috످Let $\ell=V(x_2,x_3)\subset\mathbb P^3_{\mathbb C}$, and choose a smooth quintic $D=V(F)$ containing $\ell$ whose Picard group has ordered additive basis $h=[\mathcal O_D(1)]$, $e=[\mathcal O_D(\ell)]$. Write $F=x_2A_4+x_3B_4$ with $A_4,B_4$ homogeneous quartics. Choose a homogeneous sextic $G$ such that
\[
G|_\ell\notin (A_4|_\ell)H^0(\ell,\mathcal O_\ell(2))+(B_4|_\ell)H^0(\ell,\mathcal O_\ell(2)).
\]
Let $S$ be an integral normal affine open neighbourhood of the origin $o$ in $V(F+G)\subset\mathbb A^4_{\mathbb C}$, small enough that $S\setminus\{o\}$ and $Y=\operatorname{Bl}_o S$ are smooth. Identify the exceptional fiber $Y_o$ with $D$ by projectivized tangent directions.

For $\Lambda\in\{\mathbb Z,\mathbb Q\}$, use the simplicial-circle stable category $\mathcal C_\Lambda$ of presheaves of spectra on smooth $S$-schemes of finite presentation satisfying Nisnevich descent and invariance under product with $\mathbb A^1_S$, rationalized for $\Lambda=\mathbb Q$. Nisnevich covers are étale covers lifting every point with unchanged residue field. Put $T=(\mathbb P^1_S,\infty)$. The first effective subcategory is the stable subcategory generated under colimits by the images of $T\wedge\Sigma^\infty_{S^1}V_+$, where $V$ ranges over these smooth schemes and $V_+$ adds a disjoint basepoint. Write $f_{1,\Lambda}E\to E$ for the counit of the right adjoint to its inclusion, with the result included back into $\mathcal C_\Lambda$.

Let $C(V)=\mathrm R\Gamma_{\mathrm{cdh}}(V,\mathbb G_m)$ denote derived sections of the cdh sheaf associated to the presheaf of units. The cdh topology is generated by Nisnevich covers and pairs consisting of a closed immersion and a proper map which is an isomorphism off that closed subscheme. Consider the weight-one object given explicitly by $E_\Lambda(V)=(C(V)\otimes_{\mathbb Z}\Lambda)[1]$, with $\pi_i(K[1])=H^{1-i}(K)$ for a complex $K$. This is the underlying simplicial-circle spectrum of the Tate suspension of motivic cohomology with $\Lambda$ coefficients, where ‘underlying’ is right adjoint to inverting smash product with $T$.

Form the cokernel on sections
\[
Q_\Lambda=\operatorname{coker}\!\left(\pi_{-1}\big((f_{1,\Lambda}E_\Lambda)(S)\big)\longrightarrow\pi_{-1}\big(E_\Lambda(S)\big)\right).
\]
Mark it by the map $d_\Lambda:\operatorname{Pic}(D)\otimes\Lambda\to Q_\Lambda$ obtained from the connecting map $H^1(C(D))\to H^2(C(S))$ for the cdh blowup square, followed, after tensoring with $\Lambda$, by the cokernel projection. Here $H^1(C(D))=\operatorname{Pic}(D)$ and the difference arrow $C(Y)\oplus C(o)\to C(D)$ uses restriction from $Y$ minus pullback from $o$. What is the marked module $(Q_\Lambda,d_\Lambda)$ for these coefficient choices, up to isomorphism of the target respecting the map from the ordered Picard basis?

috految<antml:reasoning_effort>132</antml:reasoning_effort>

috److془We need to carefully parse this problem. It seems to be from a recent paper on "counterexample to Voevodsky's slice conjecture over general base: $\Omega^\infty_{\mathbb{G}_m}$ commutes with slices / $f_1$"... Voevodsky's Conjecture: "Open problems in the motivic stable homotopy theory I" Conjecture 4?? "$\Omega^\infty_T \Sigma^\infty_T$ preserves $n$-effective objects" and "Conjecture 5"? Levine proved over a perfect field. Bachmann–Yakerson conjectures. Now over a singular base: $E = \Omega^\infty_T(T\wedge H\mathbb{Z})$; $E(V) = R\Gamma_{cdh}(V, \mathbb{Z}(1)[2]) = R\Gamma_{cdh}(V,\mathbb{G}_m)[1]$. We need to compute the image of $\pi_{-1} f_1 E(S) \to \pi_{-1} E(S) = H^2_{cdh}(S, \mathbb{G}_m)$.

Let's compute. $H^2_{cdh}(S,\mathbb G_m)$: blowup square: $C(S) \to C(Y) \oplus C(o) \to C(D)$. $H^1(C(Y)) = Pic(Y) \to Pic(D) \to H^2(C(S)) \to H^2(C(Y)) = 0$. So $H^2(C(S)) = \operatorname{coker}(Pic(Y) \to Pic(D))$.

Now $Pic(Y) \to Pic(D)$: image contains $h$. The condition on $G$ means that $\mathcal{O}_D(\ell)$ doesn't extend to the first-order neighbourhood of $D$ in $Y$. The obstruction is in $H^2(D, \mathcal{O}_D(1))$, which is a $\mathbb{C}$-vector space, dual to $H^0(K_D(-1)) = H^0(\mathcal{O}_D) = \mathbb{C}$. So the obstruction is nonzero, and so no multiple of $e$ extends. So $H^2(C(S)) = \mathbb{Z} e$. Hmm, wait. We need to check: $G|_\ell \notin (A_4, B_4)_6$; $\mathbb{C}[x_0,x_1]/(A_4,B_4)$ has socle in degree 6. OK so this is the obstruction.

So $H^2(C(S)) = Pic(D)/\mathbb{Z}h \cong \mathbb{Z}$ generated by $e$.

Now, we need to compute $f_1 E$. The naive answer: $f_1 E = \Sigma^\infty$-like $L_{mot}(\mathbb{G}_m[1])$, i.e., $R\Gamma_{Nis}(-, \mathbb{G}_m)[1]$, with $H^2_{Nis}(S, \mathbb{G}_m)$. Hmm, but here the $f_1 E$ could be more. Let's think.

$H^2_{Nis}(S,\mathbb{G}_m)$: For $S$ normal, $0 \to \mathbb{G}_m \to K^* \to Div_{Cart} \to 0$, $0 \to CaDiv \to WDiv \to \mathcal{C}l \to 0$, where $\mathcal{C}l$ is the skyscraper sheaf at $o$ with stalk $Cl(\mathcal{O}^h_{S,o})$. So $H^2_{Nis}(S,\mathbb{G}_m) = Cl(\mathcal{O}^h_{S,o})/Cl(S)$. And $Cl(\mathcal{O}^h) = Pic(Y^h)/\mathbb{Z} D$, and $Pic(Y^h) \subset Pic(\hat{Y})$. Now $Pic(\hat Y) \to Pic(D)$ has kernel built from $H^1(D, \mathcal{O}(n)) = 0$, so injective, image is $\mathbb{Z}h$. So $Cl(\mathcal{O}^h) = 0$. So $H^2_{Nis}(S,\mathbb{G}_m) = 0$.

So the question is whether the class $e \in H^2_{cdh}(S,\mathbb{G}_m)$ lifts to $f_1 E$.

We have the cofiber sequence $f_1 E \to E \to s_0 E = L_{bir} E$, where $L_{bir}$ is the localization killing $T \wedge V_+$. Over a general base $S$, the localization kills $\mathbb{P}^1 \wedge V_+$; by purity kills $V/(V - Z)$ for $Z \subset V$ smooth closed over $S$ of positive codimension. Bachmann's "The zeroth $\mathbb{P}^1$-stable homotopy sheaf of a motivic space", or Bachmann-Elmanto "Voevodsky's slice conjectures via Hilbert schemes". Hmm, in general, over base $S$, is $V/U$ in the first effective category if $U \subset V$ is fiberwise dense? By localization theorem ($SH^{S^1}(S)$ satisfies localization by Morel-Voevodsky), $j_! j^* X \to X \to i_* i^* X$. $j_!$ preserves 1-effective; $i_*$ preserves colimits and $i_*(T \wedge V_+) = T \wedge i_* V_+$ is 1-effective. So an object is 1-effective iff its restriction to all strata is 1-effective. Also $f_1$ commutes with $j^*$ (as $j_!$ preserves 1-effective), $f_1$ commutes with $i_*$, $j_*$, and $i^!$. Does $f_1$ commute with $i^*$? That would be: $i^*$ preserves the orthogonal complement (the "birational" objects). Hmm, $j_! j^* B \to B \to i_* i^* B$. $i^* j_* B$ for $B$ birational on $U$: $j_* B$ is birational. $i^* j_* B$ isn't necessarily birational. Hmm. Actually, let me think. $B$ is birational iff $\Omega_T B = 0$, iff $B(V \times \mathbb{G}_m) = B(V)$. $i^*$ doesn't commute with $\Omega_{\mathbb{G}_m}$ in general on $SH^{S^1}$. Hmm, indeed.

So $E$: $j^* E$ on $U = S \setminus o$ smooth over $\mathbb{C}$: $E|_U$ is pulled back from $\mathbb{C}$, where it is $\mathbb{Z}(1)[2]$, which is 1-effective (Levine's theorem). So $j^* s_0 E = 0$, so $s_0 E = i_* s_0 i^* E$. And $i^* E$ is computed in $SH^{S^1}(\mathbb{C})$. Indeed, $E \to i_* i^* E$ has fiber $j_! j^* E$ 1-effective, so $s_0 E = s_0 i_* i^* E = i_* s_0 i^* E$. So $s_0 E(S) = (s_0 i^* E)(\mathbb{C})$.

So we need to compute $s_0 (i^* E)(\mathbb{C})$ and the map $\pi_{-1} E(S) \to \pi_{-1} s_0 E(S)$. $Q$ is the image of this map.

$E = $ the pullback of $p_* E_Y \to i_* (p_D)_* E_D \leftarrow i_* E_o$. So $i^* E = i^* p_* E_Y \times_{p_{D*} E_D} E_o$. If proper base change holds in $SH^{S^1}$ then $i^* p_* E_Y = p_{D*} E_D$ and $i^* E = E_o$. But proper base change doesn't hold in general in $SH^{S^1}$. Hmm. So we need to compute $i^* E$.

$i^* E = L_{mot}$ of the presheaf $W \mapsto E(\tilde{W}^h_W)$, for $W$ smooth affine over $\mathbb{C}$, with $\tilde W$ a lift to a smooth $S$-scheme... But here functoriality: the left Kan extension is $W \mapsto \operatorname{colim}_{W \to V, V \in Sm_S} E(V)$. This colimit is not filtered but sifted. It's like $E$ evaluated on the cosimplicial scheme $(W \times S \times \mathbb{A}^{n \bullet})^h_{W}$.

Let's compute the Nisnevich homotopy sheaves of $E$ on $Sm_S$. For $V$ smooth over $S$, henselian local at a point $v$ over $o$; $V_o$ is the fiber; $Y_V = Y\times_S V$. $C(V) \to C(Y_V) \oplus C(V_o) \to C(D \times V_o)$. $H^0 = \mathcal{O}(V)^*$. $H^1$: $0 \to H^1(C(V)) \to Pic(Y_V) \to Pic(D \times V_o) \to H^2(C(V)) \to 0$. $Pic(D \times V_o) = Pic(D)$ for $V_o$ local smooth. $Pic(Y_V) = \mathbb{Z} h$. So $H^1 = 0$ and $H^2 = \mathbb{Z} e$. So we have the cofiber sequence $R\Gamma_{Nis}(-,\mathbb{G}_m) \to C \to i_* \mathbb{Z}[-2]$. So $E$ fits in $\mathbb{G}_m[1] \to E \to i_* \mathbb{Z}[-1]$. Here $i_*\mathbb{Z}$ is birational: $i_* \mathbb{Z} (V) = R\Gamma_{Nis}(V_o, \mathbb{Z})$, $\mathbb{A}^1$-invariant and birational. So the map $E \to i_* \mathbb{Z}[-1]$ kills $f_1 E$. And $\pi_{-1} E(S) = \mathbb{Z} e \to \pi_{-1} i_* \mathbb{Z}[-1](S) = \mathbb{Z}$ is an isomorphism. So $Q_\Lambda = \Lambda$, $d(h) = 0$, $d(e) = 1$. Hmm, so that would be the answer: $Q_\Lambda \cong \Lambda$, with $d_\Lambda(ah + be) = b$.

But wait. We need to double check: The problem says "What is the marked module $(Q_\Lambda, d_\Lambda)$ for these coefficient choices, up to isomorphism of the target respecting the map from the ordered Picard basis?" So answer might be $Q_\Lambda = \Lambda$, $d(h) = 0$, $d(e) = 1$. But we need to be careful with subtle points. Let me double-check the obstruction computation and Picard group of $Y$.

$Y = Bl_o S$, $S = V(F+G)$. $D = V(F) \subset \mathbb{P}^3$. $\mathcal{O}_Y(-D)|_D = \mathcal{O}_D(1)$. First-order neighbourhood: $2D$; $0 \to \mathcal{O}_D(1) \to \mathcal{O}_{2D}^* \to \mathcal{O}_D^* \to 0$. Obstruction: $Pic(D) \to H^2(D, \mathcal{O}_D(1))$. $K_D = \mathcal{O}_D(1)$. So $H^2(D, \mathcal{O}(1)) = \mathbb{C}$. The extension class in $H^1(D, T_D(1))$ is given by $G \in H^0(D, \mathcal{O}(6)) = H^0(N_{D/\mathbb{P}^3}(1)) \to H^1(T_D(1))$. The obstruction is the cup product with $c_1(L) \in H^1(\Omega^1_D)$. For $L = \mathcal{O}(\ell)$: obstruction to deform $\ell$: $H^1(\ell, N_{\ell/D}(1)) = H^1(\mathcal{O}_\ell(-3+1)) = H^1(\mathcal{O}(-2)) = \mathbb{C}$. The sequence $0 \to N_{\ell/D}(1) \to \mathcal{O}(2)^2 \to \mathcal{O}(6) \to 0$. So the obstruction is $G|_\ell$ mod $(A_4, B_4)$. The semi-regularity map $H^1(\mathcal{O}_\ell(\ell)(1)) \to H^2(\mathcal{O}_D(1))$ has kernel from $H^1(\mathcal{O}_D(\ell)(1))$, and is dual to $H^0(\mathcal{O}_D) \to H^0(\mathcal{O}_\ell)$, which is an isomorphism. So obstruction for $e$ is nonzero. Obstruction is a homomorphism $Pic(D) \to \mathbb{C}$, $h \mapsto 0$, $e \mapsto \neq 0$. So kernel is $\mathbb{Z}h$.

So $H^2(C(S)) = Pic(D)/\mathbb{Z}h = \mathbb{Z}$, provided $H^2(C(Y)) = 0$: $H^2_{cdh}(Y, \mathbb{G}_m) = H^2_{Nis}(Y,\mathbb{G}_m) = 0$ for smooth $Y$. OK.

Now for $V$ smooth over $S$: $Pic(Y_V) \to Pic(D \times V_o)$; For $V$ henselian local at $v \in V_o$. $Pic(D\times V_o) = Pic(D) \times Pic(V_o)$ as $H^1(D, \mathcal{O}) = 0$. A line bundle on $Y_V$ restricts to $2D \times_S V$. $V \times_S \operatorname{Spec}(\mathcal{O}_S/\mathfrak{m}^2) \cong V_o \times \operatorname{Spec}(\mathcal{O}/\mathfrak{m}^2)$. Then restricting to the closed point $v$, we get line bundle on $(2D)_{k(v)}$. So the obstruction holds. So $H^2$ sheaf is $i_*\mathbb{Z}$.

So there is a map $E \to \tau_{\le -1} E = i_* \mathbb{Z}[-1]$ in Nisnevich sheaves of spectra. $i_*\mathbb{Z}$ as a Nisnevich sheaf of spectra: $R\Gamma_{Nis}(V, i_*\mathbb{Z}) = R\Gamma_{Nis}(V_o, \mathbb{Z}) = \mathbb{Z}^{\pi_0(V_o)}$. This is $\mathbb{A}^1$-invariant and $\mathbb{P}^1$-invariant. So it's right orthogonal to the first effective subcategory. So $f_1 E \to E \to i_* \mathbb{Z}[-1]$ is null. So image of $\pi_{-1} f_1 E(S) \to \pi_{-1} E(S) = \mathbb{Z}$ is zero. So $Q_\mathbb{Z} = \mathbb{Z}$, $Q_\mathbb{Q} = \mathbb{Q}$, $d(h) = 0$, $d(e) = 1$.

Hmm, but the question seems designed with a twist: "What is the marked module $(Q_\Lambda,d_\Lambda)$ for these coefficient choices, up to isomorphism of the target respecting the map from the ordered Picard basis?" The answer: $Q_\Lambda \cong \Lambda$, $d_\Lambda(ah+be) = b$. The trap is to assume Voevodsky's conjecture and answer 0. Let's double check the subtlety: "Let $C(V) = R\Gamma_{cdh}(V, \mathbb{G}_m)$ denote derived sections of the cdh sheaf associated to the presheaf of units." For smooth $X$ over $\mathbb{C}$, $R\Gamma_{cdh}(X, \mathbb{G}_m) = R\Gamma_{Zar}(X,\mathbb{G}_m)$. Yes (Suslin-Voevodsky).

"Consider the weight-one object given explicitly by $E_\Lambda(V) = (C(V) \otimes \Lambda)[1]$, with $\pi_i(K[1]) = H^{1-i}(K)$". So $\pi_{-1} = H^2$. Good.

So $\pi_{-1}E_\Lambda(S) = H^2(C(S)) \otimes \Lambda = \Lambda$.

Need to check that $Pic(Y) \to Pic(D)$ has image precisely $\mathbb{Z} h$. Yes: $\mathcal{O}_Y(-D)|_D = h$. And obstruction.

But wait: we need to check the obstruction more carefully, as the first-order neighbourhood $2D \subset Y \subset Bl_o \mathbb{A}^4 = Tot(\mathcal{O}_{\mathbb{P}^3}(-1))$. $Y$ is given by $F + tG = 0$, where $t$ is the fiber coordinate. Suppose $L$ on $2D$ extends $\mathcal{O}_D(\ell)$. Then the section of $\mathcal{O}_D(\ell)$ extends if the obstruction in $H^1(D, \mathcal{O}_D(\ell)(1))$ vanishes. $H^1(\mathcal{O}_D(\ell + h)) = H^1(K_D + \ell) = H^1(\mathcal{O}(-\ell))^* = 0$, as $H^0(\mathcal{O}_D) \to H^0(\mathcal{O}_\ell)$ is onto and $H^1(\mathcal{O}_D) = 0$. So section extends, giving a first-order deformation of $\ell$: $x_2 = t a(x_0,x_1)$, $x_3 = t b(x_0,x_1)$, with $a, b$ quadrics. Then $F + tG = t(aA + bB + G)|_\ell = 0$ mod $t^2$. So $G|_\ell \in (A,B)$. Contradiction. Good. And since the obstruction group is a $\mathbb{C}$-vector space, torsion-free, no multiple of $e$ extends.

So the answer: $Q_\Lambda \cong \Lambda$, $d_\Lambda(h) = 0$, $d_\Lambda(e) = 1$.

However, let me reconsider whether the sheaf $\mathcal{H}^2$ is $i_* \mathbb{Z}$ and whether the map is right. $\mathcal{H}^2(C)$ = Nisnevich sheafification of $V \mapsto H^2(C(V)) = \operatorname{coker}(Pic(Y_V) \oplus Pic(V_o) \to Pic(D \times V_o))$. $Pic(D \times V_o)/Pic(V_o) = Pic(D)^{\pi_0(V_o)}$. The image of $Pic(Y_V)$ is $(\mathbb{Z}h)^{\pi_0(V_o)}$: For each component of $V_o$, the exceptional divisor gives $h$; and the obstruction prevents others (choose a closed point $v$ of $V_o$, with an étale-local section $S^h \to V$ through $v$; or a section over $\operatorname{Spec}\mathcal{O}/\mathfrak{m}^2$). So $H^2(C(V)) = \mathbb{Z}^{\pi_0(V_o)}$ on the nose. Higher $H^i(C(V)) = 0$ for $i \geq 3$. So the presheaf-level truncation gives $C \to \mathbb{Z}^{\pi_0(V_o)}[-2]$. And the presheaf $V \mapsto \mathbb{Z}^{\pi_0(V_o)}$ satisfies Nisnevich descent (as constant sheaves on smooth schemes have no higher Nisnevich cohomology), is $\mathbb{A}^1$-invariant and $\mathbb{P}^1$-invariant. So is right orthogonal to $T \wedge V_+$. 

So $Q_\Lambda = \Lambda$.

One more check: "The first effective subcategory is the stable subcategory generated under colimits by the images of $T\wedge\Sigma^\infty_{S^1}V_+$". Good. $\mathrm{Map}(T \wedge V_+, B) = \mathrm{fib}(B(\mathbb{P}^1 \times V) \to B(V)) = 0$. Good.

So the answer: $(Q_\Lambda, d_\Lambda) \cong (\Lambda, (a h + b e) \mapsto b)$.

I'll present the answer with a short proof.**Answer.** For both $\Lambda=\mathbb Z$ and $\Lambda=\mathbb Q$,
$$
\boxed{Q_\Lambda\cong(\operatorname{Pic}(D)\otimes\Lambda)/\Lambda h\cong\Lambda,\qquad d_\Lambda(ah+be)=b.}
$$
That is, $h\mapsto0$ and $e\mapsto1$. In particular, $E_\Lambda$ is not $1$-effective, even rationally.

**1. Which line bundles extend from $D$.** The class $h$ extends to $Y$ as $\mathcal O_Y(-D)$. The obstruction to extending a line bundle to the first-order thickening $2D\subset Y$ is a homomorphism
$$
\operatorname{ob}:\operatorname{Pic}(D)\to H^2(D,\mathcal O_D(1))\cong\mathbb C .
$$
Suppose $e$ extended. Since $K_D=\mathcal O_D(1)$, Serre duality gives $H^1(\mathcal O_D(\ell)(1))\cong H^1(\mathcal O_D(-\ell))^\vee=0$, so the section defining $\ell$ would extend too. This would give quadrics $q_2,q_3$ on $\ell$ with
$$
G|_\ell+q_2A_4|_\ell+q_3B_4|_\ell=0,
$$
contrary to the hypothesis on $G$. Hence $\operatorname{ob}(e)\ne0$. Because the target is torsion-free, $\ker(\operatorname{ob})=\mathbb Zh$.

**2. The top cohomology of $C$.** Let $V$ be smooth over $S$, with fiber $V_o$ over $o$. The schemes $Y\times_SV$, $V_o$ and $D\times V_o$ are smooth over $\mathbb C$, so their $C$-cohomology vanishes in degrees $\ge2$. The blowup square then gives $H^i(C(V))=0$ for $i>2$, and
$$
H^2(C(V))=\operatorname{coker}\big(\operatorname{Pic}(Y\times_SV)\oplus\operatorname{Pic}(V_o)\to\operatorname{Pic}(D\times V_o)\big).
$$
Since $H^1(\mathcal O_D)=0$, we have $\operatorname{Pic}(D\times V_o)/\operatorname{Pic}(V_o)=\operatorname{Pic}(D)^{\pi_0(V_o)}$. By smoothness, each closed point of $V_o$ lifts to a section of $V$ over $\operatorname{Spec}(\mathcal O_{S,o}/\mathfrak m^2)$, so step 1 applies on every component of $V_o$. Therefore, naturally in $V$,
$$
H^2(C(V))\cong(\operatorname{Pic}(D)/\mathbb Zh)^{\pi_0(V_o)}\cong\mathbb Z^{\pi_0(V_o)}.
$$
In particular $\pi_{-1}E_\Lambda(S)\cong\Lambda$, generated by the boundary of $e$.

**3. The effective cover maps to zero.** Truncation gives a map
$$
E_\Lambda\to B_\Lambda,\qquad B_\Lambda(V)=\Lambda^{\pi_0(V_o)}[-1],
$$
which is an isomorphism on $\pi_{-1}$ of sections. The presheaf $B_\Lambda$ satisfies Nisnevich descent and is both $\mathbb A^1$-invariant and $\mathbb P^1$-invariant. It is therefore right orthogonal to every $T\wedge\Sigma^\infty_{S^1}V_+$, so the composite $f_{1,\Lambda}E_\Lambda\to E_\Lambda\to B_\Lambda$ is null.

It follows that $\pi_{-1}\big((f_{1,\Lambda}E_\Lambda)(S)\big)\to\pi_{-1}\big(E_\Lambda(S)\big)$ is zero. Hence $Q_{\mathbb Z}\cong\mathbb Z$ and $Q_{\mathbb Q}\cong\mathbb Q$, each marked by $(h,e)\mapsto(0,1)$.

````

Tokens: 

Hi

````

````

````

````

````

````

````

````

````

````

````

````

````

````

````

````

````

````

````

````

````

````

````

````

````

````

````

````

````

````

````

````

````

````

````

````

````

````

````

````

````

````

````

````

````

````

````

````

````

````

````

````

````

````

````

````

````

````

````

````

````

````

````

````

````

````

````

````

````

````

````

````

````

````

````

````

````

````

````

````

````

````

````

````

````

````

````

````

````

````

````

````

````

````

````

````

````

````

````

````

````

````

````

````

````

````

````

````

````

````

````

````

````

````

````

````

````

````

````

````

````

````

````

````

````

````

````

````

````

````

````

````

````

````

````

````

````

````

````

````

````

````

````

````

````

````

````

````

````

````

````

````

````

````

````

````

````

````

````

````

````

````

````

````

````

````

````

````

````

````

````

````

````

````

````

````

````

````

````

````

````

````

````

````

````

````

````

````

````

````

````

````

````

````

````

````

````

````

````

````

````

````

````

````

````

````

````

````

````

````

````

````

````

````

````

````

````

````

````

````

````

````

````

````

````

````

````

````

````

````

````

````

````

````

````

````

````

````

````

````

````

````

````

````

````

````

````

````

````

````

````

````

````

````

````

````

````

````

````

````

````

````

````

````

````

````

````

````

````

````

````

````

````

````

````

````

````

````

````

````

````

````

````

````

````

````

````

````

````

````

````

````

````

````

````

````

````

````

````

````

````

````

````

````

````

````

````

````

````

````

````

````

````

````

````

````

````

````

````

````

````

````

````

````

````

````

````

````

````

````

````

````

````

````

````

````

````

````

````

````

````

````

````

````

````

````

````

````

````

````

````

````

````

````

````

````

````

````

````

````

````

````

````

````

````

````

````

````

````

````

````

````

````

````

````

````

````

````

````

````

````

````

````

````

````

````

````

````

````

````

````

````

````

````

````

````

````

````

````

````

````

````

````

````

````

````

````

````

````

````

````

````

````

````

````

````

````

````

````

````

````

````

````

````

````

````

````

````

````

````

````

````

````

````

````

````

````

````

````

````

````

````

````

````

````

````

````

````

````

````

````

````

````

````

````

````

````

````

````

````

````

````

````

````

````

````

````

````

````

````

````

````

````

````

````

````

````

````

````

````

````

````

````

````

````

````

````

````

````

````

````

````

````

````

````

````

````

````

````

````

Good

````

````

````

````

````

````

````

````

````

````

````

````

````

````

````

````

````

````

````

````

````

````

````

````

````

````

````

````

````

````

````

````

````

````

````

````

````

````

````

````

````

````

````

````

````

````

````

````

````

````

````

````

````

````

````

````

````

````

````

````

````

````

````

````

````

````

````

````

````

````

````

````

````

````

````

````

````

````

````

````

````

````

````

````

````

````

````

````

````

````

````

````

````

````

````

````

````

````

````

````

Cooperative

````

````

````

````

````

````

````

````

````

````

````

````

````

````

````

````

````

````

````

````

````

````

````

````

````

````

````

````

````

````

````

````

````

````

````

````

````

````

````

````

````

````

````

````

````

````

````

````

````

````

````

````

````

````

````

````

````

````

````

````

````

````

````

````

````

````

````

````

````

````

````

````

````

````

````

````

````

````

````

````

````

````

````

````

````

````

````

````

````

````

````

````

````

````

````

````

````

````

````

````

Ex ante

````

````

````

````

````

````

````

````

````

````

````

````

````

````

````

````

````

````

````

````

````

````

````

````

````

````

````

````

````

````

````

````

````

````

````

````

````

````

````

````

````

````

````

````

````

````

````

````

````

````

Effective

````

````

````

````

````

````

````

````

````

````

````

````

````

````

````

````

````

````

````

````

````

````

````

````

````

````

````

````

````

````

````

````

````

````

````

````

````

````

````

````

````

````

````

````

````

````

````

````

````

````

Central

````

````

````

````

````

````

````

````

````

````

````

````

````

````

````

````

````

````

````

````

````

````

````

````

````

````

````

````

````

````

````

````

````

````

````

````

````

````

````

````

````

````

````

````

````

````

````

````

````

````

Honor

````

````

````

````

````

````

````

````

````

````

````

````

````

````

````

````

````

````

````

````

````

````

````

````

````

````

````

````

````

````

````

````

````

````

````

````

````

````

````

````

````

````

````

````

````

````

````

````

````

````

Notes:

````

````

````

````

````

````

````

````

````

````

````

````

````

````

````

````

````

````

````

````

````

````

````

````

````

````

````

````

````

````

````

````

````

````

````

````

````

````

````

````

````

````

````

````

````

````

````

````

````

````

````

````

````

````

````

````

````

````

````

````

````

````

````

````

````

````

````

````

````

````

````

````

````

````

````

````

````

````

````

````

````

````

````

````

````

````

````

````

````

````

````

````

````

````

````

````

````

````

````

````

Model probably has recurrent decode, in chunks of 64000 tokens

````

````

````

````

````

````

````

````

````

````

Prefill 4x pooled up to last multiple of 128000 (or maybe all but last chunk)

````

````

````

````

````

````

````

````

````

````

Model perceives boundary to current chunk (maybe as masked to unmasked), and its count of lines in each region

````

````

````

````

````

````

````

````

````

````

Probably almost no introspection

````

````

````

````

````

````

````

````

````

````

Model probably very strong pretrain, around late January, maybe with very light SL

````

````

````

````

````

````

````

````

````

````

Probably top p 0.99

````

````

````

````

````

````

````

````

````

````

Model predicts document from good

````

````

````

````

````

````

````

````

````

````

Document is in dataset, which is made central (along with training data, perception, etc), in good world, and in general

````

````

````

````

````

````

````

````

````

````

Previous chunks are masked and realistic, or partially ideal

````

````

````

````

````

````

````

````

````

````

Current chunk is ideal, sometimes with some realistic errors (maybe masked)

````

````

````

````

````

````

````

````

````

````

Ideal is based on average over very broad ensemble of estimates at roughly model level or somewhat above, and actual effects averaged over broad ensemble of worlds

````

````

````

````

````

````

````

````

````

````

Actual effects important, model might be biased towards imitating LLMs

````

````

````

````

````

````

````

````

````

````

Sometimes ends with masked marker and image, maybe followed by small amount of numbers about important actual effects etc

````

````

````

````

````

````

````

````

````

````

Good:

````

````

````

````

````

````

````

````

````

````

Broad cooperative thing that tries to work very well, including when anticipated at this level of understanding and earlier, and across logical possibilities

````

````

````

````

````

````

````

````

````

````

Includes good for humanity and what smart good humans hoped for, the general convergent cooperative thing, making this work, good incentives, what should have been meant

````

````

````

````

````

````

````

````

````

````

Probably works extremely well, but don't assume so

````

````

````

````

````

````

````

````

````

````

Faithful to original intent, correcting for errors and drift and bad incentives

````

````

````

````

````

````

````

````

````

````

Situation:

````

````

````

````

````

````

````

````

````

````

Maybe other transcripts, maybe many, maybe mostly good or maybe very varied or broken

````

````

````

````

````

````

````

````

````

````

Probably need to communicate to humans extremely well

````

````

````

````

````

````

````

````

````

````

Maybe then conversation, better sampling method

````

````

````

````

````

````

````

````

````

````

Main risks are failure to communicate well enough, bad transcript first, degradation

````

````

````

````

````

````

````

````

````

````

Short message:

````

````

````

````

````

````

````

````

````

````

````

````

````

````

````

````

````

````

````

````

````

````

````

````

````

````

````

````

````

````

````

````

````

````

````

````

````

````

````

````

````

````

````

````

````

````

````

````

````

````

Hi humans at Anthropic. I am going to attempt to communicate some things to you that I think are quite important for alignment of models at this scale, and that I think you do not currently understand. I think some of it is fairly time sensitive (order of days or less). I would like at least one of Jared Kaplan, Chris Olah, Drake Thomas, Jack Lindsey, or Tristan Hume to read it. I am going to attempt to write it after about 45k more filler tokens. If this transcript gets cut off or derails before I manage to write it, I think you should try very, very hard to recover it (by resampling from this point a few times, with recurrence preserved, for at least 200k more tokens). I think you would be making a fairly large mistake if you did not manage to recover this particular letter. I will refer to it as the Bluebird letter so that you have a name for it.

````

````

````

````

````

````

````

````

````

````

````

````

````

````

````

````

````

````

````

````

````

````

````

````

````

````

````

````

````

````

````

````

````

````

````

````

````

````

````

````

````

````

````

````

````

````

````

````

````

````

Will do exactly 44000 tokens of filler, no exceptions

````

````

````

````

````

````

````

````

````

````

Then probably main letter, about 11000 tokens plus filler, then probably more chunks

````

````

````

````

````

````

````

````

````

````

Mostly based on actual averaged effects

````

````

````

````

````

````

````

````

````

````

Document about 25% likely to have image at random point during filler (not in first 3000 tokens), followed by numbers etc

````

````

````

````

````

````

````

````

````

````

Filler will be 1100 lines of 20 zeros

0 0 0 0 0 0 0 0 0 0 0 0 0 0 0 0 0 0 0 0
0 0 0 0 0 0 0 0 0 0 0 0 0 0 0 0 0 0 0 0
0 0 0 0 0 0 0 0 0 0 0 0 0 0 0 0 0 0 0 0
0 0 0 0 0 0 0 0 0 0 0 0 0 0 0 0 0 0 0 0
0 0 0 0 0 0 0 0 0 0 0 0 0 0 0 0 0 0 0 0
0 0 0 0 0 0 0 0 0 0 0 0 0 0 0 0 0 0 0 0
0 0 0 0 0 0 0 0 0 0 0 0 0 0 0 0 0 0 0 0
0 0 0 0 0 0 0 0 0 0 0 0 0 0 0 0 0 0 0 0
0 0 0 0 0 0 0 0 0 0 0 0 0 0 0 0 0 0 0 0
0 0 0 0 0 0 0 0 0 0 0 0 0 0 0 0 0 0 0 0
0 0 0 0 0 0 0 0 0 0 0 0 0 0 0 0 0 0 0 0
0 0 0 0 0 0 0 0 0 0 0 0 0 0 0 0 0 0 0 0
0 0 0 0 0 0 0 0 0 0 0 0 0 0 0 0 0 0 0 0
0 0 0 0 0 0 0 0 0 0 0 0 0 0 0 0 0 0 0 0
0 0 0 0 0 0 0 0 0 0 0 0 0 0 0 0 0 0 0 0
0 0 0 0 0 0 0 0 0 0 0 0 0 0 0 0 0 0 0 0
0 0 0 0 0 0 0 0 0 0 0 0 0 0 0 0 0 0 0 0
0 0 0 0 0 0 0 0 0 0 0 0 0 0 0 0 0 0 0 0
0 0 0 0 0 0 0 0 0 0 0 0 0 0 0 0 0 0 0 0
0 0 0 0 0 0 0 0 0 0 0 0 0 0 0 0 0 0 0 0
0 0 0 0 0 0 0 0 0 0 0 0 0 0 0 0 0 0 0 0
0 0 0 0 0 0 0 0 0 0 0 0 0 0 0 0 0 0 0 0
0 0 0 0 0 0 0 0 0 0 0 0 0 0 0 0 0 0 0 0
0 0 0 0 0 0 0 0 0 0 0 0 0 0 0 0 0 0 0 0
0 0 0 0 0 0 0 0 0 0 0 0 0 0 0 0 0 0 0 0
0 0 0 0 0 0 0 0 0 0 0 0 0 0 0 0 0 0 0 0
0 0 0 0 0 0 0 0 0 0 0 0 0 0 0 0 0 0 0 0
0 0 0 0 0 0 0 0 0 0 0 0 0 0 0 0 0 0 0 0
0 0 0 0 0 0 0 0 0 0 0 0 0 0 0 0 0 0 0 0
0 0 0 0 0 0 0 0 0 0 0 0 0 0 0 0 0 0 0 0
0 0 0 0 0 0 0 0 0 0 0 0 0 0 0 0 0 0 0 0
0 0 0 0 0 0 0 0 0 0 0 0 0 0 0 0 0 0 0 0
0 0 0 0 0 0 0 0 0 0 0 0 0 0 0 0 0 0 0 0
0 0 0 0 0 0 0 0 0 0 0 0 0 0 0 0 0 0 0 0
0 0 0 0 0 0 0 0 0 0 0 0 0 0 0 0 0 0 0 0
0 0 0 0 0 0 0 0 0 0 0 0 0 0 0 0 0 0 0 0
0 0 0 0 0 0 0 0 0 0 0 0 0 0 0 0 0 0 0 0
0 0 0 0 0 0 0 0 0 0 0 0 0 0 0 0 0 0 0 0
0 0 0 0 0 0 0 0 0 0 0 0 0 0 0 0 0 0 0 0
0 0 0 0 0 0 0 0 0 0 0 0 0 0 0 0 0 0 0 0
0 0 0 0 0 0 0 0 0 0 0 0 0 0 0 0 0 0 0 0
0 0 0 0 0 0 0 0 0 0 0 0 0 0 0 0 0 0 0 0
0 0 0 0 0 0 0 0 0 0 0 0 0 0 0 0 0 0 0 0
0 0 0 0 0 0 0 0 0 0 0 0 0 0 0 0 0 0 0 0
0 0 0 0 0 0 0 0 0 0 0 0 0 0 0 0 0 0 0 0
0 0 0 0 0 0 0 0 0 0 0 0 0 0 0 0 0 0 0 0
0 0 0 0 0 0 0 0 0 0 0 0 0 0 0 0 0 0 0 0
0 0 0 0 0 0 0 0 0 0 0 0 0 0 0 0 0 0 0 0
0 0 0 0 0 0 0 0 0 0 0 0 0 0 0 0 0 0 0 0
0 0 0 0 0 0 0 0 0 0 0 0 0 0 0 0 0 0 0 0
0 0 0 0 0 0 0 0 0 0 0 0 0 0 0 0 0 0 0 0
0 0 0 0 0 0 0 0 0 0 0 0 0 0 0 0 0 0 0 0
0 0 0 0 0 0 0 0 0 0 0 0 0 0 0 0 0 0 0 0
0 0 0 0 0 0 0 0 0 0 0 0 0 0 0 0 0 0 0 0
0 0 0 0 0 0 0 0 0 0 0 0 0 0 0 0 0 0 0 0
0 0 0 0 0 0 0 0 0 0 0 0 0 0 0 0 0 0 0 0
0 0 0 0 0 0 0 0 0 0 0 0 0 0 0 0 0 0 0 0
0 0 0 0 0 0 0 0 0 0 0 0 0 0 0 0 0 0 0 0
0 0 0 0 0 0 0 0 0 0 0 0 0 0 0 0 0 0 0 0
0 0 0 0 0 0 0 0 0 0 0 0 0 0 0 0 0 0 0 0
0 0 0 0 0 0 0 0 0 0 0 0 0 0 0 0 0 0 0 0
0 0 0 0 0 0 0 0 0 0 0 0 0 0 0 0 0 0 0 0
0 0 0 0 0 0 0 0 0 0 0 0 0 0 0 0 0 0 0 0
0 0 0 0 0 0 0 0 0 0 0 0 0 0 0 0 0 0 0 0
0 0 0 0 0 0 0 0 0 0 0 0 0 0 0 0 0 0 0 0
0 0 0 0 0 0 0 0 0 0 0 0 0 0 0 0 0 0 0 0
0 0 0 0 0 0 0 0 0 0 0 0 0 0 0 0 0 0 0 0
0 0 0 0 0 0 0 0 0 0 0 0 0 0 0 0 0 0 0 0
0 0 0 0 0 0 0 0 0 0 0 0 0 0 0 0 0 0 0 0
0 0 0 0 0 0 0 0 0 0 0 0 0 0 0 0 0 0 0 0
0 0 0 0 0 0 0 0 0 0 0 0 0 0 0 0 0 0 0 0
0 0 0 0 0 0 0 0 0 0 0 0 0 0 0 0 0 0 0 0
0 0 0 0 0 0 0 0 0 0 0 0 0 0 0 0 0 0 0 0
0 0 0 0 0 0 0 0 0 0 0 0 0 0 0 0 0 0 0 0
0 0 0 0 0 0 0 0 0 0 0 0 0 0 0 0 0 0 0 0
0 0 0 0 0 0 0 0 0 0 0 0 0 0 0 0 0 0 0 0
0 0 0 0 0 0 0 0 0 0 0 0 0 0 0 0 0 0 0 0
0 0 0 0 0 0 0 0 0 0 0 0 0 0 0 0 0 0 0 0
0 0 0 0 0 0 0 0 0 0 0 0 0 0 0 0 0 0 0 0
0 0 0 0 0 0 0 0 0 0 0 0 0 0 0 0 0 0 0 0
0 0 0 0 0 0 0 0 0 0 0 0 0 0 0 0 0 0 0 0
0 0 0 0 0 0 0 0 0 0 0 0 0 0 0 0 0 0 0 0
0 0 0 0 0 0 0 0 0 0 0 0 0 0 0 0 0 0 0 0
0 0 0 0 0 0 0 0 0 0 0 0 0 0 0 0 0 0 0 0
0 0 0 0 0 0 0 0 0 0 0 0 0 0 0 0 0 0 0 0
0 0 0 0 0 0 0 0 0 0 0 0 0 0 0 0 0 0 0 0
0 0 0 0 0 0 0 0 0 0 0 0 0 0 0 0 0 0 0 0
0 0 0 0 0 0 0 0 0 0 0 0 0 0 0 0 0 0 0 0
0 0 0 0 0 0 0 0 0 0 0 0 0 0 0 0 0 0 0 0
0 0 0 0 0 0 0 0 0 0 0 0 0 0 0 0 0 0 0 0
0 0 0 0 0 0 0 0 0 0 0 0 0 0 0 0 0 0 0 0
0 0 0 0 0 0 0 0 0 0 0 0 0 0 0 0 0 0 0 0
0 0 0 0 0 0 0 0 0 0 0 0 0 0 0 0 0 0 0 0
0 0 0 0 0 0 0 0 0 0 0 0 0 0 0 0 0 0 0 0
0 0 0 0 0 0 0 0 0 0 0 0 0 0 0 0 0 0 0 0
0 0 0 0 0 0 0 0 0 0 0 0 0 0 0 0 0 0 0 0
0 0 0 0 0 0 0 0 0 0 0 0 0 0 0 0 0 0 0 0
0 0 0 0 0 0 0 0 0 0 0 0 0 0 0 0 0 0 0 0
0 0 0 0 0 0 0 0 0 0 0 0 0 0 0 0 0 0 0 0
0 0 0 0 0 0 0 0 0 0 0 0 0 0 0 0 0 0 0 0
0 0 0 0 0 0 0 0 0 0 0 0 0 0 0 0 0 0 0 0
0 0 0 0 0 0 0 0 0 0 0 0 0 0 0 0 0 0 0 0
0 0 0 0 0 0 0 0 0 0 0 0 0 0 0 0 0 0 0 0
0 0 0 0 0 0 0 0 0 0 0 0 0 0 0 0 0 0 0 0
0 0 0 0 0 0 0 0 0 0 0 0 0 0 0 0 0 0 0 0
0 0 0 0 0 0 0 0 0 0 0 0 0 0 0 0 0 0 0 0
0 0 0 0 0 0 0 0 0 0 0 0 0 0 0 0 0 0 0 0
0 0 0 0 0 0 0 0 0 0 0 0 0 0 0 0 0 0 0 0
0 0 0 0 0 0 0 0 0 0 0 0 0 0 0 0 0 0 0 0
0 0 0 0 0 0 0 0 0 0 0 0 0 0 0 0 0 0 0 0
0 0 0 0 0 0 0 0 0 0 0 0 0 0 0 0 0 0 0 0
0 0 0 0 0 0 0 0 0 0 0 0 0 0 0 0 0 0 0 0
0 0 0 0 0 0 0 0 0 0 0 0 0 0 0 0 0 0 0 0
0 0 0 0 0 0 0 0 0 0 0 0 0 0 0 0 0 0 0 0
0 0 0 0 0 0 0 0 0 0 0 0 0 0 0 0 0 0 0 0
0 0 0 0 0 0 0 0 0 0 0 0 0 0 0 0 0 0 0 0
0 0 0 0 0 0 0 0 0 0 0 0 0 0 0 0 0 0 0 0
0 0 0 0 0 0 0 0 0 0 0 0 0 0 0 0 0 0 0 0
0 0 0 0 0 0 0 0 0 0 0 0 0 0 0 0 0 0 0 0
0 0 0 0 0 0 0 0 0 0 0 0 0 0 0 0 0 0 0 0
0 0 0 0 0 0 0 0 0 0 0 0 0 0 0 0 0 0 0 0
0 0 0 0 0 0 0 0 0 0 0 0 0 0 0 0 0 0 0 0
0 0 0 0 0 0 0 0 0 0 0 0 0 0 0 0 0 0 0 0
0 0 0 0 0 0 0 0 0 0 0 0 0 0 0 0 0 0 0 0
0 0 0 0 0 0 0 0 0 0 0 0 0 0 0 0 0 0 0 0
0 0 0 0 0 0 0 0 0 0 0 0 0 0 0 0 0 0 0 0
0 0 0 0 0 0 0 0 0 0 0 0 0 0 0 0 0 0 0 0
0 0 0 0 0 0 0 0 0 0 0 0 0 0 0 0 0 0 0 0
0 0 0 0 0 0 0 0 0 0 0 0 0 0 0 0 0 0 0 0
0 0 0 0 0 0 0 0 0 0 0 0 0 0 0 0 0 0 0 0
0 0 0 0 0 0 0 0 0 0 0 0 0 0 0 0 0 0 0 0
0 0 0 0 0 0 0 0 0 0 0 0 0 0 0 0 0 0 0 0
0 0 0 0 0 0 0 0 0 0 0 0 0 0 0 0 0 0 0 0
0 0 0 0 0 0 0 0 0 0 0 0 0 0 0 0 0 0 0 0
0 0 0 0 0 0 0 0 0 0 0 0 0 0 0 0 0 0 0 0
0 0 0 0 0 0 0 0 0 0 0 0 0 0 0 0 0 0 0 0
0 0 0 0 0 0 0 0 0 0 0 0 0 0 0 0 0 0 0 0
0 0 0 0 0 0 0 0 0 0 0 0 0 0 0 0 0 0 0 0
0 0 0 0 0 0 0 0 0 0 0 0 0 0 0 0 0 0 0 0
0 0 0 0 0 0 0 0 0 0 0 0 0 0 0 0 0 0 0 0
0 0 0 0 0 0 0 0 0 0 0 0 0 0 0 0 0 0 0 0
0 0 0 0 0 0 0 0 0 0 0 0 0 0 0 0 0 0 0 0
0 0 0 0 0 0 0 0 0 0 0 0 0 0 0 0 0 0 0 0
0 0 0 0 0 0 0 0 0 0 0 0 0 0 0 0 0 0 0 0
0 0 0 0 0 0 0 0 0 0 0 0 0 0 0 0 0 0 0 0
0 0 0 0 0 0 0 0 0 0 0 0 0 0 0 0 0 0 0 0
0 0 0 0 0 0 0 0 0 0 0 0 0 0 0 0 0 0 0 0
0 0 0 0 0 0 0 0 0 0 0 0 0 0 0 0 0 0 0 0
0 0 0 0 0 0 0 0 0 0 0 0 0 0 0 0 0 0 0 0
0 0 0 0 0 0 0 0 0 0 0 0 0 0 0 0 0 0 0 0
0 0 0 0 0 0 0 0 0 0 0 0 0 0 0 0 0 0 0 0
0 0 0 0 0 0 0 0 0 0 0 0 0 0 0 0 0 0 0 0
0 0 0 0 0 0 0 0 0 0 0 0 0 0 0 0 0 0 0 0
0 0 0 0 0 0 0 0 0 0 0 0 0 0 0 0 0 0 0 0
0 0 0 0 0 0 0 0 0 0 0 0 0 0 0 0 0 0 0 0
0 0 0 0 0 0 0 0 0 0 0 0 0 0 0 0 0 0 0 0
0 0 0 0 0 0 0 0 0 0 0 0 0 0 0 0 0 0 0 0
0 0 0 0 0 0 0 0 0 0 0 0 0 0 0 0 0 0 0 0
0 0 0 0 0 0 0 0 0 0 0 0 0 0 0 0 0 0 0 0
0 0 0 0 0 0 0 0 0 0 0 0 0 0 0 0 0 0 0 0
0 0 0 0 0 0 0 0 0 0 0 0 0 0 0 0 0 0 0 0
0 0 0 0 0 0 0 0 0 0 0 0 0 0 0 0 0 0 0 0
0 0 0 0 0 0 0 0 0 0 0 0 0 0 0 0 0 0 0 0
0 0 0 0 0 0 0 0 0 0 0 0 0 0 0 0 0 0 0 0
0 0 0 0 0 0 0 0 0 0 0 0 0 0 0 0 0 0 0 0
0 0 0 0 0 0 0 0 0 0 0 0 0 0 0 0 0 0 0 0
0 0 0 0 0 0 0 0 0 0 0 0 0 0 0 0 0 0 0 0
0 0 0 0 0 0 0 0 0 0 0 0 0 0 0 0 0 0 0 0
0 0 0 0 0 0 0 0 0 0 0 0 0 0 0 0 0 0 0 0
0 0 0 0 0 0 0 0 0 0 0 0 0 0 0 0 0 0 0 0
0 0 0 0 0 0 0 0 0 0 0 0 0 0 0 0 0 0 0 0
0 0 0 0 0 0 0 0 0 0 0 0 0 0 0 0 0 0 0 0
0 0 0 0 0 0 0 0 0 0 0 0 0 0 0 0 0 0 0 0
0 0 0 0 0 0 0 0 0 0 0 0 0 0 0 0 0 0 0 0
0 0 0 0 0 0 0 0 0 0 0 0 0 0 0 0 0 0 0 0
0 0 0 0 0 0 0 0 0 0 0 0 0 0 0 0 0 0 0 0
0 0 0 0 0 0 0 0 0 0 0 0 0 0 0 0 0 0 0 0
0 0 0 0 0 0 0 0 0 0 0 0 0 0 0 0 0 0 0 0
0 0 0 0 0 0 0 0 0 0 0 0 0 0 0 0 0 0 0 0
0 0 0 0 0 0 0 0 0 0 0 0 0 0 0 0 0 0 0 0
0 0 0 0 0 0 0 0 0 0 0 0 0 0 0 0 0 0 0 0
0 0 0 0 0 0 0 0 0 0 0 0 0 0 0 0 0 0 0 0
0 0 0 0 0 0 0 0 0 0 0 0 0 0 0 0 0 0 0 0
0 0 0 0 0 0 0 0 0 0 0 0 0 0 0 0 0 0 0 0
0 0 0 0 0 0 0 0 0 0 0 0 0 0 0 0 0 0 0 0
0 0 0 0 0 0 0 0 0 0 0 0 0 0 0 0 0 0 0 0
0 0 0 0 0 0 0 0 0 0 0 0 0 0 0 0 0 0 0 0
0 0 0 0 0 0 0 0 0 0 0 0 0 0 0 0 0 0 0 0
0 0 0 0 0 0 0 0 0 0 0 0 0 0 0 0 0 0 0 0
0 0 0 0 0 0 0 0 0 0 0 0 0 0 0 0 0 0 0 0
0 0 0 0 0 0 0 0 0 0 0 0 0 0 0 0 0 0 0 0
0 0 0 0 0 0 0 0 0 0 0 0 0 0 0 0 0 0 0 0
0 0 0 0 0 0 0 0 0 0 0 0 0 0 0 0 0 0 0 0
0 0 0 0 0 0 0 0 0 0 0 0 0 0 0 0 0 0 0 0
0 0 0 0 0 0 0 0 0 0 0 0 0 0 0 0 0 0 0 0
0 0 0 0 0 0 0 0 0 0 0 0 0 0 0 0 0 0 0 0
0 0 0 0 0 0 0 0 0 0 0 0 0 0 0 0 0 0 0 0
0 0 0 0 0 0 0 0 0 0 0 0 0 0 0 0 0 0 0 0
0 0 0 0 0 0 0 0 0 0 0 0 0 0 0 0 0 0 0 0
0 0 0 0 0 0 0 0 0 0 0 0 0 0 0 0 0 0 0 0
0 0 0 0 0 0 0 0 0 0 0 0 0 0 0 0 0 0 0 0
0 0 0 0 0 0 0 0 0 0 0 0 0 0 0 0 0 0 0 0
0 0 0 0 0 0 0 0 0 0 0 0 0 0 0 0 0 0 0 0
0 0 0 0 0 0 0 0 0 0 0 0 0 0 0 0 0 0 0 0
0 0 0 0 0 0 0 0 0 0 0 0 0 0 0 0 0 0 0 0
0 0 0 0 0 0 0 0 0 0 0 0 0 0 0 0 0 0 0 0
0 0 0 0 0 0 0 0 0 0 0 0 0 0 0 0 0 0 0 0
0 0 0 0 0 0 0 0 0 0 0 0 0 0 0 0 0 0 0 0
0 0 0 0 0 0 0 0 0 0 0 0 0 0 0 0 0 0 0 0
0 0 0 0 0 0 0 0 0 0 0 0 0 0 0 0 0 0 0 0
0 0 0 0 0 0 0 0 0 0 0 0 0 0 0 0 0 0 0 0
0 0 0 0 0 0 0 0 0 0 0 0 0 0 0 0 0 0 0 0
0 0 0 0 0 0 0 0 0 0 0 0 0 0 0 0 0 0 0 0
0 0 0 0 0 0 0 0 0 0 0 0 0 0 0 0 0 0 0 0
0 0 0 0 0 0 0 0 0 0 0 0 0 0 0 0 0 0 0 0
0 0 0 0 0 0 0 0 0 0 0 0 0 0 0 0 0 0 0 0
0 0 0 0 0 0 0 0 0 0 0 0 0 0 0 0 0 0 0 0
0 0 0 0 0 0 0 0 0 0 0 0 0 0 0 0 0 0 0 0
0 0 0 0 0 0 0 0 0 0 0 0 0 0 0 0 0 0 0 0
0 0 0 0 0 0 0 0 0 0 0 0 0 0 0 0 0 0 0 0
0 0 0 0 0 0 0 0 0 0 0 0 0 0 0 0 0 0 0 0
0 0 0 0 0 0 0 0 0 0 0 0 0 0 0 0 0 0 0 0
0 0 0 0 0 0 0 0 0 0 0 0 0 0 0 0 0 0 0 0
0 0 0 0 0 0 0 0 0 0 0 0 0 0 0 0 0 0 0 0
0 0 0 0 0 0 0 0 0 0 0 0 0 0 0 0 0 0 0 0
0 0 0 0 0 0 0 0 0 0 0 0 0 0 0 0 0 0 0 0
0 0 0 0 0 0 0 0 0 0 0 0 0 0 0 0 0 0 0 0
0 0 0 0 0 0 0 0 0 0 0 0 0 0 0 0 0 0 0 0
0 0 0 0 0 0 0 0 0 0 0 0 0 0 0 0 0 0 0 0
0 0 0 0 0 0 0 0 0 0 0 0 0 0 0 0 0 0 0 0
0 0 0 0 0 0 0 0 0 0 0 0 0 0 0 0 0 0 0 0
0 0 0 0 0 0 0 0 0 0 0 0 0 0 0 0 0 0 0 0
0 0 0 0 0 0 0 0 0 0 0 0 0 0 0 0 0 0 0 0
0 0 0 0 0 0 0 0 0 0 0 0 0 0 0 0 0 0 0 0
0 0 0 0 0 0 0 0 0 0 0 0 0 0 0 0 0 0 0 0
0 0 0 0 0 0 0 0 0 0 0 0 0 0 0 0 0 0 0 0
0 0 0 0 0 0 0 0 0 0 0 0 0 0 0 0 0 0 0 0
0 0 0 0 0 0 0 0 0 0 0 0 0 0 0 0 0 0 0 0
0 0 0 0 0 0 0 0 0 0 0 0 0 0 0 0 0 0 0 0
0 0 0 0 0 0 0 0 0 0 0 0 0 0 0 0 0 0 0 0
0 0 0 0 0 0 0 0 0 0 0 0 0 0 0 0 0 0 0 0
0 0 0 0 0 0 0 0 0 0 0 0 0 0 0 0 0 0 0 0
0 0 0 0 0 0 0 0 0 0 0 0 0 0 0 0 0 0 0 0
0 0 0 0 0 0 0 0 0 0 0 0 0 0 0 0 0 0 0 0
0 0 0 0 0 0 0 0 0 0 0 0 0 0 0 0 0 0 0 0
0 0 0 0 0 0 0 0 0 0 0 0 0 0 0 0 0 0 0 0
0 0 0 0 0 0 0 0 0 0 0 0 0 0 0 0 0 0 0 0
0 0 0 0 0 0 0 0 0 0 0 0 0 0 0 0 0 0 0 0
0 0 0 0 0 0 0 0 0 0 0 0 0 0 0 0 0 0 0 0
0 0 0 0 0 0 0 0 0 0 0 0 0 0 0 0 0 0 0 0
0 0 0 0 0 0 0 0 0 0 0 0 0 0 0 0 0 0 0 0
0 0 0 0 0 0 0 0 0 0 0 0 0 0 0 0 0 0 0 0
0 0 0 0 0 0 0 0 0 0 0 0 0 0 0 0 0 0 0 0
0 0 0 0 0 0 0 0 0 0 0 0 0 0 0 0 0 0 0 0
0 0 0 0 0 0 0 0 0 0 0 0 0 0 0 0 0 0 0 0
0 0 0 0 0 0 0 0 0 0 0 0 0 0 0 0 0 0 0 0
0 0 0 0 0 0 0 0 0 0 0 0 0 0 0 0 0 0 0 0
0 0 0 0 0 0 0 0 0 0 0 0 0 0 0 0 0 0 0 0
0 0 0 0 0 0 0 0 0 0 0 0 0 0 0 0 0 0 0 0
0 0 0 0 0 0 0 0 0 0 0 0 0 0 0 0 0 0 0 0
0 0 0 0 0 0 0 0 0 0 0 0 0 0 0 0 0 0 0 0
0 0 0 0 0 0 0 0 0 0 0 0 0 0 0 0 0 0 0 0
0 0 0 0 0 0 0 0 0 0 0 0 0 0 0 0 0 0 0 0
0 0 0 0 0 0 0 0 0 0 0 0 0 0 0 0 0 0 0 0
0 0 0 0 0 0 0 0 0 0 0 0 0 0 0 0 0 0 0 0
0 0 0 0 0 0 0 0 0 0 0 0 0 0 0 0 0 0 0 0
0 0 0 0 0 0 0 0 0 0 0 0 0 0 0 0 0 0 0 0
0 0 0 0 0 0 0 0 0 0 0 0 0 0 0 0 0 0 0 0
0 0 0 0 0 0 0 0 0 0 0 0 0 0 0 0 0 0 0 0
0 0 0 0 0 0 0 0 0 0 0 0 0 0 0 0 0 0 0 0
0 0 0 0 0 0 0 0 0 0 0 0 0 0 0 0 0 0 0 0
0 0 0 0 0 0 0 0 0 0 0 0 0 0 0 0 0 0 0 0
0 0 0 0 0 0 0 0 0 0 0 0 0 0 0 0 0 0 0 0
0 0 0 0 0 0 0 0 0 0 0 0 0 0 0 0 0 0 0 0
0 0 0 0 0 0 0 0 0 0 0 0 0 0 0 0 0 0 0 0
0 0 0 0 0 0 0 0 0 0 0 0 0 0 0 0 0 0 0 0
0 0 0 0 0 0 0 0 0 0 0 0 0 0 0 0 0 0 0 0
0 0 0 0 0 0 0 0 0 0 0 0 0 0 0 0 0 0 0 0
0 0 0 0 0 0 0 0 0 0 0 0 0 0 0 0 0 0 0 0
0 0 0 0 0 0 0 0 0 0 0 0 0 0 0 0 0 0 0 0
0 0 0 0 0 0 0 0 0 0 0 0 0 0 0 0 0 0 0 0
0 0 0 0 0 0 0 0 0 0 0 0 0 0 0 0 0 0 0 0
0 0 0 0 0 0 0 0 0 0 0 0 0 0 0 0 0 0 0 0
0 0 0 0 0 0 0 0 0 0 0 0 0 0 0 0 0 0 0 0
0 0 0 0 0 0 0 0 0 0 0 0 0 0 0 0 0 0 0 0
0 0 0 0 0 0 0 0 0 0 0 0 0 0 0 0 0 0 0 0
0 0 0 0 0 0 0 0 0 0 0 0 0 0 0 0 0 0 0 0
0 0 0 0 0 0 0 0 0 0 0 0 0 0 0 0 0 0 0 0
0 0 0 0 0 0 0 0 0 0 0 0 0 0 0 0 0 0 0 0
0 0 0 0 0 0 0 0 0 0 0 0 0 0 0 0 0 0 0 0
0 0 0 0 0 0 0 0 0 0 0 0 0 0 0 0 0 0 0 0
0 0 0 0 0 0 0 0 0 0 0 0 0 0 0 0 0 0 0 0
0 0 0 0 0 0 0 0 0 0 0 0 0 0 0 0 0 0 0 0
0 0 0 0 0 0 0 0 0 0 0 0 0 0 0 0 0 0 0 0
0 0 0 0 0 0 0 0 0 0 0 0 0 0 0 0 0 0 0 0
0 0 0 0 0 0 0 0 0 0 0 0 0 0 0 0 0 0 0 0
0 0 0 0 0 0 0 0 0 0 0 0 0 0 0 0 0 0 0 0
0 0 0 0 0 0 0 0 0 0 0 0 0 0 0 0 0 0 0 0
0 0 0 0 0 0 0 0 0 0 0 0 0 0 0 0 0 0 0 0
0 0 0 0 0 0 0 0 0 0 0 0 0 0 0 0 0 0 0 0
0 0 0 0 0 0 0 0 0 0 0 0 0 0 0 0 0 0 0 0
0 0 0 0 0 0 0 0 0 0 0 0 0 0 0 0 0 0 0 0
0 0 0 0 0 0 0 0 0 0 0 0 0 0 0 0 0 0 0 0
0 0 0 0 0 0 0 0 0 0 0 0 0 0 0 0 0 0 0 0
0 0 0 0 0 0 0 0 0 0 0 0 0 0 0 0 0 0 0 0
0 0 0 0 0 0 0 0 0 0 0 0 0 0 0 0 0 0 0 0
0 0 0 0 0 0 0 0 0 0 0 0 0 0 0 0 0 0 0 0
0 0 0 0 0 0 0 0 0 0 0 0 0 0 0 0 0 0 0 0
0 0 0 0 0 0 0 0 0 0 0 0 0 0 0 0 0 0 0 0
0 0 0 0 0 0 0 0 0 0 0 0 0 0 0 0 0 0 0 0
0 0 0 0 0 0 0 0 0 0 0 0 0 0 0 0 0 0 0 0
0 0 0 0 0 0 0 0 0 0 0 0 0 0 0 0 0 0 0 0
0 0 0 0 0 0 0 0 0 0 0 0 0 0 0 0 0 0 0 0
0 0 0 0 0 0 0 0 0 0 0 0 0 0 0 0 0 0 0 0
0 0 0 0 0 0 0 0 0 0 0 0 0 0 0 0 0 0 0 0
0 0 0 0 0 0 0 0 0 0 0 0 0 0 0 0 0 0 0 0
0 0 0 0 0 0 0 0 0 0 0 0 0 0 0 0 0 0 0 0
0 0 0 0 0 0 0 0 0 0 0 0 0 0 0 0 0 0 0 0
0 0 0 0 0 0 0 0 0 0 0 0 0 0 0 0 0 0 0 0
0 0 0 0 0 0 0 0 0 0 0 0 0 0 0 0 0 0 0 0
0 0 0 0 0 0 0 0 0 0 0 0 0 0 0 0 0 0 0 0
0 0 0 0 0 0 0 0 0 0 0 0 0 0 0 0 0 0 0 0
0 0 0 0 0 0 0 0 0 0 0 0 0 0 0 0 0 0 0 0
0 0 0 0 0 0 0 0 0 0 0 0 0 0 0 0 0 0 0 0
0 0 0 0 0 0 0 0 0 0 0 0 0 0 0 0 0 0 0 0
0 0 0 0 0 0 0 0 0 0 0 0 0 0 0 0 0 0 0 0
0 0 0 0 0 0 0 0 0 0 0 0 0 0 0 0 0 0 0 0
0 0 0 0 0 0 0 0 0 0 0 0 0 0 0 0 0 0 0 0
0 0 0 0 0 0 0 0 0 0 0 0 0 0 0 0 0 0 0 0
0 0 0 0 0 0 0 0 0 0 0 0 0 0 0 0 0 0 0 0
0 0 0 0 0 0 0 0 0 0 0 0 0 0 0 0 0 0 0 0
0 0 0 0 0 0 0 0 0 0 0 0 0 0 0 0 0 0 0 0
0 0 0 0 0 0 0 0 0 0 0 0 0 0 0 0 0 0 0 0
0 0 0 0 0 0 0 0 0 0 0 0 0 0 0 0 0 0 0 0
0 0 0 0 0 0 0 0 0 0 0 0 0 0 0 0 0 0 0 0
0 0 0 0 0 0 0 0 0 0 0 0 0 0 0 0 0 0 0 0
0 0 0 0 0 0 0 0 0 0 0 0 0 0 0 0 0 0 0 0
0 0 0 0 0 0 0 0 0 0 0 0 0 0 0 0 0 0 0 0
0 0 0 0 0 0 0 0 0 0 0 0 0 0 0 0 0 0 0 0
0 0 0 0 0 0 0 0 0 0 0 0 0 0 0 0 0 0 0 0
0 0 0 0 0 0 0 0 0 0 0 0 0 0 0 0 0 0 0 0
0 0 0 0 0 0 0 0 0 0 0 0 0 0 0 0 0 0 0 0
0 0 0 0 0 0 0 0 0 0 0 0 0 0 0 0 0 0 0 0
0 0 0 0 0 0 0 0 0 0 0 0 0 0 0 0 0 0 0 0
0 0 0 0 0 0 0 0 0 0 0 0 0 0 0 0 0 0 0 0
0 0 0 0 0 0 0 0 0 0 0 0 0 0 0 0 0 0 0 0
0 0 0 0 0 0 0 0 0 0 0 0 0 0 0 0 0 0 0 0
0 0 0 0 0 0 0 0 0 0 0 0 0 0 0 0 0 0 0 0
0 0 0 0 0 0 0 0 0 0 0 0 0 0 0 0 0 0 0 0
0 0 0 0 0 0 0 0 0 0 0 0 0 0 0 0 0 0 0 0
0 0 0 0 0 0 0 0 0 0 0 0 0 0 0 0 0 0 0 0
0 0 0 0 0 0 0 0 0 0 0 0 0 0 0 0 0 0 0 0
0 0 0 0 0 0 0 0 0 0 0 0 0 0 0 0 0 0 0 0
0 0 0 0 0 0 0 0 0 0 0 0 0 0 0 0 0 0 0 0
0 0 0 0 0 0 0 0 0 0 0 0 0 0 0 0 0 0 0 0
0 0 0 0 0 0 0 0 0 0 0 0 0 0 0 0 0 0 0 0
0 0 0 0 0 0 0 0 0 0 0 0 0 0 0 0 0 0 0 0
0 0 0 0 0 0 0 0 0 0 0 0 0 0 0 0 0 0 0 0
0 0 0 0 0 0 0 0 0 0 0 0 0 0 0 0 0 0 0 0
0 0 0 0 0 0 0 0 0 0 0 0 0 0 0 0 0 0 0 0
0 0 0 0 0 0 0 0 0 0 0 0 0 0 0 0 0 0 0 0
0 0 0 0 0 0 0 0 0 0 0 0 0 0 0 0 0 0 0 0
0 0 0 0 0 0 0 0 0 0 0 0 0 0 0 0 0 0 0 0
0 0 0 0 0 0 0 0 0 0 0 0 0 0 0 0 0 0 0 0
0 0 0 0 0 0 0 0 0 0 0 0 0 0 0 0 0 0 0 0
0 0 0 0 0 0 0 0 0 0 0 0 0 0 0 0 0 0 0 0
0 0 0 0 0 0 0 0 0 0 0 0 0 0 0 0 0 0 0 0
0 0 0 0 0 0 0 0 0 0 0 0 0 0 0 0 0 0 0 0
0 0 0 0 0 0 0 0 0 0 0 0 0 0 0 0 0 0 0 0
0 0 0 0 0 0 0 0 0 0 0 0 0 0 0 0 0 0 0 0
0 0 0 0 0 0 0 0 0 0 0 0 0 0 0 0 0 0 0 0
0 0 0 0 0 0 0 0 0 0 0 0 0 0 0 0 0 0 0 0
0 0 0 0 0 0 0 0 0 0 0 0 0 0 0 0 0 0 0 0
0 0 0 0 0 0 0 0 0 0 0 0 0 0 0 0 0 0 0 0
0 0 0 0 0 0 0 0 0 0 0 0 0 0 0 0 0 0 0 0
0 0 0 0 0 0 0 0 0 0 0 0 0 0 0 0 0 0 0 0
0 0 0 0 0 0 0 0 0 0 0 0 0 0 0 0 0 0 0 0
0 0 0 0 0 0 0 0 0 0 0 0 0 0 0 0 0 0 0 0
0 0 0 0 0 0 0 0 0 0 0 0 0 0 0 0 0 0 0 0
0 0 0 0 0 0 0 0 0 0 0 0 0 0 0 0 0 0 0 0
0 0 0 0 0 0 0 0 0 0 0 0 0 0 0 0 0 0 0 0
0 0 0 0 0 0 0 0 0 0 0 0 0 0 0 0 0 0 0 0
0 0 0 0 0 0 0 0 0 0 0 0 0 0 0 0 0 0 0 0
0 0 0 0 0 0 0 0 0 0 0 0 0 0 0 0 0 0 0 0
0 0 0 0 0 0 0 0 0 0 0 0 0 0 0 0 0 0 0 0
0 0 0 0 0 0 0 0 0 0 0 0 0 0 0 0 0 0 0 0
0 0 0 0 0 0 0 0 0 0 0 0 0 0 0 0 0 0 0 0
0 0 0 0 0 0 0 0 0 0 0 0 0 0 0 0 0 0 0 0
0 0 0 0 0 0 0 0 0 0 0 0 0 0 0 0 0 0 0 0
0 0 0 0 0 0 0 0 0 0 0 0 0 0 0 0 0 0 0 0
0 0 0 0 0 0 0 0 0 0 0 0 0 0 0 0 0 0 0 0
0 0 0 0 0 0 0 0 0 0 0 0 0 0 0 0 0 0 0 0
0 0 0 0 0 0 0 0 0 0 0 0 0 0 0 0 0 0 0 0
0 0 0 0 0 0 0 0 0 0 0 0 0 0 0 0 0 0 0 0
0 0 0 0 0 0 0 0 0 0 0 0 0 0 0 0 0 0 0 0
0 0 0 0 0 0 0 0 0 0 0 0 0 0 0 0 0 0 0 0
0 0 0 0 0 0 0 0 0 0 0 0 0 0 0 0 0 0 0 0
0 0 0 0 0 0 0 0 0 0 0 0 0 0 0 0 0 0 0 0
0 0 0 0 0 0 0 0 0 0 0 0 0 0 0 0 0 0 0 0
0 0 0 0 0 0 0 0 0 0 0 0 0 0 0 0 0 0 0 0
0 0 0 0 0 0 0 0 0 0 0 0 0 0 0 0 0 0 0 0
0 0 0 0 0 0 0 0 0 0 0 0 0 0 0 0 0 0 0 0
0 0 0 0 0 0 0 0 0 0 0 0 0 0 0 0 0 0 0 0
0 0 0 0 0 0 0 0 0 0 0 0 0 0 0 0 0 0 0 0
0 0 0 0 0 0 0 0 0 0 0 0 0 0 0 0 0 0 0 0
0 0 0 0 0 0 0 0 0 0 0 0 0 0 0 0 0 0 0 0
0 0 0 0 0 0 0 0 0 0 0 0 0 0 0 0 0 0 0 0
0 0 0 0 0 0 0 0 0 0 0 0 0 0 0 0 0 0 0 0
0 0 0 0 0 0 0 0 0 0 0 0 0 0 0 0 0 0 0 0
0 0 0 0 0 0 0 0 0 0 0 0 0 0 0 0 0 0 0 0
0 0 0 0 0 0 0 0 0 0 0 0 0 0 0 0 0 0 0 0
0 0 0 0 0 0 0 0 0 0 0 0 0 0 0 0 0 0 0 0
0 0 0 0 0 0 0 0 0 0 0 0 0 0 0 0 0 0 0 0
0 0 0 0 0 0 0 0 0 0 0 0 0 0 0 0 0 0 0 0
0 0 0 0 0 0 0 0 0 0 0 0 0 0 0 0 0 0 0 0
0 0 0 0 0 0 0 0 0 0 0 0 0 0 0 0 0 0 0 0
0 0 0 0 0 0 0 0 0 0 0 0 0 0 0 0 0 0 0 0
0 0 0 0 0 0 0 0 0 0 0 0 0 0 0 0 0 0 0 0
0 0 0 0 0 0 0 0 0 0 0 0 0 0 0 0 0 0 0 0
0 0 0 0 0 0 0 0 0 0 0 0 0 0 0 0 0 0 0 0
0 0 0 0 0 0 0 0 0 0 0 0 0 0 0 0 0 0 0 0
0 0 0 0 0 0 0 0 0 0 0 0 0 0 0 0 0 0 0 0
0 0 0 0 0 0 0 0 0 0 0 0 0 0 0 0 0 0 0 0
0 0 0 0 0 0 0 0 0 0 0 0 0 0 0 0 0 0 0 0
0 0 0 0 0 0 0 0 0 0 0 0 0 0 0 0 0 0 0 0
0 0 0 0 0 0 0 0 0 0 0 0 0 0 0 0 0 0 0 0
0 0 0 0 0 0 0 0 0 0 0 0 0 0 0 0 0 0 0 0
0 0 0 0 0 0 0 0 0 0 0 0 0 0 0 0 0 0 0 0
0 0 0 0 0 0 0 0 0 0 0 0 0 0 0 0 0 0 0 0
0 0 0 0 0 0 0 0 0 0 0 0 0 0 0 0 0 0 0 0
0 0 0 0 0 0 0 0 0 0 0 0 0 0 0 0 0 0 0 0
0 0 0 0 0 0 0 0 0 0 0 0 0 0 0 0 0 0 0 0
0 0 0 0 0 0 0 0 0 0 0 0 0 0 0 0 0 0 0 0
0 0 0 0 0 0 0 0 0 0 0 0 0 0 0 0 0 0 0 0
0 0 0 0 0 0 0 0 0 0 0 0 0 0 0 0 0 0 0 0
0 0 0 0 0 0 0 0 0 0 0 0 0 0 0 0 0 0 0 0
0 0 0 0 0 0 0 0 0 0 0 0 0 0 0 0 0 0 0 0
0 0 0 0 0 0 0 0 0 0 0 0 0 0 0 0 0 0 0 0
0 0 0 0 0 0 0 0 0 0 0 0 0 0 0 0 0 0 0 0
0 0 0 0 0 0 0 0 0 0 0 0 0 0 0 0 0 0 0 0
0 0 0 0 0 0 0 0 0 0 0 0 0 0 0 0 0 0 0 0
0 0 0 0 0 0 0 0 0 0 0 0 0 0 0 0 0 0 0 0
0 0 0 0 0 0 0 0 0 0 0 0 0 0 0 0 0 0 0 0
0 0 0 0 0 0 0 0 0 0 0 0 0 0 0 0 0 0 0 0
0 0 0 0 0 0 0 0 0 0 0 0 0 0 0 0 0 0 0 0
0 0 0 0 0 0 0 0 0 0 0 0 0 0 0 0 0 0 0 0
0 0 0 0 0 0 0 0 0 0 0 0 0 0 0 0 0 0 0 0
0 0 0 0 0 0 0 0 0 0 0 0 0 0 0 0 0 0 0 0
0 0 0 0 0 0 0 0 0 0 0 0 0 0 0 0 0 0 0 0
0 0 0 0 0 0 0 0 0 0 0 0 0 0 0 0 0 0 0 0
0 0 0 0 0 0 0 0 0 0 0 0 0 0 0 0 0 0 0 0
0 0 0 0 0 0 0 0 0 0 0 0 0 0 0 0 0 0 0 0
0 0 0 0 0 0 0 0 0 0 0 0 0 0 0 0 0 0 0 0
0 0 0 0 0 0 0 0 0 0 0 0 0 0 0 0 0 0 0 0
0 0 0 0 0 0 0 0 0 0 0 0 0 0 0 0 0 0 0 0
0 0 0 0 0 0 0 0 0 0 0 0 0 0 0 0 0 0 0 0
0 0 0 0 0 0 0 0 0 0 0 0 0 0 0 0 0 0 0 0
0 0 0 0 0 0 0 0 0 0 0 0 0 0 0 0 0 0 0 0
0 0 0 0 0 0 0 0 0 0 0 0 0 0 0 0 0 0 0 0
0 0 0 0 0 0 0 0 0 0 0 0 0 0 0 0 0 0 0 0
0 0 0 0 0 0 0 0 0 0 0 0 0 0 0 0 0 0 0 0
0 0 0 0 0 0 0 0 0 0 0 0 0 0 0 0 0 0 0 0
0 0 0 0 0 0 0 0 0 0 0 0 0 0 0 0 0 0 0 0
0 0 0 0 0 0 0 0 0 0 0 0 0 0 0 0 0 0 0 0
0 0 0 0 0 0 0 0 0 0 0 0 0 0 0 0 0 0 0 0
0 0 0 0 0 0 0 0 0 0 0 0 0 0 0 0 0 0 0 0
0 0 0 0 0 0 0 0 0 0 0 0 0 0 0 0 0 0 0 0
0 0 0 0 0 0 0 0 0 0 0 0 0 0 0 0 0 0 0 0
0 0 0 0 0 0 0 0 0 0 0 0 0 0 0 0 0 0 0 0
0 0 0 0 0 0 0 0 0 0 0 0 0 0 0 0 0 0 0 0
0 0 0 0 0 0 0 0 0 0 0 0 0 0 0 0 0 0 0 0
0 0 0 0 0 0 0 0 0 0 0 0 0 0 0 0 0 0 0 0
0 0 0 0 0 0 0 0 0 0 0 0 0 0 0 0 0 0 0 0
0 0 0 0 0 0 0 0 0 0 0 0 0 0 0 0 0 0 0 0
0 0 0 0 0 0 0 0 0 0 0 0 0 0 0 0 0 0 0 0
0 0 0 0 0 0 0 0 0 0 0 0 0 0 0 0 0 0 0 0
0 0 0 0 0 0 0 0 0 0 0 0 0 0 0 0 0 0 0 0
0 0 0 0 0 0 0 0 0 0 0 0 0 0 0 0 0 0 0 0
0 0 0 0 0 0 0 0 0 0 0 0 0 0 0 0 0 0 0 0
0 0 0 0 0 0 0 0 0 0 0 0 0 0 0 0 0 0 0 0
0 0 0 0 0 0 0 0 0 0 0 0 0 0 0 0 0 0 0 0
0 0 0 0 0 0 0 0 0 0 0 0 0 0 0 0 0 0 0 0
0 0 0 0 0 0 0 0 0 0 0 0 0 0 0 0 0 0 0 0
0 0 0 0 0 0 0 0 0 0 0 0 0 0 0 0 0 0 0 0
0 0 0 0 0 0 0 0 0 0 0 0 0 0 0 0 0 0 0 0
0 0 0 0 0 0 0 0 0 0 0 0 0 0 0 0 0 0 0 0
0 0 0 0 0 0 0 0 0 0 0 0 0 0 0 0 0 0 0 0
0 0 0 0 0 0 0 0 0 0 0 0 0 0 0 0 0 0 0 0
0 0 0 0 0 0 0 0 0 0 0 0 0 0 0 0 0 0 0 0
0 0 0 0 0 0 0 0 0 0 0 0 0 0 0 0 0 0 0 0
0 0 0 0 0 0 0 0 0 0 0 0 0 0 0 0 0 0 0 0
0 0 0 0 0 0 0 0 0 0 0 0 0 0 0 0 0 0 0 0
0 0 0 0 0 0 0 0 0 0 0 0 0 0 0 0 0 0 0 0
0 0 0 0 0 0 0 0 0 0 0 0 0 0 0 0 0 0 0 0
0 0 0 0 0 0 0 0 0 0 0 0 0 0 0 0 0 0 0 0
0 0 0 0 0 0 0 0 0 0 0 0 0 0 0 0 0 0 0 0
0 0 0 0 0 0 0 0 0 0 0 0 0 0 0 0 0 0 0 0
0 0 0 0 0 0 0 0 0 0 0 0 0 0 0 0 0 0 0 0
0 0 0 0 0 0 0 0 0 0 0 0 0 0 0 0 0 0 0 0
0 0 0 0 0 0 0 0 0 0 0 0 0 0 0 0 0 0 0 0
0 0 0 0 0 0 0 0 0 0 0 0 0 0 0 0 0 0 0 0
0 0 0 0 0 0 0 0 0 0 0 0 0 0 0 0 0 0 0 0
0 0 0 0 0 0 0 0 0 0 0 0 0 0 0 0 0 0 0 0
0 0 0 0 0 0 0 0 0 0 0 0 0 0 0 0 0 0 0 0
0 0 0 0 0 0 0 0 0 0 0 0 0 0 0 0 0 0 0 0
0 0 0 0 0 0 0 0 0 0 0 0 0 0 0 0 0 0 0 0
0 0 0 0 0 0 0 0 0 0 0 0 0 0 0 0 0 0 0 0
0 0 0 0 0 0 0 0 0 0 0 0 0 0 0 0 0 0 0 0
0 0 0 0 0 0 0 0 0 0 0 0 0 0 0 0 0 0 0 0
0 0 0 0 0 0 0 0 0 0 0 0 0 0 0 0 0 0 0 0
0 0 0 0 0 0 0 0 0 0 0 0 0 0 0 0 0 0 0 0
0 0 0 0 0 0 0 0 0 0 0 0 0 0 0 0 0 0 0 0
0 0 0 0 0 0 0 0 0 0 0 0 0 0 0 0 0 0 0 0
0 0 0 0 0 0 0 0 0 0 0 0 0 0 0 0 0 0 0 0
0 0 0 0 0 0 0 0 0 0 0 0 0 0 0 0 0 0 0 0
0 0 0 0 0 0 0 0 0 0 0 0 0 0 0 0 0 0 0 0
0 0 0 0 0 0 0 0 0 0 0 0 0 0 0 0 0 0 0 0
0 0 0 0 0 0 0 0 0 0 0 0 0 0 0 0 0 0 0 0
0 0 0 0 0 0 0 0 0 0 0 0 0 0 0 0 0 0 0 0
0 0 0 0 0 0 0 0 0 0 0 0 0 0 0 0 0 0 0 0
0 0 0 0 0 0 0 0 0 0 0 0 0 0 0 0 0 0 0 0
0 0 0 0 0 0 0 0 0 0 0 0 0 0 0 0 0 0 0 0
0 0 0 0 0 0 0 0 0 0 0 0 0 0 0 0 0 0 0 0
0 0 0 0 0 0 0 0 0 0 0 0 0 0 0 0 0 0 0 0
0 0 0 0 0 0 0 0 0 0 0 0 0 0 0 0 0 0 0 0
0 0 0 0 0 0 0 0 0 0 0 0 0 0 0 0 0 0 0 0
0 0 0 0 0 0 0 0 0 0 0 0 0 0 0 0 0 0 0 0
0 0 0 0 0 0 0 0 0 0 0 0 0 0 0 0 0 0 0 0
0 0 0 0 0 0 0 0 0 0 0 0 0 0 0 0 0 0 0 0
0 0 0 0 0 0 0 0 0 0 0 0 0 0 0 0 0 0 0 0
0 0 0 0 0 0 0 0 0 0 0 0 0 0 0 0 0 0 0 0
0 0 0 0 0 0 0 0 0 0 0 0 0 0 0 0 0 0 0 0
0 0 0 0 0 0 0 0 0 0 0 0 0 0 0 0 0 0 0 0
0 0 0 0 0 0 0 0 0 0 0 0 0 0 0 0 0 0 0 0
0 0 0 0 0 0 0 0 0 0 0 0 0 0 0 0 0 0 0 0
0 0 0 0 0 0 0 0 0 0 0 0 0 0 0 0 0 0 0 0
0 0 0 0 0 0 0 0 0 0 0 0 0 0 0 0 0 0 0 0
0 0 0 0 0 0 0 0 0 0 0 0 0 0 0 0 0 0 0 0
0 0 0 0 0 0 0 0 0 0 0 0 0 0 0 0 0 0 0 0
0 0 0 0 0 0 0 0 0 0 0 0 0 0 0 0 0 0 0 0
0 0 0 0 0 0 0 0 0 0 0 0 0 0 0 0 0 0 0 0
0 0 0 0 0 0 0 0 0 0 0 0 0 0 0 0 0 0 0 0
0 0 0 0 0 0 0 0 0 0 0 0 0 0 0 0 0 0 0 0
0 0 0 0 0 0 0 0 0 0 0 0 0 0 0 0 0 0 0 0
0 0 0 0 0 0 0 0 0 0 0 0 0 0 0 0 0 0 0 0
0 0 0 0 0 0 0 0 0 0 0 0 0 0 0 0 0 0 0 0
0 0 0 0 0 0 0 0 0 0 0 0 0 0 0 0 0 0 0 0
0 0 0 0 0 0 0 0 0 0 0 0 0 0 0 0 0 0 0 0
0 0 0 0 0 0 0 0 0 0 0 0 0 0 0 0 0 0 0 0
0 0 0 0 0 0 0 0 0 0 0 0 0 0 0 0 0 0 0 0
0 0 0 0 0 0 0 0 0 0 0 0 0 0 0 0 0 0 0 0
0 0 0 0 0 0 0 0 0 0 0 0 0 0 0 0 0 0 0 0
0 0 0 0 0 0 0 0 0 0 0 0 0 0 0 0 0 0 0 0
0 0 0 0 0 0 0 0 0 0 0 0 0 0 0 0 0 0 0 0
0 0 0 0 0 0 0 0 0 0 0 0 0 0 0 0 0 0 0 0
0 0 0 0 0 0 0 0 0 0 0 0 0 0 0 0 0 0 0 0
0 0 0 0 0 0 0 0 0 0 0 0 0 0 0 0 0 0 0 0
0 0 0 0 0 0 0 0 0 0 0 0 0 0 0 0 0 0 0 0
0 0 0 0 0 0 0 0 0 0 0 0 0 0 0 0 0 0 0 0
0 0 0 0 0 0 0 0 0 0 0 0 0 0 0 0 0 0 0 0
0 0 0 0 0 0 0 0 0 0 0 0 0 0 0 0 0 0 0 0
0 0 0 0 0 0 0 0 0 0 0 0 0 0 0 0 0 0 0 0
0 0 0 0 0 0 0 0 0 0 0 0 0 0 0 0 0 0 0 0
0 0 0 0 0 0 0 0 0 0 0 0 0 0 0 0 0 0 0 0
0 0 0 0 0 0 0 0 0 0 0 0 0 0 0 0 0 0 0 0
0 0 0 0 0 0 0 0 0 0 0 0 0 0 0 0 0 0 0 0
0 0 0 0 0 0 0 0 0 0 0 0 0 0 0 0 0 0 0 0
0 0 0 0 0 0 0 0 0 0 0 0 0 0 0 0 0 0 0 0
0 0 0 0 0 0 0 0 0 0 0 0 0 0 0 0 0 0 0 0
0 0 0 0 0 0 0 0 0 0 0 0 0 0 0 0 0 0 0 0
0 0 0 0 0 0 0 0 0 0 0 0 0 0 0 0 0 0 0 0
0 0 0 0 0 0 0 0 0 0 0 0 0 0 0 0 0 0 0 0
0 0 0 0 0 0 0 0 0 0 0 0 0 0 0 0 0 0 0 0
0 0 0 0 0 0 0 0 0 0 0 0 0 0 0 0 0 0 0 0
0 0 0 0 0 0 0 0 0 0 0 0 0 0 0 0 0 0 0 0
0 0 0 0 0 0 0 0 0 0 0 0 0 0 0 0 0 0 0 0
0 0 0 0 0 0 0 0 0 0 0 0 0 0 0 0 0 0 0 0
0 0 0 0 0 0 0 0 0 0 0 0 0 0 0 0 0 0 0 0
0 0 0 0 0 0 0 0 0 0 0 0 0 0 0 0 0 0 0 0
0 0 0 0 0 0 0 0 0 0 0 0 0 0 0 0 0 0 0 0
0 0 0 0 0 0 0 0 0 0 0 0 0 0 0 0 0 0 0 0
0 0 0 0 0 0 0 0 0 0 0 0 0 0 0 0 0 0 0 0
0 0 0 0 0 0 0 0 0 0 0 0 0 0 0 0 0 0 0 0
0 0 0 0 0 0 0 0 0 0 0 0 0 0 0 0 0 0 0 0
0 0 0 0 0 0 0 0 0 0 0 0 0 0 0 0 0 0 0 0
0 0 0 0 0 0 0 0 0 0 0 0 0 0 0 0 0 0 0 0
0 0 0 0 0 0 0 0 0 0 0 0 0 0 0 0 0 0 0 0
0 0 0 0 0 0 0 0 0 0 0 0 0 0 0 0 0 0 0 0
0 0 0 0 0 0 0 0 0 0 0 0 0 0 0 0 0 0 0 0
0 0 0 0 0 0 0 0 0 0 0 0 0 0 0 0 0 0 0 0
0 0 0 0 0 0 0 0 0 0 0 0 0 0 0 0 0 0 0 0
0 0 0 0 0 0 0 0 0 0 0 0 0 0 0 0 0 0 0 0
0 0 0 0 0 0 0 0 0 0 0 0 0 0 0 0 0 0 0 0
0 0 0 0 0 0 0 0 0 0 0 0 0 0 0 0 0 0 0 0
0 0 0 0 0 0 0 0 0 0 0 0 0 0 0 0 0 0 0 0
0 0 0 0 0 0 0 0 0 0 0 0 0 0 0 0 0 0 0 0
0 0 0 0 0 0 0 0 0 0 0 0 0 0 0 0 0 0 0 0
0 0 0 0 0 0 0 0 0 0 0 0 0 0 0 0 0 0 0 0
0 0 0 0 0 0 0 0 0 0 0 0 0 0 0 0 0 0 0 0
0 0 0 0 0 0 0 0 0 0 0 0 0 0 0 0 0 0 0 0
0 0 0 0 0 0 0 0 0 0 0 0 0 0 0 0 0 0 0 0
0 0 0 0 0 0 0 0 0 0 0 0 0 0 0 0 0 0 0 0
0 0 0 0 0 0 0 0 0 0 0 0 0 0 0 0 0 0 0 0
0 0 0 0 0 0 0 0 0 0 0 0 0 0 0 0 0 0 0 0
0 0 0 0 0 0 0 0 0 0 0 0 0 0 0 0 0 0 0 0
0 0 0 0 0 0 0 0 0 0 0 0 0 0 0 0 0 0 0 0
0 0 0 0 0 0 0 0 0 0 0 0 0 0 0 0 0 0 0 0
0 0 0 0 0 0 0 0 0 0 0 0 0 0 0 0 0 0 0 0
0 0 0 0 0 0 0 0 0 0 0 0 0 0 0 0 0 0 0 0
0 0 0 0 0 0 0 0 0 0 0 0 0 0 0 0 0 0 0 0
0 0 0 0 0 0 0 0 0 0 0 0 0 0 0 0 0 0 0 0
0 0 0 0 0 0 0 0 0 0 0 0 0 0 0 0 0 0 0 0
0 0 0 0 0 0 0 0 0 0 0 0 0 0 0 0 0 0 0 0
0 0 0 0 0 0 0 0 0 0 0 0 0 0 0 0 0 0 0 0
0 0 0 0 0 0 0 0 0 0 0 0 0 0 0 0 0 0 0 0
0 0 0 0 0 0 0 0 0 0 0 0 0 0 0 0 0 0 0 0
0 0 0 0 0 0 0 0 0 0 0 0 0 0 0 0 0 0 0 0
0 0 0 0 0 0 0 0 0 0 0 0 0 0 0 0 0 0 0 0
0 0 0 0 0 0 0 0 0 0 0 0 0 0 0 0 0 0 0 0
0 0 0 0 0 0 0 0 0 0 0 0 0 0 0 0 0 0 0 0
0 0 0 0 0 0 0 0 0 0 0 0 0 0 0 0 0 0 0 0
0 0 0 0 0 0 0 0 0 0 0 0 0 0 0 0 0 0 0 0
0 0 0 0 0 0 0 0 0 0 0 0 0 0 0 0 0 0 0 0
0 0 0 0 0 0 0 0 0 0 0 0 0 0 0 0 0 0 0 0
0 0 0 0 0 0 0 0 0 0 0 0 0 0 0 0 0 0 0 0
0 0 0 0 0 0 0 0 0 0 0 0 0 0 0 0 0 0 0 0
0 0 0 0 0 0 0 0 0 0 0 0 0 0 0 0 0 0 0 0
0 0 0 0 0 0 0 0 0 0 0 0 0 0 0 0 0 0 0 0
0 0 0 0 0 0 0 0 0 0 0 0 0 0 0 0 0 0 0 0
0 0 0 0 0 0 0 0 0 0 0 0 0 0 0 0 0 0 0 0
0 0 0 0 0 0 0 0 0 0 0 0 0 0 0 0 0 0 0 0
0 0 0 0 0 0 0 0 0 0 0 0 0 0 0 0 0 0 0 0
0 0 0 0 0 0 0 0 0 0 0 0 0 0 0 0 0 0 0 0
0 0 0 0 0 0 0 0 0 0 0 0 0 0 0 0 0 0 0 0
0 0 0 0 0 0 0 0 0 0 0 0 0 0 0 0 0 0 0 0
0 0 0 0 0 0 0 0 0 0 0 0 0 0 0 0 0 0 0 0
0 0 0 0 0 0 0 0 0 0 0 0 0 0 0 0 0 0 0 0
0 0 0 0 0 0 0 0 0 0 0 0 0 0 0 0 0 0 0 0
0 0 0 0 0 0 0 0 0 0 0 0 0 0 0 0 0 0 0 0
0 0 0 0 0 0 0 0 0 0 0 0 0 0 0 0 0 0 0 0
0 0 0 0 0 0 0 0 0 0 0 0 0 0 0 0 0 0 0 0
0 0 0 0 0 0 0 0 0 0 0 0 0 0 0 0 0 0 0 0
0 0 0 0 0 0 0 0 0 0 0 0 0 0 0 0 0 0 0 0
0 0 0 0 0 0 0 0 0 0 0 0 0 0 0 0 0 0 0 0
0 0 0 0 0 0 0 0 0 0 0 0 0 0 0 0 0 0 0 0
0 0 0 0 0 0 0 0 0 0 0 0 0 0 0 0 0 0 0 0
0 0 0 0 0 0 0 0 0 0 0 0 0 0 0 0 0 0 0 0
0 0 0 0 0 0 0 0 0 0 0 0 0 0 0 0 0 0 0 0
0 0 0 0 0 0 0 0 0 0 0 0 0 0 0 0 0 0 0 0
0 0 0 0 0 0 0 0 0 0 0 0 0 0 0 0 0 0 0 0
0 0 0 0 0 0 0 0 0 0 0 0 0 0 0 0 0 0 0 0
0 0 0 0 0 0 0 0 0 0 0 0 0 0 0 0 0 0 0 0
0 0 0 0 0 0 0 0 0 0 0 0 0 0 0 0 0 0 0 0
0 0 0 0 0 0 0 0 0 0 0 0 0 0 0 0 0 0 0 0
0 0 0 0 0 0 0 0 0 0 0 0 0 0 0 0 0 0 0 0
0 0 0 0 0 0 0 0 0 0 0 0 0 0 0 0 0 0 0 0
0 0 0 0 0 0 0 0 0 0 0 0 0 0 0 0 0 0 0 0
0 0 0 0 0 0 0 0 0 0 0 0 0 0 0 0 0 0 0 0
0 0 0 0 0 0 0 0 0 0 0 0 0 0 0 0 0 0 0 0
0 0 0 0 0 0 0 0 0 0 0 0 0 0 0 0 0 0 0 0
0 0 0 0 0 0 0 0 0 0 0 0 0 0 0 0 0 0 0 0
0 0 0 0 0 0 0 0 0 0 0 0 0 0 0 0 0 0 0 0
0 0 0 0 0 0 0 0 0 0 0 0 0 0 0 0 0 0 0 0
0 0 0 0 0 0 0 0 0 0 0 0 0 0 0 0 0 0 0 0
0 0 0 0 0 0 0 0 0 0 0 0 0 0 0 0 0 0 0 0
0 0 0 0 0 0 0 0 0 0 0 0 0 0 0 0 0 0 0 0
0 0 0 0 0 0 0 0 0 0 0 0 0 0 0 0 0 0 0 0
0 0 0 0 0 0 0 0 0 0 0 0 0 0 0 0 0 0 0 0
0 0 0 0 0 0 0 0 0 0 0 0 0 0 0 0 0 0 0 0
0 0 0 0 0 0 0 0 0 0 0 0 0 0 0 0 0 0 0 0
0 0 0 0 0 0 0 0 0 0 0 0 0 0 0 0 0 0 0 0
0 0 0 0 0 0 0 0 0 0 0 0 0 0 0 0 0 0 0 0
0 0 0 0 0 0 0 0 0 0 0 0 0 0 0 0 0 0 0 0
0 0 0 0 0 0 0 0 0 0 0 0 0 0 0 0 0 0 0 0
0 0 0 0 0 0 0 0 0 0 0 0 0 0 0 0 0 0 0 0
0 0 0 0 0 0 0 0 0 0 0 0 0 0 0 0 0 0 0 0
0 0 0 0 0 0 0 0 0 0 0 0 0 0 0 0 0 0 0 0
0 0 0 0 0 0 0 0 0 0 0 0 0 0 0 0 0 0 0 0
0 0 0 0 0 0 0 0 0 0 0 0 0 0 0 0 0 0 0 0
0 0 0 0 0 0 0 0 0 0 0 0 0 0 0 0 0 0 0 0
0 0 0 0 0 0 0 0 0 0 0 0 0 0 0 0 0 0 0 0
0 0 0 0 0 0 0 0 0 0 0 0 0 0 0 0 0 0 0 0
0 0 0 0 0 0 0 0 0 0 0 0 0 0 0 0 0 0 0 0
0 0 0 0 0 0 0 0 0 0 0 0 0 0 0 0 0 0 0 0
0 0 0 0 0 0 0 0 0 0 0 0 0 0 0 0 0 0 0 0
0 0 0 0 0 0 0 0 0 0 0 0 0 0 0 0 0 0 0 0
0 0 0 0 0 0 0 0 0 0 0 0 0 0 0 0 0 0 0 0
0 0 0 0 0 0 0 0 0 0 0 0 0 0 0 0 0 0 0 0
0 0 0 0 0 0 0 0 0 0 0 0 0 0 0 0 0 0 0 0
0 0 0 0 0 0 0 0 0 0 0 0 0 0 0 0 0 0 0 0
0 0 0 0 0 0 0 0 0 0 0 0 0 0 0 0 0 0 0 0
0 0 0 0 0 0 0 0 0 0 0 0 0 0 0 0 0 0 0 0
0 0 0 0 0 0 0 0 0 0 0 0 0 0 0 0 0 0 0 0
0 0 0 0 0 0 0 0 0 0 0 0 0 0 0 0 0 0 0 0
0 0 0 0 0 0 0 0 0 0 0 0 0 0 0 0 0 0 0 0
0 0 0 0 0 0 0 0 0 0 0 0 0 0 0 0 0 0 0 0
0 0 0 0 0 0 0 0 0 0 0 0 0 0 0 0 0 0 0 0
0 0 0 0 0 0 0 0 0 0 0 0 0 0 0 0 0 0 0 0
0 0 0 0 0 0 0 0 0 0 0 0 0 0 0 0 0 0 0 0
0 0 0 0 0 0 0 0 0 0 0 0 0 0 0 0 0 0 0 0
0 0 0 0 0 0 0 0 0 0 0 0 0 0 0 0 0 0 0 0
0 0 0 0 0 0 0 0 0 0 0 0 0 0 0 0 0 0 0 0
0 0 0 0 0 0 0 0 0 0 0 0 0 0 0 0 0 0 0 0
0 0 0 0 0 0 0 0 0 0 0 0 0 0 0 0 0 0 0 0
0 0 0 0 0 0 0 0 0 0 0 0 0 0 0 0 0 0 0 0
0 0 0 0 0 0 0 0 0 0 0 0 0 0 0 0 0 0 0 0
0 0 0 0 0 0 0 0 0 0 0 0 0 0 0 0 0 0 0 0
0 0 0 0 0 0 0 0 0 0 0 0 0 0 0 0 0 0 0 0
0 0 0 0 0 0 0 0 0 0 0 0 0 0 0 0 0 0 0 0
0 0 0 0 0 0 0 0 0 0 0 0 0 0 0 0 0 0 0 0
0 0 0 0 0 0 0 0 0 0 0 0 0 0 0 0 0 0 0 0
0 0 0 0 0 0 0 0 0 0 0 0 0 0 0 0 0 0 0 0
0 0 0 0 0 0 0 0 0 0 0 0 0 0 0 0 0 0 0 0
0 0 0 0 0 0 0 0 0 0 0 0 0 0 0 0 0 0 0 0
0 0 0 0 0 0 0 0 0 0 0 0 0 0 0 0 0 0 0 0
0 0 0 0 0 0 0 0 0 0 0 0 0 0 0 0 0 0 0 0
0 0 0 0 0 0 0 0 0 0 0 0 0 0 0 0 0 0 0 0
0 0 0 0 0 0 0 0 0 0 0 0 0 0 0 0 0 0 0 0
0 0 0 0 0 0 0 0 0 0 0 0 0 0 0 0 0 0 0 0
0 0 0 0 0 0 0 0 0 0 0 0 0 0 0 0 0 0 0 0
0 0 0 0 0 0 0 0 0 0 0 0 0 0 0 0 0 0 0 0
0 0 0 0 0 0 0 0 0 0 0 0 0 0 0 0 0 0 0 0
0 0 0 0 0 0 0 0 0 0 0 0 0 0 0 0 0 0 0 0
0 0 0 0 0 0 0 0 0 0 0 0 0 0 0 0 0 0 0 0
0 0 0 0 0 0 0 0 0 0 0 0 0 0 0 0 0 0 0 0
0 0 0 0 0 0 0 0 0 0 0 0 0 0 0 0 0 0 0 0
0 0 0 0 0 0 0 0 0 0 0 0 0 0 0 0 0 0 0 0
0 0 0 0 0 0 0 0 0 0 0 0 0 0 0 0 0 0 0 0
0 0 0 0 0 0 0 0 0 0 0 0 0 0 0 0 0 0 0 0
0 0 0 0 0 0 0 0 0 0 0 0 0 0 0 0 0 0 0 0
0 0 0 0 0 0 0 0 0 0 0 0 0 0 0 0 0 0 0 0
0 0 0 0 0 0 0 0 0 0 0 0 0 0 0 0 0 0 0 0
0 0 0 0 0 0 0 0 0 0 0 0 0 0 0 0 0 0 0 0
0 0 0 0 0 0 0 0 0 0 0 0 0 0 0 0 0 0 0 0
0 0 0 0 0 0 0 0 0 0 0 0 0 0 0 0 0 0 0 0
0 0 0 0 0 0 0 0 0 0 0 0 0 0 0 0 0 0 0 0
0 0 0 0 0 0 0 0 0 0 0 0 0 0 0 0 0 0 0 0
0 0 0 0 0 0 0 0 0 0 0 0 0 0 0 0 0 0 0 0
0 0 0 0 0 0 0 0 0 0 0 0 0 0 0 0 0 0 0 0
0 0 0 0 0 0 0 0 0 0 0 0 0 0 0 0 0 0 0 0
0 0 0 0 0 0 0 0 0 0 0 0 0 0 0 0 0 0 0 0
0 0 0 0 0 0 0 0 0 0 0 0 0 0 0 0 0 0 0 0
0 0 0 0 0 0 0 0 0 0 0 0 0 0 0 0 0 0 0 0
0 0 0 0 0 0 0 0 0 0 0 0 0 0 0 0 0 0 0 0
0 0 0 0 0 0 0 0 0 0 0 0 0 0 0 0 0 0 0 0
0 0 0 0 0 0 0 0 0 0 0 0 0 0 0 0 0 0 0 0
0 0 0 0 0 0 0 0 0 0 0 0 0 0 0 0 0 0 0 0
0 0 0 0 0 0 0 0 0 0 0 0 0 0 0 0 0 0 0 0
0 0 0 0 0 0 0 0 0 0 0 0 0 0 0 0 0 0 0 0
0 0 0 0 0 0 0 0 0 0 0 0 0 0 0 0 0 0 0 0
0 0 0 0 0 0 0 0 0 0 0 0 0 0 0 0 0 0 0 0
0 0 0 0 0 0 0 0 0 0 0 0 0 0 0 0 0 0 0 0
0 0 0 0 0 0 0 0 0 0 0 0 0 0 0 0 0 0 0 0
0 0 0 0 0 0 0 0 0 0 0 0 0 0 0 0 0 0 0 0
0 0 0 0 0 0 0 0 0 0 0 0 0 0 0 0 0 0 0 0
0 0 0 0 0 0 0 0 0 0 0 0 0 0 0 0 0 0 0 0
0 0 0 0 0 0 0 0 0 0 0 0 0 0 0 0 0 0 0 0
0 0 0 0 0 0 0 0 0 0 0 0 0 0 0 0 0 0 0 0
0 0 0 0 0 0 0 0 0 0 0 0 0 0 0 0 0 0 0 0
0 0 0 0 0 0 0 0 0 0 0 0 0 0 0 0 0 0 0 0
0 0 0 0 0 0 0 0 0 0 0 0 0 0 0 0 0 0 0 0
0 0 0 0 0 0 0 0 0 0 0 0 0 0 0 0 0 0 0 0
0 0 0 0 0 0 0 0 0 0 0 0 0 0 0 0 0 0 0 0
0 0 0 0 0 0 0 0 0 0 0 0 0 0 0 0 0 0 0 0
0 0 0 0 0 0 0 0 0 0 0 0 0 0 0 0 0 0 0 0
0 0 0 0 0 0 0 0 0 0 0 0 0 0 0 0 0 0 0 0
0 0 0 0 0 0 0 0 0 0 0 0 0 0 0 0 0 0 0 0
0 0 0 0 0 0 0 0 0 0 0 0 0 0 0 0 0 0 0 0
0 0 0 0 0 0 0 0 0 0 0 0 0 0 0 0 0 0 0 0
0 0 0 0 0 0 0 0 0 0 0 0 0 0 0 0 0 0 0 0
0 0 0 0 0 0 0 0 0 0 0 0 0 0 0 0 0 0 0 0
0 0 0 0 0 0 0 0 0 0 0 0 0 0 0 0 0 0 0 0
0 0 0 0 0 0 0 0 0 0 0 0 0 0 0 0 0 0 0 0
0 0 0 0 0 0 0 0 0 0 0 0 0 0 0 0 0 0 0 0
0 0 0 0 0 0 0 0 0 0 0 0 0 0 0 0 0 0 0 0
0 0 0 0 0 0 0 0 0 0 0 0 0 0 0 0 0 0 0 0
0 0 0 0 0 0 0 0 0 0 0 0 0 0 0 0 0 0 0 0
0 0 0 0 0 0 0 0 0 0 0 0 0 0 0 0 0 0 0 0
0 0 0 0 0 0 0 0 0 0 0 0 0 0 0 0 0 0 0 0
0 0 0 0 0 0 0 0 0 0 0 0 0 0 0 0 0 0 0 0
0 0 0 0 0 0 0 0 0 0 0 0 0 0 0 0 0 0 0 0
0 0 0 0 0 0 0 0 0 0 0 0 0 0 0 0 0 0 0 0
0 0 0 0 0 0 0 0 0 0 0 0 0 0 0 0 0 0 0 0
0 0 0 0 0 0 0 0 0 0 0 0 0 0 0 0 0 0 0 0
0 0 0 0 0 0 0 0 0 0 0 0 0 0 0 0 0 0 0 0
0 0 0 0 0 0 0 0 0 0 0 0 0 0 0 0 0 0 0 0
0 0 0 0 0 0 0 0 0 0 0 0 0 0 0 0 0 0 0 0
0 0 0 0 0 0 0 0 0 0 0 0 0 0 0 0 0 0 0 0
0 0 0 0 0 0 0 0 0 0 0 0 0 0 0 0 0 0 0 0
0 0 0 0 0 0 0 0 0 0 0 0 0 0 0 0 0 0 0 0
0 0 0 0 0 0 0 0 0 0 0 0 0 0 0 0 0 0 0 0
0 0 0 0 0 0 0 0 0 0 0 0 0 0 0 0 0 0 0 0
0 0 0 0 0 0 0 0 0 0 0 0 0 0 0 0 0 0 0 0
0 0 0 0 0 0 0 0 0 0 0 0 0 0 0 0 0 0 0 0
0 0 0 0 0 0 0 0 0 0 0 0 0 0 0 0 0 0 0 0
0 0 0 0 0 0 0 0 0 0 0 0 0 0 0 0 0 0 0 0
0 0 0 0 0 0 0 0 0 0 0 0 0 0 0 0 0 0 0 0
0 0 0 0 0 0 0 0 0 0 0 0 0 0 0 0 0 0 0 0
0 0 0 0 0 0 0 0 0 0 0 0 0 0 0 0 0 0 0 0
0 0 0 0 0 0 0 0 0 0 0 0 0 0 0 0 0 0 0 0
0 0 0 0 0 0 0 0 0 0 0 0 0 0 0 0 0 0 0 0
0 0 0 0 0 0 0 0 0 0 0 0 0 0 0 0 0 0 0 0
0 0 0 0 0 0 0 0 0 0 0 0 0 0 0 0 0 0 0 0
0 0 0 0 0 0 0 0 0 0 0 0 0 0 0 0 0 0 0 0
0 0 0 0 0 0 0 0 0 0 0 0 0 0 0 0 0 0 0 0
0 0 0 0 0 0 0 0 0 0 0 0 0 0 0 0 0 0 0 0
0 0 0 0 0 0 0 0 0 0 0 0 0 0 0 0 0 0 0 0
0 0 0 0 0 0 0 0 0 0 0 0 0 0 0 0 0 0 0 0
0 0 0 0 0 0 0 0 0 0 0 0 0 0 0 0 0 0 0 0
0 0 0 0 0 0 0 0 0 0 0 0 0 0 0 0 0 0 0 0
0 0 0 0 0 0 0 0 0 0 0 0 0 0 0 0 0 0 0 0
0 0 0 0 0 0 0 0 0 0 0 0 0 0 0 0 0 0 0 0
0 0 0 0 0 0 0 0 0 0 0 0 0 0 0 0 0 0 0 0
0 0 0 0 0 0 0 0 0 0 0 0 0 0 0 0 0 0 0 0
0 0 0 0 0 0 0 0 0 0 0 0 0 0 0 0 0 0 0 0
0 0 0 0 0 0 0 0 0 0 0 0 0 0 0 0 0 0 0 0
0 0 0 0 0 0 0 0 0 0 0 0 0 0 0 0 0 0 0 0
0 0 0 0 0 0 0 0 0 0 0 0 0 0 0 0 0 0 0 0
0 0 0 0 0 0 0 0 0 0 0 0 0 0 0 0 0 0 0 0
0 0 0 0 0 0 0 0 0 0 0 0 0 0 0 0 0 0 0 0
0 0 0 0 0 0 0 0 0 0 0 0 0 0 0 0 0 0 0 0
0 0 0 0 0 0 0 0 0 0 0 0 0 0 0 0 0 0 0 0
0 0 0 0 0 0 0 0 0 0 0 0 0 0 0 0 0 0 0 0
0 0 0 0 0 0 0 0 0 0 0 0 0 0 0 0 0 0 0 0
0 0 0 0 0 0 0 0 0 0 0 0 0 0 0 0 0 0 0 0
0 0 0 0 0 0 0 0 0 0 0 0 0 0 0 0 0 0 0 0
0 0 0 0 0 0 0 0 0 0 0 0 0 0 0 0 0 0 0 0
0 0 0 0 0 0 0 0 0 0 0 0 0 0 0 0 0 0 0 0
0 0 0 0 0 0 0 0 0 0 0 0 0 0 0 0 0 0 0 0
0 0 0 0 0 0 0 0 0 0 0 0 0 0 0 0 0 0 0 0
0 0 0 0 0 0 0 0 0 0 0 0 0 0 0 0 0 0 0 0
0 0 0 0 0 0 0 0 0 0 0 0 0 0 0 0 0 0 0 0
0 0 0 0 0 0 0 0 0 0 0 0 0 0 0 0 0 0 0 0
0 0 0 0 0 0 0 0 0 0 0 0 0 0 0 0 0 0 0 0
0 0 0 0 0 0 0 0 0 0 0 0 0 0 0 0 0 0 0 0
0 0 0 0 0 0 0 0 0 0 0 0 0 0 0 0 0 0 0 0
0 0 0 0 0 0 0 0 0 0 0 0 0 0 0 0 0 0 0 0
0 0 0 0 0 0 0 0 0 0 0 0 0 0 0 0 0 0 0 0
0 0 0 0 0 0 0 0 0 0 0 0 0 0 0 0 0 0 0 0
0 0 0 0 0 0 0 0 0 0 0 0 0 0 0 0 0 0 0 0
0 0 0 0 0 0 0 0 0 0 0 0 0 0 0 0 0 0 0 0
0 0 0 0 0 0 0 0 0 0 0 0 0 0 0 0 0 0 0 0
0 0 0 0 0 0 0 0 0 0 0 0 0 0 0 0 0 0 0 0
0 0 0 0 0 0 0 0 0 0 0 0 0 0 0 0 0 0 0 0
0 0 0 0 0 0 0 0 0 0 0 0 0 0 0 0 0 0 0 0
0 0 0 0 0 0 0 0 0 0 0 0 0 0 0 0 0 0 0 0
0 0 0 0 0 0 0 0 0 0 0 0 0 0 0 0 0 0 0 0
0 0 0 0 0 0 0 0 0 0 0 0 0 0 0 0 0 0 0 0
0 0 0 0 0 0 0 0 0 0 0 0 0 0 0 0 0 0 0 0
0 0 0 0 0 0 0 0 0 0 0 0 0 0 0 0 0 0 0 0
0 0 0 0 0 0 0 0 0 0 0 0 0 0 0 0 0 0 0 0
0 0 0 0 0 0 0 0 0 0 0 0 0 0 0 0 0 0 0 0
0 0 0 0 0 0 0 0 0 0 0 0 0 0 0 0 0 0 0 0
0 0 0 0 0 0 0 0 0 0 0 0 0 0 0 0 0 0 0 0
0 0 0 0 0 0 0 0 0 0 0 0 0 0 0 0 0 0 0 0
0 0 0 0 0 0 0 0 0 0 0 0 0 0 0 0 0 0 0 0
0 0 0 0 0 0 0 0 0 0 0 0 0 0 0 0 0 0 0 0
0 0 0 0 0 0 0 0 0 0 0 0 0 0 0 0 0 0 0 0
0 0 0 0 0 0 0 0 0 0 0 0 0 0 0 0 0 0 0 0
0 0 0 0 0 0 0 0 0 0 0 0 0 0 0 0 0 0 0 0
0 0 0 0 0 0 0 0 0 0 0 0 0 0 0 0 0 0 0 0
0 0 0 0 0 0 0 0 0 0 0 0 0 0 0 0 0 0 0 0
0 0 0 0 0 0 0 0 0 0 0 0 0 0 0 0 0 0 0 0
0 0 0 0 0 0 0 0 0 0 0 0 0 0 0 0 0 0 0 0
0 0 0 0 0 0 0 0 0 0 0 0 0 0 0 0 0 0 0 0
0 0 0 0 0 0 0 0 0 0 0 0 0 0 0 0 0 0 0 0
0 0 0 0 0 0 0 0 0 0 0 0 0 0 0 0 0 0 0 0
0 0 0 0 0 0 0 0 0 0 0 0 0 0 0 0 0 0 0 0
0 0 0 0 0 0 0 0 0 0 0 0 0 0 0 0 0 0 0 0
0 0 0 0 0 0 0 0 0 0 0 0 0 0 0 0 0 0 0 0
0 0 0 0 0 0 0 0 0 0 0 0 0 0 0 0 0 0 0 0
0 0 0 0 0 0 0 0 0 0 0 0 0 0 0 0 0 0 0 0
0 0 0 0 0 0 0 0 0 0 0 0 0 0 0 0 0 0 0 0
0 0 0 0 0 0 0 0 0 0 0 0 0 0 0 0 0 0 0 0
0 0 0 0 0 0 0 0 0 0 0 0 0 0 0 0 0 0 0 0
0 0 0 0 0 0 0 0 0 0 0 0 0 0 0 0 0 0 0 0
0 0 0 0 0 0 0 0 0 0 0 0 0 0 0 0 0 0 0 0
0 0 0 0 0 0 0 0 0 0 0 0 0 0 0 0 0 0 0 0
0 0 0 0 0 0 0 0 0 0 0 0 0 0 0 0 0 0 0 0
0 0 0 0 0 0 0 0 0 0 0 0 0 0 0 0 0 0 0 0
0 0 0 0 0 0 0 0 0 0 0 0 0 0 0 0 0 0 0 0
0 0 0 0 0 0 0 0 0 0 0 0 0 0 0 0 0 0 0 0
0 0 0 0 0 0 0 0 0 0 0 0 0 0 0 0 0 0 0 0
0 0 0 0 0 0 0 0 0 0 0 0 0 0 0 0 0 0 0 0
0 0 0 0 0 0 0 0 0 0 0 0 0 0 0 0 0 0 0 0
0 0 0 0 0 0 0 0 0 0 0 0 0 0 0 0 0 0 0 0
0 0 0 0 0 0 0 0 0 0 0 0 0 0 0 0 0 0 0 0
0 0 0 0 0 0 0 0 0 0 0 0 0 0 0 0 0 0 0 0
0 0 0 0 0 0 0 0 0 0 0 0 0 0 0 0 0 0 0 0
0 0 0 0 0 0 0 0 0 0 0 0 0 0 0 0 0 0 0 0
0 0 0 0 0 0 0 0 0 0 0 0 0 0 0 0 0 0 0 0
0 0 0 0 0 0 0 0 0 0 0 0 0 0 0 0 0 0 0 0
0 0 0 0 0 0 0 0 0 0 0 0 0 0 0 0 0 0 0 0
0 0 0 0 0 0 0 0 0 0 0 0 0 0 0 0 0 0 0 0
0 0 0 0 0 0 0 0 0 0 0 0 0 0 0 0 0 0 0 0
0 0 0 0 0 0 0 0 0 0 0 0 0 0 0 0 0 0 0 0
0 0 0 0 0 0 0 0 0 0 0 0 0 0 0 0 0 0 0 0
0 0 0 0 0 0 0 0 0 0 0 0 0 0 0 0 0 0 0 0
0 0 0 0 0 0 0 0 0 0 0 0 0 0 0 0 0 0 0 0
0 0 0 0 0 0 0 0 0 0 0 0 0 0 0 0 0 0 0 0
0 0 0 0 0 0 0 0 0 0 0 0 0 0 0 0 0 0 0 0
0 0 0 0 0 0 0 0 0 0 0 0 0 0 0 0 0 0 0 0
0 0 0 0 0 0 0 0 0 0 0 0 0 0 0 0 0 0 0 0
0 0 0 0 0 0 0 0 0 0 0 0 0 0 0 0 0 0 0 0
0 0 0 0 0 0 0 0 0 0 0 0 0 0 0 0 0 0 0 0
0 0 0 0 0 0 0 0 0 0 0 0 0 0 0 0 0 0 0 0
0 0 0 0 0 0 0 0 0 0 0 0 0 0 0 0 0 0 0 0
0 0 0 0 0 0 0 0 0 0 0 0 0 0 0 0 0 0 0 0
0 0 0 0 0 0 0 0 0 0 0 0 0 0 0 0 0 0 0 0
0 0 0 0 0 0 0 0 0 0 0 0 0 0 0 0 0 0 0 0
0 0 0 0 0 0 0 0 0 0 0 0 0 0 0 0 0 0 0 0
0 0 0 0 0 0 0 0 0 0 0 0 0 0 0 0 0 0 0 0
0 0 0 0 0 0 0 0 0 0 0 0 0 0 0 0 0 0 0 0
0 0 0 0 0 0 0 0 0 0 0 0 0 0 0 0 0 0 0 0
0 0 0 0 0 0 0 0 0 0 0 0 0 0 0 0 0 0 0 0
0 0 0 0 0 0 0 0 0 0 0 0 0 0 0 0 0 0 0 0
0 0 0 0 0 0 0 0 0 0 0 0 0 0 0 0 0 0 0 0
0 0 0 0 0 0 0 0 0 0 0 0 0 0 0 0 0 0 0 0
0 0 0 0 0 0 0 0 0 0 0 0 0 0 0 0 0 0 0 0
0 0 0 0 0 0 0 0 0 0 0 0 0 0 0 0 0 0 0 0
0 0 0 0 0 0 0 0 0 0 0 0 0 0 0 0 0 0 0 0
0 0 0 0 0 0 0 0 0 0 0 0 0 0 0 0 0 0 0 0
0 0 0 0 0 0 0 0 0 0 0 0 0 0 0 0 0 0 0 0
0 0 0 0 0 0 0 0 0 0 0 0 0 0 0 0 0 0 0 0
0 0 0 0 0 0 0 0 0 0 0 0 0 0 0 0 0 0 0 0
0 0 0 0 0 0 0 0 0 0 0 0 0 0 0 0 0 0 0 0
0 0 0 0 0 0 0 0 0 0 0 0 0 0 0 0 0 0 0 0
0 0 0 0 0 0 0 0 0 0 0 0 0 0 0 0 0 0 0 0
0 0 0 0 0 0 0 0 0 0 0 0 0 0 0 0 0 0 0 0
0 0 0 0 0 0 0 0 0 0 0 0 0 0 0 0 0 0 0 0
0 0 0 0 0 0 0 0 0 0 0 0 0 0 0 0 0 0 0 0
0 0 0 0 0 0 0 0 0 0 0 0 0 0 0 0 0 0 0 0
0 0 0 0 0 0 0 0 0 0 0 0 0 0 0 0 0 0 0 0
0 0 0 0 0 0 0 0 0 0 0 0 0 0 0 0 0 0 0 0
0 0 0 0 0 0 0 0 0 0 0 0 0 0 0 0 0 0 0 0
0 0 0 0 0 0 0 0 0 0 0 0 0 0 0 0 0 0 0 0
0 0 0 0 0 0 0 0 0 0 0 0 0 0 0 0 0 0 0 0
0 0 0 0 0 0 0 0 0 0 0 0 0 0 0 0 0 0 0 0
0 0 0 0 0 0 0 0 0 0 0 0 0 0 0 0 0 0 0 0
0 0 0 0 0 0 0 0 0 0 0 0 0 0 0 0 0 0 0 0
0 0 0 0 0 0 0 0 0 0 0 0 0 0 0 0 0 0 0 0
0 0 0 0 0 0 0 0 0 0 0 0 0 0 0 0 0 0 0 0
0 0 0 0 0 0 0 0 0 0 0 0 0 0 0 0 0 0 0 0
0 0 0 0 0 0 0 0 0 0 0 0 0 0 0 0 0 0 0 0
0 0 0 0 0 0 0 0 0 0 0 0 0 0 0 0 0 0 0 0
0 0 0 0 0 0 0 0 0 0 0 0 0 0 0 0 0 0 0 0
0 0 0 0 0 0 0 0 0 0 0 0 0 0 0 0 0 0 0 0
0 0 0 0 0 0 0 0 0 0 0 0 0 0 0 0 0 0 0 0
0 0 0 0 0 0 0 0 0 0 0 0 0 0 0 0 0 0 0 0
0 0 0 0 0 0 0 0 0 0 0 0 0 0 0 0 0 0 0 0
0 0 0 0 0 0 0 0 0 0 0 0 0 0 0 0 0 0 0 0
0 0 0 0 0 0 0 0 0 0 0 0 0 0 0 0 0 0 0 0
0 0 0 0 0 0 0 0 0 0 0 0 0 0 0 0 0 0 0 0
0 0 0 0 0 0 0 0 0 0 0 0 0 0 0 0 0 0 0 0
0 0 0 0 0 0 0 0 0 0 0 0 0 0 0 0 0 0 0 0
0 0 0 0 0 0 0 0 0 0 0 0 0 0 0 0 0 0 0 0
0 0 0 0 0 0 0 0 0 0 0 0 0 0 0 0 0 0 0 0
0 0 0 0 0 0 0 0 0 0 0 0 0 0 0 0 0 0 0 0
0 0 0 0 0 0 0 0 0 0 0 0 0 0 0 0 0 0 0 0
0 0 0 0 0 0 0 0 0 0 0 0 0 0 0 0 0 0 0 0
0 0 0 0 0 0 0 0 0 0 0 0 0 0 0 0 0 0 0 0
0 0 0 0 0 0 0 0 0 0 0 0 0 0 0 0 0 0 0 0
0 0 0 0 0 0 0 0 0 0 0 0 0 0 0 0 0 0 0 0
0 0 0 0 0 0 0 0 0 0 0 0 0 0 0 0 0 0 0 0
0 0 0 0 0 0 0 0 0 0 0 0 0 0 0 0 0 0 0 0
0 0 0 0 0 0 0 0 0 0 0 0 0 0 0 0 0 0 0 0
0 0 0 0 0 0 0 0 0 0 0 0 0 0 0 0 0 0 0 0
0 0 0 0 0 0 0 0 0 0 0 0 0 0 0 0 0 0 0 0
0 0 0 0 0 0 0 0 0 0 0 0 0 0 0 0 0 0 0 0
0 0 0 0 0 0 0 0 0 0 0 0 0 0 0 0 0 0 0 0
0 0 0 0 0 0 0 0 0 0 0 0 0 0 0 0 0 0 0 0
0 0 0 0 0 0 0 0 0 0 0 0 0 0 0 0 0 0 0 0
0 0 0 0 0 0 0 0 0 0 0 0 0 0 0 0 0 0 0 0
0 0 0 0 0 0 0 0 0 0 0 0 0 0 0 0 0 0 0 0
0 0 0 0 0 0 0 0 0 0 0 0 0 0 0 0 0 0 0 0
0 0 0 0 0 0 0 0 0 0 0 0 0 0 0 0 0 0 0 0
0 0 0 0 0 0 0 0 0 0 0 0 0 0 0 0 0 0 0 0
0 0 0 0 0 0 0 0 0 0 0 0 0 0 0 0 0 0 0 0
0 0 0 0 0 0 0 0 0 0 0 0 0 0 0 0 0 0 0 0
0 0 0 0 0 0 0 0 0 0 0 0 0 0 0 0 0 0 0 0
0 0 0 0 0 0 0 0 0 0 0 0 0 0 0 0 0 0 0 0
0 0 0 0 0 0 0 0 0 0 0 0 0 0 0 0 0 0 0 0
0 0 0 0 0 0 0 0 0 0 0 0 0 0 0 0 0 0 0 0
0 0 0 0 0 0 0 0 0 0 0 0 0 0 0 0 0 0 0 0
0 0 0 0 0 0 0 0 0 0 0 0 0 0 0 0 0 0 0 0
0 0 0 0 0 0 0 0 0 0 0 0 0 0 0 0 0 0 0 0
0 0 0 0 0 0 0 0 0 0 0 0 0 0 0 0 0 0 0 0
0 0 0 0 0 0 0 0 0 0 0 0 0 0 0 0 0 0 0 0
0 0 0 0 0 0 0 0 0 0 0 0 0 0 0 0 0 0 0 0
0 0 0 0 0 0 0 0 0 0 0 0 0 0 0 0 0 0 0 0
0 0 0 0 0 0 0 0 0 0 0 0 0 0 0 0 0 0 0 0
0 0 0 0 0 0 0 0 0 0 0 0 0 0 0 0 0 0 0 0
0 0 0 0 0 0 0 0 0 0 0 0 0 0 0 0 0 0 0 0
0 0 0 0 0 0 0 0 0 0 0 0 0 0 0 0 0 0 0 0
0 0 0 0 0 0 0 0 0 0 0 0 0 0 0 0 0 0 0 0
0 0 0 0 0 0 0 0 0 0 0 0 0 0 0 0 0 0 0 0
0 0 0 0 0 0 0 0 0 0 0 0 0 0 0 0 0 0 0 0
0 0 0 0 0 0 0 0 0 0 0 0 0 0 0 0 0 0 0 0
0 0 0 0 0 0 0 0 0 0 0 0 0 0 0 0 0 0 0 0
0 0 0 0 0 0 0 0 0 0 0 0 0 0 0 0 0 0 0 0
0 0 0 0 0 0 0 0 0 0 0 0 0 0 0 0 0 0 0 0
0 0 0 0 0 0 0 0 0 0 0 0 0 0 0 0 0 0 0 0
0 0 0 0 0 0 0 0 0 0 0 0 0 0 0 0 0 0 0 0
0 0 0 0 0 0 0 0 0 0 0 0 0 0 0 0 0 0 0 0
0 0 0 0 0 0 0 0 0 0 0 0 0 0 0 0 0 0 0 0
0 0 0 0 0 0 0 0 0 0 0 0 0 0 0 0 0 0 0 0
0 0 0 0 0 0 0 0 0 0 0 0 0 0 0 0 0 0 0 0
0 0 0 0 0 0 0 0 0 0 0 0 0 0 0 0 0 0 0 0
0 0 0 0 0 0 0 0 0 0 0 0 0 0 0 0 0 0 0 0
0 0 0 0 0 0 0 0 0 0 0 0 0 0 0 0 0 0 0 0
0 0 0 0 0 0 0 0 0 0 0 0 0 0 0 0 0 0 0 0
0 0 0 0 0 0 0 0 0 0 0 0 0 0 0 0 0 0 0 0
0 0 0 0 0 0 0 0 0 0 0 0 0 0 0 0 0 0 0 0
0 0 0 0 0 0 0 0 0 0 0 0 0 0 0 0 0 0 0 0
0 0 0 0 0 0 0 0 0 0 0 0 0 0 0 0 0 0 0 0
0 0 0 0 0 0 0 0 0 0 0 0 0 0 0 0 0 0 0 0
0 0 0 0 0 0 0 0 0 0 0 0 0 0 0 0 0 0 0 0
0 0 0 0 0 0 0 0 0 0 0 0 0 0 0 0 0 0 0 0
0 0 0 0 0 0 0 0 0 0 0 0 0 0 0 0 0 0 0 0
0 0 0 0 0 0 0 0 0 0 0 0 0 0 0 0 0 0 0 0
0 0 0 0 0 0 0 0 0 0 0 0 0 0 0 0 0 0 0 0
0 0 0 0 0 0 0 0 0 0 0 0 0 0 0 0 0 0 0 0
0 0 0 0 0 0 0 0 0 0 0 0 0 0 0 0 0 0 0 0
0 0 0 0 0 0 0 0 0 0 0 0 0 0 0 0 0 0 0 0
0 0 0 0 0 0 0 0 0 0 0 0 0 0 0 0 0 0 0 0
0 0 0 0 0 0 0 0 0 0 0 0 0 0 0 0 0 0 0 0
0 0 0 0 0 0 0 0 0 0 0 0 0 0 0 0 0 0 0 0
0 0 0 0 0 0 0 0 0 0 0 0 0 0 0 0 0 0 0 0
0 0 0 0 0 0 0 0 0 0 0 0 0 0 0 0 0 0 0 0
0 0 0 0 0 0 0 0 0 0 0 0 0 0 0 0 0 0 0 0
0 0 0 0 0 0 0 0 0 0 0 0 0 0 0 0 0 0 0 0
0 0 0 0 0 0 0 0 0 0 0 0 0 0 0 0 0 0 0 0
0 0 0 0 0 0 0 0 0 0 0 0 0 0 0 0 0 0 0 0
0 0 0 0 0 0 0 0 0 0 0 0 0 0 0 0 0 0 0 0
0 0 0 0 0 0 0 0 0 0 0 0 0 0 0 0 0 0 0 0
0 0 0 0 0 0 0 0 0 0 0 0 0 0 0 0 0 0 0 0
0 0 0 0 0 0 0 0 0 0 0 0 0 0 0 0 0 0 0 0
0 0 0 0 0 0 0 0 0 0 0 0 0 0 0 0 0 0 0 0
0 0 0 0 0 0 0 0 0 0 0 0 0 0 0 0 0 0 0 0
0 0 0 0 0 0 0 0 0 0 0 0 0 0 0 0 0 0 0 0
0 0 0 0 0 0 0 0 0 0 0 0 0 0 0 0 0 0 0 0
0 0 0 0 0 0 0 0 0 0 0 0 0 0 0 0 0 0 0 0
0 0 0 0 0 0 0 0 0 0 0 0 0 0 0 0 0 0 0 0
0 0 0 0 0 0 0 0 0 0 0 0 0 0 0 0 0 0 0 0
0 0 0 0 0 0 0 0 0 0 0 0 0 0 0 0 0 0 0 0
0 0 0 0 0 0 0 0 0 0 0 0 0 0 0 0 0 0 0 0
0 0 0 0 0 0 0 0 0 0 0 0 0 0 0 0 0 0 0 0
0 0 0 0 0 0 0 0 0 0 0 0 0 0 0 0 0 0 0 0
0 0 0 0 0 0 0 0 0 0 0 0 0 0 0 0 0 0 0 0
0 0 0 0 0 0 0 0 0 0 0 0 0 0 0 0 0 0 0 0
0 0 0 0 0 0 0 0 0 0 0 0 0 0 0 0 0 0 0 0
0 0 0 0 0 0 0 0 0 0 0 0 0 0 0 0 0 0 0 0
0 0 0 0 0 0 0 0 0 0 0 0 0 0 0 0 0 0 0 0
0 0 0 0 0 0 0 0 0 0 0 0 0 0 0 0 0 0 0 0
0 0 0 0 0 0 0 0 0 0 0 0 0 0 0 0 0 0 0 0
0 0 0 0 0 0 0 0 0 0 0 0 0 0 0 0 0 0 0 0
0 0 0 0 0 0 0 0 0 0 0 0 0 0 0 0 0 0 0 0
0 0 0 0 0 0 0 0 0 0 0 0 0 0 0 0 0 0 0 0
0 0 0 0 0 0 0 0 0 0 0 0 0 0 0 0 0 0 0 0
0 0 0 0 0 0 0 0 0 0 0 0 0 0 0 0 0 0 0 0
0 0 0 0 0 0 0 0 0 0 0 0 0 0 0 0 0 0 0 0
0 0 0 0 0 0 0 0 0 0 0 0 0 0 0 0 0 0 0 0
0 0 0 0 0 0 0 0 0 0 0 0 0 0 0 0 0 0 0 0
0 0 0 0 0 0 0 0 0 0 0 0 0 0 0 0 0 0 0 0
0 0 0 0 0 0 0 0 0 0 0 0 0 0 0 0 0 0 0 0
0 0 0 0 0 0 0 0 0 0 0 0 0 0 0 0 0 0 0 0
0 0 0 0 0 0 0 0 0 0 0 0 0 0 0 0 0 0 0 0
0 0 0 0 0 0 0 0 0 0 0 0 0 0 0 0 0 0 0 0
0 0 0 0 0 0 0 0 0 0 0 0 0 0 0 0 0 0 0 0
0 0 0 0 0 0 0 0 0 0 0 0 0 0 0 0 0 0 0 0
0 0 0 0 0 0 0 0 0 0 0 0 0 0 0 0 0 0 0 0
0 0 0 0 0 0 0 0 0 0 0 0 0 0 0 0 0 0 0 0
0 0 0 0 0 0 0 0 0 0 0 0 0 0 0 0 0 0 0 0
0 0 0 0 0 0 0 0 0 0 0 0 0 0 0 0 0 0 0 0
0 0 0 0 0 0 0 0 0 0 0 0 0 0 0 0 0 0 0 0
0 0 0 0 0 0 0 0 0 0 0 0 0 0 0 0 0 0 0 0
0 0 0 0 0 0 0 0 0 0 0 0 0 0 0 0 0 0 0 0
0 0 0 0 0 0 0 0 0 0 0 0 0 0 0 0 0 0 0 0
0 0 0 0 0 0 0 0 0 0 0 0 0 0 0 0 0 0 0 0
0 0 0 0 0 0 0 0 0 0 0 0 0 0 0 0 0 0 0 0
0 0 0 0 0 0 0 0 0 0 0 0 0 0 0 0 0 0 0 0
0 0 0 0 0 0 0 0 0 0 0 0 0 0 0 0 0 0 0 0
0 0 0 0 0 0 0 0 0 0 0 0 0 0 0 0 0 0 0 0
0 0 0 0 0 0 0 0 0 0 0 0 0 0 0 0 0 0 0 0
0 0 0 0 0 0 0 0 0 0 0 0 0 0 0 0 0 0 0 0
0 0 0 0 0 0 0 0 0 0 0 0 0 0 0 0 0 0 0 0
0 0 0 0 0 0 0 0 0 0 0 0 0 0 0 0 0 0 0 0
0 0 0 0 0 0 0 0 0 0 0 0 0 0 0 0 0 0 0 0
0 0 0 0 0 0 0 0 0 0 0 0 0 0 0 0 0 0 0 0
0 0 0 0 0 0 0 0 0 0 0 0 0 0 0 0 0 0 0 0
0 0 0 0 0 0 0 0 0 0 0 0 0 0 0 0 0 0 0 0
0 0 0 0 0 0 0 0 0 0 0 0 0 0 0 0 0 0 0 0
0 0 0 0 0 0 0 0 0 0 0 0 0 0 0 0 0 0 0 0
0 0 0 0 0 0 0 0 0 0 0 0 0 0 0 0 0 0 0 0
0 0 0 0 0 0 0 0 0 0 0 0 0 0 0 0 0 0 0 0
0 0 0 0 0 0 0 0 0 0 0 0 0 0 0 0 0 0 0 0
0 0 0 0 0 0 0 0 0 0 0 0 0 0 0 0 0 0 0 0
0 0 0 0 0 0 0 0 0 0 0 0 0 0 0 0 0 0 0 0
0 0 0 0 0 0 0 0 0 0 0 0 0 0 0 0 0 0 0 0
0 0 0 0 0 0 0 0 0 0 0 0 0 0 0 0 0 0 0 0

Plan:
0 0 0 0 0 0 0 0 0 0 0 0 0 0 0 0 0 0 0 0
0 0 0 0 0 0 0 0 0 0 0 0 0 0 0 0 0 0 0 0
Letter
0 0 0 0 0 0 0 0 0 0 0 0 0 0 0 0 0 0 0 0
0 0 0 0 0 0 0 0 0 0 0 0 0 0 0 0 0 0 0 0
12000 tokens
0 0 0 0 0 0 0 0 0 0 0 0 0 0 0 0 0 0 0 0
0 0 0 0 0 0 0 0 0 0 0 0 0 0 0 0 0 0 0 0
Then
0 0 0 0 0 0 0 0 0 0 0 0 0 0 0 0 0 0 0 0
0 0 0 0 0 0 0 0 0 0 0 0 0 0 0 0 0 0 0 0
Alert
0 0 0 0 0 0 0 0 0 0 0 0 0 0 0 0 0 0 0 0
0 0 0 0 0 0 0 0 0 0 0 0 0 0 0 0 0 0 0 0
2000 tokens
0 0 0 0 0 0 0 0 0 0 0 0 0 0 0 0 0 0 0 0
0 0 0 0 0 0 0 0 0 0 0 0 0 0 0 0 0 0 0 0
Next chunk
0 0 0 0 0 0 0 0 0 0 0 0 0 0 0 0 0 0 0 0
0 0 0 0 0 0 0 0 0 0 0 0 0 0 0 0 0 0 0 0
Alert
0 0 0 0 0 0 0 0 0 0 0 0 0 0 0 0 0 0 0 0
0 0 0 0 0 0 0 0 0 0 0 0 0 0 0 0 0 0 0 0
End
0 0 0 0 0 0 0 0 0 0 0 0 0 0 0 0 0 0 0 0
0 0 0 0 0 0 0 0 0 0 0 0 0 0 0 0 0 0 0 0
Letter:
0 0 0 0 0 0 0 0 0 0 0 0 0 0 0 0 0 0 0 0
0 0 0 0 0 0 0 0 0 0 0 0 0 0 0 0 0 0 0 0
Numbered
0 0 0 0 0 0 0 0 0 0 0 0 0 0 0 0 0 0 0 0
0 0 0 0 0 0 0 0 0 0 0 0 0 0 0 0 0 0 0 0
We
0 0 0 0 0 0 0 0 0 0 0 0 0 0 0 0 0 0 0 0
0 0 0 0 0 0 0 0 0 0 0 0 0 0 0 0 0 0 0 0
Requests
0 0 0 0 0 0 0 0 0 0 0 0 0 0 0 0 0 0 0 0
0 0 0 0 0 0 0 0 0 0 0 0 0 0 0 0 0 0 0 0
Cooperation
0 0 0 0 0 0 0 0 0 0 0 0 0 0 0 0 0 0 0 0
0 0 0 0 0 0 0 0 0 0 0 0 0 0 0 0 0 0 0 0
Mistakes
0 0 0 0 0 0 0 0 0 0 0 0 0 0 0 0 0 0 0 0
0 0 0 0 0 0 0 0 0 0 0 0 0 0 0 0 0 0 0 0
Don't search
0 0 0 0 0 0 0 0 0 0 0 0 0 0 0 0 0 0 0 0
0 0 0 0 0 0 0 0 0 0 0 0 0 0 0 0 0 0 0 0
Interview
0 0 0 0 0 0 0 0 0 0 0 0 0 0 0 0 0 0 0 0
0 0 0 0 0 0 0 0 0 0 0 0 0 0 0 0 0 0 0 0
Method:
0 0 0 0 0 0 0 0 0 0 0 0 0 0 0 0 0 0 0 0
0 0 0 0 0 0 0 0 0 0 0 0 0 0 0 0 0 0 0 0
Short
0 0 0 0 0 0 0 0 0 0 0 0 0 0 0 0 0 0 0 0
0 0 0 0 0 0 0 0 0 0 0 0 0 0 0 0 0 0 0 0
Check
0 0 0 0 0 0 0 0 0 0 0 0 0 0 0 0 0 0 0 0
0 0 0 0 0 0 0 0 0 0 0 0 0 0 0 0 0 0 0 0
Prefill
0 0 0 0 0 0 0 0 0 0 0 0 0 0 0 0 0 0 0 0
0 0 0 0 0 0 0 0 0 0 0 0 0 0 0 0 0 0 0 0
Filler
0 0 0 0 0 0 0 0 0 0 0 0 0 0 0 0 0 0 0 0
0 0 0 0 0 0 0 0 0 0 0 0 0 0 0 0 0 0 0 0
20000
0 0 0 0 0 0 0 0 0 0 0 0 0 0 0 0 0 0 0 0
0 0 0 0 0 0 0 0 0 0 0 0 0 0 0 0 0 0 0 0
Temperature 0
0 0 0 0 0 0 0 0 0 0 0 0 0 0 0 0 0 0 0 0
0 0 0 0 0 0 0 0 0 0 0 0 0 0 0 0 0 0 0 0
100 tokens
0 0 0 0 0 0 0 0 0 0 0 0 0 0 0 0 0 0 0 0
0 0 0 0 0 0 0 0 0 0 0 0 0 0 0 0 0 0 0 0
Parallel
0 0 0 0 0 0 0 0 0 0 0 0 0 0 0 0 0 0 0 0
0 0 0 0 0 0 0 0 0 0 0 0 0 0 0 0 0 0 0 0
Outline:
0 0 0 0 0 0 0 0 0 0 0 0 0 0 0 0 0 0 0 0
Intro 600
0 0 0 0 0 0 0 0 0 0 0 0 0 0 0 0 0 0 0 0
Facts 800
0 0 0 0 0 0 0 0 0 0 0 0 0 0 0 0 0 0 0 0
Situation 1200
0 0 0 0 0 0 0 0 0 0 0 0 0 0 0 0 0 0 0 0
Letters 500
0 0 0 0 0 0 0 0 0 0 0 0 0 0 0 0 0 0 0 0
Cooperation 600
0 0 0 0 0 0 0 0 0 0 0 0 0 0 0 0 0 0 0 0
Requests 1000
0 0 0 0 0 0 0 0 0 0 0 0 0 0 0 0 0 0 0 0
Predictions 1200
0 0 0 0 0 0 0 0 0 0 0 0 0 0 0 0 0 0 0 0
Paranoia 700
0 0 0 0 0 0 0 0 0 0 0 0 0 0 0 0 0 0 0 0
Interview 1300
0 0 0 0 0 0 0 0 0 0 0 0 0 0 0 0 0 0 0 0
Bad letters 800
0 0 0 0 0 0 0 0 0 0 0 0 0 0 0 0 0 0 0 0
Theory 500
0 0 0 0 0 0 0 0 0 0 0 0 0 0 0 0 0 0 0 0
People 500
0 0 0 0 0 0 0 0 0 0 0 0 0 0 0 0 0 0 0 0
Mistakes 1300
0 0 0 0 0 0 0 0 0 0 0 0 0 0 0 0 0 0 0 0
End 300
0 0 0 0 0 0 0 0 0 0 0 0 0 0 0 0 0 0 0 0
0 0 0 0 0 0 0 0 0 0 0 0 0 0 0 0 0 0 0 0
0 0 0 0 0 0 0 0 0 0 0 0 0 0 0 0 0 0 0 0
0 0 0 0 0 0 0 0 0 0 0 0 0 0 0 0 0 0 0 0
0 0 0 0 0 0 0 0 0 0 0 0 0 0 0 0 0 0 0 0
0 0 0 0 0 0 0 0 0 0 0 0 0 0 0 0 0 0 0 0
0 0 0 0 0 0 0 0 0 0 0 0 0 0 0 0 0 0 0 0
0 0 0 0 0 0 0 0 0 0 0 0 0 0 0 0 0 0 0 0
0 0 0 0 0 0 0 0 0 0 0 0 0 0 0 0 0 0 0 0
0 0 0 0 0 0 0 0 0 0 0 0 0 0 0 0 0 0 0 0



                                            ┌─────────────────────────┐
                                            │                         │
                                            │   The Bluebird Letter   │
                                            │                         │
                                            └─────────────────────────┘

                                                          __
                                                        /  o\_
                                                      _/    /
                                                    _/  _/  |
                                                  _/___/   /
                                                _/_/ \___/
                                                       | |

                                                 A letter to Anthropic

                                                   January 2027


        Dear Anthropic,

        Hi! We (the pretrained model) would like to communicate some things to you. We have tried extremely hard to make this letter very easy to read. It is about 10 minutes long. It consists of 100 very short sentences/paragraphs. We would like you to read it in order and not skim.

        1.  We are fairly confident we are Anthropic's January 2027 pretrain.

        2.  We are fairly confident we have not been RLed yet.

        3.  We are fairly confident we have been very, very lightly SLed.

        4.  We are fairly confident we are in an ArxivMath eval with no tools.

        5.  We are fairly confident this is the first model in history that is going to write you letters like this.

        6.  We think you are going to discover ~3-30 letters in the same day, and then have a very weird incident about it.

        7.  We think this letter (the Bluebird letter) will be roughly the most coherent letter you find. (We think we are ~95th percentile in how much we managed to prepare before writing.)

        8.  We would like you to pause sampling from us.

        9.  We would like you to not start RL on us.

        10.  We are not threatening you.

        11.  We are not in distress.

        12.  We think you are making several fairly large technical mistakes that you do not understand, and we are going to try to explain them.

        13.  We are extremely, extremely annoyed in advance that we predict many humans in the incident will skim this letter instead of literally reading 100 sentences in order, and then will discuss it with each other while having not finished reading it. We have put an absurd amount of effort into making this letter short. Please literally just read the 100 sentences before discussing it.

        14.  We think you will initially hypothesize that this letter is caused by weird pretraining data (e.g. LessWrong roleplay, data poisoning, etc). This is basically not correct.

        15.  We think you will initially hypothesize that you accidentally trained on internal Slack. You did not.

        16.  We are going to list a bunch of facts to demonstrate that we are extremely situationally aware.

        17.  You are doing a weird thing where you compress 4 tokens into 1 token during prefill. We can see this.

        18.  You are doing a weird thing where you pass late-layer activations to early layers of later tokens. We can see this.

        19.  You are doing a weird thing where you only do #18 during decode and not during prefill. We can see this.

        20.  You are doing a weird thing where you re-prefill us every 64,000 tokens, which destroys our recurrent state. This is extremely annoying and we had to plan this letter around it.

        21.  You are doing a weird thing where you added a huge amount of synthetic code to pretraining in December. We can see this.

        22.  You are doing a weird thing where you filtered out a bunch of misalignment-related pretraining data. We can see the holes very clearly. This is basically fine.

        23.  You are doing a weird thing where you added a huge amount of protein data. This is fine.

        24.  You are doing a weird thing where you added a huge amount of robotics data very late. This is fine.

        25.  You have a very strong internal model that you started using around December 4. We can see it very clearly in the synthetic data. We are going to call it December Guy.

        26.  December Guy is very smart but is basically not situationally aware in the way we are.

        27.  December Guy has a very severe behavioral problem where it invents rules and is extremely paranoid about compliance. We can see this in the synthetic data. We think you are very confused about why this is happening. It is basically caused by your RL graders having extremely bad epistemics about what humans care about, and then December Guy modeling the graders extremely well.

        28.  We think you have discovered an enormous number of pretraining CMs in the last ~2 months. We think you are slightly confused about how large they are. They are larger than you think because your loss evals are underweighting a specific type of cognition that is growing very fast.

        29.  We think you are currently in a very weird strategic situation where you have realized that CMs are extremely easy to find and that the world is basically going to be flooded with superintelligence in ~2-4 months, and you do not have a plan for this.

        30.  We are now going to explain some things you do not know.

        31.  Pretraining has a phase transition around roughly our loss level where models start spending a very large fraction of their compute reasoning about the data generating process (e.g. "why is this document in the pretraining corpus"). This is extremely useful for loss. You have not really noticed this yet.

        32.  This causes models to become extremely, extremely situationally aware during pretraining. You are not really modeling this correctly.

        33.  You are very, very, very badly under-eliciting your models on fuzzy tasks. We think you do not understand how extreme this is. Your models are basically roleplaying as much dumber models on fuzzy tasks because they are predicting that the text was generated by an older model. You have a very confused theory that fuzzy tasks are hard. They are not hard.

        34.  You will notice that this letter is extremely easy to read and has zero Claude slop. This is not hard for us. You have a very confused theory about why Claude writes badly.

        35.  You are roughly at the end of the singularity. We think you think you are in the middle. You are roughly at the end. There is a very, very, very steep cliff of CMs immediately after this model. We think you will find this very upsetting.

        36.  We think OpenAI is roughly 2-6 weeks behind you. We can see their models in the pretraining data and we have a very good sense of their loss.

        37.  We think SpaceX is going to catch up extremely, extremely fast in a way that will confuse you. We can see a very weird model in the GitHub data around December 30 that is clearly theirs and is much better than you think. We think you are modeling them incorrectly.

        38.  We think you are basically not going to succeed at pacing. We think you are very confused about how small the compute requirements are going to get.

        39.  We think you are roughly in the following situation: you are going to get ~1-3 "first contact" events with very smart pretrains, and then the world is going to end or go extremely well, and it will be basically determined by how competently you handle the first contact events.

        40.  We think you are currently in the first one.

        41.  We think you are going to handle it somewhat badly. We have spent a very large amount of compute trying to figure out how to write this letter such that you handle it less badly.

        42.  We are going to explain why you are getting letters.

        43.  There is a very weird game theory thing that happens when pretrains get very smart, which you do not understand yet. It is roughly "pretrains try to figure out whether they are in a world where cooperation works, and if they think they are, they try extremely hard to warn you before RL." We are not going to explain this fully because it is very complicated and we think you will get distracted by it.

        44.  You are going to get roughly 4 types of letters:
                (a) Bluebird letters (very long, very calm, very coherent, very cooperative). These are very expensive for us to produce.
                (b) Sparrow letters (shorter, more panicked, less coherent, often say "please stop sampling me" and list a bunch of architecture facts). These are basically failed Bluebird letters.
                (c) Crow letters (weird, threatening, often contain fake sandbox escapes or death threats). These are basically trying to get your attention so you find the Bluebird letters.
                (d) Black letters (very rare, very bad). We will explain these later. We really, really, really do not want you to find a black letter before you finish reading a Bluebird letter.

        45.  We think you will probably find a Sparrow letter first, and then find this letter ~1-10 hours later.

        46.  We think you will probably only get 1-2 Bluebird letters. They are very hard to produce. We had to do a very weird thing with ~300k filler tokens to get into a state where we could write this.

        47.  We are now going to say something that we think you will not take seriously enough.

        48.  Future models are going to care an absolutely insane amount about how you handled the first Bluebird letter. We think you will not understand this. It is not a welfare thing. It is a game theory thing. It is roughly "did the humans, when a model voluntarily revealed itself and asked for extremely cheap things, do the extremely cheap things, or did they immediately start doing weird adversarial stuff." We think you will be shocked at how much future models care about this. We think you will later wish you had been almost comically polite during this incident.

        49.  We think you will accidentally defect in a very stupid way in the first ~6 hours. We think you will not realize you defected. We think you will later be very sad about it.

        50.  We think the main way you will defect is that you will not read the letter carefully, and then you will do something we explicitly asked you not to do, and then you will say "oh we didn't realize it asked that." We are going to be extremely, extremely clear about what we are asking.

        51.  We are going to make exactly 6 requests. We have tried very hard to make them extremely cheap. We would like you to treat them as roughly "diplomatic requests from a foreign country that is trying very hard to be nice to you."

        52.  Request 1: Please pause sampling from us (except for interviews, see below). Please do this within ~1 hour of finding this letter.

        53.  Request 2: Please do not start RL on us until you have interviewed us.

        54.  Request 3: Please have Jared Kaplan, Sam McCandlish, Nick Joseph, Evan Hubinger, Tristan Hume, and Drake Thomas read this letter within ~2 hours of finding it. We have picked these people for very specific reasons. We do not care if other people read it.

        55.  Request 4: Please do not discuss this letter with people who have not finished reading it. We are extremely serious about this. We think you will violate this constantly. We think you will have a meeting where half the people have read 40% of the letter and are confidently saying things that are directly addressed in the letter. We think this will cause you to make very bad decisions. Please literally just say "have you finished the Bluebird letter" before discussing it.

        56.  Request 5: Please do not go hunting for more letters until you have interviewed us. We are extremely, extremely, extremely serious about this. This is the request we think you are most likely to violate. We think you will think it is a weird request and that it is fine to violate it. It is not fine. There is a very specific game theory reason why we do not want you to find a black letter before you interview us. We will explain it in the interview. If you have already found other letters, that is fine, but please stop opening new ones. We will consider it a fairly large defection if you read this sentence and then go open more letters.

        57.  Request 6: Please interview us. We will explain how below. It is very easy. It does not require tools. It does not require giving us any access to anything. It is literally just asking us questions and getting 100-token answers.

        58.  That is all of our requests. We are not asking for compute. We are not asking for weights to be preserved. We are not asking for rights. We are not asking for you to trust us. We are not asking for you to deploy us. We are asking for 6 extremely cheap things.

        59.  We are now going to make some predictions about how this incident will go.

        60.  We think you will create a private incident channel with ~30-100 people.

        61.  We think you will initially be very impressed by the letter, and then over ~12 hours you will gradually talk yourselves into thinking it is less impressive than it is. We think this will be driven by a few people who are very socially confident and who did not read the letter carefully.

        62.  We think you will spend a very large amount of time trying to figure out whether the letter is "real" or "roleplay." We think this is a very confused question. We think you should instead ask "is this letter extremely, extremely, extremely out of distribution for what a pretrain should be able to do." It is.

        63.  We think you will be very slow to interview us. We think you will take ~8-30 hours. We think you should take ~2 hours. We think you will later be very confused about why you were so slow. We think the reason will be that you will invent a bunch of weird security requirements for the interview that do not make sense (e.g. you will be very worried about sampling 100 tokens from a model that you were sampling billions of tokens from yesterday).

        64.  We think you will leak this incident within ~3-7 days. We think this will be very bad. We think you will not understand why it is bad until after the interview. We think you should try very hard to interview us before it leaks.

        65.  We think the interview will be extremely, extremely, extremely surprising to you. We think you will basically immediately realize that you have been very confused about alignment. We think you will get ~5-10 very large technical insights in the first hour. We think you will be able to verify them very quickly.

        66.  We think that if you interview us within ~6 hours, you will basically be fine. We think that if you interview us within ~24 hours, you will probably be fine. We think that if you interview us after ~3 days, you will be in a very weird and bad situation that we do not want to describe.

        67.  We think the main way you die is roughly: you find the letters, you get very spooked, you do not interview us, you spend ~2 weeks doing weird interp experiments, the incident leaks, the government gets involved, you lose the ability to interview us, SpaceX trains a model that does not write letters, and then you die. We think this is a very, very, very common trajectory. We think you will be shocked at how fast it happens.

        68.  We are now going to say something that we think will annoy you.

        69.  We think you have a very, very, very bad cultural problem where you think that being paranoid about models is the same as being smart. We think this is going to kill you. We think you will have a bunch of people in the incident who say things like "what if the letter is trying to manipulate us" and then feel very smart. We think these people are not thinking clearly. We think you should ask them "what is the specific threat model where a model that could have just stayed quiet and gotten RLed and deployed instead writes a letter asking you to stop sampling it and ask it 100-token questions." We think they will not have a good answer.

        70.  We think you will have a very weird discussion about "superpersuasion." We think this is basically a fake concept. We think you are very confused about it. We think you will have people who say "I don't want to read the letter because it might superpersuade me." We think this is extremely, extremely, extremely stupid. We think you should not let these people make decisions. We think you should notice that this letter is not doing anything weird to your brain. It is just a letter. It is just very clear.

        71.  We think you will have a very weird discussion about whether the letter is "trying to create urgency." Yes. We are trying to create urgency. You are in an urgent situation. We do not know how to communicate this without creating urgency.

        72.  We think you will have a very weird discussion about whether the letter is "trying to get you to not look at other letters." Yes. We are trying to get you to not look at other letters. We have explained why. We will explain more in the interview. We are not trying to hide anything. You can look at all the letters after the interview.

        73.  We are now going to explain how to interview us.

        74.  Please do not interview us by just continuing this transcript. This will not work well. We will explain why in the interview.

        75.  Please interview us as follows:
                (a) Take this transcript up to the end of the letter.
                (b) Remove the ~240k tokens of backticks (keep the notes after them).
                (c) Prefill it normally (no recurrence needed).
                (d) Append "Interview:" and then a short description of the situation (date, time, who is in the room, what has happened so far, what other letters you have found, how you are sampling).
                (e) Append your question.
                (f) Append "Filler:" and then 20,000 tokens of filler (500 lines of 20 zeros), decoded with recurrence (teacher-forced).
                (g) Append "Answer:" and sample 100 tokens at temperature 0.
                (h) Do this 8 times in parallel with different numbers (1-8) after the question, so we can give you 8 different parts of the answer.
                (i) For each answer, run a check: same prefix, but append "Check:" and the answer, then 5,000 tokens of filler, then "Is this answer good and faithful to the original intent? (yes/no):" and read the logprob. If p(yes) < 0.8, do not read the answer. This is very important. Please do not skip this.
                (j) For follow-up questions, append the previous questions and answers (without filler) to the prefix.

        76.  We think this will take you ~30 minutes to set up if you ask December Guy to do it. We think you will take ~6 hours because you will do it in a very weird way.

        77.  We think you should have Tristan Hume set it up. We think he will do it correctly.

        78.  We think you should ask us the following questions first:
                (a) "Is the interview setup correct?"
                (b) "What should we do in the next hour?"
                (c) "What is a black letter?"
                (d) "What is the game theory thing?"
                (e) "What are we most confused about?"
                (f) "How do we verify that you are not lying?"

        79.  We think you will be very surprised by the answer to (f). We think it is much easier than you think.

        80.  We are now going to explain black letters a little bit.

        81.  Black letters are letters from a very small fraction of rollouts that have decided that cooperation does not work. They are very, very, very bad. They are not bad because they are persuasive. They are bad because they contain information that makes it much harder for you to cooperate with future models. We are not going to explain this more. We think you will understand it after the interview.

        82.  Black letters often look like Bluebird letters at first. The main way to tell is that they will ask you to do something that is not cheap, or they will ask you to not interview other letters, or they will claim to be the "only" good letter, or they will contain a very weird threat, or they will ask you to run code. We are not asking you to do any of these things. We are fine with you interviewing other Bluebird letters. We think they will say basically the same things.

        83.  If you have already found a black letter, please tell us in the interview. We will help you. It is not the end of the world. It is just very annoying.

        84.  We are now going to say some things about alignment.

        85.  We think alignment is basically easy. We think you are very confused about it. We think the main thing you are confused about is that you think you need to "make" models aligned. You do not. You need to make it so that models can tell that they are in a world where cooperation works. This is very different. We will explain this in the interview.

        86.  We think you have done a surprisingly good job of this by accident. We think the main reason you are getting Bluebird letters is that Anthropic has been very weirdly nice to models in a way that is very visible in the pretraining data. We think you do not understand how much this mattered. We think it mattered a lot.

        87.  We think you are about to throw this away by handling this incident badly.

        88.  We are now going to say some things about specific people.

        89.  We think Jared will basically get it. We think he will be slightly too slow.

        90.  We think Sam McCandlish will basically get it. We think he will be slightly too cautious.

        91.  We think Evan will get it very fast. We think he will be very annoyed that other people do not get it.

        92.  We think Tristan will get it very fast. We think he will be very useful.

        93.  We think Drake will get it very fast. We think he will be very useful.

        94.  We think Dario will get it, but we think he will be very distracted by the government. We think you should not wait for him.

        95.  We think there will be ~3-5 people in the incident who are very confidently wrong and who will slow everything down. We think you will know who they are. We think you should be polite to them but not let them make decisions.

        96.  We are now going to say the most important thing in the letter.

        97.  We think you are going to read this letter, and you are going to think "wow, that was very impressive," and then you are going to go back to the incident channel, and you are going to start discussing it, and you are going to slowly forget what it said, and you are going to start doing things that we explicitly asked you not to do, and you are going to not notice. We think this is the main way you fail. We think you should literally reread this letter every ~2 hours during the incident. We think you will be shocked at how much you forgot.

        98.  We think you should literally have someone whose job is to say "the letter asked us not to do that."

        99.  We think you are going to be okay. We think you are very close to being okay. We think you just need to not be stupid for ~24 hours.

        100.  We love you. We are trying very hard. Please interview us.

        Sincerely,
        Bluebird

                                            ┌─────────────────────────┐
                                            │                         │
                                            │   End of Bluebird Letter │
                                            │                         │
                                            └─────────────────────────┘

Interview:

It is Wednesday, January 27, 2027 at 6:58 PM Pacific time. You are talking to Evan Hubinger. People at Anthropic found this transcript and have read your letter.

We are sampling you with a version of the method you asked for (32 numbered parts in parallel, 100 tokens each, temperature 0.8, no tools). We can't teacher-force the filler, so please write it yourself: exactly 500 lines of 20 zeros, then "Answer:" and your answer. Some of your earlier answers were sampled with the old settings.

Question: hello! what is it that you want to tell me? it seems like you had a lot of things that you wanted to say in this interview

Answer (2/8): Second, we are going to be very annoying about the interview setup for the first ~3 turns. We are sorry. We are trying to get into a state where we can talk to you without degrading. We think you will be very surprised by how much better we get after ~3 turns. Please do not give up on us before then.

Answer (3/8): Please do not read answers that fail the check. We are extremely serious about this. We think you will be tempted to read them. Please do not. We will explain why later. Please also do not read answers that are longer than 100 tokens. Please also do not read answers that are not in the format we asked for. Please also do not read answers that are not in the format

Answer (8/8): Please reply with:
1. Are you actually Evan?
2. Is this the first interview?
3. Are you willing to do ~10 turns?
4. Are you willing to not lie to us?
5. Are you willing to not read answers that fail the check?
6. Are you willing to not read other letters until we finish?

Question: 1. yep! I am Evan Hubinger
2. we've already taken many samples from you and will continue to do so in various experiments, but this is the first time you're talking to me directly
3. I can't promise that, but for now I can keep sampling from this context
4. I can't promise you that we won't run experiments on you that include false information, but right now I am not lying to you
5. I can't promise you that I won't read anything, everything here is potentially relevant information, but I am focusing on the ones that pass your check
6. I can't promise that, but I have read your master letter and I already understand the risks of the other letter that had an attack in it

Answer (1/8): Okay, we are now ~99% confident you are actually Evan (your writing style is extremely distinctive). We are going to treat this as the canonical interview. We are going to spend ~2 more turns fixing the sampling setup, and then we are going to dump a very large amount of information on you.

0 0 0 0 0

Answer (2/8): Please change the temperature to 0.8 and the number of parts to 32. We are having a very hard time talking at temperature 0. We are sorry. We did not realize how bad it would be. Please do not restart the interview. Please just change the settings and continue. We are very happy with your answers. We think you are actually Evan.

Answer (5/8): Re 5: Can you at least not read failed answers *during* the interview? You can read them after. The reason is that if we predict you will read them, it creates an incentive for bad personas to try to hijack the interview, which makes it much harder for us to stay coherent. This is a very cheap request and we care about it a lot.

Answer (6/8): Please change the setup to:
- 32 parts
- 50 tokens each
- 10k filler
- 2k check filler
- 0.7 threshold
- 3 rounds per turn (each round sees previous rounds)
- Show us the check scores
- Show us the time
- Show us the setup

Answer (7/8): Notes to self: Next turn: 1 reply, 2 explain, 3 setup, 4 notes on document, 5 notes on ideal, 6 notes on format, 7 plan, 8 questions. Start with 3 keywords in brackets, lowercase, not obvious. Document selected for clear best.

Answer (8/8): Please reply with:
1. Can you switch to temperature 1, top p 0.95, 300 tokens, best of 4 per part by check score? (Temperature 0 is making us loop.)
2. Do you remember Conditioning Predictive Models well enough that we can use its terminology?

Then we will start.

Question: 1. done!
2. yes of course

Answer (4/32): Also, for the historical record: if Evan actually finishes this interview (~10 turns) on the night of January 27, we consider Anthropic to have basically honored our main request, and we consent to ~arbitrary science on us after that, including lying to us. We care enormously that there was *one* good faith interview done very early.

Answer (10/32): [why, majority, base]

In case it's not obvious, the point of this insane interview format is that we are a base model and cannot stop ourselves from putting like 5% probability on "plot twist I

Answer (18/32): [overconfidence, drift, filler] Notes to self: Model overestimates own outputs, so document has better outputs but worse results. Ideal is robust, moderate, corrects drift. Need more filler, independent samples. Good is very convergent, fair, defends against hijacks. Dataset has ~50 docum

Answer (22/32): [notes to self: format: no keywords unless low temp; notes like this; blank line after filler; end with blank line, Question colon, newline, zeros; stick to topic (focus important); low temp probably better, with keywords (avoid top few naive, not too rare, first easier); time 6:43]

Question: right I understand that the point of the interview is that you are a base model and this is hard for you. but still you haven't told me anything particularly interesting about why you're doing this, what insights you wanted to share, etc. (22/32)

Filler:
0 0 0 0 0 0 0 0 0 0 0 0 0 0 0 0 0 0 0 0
0 0 0 0 0 0 0 0 0 0 0 0 0 0 0 0 0 0 0 0
0 0 0 0 0 0 0 0 0 0 0 0 0 0 0 0 0 0 0 0
0 0 0 0 0 0 0 0 0 0 0 0 0 0 0 0 0 0 0 0
0 0 0 0 0 0 0 0 0 0 0 0 0 0 0 0 0 0 0 0
0 0 0 0 0 0 0 0 0 0 0 0 0 0 0 0 0 0 0 0
0 0 0 0 0 0 0 0 0 0 0 0 0 0 0 0 0 0 0 0
0 0 0 0 0 0 0 0 0 0 0 0 0 0 0 0 0 0 0 0
0 0 0 0 0 0 0 0 0 0 0 0 0 0 0 0 0 0 0 0
0 0 0 0 0 0 0 0 0 0 0 0 0 0 0 0 0 0 0 0
0 0 0 0 0 0 0 0 0 0 0 0 0 0 0 0 0 0 0 0
0 0 0 0 0 0 0 0 0 0 0 0 0 0 0 0 0 0 0 0
0 0 0 0 0 0 0 0 0 0 0 0 0 0 0 0 0 0 0 0
0 0 0 0 0 0 0 0 0 0 0 0 0 0 0 0 0 0 0 0
0 0 0 0 0 0 0 0 0 0 0 0 0 0 0 0 0 0 0 0
0 0 0 0 0 0 0 0 0 0 0 0 0 0 0 0 0 0 0 0
0 0 0 0 0 0 0 0 0 0 0 0 0 0 0 0 0 0 0 0
0 0 0 0 0 0 0 0 0 0 0 0 0 0 0 0 0 0 0 0
0 0 0 0 0 0 0 0 0 0 0 0 0 0 0 0 0 0 0 0
0 0 0 0 0 0 0 0 0 0 0 0 0 0 0 0 0 0 0 0
0 0 0 0 0 0 0 0 0 0 0 0 0 0 0 0 0 0 0 0
0 0 0 0 0 0 0 0 0 0 0 0 0 0 0 0 0 0 0 0
0 0 0 0 0 0 0 0 0 0 0 0 0 0 0 0 0 0 0 0
0 0 0 0 0 0 0 0 0 0 0 0 0 0 0 0 0 0 0 0
0 0 0 0 0 0 0 0 0 0 0 0 0 0 0 0 0 0 0 0
0 0 0 0 0 0 0 0 0 0 0 0 0 0 0 0 0 0 0 0
0 0 0 0 0 0 0 0 0 0 0 0 0 0 0 0 0 0 0 0
0 0 0 0 0 0 0 0 0 0 0 0 0 0 0 0 0 0 0 0
0 0 0 0 0 0 0 0 0 0 0 0 0 0 0 0 0 0 0 0
0 0 0 0 0 0 0 0 0 0 0 0 0 0 0 0 0 0 0 0
0 0 0 0 0 0 0 0 0 0 0 0 0 0 0 0 0 0 0 0
0 0 0 0 0 0 0 0 0 0 0 0 0 0 0 0 0 0 0 0
0 0 0 0 0 0 0 0 0 0 0 0 0 0 0 0 0 0 0 0
0 0 0 0 0 0 0 0 0 0 0 0 0 0 0 0 0 0 0 0
0 0 0 0 0 0 0 0 0 0 0 0 0 0 0 0 0 0 0 0
0 0 0 0 0 0 0 0 0 0 0 0 0 0 0 0 0 0 0 0
0 0 0 0 0 0 0 0 0 0 0 0 0 0 0 0 0 0 0 0
0 0 0 0 0 0 0 0 0 0 0 0 0 0 0 0 0 0 0 0
0 0 0 0 0 0 0 0 0 0 0 0 0 0 0 0 0 0 0 0
0 0 0 0 0 0 0 0 0 0 0 0 0 0 0 0 0 0 0 0
0 0 0 0 0 0 0 0 0 0 0 0 0 0 0 0 0 0 0 0
0 0 0 0 0 0 0 0 0 0 0 0 0 0 0 0 0 0 0 0
0 0 0 0 0 0 0 0 0 0 0 0 0 0 0 0 0 0 0 0
0 0 0 0 0 0 0 0 0 0 0 0 0 0 0 0 0 0 0 0
0 0 0 0 0 0 0 0 0 0 0 0 0 0 0 0 0 0 0 0
0 0 0 0 0 0 0 0 0 0 0 0 0 0 0 0 0 0 0 0
0 0 0 0 0 0 0 0 0 0 0 0 0 0 0 0 0 0 0 0
0 0 0 0 0 0 0 0 0 0 0 0 0 0 0 0 0 0 0 0
0 0 0 0 0 0 0 0 0 0 0 0 0 0 0 0 0 0 0 0
0 0 0 0 0 0 0 0 0 0 0 0 0 0 0 0 0 0 0 0
0 0 0 0 0 0 0 0 0 0 0 0 0 0 0 0 0 0 0 0
0 0 0 0 0 0 0 0 0 0 0 0 0 0 0 0 0 0 0 0
0 0 0 0 0 0 0 0 0 0 0 0 0 0 0 0 0 0 0 0
0 0 0 0 0 0 0 0 0 0 0 0 0 0 0 0 0 0 0 0
0 0 0 0 0 0 0 0 0 0 0 0 0 0 0 0 0 0 0 0
0 0 0 0 0 0 0 0 0 0 0 0 0 0 0 0 0 0 0 0
0 0 0 0 0 0 0 0 0 0 0 0 0 0 0 0 0 0 0 0
0 0 0 0 0 0 0 0 0 0 0 0 0 0 0 0 0 0 0 0
0 0 0 0 0 0 0 0 0 0 0 0 0 0 0 0 0 0 0 0
0 0 0 0 0 0 0 0 0 0 0 0 0 0 0 0 0 0 0 0
0 0 0 0 0 0 0 0 0 0 0 0 0 0 0 0 0 0 0 0
0 0 0 0 0 0 0 0 0 0 0 0 0 0 0 0 0 0 0 0
0 0 0 0 0 0 0 0 0 0 0 0 0 0 0 0 0 0 0 0
0 0 0 0 0 0 0 0 0 0 0 0 0 0 0 0 0 0 0 0
0 0 0 0 0 0 0 0 0 0 0 0 0 0 0 0 0 0 0 0
0 0 0 0 0 0 0 0 0 0 0 0 0 0 0 0 0 0 0 0
0 0 0 0 0 0 0 0 0 0 0 0 0 0 0 0 0 0 0 0
0 0 0 0 0 0 0 0 0 0 0 0 0 0 0 0 0 0 0 0
0 0 0 0 0 0 0 0 0 0 0 0 0 0 0 0 0 0 0 0
0 0 0 0 0 0 0 0 0 0 0 0 0 0 0 0 0 0 0 0
0 0 0 0 0 0 0 0 0 0 0 0 0 0 0 0 0 0 0 0
0 0 0 0 0 0 0 0 0 0 0 0 0 0 0 0 0 0 0 0
0 0 0 0 0 0 0 0 0 0 0 0 0 0 0 0 0 0 0 0
0 0 0 0 0 0 0 0 0 0 0 0 0 0 0 0 0 0 0 0
0 0 0 0 0 0 0 0 0 0 0 0 0 0 0 0 0 0 0 0
0 0 0 0 0 0 0 0 0 0 0 0 0 0 0 0 0 0 0 0
0 0 0 0 0 0 0 0 0 0 0 0 0 0 0 0 0 0 0 0
0 0 0 0 0 0 0 0 0 0 0 0 0 0 0 0 0 0 0 0
0 0 0 0 0 0 0 0 0 0 0 0 0 0 0 0 0 0 0 0
0 0 0 0 0 0 0 0 0 0 0 0 0 0 0 0 0 0 0 0
0 0 0 0 0 0 0 0 0 0 0 0 0 0 0 0 0 0 0 0
0 0 0 0 0 0 0 0 0 0 0 0 0 0 0 0 0 0 0 0
0 0 0 0 0 0 0 0 0 0 0 0 0 0 0 0 0 0 0 0
0 0 0 0 0 0 0 0 0 0 0 0 0 0 0 0 0 0 0 0
0 0 0 0 0 0 0 0 0 0 0 0 0 0 0 0 0 0 0 0
0 0 0 0 0 0 0 0 0 0 0 0 0 0 0 0 0 0 0 0
0 0 0 0 0 0 0 0 0 0 0 0 0 0 0 0 0 0 0 0
0 0 0 0 0 0 0 0 0 0 0 0 0 0 0 0 0 0 0 0
0 0 0 0 0 0 0 0 0 0 0 0 0 0 0 0 0 0 0 0
0 0 0 0 0 0 0 0 0 0 0 0 0 0 0 0 0 0 0 0
0 0 0 0 0 0 0 0 0 0 0 0 0 0 0 0 0 0 0 0
0 0 0 0 0 0 0 0 0 0 0 0 0 0 0 0 0 0 0 0
0 0 0 0 0 0 0 0 0 0 0 0 0 0 0 0 0 0 0 0
0 0 0 0 0 0 0 0 0 0 0 0 0 0 0 0 0 0 0 0
0 0 0 0 0 0 0 0 0 0 0 0 0 0 0 0 0 0 0 0
0 0 0 0 0 0 0 0 0 0 0 0 0 0 0 0 0 0 0 0
0 0 0 0 0 0 0 0 0 0 0 0 0 0 0 0 0 0 0 0
0 0 0 0 0 0 0 0 0 0 0 0 0 0 0 0 0 0 0 0
0 0 0 0 0 0 0 0 0 0 0 0 0 0 0 0 0 0 0 0
0 0 0 0 0 0 0 0 0 0 0 0 0 0 0 0 0 0 0 0
0 0 0 0 0 0 0 0 0 0 0 0 0 0 0 0 0 0 0 0
0 0 0 0 0 0 0 0 0 0 0 0 0 0 0 0 0 0 0 0
0 0 0 0 0 0 0 0 0 0 0 0 0 0 0 0 0 0 0 0
0 0 0 0 0 0 0 0 0 0 0 0 0 0 0 0 0 0 0 0
0 0 0 0 0 0 0 0 0 0 0 0 0 0 0 0 0 0 0 0
0 0 0 0 0 0 0 0 0 0 0 0 0 0 0 0 0 0 0 0
0 0 0 0 0 0 0 0 0 0 0 0 0 0 0 0 0 0 0 0
0 0 0 0 0 0 0 0 0 0 0 0 0 0 0 0 0 0 0 0
0 0 0 0 0 0 0 0 0 0 0 0 0 0 0 0 0 0 0 0
0 0 0 0 0 0 0 0 0 0 0 0 0 0 0 0 0 0 0 0
0 0 0 0 0 0 0 0 0 0 0 0 0 0 0 0 0 0 0 0
0 0 0 0 0 0 0 0 0 0 0 0 0 0 0 0 0 0 0 0
0 0 0 0 0 0 0 0 0 0 0 0 0 0 0 0 0 0 0 0
0 0 0 0 0 0 0 0 0 0 0 0 0 0 0 0 0 0 0 0
0 0 0 0 0 0 0 0 0 0 0 0 0 0 0 0 0 0 0 0
0 0 0 0 0 0 0 0 0 0 0 0 0 0 0 0 0 0 0 0
0 0 0 0 0 0 0 0 0 0 0 0 0 0 0 0 0 0 0 0
0 0 0 0 0 0 0 0 0 0 0 0 0 0 0 0 0 0 0 0
0 0 0 0 0 0 0 0 0 0 0 0 0 0 0 0 0 0 0 0
0 0 0 0 0 0 0 0 0 0 0 0 0 0 0 0 0 0 0 0
0 0 0 0 0 0 0 0 0 0 0 0 0 0 0 0 0 0 0 0
0 0 0 0 0 0 0 0 0 0 0 0 0 0 0 0 0 0 0 0
0 0 0 0 0 0 0 0 0 0 0 0 0 0 0 0 0 0 0 0
0 0 0 0 0 0 0 0 0 0 0 0 0 0 0 0 0 0 0 0
0 0 0 0 0 0 0 0 0 0 0 0 0 0 0 0 0 0 0 0
0 0 0 0 0 0 0 0 0 0 0 0 0 0 0 0 0 0 0 0
0 0 0 0 0 0 0 0 0 0 0 0 0 0 0 0 0 0 0 0
0 0 0 0 0 0 0 0 0 0 0 0 0 0 0 0 0 0 0 0
0 0 0 0 0 0 0 0 0 0 0 0 0 0 0 0 0 0 0 0
0 0 0 0 0 0 0 0 0 0 0 0 0 0 0 0 0 0 0 0
0 0 0 0 0 0 0 0 0 0 0 0 0 0 0 0 0 0 0 0
0 0 0 0 0 0 0 0 0 0 0 0 0 0 0 0 0 0 0 0
0 0 0 0 0 0 0 0 0 0 0 0 0 0 0 0 0 0 0 0
0 0 0 0 0 0 0 0 0 0 0 0 0 0 0 0 0 0 0 0
0 0 0 0 0 0 0 0 0 0 0 0 0 0 0 0 0 0 0 0
0 0 0 0 0 0 0 0 0 0 0 0 0 0 0 0 0 0 0 0
0 0 0 0 0 0 0 0 0 0 0 0 0 0 0 0 0 0 0 0
0 0 0 0 0 0 0 0 0 0 0 0 0 0 0 0 0 0 0 0
0 0 0 0 0 0 0 0 0 0 0 0 0 0 0 0 0 0 0 0
0 0 0 0 0 0 0 0 0 0 0 0 0 0 0 0 0 0 0 0
0 0 0 0 0 0 0 0 0 0 0 0 0 0 0 0 0 0 0 0
0 0 0 0 0 0 0 0 0 0 0 0 0 0 0 0 0 0 0 0
0 0 0 0 0 0 0 0 0 0 0 0 0 0 0 0 0 0 0 0
0 0 0 0 0 0 0 0 0 0 0 0 0 0 0 0 0 0 0 0
0 0 0 0 0 0 0 0 0 0 0 0 0 0 0 0 0 0 0 0
0 0 0 0 0 0 0 0 0 0 0 0 0 0 0 0 0 0 0 0
0 0 0 0 0 0 0 0 0 0 0 0 0 0 0 0 0 0 0 0
0 0 0 0 0 0 0 0 0 0 0 0 0 0 0 0 0 0 0 0
0 0 0 0 0 0 0 0 0 0 0 0 0 0 0 0 0 0 0 0
0 0 0 0 0 0 0 0 0 0 0 0 0 0 0 0 0 0 0 0
0 0 0 0 0 0 0 0 0 0 0 0 0 0 0 0 0 0 0 0
0 0 0 0 0 0 0 0 0 0 0 0 0 0 0 0 0 0 0 0
0 0 0 0 0 0 0 0 0 0 0 0 0 0 0 0 0 0 0 0
0 0 0 0 0 0 0 0 0 0 0 0 0 0 0 0 0 0 0 0
0 0 0 0 0 0 0 0 0 0 0 0 0 0 0 0 0 0 0 0
0 0 0 0 0 0 0 0 0 0 0 0 0 0 0 0 0 0 0 0
0 0 0 0 0 0 0 0 0 0 0 0 0 0 0 0 0 0 0 0
0 0 0 0 0 0 0 0 0 0 0 0 0 0 0 0 0 0 0 0
0 0 0 0 0 0 0 0 0 0 0 0 0 0 0 0 0 0 0 0
0 0 0 0 0 0 0 0 0 0 0 0 0 0 0 0 0 0 0 0
0 0 0 0 0 0 0 0 0 0 0 0 0 0 0 0 0 0 0 0
0 0 0 0 0 0 0 0 0 0 0 0 0 0 0 0 0 0 0 0
0 0 0 0 0 0 0 0 0 0 0 0 0 0 0 0 0 0 0 0
0 0 0 0 0 0 0 0 0 0 0 0 0 0 0 0 0 0 0 0
0 0 0 0 0 0 0 0 0 0 0 0 0 0 0 0 0 0 0 0
0 0 0 0 0 0 0 0 0 0 0 0 0 0 0 0 0 0 0 0
0 0 0 0 0 0 0 0 0 0 0 0 0 0 0 0 0 0 0 0
0 0 0 0 0 0 0 0 0 0 0 0 0 0 0 0 0 0 0 0
0 0 0 0 0 0 0 0 0 0 0 0 0 0 0 0 0 0 0 0
0 0 0 0 0 0 0 0 0 0 0 0 0 0 0 0 0 0 0 0
0 0 0 0 0 0 0 0 0 0 0 0 0 0 0 0 0 0 0 0
0 0 0 0 0 0 0 0 0 0 0 0 0 0 0 0 0 0 0 0
0 0 0 0 0 0 0 0 0 0 0 0 0 0 0 0 0 0 0 0
0 0 0 0 0 0 0 0 0 0 0 0 0 0 0 0 0 0 0 0
0 0 0 0 0 0 0 0 0 0 0 0 0 0 0 0 0 0 0 0
0 0 0 0 0 0 0 0 0 0 0 0 0 0 0 0 0 0 0 0
0 0 0 0 0 0 0 0 0 0 0 0 0 0 0 0 0 0 0 0
0 0 0 0 0 0 0 0 0 0 0 0 0 0 0 0 0 0 0 0
0 0 0 0 0 0 0 0 0 0 0 0 0 0 0 0 0 0 0 0
0 0 0 0 0 0 0 0 0 0 0 0 0 0 0 0 0 0 0 0
0 0 0 0 0 0 0 0 0 0 0 0 0 0 0 0 0 0 0 0
0 0 0 0 0 0 0 0 0 0 0 0 0 0 0 0 0 0 0 0
0 0 0 0 0 0 0 0 0 0 0 0 0 0 0 0 0 0 0 0
0 0 0 0 0 0 0 0 0 0 0 0 0 0 0 0 0 0 0 0
0 0 0 0 0 0 0 0 0 0 0 0 0 0 0 0 0 0 0 0
0 0 0 0 0 0 0 0 0 0 0 0 0 0 0 0 0 0 0 0
0 0 0 0 0 0 0 0 0 0 0 0 0 0 0 0 0 0 0 0
0 0 0 0 0 0 0 0 0 0 0 0 0 0 0 0 0 0 0 0
0 0 0 0 0 0 0 0 0 0 0 0 0 0 0 0 0 0 0 0
0 0 0 0 0 0 0 0 0 0 0 0 0 0 0 0 0 0 0 0
0 0 0 0 0 0 0 0 0 0 0 0 0 0 0 0 0 0 0 0
0 0 0 0 0 0 0 0 0 0 0 0 0 0 0 0 0 0 0 0
0 0 0 0 0 0 0 0 0 0 0 0 0 0 0 0 0 0 0 0
0 0 0 0 0 0 0 0 0 0 0 0 0 0 0 0 0 0 0 0
0 0 0 0 0 0 0 0 0 0 0 0 0 0 0 0 0 0 0 0
0 0 0 0 0 0 0 0 0 0 0 0 0 0 0 0 0 0 0 0
0 0 0 0 0 0 0 0 0 0 0 0 0 0 0 0 0 0 0 0
0 0 0 0 0 0 0 0 0 0 0 0 0 0 0 0 0 0 0 0
0 0 0 0 0 0 0 0 0 0 0 0 0 0 0 0 0 0 0 0
0 0 0 0 0 0 0 0 0 0 0 0 0 0 0 0 0 0 0 0
0 0 0 0 0 0 0 0 0 0 0 0 0 0 0 0 0 0 0 0
0 0 0 0 0 0 0 0 0 0 0 0 0 0 0 0 0 0 0 0
0 0 0 0 0 0 0 0 0 0 0 0 0 0 0 0 0 0 0 0
0 0 0 0 0 0 0 0 0 0 0 0 0 0 0 0 0 0 0 0
0 0 0 0 0 0 0 0 0 0 0 0 0 0 0 0 0 0 0 0
0 0 0 0 0 0 0 0 0 0 0 0 0 0 0 0 0 0 0 0
0 0 0 0 0 0 0 0 0 0 0 0 0 0 0 0 0 0 0 0
0 0 0 0 0 0 0 0 0 0 0 0 0 0 0 0 0 0 0 0
0 0 0 0 0 0 0 0 0 0 0 0 0 0 0 0 0 0 0 0
0 0 0 0 0 0 0 0 0 0 0 0 0 0 0 0 0 0 0 0
0 0 0 0 0 0 0 0 0 0 0 0 0 0 0 0 0 0 0 0
0 0 0 0 0 0 0 0 0 0 0 0 0 0 0 0 0 0 0 0
0 0 0 0 0 0 0 0 0 0 0 0 0 0 0 0 0 0 0 0
0 0 0 0 0 0 0 0 0 0 0 0 0 0 0 0 0 0 0 0
0 0 0 0 0 0 0 0 0 0 0 0 0 0 0 0 0 0 0 0
0 0 0 0 0 0 0 0 0 0 0 0 0 0 0 0 0 0 0 0
0 0 0 0 0 0 0 0 0 0 0 0 0 0 0 0 0 0 0 0
0 0 0 0 0 0 0 0 0 0 0 0 0 0 0 0 0 0 0 0
0 0 0 0 0 0 0 0 0 0 0 0 0 0 0 0 0 0 0 0
0 0 0 0 0 0 0 0 0 0 0 0 0 0 0 0 0 0 0 0
0 0 0 0 0 0 0 0 0 0 0 0 0 0 0 0 0 0 0 0
0 0 0 0 0 0 0 0 0 0 0 0 0 0 0 0 0 0 0 0
0 0 0 0 0 0 0 0 0 0 0 0 0 0 0 0 0 0 0 0
0 0 0 0 0 0 0 0 0 0 0 0 0 0 0 0 0 0 0 0
0 0 0 0 0 0 0 0 0 0 0 0 0 0 0 0 0 0 0 0
0 0 0 0 0 0 0 0 0 0 0 0 0 0 0 0 0 0 0 0
0 0 0 0 0 0 0 0 0 0 0 0 0 0 0 0 0 0 0 0
0 0 0 0 0 0 0 0 0 0 0 0 0 0 0 0 0 0 0 0
0 0 0 0 0 0 0 0 0 0 0 0 0 0 0 0 0 0 0 0
0 0 0 0 0 0 0 0 0 0 0 0 0 0 0 0 0 0 0 0
0 0 0 0 0 0 0 0 0 0 0 0 0 0 0 0 0 0 0 0
0 0 0 0 0 0 0 0 0 0 0 0 0 0 0 0 0 0 0 0
0 0 0 0 0 0 0 0 0 0 0 0 0 0 0 0 0 0 0 0
0 0 0 0 0 0 0 0 0 0 0 0 0 0 0 0 0 0 0 0
0 0 0 0 0 0 0 0 0 0 0 0 0 0 0 0 0 0 0 0
0 0 0 0 0 0 0 0 0 0 0 0 0 0 0 0 0 0 0 0
0 0 0 0 0 0 0 0 0 0 0 0 0 0 0 0 0 0 0 0
0 0 0 0 0 0 0 0 0 0 0 0 0 0 0 0 0 0 0 0
0 0 0 0 0 0 0 0 0 0 0 0 0 0 0 0 0 0 0 0
0 0 0 0 0 0 0 0 0 0 0 0 0 0 0 0 0 0 0 0
0 0 0 0 0 0 0 0 0 0 0 0 0 0 0 0 0 0 0 0
0 0 0 0 0 0 0 0 0 0 0 0 0 0 0 0 0 0 0 0
0 0 0 0 0 0 0 0 0 0 0 0 0 0 0 0 0 0 0 0
0 0 0 0 0 0 0 0 0 0 0 0 0 0 0 0 0 0 0 0
0 0 0 0 0 0 0 0 0 0 0 0 0 0 0 0 0 0 0 0
0 0 0 0 0 0 0 0 0 0 0 0 0 0 0 0 0 0 0 0
0 0 0 0 0 0 0 0 0 0 0 0 0 0 0 0 0 0 0 0
0 0 0 0 0 0 0 0 0 0 0 0 0 0 0 0 0 0 0 0
0 0 0 0 0 0 0 0 0 0 0 0 0 0 0 0 0 0 0 0
0 0 0 0 0 0 0 0 0 0 0 0 0 0 0 0 0 0 0 0
0 0 0 0 0 0 0 0 0 0 0 0 0 0 0 0 0 0 0 0
0 0 0 0 0 0 0 0 0 0 0 0 0 0 0 0 0 0 0 0
0 0 0 0 0 0 0 0 0 0 0 0 0 0 0 0 0 0 0 0
0 0 0 0 0 0 0 0 0 0 0 0 0 0 0 0 0 0 0 0
0 0 0 0 0 0 0 0 0 0 0 0 0 0 0 0 0 0 0 0
0 0 0 0 0 0 0 0 0 0 0 0 0 0 0 0 0 0 0 0
0 0 0 0 0 0 0 0 0 0 0 0 0 0 0 0 0 0 0 0
0 0 0 0 0 0 0 0 0 0 0 0 0 0 0 0 0 0 0 0
0 0 0 0 0 0 0 0 0 0 0 0 0 0 0 0 0 0 0 0
0 0 0 0 0 0 0 0 0 0 0 0 0 0 0 0 0 0 0 0
0 0 0 0 0 0 0 0 0 0 0 0 0 0 0 0 0 0 0 0
0 0 0 0 0 0 0 0 0 0 0 0 0 0 0 0 0 0 0 0
0 0 0 0 0 0 0 0 0 0 0 0 0 0 0 0 0 0 0 0
0 0 0 0 0 0 0 0 0 0 0 0 0 0 0 0 0 0 0 0
0 0 0 0 0 0 0 0 0 0 0 0 0 0 0 0 0 0 0 0
0 0 0 0 0 0 0 0 0 0 0 0 0 0 0 0 0 0 0 0
0 0 0 0 0 0 0 0 0 0 0 0 0 0 0 0 0 0 0 0
0 0 0 0 0 0 0 0 0 0 0 0 0 0 0 0 0 0 0 0
0 0 0 0 0 0 0 0 0 0 0 0 0 0 0 0 0 0 0 0
0 0 0 0 0 0 0 0 0 0 0 0 0 0 0 0 0 0 0 0
0 0 0 0 0 0 0 0 0 0 0 0 0 0 0 0 0 0 0 0
0 0 0 0 0 0 0 0 0 0 0 0 0 0 0 0 0 0 0 0
0 0 0 0 0 0 0 0 0 0 0 0 0 0 0 0 0 0 0 0
0 0 0 0 0 0 0 0 0 0 0 0 0 0 0 0 0 0 0 0
0 0 0 0 0 0 0 0 0 0 0 0 0 0 0 0 0 0 0 0
0 0 0 0 0 0 0 0 0 0 0 0 0 0 0 0 0 0 0 0
0 0 0 0 0 0 0 0 0 0 0 0 0 0 0 0 0 0 0 0
0 0 0 0 0 0 0 0 0 0 0 0 0 0 0 0 0 0 0 0
0 0 0 0 0 0 0 0 0 0 0 0 0 0 0 0 0 0 0 0
0 0 0 0 0 0 0 0 0 0 0 0 0 0 0 0 0 0 0 0
0 0 0 0 0 0 0 0 0 0 0 0 0 0 0 0 0 0 0 0
0 0 0 0 0 0 0 0 0 0 0 0 0 0 0 0 0 0 0 0
0 0 0 0 0 0 0 0 0 0 0 0 0 0 0 0 0 0 0 0
0 0 0 0 0 0 0 0 0 0 0 0 0 0 0 0 0 0 0 0
0 0 0 0 0 0 0 0 0 0 0 0 0 0 0 0 0 0 0 0
0 0 0 0 0 0 0 0 0 0 0 0 0 0 0 0 0 0 0 0
0 0 0 0 0 0 0 0 0 0 0 0 0 0 0 0 0 0 0 0
0 0 0 0 0 0 0 0 0 0 0 0 0 0 0 0 0 0 0 0
0 0 0 0 0 0 0 0 0 0 0 0 0 0 0 0 0 0 0 0
0 0 0 0 0 0 0 0 0 0 0 0 0 0 0 0 0 0 0 0
0 0 0 0 0 0 0 0 0 0 0 0 0 0 0 0 0 0 0 0
0 0 0 0 0 0 0 0 0 0 0 0 0 0 0 0 0 0 0 0
0 0 0 0 0 0 0 0 0 0 0 0 0 0 0 0 0 0 0 0
0 0 0 0 0 0 0 0 0 0 0 0 0 0 0 0 0 0 0 0
0 0 0 0 0 0 0 0 0 0 0 0 0 0 0 0 0 0 0 0
0 0 0 0 0 0 0 0 0 0 0 0 0 0 0 0 0 0 0 0
0 0 0 0 0 0 0 0 0 0 0 0 0 0 0 0 0 0 0 0
0 0 0 0 0 0 0 0 0 0 0 0 0 0 0 0 0 0 0 0
0 0 0 0 0 0 0 0 0 0 0 0 0 0 0 0 0 0 0 0
0 0 0 0 0 0 0 0 0 0 0 0 0 0 0 0 0 0 0 0
0 0 0 0 0 0 0 0 0 0 0 0 0 0 0 0 0 0 0 0
0 0 0 0 0 0 0 0 0 0 0 0 0 0 0 0 0 0 0 0
0 0 0 0 0 0 0 0 0 0 0 0 0 0 0 0 0 0 0 0
0 0 0 0 0 0 0 0 0 0 0 0 0 0 0 0 0 0 0 0
0 0 0 0 0 0 0 0 0 0 0 0 0 0 0 0 0 0 0 0
0 0 0 0 0 0 0 0 0 0 0 0 0 0 0 0 0 0 0 0
0 0 0 0 0 0 0 0 0 0 0 0 0 0 0 0 0 0 0 0
0 0 0 0 0 0 0 0 0 0 0 0 0 0 0 0 0 0 0 0
0 0 0 0 0 0 0 0 0 0 0 0 0 0 0 0 0 0 0 0
0 0 0 0 0 0 0 0 0 0 0 0 0 0 0 0 0 0 0 0
0 0 0 0 0 0 0 0 0 0 0 0 0 0 0 0 0 0 0 0
0 0 0 0 0 0 0 0 0 0 0 0 0 0 0 0 0 0 0 0
0 0 0 0 0 0 0 0 0 0 0 0 0 0 0 0 0 0 0 0
0 0 0 0 0 0 0 0 0 0 0 0 0 0 0 0 0 0 0 0
0 0 0 0 0 0 0 0 0 0 0 0 0 0 0 0 0 0 0 0
0 0 0 0 0 0 0 0 0 0 0 0 0 0 0 0 0 0 0 0
0 0 0 0 0 0 0 0 0 0 0 0 0 0 0 0 0 0 0 0
0 0 0 0 0 0 0 0 0 0 0 0 0 0 0 0 0 0 0 0
0 0 0 0 0 0 0 0 0 0 0 0 0 0 0 0 0 0 0 0
0 0 0 0 0 0 0 0 0 0 0 0 0 0 0 0 0 0 0 0
0 0 0 0 0 0 0 0 0 0 0 0 0 0 0 0 0 0 0 0
0 0 0 0 0 0 0 0 0 0 0 0 0 0 0 0 0 0 0 0
0 0 0 0 0 0 0 0 0 0 0 0 0 0 0 0 0 0 0 0
0 0 0 0 0 0 0 0 0 0 0 0 0 0 0 0 0 0 0 0
0 0 0 0 0 0 0 0 0 0 0 0 0 0 0 0 0 0 0 0
0 0 0 0 0 0 0 0 0 0 0 0 0 0 0 0 0 0 0 0
0 0 0 0 0 0 0 0 0 0 0 0 0 0 0 0 0 0 0 0
0 0 0 0 0 0 0 0 0 0 0 0 0 0 0 0 0 0 0 0
0 0 0 0 0 0 0 0 0 0 0 0 0 0 0 0 0 0 0 0
0 0 0 0 0 0 0 0 0 0 0 0 0 0 0 0 0 0 0 0
0 0 0 0 0 0 0 0 0 0 0 0 0 0 0 0 0 0 0 0
0 0 0 0 0 0 0 0 0 0 0 0 0 0 0 0 0 0 0 0
0 0 0 0 0 0 0 0 0 0 0 0 0 0 0 0 0 0 0 0
0 0 0 0 0 0 0 0 0 0 0 0 0 0 0 0 0 0 0 0
0 0 0 0 0 0 0 0 0 0 0 0 0 0 0 0 0 0 0 0
0 0 0 0 0 0 0 0 0 0 0 0 0 0 0 0 0 0 0 0
0 0 0 0 0 0 0 0 0 0 0 0 0 0 0 0 0 0 0 0
0 0 0 0 0 0 0 0 0 0 0 0 0 0 0 0 0 0 0 0
0 0 0 0 0 0 0 0 0 0 0 0 0 0 0 0 0 0 0 0
0 0 0 0 0 0 0 0 0 0 0 0 0 0 0 0 0 0 0 0
0 0 0 0 0 0 0 0 0 0 0 0 0 0 0 0 0 0 0 0
0 0 0 0 0 0 0 0 0 0 0 0 0 0 0 0 0 0 0 0
0 0 0 0 0 0 0 0 0 0 0 0 0 0 0 0 0 0 0 0
0 0 0 0 0 0 0 0 0 0 0 0 0 0 0 0 0 0 0 0
0 0 0 0 0 0 0 0 0 0 0 0 0 0 0 0 0 0 0 0
0 0 0 0 0 0 0 0 0 0 0 0 0 0 0 0 0 0 0 0
0 0 0 0 0 0 0 0 0 0 0 0 0 0 0 0 0 0 0 0
0 0 0 0 0 0 0 0 0 0 0 0 0 0 0 0 0 0 0 0
0 0 0 0 0 0 0 0 0 0 0 0 0 0 0 0 0 0 0 0
0 0 0 0 0 0 0 0 0 0 0 0 0 0 0 0 0 0 0 0
0 0 0 0 0 0 0 0 0 0 0 0 0 0 0 0 0 0 0 0
0 0 0 0 0 0 0 0 0 0 0 0 0 0 0 0 0 0 0 0
0 0 0 0 0 0 0 0 0 0 0 0 0 0 0 0 0 0 0 0
0 0 0 0 0 0 0 0 0 0 0 0 0 0 0 0 0 0 0 0
0 0 0 0 0 0 0 0 0 0 0 0 0 0 0 0 0 0 0 0
0 0 0 0 0 0 0 0 0 0 0 0 0 0 0 0 0 0 0 0
0 0 0 0 0 0 0 0 0 0 0 0 0 0 0 0 0 0 0 0
0 0 0 0 0 0 0 0 0 0 0 0 0 0 0 0 0 0 0 0
0 0 0 0 0 0 0 0 0 0 0 0 0 0 0 0 0 0 0 0
0 0 0 0 0 0 0 0 0 0 0 0 0 0 0 0 0 0 0 0
0 0 0 0 0 0 0 0 0 0 0 0 0 0 0 0 0 0 0 0
0 0 0 0 0 0 0 0 0 0 0 0 0 0 0 0 0 0 0 0
0 0 0 0 0 0 0 0 0 0 0 0 0 0 0 0 0 0 0 0
0 0 0 0 0 0 0 0 0 0 0 0 0 0 0 0 0 0 0 0
0 0 0 0 0 0 0 0 0 0 0 0 0 0 0 0 0 0 0 0
0 0 0 0 0 0 0 0 0 0 0 0 0 0 0 0 0 0 0 0
0 0 0 0 0 0 0 0 0 0 0 0 0 0 0 0 0 0 0 0
0 0 0 0 0 0 0 0 0 0 0 0 0 0 0 0 0 0 0 0
0 0 0 0 0 0 0 0 0 0 0 0 0 0 0 0 0 0 0 0
0 0 0 0 0 0 0 0 0 0 0 0 0 0 0 0 0 0 0 0
0 0 0 0 0 0 0 0 0 0 0 0 0 0 0 0 0 0 0 0
0 0 0 0 0 0 0 0 0 0 0 0 0 0 0 0 0 0 0 0
0 0 0 0 0 0 0 0 0 0 0 0 0 0 0 0 0 0 0 0
0 0 0 0 0 0 0 0 0 0 0 0 0 0 0 0 0 0 0 0
0 0 0 0 0 0 0 0 0 0 0 0 0 0 0 0 0 0 0 0
0 0 0 0 0 0 0 0 0 0 0 0 0 0 0 0 0 0 0 0
0 0 0 0 0 0 0 0 0 0 0 0 0 0 0 0 0 0 0 0
0 0 0 0 0 0 0 0 0 0 0 0 0 0 0 0 0 0 0 0
0 0 0 0 0 0 0 0 0 0 0 0 0 0 0 0 0 0 0 0
0 0 0 0 0 0 0 0 0 0 0 0 0 0 0 0 0 0 0 0
0 0 0 0 0 0 0 0 0 0 0 0 0 0 0 0 0 0 0 0
0 0 0 0 0 0 0 0 0 0 0 0 0 0 0 0 0 0 0 0
0 0 0 0 0 0 0 0 0 0 0 0 0 0 0 0 0 0 0 0
0 0 0 0 0 0 0 0 0 0 0 0 0 0 0 0 0 0 0 0
0 0 0 0 0 0 0 0 0 0 0 0 0 0 0 0 0 0 0 0
0 0 0 0 0 0 0 0 0 0 0 0 0 0 0 0 0 0 0 0
0 0 0 0 0 0 0 0 0 0 0 0 0 0 0 0 0 0 0 0
0 0 0 0 0 0 0 0 0 0 0 0 0 0 0 0 0 0 0 0
0 0 0 0 0 0 0 0 0 0 0 0 0 0 0 0 0 0 0 0
0 0 0 0 0 0 0 0 0 0 0 0 0 0 0 0 0 0 0 0
0 0 0 0 0 0 0 0 0 0 0 0 0 0 0 0 0 0 0 0
0 0 0 0 0 0 0 0 0 0 0 0 0 0 0 0 0 0 0 0
0 0 0 0 0 0 0 0 0 0 0 0 0 0 0 0 0 0 0 0
0 0 0 0 0 0 0 0 0 0 0 0 0 0 0 0 0 0 0 0
0 0 0 0 0 0 0 0 0 0 0 0 0 0 0 0 0 0 0 0
0 0 0 0 0 0 0 0 0 0 0 0 0 0 0 0 0 0 0 0
0 0 0 0 0 0 0 0 0 0 0 0 0 0 0 0 0 0 0 0
0 0 0 0 0 0 0 0 0 0 0 0 0 0 0 0 0 0 0 0
0 0 0 0 0 0 0 0 0 0 0 0 0 0 0 0 0 0 0 0
0 0 0 0 0 0 0 0 0 0 0 0 0 0 0 0 0 0 0 0
0 0 0 0 0 0 0 0 0 0 0 0 0 0 0 0 0 0 0 0
0 0 0 0 0 0 0 0 0 0 0 0 0 0 0 0 0 0 0 0
0 0 0 0 0 0 0 0 0 0 0 0 0 0 0 0 0 0 0 0
0 0 0 0 0 0 0 0 0 0 0 0 0 0 0 0 0 0 0 0
0 0 0 0 0 0 0 0 0 0 0 0 0 0 0 0 0 0 0 0
0 0 0 0 0 0 0 0 0 0 0 0 0 0 0 0 0 0 0 0
0 0 0 0 0 0 0 0 0 0 0 0 0 0 0 0 0 0 0 0
0 0 0 0 0 0 0 0 0 0 0 0 0 0 0 0 0 0 0 0
0 0 0 0 0 0 0 0 0 0 0 0 0 0 0 0 0 0 0 0
0 0 0 0 0 0 0 0 0 0 0 0 0 0 0 0 0 0 0 0
0 0 0 0 0 0 0 0 0 0 0 0 0 0 0 0 0 0 0 0
0 0 0 0 0 0 0 0 0 0 0 0 0 0 0 0 0 0 0 0
0 0 0 0 0 0 0 0 0 0 0 0 0 0 0 0 0 0 0 0
0 0 0 0 0 0 0 0 0 0 0 0 0 0 0 0 0 0 0 0
0 0 0 0 0 0 0 0 0 0 0 0 0 0 0 0 0 0 0 0
0 0 0 0 0 0 0 0 0 0 0 0 0 0 0 0 0 0 0 0
0 0 0 0 0 0 0 0 0 0 0 0 0 0 0 0 0 0 0 0
0 0 0 0 0 0 0 0 0 0 0 0 0 0 0 0 0 0 0 0
0 0 0 0 0 0 0 0 0 0 0 0 0 0 0 0 0 0 0 0
0 0 0 0 0 0 0 0 0 0 0 0 0 0 0 0 0 0 0 0
0 0 0 0 0 0 0 0 0 0 0 0 0 0 0 0 0 0 0 0
0 0 0 0 0 0 0 0 0 0 0 0 0 0 0 0 0 0 0 0
0 0 0 0 0 0 0 0 0 0 0 0 0 0 0 0 0 0 0 0
0 0 0 0 0 0 0 0 0 0 0 0 0 0 0 0 0 0 0 0
0 0 0 0 0 0 0 0 0 0 0 0 0 0 0 0 0 0 0 0
0 0 0 0 0 0 0 0 0 0 0 0 0 0 0 0 0 0 0 0
0 0 0 0 0 0 0 0 0 0 0 0 0 0 0 0 0 0 0 0
0 0 0 0 0 0 0 0 0 0 0 0 0 0 0 0 0 0 0 0
0 0 0 0 0 0 0 0 0 0 0 0 0 0 0 0 0 0 0 0
0 0 0 0 0 0 0 0 0 0 0 0 0 0 0 0 0 0 0 0
0 0 0 0 0 0 0 0 0 0 0 0 0 0 0 0 0 0 0 0
0 0 0 0 0 0 0 0 0 0 0 0 0 0 0 0 0 0 0 0
0 0 0 0 0 0 0 0 0 0 0 0 0 0 0 0 0 0 0 0
0 0 0 0 0 0 0 0 0 0 0 0 0 0 0 0 0 0 0 0
0 0 0 0 0 0 0 0 0 0 0 0 0 0 0 0 0 0 0 0
0 0 0 0 0 0 0 0 0 0 0 0 0 0 0 0 0 0 0 0
0 0 0 0 0 0 0 0 0 0 0 0 0 0 0 0 0 0 0 0
0 0 0 0 0 0 0 0 0 0 0 0 0 0 0 0 0 0 0 0
0 0 0 0 0 0 0 0 0 0 0 0 0 0 0 0 0 0 0 0
0 0 0 0 0 0 0 0 0 0 0 0 0 0 0 0 0 0 0 0
0 0 0 0 0 0 0 0 0 0 0 0 0 0 0 0 0 0 0 0
0 0 0 0 0 0 0 0 0 0 0 0 0 0 0 0 0 0 0 0
0 0 0 0 0 0 0 0 0 0 0 0 0 0 0 0 0 0 0 0
0 0 0 0 0 0 0 0 0 0 0 0 0 0 0 0 0 0 0 0
0 0 0 0 0 0 0 0 0 0 0 0 0 0 0 0 0 0 0 0
0 0 0 0 0 0 0 0 0 0 0 0 0 0 0 0 0 0 0 0
0 0 0 0 0 0 0 0 0 0 0 0 0 0 0 0 0 0 0 0
0 0 0 0 0 0 0 0 0 0 0 0 0 0 0 0 0 0 0 0
0 0 0 0 0 0 0 0 0 0 0 0 0 0 0 0 0 0 0 0
0 0 0 0 0 0 0 0 0 0 0 0 0 0 0 0 0 0 0 0
0 0 0 0 0 0 0 0 0 0 0 0 0 0 0 0 0 0 0 0
0 0 0 0 0 0 0 0 0 0 0 0 0 0 0 0 0 0 0 0
0 0 0 0 0 0 0 0 0 0 0 0 0 0 0 0 0 0 0 0
0 0 0 0 0 0 0 0 0 0 0 0 0 0 0 0 0 0 0 0
0 0 0 0 0 0 0 0 0 0 0 0 0 0 0 0 0 0 0 0
0 0 0 0 0 0 0 0 0 0 0 0 0 0 0 0 0 0 0 0
0 0 0 0 0 0 0 0 0 0 0 0 0 0 0 0 0 0 0 0
0 0 0 0 0 0 0 0 0 0 0 0 0 0 0 0 0 0 0 0
0 0 0 0 0 0 0 0 0 0 0 0 0 0 0 0 0 0 0 0
0 0 0 0 0 0 0 0 0 0 0 0 0 0 0 0 0 0 0 0
0 0 0 0 0 0 0 0 0 0 0 0 0 0 0 0 0 0 0 0
0 0 0 0 0 0 0 0 0 0 0 0 0 0 0 0 0 0 0 0
0 0 0 0 0 0 0 0 0 0 0 0 0 0 0 0 0 0 0 0
0 0 0 0 0 0 0 0 0 0 0 0 0 0 0 0 0 0 0 0
0 0 0 0 0 0 0 0 0 0 0 0 0 0 0 0 0 0 0 0
0 0 0 0 0 0 0 0 0 0 0 0 0 0 0 0 0 0 0 0
0 0 0 0 0 0 0 0 0 0 0 0 0 0 0 0 0 0 0 0
0 0 0 0 0 0 0 0 0 0 0 0 0 0 0 0 0 0 0 0
0 0 0 0 0 0 0 0 0 0 0 0 0 0 0 0 0 0 0 0
0 0 0 0 0 0 0 0 0 0 0 0 0 0 0 0 0 0 0 0
0 0 0 0 0 0 0 0 0 0 0 0 0 0 0 0 0 0 0 0
0 0 0 0 0 0 0 0 0 0 0 0 0 0 0 0 0 0 0 0
0 0 0 0 0 0 0 0 0 0 0 0 0 0 0 0 0 0 0 0
0 0 0 0 0 0 0 0 0 0 0 0 0 0 0 0 0 0 0 0
0 0 0 0 0 0 0 0 0 0 0 0 0 0 0 0 0 0 0 0
0 0 0 0 0 0 0 0 0 0 0 0 0 0 0 0 0 0 0 0
0 0 0 0 0 0 0 0 0 0 0 0 0 0 0 0 0 0 0 0
0 0 0 0 0 0 0 0 0 0 0 0 0 0 0 0 0 0 0 0
0 0 0 0 0 0 0 0 0 0 0 0 0 0 0 0 0 0 0 0
0 0 0 0 0 0 0 0 0 0 0 0 0 0 0 0 0 0 0 0
0 0 0 0 0 0 0 0 0 0 0 0 0 0 0 0 0 0 0 0
0 0 0 0 0 0 0 0 0 0 0 0 0 0 0 0 0 0 0 0
0 0 0 0 0 0 0 0 0 0 0 0 0 0 0 0 0 0 0 0
0 0 0 0 0 0 0 0 0 0 0 0 0 0 0 0 0 0 0 0
0 0 0 0 0 0 0 0 0 0 0 0 0 0 0 0 0 0 0 0
0 0 0 0 0 0 0 0 0 0 0 0 0 0 0 0 0 0 0 0
0 0 0 0 0 0 0 0 0 0 0 0 0 0 0 0 0 0 0 0
0 0 0 0 0 0 0 0 0 0 0 0 0 0 0 0 0 0 0 0
0 0 0 0 0 0 0 0 0 0 0 0 0 0 0 0 0 0 0 0
0 0 0 0 0 0 0 0 0 0 0 0 0 0 0 0 0 0 0 0
0 0 0 0 0 0 0 0 0 0 0 0 0 0 0 0 0 0 0 0
0 0 0 0 0 0 0 0 0 0 0 0 0 0 0 0 0 0 0 0
0 0 0 0 0 0 0 0 0 0 0 0 0 0 0 0 0 0 0 0
0 0 0 0 0 0 0 0 0 0 0 0 0 0 0 0 0 0 0 0
0 0 0 0 0 0 0 0 0 0 0 0 0 0 0 0 0 0 0 0
0 0 0 0 0 0 0 0 0 0 0 0 0 0 0 0 0 0 0 0
0 0 0 0 0 0 0 0 0 0 0 0 0 0 0 0 0 0 0 0
0 0 0 0 0 0 0 0 0 0 0 0 0 0 0 0 0 0 0 0
0 0 0 0 0 0 0 0 0 0 0 0 0 0 0 0 0 0 0 0
0 0 0 0 0 0 0 0 0 0 0 0 0 0 0 0 0 0 0 0

Answer: [notes to self: format: if low temp, keywords in parens (after topic for notes); check documents mostly clear yes or hijack no, maybe no space if prefilled; after answer often tables on topic, then long masked zeros; rarely line number and analysis during filler; unclear why only 4/32; 6:58]

Question:
0 0 0 0 0 0 0 0 0 0 0 0 0 0 0 0 0 0 0 0
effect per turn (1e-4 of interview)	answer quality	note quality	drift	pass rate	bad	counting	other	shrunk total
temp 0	53	55	34	-23	62	0	-17	95
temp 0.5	39	35	22	-22	54	0	-14	75
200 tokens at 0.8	154	61	-21	-36	-79	4	-22	66
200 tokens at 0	110	31	-21	-38	-70	4	-23	9
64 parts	205	188	-6	-8	-183	0	-119	39
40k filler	173	230	64	-10	-309	-8	-216	-54
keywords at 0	41	25	3	55	-3	-1	-27	35
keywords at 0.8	-4	-1	1	19	14	-1	-32	-28
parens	1	4	2	15	15	0	0	22
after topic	0	0	0	0	0	0	5	5
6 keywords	0	9	-4	3	-13	-1	-4	-20
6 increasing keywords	8	19	-7	-4	-28	-1	-5	-29
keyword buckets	-12	-7	0	24	21	0	-6	-1
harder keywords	15	16	0	-5	-17	0	0	-12
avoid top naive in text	13	9	-8	0	-4	-1	-1	-1
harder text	21	16	-7	-27	-11	-1	0	-15
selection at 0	123	78	-5	43	-71	0	-2	150
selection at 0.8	92	59	6	-4	-82	0	-2	65
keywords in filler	102	50	0	-4	-178	7	-8	-28
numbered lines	0	0	1	0	-1	29	-1	24
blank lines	3	3	1	1	-4	9	-22	-23
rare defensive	-23	-15	1	-12	112	0	-1	40
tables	56	64	44	4	87	-11	-6	93
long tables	24	34	34	6	172	-25	-7	65
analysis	24	32	23	1	111	-17	-13	72
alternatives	-37	-36	-24	7	132	-15	0	12
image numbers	49	50	34	-2	23	-4	-3	69
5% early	13	14	1	2	6	18	-1	25
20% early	19	21	-2	-6	-9	22	-3	6
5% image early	7	7	1	0	-2	2	0	9
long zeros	20	19	8	16	24	1	1	26
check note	-4	-4	-1	25	4	0	1	15
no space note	0	-1	0	24	-5	0	1	7
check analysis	5	5	1	-8	9	-1	-1	11
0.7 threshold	-2	-12	-2	65	-72	0	-1	1
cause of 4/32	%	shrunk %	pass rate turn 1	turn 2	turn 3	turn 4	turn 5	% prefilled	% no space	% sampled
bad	19	22	33	55	22	38	44	45	13	27
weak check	6	11	37	51	21	33	49	88	26	55
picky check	4	15	35	56	23	45	49	38	11	25
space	7	4	38	56	18	38	55	95	88	40
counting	3	6	41	60	20	49	57	46	15	40
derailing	3	7	42	62	19	36	49	24	7	39
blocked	23	10	41	63	16	45	50	47	16	45
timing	26	16	44	70	15	64	69	53	19	49
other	10	10	41	64	15	42	51	58	17	38
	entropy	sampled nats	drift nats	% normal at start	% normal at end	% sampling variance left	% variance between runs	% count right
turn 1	116	25	3.9	80	18	42	13	93
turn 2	70	20	1.9	87	64	44	19	92
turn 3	115	72	1.2	82	70	72	19	88
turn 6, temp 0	77	24	2.6	85	60	36	20	89
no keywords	76	24	2.6	85	56	42	20	89
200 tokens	129	34	3.0	84	50	39	20	88
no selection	83	26	3.5	86	42	30	15	89
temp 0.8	92	63	1.0	86	78	73	18	88
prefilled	90	25	3.4	72	32	36	7	91
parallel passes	80	25	2.9	84	52	36	7	98
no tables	75	24	2.5	85	61	36	20	92
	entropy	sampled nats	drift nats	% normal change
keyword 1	3.0	1.4	0.10	-0.4
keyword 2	3.9	1.6	0.12	-1.4
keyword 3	4.4	1.9	0.13	-1.5
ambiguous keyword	1.6	0.6	0.13	-2.8
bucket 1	1.0	0.7	0.02	0.6
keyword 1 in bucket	2.5	1.0	0.07	0.3
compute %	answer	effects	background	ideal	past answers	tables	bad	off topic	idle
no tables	32	11	9	7	11	1	6	15	8
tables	22	17	13	6	9	13	4	10	6
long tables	20	19	15	6	8	15	3	8	5
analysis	20	14	14	7	9	18	3	10	5
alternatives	39	12	9	6	10	4	4	11	5
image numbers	26	14	12	7	10	7	5	13	7
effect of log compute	101	311	164	146	24	32	-302	1	0
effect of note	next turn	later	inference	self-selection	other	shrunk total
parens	18	13	3	0	0	9
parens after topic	22	17	2	0	0	13
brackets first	17	11	2	0	0	5
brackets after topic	6	5	1	0	0	4
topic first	19	12	0	0	0	8
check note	8	9	7	2	0	7
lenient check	3	3	1	2	-4	1
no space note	7	8	5	19	0	7
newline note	-2	4	6	23	-1	3
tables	36	46	-2	10	-1	9
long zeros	8	16	5	45	-1	7
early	20	21	3	4	-1	6
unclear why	2	2	5	1	4	4
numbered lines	1	4	2	0	1	1
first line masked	-1	0	-3	1	0	-1
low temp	0	14	1	0	1	0
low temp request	9	33	1	0	-17	-11
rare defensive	5	14	11	1	-1	-2
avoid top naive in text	5	3	-2	0	-2	-1
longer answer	6	4	2	2	-18	-9
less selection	-2	-1	11	11	0	-2
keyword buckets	10	14	-7	2	-11	-15
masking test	-4	8	5	7	-6	-1
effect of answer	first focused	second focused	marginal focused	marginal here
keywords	52	12	45	22
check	93	54	65	33
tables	123	75	97	28
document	279	189	148	53
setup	131	13	36	-7
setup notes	45	42	43	7
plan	148	5	31	0
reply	700	281	72	29
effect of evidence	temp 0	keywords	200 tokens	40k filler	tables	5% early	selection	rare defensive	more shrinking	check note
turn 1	-28	56	-31	53	-10	-7	31	-9	60	-4
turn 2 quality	70	-53	14	-63	21	3	26	26	-49	-1
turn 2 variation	-3	-15	11	39	-4	9	13	-16	39	3
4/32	-5	-10	13	9	-9	3	-16	-4	18	16
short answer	7	-5	6	-6	0	16	-5	-2	-3	-7
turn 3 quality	-10	-6	4	-34	1	-3	8	10	-30	-3
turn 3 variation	6	0	1	14	-3	0	5	-3	17	1
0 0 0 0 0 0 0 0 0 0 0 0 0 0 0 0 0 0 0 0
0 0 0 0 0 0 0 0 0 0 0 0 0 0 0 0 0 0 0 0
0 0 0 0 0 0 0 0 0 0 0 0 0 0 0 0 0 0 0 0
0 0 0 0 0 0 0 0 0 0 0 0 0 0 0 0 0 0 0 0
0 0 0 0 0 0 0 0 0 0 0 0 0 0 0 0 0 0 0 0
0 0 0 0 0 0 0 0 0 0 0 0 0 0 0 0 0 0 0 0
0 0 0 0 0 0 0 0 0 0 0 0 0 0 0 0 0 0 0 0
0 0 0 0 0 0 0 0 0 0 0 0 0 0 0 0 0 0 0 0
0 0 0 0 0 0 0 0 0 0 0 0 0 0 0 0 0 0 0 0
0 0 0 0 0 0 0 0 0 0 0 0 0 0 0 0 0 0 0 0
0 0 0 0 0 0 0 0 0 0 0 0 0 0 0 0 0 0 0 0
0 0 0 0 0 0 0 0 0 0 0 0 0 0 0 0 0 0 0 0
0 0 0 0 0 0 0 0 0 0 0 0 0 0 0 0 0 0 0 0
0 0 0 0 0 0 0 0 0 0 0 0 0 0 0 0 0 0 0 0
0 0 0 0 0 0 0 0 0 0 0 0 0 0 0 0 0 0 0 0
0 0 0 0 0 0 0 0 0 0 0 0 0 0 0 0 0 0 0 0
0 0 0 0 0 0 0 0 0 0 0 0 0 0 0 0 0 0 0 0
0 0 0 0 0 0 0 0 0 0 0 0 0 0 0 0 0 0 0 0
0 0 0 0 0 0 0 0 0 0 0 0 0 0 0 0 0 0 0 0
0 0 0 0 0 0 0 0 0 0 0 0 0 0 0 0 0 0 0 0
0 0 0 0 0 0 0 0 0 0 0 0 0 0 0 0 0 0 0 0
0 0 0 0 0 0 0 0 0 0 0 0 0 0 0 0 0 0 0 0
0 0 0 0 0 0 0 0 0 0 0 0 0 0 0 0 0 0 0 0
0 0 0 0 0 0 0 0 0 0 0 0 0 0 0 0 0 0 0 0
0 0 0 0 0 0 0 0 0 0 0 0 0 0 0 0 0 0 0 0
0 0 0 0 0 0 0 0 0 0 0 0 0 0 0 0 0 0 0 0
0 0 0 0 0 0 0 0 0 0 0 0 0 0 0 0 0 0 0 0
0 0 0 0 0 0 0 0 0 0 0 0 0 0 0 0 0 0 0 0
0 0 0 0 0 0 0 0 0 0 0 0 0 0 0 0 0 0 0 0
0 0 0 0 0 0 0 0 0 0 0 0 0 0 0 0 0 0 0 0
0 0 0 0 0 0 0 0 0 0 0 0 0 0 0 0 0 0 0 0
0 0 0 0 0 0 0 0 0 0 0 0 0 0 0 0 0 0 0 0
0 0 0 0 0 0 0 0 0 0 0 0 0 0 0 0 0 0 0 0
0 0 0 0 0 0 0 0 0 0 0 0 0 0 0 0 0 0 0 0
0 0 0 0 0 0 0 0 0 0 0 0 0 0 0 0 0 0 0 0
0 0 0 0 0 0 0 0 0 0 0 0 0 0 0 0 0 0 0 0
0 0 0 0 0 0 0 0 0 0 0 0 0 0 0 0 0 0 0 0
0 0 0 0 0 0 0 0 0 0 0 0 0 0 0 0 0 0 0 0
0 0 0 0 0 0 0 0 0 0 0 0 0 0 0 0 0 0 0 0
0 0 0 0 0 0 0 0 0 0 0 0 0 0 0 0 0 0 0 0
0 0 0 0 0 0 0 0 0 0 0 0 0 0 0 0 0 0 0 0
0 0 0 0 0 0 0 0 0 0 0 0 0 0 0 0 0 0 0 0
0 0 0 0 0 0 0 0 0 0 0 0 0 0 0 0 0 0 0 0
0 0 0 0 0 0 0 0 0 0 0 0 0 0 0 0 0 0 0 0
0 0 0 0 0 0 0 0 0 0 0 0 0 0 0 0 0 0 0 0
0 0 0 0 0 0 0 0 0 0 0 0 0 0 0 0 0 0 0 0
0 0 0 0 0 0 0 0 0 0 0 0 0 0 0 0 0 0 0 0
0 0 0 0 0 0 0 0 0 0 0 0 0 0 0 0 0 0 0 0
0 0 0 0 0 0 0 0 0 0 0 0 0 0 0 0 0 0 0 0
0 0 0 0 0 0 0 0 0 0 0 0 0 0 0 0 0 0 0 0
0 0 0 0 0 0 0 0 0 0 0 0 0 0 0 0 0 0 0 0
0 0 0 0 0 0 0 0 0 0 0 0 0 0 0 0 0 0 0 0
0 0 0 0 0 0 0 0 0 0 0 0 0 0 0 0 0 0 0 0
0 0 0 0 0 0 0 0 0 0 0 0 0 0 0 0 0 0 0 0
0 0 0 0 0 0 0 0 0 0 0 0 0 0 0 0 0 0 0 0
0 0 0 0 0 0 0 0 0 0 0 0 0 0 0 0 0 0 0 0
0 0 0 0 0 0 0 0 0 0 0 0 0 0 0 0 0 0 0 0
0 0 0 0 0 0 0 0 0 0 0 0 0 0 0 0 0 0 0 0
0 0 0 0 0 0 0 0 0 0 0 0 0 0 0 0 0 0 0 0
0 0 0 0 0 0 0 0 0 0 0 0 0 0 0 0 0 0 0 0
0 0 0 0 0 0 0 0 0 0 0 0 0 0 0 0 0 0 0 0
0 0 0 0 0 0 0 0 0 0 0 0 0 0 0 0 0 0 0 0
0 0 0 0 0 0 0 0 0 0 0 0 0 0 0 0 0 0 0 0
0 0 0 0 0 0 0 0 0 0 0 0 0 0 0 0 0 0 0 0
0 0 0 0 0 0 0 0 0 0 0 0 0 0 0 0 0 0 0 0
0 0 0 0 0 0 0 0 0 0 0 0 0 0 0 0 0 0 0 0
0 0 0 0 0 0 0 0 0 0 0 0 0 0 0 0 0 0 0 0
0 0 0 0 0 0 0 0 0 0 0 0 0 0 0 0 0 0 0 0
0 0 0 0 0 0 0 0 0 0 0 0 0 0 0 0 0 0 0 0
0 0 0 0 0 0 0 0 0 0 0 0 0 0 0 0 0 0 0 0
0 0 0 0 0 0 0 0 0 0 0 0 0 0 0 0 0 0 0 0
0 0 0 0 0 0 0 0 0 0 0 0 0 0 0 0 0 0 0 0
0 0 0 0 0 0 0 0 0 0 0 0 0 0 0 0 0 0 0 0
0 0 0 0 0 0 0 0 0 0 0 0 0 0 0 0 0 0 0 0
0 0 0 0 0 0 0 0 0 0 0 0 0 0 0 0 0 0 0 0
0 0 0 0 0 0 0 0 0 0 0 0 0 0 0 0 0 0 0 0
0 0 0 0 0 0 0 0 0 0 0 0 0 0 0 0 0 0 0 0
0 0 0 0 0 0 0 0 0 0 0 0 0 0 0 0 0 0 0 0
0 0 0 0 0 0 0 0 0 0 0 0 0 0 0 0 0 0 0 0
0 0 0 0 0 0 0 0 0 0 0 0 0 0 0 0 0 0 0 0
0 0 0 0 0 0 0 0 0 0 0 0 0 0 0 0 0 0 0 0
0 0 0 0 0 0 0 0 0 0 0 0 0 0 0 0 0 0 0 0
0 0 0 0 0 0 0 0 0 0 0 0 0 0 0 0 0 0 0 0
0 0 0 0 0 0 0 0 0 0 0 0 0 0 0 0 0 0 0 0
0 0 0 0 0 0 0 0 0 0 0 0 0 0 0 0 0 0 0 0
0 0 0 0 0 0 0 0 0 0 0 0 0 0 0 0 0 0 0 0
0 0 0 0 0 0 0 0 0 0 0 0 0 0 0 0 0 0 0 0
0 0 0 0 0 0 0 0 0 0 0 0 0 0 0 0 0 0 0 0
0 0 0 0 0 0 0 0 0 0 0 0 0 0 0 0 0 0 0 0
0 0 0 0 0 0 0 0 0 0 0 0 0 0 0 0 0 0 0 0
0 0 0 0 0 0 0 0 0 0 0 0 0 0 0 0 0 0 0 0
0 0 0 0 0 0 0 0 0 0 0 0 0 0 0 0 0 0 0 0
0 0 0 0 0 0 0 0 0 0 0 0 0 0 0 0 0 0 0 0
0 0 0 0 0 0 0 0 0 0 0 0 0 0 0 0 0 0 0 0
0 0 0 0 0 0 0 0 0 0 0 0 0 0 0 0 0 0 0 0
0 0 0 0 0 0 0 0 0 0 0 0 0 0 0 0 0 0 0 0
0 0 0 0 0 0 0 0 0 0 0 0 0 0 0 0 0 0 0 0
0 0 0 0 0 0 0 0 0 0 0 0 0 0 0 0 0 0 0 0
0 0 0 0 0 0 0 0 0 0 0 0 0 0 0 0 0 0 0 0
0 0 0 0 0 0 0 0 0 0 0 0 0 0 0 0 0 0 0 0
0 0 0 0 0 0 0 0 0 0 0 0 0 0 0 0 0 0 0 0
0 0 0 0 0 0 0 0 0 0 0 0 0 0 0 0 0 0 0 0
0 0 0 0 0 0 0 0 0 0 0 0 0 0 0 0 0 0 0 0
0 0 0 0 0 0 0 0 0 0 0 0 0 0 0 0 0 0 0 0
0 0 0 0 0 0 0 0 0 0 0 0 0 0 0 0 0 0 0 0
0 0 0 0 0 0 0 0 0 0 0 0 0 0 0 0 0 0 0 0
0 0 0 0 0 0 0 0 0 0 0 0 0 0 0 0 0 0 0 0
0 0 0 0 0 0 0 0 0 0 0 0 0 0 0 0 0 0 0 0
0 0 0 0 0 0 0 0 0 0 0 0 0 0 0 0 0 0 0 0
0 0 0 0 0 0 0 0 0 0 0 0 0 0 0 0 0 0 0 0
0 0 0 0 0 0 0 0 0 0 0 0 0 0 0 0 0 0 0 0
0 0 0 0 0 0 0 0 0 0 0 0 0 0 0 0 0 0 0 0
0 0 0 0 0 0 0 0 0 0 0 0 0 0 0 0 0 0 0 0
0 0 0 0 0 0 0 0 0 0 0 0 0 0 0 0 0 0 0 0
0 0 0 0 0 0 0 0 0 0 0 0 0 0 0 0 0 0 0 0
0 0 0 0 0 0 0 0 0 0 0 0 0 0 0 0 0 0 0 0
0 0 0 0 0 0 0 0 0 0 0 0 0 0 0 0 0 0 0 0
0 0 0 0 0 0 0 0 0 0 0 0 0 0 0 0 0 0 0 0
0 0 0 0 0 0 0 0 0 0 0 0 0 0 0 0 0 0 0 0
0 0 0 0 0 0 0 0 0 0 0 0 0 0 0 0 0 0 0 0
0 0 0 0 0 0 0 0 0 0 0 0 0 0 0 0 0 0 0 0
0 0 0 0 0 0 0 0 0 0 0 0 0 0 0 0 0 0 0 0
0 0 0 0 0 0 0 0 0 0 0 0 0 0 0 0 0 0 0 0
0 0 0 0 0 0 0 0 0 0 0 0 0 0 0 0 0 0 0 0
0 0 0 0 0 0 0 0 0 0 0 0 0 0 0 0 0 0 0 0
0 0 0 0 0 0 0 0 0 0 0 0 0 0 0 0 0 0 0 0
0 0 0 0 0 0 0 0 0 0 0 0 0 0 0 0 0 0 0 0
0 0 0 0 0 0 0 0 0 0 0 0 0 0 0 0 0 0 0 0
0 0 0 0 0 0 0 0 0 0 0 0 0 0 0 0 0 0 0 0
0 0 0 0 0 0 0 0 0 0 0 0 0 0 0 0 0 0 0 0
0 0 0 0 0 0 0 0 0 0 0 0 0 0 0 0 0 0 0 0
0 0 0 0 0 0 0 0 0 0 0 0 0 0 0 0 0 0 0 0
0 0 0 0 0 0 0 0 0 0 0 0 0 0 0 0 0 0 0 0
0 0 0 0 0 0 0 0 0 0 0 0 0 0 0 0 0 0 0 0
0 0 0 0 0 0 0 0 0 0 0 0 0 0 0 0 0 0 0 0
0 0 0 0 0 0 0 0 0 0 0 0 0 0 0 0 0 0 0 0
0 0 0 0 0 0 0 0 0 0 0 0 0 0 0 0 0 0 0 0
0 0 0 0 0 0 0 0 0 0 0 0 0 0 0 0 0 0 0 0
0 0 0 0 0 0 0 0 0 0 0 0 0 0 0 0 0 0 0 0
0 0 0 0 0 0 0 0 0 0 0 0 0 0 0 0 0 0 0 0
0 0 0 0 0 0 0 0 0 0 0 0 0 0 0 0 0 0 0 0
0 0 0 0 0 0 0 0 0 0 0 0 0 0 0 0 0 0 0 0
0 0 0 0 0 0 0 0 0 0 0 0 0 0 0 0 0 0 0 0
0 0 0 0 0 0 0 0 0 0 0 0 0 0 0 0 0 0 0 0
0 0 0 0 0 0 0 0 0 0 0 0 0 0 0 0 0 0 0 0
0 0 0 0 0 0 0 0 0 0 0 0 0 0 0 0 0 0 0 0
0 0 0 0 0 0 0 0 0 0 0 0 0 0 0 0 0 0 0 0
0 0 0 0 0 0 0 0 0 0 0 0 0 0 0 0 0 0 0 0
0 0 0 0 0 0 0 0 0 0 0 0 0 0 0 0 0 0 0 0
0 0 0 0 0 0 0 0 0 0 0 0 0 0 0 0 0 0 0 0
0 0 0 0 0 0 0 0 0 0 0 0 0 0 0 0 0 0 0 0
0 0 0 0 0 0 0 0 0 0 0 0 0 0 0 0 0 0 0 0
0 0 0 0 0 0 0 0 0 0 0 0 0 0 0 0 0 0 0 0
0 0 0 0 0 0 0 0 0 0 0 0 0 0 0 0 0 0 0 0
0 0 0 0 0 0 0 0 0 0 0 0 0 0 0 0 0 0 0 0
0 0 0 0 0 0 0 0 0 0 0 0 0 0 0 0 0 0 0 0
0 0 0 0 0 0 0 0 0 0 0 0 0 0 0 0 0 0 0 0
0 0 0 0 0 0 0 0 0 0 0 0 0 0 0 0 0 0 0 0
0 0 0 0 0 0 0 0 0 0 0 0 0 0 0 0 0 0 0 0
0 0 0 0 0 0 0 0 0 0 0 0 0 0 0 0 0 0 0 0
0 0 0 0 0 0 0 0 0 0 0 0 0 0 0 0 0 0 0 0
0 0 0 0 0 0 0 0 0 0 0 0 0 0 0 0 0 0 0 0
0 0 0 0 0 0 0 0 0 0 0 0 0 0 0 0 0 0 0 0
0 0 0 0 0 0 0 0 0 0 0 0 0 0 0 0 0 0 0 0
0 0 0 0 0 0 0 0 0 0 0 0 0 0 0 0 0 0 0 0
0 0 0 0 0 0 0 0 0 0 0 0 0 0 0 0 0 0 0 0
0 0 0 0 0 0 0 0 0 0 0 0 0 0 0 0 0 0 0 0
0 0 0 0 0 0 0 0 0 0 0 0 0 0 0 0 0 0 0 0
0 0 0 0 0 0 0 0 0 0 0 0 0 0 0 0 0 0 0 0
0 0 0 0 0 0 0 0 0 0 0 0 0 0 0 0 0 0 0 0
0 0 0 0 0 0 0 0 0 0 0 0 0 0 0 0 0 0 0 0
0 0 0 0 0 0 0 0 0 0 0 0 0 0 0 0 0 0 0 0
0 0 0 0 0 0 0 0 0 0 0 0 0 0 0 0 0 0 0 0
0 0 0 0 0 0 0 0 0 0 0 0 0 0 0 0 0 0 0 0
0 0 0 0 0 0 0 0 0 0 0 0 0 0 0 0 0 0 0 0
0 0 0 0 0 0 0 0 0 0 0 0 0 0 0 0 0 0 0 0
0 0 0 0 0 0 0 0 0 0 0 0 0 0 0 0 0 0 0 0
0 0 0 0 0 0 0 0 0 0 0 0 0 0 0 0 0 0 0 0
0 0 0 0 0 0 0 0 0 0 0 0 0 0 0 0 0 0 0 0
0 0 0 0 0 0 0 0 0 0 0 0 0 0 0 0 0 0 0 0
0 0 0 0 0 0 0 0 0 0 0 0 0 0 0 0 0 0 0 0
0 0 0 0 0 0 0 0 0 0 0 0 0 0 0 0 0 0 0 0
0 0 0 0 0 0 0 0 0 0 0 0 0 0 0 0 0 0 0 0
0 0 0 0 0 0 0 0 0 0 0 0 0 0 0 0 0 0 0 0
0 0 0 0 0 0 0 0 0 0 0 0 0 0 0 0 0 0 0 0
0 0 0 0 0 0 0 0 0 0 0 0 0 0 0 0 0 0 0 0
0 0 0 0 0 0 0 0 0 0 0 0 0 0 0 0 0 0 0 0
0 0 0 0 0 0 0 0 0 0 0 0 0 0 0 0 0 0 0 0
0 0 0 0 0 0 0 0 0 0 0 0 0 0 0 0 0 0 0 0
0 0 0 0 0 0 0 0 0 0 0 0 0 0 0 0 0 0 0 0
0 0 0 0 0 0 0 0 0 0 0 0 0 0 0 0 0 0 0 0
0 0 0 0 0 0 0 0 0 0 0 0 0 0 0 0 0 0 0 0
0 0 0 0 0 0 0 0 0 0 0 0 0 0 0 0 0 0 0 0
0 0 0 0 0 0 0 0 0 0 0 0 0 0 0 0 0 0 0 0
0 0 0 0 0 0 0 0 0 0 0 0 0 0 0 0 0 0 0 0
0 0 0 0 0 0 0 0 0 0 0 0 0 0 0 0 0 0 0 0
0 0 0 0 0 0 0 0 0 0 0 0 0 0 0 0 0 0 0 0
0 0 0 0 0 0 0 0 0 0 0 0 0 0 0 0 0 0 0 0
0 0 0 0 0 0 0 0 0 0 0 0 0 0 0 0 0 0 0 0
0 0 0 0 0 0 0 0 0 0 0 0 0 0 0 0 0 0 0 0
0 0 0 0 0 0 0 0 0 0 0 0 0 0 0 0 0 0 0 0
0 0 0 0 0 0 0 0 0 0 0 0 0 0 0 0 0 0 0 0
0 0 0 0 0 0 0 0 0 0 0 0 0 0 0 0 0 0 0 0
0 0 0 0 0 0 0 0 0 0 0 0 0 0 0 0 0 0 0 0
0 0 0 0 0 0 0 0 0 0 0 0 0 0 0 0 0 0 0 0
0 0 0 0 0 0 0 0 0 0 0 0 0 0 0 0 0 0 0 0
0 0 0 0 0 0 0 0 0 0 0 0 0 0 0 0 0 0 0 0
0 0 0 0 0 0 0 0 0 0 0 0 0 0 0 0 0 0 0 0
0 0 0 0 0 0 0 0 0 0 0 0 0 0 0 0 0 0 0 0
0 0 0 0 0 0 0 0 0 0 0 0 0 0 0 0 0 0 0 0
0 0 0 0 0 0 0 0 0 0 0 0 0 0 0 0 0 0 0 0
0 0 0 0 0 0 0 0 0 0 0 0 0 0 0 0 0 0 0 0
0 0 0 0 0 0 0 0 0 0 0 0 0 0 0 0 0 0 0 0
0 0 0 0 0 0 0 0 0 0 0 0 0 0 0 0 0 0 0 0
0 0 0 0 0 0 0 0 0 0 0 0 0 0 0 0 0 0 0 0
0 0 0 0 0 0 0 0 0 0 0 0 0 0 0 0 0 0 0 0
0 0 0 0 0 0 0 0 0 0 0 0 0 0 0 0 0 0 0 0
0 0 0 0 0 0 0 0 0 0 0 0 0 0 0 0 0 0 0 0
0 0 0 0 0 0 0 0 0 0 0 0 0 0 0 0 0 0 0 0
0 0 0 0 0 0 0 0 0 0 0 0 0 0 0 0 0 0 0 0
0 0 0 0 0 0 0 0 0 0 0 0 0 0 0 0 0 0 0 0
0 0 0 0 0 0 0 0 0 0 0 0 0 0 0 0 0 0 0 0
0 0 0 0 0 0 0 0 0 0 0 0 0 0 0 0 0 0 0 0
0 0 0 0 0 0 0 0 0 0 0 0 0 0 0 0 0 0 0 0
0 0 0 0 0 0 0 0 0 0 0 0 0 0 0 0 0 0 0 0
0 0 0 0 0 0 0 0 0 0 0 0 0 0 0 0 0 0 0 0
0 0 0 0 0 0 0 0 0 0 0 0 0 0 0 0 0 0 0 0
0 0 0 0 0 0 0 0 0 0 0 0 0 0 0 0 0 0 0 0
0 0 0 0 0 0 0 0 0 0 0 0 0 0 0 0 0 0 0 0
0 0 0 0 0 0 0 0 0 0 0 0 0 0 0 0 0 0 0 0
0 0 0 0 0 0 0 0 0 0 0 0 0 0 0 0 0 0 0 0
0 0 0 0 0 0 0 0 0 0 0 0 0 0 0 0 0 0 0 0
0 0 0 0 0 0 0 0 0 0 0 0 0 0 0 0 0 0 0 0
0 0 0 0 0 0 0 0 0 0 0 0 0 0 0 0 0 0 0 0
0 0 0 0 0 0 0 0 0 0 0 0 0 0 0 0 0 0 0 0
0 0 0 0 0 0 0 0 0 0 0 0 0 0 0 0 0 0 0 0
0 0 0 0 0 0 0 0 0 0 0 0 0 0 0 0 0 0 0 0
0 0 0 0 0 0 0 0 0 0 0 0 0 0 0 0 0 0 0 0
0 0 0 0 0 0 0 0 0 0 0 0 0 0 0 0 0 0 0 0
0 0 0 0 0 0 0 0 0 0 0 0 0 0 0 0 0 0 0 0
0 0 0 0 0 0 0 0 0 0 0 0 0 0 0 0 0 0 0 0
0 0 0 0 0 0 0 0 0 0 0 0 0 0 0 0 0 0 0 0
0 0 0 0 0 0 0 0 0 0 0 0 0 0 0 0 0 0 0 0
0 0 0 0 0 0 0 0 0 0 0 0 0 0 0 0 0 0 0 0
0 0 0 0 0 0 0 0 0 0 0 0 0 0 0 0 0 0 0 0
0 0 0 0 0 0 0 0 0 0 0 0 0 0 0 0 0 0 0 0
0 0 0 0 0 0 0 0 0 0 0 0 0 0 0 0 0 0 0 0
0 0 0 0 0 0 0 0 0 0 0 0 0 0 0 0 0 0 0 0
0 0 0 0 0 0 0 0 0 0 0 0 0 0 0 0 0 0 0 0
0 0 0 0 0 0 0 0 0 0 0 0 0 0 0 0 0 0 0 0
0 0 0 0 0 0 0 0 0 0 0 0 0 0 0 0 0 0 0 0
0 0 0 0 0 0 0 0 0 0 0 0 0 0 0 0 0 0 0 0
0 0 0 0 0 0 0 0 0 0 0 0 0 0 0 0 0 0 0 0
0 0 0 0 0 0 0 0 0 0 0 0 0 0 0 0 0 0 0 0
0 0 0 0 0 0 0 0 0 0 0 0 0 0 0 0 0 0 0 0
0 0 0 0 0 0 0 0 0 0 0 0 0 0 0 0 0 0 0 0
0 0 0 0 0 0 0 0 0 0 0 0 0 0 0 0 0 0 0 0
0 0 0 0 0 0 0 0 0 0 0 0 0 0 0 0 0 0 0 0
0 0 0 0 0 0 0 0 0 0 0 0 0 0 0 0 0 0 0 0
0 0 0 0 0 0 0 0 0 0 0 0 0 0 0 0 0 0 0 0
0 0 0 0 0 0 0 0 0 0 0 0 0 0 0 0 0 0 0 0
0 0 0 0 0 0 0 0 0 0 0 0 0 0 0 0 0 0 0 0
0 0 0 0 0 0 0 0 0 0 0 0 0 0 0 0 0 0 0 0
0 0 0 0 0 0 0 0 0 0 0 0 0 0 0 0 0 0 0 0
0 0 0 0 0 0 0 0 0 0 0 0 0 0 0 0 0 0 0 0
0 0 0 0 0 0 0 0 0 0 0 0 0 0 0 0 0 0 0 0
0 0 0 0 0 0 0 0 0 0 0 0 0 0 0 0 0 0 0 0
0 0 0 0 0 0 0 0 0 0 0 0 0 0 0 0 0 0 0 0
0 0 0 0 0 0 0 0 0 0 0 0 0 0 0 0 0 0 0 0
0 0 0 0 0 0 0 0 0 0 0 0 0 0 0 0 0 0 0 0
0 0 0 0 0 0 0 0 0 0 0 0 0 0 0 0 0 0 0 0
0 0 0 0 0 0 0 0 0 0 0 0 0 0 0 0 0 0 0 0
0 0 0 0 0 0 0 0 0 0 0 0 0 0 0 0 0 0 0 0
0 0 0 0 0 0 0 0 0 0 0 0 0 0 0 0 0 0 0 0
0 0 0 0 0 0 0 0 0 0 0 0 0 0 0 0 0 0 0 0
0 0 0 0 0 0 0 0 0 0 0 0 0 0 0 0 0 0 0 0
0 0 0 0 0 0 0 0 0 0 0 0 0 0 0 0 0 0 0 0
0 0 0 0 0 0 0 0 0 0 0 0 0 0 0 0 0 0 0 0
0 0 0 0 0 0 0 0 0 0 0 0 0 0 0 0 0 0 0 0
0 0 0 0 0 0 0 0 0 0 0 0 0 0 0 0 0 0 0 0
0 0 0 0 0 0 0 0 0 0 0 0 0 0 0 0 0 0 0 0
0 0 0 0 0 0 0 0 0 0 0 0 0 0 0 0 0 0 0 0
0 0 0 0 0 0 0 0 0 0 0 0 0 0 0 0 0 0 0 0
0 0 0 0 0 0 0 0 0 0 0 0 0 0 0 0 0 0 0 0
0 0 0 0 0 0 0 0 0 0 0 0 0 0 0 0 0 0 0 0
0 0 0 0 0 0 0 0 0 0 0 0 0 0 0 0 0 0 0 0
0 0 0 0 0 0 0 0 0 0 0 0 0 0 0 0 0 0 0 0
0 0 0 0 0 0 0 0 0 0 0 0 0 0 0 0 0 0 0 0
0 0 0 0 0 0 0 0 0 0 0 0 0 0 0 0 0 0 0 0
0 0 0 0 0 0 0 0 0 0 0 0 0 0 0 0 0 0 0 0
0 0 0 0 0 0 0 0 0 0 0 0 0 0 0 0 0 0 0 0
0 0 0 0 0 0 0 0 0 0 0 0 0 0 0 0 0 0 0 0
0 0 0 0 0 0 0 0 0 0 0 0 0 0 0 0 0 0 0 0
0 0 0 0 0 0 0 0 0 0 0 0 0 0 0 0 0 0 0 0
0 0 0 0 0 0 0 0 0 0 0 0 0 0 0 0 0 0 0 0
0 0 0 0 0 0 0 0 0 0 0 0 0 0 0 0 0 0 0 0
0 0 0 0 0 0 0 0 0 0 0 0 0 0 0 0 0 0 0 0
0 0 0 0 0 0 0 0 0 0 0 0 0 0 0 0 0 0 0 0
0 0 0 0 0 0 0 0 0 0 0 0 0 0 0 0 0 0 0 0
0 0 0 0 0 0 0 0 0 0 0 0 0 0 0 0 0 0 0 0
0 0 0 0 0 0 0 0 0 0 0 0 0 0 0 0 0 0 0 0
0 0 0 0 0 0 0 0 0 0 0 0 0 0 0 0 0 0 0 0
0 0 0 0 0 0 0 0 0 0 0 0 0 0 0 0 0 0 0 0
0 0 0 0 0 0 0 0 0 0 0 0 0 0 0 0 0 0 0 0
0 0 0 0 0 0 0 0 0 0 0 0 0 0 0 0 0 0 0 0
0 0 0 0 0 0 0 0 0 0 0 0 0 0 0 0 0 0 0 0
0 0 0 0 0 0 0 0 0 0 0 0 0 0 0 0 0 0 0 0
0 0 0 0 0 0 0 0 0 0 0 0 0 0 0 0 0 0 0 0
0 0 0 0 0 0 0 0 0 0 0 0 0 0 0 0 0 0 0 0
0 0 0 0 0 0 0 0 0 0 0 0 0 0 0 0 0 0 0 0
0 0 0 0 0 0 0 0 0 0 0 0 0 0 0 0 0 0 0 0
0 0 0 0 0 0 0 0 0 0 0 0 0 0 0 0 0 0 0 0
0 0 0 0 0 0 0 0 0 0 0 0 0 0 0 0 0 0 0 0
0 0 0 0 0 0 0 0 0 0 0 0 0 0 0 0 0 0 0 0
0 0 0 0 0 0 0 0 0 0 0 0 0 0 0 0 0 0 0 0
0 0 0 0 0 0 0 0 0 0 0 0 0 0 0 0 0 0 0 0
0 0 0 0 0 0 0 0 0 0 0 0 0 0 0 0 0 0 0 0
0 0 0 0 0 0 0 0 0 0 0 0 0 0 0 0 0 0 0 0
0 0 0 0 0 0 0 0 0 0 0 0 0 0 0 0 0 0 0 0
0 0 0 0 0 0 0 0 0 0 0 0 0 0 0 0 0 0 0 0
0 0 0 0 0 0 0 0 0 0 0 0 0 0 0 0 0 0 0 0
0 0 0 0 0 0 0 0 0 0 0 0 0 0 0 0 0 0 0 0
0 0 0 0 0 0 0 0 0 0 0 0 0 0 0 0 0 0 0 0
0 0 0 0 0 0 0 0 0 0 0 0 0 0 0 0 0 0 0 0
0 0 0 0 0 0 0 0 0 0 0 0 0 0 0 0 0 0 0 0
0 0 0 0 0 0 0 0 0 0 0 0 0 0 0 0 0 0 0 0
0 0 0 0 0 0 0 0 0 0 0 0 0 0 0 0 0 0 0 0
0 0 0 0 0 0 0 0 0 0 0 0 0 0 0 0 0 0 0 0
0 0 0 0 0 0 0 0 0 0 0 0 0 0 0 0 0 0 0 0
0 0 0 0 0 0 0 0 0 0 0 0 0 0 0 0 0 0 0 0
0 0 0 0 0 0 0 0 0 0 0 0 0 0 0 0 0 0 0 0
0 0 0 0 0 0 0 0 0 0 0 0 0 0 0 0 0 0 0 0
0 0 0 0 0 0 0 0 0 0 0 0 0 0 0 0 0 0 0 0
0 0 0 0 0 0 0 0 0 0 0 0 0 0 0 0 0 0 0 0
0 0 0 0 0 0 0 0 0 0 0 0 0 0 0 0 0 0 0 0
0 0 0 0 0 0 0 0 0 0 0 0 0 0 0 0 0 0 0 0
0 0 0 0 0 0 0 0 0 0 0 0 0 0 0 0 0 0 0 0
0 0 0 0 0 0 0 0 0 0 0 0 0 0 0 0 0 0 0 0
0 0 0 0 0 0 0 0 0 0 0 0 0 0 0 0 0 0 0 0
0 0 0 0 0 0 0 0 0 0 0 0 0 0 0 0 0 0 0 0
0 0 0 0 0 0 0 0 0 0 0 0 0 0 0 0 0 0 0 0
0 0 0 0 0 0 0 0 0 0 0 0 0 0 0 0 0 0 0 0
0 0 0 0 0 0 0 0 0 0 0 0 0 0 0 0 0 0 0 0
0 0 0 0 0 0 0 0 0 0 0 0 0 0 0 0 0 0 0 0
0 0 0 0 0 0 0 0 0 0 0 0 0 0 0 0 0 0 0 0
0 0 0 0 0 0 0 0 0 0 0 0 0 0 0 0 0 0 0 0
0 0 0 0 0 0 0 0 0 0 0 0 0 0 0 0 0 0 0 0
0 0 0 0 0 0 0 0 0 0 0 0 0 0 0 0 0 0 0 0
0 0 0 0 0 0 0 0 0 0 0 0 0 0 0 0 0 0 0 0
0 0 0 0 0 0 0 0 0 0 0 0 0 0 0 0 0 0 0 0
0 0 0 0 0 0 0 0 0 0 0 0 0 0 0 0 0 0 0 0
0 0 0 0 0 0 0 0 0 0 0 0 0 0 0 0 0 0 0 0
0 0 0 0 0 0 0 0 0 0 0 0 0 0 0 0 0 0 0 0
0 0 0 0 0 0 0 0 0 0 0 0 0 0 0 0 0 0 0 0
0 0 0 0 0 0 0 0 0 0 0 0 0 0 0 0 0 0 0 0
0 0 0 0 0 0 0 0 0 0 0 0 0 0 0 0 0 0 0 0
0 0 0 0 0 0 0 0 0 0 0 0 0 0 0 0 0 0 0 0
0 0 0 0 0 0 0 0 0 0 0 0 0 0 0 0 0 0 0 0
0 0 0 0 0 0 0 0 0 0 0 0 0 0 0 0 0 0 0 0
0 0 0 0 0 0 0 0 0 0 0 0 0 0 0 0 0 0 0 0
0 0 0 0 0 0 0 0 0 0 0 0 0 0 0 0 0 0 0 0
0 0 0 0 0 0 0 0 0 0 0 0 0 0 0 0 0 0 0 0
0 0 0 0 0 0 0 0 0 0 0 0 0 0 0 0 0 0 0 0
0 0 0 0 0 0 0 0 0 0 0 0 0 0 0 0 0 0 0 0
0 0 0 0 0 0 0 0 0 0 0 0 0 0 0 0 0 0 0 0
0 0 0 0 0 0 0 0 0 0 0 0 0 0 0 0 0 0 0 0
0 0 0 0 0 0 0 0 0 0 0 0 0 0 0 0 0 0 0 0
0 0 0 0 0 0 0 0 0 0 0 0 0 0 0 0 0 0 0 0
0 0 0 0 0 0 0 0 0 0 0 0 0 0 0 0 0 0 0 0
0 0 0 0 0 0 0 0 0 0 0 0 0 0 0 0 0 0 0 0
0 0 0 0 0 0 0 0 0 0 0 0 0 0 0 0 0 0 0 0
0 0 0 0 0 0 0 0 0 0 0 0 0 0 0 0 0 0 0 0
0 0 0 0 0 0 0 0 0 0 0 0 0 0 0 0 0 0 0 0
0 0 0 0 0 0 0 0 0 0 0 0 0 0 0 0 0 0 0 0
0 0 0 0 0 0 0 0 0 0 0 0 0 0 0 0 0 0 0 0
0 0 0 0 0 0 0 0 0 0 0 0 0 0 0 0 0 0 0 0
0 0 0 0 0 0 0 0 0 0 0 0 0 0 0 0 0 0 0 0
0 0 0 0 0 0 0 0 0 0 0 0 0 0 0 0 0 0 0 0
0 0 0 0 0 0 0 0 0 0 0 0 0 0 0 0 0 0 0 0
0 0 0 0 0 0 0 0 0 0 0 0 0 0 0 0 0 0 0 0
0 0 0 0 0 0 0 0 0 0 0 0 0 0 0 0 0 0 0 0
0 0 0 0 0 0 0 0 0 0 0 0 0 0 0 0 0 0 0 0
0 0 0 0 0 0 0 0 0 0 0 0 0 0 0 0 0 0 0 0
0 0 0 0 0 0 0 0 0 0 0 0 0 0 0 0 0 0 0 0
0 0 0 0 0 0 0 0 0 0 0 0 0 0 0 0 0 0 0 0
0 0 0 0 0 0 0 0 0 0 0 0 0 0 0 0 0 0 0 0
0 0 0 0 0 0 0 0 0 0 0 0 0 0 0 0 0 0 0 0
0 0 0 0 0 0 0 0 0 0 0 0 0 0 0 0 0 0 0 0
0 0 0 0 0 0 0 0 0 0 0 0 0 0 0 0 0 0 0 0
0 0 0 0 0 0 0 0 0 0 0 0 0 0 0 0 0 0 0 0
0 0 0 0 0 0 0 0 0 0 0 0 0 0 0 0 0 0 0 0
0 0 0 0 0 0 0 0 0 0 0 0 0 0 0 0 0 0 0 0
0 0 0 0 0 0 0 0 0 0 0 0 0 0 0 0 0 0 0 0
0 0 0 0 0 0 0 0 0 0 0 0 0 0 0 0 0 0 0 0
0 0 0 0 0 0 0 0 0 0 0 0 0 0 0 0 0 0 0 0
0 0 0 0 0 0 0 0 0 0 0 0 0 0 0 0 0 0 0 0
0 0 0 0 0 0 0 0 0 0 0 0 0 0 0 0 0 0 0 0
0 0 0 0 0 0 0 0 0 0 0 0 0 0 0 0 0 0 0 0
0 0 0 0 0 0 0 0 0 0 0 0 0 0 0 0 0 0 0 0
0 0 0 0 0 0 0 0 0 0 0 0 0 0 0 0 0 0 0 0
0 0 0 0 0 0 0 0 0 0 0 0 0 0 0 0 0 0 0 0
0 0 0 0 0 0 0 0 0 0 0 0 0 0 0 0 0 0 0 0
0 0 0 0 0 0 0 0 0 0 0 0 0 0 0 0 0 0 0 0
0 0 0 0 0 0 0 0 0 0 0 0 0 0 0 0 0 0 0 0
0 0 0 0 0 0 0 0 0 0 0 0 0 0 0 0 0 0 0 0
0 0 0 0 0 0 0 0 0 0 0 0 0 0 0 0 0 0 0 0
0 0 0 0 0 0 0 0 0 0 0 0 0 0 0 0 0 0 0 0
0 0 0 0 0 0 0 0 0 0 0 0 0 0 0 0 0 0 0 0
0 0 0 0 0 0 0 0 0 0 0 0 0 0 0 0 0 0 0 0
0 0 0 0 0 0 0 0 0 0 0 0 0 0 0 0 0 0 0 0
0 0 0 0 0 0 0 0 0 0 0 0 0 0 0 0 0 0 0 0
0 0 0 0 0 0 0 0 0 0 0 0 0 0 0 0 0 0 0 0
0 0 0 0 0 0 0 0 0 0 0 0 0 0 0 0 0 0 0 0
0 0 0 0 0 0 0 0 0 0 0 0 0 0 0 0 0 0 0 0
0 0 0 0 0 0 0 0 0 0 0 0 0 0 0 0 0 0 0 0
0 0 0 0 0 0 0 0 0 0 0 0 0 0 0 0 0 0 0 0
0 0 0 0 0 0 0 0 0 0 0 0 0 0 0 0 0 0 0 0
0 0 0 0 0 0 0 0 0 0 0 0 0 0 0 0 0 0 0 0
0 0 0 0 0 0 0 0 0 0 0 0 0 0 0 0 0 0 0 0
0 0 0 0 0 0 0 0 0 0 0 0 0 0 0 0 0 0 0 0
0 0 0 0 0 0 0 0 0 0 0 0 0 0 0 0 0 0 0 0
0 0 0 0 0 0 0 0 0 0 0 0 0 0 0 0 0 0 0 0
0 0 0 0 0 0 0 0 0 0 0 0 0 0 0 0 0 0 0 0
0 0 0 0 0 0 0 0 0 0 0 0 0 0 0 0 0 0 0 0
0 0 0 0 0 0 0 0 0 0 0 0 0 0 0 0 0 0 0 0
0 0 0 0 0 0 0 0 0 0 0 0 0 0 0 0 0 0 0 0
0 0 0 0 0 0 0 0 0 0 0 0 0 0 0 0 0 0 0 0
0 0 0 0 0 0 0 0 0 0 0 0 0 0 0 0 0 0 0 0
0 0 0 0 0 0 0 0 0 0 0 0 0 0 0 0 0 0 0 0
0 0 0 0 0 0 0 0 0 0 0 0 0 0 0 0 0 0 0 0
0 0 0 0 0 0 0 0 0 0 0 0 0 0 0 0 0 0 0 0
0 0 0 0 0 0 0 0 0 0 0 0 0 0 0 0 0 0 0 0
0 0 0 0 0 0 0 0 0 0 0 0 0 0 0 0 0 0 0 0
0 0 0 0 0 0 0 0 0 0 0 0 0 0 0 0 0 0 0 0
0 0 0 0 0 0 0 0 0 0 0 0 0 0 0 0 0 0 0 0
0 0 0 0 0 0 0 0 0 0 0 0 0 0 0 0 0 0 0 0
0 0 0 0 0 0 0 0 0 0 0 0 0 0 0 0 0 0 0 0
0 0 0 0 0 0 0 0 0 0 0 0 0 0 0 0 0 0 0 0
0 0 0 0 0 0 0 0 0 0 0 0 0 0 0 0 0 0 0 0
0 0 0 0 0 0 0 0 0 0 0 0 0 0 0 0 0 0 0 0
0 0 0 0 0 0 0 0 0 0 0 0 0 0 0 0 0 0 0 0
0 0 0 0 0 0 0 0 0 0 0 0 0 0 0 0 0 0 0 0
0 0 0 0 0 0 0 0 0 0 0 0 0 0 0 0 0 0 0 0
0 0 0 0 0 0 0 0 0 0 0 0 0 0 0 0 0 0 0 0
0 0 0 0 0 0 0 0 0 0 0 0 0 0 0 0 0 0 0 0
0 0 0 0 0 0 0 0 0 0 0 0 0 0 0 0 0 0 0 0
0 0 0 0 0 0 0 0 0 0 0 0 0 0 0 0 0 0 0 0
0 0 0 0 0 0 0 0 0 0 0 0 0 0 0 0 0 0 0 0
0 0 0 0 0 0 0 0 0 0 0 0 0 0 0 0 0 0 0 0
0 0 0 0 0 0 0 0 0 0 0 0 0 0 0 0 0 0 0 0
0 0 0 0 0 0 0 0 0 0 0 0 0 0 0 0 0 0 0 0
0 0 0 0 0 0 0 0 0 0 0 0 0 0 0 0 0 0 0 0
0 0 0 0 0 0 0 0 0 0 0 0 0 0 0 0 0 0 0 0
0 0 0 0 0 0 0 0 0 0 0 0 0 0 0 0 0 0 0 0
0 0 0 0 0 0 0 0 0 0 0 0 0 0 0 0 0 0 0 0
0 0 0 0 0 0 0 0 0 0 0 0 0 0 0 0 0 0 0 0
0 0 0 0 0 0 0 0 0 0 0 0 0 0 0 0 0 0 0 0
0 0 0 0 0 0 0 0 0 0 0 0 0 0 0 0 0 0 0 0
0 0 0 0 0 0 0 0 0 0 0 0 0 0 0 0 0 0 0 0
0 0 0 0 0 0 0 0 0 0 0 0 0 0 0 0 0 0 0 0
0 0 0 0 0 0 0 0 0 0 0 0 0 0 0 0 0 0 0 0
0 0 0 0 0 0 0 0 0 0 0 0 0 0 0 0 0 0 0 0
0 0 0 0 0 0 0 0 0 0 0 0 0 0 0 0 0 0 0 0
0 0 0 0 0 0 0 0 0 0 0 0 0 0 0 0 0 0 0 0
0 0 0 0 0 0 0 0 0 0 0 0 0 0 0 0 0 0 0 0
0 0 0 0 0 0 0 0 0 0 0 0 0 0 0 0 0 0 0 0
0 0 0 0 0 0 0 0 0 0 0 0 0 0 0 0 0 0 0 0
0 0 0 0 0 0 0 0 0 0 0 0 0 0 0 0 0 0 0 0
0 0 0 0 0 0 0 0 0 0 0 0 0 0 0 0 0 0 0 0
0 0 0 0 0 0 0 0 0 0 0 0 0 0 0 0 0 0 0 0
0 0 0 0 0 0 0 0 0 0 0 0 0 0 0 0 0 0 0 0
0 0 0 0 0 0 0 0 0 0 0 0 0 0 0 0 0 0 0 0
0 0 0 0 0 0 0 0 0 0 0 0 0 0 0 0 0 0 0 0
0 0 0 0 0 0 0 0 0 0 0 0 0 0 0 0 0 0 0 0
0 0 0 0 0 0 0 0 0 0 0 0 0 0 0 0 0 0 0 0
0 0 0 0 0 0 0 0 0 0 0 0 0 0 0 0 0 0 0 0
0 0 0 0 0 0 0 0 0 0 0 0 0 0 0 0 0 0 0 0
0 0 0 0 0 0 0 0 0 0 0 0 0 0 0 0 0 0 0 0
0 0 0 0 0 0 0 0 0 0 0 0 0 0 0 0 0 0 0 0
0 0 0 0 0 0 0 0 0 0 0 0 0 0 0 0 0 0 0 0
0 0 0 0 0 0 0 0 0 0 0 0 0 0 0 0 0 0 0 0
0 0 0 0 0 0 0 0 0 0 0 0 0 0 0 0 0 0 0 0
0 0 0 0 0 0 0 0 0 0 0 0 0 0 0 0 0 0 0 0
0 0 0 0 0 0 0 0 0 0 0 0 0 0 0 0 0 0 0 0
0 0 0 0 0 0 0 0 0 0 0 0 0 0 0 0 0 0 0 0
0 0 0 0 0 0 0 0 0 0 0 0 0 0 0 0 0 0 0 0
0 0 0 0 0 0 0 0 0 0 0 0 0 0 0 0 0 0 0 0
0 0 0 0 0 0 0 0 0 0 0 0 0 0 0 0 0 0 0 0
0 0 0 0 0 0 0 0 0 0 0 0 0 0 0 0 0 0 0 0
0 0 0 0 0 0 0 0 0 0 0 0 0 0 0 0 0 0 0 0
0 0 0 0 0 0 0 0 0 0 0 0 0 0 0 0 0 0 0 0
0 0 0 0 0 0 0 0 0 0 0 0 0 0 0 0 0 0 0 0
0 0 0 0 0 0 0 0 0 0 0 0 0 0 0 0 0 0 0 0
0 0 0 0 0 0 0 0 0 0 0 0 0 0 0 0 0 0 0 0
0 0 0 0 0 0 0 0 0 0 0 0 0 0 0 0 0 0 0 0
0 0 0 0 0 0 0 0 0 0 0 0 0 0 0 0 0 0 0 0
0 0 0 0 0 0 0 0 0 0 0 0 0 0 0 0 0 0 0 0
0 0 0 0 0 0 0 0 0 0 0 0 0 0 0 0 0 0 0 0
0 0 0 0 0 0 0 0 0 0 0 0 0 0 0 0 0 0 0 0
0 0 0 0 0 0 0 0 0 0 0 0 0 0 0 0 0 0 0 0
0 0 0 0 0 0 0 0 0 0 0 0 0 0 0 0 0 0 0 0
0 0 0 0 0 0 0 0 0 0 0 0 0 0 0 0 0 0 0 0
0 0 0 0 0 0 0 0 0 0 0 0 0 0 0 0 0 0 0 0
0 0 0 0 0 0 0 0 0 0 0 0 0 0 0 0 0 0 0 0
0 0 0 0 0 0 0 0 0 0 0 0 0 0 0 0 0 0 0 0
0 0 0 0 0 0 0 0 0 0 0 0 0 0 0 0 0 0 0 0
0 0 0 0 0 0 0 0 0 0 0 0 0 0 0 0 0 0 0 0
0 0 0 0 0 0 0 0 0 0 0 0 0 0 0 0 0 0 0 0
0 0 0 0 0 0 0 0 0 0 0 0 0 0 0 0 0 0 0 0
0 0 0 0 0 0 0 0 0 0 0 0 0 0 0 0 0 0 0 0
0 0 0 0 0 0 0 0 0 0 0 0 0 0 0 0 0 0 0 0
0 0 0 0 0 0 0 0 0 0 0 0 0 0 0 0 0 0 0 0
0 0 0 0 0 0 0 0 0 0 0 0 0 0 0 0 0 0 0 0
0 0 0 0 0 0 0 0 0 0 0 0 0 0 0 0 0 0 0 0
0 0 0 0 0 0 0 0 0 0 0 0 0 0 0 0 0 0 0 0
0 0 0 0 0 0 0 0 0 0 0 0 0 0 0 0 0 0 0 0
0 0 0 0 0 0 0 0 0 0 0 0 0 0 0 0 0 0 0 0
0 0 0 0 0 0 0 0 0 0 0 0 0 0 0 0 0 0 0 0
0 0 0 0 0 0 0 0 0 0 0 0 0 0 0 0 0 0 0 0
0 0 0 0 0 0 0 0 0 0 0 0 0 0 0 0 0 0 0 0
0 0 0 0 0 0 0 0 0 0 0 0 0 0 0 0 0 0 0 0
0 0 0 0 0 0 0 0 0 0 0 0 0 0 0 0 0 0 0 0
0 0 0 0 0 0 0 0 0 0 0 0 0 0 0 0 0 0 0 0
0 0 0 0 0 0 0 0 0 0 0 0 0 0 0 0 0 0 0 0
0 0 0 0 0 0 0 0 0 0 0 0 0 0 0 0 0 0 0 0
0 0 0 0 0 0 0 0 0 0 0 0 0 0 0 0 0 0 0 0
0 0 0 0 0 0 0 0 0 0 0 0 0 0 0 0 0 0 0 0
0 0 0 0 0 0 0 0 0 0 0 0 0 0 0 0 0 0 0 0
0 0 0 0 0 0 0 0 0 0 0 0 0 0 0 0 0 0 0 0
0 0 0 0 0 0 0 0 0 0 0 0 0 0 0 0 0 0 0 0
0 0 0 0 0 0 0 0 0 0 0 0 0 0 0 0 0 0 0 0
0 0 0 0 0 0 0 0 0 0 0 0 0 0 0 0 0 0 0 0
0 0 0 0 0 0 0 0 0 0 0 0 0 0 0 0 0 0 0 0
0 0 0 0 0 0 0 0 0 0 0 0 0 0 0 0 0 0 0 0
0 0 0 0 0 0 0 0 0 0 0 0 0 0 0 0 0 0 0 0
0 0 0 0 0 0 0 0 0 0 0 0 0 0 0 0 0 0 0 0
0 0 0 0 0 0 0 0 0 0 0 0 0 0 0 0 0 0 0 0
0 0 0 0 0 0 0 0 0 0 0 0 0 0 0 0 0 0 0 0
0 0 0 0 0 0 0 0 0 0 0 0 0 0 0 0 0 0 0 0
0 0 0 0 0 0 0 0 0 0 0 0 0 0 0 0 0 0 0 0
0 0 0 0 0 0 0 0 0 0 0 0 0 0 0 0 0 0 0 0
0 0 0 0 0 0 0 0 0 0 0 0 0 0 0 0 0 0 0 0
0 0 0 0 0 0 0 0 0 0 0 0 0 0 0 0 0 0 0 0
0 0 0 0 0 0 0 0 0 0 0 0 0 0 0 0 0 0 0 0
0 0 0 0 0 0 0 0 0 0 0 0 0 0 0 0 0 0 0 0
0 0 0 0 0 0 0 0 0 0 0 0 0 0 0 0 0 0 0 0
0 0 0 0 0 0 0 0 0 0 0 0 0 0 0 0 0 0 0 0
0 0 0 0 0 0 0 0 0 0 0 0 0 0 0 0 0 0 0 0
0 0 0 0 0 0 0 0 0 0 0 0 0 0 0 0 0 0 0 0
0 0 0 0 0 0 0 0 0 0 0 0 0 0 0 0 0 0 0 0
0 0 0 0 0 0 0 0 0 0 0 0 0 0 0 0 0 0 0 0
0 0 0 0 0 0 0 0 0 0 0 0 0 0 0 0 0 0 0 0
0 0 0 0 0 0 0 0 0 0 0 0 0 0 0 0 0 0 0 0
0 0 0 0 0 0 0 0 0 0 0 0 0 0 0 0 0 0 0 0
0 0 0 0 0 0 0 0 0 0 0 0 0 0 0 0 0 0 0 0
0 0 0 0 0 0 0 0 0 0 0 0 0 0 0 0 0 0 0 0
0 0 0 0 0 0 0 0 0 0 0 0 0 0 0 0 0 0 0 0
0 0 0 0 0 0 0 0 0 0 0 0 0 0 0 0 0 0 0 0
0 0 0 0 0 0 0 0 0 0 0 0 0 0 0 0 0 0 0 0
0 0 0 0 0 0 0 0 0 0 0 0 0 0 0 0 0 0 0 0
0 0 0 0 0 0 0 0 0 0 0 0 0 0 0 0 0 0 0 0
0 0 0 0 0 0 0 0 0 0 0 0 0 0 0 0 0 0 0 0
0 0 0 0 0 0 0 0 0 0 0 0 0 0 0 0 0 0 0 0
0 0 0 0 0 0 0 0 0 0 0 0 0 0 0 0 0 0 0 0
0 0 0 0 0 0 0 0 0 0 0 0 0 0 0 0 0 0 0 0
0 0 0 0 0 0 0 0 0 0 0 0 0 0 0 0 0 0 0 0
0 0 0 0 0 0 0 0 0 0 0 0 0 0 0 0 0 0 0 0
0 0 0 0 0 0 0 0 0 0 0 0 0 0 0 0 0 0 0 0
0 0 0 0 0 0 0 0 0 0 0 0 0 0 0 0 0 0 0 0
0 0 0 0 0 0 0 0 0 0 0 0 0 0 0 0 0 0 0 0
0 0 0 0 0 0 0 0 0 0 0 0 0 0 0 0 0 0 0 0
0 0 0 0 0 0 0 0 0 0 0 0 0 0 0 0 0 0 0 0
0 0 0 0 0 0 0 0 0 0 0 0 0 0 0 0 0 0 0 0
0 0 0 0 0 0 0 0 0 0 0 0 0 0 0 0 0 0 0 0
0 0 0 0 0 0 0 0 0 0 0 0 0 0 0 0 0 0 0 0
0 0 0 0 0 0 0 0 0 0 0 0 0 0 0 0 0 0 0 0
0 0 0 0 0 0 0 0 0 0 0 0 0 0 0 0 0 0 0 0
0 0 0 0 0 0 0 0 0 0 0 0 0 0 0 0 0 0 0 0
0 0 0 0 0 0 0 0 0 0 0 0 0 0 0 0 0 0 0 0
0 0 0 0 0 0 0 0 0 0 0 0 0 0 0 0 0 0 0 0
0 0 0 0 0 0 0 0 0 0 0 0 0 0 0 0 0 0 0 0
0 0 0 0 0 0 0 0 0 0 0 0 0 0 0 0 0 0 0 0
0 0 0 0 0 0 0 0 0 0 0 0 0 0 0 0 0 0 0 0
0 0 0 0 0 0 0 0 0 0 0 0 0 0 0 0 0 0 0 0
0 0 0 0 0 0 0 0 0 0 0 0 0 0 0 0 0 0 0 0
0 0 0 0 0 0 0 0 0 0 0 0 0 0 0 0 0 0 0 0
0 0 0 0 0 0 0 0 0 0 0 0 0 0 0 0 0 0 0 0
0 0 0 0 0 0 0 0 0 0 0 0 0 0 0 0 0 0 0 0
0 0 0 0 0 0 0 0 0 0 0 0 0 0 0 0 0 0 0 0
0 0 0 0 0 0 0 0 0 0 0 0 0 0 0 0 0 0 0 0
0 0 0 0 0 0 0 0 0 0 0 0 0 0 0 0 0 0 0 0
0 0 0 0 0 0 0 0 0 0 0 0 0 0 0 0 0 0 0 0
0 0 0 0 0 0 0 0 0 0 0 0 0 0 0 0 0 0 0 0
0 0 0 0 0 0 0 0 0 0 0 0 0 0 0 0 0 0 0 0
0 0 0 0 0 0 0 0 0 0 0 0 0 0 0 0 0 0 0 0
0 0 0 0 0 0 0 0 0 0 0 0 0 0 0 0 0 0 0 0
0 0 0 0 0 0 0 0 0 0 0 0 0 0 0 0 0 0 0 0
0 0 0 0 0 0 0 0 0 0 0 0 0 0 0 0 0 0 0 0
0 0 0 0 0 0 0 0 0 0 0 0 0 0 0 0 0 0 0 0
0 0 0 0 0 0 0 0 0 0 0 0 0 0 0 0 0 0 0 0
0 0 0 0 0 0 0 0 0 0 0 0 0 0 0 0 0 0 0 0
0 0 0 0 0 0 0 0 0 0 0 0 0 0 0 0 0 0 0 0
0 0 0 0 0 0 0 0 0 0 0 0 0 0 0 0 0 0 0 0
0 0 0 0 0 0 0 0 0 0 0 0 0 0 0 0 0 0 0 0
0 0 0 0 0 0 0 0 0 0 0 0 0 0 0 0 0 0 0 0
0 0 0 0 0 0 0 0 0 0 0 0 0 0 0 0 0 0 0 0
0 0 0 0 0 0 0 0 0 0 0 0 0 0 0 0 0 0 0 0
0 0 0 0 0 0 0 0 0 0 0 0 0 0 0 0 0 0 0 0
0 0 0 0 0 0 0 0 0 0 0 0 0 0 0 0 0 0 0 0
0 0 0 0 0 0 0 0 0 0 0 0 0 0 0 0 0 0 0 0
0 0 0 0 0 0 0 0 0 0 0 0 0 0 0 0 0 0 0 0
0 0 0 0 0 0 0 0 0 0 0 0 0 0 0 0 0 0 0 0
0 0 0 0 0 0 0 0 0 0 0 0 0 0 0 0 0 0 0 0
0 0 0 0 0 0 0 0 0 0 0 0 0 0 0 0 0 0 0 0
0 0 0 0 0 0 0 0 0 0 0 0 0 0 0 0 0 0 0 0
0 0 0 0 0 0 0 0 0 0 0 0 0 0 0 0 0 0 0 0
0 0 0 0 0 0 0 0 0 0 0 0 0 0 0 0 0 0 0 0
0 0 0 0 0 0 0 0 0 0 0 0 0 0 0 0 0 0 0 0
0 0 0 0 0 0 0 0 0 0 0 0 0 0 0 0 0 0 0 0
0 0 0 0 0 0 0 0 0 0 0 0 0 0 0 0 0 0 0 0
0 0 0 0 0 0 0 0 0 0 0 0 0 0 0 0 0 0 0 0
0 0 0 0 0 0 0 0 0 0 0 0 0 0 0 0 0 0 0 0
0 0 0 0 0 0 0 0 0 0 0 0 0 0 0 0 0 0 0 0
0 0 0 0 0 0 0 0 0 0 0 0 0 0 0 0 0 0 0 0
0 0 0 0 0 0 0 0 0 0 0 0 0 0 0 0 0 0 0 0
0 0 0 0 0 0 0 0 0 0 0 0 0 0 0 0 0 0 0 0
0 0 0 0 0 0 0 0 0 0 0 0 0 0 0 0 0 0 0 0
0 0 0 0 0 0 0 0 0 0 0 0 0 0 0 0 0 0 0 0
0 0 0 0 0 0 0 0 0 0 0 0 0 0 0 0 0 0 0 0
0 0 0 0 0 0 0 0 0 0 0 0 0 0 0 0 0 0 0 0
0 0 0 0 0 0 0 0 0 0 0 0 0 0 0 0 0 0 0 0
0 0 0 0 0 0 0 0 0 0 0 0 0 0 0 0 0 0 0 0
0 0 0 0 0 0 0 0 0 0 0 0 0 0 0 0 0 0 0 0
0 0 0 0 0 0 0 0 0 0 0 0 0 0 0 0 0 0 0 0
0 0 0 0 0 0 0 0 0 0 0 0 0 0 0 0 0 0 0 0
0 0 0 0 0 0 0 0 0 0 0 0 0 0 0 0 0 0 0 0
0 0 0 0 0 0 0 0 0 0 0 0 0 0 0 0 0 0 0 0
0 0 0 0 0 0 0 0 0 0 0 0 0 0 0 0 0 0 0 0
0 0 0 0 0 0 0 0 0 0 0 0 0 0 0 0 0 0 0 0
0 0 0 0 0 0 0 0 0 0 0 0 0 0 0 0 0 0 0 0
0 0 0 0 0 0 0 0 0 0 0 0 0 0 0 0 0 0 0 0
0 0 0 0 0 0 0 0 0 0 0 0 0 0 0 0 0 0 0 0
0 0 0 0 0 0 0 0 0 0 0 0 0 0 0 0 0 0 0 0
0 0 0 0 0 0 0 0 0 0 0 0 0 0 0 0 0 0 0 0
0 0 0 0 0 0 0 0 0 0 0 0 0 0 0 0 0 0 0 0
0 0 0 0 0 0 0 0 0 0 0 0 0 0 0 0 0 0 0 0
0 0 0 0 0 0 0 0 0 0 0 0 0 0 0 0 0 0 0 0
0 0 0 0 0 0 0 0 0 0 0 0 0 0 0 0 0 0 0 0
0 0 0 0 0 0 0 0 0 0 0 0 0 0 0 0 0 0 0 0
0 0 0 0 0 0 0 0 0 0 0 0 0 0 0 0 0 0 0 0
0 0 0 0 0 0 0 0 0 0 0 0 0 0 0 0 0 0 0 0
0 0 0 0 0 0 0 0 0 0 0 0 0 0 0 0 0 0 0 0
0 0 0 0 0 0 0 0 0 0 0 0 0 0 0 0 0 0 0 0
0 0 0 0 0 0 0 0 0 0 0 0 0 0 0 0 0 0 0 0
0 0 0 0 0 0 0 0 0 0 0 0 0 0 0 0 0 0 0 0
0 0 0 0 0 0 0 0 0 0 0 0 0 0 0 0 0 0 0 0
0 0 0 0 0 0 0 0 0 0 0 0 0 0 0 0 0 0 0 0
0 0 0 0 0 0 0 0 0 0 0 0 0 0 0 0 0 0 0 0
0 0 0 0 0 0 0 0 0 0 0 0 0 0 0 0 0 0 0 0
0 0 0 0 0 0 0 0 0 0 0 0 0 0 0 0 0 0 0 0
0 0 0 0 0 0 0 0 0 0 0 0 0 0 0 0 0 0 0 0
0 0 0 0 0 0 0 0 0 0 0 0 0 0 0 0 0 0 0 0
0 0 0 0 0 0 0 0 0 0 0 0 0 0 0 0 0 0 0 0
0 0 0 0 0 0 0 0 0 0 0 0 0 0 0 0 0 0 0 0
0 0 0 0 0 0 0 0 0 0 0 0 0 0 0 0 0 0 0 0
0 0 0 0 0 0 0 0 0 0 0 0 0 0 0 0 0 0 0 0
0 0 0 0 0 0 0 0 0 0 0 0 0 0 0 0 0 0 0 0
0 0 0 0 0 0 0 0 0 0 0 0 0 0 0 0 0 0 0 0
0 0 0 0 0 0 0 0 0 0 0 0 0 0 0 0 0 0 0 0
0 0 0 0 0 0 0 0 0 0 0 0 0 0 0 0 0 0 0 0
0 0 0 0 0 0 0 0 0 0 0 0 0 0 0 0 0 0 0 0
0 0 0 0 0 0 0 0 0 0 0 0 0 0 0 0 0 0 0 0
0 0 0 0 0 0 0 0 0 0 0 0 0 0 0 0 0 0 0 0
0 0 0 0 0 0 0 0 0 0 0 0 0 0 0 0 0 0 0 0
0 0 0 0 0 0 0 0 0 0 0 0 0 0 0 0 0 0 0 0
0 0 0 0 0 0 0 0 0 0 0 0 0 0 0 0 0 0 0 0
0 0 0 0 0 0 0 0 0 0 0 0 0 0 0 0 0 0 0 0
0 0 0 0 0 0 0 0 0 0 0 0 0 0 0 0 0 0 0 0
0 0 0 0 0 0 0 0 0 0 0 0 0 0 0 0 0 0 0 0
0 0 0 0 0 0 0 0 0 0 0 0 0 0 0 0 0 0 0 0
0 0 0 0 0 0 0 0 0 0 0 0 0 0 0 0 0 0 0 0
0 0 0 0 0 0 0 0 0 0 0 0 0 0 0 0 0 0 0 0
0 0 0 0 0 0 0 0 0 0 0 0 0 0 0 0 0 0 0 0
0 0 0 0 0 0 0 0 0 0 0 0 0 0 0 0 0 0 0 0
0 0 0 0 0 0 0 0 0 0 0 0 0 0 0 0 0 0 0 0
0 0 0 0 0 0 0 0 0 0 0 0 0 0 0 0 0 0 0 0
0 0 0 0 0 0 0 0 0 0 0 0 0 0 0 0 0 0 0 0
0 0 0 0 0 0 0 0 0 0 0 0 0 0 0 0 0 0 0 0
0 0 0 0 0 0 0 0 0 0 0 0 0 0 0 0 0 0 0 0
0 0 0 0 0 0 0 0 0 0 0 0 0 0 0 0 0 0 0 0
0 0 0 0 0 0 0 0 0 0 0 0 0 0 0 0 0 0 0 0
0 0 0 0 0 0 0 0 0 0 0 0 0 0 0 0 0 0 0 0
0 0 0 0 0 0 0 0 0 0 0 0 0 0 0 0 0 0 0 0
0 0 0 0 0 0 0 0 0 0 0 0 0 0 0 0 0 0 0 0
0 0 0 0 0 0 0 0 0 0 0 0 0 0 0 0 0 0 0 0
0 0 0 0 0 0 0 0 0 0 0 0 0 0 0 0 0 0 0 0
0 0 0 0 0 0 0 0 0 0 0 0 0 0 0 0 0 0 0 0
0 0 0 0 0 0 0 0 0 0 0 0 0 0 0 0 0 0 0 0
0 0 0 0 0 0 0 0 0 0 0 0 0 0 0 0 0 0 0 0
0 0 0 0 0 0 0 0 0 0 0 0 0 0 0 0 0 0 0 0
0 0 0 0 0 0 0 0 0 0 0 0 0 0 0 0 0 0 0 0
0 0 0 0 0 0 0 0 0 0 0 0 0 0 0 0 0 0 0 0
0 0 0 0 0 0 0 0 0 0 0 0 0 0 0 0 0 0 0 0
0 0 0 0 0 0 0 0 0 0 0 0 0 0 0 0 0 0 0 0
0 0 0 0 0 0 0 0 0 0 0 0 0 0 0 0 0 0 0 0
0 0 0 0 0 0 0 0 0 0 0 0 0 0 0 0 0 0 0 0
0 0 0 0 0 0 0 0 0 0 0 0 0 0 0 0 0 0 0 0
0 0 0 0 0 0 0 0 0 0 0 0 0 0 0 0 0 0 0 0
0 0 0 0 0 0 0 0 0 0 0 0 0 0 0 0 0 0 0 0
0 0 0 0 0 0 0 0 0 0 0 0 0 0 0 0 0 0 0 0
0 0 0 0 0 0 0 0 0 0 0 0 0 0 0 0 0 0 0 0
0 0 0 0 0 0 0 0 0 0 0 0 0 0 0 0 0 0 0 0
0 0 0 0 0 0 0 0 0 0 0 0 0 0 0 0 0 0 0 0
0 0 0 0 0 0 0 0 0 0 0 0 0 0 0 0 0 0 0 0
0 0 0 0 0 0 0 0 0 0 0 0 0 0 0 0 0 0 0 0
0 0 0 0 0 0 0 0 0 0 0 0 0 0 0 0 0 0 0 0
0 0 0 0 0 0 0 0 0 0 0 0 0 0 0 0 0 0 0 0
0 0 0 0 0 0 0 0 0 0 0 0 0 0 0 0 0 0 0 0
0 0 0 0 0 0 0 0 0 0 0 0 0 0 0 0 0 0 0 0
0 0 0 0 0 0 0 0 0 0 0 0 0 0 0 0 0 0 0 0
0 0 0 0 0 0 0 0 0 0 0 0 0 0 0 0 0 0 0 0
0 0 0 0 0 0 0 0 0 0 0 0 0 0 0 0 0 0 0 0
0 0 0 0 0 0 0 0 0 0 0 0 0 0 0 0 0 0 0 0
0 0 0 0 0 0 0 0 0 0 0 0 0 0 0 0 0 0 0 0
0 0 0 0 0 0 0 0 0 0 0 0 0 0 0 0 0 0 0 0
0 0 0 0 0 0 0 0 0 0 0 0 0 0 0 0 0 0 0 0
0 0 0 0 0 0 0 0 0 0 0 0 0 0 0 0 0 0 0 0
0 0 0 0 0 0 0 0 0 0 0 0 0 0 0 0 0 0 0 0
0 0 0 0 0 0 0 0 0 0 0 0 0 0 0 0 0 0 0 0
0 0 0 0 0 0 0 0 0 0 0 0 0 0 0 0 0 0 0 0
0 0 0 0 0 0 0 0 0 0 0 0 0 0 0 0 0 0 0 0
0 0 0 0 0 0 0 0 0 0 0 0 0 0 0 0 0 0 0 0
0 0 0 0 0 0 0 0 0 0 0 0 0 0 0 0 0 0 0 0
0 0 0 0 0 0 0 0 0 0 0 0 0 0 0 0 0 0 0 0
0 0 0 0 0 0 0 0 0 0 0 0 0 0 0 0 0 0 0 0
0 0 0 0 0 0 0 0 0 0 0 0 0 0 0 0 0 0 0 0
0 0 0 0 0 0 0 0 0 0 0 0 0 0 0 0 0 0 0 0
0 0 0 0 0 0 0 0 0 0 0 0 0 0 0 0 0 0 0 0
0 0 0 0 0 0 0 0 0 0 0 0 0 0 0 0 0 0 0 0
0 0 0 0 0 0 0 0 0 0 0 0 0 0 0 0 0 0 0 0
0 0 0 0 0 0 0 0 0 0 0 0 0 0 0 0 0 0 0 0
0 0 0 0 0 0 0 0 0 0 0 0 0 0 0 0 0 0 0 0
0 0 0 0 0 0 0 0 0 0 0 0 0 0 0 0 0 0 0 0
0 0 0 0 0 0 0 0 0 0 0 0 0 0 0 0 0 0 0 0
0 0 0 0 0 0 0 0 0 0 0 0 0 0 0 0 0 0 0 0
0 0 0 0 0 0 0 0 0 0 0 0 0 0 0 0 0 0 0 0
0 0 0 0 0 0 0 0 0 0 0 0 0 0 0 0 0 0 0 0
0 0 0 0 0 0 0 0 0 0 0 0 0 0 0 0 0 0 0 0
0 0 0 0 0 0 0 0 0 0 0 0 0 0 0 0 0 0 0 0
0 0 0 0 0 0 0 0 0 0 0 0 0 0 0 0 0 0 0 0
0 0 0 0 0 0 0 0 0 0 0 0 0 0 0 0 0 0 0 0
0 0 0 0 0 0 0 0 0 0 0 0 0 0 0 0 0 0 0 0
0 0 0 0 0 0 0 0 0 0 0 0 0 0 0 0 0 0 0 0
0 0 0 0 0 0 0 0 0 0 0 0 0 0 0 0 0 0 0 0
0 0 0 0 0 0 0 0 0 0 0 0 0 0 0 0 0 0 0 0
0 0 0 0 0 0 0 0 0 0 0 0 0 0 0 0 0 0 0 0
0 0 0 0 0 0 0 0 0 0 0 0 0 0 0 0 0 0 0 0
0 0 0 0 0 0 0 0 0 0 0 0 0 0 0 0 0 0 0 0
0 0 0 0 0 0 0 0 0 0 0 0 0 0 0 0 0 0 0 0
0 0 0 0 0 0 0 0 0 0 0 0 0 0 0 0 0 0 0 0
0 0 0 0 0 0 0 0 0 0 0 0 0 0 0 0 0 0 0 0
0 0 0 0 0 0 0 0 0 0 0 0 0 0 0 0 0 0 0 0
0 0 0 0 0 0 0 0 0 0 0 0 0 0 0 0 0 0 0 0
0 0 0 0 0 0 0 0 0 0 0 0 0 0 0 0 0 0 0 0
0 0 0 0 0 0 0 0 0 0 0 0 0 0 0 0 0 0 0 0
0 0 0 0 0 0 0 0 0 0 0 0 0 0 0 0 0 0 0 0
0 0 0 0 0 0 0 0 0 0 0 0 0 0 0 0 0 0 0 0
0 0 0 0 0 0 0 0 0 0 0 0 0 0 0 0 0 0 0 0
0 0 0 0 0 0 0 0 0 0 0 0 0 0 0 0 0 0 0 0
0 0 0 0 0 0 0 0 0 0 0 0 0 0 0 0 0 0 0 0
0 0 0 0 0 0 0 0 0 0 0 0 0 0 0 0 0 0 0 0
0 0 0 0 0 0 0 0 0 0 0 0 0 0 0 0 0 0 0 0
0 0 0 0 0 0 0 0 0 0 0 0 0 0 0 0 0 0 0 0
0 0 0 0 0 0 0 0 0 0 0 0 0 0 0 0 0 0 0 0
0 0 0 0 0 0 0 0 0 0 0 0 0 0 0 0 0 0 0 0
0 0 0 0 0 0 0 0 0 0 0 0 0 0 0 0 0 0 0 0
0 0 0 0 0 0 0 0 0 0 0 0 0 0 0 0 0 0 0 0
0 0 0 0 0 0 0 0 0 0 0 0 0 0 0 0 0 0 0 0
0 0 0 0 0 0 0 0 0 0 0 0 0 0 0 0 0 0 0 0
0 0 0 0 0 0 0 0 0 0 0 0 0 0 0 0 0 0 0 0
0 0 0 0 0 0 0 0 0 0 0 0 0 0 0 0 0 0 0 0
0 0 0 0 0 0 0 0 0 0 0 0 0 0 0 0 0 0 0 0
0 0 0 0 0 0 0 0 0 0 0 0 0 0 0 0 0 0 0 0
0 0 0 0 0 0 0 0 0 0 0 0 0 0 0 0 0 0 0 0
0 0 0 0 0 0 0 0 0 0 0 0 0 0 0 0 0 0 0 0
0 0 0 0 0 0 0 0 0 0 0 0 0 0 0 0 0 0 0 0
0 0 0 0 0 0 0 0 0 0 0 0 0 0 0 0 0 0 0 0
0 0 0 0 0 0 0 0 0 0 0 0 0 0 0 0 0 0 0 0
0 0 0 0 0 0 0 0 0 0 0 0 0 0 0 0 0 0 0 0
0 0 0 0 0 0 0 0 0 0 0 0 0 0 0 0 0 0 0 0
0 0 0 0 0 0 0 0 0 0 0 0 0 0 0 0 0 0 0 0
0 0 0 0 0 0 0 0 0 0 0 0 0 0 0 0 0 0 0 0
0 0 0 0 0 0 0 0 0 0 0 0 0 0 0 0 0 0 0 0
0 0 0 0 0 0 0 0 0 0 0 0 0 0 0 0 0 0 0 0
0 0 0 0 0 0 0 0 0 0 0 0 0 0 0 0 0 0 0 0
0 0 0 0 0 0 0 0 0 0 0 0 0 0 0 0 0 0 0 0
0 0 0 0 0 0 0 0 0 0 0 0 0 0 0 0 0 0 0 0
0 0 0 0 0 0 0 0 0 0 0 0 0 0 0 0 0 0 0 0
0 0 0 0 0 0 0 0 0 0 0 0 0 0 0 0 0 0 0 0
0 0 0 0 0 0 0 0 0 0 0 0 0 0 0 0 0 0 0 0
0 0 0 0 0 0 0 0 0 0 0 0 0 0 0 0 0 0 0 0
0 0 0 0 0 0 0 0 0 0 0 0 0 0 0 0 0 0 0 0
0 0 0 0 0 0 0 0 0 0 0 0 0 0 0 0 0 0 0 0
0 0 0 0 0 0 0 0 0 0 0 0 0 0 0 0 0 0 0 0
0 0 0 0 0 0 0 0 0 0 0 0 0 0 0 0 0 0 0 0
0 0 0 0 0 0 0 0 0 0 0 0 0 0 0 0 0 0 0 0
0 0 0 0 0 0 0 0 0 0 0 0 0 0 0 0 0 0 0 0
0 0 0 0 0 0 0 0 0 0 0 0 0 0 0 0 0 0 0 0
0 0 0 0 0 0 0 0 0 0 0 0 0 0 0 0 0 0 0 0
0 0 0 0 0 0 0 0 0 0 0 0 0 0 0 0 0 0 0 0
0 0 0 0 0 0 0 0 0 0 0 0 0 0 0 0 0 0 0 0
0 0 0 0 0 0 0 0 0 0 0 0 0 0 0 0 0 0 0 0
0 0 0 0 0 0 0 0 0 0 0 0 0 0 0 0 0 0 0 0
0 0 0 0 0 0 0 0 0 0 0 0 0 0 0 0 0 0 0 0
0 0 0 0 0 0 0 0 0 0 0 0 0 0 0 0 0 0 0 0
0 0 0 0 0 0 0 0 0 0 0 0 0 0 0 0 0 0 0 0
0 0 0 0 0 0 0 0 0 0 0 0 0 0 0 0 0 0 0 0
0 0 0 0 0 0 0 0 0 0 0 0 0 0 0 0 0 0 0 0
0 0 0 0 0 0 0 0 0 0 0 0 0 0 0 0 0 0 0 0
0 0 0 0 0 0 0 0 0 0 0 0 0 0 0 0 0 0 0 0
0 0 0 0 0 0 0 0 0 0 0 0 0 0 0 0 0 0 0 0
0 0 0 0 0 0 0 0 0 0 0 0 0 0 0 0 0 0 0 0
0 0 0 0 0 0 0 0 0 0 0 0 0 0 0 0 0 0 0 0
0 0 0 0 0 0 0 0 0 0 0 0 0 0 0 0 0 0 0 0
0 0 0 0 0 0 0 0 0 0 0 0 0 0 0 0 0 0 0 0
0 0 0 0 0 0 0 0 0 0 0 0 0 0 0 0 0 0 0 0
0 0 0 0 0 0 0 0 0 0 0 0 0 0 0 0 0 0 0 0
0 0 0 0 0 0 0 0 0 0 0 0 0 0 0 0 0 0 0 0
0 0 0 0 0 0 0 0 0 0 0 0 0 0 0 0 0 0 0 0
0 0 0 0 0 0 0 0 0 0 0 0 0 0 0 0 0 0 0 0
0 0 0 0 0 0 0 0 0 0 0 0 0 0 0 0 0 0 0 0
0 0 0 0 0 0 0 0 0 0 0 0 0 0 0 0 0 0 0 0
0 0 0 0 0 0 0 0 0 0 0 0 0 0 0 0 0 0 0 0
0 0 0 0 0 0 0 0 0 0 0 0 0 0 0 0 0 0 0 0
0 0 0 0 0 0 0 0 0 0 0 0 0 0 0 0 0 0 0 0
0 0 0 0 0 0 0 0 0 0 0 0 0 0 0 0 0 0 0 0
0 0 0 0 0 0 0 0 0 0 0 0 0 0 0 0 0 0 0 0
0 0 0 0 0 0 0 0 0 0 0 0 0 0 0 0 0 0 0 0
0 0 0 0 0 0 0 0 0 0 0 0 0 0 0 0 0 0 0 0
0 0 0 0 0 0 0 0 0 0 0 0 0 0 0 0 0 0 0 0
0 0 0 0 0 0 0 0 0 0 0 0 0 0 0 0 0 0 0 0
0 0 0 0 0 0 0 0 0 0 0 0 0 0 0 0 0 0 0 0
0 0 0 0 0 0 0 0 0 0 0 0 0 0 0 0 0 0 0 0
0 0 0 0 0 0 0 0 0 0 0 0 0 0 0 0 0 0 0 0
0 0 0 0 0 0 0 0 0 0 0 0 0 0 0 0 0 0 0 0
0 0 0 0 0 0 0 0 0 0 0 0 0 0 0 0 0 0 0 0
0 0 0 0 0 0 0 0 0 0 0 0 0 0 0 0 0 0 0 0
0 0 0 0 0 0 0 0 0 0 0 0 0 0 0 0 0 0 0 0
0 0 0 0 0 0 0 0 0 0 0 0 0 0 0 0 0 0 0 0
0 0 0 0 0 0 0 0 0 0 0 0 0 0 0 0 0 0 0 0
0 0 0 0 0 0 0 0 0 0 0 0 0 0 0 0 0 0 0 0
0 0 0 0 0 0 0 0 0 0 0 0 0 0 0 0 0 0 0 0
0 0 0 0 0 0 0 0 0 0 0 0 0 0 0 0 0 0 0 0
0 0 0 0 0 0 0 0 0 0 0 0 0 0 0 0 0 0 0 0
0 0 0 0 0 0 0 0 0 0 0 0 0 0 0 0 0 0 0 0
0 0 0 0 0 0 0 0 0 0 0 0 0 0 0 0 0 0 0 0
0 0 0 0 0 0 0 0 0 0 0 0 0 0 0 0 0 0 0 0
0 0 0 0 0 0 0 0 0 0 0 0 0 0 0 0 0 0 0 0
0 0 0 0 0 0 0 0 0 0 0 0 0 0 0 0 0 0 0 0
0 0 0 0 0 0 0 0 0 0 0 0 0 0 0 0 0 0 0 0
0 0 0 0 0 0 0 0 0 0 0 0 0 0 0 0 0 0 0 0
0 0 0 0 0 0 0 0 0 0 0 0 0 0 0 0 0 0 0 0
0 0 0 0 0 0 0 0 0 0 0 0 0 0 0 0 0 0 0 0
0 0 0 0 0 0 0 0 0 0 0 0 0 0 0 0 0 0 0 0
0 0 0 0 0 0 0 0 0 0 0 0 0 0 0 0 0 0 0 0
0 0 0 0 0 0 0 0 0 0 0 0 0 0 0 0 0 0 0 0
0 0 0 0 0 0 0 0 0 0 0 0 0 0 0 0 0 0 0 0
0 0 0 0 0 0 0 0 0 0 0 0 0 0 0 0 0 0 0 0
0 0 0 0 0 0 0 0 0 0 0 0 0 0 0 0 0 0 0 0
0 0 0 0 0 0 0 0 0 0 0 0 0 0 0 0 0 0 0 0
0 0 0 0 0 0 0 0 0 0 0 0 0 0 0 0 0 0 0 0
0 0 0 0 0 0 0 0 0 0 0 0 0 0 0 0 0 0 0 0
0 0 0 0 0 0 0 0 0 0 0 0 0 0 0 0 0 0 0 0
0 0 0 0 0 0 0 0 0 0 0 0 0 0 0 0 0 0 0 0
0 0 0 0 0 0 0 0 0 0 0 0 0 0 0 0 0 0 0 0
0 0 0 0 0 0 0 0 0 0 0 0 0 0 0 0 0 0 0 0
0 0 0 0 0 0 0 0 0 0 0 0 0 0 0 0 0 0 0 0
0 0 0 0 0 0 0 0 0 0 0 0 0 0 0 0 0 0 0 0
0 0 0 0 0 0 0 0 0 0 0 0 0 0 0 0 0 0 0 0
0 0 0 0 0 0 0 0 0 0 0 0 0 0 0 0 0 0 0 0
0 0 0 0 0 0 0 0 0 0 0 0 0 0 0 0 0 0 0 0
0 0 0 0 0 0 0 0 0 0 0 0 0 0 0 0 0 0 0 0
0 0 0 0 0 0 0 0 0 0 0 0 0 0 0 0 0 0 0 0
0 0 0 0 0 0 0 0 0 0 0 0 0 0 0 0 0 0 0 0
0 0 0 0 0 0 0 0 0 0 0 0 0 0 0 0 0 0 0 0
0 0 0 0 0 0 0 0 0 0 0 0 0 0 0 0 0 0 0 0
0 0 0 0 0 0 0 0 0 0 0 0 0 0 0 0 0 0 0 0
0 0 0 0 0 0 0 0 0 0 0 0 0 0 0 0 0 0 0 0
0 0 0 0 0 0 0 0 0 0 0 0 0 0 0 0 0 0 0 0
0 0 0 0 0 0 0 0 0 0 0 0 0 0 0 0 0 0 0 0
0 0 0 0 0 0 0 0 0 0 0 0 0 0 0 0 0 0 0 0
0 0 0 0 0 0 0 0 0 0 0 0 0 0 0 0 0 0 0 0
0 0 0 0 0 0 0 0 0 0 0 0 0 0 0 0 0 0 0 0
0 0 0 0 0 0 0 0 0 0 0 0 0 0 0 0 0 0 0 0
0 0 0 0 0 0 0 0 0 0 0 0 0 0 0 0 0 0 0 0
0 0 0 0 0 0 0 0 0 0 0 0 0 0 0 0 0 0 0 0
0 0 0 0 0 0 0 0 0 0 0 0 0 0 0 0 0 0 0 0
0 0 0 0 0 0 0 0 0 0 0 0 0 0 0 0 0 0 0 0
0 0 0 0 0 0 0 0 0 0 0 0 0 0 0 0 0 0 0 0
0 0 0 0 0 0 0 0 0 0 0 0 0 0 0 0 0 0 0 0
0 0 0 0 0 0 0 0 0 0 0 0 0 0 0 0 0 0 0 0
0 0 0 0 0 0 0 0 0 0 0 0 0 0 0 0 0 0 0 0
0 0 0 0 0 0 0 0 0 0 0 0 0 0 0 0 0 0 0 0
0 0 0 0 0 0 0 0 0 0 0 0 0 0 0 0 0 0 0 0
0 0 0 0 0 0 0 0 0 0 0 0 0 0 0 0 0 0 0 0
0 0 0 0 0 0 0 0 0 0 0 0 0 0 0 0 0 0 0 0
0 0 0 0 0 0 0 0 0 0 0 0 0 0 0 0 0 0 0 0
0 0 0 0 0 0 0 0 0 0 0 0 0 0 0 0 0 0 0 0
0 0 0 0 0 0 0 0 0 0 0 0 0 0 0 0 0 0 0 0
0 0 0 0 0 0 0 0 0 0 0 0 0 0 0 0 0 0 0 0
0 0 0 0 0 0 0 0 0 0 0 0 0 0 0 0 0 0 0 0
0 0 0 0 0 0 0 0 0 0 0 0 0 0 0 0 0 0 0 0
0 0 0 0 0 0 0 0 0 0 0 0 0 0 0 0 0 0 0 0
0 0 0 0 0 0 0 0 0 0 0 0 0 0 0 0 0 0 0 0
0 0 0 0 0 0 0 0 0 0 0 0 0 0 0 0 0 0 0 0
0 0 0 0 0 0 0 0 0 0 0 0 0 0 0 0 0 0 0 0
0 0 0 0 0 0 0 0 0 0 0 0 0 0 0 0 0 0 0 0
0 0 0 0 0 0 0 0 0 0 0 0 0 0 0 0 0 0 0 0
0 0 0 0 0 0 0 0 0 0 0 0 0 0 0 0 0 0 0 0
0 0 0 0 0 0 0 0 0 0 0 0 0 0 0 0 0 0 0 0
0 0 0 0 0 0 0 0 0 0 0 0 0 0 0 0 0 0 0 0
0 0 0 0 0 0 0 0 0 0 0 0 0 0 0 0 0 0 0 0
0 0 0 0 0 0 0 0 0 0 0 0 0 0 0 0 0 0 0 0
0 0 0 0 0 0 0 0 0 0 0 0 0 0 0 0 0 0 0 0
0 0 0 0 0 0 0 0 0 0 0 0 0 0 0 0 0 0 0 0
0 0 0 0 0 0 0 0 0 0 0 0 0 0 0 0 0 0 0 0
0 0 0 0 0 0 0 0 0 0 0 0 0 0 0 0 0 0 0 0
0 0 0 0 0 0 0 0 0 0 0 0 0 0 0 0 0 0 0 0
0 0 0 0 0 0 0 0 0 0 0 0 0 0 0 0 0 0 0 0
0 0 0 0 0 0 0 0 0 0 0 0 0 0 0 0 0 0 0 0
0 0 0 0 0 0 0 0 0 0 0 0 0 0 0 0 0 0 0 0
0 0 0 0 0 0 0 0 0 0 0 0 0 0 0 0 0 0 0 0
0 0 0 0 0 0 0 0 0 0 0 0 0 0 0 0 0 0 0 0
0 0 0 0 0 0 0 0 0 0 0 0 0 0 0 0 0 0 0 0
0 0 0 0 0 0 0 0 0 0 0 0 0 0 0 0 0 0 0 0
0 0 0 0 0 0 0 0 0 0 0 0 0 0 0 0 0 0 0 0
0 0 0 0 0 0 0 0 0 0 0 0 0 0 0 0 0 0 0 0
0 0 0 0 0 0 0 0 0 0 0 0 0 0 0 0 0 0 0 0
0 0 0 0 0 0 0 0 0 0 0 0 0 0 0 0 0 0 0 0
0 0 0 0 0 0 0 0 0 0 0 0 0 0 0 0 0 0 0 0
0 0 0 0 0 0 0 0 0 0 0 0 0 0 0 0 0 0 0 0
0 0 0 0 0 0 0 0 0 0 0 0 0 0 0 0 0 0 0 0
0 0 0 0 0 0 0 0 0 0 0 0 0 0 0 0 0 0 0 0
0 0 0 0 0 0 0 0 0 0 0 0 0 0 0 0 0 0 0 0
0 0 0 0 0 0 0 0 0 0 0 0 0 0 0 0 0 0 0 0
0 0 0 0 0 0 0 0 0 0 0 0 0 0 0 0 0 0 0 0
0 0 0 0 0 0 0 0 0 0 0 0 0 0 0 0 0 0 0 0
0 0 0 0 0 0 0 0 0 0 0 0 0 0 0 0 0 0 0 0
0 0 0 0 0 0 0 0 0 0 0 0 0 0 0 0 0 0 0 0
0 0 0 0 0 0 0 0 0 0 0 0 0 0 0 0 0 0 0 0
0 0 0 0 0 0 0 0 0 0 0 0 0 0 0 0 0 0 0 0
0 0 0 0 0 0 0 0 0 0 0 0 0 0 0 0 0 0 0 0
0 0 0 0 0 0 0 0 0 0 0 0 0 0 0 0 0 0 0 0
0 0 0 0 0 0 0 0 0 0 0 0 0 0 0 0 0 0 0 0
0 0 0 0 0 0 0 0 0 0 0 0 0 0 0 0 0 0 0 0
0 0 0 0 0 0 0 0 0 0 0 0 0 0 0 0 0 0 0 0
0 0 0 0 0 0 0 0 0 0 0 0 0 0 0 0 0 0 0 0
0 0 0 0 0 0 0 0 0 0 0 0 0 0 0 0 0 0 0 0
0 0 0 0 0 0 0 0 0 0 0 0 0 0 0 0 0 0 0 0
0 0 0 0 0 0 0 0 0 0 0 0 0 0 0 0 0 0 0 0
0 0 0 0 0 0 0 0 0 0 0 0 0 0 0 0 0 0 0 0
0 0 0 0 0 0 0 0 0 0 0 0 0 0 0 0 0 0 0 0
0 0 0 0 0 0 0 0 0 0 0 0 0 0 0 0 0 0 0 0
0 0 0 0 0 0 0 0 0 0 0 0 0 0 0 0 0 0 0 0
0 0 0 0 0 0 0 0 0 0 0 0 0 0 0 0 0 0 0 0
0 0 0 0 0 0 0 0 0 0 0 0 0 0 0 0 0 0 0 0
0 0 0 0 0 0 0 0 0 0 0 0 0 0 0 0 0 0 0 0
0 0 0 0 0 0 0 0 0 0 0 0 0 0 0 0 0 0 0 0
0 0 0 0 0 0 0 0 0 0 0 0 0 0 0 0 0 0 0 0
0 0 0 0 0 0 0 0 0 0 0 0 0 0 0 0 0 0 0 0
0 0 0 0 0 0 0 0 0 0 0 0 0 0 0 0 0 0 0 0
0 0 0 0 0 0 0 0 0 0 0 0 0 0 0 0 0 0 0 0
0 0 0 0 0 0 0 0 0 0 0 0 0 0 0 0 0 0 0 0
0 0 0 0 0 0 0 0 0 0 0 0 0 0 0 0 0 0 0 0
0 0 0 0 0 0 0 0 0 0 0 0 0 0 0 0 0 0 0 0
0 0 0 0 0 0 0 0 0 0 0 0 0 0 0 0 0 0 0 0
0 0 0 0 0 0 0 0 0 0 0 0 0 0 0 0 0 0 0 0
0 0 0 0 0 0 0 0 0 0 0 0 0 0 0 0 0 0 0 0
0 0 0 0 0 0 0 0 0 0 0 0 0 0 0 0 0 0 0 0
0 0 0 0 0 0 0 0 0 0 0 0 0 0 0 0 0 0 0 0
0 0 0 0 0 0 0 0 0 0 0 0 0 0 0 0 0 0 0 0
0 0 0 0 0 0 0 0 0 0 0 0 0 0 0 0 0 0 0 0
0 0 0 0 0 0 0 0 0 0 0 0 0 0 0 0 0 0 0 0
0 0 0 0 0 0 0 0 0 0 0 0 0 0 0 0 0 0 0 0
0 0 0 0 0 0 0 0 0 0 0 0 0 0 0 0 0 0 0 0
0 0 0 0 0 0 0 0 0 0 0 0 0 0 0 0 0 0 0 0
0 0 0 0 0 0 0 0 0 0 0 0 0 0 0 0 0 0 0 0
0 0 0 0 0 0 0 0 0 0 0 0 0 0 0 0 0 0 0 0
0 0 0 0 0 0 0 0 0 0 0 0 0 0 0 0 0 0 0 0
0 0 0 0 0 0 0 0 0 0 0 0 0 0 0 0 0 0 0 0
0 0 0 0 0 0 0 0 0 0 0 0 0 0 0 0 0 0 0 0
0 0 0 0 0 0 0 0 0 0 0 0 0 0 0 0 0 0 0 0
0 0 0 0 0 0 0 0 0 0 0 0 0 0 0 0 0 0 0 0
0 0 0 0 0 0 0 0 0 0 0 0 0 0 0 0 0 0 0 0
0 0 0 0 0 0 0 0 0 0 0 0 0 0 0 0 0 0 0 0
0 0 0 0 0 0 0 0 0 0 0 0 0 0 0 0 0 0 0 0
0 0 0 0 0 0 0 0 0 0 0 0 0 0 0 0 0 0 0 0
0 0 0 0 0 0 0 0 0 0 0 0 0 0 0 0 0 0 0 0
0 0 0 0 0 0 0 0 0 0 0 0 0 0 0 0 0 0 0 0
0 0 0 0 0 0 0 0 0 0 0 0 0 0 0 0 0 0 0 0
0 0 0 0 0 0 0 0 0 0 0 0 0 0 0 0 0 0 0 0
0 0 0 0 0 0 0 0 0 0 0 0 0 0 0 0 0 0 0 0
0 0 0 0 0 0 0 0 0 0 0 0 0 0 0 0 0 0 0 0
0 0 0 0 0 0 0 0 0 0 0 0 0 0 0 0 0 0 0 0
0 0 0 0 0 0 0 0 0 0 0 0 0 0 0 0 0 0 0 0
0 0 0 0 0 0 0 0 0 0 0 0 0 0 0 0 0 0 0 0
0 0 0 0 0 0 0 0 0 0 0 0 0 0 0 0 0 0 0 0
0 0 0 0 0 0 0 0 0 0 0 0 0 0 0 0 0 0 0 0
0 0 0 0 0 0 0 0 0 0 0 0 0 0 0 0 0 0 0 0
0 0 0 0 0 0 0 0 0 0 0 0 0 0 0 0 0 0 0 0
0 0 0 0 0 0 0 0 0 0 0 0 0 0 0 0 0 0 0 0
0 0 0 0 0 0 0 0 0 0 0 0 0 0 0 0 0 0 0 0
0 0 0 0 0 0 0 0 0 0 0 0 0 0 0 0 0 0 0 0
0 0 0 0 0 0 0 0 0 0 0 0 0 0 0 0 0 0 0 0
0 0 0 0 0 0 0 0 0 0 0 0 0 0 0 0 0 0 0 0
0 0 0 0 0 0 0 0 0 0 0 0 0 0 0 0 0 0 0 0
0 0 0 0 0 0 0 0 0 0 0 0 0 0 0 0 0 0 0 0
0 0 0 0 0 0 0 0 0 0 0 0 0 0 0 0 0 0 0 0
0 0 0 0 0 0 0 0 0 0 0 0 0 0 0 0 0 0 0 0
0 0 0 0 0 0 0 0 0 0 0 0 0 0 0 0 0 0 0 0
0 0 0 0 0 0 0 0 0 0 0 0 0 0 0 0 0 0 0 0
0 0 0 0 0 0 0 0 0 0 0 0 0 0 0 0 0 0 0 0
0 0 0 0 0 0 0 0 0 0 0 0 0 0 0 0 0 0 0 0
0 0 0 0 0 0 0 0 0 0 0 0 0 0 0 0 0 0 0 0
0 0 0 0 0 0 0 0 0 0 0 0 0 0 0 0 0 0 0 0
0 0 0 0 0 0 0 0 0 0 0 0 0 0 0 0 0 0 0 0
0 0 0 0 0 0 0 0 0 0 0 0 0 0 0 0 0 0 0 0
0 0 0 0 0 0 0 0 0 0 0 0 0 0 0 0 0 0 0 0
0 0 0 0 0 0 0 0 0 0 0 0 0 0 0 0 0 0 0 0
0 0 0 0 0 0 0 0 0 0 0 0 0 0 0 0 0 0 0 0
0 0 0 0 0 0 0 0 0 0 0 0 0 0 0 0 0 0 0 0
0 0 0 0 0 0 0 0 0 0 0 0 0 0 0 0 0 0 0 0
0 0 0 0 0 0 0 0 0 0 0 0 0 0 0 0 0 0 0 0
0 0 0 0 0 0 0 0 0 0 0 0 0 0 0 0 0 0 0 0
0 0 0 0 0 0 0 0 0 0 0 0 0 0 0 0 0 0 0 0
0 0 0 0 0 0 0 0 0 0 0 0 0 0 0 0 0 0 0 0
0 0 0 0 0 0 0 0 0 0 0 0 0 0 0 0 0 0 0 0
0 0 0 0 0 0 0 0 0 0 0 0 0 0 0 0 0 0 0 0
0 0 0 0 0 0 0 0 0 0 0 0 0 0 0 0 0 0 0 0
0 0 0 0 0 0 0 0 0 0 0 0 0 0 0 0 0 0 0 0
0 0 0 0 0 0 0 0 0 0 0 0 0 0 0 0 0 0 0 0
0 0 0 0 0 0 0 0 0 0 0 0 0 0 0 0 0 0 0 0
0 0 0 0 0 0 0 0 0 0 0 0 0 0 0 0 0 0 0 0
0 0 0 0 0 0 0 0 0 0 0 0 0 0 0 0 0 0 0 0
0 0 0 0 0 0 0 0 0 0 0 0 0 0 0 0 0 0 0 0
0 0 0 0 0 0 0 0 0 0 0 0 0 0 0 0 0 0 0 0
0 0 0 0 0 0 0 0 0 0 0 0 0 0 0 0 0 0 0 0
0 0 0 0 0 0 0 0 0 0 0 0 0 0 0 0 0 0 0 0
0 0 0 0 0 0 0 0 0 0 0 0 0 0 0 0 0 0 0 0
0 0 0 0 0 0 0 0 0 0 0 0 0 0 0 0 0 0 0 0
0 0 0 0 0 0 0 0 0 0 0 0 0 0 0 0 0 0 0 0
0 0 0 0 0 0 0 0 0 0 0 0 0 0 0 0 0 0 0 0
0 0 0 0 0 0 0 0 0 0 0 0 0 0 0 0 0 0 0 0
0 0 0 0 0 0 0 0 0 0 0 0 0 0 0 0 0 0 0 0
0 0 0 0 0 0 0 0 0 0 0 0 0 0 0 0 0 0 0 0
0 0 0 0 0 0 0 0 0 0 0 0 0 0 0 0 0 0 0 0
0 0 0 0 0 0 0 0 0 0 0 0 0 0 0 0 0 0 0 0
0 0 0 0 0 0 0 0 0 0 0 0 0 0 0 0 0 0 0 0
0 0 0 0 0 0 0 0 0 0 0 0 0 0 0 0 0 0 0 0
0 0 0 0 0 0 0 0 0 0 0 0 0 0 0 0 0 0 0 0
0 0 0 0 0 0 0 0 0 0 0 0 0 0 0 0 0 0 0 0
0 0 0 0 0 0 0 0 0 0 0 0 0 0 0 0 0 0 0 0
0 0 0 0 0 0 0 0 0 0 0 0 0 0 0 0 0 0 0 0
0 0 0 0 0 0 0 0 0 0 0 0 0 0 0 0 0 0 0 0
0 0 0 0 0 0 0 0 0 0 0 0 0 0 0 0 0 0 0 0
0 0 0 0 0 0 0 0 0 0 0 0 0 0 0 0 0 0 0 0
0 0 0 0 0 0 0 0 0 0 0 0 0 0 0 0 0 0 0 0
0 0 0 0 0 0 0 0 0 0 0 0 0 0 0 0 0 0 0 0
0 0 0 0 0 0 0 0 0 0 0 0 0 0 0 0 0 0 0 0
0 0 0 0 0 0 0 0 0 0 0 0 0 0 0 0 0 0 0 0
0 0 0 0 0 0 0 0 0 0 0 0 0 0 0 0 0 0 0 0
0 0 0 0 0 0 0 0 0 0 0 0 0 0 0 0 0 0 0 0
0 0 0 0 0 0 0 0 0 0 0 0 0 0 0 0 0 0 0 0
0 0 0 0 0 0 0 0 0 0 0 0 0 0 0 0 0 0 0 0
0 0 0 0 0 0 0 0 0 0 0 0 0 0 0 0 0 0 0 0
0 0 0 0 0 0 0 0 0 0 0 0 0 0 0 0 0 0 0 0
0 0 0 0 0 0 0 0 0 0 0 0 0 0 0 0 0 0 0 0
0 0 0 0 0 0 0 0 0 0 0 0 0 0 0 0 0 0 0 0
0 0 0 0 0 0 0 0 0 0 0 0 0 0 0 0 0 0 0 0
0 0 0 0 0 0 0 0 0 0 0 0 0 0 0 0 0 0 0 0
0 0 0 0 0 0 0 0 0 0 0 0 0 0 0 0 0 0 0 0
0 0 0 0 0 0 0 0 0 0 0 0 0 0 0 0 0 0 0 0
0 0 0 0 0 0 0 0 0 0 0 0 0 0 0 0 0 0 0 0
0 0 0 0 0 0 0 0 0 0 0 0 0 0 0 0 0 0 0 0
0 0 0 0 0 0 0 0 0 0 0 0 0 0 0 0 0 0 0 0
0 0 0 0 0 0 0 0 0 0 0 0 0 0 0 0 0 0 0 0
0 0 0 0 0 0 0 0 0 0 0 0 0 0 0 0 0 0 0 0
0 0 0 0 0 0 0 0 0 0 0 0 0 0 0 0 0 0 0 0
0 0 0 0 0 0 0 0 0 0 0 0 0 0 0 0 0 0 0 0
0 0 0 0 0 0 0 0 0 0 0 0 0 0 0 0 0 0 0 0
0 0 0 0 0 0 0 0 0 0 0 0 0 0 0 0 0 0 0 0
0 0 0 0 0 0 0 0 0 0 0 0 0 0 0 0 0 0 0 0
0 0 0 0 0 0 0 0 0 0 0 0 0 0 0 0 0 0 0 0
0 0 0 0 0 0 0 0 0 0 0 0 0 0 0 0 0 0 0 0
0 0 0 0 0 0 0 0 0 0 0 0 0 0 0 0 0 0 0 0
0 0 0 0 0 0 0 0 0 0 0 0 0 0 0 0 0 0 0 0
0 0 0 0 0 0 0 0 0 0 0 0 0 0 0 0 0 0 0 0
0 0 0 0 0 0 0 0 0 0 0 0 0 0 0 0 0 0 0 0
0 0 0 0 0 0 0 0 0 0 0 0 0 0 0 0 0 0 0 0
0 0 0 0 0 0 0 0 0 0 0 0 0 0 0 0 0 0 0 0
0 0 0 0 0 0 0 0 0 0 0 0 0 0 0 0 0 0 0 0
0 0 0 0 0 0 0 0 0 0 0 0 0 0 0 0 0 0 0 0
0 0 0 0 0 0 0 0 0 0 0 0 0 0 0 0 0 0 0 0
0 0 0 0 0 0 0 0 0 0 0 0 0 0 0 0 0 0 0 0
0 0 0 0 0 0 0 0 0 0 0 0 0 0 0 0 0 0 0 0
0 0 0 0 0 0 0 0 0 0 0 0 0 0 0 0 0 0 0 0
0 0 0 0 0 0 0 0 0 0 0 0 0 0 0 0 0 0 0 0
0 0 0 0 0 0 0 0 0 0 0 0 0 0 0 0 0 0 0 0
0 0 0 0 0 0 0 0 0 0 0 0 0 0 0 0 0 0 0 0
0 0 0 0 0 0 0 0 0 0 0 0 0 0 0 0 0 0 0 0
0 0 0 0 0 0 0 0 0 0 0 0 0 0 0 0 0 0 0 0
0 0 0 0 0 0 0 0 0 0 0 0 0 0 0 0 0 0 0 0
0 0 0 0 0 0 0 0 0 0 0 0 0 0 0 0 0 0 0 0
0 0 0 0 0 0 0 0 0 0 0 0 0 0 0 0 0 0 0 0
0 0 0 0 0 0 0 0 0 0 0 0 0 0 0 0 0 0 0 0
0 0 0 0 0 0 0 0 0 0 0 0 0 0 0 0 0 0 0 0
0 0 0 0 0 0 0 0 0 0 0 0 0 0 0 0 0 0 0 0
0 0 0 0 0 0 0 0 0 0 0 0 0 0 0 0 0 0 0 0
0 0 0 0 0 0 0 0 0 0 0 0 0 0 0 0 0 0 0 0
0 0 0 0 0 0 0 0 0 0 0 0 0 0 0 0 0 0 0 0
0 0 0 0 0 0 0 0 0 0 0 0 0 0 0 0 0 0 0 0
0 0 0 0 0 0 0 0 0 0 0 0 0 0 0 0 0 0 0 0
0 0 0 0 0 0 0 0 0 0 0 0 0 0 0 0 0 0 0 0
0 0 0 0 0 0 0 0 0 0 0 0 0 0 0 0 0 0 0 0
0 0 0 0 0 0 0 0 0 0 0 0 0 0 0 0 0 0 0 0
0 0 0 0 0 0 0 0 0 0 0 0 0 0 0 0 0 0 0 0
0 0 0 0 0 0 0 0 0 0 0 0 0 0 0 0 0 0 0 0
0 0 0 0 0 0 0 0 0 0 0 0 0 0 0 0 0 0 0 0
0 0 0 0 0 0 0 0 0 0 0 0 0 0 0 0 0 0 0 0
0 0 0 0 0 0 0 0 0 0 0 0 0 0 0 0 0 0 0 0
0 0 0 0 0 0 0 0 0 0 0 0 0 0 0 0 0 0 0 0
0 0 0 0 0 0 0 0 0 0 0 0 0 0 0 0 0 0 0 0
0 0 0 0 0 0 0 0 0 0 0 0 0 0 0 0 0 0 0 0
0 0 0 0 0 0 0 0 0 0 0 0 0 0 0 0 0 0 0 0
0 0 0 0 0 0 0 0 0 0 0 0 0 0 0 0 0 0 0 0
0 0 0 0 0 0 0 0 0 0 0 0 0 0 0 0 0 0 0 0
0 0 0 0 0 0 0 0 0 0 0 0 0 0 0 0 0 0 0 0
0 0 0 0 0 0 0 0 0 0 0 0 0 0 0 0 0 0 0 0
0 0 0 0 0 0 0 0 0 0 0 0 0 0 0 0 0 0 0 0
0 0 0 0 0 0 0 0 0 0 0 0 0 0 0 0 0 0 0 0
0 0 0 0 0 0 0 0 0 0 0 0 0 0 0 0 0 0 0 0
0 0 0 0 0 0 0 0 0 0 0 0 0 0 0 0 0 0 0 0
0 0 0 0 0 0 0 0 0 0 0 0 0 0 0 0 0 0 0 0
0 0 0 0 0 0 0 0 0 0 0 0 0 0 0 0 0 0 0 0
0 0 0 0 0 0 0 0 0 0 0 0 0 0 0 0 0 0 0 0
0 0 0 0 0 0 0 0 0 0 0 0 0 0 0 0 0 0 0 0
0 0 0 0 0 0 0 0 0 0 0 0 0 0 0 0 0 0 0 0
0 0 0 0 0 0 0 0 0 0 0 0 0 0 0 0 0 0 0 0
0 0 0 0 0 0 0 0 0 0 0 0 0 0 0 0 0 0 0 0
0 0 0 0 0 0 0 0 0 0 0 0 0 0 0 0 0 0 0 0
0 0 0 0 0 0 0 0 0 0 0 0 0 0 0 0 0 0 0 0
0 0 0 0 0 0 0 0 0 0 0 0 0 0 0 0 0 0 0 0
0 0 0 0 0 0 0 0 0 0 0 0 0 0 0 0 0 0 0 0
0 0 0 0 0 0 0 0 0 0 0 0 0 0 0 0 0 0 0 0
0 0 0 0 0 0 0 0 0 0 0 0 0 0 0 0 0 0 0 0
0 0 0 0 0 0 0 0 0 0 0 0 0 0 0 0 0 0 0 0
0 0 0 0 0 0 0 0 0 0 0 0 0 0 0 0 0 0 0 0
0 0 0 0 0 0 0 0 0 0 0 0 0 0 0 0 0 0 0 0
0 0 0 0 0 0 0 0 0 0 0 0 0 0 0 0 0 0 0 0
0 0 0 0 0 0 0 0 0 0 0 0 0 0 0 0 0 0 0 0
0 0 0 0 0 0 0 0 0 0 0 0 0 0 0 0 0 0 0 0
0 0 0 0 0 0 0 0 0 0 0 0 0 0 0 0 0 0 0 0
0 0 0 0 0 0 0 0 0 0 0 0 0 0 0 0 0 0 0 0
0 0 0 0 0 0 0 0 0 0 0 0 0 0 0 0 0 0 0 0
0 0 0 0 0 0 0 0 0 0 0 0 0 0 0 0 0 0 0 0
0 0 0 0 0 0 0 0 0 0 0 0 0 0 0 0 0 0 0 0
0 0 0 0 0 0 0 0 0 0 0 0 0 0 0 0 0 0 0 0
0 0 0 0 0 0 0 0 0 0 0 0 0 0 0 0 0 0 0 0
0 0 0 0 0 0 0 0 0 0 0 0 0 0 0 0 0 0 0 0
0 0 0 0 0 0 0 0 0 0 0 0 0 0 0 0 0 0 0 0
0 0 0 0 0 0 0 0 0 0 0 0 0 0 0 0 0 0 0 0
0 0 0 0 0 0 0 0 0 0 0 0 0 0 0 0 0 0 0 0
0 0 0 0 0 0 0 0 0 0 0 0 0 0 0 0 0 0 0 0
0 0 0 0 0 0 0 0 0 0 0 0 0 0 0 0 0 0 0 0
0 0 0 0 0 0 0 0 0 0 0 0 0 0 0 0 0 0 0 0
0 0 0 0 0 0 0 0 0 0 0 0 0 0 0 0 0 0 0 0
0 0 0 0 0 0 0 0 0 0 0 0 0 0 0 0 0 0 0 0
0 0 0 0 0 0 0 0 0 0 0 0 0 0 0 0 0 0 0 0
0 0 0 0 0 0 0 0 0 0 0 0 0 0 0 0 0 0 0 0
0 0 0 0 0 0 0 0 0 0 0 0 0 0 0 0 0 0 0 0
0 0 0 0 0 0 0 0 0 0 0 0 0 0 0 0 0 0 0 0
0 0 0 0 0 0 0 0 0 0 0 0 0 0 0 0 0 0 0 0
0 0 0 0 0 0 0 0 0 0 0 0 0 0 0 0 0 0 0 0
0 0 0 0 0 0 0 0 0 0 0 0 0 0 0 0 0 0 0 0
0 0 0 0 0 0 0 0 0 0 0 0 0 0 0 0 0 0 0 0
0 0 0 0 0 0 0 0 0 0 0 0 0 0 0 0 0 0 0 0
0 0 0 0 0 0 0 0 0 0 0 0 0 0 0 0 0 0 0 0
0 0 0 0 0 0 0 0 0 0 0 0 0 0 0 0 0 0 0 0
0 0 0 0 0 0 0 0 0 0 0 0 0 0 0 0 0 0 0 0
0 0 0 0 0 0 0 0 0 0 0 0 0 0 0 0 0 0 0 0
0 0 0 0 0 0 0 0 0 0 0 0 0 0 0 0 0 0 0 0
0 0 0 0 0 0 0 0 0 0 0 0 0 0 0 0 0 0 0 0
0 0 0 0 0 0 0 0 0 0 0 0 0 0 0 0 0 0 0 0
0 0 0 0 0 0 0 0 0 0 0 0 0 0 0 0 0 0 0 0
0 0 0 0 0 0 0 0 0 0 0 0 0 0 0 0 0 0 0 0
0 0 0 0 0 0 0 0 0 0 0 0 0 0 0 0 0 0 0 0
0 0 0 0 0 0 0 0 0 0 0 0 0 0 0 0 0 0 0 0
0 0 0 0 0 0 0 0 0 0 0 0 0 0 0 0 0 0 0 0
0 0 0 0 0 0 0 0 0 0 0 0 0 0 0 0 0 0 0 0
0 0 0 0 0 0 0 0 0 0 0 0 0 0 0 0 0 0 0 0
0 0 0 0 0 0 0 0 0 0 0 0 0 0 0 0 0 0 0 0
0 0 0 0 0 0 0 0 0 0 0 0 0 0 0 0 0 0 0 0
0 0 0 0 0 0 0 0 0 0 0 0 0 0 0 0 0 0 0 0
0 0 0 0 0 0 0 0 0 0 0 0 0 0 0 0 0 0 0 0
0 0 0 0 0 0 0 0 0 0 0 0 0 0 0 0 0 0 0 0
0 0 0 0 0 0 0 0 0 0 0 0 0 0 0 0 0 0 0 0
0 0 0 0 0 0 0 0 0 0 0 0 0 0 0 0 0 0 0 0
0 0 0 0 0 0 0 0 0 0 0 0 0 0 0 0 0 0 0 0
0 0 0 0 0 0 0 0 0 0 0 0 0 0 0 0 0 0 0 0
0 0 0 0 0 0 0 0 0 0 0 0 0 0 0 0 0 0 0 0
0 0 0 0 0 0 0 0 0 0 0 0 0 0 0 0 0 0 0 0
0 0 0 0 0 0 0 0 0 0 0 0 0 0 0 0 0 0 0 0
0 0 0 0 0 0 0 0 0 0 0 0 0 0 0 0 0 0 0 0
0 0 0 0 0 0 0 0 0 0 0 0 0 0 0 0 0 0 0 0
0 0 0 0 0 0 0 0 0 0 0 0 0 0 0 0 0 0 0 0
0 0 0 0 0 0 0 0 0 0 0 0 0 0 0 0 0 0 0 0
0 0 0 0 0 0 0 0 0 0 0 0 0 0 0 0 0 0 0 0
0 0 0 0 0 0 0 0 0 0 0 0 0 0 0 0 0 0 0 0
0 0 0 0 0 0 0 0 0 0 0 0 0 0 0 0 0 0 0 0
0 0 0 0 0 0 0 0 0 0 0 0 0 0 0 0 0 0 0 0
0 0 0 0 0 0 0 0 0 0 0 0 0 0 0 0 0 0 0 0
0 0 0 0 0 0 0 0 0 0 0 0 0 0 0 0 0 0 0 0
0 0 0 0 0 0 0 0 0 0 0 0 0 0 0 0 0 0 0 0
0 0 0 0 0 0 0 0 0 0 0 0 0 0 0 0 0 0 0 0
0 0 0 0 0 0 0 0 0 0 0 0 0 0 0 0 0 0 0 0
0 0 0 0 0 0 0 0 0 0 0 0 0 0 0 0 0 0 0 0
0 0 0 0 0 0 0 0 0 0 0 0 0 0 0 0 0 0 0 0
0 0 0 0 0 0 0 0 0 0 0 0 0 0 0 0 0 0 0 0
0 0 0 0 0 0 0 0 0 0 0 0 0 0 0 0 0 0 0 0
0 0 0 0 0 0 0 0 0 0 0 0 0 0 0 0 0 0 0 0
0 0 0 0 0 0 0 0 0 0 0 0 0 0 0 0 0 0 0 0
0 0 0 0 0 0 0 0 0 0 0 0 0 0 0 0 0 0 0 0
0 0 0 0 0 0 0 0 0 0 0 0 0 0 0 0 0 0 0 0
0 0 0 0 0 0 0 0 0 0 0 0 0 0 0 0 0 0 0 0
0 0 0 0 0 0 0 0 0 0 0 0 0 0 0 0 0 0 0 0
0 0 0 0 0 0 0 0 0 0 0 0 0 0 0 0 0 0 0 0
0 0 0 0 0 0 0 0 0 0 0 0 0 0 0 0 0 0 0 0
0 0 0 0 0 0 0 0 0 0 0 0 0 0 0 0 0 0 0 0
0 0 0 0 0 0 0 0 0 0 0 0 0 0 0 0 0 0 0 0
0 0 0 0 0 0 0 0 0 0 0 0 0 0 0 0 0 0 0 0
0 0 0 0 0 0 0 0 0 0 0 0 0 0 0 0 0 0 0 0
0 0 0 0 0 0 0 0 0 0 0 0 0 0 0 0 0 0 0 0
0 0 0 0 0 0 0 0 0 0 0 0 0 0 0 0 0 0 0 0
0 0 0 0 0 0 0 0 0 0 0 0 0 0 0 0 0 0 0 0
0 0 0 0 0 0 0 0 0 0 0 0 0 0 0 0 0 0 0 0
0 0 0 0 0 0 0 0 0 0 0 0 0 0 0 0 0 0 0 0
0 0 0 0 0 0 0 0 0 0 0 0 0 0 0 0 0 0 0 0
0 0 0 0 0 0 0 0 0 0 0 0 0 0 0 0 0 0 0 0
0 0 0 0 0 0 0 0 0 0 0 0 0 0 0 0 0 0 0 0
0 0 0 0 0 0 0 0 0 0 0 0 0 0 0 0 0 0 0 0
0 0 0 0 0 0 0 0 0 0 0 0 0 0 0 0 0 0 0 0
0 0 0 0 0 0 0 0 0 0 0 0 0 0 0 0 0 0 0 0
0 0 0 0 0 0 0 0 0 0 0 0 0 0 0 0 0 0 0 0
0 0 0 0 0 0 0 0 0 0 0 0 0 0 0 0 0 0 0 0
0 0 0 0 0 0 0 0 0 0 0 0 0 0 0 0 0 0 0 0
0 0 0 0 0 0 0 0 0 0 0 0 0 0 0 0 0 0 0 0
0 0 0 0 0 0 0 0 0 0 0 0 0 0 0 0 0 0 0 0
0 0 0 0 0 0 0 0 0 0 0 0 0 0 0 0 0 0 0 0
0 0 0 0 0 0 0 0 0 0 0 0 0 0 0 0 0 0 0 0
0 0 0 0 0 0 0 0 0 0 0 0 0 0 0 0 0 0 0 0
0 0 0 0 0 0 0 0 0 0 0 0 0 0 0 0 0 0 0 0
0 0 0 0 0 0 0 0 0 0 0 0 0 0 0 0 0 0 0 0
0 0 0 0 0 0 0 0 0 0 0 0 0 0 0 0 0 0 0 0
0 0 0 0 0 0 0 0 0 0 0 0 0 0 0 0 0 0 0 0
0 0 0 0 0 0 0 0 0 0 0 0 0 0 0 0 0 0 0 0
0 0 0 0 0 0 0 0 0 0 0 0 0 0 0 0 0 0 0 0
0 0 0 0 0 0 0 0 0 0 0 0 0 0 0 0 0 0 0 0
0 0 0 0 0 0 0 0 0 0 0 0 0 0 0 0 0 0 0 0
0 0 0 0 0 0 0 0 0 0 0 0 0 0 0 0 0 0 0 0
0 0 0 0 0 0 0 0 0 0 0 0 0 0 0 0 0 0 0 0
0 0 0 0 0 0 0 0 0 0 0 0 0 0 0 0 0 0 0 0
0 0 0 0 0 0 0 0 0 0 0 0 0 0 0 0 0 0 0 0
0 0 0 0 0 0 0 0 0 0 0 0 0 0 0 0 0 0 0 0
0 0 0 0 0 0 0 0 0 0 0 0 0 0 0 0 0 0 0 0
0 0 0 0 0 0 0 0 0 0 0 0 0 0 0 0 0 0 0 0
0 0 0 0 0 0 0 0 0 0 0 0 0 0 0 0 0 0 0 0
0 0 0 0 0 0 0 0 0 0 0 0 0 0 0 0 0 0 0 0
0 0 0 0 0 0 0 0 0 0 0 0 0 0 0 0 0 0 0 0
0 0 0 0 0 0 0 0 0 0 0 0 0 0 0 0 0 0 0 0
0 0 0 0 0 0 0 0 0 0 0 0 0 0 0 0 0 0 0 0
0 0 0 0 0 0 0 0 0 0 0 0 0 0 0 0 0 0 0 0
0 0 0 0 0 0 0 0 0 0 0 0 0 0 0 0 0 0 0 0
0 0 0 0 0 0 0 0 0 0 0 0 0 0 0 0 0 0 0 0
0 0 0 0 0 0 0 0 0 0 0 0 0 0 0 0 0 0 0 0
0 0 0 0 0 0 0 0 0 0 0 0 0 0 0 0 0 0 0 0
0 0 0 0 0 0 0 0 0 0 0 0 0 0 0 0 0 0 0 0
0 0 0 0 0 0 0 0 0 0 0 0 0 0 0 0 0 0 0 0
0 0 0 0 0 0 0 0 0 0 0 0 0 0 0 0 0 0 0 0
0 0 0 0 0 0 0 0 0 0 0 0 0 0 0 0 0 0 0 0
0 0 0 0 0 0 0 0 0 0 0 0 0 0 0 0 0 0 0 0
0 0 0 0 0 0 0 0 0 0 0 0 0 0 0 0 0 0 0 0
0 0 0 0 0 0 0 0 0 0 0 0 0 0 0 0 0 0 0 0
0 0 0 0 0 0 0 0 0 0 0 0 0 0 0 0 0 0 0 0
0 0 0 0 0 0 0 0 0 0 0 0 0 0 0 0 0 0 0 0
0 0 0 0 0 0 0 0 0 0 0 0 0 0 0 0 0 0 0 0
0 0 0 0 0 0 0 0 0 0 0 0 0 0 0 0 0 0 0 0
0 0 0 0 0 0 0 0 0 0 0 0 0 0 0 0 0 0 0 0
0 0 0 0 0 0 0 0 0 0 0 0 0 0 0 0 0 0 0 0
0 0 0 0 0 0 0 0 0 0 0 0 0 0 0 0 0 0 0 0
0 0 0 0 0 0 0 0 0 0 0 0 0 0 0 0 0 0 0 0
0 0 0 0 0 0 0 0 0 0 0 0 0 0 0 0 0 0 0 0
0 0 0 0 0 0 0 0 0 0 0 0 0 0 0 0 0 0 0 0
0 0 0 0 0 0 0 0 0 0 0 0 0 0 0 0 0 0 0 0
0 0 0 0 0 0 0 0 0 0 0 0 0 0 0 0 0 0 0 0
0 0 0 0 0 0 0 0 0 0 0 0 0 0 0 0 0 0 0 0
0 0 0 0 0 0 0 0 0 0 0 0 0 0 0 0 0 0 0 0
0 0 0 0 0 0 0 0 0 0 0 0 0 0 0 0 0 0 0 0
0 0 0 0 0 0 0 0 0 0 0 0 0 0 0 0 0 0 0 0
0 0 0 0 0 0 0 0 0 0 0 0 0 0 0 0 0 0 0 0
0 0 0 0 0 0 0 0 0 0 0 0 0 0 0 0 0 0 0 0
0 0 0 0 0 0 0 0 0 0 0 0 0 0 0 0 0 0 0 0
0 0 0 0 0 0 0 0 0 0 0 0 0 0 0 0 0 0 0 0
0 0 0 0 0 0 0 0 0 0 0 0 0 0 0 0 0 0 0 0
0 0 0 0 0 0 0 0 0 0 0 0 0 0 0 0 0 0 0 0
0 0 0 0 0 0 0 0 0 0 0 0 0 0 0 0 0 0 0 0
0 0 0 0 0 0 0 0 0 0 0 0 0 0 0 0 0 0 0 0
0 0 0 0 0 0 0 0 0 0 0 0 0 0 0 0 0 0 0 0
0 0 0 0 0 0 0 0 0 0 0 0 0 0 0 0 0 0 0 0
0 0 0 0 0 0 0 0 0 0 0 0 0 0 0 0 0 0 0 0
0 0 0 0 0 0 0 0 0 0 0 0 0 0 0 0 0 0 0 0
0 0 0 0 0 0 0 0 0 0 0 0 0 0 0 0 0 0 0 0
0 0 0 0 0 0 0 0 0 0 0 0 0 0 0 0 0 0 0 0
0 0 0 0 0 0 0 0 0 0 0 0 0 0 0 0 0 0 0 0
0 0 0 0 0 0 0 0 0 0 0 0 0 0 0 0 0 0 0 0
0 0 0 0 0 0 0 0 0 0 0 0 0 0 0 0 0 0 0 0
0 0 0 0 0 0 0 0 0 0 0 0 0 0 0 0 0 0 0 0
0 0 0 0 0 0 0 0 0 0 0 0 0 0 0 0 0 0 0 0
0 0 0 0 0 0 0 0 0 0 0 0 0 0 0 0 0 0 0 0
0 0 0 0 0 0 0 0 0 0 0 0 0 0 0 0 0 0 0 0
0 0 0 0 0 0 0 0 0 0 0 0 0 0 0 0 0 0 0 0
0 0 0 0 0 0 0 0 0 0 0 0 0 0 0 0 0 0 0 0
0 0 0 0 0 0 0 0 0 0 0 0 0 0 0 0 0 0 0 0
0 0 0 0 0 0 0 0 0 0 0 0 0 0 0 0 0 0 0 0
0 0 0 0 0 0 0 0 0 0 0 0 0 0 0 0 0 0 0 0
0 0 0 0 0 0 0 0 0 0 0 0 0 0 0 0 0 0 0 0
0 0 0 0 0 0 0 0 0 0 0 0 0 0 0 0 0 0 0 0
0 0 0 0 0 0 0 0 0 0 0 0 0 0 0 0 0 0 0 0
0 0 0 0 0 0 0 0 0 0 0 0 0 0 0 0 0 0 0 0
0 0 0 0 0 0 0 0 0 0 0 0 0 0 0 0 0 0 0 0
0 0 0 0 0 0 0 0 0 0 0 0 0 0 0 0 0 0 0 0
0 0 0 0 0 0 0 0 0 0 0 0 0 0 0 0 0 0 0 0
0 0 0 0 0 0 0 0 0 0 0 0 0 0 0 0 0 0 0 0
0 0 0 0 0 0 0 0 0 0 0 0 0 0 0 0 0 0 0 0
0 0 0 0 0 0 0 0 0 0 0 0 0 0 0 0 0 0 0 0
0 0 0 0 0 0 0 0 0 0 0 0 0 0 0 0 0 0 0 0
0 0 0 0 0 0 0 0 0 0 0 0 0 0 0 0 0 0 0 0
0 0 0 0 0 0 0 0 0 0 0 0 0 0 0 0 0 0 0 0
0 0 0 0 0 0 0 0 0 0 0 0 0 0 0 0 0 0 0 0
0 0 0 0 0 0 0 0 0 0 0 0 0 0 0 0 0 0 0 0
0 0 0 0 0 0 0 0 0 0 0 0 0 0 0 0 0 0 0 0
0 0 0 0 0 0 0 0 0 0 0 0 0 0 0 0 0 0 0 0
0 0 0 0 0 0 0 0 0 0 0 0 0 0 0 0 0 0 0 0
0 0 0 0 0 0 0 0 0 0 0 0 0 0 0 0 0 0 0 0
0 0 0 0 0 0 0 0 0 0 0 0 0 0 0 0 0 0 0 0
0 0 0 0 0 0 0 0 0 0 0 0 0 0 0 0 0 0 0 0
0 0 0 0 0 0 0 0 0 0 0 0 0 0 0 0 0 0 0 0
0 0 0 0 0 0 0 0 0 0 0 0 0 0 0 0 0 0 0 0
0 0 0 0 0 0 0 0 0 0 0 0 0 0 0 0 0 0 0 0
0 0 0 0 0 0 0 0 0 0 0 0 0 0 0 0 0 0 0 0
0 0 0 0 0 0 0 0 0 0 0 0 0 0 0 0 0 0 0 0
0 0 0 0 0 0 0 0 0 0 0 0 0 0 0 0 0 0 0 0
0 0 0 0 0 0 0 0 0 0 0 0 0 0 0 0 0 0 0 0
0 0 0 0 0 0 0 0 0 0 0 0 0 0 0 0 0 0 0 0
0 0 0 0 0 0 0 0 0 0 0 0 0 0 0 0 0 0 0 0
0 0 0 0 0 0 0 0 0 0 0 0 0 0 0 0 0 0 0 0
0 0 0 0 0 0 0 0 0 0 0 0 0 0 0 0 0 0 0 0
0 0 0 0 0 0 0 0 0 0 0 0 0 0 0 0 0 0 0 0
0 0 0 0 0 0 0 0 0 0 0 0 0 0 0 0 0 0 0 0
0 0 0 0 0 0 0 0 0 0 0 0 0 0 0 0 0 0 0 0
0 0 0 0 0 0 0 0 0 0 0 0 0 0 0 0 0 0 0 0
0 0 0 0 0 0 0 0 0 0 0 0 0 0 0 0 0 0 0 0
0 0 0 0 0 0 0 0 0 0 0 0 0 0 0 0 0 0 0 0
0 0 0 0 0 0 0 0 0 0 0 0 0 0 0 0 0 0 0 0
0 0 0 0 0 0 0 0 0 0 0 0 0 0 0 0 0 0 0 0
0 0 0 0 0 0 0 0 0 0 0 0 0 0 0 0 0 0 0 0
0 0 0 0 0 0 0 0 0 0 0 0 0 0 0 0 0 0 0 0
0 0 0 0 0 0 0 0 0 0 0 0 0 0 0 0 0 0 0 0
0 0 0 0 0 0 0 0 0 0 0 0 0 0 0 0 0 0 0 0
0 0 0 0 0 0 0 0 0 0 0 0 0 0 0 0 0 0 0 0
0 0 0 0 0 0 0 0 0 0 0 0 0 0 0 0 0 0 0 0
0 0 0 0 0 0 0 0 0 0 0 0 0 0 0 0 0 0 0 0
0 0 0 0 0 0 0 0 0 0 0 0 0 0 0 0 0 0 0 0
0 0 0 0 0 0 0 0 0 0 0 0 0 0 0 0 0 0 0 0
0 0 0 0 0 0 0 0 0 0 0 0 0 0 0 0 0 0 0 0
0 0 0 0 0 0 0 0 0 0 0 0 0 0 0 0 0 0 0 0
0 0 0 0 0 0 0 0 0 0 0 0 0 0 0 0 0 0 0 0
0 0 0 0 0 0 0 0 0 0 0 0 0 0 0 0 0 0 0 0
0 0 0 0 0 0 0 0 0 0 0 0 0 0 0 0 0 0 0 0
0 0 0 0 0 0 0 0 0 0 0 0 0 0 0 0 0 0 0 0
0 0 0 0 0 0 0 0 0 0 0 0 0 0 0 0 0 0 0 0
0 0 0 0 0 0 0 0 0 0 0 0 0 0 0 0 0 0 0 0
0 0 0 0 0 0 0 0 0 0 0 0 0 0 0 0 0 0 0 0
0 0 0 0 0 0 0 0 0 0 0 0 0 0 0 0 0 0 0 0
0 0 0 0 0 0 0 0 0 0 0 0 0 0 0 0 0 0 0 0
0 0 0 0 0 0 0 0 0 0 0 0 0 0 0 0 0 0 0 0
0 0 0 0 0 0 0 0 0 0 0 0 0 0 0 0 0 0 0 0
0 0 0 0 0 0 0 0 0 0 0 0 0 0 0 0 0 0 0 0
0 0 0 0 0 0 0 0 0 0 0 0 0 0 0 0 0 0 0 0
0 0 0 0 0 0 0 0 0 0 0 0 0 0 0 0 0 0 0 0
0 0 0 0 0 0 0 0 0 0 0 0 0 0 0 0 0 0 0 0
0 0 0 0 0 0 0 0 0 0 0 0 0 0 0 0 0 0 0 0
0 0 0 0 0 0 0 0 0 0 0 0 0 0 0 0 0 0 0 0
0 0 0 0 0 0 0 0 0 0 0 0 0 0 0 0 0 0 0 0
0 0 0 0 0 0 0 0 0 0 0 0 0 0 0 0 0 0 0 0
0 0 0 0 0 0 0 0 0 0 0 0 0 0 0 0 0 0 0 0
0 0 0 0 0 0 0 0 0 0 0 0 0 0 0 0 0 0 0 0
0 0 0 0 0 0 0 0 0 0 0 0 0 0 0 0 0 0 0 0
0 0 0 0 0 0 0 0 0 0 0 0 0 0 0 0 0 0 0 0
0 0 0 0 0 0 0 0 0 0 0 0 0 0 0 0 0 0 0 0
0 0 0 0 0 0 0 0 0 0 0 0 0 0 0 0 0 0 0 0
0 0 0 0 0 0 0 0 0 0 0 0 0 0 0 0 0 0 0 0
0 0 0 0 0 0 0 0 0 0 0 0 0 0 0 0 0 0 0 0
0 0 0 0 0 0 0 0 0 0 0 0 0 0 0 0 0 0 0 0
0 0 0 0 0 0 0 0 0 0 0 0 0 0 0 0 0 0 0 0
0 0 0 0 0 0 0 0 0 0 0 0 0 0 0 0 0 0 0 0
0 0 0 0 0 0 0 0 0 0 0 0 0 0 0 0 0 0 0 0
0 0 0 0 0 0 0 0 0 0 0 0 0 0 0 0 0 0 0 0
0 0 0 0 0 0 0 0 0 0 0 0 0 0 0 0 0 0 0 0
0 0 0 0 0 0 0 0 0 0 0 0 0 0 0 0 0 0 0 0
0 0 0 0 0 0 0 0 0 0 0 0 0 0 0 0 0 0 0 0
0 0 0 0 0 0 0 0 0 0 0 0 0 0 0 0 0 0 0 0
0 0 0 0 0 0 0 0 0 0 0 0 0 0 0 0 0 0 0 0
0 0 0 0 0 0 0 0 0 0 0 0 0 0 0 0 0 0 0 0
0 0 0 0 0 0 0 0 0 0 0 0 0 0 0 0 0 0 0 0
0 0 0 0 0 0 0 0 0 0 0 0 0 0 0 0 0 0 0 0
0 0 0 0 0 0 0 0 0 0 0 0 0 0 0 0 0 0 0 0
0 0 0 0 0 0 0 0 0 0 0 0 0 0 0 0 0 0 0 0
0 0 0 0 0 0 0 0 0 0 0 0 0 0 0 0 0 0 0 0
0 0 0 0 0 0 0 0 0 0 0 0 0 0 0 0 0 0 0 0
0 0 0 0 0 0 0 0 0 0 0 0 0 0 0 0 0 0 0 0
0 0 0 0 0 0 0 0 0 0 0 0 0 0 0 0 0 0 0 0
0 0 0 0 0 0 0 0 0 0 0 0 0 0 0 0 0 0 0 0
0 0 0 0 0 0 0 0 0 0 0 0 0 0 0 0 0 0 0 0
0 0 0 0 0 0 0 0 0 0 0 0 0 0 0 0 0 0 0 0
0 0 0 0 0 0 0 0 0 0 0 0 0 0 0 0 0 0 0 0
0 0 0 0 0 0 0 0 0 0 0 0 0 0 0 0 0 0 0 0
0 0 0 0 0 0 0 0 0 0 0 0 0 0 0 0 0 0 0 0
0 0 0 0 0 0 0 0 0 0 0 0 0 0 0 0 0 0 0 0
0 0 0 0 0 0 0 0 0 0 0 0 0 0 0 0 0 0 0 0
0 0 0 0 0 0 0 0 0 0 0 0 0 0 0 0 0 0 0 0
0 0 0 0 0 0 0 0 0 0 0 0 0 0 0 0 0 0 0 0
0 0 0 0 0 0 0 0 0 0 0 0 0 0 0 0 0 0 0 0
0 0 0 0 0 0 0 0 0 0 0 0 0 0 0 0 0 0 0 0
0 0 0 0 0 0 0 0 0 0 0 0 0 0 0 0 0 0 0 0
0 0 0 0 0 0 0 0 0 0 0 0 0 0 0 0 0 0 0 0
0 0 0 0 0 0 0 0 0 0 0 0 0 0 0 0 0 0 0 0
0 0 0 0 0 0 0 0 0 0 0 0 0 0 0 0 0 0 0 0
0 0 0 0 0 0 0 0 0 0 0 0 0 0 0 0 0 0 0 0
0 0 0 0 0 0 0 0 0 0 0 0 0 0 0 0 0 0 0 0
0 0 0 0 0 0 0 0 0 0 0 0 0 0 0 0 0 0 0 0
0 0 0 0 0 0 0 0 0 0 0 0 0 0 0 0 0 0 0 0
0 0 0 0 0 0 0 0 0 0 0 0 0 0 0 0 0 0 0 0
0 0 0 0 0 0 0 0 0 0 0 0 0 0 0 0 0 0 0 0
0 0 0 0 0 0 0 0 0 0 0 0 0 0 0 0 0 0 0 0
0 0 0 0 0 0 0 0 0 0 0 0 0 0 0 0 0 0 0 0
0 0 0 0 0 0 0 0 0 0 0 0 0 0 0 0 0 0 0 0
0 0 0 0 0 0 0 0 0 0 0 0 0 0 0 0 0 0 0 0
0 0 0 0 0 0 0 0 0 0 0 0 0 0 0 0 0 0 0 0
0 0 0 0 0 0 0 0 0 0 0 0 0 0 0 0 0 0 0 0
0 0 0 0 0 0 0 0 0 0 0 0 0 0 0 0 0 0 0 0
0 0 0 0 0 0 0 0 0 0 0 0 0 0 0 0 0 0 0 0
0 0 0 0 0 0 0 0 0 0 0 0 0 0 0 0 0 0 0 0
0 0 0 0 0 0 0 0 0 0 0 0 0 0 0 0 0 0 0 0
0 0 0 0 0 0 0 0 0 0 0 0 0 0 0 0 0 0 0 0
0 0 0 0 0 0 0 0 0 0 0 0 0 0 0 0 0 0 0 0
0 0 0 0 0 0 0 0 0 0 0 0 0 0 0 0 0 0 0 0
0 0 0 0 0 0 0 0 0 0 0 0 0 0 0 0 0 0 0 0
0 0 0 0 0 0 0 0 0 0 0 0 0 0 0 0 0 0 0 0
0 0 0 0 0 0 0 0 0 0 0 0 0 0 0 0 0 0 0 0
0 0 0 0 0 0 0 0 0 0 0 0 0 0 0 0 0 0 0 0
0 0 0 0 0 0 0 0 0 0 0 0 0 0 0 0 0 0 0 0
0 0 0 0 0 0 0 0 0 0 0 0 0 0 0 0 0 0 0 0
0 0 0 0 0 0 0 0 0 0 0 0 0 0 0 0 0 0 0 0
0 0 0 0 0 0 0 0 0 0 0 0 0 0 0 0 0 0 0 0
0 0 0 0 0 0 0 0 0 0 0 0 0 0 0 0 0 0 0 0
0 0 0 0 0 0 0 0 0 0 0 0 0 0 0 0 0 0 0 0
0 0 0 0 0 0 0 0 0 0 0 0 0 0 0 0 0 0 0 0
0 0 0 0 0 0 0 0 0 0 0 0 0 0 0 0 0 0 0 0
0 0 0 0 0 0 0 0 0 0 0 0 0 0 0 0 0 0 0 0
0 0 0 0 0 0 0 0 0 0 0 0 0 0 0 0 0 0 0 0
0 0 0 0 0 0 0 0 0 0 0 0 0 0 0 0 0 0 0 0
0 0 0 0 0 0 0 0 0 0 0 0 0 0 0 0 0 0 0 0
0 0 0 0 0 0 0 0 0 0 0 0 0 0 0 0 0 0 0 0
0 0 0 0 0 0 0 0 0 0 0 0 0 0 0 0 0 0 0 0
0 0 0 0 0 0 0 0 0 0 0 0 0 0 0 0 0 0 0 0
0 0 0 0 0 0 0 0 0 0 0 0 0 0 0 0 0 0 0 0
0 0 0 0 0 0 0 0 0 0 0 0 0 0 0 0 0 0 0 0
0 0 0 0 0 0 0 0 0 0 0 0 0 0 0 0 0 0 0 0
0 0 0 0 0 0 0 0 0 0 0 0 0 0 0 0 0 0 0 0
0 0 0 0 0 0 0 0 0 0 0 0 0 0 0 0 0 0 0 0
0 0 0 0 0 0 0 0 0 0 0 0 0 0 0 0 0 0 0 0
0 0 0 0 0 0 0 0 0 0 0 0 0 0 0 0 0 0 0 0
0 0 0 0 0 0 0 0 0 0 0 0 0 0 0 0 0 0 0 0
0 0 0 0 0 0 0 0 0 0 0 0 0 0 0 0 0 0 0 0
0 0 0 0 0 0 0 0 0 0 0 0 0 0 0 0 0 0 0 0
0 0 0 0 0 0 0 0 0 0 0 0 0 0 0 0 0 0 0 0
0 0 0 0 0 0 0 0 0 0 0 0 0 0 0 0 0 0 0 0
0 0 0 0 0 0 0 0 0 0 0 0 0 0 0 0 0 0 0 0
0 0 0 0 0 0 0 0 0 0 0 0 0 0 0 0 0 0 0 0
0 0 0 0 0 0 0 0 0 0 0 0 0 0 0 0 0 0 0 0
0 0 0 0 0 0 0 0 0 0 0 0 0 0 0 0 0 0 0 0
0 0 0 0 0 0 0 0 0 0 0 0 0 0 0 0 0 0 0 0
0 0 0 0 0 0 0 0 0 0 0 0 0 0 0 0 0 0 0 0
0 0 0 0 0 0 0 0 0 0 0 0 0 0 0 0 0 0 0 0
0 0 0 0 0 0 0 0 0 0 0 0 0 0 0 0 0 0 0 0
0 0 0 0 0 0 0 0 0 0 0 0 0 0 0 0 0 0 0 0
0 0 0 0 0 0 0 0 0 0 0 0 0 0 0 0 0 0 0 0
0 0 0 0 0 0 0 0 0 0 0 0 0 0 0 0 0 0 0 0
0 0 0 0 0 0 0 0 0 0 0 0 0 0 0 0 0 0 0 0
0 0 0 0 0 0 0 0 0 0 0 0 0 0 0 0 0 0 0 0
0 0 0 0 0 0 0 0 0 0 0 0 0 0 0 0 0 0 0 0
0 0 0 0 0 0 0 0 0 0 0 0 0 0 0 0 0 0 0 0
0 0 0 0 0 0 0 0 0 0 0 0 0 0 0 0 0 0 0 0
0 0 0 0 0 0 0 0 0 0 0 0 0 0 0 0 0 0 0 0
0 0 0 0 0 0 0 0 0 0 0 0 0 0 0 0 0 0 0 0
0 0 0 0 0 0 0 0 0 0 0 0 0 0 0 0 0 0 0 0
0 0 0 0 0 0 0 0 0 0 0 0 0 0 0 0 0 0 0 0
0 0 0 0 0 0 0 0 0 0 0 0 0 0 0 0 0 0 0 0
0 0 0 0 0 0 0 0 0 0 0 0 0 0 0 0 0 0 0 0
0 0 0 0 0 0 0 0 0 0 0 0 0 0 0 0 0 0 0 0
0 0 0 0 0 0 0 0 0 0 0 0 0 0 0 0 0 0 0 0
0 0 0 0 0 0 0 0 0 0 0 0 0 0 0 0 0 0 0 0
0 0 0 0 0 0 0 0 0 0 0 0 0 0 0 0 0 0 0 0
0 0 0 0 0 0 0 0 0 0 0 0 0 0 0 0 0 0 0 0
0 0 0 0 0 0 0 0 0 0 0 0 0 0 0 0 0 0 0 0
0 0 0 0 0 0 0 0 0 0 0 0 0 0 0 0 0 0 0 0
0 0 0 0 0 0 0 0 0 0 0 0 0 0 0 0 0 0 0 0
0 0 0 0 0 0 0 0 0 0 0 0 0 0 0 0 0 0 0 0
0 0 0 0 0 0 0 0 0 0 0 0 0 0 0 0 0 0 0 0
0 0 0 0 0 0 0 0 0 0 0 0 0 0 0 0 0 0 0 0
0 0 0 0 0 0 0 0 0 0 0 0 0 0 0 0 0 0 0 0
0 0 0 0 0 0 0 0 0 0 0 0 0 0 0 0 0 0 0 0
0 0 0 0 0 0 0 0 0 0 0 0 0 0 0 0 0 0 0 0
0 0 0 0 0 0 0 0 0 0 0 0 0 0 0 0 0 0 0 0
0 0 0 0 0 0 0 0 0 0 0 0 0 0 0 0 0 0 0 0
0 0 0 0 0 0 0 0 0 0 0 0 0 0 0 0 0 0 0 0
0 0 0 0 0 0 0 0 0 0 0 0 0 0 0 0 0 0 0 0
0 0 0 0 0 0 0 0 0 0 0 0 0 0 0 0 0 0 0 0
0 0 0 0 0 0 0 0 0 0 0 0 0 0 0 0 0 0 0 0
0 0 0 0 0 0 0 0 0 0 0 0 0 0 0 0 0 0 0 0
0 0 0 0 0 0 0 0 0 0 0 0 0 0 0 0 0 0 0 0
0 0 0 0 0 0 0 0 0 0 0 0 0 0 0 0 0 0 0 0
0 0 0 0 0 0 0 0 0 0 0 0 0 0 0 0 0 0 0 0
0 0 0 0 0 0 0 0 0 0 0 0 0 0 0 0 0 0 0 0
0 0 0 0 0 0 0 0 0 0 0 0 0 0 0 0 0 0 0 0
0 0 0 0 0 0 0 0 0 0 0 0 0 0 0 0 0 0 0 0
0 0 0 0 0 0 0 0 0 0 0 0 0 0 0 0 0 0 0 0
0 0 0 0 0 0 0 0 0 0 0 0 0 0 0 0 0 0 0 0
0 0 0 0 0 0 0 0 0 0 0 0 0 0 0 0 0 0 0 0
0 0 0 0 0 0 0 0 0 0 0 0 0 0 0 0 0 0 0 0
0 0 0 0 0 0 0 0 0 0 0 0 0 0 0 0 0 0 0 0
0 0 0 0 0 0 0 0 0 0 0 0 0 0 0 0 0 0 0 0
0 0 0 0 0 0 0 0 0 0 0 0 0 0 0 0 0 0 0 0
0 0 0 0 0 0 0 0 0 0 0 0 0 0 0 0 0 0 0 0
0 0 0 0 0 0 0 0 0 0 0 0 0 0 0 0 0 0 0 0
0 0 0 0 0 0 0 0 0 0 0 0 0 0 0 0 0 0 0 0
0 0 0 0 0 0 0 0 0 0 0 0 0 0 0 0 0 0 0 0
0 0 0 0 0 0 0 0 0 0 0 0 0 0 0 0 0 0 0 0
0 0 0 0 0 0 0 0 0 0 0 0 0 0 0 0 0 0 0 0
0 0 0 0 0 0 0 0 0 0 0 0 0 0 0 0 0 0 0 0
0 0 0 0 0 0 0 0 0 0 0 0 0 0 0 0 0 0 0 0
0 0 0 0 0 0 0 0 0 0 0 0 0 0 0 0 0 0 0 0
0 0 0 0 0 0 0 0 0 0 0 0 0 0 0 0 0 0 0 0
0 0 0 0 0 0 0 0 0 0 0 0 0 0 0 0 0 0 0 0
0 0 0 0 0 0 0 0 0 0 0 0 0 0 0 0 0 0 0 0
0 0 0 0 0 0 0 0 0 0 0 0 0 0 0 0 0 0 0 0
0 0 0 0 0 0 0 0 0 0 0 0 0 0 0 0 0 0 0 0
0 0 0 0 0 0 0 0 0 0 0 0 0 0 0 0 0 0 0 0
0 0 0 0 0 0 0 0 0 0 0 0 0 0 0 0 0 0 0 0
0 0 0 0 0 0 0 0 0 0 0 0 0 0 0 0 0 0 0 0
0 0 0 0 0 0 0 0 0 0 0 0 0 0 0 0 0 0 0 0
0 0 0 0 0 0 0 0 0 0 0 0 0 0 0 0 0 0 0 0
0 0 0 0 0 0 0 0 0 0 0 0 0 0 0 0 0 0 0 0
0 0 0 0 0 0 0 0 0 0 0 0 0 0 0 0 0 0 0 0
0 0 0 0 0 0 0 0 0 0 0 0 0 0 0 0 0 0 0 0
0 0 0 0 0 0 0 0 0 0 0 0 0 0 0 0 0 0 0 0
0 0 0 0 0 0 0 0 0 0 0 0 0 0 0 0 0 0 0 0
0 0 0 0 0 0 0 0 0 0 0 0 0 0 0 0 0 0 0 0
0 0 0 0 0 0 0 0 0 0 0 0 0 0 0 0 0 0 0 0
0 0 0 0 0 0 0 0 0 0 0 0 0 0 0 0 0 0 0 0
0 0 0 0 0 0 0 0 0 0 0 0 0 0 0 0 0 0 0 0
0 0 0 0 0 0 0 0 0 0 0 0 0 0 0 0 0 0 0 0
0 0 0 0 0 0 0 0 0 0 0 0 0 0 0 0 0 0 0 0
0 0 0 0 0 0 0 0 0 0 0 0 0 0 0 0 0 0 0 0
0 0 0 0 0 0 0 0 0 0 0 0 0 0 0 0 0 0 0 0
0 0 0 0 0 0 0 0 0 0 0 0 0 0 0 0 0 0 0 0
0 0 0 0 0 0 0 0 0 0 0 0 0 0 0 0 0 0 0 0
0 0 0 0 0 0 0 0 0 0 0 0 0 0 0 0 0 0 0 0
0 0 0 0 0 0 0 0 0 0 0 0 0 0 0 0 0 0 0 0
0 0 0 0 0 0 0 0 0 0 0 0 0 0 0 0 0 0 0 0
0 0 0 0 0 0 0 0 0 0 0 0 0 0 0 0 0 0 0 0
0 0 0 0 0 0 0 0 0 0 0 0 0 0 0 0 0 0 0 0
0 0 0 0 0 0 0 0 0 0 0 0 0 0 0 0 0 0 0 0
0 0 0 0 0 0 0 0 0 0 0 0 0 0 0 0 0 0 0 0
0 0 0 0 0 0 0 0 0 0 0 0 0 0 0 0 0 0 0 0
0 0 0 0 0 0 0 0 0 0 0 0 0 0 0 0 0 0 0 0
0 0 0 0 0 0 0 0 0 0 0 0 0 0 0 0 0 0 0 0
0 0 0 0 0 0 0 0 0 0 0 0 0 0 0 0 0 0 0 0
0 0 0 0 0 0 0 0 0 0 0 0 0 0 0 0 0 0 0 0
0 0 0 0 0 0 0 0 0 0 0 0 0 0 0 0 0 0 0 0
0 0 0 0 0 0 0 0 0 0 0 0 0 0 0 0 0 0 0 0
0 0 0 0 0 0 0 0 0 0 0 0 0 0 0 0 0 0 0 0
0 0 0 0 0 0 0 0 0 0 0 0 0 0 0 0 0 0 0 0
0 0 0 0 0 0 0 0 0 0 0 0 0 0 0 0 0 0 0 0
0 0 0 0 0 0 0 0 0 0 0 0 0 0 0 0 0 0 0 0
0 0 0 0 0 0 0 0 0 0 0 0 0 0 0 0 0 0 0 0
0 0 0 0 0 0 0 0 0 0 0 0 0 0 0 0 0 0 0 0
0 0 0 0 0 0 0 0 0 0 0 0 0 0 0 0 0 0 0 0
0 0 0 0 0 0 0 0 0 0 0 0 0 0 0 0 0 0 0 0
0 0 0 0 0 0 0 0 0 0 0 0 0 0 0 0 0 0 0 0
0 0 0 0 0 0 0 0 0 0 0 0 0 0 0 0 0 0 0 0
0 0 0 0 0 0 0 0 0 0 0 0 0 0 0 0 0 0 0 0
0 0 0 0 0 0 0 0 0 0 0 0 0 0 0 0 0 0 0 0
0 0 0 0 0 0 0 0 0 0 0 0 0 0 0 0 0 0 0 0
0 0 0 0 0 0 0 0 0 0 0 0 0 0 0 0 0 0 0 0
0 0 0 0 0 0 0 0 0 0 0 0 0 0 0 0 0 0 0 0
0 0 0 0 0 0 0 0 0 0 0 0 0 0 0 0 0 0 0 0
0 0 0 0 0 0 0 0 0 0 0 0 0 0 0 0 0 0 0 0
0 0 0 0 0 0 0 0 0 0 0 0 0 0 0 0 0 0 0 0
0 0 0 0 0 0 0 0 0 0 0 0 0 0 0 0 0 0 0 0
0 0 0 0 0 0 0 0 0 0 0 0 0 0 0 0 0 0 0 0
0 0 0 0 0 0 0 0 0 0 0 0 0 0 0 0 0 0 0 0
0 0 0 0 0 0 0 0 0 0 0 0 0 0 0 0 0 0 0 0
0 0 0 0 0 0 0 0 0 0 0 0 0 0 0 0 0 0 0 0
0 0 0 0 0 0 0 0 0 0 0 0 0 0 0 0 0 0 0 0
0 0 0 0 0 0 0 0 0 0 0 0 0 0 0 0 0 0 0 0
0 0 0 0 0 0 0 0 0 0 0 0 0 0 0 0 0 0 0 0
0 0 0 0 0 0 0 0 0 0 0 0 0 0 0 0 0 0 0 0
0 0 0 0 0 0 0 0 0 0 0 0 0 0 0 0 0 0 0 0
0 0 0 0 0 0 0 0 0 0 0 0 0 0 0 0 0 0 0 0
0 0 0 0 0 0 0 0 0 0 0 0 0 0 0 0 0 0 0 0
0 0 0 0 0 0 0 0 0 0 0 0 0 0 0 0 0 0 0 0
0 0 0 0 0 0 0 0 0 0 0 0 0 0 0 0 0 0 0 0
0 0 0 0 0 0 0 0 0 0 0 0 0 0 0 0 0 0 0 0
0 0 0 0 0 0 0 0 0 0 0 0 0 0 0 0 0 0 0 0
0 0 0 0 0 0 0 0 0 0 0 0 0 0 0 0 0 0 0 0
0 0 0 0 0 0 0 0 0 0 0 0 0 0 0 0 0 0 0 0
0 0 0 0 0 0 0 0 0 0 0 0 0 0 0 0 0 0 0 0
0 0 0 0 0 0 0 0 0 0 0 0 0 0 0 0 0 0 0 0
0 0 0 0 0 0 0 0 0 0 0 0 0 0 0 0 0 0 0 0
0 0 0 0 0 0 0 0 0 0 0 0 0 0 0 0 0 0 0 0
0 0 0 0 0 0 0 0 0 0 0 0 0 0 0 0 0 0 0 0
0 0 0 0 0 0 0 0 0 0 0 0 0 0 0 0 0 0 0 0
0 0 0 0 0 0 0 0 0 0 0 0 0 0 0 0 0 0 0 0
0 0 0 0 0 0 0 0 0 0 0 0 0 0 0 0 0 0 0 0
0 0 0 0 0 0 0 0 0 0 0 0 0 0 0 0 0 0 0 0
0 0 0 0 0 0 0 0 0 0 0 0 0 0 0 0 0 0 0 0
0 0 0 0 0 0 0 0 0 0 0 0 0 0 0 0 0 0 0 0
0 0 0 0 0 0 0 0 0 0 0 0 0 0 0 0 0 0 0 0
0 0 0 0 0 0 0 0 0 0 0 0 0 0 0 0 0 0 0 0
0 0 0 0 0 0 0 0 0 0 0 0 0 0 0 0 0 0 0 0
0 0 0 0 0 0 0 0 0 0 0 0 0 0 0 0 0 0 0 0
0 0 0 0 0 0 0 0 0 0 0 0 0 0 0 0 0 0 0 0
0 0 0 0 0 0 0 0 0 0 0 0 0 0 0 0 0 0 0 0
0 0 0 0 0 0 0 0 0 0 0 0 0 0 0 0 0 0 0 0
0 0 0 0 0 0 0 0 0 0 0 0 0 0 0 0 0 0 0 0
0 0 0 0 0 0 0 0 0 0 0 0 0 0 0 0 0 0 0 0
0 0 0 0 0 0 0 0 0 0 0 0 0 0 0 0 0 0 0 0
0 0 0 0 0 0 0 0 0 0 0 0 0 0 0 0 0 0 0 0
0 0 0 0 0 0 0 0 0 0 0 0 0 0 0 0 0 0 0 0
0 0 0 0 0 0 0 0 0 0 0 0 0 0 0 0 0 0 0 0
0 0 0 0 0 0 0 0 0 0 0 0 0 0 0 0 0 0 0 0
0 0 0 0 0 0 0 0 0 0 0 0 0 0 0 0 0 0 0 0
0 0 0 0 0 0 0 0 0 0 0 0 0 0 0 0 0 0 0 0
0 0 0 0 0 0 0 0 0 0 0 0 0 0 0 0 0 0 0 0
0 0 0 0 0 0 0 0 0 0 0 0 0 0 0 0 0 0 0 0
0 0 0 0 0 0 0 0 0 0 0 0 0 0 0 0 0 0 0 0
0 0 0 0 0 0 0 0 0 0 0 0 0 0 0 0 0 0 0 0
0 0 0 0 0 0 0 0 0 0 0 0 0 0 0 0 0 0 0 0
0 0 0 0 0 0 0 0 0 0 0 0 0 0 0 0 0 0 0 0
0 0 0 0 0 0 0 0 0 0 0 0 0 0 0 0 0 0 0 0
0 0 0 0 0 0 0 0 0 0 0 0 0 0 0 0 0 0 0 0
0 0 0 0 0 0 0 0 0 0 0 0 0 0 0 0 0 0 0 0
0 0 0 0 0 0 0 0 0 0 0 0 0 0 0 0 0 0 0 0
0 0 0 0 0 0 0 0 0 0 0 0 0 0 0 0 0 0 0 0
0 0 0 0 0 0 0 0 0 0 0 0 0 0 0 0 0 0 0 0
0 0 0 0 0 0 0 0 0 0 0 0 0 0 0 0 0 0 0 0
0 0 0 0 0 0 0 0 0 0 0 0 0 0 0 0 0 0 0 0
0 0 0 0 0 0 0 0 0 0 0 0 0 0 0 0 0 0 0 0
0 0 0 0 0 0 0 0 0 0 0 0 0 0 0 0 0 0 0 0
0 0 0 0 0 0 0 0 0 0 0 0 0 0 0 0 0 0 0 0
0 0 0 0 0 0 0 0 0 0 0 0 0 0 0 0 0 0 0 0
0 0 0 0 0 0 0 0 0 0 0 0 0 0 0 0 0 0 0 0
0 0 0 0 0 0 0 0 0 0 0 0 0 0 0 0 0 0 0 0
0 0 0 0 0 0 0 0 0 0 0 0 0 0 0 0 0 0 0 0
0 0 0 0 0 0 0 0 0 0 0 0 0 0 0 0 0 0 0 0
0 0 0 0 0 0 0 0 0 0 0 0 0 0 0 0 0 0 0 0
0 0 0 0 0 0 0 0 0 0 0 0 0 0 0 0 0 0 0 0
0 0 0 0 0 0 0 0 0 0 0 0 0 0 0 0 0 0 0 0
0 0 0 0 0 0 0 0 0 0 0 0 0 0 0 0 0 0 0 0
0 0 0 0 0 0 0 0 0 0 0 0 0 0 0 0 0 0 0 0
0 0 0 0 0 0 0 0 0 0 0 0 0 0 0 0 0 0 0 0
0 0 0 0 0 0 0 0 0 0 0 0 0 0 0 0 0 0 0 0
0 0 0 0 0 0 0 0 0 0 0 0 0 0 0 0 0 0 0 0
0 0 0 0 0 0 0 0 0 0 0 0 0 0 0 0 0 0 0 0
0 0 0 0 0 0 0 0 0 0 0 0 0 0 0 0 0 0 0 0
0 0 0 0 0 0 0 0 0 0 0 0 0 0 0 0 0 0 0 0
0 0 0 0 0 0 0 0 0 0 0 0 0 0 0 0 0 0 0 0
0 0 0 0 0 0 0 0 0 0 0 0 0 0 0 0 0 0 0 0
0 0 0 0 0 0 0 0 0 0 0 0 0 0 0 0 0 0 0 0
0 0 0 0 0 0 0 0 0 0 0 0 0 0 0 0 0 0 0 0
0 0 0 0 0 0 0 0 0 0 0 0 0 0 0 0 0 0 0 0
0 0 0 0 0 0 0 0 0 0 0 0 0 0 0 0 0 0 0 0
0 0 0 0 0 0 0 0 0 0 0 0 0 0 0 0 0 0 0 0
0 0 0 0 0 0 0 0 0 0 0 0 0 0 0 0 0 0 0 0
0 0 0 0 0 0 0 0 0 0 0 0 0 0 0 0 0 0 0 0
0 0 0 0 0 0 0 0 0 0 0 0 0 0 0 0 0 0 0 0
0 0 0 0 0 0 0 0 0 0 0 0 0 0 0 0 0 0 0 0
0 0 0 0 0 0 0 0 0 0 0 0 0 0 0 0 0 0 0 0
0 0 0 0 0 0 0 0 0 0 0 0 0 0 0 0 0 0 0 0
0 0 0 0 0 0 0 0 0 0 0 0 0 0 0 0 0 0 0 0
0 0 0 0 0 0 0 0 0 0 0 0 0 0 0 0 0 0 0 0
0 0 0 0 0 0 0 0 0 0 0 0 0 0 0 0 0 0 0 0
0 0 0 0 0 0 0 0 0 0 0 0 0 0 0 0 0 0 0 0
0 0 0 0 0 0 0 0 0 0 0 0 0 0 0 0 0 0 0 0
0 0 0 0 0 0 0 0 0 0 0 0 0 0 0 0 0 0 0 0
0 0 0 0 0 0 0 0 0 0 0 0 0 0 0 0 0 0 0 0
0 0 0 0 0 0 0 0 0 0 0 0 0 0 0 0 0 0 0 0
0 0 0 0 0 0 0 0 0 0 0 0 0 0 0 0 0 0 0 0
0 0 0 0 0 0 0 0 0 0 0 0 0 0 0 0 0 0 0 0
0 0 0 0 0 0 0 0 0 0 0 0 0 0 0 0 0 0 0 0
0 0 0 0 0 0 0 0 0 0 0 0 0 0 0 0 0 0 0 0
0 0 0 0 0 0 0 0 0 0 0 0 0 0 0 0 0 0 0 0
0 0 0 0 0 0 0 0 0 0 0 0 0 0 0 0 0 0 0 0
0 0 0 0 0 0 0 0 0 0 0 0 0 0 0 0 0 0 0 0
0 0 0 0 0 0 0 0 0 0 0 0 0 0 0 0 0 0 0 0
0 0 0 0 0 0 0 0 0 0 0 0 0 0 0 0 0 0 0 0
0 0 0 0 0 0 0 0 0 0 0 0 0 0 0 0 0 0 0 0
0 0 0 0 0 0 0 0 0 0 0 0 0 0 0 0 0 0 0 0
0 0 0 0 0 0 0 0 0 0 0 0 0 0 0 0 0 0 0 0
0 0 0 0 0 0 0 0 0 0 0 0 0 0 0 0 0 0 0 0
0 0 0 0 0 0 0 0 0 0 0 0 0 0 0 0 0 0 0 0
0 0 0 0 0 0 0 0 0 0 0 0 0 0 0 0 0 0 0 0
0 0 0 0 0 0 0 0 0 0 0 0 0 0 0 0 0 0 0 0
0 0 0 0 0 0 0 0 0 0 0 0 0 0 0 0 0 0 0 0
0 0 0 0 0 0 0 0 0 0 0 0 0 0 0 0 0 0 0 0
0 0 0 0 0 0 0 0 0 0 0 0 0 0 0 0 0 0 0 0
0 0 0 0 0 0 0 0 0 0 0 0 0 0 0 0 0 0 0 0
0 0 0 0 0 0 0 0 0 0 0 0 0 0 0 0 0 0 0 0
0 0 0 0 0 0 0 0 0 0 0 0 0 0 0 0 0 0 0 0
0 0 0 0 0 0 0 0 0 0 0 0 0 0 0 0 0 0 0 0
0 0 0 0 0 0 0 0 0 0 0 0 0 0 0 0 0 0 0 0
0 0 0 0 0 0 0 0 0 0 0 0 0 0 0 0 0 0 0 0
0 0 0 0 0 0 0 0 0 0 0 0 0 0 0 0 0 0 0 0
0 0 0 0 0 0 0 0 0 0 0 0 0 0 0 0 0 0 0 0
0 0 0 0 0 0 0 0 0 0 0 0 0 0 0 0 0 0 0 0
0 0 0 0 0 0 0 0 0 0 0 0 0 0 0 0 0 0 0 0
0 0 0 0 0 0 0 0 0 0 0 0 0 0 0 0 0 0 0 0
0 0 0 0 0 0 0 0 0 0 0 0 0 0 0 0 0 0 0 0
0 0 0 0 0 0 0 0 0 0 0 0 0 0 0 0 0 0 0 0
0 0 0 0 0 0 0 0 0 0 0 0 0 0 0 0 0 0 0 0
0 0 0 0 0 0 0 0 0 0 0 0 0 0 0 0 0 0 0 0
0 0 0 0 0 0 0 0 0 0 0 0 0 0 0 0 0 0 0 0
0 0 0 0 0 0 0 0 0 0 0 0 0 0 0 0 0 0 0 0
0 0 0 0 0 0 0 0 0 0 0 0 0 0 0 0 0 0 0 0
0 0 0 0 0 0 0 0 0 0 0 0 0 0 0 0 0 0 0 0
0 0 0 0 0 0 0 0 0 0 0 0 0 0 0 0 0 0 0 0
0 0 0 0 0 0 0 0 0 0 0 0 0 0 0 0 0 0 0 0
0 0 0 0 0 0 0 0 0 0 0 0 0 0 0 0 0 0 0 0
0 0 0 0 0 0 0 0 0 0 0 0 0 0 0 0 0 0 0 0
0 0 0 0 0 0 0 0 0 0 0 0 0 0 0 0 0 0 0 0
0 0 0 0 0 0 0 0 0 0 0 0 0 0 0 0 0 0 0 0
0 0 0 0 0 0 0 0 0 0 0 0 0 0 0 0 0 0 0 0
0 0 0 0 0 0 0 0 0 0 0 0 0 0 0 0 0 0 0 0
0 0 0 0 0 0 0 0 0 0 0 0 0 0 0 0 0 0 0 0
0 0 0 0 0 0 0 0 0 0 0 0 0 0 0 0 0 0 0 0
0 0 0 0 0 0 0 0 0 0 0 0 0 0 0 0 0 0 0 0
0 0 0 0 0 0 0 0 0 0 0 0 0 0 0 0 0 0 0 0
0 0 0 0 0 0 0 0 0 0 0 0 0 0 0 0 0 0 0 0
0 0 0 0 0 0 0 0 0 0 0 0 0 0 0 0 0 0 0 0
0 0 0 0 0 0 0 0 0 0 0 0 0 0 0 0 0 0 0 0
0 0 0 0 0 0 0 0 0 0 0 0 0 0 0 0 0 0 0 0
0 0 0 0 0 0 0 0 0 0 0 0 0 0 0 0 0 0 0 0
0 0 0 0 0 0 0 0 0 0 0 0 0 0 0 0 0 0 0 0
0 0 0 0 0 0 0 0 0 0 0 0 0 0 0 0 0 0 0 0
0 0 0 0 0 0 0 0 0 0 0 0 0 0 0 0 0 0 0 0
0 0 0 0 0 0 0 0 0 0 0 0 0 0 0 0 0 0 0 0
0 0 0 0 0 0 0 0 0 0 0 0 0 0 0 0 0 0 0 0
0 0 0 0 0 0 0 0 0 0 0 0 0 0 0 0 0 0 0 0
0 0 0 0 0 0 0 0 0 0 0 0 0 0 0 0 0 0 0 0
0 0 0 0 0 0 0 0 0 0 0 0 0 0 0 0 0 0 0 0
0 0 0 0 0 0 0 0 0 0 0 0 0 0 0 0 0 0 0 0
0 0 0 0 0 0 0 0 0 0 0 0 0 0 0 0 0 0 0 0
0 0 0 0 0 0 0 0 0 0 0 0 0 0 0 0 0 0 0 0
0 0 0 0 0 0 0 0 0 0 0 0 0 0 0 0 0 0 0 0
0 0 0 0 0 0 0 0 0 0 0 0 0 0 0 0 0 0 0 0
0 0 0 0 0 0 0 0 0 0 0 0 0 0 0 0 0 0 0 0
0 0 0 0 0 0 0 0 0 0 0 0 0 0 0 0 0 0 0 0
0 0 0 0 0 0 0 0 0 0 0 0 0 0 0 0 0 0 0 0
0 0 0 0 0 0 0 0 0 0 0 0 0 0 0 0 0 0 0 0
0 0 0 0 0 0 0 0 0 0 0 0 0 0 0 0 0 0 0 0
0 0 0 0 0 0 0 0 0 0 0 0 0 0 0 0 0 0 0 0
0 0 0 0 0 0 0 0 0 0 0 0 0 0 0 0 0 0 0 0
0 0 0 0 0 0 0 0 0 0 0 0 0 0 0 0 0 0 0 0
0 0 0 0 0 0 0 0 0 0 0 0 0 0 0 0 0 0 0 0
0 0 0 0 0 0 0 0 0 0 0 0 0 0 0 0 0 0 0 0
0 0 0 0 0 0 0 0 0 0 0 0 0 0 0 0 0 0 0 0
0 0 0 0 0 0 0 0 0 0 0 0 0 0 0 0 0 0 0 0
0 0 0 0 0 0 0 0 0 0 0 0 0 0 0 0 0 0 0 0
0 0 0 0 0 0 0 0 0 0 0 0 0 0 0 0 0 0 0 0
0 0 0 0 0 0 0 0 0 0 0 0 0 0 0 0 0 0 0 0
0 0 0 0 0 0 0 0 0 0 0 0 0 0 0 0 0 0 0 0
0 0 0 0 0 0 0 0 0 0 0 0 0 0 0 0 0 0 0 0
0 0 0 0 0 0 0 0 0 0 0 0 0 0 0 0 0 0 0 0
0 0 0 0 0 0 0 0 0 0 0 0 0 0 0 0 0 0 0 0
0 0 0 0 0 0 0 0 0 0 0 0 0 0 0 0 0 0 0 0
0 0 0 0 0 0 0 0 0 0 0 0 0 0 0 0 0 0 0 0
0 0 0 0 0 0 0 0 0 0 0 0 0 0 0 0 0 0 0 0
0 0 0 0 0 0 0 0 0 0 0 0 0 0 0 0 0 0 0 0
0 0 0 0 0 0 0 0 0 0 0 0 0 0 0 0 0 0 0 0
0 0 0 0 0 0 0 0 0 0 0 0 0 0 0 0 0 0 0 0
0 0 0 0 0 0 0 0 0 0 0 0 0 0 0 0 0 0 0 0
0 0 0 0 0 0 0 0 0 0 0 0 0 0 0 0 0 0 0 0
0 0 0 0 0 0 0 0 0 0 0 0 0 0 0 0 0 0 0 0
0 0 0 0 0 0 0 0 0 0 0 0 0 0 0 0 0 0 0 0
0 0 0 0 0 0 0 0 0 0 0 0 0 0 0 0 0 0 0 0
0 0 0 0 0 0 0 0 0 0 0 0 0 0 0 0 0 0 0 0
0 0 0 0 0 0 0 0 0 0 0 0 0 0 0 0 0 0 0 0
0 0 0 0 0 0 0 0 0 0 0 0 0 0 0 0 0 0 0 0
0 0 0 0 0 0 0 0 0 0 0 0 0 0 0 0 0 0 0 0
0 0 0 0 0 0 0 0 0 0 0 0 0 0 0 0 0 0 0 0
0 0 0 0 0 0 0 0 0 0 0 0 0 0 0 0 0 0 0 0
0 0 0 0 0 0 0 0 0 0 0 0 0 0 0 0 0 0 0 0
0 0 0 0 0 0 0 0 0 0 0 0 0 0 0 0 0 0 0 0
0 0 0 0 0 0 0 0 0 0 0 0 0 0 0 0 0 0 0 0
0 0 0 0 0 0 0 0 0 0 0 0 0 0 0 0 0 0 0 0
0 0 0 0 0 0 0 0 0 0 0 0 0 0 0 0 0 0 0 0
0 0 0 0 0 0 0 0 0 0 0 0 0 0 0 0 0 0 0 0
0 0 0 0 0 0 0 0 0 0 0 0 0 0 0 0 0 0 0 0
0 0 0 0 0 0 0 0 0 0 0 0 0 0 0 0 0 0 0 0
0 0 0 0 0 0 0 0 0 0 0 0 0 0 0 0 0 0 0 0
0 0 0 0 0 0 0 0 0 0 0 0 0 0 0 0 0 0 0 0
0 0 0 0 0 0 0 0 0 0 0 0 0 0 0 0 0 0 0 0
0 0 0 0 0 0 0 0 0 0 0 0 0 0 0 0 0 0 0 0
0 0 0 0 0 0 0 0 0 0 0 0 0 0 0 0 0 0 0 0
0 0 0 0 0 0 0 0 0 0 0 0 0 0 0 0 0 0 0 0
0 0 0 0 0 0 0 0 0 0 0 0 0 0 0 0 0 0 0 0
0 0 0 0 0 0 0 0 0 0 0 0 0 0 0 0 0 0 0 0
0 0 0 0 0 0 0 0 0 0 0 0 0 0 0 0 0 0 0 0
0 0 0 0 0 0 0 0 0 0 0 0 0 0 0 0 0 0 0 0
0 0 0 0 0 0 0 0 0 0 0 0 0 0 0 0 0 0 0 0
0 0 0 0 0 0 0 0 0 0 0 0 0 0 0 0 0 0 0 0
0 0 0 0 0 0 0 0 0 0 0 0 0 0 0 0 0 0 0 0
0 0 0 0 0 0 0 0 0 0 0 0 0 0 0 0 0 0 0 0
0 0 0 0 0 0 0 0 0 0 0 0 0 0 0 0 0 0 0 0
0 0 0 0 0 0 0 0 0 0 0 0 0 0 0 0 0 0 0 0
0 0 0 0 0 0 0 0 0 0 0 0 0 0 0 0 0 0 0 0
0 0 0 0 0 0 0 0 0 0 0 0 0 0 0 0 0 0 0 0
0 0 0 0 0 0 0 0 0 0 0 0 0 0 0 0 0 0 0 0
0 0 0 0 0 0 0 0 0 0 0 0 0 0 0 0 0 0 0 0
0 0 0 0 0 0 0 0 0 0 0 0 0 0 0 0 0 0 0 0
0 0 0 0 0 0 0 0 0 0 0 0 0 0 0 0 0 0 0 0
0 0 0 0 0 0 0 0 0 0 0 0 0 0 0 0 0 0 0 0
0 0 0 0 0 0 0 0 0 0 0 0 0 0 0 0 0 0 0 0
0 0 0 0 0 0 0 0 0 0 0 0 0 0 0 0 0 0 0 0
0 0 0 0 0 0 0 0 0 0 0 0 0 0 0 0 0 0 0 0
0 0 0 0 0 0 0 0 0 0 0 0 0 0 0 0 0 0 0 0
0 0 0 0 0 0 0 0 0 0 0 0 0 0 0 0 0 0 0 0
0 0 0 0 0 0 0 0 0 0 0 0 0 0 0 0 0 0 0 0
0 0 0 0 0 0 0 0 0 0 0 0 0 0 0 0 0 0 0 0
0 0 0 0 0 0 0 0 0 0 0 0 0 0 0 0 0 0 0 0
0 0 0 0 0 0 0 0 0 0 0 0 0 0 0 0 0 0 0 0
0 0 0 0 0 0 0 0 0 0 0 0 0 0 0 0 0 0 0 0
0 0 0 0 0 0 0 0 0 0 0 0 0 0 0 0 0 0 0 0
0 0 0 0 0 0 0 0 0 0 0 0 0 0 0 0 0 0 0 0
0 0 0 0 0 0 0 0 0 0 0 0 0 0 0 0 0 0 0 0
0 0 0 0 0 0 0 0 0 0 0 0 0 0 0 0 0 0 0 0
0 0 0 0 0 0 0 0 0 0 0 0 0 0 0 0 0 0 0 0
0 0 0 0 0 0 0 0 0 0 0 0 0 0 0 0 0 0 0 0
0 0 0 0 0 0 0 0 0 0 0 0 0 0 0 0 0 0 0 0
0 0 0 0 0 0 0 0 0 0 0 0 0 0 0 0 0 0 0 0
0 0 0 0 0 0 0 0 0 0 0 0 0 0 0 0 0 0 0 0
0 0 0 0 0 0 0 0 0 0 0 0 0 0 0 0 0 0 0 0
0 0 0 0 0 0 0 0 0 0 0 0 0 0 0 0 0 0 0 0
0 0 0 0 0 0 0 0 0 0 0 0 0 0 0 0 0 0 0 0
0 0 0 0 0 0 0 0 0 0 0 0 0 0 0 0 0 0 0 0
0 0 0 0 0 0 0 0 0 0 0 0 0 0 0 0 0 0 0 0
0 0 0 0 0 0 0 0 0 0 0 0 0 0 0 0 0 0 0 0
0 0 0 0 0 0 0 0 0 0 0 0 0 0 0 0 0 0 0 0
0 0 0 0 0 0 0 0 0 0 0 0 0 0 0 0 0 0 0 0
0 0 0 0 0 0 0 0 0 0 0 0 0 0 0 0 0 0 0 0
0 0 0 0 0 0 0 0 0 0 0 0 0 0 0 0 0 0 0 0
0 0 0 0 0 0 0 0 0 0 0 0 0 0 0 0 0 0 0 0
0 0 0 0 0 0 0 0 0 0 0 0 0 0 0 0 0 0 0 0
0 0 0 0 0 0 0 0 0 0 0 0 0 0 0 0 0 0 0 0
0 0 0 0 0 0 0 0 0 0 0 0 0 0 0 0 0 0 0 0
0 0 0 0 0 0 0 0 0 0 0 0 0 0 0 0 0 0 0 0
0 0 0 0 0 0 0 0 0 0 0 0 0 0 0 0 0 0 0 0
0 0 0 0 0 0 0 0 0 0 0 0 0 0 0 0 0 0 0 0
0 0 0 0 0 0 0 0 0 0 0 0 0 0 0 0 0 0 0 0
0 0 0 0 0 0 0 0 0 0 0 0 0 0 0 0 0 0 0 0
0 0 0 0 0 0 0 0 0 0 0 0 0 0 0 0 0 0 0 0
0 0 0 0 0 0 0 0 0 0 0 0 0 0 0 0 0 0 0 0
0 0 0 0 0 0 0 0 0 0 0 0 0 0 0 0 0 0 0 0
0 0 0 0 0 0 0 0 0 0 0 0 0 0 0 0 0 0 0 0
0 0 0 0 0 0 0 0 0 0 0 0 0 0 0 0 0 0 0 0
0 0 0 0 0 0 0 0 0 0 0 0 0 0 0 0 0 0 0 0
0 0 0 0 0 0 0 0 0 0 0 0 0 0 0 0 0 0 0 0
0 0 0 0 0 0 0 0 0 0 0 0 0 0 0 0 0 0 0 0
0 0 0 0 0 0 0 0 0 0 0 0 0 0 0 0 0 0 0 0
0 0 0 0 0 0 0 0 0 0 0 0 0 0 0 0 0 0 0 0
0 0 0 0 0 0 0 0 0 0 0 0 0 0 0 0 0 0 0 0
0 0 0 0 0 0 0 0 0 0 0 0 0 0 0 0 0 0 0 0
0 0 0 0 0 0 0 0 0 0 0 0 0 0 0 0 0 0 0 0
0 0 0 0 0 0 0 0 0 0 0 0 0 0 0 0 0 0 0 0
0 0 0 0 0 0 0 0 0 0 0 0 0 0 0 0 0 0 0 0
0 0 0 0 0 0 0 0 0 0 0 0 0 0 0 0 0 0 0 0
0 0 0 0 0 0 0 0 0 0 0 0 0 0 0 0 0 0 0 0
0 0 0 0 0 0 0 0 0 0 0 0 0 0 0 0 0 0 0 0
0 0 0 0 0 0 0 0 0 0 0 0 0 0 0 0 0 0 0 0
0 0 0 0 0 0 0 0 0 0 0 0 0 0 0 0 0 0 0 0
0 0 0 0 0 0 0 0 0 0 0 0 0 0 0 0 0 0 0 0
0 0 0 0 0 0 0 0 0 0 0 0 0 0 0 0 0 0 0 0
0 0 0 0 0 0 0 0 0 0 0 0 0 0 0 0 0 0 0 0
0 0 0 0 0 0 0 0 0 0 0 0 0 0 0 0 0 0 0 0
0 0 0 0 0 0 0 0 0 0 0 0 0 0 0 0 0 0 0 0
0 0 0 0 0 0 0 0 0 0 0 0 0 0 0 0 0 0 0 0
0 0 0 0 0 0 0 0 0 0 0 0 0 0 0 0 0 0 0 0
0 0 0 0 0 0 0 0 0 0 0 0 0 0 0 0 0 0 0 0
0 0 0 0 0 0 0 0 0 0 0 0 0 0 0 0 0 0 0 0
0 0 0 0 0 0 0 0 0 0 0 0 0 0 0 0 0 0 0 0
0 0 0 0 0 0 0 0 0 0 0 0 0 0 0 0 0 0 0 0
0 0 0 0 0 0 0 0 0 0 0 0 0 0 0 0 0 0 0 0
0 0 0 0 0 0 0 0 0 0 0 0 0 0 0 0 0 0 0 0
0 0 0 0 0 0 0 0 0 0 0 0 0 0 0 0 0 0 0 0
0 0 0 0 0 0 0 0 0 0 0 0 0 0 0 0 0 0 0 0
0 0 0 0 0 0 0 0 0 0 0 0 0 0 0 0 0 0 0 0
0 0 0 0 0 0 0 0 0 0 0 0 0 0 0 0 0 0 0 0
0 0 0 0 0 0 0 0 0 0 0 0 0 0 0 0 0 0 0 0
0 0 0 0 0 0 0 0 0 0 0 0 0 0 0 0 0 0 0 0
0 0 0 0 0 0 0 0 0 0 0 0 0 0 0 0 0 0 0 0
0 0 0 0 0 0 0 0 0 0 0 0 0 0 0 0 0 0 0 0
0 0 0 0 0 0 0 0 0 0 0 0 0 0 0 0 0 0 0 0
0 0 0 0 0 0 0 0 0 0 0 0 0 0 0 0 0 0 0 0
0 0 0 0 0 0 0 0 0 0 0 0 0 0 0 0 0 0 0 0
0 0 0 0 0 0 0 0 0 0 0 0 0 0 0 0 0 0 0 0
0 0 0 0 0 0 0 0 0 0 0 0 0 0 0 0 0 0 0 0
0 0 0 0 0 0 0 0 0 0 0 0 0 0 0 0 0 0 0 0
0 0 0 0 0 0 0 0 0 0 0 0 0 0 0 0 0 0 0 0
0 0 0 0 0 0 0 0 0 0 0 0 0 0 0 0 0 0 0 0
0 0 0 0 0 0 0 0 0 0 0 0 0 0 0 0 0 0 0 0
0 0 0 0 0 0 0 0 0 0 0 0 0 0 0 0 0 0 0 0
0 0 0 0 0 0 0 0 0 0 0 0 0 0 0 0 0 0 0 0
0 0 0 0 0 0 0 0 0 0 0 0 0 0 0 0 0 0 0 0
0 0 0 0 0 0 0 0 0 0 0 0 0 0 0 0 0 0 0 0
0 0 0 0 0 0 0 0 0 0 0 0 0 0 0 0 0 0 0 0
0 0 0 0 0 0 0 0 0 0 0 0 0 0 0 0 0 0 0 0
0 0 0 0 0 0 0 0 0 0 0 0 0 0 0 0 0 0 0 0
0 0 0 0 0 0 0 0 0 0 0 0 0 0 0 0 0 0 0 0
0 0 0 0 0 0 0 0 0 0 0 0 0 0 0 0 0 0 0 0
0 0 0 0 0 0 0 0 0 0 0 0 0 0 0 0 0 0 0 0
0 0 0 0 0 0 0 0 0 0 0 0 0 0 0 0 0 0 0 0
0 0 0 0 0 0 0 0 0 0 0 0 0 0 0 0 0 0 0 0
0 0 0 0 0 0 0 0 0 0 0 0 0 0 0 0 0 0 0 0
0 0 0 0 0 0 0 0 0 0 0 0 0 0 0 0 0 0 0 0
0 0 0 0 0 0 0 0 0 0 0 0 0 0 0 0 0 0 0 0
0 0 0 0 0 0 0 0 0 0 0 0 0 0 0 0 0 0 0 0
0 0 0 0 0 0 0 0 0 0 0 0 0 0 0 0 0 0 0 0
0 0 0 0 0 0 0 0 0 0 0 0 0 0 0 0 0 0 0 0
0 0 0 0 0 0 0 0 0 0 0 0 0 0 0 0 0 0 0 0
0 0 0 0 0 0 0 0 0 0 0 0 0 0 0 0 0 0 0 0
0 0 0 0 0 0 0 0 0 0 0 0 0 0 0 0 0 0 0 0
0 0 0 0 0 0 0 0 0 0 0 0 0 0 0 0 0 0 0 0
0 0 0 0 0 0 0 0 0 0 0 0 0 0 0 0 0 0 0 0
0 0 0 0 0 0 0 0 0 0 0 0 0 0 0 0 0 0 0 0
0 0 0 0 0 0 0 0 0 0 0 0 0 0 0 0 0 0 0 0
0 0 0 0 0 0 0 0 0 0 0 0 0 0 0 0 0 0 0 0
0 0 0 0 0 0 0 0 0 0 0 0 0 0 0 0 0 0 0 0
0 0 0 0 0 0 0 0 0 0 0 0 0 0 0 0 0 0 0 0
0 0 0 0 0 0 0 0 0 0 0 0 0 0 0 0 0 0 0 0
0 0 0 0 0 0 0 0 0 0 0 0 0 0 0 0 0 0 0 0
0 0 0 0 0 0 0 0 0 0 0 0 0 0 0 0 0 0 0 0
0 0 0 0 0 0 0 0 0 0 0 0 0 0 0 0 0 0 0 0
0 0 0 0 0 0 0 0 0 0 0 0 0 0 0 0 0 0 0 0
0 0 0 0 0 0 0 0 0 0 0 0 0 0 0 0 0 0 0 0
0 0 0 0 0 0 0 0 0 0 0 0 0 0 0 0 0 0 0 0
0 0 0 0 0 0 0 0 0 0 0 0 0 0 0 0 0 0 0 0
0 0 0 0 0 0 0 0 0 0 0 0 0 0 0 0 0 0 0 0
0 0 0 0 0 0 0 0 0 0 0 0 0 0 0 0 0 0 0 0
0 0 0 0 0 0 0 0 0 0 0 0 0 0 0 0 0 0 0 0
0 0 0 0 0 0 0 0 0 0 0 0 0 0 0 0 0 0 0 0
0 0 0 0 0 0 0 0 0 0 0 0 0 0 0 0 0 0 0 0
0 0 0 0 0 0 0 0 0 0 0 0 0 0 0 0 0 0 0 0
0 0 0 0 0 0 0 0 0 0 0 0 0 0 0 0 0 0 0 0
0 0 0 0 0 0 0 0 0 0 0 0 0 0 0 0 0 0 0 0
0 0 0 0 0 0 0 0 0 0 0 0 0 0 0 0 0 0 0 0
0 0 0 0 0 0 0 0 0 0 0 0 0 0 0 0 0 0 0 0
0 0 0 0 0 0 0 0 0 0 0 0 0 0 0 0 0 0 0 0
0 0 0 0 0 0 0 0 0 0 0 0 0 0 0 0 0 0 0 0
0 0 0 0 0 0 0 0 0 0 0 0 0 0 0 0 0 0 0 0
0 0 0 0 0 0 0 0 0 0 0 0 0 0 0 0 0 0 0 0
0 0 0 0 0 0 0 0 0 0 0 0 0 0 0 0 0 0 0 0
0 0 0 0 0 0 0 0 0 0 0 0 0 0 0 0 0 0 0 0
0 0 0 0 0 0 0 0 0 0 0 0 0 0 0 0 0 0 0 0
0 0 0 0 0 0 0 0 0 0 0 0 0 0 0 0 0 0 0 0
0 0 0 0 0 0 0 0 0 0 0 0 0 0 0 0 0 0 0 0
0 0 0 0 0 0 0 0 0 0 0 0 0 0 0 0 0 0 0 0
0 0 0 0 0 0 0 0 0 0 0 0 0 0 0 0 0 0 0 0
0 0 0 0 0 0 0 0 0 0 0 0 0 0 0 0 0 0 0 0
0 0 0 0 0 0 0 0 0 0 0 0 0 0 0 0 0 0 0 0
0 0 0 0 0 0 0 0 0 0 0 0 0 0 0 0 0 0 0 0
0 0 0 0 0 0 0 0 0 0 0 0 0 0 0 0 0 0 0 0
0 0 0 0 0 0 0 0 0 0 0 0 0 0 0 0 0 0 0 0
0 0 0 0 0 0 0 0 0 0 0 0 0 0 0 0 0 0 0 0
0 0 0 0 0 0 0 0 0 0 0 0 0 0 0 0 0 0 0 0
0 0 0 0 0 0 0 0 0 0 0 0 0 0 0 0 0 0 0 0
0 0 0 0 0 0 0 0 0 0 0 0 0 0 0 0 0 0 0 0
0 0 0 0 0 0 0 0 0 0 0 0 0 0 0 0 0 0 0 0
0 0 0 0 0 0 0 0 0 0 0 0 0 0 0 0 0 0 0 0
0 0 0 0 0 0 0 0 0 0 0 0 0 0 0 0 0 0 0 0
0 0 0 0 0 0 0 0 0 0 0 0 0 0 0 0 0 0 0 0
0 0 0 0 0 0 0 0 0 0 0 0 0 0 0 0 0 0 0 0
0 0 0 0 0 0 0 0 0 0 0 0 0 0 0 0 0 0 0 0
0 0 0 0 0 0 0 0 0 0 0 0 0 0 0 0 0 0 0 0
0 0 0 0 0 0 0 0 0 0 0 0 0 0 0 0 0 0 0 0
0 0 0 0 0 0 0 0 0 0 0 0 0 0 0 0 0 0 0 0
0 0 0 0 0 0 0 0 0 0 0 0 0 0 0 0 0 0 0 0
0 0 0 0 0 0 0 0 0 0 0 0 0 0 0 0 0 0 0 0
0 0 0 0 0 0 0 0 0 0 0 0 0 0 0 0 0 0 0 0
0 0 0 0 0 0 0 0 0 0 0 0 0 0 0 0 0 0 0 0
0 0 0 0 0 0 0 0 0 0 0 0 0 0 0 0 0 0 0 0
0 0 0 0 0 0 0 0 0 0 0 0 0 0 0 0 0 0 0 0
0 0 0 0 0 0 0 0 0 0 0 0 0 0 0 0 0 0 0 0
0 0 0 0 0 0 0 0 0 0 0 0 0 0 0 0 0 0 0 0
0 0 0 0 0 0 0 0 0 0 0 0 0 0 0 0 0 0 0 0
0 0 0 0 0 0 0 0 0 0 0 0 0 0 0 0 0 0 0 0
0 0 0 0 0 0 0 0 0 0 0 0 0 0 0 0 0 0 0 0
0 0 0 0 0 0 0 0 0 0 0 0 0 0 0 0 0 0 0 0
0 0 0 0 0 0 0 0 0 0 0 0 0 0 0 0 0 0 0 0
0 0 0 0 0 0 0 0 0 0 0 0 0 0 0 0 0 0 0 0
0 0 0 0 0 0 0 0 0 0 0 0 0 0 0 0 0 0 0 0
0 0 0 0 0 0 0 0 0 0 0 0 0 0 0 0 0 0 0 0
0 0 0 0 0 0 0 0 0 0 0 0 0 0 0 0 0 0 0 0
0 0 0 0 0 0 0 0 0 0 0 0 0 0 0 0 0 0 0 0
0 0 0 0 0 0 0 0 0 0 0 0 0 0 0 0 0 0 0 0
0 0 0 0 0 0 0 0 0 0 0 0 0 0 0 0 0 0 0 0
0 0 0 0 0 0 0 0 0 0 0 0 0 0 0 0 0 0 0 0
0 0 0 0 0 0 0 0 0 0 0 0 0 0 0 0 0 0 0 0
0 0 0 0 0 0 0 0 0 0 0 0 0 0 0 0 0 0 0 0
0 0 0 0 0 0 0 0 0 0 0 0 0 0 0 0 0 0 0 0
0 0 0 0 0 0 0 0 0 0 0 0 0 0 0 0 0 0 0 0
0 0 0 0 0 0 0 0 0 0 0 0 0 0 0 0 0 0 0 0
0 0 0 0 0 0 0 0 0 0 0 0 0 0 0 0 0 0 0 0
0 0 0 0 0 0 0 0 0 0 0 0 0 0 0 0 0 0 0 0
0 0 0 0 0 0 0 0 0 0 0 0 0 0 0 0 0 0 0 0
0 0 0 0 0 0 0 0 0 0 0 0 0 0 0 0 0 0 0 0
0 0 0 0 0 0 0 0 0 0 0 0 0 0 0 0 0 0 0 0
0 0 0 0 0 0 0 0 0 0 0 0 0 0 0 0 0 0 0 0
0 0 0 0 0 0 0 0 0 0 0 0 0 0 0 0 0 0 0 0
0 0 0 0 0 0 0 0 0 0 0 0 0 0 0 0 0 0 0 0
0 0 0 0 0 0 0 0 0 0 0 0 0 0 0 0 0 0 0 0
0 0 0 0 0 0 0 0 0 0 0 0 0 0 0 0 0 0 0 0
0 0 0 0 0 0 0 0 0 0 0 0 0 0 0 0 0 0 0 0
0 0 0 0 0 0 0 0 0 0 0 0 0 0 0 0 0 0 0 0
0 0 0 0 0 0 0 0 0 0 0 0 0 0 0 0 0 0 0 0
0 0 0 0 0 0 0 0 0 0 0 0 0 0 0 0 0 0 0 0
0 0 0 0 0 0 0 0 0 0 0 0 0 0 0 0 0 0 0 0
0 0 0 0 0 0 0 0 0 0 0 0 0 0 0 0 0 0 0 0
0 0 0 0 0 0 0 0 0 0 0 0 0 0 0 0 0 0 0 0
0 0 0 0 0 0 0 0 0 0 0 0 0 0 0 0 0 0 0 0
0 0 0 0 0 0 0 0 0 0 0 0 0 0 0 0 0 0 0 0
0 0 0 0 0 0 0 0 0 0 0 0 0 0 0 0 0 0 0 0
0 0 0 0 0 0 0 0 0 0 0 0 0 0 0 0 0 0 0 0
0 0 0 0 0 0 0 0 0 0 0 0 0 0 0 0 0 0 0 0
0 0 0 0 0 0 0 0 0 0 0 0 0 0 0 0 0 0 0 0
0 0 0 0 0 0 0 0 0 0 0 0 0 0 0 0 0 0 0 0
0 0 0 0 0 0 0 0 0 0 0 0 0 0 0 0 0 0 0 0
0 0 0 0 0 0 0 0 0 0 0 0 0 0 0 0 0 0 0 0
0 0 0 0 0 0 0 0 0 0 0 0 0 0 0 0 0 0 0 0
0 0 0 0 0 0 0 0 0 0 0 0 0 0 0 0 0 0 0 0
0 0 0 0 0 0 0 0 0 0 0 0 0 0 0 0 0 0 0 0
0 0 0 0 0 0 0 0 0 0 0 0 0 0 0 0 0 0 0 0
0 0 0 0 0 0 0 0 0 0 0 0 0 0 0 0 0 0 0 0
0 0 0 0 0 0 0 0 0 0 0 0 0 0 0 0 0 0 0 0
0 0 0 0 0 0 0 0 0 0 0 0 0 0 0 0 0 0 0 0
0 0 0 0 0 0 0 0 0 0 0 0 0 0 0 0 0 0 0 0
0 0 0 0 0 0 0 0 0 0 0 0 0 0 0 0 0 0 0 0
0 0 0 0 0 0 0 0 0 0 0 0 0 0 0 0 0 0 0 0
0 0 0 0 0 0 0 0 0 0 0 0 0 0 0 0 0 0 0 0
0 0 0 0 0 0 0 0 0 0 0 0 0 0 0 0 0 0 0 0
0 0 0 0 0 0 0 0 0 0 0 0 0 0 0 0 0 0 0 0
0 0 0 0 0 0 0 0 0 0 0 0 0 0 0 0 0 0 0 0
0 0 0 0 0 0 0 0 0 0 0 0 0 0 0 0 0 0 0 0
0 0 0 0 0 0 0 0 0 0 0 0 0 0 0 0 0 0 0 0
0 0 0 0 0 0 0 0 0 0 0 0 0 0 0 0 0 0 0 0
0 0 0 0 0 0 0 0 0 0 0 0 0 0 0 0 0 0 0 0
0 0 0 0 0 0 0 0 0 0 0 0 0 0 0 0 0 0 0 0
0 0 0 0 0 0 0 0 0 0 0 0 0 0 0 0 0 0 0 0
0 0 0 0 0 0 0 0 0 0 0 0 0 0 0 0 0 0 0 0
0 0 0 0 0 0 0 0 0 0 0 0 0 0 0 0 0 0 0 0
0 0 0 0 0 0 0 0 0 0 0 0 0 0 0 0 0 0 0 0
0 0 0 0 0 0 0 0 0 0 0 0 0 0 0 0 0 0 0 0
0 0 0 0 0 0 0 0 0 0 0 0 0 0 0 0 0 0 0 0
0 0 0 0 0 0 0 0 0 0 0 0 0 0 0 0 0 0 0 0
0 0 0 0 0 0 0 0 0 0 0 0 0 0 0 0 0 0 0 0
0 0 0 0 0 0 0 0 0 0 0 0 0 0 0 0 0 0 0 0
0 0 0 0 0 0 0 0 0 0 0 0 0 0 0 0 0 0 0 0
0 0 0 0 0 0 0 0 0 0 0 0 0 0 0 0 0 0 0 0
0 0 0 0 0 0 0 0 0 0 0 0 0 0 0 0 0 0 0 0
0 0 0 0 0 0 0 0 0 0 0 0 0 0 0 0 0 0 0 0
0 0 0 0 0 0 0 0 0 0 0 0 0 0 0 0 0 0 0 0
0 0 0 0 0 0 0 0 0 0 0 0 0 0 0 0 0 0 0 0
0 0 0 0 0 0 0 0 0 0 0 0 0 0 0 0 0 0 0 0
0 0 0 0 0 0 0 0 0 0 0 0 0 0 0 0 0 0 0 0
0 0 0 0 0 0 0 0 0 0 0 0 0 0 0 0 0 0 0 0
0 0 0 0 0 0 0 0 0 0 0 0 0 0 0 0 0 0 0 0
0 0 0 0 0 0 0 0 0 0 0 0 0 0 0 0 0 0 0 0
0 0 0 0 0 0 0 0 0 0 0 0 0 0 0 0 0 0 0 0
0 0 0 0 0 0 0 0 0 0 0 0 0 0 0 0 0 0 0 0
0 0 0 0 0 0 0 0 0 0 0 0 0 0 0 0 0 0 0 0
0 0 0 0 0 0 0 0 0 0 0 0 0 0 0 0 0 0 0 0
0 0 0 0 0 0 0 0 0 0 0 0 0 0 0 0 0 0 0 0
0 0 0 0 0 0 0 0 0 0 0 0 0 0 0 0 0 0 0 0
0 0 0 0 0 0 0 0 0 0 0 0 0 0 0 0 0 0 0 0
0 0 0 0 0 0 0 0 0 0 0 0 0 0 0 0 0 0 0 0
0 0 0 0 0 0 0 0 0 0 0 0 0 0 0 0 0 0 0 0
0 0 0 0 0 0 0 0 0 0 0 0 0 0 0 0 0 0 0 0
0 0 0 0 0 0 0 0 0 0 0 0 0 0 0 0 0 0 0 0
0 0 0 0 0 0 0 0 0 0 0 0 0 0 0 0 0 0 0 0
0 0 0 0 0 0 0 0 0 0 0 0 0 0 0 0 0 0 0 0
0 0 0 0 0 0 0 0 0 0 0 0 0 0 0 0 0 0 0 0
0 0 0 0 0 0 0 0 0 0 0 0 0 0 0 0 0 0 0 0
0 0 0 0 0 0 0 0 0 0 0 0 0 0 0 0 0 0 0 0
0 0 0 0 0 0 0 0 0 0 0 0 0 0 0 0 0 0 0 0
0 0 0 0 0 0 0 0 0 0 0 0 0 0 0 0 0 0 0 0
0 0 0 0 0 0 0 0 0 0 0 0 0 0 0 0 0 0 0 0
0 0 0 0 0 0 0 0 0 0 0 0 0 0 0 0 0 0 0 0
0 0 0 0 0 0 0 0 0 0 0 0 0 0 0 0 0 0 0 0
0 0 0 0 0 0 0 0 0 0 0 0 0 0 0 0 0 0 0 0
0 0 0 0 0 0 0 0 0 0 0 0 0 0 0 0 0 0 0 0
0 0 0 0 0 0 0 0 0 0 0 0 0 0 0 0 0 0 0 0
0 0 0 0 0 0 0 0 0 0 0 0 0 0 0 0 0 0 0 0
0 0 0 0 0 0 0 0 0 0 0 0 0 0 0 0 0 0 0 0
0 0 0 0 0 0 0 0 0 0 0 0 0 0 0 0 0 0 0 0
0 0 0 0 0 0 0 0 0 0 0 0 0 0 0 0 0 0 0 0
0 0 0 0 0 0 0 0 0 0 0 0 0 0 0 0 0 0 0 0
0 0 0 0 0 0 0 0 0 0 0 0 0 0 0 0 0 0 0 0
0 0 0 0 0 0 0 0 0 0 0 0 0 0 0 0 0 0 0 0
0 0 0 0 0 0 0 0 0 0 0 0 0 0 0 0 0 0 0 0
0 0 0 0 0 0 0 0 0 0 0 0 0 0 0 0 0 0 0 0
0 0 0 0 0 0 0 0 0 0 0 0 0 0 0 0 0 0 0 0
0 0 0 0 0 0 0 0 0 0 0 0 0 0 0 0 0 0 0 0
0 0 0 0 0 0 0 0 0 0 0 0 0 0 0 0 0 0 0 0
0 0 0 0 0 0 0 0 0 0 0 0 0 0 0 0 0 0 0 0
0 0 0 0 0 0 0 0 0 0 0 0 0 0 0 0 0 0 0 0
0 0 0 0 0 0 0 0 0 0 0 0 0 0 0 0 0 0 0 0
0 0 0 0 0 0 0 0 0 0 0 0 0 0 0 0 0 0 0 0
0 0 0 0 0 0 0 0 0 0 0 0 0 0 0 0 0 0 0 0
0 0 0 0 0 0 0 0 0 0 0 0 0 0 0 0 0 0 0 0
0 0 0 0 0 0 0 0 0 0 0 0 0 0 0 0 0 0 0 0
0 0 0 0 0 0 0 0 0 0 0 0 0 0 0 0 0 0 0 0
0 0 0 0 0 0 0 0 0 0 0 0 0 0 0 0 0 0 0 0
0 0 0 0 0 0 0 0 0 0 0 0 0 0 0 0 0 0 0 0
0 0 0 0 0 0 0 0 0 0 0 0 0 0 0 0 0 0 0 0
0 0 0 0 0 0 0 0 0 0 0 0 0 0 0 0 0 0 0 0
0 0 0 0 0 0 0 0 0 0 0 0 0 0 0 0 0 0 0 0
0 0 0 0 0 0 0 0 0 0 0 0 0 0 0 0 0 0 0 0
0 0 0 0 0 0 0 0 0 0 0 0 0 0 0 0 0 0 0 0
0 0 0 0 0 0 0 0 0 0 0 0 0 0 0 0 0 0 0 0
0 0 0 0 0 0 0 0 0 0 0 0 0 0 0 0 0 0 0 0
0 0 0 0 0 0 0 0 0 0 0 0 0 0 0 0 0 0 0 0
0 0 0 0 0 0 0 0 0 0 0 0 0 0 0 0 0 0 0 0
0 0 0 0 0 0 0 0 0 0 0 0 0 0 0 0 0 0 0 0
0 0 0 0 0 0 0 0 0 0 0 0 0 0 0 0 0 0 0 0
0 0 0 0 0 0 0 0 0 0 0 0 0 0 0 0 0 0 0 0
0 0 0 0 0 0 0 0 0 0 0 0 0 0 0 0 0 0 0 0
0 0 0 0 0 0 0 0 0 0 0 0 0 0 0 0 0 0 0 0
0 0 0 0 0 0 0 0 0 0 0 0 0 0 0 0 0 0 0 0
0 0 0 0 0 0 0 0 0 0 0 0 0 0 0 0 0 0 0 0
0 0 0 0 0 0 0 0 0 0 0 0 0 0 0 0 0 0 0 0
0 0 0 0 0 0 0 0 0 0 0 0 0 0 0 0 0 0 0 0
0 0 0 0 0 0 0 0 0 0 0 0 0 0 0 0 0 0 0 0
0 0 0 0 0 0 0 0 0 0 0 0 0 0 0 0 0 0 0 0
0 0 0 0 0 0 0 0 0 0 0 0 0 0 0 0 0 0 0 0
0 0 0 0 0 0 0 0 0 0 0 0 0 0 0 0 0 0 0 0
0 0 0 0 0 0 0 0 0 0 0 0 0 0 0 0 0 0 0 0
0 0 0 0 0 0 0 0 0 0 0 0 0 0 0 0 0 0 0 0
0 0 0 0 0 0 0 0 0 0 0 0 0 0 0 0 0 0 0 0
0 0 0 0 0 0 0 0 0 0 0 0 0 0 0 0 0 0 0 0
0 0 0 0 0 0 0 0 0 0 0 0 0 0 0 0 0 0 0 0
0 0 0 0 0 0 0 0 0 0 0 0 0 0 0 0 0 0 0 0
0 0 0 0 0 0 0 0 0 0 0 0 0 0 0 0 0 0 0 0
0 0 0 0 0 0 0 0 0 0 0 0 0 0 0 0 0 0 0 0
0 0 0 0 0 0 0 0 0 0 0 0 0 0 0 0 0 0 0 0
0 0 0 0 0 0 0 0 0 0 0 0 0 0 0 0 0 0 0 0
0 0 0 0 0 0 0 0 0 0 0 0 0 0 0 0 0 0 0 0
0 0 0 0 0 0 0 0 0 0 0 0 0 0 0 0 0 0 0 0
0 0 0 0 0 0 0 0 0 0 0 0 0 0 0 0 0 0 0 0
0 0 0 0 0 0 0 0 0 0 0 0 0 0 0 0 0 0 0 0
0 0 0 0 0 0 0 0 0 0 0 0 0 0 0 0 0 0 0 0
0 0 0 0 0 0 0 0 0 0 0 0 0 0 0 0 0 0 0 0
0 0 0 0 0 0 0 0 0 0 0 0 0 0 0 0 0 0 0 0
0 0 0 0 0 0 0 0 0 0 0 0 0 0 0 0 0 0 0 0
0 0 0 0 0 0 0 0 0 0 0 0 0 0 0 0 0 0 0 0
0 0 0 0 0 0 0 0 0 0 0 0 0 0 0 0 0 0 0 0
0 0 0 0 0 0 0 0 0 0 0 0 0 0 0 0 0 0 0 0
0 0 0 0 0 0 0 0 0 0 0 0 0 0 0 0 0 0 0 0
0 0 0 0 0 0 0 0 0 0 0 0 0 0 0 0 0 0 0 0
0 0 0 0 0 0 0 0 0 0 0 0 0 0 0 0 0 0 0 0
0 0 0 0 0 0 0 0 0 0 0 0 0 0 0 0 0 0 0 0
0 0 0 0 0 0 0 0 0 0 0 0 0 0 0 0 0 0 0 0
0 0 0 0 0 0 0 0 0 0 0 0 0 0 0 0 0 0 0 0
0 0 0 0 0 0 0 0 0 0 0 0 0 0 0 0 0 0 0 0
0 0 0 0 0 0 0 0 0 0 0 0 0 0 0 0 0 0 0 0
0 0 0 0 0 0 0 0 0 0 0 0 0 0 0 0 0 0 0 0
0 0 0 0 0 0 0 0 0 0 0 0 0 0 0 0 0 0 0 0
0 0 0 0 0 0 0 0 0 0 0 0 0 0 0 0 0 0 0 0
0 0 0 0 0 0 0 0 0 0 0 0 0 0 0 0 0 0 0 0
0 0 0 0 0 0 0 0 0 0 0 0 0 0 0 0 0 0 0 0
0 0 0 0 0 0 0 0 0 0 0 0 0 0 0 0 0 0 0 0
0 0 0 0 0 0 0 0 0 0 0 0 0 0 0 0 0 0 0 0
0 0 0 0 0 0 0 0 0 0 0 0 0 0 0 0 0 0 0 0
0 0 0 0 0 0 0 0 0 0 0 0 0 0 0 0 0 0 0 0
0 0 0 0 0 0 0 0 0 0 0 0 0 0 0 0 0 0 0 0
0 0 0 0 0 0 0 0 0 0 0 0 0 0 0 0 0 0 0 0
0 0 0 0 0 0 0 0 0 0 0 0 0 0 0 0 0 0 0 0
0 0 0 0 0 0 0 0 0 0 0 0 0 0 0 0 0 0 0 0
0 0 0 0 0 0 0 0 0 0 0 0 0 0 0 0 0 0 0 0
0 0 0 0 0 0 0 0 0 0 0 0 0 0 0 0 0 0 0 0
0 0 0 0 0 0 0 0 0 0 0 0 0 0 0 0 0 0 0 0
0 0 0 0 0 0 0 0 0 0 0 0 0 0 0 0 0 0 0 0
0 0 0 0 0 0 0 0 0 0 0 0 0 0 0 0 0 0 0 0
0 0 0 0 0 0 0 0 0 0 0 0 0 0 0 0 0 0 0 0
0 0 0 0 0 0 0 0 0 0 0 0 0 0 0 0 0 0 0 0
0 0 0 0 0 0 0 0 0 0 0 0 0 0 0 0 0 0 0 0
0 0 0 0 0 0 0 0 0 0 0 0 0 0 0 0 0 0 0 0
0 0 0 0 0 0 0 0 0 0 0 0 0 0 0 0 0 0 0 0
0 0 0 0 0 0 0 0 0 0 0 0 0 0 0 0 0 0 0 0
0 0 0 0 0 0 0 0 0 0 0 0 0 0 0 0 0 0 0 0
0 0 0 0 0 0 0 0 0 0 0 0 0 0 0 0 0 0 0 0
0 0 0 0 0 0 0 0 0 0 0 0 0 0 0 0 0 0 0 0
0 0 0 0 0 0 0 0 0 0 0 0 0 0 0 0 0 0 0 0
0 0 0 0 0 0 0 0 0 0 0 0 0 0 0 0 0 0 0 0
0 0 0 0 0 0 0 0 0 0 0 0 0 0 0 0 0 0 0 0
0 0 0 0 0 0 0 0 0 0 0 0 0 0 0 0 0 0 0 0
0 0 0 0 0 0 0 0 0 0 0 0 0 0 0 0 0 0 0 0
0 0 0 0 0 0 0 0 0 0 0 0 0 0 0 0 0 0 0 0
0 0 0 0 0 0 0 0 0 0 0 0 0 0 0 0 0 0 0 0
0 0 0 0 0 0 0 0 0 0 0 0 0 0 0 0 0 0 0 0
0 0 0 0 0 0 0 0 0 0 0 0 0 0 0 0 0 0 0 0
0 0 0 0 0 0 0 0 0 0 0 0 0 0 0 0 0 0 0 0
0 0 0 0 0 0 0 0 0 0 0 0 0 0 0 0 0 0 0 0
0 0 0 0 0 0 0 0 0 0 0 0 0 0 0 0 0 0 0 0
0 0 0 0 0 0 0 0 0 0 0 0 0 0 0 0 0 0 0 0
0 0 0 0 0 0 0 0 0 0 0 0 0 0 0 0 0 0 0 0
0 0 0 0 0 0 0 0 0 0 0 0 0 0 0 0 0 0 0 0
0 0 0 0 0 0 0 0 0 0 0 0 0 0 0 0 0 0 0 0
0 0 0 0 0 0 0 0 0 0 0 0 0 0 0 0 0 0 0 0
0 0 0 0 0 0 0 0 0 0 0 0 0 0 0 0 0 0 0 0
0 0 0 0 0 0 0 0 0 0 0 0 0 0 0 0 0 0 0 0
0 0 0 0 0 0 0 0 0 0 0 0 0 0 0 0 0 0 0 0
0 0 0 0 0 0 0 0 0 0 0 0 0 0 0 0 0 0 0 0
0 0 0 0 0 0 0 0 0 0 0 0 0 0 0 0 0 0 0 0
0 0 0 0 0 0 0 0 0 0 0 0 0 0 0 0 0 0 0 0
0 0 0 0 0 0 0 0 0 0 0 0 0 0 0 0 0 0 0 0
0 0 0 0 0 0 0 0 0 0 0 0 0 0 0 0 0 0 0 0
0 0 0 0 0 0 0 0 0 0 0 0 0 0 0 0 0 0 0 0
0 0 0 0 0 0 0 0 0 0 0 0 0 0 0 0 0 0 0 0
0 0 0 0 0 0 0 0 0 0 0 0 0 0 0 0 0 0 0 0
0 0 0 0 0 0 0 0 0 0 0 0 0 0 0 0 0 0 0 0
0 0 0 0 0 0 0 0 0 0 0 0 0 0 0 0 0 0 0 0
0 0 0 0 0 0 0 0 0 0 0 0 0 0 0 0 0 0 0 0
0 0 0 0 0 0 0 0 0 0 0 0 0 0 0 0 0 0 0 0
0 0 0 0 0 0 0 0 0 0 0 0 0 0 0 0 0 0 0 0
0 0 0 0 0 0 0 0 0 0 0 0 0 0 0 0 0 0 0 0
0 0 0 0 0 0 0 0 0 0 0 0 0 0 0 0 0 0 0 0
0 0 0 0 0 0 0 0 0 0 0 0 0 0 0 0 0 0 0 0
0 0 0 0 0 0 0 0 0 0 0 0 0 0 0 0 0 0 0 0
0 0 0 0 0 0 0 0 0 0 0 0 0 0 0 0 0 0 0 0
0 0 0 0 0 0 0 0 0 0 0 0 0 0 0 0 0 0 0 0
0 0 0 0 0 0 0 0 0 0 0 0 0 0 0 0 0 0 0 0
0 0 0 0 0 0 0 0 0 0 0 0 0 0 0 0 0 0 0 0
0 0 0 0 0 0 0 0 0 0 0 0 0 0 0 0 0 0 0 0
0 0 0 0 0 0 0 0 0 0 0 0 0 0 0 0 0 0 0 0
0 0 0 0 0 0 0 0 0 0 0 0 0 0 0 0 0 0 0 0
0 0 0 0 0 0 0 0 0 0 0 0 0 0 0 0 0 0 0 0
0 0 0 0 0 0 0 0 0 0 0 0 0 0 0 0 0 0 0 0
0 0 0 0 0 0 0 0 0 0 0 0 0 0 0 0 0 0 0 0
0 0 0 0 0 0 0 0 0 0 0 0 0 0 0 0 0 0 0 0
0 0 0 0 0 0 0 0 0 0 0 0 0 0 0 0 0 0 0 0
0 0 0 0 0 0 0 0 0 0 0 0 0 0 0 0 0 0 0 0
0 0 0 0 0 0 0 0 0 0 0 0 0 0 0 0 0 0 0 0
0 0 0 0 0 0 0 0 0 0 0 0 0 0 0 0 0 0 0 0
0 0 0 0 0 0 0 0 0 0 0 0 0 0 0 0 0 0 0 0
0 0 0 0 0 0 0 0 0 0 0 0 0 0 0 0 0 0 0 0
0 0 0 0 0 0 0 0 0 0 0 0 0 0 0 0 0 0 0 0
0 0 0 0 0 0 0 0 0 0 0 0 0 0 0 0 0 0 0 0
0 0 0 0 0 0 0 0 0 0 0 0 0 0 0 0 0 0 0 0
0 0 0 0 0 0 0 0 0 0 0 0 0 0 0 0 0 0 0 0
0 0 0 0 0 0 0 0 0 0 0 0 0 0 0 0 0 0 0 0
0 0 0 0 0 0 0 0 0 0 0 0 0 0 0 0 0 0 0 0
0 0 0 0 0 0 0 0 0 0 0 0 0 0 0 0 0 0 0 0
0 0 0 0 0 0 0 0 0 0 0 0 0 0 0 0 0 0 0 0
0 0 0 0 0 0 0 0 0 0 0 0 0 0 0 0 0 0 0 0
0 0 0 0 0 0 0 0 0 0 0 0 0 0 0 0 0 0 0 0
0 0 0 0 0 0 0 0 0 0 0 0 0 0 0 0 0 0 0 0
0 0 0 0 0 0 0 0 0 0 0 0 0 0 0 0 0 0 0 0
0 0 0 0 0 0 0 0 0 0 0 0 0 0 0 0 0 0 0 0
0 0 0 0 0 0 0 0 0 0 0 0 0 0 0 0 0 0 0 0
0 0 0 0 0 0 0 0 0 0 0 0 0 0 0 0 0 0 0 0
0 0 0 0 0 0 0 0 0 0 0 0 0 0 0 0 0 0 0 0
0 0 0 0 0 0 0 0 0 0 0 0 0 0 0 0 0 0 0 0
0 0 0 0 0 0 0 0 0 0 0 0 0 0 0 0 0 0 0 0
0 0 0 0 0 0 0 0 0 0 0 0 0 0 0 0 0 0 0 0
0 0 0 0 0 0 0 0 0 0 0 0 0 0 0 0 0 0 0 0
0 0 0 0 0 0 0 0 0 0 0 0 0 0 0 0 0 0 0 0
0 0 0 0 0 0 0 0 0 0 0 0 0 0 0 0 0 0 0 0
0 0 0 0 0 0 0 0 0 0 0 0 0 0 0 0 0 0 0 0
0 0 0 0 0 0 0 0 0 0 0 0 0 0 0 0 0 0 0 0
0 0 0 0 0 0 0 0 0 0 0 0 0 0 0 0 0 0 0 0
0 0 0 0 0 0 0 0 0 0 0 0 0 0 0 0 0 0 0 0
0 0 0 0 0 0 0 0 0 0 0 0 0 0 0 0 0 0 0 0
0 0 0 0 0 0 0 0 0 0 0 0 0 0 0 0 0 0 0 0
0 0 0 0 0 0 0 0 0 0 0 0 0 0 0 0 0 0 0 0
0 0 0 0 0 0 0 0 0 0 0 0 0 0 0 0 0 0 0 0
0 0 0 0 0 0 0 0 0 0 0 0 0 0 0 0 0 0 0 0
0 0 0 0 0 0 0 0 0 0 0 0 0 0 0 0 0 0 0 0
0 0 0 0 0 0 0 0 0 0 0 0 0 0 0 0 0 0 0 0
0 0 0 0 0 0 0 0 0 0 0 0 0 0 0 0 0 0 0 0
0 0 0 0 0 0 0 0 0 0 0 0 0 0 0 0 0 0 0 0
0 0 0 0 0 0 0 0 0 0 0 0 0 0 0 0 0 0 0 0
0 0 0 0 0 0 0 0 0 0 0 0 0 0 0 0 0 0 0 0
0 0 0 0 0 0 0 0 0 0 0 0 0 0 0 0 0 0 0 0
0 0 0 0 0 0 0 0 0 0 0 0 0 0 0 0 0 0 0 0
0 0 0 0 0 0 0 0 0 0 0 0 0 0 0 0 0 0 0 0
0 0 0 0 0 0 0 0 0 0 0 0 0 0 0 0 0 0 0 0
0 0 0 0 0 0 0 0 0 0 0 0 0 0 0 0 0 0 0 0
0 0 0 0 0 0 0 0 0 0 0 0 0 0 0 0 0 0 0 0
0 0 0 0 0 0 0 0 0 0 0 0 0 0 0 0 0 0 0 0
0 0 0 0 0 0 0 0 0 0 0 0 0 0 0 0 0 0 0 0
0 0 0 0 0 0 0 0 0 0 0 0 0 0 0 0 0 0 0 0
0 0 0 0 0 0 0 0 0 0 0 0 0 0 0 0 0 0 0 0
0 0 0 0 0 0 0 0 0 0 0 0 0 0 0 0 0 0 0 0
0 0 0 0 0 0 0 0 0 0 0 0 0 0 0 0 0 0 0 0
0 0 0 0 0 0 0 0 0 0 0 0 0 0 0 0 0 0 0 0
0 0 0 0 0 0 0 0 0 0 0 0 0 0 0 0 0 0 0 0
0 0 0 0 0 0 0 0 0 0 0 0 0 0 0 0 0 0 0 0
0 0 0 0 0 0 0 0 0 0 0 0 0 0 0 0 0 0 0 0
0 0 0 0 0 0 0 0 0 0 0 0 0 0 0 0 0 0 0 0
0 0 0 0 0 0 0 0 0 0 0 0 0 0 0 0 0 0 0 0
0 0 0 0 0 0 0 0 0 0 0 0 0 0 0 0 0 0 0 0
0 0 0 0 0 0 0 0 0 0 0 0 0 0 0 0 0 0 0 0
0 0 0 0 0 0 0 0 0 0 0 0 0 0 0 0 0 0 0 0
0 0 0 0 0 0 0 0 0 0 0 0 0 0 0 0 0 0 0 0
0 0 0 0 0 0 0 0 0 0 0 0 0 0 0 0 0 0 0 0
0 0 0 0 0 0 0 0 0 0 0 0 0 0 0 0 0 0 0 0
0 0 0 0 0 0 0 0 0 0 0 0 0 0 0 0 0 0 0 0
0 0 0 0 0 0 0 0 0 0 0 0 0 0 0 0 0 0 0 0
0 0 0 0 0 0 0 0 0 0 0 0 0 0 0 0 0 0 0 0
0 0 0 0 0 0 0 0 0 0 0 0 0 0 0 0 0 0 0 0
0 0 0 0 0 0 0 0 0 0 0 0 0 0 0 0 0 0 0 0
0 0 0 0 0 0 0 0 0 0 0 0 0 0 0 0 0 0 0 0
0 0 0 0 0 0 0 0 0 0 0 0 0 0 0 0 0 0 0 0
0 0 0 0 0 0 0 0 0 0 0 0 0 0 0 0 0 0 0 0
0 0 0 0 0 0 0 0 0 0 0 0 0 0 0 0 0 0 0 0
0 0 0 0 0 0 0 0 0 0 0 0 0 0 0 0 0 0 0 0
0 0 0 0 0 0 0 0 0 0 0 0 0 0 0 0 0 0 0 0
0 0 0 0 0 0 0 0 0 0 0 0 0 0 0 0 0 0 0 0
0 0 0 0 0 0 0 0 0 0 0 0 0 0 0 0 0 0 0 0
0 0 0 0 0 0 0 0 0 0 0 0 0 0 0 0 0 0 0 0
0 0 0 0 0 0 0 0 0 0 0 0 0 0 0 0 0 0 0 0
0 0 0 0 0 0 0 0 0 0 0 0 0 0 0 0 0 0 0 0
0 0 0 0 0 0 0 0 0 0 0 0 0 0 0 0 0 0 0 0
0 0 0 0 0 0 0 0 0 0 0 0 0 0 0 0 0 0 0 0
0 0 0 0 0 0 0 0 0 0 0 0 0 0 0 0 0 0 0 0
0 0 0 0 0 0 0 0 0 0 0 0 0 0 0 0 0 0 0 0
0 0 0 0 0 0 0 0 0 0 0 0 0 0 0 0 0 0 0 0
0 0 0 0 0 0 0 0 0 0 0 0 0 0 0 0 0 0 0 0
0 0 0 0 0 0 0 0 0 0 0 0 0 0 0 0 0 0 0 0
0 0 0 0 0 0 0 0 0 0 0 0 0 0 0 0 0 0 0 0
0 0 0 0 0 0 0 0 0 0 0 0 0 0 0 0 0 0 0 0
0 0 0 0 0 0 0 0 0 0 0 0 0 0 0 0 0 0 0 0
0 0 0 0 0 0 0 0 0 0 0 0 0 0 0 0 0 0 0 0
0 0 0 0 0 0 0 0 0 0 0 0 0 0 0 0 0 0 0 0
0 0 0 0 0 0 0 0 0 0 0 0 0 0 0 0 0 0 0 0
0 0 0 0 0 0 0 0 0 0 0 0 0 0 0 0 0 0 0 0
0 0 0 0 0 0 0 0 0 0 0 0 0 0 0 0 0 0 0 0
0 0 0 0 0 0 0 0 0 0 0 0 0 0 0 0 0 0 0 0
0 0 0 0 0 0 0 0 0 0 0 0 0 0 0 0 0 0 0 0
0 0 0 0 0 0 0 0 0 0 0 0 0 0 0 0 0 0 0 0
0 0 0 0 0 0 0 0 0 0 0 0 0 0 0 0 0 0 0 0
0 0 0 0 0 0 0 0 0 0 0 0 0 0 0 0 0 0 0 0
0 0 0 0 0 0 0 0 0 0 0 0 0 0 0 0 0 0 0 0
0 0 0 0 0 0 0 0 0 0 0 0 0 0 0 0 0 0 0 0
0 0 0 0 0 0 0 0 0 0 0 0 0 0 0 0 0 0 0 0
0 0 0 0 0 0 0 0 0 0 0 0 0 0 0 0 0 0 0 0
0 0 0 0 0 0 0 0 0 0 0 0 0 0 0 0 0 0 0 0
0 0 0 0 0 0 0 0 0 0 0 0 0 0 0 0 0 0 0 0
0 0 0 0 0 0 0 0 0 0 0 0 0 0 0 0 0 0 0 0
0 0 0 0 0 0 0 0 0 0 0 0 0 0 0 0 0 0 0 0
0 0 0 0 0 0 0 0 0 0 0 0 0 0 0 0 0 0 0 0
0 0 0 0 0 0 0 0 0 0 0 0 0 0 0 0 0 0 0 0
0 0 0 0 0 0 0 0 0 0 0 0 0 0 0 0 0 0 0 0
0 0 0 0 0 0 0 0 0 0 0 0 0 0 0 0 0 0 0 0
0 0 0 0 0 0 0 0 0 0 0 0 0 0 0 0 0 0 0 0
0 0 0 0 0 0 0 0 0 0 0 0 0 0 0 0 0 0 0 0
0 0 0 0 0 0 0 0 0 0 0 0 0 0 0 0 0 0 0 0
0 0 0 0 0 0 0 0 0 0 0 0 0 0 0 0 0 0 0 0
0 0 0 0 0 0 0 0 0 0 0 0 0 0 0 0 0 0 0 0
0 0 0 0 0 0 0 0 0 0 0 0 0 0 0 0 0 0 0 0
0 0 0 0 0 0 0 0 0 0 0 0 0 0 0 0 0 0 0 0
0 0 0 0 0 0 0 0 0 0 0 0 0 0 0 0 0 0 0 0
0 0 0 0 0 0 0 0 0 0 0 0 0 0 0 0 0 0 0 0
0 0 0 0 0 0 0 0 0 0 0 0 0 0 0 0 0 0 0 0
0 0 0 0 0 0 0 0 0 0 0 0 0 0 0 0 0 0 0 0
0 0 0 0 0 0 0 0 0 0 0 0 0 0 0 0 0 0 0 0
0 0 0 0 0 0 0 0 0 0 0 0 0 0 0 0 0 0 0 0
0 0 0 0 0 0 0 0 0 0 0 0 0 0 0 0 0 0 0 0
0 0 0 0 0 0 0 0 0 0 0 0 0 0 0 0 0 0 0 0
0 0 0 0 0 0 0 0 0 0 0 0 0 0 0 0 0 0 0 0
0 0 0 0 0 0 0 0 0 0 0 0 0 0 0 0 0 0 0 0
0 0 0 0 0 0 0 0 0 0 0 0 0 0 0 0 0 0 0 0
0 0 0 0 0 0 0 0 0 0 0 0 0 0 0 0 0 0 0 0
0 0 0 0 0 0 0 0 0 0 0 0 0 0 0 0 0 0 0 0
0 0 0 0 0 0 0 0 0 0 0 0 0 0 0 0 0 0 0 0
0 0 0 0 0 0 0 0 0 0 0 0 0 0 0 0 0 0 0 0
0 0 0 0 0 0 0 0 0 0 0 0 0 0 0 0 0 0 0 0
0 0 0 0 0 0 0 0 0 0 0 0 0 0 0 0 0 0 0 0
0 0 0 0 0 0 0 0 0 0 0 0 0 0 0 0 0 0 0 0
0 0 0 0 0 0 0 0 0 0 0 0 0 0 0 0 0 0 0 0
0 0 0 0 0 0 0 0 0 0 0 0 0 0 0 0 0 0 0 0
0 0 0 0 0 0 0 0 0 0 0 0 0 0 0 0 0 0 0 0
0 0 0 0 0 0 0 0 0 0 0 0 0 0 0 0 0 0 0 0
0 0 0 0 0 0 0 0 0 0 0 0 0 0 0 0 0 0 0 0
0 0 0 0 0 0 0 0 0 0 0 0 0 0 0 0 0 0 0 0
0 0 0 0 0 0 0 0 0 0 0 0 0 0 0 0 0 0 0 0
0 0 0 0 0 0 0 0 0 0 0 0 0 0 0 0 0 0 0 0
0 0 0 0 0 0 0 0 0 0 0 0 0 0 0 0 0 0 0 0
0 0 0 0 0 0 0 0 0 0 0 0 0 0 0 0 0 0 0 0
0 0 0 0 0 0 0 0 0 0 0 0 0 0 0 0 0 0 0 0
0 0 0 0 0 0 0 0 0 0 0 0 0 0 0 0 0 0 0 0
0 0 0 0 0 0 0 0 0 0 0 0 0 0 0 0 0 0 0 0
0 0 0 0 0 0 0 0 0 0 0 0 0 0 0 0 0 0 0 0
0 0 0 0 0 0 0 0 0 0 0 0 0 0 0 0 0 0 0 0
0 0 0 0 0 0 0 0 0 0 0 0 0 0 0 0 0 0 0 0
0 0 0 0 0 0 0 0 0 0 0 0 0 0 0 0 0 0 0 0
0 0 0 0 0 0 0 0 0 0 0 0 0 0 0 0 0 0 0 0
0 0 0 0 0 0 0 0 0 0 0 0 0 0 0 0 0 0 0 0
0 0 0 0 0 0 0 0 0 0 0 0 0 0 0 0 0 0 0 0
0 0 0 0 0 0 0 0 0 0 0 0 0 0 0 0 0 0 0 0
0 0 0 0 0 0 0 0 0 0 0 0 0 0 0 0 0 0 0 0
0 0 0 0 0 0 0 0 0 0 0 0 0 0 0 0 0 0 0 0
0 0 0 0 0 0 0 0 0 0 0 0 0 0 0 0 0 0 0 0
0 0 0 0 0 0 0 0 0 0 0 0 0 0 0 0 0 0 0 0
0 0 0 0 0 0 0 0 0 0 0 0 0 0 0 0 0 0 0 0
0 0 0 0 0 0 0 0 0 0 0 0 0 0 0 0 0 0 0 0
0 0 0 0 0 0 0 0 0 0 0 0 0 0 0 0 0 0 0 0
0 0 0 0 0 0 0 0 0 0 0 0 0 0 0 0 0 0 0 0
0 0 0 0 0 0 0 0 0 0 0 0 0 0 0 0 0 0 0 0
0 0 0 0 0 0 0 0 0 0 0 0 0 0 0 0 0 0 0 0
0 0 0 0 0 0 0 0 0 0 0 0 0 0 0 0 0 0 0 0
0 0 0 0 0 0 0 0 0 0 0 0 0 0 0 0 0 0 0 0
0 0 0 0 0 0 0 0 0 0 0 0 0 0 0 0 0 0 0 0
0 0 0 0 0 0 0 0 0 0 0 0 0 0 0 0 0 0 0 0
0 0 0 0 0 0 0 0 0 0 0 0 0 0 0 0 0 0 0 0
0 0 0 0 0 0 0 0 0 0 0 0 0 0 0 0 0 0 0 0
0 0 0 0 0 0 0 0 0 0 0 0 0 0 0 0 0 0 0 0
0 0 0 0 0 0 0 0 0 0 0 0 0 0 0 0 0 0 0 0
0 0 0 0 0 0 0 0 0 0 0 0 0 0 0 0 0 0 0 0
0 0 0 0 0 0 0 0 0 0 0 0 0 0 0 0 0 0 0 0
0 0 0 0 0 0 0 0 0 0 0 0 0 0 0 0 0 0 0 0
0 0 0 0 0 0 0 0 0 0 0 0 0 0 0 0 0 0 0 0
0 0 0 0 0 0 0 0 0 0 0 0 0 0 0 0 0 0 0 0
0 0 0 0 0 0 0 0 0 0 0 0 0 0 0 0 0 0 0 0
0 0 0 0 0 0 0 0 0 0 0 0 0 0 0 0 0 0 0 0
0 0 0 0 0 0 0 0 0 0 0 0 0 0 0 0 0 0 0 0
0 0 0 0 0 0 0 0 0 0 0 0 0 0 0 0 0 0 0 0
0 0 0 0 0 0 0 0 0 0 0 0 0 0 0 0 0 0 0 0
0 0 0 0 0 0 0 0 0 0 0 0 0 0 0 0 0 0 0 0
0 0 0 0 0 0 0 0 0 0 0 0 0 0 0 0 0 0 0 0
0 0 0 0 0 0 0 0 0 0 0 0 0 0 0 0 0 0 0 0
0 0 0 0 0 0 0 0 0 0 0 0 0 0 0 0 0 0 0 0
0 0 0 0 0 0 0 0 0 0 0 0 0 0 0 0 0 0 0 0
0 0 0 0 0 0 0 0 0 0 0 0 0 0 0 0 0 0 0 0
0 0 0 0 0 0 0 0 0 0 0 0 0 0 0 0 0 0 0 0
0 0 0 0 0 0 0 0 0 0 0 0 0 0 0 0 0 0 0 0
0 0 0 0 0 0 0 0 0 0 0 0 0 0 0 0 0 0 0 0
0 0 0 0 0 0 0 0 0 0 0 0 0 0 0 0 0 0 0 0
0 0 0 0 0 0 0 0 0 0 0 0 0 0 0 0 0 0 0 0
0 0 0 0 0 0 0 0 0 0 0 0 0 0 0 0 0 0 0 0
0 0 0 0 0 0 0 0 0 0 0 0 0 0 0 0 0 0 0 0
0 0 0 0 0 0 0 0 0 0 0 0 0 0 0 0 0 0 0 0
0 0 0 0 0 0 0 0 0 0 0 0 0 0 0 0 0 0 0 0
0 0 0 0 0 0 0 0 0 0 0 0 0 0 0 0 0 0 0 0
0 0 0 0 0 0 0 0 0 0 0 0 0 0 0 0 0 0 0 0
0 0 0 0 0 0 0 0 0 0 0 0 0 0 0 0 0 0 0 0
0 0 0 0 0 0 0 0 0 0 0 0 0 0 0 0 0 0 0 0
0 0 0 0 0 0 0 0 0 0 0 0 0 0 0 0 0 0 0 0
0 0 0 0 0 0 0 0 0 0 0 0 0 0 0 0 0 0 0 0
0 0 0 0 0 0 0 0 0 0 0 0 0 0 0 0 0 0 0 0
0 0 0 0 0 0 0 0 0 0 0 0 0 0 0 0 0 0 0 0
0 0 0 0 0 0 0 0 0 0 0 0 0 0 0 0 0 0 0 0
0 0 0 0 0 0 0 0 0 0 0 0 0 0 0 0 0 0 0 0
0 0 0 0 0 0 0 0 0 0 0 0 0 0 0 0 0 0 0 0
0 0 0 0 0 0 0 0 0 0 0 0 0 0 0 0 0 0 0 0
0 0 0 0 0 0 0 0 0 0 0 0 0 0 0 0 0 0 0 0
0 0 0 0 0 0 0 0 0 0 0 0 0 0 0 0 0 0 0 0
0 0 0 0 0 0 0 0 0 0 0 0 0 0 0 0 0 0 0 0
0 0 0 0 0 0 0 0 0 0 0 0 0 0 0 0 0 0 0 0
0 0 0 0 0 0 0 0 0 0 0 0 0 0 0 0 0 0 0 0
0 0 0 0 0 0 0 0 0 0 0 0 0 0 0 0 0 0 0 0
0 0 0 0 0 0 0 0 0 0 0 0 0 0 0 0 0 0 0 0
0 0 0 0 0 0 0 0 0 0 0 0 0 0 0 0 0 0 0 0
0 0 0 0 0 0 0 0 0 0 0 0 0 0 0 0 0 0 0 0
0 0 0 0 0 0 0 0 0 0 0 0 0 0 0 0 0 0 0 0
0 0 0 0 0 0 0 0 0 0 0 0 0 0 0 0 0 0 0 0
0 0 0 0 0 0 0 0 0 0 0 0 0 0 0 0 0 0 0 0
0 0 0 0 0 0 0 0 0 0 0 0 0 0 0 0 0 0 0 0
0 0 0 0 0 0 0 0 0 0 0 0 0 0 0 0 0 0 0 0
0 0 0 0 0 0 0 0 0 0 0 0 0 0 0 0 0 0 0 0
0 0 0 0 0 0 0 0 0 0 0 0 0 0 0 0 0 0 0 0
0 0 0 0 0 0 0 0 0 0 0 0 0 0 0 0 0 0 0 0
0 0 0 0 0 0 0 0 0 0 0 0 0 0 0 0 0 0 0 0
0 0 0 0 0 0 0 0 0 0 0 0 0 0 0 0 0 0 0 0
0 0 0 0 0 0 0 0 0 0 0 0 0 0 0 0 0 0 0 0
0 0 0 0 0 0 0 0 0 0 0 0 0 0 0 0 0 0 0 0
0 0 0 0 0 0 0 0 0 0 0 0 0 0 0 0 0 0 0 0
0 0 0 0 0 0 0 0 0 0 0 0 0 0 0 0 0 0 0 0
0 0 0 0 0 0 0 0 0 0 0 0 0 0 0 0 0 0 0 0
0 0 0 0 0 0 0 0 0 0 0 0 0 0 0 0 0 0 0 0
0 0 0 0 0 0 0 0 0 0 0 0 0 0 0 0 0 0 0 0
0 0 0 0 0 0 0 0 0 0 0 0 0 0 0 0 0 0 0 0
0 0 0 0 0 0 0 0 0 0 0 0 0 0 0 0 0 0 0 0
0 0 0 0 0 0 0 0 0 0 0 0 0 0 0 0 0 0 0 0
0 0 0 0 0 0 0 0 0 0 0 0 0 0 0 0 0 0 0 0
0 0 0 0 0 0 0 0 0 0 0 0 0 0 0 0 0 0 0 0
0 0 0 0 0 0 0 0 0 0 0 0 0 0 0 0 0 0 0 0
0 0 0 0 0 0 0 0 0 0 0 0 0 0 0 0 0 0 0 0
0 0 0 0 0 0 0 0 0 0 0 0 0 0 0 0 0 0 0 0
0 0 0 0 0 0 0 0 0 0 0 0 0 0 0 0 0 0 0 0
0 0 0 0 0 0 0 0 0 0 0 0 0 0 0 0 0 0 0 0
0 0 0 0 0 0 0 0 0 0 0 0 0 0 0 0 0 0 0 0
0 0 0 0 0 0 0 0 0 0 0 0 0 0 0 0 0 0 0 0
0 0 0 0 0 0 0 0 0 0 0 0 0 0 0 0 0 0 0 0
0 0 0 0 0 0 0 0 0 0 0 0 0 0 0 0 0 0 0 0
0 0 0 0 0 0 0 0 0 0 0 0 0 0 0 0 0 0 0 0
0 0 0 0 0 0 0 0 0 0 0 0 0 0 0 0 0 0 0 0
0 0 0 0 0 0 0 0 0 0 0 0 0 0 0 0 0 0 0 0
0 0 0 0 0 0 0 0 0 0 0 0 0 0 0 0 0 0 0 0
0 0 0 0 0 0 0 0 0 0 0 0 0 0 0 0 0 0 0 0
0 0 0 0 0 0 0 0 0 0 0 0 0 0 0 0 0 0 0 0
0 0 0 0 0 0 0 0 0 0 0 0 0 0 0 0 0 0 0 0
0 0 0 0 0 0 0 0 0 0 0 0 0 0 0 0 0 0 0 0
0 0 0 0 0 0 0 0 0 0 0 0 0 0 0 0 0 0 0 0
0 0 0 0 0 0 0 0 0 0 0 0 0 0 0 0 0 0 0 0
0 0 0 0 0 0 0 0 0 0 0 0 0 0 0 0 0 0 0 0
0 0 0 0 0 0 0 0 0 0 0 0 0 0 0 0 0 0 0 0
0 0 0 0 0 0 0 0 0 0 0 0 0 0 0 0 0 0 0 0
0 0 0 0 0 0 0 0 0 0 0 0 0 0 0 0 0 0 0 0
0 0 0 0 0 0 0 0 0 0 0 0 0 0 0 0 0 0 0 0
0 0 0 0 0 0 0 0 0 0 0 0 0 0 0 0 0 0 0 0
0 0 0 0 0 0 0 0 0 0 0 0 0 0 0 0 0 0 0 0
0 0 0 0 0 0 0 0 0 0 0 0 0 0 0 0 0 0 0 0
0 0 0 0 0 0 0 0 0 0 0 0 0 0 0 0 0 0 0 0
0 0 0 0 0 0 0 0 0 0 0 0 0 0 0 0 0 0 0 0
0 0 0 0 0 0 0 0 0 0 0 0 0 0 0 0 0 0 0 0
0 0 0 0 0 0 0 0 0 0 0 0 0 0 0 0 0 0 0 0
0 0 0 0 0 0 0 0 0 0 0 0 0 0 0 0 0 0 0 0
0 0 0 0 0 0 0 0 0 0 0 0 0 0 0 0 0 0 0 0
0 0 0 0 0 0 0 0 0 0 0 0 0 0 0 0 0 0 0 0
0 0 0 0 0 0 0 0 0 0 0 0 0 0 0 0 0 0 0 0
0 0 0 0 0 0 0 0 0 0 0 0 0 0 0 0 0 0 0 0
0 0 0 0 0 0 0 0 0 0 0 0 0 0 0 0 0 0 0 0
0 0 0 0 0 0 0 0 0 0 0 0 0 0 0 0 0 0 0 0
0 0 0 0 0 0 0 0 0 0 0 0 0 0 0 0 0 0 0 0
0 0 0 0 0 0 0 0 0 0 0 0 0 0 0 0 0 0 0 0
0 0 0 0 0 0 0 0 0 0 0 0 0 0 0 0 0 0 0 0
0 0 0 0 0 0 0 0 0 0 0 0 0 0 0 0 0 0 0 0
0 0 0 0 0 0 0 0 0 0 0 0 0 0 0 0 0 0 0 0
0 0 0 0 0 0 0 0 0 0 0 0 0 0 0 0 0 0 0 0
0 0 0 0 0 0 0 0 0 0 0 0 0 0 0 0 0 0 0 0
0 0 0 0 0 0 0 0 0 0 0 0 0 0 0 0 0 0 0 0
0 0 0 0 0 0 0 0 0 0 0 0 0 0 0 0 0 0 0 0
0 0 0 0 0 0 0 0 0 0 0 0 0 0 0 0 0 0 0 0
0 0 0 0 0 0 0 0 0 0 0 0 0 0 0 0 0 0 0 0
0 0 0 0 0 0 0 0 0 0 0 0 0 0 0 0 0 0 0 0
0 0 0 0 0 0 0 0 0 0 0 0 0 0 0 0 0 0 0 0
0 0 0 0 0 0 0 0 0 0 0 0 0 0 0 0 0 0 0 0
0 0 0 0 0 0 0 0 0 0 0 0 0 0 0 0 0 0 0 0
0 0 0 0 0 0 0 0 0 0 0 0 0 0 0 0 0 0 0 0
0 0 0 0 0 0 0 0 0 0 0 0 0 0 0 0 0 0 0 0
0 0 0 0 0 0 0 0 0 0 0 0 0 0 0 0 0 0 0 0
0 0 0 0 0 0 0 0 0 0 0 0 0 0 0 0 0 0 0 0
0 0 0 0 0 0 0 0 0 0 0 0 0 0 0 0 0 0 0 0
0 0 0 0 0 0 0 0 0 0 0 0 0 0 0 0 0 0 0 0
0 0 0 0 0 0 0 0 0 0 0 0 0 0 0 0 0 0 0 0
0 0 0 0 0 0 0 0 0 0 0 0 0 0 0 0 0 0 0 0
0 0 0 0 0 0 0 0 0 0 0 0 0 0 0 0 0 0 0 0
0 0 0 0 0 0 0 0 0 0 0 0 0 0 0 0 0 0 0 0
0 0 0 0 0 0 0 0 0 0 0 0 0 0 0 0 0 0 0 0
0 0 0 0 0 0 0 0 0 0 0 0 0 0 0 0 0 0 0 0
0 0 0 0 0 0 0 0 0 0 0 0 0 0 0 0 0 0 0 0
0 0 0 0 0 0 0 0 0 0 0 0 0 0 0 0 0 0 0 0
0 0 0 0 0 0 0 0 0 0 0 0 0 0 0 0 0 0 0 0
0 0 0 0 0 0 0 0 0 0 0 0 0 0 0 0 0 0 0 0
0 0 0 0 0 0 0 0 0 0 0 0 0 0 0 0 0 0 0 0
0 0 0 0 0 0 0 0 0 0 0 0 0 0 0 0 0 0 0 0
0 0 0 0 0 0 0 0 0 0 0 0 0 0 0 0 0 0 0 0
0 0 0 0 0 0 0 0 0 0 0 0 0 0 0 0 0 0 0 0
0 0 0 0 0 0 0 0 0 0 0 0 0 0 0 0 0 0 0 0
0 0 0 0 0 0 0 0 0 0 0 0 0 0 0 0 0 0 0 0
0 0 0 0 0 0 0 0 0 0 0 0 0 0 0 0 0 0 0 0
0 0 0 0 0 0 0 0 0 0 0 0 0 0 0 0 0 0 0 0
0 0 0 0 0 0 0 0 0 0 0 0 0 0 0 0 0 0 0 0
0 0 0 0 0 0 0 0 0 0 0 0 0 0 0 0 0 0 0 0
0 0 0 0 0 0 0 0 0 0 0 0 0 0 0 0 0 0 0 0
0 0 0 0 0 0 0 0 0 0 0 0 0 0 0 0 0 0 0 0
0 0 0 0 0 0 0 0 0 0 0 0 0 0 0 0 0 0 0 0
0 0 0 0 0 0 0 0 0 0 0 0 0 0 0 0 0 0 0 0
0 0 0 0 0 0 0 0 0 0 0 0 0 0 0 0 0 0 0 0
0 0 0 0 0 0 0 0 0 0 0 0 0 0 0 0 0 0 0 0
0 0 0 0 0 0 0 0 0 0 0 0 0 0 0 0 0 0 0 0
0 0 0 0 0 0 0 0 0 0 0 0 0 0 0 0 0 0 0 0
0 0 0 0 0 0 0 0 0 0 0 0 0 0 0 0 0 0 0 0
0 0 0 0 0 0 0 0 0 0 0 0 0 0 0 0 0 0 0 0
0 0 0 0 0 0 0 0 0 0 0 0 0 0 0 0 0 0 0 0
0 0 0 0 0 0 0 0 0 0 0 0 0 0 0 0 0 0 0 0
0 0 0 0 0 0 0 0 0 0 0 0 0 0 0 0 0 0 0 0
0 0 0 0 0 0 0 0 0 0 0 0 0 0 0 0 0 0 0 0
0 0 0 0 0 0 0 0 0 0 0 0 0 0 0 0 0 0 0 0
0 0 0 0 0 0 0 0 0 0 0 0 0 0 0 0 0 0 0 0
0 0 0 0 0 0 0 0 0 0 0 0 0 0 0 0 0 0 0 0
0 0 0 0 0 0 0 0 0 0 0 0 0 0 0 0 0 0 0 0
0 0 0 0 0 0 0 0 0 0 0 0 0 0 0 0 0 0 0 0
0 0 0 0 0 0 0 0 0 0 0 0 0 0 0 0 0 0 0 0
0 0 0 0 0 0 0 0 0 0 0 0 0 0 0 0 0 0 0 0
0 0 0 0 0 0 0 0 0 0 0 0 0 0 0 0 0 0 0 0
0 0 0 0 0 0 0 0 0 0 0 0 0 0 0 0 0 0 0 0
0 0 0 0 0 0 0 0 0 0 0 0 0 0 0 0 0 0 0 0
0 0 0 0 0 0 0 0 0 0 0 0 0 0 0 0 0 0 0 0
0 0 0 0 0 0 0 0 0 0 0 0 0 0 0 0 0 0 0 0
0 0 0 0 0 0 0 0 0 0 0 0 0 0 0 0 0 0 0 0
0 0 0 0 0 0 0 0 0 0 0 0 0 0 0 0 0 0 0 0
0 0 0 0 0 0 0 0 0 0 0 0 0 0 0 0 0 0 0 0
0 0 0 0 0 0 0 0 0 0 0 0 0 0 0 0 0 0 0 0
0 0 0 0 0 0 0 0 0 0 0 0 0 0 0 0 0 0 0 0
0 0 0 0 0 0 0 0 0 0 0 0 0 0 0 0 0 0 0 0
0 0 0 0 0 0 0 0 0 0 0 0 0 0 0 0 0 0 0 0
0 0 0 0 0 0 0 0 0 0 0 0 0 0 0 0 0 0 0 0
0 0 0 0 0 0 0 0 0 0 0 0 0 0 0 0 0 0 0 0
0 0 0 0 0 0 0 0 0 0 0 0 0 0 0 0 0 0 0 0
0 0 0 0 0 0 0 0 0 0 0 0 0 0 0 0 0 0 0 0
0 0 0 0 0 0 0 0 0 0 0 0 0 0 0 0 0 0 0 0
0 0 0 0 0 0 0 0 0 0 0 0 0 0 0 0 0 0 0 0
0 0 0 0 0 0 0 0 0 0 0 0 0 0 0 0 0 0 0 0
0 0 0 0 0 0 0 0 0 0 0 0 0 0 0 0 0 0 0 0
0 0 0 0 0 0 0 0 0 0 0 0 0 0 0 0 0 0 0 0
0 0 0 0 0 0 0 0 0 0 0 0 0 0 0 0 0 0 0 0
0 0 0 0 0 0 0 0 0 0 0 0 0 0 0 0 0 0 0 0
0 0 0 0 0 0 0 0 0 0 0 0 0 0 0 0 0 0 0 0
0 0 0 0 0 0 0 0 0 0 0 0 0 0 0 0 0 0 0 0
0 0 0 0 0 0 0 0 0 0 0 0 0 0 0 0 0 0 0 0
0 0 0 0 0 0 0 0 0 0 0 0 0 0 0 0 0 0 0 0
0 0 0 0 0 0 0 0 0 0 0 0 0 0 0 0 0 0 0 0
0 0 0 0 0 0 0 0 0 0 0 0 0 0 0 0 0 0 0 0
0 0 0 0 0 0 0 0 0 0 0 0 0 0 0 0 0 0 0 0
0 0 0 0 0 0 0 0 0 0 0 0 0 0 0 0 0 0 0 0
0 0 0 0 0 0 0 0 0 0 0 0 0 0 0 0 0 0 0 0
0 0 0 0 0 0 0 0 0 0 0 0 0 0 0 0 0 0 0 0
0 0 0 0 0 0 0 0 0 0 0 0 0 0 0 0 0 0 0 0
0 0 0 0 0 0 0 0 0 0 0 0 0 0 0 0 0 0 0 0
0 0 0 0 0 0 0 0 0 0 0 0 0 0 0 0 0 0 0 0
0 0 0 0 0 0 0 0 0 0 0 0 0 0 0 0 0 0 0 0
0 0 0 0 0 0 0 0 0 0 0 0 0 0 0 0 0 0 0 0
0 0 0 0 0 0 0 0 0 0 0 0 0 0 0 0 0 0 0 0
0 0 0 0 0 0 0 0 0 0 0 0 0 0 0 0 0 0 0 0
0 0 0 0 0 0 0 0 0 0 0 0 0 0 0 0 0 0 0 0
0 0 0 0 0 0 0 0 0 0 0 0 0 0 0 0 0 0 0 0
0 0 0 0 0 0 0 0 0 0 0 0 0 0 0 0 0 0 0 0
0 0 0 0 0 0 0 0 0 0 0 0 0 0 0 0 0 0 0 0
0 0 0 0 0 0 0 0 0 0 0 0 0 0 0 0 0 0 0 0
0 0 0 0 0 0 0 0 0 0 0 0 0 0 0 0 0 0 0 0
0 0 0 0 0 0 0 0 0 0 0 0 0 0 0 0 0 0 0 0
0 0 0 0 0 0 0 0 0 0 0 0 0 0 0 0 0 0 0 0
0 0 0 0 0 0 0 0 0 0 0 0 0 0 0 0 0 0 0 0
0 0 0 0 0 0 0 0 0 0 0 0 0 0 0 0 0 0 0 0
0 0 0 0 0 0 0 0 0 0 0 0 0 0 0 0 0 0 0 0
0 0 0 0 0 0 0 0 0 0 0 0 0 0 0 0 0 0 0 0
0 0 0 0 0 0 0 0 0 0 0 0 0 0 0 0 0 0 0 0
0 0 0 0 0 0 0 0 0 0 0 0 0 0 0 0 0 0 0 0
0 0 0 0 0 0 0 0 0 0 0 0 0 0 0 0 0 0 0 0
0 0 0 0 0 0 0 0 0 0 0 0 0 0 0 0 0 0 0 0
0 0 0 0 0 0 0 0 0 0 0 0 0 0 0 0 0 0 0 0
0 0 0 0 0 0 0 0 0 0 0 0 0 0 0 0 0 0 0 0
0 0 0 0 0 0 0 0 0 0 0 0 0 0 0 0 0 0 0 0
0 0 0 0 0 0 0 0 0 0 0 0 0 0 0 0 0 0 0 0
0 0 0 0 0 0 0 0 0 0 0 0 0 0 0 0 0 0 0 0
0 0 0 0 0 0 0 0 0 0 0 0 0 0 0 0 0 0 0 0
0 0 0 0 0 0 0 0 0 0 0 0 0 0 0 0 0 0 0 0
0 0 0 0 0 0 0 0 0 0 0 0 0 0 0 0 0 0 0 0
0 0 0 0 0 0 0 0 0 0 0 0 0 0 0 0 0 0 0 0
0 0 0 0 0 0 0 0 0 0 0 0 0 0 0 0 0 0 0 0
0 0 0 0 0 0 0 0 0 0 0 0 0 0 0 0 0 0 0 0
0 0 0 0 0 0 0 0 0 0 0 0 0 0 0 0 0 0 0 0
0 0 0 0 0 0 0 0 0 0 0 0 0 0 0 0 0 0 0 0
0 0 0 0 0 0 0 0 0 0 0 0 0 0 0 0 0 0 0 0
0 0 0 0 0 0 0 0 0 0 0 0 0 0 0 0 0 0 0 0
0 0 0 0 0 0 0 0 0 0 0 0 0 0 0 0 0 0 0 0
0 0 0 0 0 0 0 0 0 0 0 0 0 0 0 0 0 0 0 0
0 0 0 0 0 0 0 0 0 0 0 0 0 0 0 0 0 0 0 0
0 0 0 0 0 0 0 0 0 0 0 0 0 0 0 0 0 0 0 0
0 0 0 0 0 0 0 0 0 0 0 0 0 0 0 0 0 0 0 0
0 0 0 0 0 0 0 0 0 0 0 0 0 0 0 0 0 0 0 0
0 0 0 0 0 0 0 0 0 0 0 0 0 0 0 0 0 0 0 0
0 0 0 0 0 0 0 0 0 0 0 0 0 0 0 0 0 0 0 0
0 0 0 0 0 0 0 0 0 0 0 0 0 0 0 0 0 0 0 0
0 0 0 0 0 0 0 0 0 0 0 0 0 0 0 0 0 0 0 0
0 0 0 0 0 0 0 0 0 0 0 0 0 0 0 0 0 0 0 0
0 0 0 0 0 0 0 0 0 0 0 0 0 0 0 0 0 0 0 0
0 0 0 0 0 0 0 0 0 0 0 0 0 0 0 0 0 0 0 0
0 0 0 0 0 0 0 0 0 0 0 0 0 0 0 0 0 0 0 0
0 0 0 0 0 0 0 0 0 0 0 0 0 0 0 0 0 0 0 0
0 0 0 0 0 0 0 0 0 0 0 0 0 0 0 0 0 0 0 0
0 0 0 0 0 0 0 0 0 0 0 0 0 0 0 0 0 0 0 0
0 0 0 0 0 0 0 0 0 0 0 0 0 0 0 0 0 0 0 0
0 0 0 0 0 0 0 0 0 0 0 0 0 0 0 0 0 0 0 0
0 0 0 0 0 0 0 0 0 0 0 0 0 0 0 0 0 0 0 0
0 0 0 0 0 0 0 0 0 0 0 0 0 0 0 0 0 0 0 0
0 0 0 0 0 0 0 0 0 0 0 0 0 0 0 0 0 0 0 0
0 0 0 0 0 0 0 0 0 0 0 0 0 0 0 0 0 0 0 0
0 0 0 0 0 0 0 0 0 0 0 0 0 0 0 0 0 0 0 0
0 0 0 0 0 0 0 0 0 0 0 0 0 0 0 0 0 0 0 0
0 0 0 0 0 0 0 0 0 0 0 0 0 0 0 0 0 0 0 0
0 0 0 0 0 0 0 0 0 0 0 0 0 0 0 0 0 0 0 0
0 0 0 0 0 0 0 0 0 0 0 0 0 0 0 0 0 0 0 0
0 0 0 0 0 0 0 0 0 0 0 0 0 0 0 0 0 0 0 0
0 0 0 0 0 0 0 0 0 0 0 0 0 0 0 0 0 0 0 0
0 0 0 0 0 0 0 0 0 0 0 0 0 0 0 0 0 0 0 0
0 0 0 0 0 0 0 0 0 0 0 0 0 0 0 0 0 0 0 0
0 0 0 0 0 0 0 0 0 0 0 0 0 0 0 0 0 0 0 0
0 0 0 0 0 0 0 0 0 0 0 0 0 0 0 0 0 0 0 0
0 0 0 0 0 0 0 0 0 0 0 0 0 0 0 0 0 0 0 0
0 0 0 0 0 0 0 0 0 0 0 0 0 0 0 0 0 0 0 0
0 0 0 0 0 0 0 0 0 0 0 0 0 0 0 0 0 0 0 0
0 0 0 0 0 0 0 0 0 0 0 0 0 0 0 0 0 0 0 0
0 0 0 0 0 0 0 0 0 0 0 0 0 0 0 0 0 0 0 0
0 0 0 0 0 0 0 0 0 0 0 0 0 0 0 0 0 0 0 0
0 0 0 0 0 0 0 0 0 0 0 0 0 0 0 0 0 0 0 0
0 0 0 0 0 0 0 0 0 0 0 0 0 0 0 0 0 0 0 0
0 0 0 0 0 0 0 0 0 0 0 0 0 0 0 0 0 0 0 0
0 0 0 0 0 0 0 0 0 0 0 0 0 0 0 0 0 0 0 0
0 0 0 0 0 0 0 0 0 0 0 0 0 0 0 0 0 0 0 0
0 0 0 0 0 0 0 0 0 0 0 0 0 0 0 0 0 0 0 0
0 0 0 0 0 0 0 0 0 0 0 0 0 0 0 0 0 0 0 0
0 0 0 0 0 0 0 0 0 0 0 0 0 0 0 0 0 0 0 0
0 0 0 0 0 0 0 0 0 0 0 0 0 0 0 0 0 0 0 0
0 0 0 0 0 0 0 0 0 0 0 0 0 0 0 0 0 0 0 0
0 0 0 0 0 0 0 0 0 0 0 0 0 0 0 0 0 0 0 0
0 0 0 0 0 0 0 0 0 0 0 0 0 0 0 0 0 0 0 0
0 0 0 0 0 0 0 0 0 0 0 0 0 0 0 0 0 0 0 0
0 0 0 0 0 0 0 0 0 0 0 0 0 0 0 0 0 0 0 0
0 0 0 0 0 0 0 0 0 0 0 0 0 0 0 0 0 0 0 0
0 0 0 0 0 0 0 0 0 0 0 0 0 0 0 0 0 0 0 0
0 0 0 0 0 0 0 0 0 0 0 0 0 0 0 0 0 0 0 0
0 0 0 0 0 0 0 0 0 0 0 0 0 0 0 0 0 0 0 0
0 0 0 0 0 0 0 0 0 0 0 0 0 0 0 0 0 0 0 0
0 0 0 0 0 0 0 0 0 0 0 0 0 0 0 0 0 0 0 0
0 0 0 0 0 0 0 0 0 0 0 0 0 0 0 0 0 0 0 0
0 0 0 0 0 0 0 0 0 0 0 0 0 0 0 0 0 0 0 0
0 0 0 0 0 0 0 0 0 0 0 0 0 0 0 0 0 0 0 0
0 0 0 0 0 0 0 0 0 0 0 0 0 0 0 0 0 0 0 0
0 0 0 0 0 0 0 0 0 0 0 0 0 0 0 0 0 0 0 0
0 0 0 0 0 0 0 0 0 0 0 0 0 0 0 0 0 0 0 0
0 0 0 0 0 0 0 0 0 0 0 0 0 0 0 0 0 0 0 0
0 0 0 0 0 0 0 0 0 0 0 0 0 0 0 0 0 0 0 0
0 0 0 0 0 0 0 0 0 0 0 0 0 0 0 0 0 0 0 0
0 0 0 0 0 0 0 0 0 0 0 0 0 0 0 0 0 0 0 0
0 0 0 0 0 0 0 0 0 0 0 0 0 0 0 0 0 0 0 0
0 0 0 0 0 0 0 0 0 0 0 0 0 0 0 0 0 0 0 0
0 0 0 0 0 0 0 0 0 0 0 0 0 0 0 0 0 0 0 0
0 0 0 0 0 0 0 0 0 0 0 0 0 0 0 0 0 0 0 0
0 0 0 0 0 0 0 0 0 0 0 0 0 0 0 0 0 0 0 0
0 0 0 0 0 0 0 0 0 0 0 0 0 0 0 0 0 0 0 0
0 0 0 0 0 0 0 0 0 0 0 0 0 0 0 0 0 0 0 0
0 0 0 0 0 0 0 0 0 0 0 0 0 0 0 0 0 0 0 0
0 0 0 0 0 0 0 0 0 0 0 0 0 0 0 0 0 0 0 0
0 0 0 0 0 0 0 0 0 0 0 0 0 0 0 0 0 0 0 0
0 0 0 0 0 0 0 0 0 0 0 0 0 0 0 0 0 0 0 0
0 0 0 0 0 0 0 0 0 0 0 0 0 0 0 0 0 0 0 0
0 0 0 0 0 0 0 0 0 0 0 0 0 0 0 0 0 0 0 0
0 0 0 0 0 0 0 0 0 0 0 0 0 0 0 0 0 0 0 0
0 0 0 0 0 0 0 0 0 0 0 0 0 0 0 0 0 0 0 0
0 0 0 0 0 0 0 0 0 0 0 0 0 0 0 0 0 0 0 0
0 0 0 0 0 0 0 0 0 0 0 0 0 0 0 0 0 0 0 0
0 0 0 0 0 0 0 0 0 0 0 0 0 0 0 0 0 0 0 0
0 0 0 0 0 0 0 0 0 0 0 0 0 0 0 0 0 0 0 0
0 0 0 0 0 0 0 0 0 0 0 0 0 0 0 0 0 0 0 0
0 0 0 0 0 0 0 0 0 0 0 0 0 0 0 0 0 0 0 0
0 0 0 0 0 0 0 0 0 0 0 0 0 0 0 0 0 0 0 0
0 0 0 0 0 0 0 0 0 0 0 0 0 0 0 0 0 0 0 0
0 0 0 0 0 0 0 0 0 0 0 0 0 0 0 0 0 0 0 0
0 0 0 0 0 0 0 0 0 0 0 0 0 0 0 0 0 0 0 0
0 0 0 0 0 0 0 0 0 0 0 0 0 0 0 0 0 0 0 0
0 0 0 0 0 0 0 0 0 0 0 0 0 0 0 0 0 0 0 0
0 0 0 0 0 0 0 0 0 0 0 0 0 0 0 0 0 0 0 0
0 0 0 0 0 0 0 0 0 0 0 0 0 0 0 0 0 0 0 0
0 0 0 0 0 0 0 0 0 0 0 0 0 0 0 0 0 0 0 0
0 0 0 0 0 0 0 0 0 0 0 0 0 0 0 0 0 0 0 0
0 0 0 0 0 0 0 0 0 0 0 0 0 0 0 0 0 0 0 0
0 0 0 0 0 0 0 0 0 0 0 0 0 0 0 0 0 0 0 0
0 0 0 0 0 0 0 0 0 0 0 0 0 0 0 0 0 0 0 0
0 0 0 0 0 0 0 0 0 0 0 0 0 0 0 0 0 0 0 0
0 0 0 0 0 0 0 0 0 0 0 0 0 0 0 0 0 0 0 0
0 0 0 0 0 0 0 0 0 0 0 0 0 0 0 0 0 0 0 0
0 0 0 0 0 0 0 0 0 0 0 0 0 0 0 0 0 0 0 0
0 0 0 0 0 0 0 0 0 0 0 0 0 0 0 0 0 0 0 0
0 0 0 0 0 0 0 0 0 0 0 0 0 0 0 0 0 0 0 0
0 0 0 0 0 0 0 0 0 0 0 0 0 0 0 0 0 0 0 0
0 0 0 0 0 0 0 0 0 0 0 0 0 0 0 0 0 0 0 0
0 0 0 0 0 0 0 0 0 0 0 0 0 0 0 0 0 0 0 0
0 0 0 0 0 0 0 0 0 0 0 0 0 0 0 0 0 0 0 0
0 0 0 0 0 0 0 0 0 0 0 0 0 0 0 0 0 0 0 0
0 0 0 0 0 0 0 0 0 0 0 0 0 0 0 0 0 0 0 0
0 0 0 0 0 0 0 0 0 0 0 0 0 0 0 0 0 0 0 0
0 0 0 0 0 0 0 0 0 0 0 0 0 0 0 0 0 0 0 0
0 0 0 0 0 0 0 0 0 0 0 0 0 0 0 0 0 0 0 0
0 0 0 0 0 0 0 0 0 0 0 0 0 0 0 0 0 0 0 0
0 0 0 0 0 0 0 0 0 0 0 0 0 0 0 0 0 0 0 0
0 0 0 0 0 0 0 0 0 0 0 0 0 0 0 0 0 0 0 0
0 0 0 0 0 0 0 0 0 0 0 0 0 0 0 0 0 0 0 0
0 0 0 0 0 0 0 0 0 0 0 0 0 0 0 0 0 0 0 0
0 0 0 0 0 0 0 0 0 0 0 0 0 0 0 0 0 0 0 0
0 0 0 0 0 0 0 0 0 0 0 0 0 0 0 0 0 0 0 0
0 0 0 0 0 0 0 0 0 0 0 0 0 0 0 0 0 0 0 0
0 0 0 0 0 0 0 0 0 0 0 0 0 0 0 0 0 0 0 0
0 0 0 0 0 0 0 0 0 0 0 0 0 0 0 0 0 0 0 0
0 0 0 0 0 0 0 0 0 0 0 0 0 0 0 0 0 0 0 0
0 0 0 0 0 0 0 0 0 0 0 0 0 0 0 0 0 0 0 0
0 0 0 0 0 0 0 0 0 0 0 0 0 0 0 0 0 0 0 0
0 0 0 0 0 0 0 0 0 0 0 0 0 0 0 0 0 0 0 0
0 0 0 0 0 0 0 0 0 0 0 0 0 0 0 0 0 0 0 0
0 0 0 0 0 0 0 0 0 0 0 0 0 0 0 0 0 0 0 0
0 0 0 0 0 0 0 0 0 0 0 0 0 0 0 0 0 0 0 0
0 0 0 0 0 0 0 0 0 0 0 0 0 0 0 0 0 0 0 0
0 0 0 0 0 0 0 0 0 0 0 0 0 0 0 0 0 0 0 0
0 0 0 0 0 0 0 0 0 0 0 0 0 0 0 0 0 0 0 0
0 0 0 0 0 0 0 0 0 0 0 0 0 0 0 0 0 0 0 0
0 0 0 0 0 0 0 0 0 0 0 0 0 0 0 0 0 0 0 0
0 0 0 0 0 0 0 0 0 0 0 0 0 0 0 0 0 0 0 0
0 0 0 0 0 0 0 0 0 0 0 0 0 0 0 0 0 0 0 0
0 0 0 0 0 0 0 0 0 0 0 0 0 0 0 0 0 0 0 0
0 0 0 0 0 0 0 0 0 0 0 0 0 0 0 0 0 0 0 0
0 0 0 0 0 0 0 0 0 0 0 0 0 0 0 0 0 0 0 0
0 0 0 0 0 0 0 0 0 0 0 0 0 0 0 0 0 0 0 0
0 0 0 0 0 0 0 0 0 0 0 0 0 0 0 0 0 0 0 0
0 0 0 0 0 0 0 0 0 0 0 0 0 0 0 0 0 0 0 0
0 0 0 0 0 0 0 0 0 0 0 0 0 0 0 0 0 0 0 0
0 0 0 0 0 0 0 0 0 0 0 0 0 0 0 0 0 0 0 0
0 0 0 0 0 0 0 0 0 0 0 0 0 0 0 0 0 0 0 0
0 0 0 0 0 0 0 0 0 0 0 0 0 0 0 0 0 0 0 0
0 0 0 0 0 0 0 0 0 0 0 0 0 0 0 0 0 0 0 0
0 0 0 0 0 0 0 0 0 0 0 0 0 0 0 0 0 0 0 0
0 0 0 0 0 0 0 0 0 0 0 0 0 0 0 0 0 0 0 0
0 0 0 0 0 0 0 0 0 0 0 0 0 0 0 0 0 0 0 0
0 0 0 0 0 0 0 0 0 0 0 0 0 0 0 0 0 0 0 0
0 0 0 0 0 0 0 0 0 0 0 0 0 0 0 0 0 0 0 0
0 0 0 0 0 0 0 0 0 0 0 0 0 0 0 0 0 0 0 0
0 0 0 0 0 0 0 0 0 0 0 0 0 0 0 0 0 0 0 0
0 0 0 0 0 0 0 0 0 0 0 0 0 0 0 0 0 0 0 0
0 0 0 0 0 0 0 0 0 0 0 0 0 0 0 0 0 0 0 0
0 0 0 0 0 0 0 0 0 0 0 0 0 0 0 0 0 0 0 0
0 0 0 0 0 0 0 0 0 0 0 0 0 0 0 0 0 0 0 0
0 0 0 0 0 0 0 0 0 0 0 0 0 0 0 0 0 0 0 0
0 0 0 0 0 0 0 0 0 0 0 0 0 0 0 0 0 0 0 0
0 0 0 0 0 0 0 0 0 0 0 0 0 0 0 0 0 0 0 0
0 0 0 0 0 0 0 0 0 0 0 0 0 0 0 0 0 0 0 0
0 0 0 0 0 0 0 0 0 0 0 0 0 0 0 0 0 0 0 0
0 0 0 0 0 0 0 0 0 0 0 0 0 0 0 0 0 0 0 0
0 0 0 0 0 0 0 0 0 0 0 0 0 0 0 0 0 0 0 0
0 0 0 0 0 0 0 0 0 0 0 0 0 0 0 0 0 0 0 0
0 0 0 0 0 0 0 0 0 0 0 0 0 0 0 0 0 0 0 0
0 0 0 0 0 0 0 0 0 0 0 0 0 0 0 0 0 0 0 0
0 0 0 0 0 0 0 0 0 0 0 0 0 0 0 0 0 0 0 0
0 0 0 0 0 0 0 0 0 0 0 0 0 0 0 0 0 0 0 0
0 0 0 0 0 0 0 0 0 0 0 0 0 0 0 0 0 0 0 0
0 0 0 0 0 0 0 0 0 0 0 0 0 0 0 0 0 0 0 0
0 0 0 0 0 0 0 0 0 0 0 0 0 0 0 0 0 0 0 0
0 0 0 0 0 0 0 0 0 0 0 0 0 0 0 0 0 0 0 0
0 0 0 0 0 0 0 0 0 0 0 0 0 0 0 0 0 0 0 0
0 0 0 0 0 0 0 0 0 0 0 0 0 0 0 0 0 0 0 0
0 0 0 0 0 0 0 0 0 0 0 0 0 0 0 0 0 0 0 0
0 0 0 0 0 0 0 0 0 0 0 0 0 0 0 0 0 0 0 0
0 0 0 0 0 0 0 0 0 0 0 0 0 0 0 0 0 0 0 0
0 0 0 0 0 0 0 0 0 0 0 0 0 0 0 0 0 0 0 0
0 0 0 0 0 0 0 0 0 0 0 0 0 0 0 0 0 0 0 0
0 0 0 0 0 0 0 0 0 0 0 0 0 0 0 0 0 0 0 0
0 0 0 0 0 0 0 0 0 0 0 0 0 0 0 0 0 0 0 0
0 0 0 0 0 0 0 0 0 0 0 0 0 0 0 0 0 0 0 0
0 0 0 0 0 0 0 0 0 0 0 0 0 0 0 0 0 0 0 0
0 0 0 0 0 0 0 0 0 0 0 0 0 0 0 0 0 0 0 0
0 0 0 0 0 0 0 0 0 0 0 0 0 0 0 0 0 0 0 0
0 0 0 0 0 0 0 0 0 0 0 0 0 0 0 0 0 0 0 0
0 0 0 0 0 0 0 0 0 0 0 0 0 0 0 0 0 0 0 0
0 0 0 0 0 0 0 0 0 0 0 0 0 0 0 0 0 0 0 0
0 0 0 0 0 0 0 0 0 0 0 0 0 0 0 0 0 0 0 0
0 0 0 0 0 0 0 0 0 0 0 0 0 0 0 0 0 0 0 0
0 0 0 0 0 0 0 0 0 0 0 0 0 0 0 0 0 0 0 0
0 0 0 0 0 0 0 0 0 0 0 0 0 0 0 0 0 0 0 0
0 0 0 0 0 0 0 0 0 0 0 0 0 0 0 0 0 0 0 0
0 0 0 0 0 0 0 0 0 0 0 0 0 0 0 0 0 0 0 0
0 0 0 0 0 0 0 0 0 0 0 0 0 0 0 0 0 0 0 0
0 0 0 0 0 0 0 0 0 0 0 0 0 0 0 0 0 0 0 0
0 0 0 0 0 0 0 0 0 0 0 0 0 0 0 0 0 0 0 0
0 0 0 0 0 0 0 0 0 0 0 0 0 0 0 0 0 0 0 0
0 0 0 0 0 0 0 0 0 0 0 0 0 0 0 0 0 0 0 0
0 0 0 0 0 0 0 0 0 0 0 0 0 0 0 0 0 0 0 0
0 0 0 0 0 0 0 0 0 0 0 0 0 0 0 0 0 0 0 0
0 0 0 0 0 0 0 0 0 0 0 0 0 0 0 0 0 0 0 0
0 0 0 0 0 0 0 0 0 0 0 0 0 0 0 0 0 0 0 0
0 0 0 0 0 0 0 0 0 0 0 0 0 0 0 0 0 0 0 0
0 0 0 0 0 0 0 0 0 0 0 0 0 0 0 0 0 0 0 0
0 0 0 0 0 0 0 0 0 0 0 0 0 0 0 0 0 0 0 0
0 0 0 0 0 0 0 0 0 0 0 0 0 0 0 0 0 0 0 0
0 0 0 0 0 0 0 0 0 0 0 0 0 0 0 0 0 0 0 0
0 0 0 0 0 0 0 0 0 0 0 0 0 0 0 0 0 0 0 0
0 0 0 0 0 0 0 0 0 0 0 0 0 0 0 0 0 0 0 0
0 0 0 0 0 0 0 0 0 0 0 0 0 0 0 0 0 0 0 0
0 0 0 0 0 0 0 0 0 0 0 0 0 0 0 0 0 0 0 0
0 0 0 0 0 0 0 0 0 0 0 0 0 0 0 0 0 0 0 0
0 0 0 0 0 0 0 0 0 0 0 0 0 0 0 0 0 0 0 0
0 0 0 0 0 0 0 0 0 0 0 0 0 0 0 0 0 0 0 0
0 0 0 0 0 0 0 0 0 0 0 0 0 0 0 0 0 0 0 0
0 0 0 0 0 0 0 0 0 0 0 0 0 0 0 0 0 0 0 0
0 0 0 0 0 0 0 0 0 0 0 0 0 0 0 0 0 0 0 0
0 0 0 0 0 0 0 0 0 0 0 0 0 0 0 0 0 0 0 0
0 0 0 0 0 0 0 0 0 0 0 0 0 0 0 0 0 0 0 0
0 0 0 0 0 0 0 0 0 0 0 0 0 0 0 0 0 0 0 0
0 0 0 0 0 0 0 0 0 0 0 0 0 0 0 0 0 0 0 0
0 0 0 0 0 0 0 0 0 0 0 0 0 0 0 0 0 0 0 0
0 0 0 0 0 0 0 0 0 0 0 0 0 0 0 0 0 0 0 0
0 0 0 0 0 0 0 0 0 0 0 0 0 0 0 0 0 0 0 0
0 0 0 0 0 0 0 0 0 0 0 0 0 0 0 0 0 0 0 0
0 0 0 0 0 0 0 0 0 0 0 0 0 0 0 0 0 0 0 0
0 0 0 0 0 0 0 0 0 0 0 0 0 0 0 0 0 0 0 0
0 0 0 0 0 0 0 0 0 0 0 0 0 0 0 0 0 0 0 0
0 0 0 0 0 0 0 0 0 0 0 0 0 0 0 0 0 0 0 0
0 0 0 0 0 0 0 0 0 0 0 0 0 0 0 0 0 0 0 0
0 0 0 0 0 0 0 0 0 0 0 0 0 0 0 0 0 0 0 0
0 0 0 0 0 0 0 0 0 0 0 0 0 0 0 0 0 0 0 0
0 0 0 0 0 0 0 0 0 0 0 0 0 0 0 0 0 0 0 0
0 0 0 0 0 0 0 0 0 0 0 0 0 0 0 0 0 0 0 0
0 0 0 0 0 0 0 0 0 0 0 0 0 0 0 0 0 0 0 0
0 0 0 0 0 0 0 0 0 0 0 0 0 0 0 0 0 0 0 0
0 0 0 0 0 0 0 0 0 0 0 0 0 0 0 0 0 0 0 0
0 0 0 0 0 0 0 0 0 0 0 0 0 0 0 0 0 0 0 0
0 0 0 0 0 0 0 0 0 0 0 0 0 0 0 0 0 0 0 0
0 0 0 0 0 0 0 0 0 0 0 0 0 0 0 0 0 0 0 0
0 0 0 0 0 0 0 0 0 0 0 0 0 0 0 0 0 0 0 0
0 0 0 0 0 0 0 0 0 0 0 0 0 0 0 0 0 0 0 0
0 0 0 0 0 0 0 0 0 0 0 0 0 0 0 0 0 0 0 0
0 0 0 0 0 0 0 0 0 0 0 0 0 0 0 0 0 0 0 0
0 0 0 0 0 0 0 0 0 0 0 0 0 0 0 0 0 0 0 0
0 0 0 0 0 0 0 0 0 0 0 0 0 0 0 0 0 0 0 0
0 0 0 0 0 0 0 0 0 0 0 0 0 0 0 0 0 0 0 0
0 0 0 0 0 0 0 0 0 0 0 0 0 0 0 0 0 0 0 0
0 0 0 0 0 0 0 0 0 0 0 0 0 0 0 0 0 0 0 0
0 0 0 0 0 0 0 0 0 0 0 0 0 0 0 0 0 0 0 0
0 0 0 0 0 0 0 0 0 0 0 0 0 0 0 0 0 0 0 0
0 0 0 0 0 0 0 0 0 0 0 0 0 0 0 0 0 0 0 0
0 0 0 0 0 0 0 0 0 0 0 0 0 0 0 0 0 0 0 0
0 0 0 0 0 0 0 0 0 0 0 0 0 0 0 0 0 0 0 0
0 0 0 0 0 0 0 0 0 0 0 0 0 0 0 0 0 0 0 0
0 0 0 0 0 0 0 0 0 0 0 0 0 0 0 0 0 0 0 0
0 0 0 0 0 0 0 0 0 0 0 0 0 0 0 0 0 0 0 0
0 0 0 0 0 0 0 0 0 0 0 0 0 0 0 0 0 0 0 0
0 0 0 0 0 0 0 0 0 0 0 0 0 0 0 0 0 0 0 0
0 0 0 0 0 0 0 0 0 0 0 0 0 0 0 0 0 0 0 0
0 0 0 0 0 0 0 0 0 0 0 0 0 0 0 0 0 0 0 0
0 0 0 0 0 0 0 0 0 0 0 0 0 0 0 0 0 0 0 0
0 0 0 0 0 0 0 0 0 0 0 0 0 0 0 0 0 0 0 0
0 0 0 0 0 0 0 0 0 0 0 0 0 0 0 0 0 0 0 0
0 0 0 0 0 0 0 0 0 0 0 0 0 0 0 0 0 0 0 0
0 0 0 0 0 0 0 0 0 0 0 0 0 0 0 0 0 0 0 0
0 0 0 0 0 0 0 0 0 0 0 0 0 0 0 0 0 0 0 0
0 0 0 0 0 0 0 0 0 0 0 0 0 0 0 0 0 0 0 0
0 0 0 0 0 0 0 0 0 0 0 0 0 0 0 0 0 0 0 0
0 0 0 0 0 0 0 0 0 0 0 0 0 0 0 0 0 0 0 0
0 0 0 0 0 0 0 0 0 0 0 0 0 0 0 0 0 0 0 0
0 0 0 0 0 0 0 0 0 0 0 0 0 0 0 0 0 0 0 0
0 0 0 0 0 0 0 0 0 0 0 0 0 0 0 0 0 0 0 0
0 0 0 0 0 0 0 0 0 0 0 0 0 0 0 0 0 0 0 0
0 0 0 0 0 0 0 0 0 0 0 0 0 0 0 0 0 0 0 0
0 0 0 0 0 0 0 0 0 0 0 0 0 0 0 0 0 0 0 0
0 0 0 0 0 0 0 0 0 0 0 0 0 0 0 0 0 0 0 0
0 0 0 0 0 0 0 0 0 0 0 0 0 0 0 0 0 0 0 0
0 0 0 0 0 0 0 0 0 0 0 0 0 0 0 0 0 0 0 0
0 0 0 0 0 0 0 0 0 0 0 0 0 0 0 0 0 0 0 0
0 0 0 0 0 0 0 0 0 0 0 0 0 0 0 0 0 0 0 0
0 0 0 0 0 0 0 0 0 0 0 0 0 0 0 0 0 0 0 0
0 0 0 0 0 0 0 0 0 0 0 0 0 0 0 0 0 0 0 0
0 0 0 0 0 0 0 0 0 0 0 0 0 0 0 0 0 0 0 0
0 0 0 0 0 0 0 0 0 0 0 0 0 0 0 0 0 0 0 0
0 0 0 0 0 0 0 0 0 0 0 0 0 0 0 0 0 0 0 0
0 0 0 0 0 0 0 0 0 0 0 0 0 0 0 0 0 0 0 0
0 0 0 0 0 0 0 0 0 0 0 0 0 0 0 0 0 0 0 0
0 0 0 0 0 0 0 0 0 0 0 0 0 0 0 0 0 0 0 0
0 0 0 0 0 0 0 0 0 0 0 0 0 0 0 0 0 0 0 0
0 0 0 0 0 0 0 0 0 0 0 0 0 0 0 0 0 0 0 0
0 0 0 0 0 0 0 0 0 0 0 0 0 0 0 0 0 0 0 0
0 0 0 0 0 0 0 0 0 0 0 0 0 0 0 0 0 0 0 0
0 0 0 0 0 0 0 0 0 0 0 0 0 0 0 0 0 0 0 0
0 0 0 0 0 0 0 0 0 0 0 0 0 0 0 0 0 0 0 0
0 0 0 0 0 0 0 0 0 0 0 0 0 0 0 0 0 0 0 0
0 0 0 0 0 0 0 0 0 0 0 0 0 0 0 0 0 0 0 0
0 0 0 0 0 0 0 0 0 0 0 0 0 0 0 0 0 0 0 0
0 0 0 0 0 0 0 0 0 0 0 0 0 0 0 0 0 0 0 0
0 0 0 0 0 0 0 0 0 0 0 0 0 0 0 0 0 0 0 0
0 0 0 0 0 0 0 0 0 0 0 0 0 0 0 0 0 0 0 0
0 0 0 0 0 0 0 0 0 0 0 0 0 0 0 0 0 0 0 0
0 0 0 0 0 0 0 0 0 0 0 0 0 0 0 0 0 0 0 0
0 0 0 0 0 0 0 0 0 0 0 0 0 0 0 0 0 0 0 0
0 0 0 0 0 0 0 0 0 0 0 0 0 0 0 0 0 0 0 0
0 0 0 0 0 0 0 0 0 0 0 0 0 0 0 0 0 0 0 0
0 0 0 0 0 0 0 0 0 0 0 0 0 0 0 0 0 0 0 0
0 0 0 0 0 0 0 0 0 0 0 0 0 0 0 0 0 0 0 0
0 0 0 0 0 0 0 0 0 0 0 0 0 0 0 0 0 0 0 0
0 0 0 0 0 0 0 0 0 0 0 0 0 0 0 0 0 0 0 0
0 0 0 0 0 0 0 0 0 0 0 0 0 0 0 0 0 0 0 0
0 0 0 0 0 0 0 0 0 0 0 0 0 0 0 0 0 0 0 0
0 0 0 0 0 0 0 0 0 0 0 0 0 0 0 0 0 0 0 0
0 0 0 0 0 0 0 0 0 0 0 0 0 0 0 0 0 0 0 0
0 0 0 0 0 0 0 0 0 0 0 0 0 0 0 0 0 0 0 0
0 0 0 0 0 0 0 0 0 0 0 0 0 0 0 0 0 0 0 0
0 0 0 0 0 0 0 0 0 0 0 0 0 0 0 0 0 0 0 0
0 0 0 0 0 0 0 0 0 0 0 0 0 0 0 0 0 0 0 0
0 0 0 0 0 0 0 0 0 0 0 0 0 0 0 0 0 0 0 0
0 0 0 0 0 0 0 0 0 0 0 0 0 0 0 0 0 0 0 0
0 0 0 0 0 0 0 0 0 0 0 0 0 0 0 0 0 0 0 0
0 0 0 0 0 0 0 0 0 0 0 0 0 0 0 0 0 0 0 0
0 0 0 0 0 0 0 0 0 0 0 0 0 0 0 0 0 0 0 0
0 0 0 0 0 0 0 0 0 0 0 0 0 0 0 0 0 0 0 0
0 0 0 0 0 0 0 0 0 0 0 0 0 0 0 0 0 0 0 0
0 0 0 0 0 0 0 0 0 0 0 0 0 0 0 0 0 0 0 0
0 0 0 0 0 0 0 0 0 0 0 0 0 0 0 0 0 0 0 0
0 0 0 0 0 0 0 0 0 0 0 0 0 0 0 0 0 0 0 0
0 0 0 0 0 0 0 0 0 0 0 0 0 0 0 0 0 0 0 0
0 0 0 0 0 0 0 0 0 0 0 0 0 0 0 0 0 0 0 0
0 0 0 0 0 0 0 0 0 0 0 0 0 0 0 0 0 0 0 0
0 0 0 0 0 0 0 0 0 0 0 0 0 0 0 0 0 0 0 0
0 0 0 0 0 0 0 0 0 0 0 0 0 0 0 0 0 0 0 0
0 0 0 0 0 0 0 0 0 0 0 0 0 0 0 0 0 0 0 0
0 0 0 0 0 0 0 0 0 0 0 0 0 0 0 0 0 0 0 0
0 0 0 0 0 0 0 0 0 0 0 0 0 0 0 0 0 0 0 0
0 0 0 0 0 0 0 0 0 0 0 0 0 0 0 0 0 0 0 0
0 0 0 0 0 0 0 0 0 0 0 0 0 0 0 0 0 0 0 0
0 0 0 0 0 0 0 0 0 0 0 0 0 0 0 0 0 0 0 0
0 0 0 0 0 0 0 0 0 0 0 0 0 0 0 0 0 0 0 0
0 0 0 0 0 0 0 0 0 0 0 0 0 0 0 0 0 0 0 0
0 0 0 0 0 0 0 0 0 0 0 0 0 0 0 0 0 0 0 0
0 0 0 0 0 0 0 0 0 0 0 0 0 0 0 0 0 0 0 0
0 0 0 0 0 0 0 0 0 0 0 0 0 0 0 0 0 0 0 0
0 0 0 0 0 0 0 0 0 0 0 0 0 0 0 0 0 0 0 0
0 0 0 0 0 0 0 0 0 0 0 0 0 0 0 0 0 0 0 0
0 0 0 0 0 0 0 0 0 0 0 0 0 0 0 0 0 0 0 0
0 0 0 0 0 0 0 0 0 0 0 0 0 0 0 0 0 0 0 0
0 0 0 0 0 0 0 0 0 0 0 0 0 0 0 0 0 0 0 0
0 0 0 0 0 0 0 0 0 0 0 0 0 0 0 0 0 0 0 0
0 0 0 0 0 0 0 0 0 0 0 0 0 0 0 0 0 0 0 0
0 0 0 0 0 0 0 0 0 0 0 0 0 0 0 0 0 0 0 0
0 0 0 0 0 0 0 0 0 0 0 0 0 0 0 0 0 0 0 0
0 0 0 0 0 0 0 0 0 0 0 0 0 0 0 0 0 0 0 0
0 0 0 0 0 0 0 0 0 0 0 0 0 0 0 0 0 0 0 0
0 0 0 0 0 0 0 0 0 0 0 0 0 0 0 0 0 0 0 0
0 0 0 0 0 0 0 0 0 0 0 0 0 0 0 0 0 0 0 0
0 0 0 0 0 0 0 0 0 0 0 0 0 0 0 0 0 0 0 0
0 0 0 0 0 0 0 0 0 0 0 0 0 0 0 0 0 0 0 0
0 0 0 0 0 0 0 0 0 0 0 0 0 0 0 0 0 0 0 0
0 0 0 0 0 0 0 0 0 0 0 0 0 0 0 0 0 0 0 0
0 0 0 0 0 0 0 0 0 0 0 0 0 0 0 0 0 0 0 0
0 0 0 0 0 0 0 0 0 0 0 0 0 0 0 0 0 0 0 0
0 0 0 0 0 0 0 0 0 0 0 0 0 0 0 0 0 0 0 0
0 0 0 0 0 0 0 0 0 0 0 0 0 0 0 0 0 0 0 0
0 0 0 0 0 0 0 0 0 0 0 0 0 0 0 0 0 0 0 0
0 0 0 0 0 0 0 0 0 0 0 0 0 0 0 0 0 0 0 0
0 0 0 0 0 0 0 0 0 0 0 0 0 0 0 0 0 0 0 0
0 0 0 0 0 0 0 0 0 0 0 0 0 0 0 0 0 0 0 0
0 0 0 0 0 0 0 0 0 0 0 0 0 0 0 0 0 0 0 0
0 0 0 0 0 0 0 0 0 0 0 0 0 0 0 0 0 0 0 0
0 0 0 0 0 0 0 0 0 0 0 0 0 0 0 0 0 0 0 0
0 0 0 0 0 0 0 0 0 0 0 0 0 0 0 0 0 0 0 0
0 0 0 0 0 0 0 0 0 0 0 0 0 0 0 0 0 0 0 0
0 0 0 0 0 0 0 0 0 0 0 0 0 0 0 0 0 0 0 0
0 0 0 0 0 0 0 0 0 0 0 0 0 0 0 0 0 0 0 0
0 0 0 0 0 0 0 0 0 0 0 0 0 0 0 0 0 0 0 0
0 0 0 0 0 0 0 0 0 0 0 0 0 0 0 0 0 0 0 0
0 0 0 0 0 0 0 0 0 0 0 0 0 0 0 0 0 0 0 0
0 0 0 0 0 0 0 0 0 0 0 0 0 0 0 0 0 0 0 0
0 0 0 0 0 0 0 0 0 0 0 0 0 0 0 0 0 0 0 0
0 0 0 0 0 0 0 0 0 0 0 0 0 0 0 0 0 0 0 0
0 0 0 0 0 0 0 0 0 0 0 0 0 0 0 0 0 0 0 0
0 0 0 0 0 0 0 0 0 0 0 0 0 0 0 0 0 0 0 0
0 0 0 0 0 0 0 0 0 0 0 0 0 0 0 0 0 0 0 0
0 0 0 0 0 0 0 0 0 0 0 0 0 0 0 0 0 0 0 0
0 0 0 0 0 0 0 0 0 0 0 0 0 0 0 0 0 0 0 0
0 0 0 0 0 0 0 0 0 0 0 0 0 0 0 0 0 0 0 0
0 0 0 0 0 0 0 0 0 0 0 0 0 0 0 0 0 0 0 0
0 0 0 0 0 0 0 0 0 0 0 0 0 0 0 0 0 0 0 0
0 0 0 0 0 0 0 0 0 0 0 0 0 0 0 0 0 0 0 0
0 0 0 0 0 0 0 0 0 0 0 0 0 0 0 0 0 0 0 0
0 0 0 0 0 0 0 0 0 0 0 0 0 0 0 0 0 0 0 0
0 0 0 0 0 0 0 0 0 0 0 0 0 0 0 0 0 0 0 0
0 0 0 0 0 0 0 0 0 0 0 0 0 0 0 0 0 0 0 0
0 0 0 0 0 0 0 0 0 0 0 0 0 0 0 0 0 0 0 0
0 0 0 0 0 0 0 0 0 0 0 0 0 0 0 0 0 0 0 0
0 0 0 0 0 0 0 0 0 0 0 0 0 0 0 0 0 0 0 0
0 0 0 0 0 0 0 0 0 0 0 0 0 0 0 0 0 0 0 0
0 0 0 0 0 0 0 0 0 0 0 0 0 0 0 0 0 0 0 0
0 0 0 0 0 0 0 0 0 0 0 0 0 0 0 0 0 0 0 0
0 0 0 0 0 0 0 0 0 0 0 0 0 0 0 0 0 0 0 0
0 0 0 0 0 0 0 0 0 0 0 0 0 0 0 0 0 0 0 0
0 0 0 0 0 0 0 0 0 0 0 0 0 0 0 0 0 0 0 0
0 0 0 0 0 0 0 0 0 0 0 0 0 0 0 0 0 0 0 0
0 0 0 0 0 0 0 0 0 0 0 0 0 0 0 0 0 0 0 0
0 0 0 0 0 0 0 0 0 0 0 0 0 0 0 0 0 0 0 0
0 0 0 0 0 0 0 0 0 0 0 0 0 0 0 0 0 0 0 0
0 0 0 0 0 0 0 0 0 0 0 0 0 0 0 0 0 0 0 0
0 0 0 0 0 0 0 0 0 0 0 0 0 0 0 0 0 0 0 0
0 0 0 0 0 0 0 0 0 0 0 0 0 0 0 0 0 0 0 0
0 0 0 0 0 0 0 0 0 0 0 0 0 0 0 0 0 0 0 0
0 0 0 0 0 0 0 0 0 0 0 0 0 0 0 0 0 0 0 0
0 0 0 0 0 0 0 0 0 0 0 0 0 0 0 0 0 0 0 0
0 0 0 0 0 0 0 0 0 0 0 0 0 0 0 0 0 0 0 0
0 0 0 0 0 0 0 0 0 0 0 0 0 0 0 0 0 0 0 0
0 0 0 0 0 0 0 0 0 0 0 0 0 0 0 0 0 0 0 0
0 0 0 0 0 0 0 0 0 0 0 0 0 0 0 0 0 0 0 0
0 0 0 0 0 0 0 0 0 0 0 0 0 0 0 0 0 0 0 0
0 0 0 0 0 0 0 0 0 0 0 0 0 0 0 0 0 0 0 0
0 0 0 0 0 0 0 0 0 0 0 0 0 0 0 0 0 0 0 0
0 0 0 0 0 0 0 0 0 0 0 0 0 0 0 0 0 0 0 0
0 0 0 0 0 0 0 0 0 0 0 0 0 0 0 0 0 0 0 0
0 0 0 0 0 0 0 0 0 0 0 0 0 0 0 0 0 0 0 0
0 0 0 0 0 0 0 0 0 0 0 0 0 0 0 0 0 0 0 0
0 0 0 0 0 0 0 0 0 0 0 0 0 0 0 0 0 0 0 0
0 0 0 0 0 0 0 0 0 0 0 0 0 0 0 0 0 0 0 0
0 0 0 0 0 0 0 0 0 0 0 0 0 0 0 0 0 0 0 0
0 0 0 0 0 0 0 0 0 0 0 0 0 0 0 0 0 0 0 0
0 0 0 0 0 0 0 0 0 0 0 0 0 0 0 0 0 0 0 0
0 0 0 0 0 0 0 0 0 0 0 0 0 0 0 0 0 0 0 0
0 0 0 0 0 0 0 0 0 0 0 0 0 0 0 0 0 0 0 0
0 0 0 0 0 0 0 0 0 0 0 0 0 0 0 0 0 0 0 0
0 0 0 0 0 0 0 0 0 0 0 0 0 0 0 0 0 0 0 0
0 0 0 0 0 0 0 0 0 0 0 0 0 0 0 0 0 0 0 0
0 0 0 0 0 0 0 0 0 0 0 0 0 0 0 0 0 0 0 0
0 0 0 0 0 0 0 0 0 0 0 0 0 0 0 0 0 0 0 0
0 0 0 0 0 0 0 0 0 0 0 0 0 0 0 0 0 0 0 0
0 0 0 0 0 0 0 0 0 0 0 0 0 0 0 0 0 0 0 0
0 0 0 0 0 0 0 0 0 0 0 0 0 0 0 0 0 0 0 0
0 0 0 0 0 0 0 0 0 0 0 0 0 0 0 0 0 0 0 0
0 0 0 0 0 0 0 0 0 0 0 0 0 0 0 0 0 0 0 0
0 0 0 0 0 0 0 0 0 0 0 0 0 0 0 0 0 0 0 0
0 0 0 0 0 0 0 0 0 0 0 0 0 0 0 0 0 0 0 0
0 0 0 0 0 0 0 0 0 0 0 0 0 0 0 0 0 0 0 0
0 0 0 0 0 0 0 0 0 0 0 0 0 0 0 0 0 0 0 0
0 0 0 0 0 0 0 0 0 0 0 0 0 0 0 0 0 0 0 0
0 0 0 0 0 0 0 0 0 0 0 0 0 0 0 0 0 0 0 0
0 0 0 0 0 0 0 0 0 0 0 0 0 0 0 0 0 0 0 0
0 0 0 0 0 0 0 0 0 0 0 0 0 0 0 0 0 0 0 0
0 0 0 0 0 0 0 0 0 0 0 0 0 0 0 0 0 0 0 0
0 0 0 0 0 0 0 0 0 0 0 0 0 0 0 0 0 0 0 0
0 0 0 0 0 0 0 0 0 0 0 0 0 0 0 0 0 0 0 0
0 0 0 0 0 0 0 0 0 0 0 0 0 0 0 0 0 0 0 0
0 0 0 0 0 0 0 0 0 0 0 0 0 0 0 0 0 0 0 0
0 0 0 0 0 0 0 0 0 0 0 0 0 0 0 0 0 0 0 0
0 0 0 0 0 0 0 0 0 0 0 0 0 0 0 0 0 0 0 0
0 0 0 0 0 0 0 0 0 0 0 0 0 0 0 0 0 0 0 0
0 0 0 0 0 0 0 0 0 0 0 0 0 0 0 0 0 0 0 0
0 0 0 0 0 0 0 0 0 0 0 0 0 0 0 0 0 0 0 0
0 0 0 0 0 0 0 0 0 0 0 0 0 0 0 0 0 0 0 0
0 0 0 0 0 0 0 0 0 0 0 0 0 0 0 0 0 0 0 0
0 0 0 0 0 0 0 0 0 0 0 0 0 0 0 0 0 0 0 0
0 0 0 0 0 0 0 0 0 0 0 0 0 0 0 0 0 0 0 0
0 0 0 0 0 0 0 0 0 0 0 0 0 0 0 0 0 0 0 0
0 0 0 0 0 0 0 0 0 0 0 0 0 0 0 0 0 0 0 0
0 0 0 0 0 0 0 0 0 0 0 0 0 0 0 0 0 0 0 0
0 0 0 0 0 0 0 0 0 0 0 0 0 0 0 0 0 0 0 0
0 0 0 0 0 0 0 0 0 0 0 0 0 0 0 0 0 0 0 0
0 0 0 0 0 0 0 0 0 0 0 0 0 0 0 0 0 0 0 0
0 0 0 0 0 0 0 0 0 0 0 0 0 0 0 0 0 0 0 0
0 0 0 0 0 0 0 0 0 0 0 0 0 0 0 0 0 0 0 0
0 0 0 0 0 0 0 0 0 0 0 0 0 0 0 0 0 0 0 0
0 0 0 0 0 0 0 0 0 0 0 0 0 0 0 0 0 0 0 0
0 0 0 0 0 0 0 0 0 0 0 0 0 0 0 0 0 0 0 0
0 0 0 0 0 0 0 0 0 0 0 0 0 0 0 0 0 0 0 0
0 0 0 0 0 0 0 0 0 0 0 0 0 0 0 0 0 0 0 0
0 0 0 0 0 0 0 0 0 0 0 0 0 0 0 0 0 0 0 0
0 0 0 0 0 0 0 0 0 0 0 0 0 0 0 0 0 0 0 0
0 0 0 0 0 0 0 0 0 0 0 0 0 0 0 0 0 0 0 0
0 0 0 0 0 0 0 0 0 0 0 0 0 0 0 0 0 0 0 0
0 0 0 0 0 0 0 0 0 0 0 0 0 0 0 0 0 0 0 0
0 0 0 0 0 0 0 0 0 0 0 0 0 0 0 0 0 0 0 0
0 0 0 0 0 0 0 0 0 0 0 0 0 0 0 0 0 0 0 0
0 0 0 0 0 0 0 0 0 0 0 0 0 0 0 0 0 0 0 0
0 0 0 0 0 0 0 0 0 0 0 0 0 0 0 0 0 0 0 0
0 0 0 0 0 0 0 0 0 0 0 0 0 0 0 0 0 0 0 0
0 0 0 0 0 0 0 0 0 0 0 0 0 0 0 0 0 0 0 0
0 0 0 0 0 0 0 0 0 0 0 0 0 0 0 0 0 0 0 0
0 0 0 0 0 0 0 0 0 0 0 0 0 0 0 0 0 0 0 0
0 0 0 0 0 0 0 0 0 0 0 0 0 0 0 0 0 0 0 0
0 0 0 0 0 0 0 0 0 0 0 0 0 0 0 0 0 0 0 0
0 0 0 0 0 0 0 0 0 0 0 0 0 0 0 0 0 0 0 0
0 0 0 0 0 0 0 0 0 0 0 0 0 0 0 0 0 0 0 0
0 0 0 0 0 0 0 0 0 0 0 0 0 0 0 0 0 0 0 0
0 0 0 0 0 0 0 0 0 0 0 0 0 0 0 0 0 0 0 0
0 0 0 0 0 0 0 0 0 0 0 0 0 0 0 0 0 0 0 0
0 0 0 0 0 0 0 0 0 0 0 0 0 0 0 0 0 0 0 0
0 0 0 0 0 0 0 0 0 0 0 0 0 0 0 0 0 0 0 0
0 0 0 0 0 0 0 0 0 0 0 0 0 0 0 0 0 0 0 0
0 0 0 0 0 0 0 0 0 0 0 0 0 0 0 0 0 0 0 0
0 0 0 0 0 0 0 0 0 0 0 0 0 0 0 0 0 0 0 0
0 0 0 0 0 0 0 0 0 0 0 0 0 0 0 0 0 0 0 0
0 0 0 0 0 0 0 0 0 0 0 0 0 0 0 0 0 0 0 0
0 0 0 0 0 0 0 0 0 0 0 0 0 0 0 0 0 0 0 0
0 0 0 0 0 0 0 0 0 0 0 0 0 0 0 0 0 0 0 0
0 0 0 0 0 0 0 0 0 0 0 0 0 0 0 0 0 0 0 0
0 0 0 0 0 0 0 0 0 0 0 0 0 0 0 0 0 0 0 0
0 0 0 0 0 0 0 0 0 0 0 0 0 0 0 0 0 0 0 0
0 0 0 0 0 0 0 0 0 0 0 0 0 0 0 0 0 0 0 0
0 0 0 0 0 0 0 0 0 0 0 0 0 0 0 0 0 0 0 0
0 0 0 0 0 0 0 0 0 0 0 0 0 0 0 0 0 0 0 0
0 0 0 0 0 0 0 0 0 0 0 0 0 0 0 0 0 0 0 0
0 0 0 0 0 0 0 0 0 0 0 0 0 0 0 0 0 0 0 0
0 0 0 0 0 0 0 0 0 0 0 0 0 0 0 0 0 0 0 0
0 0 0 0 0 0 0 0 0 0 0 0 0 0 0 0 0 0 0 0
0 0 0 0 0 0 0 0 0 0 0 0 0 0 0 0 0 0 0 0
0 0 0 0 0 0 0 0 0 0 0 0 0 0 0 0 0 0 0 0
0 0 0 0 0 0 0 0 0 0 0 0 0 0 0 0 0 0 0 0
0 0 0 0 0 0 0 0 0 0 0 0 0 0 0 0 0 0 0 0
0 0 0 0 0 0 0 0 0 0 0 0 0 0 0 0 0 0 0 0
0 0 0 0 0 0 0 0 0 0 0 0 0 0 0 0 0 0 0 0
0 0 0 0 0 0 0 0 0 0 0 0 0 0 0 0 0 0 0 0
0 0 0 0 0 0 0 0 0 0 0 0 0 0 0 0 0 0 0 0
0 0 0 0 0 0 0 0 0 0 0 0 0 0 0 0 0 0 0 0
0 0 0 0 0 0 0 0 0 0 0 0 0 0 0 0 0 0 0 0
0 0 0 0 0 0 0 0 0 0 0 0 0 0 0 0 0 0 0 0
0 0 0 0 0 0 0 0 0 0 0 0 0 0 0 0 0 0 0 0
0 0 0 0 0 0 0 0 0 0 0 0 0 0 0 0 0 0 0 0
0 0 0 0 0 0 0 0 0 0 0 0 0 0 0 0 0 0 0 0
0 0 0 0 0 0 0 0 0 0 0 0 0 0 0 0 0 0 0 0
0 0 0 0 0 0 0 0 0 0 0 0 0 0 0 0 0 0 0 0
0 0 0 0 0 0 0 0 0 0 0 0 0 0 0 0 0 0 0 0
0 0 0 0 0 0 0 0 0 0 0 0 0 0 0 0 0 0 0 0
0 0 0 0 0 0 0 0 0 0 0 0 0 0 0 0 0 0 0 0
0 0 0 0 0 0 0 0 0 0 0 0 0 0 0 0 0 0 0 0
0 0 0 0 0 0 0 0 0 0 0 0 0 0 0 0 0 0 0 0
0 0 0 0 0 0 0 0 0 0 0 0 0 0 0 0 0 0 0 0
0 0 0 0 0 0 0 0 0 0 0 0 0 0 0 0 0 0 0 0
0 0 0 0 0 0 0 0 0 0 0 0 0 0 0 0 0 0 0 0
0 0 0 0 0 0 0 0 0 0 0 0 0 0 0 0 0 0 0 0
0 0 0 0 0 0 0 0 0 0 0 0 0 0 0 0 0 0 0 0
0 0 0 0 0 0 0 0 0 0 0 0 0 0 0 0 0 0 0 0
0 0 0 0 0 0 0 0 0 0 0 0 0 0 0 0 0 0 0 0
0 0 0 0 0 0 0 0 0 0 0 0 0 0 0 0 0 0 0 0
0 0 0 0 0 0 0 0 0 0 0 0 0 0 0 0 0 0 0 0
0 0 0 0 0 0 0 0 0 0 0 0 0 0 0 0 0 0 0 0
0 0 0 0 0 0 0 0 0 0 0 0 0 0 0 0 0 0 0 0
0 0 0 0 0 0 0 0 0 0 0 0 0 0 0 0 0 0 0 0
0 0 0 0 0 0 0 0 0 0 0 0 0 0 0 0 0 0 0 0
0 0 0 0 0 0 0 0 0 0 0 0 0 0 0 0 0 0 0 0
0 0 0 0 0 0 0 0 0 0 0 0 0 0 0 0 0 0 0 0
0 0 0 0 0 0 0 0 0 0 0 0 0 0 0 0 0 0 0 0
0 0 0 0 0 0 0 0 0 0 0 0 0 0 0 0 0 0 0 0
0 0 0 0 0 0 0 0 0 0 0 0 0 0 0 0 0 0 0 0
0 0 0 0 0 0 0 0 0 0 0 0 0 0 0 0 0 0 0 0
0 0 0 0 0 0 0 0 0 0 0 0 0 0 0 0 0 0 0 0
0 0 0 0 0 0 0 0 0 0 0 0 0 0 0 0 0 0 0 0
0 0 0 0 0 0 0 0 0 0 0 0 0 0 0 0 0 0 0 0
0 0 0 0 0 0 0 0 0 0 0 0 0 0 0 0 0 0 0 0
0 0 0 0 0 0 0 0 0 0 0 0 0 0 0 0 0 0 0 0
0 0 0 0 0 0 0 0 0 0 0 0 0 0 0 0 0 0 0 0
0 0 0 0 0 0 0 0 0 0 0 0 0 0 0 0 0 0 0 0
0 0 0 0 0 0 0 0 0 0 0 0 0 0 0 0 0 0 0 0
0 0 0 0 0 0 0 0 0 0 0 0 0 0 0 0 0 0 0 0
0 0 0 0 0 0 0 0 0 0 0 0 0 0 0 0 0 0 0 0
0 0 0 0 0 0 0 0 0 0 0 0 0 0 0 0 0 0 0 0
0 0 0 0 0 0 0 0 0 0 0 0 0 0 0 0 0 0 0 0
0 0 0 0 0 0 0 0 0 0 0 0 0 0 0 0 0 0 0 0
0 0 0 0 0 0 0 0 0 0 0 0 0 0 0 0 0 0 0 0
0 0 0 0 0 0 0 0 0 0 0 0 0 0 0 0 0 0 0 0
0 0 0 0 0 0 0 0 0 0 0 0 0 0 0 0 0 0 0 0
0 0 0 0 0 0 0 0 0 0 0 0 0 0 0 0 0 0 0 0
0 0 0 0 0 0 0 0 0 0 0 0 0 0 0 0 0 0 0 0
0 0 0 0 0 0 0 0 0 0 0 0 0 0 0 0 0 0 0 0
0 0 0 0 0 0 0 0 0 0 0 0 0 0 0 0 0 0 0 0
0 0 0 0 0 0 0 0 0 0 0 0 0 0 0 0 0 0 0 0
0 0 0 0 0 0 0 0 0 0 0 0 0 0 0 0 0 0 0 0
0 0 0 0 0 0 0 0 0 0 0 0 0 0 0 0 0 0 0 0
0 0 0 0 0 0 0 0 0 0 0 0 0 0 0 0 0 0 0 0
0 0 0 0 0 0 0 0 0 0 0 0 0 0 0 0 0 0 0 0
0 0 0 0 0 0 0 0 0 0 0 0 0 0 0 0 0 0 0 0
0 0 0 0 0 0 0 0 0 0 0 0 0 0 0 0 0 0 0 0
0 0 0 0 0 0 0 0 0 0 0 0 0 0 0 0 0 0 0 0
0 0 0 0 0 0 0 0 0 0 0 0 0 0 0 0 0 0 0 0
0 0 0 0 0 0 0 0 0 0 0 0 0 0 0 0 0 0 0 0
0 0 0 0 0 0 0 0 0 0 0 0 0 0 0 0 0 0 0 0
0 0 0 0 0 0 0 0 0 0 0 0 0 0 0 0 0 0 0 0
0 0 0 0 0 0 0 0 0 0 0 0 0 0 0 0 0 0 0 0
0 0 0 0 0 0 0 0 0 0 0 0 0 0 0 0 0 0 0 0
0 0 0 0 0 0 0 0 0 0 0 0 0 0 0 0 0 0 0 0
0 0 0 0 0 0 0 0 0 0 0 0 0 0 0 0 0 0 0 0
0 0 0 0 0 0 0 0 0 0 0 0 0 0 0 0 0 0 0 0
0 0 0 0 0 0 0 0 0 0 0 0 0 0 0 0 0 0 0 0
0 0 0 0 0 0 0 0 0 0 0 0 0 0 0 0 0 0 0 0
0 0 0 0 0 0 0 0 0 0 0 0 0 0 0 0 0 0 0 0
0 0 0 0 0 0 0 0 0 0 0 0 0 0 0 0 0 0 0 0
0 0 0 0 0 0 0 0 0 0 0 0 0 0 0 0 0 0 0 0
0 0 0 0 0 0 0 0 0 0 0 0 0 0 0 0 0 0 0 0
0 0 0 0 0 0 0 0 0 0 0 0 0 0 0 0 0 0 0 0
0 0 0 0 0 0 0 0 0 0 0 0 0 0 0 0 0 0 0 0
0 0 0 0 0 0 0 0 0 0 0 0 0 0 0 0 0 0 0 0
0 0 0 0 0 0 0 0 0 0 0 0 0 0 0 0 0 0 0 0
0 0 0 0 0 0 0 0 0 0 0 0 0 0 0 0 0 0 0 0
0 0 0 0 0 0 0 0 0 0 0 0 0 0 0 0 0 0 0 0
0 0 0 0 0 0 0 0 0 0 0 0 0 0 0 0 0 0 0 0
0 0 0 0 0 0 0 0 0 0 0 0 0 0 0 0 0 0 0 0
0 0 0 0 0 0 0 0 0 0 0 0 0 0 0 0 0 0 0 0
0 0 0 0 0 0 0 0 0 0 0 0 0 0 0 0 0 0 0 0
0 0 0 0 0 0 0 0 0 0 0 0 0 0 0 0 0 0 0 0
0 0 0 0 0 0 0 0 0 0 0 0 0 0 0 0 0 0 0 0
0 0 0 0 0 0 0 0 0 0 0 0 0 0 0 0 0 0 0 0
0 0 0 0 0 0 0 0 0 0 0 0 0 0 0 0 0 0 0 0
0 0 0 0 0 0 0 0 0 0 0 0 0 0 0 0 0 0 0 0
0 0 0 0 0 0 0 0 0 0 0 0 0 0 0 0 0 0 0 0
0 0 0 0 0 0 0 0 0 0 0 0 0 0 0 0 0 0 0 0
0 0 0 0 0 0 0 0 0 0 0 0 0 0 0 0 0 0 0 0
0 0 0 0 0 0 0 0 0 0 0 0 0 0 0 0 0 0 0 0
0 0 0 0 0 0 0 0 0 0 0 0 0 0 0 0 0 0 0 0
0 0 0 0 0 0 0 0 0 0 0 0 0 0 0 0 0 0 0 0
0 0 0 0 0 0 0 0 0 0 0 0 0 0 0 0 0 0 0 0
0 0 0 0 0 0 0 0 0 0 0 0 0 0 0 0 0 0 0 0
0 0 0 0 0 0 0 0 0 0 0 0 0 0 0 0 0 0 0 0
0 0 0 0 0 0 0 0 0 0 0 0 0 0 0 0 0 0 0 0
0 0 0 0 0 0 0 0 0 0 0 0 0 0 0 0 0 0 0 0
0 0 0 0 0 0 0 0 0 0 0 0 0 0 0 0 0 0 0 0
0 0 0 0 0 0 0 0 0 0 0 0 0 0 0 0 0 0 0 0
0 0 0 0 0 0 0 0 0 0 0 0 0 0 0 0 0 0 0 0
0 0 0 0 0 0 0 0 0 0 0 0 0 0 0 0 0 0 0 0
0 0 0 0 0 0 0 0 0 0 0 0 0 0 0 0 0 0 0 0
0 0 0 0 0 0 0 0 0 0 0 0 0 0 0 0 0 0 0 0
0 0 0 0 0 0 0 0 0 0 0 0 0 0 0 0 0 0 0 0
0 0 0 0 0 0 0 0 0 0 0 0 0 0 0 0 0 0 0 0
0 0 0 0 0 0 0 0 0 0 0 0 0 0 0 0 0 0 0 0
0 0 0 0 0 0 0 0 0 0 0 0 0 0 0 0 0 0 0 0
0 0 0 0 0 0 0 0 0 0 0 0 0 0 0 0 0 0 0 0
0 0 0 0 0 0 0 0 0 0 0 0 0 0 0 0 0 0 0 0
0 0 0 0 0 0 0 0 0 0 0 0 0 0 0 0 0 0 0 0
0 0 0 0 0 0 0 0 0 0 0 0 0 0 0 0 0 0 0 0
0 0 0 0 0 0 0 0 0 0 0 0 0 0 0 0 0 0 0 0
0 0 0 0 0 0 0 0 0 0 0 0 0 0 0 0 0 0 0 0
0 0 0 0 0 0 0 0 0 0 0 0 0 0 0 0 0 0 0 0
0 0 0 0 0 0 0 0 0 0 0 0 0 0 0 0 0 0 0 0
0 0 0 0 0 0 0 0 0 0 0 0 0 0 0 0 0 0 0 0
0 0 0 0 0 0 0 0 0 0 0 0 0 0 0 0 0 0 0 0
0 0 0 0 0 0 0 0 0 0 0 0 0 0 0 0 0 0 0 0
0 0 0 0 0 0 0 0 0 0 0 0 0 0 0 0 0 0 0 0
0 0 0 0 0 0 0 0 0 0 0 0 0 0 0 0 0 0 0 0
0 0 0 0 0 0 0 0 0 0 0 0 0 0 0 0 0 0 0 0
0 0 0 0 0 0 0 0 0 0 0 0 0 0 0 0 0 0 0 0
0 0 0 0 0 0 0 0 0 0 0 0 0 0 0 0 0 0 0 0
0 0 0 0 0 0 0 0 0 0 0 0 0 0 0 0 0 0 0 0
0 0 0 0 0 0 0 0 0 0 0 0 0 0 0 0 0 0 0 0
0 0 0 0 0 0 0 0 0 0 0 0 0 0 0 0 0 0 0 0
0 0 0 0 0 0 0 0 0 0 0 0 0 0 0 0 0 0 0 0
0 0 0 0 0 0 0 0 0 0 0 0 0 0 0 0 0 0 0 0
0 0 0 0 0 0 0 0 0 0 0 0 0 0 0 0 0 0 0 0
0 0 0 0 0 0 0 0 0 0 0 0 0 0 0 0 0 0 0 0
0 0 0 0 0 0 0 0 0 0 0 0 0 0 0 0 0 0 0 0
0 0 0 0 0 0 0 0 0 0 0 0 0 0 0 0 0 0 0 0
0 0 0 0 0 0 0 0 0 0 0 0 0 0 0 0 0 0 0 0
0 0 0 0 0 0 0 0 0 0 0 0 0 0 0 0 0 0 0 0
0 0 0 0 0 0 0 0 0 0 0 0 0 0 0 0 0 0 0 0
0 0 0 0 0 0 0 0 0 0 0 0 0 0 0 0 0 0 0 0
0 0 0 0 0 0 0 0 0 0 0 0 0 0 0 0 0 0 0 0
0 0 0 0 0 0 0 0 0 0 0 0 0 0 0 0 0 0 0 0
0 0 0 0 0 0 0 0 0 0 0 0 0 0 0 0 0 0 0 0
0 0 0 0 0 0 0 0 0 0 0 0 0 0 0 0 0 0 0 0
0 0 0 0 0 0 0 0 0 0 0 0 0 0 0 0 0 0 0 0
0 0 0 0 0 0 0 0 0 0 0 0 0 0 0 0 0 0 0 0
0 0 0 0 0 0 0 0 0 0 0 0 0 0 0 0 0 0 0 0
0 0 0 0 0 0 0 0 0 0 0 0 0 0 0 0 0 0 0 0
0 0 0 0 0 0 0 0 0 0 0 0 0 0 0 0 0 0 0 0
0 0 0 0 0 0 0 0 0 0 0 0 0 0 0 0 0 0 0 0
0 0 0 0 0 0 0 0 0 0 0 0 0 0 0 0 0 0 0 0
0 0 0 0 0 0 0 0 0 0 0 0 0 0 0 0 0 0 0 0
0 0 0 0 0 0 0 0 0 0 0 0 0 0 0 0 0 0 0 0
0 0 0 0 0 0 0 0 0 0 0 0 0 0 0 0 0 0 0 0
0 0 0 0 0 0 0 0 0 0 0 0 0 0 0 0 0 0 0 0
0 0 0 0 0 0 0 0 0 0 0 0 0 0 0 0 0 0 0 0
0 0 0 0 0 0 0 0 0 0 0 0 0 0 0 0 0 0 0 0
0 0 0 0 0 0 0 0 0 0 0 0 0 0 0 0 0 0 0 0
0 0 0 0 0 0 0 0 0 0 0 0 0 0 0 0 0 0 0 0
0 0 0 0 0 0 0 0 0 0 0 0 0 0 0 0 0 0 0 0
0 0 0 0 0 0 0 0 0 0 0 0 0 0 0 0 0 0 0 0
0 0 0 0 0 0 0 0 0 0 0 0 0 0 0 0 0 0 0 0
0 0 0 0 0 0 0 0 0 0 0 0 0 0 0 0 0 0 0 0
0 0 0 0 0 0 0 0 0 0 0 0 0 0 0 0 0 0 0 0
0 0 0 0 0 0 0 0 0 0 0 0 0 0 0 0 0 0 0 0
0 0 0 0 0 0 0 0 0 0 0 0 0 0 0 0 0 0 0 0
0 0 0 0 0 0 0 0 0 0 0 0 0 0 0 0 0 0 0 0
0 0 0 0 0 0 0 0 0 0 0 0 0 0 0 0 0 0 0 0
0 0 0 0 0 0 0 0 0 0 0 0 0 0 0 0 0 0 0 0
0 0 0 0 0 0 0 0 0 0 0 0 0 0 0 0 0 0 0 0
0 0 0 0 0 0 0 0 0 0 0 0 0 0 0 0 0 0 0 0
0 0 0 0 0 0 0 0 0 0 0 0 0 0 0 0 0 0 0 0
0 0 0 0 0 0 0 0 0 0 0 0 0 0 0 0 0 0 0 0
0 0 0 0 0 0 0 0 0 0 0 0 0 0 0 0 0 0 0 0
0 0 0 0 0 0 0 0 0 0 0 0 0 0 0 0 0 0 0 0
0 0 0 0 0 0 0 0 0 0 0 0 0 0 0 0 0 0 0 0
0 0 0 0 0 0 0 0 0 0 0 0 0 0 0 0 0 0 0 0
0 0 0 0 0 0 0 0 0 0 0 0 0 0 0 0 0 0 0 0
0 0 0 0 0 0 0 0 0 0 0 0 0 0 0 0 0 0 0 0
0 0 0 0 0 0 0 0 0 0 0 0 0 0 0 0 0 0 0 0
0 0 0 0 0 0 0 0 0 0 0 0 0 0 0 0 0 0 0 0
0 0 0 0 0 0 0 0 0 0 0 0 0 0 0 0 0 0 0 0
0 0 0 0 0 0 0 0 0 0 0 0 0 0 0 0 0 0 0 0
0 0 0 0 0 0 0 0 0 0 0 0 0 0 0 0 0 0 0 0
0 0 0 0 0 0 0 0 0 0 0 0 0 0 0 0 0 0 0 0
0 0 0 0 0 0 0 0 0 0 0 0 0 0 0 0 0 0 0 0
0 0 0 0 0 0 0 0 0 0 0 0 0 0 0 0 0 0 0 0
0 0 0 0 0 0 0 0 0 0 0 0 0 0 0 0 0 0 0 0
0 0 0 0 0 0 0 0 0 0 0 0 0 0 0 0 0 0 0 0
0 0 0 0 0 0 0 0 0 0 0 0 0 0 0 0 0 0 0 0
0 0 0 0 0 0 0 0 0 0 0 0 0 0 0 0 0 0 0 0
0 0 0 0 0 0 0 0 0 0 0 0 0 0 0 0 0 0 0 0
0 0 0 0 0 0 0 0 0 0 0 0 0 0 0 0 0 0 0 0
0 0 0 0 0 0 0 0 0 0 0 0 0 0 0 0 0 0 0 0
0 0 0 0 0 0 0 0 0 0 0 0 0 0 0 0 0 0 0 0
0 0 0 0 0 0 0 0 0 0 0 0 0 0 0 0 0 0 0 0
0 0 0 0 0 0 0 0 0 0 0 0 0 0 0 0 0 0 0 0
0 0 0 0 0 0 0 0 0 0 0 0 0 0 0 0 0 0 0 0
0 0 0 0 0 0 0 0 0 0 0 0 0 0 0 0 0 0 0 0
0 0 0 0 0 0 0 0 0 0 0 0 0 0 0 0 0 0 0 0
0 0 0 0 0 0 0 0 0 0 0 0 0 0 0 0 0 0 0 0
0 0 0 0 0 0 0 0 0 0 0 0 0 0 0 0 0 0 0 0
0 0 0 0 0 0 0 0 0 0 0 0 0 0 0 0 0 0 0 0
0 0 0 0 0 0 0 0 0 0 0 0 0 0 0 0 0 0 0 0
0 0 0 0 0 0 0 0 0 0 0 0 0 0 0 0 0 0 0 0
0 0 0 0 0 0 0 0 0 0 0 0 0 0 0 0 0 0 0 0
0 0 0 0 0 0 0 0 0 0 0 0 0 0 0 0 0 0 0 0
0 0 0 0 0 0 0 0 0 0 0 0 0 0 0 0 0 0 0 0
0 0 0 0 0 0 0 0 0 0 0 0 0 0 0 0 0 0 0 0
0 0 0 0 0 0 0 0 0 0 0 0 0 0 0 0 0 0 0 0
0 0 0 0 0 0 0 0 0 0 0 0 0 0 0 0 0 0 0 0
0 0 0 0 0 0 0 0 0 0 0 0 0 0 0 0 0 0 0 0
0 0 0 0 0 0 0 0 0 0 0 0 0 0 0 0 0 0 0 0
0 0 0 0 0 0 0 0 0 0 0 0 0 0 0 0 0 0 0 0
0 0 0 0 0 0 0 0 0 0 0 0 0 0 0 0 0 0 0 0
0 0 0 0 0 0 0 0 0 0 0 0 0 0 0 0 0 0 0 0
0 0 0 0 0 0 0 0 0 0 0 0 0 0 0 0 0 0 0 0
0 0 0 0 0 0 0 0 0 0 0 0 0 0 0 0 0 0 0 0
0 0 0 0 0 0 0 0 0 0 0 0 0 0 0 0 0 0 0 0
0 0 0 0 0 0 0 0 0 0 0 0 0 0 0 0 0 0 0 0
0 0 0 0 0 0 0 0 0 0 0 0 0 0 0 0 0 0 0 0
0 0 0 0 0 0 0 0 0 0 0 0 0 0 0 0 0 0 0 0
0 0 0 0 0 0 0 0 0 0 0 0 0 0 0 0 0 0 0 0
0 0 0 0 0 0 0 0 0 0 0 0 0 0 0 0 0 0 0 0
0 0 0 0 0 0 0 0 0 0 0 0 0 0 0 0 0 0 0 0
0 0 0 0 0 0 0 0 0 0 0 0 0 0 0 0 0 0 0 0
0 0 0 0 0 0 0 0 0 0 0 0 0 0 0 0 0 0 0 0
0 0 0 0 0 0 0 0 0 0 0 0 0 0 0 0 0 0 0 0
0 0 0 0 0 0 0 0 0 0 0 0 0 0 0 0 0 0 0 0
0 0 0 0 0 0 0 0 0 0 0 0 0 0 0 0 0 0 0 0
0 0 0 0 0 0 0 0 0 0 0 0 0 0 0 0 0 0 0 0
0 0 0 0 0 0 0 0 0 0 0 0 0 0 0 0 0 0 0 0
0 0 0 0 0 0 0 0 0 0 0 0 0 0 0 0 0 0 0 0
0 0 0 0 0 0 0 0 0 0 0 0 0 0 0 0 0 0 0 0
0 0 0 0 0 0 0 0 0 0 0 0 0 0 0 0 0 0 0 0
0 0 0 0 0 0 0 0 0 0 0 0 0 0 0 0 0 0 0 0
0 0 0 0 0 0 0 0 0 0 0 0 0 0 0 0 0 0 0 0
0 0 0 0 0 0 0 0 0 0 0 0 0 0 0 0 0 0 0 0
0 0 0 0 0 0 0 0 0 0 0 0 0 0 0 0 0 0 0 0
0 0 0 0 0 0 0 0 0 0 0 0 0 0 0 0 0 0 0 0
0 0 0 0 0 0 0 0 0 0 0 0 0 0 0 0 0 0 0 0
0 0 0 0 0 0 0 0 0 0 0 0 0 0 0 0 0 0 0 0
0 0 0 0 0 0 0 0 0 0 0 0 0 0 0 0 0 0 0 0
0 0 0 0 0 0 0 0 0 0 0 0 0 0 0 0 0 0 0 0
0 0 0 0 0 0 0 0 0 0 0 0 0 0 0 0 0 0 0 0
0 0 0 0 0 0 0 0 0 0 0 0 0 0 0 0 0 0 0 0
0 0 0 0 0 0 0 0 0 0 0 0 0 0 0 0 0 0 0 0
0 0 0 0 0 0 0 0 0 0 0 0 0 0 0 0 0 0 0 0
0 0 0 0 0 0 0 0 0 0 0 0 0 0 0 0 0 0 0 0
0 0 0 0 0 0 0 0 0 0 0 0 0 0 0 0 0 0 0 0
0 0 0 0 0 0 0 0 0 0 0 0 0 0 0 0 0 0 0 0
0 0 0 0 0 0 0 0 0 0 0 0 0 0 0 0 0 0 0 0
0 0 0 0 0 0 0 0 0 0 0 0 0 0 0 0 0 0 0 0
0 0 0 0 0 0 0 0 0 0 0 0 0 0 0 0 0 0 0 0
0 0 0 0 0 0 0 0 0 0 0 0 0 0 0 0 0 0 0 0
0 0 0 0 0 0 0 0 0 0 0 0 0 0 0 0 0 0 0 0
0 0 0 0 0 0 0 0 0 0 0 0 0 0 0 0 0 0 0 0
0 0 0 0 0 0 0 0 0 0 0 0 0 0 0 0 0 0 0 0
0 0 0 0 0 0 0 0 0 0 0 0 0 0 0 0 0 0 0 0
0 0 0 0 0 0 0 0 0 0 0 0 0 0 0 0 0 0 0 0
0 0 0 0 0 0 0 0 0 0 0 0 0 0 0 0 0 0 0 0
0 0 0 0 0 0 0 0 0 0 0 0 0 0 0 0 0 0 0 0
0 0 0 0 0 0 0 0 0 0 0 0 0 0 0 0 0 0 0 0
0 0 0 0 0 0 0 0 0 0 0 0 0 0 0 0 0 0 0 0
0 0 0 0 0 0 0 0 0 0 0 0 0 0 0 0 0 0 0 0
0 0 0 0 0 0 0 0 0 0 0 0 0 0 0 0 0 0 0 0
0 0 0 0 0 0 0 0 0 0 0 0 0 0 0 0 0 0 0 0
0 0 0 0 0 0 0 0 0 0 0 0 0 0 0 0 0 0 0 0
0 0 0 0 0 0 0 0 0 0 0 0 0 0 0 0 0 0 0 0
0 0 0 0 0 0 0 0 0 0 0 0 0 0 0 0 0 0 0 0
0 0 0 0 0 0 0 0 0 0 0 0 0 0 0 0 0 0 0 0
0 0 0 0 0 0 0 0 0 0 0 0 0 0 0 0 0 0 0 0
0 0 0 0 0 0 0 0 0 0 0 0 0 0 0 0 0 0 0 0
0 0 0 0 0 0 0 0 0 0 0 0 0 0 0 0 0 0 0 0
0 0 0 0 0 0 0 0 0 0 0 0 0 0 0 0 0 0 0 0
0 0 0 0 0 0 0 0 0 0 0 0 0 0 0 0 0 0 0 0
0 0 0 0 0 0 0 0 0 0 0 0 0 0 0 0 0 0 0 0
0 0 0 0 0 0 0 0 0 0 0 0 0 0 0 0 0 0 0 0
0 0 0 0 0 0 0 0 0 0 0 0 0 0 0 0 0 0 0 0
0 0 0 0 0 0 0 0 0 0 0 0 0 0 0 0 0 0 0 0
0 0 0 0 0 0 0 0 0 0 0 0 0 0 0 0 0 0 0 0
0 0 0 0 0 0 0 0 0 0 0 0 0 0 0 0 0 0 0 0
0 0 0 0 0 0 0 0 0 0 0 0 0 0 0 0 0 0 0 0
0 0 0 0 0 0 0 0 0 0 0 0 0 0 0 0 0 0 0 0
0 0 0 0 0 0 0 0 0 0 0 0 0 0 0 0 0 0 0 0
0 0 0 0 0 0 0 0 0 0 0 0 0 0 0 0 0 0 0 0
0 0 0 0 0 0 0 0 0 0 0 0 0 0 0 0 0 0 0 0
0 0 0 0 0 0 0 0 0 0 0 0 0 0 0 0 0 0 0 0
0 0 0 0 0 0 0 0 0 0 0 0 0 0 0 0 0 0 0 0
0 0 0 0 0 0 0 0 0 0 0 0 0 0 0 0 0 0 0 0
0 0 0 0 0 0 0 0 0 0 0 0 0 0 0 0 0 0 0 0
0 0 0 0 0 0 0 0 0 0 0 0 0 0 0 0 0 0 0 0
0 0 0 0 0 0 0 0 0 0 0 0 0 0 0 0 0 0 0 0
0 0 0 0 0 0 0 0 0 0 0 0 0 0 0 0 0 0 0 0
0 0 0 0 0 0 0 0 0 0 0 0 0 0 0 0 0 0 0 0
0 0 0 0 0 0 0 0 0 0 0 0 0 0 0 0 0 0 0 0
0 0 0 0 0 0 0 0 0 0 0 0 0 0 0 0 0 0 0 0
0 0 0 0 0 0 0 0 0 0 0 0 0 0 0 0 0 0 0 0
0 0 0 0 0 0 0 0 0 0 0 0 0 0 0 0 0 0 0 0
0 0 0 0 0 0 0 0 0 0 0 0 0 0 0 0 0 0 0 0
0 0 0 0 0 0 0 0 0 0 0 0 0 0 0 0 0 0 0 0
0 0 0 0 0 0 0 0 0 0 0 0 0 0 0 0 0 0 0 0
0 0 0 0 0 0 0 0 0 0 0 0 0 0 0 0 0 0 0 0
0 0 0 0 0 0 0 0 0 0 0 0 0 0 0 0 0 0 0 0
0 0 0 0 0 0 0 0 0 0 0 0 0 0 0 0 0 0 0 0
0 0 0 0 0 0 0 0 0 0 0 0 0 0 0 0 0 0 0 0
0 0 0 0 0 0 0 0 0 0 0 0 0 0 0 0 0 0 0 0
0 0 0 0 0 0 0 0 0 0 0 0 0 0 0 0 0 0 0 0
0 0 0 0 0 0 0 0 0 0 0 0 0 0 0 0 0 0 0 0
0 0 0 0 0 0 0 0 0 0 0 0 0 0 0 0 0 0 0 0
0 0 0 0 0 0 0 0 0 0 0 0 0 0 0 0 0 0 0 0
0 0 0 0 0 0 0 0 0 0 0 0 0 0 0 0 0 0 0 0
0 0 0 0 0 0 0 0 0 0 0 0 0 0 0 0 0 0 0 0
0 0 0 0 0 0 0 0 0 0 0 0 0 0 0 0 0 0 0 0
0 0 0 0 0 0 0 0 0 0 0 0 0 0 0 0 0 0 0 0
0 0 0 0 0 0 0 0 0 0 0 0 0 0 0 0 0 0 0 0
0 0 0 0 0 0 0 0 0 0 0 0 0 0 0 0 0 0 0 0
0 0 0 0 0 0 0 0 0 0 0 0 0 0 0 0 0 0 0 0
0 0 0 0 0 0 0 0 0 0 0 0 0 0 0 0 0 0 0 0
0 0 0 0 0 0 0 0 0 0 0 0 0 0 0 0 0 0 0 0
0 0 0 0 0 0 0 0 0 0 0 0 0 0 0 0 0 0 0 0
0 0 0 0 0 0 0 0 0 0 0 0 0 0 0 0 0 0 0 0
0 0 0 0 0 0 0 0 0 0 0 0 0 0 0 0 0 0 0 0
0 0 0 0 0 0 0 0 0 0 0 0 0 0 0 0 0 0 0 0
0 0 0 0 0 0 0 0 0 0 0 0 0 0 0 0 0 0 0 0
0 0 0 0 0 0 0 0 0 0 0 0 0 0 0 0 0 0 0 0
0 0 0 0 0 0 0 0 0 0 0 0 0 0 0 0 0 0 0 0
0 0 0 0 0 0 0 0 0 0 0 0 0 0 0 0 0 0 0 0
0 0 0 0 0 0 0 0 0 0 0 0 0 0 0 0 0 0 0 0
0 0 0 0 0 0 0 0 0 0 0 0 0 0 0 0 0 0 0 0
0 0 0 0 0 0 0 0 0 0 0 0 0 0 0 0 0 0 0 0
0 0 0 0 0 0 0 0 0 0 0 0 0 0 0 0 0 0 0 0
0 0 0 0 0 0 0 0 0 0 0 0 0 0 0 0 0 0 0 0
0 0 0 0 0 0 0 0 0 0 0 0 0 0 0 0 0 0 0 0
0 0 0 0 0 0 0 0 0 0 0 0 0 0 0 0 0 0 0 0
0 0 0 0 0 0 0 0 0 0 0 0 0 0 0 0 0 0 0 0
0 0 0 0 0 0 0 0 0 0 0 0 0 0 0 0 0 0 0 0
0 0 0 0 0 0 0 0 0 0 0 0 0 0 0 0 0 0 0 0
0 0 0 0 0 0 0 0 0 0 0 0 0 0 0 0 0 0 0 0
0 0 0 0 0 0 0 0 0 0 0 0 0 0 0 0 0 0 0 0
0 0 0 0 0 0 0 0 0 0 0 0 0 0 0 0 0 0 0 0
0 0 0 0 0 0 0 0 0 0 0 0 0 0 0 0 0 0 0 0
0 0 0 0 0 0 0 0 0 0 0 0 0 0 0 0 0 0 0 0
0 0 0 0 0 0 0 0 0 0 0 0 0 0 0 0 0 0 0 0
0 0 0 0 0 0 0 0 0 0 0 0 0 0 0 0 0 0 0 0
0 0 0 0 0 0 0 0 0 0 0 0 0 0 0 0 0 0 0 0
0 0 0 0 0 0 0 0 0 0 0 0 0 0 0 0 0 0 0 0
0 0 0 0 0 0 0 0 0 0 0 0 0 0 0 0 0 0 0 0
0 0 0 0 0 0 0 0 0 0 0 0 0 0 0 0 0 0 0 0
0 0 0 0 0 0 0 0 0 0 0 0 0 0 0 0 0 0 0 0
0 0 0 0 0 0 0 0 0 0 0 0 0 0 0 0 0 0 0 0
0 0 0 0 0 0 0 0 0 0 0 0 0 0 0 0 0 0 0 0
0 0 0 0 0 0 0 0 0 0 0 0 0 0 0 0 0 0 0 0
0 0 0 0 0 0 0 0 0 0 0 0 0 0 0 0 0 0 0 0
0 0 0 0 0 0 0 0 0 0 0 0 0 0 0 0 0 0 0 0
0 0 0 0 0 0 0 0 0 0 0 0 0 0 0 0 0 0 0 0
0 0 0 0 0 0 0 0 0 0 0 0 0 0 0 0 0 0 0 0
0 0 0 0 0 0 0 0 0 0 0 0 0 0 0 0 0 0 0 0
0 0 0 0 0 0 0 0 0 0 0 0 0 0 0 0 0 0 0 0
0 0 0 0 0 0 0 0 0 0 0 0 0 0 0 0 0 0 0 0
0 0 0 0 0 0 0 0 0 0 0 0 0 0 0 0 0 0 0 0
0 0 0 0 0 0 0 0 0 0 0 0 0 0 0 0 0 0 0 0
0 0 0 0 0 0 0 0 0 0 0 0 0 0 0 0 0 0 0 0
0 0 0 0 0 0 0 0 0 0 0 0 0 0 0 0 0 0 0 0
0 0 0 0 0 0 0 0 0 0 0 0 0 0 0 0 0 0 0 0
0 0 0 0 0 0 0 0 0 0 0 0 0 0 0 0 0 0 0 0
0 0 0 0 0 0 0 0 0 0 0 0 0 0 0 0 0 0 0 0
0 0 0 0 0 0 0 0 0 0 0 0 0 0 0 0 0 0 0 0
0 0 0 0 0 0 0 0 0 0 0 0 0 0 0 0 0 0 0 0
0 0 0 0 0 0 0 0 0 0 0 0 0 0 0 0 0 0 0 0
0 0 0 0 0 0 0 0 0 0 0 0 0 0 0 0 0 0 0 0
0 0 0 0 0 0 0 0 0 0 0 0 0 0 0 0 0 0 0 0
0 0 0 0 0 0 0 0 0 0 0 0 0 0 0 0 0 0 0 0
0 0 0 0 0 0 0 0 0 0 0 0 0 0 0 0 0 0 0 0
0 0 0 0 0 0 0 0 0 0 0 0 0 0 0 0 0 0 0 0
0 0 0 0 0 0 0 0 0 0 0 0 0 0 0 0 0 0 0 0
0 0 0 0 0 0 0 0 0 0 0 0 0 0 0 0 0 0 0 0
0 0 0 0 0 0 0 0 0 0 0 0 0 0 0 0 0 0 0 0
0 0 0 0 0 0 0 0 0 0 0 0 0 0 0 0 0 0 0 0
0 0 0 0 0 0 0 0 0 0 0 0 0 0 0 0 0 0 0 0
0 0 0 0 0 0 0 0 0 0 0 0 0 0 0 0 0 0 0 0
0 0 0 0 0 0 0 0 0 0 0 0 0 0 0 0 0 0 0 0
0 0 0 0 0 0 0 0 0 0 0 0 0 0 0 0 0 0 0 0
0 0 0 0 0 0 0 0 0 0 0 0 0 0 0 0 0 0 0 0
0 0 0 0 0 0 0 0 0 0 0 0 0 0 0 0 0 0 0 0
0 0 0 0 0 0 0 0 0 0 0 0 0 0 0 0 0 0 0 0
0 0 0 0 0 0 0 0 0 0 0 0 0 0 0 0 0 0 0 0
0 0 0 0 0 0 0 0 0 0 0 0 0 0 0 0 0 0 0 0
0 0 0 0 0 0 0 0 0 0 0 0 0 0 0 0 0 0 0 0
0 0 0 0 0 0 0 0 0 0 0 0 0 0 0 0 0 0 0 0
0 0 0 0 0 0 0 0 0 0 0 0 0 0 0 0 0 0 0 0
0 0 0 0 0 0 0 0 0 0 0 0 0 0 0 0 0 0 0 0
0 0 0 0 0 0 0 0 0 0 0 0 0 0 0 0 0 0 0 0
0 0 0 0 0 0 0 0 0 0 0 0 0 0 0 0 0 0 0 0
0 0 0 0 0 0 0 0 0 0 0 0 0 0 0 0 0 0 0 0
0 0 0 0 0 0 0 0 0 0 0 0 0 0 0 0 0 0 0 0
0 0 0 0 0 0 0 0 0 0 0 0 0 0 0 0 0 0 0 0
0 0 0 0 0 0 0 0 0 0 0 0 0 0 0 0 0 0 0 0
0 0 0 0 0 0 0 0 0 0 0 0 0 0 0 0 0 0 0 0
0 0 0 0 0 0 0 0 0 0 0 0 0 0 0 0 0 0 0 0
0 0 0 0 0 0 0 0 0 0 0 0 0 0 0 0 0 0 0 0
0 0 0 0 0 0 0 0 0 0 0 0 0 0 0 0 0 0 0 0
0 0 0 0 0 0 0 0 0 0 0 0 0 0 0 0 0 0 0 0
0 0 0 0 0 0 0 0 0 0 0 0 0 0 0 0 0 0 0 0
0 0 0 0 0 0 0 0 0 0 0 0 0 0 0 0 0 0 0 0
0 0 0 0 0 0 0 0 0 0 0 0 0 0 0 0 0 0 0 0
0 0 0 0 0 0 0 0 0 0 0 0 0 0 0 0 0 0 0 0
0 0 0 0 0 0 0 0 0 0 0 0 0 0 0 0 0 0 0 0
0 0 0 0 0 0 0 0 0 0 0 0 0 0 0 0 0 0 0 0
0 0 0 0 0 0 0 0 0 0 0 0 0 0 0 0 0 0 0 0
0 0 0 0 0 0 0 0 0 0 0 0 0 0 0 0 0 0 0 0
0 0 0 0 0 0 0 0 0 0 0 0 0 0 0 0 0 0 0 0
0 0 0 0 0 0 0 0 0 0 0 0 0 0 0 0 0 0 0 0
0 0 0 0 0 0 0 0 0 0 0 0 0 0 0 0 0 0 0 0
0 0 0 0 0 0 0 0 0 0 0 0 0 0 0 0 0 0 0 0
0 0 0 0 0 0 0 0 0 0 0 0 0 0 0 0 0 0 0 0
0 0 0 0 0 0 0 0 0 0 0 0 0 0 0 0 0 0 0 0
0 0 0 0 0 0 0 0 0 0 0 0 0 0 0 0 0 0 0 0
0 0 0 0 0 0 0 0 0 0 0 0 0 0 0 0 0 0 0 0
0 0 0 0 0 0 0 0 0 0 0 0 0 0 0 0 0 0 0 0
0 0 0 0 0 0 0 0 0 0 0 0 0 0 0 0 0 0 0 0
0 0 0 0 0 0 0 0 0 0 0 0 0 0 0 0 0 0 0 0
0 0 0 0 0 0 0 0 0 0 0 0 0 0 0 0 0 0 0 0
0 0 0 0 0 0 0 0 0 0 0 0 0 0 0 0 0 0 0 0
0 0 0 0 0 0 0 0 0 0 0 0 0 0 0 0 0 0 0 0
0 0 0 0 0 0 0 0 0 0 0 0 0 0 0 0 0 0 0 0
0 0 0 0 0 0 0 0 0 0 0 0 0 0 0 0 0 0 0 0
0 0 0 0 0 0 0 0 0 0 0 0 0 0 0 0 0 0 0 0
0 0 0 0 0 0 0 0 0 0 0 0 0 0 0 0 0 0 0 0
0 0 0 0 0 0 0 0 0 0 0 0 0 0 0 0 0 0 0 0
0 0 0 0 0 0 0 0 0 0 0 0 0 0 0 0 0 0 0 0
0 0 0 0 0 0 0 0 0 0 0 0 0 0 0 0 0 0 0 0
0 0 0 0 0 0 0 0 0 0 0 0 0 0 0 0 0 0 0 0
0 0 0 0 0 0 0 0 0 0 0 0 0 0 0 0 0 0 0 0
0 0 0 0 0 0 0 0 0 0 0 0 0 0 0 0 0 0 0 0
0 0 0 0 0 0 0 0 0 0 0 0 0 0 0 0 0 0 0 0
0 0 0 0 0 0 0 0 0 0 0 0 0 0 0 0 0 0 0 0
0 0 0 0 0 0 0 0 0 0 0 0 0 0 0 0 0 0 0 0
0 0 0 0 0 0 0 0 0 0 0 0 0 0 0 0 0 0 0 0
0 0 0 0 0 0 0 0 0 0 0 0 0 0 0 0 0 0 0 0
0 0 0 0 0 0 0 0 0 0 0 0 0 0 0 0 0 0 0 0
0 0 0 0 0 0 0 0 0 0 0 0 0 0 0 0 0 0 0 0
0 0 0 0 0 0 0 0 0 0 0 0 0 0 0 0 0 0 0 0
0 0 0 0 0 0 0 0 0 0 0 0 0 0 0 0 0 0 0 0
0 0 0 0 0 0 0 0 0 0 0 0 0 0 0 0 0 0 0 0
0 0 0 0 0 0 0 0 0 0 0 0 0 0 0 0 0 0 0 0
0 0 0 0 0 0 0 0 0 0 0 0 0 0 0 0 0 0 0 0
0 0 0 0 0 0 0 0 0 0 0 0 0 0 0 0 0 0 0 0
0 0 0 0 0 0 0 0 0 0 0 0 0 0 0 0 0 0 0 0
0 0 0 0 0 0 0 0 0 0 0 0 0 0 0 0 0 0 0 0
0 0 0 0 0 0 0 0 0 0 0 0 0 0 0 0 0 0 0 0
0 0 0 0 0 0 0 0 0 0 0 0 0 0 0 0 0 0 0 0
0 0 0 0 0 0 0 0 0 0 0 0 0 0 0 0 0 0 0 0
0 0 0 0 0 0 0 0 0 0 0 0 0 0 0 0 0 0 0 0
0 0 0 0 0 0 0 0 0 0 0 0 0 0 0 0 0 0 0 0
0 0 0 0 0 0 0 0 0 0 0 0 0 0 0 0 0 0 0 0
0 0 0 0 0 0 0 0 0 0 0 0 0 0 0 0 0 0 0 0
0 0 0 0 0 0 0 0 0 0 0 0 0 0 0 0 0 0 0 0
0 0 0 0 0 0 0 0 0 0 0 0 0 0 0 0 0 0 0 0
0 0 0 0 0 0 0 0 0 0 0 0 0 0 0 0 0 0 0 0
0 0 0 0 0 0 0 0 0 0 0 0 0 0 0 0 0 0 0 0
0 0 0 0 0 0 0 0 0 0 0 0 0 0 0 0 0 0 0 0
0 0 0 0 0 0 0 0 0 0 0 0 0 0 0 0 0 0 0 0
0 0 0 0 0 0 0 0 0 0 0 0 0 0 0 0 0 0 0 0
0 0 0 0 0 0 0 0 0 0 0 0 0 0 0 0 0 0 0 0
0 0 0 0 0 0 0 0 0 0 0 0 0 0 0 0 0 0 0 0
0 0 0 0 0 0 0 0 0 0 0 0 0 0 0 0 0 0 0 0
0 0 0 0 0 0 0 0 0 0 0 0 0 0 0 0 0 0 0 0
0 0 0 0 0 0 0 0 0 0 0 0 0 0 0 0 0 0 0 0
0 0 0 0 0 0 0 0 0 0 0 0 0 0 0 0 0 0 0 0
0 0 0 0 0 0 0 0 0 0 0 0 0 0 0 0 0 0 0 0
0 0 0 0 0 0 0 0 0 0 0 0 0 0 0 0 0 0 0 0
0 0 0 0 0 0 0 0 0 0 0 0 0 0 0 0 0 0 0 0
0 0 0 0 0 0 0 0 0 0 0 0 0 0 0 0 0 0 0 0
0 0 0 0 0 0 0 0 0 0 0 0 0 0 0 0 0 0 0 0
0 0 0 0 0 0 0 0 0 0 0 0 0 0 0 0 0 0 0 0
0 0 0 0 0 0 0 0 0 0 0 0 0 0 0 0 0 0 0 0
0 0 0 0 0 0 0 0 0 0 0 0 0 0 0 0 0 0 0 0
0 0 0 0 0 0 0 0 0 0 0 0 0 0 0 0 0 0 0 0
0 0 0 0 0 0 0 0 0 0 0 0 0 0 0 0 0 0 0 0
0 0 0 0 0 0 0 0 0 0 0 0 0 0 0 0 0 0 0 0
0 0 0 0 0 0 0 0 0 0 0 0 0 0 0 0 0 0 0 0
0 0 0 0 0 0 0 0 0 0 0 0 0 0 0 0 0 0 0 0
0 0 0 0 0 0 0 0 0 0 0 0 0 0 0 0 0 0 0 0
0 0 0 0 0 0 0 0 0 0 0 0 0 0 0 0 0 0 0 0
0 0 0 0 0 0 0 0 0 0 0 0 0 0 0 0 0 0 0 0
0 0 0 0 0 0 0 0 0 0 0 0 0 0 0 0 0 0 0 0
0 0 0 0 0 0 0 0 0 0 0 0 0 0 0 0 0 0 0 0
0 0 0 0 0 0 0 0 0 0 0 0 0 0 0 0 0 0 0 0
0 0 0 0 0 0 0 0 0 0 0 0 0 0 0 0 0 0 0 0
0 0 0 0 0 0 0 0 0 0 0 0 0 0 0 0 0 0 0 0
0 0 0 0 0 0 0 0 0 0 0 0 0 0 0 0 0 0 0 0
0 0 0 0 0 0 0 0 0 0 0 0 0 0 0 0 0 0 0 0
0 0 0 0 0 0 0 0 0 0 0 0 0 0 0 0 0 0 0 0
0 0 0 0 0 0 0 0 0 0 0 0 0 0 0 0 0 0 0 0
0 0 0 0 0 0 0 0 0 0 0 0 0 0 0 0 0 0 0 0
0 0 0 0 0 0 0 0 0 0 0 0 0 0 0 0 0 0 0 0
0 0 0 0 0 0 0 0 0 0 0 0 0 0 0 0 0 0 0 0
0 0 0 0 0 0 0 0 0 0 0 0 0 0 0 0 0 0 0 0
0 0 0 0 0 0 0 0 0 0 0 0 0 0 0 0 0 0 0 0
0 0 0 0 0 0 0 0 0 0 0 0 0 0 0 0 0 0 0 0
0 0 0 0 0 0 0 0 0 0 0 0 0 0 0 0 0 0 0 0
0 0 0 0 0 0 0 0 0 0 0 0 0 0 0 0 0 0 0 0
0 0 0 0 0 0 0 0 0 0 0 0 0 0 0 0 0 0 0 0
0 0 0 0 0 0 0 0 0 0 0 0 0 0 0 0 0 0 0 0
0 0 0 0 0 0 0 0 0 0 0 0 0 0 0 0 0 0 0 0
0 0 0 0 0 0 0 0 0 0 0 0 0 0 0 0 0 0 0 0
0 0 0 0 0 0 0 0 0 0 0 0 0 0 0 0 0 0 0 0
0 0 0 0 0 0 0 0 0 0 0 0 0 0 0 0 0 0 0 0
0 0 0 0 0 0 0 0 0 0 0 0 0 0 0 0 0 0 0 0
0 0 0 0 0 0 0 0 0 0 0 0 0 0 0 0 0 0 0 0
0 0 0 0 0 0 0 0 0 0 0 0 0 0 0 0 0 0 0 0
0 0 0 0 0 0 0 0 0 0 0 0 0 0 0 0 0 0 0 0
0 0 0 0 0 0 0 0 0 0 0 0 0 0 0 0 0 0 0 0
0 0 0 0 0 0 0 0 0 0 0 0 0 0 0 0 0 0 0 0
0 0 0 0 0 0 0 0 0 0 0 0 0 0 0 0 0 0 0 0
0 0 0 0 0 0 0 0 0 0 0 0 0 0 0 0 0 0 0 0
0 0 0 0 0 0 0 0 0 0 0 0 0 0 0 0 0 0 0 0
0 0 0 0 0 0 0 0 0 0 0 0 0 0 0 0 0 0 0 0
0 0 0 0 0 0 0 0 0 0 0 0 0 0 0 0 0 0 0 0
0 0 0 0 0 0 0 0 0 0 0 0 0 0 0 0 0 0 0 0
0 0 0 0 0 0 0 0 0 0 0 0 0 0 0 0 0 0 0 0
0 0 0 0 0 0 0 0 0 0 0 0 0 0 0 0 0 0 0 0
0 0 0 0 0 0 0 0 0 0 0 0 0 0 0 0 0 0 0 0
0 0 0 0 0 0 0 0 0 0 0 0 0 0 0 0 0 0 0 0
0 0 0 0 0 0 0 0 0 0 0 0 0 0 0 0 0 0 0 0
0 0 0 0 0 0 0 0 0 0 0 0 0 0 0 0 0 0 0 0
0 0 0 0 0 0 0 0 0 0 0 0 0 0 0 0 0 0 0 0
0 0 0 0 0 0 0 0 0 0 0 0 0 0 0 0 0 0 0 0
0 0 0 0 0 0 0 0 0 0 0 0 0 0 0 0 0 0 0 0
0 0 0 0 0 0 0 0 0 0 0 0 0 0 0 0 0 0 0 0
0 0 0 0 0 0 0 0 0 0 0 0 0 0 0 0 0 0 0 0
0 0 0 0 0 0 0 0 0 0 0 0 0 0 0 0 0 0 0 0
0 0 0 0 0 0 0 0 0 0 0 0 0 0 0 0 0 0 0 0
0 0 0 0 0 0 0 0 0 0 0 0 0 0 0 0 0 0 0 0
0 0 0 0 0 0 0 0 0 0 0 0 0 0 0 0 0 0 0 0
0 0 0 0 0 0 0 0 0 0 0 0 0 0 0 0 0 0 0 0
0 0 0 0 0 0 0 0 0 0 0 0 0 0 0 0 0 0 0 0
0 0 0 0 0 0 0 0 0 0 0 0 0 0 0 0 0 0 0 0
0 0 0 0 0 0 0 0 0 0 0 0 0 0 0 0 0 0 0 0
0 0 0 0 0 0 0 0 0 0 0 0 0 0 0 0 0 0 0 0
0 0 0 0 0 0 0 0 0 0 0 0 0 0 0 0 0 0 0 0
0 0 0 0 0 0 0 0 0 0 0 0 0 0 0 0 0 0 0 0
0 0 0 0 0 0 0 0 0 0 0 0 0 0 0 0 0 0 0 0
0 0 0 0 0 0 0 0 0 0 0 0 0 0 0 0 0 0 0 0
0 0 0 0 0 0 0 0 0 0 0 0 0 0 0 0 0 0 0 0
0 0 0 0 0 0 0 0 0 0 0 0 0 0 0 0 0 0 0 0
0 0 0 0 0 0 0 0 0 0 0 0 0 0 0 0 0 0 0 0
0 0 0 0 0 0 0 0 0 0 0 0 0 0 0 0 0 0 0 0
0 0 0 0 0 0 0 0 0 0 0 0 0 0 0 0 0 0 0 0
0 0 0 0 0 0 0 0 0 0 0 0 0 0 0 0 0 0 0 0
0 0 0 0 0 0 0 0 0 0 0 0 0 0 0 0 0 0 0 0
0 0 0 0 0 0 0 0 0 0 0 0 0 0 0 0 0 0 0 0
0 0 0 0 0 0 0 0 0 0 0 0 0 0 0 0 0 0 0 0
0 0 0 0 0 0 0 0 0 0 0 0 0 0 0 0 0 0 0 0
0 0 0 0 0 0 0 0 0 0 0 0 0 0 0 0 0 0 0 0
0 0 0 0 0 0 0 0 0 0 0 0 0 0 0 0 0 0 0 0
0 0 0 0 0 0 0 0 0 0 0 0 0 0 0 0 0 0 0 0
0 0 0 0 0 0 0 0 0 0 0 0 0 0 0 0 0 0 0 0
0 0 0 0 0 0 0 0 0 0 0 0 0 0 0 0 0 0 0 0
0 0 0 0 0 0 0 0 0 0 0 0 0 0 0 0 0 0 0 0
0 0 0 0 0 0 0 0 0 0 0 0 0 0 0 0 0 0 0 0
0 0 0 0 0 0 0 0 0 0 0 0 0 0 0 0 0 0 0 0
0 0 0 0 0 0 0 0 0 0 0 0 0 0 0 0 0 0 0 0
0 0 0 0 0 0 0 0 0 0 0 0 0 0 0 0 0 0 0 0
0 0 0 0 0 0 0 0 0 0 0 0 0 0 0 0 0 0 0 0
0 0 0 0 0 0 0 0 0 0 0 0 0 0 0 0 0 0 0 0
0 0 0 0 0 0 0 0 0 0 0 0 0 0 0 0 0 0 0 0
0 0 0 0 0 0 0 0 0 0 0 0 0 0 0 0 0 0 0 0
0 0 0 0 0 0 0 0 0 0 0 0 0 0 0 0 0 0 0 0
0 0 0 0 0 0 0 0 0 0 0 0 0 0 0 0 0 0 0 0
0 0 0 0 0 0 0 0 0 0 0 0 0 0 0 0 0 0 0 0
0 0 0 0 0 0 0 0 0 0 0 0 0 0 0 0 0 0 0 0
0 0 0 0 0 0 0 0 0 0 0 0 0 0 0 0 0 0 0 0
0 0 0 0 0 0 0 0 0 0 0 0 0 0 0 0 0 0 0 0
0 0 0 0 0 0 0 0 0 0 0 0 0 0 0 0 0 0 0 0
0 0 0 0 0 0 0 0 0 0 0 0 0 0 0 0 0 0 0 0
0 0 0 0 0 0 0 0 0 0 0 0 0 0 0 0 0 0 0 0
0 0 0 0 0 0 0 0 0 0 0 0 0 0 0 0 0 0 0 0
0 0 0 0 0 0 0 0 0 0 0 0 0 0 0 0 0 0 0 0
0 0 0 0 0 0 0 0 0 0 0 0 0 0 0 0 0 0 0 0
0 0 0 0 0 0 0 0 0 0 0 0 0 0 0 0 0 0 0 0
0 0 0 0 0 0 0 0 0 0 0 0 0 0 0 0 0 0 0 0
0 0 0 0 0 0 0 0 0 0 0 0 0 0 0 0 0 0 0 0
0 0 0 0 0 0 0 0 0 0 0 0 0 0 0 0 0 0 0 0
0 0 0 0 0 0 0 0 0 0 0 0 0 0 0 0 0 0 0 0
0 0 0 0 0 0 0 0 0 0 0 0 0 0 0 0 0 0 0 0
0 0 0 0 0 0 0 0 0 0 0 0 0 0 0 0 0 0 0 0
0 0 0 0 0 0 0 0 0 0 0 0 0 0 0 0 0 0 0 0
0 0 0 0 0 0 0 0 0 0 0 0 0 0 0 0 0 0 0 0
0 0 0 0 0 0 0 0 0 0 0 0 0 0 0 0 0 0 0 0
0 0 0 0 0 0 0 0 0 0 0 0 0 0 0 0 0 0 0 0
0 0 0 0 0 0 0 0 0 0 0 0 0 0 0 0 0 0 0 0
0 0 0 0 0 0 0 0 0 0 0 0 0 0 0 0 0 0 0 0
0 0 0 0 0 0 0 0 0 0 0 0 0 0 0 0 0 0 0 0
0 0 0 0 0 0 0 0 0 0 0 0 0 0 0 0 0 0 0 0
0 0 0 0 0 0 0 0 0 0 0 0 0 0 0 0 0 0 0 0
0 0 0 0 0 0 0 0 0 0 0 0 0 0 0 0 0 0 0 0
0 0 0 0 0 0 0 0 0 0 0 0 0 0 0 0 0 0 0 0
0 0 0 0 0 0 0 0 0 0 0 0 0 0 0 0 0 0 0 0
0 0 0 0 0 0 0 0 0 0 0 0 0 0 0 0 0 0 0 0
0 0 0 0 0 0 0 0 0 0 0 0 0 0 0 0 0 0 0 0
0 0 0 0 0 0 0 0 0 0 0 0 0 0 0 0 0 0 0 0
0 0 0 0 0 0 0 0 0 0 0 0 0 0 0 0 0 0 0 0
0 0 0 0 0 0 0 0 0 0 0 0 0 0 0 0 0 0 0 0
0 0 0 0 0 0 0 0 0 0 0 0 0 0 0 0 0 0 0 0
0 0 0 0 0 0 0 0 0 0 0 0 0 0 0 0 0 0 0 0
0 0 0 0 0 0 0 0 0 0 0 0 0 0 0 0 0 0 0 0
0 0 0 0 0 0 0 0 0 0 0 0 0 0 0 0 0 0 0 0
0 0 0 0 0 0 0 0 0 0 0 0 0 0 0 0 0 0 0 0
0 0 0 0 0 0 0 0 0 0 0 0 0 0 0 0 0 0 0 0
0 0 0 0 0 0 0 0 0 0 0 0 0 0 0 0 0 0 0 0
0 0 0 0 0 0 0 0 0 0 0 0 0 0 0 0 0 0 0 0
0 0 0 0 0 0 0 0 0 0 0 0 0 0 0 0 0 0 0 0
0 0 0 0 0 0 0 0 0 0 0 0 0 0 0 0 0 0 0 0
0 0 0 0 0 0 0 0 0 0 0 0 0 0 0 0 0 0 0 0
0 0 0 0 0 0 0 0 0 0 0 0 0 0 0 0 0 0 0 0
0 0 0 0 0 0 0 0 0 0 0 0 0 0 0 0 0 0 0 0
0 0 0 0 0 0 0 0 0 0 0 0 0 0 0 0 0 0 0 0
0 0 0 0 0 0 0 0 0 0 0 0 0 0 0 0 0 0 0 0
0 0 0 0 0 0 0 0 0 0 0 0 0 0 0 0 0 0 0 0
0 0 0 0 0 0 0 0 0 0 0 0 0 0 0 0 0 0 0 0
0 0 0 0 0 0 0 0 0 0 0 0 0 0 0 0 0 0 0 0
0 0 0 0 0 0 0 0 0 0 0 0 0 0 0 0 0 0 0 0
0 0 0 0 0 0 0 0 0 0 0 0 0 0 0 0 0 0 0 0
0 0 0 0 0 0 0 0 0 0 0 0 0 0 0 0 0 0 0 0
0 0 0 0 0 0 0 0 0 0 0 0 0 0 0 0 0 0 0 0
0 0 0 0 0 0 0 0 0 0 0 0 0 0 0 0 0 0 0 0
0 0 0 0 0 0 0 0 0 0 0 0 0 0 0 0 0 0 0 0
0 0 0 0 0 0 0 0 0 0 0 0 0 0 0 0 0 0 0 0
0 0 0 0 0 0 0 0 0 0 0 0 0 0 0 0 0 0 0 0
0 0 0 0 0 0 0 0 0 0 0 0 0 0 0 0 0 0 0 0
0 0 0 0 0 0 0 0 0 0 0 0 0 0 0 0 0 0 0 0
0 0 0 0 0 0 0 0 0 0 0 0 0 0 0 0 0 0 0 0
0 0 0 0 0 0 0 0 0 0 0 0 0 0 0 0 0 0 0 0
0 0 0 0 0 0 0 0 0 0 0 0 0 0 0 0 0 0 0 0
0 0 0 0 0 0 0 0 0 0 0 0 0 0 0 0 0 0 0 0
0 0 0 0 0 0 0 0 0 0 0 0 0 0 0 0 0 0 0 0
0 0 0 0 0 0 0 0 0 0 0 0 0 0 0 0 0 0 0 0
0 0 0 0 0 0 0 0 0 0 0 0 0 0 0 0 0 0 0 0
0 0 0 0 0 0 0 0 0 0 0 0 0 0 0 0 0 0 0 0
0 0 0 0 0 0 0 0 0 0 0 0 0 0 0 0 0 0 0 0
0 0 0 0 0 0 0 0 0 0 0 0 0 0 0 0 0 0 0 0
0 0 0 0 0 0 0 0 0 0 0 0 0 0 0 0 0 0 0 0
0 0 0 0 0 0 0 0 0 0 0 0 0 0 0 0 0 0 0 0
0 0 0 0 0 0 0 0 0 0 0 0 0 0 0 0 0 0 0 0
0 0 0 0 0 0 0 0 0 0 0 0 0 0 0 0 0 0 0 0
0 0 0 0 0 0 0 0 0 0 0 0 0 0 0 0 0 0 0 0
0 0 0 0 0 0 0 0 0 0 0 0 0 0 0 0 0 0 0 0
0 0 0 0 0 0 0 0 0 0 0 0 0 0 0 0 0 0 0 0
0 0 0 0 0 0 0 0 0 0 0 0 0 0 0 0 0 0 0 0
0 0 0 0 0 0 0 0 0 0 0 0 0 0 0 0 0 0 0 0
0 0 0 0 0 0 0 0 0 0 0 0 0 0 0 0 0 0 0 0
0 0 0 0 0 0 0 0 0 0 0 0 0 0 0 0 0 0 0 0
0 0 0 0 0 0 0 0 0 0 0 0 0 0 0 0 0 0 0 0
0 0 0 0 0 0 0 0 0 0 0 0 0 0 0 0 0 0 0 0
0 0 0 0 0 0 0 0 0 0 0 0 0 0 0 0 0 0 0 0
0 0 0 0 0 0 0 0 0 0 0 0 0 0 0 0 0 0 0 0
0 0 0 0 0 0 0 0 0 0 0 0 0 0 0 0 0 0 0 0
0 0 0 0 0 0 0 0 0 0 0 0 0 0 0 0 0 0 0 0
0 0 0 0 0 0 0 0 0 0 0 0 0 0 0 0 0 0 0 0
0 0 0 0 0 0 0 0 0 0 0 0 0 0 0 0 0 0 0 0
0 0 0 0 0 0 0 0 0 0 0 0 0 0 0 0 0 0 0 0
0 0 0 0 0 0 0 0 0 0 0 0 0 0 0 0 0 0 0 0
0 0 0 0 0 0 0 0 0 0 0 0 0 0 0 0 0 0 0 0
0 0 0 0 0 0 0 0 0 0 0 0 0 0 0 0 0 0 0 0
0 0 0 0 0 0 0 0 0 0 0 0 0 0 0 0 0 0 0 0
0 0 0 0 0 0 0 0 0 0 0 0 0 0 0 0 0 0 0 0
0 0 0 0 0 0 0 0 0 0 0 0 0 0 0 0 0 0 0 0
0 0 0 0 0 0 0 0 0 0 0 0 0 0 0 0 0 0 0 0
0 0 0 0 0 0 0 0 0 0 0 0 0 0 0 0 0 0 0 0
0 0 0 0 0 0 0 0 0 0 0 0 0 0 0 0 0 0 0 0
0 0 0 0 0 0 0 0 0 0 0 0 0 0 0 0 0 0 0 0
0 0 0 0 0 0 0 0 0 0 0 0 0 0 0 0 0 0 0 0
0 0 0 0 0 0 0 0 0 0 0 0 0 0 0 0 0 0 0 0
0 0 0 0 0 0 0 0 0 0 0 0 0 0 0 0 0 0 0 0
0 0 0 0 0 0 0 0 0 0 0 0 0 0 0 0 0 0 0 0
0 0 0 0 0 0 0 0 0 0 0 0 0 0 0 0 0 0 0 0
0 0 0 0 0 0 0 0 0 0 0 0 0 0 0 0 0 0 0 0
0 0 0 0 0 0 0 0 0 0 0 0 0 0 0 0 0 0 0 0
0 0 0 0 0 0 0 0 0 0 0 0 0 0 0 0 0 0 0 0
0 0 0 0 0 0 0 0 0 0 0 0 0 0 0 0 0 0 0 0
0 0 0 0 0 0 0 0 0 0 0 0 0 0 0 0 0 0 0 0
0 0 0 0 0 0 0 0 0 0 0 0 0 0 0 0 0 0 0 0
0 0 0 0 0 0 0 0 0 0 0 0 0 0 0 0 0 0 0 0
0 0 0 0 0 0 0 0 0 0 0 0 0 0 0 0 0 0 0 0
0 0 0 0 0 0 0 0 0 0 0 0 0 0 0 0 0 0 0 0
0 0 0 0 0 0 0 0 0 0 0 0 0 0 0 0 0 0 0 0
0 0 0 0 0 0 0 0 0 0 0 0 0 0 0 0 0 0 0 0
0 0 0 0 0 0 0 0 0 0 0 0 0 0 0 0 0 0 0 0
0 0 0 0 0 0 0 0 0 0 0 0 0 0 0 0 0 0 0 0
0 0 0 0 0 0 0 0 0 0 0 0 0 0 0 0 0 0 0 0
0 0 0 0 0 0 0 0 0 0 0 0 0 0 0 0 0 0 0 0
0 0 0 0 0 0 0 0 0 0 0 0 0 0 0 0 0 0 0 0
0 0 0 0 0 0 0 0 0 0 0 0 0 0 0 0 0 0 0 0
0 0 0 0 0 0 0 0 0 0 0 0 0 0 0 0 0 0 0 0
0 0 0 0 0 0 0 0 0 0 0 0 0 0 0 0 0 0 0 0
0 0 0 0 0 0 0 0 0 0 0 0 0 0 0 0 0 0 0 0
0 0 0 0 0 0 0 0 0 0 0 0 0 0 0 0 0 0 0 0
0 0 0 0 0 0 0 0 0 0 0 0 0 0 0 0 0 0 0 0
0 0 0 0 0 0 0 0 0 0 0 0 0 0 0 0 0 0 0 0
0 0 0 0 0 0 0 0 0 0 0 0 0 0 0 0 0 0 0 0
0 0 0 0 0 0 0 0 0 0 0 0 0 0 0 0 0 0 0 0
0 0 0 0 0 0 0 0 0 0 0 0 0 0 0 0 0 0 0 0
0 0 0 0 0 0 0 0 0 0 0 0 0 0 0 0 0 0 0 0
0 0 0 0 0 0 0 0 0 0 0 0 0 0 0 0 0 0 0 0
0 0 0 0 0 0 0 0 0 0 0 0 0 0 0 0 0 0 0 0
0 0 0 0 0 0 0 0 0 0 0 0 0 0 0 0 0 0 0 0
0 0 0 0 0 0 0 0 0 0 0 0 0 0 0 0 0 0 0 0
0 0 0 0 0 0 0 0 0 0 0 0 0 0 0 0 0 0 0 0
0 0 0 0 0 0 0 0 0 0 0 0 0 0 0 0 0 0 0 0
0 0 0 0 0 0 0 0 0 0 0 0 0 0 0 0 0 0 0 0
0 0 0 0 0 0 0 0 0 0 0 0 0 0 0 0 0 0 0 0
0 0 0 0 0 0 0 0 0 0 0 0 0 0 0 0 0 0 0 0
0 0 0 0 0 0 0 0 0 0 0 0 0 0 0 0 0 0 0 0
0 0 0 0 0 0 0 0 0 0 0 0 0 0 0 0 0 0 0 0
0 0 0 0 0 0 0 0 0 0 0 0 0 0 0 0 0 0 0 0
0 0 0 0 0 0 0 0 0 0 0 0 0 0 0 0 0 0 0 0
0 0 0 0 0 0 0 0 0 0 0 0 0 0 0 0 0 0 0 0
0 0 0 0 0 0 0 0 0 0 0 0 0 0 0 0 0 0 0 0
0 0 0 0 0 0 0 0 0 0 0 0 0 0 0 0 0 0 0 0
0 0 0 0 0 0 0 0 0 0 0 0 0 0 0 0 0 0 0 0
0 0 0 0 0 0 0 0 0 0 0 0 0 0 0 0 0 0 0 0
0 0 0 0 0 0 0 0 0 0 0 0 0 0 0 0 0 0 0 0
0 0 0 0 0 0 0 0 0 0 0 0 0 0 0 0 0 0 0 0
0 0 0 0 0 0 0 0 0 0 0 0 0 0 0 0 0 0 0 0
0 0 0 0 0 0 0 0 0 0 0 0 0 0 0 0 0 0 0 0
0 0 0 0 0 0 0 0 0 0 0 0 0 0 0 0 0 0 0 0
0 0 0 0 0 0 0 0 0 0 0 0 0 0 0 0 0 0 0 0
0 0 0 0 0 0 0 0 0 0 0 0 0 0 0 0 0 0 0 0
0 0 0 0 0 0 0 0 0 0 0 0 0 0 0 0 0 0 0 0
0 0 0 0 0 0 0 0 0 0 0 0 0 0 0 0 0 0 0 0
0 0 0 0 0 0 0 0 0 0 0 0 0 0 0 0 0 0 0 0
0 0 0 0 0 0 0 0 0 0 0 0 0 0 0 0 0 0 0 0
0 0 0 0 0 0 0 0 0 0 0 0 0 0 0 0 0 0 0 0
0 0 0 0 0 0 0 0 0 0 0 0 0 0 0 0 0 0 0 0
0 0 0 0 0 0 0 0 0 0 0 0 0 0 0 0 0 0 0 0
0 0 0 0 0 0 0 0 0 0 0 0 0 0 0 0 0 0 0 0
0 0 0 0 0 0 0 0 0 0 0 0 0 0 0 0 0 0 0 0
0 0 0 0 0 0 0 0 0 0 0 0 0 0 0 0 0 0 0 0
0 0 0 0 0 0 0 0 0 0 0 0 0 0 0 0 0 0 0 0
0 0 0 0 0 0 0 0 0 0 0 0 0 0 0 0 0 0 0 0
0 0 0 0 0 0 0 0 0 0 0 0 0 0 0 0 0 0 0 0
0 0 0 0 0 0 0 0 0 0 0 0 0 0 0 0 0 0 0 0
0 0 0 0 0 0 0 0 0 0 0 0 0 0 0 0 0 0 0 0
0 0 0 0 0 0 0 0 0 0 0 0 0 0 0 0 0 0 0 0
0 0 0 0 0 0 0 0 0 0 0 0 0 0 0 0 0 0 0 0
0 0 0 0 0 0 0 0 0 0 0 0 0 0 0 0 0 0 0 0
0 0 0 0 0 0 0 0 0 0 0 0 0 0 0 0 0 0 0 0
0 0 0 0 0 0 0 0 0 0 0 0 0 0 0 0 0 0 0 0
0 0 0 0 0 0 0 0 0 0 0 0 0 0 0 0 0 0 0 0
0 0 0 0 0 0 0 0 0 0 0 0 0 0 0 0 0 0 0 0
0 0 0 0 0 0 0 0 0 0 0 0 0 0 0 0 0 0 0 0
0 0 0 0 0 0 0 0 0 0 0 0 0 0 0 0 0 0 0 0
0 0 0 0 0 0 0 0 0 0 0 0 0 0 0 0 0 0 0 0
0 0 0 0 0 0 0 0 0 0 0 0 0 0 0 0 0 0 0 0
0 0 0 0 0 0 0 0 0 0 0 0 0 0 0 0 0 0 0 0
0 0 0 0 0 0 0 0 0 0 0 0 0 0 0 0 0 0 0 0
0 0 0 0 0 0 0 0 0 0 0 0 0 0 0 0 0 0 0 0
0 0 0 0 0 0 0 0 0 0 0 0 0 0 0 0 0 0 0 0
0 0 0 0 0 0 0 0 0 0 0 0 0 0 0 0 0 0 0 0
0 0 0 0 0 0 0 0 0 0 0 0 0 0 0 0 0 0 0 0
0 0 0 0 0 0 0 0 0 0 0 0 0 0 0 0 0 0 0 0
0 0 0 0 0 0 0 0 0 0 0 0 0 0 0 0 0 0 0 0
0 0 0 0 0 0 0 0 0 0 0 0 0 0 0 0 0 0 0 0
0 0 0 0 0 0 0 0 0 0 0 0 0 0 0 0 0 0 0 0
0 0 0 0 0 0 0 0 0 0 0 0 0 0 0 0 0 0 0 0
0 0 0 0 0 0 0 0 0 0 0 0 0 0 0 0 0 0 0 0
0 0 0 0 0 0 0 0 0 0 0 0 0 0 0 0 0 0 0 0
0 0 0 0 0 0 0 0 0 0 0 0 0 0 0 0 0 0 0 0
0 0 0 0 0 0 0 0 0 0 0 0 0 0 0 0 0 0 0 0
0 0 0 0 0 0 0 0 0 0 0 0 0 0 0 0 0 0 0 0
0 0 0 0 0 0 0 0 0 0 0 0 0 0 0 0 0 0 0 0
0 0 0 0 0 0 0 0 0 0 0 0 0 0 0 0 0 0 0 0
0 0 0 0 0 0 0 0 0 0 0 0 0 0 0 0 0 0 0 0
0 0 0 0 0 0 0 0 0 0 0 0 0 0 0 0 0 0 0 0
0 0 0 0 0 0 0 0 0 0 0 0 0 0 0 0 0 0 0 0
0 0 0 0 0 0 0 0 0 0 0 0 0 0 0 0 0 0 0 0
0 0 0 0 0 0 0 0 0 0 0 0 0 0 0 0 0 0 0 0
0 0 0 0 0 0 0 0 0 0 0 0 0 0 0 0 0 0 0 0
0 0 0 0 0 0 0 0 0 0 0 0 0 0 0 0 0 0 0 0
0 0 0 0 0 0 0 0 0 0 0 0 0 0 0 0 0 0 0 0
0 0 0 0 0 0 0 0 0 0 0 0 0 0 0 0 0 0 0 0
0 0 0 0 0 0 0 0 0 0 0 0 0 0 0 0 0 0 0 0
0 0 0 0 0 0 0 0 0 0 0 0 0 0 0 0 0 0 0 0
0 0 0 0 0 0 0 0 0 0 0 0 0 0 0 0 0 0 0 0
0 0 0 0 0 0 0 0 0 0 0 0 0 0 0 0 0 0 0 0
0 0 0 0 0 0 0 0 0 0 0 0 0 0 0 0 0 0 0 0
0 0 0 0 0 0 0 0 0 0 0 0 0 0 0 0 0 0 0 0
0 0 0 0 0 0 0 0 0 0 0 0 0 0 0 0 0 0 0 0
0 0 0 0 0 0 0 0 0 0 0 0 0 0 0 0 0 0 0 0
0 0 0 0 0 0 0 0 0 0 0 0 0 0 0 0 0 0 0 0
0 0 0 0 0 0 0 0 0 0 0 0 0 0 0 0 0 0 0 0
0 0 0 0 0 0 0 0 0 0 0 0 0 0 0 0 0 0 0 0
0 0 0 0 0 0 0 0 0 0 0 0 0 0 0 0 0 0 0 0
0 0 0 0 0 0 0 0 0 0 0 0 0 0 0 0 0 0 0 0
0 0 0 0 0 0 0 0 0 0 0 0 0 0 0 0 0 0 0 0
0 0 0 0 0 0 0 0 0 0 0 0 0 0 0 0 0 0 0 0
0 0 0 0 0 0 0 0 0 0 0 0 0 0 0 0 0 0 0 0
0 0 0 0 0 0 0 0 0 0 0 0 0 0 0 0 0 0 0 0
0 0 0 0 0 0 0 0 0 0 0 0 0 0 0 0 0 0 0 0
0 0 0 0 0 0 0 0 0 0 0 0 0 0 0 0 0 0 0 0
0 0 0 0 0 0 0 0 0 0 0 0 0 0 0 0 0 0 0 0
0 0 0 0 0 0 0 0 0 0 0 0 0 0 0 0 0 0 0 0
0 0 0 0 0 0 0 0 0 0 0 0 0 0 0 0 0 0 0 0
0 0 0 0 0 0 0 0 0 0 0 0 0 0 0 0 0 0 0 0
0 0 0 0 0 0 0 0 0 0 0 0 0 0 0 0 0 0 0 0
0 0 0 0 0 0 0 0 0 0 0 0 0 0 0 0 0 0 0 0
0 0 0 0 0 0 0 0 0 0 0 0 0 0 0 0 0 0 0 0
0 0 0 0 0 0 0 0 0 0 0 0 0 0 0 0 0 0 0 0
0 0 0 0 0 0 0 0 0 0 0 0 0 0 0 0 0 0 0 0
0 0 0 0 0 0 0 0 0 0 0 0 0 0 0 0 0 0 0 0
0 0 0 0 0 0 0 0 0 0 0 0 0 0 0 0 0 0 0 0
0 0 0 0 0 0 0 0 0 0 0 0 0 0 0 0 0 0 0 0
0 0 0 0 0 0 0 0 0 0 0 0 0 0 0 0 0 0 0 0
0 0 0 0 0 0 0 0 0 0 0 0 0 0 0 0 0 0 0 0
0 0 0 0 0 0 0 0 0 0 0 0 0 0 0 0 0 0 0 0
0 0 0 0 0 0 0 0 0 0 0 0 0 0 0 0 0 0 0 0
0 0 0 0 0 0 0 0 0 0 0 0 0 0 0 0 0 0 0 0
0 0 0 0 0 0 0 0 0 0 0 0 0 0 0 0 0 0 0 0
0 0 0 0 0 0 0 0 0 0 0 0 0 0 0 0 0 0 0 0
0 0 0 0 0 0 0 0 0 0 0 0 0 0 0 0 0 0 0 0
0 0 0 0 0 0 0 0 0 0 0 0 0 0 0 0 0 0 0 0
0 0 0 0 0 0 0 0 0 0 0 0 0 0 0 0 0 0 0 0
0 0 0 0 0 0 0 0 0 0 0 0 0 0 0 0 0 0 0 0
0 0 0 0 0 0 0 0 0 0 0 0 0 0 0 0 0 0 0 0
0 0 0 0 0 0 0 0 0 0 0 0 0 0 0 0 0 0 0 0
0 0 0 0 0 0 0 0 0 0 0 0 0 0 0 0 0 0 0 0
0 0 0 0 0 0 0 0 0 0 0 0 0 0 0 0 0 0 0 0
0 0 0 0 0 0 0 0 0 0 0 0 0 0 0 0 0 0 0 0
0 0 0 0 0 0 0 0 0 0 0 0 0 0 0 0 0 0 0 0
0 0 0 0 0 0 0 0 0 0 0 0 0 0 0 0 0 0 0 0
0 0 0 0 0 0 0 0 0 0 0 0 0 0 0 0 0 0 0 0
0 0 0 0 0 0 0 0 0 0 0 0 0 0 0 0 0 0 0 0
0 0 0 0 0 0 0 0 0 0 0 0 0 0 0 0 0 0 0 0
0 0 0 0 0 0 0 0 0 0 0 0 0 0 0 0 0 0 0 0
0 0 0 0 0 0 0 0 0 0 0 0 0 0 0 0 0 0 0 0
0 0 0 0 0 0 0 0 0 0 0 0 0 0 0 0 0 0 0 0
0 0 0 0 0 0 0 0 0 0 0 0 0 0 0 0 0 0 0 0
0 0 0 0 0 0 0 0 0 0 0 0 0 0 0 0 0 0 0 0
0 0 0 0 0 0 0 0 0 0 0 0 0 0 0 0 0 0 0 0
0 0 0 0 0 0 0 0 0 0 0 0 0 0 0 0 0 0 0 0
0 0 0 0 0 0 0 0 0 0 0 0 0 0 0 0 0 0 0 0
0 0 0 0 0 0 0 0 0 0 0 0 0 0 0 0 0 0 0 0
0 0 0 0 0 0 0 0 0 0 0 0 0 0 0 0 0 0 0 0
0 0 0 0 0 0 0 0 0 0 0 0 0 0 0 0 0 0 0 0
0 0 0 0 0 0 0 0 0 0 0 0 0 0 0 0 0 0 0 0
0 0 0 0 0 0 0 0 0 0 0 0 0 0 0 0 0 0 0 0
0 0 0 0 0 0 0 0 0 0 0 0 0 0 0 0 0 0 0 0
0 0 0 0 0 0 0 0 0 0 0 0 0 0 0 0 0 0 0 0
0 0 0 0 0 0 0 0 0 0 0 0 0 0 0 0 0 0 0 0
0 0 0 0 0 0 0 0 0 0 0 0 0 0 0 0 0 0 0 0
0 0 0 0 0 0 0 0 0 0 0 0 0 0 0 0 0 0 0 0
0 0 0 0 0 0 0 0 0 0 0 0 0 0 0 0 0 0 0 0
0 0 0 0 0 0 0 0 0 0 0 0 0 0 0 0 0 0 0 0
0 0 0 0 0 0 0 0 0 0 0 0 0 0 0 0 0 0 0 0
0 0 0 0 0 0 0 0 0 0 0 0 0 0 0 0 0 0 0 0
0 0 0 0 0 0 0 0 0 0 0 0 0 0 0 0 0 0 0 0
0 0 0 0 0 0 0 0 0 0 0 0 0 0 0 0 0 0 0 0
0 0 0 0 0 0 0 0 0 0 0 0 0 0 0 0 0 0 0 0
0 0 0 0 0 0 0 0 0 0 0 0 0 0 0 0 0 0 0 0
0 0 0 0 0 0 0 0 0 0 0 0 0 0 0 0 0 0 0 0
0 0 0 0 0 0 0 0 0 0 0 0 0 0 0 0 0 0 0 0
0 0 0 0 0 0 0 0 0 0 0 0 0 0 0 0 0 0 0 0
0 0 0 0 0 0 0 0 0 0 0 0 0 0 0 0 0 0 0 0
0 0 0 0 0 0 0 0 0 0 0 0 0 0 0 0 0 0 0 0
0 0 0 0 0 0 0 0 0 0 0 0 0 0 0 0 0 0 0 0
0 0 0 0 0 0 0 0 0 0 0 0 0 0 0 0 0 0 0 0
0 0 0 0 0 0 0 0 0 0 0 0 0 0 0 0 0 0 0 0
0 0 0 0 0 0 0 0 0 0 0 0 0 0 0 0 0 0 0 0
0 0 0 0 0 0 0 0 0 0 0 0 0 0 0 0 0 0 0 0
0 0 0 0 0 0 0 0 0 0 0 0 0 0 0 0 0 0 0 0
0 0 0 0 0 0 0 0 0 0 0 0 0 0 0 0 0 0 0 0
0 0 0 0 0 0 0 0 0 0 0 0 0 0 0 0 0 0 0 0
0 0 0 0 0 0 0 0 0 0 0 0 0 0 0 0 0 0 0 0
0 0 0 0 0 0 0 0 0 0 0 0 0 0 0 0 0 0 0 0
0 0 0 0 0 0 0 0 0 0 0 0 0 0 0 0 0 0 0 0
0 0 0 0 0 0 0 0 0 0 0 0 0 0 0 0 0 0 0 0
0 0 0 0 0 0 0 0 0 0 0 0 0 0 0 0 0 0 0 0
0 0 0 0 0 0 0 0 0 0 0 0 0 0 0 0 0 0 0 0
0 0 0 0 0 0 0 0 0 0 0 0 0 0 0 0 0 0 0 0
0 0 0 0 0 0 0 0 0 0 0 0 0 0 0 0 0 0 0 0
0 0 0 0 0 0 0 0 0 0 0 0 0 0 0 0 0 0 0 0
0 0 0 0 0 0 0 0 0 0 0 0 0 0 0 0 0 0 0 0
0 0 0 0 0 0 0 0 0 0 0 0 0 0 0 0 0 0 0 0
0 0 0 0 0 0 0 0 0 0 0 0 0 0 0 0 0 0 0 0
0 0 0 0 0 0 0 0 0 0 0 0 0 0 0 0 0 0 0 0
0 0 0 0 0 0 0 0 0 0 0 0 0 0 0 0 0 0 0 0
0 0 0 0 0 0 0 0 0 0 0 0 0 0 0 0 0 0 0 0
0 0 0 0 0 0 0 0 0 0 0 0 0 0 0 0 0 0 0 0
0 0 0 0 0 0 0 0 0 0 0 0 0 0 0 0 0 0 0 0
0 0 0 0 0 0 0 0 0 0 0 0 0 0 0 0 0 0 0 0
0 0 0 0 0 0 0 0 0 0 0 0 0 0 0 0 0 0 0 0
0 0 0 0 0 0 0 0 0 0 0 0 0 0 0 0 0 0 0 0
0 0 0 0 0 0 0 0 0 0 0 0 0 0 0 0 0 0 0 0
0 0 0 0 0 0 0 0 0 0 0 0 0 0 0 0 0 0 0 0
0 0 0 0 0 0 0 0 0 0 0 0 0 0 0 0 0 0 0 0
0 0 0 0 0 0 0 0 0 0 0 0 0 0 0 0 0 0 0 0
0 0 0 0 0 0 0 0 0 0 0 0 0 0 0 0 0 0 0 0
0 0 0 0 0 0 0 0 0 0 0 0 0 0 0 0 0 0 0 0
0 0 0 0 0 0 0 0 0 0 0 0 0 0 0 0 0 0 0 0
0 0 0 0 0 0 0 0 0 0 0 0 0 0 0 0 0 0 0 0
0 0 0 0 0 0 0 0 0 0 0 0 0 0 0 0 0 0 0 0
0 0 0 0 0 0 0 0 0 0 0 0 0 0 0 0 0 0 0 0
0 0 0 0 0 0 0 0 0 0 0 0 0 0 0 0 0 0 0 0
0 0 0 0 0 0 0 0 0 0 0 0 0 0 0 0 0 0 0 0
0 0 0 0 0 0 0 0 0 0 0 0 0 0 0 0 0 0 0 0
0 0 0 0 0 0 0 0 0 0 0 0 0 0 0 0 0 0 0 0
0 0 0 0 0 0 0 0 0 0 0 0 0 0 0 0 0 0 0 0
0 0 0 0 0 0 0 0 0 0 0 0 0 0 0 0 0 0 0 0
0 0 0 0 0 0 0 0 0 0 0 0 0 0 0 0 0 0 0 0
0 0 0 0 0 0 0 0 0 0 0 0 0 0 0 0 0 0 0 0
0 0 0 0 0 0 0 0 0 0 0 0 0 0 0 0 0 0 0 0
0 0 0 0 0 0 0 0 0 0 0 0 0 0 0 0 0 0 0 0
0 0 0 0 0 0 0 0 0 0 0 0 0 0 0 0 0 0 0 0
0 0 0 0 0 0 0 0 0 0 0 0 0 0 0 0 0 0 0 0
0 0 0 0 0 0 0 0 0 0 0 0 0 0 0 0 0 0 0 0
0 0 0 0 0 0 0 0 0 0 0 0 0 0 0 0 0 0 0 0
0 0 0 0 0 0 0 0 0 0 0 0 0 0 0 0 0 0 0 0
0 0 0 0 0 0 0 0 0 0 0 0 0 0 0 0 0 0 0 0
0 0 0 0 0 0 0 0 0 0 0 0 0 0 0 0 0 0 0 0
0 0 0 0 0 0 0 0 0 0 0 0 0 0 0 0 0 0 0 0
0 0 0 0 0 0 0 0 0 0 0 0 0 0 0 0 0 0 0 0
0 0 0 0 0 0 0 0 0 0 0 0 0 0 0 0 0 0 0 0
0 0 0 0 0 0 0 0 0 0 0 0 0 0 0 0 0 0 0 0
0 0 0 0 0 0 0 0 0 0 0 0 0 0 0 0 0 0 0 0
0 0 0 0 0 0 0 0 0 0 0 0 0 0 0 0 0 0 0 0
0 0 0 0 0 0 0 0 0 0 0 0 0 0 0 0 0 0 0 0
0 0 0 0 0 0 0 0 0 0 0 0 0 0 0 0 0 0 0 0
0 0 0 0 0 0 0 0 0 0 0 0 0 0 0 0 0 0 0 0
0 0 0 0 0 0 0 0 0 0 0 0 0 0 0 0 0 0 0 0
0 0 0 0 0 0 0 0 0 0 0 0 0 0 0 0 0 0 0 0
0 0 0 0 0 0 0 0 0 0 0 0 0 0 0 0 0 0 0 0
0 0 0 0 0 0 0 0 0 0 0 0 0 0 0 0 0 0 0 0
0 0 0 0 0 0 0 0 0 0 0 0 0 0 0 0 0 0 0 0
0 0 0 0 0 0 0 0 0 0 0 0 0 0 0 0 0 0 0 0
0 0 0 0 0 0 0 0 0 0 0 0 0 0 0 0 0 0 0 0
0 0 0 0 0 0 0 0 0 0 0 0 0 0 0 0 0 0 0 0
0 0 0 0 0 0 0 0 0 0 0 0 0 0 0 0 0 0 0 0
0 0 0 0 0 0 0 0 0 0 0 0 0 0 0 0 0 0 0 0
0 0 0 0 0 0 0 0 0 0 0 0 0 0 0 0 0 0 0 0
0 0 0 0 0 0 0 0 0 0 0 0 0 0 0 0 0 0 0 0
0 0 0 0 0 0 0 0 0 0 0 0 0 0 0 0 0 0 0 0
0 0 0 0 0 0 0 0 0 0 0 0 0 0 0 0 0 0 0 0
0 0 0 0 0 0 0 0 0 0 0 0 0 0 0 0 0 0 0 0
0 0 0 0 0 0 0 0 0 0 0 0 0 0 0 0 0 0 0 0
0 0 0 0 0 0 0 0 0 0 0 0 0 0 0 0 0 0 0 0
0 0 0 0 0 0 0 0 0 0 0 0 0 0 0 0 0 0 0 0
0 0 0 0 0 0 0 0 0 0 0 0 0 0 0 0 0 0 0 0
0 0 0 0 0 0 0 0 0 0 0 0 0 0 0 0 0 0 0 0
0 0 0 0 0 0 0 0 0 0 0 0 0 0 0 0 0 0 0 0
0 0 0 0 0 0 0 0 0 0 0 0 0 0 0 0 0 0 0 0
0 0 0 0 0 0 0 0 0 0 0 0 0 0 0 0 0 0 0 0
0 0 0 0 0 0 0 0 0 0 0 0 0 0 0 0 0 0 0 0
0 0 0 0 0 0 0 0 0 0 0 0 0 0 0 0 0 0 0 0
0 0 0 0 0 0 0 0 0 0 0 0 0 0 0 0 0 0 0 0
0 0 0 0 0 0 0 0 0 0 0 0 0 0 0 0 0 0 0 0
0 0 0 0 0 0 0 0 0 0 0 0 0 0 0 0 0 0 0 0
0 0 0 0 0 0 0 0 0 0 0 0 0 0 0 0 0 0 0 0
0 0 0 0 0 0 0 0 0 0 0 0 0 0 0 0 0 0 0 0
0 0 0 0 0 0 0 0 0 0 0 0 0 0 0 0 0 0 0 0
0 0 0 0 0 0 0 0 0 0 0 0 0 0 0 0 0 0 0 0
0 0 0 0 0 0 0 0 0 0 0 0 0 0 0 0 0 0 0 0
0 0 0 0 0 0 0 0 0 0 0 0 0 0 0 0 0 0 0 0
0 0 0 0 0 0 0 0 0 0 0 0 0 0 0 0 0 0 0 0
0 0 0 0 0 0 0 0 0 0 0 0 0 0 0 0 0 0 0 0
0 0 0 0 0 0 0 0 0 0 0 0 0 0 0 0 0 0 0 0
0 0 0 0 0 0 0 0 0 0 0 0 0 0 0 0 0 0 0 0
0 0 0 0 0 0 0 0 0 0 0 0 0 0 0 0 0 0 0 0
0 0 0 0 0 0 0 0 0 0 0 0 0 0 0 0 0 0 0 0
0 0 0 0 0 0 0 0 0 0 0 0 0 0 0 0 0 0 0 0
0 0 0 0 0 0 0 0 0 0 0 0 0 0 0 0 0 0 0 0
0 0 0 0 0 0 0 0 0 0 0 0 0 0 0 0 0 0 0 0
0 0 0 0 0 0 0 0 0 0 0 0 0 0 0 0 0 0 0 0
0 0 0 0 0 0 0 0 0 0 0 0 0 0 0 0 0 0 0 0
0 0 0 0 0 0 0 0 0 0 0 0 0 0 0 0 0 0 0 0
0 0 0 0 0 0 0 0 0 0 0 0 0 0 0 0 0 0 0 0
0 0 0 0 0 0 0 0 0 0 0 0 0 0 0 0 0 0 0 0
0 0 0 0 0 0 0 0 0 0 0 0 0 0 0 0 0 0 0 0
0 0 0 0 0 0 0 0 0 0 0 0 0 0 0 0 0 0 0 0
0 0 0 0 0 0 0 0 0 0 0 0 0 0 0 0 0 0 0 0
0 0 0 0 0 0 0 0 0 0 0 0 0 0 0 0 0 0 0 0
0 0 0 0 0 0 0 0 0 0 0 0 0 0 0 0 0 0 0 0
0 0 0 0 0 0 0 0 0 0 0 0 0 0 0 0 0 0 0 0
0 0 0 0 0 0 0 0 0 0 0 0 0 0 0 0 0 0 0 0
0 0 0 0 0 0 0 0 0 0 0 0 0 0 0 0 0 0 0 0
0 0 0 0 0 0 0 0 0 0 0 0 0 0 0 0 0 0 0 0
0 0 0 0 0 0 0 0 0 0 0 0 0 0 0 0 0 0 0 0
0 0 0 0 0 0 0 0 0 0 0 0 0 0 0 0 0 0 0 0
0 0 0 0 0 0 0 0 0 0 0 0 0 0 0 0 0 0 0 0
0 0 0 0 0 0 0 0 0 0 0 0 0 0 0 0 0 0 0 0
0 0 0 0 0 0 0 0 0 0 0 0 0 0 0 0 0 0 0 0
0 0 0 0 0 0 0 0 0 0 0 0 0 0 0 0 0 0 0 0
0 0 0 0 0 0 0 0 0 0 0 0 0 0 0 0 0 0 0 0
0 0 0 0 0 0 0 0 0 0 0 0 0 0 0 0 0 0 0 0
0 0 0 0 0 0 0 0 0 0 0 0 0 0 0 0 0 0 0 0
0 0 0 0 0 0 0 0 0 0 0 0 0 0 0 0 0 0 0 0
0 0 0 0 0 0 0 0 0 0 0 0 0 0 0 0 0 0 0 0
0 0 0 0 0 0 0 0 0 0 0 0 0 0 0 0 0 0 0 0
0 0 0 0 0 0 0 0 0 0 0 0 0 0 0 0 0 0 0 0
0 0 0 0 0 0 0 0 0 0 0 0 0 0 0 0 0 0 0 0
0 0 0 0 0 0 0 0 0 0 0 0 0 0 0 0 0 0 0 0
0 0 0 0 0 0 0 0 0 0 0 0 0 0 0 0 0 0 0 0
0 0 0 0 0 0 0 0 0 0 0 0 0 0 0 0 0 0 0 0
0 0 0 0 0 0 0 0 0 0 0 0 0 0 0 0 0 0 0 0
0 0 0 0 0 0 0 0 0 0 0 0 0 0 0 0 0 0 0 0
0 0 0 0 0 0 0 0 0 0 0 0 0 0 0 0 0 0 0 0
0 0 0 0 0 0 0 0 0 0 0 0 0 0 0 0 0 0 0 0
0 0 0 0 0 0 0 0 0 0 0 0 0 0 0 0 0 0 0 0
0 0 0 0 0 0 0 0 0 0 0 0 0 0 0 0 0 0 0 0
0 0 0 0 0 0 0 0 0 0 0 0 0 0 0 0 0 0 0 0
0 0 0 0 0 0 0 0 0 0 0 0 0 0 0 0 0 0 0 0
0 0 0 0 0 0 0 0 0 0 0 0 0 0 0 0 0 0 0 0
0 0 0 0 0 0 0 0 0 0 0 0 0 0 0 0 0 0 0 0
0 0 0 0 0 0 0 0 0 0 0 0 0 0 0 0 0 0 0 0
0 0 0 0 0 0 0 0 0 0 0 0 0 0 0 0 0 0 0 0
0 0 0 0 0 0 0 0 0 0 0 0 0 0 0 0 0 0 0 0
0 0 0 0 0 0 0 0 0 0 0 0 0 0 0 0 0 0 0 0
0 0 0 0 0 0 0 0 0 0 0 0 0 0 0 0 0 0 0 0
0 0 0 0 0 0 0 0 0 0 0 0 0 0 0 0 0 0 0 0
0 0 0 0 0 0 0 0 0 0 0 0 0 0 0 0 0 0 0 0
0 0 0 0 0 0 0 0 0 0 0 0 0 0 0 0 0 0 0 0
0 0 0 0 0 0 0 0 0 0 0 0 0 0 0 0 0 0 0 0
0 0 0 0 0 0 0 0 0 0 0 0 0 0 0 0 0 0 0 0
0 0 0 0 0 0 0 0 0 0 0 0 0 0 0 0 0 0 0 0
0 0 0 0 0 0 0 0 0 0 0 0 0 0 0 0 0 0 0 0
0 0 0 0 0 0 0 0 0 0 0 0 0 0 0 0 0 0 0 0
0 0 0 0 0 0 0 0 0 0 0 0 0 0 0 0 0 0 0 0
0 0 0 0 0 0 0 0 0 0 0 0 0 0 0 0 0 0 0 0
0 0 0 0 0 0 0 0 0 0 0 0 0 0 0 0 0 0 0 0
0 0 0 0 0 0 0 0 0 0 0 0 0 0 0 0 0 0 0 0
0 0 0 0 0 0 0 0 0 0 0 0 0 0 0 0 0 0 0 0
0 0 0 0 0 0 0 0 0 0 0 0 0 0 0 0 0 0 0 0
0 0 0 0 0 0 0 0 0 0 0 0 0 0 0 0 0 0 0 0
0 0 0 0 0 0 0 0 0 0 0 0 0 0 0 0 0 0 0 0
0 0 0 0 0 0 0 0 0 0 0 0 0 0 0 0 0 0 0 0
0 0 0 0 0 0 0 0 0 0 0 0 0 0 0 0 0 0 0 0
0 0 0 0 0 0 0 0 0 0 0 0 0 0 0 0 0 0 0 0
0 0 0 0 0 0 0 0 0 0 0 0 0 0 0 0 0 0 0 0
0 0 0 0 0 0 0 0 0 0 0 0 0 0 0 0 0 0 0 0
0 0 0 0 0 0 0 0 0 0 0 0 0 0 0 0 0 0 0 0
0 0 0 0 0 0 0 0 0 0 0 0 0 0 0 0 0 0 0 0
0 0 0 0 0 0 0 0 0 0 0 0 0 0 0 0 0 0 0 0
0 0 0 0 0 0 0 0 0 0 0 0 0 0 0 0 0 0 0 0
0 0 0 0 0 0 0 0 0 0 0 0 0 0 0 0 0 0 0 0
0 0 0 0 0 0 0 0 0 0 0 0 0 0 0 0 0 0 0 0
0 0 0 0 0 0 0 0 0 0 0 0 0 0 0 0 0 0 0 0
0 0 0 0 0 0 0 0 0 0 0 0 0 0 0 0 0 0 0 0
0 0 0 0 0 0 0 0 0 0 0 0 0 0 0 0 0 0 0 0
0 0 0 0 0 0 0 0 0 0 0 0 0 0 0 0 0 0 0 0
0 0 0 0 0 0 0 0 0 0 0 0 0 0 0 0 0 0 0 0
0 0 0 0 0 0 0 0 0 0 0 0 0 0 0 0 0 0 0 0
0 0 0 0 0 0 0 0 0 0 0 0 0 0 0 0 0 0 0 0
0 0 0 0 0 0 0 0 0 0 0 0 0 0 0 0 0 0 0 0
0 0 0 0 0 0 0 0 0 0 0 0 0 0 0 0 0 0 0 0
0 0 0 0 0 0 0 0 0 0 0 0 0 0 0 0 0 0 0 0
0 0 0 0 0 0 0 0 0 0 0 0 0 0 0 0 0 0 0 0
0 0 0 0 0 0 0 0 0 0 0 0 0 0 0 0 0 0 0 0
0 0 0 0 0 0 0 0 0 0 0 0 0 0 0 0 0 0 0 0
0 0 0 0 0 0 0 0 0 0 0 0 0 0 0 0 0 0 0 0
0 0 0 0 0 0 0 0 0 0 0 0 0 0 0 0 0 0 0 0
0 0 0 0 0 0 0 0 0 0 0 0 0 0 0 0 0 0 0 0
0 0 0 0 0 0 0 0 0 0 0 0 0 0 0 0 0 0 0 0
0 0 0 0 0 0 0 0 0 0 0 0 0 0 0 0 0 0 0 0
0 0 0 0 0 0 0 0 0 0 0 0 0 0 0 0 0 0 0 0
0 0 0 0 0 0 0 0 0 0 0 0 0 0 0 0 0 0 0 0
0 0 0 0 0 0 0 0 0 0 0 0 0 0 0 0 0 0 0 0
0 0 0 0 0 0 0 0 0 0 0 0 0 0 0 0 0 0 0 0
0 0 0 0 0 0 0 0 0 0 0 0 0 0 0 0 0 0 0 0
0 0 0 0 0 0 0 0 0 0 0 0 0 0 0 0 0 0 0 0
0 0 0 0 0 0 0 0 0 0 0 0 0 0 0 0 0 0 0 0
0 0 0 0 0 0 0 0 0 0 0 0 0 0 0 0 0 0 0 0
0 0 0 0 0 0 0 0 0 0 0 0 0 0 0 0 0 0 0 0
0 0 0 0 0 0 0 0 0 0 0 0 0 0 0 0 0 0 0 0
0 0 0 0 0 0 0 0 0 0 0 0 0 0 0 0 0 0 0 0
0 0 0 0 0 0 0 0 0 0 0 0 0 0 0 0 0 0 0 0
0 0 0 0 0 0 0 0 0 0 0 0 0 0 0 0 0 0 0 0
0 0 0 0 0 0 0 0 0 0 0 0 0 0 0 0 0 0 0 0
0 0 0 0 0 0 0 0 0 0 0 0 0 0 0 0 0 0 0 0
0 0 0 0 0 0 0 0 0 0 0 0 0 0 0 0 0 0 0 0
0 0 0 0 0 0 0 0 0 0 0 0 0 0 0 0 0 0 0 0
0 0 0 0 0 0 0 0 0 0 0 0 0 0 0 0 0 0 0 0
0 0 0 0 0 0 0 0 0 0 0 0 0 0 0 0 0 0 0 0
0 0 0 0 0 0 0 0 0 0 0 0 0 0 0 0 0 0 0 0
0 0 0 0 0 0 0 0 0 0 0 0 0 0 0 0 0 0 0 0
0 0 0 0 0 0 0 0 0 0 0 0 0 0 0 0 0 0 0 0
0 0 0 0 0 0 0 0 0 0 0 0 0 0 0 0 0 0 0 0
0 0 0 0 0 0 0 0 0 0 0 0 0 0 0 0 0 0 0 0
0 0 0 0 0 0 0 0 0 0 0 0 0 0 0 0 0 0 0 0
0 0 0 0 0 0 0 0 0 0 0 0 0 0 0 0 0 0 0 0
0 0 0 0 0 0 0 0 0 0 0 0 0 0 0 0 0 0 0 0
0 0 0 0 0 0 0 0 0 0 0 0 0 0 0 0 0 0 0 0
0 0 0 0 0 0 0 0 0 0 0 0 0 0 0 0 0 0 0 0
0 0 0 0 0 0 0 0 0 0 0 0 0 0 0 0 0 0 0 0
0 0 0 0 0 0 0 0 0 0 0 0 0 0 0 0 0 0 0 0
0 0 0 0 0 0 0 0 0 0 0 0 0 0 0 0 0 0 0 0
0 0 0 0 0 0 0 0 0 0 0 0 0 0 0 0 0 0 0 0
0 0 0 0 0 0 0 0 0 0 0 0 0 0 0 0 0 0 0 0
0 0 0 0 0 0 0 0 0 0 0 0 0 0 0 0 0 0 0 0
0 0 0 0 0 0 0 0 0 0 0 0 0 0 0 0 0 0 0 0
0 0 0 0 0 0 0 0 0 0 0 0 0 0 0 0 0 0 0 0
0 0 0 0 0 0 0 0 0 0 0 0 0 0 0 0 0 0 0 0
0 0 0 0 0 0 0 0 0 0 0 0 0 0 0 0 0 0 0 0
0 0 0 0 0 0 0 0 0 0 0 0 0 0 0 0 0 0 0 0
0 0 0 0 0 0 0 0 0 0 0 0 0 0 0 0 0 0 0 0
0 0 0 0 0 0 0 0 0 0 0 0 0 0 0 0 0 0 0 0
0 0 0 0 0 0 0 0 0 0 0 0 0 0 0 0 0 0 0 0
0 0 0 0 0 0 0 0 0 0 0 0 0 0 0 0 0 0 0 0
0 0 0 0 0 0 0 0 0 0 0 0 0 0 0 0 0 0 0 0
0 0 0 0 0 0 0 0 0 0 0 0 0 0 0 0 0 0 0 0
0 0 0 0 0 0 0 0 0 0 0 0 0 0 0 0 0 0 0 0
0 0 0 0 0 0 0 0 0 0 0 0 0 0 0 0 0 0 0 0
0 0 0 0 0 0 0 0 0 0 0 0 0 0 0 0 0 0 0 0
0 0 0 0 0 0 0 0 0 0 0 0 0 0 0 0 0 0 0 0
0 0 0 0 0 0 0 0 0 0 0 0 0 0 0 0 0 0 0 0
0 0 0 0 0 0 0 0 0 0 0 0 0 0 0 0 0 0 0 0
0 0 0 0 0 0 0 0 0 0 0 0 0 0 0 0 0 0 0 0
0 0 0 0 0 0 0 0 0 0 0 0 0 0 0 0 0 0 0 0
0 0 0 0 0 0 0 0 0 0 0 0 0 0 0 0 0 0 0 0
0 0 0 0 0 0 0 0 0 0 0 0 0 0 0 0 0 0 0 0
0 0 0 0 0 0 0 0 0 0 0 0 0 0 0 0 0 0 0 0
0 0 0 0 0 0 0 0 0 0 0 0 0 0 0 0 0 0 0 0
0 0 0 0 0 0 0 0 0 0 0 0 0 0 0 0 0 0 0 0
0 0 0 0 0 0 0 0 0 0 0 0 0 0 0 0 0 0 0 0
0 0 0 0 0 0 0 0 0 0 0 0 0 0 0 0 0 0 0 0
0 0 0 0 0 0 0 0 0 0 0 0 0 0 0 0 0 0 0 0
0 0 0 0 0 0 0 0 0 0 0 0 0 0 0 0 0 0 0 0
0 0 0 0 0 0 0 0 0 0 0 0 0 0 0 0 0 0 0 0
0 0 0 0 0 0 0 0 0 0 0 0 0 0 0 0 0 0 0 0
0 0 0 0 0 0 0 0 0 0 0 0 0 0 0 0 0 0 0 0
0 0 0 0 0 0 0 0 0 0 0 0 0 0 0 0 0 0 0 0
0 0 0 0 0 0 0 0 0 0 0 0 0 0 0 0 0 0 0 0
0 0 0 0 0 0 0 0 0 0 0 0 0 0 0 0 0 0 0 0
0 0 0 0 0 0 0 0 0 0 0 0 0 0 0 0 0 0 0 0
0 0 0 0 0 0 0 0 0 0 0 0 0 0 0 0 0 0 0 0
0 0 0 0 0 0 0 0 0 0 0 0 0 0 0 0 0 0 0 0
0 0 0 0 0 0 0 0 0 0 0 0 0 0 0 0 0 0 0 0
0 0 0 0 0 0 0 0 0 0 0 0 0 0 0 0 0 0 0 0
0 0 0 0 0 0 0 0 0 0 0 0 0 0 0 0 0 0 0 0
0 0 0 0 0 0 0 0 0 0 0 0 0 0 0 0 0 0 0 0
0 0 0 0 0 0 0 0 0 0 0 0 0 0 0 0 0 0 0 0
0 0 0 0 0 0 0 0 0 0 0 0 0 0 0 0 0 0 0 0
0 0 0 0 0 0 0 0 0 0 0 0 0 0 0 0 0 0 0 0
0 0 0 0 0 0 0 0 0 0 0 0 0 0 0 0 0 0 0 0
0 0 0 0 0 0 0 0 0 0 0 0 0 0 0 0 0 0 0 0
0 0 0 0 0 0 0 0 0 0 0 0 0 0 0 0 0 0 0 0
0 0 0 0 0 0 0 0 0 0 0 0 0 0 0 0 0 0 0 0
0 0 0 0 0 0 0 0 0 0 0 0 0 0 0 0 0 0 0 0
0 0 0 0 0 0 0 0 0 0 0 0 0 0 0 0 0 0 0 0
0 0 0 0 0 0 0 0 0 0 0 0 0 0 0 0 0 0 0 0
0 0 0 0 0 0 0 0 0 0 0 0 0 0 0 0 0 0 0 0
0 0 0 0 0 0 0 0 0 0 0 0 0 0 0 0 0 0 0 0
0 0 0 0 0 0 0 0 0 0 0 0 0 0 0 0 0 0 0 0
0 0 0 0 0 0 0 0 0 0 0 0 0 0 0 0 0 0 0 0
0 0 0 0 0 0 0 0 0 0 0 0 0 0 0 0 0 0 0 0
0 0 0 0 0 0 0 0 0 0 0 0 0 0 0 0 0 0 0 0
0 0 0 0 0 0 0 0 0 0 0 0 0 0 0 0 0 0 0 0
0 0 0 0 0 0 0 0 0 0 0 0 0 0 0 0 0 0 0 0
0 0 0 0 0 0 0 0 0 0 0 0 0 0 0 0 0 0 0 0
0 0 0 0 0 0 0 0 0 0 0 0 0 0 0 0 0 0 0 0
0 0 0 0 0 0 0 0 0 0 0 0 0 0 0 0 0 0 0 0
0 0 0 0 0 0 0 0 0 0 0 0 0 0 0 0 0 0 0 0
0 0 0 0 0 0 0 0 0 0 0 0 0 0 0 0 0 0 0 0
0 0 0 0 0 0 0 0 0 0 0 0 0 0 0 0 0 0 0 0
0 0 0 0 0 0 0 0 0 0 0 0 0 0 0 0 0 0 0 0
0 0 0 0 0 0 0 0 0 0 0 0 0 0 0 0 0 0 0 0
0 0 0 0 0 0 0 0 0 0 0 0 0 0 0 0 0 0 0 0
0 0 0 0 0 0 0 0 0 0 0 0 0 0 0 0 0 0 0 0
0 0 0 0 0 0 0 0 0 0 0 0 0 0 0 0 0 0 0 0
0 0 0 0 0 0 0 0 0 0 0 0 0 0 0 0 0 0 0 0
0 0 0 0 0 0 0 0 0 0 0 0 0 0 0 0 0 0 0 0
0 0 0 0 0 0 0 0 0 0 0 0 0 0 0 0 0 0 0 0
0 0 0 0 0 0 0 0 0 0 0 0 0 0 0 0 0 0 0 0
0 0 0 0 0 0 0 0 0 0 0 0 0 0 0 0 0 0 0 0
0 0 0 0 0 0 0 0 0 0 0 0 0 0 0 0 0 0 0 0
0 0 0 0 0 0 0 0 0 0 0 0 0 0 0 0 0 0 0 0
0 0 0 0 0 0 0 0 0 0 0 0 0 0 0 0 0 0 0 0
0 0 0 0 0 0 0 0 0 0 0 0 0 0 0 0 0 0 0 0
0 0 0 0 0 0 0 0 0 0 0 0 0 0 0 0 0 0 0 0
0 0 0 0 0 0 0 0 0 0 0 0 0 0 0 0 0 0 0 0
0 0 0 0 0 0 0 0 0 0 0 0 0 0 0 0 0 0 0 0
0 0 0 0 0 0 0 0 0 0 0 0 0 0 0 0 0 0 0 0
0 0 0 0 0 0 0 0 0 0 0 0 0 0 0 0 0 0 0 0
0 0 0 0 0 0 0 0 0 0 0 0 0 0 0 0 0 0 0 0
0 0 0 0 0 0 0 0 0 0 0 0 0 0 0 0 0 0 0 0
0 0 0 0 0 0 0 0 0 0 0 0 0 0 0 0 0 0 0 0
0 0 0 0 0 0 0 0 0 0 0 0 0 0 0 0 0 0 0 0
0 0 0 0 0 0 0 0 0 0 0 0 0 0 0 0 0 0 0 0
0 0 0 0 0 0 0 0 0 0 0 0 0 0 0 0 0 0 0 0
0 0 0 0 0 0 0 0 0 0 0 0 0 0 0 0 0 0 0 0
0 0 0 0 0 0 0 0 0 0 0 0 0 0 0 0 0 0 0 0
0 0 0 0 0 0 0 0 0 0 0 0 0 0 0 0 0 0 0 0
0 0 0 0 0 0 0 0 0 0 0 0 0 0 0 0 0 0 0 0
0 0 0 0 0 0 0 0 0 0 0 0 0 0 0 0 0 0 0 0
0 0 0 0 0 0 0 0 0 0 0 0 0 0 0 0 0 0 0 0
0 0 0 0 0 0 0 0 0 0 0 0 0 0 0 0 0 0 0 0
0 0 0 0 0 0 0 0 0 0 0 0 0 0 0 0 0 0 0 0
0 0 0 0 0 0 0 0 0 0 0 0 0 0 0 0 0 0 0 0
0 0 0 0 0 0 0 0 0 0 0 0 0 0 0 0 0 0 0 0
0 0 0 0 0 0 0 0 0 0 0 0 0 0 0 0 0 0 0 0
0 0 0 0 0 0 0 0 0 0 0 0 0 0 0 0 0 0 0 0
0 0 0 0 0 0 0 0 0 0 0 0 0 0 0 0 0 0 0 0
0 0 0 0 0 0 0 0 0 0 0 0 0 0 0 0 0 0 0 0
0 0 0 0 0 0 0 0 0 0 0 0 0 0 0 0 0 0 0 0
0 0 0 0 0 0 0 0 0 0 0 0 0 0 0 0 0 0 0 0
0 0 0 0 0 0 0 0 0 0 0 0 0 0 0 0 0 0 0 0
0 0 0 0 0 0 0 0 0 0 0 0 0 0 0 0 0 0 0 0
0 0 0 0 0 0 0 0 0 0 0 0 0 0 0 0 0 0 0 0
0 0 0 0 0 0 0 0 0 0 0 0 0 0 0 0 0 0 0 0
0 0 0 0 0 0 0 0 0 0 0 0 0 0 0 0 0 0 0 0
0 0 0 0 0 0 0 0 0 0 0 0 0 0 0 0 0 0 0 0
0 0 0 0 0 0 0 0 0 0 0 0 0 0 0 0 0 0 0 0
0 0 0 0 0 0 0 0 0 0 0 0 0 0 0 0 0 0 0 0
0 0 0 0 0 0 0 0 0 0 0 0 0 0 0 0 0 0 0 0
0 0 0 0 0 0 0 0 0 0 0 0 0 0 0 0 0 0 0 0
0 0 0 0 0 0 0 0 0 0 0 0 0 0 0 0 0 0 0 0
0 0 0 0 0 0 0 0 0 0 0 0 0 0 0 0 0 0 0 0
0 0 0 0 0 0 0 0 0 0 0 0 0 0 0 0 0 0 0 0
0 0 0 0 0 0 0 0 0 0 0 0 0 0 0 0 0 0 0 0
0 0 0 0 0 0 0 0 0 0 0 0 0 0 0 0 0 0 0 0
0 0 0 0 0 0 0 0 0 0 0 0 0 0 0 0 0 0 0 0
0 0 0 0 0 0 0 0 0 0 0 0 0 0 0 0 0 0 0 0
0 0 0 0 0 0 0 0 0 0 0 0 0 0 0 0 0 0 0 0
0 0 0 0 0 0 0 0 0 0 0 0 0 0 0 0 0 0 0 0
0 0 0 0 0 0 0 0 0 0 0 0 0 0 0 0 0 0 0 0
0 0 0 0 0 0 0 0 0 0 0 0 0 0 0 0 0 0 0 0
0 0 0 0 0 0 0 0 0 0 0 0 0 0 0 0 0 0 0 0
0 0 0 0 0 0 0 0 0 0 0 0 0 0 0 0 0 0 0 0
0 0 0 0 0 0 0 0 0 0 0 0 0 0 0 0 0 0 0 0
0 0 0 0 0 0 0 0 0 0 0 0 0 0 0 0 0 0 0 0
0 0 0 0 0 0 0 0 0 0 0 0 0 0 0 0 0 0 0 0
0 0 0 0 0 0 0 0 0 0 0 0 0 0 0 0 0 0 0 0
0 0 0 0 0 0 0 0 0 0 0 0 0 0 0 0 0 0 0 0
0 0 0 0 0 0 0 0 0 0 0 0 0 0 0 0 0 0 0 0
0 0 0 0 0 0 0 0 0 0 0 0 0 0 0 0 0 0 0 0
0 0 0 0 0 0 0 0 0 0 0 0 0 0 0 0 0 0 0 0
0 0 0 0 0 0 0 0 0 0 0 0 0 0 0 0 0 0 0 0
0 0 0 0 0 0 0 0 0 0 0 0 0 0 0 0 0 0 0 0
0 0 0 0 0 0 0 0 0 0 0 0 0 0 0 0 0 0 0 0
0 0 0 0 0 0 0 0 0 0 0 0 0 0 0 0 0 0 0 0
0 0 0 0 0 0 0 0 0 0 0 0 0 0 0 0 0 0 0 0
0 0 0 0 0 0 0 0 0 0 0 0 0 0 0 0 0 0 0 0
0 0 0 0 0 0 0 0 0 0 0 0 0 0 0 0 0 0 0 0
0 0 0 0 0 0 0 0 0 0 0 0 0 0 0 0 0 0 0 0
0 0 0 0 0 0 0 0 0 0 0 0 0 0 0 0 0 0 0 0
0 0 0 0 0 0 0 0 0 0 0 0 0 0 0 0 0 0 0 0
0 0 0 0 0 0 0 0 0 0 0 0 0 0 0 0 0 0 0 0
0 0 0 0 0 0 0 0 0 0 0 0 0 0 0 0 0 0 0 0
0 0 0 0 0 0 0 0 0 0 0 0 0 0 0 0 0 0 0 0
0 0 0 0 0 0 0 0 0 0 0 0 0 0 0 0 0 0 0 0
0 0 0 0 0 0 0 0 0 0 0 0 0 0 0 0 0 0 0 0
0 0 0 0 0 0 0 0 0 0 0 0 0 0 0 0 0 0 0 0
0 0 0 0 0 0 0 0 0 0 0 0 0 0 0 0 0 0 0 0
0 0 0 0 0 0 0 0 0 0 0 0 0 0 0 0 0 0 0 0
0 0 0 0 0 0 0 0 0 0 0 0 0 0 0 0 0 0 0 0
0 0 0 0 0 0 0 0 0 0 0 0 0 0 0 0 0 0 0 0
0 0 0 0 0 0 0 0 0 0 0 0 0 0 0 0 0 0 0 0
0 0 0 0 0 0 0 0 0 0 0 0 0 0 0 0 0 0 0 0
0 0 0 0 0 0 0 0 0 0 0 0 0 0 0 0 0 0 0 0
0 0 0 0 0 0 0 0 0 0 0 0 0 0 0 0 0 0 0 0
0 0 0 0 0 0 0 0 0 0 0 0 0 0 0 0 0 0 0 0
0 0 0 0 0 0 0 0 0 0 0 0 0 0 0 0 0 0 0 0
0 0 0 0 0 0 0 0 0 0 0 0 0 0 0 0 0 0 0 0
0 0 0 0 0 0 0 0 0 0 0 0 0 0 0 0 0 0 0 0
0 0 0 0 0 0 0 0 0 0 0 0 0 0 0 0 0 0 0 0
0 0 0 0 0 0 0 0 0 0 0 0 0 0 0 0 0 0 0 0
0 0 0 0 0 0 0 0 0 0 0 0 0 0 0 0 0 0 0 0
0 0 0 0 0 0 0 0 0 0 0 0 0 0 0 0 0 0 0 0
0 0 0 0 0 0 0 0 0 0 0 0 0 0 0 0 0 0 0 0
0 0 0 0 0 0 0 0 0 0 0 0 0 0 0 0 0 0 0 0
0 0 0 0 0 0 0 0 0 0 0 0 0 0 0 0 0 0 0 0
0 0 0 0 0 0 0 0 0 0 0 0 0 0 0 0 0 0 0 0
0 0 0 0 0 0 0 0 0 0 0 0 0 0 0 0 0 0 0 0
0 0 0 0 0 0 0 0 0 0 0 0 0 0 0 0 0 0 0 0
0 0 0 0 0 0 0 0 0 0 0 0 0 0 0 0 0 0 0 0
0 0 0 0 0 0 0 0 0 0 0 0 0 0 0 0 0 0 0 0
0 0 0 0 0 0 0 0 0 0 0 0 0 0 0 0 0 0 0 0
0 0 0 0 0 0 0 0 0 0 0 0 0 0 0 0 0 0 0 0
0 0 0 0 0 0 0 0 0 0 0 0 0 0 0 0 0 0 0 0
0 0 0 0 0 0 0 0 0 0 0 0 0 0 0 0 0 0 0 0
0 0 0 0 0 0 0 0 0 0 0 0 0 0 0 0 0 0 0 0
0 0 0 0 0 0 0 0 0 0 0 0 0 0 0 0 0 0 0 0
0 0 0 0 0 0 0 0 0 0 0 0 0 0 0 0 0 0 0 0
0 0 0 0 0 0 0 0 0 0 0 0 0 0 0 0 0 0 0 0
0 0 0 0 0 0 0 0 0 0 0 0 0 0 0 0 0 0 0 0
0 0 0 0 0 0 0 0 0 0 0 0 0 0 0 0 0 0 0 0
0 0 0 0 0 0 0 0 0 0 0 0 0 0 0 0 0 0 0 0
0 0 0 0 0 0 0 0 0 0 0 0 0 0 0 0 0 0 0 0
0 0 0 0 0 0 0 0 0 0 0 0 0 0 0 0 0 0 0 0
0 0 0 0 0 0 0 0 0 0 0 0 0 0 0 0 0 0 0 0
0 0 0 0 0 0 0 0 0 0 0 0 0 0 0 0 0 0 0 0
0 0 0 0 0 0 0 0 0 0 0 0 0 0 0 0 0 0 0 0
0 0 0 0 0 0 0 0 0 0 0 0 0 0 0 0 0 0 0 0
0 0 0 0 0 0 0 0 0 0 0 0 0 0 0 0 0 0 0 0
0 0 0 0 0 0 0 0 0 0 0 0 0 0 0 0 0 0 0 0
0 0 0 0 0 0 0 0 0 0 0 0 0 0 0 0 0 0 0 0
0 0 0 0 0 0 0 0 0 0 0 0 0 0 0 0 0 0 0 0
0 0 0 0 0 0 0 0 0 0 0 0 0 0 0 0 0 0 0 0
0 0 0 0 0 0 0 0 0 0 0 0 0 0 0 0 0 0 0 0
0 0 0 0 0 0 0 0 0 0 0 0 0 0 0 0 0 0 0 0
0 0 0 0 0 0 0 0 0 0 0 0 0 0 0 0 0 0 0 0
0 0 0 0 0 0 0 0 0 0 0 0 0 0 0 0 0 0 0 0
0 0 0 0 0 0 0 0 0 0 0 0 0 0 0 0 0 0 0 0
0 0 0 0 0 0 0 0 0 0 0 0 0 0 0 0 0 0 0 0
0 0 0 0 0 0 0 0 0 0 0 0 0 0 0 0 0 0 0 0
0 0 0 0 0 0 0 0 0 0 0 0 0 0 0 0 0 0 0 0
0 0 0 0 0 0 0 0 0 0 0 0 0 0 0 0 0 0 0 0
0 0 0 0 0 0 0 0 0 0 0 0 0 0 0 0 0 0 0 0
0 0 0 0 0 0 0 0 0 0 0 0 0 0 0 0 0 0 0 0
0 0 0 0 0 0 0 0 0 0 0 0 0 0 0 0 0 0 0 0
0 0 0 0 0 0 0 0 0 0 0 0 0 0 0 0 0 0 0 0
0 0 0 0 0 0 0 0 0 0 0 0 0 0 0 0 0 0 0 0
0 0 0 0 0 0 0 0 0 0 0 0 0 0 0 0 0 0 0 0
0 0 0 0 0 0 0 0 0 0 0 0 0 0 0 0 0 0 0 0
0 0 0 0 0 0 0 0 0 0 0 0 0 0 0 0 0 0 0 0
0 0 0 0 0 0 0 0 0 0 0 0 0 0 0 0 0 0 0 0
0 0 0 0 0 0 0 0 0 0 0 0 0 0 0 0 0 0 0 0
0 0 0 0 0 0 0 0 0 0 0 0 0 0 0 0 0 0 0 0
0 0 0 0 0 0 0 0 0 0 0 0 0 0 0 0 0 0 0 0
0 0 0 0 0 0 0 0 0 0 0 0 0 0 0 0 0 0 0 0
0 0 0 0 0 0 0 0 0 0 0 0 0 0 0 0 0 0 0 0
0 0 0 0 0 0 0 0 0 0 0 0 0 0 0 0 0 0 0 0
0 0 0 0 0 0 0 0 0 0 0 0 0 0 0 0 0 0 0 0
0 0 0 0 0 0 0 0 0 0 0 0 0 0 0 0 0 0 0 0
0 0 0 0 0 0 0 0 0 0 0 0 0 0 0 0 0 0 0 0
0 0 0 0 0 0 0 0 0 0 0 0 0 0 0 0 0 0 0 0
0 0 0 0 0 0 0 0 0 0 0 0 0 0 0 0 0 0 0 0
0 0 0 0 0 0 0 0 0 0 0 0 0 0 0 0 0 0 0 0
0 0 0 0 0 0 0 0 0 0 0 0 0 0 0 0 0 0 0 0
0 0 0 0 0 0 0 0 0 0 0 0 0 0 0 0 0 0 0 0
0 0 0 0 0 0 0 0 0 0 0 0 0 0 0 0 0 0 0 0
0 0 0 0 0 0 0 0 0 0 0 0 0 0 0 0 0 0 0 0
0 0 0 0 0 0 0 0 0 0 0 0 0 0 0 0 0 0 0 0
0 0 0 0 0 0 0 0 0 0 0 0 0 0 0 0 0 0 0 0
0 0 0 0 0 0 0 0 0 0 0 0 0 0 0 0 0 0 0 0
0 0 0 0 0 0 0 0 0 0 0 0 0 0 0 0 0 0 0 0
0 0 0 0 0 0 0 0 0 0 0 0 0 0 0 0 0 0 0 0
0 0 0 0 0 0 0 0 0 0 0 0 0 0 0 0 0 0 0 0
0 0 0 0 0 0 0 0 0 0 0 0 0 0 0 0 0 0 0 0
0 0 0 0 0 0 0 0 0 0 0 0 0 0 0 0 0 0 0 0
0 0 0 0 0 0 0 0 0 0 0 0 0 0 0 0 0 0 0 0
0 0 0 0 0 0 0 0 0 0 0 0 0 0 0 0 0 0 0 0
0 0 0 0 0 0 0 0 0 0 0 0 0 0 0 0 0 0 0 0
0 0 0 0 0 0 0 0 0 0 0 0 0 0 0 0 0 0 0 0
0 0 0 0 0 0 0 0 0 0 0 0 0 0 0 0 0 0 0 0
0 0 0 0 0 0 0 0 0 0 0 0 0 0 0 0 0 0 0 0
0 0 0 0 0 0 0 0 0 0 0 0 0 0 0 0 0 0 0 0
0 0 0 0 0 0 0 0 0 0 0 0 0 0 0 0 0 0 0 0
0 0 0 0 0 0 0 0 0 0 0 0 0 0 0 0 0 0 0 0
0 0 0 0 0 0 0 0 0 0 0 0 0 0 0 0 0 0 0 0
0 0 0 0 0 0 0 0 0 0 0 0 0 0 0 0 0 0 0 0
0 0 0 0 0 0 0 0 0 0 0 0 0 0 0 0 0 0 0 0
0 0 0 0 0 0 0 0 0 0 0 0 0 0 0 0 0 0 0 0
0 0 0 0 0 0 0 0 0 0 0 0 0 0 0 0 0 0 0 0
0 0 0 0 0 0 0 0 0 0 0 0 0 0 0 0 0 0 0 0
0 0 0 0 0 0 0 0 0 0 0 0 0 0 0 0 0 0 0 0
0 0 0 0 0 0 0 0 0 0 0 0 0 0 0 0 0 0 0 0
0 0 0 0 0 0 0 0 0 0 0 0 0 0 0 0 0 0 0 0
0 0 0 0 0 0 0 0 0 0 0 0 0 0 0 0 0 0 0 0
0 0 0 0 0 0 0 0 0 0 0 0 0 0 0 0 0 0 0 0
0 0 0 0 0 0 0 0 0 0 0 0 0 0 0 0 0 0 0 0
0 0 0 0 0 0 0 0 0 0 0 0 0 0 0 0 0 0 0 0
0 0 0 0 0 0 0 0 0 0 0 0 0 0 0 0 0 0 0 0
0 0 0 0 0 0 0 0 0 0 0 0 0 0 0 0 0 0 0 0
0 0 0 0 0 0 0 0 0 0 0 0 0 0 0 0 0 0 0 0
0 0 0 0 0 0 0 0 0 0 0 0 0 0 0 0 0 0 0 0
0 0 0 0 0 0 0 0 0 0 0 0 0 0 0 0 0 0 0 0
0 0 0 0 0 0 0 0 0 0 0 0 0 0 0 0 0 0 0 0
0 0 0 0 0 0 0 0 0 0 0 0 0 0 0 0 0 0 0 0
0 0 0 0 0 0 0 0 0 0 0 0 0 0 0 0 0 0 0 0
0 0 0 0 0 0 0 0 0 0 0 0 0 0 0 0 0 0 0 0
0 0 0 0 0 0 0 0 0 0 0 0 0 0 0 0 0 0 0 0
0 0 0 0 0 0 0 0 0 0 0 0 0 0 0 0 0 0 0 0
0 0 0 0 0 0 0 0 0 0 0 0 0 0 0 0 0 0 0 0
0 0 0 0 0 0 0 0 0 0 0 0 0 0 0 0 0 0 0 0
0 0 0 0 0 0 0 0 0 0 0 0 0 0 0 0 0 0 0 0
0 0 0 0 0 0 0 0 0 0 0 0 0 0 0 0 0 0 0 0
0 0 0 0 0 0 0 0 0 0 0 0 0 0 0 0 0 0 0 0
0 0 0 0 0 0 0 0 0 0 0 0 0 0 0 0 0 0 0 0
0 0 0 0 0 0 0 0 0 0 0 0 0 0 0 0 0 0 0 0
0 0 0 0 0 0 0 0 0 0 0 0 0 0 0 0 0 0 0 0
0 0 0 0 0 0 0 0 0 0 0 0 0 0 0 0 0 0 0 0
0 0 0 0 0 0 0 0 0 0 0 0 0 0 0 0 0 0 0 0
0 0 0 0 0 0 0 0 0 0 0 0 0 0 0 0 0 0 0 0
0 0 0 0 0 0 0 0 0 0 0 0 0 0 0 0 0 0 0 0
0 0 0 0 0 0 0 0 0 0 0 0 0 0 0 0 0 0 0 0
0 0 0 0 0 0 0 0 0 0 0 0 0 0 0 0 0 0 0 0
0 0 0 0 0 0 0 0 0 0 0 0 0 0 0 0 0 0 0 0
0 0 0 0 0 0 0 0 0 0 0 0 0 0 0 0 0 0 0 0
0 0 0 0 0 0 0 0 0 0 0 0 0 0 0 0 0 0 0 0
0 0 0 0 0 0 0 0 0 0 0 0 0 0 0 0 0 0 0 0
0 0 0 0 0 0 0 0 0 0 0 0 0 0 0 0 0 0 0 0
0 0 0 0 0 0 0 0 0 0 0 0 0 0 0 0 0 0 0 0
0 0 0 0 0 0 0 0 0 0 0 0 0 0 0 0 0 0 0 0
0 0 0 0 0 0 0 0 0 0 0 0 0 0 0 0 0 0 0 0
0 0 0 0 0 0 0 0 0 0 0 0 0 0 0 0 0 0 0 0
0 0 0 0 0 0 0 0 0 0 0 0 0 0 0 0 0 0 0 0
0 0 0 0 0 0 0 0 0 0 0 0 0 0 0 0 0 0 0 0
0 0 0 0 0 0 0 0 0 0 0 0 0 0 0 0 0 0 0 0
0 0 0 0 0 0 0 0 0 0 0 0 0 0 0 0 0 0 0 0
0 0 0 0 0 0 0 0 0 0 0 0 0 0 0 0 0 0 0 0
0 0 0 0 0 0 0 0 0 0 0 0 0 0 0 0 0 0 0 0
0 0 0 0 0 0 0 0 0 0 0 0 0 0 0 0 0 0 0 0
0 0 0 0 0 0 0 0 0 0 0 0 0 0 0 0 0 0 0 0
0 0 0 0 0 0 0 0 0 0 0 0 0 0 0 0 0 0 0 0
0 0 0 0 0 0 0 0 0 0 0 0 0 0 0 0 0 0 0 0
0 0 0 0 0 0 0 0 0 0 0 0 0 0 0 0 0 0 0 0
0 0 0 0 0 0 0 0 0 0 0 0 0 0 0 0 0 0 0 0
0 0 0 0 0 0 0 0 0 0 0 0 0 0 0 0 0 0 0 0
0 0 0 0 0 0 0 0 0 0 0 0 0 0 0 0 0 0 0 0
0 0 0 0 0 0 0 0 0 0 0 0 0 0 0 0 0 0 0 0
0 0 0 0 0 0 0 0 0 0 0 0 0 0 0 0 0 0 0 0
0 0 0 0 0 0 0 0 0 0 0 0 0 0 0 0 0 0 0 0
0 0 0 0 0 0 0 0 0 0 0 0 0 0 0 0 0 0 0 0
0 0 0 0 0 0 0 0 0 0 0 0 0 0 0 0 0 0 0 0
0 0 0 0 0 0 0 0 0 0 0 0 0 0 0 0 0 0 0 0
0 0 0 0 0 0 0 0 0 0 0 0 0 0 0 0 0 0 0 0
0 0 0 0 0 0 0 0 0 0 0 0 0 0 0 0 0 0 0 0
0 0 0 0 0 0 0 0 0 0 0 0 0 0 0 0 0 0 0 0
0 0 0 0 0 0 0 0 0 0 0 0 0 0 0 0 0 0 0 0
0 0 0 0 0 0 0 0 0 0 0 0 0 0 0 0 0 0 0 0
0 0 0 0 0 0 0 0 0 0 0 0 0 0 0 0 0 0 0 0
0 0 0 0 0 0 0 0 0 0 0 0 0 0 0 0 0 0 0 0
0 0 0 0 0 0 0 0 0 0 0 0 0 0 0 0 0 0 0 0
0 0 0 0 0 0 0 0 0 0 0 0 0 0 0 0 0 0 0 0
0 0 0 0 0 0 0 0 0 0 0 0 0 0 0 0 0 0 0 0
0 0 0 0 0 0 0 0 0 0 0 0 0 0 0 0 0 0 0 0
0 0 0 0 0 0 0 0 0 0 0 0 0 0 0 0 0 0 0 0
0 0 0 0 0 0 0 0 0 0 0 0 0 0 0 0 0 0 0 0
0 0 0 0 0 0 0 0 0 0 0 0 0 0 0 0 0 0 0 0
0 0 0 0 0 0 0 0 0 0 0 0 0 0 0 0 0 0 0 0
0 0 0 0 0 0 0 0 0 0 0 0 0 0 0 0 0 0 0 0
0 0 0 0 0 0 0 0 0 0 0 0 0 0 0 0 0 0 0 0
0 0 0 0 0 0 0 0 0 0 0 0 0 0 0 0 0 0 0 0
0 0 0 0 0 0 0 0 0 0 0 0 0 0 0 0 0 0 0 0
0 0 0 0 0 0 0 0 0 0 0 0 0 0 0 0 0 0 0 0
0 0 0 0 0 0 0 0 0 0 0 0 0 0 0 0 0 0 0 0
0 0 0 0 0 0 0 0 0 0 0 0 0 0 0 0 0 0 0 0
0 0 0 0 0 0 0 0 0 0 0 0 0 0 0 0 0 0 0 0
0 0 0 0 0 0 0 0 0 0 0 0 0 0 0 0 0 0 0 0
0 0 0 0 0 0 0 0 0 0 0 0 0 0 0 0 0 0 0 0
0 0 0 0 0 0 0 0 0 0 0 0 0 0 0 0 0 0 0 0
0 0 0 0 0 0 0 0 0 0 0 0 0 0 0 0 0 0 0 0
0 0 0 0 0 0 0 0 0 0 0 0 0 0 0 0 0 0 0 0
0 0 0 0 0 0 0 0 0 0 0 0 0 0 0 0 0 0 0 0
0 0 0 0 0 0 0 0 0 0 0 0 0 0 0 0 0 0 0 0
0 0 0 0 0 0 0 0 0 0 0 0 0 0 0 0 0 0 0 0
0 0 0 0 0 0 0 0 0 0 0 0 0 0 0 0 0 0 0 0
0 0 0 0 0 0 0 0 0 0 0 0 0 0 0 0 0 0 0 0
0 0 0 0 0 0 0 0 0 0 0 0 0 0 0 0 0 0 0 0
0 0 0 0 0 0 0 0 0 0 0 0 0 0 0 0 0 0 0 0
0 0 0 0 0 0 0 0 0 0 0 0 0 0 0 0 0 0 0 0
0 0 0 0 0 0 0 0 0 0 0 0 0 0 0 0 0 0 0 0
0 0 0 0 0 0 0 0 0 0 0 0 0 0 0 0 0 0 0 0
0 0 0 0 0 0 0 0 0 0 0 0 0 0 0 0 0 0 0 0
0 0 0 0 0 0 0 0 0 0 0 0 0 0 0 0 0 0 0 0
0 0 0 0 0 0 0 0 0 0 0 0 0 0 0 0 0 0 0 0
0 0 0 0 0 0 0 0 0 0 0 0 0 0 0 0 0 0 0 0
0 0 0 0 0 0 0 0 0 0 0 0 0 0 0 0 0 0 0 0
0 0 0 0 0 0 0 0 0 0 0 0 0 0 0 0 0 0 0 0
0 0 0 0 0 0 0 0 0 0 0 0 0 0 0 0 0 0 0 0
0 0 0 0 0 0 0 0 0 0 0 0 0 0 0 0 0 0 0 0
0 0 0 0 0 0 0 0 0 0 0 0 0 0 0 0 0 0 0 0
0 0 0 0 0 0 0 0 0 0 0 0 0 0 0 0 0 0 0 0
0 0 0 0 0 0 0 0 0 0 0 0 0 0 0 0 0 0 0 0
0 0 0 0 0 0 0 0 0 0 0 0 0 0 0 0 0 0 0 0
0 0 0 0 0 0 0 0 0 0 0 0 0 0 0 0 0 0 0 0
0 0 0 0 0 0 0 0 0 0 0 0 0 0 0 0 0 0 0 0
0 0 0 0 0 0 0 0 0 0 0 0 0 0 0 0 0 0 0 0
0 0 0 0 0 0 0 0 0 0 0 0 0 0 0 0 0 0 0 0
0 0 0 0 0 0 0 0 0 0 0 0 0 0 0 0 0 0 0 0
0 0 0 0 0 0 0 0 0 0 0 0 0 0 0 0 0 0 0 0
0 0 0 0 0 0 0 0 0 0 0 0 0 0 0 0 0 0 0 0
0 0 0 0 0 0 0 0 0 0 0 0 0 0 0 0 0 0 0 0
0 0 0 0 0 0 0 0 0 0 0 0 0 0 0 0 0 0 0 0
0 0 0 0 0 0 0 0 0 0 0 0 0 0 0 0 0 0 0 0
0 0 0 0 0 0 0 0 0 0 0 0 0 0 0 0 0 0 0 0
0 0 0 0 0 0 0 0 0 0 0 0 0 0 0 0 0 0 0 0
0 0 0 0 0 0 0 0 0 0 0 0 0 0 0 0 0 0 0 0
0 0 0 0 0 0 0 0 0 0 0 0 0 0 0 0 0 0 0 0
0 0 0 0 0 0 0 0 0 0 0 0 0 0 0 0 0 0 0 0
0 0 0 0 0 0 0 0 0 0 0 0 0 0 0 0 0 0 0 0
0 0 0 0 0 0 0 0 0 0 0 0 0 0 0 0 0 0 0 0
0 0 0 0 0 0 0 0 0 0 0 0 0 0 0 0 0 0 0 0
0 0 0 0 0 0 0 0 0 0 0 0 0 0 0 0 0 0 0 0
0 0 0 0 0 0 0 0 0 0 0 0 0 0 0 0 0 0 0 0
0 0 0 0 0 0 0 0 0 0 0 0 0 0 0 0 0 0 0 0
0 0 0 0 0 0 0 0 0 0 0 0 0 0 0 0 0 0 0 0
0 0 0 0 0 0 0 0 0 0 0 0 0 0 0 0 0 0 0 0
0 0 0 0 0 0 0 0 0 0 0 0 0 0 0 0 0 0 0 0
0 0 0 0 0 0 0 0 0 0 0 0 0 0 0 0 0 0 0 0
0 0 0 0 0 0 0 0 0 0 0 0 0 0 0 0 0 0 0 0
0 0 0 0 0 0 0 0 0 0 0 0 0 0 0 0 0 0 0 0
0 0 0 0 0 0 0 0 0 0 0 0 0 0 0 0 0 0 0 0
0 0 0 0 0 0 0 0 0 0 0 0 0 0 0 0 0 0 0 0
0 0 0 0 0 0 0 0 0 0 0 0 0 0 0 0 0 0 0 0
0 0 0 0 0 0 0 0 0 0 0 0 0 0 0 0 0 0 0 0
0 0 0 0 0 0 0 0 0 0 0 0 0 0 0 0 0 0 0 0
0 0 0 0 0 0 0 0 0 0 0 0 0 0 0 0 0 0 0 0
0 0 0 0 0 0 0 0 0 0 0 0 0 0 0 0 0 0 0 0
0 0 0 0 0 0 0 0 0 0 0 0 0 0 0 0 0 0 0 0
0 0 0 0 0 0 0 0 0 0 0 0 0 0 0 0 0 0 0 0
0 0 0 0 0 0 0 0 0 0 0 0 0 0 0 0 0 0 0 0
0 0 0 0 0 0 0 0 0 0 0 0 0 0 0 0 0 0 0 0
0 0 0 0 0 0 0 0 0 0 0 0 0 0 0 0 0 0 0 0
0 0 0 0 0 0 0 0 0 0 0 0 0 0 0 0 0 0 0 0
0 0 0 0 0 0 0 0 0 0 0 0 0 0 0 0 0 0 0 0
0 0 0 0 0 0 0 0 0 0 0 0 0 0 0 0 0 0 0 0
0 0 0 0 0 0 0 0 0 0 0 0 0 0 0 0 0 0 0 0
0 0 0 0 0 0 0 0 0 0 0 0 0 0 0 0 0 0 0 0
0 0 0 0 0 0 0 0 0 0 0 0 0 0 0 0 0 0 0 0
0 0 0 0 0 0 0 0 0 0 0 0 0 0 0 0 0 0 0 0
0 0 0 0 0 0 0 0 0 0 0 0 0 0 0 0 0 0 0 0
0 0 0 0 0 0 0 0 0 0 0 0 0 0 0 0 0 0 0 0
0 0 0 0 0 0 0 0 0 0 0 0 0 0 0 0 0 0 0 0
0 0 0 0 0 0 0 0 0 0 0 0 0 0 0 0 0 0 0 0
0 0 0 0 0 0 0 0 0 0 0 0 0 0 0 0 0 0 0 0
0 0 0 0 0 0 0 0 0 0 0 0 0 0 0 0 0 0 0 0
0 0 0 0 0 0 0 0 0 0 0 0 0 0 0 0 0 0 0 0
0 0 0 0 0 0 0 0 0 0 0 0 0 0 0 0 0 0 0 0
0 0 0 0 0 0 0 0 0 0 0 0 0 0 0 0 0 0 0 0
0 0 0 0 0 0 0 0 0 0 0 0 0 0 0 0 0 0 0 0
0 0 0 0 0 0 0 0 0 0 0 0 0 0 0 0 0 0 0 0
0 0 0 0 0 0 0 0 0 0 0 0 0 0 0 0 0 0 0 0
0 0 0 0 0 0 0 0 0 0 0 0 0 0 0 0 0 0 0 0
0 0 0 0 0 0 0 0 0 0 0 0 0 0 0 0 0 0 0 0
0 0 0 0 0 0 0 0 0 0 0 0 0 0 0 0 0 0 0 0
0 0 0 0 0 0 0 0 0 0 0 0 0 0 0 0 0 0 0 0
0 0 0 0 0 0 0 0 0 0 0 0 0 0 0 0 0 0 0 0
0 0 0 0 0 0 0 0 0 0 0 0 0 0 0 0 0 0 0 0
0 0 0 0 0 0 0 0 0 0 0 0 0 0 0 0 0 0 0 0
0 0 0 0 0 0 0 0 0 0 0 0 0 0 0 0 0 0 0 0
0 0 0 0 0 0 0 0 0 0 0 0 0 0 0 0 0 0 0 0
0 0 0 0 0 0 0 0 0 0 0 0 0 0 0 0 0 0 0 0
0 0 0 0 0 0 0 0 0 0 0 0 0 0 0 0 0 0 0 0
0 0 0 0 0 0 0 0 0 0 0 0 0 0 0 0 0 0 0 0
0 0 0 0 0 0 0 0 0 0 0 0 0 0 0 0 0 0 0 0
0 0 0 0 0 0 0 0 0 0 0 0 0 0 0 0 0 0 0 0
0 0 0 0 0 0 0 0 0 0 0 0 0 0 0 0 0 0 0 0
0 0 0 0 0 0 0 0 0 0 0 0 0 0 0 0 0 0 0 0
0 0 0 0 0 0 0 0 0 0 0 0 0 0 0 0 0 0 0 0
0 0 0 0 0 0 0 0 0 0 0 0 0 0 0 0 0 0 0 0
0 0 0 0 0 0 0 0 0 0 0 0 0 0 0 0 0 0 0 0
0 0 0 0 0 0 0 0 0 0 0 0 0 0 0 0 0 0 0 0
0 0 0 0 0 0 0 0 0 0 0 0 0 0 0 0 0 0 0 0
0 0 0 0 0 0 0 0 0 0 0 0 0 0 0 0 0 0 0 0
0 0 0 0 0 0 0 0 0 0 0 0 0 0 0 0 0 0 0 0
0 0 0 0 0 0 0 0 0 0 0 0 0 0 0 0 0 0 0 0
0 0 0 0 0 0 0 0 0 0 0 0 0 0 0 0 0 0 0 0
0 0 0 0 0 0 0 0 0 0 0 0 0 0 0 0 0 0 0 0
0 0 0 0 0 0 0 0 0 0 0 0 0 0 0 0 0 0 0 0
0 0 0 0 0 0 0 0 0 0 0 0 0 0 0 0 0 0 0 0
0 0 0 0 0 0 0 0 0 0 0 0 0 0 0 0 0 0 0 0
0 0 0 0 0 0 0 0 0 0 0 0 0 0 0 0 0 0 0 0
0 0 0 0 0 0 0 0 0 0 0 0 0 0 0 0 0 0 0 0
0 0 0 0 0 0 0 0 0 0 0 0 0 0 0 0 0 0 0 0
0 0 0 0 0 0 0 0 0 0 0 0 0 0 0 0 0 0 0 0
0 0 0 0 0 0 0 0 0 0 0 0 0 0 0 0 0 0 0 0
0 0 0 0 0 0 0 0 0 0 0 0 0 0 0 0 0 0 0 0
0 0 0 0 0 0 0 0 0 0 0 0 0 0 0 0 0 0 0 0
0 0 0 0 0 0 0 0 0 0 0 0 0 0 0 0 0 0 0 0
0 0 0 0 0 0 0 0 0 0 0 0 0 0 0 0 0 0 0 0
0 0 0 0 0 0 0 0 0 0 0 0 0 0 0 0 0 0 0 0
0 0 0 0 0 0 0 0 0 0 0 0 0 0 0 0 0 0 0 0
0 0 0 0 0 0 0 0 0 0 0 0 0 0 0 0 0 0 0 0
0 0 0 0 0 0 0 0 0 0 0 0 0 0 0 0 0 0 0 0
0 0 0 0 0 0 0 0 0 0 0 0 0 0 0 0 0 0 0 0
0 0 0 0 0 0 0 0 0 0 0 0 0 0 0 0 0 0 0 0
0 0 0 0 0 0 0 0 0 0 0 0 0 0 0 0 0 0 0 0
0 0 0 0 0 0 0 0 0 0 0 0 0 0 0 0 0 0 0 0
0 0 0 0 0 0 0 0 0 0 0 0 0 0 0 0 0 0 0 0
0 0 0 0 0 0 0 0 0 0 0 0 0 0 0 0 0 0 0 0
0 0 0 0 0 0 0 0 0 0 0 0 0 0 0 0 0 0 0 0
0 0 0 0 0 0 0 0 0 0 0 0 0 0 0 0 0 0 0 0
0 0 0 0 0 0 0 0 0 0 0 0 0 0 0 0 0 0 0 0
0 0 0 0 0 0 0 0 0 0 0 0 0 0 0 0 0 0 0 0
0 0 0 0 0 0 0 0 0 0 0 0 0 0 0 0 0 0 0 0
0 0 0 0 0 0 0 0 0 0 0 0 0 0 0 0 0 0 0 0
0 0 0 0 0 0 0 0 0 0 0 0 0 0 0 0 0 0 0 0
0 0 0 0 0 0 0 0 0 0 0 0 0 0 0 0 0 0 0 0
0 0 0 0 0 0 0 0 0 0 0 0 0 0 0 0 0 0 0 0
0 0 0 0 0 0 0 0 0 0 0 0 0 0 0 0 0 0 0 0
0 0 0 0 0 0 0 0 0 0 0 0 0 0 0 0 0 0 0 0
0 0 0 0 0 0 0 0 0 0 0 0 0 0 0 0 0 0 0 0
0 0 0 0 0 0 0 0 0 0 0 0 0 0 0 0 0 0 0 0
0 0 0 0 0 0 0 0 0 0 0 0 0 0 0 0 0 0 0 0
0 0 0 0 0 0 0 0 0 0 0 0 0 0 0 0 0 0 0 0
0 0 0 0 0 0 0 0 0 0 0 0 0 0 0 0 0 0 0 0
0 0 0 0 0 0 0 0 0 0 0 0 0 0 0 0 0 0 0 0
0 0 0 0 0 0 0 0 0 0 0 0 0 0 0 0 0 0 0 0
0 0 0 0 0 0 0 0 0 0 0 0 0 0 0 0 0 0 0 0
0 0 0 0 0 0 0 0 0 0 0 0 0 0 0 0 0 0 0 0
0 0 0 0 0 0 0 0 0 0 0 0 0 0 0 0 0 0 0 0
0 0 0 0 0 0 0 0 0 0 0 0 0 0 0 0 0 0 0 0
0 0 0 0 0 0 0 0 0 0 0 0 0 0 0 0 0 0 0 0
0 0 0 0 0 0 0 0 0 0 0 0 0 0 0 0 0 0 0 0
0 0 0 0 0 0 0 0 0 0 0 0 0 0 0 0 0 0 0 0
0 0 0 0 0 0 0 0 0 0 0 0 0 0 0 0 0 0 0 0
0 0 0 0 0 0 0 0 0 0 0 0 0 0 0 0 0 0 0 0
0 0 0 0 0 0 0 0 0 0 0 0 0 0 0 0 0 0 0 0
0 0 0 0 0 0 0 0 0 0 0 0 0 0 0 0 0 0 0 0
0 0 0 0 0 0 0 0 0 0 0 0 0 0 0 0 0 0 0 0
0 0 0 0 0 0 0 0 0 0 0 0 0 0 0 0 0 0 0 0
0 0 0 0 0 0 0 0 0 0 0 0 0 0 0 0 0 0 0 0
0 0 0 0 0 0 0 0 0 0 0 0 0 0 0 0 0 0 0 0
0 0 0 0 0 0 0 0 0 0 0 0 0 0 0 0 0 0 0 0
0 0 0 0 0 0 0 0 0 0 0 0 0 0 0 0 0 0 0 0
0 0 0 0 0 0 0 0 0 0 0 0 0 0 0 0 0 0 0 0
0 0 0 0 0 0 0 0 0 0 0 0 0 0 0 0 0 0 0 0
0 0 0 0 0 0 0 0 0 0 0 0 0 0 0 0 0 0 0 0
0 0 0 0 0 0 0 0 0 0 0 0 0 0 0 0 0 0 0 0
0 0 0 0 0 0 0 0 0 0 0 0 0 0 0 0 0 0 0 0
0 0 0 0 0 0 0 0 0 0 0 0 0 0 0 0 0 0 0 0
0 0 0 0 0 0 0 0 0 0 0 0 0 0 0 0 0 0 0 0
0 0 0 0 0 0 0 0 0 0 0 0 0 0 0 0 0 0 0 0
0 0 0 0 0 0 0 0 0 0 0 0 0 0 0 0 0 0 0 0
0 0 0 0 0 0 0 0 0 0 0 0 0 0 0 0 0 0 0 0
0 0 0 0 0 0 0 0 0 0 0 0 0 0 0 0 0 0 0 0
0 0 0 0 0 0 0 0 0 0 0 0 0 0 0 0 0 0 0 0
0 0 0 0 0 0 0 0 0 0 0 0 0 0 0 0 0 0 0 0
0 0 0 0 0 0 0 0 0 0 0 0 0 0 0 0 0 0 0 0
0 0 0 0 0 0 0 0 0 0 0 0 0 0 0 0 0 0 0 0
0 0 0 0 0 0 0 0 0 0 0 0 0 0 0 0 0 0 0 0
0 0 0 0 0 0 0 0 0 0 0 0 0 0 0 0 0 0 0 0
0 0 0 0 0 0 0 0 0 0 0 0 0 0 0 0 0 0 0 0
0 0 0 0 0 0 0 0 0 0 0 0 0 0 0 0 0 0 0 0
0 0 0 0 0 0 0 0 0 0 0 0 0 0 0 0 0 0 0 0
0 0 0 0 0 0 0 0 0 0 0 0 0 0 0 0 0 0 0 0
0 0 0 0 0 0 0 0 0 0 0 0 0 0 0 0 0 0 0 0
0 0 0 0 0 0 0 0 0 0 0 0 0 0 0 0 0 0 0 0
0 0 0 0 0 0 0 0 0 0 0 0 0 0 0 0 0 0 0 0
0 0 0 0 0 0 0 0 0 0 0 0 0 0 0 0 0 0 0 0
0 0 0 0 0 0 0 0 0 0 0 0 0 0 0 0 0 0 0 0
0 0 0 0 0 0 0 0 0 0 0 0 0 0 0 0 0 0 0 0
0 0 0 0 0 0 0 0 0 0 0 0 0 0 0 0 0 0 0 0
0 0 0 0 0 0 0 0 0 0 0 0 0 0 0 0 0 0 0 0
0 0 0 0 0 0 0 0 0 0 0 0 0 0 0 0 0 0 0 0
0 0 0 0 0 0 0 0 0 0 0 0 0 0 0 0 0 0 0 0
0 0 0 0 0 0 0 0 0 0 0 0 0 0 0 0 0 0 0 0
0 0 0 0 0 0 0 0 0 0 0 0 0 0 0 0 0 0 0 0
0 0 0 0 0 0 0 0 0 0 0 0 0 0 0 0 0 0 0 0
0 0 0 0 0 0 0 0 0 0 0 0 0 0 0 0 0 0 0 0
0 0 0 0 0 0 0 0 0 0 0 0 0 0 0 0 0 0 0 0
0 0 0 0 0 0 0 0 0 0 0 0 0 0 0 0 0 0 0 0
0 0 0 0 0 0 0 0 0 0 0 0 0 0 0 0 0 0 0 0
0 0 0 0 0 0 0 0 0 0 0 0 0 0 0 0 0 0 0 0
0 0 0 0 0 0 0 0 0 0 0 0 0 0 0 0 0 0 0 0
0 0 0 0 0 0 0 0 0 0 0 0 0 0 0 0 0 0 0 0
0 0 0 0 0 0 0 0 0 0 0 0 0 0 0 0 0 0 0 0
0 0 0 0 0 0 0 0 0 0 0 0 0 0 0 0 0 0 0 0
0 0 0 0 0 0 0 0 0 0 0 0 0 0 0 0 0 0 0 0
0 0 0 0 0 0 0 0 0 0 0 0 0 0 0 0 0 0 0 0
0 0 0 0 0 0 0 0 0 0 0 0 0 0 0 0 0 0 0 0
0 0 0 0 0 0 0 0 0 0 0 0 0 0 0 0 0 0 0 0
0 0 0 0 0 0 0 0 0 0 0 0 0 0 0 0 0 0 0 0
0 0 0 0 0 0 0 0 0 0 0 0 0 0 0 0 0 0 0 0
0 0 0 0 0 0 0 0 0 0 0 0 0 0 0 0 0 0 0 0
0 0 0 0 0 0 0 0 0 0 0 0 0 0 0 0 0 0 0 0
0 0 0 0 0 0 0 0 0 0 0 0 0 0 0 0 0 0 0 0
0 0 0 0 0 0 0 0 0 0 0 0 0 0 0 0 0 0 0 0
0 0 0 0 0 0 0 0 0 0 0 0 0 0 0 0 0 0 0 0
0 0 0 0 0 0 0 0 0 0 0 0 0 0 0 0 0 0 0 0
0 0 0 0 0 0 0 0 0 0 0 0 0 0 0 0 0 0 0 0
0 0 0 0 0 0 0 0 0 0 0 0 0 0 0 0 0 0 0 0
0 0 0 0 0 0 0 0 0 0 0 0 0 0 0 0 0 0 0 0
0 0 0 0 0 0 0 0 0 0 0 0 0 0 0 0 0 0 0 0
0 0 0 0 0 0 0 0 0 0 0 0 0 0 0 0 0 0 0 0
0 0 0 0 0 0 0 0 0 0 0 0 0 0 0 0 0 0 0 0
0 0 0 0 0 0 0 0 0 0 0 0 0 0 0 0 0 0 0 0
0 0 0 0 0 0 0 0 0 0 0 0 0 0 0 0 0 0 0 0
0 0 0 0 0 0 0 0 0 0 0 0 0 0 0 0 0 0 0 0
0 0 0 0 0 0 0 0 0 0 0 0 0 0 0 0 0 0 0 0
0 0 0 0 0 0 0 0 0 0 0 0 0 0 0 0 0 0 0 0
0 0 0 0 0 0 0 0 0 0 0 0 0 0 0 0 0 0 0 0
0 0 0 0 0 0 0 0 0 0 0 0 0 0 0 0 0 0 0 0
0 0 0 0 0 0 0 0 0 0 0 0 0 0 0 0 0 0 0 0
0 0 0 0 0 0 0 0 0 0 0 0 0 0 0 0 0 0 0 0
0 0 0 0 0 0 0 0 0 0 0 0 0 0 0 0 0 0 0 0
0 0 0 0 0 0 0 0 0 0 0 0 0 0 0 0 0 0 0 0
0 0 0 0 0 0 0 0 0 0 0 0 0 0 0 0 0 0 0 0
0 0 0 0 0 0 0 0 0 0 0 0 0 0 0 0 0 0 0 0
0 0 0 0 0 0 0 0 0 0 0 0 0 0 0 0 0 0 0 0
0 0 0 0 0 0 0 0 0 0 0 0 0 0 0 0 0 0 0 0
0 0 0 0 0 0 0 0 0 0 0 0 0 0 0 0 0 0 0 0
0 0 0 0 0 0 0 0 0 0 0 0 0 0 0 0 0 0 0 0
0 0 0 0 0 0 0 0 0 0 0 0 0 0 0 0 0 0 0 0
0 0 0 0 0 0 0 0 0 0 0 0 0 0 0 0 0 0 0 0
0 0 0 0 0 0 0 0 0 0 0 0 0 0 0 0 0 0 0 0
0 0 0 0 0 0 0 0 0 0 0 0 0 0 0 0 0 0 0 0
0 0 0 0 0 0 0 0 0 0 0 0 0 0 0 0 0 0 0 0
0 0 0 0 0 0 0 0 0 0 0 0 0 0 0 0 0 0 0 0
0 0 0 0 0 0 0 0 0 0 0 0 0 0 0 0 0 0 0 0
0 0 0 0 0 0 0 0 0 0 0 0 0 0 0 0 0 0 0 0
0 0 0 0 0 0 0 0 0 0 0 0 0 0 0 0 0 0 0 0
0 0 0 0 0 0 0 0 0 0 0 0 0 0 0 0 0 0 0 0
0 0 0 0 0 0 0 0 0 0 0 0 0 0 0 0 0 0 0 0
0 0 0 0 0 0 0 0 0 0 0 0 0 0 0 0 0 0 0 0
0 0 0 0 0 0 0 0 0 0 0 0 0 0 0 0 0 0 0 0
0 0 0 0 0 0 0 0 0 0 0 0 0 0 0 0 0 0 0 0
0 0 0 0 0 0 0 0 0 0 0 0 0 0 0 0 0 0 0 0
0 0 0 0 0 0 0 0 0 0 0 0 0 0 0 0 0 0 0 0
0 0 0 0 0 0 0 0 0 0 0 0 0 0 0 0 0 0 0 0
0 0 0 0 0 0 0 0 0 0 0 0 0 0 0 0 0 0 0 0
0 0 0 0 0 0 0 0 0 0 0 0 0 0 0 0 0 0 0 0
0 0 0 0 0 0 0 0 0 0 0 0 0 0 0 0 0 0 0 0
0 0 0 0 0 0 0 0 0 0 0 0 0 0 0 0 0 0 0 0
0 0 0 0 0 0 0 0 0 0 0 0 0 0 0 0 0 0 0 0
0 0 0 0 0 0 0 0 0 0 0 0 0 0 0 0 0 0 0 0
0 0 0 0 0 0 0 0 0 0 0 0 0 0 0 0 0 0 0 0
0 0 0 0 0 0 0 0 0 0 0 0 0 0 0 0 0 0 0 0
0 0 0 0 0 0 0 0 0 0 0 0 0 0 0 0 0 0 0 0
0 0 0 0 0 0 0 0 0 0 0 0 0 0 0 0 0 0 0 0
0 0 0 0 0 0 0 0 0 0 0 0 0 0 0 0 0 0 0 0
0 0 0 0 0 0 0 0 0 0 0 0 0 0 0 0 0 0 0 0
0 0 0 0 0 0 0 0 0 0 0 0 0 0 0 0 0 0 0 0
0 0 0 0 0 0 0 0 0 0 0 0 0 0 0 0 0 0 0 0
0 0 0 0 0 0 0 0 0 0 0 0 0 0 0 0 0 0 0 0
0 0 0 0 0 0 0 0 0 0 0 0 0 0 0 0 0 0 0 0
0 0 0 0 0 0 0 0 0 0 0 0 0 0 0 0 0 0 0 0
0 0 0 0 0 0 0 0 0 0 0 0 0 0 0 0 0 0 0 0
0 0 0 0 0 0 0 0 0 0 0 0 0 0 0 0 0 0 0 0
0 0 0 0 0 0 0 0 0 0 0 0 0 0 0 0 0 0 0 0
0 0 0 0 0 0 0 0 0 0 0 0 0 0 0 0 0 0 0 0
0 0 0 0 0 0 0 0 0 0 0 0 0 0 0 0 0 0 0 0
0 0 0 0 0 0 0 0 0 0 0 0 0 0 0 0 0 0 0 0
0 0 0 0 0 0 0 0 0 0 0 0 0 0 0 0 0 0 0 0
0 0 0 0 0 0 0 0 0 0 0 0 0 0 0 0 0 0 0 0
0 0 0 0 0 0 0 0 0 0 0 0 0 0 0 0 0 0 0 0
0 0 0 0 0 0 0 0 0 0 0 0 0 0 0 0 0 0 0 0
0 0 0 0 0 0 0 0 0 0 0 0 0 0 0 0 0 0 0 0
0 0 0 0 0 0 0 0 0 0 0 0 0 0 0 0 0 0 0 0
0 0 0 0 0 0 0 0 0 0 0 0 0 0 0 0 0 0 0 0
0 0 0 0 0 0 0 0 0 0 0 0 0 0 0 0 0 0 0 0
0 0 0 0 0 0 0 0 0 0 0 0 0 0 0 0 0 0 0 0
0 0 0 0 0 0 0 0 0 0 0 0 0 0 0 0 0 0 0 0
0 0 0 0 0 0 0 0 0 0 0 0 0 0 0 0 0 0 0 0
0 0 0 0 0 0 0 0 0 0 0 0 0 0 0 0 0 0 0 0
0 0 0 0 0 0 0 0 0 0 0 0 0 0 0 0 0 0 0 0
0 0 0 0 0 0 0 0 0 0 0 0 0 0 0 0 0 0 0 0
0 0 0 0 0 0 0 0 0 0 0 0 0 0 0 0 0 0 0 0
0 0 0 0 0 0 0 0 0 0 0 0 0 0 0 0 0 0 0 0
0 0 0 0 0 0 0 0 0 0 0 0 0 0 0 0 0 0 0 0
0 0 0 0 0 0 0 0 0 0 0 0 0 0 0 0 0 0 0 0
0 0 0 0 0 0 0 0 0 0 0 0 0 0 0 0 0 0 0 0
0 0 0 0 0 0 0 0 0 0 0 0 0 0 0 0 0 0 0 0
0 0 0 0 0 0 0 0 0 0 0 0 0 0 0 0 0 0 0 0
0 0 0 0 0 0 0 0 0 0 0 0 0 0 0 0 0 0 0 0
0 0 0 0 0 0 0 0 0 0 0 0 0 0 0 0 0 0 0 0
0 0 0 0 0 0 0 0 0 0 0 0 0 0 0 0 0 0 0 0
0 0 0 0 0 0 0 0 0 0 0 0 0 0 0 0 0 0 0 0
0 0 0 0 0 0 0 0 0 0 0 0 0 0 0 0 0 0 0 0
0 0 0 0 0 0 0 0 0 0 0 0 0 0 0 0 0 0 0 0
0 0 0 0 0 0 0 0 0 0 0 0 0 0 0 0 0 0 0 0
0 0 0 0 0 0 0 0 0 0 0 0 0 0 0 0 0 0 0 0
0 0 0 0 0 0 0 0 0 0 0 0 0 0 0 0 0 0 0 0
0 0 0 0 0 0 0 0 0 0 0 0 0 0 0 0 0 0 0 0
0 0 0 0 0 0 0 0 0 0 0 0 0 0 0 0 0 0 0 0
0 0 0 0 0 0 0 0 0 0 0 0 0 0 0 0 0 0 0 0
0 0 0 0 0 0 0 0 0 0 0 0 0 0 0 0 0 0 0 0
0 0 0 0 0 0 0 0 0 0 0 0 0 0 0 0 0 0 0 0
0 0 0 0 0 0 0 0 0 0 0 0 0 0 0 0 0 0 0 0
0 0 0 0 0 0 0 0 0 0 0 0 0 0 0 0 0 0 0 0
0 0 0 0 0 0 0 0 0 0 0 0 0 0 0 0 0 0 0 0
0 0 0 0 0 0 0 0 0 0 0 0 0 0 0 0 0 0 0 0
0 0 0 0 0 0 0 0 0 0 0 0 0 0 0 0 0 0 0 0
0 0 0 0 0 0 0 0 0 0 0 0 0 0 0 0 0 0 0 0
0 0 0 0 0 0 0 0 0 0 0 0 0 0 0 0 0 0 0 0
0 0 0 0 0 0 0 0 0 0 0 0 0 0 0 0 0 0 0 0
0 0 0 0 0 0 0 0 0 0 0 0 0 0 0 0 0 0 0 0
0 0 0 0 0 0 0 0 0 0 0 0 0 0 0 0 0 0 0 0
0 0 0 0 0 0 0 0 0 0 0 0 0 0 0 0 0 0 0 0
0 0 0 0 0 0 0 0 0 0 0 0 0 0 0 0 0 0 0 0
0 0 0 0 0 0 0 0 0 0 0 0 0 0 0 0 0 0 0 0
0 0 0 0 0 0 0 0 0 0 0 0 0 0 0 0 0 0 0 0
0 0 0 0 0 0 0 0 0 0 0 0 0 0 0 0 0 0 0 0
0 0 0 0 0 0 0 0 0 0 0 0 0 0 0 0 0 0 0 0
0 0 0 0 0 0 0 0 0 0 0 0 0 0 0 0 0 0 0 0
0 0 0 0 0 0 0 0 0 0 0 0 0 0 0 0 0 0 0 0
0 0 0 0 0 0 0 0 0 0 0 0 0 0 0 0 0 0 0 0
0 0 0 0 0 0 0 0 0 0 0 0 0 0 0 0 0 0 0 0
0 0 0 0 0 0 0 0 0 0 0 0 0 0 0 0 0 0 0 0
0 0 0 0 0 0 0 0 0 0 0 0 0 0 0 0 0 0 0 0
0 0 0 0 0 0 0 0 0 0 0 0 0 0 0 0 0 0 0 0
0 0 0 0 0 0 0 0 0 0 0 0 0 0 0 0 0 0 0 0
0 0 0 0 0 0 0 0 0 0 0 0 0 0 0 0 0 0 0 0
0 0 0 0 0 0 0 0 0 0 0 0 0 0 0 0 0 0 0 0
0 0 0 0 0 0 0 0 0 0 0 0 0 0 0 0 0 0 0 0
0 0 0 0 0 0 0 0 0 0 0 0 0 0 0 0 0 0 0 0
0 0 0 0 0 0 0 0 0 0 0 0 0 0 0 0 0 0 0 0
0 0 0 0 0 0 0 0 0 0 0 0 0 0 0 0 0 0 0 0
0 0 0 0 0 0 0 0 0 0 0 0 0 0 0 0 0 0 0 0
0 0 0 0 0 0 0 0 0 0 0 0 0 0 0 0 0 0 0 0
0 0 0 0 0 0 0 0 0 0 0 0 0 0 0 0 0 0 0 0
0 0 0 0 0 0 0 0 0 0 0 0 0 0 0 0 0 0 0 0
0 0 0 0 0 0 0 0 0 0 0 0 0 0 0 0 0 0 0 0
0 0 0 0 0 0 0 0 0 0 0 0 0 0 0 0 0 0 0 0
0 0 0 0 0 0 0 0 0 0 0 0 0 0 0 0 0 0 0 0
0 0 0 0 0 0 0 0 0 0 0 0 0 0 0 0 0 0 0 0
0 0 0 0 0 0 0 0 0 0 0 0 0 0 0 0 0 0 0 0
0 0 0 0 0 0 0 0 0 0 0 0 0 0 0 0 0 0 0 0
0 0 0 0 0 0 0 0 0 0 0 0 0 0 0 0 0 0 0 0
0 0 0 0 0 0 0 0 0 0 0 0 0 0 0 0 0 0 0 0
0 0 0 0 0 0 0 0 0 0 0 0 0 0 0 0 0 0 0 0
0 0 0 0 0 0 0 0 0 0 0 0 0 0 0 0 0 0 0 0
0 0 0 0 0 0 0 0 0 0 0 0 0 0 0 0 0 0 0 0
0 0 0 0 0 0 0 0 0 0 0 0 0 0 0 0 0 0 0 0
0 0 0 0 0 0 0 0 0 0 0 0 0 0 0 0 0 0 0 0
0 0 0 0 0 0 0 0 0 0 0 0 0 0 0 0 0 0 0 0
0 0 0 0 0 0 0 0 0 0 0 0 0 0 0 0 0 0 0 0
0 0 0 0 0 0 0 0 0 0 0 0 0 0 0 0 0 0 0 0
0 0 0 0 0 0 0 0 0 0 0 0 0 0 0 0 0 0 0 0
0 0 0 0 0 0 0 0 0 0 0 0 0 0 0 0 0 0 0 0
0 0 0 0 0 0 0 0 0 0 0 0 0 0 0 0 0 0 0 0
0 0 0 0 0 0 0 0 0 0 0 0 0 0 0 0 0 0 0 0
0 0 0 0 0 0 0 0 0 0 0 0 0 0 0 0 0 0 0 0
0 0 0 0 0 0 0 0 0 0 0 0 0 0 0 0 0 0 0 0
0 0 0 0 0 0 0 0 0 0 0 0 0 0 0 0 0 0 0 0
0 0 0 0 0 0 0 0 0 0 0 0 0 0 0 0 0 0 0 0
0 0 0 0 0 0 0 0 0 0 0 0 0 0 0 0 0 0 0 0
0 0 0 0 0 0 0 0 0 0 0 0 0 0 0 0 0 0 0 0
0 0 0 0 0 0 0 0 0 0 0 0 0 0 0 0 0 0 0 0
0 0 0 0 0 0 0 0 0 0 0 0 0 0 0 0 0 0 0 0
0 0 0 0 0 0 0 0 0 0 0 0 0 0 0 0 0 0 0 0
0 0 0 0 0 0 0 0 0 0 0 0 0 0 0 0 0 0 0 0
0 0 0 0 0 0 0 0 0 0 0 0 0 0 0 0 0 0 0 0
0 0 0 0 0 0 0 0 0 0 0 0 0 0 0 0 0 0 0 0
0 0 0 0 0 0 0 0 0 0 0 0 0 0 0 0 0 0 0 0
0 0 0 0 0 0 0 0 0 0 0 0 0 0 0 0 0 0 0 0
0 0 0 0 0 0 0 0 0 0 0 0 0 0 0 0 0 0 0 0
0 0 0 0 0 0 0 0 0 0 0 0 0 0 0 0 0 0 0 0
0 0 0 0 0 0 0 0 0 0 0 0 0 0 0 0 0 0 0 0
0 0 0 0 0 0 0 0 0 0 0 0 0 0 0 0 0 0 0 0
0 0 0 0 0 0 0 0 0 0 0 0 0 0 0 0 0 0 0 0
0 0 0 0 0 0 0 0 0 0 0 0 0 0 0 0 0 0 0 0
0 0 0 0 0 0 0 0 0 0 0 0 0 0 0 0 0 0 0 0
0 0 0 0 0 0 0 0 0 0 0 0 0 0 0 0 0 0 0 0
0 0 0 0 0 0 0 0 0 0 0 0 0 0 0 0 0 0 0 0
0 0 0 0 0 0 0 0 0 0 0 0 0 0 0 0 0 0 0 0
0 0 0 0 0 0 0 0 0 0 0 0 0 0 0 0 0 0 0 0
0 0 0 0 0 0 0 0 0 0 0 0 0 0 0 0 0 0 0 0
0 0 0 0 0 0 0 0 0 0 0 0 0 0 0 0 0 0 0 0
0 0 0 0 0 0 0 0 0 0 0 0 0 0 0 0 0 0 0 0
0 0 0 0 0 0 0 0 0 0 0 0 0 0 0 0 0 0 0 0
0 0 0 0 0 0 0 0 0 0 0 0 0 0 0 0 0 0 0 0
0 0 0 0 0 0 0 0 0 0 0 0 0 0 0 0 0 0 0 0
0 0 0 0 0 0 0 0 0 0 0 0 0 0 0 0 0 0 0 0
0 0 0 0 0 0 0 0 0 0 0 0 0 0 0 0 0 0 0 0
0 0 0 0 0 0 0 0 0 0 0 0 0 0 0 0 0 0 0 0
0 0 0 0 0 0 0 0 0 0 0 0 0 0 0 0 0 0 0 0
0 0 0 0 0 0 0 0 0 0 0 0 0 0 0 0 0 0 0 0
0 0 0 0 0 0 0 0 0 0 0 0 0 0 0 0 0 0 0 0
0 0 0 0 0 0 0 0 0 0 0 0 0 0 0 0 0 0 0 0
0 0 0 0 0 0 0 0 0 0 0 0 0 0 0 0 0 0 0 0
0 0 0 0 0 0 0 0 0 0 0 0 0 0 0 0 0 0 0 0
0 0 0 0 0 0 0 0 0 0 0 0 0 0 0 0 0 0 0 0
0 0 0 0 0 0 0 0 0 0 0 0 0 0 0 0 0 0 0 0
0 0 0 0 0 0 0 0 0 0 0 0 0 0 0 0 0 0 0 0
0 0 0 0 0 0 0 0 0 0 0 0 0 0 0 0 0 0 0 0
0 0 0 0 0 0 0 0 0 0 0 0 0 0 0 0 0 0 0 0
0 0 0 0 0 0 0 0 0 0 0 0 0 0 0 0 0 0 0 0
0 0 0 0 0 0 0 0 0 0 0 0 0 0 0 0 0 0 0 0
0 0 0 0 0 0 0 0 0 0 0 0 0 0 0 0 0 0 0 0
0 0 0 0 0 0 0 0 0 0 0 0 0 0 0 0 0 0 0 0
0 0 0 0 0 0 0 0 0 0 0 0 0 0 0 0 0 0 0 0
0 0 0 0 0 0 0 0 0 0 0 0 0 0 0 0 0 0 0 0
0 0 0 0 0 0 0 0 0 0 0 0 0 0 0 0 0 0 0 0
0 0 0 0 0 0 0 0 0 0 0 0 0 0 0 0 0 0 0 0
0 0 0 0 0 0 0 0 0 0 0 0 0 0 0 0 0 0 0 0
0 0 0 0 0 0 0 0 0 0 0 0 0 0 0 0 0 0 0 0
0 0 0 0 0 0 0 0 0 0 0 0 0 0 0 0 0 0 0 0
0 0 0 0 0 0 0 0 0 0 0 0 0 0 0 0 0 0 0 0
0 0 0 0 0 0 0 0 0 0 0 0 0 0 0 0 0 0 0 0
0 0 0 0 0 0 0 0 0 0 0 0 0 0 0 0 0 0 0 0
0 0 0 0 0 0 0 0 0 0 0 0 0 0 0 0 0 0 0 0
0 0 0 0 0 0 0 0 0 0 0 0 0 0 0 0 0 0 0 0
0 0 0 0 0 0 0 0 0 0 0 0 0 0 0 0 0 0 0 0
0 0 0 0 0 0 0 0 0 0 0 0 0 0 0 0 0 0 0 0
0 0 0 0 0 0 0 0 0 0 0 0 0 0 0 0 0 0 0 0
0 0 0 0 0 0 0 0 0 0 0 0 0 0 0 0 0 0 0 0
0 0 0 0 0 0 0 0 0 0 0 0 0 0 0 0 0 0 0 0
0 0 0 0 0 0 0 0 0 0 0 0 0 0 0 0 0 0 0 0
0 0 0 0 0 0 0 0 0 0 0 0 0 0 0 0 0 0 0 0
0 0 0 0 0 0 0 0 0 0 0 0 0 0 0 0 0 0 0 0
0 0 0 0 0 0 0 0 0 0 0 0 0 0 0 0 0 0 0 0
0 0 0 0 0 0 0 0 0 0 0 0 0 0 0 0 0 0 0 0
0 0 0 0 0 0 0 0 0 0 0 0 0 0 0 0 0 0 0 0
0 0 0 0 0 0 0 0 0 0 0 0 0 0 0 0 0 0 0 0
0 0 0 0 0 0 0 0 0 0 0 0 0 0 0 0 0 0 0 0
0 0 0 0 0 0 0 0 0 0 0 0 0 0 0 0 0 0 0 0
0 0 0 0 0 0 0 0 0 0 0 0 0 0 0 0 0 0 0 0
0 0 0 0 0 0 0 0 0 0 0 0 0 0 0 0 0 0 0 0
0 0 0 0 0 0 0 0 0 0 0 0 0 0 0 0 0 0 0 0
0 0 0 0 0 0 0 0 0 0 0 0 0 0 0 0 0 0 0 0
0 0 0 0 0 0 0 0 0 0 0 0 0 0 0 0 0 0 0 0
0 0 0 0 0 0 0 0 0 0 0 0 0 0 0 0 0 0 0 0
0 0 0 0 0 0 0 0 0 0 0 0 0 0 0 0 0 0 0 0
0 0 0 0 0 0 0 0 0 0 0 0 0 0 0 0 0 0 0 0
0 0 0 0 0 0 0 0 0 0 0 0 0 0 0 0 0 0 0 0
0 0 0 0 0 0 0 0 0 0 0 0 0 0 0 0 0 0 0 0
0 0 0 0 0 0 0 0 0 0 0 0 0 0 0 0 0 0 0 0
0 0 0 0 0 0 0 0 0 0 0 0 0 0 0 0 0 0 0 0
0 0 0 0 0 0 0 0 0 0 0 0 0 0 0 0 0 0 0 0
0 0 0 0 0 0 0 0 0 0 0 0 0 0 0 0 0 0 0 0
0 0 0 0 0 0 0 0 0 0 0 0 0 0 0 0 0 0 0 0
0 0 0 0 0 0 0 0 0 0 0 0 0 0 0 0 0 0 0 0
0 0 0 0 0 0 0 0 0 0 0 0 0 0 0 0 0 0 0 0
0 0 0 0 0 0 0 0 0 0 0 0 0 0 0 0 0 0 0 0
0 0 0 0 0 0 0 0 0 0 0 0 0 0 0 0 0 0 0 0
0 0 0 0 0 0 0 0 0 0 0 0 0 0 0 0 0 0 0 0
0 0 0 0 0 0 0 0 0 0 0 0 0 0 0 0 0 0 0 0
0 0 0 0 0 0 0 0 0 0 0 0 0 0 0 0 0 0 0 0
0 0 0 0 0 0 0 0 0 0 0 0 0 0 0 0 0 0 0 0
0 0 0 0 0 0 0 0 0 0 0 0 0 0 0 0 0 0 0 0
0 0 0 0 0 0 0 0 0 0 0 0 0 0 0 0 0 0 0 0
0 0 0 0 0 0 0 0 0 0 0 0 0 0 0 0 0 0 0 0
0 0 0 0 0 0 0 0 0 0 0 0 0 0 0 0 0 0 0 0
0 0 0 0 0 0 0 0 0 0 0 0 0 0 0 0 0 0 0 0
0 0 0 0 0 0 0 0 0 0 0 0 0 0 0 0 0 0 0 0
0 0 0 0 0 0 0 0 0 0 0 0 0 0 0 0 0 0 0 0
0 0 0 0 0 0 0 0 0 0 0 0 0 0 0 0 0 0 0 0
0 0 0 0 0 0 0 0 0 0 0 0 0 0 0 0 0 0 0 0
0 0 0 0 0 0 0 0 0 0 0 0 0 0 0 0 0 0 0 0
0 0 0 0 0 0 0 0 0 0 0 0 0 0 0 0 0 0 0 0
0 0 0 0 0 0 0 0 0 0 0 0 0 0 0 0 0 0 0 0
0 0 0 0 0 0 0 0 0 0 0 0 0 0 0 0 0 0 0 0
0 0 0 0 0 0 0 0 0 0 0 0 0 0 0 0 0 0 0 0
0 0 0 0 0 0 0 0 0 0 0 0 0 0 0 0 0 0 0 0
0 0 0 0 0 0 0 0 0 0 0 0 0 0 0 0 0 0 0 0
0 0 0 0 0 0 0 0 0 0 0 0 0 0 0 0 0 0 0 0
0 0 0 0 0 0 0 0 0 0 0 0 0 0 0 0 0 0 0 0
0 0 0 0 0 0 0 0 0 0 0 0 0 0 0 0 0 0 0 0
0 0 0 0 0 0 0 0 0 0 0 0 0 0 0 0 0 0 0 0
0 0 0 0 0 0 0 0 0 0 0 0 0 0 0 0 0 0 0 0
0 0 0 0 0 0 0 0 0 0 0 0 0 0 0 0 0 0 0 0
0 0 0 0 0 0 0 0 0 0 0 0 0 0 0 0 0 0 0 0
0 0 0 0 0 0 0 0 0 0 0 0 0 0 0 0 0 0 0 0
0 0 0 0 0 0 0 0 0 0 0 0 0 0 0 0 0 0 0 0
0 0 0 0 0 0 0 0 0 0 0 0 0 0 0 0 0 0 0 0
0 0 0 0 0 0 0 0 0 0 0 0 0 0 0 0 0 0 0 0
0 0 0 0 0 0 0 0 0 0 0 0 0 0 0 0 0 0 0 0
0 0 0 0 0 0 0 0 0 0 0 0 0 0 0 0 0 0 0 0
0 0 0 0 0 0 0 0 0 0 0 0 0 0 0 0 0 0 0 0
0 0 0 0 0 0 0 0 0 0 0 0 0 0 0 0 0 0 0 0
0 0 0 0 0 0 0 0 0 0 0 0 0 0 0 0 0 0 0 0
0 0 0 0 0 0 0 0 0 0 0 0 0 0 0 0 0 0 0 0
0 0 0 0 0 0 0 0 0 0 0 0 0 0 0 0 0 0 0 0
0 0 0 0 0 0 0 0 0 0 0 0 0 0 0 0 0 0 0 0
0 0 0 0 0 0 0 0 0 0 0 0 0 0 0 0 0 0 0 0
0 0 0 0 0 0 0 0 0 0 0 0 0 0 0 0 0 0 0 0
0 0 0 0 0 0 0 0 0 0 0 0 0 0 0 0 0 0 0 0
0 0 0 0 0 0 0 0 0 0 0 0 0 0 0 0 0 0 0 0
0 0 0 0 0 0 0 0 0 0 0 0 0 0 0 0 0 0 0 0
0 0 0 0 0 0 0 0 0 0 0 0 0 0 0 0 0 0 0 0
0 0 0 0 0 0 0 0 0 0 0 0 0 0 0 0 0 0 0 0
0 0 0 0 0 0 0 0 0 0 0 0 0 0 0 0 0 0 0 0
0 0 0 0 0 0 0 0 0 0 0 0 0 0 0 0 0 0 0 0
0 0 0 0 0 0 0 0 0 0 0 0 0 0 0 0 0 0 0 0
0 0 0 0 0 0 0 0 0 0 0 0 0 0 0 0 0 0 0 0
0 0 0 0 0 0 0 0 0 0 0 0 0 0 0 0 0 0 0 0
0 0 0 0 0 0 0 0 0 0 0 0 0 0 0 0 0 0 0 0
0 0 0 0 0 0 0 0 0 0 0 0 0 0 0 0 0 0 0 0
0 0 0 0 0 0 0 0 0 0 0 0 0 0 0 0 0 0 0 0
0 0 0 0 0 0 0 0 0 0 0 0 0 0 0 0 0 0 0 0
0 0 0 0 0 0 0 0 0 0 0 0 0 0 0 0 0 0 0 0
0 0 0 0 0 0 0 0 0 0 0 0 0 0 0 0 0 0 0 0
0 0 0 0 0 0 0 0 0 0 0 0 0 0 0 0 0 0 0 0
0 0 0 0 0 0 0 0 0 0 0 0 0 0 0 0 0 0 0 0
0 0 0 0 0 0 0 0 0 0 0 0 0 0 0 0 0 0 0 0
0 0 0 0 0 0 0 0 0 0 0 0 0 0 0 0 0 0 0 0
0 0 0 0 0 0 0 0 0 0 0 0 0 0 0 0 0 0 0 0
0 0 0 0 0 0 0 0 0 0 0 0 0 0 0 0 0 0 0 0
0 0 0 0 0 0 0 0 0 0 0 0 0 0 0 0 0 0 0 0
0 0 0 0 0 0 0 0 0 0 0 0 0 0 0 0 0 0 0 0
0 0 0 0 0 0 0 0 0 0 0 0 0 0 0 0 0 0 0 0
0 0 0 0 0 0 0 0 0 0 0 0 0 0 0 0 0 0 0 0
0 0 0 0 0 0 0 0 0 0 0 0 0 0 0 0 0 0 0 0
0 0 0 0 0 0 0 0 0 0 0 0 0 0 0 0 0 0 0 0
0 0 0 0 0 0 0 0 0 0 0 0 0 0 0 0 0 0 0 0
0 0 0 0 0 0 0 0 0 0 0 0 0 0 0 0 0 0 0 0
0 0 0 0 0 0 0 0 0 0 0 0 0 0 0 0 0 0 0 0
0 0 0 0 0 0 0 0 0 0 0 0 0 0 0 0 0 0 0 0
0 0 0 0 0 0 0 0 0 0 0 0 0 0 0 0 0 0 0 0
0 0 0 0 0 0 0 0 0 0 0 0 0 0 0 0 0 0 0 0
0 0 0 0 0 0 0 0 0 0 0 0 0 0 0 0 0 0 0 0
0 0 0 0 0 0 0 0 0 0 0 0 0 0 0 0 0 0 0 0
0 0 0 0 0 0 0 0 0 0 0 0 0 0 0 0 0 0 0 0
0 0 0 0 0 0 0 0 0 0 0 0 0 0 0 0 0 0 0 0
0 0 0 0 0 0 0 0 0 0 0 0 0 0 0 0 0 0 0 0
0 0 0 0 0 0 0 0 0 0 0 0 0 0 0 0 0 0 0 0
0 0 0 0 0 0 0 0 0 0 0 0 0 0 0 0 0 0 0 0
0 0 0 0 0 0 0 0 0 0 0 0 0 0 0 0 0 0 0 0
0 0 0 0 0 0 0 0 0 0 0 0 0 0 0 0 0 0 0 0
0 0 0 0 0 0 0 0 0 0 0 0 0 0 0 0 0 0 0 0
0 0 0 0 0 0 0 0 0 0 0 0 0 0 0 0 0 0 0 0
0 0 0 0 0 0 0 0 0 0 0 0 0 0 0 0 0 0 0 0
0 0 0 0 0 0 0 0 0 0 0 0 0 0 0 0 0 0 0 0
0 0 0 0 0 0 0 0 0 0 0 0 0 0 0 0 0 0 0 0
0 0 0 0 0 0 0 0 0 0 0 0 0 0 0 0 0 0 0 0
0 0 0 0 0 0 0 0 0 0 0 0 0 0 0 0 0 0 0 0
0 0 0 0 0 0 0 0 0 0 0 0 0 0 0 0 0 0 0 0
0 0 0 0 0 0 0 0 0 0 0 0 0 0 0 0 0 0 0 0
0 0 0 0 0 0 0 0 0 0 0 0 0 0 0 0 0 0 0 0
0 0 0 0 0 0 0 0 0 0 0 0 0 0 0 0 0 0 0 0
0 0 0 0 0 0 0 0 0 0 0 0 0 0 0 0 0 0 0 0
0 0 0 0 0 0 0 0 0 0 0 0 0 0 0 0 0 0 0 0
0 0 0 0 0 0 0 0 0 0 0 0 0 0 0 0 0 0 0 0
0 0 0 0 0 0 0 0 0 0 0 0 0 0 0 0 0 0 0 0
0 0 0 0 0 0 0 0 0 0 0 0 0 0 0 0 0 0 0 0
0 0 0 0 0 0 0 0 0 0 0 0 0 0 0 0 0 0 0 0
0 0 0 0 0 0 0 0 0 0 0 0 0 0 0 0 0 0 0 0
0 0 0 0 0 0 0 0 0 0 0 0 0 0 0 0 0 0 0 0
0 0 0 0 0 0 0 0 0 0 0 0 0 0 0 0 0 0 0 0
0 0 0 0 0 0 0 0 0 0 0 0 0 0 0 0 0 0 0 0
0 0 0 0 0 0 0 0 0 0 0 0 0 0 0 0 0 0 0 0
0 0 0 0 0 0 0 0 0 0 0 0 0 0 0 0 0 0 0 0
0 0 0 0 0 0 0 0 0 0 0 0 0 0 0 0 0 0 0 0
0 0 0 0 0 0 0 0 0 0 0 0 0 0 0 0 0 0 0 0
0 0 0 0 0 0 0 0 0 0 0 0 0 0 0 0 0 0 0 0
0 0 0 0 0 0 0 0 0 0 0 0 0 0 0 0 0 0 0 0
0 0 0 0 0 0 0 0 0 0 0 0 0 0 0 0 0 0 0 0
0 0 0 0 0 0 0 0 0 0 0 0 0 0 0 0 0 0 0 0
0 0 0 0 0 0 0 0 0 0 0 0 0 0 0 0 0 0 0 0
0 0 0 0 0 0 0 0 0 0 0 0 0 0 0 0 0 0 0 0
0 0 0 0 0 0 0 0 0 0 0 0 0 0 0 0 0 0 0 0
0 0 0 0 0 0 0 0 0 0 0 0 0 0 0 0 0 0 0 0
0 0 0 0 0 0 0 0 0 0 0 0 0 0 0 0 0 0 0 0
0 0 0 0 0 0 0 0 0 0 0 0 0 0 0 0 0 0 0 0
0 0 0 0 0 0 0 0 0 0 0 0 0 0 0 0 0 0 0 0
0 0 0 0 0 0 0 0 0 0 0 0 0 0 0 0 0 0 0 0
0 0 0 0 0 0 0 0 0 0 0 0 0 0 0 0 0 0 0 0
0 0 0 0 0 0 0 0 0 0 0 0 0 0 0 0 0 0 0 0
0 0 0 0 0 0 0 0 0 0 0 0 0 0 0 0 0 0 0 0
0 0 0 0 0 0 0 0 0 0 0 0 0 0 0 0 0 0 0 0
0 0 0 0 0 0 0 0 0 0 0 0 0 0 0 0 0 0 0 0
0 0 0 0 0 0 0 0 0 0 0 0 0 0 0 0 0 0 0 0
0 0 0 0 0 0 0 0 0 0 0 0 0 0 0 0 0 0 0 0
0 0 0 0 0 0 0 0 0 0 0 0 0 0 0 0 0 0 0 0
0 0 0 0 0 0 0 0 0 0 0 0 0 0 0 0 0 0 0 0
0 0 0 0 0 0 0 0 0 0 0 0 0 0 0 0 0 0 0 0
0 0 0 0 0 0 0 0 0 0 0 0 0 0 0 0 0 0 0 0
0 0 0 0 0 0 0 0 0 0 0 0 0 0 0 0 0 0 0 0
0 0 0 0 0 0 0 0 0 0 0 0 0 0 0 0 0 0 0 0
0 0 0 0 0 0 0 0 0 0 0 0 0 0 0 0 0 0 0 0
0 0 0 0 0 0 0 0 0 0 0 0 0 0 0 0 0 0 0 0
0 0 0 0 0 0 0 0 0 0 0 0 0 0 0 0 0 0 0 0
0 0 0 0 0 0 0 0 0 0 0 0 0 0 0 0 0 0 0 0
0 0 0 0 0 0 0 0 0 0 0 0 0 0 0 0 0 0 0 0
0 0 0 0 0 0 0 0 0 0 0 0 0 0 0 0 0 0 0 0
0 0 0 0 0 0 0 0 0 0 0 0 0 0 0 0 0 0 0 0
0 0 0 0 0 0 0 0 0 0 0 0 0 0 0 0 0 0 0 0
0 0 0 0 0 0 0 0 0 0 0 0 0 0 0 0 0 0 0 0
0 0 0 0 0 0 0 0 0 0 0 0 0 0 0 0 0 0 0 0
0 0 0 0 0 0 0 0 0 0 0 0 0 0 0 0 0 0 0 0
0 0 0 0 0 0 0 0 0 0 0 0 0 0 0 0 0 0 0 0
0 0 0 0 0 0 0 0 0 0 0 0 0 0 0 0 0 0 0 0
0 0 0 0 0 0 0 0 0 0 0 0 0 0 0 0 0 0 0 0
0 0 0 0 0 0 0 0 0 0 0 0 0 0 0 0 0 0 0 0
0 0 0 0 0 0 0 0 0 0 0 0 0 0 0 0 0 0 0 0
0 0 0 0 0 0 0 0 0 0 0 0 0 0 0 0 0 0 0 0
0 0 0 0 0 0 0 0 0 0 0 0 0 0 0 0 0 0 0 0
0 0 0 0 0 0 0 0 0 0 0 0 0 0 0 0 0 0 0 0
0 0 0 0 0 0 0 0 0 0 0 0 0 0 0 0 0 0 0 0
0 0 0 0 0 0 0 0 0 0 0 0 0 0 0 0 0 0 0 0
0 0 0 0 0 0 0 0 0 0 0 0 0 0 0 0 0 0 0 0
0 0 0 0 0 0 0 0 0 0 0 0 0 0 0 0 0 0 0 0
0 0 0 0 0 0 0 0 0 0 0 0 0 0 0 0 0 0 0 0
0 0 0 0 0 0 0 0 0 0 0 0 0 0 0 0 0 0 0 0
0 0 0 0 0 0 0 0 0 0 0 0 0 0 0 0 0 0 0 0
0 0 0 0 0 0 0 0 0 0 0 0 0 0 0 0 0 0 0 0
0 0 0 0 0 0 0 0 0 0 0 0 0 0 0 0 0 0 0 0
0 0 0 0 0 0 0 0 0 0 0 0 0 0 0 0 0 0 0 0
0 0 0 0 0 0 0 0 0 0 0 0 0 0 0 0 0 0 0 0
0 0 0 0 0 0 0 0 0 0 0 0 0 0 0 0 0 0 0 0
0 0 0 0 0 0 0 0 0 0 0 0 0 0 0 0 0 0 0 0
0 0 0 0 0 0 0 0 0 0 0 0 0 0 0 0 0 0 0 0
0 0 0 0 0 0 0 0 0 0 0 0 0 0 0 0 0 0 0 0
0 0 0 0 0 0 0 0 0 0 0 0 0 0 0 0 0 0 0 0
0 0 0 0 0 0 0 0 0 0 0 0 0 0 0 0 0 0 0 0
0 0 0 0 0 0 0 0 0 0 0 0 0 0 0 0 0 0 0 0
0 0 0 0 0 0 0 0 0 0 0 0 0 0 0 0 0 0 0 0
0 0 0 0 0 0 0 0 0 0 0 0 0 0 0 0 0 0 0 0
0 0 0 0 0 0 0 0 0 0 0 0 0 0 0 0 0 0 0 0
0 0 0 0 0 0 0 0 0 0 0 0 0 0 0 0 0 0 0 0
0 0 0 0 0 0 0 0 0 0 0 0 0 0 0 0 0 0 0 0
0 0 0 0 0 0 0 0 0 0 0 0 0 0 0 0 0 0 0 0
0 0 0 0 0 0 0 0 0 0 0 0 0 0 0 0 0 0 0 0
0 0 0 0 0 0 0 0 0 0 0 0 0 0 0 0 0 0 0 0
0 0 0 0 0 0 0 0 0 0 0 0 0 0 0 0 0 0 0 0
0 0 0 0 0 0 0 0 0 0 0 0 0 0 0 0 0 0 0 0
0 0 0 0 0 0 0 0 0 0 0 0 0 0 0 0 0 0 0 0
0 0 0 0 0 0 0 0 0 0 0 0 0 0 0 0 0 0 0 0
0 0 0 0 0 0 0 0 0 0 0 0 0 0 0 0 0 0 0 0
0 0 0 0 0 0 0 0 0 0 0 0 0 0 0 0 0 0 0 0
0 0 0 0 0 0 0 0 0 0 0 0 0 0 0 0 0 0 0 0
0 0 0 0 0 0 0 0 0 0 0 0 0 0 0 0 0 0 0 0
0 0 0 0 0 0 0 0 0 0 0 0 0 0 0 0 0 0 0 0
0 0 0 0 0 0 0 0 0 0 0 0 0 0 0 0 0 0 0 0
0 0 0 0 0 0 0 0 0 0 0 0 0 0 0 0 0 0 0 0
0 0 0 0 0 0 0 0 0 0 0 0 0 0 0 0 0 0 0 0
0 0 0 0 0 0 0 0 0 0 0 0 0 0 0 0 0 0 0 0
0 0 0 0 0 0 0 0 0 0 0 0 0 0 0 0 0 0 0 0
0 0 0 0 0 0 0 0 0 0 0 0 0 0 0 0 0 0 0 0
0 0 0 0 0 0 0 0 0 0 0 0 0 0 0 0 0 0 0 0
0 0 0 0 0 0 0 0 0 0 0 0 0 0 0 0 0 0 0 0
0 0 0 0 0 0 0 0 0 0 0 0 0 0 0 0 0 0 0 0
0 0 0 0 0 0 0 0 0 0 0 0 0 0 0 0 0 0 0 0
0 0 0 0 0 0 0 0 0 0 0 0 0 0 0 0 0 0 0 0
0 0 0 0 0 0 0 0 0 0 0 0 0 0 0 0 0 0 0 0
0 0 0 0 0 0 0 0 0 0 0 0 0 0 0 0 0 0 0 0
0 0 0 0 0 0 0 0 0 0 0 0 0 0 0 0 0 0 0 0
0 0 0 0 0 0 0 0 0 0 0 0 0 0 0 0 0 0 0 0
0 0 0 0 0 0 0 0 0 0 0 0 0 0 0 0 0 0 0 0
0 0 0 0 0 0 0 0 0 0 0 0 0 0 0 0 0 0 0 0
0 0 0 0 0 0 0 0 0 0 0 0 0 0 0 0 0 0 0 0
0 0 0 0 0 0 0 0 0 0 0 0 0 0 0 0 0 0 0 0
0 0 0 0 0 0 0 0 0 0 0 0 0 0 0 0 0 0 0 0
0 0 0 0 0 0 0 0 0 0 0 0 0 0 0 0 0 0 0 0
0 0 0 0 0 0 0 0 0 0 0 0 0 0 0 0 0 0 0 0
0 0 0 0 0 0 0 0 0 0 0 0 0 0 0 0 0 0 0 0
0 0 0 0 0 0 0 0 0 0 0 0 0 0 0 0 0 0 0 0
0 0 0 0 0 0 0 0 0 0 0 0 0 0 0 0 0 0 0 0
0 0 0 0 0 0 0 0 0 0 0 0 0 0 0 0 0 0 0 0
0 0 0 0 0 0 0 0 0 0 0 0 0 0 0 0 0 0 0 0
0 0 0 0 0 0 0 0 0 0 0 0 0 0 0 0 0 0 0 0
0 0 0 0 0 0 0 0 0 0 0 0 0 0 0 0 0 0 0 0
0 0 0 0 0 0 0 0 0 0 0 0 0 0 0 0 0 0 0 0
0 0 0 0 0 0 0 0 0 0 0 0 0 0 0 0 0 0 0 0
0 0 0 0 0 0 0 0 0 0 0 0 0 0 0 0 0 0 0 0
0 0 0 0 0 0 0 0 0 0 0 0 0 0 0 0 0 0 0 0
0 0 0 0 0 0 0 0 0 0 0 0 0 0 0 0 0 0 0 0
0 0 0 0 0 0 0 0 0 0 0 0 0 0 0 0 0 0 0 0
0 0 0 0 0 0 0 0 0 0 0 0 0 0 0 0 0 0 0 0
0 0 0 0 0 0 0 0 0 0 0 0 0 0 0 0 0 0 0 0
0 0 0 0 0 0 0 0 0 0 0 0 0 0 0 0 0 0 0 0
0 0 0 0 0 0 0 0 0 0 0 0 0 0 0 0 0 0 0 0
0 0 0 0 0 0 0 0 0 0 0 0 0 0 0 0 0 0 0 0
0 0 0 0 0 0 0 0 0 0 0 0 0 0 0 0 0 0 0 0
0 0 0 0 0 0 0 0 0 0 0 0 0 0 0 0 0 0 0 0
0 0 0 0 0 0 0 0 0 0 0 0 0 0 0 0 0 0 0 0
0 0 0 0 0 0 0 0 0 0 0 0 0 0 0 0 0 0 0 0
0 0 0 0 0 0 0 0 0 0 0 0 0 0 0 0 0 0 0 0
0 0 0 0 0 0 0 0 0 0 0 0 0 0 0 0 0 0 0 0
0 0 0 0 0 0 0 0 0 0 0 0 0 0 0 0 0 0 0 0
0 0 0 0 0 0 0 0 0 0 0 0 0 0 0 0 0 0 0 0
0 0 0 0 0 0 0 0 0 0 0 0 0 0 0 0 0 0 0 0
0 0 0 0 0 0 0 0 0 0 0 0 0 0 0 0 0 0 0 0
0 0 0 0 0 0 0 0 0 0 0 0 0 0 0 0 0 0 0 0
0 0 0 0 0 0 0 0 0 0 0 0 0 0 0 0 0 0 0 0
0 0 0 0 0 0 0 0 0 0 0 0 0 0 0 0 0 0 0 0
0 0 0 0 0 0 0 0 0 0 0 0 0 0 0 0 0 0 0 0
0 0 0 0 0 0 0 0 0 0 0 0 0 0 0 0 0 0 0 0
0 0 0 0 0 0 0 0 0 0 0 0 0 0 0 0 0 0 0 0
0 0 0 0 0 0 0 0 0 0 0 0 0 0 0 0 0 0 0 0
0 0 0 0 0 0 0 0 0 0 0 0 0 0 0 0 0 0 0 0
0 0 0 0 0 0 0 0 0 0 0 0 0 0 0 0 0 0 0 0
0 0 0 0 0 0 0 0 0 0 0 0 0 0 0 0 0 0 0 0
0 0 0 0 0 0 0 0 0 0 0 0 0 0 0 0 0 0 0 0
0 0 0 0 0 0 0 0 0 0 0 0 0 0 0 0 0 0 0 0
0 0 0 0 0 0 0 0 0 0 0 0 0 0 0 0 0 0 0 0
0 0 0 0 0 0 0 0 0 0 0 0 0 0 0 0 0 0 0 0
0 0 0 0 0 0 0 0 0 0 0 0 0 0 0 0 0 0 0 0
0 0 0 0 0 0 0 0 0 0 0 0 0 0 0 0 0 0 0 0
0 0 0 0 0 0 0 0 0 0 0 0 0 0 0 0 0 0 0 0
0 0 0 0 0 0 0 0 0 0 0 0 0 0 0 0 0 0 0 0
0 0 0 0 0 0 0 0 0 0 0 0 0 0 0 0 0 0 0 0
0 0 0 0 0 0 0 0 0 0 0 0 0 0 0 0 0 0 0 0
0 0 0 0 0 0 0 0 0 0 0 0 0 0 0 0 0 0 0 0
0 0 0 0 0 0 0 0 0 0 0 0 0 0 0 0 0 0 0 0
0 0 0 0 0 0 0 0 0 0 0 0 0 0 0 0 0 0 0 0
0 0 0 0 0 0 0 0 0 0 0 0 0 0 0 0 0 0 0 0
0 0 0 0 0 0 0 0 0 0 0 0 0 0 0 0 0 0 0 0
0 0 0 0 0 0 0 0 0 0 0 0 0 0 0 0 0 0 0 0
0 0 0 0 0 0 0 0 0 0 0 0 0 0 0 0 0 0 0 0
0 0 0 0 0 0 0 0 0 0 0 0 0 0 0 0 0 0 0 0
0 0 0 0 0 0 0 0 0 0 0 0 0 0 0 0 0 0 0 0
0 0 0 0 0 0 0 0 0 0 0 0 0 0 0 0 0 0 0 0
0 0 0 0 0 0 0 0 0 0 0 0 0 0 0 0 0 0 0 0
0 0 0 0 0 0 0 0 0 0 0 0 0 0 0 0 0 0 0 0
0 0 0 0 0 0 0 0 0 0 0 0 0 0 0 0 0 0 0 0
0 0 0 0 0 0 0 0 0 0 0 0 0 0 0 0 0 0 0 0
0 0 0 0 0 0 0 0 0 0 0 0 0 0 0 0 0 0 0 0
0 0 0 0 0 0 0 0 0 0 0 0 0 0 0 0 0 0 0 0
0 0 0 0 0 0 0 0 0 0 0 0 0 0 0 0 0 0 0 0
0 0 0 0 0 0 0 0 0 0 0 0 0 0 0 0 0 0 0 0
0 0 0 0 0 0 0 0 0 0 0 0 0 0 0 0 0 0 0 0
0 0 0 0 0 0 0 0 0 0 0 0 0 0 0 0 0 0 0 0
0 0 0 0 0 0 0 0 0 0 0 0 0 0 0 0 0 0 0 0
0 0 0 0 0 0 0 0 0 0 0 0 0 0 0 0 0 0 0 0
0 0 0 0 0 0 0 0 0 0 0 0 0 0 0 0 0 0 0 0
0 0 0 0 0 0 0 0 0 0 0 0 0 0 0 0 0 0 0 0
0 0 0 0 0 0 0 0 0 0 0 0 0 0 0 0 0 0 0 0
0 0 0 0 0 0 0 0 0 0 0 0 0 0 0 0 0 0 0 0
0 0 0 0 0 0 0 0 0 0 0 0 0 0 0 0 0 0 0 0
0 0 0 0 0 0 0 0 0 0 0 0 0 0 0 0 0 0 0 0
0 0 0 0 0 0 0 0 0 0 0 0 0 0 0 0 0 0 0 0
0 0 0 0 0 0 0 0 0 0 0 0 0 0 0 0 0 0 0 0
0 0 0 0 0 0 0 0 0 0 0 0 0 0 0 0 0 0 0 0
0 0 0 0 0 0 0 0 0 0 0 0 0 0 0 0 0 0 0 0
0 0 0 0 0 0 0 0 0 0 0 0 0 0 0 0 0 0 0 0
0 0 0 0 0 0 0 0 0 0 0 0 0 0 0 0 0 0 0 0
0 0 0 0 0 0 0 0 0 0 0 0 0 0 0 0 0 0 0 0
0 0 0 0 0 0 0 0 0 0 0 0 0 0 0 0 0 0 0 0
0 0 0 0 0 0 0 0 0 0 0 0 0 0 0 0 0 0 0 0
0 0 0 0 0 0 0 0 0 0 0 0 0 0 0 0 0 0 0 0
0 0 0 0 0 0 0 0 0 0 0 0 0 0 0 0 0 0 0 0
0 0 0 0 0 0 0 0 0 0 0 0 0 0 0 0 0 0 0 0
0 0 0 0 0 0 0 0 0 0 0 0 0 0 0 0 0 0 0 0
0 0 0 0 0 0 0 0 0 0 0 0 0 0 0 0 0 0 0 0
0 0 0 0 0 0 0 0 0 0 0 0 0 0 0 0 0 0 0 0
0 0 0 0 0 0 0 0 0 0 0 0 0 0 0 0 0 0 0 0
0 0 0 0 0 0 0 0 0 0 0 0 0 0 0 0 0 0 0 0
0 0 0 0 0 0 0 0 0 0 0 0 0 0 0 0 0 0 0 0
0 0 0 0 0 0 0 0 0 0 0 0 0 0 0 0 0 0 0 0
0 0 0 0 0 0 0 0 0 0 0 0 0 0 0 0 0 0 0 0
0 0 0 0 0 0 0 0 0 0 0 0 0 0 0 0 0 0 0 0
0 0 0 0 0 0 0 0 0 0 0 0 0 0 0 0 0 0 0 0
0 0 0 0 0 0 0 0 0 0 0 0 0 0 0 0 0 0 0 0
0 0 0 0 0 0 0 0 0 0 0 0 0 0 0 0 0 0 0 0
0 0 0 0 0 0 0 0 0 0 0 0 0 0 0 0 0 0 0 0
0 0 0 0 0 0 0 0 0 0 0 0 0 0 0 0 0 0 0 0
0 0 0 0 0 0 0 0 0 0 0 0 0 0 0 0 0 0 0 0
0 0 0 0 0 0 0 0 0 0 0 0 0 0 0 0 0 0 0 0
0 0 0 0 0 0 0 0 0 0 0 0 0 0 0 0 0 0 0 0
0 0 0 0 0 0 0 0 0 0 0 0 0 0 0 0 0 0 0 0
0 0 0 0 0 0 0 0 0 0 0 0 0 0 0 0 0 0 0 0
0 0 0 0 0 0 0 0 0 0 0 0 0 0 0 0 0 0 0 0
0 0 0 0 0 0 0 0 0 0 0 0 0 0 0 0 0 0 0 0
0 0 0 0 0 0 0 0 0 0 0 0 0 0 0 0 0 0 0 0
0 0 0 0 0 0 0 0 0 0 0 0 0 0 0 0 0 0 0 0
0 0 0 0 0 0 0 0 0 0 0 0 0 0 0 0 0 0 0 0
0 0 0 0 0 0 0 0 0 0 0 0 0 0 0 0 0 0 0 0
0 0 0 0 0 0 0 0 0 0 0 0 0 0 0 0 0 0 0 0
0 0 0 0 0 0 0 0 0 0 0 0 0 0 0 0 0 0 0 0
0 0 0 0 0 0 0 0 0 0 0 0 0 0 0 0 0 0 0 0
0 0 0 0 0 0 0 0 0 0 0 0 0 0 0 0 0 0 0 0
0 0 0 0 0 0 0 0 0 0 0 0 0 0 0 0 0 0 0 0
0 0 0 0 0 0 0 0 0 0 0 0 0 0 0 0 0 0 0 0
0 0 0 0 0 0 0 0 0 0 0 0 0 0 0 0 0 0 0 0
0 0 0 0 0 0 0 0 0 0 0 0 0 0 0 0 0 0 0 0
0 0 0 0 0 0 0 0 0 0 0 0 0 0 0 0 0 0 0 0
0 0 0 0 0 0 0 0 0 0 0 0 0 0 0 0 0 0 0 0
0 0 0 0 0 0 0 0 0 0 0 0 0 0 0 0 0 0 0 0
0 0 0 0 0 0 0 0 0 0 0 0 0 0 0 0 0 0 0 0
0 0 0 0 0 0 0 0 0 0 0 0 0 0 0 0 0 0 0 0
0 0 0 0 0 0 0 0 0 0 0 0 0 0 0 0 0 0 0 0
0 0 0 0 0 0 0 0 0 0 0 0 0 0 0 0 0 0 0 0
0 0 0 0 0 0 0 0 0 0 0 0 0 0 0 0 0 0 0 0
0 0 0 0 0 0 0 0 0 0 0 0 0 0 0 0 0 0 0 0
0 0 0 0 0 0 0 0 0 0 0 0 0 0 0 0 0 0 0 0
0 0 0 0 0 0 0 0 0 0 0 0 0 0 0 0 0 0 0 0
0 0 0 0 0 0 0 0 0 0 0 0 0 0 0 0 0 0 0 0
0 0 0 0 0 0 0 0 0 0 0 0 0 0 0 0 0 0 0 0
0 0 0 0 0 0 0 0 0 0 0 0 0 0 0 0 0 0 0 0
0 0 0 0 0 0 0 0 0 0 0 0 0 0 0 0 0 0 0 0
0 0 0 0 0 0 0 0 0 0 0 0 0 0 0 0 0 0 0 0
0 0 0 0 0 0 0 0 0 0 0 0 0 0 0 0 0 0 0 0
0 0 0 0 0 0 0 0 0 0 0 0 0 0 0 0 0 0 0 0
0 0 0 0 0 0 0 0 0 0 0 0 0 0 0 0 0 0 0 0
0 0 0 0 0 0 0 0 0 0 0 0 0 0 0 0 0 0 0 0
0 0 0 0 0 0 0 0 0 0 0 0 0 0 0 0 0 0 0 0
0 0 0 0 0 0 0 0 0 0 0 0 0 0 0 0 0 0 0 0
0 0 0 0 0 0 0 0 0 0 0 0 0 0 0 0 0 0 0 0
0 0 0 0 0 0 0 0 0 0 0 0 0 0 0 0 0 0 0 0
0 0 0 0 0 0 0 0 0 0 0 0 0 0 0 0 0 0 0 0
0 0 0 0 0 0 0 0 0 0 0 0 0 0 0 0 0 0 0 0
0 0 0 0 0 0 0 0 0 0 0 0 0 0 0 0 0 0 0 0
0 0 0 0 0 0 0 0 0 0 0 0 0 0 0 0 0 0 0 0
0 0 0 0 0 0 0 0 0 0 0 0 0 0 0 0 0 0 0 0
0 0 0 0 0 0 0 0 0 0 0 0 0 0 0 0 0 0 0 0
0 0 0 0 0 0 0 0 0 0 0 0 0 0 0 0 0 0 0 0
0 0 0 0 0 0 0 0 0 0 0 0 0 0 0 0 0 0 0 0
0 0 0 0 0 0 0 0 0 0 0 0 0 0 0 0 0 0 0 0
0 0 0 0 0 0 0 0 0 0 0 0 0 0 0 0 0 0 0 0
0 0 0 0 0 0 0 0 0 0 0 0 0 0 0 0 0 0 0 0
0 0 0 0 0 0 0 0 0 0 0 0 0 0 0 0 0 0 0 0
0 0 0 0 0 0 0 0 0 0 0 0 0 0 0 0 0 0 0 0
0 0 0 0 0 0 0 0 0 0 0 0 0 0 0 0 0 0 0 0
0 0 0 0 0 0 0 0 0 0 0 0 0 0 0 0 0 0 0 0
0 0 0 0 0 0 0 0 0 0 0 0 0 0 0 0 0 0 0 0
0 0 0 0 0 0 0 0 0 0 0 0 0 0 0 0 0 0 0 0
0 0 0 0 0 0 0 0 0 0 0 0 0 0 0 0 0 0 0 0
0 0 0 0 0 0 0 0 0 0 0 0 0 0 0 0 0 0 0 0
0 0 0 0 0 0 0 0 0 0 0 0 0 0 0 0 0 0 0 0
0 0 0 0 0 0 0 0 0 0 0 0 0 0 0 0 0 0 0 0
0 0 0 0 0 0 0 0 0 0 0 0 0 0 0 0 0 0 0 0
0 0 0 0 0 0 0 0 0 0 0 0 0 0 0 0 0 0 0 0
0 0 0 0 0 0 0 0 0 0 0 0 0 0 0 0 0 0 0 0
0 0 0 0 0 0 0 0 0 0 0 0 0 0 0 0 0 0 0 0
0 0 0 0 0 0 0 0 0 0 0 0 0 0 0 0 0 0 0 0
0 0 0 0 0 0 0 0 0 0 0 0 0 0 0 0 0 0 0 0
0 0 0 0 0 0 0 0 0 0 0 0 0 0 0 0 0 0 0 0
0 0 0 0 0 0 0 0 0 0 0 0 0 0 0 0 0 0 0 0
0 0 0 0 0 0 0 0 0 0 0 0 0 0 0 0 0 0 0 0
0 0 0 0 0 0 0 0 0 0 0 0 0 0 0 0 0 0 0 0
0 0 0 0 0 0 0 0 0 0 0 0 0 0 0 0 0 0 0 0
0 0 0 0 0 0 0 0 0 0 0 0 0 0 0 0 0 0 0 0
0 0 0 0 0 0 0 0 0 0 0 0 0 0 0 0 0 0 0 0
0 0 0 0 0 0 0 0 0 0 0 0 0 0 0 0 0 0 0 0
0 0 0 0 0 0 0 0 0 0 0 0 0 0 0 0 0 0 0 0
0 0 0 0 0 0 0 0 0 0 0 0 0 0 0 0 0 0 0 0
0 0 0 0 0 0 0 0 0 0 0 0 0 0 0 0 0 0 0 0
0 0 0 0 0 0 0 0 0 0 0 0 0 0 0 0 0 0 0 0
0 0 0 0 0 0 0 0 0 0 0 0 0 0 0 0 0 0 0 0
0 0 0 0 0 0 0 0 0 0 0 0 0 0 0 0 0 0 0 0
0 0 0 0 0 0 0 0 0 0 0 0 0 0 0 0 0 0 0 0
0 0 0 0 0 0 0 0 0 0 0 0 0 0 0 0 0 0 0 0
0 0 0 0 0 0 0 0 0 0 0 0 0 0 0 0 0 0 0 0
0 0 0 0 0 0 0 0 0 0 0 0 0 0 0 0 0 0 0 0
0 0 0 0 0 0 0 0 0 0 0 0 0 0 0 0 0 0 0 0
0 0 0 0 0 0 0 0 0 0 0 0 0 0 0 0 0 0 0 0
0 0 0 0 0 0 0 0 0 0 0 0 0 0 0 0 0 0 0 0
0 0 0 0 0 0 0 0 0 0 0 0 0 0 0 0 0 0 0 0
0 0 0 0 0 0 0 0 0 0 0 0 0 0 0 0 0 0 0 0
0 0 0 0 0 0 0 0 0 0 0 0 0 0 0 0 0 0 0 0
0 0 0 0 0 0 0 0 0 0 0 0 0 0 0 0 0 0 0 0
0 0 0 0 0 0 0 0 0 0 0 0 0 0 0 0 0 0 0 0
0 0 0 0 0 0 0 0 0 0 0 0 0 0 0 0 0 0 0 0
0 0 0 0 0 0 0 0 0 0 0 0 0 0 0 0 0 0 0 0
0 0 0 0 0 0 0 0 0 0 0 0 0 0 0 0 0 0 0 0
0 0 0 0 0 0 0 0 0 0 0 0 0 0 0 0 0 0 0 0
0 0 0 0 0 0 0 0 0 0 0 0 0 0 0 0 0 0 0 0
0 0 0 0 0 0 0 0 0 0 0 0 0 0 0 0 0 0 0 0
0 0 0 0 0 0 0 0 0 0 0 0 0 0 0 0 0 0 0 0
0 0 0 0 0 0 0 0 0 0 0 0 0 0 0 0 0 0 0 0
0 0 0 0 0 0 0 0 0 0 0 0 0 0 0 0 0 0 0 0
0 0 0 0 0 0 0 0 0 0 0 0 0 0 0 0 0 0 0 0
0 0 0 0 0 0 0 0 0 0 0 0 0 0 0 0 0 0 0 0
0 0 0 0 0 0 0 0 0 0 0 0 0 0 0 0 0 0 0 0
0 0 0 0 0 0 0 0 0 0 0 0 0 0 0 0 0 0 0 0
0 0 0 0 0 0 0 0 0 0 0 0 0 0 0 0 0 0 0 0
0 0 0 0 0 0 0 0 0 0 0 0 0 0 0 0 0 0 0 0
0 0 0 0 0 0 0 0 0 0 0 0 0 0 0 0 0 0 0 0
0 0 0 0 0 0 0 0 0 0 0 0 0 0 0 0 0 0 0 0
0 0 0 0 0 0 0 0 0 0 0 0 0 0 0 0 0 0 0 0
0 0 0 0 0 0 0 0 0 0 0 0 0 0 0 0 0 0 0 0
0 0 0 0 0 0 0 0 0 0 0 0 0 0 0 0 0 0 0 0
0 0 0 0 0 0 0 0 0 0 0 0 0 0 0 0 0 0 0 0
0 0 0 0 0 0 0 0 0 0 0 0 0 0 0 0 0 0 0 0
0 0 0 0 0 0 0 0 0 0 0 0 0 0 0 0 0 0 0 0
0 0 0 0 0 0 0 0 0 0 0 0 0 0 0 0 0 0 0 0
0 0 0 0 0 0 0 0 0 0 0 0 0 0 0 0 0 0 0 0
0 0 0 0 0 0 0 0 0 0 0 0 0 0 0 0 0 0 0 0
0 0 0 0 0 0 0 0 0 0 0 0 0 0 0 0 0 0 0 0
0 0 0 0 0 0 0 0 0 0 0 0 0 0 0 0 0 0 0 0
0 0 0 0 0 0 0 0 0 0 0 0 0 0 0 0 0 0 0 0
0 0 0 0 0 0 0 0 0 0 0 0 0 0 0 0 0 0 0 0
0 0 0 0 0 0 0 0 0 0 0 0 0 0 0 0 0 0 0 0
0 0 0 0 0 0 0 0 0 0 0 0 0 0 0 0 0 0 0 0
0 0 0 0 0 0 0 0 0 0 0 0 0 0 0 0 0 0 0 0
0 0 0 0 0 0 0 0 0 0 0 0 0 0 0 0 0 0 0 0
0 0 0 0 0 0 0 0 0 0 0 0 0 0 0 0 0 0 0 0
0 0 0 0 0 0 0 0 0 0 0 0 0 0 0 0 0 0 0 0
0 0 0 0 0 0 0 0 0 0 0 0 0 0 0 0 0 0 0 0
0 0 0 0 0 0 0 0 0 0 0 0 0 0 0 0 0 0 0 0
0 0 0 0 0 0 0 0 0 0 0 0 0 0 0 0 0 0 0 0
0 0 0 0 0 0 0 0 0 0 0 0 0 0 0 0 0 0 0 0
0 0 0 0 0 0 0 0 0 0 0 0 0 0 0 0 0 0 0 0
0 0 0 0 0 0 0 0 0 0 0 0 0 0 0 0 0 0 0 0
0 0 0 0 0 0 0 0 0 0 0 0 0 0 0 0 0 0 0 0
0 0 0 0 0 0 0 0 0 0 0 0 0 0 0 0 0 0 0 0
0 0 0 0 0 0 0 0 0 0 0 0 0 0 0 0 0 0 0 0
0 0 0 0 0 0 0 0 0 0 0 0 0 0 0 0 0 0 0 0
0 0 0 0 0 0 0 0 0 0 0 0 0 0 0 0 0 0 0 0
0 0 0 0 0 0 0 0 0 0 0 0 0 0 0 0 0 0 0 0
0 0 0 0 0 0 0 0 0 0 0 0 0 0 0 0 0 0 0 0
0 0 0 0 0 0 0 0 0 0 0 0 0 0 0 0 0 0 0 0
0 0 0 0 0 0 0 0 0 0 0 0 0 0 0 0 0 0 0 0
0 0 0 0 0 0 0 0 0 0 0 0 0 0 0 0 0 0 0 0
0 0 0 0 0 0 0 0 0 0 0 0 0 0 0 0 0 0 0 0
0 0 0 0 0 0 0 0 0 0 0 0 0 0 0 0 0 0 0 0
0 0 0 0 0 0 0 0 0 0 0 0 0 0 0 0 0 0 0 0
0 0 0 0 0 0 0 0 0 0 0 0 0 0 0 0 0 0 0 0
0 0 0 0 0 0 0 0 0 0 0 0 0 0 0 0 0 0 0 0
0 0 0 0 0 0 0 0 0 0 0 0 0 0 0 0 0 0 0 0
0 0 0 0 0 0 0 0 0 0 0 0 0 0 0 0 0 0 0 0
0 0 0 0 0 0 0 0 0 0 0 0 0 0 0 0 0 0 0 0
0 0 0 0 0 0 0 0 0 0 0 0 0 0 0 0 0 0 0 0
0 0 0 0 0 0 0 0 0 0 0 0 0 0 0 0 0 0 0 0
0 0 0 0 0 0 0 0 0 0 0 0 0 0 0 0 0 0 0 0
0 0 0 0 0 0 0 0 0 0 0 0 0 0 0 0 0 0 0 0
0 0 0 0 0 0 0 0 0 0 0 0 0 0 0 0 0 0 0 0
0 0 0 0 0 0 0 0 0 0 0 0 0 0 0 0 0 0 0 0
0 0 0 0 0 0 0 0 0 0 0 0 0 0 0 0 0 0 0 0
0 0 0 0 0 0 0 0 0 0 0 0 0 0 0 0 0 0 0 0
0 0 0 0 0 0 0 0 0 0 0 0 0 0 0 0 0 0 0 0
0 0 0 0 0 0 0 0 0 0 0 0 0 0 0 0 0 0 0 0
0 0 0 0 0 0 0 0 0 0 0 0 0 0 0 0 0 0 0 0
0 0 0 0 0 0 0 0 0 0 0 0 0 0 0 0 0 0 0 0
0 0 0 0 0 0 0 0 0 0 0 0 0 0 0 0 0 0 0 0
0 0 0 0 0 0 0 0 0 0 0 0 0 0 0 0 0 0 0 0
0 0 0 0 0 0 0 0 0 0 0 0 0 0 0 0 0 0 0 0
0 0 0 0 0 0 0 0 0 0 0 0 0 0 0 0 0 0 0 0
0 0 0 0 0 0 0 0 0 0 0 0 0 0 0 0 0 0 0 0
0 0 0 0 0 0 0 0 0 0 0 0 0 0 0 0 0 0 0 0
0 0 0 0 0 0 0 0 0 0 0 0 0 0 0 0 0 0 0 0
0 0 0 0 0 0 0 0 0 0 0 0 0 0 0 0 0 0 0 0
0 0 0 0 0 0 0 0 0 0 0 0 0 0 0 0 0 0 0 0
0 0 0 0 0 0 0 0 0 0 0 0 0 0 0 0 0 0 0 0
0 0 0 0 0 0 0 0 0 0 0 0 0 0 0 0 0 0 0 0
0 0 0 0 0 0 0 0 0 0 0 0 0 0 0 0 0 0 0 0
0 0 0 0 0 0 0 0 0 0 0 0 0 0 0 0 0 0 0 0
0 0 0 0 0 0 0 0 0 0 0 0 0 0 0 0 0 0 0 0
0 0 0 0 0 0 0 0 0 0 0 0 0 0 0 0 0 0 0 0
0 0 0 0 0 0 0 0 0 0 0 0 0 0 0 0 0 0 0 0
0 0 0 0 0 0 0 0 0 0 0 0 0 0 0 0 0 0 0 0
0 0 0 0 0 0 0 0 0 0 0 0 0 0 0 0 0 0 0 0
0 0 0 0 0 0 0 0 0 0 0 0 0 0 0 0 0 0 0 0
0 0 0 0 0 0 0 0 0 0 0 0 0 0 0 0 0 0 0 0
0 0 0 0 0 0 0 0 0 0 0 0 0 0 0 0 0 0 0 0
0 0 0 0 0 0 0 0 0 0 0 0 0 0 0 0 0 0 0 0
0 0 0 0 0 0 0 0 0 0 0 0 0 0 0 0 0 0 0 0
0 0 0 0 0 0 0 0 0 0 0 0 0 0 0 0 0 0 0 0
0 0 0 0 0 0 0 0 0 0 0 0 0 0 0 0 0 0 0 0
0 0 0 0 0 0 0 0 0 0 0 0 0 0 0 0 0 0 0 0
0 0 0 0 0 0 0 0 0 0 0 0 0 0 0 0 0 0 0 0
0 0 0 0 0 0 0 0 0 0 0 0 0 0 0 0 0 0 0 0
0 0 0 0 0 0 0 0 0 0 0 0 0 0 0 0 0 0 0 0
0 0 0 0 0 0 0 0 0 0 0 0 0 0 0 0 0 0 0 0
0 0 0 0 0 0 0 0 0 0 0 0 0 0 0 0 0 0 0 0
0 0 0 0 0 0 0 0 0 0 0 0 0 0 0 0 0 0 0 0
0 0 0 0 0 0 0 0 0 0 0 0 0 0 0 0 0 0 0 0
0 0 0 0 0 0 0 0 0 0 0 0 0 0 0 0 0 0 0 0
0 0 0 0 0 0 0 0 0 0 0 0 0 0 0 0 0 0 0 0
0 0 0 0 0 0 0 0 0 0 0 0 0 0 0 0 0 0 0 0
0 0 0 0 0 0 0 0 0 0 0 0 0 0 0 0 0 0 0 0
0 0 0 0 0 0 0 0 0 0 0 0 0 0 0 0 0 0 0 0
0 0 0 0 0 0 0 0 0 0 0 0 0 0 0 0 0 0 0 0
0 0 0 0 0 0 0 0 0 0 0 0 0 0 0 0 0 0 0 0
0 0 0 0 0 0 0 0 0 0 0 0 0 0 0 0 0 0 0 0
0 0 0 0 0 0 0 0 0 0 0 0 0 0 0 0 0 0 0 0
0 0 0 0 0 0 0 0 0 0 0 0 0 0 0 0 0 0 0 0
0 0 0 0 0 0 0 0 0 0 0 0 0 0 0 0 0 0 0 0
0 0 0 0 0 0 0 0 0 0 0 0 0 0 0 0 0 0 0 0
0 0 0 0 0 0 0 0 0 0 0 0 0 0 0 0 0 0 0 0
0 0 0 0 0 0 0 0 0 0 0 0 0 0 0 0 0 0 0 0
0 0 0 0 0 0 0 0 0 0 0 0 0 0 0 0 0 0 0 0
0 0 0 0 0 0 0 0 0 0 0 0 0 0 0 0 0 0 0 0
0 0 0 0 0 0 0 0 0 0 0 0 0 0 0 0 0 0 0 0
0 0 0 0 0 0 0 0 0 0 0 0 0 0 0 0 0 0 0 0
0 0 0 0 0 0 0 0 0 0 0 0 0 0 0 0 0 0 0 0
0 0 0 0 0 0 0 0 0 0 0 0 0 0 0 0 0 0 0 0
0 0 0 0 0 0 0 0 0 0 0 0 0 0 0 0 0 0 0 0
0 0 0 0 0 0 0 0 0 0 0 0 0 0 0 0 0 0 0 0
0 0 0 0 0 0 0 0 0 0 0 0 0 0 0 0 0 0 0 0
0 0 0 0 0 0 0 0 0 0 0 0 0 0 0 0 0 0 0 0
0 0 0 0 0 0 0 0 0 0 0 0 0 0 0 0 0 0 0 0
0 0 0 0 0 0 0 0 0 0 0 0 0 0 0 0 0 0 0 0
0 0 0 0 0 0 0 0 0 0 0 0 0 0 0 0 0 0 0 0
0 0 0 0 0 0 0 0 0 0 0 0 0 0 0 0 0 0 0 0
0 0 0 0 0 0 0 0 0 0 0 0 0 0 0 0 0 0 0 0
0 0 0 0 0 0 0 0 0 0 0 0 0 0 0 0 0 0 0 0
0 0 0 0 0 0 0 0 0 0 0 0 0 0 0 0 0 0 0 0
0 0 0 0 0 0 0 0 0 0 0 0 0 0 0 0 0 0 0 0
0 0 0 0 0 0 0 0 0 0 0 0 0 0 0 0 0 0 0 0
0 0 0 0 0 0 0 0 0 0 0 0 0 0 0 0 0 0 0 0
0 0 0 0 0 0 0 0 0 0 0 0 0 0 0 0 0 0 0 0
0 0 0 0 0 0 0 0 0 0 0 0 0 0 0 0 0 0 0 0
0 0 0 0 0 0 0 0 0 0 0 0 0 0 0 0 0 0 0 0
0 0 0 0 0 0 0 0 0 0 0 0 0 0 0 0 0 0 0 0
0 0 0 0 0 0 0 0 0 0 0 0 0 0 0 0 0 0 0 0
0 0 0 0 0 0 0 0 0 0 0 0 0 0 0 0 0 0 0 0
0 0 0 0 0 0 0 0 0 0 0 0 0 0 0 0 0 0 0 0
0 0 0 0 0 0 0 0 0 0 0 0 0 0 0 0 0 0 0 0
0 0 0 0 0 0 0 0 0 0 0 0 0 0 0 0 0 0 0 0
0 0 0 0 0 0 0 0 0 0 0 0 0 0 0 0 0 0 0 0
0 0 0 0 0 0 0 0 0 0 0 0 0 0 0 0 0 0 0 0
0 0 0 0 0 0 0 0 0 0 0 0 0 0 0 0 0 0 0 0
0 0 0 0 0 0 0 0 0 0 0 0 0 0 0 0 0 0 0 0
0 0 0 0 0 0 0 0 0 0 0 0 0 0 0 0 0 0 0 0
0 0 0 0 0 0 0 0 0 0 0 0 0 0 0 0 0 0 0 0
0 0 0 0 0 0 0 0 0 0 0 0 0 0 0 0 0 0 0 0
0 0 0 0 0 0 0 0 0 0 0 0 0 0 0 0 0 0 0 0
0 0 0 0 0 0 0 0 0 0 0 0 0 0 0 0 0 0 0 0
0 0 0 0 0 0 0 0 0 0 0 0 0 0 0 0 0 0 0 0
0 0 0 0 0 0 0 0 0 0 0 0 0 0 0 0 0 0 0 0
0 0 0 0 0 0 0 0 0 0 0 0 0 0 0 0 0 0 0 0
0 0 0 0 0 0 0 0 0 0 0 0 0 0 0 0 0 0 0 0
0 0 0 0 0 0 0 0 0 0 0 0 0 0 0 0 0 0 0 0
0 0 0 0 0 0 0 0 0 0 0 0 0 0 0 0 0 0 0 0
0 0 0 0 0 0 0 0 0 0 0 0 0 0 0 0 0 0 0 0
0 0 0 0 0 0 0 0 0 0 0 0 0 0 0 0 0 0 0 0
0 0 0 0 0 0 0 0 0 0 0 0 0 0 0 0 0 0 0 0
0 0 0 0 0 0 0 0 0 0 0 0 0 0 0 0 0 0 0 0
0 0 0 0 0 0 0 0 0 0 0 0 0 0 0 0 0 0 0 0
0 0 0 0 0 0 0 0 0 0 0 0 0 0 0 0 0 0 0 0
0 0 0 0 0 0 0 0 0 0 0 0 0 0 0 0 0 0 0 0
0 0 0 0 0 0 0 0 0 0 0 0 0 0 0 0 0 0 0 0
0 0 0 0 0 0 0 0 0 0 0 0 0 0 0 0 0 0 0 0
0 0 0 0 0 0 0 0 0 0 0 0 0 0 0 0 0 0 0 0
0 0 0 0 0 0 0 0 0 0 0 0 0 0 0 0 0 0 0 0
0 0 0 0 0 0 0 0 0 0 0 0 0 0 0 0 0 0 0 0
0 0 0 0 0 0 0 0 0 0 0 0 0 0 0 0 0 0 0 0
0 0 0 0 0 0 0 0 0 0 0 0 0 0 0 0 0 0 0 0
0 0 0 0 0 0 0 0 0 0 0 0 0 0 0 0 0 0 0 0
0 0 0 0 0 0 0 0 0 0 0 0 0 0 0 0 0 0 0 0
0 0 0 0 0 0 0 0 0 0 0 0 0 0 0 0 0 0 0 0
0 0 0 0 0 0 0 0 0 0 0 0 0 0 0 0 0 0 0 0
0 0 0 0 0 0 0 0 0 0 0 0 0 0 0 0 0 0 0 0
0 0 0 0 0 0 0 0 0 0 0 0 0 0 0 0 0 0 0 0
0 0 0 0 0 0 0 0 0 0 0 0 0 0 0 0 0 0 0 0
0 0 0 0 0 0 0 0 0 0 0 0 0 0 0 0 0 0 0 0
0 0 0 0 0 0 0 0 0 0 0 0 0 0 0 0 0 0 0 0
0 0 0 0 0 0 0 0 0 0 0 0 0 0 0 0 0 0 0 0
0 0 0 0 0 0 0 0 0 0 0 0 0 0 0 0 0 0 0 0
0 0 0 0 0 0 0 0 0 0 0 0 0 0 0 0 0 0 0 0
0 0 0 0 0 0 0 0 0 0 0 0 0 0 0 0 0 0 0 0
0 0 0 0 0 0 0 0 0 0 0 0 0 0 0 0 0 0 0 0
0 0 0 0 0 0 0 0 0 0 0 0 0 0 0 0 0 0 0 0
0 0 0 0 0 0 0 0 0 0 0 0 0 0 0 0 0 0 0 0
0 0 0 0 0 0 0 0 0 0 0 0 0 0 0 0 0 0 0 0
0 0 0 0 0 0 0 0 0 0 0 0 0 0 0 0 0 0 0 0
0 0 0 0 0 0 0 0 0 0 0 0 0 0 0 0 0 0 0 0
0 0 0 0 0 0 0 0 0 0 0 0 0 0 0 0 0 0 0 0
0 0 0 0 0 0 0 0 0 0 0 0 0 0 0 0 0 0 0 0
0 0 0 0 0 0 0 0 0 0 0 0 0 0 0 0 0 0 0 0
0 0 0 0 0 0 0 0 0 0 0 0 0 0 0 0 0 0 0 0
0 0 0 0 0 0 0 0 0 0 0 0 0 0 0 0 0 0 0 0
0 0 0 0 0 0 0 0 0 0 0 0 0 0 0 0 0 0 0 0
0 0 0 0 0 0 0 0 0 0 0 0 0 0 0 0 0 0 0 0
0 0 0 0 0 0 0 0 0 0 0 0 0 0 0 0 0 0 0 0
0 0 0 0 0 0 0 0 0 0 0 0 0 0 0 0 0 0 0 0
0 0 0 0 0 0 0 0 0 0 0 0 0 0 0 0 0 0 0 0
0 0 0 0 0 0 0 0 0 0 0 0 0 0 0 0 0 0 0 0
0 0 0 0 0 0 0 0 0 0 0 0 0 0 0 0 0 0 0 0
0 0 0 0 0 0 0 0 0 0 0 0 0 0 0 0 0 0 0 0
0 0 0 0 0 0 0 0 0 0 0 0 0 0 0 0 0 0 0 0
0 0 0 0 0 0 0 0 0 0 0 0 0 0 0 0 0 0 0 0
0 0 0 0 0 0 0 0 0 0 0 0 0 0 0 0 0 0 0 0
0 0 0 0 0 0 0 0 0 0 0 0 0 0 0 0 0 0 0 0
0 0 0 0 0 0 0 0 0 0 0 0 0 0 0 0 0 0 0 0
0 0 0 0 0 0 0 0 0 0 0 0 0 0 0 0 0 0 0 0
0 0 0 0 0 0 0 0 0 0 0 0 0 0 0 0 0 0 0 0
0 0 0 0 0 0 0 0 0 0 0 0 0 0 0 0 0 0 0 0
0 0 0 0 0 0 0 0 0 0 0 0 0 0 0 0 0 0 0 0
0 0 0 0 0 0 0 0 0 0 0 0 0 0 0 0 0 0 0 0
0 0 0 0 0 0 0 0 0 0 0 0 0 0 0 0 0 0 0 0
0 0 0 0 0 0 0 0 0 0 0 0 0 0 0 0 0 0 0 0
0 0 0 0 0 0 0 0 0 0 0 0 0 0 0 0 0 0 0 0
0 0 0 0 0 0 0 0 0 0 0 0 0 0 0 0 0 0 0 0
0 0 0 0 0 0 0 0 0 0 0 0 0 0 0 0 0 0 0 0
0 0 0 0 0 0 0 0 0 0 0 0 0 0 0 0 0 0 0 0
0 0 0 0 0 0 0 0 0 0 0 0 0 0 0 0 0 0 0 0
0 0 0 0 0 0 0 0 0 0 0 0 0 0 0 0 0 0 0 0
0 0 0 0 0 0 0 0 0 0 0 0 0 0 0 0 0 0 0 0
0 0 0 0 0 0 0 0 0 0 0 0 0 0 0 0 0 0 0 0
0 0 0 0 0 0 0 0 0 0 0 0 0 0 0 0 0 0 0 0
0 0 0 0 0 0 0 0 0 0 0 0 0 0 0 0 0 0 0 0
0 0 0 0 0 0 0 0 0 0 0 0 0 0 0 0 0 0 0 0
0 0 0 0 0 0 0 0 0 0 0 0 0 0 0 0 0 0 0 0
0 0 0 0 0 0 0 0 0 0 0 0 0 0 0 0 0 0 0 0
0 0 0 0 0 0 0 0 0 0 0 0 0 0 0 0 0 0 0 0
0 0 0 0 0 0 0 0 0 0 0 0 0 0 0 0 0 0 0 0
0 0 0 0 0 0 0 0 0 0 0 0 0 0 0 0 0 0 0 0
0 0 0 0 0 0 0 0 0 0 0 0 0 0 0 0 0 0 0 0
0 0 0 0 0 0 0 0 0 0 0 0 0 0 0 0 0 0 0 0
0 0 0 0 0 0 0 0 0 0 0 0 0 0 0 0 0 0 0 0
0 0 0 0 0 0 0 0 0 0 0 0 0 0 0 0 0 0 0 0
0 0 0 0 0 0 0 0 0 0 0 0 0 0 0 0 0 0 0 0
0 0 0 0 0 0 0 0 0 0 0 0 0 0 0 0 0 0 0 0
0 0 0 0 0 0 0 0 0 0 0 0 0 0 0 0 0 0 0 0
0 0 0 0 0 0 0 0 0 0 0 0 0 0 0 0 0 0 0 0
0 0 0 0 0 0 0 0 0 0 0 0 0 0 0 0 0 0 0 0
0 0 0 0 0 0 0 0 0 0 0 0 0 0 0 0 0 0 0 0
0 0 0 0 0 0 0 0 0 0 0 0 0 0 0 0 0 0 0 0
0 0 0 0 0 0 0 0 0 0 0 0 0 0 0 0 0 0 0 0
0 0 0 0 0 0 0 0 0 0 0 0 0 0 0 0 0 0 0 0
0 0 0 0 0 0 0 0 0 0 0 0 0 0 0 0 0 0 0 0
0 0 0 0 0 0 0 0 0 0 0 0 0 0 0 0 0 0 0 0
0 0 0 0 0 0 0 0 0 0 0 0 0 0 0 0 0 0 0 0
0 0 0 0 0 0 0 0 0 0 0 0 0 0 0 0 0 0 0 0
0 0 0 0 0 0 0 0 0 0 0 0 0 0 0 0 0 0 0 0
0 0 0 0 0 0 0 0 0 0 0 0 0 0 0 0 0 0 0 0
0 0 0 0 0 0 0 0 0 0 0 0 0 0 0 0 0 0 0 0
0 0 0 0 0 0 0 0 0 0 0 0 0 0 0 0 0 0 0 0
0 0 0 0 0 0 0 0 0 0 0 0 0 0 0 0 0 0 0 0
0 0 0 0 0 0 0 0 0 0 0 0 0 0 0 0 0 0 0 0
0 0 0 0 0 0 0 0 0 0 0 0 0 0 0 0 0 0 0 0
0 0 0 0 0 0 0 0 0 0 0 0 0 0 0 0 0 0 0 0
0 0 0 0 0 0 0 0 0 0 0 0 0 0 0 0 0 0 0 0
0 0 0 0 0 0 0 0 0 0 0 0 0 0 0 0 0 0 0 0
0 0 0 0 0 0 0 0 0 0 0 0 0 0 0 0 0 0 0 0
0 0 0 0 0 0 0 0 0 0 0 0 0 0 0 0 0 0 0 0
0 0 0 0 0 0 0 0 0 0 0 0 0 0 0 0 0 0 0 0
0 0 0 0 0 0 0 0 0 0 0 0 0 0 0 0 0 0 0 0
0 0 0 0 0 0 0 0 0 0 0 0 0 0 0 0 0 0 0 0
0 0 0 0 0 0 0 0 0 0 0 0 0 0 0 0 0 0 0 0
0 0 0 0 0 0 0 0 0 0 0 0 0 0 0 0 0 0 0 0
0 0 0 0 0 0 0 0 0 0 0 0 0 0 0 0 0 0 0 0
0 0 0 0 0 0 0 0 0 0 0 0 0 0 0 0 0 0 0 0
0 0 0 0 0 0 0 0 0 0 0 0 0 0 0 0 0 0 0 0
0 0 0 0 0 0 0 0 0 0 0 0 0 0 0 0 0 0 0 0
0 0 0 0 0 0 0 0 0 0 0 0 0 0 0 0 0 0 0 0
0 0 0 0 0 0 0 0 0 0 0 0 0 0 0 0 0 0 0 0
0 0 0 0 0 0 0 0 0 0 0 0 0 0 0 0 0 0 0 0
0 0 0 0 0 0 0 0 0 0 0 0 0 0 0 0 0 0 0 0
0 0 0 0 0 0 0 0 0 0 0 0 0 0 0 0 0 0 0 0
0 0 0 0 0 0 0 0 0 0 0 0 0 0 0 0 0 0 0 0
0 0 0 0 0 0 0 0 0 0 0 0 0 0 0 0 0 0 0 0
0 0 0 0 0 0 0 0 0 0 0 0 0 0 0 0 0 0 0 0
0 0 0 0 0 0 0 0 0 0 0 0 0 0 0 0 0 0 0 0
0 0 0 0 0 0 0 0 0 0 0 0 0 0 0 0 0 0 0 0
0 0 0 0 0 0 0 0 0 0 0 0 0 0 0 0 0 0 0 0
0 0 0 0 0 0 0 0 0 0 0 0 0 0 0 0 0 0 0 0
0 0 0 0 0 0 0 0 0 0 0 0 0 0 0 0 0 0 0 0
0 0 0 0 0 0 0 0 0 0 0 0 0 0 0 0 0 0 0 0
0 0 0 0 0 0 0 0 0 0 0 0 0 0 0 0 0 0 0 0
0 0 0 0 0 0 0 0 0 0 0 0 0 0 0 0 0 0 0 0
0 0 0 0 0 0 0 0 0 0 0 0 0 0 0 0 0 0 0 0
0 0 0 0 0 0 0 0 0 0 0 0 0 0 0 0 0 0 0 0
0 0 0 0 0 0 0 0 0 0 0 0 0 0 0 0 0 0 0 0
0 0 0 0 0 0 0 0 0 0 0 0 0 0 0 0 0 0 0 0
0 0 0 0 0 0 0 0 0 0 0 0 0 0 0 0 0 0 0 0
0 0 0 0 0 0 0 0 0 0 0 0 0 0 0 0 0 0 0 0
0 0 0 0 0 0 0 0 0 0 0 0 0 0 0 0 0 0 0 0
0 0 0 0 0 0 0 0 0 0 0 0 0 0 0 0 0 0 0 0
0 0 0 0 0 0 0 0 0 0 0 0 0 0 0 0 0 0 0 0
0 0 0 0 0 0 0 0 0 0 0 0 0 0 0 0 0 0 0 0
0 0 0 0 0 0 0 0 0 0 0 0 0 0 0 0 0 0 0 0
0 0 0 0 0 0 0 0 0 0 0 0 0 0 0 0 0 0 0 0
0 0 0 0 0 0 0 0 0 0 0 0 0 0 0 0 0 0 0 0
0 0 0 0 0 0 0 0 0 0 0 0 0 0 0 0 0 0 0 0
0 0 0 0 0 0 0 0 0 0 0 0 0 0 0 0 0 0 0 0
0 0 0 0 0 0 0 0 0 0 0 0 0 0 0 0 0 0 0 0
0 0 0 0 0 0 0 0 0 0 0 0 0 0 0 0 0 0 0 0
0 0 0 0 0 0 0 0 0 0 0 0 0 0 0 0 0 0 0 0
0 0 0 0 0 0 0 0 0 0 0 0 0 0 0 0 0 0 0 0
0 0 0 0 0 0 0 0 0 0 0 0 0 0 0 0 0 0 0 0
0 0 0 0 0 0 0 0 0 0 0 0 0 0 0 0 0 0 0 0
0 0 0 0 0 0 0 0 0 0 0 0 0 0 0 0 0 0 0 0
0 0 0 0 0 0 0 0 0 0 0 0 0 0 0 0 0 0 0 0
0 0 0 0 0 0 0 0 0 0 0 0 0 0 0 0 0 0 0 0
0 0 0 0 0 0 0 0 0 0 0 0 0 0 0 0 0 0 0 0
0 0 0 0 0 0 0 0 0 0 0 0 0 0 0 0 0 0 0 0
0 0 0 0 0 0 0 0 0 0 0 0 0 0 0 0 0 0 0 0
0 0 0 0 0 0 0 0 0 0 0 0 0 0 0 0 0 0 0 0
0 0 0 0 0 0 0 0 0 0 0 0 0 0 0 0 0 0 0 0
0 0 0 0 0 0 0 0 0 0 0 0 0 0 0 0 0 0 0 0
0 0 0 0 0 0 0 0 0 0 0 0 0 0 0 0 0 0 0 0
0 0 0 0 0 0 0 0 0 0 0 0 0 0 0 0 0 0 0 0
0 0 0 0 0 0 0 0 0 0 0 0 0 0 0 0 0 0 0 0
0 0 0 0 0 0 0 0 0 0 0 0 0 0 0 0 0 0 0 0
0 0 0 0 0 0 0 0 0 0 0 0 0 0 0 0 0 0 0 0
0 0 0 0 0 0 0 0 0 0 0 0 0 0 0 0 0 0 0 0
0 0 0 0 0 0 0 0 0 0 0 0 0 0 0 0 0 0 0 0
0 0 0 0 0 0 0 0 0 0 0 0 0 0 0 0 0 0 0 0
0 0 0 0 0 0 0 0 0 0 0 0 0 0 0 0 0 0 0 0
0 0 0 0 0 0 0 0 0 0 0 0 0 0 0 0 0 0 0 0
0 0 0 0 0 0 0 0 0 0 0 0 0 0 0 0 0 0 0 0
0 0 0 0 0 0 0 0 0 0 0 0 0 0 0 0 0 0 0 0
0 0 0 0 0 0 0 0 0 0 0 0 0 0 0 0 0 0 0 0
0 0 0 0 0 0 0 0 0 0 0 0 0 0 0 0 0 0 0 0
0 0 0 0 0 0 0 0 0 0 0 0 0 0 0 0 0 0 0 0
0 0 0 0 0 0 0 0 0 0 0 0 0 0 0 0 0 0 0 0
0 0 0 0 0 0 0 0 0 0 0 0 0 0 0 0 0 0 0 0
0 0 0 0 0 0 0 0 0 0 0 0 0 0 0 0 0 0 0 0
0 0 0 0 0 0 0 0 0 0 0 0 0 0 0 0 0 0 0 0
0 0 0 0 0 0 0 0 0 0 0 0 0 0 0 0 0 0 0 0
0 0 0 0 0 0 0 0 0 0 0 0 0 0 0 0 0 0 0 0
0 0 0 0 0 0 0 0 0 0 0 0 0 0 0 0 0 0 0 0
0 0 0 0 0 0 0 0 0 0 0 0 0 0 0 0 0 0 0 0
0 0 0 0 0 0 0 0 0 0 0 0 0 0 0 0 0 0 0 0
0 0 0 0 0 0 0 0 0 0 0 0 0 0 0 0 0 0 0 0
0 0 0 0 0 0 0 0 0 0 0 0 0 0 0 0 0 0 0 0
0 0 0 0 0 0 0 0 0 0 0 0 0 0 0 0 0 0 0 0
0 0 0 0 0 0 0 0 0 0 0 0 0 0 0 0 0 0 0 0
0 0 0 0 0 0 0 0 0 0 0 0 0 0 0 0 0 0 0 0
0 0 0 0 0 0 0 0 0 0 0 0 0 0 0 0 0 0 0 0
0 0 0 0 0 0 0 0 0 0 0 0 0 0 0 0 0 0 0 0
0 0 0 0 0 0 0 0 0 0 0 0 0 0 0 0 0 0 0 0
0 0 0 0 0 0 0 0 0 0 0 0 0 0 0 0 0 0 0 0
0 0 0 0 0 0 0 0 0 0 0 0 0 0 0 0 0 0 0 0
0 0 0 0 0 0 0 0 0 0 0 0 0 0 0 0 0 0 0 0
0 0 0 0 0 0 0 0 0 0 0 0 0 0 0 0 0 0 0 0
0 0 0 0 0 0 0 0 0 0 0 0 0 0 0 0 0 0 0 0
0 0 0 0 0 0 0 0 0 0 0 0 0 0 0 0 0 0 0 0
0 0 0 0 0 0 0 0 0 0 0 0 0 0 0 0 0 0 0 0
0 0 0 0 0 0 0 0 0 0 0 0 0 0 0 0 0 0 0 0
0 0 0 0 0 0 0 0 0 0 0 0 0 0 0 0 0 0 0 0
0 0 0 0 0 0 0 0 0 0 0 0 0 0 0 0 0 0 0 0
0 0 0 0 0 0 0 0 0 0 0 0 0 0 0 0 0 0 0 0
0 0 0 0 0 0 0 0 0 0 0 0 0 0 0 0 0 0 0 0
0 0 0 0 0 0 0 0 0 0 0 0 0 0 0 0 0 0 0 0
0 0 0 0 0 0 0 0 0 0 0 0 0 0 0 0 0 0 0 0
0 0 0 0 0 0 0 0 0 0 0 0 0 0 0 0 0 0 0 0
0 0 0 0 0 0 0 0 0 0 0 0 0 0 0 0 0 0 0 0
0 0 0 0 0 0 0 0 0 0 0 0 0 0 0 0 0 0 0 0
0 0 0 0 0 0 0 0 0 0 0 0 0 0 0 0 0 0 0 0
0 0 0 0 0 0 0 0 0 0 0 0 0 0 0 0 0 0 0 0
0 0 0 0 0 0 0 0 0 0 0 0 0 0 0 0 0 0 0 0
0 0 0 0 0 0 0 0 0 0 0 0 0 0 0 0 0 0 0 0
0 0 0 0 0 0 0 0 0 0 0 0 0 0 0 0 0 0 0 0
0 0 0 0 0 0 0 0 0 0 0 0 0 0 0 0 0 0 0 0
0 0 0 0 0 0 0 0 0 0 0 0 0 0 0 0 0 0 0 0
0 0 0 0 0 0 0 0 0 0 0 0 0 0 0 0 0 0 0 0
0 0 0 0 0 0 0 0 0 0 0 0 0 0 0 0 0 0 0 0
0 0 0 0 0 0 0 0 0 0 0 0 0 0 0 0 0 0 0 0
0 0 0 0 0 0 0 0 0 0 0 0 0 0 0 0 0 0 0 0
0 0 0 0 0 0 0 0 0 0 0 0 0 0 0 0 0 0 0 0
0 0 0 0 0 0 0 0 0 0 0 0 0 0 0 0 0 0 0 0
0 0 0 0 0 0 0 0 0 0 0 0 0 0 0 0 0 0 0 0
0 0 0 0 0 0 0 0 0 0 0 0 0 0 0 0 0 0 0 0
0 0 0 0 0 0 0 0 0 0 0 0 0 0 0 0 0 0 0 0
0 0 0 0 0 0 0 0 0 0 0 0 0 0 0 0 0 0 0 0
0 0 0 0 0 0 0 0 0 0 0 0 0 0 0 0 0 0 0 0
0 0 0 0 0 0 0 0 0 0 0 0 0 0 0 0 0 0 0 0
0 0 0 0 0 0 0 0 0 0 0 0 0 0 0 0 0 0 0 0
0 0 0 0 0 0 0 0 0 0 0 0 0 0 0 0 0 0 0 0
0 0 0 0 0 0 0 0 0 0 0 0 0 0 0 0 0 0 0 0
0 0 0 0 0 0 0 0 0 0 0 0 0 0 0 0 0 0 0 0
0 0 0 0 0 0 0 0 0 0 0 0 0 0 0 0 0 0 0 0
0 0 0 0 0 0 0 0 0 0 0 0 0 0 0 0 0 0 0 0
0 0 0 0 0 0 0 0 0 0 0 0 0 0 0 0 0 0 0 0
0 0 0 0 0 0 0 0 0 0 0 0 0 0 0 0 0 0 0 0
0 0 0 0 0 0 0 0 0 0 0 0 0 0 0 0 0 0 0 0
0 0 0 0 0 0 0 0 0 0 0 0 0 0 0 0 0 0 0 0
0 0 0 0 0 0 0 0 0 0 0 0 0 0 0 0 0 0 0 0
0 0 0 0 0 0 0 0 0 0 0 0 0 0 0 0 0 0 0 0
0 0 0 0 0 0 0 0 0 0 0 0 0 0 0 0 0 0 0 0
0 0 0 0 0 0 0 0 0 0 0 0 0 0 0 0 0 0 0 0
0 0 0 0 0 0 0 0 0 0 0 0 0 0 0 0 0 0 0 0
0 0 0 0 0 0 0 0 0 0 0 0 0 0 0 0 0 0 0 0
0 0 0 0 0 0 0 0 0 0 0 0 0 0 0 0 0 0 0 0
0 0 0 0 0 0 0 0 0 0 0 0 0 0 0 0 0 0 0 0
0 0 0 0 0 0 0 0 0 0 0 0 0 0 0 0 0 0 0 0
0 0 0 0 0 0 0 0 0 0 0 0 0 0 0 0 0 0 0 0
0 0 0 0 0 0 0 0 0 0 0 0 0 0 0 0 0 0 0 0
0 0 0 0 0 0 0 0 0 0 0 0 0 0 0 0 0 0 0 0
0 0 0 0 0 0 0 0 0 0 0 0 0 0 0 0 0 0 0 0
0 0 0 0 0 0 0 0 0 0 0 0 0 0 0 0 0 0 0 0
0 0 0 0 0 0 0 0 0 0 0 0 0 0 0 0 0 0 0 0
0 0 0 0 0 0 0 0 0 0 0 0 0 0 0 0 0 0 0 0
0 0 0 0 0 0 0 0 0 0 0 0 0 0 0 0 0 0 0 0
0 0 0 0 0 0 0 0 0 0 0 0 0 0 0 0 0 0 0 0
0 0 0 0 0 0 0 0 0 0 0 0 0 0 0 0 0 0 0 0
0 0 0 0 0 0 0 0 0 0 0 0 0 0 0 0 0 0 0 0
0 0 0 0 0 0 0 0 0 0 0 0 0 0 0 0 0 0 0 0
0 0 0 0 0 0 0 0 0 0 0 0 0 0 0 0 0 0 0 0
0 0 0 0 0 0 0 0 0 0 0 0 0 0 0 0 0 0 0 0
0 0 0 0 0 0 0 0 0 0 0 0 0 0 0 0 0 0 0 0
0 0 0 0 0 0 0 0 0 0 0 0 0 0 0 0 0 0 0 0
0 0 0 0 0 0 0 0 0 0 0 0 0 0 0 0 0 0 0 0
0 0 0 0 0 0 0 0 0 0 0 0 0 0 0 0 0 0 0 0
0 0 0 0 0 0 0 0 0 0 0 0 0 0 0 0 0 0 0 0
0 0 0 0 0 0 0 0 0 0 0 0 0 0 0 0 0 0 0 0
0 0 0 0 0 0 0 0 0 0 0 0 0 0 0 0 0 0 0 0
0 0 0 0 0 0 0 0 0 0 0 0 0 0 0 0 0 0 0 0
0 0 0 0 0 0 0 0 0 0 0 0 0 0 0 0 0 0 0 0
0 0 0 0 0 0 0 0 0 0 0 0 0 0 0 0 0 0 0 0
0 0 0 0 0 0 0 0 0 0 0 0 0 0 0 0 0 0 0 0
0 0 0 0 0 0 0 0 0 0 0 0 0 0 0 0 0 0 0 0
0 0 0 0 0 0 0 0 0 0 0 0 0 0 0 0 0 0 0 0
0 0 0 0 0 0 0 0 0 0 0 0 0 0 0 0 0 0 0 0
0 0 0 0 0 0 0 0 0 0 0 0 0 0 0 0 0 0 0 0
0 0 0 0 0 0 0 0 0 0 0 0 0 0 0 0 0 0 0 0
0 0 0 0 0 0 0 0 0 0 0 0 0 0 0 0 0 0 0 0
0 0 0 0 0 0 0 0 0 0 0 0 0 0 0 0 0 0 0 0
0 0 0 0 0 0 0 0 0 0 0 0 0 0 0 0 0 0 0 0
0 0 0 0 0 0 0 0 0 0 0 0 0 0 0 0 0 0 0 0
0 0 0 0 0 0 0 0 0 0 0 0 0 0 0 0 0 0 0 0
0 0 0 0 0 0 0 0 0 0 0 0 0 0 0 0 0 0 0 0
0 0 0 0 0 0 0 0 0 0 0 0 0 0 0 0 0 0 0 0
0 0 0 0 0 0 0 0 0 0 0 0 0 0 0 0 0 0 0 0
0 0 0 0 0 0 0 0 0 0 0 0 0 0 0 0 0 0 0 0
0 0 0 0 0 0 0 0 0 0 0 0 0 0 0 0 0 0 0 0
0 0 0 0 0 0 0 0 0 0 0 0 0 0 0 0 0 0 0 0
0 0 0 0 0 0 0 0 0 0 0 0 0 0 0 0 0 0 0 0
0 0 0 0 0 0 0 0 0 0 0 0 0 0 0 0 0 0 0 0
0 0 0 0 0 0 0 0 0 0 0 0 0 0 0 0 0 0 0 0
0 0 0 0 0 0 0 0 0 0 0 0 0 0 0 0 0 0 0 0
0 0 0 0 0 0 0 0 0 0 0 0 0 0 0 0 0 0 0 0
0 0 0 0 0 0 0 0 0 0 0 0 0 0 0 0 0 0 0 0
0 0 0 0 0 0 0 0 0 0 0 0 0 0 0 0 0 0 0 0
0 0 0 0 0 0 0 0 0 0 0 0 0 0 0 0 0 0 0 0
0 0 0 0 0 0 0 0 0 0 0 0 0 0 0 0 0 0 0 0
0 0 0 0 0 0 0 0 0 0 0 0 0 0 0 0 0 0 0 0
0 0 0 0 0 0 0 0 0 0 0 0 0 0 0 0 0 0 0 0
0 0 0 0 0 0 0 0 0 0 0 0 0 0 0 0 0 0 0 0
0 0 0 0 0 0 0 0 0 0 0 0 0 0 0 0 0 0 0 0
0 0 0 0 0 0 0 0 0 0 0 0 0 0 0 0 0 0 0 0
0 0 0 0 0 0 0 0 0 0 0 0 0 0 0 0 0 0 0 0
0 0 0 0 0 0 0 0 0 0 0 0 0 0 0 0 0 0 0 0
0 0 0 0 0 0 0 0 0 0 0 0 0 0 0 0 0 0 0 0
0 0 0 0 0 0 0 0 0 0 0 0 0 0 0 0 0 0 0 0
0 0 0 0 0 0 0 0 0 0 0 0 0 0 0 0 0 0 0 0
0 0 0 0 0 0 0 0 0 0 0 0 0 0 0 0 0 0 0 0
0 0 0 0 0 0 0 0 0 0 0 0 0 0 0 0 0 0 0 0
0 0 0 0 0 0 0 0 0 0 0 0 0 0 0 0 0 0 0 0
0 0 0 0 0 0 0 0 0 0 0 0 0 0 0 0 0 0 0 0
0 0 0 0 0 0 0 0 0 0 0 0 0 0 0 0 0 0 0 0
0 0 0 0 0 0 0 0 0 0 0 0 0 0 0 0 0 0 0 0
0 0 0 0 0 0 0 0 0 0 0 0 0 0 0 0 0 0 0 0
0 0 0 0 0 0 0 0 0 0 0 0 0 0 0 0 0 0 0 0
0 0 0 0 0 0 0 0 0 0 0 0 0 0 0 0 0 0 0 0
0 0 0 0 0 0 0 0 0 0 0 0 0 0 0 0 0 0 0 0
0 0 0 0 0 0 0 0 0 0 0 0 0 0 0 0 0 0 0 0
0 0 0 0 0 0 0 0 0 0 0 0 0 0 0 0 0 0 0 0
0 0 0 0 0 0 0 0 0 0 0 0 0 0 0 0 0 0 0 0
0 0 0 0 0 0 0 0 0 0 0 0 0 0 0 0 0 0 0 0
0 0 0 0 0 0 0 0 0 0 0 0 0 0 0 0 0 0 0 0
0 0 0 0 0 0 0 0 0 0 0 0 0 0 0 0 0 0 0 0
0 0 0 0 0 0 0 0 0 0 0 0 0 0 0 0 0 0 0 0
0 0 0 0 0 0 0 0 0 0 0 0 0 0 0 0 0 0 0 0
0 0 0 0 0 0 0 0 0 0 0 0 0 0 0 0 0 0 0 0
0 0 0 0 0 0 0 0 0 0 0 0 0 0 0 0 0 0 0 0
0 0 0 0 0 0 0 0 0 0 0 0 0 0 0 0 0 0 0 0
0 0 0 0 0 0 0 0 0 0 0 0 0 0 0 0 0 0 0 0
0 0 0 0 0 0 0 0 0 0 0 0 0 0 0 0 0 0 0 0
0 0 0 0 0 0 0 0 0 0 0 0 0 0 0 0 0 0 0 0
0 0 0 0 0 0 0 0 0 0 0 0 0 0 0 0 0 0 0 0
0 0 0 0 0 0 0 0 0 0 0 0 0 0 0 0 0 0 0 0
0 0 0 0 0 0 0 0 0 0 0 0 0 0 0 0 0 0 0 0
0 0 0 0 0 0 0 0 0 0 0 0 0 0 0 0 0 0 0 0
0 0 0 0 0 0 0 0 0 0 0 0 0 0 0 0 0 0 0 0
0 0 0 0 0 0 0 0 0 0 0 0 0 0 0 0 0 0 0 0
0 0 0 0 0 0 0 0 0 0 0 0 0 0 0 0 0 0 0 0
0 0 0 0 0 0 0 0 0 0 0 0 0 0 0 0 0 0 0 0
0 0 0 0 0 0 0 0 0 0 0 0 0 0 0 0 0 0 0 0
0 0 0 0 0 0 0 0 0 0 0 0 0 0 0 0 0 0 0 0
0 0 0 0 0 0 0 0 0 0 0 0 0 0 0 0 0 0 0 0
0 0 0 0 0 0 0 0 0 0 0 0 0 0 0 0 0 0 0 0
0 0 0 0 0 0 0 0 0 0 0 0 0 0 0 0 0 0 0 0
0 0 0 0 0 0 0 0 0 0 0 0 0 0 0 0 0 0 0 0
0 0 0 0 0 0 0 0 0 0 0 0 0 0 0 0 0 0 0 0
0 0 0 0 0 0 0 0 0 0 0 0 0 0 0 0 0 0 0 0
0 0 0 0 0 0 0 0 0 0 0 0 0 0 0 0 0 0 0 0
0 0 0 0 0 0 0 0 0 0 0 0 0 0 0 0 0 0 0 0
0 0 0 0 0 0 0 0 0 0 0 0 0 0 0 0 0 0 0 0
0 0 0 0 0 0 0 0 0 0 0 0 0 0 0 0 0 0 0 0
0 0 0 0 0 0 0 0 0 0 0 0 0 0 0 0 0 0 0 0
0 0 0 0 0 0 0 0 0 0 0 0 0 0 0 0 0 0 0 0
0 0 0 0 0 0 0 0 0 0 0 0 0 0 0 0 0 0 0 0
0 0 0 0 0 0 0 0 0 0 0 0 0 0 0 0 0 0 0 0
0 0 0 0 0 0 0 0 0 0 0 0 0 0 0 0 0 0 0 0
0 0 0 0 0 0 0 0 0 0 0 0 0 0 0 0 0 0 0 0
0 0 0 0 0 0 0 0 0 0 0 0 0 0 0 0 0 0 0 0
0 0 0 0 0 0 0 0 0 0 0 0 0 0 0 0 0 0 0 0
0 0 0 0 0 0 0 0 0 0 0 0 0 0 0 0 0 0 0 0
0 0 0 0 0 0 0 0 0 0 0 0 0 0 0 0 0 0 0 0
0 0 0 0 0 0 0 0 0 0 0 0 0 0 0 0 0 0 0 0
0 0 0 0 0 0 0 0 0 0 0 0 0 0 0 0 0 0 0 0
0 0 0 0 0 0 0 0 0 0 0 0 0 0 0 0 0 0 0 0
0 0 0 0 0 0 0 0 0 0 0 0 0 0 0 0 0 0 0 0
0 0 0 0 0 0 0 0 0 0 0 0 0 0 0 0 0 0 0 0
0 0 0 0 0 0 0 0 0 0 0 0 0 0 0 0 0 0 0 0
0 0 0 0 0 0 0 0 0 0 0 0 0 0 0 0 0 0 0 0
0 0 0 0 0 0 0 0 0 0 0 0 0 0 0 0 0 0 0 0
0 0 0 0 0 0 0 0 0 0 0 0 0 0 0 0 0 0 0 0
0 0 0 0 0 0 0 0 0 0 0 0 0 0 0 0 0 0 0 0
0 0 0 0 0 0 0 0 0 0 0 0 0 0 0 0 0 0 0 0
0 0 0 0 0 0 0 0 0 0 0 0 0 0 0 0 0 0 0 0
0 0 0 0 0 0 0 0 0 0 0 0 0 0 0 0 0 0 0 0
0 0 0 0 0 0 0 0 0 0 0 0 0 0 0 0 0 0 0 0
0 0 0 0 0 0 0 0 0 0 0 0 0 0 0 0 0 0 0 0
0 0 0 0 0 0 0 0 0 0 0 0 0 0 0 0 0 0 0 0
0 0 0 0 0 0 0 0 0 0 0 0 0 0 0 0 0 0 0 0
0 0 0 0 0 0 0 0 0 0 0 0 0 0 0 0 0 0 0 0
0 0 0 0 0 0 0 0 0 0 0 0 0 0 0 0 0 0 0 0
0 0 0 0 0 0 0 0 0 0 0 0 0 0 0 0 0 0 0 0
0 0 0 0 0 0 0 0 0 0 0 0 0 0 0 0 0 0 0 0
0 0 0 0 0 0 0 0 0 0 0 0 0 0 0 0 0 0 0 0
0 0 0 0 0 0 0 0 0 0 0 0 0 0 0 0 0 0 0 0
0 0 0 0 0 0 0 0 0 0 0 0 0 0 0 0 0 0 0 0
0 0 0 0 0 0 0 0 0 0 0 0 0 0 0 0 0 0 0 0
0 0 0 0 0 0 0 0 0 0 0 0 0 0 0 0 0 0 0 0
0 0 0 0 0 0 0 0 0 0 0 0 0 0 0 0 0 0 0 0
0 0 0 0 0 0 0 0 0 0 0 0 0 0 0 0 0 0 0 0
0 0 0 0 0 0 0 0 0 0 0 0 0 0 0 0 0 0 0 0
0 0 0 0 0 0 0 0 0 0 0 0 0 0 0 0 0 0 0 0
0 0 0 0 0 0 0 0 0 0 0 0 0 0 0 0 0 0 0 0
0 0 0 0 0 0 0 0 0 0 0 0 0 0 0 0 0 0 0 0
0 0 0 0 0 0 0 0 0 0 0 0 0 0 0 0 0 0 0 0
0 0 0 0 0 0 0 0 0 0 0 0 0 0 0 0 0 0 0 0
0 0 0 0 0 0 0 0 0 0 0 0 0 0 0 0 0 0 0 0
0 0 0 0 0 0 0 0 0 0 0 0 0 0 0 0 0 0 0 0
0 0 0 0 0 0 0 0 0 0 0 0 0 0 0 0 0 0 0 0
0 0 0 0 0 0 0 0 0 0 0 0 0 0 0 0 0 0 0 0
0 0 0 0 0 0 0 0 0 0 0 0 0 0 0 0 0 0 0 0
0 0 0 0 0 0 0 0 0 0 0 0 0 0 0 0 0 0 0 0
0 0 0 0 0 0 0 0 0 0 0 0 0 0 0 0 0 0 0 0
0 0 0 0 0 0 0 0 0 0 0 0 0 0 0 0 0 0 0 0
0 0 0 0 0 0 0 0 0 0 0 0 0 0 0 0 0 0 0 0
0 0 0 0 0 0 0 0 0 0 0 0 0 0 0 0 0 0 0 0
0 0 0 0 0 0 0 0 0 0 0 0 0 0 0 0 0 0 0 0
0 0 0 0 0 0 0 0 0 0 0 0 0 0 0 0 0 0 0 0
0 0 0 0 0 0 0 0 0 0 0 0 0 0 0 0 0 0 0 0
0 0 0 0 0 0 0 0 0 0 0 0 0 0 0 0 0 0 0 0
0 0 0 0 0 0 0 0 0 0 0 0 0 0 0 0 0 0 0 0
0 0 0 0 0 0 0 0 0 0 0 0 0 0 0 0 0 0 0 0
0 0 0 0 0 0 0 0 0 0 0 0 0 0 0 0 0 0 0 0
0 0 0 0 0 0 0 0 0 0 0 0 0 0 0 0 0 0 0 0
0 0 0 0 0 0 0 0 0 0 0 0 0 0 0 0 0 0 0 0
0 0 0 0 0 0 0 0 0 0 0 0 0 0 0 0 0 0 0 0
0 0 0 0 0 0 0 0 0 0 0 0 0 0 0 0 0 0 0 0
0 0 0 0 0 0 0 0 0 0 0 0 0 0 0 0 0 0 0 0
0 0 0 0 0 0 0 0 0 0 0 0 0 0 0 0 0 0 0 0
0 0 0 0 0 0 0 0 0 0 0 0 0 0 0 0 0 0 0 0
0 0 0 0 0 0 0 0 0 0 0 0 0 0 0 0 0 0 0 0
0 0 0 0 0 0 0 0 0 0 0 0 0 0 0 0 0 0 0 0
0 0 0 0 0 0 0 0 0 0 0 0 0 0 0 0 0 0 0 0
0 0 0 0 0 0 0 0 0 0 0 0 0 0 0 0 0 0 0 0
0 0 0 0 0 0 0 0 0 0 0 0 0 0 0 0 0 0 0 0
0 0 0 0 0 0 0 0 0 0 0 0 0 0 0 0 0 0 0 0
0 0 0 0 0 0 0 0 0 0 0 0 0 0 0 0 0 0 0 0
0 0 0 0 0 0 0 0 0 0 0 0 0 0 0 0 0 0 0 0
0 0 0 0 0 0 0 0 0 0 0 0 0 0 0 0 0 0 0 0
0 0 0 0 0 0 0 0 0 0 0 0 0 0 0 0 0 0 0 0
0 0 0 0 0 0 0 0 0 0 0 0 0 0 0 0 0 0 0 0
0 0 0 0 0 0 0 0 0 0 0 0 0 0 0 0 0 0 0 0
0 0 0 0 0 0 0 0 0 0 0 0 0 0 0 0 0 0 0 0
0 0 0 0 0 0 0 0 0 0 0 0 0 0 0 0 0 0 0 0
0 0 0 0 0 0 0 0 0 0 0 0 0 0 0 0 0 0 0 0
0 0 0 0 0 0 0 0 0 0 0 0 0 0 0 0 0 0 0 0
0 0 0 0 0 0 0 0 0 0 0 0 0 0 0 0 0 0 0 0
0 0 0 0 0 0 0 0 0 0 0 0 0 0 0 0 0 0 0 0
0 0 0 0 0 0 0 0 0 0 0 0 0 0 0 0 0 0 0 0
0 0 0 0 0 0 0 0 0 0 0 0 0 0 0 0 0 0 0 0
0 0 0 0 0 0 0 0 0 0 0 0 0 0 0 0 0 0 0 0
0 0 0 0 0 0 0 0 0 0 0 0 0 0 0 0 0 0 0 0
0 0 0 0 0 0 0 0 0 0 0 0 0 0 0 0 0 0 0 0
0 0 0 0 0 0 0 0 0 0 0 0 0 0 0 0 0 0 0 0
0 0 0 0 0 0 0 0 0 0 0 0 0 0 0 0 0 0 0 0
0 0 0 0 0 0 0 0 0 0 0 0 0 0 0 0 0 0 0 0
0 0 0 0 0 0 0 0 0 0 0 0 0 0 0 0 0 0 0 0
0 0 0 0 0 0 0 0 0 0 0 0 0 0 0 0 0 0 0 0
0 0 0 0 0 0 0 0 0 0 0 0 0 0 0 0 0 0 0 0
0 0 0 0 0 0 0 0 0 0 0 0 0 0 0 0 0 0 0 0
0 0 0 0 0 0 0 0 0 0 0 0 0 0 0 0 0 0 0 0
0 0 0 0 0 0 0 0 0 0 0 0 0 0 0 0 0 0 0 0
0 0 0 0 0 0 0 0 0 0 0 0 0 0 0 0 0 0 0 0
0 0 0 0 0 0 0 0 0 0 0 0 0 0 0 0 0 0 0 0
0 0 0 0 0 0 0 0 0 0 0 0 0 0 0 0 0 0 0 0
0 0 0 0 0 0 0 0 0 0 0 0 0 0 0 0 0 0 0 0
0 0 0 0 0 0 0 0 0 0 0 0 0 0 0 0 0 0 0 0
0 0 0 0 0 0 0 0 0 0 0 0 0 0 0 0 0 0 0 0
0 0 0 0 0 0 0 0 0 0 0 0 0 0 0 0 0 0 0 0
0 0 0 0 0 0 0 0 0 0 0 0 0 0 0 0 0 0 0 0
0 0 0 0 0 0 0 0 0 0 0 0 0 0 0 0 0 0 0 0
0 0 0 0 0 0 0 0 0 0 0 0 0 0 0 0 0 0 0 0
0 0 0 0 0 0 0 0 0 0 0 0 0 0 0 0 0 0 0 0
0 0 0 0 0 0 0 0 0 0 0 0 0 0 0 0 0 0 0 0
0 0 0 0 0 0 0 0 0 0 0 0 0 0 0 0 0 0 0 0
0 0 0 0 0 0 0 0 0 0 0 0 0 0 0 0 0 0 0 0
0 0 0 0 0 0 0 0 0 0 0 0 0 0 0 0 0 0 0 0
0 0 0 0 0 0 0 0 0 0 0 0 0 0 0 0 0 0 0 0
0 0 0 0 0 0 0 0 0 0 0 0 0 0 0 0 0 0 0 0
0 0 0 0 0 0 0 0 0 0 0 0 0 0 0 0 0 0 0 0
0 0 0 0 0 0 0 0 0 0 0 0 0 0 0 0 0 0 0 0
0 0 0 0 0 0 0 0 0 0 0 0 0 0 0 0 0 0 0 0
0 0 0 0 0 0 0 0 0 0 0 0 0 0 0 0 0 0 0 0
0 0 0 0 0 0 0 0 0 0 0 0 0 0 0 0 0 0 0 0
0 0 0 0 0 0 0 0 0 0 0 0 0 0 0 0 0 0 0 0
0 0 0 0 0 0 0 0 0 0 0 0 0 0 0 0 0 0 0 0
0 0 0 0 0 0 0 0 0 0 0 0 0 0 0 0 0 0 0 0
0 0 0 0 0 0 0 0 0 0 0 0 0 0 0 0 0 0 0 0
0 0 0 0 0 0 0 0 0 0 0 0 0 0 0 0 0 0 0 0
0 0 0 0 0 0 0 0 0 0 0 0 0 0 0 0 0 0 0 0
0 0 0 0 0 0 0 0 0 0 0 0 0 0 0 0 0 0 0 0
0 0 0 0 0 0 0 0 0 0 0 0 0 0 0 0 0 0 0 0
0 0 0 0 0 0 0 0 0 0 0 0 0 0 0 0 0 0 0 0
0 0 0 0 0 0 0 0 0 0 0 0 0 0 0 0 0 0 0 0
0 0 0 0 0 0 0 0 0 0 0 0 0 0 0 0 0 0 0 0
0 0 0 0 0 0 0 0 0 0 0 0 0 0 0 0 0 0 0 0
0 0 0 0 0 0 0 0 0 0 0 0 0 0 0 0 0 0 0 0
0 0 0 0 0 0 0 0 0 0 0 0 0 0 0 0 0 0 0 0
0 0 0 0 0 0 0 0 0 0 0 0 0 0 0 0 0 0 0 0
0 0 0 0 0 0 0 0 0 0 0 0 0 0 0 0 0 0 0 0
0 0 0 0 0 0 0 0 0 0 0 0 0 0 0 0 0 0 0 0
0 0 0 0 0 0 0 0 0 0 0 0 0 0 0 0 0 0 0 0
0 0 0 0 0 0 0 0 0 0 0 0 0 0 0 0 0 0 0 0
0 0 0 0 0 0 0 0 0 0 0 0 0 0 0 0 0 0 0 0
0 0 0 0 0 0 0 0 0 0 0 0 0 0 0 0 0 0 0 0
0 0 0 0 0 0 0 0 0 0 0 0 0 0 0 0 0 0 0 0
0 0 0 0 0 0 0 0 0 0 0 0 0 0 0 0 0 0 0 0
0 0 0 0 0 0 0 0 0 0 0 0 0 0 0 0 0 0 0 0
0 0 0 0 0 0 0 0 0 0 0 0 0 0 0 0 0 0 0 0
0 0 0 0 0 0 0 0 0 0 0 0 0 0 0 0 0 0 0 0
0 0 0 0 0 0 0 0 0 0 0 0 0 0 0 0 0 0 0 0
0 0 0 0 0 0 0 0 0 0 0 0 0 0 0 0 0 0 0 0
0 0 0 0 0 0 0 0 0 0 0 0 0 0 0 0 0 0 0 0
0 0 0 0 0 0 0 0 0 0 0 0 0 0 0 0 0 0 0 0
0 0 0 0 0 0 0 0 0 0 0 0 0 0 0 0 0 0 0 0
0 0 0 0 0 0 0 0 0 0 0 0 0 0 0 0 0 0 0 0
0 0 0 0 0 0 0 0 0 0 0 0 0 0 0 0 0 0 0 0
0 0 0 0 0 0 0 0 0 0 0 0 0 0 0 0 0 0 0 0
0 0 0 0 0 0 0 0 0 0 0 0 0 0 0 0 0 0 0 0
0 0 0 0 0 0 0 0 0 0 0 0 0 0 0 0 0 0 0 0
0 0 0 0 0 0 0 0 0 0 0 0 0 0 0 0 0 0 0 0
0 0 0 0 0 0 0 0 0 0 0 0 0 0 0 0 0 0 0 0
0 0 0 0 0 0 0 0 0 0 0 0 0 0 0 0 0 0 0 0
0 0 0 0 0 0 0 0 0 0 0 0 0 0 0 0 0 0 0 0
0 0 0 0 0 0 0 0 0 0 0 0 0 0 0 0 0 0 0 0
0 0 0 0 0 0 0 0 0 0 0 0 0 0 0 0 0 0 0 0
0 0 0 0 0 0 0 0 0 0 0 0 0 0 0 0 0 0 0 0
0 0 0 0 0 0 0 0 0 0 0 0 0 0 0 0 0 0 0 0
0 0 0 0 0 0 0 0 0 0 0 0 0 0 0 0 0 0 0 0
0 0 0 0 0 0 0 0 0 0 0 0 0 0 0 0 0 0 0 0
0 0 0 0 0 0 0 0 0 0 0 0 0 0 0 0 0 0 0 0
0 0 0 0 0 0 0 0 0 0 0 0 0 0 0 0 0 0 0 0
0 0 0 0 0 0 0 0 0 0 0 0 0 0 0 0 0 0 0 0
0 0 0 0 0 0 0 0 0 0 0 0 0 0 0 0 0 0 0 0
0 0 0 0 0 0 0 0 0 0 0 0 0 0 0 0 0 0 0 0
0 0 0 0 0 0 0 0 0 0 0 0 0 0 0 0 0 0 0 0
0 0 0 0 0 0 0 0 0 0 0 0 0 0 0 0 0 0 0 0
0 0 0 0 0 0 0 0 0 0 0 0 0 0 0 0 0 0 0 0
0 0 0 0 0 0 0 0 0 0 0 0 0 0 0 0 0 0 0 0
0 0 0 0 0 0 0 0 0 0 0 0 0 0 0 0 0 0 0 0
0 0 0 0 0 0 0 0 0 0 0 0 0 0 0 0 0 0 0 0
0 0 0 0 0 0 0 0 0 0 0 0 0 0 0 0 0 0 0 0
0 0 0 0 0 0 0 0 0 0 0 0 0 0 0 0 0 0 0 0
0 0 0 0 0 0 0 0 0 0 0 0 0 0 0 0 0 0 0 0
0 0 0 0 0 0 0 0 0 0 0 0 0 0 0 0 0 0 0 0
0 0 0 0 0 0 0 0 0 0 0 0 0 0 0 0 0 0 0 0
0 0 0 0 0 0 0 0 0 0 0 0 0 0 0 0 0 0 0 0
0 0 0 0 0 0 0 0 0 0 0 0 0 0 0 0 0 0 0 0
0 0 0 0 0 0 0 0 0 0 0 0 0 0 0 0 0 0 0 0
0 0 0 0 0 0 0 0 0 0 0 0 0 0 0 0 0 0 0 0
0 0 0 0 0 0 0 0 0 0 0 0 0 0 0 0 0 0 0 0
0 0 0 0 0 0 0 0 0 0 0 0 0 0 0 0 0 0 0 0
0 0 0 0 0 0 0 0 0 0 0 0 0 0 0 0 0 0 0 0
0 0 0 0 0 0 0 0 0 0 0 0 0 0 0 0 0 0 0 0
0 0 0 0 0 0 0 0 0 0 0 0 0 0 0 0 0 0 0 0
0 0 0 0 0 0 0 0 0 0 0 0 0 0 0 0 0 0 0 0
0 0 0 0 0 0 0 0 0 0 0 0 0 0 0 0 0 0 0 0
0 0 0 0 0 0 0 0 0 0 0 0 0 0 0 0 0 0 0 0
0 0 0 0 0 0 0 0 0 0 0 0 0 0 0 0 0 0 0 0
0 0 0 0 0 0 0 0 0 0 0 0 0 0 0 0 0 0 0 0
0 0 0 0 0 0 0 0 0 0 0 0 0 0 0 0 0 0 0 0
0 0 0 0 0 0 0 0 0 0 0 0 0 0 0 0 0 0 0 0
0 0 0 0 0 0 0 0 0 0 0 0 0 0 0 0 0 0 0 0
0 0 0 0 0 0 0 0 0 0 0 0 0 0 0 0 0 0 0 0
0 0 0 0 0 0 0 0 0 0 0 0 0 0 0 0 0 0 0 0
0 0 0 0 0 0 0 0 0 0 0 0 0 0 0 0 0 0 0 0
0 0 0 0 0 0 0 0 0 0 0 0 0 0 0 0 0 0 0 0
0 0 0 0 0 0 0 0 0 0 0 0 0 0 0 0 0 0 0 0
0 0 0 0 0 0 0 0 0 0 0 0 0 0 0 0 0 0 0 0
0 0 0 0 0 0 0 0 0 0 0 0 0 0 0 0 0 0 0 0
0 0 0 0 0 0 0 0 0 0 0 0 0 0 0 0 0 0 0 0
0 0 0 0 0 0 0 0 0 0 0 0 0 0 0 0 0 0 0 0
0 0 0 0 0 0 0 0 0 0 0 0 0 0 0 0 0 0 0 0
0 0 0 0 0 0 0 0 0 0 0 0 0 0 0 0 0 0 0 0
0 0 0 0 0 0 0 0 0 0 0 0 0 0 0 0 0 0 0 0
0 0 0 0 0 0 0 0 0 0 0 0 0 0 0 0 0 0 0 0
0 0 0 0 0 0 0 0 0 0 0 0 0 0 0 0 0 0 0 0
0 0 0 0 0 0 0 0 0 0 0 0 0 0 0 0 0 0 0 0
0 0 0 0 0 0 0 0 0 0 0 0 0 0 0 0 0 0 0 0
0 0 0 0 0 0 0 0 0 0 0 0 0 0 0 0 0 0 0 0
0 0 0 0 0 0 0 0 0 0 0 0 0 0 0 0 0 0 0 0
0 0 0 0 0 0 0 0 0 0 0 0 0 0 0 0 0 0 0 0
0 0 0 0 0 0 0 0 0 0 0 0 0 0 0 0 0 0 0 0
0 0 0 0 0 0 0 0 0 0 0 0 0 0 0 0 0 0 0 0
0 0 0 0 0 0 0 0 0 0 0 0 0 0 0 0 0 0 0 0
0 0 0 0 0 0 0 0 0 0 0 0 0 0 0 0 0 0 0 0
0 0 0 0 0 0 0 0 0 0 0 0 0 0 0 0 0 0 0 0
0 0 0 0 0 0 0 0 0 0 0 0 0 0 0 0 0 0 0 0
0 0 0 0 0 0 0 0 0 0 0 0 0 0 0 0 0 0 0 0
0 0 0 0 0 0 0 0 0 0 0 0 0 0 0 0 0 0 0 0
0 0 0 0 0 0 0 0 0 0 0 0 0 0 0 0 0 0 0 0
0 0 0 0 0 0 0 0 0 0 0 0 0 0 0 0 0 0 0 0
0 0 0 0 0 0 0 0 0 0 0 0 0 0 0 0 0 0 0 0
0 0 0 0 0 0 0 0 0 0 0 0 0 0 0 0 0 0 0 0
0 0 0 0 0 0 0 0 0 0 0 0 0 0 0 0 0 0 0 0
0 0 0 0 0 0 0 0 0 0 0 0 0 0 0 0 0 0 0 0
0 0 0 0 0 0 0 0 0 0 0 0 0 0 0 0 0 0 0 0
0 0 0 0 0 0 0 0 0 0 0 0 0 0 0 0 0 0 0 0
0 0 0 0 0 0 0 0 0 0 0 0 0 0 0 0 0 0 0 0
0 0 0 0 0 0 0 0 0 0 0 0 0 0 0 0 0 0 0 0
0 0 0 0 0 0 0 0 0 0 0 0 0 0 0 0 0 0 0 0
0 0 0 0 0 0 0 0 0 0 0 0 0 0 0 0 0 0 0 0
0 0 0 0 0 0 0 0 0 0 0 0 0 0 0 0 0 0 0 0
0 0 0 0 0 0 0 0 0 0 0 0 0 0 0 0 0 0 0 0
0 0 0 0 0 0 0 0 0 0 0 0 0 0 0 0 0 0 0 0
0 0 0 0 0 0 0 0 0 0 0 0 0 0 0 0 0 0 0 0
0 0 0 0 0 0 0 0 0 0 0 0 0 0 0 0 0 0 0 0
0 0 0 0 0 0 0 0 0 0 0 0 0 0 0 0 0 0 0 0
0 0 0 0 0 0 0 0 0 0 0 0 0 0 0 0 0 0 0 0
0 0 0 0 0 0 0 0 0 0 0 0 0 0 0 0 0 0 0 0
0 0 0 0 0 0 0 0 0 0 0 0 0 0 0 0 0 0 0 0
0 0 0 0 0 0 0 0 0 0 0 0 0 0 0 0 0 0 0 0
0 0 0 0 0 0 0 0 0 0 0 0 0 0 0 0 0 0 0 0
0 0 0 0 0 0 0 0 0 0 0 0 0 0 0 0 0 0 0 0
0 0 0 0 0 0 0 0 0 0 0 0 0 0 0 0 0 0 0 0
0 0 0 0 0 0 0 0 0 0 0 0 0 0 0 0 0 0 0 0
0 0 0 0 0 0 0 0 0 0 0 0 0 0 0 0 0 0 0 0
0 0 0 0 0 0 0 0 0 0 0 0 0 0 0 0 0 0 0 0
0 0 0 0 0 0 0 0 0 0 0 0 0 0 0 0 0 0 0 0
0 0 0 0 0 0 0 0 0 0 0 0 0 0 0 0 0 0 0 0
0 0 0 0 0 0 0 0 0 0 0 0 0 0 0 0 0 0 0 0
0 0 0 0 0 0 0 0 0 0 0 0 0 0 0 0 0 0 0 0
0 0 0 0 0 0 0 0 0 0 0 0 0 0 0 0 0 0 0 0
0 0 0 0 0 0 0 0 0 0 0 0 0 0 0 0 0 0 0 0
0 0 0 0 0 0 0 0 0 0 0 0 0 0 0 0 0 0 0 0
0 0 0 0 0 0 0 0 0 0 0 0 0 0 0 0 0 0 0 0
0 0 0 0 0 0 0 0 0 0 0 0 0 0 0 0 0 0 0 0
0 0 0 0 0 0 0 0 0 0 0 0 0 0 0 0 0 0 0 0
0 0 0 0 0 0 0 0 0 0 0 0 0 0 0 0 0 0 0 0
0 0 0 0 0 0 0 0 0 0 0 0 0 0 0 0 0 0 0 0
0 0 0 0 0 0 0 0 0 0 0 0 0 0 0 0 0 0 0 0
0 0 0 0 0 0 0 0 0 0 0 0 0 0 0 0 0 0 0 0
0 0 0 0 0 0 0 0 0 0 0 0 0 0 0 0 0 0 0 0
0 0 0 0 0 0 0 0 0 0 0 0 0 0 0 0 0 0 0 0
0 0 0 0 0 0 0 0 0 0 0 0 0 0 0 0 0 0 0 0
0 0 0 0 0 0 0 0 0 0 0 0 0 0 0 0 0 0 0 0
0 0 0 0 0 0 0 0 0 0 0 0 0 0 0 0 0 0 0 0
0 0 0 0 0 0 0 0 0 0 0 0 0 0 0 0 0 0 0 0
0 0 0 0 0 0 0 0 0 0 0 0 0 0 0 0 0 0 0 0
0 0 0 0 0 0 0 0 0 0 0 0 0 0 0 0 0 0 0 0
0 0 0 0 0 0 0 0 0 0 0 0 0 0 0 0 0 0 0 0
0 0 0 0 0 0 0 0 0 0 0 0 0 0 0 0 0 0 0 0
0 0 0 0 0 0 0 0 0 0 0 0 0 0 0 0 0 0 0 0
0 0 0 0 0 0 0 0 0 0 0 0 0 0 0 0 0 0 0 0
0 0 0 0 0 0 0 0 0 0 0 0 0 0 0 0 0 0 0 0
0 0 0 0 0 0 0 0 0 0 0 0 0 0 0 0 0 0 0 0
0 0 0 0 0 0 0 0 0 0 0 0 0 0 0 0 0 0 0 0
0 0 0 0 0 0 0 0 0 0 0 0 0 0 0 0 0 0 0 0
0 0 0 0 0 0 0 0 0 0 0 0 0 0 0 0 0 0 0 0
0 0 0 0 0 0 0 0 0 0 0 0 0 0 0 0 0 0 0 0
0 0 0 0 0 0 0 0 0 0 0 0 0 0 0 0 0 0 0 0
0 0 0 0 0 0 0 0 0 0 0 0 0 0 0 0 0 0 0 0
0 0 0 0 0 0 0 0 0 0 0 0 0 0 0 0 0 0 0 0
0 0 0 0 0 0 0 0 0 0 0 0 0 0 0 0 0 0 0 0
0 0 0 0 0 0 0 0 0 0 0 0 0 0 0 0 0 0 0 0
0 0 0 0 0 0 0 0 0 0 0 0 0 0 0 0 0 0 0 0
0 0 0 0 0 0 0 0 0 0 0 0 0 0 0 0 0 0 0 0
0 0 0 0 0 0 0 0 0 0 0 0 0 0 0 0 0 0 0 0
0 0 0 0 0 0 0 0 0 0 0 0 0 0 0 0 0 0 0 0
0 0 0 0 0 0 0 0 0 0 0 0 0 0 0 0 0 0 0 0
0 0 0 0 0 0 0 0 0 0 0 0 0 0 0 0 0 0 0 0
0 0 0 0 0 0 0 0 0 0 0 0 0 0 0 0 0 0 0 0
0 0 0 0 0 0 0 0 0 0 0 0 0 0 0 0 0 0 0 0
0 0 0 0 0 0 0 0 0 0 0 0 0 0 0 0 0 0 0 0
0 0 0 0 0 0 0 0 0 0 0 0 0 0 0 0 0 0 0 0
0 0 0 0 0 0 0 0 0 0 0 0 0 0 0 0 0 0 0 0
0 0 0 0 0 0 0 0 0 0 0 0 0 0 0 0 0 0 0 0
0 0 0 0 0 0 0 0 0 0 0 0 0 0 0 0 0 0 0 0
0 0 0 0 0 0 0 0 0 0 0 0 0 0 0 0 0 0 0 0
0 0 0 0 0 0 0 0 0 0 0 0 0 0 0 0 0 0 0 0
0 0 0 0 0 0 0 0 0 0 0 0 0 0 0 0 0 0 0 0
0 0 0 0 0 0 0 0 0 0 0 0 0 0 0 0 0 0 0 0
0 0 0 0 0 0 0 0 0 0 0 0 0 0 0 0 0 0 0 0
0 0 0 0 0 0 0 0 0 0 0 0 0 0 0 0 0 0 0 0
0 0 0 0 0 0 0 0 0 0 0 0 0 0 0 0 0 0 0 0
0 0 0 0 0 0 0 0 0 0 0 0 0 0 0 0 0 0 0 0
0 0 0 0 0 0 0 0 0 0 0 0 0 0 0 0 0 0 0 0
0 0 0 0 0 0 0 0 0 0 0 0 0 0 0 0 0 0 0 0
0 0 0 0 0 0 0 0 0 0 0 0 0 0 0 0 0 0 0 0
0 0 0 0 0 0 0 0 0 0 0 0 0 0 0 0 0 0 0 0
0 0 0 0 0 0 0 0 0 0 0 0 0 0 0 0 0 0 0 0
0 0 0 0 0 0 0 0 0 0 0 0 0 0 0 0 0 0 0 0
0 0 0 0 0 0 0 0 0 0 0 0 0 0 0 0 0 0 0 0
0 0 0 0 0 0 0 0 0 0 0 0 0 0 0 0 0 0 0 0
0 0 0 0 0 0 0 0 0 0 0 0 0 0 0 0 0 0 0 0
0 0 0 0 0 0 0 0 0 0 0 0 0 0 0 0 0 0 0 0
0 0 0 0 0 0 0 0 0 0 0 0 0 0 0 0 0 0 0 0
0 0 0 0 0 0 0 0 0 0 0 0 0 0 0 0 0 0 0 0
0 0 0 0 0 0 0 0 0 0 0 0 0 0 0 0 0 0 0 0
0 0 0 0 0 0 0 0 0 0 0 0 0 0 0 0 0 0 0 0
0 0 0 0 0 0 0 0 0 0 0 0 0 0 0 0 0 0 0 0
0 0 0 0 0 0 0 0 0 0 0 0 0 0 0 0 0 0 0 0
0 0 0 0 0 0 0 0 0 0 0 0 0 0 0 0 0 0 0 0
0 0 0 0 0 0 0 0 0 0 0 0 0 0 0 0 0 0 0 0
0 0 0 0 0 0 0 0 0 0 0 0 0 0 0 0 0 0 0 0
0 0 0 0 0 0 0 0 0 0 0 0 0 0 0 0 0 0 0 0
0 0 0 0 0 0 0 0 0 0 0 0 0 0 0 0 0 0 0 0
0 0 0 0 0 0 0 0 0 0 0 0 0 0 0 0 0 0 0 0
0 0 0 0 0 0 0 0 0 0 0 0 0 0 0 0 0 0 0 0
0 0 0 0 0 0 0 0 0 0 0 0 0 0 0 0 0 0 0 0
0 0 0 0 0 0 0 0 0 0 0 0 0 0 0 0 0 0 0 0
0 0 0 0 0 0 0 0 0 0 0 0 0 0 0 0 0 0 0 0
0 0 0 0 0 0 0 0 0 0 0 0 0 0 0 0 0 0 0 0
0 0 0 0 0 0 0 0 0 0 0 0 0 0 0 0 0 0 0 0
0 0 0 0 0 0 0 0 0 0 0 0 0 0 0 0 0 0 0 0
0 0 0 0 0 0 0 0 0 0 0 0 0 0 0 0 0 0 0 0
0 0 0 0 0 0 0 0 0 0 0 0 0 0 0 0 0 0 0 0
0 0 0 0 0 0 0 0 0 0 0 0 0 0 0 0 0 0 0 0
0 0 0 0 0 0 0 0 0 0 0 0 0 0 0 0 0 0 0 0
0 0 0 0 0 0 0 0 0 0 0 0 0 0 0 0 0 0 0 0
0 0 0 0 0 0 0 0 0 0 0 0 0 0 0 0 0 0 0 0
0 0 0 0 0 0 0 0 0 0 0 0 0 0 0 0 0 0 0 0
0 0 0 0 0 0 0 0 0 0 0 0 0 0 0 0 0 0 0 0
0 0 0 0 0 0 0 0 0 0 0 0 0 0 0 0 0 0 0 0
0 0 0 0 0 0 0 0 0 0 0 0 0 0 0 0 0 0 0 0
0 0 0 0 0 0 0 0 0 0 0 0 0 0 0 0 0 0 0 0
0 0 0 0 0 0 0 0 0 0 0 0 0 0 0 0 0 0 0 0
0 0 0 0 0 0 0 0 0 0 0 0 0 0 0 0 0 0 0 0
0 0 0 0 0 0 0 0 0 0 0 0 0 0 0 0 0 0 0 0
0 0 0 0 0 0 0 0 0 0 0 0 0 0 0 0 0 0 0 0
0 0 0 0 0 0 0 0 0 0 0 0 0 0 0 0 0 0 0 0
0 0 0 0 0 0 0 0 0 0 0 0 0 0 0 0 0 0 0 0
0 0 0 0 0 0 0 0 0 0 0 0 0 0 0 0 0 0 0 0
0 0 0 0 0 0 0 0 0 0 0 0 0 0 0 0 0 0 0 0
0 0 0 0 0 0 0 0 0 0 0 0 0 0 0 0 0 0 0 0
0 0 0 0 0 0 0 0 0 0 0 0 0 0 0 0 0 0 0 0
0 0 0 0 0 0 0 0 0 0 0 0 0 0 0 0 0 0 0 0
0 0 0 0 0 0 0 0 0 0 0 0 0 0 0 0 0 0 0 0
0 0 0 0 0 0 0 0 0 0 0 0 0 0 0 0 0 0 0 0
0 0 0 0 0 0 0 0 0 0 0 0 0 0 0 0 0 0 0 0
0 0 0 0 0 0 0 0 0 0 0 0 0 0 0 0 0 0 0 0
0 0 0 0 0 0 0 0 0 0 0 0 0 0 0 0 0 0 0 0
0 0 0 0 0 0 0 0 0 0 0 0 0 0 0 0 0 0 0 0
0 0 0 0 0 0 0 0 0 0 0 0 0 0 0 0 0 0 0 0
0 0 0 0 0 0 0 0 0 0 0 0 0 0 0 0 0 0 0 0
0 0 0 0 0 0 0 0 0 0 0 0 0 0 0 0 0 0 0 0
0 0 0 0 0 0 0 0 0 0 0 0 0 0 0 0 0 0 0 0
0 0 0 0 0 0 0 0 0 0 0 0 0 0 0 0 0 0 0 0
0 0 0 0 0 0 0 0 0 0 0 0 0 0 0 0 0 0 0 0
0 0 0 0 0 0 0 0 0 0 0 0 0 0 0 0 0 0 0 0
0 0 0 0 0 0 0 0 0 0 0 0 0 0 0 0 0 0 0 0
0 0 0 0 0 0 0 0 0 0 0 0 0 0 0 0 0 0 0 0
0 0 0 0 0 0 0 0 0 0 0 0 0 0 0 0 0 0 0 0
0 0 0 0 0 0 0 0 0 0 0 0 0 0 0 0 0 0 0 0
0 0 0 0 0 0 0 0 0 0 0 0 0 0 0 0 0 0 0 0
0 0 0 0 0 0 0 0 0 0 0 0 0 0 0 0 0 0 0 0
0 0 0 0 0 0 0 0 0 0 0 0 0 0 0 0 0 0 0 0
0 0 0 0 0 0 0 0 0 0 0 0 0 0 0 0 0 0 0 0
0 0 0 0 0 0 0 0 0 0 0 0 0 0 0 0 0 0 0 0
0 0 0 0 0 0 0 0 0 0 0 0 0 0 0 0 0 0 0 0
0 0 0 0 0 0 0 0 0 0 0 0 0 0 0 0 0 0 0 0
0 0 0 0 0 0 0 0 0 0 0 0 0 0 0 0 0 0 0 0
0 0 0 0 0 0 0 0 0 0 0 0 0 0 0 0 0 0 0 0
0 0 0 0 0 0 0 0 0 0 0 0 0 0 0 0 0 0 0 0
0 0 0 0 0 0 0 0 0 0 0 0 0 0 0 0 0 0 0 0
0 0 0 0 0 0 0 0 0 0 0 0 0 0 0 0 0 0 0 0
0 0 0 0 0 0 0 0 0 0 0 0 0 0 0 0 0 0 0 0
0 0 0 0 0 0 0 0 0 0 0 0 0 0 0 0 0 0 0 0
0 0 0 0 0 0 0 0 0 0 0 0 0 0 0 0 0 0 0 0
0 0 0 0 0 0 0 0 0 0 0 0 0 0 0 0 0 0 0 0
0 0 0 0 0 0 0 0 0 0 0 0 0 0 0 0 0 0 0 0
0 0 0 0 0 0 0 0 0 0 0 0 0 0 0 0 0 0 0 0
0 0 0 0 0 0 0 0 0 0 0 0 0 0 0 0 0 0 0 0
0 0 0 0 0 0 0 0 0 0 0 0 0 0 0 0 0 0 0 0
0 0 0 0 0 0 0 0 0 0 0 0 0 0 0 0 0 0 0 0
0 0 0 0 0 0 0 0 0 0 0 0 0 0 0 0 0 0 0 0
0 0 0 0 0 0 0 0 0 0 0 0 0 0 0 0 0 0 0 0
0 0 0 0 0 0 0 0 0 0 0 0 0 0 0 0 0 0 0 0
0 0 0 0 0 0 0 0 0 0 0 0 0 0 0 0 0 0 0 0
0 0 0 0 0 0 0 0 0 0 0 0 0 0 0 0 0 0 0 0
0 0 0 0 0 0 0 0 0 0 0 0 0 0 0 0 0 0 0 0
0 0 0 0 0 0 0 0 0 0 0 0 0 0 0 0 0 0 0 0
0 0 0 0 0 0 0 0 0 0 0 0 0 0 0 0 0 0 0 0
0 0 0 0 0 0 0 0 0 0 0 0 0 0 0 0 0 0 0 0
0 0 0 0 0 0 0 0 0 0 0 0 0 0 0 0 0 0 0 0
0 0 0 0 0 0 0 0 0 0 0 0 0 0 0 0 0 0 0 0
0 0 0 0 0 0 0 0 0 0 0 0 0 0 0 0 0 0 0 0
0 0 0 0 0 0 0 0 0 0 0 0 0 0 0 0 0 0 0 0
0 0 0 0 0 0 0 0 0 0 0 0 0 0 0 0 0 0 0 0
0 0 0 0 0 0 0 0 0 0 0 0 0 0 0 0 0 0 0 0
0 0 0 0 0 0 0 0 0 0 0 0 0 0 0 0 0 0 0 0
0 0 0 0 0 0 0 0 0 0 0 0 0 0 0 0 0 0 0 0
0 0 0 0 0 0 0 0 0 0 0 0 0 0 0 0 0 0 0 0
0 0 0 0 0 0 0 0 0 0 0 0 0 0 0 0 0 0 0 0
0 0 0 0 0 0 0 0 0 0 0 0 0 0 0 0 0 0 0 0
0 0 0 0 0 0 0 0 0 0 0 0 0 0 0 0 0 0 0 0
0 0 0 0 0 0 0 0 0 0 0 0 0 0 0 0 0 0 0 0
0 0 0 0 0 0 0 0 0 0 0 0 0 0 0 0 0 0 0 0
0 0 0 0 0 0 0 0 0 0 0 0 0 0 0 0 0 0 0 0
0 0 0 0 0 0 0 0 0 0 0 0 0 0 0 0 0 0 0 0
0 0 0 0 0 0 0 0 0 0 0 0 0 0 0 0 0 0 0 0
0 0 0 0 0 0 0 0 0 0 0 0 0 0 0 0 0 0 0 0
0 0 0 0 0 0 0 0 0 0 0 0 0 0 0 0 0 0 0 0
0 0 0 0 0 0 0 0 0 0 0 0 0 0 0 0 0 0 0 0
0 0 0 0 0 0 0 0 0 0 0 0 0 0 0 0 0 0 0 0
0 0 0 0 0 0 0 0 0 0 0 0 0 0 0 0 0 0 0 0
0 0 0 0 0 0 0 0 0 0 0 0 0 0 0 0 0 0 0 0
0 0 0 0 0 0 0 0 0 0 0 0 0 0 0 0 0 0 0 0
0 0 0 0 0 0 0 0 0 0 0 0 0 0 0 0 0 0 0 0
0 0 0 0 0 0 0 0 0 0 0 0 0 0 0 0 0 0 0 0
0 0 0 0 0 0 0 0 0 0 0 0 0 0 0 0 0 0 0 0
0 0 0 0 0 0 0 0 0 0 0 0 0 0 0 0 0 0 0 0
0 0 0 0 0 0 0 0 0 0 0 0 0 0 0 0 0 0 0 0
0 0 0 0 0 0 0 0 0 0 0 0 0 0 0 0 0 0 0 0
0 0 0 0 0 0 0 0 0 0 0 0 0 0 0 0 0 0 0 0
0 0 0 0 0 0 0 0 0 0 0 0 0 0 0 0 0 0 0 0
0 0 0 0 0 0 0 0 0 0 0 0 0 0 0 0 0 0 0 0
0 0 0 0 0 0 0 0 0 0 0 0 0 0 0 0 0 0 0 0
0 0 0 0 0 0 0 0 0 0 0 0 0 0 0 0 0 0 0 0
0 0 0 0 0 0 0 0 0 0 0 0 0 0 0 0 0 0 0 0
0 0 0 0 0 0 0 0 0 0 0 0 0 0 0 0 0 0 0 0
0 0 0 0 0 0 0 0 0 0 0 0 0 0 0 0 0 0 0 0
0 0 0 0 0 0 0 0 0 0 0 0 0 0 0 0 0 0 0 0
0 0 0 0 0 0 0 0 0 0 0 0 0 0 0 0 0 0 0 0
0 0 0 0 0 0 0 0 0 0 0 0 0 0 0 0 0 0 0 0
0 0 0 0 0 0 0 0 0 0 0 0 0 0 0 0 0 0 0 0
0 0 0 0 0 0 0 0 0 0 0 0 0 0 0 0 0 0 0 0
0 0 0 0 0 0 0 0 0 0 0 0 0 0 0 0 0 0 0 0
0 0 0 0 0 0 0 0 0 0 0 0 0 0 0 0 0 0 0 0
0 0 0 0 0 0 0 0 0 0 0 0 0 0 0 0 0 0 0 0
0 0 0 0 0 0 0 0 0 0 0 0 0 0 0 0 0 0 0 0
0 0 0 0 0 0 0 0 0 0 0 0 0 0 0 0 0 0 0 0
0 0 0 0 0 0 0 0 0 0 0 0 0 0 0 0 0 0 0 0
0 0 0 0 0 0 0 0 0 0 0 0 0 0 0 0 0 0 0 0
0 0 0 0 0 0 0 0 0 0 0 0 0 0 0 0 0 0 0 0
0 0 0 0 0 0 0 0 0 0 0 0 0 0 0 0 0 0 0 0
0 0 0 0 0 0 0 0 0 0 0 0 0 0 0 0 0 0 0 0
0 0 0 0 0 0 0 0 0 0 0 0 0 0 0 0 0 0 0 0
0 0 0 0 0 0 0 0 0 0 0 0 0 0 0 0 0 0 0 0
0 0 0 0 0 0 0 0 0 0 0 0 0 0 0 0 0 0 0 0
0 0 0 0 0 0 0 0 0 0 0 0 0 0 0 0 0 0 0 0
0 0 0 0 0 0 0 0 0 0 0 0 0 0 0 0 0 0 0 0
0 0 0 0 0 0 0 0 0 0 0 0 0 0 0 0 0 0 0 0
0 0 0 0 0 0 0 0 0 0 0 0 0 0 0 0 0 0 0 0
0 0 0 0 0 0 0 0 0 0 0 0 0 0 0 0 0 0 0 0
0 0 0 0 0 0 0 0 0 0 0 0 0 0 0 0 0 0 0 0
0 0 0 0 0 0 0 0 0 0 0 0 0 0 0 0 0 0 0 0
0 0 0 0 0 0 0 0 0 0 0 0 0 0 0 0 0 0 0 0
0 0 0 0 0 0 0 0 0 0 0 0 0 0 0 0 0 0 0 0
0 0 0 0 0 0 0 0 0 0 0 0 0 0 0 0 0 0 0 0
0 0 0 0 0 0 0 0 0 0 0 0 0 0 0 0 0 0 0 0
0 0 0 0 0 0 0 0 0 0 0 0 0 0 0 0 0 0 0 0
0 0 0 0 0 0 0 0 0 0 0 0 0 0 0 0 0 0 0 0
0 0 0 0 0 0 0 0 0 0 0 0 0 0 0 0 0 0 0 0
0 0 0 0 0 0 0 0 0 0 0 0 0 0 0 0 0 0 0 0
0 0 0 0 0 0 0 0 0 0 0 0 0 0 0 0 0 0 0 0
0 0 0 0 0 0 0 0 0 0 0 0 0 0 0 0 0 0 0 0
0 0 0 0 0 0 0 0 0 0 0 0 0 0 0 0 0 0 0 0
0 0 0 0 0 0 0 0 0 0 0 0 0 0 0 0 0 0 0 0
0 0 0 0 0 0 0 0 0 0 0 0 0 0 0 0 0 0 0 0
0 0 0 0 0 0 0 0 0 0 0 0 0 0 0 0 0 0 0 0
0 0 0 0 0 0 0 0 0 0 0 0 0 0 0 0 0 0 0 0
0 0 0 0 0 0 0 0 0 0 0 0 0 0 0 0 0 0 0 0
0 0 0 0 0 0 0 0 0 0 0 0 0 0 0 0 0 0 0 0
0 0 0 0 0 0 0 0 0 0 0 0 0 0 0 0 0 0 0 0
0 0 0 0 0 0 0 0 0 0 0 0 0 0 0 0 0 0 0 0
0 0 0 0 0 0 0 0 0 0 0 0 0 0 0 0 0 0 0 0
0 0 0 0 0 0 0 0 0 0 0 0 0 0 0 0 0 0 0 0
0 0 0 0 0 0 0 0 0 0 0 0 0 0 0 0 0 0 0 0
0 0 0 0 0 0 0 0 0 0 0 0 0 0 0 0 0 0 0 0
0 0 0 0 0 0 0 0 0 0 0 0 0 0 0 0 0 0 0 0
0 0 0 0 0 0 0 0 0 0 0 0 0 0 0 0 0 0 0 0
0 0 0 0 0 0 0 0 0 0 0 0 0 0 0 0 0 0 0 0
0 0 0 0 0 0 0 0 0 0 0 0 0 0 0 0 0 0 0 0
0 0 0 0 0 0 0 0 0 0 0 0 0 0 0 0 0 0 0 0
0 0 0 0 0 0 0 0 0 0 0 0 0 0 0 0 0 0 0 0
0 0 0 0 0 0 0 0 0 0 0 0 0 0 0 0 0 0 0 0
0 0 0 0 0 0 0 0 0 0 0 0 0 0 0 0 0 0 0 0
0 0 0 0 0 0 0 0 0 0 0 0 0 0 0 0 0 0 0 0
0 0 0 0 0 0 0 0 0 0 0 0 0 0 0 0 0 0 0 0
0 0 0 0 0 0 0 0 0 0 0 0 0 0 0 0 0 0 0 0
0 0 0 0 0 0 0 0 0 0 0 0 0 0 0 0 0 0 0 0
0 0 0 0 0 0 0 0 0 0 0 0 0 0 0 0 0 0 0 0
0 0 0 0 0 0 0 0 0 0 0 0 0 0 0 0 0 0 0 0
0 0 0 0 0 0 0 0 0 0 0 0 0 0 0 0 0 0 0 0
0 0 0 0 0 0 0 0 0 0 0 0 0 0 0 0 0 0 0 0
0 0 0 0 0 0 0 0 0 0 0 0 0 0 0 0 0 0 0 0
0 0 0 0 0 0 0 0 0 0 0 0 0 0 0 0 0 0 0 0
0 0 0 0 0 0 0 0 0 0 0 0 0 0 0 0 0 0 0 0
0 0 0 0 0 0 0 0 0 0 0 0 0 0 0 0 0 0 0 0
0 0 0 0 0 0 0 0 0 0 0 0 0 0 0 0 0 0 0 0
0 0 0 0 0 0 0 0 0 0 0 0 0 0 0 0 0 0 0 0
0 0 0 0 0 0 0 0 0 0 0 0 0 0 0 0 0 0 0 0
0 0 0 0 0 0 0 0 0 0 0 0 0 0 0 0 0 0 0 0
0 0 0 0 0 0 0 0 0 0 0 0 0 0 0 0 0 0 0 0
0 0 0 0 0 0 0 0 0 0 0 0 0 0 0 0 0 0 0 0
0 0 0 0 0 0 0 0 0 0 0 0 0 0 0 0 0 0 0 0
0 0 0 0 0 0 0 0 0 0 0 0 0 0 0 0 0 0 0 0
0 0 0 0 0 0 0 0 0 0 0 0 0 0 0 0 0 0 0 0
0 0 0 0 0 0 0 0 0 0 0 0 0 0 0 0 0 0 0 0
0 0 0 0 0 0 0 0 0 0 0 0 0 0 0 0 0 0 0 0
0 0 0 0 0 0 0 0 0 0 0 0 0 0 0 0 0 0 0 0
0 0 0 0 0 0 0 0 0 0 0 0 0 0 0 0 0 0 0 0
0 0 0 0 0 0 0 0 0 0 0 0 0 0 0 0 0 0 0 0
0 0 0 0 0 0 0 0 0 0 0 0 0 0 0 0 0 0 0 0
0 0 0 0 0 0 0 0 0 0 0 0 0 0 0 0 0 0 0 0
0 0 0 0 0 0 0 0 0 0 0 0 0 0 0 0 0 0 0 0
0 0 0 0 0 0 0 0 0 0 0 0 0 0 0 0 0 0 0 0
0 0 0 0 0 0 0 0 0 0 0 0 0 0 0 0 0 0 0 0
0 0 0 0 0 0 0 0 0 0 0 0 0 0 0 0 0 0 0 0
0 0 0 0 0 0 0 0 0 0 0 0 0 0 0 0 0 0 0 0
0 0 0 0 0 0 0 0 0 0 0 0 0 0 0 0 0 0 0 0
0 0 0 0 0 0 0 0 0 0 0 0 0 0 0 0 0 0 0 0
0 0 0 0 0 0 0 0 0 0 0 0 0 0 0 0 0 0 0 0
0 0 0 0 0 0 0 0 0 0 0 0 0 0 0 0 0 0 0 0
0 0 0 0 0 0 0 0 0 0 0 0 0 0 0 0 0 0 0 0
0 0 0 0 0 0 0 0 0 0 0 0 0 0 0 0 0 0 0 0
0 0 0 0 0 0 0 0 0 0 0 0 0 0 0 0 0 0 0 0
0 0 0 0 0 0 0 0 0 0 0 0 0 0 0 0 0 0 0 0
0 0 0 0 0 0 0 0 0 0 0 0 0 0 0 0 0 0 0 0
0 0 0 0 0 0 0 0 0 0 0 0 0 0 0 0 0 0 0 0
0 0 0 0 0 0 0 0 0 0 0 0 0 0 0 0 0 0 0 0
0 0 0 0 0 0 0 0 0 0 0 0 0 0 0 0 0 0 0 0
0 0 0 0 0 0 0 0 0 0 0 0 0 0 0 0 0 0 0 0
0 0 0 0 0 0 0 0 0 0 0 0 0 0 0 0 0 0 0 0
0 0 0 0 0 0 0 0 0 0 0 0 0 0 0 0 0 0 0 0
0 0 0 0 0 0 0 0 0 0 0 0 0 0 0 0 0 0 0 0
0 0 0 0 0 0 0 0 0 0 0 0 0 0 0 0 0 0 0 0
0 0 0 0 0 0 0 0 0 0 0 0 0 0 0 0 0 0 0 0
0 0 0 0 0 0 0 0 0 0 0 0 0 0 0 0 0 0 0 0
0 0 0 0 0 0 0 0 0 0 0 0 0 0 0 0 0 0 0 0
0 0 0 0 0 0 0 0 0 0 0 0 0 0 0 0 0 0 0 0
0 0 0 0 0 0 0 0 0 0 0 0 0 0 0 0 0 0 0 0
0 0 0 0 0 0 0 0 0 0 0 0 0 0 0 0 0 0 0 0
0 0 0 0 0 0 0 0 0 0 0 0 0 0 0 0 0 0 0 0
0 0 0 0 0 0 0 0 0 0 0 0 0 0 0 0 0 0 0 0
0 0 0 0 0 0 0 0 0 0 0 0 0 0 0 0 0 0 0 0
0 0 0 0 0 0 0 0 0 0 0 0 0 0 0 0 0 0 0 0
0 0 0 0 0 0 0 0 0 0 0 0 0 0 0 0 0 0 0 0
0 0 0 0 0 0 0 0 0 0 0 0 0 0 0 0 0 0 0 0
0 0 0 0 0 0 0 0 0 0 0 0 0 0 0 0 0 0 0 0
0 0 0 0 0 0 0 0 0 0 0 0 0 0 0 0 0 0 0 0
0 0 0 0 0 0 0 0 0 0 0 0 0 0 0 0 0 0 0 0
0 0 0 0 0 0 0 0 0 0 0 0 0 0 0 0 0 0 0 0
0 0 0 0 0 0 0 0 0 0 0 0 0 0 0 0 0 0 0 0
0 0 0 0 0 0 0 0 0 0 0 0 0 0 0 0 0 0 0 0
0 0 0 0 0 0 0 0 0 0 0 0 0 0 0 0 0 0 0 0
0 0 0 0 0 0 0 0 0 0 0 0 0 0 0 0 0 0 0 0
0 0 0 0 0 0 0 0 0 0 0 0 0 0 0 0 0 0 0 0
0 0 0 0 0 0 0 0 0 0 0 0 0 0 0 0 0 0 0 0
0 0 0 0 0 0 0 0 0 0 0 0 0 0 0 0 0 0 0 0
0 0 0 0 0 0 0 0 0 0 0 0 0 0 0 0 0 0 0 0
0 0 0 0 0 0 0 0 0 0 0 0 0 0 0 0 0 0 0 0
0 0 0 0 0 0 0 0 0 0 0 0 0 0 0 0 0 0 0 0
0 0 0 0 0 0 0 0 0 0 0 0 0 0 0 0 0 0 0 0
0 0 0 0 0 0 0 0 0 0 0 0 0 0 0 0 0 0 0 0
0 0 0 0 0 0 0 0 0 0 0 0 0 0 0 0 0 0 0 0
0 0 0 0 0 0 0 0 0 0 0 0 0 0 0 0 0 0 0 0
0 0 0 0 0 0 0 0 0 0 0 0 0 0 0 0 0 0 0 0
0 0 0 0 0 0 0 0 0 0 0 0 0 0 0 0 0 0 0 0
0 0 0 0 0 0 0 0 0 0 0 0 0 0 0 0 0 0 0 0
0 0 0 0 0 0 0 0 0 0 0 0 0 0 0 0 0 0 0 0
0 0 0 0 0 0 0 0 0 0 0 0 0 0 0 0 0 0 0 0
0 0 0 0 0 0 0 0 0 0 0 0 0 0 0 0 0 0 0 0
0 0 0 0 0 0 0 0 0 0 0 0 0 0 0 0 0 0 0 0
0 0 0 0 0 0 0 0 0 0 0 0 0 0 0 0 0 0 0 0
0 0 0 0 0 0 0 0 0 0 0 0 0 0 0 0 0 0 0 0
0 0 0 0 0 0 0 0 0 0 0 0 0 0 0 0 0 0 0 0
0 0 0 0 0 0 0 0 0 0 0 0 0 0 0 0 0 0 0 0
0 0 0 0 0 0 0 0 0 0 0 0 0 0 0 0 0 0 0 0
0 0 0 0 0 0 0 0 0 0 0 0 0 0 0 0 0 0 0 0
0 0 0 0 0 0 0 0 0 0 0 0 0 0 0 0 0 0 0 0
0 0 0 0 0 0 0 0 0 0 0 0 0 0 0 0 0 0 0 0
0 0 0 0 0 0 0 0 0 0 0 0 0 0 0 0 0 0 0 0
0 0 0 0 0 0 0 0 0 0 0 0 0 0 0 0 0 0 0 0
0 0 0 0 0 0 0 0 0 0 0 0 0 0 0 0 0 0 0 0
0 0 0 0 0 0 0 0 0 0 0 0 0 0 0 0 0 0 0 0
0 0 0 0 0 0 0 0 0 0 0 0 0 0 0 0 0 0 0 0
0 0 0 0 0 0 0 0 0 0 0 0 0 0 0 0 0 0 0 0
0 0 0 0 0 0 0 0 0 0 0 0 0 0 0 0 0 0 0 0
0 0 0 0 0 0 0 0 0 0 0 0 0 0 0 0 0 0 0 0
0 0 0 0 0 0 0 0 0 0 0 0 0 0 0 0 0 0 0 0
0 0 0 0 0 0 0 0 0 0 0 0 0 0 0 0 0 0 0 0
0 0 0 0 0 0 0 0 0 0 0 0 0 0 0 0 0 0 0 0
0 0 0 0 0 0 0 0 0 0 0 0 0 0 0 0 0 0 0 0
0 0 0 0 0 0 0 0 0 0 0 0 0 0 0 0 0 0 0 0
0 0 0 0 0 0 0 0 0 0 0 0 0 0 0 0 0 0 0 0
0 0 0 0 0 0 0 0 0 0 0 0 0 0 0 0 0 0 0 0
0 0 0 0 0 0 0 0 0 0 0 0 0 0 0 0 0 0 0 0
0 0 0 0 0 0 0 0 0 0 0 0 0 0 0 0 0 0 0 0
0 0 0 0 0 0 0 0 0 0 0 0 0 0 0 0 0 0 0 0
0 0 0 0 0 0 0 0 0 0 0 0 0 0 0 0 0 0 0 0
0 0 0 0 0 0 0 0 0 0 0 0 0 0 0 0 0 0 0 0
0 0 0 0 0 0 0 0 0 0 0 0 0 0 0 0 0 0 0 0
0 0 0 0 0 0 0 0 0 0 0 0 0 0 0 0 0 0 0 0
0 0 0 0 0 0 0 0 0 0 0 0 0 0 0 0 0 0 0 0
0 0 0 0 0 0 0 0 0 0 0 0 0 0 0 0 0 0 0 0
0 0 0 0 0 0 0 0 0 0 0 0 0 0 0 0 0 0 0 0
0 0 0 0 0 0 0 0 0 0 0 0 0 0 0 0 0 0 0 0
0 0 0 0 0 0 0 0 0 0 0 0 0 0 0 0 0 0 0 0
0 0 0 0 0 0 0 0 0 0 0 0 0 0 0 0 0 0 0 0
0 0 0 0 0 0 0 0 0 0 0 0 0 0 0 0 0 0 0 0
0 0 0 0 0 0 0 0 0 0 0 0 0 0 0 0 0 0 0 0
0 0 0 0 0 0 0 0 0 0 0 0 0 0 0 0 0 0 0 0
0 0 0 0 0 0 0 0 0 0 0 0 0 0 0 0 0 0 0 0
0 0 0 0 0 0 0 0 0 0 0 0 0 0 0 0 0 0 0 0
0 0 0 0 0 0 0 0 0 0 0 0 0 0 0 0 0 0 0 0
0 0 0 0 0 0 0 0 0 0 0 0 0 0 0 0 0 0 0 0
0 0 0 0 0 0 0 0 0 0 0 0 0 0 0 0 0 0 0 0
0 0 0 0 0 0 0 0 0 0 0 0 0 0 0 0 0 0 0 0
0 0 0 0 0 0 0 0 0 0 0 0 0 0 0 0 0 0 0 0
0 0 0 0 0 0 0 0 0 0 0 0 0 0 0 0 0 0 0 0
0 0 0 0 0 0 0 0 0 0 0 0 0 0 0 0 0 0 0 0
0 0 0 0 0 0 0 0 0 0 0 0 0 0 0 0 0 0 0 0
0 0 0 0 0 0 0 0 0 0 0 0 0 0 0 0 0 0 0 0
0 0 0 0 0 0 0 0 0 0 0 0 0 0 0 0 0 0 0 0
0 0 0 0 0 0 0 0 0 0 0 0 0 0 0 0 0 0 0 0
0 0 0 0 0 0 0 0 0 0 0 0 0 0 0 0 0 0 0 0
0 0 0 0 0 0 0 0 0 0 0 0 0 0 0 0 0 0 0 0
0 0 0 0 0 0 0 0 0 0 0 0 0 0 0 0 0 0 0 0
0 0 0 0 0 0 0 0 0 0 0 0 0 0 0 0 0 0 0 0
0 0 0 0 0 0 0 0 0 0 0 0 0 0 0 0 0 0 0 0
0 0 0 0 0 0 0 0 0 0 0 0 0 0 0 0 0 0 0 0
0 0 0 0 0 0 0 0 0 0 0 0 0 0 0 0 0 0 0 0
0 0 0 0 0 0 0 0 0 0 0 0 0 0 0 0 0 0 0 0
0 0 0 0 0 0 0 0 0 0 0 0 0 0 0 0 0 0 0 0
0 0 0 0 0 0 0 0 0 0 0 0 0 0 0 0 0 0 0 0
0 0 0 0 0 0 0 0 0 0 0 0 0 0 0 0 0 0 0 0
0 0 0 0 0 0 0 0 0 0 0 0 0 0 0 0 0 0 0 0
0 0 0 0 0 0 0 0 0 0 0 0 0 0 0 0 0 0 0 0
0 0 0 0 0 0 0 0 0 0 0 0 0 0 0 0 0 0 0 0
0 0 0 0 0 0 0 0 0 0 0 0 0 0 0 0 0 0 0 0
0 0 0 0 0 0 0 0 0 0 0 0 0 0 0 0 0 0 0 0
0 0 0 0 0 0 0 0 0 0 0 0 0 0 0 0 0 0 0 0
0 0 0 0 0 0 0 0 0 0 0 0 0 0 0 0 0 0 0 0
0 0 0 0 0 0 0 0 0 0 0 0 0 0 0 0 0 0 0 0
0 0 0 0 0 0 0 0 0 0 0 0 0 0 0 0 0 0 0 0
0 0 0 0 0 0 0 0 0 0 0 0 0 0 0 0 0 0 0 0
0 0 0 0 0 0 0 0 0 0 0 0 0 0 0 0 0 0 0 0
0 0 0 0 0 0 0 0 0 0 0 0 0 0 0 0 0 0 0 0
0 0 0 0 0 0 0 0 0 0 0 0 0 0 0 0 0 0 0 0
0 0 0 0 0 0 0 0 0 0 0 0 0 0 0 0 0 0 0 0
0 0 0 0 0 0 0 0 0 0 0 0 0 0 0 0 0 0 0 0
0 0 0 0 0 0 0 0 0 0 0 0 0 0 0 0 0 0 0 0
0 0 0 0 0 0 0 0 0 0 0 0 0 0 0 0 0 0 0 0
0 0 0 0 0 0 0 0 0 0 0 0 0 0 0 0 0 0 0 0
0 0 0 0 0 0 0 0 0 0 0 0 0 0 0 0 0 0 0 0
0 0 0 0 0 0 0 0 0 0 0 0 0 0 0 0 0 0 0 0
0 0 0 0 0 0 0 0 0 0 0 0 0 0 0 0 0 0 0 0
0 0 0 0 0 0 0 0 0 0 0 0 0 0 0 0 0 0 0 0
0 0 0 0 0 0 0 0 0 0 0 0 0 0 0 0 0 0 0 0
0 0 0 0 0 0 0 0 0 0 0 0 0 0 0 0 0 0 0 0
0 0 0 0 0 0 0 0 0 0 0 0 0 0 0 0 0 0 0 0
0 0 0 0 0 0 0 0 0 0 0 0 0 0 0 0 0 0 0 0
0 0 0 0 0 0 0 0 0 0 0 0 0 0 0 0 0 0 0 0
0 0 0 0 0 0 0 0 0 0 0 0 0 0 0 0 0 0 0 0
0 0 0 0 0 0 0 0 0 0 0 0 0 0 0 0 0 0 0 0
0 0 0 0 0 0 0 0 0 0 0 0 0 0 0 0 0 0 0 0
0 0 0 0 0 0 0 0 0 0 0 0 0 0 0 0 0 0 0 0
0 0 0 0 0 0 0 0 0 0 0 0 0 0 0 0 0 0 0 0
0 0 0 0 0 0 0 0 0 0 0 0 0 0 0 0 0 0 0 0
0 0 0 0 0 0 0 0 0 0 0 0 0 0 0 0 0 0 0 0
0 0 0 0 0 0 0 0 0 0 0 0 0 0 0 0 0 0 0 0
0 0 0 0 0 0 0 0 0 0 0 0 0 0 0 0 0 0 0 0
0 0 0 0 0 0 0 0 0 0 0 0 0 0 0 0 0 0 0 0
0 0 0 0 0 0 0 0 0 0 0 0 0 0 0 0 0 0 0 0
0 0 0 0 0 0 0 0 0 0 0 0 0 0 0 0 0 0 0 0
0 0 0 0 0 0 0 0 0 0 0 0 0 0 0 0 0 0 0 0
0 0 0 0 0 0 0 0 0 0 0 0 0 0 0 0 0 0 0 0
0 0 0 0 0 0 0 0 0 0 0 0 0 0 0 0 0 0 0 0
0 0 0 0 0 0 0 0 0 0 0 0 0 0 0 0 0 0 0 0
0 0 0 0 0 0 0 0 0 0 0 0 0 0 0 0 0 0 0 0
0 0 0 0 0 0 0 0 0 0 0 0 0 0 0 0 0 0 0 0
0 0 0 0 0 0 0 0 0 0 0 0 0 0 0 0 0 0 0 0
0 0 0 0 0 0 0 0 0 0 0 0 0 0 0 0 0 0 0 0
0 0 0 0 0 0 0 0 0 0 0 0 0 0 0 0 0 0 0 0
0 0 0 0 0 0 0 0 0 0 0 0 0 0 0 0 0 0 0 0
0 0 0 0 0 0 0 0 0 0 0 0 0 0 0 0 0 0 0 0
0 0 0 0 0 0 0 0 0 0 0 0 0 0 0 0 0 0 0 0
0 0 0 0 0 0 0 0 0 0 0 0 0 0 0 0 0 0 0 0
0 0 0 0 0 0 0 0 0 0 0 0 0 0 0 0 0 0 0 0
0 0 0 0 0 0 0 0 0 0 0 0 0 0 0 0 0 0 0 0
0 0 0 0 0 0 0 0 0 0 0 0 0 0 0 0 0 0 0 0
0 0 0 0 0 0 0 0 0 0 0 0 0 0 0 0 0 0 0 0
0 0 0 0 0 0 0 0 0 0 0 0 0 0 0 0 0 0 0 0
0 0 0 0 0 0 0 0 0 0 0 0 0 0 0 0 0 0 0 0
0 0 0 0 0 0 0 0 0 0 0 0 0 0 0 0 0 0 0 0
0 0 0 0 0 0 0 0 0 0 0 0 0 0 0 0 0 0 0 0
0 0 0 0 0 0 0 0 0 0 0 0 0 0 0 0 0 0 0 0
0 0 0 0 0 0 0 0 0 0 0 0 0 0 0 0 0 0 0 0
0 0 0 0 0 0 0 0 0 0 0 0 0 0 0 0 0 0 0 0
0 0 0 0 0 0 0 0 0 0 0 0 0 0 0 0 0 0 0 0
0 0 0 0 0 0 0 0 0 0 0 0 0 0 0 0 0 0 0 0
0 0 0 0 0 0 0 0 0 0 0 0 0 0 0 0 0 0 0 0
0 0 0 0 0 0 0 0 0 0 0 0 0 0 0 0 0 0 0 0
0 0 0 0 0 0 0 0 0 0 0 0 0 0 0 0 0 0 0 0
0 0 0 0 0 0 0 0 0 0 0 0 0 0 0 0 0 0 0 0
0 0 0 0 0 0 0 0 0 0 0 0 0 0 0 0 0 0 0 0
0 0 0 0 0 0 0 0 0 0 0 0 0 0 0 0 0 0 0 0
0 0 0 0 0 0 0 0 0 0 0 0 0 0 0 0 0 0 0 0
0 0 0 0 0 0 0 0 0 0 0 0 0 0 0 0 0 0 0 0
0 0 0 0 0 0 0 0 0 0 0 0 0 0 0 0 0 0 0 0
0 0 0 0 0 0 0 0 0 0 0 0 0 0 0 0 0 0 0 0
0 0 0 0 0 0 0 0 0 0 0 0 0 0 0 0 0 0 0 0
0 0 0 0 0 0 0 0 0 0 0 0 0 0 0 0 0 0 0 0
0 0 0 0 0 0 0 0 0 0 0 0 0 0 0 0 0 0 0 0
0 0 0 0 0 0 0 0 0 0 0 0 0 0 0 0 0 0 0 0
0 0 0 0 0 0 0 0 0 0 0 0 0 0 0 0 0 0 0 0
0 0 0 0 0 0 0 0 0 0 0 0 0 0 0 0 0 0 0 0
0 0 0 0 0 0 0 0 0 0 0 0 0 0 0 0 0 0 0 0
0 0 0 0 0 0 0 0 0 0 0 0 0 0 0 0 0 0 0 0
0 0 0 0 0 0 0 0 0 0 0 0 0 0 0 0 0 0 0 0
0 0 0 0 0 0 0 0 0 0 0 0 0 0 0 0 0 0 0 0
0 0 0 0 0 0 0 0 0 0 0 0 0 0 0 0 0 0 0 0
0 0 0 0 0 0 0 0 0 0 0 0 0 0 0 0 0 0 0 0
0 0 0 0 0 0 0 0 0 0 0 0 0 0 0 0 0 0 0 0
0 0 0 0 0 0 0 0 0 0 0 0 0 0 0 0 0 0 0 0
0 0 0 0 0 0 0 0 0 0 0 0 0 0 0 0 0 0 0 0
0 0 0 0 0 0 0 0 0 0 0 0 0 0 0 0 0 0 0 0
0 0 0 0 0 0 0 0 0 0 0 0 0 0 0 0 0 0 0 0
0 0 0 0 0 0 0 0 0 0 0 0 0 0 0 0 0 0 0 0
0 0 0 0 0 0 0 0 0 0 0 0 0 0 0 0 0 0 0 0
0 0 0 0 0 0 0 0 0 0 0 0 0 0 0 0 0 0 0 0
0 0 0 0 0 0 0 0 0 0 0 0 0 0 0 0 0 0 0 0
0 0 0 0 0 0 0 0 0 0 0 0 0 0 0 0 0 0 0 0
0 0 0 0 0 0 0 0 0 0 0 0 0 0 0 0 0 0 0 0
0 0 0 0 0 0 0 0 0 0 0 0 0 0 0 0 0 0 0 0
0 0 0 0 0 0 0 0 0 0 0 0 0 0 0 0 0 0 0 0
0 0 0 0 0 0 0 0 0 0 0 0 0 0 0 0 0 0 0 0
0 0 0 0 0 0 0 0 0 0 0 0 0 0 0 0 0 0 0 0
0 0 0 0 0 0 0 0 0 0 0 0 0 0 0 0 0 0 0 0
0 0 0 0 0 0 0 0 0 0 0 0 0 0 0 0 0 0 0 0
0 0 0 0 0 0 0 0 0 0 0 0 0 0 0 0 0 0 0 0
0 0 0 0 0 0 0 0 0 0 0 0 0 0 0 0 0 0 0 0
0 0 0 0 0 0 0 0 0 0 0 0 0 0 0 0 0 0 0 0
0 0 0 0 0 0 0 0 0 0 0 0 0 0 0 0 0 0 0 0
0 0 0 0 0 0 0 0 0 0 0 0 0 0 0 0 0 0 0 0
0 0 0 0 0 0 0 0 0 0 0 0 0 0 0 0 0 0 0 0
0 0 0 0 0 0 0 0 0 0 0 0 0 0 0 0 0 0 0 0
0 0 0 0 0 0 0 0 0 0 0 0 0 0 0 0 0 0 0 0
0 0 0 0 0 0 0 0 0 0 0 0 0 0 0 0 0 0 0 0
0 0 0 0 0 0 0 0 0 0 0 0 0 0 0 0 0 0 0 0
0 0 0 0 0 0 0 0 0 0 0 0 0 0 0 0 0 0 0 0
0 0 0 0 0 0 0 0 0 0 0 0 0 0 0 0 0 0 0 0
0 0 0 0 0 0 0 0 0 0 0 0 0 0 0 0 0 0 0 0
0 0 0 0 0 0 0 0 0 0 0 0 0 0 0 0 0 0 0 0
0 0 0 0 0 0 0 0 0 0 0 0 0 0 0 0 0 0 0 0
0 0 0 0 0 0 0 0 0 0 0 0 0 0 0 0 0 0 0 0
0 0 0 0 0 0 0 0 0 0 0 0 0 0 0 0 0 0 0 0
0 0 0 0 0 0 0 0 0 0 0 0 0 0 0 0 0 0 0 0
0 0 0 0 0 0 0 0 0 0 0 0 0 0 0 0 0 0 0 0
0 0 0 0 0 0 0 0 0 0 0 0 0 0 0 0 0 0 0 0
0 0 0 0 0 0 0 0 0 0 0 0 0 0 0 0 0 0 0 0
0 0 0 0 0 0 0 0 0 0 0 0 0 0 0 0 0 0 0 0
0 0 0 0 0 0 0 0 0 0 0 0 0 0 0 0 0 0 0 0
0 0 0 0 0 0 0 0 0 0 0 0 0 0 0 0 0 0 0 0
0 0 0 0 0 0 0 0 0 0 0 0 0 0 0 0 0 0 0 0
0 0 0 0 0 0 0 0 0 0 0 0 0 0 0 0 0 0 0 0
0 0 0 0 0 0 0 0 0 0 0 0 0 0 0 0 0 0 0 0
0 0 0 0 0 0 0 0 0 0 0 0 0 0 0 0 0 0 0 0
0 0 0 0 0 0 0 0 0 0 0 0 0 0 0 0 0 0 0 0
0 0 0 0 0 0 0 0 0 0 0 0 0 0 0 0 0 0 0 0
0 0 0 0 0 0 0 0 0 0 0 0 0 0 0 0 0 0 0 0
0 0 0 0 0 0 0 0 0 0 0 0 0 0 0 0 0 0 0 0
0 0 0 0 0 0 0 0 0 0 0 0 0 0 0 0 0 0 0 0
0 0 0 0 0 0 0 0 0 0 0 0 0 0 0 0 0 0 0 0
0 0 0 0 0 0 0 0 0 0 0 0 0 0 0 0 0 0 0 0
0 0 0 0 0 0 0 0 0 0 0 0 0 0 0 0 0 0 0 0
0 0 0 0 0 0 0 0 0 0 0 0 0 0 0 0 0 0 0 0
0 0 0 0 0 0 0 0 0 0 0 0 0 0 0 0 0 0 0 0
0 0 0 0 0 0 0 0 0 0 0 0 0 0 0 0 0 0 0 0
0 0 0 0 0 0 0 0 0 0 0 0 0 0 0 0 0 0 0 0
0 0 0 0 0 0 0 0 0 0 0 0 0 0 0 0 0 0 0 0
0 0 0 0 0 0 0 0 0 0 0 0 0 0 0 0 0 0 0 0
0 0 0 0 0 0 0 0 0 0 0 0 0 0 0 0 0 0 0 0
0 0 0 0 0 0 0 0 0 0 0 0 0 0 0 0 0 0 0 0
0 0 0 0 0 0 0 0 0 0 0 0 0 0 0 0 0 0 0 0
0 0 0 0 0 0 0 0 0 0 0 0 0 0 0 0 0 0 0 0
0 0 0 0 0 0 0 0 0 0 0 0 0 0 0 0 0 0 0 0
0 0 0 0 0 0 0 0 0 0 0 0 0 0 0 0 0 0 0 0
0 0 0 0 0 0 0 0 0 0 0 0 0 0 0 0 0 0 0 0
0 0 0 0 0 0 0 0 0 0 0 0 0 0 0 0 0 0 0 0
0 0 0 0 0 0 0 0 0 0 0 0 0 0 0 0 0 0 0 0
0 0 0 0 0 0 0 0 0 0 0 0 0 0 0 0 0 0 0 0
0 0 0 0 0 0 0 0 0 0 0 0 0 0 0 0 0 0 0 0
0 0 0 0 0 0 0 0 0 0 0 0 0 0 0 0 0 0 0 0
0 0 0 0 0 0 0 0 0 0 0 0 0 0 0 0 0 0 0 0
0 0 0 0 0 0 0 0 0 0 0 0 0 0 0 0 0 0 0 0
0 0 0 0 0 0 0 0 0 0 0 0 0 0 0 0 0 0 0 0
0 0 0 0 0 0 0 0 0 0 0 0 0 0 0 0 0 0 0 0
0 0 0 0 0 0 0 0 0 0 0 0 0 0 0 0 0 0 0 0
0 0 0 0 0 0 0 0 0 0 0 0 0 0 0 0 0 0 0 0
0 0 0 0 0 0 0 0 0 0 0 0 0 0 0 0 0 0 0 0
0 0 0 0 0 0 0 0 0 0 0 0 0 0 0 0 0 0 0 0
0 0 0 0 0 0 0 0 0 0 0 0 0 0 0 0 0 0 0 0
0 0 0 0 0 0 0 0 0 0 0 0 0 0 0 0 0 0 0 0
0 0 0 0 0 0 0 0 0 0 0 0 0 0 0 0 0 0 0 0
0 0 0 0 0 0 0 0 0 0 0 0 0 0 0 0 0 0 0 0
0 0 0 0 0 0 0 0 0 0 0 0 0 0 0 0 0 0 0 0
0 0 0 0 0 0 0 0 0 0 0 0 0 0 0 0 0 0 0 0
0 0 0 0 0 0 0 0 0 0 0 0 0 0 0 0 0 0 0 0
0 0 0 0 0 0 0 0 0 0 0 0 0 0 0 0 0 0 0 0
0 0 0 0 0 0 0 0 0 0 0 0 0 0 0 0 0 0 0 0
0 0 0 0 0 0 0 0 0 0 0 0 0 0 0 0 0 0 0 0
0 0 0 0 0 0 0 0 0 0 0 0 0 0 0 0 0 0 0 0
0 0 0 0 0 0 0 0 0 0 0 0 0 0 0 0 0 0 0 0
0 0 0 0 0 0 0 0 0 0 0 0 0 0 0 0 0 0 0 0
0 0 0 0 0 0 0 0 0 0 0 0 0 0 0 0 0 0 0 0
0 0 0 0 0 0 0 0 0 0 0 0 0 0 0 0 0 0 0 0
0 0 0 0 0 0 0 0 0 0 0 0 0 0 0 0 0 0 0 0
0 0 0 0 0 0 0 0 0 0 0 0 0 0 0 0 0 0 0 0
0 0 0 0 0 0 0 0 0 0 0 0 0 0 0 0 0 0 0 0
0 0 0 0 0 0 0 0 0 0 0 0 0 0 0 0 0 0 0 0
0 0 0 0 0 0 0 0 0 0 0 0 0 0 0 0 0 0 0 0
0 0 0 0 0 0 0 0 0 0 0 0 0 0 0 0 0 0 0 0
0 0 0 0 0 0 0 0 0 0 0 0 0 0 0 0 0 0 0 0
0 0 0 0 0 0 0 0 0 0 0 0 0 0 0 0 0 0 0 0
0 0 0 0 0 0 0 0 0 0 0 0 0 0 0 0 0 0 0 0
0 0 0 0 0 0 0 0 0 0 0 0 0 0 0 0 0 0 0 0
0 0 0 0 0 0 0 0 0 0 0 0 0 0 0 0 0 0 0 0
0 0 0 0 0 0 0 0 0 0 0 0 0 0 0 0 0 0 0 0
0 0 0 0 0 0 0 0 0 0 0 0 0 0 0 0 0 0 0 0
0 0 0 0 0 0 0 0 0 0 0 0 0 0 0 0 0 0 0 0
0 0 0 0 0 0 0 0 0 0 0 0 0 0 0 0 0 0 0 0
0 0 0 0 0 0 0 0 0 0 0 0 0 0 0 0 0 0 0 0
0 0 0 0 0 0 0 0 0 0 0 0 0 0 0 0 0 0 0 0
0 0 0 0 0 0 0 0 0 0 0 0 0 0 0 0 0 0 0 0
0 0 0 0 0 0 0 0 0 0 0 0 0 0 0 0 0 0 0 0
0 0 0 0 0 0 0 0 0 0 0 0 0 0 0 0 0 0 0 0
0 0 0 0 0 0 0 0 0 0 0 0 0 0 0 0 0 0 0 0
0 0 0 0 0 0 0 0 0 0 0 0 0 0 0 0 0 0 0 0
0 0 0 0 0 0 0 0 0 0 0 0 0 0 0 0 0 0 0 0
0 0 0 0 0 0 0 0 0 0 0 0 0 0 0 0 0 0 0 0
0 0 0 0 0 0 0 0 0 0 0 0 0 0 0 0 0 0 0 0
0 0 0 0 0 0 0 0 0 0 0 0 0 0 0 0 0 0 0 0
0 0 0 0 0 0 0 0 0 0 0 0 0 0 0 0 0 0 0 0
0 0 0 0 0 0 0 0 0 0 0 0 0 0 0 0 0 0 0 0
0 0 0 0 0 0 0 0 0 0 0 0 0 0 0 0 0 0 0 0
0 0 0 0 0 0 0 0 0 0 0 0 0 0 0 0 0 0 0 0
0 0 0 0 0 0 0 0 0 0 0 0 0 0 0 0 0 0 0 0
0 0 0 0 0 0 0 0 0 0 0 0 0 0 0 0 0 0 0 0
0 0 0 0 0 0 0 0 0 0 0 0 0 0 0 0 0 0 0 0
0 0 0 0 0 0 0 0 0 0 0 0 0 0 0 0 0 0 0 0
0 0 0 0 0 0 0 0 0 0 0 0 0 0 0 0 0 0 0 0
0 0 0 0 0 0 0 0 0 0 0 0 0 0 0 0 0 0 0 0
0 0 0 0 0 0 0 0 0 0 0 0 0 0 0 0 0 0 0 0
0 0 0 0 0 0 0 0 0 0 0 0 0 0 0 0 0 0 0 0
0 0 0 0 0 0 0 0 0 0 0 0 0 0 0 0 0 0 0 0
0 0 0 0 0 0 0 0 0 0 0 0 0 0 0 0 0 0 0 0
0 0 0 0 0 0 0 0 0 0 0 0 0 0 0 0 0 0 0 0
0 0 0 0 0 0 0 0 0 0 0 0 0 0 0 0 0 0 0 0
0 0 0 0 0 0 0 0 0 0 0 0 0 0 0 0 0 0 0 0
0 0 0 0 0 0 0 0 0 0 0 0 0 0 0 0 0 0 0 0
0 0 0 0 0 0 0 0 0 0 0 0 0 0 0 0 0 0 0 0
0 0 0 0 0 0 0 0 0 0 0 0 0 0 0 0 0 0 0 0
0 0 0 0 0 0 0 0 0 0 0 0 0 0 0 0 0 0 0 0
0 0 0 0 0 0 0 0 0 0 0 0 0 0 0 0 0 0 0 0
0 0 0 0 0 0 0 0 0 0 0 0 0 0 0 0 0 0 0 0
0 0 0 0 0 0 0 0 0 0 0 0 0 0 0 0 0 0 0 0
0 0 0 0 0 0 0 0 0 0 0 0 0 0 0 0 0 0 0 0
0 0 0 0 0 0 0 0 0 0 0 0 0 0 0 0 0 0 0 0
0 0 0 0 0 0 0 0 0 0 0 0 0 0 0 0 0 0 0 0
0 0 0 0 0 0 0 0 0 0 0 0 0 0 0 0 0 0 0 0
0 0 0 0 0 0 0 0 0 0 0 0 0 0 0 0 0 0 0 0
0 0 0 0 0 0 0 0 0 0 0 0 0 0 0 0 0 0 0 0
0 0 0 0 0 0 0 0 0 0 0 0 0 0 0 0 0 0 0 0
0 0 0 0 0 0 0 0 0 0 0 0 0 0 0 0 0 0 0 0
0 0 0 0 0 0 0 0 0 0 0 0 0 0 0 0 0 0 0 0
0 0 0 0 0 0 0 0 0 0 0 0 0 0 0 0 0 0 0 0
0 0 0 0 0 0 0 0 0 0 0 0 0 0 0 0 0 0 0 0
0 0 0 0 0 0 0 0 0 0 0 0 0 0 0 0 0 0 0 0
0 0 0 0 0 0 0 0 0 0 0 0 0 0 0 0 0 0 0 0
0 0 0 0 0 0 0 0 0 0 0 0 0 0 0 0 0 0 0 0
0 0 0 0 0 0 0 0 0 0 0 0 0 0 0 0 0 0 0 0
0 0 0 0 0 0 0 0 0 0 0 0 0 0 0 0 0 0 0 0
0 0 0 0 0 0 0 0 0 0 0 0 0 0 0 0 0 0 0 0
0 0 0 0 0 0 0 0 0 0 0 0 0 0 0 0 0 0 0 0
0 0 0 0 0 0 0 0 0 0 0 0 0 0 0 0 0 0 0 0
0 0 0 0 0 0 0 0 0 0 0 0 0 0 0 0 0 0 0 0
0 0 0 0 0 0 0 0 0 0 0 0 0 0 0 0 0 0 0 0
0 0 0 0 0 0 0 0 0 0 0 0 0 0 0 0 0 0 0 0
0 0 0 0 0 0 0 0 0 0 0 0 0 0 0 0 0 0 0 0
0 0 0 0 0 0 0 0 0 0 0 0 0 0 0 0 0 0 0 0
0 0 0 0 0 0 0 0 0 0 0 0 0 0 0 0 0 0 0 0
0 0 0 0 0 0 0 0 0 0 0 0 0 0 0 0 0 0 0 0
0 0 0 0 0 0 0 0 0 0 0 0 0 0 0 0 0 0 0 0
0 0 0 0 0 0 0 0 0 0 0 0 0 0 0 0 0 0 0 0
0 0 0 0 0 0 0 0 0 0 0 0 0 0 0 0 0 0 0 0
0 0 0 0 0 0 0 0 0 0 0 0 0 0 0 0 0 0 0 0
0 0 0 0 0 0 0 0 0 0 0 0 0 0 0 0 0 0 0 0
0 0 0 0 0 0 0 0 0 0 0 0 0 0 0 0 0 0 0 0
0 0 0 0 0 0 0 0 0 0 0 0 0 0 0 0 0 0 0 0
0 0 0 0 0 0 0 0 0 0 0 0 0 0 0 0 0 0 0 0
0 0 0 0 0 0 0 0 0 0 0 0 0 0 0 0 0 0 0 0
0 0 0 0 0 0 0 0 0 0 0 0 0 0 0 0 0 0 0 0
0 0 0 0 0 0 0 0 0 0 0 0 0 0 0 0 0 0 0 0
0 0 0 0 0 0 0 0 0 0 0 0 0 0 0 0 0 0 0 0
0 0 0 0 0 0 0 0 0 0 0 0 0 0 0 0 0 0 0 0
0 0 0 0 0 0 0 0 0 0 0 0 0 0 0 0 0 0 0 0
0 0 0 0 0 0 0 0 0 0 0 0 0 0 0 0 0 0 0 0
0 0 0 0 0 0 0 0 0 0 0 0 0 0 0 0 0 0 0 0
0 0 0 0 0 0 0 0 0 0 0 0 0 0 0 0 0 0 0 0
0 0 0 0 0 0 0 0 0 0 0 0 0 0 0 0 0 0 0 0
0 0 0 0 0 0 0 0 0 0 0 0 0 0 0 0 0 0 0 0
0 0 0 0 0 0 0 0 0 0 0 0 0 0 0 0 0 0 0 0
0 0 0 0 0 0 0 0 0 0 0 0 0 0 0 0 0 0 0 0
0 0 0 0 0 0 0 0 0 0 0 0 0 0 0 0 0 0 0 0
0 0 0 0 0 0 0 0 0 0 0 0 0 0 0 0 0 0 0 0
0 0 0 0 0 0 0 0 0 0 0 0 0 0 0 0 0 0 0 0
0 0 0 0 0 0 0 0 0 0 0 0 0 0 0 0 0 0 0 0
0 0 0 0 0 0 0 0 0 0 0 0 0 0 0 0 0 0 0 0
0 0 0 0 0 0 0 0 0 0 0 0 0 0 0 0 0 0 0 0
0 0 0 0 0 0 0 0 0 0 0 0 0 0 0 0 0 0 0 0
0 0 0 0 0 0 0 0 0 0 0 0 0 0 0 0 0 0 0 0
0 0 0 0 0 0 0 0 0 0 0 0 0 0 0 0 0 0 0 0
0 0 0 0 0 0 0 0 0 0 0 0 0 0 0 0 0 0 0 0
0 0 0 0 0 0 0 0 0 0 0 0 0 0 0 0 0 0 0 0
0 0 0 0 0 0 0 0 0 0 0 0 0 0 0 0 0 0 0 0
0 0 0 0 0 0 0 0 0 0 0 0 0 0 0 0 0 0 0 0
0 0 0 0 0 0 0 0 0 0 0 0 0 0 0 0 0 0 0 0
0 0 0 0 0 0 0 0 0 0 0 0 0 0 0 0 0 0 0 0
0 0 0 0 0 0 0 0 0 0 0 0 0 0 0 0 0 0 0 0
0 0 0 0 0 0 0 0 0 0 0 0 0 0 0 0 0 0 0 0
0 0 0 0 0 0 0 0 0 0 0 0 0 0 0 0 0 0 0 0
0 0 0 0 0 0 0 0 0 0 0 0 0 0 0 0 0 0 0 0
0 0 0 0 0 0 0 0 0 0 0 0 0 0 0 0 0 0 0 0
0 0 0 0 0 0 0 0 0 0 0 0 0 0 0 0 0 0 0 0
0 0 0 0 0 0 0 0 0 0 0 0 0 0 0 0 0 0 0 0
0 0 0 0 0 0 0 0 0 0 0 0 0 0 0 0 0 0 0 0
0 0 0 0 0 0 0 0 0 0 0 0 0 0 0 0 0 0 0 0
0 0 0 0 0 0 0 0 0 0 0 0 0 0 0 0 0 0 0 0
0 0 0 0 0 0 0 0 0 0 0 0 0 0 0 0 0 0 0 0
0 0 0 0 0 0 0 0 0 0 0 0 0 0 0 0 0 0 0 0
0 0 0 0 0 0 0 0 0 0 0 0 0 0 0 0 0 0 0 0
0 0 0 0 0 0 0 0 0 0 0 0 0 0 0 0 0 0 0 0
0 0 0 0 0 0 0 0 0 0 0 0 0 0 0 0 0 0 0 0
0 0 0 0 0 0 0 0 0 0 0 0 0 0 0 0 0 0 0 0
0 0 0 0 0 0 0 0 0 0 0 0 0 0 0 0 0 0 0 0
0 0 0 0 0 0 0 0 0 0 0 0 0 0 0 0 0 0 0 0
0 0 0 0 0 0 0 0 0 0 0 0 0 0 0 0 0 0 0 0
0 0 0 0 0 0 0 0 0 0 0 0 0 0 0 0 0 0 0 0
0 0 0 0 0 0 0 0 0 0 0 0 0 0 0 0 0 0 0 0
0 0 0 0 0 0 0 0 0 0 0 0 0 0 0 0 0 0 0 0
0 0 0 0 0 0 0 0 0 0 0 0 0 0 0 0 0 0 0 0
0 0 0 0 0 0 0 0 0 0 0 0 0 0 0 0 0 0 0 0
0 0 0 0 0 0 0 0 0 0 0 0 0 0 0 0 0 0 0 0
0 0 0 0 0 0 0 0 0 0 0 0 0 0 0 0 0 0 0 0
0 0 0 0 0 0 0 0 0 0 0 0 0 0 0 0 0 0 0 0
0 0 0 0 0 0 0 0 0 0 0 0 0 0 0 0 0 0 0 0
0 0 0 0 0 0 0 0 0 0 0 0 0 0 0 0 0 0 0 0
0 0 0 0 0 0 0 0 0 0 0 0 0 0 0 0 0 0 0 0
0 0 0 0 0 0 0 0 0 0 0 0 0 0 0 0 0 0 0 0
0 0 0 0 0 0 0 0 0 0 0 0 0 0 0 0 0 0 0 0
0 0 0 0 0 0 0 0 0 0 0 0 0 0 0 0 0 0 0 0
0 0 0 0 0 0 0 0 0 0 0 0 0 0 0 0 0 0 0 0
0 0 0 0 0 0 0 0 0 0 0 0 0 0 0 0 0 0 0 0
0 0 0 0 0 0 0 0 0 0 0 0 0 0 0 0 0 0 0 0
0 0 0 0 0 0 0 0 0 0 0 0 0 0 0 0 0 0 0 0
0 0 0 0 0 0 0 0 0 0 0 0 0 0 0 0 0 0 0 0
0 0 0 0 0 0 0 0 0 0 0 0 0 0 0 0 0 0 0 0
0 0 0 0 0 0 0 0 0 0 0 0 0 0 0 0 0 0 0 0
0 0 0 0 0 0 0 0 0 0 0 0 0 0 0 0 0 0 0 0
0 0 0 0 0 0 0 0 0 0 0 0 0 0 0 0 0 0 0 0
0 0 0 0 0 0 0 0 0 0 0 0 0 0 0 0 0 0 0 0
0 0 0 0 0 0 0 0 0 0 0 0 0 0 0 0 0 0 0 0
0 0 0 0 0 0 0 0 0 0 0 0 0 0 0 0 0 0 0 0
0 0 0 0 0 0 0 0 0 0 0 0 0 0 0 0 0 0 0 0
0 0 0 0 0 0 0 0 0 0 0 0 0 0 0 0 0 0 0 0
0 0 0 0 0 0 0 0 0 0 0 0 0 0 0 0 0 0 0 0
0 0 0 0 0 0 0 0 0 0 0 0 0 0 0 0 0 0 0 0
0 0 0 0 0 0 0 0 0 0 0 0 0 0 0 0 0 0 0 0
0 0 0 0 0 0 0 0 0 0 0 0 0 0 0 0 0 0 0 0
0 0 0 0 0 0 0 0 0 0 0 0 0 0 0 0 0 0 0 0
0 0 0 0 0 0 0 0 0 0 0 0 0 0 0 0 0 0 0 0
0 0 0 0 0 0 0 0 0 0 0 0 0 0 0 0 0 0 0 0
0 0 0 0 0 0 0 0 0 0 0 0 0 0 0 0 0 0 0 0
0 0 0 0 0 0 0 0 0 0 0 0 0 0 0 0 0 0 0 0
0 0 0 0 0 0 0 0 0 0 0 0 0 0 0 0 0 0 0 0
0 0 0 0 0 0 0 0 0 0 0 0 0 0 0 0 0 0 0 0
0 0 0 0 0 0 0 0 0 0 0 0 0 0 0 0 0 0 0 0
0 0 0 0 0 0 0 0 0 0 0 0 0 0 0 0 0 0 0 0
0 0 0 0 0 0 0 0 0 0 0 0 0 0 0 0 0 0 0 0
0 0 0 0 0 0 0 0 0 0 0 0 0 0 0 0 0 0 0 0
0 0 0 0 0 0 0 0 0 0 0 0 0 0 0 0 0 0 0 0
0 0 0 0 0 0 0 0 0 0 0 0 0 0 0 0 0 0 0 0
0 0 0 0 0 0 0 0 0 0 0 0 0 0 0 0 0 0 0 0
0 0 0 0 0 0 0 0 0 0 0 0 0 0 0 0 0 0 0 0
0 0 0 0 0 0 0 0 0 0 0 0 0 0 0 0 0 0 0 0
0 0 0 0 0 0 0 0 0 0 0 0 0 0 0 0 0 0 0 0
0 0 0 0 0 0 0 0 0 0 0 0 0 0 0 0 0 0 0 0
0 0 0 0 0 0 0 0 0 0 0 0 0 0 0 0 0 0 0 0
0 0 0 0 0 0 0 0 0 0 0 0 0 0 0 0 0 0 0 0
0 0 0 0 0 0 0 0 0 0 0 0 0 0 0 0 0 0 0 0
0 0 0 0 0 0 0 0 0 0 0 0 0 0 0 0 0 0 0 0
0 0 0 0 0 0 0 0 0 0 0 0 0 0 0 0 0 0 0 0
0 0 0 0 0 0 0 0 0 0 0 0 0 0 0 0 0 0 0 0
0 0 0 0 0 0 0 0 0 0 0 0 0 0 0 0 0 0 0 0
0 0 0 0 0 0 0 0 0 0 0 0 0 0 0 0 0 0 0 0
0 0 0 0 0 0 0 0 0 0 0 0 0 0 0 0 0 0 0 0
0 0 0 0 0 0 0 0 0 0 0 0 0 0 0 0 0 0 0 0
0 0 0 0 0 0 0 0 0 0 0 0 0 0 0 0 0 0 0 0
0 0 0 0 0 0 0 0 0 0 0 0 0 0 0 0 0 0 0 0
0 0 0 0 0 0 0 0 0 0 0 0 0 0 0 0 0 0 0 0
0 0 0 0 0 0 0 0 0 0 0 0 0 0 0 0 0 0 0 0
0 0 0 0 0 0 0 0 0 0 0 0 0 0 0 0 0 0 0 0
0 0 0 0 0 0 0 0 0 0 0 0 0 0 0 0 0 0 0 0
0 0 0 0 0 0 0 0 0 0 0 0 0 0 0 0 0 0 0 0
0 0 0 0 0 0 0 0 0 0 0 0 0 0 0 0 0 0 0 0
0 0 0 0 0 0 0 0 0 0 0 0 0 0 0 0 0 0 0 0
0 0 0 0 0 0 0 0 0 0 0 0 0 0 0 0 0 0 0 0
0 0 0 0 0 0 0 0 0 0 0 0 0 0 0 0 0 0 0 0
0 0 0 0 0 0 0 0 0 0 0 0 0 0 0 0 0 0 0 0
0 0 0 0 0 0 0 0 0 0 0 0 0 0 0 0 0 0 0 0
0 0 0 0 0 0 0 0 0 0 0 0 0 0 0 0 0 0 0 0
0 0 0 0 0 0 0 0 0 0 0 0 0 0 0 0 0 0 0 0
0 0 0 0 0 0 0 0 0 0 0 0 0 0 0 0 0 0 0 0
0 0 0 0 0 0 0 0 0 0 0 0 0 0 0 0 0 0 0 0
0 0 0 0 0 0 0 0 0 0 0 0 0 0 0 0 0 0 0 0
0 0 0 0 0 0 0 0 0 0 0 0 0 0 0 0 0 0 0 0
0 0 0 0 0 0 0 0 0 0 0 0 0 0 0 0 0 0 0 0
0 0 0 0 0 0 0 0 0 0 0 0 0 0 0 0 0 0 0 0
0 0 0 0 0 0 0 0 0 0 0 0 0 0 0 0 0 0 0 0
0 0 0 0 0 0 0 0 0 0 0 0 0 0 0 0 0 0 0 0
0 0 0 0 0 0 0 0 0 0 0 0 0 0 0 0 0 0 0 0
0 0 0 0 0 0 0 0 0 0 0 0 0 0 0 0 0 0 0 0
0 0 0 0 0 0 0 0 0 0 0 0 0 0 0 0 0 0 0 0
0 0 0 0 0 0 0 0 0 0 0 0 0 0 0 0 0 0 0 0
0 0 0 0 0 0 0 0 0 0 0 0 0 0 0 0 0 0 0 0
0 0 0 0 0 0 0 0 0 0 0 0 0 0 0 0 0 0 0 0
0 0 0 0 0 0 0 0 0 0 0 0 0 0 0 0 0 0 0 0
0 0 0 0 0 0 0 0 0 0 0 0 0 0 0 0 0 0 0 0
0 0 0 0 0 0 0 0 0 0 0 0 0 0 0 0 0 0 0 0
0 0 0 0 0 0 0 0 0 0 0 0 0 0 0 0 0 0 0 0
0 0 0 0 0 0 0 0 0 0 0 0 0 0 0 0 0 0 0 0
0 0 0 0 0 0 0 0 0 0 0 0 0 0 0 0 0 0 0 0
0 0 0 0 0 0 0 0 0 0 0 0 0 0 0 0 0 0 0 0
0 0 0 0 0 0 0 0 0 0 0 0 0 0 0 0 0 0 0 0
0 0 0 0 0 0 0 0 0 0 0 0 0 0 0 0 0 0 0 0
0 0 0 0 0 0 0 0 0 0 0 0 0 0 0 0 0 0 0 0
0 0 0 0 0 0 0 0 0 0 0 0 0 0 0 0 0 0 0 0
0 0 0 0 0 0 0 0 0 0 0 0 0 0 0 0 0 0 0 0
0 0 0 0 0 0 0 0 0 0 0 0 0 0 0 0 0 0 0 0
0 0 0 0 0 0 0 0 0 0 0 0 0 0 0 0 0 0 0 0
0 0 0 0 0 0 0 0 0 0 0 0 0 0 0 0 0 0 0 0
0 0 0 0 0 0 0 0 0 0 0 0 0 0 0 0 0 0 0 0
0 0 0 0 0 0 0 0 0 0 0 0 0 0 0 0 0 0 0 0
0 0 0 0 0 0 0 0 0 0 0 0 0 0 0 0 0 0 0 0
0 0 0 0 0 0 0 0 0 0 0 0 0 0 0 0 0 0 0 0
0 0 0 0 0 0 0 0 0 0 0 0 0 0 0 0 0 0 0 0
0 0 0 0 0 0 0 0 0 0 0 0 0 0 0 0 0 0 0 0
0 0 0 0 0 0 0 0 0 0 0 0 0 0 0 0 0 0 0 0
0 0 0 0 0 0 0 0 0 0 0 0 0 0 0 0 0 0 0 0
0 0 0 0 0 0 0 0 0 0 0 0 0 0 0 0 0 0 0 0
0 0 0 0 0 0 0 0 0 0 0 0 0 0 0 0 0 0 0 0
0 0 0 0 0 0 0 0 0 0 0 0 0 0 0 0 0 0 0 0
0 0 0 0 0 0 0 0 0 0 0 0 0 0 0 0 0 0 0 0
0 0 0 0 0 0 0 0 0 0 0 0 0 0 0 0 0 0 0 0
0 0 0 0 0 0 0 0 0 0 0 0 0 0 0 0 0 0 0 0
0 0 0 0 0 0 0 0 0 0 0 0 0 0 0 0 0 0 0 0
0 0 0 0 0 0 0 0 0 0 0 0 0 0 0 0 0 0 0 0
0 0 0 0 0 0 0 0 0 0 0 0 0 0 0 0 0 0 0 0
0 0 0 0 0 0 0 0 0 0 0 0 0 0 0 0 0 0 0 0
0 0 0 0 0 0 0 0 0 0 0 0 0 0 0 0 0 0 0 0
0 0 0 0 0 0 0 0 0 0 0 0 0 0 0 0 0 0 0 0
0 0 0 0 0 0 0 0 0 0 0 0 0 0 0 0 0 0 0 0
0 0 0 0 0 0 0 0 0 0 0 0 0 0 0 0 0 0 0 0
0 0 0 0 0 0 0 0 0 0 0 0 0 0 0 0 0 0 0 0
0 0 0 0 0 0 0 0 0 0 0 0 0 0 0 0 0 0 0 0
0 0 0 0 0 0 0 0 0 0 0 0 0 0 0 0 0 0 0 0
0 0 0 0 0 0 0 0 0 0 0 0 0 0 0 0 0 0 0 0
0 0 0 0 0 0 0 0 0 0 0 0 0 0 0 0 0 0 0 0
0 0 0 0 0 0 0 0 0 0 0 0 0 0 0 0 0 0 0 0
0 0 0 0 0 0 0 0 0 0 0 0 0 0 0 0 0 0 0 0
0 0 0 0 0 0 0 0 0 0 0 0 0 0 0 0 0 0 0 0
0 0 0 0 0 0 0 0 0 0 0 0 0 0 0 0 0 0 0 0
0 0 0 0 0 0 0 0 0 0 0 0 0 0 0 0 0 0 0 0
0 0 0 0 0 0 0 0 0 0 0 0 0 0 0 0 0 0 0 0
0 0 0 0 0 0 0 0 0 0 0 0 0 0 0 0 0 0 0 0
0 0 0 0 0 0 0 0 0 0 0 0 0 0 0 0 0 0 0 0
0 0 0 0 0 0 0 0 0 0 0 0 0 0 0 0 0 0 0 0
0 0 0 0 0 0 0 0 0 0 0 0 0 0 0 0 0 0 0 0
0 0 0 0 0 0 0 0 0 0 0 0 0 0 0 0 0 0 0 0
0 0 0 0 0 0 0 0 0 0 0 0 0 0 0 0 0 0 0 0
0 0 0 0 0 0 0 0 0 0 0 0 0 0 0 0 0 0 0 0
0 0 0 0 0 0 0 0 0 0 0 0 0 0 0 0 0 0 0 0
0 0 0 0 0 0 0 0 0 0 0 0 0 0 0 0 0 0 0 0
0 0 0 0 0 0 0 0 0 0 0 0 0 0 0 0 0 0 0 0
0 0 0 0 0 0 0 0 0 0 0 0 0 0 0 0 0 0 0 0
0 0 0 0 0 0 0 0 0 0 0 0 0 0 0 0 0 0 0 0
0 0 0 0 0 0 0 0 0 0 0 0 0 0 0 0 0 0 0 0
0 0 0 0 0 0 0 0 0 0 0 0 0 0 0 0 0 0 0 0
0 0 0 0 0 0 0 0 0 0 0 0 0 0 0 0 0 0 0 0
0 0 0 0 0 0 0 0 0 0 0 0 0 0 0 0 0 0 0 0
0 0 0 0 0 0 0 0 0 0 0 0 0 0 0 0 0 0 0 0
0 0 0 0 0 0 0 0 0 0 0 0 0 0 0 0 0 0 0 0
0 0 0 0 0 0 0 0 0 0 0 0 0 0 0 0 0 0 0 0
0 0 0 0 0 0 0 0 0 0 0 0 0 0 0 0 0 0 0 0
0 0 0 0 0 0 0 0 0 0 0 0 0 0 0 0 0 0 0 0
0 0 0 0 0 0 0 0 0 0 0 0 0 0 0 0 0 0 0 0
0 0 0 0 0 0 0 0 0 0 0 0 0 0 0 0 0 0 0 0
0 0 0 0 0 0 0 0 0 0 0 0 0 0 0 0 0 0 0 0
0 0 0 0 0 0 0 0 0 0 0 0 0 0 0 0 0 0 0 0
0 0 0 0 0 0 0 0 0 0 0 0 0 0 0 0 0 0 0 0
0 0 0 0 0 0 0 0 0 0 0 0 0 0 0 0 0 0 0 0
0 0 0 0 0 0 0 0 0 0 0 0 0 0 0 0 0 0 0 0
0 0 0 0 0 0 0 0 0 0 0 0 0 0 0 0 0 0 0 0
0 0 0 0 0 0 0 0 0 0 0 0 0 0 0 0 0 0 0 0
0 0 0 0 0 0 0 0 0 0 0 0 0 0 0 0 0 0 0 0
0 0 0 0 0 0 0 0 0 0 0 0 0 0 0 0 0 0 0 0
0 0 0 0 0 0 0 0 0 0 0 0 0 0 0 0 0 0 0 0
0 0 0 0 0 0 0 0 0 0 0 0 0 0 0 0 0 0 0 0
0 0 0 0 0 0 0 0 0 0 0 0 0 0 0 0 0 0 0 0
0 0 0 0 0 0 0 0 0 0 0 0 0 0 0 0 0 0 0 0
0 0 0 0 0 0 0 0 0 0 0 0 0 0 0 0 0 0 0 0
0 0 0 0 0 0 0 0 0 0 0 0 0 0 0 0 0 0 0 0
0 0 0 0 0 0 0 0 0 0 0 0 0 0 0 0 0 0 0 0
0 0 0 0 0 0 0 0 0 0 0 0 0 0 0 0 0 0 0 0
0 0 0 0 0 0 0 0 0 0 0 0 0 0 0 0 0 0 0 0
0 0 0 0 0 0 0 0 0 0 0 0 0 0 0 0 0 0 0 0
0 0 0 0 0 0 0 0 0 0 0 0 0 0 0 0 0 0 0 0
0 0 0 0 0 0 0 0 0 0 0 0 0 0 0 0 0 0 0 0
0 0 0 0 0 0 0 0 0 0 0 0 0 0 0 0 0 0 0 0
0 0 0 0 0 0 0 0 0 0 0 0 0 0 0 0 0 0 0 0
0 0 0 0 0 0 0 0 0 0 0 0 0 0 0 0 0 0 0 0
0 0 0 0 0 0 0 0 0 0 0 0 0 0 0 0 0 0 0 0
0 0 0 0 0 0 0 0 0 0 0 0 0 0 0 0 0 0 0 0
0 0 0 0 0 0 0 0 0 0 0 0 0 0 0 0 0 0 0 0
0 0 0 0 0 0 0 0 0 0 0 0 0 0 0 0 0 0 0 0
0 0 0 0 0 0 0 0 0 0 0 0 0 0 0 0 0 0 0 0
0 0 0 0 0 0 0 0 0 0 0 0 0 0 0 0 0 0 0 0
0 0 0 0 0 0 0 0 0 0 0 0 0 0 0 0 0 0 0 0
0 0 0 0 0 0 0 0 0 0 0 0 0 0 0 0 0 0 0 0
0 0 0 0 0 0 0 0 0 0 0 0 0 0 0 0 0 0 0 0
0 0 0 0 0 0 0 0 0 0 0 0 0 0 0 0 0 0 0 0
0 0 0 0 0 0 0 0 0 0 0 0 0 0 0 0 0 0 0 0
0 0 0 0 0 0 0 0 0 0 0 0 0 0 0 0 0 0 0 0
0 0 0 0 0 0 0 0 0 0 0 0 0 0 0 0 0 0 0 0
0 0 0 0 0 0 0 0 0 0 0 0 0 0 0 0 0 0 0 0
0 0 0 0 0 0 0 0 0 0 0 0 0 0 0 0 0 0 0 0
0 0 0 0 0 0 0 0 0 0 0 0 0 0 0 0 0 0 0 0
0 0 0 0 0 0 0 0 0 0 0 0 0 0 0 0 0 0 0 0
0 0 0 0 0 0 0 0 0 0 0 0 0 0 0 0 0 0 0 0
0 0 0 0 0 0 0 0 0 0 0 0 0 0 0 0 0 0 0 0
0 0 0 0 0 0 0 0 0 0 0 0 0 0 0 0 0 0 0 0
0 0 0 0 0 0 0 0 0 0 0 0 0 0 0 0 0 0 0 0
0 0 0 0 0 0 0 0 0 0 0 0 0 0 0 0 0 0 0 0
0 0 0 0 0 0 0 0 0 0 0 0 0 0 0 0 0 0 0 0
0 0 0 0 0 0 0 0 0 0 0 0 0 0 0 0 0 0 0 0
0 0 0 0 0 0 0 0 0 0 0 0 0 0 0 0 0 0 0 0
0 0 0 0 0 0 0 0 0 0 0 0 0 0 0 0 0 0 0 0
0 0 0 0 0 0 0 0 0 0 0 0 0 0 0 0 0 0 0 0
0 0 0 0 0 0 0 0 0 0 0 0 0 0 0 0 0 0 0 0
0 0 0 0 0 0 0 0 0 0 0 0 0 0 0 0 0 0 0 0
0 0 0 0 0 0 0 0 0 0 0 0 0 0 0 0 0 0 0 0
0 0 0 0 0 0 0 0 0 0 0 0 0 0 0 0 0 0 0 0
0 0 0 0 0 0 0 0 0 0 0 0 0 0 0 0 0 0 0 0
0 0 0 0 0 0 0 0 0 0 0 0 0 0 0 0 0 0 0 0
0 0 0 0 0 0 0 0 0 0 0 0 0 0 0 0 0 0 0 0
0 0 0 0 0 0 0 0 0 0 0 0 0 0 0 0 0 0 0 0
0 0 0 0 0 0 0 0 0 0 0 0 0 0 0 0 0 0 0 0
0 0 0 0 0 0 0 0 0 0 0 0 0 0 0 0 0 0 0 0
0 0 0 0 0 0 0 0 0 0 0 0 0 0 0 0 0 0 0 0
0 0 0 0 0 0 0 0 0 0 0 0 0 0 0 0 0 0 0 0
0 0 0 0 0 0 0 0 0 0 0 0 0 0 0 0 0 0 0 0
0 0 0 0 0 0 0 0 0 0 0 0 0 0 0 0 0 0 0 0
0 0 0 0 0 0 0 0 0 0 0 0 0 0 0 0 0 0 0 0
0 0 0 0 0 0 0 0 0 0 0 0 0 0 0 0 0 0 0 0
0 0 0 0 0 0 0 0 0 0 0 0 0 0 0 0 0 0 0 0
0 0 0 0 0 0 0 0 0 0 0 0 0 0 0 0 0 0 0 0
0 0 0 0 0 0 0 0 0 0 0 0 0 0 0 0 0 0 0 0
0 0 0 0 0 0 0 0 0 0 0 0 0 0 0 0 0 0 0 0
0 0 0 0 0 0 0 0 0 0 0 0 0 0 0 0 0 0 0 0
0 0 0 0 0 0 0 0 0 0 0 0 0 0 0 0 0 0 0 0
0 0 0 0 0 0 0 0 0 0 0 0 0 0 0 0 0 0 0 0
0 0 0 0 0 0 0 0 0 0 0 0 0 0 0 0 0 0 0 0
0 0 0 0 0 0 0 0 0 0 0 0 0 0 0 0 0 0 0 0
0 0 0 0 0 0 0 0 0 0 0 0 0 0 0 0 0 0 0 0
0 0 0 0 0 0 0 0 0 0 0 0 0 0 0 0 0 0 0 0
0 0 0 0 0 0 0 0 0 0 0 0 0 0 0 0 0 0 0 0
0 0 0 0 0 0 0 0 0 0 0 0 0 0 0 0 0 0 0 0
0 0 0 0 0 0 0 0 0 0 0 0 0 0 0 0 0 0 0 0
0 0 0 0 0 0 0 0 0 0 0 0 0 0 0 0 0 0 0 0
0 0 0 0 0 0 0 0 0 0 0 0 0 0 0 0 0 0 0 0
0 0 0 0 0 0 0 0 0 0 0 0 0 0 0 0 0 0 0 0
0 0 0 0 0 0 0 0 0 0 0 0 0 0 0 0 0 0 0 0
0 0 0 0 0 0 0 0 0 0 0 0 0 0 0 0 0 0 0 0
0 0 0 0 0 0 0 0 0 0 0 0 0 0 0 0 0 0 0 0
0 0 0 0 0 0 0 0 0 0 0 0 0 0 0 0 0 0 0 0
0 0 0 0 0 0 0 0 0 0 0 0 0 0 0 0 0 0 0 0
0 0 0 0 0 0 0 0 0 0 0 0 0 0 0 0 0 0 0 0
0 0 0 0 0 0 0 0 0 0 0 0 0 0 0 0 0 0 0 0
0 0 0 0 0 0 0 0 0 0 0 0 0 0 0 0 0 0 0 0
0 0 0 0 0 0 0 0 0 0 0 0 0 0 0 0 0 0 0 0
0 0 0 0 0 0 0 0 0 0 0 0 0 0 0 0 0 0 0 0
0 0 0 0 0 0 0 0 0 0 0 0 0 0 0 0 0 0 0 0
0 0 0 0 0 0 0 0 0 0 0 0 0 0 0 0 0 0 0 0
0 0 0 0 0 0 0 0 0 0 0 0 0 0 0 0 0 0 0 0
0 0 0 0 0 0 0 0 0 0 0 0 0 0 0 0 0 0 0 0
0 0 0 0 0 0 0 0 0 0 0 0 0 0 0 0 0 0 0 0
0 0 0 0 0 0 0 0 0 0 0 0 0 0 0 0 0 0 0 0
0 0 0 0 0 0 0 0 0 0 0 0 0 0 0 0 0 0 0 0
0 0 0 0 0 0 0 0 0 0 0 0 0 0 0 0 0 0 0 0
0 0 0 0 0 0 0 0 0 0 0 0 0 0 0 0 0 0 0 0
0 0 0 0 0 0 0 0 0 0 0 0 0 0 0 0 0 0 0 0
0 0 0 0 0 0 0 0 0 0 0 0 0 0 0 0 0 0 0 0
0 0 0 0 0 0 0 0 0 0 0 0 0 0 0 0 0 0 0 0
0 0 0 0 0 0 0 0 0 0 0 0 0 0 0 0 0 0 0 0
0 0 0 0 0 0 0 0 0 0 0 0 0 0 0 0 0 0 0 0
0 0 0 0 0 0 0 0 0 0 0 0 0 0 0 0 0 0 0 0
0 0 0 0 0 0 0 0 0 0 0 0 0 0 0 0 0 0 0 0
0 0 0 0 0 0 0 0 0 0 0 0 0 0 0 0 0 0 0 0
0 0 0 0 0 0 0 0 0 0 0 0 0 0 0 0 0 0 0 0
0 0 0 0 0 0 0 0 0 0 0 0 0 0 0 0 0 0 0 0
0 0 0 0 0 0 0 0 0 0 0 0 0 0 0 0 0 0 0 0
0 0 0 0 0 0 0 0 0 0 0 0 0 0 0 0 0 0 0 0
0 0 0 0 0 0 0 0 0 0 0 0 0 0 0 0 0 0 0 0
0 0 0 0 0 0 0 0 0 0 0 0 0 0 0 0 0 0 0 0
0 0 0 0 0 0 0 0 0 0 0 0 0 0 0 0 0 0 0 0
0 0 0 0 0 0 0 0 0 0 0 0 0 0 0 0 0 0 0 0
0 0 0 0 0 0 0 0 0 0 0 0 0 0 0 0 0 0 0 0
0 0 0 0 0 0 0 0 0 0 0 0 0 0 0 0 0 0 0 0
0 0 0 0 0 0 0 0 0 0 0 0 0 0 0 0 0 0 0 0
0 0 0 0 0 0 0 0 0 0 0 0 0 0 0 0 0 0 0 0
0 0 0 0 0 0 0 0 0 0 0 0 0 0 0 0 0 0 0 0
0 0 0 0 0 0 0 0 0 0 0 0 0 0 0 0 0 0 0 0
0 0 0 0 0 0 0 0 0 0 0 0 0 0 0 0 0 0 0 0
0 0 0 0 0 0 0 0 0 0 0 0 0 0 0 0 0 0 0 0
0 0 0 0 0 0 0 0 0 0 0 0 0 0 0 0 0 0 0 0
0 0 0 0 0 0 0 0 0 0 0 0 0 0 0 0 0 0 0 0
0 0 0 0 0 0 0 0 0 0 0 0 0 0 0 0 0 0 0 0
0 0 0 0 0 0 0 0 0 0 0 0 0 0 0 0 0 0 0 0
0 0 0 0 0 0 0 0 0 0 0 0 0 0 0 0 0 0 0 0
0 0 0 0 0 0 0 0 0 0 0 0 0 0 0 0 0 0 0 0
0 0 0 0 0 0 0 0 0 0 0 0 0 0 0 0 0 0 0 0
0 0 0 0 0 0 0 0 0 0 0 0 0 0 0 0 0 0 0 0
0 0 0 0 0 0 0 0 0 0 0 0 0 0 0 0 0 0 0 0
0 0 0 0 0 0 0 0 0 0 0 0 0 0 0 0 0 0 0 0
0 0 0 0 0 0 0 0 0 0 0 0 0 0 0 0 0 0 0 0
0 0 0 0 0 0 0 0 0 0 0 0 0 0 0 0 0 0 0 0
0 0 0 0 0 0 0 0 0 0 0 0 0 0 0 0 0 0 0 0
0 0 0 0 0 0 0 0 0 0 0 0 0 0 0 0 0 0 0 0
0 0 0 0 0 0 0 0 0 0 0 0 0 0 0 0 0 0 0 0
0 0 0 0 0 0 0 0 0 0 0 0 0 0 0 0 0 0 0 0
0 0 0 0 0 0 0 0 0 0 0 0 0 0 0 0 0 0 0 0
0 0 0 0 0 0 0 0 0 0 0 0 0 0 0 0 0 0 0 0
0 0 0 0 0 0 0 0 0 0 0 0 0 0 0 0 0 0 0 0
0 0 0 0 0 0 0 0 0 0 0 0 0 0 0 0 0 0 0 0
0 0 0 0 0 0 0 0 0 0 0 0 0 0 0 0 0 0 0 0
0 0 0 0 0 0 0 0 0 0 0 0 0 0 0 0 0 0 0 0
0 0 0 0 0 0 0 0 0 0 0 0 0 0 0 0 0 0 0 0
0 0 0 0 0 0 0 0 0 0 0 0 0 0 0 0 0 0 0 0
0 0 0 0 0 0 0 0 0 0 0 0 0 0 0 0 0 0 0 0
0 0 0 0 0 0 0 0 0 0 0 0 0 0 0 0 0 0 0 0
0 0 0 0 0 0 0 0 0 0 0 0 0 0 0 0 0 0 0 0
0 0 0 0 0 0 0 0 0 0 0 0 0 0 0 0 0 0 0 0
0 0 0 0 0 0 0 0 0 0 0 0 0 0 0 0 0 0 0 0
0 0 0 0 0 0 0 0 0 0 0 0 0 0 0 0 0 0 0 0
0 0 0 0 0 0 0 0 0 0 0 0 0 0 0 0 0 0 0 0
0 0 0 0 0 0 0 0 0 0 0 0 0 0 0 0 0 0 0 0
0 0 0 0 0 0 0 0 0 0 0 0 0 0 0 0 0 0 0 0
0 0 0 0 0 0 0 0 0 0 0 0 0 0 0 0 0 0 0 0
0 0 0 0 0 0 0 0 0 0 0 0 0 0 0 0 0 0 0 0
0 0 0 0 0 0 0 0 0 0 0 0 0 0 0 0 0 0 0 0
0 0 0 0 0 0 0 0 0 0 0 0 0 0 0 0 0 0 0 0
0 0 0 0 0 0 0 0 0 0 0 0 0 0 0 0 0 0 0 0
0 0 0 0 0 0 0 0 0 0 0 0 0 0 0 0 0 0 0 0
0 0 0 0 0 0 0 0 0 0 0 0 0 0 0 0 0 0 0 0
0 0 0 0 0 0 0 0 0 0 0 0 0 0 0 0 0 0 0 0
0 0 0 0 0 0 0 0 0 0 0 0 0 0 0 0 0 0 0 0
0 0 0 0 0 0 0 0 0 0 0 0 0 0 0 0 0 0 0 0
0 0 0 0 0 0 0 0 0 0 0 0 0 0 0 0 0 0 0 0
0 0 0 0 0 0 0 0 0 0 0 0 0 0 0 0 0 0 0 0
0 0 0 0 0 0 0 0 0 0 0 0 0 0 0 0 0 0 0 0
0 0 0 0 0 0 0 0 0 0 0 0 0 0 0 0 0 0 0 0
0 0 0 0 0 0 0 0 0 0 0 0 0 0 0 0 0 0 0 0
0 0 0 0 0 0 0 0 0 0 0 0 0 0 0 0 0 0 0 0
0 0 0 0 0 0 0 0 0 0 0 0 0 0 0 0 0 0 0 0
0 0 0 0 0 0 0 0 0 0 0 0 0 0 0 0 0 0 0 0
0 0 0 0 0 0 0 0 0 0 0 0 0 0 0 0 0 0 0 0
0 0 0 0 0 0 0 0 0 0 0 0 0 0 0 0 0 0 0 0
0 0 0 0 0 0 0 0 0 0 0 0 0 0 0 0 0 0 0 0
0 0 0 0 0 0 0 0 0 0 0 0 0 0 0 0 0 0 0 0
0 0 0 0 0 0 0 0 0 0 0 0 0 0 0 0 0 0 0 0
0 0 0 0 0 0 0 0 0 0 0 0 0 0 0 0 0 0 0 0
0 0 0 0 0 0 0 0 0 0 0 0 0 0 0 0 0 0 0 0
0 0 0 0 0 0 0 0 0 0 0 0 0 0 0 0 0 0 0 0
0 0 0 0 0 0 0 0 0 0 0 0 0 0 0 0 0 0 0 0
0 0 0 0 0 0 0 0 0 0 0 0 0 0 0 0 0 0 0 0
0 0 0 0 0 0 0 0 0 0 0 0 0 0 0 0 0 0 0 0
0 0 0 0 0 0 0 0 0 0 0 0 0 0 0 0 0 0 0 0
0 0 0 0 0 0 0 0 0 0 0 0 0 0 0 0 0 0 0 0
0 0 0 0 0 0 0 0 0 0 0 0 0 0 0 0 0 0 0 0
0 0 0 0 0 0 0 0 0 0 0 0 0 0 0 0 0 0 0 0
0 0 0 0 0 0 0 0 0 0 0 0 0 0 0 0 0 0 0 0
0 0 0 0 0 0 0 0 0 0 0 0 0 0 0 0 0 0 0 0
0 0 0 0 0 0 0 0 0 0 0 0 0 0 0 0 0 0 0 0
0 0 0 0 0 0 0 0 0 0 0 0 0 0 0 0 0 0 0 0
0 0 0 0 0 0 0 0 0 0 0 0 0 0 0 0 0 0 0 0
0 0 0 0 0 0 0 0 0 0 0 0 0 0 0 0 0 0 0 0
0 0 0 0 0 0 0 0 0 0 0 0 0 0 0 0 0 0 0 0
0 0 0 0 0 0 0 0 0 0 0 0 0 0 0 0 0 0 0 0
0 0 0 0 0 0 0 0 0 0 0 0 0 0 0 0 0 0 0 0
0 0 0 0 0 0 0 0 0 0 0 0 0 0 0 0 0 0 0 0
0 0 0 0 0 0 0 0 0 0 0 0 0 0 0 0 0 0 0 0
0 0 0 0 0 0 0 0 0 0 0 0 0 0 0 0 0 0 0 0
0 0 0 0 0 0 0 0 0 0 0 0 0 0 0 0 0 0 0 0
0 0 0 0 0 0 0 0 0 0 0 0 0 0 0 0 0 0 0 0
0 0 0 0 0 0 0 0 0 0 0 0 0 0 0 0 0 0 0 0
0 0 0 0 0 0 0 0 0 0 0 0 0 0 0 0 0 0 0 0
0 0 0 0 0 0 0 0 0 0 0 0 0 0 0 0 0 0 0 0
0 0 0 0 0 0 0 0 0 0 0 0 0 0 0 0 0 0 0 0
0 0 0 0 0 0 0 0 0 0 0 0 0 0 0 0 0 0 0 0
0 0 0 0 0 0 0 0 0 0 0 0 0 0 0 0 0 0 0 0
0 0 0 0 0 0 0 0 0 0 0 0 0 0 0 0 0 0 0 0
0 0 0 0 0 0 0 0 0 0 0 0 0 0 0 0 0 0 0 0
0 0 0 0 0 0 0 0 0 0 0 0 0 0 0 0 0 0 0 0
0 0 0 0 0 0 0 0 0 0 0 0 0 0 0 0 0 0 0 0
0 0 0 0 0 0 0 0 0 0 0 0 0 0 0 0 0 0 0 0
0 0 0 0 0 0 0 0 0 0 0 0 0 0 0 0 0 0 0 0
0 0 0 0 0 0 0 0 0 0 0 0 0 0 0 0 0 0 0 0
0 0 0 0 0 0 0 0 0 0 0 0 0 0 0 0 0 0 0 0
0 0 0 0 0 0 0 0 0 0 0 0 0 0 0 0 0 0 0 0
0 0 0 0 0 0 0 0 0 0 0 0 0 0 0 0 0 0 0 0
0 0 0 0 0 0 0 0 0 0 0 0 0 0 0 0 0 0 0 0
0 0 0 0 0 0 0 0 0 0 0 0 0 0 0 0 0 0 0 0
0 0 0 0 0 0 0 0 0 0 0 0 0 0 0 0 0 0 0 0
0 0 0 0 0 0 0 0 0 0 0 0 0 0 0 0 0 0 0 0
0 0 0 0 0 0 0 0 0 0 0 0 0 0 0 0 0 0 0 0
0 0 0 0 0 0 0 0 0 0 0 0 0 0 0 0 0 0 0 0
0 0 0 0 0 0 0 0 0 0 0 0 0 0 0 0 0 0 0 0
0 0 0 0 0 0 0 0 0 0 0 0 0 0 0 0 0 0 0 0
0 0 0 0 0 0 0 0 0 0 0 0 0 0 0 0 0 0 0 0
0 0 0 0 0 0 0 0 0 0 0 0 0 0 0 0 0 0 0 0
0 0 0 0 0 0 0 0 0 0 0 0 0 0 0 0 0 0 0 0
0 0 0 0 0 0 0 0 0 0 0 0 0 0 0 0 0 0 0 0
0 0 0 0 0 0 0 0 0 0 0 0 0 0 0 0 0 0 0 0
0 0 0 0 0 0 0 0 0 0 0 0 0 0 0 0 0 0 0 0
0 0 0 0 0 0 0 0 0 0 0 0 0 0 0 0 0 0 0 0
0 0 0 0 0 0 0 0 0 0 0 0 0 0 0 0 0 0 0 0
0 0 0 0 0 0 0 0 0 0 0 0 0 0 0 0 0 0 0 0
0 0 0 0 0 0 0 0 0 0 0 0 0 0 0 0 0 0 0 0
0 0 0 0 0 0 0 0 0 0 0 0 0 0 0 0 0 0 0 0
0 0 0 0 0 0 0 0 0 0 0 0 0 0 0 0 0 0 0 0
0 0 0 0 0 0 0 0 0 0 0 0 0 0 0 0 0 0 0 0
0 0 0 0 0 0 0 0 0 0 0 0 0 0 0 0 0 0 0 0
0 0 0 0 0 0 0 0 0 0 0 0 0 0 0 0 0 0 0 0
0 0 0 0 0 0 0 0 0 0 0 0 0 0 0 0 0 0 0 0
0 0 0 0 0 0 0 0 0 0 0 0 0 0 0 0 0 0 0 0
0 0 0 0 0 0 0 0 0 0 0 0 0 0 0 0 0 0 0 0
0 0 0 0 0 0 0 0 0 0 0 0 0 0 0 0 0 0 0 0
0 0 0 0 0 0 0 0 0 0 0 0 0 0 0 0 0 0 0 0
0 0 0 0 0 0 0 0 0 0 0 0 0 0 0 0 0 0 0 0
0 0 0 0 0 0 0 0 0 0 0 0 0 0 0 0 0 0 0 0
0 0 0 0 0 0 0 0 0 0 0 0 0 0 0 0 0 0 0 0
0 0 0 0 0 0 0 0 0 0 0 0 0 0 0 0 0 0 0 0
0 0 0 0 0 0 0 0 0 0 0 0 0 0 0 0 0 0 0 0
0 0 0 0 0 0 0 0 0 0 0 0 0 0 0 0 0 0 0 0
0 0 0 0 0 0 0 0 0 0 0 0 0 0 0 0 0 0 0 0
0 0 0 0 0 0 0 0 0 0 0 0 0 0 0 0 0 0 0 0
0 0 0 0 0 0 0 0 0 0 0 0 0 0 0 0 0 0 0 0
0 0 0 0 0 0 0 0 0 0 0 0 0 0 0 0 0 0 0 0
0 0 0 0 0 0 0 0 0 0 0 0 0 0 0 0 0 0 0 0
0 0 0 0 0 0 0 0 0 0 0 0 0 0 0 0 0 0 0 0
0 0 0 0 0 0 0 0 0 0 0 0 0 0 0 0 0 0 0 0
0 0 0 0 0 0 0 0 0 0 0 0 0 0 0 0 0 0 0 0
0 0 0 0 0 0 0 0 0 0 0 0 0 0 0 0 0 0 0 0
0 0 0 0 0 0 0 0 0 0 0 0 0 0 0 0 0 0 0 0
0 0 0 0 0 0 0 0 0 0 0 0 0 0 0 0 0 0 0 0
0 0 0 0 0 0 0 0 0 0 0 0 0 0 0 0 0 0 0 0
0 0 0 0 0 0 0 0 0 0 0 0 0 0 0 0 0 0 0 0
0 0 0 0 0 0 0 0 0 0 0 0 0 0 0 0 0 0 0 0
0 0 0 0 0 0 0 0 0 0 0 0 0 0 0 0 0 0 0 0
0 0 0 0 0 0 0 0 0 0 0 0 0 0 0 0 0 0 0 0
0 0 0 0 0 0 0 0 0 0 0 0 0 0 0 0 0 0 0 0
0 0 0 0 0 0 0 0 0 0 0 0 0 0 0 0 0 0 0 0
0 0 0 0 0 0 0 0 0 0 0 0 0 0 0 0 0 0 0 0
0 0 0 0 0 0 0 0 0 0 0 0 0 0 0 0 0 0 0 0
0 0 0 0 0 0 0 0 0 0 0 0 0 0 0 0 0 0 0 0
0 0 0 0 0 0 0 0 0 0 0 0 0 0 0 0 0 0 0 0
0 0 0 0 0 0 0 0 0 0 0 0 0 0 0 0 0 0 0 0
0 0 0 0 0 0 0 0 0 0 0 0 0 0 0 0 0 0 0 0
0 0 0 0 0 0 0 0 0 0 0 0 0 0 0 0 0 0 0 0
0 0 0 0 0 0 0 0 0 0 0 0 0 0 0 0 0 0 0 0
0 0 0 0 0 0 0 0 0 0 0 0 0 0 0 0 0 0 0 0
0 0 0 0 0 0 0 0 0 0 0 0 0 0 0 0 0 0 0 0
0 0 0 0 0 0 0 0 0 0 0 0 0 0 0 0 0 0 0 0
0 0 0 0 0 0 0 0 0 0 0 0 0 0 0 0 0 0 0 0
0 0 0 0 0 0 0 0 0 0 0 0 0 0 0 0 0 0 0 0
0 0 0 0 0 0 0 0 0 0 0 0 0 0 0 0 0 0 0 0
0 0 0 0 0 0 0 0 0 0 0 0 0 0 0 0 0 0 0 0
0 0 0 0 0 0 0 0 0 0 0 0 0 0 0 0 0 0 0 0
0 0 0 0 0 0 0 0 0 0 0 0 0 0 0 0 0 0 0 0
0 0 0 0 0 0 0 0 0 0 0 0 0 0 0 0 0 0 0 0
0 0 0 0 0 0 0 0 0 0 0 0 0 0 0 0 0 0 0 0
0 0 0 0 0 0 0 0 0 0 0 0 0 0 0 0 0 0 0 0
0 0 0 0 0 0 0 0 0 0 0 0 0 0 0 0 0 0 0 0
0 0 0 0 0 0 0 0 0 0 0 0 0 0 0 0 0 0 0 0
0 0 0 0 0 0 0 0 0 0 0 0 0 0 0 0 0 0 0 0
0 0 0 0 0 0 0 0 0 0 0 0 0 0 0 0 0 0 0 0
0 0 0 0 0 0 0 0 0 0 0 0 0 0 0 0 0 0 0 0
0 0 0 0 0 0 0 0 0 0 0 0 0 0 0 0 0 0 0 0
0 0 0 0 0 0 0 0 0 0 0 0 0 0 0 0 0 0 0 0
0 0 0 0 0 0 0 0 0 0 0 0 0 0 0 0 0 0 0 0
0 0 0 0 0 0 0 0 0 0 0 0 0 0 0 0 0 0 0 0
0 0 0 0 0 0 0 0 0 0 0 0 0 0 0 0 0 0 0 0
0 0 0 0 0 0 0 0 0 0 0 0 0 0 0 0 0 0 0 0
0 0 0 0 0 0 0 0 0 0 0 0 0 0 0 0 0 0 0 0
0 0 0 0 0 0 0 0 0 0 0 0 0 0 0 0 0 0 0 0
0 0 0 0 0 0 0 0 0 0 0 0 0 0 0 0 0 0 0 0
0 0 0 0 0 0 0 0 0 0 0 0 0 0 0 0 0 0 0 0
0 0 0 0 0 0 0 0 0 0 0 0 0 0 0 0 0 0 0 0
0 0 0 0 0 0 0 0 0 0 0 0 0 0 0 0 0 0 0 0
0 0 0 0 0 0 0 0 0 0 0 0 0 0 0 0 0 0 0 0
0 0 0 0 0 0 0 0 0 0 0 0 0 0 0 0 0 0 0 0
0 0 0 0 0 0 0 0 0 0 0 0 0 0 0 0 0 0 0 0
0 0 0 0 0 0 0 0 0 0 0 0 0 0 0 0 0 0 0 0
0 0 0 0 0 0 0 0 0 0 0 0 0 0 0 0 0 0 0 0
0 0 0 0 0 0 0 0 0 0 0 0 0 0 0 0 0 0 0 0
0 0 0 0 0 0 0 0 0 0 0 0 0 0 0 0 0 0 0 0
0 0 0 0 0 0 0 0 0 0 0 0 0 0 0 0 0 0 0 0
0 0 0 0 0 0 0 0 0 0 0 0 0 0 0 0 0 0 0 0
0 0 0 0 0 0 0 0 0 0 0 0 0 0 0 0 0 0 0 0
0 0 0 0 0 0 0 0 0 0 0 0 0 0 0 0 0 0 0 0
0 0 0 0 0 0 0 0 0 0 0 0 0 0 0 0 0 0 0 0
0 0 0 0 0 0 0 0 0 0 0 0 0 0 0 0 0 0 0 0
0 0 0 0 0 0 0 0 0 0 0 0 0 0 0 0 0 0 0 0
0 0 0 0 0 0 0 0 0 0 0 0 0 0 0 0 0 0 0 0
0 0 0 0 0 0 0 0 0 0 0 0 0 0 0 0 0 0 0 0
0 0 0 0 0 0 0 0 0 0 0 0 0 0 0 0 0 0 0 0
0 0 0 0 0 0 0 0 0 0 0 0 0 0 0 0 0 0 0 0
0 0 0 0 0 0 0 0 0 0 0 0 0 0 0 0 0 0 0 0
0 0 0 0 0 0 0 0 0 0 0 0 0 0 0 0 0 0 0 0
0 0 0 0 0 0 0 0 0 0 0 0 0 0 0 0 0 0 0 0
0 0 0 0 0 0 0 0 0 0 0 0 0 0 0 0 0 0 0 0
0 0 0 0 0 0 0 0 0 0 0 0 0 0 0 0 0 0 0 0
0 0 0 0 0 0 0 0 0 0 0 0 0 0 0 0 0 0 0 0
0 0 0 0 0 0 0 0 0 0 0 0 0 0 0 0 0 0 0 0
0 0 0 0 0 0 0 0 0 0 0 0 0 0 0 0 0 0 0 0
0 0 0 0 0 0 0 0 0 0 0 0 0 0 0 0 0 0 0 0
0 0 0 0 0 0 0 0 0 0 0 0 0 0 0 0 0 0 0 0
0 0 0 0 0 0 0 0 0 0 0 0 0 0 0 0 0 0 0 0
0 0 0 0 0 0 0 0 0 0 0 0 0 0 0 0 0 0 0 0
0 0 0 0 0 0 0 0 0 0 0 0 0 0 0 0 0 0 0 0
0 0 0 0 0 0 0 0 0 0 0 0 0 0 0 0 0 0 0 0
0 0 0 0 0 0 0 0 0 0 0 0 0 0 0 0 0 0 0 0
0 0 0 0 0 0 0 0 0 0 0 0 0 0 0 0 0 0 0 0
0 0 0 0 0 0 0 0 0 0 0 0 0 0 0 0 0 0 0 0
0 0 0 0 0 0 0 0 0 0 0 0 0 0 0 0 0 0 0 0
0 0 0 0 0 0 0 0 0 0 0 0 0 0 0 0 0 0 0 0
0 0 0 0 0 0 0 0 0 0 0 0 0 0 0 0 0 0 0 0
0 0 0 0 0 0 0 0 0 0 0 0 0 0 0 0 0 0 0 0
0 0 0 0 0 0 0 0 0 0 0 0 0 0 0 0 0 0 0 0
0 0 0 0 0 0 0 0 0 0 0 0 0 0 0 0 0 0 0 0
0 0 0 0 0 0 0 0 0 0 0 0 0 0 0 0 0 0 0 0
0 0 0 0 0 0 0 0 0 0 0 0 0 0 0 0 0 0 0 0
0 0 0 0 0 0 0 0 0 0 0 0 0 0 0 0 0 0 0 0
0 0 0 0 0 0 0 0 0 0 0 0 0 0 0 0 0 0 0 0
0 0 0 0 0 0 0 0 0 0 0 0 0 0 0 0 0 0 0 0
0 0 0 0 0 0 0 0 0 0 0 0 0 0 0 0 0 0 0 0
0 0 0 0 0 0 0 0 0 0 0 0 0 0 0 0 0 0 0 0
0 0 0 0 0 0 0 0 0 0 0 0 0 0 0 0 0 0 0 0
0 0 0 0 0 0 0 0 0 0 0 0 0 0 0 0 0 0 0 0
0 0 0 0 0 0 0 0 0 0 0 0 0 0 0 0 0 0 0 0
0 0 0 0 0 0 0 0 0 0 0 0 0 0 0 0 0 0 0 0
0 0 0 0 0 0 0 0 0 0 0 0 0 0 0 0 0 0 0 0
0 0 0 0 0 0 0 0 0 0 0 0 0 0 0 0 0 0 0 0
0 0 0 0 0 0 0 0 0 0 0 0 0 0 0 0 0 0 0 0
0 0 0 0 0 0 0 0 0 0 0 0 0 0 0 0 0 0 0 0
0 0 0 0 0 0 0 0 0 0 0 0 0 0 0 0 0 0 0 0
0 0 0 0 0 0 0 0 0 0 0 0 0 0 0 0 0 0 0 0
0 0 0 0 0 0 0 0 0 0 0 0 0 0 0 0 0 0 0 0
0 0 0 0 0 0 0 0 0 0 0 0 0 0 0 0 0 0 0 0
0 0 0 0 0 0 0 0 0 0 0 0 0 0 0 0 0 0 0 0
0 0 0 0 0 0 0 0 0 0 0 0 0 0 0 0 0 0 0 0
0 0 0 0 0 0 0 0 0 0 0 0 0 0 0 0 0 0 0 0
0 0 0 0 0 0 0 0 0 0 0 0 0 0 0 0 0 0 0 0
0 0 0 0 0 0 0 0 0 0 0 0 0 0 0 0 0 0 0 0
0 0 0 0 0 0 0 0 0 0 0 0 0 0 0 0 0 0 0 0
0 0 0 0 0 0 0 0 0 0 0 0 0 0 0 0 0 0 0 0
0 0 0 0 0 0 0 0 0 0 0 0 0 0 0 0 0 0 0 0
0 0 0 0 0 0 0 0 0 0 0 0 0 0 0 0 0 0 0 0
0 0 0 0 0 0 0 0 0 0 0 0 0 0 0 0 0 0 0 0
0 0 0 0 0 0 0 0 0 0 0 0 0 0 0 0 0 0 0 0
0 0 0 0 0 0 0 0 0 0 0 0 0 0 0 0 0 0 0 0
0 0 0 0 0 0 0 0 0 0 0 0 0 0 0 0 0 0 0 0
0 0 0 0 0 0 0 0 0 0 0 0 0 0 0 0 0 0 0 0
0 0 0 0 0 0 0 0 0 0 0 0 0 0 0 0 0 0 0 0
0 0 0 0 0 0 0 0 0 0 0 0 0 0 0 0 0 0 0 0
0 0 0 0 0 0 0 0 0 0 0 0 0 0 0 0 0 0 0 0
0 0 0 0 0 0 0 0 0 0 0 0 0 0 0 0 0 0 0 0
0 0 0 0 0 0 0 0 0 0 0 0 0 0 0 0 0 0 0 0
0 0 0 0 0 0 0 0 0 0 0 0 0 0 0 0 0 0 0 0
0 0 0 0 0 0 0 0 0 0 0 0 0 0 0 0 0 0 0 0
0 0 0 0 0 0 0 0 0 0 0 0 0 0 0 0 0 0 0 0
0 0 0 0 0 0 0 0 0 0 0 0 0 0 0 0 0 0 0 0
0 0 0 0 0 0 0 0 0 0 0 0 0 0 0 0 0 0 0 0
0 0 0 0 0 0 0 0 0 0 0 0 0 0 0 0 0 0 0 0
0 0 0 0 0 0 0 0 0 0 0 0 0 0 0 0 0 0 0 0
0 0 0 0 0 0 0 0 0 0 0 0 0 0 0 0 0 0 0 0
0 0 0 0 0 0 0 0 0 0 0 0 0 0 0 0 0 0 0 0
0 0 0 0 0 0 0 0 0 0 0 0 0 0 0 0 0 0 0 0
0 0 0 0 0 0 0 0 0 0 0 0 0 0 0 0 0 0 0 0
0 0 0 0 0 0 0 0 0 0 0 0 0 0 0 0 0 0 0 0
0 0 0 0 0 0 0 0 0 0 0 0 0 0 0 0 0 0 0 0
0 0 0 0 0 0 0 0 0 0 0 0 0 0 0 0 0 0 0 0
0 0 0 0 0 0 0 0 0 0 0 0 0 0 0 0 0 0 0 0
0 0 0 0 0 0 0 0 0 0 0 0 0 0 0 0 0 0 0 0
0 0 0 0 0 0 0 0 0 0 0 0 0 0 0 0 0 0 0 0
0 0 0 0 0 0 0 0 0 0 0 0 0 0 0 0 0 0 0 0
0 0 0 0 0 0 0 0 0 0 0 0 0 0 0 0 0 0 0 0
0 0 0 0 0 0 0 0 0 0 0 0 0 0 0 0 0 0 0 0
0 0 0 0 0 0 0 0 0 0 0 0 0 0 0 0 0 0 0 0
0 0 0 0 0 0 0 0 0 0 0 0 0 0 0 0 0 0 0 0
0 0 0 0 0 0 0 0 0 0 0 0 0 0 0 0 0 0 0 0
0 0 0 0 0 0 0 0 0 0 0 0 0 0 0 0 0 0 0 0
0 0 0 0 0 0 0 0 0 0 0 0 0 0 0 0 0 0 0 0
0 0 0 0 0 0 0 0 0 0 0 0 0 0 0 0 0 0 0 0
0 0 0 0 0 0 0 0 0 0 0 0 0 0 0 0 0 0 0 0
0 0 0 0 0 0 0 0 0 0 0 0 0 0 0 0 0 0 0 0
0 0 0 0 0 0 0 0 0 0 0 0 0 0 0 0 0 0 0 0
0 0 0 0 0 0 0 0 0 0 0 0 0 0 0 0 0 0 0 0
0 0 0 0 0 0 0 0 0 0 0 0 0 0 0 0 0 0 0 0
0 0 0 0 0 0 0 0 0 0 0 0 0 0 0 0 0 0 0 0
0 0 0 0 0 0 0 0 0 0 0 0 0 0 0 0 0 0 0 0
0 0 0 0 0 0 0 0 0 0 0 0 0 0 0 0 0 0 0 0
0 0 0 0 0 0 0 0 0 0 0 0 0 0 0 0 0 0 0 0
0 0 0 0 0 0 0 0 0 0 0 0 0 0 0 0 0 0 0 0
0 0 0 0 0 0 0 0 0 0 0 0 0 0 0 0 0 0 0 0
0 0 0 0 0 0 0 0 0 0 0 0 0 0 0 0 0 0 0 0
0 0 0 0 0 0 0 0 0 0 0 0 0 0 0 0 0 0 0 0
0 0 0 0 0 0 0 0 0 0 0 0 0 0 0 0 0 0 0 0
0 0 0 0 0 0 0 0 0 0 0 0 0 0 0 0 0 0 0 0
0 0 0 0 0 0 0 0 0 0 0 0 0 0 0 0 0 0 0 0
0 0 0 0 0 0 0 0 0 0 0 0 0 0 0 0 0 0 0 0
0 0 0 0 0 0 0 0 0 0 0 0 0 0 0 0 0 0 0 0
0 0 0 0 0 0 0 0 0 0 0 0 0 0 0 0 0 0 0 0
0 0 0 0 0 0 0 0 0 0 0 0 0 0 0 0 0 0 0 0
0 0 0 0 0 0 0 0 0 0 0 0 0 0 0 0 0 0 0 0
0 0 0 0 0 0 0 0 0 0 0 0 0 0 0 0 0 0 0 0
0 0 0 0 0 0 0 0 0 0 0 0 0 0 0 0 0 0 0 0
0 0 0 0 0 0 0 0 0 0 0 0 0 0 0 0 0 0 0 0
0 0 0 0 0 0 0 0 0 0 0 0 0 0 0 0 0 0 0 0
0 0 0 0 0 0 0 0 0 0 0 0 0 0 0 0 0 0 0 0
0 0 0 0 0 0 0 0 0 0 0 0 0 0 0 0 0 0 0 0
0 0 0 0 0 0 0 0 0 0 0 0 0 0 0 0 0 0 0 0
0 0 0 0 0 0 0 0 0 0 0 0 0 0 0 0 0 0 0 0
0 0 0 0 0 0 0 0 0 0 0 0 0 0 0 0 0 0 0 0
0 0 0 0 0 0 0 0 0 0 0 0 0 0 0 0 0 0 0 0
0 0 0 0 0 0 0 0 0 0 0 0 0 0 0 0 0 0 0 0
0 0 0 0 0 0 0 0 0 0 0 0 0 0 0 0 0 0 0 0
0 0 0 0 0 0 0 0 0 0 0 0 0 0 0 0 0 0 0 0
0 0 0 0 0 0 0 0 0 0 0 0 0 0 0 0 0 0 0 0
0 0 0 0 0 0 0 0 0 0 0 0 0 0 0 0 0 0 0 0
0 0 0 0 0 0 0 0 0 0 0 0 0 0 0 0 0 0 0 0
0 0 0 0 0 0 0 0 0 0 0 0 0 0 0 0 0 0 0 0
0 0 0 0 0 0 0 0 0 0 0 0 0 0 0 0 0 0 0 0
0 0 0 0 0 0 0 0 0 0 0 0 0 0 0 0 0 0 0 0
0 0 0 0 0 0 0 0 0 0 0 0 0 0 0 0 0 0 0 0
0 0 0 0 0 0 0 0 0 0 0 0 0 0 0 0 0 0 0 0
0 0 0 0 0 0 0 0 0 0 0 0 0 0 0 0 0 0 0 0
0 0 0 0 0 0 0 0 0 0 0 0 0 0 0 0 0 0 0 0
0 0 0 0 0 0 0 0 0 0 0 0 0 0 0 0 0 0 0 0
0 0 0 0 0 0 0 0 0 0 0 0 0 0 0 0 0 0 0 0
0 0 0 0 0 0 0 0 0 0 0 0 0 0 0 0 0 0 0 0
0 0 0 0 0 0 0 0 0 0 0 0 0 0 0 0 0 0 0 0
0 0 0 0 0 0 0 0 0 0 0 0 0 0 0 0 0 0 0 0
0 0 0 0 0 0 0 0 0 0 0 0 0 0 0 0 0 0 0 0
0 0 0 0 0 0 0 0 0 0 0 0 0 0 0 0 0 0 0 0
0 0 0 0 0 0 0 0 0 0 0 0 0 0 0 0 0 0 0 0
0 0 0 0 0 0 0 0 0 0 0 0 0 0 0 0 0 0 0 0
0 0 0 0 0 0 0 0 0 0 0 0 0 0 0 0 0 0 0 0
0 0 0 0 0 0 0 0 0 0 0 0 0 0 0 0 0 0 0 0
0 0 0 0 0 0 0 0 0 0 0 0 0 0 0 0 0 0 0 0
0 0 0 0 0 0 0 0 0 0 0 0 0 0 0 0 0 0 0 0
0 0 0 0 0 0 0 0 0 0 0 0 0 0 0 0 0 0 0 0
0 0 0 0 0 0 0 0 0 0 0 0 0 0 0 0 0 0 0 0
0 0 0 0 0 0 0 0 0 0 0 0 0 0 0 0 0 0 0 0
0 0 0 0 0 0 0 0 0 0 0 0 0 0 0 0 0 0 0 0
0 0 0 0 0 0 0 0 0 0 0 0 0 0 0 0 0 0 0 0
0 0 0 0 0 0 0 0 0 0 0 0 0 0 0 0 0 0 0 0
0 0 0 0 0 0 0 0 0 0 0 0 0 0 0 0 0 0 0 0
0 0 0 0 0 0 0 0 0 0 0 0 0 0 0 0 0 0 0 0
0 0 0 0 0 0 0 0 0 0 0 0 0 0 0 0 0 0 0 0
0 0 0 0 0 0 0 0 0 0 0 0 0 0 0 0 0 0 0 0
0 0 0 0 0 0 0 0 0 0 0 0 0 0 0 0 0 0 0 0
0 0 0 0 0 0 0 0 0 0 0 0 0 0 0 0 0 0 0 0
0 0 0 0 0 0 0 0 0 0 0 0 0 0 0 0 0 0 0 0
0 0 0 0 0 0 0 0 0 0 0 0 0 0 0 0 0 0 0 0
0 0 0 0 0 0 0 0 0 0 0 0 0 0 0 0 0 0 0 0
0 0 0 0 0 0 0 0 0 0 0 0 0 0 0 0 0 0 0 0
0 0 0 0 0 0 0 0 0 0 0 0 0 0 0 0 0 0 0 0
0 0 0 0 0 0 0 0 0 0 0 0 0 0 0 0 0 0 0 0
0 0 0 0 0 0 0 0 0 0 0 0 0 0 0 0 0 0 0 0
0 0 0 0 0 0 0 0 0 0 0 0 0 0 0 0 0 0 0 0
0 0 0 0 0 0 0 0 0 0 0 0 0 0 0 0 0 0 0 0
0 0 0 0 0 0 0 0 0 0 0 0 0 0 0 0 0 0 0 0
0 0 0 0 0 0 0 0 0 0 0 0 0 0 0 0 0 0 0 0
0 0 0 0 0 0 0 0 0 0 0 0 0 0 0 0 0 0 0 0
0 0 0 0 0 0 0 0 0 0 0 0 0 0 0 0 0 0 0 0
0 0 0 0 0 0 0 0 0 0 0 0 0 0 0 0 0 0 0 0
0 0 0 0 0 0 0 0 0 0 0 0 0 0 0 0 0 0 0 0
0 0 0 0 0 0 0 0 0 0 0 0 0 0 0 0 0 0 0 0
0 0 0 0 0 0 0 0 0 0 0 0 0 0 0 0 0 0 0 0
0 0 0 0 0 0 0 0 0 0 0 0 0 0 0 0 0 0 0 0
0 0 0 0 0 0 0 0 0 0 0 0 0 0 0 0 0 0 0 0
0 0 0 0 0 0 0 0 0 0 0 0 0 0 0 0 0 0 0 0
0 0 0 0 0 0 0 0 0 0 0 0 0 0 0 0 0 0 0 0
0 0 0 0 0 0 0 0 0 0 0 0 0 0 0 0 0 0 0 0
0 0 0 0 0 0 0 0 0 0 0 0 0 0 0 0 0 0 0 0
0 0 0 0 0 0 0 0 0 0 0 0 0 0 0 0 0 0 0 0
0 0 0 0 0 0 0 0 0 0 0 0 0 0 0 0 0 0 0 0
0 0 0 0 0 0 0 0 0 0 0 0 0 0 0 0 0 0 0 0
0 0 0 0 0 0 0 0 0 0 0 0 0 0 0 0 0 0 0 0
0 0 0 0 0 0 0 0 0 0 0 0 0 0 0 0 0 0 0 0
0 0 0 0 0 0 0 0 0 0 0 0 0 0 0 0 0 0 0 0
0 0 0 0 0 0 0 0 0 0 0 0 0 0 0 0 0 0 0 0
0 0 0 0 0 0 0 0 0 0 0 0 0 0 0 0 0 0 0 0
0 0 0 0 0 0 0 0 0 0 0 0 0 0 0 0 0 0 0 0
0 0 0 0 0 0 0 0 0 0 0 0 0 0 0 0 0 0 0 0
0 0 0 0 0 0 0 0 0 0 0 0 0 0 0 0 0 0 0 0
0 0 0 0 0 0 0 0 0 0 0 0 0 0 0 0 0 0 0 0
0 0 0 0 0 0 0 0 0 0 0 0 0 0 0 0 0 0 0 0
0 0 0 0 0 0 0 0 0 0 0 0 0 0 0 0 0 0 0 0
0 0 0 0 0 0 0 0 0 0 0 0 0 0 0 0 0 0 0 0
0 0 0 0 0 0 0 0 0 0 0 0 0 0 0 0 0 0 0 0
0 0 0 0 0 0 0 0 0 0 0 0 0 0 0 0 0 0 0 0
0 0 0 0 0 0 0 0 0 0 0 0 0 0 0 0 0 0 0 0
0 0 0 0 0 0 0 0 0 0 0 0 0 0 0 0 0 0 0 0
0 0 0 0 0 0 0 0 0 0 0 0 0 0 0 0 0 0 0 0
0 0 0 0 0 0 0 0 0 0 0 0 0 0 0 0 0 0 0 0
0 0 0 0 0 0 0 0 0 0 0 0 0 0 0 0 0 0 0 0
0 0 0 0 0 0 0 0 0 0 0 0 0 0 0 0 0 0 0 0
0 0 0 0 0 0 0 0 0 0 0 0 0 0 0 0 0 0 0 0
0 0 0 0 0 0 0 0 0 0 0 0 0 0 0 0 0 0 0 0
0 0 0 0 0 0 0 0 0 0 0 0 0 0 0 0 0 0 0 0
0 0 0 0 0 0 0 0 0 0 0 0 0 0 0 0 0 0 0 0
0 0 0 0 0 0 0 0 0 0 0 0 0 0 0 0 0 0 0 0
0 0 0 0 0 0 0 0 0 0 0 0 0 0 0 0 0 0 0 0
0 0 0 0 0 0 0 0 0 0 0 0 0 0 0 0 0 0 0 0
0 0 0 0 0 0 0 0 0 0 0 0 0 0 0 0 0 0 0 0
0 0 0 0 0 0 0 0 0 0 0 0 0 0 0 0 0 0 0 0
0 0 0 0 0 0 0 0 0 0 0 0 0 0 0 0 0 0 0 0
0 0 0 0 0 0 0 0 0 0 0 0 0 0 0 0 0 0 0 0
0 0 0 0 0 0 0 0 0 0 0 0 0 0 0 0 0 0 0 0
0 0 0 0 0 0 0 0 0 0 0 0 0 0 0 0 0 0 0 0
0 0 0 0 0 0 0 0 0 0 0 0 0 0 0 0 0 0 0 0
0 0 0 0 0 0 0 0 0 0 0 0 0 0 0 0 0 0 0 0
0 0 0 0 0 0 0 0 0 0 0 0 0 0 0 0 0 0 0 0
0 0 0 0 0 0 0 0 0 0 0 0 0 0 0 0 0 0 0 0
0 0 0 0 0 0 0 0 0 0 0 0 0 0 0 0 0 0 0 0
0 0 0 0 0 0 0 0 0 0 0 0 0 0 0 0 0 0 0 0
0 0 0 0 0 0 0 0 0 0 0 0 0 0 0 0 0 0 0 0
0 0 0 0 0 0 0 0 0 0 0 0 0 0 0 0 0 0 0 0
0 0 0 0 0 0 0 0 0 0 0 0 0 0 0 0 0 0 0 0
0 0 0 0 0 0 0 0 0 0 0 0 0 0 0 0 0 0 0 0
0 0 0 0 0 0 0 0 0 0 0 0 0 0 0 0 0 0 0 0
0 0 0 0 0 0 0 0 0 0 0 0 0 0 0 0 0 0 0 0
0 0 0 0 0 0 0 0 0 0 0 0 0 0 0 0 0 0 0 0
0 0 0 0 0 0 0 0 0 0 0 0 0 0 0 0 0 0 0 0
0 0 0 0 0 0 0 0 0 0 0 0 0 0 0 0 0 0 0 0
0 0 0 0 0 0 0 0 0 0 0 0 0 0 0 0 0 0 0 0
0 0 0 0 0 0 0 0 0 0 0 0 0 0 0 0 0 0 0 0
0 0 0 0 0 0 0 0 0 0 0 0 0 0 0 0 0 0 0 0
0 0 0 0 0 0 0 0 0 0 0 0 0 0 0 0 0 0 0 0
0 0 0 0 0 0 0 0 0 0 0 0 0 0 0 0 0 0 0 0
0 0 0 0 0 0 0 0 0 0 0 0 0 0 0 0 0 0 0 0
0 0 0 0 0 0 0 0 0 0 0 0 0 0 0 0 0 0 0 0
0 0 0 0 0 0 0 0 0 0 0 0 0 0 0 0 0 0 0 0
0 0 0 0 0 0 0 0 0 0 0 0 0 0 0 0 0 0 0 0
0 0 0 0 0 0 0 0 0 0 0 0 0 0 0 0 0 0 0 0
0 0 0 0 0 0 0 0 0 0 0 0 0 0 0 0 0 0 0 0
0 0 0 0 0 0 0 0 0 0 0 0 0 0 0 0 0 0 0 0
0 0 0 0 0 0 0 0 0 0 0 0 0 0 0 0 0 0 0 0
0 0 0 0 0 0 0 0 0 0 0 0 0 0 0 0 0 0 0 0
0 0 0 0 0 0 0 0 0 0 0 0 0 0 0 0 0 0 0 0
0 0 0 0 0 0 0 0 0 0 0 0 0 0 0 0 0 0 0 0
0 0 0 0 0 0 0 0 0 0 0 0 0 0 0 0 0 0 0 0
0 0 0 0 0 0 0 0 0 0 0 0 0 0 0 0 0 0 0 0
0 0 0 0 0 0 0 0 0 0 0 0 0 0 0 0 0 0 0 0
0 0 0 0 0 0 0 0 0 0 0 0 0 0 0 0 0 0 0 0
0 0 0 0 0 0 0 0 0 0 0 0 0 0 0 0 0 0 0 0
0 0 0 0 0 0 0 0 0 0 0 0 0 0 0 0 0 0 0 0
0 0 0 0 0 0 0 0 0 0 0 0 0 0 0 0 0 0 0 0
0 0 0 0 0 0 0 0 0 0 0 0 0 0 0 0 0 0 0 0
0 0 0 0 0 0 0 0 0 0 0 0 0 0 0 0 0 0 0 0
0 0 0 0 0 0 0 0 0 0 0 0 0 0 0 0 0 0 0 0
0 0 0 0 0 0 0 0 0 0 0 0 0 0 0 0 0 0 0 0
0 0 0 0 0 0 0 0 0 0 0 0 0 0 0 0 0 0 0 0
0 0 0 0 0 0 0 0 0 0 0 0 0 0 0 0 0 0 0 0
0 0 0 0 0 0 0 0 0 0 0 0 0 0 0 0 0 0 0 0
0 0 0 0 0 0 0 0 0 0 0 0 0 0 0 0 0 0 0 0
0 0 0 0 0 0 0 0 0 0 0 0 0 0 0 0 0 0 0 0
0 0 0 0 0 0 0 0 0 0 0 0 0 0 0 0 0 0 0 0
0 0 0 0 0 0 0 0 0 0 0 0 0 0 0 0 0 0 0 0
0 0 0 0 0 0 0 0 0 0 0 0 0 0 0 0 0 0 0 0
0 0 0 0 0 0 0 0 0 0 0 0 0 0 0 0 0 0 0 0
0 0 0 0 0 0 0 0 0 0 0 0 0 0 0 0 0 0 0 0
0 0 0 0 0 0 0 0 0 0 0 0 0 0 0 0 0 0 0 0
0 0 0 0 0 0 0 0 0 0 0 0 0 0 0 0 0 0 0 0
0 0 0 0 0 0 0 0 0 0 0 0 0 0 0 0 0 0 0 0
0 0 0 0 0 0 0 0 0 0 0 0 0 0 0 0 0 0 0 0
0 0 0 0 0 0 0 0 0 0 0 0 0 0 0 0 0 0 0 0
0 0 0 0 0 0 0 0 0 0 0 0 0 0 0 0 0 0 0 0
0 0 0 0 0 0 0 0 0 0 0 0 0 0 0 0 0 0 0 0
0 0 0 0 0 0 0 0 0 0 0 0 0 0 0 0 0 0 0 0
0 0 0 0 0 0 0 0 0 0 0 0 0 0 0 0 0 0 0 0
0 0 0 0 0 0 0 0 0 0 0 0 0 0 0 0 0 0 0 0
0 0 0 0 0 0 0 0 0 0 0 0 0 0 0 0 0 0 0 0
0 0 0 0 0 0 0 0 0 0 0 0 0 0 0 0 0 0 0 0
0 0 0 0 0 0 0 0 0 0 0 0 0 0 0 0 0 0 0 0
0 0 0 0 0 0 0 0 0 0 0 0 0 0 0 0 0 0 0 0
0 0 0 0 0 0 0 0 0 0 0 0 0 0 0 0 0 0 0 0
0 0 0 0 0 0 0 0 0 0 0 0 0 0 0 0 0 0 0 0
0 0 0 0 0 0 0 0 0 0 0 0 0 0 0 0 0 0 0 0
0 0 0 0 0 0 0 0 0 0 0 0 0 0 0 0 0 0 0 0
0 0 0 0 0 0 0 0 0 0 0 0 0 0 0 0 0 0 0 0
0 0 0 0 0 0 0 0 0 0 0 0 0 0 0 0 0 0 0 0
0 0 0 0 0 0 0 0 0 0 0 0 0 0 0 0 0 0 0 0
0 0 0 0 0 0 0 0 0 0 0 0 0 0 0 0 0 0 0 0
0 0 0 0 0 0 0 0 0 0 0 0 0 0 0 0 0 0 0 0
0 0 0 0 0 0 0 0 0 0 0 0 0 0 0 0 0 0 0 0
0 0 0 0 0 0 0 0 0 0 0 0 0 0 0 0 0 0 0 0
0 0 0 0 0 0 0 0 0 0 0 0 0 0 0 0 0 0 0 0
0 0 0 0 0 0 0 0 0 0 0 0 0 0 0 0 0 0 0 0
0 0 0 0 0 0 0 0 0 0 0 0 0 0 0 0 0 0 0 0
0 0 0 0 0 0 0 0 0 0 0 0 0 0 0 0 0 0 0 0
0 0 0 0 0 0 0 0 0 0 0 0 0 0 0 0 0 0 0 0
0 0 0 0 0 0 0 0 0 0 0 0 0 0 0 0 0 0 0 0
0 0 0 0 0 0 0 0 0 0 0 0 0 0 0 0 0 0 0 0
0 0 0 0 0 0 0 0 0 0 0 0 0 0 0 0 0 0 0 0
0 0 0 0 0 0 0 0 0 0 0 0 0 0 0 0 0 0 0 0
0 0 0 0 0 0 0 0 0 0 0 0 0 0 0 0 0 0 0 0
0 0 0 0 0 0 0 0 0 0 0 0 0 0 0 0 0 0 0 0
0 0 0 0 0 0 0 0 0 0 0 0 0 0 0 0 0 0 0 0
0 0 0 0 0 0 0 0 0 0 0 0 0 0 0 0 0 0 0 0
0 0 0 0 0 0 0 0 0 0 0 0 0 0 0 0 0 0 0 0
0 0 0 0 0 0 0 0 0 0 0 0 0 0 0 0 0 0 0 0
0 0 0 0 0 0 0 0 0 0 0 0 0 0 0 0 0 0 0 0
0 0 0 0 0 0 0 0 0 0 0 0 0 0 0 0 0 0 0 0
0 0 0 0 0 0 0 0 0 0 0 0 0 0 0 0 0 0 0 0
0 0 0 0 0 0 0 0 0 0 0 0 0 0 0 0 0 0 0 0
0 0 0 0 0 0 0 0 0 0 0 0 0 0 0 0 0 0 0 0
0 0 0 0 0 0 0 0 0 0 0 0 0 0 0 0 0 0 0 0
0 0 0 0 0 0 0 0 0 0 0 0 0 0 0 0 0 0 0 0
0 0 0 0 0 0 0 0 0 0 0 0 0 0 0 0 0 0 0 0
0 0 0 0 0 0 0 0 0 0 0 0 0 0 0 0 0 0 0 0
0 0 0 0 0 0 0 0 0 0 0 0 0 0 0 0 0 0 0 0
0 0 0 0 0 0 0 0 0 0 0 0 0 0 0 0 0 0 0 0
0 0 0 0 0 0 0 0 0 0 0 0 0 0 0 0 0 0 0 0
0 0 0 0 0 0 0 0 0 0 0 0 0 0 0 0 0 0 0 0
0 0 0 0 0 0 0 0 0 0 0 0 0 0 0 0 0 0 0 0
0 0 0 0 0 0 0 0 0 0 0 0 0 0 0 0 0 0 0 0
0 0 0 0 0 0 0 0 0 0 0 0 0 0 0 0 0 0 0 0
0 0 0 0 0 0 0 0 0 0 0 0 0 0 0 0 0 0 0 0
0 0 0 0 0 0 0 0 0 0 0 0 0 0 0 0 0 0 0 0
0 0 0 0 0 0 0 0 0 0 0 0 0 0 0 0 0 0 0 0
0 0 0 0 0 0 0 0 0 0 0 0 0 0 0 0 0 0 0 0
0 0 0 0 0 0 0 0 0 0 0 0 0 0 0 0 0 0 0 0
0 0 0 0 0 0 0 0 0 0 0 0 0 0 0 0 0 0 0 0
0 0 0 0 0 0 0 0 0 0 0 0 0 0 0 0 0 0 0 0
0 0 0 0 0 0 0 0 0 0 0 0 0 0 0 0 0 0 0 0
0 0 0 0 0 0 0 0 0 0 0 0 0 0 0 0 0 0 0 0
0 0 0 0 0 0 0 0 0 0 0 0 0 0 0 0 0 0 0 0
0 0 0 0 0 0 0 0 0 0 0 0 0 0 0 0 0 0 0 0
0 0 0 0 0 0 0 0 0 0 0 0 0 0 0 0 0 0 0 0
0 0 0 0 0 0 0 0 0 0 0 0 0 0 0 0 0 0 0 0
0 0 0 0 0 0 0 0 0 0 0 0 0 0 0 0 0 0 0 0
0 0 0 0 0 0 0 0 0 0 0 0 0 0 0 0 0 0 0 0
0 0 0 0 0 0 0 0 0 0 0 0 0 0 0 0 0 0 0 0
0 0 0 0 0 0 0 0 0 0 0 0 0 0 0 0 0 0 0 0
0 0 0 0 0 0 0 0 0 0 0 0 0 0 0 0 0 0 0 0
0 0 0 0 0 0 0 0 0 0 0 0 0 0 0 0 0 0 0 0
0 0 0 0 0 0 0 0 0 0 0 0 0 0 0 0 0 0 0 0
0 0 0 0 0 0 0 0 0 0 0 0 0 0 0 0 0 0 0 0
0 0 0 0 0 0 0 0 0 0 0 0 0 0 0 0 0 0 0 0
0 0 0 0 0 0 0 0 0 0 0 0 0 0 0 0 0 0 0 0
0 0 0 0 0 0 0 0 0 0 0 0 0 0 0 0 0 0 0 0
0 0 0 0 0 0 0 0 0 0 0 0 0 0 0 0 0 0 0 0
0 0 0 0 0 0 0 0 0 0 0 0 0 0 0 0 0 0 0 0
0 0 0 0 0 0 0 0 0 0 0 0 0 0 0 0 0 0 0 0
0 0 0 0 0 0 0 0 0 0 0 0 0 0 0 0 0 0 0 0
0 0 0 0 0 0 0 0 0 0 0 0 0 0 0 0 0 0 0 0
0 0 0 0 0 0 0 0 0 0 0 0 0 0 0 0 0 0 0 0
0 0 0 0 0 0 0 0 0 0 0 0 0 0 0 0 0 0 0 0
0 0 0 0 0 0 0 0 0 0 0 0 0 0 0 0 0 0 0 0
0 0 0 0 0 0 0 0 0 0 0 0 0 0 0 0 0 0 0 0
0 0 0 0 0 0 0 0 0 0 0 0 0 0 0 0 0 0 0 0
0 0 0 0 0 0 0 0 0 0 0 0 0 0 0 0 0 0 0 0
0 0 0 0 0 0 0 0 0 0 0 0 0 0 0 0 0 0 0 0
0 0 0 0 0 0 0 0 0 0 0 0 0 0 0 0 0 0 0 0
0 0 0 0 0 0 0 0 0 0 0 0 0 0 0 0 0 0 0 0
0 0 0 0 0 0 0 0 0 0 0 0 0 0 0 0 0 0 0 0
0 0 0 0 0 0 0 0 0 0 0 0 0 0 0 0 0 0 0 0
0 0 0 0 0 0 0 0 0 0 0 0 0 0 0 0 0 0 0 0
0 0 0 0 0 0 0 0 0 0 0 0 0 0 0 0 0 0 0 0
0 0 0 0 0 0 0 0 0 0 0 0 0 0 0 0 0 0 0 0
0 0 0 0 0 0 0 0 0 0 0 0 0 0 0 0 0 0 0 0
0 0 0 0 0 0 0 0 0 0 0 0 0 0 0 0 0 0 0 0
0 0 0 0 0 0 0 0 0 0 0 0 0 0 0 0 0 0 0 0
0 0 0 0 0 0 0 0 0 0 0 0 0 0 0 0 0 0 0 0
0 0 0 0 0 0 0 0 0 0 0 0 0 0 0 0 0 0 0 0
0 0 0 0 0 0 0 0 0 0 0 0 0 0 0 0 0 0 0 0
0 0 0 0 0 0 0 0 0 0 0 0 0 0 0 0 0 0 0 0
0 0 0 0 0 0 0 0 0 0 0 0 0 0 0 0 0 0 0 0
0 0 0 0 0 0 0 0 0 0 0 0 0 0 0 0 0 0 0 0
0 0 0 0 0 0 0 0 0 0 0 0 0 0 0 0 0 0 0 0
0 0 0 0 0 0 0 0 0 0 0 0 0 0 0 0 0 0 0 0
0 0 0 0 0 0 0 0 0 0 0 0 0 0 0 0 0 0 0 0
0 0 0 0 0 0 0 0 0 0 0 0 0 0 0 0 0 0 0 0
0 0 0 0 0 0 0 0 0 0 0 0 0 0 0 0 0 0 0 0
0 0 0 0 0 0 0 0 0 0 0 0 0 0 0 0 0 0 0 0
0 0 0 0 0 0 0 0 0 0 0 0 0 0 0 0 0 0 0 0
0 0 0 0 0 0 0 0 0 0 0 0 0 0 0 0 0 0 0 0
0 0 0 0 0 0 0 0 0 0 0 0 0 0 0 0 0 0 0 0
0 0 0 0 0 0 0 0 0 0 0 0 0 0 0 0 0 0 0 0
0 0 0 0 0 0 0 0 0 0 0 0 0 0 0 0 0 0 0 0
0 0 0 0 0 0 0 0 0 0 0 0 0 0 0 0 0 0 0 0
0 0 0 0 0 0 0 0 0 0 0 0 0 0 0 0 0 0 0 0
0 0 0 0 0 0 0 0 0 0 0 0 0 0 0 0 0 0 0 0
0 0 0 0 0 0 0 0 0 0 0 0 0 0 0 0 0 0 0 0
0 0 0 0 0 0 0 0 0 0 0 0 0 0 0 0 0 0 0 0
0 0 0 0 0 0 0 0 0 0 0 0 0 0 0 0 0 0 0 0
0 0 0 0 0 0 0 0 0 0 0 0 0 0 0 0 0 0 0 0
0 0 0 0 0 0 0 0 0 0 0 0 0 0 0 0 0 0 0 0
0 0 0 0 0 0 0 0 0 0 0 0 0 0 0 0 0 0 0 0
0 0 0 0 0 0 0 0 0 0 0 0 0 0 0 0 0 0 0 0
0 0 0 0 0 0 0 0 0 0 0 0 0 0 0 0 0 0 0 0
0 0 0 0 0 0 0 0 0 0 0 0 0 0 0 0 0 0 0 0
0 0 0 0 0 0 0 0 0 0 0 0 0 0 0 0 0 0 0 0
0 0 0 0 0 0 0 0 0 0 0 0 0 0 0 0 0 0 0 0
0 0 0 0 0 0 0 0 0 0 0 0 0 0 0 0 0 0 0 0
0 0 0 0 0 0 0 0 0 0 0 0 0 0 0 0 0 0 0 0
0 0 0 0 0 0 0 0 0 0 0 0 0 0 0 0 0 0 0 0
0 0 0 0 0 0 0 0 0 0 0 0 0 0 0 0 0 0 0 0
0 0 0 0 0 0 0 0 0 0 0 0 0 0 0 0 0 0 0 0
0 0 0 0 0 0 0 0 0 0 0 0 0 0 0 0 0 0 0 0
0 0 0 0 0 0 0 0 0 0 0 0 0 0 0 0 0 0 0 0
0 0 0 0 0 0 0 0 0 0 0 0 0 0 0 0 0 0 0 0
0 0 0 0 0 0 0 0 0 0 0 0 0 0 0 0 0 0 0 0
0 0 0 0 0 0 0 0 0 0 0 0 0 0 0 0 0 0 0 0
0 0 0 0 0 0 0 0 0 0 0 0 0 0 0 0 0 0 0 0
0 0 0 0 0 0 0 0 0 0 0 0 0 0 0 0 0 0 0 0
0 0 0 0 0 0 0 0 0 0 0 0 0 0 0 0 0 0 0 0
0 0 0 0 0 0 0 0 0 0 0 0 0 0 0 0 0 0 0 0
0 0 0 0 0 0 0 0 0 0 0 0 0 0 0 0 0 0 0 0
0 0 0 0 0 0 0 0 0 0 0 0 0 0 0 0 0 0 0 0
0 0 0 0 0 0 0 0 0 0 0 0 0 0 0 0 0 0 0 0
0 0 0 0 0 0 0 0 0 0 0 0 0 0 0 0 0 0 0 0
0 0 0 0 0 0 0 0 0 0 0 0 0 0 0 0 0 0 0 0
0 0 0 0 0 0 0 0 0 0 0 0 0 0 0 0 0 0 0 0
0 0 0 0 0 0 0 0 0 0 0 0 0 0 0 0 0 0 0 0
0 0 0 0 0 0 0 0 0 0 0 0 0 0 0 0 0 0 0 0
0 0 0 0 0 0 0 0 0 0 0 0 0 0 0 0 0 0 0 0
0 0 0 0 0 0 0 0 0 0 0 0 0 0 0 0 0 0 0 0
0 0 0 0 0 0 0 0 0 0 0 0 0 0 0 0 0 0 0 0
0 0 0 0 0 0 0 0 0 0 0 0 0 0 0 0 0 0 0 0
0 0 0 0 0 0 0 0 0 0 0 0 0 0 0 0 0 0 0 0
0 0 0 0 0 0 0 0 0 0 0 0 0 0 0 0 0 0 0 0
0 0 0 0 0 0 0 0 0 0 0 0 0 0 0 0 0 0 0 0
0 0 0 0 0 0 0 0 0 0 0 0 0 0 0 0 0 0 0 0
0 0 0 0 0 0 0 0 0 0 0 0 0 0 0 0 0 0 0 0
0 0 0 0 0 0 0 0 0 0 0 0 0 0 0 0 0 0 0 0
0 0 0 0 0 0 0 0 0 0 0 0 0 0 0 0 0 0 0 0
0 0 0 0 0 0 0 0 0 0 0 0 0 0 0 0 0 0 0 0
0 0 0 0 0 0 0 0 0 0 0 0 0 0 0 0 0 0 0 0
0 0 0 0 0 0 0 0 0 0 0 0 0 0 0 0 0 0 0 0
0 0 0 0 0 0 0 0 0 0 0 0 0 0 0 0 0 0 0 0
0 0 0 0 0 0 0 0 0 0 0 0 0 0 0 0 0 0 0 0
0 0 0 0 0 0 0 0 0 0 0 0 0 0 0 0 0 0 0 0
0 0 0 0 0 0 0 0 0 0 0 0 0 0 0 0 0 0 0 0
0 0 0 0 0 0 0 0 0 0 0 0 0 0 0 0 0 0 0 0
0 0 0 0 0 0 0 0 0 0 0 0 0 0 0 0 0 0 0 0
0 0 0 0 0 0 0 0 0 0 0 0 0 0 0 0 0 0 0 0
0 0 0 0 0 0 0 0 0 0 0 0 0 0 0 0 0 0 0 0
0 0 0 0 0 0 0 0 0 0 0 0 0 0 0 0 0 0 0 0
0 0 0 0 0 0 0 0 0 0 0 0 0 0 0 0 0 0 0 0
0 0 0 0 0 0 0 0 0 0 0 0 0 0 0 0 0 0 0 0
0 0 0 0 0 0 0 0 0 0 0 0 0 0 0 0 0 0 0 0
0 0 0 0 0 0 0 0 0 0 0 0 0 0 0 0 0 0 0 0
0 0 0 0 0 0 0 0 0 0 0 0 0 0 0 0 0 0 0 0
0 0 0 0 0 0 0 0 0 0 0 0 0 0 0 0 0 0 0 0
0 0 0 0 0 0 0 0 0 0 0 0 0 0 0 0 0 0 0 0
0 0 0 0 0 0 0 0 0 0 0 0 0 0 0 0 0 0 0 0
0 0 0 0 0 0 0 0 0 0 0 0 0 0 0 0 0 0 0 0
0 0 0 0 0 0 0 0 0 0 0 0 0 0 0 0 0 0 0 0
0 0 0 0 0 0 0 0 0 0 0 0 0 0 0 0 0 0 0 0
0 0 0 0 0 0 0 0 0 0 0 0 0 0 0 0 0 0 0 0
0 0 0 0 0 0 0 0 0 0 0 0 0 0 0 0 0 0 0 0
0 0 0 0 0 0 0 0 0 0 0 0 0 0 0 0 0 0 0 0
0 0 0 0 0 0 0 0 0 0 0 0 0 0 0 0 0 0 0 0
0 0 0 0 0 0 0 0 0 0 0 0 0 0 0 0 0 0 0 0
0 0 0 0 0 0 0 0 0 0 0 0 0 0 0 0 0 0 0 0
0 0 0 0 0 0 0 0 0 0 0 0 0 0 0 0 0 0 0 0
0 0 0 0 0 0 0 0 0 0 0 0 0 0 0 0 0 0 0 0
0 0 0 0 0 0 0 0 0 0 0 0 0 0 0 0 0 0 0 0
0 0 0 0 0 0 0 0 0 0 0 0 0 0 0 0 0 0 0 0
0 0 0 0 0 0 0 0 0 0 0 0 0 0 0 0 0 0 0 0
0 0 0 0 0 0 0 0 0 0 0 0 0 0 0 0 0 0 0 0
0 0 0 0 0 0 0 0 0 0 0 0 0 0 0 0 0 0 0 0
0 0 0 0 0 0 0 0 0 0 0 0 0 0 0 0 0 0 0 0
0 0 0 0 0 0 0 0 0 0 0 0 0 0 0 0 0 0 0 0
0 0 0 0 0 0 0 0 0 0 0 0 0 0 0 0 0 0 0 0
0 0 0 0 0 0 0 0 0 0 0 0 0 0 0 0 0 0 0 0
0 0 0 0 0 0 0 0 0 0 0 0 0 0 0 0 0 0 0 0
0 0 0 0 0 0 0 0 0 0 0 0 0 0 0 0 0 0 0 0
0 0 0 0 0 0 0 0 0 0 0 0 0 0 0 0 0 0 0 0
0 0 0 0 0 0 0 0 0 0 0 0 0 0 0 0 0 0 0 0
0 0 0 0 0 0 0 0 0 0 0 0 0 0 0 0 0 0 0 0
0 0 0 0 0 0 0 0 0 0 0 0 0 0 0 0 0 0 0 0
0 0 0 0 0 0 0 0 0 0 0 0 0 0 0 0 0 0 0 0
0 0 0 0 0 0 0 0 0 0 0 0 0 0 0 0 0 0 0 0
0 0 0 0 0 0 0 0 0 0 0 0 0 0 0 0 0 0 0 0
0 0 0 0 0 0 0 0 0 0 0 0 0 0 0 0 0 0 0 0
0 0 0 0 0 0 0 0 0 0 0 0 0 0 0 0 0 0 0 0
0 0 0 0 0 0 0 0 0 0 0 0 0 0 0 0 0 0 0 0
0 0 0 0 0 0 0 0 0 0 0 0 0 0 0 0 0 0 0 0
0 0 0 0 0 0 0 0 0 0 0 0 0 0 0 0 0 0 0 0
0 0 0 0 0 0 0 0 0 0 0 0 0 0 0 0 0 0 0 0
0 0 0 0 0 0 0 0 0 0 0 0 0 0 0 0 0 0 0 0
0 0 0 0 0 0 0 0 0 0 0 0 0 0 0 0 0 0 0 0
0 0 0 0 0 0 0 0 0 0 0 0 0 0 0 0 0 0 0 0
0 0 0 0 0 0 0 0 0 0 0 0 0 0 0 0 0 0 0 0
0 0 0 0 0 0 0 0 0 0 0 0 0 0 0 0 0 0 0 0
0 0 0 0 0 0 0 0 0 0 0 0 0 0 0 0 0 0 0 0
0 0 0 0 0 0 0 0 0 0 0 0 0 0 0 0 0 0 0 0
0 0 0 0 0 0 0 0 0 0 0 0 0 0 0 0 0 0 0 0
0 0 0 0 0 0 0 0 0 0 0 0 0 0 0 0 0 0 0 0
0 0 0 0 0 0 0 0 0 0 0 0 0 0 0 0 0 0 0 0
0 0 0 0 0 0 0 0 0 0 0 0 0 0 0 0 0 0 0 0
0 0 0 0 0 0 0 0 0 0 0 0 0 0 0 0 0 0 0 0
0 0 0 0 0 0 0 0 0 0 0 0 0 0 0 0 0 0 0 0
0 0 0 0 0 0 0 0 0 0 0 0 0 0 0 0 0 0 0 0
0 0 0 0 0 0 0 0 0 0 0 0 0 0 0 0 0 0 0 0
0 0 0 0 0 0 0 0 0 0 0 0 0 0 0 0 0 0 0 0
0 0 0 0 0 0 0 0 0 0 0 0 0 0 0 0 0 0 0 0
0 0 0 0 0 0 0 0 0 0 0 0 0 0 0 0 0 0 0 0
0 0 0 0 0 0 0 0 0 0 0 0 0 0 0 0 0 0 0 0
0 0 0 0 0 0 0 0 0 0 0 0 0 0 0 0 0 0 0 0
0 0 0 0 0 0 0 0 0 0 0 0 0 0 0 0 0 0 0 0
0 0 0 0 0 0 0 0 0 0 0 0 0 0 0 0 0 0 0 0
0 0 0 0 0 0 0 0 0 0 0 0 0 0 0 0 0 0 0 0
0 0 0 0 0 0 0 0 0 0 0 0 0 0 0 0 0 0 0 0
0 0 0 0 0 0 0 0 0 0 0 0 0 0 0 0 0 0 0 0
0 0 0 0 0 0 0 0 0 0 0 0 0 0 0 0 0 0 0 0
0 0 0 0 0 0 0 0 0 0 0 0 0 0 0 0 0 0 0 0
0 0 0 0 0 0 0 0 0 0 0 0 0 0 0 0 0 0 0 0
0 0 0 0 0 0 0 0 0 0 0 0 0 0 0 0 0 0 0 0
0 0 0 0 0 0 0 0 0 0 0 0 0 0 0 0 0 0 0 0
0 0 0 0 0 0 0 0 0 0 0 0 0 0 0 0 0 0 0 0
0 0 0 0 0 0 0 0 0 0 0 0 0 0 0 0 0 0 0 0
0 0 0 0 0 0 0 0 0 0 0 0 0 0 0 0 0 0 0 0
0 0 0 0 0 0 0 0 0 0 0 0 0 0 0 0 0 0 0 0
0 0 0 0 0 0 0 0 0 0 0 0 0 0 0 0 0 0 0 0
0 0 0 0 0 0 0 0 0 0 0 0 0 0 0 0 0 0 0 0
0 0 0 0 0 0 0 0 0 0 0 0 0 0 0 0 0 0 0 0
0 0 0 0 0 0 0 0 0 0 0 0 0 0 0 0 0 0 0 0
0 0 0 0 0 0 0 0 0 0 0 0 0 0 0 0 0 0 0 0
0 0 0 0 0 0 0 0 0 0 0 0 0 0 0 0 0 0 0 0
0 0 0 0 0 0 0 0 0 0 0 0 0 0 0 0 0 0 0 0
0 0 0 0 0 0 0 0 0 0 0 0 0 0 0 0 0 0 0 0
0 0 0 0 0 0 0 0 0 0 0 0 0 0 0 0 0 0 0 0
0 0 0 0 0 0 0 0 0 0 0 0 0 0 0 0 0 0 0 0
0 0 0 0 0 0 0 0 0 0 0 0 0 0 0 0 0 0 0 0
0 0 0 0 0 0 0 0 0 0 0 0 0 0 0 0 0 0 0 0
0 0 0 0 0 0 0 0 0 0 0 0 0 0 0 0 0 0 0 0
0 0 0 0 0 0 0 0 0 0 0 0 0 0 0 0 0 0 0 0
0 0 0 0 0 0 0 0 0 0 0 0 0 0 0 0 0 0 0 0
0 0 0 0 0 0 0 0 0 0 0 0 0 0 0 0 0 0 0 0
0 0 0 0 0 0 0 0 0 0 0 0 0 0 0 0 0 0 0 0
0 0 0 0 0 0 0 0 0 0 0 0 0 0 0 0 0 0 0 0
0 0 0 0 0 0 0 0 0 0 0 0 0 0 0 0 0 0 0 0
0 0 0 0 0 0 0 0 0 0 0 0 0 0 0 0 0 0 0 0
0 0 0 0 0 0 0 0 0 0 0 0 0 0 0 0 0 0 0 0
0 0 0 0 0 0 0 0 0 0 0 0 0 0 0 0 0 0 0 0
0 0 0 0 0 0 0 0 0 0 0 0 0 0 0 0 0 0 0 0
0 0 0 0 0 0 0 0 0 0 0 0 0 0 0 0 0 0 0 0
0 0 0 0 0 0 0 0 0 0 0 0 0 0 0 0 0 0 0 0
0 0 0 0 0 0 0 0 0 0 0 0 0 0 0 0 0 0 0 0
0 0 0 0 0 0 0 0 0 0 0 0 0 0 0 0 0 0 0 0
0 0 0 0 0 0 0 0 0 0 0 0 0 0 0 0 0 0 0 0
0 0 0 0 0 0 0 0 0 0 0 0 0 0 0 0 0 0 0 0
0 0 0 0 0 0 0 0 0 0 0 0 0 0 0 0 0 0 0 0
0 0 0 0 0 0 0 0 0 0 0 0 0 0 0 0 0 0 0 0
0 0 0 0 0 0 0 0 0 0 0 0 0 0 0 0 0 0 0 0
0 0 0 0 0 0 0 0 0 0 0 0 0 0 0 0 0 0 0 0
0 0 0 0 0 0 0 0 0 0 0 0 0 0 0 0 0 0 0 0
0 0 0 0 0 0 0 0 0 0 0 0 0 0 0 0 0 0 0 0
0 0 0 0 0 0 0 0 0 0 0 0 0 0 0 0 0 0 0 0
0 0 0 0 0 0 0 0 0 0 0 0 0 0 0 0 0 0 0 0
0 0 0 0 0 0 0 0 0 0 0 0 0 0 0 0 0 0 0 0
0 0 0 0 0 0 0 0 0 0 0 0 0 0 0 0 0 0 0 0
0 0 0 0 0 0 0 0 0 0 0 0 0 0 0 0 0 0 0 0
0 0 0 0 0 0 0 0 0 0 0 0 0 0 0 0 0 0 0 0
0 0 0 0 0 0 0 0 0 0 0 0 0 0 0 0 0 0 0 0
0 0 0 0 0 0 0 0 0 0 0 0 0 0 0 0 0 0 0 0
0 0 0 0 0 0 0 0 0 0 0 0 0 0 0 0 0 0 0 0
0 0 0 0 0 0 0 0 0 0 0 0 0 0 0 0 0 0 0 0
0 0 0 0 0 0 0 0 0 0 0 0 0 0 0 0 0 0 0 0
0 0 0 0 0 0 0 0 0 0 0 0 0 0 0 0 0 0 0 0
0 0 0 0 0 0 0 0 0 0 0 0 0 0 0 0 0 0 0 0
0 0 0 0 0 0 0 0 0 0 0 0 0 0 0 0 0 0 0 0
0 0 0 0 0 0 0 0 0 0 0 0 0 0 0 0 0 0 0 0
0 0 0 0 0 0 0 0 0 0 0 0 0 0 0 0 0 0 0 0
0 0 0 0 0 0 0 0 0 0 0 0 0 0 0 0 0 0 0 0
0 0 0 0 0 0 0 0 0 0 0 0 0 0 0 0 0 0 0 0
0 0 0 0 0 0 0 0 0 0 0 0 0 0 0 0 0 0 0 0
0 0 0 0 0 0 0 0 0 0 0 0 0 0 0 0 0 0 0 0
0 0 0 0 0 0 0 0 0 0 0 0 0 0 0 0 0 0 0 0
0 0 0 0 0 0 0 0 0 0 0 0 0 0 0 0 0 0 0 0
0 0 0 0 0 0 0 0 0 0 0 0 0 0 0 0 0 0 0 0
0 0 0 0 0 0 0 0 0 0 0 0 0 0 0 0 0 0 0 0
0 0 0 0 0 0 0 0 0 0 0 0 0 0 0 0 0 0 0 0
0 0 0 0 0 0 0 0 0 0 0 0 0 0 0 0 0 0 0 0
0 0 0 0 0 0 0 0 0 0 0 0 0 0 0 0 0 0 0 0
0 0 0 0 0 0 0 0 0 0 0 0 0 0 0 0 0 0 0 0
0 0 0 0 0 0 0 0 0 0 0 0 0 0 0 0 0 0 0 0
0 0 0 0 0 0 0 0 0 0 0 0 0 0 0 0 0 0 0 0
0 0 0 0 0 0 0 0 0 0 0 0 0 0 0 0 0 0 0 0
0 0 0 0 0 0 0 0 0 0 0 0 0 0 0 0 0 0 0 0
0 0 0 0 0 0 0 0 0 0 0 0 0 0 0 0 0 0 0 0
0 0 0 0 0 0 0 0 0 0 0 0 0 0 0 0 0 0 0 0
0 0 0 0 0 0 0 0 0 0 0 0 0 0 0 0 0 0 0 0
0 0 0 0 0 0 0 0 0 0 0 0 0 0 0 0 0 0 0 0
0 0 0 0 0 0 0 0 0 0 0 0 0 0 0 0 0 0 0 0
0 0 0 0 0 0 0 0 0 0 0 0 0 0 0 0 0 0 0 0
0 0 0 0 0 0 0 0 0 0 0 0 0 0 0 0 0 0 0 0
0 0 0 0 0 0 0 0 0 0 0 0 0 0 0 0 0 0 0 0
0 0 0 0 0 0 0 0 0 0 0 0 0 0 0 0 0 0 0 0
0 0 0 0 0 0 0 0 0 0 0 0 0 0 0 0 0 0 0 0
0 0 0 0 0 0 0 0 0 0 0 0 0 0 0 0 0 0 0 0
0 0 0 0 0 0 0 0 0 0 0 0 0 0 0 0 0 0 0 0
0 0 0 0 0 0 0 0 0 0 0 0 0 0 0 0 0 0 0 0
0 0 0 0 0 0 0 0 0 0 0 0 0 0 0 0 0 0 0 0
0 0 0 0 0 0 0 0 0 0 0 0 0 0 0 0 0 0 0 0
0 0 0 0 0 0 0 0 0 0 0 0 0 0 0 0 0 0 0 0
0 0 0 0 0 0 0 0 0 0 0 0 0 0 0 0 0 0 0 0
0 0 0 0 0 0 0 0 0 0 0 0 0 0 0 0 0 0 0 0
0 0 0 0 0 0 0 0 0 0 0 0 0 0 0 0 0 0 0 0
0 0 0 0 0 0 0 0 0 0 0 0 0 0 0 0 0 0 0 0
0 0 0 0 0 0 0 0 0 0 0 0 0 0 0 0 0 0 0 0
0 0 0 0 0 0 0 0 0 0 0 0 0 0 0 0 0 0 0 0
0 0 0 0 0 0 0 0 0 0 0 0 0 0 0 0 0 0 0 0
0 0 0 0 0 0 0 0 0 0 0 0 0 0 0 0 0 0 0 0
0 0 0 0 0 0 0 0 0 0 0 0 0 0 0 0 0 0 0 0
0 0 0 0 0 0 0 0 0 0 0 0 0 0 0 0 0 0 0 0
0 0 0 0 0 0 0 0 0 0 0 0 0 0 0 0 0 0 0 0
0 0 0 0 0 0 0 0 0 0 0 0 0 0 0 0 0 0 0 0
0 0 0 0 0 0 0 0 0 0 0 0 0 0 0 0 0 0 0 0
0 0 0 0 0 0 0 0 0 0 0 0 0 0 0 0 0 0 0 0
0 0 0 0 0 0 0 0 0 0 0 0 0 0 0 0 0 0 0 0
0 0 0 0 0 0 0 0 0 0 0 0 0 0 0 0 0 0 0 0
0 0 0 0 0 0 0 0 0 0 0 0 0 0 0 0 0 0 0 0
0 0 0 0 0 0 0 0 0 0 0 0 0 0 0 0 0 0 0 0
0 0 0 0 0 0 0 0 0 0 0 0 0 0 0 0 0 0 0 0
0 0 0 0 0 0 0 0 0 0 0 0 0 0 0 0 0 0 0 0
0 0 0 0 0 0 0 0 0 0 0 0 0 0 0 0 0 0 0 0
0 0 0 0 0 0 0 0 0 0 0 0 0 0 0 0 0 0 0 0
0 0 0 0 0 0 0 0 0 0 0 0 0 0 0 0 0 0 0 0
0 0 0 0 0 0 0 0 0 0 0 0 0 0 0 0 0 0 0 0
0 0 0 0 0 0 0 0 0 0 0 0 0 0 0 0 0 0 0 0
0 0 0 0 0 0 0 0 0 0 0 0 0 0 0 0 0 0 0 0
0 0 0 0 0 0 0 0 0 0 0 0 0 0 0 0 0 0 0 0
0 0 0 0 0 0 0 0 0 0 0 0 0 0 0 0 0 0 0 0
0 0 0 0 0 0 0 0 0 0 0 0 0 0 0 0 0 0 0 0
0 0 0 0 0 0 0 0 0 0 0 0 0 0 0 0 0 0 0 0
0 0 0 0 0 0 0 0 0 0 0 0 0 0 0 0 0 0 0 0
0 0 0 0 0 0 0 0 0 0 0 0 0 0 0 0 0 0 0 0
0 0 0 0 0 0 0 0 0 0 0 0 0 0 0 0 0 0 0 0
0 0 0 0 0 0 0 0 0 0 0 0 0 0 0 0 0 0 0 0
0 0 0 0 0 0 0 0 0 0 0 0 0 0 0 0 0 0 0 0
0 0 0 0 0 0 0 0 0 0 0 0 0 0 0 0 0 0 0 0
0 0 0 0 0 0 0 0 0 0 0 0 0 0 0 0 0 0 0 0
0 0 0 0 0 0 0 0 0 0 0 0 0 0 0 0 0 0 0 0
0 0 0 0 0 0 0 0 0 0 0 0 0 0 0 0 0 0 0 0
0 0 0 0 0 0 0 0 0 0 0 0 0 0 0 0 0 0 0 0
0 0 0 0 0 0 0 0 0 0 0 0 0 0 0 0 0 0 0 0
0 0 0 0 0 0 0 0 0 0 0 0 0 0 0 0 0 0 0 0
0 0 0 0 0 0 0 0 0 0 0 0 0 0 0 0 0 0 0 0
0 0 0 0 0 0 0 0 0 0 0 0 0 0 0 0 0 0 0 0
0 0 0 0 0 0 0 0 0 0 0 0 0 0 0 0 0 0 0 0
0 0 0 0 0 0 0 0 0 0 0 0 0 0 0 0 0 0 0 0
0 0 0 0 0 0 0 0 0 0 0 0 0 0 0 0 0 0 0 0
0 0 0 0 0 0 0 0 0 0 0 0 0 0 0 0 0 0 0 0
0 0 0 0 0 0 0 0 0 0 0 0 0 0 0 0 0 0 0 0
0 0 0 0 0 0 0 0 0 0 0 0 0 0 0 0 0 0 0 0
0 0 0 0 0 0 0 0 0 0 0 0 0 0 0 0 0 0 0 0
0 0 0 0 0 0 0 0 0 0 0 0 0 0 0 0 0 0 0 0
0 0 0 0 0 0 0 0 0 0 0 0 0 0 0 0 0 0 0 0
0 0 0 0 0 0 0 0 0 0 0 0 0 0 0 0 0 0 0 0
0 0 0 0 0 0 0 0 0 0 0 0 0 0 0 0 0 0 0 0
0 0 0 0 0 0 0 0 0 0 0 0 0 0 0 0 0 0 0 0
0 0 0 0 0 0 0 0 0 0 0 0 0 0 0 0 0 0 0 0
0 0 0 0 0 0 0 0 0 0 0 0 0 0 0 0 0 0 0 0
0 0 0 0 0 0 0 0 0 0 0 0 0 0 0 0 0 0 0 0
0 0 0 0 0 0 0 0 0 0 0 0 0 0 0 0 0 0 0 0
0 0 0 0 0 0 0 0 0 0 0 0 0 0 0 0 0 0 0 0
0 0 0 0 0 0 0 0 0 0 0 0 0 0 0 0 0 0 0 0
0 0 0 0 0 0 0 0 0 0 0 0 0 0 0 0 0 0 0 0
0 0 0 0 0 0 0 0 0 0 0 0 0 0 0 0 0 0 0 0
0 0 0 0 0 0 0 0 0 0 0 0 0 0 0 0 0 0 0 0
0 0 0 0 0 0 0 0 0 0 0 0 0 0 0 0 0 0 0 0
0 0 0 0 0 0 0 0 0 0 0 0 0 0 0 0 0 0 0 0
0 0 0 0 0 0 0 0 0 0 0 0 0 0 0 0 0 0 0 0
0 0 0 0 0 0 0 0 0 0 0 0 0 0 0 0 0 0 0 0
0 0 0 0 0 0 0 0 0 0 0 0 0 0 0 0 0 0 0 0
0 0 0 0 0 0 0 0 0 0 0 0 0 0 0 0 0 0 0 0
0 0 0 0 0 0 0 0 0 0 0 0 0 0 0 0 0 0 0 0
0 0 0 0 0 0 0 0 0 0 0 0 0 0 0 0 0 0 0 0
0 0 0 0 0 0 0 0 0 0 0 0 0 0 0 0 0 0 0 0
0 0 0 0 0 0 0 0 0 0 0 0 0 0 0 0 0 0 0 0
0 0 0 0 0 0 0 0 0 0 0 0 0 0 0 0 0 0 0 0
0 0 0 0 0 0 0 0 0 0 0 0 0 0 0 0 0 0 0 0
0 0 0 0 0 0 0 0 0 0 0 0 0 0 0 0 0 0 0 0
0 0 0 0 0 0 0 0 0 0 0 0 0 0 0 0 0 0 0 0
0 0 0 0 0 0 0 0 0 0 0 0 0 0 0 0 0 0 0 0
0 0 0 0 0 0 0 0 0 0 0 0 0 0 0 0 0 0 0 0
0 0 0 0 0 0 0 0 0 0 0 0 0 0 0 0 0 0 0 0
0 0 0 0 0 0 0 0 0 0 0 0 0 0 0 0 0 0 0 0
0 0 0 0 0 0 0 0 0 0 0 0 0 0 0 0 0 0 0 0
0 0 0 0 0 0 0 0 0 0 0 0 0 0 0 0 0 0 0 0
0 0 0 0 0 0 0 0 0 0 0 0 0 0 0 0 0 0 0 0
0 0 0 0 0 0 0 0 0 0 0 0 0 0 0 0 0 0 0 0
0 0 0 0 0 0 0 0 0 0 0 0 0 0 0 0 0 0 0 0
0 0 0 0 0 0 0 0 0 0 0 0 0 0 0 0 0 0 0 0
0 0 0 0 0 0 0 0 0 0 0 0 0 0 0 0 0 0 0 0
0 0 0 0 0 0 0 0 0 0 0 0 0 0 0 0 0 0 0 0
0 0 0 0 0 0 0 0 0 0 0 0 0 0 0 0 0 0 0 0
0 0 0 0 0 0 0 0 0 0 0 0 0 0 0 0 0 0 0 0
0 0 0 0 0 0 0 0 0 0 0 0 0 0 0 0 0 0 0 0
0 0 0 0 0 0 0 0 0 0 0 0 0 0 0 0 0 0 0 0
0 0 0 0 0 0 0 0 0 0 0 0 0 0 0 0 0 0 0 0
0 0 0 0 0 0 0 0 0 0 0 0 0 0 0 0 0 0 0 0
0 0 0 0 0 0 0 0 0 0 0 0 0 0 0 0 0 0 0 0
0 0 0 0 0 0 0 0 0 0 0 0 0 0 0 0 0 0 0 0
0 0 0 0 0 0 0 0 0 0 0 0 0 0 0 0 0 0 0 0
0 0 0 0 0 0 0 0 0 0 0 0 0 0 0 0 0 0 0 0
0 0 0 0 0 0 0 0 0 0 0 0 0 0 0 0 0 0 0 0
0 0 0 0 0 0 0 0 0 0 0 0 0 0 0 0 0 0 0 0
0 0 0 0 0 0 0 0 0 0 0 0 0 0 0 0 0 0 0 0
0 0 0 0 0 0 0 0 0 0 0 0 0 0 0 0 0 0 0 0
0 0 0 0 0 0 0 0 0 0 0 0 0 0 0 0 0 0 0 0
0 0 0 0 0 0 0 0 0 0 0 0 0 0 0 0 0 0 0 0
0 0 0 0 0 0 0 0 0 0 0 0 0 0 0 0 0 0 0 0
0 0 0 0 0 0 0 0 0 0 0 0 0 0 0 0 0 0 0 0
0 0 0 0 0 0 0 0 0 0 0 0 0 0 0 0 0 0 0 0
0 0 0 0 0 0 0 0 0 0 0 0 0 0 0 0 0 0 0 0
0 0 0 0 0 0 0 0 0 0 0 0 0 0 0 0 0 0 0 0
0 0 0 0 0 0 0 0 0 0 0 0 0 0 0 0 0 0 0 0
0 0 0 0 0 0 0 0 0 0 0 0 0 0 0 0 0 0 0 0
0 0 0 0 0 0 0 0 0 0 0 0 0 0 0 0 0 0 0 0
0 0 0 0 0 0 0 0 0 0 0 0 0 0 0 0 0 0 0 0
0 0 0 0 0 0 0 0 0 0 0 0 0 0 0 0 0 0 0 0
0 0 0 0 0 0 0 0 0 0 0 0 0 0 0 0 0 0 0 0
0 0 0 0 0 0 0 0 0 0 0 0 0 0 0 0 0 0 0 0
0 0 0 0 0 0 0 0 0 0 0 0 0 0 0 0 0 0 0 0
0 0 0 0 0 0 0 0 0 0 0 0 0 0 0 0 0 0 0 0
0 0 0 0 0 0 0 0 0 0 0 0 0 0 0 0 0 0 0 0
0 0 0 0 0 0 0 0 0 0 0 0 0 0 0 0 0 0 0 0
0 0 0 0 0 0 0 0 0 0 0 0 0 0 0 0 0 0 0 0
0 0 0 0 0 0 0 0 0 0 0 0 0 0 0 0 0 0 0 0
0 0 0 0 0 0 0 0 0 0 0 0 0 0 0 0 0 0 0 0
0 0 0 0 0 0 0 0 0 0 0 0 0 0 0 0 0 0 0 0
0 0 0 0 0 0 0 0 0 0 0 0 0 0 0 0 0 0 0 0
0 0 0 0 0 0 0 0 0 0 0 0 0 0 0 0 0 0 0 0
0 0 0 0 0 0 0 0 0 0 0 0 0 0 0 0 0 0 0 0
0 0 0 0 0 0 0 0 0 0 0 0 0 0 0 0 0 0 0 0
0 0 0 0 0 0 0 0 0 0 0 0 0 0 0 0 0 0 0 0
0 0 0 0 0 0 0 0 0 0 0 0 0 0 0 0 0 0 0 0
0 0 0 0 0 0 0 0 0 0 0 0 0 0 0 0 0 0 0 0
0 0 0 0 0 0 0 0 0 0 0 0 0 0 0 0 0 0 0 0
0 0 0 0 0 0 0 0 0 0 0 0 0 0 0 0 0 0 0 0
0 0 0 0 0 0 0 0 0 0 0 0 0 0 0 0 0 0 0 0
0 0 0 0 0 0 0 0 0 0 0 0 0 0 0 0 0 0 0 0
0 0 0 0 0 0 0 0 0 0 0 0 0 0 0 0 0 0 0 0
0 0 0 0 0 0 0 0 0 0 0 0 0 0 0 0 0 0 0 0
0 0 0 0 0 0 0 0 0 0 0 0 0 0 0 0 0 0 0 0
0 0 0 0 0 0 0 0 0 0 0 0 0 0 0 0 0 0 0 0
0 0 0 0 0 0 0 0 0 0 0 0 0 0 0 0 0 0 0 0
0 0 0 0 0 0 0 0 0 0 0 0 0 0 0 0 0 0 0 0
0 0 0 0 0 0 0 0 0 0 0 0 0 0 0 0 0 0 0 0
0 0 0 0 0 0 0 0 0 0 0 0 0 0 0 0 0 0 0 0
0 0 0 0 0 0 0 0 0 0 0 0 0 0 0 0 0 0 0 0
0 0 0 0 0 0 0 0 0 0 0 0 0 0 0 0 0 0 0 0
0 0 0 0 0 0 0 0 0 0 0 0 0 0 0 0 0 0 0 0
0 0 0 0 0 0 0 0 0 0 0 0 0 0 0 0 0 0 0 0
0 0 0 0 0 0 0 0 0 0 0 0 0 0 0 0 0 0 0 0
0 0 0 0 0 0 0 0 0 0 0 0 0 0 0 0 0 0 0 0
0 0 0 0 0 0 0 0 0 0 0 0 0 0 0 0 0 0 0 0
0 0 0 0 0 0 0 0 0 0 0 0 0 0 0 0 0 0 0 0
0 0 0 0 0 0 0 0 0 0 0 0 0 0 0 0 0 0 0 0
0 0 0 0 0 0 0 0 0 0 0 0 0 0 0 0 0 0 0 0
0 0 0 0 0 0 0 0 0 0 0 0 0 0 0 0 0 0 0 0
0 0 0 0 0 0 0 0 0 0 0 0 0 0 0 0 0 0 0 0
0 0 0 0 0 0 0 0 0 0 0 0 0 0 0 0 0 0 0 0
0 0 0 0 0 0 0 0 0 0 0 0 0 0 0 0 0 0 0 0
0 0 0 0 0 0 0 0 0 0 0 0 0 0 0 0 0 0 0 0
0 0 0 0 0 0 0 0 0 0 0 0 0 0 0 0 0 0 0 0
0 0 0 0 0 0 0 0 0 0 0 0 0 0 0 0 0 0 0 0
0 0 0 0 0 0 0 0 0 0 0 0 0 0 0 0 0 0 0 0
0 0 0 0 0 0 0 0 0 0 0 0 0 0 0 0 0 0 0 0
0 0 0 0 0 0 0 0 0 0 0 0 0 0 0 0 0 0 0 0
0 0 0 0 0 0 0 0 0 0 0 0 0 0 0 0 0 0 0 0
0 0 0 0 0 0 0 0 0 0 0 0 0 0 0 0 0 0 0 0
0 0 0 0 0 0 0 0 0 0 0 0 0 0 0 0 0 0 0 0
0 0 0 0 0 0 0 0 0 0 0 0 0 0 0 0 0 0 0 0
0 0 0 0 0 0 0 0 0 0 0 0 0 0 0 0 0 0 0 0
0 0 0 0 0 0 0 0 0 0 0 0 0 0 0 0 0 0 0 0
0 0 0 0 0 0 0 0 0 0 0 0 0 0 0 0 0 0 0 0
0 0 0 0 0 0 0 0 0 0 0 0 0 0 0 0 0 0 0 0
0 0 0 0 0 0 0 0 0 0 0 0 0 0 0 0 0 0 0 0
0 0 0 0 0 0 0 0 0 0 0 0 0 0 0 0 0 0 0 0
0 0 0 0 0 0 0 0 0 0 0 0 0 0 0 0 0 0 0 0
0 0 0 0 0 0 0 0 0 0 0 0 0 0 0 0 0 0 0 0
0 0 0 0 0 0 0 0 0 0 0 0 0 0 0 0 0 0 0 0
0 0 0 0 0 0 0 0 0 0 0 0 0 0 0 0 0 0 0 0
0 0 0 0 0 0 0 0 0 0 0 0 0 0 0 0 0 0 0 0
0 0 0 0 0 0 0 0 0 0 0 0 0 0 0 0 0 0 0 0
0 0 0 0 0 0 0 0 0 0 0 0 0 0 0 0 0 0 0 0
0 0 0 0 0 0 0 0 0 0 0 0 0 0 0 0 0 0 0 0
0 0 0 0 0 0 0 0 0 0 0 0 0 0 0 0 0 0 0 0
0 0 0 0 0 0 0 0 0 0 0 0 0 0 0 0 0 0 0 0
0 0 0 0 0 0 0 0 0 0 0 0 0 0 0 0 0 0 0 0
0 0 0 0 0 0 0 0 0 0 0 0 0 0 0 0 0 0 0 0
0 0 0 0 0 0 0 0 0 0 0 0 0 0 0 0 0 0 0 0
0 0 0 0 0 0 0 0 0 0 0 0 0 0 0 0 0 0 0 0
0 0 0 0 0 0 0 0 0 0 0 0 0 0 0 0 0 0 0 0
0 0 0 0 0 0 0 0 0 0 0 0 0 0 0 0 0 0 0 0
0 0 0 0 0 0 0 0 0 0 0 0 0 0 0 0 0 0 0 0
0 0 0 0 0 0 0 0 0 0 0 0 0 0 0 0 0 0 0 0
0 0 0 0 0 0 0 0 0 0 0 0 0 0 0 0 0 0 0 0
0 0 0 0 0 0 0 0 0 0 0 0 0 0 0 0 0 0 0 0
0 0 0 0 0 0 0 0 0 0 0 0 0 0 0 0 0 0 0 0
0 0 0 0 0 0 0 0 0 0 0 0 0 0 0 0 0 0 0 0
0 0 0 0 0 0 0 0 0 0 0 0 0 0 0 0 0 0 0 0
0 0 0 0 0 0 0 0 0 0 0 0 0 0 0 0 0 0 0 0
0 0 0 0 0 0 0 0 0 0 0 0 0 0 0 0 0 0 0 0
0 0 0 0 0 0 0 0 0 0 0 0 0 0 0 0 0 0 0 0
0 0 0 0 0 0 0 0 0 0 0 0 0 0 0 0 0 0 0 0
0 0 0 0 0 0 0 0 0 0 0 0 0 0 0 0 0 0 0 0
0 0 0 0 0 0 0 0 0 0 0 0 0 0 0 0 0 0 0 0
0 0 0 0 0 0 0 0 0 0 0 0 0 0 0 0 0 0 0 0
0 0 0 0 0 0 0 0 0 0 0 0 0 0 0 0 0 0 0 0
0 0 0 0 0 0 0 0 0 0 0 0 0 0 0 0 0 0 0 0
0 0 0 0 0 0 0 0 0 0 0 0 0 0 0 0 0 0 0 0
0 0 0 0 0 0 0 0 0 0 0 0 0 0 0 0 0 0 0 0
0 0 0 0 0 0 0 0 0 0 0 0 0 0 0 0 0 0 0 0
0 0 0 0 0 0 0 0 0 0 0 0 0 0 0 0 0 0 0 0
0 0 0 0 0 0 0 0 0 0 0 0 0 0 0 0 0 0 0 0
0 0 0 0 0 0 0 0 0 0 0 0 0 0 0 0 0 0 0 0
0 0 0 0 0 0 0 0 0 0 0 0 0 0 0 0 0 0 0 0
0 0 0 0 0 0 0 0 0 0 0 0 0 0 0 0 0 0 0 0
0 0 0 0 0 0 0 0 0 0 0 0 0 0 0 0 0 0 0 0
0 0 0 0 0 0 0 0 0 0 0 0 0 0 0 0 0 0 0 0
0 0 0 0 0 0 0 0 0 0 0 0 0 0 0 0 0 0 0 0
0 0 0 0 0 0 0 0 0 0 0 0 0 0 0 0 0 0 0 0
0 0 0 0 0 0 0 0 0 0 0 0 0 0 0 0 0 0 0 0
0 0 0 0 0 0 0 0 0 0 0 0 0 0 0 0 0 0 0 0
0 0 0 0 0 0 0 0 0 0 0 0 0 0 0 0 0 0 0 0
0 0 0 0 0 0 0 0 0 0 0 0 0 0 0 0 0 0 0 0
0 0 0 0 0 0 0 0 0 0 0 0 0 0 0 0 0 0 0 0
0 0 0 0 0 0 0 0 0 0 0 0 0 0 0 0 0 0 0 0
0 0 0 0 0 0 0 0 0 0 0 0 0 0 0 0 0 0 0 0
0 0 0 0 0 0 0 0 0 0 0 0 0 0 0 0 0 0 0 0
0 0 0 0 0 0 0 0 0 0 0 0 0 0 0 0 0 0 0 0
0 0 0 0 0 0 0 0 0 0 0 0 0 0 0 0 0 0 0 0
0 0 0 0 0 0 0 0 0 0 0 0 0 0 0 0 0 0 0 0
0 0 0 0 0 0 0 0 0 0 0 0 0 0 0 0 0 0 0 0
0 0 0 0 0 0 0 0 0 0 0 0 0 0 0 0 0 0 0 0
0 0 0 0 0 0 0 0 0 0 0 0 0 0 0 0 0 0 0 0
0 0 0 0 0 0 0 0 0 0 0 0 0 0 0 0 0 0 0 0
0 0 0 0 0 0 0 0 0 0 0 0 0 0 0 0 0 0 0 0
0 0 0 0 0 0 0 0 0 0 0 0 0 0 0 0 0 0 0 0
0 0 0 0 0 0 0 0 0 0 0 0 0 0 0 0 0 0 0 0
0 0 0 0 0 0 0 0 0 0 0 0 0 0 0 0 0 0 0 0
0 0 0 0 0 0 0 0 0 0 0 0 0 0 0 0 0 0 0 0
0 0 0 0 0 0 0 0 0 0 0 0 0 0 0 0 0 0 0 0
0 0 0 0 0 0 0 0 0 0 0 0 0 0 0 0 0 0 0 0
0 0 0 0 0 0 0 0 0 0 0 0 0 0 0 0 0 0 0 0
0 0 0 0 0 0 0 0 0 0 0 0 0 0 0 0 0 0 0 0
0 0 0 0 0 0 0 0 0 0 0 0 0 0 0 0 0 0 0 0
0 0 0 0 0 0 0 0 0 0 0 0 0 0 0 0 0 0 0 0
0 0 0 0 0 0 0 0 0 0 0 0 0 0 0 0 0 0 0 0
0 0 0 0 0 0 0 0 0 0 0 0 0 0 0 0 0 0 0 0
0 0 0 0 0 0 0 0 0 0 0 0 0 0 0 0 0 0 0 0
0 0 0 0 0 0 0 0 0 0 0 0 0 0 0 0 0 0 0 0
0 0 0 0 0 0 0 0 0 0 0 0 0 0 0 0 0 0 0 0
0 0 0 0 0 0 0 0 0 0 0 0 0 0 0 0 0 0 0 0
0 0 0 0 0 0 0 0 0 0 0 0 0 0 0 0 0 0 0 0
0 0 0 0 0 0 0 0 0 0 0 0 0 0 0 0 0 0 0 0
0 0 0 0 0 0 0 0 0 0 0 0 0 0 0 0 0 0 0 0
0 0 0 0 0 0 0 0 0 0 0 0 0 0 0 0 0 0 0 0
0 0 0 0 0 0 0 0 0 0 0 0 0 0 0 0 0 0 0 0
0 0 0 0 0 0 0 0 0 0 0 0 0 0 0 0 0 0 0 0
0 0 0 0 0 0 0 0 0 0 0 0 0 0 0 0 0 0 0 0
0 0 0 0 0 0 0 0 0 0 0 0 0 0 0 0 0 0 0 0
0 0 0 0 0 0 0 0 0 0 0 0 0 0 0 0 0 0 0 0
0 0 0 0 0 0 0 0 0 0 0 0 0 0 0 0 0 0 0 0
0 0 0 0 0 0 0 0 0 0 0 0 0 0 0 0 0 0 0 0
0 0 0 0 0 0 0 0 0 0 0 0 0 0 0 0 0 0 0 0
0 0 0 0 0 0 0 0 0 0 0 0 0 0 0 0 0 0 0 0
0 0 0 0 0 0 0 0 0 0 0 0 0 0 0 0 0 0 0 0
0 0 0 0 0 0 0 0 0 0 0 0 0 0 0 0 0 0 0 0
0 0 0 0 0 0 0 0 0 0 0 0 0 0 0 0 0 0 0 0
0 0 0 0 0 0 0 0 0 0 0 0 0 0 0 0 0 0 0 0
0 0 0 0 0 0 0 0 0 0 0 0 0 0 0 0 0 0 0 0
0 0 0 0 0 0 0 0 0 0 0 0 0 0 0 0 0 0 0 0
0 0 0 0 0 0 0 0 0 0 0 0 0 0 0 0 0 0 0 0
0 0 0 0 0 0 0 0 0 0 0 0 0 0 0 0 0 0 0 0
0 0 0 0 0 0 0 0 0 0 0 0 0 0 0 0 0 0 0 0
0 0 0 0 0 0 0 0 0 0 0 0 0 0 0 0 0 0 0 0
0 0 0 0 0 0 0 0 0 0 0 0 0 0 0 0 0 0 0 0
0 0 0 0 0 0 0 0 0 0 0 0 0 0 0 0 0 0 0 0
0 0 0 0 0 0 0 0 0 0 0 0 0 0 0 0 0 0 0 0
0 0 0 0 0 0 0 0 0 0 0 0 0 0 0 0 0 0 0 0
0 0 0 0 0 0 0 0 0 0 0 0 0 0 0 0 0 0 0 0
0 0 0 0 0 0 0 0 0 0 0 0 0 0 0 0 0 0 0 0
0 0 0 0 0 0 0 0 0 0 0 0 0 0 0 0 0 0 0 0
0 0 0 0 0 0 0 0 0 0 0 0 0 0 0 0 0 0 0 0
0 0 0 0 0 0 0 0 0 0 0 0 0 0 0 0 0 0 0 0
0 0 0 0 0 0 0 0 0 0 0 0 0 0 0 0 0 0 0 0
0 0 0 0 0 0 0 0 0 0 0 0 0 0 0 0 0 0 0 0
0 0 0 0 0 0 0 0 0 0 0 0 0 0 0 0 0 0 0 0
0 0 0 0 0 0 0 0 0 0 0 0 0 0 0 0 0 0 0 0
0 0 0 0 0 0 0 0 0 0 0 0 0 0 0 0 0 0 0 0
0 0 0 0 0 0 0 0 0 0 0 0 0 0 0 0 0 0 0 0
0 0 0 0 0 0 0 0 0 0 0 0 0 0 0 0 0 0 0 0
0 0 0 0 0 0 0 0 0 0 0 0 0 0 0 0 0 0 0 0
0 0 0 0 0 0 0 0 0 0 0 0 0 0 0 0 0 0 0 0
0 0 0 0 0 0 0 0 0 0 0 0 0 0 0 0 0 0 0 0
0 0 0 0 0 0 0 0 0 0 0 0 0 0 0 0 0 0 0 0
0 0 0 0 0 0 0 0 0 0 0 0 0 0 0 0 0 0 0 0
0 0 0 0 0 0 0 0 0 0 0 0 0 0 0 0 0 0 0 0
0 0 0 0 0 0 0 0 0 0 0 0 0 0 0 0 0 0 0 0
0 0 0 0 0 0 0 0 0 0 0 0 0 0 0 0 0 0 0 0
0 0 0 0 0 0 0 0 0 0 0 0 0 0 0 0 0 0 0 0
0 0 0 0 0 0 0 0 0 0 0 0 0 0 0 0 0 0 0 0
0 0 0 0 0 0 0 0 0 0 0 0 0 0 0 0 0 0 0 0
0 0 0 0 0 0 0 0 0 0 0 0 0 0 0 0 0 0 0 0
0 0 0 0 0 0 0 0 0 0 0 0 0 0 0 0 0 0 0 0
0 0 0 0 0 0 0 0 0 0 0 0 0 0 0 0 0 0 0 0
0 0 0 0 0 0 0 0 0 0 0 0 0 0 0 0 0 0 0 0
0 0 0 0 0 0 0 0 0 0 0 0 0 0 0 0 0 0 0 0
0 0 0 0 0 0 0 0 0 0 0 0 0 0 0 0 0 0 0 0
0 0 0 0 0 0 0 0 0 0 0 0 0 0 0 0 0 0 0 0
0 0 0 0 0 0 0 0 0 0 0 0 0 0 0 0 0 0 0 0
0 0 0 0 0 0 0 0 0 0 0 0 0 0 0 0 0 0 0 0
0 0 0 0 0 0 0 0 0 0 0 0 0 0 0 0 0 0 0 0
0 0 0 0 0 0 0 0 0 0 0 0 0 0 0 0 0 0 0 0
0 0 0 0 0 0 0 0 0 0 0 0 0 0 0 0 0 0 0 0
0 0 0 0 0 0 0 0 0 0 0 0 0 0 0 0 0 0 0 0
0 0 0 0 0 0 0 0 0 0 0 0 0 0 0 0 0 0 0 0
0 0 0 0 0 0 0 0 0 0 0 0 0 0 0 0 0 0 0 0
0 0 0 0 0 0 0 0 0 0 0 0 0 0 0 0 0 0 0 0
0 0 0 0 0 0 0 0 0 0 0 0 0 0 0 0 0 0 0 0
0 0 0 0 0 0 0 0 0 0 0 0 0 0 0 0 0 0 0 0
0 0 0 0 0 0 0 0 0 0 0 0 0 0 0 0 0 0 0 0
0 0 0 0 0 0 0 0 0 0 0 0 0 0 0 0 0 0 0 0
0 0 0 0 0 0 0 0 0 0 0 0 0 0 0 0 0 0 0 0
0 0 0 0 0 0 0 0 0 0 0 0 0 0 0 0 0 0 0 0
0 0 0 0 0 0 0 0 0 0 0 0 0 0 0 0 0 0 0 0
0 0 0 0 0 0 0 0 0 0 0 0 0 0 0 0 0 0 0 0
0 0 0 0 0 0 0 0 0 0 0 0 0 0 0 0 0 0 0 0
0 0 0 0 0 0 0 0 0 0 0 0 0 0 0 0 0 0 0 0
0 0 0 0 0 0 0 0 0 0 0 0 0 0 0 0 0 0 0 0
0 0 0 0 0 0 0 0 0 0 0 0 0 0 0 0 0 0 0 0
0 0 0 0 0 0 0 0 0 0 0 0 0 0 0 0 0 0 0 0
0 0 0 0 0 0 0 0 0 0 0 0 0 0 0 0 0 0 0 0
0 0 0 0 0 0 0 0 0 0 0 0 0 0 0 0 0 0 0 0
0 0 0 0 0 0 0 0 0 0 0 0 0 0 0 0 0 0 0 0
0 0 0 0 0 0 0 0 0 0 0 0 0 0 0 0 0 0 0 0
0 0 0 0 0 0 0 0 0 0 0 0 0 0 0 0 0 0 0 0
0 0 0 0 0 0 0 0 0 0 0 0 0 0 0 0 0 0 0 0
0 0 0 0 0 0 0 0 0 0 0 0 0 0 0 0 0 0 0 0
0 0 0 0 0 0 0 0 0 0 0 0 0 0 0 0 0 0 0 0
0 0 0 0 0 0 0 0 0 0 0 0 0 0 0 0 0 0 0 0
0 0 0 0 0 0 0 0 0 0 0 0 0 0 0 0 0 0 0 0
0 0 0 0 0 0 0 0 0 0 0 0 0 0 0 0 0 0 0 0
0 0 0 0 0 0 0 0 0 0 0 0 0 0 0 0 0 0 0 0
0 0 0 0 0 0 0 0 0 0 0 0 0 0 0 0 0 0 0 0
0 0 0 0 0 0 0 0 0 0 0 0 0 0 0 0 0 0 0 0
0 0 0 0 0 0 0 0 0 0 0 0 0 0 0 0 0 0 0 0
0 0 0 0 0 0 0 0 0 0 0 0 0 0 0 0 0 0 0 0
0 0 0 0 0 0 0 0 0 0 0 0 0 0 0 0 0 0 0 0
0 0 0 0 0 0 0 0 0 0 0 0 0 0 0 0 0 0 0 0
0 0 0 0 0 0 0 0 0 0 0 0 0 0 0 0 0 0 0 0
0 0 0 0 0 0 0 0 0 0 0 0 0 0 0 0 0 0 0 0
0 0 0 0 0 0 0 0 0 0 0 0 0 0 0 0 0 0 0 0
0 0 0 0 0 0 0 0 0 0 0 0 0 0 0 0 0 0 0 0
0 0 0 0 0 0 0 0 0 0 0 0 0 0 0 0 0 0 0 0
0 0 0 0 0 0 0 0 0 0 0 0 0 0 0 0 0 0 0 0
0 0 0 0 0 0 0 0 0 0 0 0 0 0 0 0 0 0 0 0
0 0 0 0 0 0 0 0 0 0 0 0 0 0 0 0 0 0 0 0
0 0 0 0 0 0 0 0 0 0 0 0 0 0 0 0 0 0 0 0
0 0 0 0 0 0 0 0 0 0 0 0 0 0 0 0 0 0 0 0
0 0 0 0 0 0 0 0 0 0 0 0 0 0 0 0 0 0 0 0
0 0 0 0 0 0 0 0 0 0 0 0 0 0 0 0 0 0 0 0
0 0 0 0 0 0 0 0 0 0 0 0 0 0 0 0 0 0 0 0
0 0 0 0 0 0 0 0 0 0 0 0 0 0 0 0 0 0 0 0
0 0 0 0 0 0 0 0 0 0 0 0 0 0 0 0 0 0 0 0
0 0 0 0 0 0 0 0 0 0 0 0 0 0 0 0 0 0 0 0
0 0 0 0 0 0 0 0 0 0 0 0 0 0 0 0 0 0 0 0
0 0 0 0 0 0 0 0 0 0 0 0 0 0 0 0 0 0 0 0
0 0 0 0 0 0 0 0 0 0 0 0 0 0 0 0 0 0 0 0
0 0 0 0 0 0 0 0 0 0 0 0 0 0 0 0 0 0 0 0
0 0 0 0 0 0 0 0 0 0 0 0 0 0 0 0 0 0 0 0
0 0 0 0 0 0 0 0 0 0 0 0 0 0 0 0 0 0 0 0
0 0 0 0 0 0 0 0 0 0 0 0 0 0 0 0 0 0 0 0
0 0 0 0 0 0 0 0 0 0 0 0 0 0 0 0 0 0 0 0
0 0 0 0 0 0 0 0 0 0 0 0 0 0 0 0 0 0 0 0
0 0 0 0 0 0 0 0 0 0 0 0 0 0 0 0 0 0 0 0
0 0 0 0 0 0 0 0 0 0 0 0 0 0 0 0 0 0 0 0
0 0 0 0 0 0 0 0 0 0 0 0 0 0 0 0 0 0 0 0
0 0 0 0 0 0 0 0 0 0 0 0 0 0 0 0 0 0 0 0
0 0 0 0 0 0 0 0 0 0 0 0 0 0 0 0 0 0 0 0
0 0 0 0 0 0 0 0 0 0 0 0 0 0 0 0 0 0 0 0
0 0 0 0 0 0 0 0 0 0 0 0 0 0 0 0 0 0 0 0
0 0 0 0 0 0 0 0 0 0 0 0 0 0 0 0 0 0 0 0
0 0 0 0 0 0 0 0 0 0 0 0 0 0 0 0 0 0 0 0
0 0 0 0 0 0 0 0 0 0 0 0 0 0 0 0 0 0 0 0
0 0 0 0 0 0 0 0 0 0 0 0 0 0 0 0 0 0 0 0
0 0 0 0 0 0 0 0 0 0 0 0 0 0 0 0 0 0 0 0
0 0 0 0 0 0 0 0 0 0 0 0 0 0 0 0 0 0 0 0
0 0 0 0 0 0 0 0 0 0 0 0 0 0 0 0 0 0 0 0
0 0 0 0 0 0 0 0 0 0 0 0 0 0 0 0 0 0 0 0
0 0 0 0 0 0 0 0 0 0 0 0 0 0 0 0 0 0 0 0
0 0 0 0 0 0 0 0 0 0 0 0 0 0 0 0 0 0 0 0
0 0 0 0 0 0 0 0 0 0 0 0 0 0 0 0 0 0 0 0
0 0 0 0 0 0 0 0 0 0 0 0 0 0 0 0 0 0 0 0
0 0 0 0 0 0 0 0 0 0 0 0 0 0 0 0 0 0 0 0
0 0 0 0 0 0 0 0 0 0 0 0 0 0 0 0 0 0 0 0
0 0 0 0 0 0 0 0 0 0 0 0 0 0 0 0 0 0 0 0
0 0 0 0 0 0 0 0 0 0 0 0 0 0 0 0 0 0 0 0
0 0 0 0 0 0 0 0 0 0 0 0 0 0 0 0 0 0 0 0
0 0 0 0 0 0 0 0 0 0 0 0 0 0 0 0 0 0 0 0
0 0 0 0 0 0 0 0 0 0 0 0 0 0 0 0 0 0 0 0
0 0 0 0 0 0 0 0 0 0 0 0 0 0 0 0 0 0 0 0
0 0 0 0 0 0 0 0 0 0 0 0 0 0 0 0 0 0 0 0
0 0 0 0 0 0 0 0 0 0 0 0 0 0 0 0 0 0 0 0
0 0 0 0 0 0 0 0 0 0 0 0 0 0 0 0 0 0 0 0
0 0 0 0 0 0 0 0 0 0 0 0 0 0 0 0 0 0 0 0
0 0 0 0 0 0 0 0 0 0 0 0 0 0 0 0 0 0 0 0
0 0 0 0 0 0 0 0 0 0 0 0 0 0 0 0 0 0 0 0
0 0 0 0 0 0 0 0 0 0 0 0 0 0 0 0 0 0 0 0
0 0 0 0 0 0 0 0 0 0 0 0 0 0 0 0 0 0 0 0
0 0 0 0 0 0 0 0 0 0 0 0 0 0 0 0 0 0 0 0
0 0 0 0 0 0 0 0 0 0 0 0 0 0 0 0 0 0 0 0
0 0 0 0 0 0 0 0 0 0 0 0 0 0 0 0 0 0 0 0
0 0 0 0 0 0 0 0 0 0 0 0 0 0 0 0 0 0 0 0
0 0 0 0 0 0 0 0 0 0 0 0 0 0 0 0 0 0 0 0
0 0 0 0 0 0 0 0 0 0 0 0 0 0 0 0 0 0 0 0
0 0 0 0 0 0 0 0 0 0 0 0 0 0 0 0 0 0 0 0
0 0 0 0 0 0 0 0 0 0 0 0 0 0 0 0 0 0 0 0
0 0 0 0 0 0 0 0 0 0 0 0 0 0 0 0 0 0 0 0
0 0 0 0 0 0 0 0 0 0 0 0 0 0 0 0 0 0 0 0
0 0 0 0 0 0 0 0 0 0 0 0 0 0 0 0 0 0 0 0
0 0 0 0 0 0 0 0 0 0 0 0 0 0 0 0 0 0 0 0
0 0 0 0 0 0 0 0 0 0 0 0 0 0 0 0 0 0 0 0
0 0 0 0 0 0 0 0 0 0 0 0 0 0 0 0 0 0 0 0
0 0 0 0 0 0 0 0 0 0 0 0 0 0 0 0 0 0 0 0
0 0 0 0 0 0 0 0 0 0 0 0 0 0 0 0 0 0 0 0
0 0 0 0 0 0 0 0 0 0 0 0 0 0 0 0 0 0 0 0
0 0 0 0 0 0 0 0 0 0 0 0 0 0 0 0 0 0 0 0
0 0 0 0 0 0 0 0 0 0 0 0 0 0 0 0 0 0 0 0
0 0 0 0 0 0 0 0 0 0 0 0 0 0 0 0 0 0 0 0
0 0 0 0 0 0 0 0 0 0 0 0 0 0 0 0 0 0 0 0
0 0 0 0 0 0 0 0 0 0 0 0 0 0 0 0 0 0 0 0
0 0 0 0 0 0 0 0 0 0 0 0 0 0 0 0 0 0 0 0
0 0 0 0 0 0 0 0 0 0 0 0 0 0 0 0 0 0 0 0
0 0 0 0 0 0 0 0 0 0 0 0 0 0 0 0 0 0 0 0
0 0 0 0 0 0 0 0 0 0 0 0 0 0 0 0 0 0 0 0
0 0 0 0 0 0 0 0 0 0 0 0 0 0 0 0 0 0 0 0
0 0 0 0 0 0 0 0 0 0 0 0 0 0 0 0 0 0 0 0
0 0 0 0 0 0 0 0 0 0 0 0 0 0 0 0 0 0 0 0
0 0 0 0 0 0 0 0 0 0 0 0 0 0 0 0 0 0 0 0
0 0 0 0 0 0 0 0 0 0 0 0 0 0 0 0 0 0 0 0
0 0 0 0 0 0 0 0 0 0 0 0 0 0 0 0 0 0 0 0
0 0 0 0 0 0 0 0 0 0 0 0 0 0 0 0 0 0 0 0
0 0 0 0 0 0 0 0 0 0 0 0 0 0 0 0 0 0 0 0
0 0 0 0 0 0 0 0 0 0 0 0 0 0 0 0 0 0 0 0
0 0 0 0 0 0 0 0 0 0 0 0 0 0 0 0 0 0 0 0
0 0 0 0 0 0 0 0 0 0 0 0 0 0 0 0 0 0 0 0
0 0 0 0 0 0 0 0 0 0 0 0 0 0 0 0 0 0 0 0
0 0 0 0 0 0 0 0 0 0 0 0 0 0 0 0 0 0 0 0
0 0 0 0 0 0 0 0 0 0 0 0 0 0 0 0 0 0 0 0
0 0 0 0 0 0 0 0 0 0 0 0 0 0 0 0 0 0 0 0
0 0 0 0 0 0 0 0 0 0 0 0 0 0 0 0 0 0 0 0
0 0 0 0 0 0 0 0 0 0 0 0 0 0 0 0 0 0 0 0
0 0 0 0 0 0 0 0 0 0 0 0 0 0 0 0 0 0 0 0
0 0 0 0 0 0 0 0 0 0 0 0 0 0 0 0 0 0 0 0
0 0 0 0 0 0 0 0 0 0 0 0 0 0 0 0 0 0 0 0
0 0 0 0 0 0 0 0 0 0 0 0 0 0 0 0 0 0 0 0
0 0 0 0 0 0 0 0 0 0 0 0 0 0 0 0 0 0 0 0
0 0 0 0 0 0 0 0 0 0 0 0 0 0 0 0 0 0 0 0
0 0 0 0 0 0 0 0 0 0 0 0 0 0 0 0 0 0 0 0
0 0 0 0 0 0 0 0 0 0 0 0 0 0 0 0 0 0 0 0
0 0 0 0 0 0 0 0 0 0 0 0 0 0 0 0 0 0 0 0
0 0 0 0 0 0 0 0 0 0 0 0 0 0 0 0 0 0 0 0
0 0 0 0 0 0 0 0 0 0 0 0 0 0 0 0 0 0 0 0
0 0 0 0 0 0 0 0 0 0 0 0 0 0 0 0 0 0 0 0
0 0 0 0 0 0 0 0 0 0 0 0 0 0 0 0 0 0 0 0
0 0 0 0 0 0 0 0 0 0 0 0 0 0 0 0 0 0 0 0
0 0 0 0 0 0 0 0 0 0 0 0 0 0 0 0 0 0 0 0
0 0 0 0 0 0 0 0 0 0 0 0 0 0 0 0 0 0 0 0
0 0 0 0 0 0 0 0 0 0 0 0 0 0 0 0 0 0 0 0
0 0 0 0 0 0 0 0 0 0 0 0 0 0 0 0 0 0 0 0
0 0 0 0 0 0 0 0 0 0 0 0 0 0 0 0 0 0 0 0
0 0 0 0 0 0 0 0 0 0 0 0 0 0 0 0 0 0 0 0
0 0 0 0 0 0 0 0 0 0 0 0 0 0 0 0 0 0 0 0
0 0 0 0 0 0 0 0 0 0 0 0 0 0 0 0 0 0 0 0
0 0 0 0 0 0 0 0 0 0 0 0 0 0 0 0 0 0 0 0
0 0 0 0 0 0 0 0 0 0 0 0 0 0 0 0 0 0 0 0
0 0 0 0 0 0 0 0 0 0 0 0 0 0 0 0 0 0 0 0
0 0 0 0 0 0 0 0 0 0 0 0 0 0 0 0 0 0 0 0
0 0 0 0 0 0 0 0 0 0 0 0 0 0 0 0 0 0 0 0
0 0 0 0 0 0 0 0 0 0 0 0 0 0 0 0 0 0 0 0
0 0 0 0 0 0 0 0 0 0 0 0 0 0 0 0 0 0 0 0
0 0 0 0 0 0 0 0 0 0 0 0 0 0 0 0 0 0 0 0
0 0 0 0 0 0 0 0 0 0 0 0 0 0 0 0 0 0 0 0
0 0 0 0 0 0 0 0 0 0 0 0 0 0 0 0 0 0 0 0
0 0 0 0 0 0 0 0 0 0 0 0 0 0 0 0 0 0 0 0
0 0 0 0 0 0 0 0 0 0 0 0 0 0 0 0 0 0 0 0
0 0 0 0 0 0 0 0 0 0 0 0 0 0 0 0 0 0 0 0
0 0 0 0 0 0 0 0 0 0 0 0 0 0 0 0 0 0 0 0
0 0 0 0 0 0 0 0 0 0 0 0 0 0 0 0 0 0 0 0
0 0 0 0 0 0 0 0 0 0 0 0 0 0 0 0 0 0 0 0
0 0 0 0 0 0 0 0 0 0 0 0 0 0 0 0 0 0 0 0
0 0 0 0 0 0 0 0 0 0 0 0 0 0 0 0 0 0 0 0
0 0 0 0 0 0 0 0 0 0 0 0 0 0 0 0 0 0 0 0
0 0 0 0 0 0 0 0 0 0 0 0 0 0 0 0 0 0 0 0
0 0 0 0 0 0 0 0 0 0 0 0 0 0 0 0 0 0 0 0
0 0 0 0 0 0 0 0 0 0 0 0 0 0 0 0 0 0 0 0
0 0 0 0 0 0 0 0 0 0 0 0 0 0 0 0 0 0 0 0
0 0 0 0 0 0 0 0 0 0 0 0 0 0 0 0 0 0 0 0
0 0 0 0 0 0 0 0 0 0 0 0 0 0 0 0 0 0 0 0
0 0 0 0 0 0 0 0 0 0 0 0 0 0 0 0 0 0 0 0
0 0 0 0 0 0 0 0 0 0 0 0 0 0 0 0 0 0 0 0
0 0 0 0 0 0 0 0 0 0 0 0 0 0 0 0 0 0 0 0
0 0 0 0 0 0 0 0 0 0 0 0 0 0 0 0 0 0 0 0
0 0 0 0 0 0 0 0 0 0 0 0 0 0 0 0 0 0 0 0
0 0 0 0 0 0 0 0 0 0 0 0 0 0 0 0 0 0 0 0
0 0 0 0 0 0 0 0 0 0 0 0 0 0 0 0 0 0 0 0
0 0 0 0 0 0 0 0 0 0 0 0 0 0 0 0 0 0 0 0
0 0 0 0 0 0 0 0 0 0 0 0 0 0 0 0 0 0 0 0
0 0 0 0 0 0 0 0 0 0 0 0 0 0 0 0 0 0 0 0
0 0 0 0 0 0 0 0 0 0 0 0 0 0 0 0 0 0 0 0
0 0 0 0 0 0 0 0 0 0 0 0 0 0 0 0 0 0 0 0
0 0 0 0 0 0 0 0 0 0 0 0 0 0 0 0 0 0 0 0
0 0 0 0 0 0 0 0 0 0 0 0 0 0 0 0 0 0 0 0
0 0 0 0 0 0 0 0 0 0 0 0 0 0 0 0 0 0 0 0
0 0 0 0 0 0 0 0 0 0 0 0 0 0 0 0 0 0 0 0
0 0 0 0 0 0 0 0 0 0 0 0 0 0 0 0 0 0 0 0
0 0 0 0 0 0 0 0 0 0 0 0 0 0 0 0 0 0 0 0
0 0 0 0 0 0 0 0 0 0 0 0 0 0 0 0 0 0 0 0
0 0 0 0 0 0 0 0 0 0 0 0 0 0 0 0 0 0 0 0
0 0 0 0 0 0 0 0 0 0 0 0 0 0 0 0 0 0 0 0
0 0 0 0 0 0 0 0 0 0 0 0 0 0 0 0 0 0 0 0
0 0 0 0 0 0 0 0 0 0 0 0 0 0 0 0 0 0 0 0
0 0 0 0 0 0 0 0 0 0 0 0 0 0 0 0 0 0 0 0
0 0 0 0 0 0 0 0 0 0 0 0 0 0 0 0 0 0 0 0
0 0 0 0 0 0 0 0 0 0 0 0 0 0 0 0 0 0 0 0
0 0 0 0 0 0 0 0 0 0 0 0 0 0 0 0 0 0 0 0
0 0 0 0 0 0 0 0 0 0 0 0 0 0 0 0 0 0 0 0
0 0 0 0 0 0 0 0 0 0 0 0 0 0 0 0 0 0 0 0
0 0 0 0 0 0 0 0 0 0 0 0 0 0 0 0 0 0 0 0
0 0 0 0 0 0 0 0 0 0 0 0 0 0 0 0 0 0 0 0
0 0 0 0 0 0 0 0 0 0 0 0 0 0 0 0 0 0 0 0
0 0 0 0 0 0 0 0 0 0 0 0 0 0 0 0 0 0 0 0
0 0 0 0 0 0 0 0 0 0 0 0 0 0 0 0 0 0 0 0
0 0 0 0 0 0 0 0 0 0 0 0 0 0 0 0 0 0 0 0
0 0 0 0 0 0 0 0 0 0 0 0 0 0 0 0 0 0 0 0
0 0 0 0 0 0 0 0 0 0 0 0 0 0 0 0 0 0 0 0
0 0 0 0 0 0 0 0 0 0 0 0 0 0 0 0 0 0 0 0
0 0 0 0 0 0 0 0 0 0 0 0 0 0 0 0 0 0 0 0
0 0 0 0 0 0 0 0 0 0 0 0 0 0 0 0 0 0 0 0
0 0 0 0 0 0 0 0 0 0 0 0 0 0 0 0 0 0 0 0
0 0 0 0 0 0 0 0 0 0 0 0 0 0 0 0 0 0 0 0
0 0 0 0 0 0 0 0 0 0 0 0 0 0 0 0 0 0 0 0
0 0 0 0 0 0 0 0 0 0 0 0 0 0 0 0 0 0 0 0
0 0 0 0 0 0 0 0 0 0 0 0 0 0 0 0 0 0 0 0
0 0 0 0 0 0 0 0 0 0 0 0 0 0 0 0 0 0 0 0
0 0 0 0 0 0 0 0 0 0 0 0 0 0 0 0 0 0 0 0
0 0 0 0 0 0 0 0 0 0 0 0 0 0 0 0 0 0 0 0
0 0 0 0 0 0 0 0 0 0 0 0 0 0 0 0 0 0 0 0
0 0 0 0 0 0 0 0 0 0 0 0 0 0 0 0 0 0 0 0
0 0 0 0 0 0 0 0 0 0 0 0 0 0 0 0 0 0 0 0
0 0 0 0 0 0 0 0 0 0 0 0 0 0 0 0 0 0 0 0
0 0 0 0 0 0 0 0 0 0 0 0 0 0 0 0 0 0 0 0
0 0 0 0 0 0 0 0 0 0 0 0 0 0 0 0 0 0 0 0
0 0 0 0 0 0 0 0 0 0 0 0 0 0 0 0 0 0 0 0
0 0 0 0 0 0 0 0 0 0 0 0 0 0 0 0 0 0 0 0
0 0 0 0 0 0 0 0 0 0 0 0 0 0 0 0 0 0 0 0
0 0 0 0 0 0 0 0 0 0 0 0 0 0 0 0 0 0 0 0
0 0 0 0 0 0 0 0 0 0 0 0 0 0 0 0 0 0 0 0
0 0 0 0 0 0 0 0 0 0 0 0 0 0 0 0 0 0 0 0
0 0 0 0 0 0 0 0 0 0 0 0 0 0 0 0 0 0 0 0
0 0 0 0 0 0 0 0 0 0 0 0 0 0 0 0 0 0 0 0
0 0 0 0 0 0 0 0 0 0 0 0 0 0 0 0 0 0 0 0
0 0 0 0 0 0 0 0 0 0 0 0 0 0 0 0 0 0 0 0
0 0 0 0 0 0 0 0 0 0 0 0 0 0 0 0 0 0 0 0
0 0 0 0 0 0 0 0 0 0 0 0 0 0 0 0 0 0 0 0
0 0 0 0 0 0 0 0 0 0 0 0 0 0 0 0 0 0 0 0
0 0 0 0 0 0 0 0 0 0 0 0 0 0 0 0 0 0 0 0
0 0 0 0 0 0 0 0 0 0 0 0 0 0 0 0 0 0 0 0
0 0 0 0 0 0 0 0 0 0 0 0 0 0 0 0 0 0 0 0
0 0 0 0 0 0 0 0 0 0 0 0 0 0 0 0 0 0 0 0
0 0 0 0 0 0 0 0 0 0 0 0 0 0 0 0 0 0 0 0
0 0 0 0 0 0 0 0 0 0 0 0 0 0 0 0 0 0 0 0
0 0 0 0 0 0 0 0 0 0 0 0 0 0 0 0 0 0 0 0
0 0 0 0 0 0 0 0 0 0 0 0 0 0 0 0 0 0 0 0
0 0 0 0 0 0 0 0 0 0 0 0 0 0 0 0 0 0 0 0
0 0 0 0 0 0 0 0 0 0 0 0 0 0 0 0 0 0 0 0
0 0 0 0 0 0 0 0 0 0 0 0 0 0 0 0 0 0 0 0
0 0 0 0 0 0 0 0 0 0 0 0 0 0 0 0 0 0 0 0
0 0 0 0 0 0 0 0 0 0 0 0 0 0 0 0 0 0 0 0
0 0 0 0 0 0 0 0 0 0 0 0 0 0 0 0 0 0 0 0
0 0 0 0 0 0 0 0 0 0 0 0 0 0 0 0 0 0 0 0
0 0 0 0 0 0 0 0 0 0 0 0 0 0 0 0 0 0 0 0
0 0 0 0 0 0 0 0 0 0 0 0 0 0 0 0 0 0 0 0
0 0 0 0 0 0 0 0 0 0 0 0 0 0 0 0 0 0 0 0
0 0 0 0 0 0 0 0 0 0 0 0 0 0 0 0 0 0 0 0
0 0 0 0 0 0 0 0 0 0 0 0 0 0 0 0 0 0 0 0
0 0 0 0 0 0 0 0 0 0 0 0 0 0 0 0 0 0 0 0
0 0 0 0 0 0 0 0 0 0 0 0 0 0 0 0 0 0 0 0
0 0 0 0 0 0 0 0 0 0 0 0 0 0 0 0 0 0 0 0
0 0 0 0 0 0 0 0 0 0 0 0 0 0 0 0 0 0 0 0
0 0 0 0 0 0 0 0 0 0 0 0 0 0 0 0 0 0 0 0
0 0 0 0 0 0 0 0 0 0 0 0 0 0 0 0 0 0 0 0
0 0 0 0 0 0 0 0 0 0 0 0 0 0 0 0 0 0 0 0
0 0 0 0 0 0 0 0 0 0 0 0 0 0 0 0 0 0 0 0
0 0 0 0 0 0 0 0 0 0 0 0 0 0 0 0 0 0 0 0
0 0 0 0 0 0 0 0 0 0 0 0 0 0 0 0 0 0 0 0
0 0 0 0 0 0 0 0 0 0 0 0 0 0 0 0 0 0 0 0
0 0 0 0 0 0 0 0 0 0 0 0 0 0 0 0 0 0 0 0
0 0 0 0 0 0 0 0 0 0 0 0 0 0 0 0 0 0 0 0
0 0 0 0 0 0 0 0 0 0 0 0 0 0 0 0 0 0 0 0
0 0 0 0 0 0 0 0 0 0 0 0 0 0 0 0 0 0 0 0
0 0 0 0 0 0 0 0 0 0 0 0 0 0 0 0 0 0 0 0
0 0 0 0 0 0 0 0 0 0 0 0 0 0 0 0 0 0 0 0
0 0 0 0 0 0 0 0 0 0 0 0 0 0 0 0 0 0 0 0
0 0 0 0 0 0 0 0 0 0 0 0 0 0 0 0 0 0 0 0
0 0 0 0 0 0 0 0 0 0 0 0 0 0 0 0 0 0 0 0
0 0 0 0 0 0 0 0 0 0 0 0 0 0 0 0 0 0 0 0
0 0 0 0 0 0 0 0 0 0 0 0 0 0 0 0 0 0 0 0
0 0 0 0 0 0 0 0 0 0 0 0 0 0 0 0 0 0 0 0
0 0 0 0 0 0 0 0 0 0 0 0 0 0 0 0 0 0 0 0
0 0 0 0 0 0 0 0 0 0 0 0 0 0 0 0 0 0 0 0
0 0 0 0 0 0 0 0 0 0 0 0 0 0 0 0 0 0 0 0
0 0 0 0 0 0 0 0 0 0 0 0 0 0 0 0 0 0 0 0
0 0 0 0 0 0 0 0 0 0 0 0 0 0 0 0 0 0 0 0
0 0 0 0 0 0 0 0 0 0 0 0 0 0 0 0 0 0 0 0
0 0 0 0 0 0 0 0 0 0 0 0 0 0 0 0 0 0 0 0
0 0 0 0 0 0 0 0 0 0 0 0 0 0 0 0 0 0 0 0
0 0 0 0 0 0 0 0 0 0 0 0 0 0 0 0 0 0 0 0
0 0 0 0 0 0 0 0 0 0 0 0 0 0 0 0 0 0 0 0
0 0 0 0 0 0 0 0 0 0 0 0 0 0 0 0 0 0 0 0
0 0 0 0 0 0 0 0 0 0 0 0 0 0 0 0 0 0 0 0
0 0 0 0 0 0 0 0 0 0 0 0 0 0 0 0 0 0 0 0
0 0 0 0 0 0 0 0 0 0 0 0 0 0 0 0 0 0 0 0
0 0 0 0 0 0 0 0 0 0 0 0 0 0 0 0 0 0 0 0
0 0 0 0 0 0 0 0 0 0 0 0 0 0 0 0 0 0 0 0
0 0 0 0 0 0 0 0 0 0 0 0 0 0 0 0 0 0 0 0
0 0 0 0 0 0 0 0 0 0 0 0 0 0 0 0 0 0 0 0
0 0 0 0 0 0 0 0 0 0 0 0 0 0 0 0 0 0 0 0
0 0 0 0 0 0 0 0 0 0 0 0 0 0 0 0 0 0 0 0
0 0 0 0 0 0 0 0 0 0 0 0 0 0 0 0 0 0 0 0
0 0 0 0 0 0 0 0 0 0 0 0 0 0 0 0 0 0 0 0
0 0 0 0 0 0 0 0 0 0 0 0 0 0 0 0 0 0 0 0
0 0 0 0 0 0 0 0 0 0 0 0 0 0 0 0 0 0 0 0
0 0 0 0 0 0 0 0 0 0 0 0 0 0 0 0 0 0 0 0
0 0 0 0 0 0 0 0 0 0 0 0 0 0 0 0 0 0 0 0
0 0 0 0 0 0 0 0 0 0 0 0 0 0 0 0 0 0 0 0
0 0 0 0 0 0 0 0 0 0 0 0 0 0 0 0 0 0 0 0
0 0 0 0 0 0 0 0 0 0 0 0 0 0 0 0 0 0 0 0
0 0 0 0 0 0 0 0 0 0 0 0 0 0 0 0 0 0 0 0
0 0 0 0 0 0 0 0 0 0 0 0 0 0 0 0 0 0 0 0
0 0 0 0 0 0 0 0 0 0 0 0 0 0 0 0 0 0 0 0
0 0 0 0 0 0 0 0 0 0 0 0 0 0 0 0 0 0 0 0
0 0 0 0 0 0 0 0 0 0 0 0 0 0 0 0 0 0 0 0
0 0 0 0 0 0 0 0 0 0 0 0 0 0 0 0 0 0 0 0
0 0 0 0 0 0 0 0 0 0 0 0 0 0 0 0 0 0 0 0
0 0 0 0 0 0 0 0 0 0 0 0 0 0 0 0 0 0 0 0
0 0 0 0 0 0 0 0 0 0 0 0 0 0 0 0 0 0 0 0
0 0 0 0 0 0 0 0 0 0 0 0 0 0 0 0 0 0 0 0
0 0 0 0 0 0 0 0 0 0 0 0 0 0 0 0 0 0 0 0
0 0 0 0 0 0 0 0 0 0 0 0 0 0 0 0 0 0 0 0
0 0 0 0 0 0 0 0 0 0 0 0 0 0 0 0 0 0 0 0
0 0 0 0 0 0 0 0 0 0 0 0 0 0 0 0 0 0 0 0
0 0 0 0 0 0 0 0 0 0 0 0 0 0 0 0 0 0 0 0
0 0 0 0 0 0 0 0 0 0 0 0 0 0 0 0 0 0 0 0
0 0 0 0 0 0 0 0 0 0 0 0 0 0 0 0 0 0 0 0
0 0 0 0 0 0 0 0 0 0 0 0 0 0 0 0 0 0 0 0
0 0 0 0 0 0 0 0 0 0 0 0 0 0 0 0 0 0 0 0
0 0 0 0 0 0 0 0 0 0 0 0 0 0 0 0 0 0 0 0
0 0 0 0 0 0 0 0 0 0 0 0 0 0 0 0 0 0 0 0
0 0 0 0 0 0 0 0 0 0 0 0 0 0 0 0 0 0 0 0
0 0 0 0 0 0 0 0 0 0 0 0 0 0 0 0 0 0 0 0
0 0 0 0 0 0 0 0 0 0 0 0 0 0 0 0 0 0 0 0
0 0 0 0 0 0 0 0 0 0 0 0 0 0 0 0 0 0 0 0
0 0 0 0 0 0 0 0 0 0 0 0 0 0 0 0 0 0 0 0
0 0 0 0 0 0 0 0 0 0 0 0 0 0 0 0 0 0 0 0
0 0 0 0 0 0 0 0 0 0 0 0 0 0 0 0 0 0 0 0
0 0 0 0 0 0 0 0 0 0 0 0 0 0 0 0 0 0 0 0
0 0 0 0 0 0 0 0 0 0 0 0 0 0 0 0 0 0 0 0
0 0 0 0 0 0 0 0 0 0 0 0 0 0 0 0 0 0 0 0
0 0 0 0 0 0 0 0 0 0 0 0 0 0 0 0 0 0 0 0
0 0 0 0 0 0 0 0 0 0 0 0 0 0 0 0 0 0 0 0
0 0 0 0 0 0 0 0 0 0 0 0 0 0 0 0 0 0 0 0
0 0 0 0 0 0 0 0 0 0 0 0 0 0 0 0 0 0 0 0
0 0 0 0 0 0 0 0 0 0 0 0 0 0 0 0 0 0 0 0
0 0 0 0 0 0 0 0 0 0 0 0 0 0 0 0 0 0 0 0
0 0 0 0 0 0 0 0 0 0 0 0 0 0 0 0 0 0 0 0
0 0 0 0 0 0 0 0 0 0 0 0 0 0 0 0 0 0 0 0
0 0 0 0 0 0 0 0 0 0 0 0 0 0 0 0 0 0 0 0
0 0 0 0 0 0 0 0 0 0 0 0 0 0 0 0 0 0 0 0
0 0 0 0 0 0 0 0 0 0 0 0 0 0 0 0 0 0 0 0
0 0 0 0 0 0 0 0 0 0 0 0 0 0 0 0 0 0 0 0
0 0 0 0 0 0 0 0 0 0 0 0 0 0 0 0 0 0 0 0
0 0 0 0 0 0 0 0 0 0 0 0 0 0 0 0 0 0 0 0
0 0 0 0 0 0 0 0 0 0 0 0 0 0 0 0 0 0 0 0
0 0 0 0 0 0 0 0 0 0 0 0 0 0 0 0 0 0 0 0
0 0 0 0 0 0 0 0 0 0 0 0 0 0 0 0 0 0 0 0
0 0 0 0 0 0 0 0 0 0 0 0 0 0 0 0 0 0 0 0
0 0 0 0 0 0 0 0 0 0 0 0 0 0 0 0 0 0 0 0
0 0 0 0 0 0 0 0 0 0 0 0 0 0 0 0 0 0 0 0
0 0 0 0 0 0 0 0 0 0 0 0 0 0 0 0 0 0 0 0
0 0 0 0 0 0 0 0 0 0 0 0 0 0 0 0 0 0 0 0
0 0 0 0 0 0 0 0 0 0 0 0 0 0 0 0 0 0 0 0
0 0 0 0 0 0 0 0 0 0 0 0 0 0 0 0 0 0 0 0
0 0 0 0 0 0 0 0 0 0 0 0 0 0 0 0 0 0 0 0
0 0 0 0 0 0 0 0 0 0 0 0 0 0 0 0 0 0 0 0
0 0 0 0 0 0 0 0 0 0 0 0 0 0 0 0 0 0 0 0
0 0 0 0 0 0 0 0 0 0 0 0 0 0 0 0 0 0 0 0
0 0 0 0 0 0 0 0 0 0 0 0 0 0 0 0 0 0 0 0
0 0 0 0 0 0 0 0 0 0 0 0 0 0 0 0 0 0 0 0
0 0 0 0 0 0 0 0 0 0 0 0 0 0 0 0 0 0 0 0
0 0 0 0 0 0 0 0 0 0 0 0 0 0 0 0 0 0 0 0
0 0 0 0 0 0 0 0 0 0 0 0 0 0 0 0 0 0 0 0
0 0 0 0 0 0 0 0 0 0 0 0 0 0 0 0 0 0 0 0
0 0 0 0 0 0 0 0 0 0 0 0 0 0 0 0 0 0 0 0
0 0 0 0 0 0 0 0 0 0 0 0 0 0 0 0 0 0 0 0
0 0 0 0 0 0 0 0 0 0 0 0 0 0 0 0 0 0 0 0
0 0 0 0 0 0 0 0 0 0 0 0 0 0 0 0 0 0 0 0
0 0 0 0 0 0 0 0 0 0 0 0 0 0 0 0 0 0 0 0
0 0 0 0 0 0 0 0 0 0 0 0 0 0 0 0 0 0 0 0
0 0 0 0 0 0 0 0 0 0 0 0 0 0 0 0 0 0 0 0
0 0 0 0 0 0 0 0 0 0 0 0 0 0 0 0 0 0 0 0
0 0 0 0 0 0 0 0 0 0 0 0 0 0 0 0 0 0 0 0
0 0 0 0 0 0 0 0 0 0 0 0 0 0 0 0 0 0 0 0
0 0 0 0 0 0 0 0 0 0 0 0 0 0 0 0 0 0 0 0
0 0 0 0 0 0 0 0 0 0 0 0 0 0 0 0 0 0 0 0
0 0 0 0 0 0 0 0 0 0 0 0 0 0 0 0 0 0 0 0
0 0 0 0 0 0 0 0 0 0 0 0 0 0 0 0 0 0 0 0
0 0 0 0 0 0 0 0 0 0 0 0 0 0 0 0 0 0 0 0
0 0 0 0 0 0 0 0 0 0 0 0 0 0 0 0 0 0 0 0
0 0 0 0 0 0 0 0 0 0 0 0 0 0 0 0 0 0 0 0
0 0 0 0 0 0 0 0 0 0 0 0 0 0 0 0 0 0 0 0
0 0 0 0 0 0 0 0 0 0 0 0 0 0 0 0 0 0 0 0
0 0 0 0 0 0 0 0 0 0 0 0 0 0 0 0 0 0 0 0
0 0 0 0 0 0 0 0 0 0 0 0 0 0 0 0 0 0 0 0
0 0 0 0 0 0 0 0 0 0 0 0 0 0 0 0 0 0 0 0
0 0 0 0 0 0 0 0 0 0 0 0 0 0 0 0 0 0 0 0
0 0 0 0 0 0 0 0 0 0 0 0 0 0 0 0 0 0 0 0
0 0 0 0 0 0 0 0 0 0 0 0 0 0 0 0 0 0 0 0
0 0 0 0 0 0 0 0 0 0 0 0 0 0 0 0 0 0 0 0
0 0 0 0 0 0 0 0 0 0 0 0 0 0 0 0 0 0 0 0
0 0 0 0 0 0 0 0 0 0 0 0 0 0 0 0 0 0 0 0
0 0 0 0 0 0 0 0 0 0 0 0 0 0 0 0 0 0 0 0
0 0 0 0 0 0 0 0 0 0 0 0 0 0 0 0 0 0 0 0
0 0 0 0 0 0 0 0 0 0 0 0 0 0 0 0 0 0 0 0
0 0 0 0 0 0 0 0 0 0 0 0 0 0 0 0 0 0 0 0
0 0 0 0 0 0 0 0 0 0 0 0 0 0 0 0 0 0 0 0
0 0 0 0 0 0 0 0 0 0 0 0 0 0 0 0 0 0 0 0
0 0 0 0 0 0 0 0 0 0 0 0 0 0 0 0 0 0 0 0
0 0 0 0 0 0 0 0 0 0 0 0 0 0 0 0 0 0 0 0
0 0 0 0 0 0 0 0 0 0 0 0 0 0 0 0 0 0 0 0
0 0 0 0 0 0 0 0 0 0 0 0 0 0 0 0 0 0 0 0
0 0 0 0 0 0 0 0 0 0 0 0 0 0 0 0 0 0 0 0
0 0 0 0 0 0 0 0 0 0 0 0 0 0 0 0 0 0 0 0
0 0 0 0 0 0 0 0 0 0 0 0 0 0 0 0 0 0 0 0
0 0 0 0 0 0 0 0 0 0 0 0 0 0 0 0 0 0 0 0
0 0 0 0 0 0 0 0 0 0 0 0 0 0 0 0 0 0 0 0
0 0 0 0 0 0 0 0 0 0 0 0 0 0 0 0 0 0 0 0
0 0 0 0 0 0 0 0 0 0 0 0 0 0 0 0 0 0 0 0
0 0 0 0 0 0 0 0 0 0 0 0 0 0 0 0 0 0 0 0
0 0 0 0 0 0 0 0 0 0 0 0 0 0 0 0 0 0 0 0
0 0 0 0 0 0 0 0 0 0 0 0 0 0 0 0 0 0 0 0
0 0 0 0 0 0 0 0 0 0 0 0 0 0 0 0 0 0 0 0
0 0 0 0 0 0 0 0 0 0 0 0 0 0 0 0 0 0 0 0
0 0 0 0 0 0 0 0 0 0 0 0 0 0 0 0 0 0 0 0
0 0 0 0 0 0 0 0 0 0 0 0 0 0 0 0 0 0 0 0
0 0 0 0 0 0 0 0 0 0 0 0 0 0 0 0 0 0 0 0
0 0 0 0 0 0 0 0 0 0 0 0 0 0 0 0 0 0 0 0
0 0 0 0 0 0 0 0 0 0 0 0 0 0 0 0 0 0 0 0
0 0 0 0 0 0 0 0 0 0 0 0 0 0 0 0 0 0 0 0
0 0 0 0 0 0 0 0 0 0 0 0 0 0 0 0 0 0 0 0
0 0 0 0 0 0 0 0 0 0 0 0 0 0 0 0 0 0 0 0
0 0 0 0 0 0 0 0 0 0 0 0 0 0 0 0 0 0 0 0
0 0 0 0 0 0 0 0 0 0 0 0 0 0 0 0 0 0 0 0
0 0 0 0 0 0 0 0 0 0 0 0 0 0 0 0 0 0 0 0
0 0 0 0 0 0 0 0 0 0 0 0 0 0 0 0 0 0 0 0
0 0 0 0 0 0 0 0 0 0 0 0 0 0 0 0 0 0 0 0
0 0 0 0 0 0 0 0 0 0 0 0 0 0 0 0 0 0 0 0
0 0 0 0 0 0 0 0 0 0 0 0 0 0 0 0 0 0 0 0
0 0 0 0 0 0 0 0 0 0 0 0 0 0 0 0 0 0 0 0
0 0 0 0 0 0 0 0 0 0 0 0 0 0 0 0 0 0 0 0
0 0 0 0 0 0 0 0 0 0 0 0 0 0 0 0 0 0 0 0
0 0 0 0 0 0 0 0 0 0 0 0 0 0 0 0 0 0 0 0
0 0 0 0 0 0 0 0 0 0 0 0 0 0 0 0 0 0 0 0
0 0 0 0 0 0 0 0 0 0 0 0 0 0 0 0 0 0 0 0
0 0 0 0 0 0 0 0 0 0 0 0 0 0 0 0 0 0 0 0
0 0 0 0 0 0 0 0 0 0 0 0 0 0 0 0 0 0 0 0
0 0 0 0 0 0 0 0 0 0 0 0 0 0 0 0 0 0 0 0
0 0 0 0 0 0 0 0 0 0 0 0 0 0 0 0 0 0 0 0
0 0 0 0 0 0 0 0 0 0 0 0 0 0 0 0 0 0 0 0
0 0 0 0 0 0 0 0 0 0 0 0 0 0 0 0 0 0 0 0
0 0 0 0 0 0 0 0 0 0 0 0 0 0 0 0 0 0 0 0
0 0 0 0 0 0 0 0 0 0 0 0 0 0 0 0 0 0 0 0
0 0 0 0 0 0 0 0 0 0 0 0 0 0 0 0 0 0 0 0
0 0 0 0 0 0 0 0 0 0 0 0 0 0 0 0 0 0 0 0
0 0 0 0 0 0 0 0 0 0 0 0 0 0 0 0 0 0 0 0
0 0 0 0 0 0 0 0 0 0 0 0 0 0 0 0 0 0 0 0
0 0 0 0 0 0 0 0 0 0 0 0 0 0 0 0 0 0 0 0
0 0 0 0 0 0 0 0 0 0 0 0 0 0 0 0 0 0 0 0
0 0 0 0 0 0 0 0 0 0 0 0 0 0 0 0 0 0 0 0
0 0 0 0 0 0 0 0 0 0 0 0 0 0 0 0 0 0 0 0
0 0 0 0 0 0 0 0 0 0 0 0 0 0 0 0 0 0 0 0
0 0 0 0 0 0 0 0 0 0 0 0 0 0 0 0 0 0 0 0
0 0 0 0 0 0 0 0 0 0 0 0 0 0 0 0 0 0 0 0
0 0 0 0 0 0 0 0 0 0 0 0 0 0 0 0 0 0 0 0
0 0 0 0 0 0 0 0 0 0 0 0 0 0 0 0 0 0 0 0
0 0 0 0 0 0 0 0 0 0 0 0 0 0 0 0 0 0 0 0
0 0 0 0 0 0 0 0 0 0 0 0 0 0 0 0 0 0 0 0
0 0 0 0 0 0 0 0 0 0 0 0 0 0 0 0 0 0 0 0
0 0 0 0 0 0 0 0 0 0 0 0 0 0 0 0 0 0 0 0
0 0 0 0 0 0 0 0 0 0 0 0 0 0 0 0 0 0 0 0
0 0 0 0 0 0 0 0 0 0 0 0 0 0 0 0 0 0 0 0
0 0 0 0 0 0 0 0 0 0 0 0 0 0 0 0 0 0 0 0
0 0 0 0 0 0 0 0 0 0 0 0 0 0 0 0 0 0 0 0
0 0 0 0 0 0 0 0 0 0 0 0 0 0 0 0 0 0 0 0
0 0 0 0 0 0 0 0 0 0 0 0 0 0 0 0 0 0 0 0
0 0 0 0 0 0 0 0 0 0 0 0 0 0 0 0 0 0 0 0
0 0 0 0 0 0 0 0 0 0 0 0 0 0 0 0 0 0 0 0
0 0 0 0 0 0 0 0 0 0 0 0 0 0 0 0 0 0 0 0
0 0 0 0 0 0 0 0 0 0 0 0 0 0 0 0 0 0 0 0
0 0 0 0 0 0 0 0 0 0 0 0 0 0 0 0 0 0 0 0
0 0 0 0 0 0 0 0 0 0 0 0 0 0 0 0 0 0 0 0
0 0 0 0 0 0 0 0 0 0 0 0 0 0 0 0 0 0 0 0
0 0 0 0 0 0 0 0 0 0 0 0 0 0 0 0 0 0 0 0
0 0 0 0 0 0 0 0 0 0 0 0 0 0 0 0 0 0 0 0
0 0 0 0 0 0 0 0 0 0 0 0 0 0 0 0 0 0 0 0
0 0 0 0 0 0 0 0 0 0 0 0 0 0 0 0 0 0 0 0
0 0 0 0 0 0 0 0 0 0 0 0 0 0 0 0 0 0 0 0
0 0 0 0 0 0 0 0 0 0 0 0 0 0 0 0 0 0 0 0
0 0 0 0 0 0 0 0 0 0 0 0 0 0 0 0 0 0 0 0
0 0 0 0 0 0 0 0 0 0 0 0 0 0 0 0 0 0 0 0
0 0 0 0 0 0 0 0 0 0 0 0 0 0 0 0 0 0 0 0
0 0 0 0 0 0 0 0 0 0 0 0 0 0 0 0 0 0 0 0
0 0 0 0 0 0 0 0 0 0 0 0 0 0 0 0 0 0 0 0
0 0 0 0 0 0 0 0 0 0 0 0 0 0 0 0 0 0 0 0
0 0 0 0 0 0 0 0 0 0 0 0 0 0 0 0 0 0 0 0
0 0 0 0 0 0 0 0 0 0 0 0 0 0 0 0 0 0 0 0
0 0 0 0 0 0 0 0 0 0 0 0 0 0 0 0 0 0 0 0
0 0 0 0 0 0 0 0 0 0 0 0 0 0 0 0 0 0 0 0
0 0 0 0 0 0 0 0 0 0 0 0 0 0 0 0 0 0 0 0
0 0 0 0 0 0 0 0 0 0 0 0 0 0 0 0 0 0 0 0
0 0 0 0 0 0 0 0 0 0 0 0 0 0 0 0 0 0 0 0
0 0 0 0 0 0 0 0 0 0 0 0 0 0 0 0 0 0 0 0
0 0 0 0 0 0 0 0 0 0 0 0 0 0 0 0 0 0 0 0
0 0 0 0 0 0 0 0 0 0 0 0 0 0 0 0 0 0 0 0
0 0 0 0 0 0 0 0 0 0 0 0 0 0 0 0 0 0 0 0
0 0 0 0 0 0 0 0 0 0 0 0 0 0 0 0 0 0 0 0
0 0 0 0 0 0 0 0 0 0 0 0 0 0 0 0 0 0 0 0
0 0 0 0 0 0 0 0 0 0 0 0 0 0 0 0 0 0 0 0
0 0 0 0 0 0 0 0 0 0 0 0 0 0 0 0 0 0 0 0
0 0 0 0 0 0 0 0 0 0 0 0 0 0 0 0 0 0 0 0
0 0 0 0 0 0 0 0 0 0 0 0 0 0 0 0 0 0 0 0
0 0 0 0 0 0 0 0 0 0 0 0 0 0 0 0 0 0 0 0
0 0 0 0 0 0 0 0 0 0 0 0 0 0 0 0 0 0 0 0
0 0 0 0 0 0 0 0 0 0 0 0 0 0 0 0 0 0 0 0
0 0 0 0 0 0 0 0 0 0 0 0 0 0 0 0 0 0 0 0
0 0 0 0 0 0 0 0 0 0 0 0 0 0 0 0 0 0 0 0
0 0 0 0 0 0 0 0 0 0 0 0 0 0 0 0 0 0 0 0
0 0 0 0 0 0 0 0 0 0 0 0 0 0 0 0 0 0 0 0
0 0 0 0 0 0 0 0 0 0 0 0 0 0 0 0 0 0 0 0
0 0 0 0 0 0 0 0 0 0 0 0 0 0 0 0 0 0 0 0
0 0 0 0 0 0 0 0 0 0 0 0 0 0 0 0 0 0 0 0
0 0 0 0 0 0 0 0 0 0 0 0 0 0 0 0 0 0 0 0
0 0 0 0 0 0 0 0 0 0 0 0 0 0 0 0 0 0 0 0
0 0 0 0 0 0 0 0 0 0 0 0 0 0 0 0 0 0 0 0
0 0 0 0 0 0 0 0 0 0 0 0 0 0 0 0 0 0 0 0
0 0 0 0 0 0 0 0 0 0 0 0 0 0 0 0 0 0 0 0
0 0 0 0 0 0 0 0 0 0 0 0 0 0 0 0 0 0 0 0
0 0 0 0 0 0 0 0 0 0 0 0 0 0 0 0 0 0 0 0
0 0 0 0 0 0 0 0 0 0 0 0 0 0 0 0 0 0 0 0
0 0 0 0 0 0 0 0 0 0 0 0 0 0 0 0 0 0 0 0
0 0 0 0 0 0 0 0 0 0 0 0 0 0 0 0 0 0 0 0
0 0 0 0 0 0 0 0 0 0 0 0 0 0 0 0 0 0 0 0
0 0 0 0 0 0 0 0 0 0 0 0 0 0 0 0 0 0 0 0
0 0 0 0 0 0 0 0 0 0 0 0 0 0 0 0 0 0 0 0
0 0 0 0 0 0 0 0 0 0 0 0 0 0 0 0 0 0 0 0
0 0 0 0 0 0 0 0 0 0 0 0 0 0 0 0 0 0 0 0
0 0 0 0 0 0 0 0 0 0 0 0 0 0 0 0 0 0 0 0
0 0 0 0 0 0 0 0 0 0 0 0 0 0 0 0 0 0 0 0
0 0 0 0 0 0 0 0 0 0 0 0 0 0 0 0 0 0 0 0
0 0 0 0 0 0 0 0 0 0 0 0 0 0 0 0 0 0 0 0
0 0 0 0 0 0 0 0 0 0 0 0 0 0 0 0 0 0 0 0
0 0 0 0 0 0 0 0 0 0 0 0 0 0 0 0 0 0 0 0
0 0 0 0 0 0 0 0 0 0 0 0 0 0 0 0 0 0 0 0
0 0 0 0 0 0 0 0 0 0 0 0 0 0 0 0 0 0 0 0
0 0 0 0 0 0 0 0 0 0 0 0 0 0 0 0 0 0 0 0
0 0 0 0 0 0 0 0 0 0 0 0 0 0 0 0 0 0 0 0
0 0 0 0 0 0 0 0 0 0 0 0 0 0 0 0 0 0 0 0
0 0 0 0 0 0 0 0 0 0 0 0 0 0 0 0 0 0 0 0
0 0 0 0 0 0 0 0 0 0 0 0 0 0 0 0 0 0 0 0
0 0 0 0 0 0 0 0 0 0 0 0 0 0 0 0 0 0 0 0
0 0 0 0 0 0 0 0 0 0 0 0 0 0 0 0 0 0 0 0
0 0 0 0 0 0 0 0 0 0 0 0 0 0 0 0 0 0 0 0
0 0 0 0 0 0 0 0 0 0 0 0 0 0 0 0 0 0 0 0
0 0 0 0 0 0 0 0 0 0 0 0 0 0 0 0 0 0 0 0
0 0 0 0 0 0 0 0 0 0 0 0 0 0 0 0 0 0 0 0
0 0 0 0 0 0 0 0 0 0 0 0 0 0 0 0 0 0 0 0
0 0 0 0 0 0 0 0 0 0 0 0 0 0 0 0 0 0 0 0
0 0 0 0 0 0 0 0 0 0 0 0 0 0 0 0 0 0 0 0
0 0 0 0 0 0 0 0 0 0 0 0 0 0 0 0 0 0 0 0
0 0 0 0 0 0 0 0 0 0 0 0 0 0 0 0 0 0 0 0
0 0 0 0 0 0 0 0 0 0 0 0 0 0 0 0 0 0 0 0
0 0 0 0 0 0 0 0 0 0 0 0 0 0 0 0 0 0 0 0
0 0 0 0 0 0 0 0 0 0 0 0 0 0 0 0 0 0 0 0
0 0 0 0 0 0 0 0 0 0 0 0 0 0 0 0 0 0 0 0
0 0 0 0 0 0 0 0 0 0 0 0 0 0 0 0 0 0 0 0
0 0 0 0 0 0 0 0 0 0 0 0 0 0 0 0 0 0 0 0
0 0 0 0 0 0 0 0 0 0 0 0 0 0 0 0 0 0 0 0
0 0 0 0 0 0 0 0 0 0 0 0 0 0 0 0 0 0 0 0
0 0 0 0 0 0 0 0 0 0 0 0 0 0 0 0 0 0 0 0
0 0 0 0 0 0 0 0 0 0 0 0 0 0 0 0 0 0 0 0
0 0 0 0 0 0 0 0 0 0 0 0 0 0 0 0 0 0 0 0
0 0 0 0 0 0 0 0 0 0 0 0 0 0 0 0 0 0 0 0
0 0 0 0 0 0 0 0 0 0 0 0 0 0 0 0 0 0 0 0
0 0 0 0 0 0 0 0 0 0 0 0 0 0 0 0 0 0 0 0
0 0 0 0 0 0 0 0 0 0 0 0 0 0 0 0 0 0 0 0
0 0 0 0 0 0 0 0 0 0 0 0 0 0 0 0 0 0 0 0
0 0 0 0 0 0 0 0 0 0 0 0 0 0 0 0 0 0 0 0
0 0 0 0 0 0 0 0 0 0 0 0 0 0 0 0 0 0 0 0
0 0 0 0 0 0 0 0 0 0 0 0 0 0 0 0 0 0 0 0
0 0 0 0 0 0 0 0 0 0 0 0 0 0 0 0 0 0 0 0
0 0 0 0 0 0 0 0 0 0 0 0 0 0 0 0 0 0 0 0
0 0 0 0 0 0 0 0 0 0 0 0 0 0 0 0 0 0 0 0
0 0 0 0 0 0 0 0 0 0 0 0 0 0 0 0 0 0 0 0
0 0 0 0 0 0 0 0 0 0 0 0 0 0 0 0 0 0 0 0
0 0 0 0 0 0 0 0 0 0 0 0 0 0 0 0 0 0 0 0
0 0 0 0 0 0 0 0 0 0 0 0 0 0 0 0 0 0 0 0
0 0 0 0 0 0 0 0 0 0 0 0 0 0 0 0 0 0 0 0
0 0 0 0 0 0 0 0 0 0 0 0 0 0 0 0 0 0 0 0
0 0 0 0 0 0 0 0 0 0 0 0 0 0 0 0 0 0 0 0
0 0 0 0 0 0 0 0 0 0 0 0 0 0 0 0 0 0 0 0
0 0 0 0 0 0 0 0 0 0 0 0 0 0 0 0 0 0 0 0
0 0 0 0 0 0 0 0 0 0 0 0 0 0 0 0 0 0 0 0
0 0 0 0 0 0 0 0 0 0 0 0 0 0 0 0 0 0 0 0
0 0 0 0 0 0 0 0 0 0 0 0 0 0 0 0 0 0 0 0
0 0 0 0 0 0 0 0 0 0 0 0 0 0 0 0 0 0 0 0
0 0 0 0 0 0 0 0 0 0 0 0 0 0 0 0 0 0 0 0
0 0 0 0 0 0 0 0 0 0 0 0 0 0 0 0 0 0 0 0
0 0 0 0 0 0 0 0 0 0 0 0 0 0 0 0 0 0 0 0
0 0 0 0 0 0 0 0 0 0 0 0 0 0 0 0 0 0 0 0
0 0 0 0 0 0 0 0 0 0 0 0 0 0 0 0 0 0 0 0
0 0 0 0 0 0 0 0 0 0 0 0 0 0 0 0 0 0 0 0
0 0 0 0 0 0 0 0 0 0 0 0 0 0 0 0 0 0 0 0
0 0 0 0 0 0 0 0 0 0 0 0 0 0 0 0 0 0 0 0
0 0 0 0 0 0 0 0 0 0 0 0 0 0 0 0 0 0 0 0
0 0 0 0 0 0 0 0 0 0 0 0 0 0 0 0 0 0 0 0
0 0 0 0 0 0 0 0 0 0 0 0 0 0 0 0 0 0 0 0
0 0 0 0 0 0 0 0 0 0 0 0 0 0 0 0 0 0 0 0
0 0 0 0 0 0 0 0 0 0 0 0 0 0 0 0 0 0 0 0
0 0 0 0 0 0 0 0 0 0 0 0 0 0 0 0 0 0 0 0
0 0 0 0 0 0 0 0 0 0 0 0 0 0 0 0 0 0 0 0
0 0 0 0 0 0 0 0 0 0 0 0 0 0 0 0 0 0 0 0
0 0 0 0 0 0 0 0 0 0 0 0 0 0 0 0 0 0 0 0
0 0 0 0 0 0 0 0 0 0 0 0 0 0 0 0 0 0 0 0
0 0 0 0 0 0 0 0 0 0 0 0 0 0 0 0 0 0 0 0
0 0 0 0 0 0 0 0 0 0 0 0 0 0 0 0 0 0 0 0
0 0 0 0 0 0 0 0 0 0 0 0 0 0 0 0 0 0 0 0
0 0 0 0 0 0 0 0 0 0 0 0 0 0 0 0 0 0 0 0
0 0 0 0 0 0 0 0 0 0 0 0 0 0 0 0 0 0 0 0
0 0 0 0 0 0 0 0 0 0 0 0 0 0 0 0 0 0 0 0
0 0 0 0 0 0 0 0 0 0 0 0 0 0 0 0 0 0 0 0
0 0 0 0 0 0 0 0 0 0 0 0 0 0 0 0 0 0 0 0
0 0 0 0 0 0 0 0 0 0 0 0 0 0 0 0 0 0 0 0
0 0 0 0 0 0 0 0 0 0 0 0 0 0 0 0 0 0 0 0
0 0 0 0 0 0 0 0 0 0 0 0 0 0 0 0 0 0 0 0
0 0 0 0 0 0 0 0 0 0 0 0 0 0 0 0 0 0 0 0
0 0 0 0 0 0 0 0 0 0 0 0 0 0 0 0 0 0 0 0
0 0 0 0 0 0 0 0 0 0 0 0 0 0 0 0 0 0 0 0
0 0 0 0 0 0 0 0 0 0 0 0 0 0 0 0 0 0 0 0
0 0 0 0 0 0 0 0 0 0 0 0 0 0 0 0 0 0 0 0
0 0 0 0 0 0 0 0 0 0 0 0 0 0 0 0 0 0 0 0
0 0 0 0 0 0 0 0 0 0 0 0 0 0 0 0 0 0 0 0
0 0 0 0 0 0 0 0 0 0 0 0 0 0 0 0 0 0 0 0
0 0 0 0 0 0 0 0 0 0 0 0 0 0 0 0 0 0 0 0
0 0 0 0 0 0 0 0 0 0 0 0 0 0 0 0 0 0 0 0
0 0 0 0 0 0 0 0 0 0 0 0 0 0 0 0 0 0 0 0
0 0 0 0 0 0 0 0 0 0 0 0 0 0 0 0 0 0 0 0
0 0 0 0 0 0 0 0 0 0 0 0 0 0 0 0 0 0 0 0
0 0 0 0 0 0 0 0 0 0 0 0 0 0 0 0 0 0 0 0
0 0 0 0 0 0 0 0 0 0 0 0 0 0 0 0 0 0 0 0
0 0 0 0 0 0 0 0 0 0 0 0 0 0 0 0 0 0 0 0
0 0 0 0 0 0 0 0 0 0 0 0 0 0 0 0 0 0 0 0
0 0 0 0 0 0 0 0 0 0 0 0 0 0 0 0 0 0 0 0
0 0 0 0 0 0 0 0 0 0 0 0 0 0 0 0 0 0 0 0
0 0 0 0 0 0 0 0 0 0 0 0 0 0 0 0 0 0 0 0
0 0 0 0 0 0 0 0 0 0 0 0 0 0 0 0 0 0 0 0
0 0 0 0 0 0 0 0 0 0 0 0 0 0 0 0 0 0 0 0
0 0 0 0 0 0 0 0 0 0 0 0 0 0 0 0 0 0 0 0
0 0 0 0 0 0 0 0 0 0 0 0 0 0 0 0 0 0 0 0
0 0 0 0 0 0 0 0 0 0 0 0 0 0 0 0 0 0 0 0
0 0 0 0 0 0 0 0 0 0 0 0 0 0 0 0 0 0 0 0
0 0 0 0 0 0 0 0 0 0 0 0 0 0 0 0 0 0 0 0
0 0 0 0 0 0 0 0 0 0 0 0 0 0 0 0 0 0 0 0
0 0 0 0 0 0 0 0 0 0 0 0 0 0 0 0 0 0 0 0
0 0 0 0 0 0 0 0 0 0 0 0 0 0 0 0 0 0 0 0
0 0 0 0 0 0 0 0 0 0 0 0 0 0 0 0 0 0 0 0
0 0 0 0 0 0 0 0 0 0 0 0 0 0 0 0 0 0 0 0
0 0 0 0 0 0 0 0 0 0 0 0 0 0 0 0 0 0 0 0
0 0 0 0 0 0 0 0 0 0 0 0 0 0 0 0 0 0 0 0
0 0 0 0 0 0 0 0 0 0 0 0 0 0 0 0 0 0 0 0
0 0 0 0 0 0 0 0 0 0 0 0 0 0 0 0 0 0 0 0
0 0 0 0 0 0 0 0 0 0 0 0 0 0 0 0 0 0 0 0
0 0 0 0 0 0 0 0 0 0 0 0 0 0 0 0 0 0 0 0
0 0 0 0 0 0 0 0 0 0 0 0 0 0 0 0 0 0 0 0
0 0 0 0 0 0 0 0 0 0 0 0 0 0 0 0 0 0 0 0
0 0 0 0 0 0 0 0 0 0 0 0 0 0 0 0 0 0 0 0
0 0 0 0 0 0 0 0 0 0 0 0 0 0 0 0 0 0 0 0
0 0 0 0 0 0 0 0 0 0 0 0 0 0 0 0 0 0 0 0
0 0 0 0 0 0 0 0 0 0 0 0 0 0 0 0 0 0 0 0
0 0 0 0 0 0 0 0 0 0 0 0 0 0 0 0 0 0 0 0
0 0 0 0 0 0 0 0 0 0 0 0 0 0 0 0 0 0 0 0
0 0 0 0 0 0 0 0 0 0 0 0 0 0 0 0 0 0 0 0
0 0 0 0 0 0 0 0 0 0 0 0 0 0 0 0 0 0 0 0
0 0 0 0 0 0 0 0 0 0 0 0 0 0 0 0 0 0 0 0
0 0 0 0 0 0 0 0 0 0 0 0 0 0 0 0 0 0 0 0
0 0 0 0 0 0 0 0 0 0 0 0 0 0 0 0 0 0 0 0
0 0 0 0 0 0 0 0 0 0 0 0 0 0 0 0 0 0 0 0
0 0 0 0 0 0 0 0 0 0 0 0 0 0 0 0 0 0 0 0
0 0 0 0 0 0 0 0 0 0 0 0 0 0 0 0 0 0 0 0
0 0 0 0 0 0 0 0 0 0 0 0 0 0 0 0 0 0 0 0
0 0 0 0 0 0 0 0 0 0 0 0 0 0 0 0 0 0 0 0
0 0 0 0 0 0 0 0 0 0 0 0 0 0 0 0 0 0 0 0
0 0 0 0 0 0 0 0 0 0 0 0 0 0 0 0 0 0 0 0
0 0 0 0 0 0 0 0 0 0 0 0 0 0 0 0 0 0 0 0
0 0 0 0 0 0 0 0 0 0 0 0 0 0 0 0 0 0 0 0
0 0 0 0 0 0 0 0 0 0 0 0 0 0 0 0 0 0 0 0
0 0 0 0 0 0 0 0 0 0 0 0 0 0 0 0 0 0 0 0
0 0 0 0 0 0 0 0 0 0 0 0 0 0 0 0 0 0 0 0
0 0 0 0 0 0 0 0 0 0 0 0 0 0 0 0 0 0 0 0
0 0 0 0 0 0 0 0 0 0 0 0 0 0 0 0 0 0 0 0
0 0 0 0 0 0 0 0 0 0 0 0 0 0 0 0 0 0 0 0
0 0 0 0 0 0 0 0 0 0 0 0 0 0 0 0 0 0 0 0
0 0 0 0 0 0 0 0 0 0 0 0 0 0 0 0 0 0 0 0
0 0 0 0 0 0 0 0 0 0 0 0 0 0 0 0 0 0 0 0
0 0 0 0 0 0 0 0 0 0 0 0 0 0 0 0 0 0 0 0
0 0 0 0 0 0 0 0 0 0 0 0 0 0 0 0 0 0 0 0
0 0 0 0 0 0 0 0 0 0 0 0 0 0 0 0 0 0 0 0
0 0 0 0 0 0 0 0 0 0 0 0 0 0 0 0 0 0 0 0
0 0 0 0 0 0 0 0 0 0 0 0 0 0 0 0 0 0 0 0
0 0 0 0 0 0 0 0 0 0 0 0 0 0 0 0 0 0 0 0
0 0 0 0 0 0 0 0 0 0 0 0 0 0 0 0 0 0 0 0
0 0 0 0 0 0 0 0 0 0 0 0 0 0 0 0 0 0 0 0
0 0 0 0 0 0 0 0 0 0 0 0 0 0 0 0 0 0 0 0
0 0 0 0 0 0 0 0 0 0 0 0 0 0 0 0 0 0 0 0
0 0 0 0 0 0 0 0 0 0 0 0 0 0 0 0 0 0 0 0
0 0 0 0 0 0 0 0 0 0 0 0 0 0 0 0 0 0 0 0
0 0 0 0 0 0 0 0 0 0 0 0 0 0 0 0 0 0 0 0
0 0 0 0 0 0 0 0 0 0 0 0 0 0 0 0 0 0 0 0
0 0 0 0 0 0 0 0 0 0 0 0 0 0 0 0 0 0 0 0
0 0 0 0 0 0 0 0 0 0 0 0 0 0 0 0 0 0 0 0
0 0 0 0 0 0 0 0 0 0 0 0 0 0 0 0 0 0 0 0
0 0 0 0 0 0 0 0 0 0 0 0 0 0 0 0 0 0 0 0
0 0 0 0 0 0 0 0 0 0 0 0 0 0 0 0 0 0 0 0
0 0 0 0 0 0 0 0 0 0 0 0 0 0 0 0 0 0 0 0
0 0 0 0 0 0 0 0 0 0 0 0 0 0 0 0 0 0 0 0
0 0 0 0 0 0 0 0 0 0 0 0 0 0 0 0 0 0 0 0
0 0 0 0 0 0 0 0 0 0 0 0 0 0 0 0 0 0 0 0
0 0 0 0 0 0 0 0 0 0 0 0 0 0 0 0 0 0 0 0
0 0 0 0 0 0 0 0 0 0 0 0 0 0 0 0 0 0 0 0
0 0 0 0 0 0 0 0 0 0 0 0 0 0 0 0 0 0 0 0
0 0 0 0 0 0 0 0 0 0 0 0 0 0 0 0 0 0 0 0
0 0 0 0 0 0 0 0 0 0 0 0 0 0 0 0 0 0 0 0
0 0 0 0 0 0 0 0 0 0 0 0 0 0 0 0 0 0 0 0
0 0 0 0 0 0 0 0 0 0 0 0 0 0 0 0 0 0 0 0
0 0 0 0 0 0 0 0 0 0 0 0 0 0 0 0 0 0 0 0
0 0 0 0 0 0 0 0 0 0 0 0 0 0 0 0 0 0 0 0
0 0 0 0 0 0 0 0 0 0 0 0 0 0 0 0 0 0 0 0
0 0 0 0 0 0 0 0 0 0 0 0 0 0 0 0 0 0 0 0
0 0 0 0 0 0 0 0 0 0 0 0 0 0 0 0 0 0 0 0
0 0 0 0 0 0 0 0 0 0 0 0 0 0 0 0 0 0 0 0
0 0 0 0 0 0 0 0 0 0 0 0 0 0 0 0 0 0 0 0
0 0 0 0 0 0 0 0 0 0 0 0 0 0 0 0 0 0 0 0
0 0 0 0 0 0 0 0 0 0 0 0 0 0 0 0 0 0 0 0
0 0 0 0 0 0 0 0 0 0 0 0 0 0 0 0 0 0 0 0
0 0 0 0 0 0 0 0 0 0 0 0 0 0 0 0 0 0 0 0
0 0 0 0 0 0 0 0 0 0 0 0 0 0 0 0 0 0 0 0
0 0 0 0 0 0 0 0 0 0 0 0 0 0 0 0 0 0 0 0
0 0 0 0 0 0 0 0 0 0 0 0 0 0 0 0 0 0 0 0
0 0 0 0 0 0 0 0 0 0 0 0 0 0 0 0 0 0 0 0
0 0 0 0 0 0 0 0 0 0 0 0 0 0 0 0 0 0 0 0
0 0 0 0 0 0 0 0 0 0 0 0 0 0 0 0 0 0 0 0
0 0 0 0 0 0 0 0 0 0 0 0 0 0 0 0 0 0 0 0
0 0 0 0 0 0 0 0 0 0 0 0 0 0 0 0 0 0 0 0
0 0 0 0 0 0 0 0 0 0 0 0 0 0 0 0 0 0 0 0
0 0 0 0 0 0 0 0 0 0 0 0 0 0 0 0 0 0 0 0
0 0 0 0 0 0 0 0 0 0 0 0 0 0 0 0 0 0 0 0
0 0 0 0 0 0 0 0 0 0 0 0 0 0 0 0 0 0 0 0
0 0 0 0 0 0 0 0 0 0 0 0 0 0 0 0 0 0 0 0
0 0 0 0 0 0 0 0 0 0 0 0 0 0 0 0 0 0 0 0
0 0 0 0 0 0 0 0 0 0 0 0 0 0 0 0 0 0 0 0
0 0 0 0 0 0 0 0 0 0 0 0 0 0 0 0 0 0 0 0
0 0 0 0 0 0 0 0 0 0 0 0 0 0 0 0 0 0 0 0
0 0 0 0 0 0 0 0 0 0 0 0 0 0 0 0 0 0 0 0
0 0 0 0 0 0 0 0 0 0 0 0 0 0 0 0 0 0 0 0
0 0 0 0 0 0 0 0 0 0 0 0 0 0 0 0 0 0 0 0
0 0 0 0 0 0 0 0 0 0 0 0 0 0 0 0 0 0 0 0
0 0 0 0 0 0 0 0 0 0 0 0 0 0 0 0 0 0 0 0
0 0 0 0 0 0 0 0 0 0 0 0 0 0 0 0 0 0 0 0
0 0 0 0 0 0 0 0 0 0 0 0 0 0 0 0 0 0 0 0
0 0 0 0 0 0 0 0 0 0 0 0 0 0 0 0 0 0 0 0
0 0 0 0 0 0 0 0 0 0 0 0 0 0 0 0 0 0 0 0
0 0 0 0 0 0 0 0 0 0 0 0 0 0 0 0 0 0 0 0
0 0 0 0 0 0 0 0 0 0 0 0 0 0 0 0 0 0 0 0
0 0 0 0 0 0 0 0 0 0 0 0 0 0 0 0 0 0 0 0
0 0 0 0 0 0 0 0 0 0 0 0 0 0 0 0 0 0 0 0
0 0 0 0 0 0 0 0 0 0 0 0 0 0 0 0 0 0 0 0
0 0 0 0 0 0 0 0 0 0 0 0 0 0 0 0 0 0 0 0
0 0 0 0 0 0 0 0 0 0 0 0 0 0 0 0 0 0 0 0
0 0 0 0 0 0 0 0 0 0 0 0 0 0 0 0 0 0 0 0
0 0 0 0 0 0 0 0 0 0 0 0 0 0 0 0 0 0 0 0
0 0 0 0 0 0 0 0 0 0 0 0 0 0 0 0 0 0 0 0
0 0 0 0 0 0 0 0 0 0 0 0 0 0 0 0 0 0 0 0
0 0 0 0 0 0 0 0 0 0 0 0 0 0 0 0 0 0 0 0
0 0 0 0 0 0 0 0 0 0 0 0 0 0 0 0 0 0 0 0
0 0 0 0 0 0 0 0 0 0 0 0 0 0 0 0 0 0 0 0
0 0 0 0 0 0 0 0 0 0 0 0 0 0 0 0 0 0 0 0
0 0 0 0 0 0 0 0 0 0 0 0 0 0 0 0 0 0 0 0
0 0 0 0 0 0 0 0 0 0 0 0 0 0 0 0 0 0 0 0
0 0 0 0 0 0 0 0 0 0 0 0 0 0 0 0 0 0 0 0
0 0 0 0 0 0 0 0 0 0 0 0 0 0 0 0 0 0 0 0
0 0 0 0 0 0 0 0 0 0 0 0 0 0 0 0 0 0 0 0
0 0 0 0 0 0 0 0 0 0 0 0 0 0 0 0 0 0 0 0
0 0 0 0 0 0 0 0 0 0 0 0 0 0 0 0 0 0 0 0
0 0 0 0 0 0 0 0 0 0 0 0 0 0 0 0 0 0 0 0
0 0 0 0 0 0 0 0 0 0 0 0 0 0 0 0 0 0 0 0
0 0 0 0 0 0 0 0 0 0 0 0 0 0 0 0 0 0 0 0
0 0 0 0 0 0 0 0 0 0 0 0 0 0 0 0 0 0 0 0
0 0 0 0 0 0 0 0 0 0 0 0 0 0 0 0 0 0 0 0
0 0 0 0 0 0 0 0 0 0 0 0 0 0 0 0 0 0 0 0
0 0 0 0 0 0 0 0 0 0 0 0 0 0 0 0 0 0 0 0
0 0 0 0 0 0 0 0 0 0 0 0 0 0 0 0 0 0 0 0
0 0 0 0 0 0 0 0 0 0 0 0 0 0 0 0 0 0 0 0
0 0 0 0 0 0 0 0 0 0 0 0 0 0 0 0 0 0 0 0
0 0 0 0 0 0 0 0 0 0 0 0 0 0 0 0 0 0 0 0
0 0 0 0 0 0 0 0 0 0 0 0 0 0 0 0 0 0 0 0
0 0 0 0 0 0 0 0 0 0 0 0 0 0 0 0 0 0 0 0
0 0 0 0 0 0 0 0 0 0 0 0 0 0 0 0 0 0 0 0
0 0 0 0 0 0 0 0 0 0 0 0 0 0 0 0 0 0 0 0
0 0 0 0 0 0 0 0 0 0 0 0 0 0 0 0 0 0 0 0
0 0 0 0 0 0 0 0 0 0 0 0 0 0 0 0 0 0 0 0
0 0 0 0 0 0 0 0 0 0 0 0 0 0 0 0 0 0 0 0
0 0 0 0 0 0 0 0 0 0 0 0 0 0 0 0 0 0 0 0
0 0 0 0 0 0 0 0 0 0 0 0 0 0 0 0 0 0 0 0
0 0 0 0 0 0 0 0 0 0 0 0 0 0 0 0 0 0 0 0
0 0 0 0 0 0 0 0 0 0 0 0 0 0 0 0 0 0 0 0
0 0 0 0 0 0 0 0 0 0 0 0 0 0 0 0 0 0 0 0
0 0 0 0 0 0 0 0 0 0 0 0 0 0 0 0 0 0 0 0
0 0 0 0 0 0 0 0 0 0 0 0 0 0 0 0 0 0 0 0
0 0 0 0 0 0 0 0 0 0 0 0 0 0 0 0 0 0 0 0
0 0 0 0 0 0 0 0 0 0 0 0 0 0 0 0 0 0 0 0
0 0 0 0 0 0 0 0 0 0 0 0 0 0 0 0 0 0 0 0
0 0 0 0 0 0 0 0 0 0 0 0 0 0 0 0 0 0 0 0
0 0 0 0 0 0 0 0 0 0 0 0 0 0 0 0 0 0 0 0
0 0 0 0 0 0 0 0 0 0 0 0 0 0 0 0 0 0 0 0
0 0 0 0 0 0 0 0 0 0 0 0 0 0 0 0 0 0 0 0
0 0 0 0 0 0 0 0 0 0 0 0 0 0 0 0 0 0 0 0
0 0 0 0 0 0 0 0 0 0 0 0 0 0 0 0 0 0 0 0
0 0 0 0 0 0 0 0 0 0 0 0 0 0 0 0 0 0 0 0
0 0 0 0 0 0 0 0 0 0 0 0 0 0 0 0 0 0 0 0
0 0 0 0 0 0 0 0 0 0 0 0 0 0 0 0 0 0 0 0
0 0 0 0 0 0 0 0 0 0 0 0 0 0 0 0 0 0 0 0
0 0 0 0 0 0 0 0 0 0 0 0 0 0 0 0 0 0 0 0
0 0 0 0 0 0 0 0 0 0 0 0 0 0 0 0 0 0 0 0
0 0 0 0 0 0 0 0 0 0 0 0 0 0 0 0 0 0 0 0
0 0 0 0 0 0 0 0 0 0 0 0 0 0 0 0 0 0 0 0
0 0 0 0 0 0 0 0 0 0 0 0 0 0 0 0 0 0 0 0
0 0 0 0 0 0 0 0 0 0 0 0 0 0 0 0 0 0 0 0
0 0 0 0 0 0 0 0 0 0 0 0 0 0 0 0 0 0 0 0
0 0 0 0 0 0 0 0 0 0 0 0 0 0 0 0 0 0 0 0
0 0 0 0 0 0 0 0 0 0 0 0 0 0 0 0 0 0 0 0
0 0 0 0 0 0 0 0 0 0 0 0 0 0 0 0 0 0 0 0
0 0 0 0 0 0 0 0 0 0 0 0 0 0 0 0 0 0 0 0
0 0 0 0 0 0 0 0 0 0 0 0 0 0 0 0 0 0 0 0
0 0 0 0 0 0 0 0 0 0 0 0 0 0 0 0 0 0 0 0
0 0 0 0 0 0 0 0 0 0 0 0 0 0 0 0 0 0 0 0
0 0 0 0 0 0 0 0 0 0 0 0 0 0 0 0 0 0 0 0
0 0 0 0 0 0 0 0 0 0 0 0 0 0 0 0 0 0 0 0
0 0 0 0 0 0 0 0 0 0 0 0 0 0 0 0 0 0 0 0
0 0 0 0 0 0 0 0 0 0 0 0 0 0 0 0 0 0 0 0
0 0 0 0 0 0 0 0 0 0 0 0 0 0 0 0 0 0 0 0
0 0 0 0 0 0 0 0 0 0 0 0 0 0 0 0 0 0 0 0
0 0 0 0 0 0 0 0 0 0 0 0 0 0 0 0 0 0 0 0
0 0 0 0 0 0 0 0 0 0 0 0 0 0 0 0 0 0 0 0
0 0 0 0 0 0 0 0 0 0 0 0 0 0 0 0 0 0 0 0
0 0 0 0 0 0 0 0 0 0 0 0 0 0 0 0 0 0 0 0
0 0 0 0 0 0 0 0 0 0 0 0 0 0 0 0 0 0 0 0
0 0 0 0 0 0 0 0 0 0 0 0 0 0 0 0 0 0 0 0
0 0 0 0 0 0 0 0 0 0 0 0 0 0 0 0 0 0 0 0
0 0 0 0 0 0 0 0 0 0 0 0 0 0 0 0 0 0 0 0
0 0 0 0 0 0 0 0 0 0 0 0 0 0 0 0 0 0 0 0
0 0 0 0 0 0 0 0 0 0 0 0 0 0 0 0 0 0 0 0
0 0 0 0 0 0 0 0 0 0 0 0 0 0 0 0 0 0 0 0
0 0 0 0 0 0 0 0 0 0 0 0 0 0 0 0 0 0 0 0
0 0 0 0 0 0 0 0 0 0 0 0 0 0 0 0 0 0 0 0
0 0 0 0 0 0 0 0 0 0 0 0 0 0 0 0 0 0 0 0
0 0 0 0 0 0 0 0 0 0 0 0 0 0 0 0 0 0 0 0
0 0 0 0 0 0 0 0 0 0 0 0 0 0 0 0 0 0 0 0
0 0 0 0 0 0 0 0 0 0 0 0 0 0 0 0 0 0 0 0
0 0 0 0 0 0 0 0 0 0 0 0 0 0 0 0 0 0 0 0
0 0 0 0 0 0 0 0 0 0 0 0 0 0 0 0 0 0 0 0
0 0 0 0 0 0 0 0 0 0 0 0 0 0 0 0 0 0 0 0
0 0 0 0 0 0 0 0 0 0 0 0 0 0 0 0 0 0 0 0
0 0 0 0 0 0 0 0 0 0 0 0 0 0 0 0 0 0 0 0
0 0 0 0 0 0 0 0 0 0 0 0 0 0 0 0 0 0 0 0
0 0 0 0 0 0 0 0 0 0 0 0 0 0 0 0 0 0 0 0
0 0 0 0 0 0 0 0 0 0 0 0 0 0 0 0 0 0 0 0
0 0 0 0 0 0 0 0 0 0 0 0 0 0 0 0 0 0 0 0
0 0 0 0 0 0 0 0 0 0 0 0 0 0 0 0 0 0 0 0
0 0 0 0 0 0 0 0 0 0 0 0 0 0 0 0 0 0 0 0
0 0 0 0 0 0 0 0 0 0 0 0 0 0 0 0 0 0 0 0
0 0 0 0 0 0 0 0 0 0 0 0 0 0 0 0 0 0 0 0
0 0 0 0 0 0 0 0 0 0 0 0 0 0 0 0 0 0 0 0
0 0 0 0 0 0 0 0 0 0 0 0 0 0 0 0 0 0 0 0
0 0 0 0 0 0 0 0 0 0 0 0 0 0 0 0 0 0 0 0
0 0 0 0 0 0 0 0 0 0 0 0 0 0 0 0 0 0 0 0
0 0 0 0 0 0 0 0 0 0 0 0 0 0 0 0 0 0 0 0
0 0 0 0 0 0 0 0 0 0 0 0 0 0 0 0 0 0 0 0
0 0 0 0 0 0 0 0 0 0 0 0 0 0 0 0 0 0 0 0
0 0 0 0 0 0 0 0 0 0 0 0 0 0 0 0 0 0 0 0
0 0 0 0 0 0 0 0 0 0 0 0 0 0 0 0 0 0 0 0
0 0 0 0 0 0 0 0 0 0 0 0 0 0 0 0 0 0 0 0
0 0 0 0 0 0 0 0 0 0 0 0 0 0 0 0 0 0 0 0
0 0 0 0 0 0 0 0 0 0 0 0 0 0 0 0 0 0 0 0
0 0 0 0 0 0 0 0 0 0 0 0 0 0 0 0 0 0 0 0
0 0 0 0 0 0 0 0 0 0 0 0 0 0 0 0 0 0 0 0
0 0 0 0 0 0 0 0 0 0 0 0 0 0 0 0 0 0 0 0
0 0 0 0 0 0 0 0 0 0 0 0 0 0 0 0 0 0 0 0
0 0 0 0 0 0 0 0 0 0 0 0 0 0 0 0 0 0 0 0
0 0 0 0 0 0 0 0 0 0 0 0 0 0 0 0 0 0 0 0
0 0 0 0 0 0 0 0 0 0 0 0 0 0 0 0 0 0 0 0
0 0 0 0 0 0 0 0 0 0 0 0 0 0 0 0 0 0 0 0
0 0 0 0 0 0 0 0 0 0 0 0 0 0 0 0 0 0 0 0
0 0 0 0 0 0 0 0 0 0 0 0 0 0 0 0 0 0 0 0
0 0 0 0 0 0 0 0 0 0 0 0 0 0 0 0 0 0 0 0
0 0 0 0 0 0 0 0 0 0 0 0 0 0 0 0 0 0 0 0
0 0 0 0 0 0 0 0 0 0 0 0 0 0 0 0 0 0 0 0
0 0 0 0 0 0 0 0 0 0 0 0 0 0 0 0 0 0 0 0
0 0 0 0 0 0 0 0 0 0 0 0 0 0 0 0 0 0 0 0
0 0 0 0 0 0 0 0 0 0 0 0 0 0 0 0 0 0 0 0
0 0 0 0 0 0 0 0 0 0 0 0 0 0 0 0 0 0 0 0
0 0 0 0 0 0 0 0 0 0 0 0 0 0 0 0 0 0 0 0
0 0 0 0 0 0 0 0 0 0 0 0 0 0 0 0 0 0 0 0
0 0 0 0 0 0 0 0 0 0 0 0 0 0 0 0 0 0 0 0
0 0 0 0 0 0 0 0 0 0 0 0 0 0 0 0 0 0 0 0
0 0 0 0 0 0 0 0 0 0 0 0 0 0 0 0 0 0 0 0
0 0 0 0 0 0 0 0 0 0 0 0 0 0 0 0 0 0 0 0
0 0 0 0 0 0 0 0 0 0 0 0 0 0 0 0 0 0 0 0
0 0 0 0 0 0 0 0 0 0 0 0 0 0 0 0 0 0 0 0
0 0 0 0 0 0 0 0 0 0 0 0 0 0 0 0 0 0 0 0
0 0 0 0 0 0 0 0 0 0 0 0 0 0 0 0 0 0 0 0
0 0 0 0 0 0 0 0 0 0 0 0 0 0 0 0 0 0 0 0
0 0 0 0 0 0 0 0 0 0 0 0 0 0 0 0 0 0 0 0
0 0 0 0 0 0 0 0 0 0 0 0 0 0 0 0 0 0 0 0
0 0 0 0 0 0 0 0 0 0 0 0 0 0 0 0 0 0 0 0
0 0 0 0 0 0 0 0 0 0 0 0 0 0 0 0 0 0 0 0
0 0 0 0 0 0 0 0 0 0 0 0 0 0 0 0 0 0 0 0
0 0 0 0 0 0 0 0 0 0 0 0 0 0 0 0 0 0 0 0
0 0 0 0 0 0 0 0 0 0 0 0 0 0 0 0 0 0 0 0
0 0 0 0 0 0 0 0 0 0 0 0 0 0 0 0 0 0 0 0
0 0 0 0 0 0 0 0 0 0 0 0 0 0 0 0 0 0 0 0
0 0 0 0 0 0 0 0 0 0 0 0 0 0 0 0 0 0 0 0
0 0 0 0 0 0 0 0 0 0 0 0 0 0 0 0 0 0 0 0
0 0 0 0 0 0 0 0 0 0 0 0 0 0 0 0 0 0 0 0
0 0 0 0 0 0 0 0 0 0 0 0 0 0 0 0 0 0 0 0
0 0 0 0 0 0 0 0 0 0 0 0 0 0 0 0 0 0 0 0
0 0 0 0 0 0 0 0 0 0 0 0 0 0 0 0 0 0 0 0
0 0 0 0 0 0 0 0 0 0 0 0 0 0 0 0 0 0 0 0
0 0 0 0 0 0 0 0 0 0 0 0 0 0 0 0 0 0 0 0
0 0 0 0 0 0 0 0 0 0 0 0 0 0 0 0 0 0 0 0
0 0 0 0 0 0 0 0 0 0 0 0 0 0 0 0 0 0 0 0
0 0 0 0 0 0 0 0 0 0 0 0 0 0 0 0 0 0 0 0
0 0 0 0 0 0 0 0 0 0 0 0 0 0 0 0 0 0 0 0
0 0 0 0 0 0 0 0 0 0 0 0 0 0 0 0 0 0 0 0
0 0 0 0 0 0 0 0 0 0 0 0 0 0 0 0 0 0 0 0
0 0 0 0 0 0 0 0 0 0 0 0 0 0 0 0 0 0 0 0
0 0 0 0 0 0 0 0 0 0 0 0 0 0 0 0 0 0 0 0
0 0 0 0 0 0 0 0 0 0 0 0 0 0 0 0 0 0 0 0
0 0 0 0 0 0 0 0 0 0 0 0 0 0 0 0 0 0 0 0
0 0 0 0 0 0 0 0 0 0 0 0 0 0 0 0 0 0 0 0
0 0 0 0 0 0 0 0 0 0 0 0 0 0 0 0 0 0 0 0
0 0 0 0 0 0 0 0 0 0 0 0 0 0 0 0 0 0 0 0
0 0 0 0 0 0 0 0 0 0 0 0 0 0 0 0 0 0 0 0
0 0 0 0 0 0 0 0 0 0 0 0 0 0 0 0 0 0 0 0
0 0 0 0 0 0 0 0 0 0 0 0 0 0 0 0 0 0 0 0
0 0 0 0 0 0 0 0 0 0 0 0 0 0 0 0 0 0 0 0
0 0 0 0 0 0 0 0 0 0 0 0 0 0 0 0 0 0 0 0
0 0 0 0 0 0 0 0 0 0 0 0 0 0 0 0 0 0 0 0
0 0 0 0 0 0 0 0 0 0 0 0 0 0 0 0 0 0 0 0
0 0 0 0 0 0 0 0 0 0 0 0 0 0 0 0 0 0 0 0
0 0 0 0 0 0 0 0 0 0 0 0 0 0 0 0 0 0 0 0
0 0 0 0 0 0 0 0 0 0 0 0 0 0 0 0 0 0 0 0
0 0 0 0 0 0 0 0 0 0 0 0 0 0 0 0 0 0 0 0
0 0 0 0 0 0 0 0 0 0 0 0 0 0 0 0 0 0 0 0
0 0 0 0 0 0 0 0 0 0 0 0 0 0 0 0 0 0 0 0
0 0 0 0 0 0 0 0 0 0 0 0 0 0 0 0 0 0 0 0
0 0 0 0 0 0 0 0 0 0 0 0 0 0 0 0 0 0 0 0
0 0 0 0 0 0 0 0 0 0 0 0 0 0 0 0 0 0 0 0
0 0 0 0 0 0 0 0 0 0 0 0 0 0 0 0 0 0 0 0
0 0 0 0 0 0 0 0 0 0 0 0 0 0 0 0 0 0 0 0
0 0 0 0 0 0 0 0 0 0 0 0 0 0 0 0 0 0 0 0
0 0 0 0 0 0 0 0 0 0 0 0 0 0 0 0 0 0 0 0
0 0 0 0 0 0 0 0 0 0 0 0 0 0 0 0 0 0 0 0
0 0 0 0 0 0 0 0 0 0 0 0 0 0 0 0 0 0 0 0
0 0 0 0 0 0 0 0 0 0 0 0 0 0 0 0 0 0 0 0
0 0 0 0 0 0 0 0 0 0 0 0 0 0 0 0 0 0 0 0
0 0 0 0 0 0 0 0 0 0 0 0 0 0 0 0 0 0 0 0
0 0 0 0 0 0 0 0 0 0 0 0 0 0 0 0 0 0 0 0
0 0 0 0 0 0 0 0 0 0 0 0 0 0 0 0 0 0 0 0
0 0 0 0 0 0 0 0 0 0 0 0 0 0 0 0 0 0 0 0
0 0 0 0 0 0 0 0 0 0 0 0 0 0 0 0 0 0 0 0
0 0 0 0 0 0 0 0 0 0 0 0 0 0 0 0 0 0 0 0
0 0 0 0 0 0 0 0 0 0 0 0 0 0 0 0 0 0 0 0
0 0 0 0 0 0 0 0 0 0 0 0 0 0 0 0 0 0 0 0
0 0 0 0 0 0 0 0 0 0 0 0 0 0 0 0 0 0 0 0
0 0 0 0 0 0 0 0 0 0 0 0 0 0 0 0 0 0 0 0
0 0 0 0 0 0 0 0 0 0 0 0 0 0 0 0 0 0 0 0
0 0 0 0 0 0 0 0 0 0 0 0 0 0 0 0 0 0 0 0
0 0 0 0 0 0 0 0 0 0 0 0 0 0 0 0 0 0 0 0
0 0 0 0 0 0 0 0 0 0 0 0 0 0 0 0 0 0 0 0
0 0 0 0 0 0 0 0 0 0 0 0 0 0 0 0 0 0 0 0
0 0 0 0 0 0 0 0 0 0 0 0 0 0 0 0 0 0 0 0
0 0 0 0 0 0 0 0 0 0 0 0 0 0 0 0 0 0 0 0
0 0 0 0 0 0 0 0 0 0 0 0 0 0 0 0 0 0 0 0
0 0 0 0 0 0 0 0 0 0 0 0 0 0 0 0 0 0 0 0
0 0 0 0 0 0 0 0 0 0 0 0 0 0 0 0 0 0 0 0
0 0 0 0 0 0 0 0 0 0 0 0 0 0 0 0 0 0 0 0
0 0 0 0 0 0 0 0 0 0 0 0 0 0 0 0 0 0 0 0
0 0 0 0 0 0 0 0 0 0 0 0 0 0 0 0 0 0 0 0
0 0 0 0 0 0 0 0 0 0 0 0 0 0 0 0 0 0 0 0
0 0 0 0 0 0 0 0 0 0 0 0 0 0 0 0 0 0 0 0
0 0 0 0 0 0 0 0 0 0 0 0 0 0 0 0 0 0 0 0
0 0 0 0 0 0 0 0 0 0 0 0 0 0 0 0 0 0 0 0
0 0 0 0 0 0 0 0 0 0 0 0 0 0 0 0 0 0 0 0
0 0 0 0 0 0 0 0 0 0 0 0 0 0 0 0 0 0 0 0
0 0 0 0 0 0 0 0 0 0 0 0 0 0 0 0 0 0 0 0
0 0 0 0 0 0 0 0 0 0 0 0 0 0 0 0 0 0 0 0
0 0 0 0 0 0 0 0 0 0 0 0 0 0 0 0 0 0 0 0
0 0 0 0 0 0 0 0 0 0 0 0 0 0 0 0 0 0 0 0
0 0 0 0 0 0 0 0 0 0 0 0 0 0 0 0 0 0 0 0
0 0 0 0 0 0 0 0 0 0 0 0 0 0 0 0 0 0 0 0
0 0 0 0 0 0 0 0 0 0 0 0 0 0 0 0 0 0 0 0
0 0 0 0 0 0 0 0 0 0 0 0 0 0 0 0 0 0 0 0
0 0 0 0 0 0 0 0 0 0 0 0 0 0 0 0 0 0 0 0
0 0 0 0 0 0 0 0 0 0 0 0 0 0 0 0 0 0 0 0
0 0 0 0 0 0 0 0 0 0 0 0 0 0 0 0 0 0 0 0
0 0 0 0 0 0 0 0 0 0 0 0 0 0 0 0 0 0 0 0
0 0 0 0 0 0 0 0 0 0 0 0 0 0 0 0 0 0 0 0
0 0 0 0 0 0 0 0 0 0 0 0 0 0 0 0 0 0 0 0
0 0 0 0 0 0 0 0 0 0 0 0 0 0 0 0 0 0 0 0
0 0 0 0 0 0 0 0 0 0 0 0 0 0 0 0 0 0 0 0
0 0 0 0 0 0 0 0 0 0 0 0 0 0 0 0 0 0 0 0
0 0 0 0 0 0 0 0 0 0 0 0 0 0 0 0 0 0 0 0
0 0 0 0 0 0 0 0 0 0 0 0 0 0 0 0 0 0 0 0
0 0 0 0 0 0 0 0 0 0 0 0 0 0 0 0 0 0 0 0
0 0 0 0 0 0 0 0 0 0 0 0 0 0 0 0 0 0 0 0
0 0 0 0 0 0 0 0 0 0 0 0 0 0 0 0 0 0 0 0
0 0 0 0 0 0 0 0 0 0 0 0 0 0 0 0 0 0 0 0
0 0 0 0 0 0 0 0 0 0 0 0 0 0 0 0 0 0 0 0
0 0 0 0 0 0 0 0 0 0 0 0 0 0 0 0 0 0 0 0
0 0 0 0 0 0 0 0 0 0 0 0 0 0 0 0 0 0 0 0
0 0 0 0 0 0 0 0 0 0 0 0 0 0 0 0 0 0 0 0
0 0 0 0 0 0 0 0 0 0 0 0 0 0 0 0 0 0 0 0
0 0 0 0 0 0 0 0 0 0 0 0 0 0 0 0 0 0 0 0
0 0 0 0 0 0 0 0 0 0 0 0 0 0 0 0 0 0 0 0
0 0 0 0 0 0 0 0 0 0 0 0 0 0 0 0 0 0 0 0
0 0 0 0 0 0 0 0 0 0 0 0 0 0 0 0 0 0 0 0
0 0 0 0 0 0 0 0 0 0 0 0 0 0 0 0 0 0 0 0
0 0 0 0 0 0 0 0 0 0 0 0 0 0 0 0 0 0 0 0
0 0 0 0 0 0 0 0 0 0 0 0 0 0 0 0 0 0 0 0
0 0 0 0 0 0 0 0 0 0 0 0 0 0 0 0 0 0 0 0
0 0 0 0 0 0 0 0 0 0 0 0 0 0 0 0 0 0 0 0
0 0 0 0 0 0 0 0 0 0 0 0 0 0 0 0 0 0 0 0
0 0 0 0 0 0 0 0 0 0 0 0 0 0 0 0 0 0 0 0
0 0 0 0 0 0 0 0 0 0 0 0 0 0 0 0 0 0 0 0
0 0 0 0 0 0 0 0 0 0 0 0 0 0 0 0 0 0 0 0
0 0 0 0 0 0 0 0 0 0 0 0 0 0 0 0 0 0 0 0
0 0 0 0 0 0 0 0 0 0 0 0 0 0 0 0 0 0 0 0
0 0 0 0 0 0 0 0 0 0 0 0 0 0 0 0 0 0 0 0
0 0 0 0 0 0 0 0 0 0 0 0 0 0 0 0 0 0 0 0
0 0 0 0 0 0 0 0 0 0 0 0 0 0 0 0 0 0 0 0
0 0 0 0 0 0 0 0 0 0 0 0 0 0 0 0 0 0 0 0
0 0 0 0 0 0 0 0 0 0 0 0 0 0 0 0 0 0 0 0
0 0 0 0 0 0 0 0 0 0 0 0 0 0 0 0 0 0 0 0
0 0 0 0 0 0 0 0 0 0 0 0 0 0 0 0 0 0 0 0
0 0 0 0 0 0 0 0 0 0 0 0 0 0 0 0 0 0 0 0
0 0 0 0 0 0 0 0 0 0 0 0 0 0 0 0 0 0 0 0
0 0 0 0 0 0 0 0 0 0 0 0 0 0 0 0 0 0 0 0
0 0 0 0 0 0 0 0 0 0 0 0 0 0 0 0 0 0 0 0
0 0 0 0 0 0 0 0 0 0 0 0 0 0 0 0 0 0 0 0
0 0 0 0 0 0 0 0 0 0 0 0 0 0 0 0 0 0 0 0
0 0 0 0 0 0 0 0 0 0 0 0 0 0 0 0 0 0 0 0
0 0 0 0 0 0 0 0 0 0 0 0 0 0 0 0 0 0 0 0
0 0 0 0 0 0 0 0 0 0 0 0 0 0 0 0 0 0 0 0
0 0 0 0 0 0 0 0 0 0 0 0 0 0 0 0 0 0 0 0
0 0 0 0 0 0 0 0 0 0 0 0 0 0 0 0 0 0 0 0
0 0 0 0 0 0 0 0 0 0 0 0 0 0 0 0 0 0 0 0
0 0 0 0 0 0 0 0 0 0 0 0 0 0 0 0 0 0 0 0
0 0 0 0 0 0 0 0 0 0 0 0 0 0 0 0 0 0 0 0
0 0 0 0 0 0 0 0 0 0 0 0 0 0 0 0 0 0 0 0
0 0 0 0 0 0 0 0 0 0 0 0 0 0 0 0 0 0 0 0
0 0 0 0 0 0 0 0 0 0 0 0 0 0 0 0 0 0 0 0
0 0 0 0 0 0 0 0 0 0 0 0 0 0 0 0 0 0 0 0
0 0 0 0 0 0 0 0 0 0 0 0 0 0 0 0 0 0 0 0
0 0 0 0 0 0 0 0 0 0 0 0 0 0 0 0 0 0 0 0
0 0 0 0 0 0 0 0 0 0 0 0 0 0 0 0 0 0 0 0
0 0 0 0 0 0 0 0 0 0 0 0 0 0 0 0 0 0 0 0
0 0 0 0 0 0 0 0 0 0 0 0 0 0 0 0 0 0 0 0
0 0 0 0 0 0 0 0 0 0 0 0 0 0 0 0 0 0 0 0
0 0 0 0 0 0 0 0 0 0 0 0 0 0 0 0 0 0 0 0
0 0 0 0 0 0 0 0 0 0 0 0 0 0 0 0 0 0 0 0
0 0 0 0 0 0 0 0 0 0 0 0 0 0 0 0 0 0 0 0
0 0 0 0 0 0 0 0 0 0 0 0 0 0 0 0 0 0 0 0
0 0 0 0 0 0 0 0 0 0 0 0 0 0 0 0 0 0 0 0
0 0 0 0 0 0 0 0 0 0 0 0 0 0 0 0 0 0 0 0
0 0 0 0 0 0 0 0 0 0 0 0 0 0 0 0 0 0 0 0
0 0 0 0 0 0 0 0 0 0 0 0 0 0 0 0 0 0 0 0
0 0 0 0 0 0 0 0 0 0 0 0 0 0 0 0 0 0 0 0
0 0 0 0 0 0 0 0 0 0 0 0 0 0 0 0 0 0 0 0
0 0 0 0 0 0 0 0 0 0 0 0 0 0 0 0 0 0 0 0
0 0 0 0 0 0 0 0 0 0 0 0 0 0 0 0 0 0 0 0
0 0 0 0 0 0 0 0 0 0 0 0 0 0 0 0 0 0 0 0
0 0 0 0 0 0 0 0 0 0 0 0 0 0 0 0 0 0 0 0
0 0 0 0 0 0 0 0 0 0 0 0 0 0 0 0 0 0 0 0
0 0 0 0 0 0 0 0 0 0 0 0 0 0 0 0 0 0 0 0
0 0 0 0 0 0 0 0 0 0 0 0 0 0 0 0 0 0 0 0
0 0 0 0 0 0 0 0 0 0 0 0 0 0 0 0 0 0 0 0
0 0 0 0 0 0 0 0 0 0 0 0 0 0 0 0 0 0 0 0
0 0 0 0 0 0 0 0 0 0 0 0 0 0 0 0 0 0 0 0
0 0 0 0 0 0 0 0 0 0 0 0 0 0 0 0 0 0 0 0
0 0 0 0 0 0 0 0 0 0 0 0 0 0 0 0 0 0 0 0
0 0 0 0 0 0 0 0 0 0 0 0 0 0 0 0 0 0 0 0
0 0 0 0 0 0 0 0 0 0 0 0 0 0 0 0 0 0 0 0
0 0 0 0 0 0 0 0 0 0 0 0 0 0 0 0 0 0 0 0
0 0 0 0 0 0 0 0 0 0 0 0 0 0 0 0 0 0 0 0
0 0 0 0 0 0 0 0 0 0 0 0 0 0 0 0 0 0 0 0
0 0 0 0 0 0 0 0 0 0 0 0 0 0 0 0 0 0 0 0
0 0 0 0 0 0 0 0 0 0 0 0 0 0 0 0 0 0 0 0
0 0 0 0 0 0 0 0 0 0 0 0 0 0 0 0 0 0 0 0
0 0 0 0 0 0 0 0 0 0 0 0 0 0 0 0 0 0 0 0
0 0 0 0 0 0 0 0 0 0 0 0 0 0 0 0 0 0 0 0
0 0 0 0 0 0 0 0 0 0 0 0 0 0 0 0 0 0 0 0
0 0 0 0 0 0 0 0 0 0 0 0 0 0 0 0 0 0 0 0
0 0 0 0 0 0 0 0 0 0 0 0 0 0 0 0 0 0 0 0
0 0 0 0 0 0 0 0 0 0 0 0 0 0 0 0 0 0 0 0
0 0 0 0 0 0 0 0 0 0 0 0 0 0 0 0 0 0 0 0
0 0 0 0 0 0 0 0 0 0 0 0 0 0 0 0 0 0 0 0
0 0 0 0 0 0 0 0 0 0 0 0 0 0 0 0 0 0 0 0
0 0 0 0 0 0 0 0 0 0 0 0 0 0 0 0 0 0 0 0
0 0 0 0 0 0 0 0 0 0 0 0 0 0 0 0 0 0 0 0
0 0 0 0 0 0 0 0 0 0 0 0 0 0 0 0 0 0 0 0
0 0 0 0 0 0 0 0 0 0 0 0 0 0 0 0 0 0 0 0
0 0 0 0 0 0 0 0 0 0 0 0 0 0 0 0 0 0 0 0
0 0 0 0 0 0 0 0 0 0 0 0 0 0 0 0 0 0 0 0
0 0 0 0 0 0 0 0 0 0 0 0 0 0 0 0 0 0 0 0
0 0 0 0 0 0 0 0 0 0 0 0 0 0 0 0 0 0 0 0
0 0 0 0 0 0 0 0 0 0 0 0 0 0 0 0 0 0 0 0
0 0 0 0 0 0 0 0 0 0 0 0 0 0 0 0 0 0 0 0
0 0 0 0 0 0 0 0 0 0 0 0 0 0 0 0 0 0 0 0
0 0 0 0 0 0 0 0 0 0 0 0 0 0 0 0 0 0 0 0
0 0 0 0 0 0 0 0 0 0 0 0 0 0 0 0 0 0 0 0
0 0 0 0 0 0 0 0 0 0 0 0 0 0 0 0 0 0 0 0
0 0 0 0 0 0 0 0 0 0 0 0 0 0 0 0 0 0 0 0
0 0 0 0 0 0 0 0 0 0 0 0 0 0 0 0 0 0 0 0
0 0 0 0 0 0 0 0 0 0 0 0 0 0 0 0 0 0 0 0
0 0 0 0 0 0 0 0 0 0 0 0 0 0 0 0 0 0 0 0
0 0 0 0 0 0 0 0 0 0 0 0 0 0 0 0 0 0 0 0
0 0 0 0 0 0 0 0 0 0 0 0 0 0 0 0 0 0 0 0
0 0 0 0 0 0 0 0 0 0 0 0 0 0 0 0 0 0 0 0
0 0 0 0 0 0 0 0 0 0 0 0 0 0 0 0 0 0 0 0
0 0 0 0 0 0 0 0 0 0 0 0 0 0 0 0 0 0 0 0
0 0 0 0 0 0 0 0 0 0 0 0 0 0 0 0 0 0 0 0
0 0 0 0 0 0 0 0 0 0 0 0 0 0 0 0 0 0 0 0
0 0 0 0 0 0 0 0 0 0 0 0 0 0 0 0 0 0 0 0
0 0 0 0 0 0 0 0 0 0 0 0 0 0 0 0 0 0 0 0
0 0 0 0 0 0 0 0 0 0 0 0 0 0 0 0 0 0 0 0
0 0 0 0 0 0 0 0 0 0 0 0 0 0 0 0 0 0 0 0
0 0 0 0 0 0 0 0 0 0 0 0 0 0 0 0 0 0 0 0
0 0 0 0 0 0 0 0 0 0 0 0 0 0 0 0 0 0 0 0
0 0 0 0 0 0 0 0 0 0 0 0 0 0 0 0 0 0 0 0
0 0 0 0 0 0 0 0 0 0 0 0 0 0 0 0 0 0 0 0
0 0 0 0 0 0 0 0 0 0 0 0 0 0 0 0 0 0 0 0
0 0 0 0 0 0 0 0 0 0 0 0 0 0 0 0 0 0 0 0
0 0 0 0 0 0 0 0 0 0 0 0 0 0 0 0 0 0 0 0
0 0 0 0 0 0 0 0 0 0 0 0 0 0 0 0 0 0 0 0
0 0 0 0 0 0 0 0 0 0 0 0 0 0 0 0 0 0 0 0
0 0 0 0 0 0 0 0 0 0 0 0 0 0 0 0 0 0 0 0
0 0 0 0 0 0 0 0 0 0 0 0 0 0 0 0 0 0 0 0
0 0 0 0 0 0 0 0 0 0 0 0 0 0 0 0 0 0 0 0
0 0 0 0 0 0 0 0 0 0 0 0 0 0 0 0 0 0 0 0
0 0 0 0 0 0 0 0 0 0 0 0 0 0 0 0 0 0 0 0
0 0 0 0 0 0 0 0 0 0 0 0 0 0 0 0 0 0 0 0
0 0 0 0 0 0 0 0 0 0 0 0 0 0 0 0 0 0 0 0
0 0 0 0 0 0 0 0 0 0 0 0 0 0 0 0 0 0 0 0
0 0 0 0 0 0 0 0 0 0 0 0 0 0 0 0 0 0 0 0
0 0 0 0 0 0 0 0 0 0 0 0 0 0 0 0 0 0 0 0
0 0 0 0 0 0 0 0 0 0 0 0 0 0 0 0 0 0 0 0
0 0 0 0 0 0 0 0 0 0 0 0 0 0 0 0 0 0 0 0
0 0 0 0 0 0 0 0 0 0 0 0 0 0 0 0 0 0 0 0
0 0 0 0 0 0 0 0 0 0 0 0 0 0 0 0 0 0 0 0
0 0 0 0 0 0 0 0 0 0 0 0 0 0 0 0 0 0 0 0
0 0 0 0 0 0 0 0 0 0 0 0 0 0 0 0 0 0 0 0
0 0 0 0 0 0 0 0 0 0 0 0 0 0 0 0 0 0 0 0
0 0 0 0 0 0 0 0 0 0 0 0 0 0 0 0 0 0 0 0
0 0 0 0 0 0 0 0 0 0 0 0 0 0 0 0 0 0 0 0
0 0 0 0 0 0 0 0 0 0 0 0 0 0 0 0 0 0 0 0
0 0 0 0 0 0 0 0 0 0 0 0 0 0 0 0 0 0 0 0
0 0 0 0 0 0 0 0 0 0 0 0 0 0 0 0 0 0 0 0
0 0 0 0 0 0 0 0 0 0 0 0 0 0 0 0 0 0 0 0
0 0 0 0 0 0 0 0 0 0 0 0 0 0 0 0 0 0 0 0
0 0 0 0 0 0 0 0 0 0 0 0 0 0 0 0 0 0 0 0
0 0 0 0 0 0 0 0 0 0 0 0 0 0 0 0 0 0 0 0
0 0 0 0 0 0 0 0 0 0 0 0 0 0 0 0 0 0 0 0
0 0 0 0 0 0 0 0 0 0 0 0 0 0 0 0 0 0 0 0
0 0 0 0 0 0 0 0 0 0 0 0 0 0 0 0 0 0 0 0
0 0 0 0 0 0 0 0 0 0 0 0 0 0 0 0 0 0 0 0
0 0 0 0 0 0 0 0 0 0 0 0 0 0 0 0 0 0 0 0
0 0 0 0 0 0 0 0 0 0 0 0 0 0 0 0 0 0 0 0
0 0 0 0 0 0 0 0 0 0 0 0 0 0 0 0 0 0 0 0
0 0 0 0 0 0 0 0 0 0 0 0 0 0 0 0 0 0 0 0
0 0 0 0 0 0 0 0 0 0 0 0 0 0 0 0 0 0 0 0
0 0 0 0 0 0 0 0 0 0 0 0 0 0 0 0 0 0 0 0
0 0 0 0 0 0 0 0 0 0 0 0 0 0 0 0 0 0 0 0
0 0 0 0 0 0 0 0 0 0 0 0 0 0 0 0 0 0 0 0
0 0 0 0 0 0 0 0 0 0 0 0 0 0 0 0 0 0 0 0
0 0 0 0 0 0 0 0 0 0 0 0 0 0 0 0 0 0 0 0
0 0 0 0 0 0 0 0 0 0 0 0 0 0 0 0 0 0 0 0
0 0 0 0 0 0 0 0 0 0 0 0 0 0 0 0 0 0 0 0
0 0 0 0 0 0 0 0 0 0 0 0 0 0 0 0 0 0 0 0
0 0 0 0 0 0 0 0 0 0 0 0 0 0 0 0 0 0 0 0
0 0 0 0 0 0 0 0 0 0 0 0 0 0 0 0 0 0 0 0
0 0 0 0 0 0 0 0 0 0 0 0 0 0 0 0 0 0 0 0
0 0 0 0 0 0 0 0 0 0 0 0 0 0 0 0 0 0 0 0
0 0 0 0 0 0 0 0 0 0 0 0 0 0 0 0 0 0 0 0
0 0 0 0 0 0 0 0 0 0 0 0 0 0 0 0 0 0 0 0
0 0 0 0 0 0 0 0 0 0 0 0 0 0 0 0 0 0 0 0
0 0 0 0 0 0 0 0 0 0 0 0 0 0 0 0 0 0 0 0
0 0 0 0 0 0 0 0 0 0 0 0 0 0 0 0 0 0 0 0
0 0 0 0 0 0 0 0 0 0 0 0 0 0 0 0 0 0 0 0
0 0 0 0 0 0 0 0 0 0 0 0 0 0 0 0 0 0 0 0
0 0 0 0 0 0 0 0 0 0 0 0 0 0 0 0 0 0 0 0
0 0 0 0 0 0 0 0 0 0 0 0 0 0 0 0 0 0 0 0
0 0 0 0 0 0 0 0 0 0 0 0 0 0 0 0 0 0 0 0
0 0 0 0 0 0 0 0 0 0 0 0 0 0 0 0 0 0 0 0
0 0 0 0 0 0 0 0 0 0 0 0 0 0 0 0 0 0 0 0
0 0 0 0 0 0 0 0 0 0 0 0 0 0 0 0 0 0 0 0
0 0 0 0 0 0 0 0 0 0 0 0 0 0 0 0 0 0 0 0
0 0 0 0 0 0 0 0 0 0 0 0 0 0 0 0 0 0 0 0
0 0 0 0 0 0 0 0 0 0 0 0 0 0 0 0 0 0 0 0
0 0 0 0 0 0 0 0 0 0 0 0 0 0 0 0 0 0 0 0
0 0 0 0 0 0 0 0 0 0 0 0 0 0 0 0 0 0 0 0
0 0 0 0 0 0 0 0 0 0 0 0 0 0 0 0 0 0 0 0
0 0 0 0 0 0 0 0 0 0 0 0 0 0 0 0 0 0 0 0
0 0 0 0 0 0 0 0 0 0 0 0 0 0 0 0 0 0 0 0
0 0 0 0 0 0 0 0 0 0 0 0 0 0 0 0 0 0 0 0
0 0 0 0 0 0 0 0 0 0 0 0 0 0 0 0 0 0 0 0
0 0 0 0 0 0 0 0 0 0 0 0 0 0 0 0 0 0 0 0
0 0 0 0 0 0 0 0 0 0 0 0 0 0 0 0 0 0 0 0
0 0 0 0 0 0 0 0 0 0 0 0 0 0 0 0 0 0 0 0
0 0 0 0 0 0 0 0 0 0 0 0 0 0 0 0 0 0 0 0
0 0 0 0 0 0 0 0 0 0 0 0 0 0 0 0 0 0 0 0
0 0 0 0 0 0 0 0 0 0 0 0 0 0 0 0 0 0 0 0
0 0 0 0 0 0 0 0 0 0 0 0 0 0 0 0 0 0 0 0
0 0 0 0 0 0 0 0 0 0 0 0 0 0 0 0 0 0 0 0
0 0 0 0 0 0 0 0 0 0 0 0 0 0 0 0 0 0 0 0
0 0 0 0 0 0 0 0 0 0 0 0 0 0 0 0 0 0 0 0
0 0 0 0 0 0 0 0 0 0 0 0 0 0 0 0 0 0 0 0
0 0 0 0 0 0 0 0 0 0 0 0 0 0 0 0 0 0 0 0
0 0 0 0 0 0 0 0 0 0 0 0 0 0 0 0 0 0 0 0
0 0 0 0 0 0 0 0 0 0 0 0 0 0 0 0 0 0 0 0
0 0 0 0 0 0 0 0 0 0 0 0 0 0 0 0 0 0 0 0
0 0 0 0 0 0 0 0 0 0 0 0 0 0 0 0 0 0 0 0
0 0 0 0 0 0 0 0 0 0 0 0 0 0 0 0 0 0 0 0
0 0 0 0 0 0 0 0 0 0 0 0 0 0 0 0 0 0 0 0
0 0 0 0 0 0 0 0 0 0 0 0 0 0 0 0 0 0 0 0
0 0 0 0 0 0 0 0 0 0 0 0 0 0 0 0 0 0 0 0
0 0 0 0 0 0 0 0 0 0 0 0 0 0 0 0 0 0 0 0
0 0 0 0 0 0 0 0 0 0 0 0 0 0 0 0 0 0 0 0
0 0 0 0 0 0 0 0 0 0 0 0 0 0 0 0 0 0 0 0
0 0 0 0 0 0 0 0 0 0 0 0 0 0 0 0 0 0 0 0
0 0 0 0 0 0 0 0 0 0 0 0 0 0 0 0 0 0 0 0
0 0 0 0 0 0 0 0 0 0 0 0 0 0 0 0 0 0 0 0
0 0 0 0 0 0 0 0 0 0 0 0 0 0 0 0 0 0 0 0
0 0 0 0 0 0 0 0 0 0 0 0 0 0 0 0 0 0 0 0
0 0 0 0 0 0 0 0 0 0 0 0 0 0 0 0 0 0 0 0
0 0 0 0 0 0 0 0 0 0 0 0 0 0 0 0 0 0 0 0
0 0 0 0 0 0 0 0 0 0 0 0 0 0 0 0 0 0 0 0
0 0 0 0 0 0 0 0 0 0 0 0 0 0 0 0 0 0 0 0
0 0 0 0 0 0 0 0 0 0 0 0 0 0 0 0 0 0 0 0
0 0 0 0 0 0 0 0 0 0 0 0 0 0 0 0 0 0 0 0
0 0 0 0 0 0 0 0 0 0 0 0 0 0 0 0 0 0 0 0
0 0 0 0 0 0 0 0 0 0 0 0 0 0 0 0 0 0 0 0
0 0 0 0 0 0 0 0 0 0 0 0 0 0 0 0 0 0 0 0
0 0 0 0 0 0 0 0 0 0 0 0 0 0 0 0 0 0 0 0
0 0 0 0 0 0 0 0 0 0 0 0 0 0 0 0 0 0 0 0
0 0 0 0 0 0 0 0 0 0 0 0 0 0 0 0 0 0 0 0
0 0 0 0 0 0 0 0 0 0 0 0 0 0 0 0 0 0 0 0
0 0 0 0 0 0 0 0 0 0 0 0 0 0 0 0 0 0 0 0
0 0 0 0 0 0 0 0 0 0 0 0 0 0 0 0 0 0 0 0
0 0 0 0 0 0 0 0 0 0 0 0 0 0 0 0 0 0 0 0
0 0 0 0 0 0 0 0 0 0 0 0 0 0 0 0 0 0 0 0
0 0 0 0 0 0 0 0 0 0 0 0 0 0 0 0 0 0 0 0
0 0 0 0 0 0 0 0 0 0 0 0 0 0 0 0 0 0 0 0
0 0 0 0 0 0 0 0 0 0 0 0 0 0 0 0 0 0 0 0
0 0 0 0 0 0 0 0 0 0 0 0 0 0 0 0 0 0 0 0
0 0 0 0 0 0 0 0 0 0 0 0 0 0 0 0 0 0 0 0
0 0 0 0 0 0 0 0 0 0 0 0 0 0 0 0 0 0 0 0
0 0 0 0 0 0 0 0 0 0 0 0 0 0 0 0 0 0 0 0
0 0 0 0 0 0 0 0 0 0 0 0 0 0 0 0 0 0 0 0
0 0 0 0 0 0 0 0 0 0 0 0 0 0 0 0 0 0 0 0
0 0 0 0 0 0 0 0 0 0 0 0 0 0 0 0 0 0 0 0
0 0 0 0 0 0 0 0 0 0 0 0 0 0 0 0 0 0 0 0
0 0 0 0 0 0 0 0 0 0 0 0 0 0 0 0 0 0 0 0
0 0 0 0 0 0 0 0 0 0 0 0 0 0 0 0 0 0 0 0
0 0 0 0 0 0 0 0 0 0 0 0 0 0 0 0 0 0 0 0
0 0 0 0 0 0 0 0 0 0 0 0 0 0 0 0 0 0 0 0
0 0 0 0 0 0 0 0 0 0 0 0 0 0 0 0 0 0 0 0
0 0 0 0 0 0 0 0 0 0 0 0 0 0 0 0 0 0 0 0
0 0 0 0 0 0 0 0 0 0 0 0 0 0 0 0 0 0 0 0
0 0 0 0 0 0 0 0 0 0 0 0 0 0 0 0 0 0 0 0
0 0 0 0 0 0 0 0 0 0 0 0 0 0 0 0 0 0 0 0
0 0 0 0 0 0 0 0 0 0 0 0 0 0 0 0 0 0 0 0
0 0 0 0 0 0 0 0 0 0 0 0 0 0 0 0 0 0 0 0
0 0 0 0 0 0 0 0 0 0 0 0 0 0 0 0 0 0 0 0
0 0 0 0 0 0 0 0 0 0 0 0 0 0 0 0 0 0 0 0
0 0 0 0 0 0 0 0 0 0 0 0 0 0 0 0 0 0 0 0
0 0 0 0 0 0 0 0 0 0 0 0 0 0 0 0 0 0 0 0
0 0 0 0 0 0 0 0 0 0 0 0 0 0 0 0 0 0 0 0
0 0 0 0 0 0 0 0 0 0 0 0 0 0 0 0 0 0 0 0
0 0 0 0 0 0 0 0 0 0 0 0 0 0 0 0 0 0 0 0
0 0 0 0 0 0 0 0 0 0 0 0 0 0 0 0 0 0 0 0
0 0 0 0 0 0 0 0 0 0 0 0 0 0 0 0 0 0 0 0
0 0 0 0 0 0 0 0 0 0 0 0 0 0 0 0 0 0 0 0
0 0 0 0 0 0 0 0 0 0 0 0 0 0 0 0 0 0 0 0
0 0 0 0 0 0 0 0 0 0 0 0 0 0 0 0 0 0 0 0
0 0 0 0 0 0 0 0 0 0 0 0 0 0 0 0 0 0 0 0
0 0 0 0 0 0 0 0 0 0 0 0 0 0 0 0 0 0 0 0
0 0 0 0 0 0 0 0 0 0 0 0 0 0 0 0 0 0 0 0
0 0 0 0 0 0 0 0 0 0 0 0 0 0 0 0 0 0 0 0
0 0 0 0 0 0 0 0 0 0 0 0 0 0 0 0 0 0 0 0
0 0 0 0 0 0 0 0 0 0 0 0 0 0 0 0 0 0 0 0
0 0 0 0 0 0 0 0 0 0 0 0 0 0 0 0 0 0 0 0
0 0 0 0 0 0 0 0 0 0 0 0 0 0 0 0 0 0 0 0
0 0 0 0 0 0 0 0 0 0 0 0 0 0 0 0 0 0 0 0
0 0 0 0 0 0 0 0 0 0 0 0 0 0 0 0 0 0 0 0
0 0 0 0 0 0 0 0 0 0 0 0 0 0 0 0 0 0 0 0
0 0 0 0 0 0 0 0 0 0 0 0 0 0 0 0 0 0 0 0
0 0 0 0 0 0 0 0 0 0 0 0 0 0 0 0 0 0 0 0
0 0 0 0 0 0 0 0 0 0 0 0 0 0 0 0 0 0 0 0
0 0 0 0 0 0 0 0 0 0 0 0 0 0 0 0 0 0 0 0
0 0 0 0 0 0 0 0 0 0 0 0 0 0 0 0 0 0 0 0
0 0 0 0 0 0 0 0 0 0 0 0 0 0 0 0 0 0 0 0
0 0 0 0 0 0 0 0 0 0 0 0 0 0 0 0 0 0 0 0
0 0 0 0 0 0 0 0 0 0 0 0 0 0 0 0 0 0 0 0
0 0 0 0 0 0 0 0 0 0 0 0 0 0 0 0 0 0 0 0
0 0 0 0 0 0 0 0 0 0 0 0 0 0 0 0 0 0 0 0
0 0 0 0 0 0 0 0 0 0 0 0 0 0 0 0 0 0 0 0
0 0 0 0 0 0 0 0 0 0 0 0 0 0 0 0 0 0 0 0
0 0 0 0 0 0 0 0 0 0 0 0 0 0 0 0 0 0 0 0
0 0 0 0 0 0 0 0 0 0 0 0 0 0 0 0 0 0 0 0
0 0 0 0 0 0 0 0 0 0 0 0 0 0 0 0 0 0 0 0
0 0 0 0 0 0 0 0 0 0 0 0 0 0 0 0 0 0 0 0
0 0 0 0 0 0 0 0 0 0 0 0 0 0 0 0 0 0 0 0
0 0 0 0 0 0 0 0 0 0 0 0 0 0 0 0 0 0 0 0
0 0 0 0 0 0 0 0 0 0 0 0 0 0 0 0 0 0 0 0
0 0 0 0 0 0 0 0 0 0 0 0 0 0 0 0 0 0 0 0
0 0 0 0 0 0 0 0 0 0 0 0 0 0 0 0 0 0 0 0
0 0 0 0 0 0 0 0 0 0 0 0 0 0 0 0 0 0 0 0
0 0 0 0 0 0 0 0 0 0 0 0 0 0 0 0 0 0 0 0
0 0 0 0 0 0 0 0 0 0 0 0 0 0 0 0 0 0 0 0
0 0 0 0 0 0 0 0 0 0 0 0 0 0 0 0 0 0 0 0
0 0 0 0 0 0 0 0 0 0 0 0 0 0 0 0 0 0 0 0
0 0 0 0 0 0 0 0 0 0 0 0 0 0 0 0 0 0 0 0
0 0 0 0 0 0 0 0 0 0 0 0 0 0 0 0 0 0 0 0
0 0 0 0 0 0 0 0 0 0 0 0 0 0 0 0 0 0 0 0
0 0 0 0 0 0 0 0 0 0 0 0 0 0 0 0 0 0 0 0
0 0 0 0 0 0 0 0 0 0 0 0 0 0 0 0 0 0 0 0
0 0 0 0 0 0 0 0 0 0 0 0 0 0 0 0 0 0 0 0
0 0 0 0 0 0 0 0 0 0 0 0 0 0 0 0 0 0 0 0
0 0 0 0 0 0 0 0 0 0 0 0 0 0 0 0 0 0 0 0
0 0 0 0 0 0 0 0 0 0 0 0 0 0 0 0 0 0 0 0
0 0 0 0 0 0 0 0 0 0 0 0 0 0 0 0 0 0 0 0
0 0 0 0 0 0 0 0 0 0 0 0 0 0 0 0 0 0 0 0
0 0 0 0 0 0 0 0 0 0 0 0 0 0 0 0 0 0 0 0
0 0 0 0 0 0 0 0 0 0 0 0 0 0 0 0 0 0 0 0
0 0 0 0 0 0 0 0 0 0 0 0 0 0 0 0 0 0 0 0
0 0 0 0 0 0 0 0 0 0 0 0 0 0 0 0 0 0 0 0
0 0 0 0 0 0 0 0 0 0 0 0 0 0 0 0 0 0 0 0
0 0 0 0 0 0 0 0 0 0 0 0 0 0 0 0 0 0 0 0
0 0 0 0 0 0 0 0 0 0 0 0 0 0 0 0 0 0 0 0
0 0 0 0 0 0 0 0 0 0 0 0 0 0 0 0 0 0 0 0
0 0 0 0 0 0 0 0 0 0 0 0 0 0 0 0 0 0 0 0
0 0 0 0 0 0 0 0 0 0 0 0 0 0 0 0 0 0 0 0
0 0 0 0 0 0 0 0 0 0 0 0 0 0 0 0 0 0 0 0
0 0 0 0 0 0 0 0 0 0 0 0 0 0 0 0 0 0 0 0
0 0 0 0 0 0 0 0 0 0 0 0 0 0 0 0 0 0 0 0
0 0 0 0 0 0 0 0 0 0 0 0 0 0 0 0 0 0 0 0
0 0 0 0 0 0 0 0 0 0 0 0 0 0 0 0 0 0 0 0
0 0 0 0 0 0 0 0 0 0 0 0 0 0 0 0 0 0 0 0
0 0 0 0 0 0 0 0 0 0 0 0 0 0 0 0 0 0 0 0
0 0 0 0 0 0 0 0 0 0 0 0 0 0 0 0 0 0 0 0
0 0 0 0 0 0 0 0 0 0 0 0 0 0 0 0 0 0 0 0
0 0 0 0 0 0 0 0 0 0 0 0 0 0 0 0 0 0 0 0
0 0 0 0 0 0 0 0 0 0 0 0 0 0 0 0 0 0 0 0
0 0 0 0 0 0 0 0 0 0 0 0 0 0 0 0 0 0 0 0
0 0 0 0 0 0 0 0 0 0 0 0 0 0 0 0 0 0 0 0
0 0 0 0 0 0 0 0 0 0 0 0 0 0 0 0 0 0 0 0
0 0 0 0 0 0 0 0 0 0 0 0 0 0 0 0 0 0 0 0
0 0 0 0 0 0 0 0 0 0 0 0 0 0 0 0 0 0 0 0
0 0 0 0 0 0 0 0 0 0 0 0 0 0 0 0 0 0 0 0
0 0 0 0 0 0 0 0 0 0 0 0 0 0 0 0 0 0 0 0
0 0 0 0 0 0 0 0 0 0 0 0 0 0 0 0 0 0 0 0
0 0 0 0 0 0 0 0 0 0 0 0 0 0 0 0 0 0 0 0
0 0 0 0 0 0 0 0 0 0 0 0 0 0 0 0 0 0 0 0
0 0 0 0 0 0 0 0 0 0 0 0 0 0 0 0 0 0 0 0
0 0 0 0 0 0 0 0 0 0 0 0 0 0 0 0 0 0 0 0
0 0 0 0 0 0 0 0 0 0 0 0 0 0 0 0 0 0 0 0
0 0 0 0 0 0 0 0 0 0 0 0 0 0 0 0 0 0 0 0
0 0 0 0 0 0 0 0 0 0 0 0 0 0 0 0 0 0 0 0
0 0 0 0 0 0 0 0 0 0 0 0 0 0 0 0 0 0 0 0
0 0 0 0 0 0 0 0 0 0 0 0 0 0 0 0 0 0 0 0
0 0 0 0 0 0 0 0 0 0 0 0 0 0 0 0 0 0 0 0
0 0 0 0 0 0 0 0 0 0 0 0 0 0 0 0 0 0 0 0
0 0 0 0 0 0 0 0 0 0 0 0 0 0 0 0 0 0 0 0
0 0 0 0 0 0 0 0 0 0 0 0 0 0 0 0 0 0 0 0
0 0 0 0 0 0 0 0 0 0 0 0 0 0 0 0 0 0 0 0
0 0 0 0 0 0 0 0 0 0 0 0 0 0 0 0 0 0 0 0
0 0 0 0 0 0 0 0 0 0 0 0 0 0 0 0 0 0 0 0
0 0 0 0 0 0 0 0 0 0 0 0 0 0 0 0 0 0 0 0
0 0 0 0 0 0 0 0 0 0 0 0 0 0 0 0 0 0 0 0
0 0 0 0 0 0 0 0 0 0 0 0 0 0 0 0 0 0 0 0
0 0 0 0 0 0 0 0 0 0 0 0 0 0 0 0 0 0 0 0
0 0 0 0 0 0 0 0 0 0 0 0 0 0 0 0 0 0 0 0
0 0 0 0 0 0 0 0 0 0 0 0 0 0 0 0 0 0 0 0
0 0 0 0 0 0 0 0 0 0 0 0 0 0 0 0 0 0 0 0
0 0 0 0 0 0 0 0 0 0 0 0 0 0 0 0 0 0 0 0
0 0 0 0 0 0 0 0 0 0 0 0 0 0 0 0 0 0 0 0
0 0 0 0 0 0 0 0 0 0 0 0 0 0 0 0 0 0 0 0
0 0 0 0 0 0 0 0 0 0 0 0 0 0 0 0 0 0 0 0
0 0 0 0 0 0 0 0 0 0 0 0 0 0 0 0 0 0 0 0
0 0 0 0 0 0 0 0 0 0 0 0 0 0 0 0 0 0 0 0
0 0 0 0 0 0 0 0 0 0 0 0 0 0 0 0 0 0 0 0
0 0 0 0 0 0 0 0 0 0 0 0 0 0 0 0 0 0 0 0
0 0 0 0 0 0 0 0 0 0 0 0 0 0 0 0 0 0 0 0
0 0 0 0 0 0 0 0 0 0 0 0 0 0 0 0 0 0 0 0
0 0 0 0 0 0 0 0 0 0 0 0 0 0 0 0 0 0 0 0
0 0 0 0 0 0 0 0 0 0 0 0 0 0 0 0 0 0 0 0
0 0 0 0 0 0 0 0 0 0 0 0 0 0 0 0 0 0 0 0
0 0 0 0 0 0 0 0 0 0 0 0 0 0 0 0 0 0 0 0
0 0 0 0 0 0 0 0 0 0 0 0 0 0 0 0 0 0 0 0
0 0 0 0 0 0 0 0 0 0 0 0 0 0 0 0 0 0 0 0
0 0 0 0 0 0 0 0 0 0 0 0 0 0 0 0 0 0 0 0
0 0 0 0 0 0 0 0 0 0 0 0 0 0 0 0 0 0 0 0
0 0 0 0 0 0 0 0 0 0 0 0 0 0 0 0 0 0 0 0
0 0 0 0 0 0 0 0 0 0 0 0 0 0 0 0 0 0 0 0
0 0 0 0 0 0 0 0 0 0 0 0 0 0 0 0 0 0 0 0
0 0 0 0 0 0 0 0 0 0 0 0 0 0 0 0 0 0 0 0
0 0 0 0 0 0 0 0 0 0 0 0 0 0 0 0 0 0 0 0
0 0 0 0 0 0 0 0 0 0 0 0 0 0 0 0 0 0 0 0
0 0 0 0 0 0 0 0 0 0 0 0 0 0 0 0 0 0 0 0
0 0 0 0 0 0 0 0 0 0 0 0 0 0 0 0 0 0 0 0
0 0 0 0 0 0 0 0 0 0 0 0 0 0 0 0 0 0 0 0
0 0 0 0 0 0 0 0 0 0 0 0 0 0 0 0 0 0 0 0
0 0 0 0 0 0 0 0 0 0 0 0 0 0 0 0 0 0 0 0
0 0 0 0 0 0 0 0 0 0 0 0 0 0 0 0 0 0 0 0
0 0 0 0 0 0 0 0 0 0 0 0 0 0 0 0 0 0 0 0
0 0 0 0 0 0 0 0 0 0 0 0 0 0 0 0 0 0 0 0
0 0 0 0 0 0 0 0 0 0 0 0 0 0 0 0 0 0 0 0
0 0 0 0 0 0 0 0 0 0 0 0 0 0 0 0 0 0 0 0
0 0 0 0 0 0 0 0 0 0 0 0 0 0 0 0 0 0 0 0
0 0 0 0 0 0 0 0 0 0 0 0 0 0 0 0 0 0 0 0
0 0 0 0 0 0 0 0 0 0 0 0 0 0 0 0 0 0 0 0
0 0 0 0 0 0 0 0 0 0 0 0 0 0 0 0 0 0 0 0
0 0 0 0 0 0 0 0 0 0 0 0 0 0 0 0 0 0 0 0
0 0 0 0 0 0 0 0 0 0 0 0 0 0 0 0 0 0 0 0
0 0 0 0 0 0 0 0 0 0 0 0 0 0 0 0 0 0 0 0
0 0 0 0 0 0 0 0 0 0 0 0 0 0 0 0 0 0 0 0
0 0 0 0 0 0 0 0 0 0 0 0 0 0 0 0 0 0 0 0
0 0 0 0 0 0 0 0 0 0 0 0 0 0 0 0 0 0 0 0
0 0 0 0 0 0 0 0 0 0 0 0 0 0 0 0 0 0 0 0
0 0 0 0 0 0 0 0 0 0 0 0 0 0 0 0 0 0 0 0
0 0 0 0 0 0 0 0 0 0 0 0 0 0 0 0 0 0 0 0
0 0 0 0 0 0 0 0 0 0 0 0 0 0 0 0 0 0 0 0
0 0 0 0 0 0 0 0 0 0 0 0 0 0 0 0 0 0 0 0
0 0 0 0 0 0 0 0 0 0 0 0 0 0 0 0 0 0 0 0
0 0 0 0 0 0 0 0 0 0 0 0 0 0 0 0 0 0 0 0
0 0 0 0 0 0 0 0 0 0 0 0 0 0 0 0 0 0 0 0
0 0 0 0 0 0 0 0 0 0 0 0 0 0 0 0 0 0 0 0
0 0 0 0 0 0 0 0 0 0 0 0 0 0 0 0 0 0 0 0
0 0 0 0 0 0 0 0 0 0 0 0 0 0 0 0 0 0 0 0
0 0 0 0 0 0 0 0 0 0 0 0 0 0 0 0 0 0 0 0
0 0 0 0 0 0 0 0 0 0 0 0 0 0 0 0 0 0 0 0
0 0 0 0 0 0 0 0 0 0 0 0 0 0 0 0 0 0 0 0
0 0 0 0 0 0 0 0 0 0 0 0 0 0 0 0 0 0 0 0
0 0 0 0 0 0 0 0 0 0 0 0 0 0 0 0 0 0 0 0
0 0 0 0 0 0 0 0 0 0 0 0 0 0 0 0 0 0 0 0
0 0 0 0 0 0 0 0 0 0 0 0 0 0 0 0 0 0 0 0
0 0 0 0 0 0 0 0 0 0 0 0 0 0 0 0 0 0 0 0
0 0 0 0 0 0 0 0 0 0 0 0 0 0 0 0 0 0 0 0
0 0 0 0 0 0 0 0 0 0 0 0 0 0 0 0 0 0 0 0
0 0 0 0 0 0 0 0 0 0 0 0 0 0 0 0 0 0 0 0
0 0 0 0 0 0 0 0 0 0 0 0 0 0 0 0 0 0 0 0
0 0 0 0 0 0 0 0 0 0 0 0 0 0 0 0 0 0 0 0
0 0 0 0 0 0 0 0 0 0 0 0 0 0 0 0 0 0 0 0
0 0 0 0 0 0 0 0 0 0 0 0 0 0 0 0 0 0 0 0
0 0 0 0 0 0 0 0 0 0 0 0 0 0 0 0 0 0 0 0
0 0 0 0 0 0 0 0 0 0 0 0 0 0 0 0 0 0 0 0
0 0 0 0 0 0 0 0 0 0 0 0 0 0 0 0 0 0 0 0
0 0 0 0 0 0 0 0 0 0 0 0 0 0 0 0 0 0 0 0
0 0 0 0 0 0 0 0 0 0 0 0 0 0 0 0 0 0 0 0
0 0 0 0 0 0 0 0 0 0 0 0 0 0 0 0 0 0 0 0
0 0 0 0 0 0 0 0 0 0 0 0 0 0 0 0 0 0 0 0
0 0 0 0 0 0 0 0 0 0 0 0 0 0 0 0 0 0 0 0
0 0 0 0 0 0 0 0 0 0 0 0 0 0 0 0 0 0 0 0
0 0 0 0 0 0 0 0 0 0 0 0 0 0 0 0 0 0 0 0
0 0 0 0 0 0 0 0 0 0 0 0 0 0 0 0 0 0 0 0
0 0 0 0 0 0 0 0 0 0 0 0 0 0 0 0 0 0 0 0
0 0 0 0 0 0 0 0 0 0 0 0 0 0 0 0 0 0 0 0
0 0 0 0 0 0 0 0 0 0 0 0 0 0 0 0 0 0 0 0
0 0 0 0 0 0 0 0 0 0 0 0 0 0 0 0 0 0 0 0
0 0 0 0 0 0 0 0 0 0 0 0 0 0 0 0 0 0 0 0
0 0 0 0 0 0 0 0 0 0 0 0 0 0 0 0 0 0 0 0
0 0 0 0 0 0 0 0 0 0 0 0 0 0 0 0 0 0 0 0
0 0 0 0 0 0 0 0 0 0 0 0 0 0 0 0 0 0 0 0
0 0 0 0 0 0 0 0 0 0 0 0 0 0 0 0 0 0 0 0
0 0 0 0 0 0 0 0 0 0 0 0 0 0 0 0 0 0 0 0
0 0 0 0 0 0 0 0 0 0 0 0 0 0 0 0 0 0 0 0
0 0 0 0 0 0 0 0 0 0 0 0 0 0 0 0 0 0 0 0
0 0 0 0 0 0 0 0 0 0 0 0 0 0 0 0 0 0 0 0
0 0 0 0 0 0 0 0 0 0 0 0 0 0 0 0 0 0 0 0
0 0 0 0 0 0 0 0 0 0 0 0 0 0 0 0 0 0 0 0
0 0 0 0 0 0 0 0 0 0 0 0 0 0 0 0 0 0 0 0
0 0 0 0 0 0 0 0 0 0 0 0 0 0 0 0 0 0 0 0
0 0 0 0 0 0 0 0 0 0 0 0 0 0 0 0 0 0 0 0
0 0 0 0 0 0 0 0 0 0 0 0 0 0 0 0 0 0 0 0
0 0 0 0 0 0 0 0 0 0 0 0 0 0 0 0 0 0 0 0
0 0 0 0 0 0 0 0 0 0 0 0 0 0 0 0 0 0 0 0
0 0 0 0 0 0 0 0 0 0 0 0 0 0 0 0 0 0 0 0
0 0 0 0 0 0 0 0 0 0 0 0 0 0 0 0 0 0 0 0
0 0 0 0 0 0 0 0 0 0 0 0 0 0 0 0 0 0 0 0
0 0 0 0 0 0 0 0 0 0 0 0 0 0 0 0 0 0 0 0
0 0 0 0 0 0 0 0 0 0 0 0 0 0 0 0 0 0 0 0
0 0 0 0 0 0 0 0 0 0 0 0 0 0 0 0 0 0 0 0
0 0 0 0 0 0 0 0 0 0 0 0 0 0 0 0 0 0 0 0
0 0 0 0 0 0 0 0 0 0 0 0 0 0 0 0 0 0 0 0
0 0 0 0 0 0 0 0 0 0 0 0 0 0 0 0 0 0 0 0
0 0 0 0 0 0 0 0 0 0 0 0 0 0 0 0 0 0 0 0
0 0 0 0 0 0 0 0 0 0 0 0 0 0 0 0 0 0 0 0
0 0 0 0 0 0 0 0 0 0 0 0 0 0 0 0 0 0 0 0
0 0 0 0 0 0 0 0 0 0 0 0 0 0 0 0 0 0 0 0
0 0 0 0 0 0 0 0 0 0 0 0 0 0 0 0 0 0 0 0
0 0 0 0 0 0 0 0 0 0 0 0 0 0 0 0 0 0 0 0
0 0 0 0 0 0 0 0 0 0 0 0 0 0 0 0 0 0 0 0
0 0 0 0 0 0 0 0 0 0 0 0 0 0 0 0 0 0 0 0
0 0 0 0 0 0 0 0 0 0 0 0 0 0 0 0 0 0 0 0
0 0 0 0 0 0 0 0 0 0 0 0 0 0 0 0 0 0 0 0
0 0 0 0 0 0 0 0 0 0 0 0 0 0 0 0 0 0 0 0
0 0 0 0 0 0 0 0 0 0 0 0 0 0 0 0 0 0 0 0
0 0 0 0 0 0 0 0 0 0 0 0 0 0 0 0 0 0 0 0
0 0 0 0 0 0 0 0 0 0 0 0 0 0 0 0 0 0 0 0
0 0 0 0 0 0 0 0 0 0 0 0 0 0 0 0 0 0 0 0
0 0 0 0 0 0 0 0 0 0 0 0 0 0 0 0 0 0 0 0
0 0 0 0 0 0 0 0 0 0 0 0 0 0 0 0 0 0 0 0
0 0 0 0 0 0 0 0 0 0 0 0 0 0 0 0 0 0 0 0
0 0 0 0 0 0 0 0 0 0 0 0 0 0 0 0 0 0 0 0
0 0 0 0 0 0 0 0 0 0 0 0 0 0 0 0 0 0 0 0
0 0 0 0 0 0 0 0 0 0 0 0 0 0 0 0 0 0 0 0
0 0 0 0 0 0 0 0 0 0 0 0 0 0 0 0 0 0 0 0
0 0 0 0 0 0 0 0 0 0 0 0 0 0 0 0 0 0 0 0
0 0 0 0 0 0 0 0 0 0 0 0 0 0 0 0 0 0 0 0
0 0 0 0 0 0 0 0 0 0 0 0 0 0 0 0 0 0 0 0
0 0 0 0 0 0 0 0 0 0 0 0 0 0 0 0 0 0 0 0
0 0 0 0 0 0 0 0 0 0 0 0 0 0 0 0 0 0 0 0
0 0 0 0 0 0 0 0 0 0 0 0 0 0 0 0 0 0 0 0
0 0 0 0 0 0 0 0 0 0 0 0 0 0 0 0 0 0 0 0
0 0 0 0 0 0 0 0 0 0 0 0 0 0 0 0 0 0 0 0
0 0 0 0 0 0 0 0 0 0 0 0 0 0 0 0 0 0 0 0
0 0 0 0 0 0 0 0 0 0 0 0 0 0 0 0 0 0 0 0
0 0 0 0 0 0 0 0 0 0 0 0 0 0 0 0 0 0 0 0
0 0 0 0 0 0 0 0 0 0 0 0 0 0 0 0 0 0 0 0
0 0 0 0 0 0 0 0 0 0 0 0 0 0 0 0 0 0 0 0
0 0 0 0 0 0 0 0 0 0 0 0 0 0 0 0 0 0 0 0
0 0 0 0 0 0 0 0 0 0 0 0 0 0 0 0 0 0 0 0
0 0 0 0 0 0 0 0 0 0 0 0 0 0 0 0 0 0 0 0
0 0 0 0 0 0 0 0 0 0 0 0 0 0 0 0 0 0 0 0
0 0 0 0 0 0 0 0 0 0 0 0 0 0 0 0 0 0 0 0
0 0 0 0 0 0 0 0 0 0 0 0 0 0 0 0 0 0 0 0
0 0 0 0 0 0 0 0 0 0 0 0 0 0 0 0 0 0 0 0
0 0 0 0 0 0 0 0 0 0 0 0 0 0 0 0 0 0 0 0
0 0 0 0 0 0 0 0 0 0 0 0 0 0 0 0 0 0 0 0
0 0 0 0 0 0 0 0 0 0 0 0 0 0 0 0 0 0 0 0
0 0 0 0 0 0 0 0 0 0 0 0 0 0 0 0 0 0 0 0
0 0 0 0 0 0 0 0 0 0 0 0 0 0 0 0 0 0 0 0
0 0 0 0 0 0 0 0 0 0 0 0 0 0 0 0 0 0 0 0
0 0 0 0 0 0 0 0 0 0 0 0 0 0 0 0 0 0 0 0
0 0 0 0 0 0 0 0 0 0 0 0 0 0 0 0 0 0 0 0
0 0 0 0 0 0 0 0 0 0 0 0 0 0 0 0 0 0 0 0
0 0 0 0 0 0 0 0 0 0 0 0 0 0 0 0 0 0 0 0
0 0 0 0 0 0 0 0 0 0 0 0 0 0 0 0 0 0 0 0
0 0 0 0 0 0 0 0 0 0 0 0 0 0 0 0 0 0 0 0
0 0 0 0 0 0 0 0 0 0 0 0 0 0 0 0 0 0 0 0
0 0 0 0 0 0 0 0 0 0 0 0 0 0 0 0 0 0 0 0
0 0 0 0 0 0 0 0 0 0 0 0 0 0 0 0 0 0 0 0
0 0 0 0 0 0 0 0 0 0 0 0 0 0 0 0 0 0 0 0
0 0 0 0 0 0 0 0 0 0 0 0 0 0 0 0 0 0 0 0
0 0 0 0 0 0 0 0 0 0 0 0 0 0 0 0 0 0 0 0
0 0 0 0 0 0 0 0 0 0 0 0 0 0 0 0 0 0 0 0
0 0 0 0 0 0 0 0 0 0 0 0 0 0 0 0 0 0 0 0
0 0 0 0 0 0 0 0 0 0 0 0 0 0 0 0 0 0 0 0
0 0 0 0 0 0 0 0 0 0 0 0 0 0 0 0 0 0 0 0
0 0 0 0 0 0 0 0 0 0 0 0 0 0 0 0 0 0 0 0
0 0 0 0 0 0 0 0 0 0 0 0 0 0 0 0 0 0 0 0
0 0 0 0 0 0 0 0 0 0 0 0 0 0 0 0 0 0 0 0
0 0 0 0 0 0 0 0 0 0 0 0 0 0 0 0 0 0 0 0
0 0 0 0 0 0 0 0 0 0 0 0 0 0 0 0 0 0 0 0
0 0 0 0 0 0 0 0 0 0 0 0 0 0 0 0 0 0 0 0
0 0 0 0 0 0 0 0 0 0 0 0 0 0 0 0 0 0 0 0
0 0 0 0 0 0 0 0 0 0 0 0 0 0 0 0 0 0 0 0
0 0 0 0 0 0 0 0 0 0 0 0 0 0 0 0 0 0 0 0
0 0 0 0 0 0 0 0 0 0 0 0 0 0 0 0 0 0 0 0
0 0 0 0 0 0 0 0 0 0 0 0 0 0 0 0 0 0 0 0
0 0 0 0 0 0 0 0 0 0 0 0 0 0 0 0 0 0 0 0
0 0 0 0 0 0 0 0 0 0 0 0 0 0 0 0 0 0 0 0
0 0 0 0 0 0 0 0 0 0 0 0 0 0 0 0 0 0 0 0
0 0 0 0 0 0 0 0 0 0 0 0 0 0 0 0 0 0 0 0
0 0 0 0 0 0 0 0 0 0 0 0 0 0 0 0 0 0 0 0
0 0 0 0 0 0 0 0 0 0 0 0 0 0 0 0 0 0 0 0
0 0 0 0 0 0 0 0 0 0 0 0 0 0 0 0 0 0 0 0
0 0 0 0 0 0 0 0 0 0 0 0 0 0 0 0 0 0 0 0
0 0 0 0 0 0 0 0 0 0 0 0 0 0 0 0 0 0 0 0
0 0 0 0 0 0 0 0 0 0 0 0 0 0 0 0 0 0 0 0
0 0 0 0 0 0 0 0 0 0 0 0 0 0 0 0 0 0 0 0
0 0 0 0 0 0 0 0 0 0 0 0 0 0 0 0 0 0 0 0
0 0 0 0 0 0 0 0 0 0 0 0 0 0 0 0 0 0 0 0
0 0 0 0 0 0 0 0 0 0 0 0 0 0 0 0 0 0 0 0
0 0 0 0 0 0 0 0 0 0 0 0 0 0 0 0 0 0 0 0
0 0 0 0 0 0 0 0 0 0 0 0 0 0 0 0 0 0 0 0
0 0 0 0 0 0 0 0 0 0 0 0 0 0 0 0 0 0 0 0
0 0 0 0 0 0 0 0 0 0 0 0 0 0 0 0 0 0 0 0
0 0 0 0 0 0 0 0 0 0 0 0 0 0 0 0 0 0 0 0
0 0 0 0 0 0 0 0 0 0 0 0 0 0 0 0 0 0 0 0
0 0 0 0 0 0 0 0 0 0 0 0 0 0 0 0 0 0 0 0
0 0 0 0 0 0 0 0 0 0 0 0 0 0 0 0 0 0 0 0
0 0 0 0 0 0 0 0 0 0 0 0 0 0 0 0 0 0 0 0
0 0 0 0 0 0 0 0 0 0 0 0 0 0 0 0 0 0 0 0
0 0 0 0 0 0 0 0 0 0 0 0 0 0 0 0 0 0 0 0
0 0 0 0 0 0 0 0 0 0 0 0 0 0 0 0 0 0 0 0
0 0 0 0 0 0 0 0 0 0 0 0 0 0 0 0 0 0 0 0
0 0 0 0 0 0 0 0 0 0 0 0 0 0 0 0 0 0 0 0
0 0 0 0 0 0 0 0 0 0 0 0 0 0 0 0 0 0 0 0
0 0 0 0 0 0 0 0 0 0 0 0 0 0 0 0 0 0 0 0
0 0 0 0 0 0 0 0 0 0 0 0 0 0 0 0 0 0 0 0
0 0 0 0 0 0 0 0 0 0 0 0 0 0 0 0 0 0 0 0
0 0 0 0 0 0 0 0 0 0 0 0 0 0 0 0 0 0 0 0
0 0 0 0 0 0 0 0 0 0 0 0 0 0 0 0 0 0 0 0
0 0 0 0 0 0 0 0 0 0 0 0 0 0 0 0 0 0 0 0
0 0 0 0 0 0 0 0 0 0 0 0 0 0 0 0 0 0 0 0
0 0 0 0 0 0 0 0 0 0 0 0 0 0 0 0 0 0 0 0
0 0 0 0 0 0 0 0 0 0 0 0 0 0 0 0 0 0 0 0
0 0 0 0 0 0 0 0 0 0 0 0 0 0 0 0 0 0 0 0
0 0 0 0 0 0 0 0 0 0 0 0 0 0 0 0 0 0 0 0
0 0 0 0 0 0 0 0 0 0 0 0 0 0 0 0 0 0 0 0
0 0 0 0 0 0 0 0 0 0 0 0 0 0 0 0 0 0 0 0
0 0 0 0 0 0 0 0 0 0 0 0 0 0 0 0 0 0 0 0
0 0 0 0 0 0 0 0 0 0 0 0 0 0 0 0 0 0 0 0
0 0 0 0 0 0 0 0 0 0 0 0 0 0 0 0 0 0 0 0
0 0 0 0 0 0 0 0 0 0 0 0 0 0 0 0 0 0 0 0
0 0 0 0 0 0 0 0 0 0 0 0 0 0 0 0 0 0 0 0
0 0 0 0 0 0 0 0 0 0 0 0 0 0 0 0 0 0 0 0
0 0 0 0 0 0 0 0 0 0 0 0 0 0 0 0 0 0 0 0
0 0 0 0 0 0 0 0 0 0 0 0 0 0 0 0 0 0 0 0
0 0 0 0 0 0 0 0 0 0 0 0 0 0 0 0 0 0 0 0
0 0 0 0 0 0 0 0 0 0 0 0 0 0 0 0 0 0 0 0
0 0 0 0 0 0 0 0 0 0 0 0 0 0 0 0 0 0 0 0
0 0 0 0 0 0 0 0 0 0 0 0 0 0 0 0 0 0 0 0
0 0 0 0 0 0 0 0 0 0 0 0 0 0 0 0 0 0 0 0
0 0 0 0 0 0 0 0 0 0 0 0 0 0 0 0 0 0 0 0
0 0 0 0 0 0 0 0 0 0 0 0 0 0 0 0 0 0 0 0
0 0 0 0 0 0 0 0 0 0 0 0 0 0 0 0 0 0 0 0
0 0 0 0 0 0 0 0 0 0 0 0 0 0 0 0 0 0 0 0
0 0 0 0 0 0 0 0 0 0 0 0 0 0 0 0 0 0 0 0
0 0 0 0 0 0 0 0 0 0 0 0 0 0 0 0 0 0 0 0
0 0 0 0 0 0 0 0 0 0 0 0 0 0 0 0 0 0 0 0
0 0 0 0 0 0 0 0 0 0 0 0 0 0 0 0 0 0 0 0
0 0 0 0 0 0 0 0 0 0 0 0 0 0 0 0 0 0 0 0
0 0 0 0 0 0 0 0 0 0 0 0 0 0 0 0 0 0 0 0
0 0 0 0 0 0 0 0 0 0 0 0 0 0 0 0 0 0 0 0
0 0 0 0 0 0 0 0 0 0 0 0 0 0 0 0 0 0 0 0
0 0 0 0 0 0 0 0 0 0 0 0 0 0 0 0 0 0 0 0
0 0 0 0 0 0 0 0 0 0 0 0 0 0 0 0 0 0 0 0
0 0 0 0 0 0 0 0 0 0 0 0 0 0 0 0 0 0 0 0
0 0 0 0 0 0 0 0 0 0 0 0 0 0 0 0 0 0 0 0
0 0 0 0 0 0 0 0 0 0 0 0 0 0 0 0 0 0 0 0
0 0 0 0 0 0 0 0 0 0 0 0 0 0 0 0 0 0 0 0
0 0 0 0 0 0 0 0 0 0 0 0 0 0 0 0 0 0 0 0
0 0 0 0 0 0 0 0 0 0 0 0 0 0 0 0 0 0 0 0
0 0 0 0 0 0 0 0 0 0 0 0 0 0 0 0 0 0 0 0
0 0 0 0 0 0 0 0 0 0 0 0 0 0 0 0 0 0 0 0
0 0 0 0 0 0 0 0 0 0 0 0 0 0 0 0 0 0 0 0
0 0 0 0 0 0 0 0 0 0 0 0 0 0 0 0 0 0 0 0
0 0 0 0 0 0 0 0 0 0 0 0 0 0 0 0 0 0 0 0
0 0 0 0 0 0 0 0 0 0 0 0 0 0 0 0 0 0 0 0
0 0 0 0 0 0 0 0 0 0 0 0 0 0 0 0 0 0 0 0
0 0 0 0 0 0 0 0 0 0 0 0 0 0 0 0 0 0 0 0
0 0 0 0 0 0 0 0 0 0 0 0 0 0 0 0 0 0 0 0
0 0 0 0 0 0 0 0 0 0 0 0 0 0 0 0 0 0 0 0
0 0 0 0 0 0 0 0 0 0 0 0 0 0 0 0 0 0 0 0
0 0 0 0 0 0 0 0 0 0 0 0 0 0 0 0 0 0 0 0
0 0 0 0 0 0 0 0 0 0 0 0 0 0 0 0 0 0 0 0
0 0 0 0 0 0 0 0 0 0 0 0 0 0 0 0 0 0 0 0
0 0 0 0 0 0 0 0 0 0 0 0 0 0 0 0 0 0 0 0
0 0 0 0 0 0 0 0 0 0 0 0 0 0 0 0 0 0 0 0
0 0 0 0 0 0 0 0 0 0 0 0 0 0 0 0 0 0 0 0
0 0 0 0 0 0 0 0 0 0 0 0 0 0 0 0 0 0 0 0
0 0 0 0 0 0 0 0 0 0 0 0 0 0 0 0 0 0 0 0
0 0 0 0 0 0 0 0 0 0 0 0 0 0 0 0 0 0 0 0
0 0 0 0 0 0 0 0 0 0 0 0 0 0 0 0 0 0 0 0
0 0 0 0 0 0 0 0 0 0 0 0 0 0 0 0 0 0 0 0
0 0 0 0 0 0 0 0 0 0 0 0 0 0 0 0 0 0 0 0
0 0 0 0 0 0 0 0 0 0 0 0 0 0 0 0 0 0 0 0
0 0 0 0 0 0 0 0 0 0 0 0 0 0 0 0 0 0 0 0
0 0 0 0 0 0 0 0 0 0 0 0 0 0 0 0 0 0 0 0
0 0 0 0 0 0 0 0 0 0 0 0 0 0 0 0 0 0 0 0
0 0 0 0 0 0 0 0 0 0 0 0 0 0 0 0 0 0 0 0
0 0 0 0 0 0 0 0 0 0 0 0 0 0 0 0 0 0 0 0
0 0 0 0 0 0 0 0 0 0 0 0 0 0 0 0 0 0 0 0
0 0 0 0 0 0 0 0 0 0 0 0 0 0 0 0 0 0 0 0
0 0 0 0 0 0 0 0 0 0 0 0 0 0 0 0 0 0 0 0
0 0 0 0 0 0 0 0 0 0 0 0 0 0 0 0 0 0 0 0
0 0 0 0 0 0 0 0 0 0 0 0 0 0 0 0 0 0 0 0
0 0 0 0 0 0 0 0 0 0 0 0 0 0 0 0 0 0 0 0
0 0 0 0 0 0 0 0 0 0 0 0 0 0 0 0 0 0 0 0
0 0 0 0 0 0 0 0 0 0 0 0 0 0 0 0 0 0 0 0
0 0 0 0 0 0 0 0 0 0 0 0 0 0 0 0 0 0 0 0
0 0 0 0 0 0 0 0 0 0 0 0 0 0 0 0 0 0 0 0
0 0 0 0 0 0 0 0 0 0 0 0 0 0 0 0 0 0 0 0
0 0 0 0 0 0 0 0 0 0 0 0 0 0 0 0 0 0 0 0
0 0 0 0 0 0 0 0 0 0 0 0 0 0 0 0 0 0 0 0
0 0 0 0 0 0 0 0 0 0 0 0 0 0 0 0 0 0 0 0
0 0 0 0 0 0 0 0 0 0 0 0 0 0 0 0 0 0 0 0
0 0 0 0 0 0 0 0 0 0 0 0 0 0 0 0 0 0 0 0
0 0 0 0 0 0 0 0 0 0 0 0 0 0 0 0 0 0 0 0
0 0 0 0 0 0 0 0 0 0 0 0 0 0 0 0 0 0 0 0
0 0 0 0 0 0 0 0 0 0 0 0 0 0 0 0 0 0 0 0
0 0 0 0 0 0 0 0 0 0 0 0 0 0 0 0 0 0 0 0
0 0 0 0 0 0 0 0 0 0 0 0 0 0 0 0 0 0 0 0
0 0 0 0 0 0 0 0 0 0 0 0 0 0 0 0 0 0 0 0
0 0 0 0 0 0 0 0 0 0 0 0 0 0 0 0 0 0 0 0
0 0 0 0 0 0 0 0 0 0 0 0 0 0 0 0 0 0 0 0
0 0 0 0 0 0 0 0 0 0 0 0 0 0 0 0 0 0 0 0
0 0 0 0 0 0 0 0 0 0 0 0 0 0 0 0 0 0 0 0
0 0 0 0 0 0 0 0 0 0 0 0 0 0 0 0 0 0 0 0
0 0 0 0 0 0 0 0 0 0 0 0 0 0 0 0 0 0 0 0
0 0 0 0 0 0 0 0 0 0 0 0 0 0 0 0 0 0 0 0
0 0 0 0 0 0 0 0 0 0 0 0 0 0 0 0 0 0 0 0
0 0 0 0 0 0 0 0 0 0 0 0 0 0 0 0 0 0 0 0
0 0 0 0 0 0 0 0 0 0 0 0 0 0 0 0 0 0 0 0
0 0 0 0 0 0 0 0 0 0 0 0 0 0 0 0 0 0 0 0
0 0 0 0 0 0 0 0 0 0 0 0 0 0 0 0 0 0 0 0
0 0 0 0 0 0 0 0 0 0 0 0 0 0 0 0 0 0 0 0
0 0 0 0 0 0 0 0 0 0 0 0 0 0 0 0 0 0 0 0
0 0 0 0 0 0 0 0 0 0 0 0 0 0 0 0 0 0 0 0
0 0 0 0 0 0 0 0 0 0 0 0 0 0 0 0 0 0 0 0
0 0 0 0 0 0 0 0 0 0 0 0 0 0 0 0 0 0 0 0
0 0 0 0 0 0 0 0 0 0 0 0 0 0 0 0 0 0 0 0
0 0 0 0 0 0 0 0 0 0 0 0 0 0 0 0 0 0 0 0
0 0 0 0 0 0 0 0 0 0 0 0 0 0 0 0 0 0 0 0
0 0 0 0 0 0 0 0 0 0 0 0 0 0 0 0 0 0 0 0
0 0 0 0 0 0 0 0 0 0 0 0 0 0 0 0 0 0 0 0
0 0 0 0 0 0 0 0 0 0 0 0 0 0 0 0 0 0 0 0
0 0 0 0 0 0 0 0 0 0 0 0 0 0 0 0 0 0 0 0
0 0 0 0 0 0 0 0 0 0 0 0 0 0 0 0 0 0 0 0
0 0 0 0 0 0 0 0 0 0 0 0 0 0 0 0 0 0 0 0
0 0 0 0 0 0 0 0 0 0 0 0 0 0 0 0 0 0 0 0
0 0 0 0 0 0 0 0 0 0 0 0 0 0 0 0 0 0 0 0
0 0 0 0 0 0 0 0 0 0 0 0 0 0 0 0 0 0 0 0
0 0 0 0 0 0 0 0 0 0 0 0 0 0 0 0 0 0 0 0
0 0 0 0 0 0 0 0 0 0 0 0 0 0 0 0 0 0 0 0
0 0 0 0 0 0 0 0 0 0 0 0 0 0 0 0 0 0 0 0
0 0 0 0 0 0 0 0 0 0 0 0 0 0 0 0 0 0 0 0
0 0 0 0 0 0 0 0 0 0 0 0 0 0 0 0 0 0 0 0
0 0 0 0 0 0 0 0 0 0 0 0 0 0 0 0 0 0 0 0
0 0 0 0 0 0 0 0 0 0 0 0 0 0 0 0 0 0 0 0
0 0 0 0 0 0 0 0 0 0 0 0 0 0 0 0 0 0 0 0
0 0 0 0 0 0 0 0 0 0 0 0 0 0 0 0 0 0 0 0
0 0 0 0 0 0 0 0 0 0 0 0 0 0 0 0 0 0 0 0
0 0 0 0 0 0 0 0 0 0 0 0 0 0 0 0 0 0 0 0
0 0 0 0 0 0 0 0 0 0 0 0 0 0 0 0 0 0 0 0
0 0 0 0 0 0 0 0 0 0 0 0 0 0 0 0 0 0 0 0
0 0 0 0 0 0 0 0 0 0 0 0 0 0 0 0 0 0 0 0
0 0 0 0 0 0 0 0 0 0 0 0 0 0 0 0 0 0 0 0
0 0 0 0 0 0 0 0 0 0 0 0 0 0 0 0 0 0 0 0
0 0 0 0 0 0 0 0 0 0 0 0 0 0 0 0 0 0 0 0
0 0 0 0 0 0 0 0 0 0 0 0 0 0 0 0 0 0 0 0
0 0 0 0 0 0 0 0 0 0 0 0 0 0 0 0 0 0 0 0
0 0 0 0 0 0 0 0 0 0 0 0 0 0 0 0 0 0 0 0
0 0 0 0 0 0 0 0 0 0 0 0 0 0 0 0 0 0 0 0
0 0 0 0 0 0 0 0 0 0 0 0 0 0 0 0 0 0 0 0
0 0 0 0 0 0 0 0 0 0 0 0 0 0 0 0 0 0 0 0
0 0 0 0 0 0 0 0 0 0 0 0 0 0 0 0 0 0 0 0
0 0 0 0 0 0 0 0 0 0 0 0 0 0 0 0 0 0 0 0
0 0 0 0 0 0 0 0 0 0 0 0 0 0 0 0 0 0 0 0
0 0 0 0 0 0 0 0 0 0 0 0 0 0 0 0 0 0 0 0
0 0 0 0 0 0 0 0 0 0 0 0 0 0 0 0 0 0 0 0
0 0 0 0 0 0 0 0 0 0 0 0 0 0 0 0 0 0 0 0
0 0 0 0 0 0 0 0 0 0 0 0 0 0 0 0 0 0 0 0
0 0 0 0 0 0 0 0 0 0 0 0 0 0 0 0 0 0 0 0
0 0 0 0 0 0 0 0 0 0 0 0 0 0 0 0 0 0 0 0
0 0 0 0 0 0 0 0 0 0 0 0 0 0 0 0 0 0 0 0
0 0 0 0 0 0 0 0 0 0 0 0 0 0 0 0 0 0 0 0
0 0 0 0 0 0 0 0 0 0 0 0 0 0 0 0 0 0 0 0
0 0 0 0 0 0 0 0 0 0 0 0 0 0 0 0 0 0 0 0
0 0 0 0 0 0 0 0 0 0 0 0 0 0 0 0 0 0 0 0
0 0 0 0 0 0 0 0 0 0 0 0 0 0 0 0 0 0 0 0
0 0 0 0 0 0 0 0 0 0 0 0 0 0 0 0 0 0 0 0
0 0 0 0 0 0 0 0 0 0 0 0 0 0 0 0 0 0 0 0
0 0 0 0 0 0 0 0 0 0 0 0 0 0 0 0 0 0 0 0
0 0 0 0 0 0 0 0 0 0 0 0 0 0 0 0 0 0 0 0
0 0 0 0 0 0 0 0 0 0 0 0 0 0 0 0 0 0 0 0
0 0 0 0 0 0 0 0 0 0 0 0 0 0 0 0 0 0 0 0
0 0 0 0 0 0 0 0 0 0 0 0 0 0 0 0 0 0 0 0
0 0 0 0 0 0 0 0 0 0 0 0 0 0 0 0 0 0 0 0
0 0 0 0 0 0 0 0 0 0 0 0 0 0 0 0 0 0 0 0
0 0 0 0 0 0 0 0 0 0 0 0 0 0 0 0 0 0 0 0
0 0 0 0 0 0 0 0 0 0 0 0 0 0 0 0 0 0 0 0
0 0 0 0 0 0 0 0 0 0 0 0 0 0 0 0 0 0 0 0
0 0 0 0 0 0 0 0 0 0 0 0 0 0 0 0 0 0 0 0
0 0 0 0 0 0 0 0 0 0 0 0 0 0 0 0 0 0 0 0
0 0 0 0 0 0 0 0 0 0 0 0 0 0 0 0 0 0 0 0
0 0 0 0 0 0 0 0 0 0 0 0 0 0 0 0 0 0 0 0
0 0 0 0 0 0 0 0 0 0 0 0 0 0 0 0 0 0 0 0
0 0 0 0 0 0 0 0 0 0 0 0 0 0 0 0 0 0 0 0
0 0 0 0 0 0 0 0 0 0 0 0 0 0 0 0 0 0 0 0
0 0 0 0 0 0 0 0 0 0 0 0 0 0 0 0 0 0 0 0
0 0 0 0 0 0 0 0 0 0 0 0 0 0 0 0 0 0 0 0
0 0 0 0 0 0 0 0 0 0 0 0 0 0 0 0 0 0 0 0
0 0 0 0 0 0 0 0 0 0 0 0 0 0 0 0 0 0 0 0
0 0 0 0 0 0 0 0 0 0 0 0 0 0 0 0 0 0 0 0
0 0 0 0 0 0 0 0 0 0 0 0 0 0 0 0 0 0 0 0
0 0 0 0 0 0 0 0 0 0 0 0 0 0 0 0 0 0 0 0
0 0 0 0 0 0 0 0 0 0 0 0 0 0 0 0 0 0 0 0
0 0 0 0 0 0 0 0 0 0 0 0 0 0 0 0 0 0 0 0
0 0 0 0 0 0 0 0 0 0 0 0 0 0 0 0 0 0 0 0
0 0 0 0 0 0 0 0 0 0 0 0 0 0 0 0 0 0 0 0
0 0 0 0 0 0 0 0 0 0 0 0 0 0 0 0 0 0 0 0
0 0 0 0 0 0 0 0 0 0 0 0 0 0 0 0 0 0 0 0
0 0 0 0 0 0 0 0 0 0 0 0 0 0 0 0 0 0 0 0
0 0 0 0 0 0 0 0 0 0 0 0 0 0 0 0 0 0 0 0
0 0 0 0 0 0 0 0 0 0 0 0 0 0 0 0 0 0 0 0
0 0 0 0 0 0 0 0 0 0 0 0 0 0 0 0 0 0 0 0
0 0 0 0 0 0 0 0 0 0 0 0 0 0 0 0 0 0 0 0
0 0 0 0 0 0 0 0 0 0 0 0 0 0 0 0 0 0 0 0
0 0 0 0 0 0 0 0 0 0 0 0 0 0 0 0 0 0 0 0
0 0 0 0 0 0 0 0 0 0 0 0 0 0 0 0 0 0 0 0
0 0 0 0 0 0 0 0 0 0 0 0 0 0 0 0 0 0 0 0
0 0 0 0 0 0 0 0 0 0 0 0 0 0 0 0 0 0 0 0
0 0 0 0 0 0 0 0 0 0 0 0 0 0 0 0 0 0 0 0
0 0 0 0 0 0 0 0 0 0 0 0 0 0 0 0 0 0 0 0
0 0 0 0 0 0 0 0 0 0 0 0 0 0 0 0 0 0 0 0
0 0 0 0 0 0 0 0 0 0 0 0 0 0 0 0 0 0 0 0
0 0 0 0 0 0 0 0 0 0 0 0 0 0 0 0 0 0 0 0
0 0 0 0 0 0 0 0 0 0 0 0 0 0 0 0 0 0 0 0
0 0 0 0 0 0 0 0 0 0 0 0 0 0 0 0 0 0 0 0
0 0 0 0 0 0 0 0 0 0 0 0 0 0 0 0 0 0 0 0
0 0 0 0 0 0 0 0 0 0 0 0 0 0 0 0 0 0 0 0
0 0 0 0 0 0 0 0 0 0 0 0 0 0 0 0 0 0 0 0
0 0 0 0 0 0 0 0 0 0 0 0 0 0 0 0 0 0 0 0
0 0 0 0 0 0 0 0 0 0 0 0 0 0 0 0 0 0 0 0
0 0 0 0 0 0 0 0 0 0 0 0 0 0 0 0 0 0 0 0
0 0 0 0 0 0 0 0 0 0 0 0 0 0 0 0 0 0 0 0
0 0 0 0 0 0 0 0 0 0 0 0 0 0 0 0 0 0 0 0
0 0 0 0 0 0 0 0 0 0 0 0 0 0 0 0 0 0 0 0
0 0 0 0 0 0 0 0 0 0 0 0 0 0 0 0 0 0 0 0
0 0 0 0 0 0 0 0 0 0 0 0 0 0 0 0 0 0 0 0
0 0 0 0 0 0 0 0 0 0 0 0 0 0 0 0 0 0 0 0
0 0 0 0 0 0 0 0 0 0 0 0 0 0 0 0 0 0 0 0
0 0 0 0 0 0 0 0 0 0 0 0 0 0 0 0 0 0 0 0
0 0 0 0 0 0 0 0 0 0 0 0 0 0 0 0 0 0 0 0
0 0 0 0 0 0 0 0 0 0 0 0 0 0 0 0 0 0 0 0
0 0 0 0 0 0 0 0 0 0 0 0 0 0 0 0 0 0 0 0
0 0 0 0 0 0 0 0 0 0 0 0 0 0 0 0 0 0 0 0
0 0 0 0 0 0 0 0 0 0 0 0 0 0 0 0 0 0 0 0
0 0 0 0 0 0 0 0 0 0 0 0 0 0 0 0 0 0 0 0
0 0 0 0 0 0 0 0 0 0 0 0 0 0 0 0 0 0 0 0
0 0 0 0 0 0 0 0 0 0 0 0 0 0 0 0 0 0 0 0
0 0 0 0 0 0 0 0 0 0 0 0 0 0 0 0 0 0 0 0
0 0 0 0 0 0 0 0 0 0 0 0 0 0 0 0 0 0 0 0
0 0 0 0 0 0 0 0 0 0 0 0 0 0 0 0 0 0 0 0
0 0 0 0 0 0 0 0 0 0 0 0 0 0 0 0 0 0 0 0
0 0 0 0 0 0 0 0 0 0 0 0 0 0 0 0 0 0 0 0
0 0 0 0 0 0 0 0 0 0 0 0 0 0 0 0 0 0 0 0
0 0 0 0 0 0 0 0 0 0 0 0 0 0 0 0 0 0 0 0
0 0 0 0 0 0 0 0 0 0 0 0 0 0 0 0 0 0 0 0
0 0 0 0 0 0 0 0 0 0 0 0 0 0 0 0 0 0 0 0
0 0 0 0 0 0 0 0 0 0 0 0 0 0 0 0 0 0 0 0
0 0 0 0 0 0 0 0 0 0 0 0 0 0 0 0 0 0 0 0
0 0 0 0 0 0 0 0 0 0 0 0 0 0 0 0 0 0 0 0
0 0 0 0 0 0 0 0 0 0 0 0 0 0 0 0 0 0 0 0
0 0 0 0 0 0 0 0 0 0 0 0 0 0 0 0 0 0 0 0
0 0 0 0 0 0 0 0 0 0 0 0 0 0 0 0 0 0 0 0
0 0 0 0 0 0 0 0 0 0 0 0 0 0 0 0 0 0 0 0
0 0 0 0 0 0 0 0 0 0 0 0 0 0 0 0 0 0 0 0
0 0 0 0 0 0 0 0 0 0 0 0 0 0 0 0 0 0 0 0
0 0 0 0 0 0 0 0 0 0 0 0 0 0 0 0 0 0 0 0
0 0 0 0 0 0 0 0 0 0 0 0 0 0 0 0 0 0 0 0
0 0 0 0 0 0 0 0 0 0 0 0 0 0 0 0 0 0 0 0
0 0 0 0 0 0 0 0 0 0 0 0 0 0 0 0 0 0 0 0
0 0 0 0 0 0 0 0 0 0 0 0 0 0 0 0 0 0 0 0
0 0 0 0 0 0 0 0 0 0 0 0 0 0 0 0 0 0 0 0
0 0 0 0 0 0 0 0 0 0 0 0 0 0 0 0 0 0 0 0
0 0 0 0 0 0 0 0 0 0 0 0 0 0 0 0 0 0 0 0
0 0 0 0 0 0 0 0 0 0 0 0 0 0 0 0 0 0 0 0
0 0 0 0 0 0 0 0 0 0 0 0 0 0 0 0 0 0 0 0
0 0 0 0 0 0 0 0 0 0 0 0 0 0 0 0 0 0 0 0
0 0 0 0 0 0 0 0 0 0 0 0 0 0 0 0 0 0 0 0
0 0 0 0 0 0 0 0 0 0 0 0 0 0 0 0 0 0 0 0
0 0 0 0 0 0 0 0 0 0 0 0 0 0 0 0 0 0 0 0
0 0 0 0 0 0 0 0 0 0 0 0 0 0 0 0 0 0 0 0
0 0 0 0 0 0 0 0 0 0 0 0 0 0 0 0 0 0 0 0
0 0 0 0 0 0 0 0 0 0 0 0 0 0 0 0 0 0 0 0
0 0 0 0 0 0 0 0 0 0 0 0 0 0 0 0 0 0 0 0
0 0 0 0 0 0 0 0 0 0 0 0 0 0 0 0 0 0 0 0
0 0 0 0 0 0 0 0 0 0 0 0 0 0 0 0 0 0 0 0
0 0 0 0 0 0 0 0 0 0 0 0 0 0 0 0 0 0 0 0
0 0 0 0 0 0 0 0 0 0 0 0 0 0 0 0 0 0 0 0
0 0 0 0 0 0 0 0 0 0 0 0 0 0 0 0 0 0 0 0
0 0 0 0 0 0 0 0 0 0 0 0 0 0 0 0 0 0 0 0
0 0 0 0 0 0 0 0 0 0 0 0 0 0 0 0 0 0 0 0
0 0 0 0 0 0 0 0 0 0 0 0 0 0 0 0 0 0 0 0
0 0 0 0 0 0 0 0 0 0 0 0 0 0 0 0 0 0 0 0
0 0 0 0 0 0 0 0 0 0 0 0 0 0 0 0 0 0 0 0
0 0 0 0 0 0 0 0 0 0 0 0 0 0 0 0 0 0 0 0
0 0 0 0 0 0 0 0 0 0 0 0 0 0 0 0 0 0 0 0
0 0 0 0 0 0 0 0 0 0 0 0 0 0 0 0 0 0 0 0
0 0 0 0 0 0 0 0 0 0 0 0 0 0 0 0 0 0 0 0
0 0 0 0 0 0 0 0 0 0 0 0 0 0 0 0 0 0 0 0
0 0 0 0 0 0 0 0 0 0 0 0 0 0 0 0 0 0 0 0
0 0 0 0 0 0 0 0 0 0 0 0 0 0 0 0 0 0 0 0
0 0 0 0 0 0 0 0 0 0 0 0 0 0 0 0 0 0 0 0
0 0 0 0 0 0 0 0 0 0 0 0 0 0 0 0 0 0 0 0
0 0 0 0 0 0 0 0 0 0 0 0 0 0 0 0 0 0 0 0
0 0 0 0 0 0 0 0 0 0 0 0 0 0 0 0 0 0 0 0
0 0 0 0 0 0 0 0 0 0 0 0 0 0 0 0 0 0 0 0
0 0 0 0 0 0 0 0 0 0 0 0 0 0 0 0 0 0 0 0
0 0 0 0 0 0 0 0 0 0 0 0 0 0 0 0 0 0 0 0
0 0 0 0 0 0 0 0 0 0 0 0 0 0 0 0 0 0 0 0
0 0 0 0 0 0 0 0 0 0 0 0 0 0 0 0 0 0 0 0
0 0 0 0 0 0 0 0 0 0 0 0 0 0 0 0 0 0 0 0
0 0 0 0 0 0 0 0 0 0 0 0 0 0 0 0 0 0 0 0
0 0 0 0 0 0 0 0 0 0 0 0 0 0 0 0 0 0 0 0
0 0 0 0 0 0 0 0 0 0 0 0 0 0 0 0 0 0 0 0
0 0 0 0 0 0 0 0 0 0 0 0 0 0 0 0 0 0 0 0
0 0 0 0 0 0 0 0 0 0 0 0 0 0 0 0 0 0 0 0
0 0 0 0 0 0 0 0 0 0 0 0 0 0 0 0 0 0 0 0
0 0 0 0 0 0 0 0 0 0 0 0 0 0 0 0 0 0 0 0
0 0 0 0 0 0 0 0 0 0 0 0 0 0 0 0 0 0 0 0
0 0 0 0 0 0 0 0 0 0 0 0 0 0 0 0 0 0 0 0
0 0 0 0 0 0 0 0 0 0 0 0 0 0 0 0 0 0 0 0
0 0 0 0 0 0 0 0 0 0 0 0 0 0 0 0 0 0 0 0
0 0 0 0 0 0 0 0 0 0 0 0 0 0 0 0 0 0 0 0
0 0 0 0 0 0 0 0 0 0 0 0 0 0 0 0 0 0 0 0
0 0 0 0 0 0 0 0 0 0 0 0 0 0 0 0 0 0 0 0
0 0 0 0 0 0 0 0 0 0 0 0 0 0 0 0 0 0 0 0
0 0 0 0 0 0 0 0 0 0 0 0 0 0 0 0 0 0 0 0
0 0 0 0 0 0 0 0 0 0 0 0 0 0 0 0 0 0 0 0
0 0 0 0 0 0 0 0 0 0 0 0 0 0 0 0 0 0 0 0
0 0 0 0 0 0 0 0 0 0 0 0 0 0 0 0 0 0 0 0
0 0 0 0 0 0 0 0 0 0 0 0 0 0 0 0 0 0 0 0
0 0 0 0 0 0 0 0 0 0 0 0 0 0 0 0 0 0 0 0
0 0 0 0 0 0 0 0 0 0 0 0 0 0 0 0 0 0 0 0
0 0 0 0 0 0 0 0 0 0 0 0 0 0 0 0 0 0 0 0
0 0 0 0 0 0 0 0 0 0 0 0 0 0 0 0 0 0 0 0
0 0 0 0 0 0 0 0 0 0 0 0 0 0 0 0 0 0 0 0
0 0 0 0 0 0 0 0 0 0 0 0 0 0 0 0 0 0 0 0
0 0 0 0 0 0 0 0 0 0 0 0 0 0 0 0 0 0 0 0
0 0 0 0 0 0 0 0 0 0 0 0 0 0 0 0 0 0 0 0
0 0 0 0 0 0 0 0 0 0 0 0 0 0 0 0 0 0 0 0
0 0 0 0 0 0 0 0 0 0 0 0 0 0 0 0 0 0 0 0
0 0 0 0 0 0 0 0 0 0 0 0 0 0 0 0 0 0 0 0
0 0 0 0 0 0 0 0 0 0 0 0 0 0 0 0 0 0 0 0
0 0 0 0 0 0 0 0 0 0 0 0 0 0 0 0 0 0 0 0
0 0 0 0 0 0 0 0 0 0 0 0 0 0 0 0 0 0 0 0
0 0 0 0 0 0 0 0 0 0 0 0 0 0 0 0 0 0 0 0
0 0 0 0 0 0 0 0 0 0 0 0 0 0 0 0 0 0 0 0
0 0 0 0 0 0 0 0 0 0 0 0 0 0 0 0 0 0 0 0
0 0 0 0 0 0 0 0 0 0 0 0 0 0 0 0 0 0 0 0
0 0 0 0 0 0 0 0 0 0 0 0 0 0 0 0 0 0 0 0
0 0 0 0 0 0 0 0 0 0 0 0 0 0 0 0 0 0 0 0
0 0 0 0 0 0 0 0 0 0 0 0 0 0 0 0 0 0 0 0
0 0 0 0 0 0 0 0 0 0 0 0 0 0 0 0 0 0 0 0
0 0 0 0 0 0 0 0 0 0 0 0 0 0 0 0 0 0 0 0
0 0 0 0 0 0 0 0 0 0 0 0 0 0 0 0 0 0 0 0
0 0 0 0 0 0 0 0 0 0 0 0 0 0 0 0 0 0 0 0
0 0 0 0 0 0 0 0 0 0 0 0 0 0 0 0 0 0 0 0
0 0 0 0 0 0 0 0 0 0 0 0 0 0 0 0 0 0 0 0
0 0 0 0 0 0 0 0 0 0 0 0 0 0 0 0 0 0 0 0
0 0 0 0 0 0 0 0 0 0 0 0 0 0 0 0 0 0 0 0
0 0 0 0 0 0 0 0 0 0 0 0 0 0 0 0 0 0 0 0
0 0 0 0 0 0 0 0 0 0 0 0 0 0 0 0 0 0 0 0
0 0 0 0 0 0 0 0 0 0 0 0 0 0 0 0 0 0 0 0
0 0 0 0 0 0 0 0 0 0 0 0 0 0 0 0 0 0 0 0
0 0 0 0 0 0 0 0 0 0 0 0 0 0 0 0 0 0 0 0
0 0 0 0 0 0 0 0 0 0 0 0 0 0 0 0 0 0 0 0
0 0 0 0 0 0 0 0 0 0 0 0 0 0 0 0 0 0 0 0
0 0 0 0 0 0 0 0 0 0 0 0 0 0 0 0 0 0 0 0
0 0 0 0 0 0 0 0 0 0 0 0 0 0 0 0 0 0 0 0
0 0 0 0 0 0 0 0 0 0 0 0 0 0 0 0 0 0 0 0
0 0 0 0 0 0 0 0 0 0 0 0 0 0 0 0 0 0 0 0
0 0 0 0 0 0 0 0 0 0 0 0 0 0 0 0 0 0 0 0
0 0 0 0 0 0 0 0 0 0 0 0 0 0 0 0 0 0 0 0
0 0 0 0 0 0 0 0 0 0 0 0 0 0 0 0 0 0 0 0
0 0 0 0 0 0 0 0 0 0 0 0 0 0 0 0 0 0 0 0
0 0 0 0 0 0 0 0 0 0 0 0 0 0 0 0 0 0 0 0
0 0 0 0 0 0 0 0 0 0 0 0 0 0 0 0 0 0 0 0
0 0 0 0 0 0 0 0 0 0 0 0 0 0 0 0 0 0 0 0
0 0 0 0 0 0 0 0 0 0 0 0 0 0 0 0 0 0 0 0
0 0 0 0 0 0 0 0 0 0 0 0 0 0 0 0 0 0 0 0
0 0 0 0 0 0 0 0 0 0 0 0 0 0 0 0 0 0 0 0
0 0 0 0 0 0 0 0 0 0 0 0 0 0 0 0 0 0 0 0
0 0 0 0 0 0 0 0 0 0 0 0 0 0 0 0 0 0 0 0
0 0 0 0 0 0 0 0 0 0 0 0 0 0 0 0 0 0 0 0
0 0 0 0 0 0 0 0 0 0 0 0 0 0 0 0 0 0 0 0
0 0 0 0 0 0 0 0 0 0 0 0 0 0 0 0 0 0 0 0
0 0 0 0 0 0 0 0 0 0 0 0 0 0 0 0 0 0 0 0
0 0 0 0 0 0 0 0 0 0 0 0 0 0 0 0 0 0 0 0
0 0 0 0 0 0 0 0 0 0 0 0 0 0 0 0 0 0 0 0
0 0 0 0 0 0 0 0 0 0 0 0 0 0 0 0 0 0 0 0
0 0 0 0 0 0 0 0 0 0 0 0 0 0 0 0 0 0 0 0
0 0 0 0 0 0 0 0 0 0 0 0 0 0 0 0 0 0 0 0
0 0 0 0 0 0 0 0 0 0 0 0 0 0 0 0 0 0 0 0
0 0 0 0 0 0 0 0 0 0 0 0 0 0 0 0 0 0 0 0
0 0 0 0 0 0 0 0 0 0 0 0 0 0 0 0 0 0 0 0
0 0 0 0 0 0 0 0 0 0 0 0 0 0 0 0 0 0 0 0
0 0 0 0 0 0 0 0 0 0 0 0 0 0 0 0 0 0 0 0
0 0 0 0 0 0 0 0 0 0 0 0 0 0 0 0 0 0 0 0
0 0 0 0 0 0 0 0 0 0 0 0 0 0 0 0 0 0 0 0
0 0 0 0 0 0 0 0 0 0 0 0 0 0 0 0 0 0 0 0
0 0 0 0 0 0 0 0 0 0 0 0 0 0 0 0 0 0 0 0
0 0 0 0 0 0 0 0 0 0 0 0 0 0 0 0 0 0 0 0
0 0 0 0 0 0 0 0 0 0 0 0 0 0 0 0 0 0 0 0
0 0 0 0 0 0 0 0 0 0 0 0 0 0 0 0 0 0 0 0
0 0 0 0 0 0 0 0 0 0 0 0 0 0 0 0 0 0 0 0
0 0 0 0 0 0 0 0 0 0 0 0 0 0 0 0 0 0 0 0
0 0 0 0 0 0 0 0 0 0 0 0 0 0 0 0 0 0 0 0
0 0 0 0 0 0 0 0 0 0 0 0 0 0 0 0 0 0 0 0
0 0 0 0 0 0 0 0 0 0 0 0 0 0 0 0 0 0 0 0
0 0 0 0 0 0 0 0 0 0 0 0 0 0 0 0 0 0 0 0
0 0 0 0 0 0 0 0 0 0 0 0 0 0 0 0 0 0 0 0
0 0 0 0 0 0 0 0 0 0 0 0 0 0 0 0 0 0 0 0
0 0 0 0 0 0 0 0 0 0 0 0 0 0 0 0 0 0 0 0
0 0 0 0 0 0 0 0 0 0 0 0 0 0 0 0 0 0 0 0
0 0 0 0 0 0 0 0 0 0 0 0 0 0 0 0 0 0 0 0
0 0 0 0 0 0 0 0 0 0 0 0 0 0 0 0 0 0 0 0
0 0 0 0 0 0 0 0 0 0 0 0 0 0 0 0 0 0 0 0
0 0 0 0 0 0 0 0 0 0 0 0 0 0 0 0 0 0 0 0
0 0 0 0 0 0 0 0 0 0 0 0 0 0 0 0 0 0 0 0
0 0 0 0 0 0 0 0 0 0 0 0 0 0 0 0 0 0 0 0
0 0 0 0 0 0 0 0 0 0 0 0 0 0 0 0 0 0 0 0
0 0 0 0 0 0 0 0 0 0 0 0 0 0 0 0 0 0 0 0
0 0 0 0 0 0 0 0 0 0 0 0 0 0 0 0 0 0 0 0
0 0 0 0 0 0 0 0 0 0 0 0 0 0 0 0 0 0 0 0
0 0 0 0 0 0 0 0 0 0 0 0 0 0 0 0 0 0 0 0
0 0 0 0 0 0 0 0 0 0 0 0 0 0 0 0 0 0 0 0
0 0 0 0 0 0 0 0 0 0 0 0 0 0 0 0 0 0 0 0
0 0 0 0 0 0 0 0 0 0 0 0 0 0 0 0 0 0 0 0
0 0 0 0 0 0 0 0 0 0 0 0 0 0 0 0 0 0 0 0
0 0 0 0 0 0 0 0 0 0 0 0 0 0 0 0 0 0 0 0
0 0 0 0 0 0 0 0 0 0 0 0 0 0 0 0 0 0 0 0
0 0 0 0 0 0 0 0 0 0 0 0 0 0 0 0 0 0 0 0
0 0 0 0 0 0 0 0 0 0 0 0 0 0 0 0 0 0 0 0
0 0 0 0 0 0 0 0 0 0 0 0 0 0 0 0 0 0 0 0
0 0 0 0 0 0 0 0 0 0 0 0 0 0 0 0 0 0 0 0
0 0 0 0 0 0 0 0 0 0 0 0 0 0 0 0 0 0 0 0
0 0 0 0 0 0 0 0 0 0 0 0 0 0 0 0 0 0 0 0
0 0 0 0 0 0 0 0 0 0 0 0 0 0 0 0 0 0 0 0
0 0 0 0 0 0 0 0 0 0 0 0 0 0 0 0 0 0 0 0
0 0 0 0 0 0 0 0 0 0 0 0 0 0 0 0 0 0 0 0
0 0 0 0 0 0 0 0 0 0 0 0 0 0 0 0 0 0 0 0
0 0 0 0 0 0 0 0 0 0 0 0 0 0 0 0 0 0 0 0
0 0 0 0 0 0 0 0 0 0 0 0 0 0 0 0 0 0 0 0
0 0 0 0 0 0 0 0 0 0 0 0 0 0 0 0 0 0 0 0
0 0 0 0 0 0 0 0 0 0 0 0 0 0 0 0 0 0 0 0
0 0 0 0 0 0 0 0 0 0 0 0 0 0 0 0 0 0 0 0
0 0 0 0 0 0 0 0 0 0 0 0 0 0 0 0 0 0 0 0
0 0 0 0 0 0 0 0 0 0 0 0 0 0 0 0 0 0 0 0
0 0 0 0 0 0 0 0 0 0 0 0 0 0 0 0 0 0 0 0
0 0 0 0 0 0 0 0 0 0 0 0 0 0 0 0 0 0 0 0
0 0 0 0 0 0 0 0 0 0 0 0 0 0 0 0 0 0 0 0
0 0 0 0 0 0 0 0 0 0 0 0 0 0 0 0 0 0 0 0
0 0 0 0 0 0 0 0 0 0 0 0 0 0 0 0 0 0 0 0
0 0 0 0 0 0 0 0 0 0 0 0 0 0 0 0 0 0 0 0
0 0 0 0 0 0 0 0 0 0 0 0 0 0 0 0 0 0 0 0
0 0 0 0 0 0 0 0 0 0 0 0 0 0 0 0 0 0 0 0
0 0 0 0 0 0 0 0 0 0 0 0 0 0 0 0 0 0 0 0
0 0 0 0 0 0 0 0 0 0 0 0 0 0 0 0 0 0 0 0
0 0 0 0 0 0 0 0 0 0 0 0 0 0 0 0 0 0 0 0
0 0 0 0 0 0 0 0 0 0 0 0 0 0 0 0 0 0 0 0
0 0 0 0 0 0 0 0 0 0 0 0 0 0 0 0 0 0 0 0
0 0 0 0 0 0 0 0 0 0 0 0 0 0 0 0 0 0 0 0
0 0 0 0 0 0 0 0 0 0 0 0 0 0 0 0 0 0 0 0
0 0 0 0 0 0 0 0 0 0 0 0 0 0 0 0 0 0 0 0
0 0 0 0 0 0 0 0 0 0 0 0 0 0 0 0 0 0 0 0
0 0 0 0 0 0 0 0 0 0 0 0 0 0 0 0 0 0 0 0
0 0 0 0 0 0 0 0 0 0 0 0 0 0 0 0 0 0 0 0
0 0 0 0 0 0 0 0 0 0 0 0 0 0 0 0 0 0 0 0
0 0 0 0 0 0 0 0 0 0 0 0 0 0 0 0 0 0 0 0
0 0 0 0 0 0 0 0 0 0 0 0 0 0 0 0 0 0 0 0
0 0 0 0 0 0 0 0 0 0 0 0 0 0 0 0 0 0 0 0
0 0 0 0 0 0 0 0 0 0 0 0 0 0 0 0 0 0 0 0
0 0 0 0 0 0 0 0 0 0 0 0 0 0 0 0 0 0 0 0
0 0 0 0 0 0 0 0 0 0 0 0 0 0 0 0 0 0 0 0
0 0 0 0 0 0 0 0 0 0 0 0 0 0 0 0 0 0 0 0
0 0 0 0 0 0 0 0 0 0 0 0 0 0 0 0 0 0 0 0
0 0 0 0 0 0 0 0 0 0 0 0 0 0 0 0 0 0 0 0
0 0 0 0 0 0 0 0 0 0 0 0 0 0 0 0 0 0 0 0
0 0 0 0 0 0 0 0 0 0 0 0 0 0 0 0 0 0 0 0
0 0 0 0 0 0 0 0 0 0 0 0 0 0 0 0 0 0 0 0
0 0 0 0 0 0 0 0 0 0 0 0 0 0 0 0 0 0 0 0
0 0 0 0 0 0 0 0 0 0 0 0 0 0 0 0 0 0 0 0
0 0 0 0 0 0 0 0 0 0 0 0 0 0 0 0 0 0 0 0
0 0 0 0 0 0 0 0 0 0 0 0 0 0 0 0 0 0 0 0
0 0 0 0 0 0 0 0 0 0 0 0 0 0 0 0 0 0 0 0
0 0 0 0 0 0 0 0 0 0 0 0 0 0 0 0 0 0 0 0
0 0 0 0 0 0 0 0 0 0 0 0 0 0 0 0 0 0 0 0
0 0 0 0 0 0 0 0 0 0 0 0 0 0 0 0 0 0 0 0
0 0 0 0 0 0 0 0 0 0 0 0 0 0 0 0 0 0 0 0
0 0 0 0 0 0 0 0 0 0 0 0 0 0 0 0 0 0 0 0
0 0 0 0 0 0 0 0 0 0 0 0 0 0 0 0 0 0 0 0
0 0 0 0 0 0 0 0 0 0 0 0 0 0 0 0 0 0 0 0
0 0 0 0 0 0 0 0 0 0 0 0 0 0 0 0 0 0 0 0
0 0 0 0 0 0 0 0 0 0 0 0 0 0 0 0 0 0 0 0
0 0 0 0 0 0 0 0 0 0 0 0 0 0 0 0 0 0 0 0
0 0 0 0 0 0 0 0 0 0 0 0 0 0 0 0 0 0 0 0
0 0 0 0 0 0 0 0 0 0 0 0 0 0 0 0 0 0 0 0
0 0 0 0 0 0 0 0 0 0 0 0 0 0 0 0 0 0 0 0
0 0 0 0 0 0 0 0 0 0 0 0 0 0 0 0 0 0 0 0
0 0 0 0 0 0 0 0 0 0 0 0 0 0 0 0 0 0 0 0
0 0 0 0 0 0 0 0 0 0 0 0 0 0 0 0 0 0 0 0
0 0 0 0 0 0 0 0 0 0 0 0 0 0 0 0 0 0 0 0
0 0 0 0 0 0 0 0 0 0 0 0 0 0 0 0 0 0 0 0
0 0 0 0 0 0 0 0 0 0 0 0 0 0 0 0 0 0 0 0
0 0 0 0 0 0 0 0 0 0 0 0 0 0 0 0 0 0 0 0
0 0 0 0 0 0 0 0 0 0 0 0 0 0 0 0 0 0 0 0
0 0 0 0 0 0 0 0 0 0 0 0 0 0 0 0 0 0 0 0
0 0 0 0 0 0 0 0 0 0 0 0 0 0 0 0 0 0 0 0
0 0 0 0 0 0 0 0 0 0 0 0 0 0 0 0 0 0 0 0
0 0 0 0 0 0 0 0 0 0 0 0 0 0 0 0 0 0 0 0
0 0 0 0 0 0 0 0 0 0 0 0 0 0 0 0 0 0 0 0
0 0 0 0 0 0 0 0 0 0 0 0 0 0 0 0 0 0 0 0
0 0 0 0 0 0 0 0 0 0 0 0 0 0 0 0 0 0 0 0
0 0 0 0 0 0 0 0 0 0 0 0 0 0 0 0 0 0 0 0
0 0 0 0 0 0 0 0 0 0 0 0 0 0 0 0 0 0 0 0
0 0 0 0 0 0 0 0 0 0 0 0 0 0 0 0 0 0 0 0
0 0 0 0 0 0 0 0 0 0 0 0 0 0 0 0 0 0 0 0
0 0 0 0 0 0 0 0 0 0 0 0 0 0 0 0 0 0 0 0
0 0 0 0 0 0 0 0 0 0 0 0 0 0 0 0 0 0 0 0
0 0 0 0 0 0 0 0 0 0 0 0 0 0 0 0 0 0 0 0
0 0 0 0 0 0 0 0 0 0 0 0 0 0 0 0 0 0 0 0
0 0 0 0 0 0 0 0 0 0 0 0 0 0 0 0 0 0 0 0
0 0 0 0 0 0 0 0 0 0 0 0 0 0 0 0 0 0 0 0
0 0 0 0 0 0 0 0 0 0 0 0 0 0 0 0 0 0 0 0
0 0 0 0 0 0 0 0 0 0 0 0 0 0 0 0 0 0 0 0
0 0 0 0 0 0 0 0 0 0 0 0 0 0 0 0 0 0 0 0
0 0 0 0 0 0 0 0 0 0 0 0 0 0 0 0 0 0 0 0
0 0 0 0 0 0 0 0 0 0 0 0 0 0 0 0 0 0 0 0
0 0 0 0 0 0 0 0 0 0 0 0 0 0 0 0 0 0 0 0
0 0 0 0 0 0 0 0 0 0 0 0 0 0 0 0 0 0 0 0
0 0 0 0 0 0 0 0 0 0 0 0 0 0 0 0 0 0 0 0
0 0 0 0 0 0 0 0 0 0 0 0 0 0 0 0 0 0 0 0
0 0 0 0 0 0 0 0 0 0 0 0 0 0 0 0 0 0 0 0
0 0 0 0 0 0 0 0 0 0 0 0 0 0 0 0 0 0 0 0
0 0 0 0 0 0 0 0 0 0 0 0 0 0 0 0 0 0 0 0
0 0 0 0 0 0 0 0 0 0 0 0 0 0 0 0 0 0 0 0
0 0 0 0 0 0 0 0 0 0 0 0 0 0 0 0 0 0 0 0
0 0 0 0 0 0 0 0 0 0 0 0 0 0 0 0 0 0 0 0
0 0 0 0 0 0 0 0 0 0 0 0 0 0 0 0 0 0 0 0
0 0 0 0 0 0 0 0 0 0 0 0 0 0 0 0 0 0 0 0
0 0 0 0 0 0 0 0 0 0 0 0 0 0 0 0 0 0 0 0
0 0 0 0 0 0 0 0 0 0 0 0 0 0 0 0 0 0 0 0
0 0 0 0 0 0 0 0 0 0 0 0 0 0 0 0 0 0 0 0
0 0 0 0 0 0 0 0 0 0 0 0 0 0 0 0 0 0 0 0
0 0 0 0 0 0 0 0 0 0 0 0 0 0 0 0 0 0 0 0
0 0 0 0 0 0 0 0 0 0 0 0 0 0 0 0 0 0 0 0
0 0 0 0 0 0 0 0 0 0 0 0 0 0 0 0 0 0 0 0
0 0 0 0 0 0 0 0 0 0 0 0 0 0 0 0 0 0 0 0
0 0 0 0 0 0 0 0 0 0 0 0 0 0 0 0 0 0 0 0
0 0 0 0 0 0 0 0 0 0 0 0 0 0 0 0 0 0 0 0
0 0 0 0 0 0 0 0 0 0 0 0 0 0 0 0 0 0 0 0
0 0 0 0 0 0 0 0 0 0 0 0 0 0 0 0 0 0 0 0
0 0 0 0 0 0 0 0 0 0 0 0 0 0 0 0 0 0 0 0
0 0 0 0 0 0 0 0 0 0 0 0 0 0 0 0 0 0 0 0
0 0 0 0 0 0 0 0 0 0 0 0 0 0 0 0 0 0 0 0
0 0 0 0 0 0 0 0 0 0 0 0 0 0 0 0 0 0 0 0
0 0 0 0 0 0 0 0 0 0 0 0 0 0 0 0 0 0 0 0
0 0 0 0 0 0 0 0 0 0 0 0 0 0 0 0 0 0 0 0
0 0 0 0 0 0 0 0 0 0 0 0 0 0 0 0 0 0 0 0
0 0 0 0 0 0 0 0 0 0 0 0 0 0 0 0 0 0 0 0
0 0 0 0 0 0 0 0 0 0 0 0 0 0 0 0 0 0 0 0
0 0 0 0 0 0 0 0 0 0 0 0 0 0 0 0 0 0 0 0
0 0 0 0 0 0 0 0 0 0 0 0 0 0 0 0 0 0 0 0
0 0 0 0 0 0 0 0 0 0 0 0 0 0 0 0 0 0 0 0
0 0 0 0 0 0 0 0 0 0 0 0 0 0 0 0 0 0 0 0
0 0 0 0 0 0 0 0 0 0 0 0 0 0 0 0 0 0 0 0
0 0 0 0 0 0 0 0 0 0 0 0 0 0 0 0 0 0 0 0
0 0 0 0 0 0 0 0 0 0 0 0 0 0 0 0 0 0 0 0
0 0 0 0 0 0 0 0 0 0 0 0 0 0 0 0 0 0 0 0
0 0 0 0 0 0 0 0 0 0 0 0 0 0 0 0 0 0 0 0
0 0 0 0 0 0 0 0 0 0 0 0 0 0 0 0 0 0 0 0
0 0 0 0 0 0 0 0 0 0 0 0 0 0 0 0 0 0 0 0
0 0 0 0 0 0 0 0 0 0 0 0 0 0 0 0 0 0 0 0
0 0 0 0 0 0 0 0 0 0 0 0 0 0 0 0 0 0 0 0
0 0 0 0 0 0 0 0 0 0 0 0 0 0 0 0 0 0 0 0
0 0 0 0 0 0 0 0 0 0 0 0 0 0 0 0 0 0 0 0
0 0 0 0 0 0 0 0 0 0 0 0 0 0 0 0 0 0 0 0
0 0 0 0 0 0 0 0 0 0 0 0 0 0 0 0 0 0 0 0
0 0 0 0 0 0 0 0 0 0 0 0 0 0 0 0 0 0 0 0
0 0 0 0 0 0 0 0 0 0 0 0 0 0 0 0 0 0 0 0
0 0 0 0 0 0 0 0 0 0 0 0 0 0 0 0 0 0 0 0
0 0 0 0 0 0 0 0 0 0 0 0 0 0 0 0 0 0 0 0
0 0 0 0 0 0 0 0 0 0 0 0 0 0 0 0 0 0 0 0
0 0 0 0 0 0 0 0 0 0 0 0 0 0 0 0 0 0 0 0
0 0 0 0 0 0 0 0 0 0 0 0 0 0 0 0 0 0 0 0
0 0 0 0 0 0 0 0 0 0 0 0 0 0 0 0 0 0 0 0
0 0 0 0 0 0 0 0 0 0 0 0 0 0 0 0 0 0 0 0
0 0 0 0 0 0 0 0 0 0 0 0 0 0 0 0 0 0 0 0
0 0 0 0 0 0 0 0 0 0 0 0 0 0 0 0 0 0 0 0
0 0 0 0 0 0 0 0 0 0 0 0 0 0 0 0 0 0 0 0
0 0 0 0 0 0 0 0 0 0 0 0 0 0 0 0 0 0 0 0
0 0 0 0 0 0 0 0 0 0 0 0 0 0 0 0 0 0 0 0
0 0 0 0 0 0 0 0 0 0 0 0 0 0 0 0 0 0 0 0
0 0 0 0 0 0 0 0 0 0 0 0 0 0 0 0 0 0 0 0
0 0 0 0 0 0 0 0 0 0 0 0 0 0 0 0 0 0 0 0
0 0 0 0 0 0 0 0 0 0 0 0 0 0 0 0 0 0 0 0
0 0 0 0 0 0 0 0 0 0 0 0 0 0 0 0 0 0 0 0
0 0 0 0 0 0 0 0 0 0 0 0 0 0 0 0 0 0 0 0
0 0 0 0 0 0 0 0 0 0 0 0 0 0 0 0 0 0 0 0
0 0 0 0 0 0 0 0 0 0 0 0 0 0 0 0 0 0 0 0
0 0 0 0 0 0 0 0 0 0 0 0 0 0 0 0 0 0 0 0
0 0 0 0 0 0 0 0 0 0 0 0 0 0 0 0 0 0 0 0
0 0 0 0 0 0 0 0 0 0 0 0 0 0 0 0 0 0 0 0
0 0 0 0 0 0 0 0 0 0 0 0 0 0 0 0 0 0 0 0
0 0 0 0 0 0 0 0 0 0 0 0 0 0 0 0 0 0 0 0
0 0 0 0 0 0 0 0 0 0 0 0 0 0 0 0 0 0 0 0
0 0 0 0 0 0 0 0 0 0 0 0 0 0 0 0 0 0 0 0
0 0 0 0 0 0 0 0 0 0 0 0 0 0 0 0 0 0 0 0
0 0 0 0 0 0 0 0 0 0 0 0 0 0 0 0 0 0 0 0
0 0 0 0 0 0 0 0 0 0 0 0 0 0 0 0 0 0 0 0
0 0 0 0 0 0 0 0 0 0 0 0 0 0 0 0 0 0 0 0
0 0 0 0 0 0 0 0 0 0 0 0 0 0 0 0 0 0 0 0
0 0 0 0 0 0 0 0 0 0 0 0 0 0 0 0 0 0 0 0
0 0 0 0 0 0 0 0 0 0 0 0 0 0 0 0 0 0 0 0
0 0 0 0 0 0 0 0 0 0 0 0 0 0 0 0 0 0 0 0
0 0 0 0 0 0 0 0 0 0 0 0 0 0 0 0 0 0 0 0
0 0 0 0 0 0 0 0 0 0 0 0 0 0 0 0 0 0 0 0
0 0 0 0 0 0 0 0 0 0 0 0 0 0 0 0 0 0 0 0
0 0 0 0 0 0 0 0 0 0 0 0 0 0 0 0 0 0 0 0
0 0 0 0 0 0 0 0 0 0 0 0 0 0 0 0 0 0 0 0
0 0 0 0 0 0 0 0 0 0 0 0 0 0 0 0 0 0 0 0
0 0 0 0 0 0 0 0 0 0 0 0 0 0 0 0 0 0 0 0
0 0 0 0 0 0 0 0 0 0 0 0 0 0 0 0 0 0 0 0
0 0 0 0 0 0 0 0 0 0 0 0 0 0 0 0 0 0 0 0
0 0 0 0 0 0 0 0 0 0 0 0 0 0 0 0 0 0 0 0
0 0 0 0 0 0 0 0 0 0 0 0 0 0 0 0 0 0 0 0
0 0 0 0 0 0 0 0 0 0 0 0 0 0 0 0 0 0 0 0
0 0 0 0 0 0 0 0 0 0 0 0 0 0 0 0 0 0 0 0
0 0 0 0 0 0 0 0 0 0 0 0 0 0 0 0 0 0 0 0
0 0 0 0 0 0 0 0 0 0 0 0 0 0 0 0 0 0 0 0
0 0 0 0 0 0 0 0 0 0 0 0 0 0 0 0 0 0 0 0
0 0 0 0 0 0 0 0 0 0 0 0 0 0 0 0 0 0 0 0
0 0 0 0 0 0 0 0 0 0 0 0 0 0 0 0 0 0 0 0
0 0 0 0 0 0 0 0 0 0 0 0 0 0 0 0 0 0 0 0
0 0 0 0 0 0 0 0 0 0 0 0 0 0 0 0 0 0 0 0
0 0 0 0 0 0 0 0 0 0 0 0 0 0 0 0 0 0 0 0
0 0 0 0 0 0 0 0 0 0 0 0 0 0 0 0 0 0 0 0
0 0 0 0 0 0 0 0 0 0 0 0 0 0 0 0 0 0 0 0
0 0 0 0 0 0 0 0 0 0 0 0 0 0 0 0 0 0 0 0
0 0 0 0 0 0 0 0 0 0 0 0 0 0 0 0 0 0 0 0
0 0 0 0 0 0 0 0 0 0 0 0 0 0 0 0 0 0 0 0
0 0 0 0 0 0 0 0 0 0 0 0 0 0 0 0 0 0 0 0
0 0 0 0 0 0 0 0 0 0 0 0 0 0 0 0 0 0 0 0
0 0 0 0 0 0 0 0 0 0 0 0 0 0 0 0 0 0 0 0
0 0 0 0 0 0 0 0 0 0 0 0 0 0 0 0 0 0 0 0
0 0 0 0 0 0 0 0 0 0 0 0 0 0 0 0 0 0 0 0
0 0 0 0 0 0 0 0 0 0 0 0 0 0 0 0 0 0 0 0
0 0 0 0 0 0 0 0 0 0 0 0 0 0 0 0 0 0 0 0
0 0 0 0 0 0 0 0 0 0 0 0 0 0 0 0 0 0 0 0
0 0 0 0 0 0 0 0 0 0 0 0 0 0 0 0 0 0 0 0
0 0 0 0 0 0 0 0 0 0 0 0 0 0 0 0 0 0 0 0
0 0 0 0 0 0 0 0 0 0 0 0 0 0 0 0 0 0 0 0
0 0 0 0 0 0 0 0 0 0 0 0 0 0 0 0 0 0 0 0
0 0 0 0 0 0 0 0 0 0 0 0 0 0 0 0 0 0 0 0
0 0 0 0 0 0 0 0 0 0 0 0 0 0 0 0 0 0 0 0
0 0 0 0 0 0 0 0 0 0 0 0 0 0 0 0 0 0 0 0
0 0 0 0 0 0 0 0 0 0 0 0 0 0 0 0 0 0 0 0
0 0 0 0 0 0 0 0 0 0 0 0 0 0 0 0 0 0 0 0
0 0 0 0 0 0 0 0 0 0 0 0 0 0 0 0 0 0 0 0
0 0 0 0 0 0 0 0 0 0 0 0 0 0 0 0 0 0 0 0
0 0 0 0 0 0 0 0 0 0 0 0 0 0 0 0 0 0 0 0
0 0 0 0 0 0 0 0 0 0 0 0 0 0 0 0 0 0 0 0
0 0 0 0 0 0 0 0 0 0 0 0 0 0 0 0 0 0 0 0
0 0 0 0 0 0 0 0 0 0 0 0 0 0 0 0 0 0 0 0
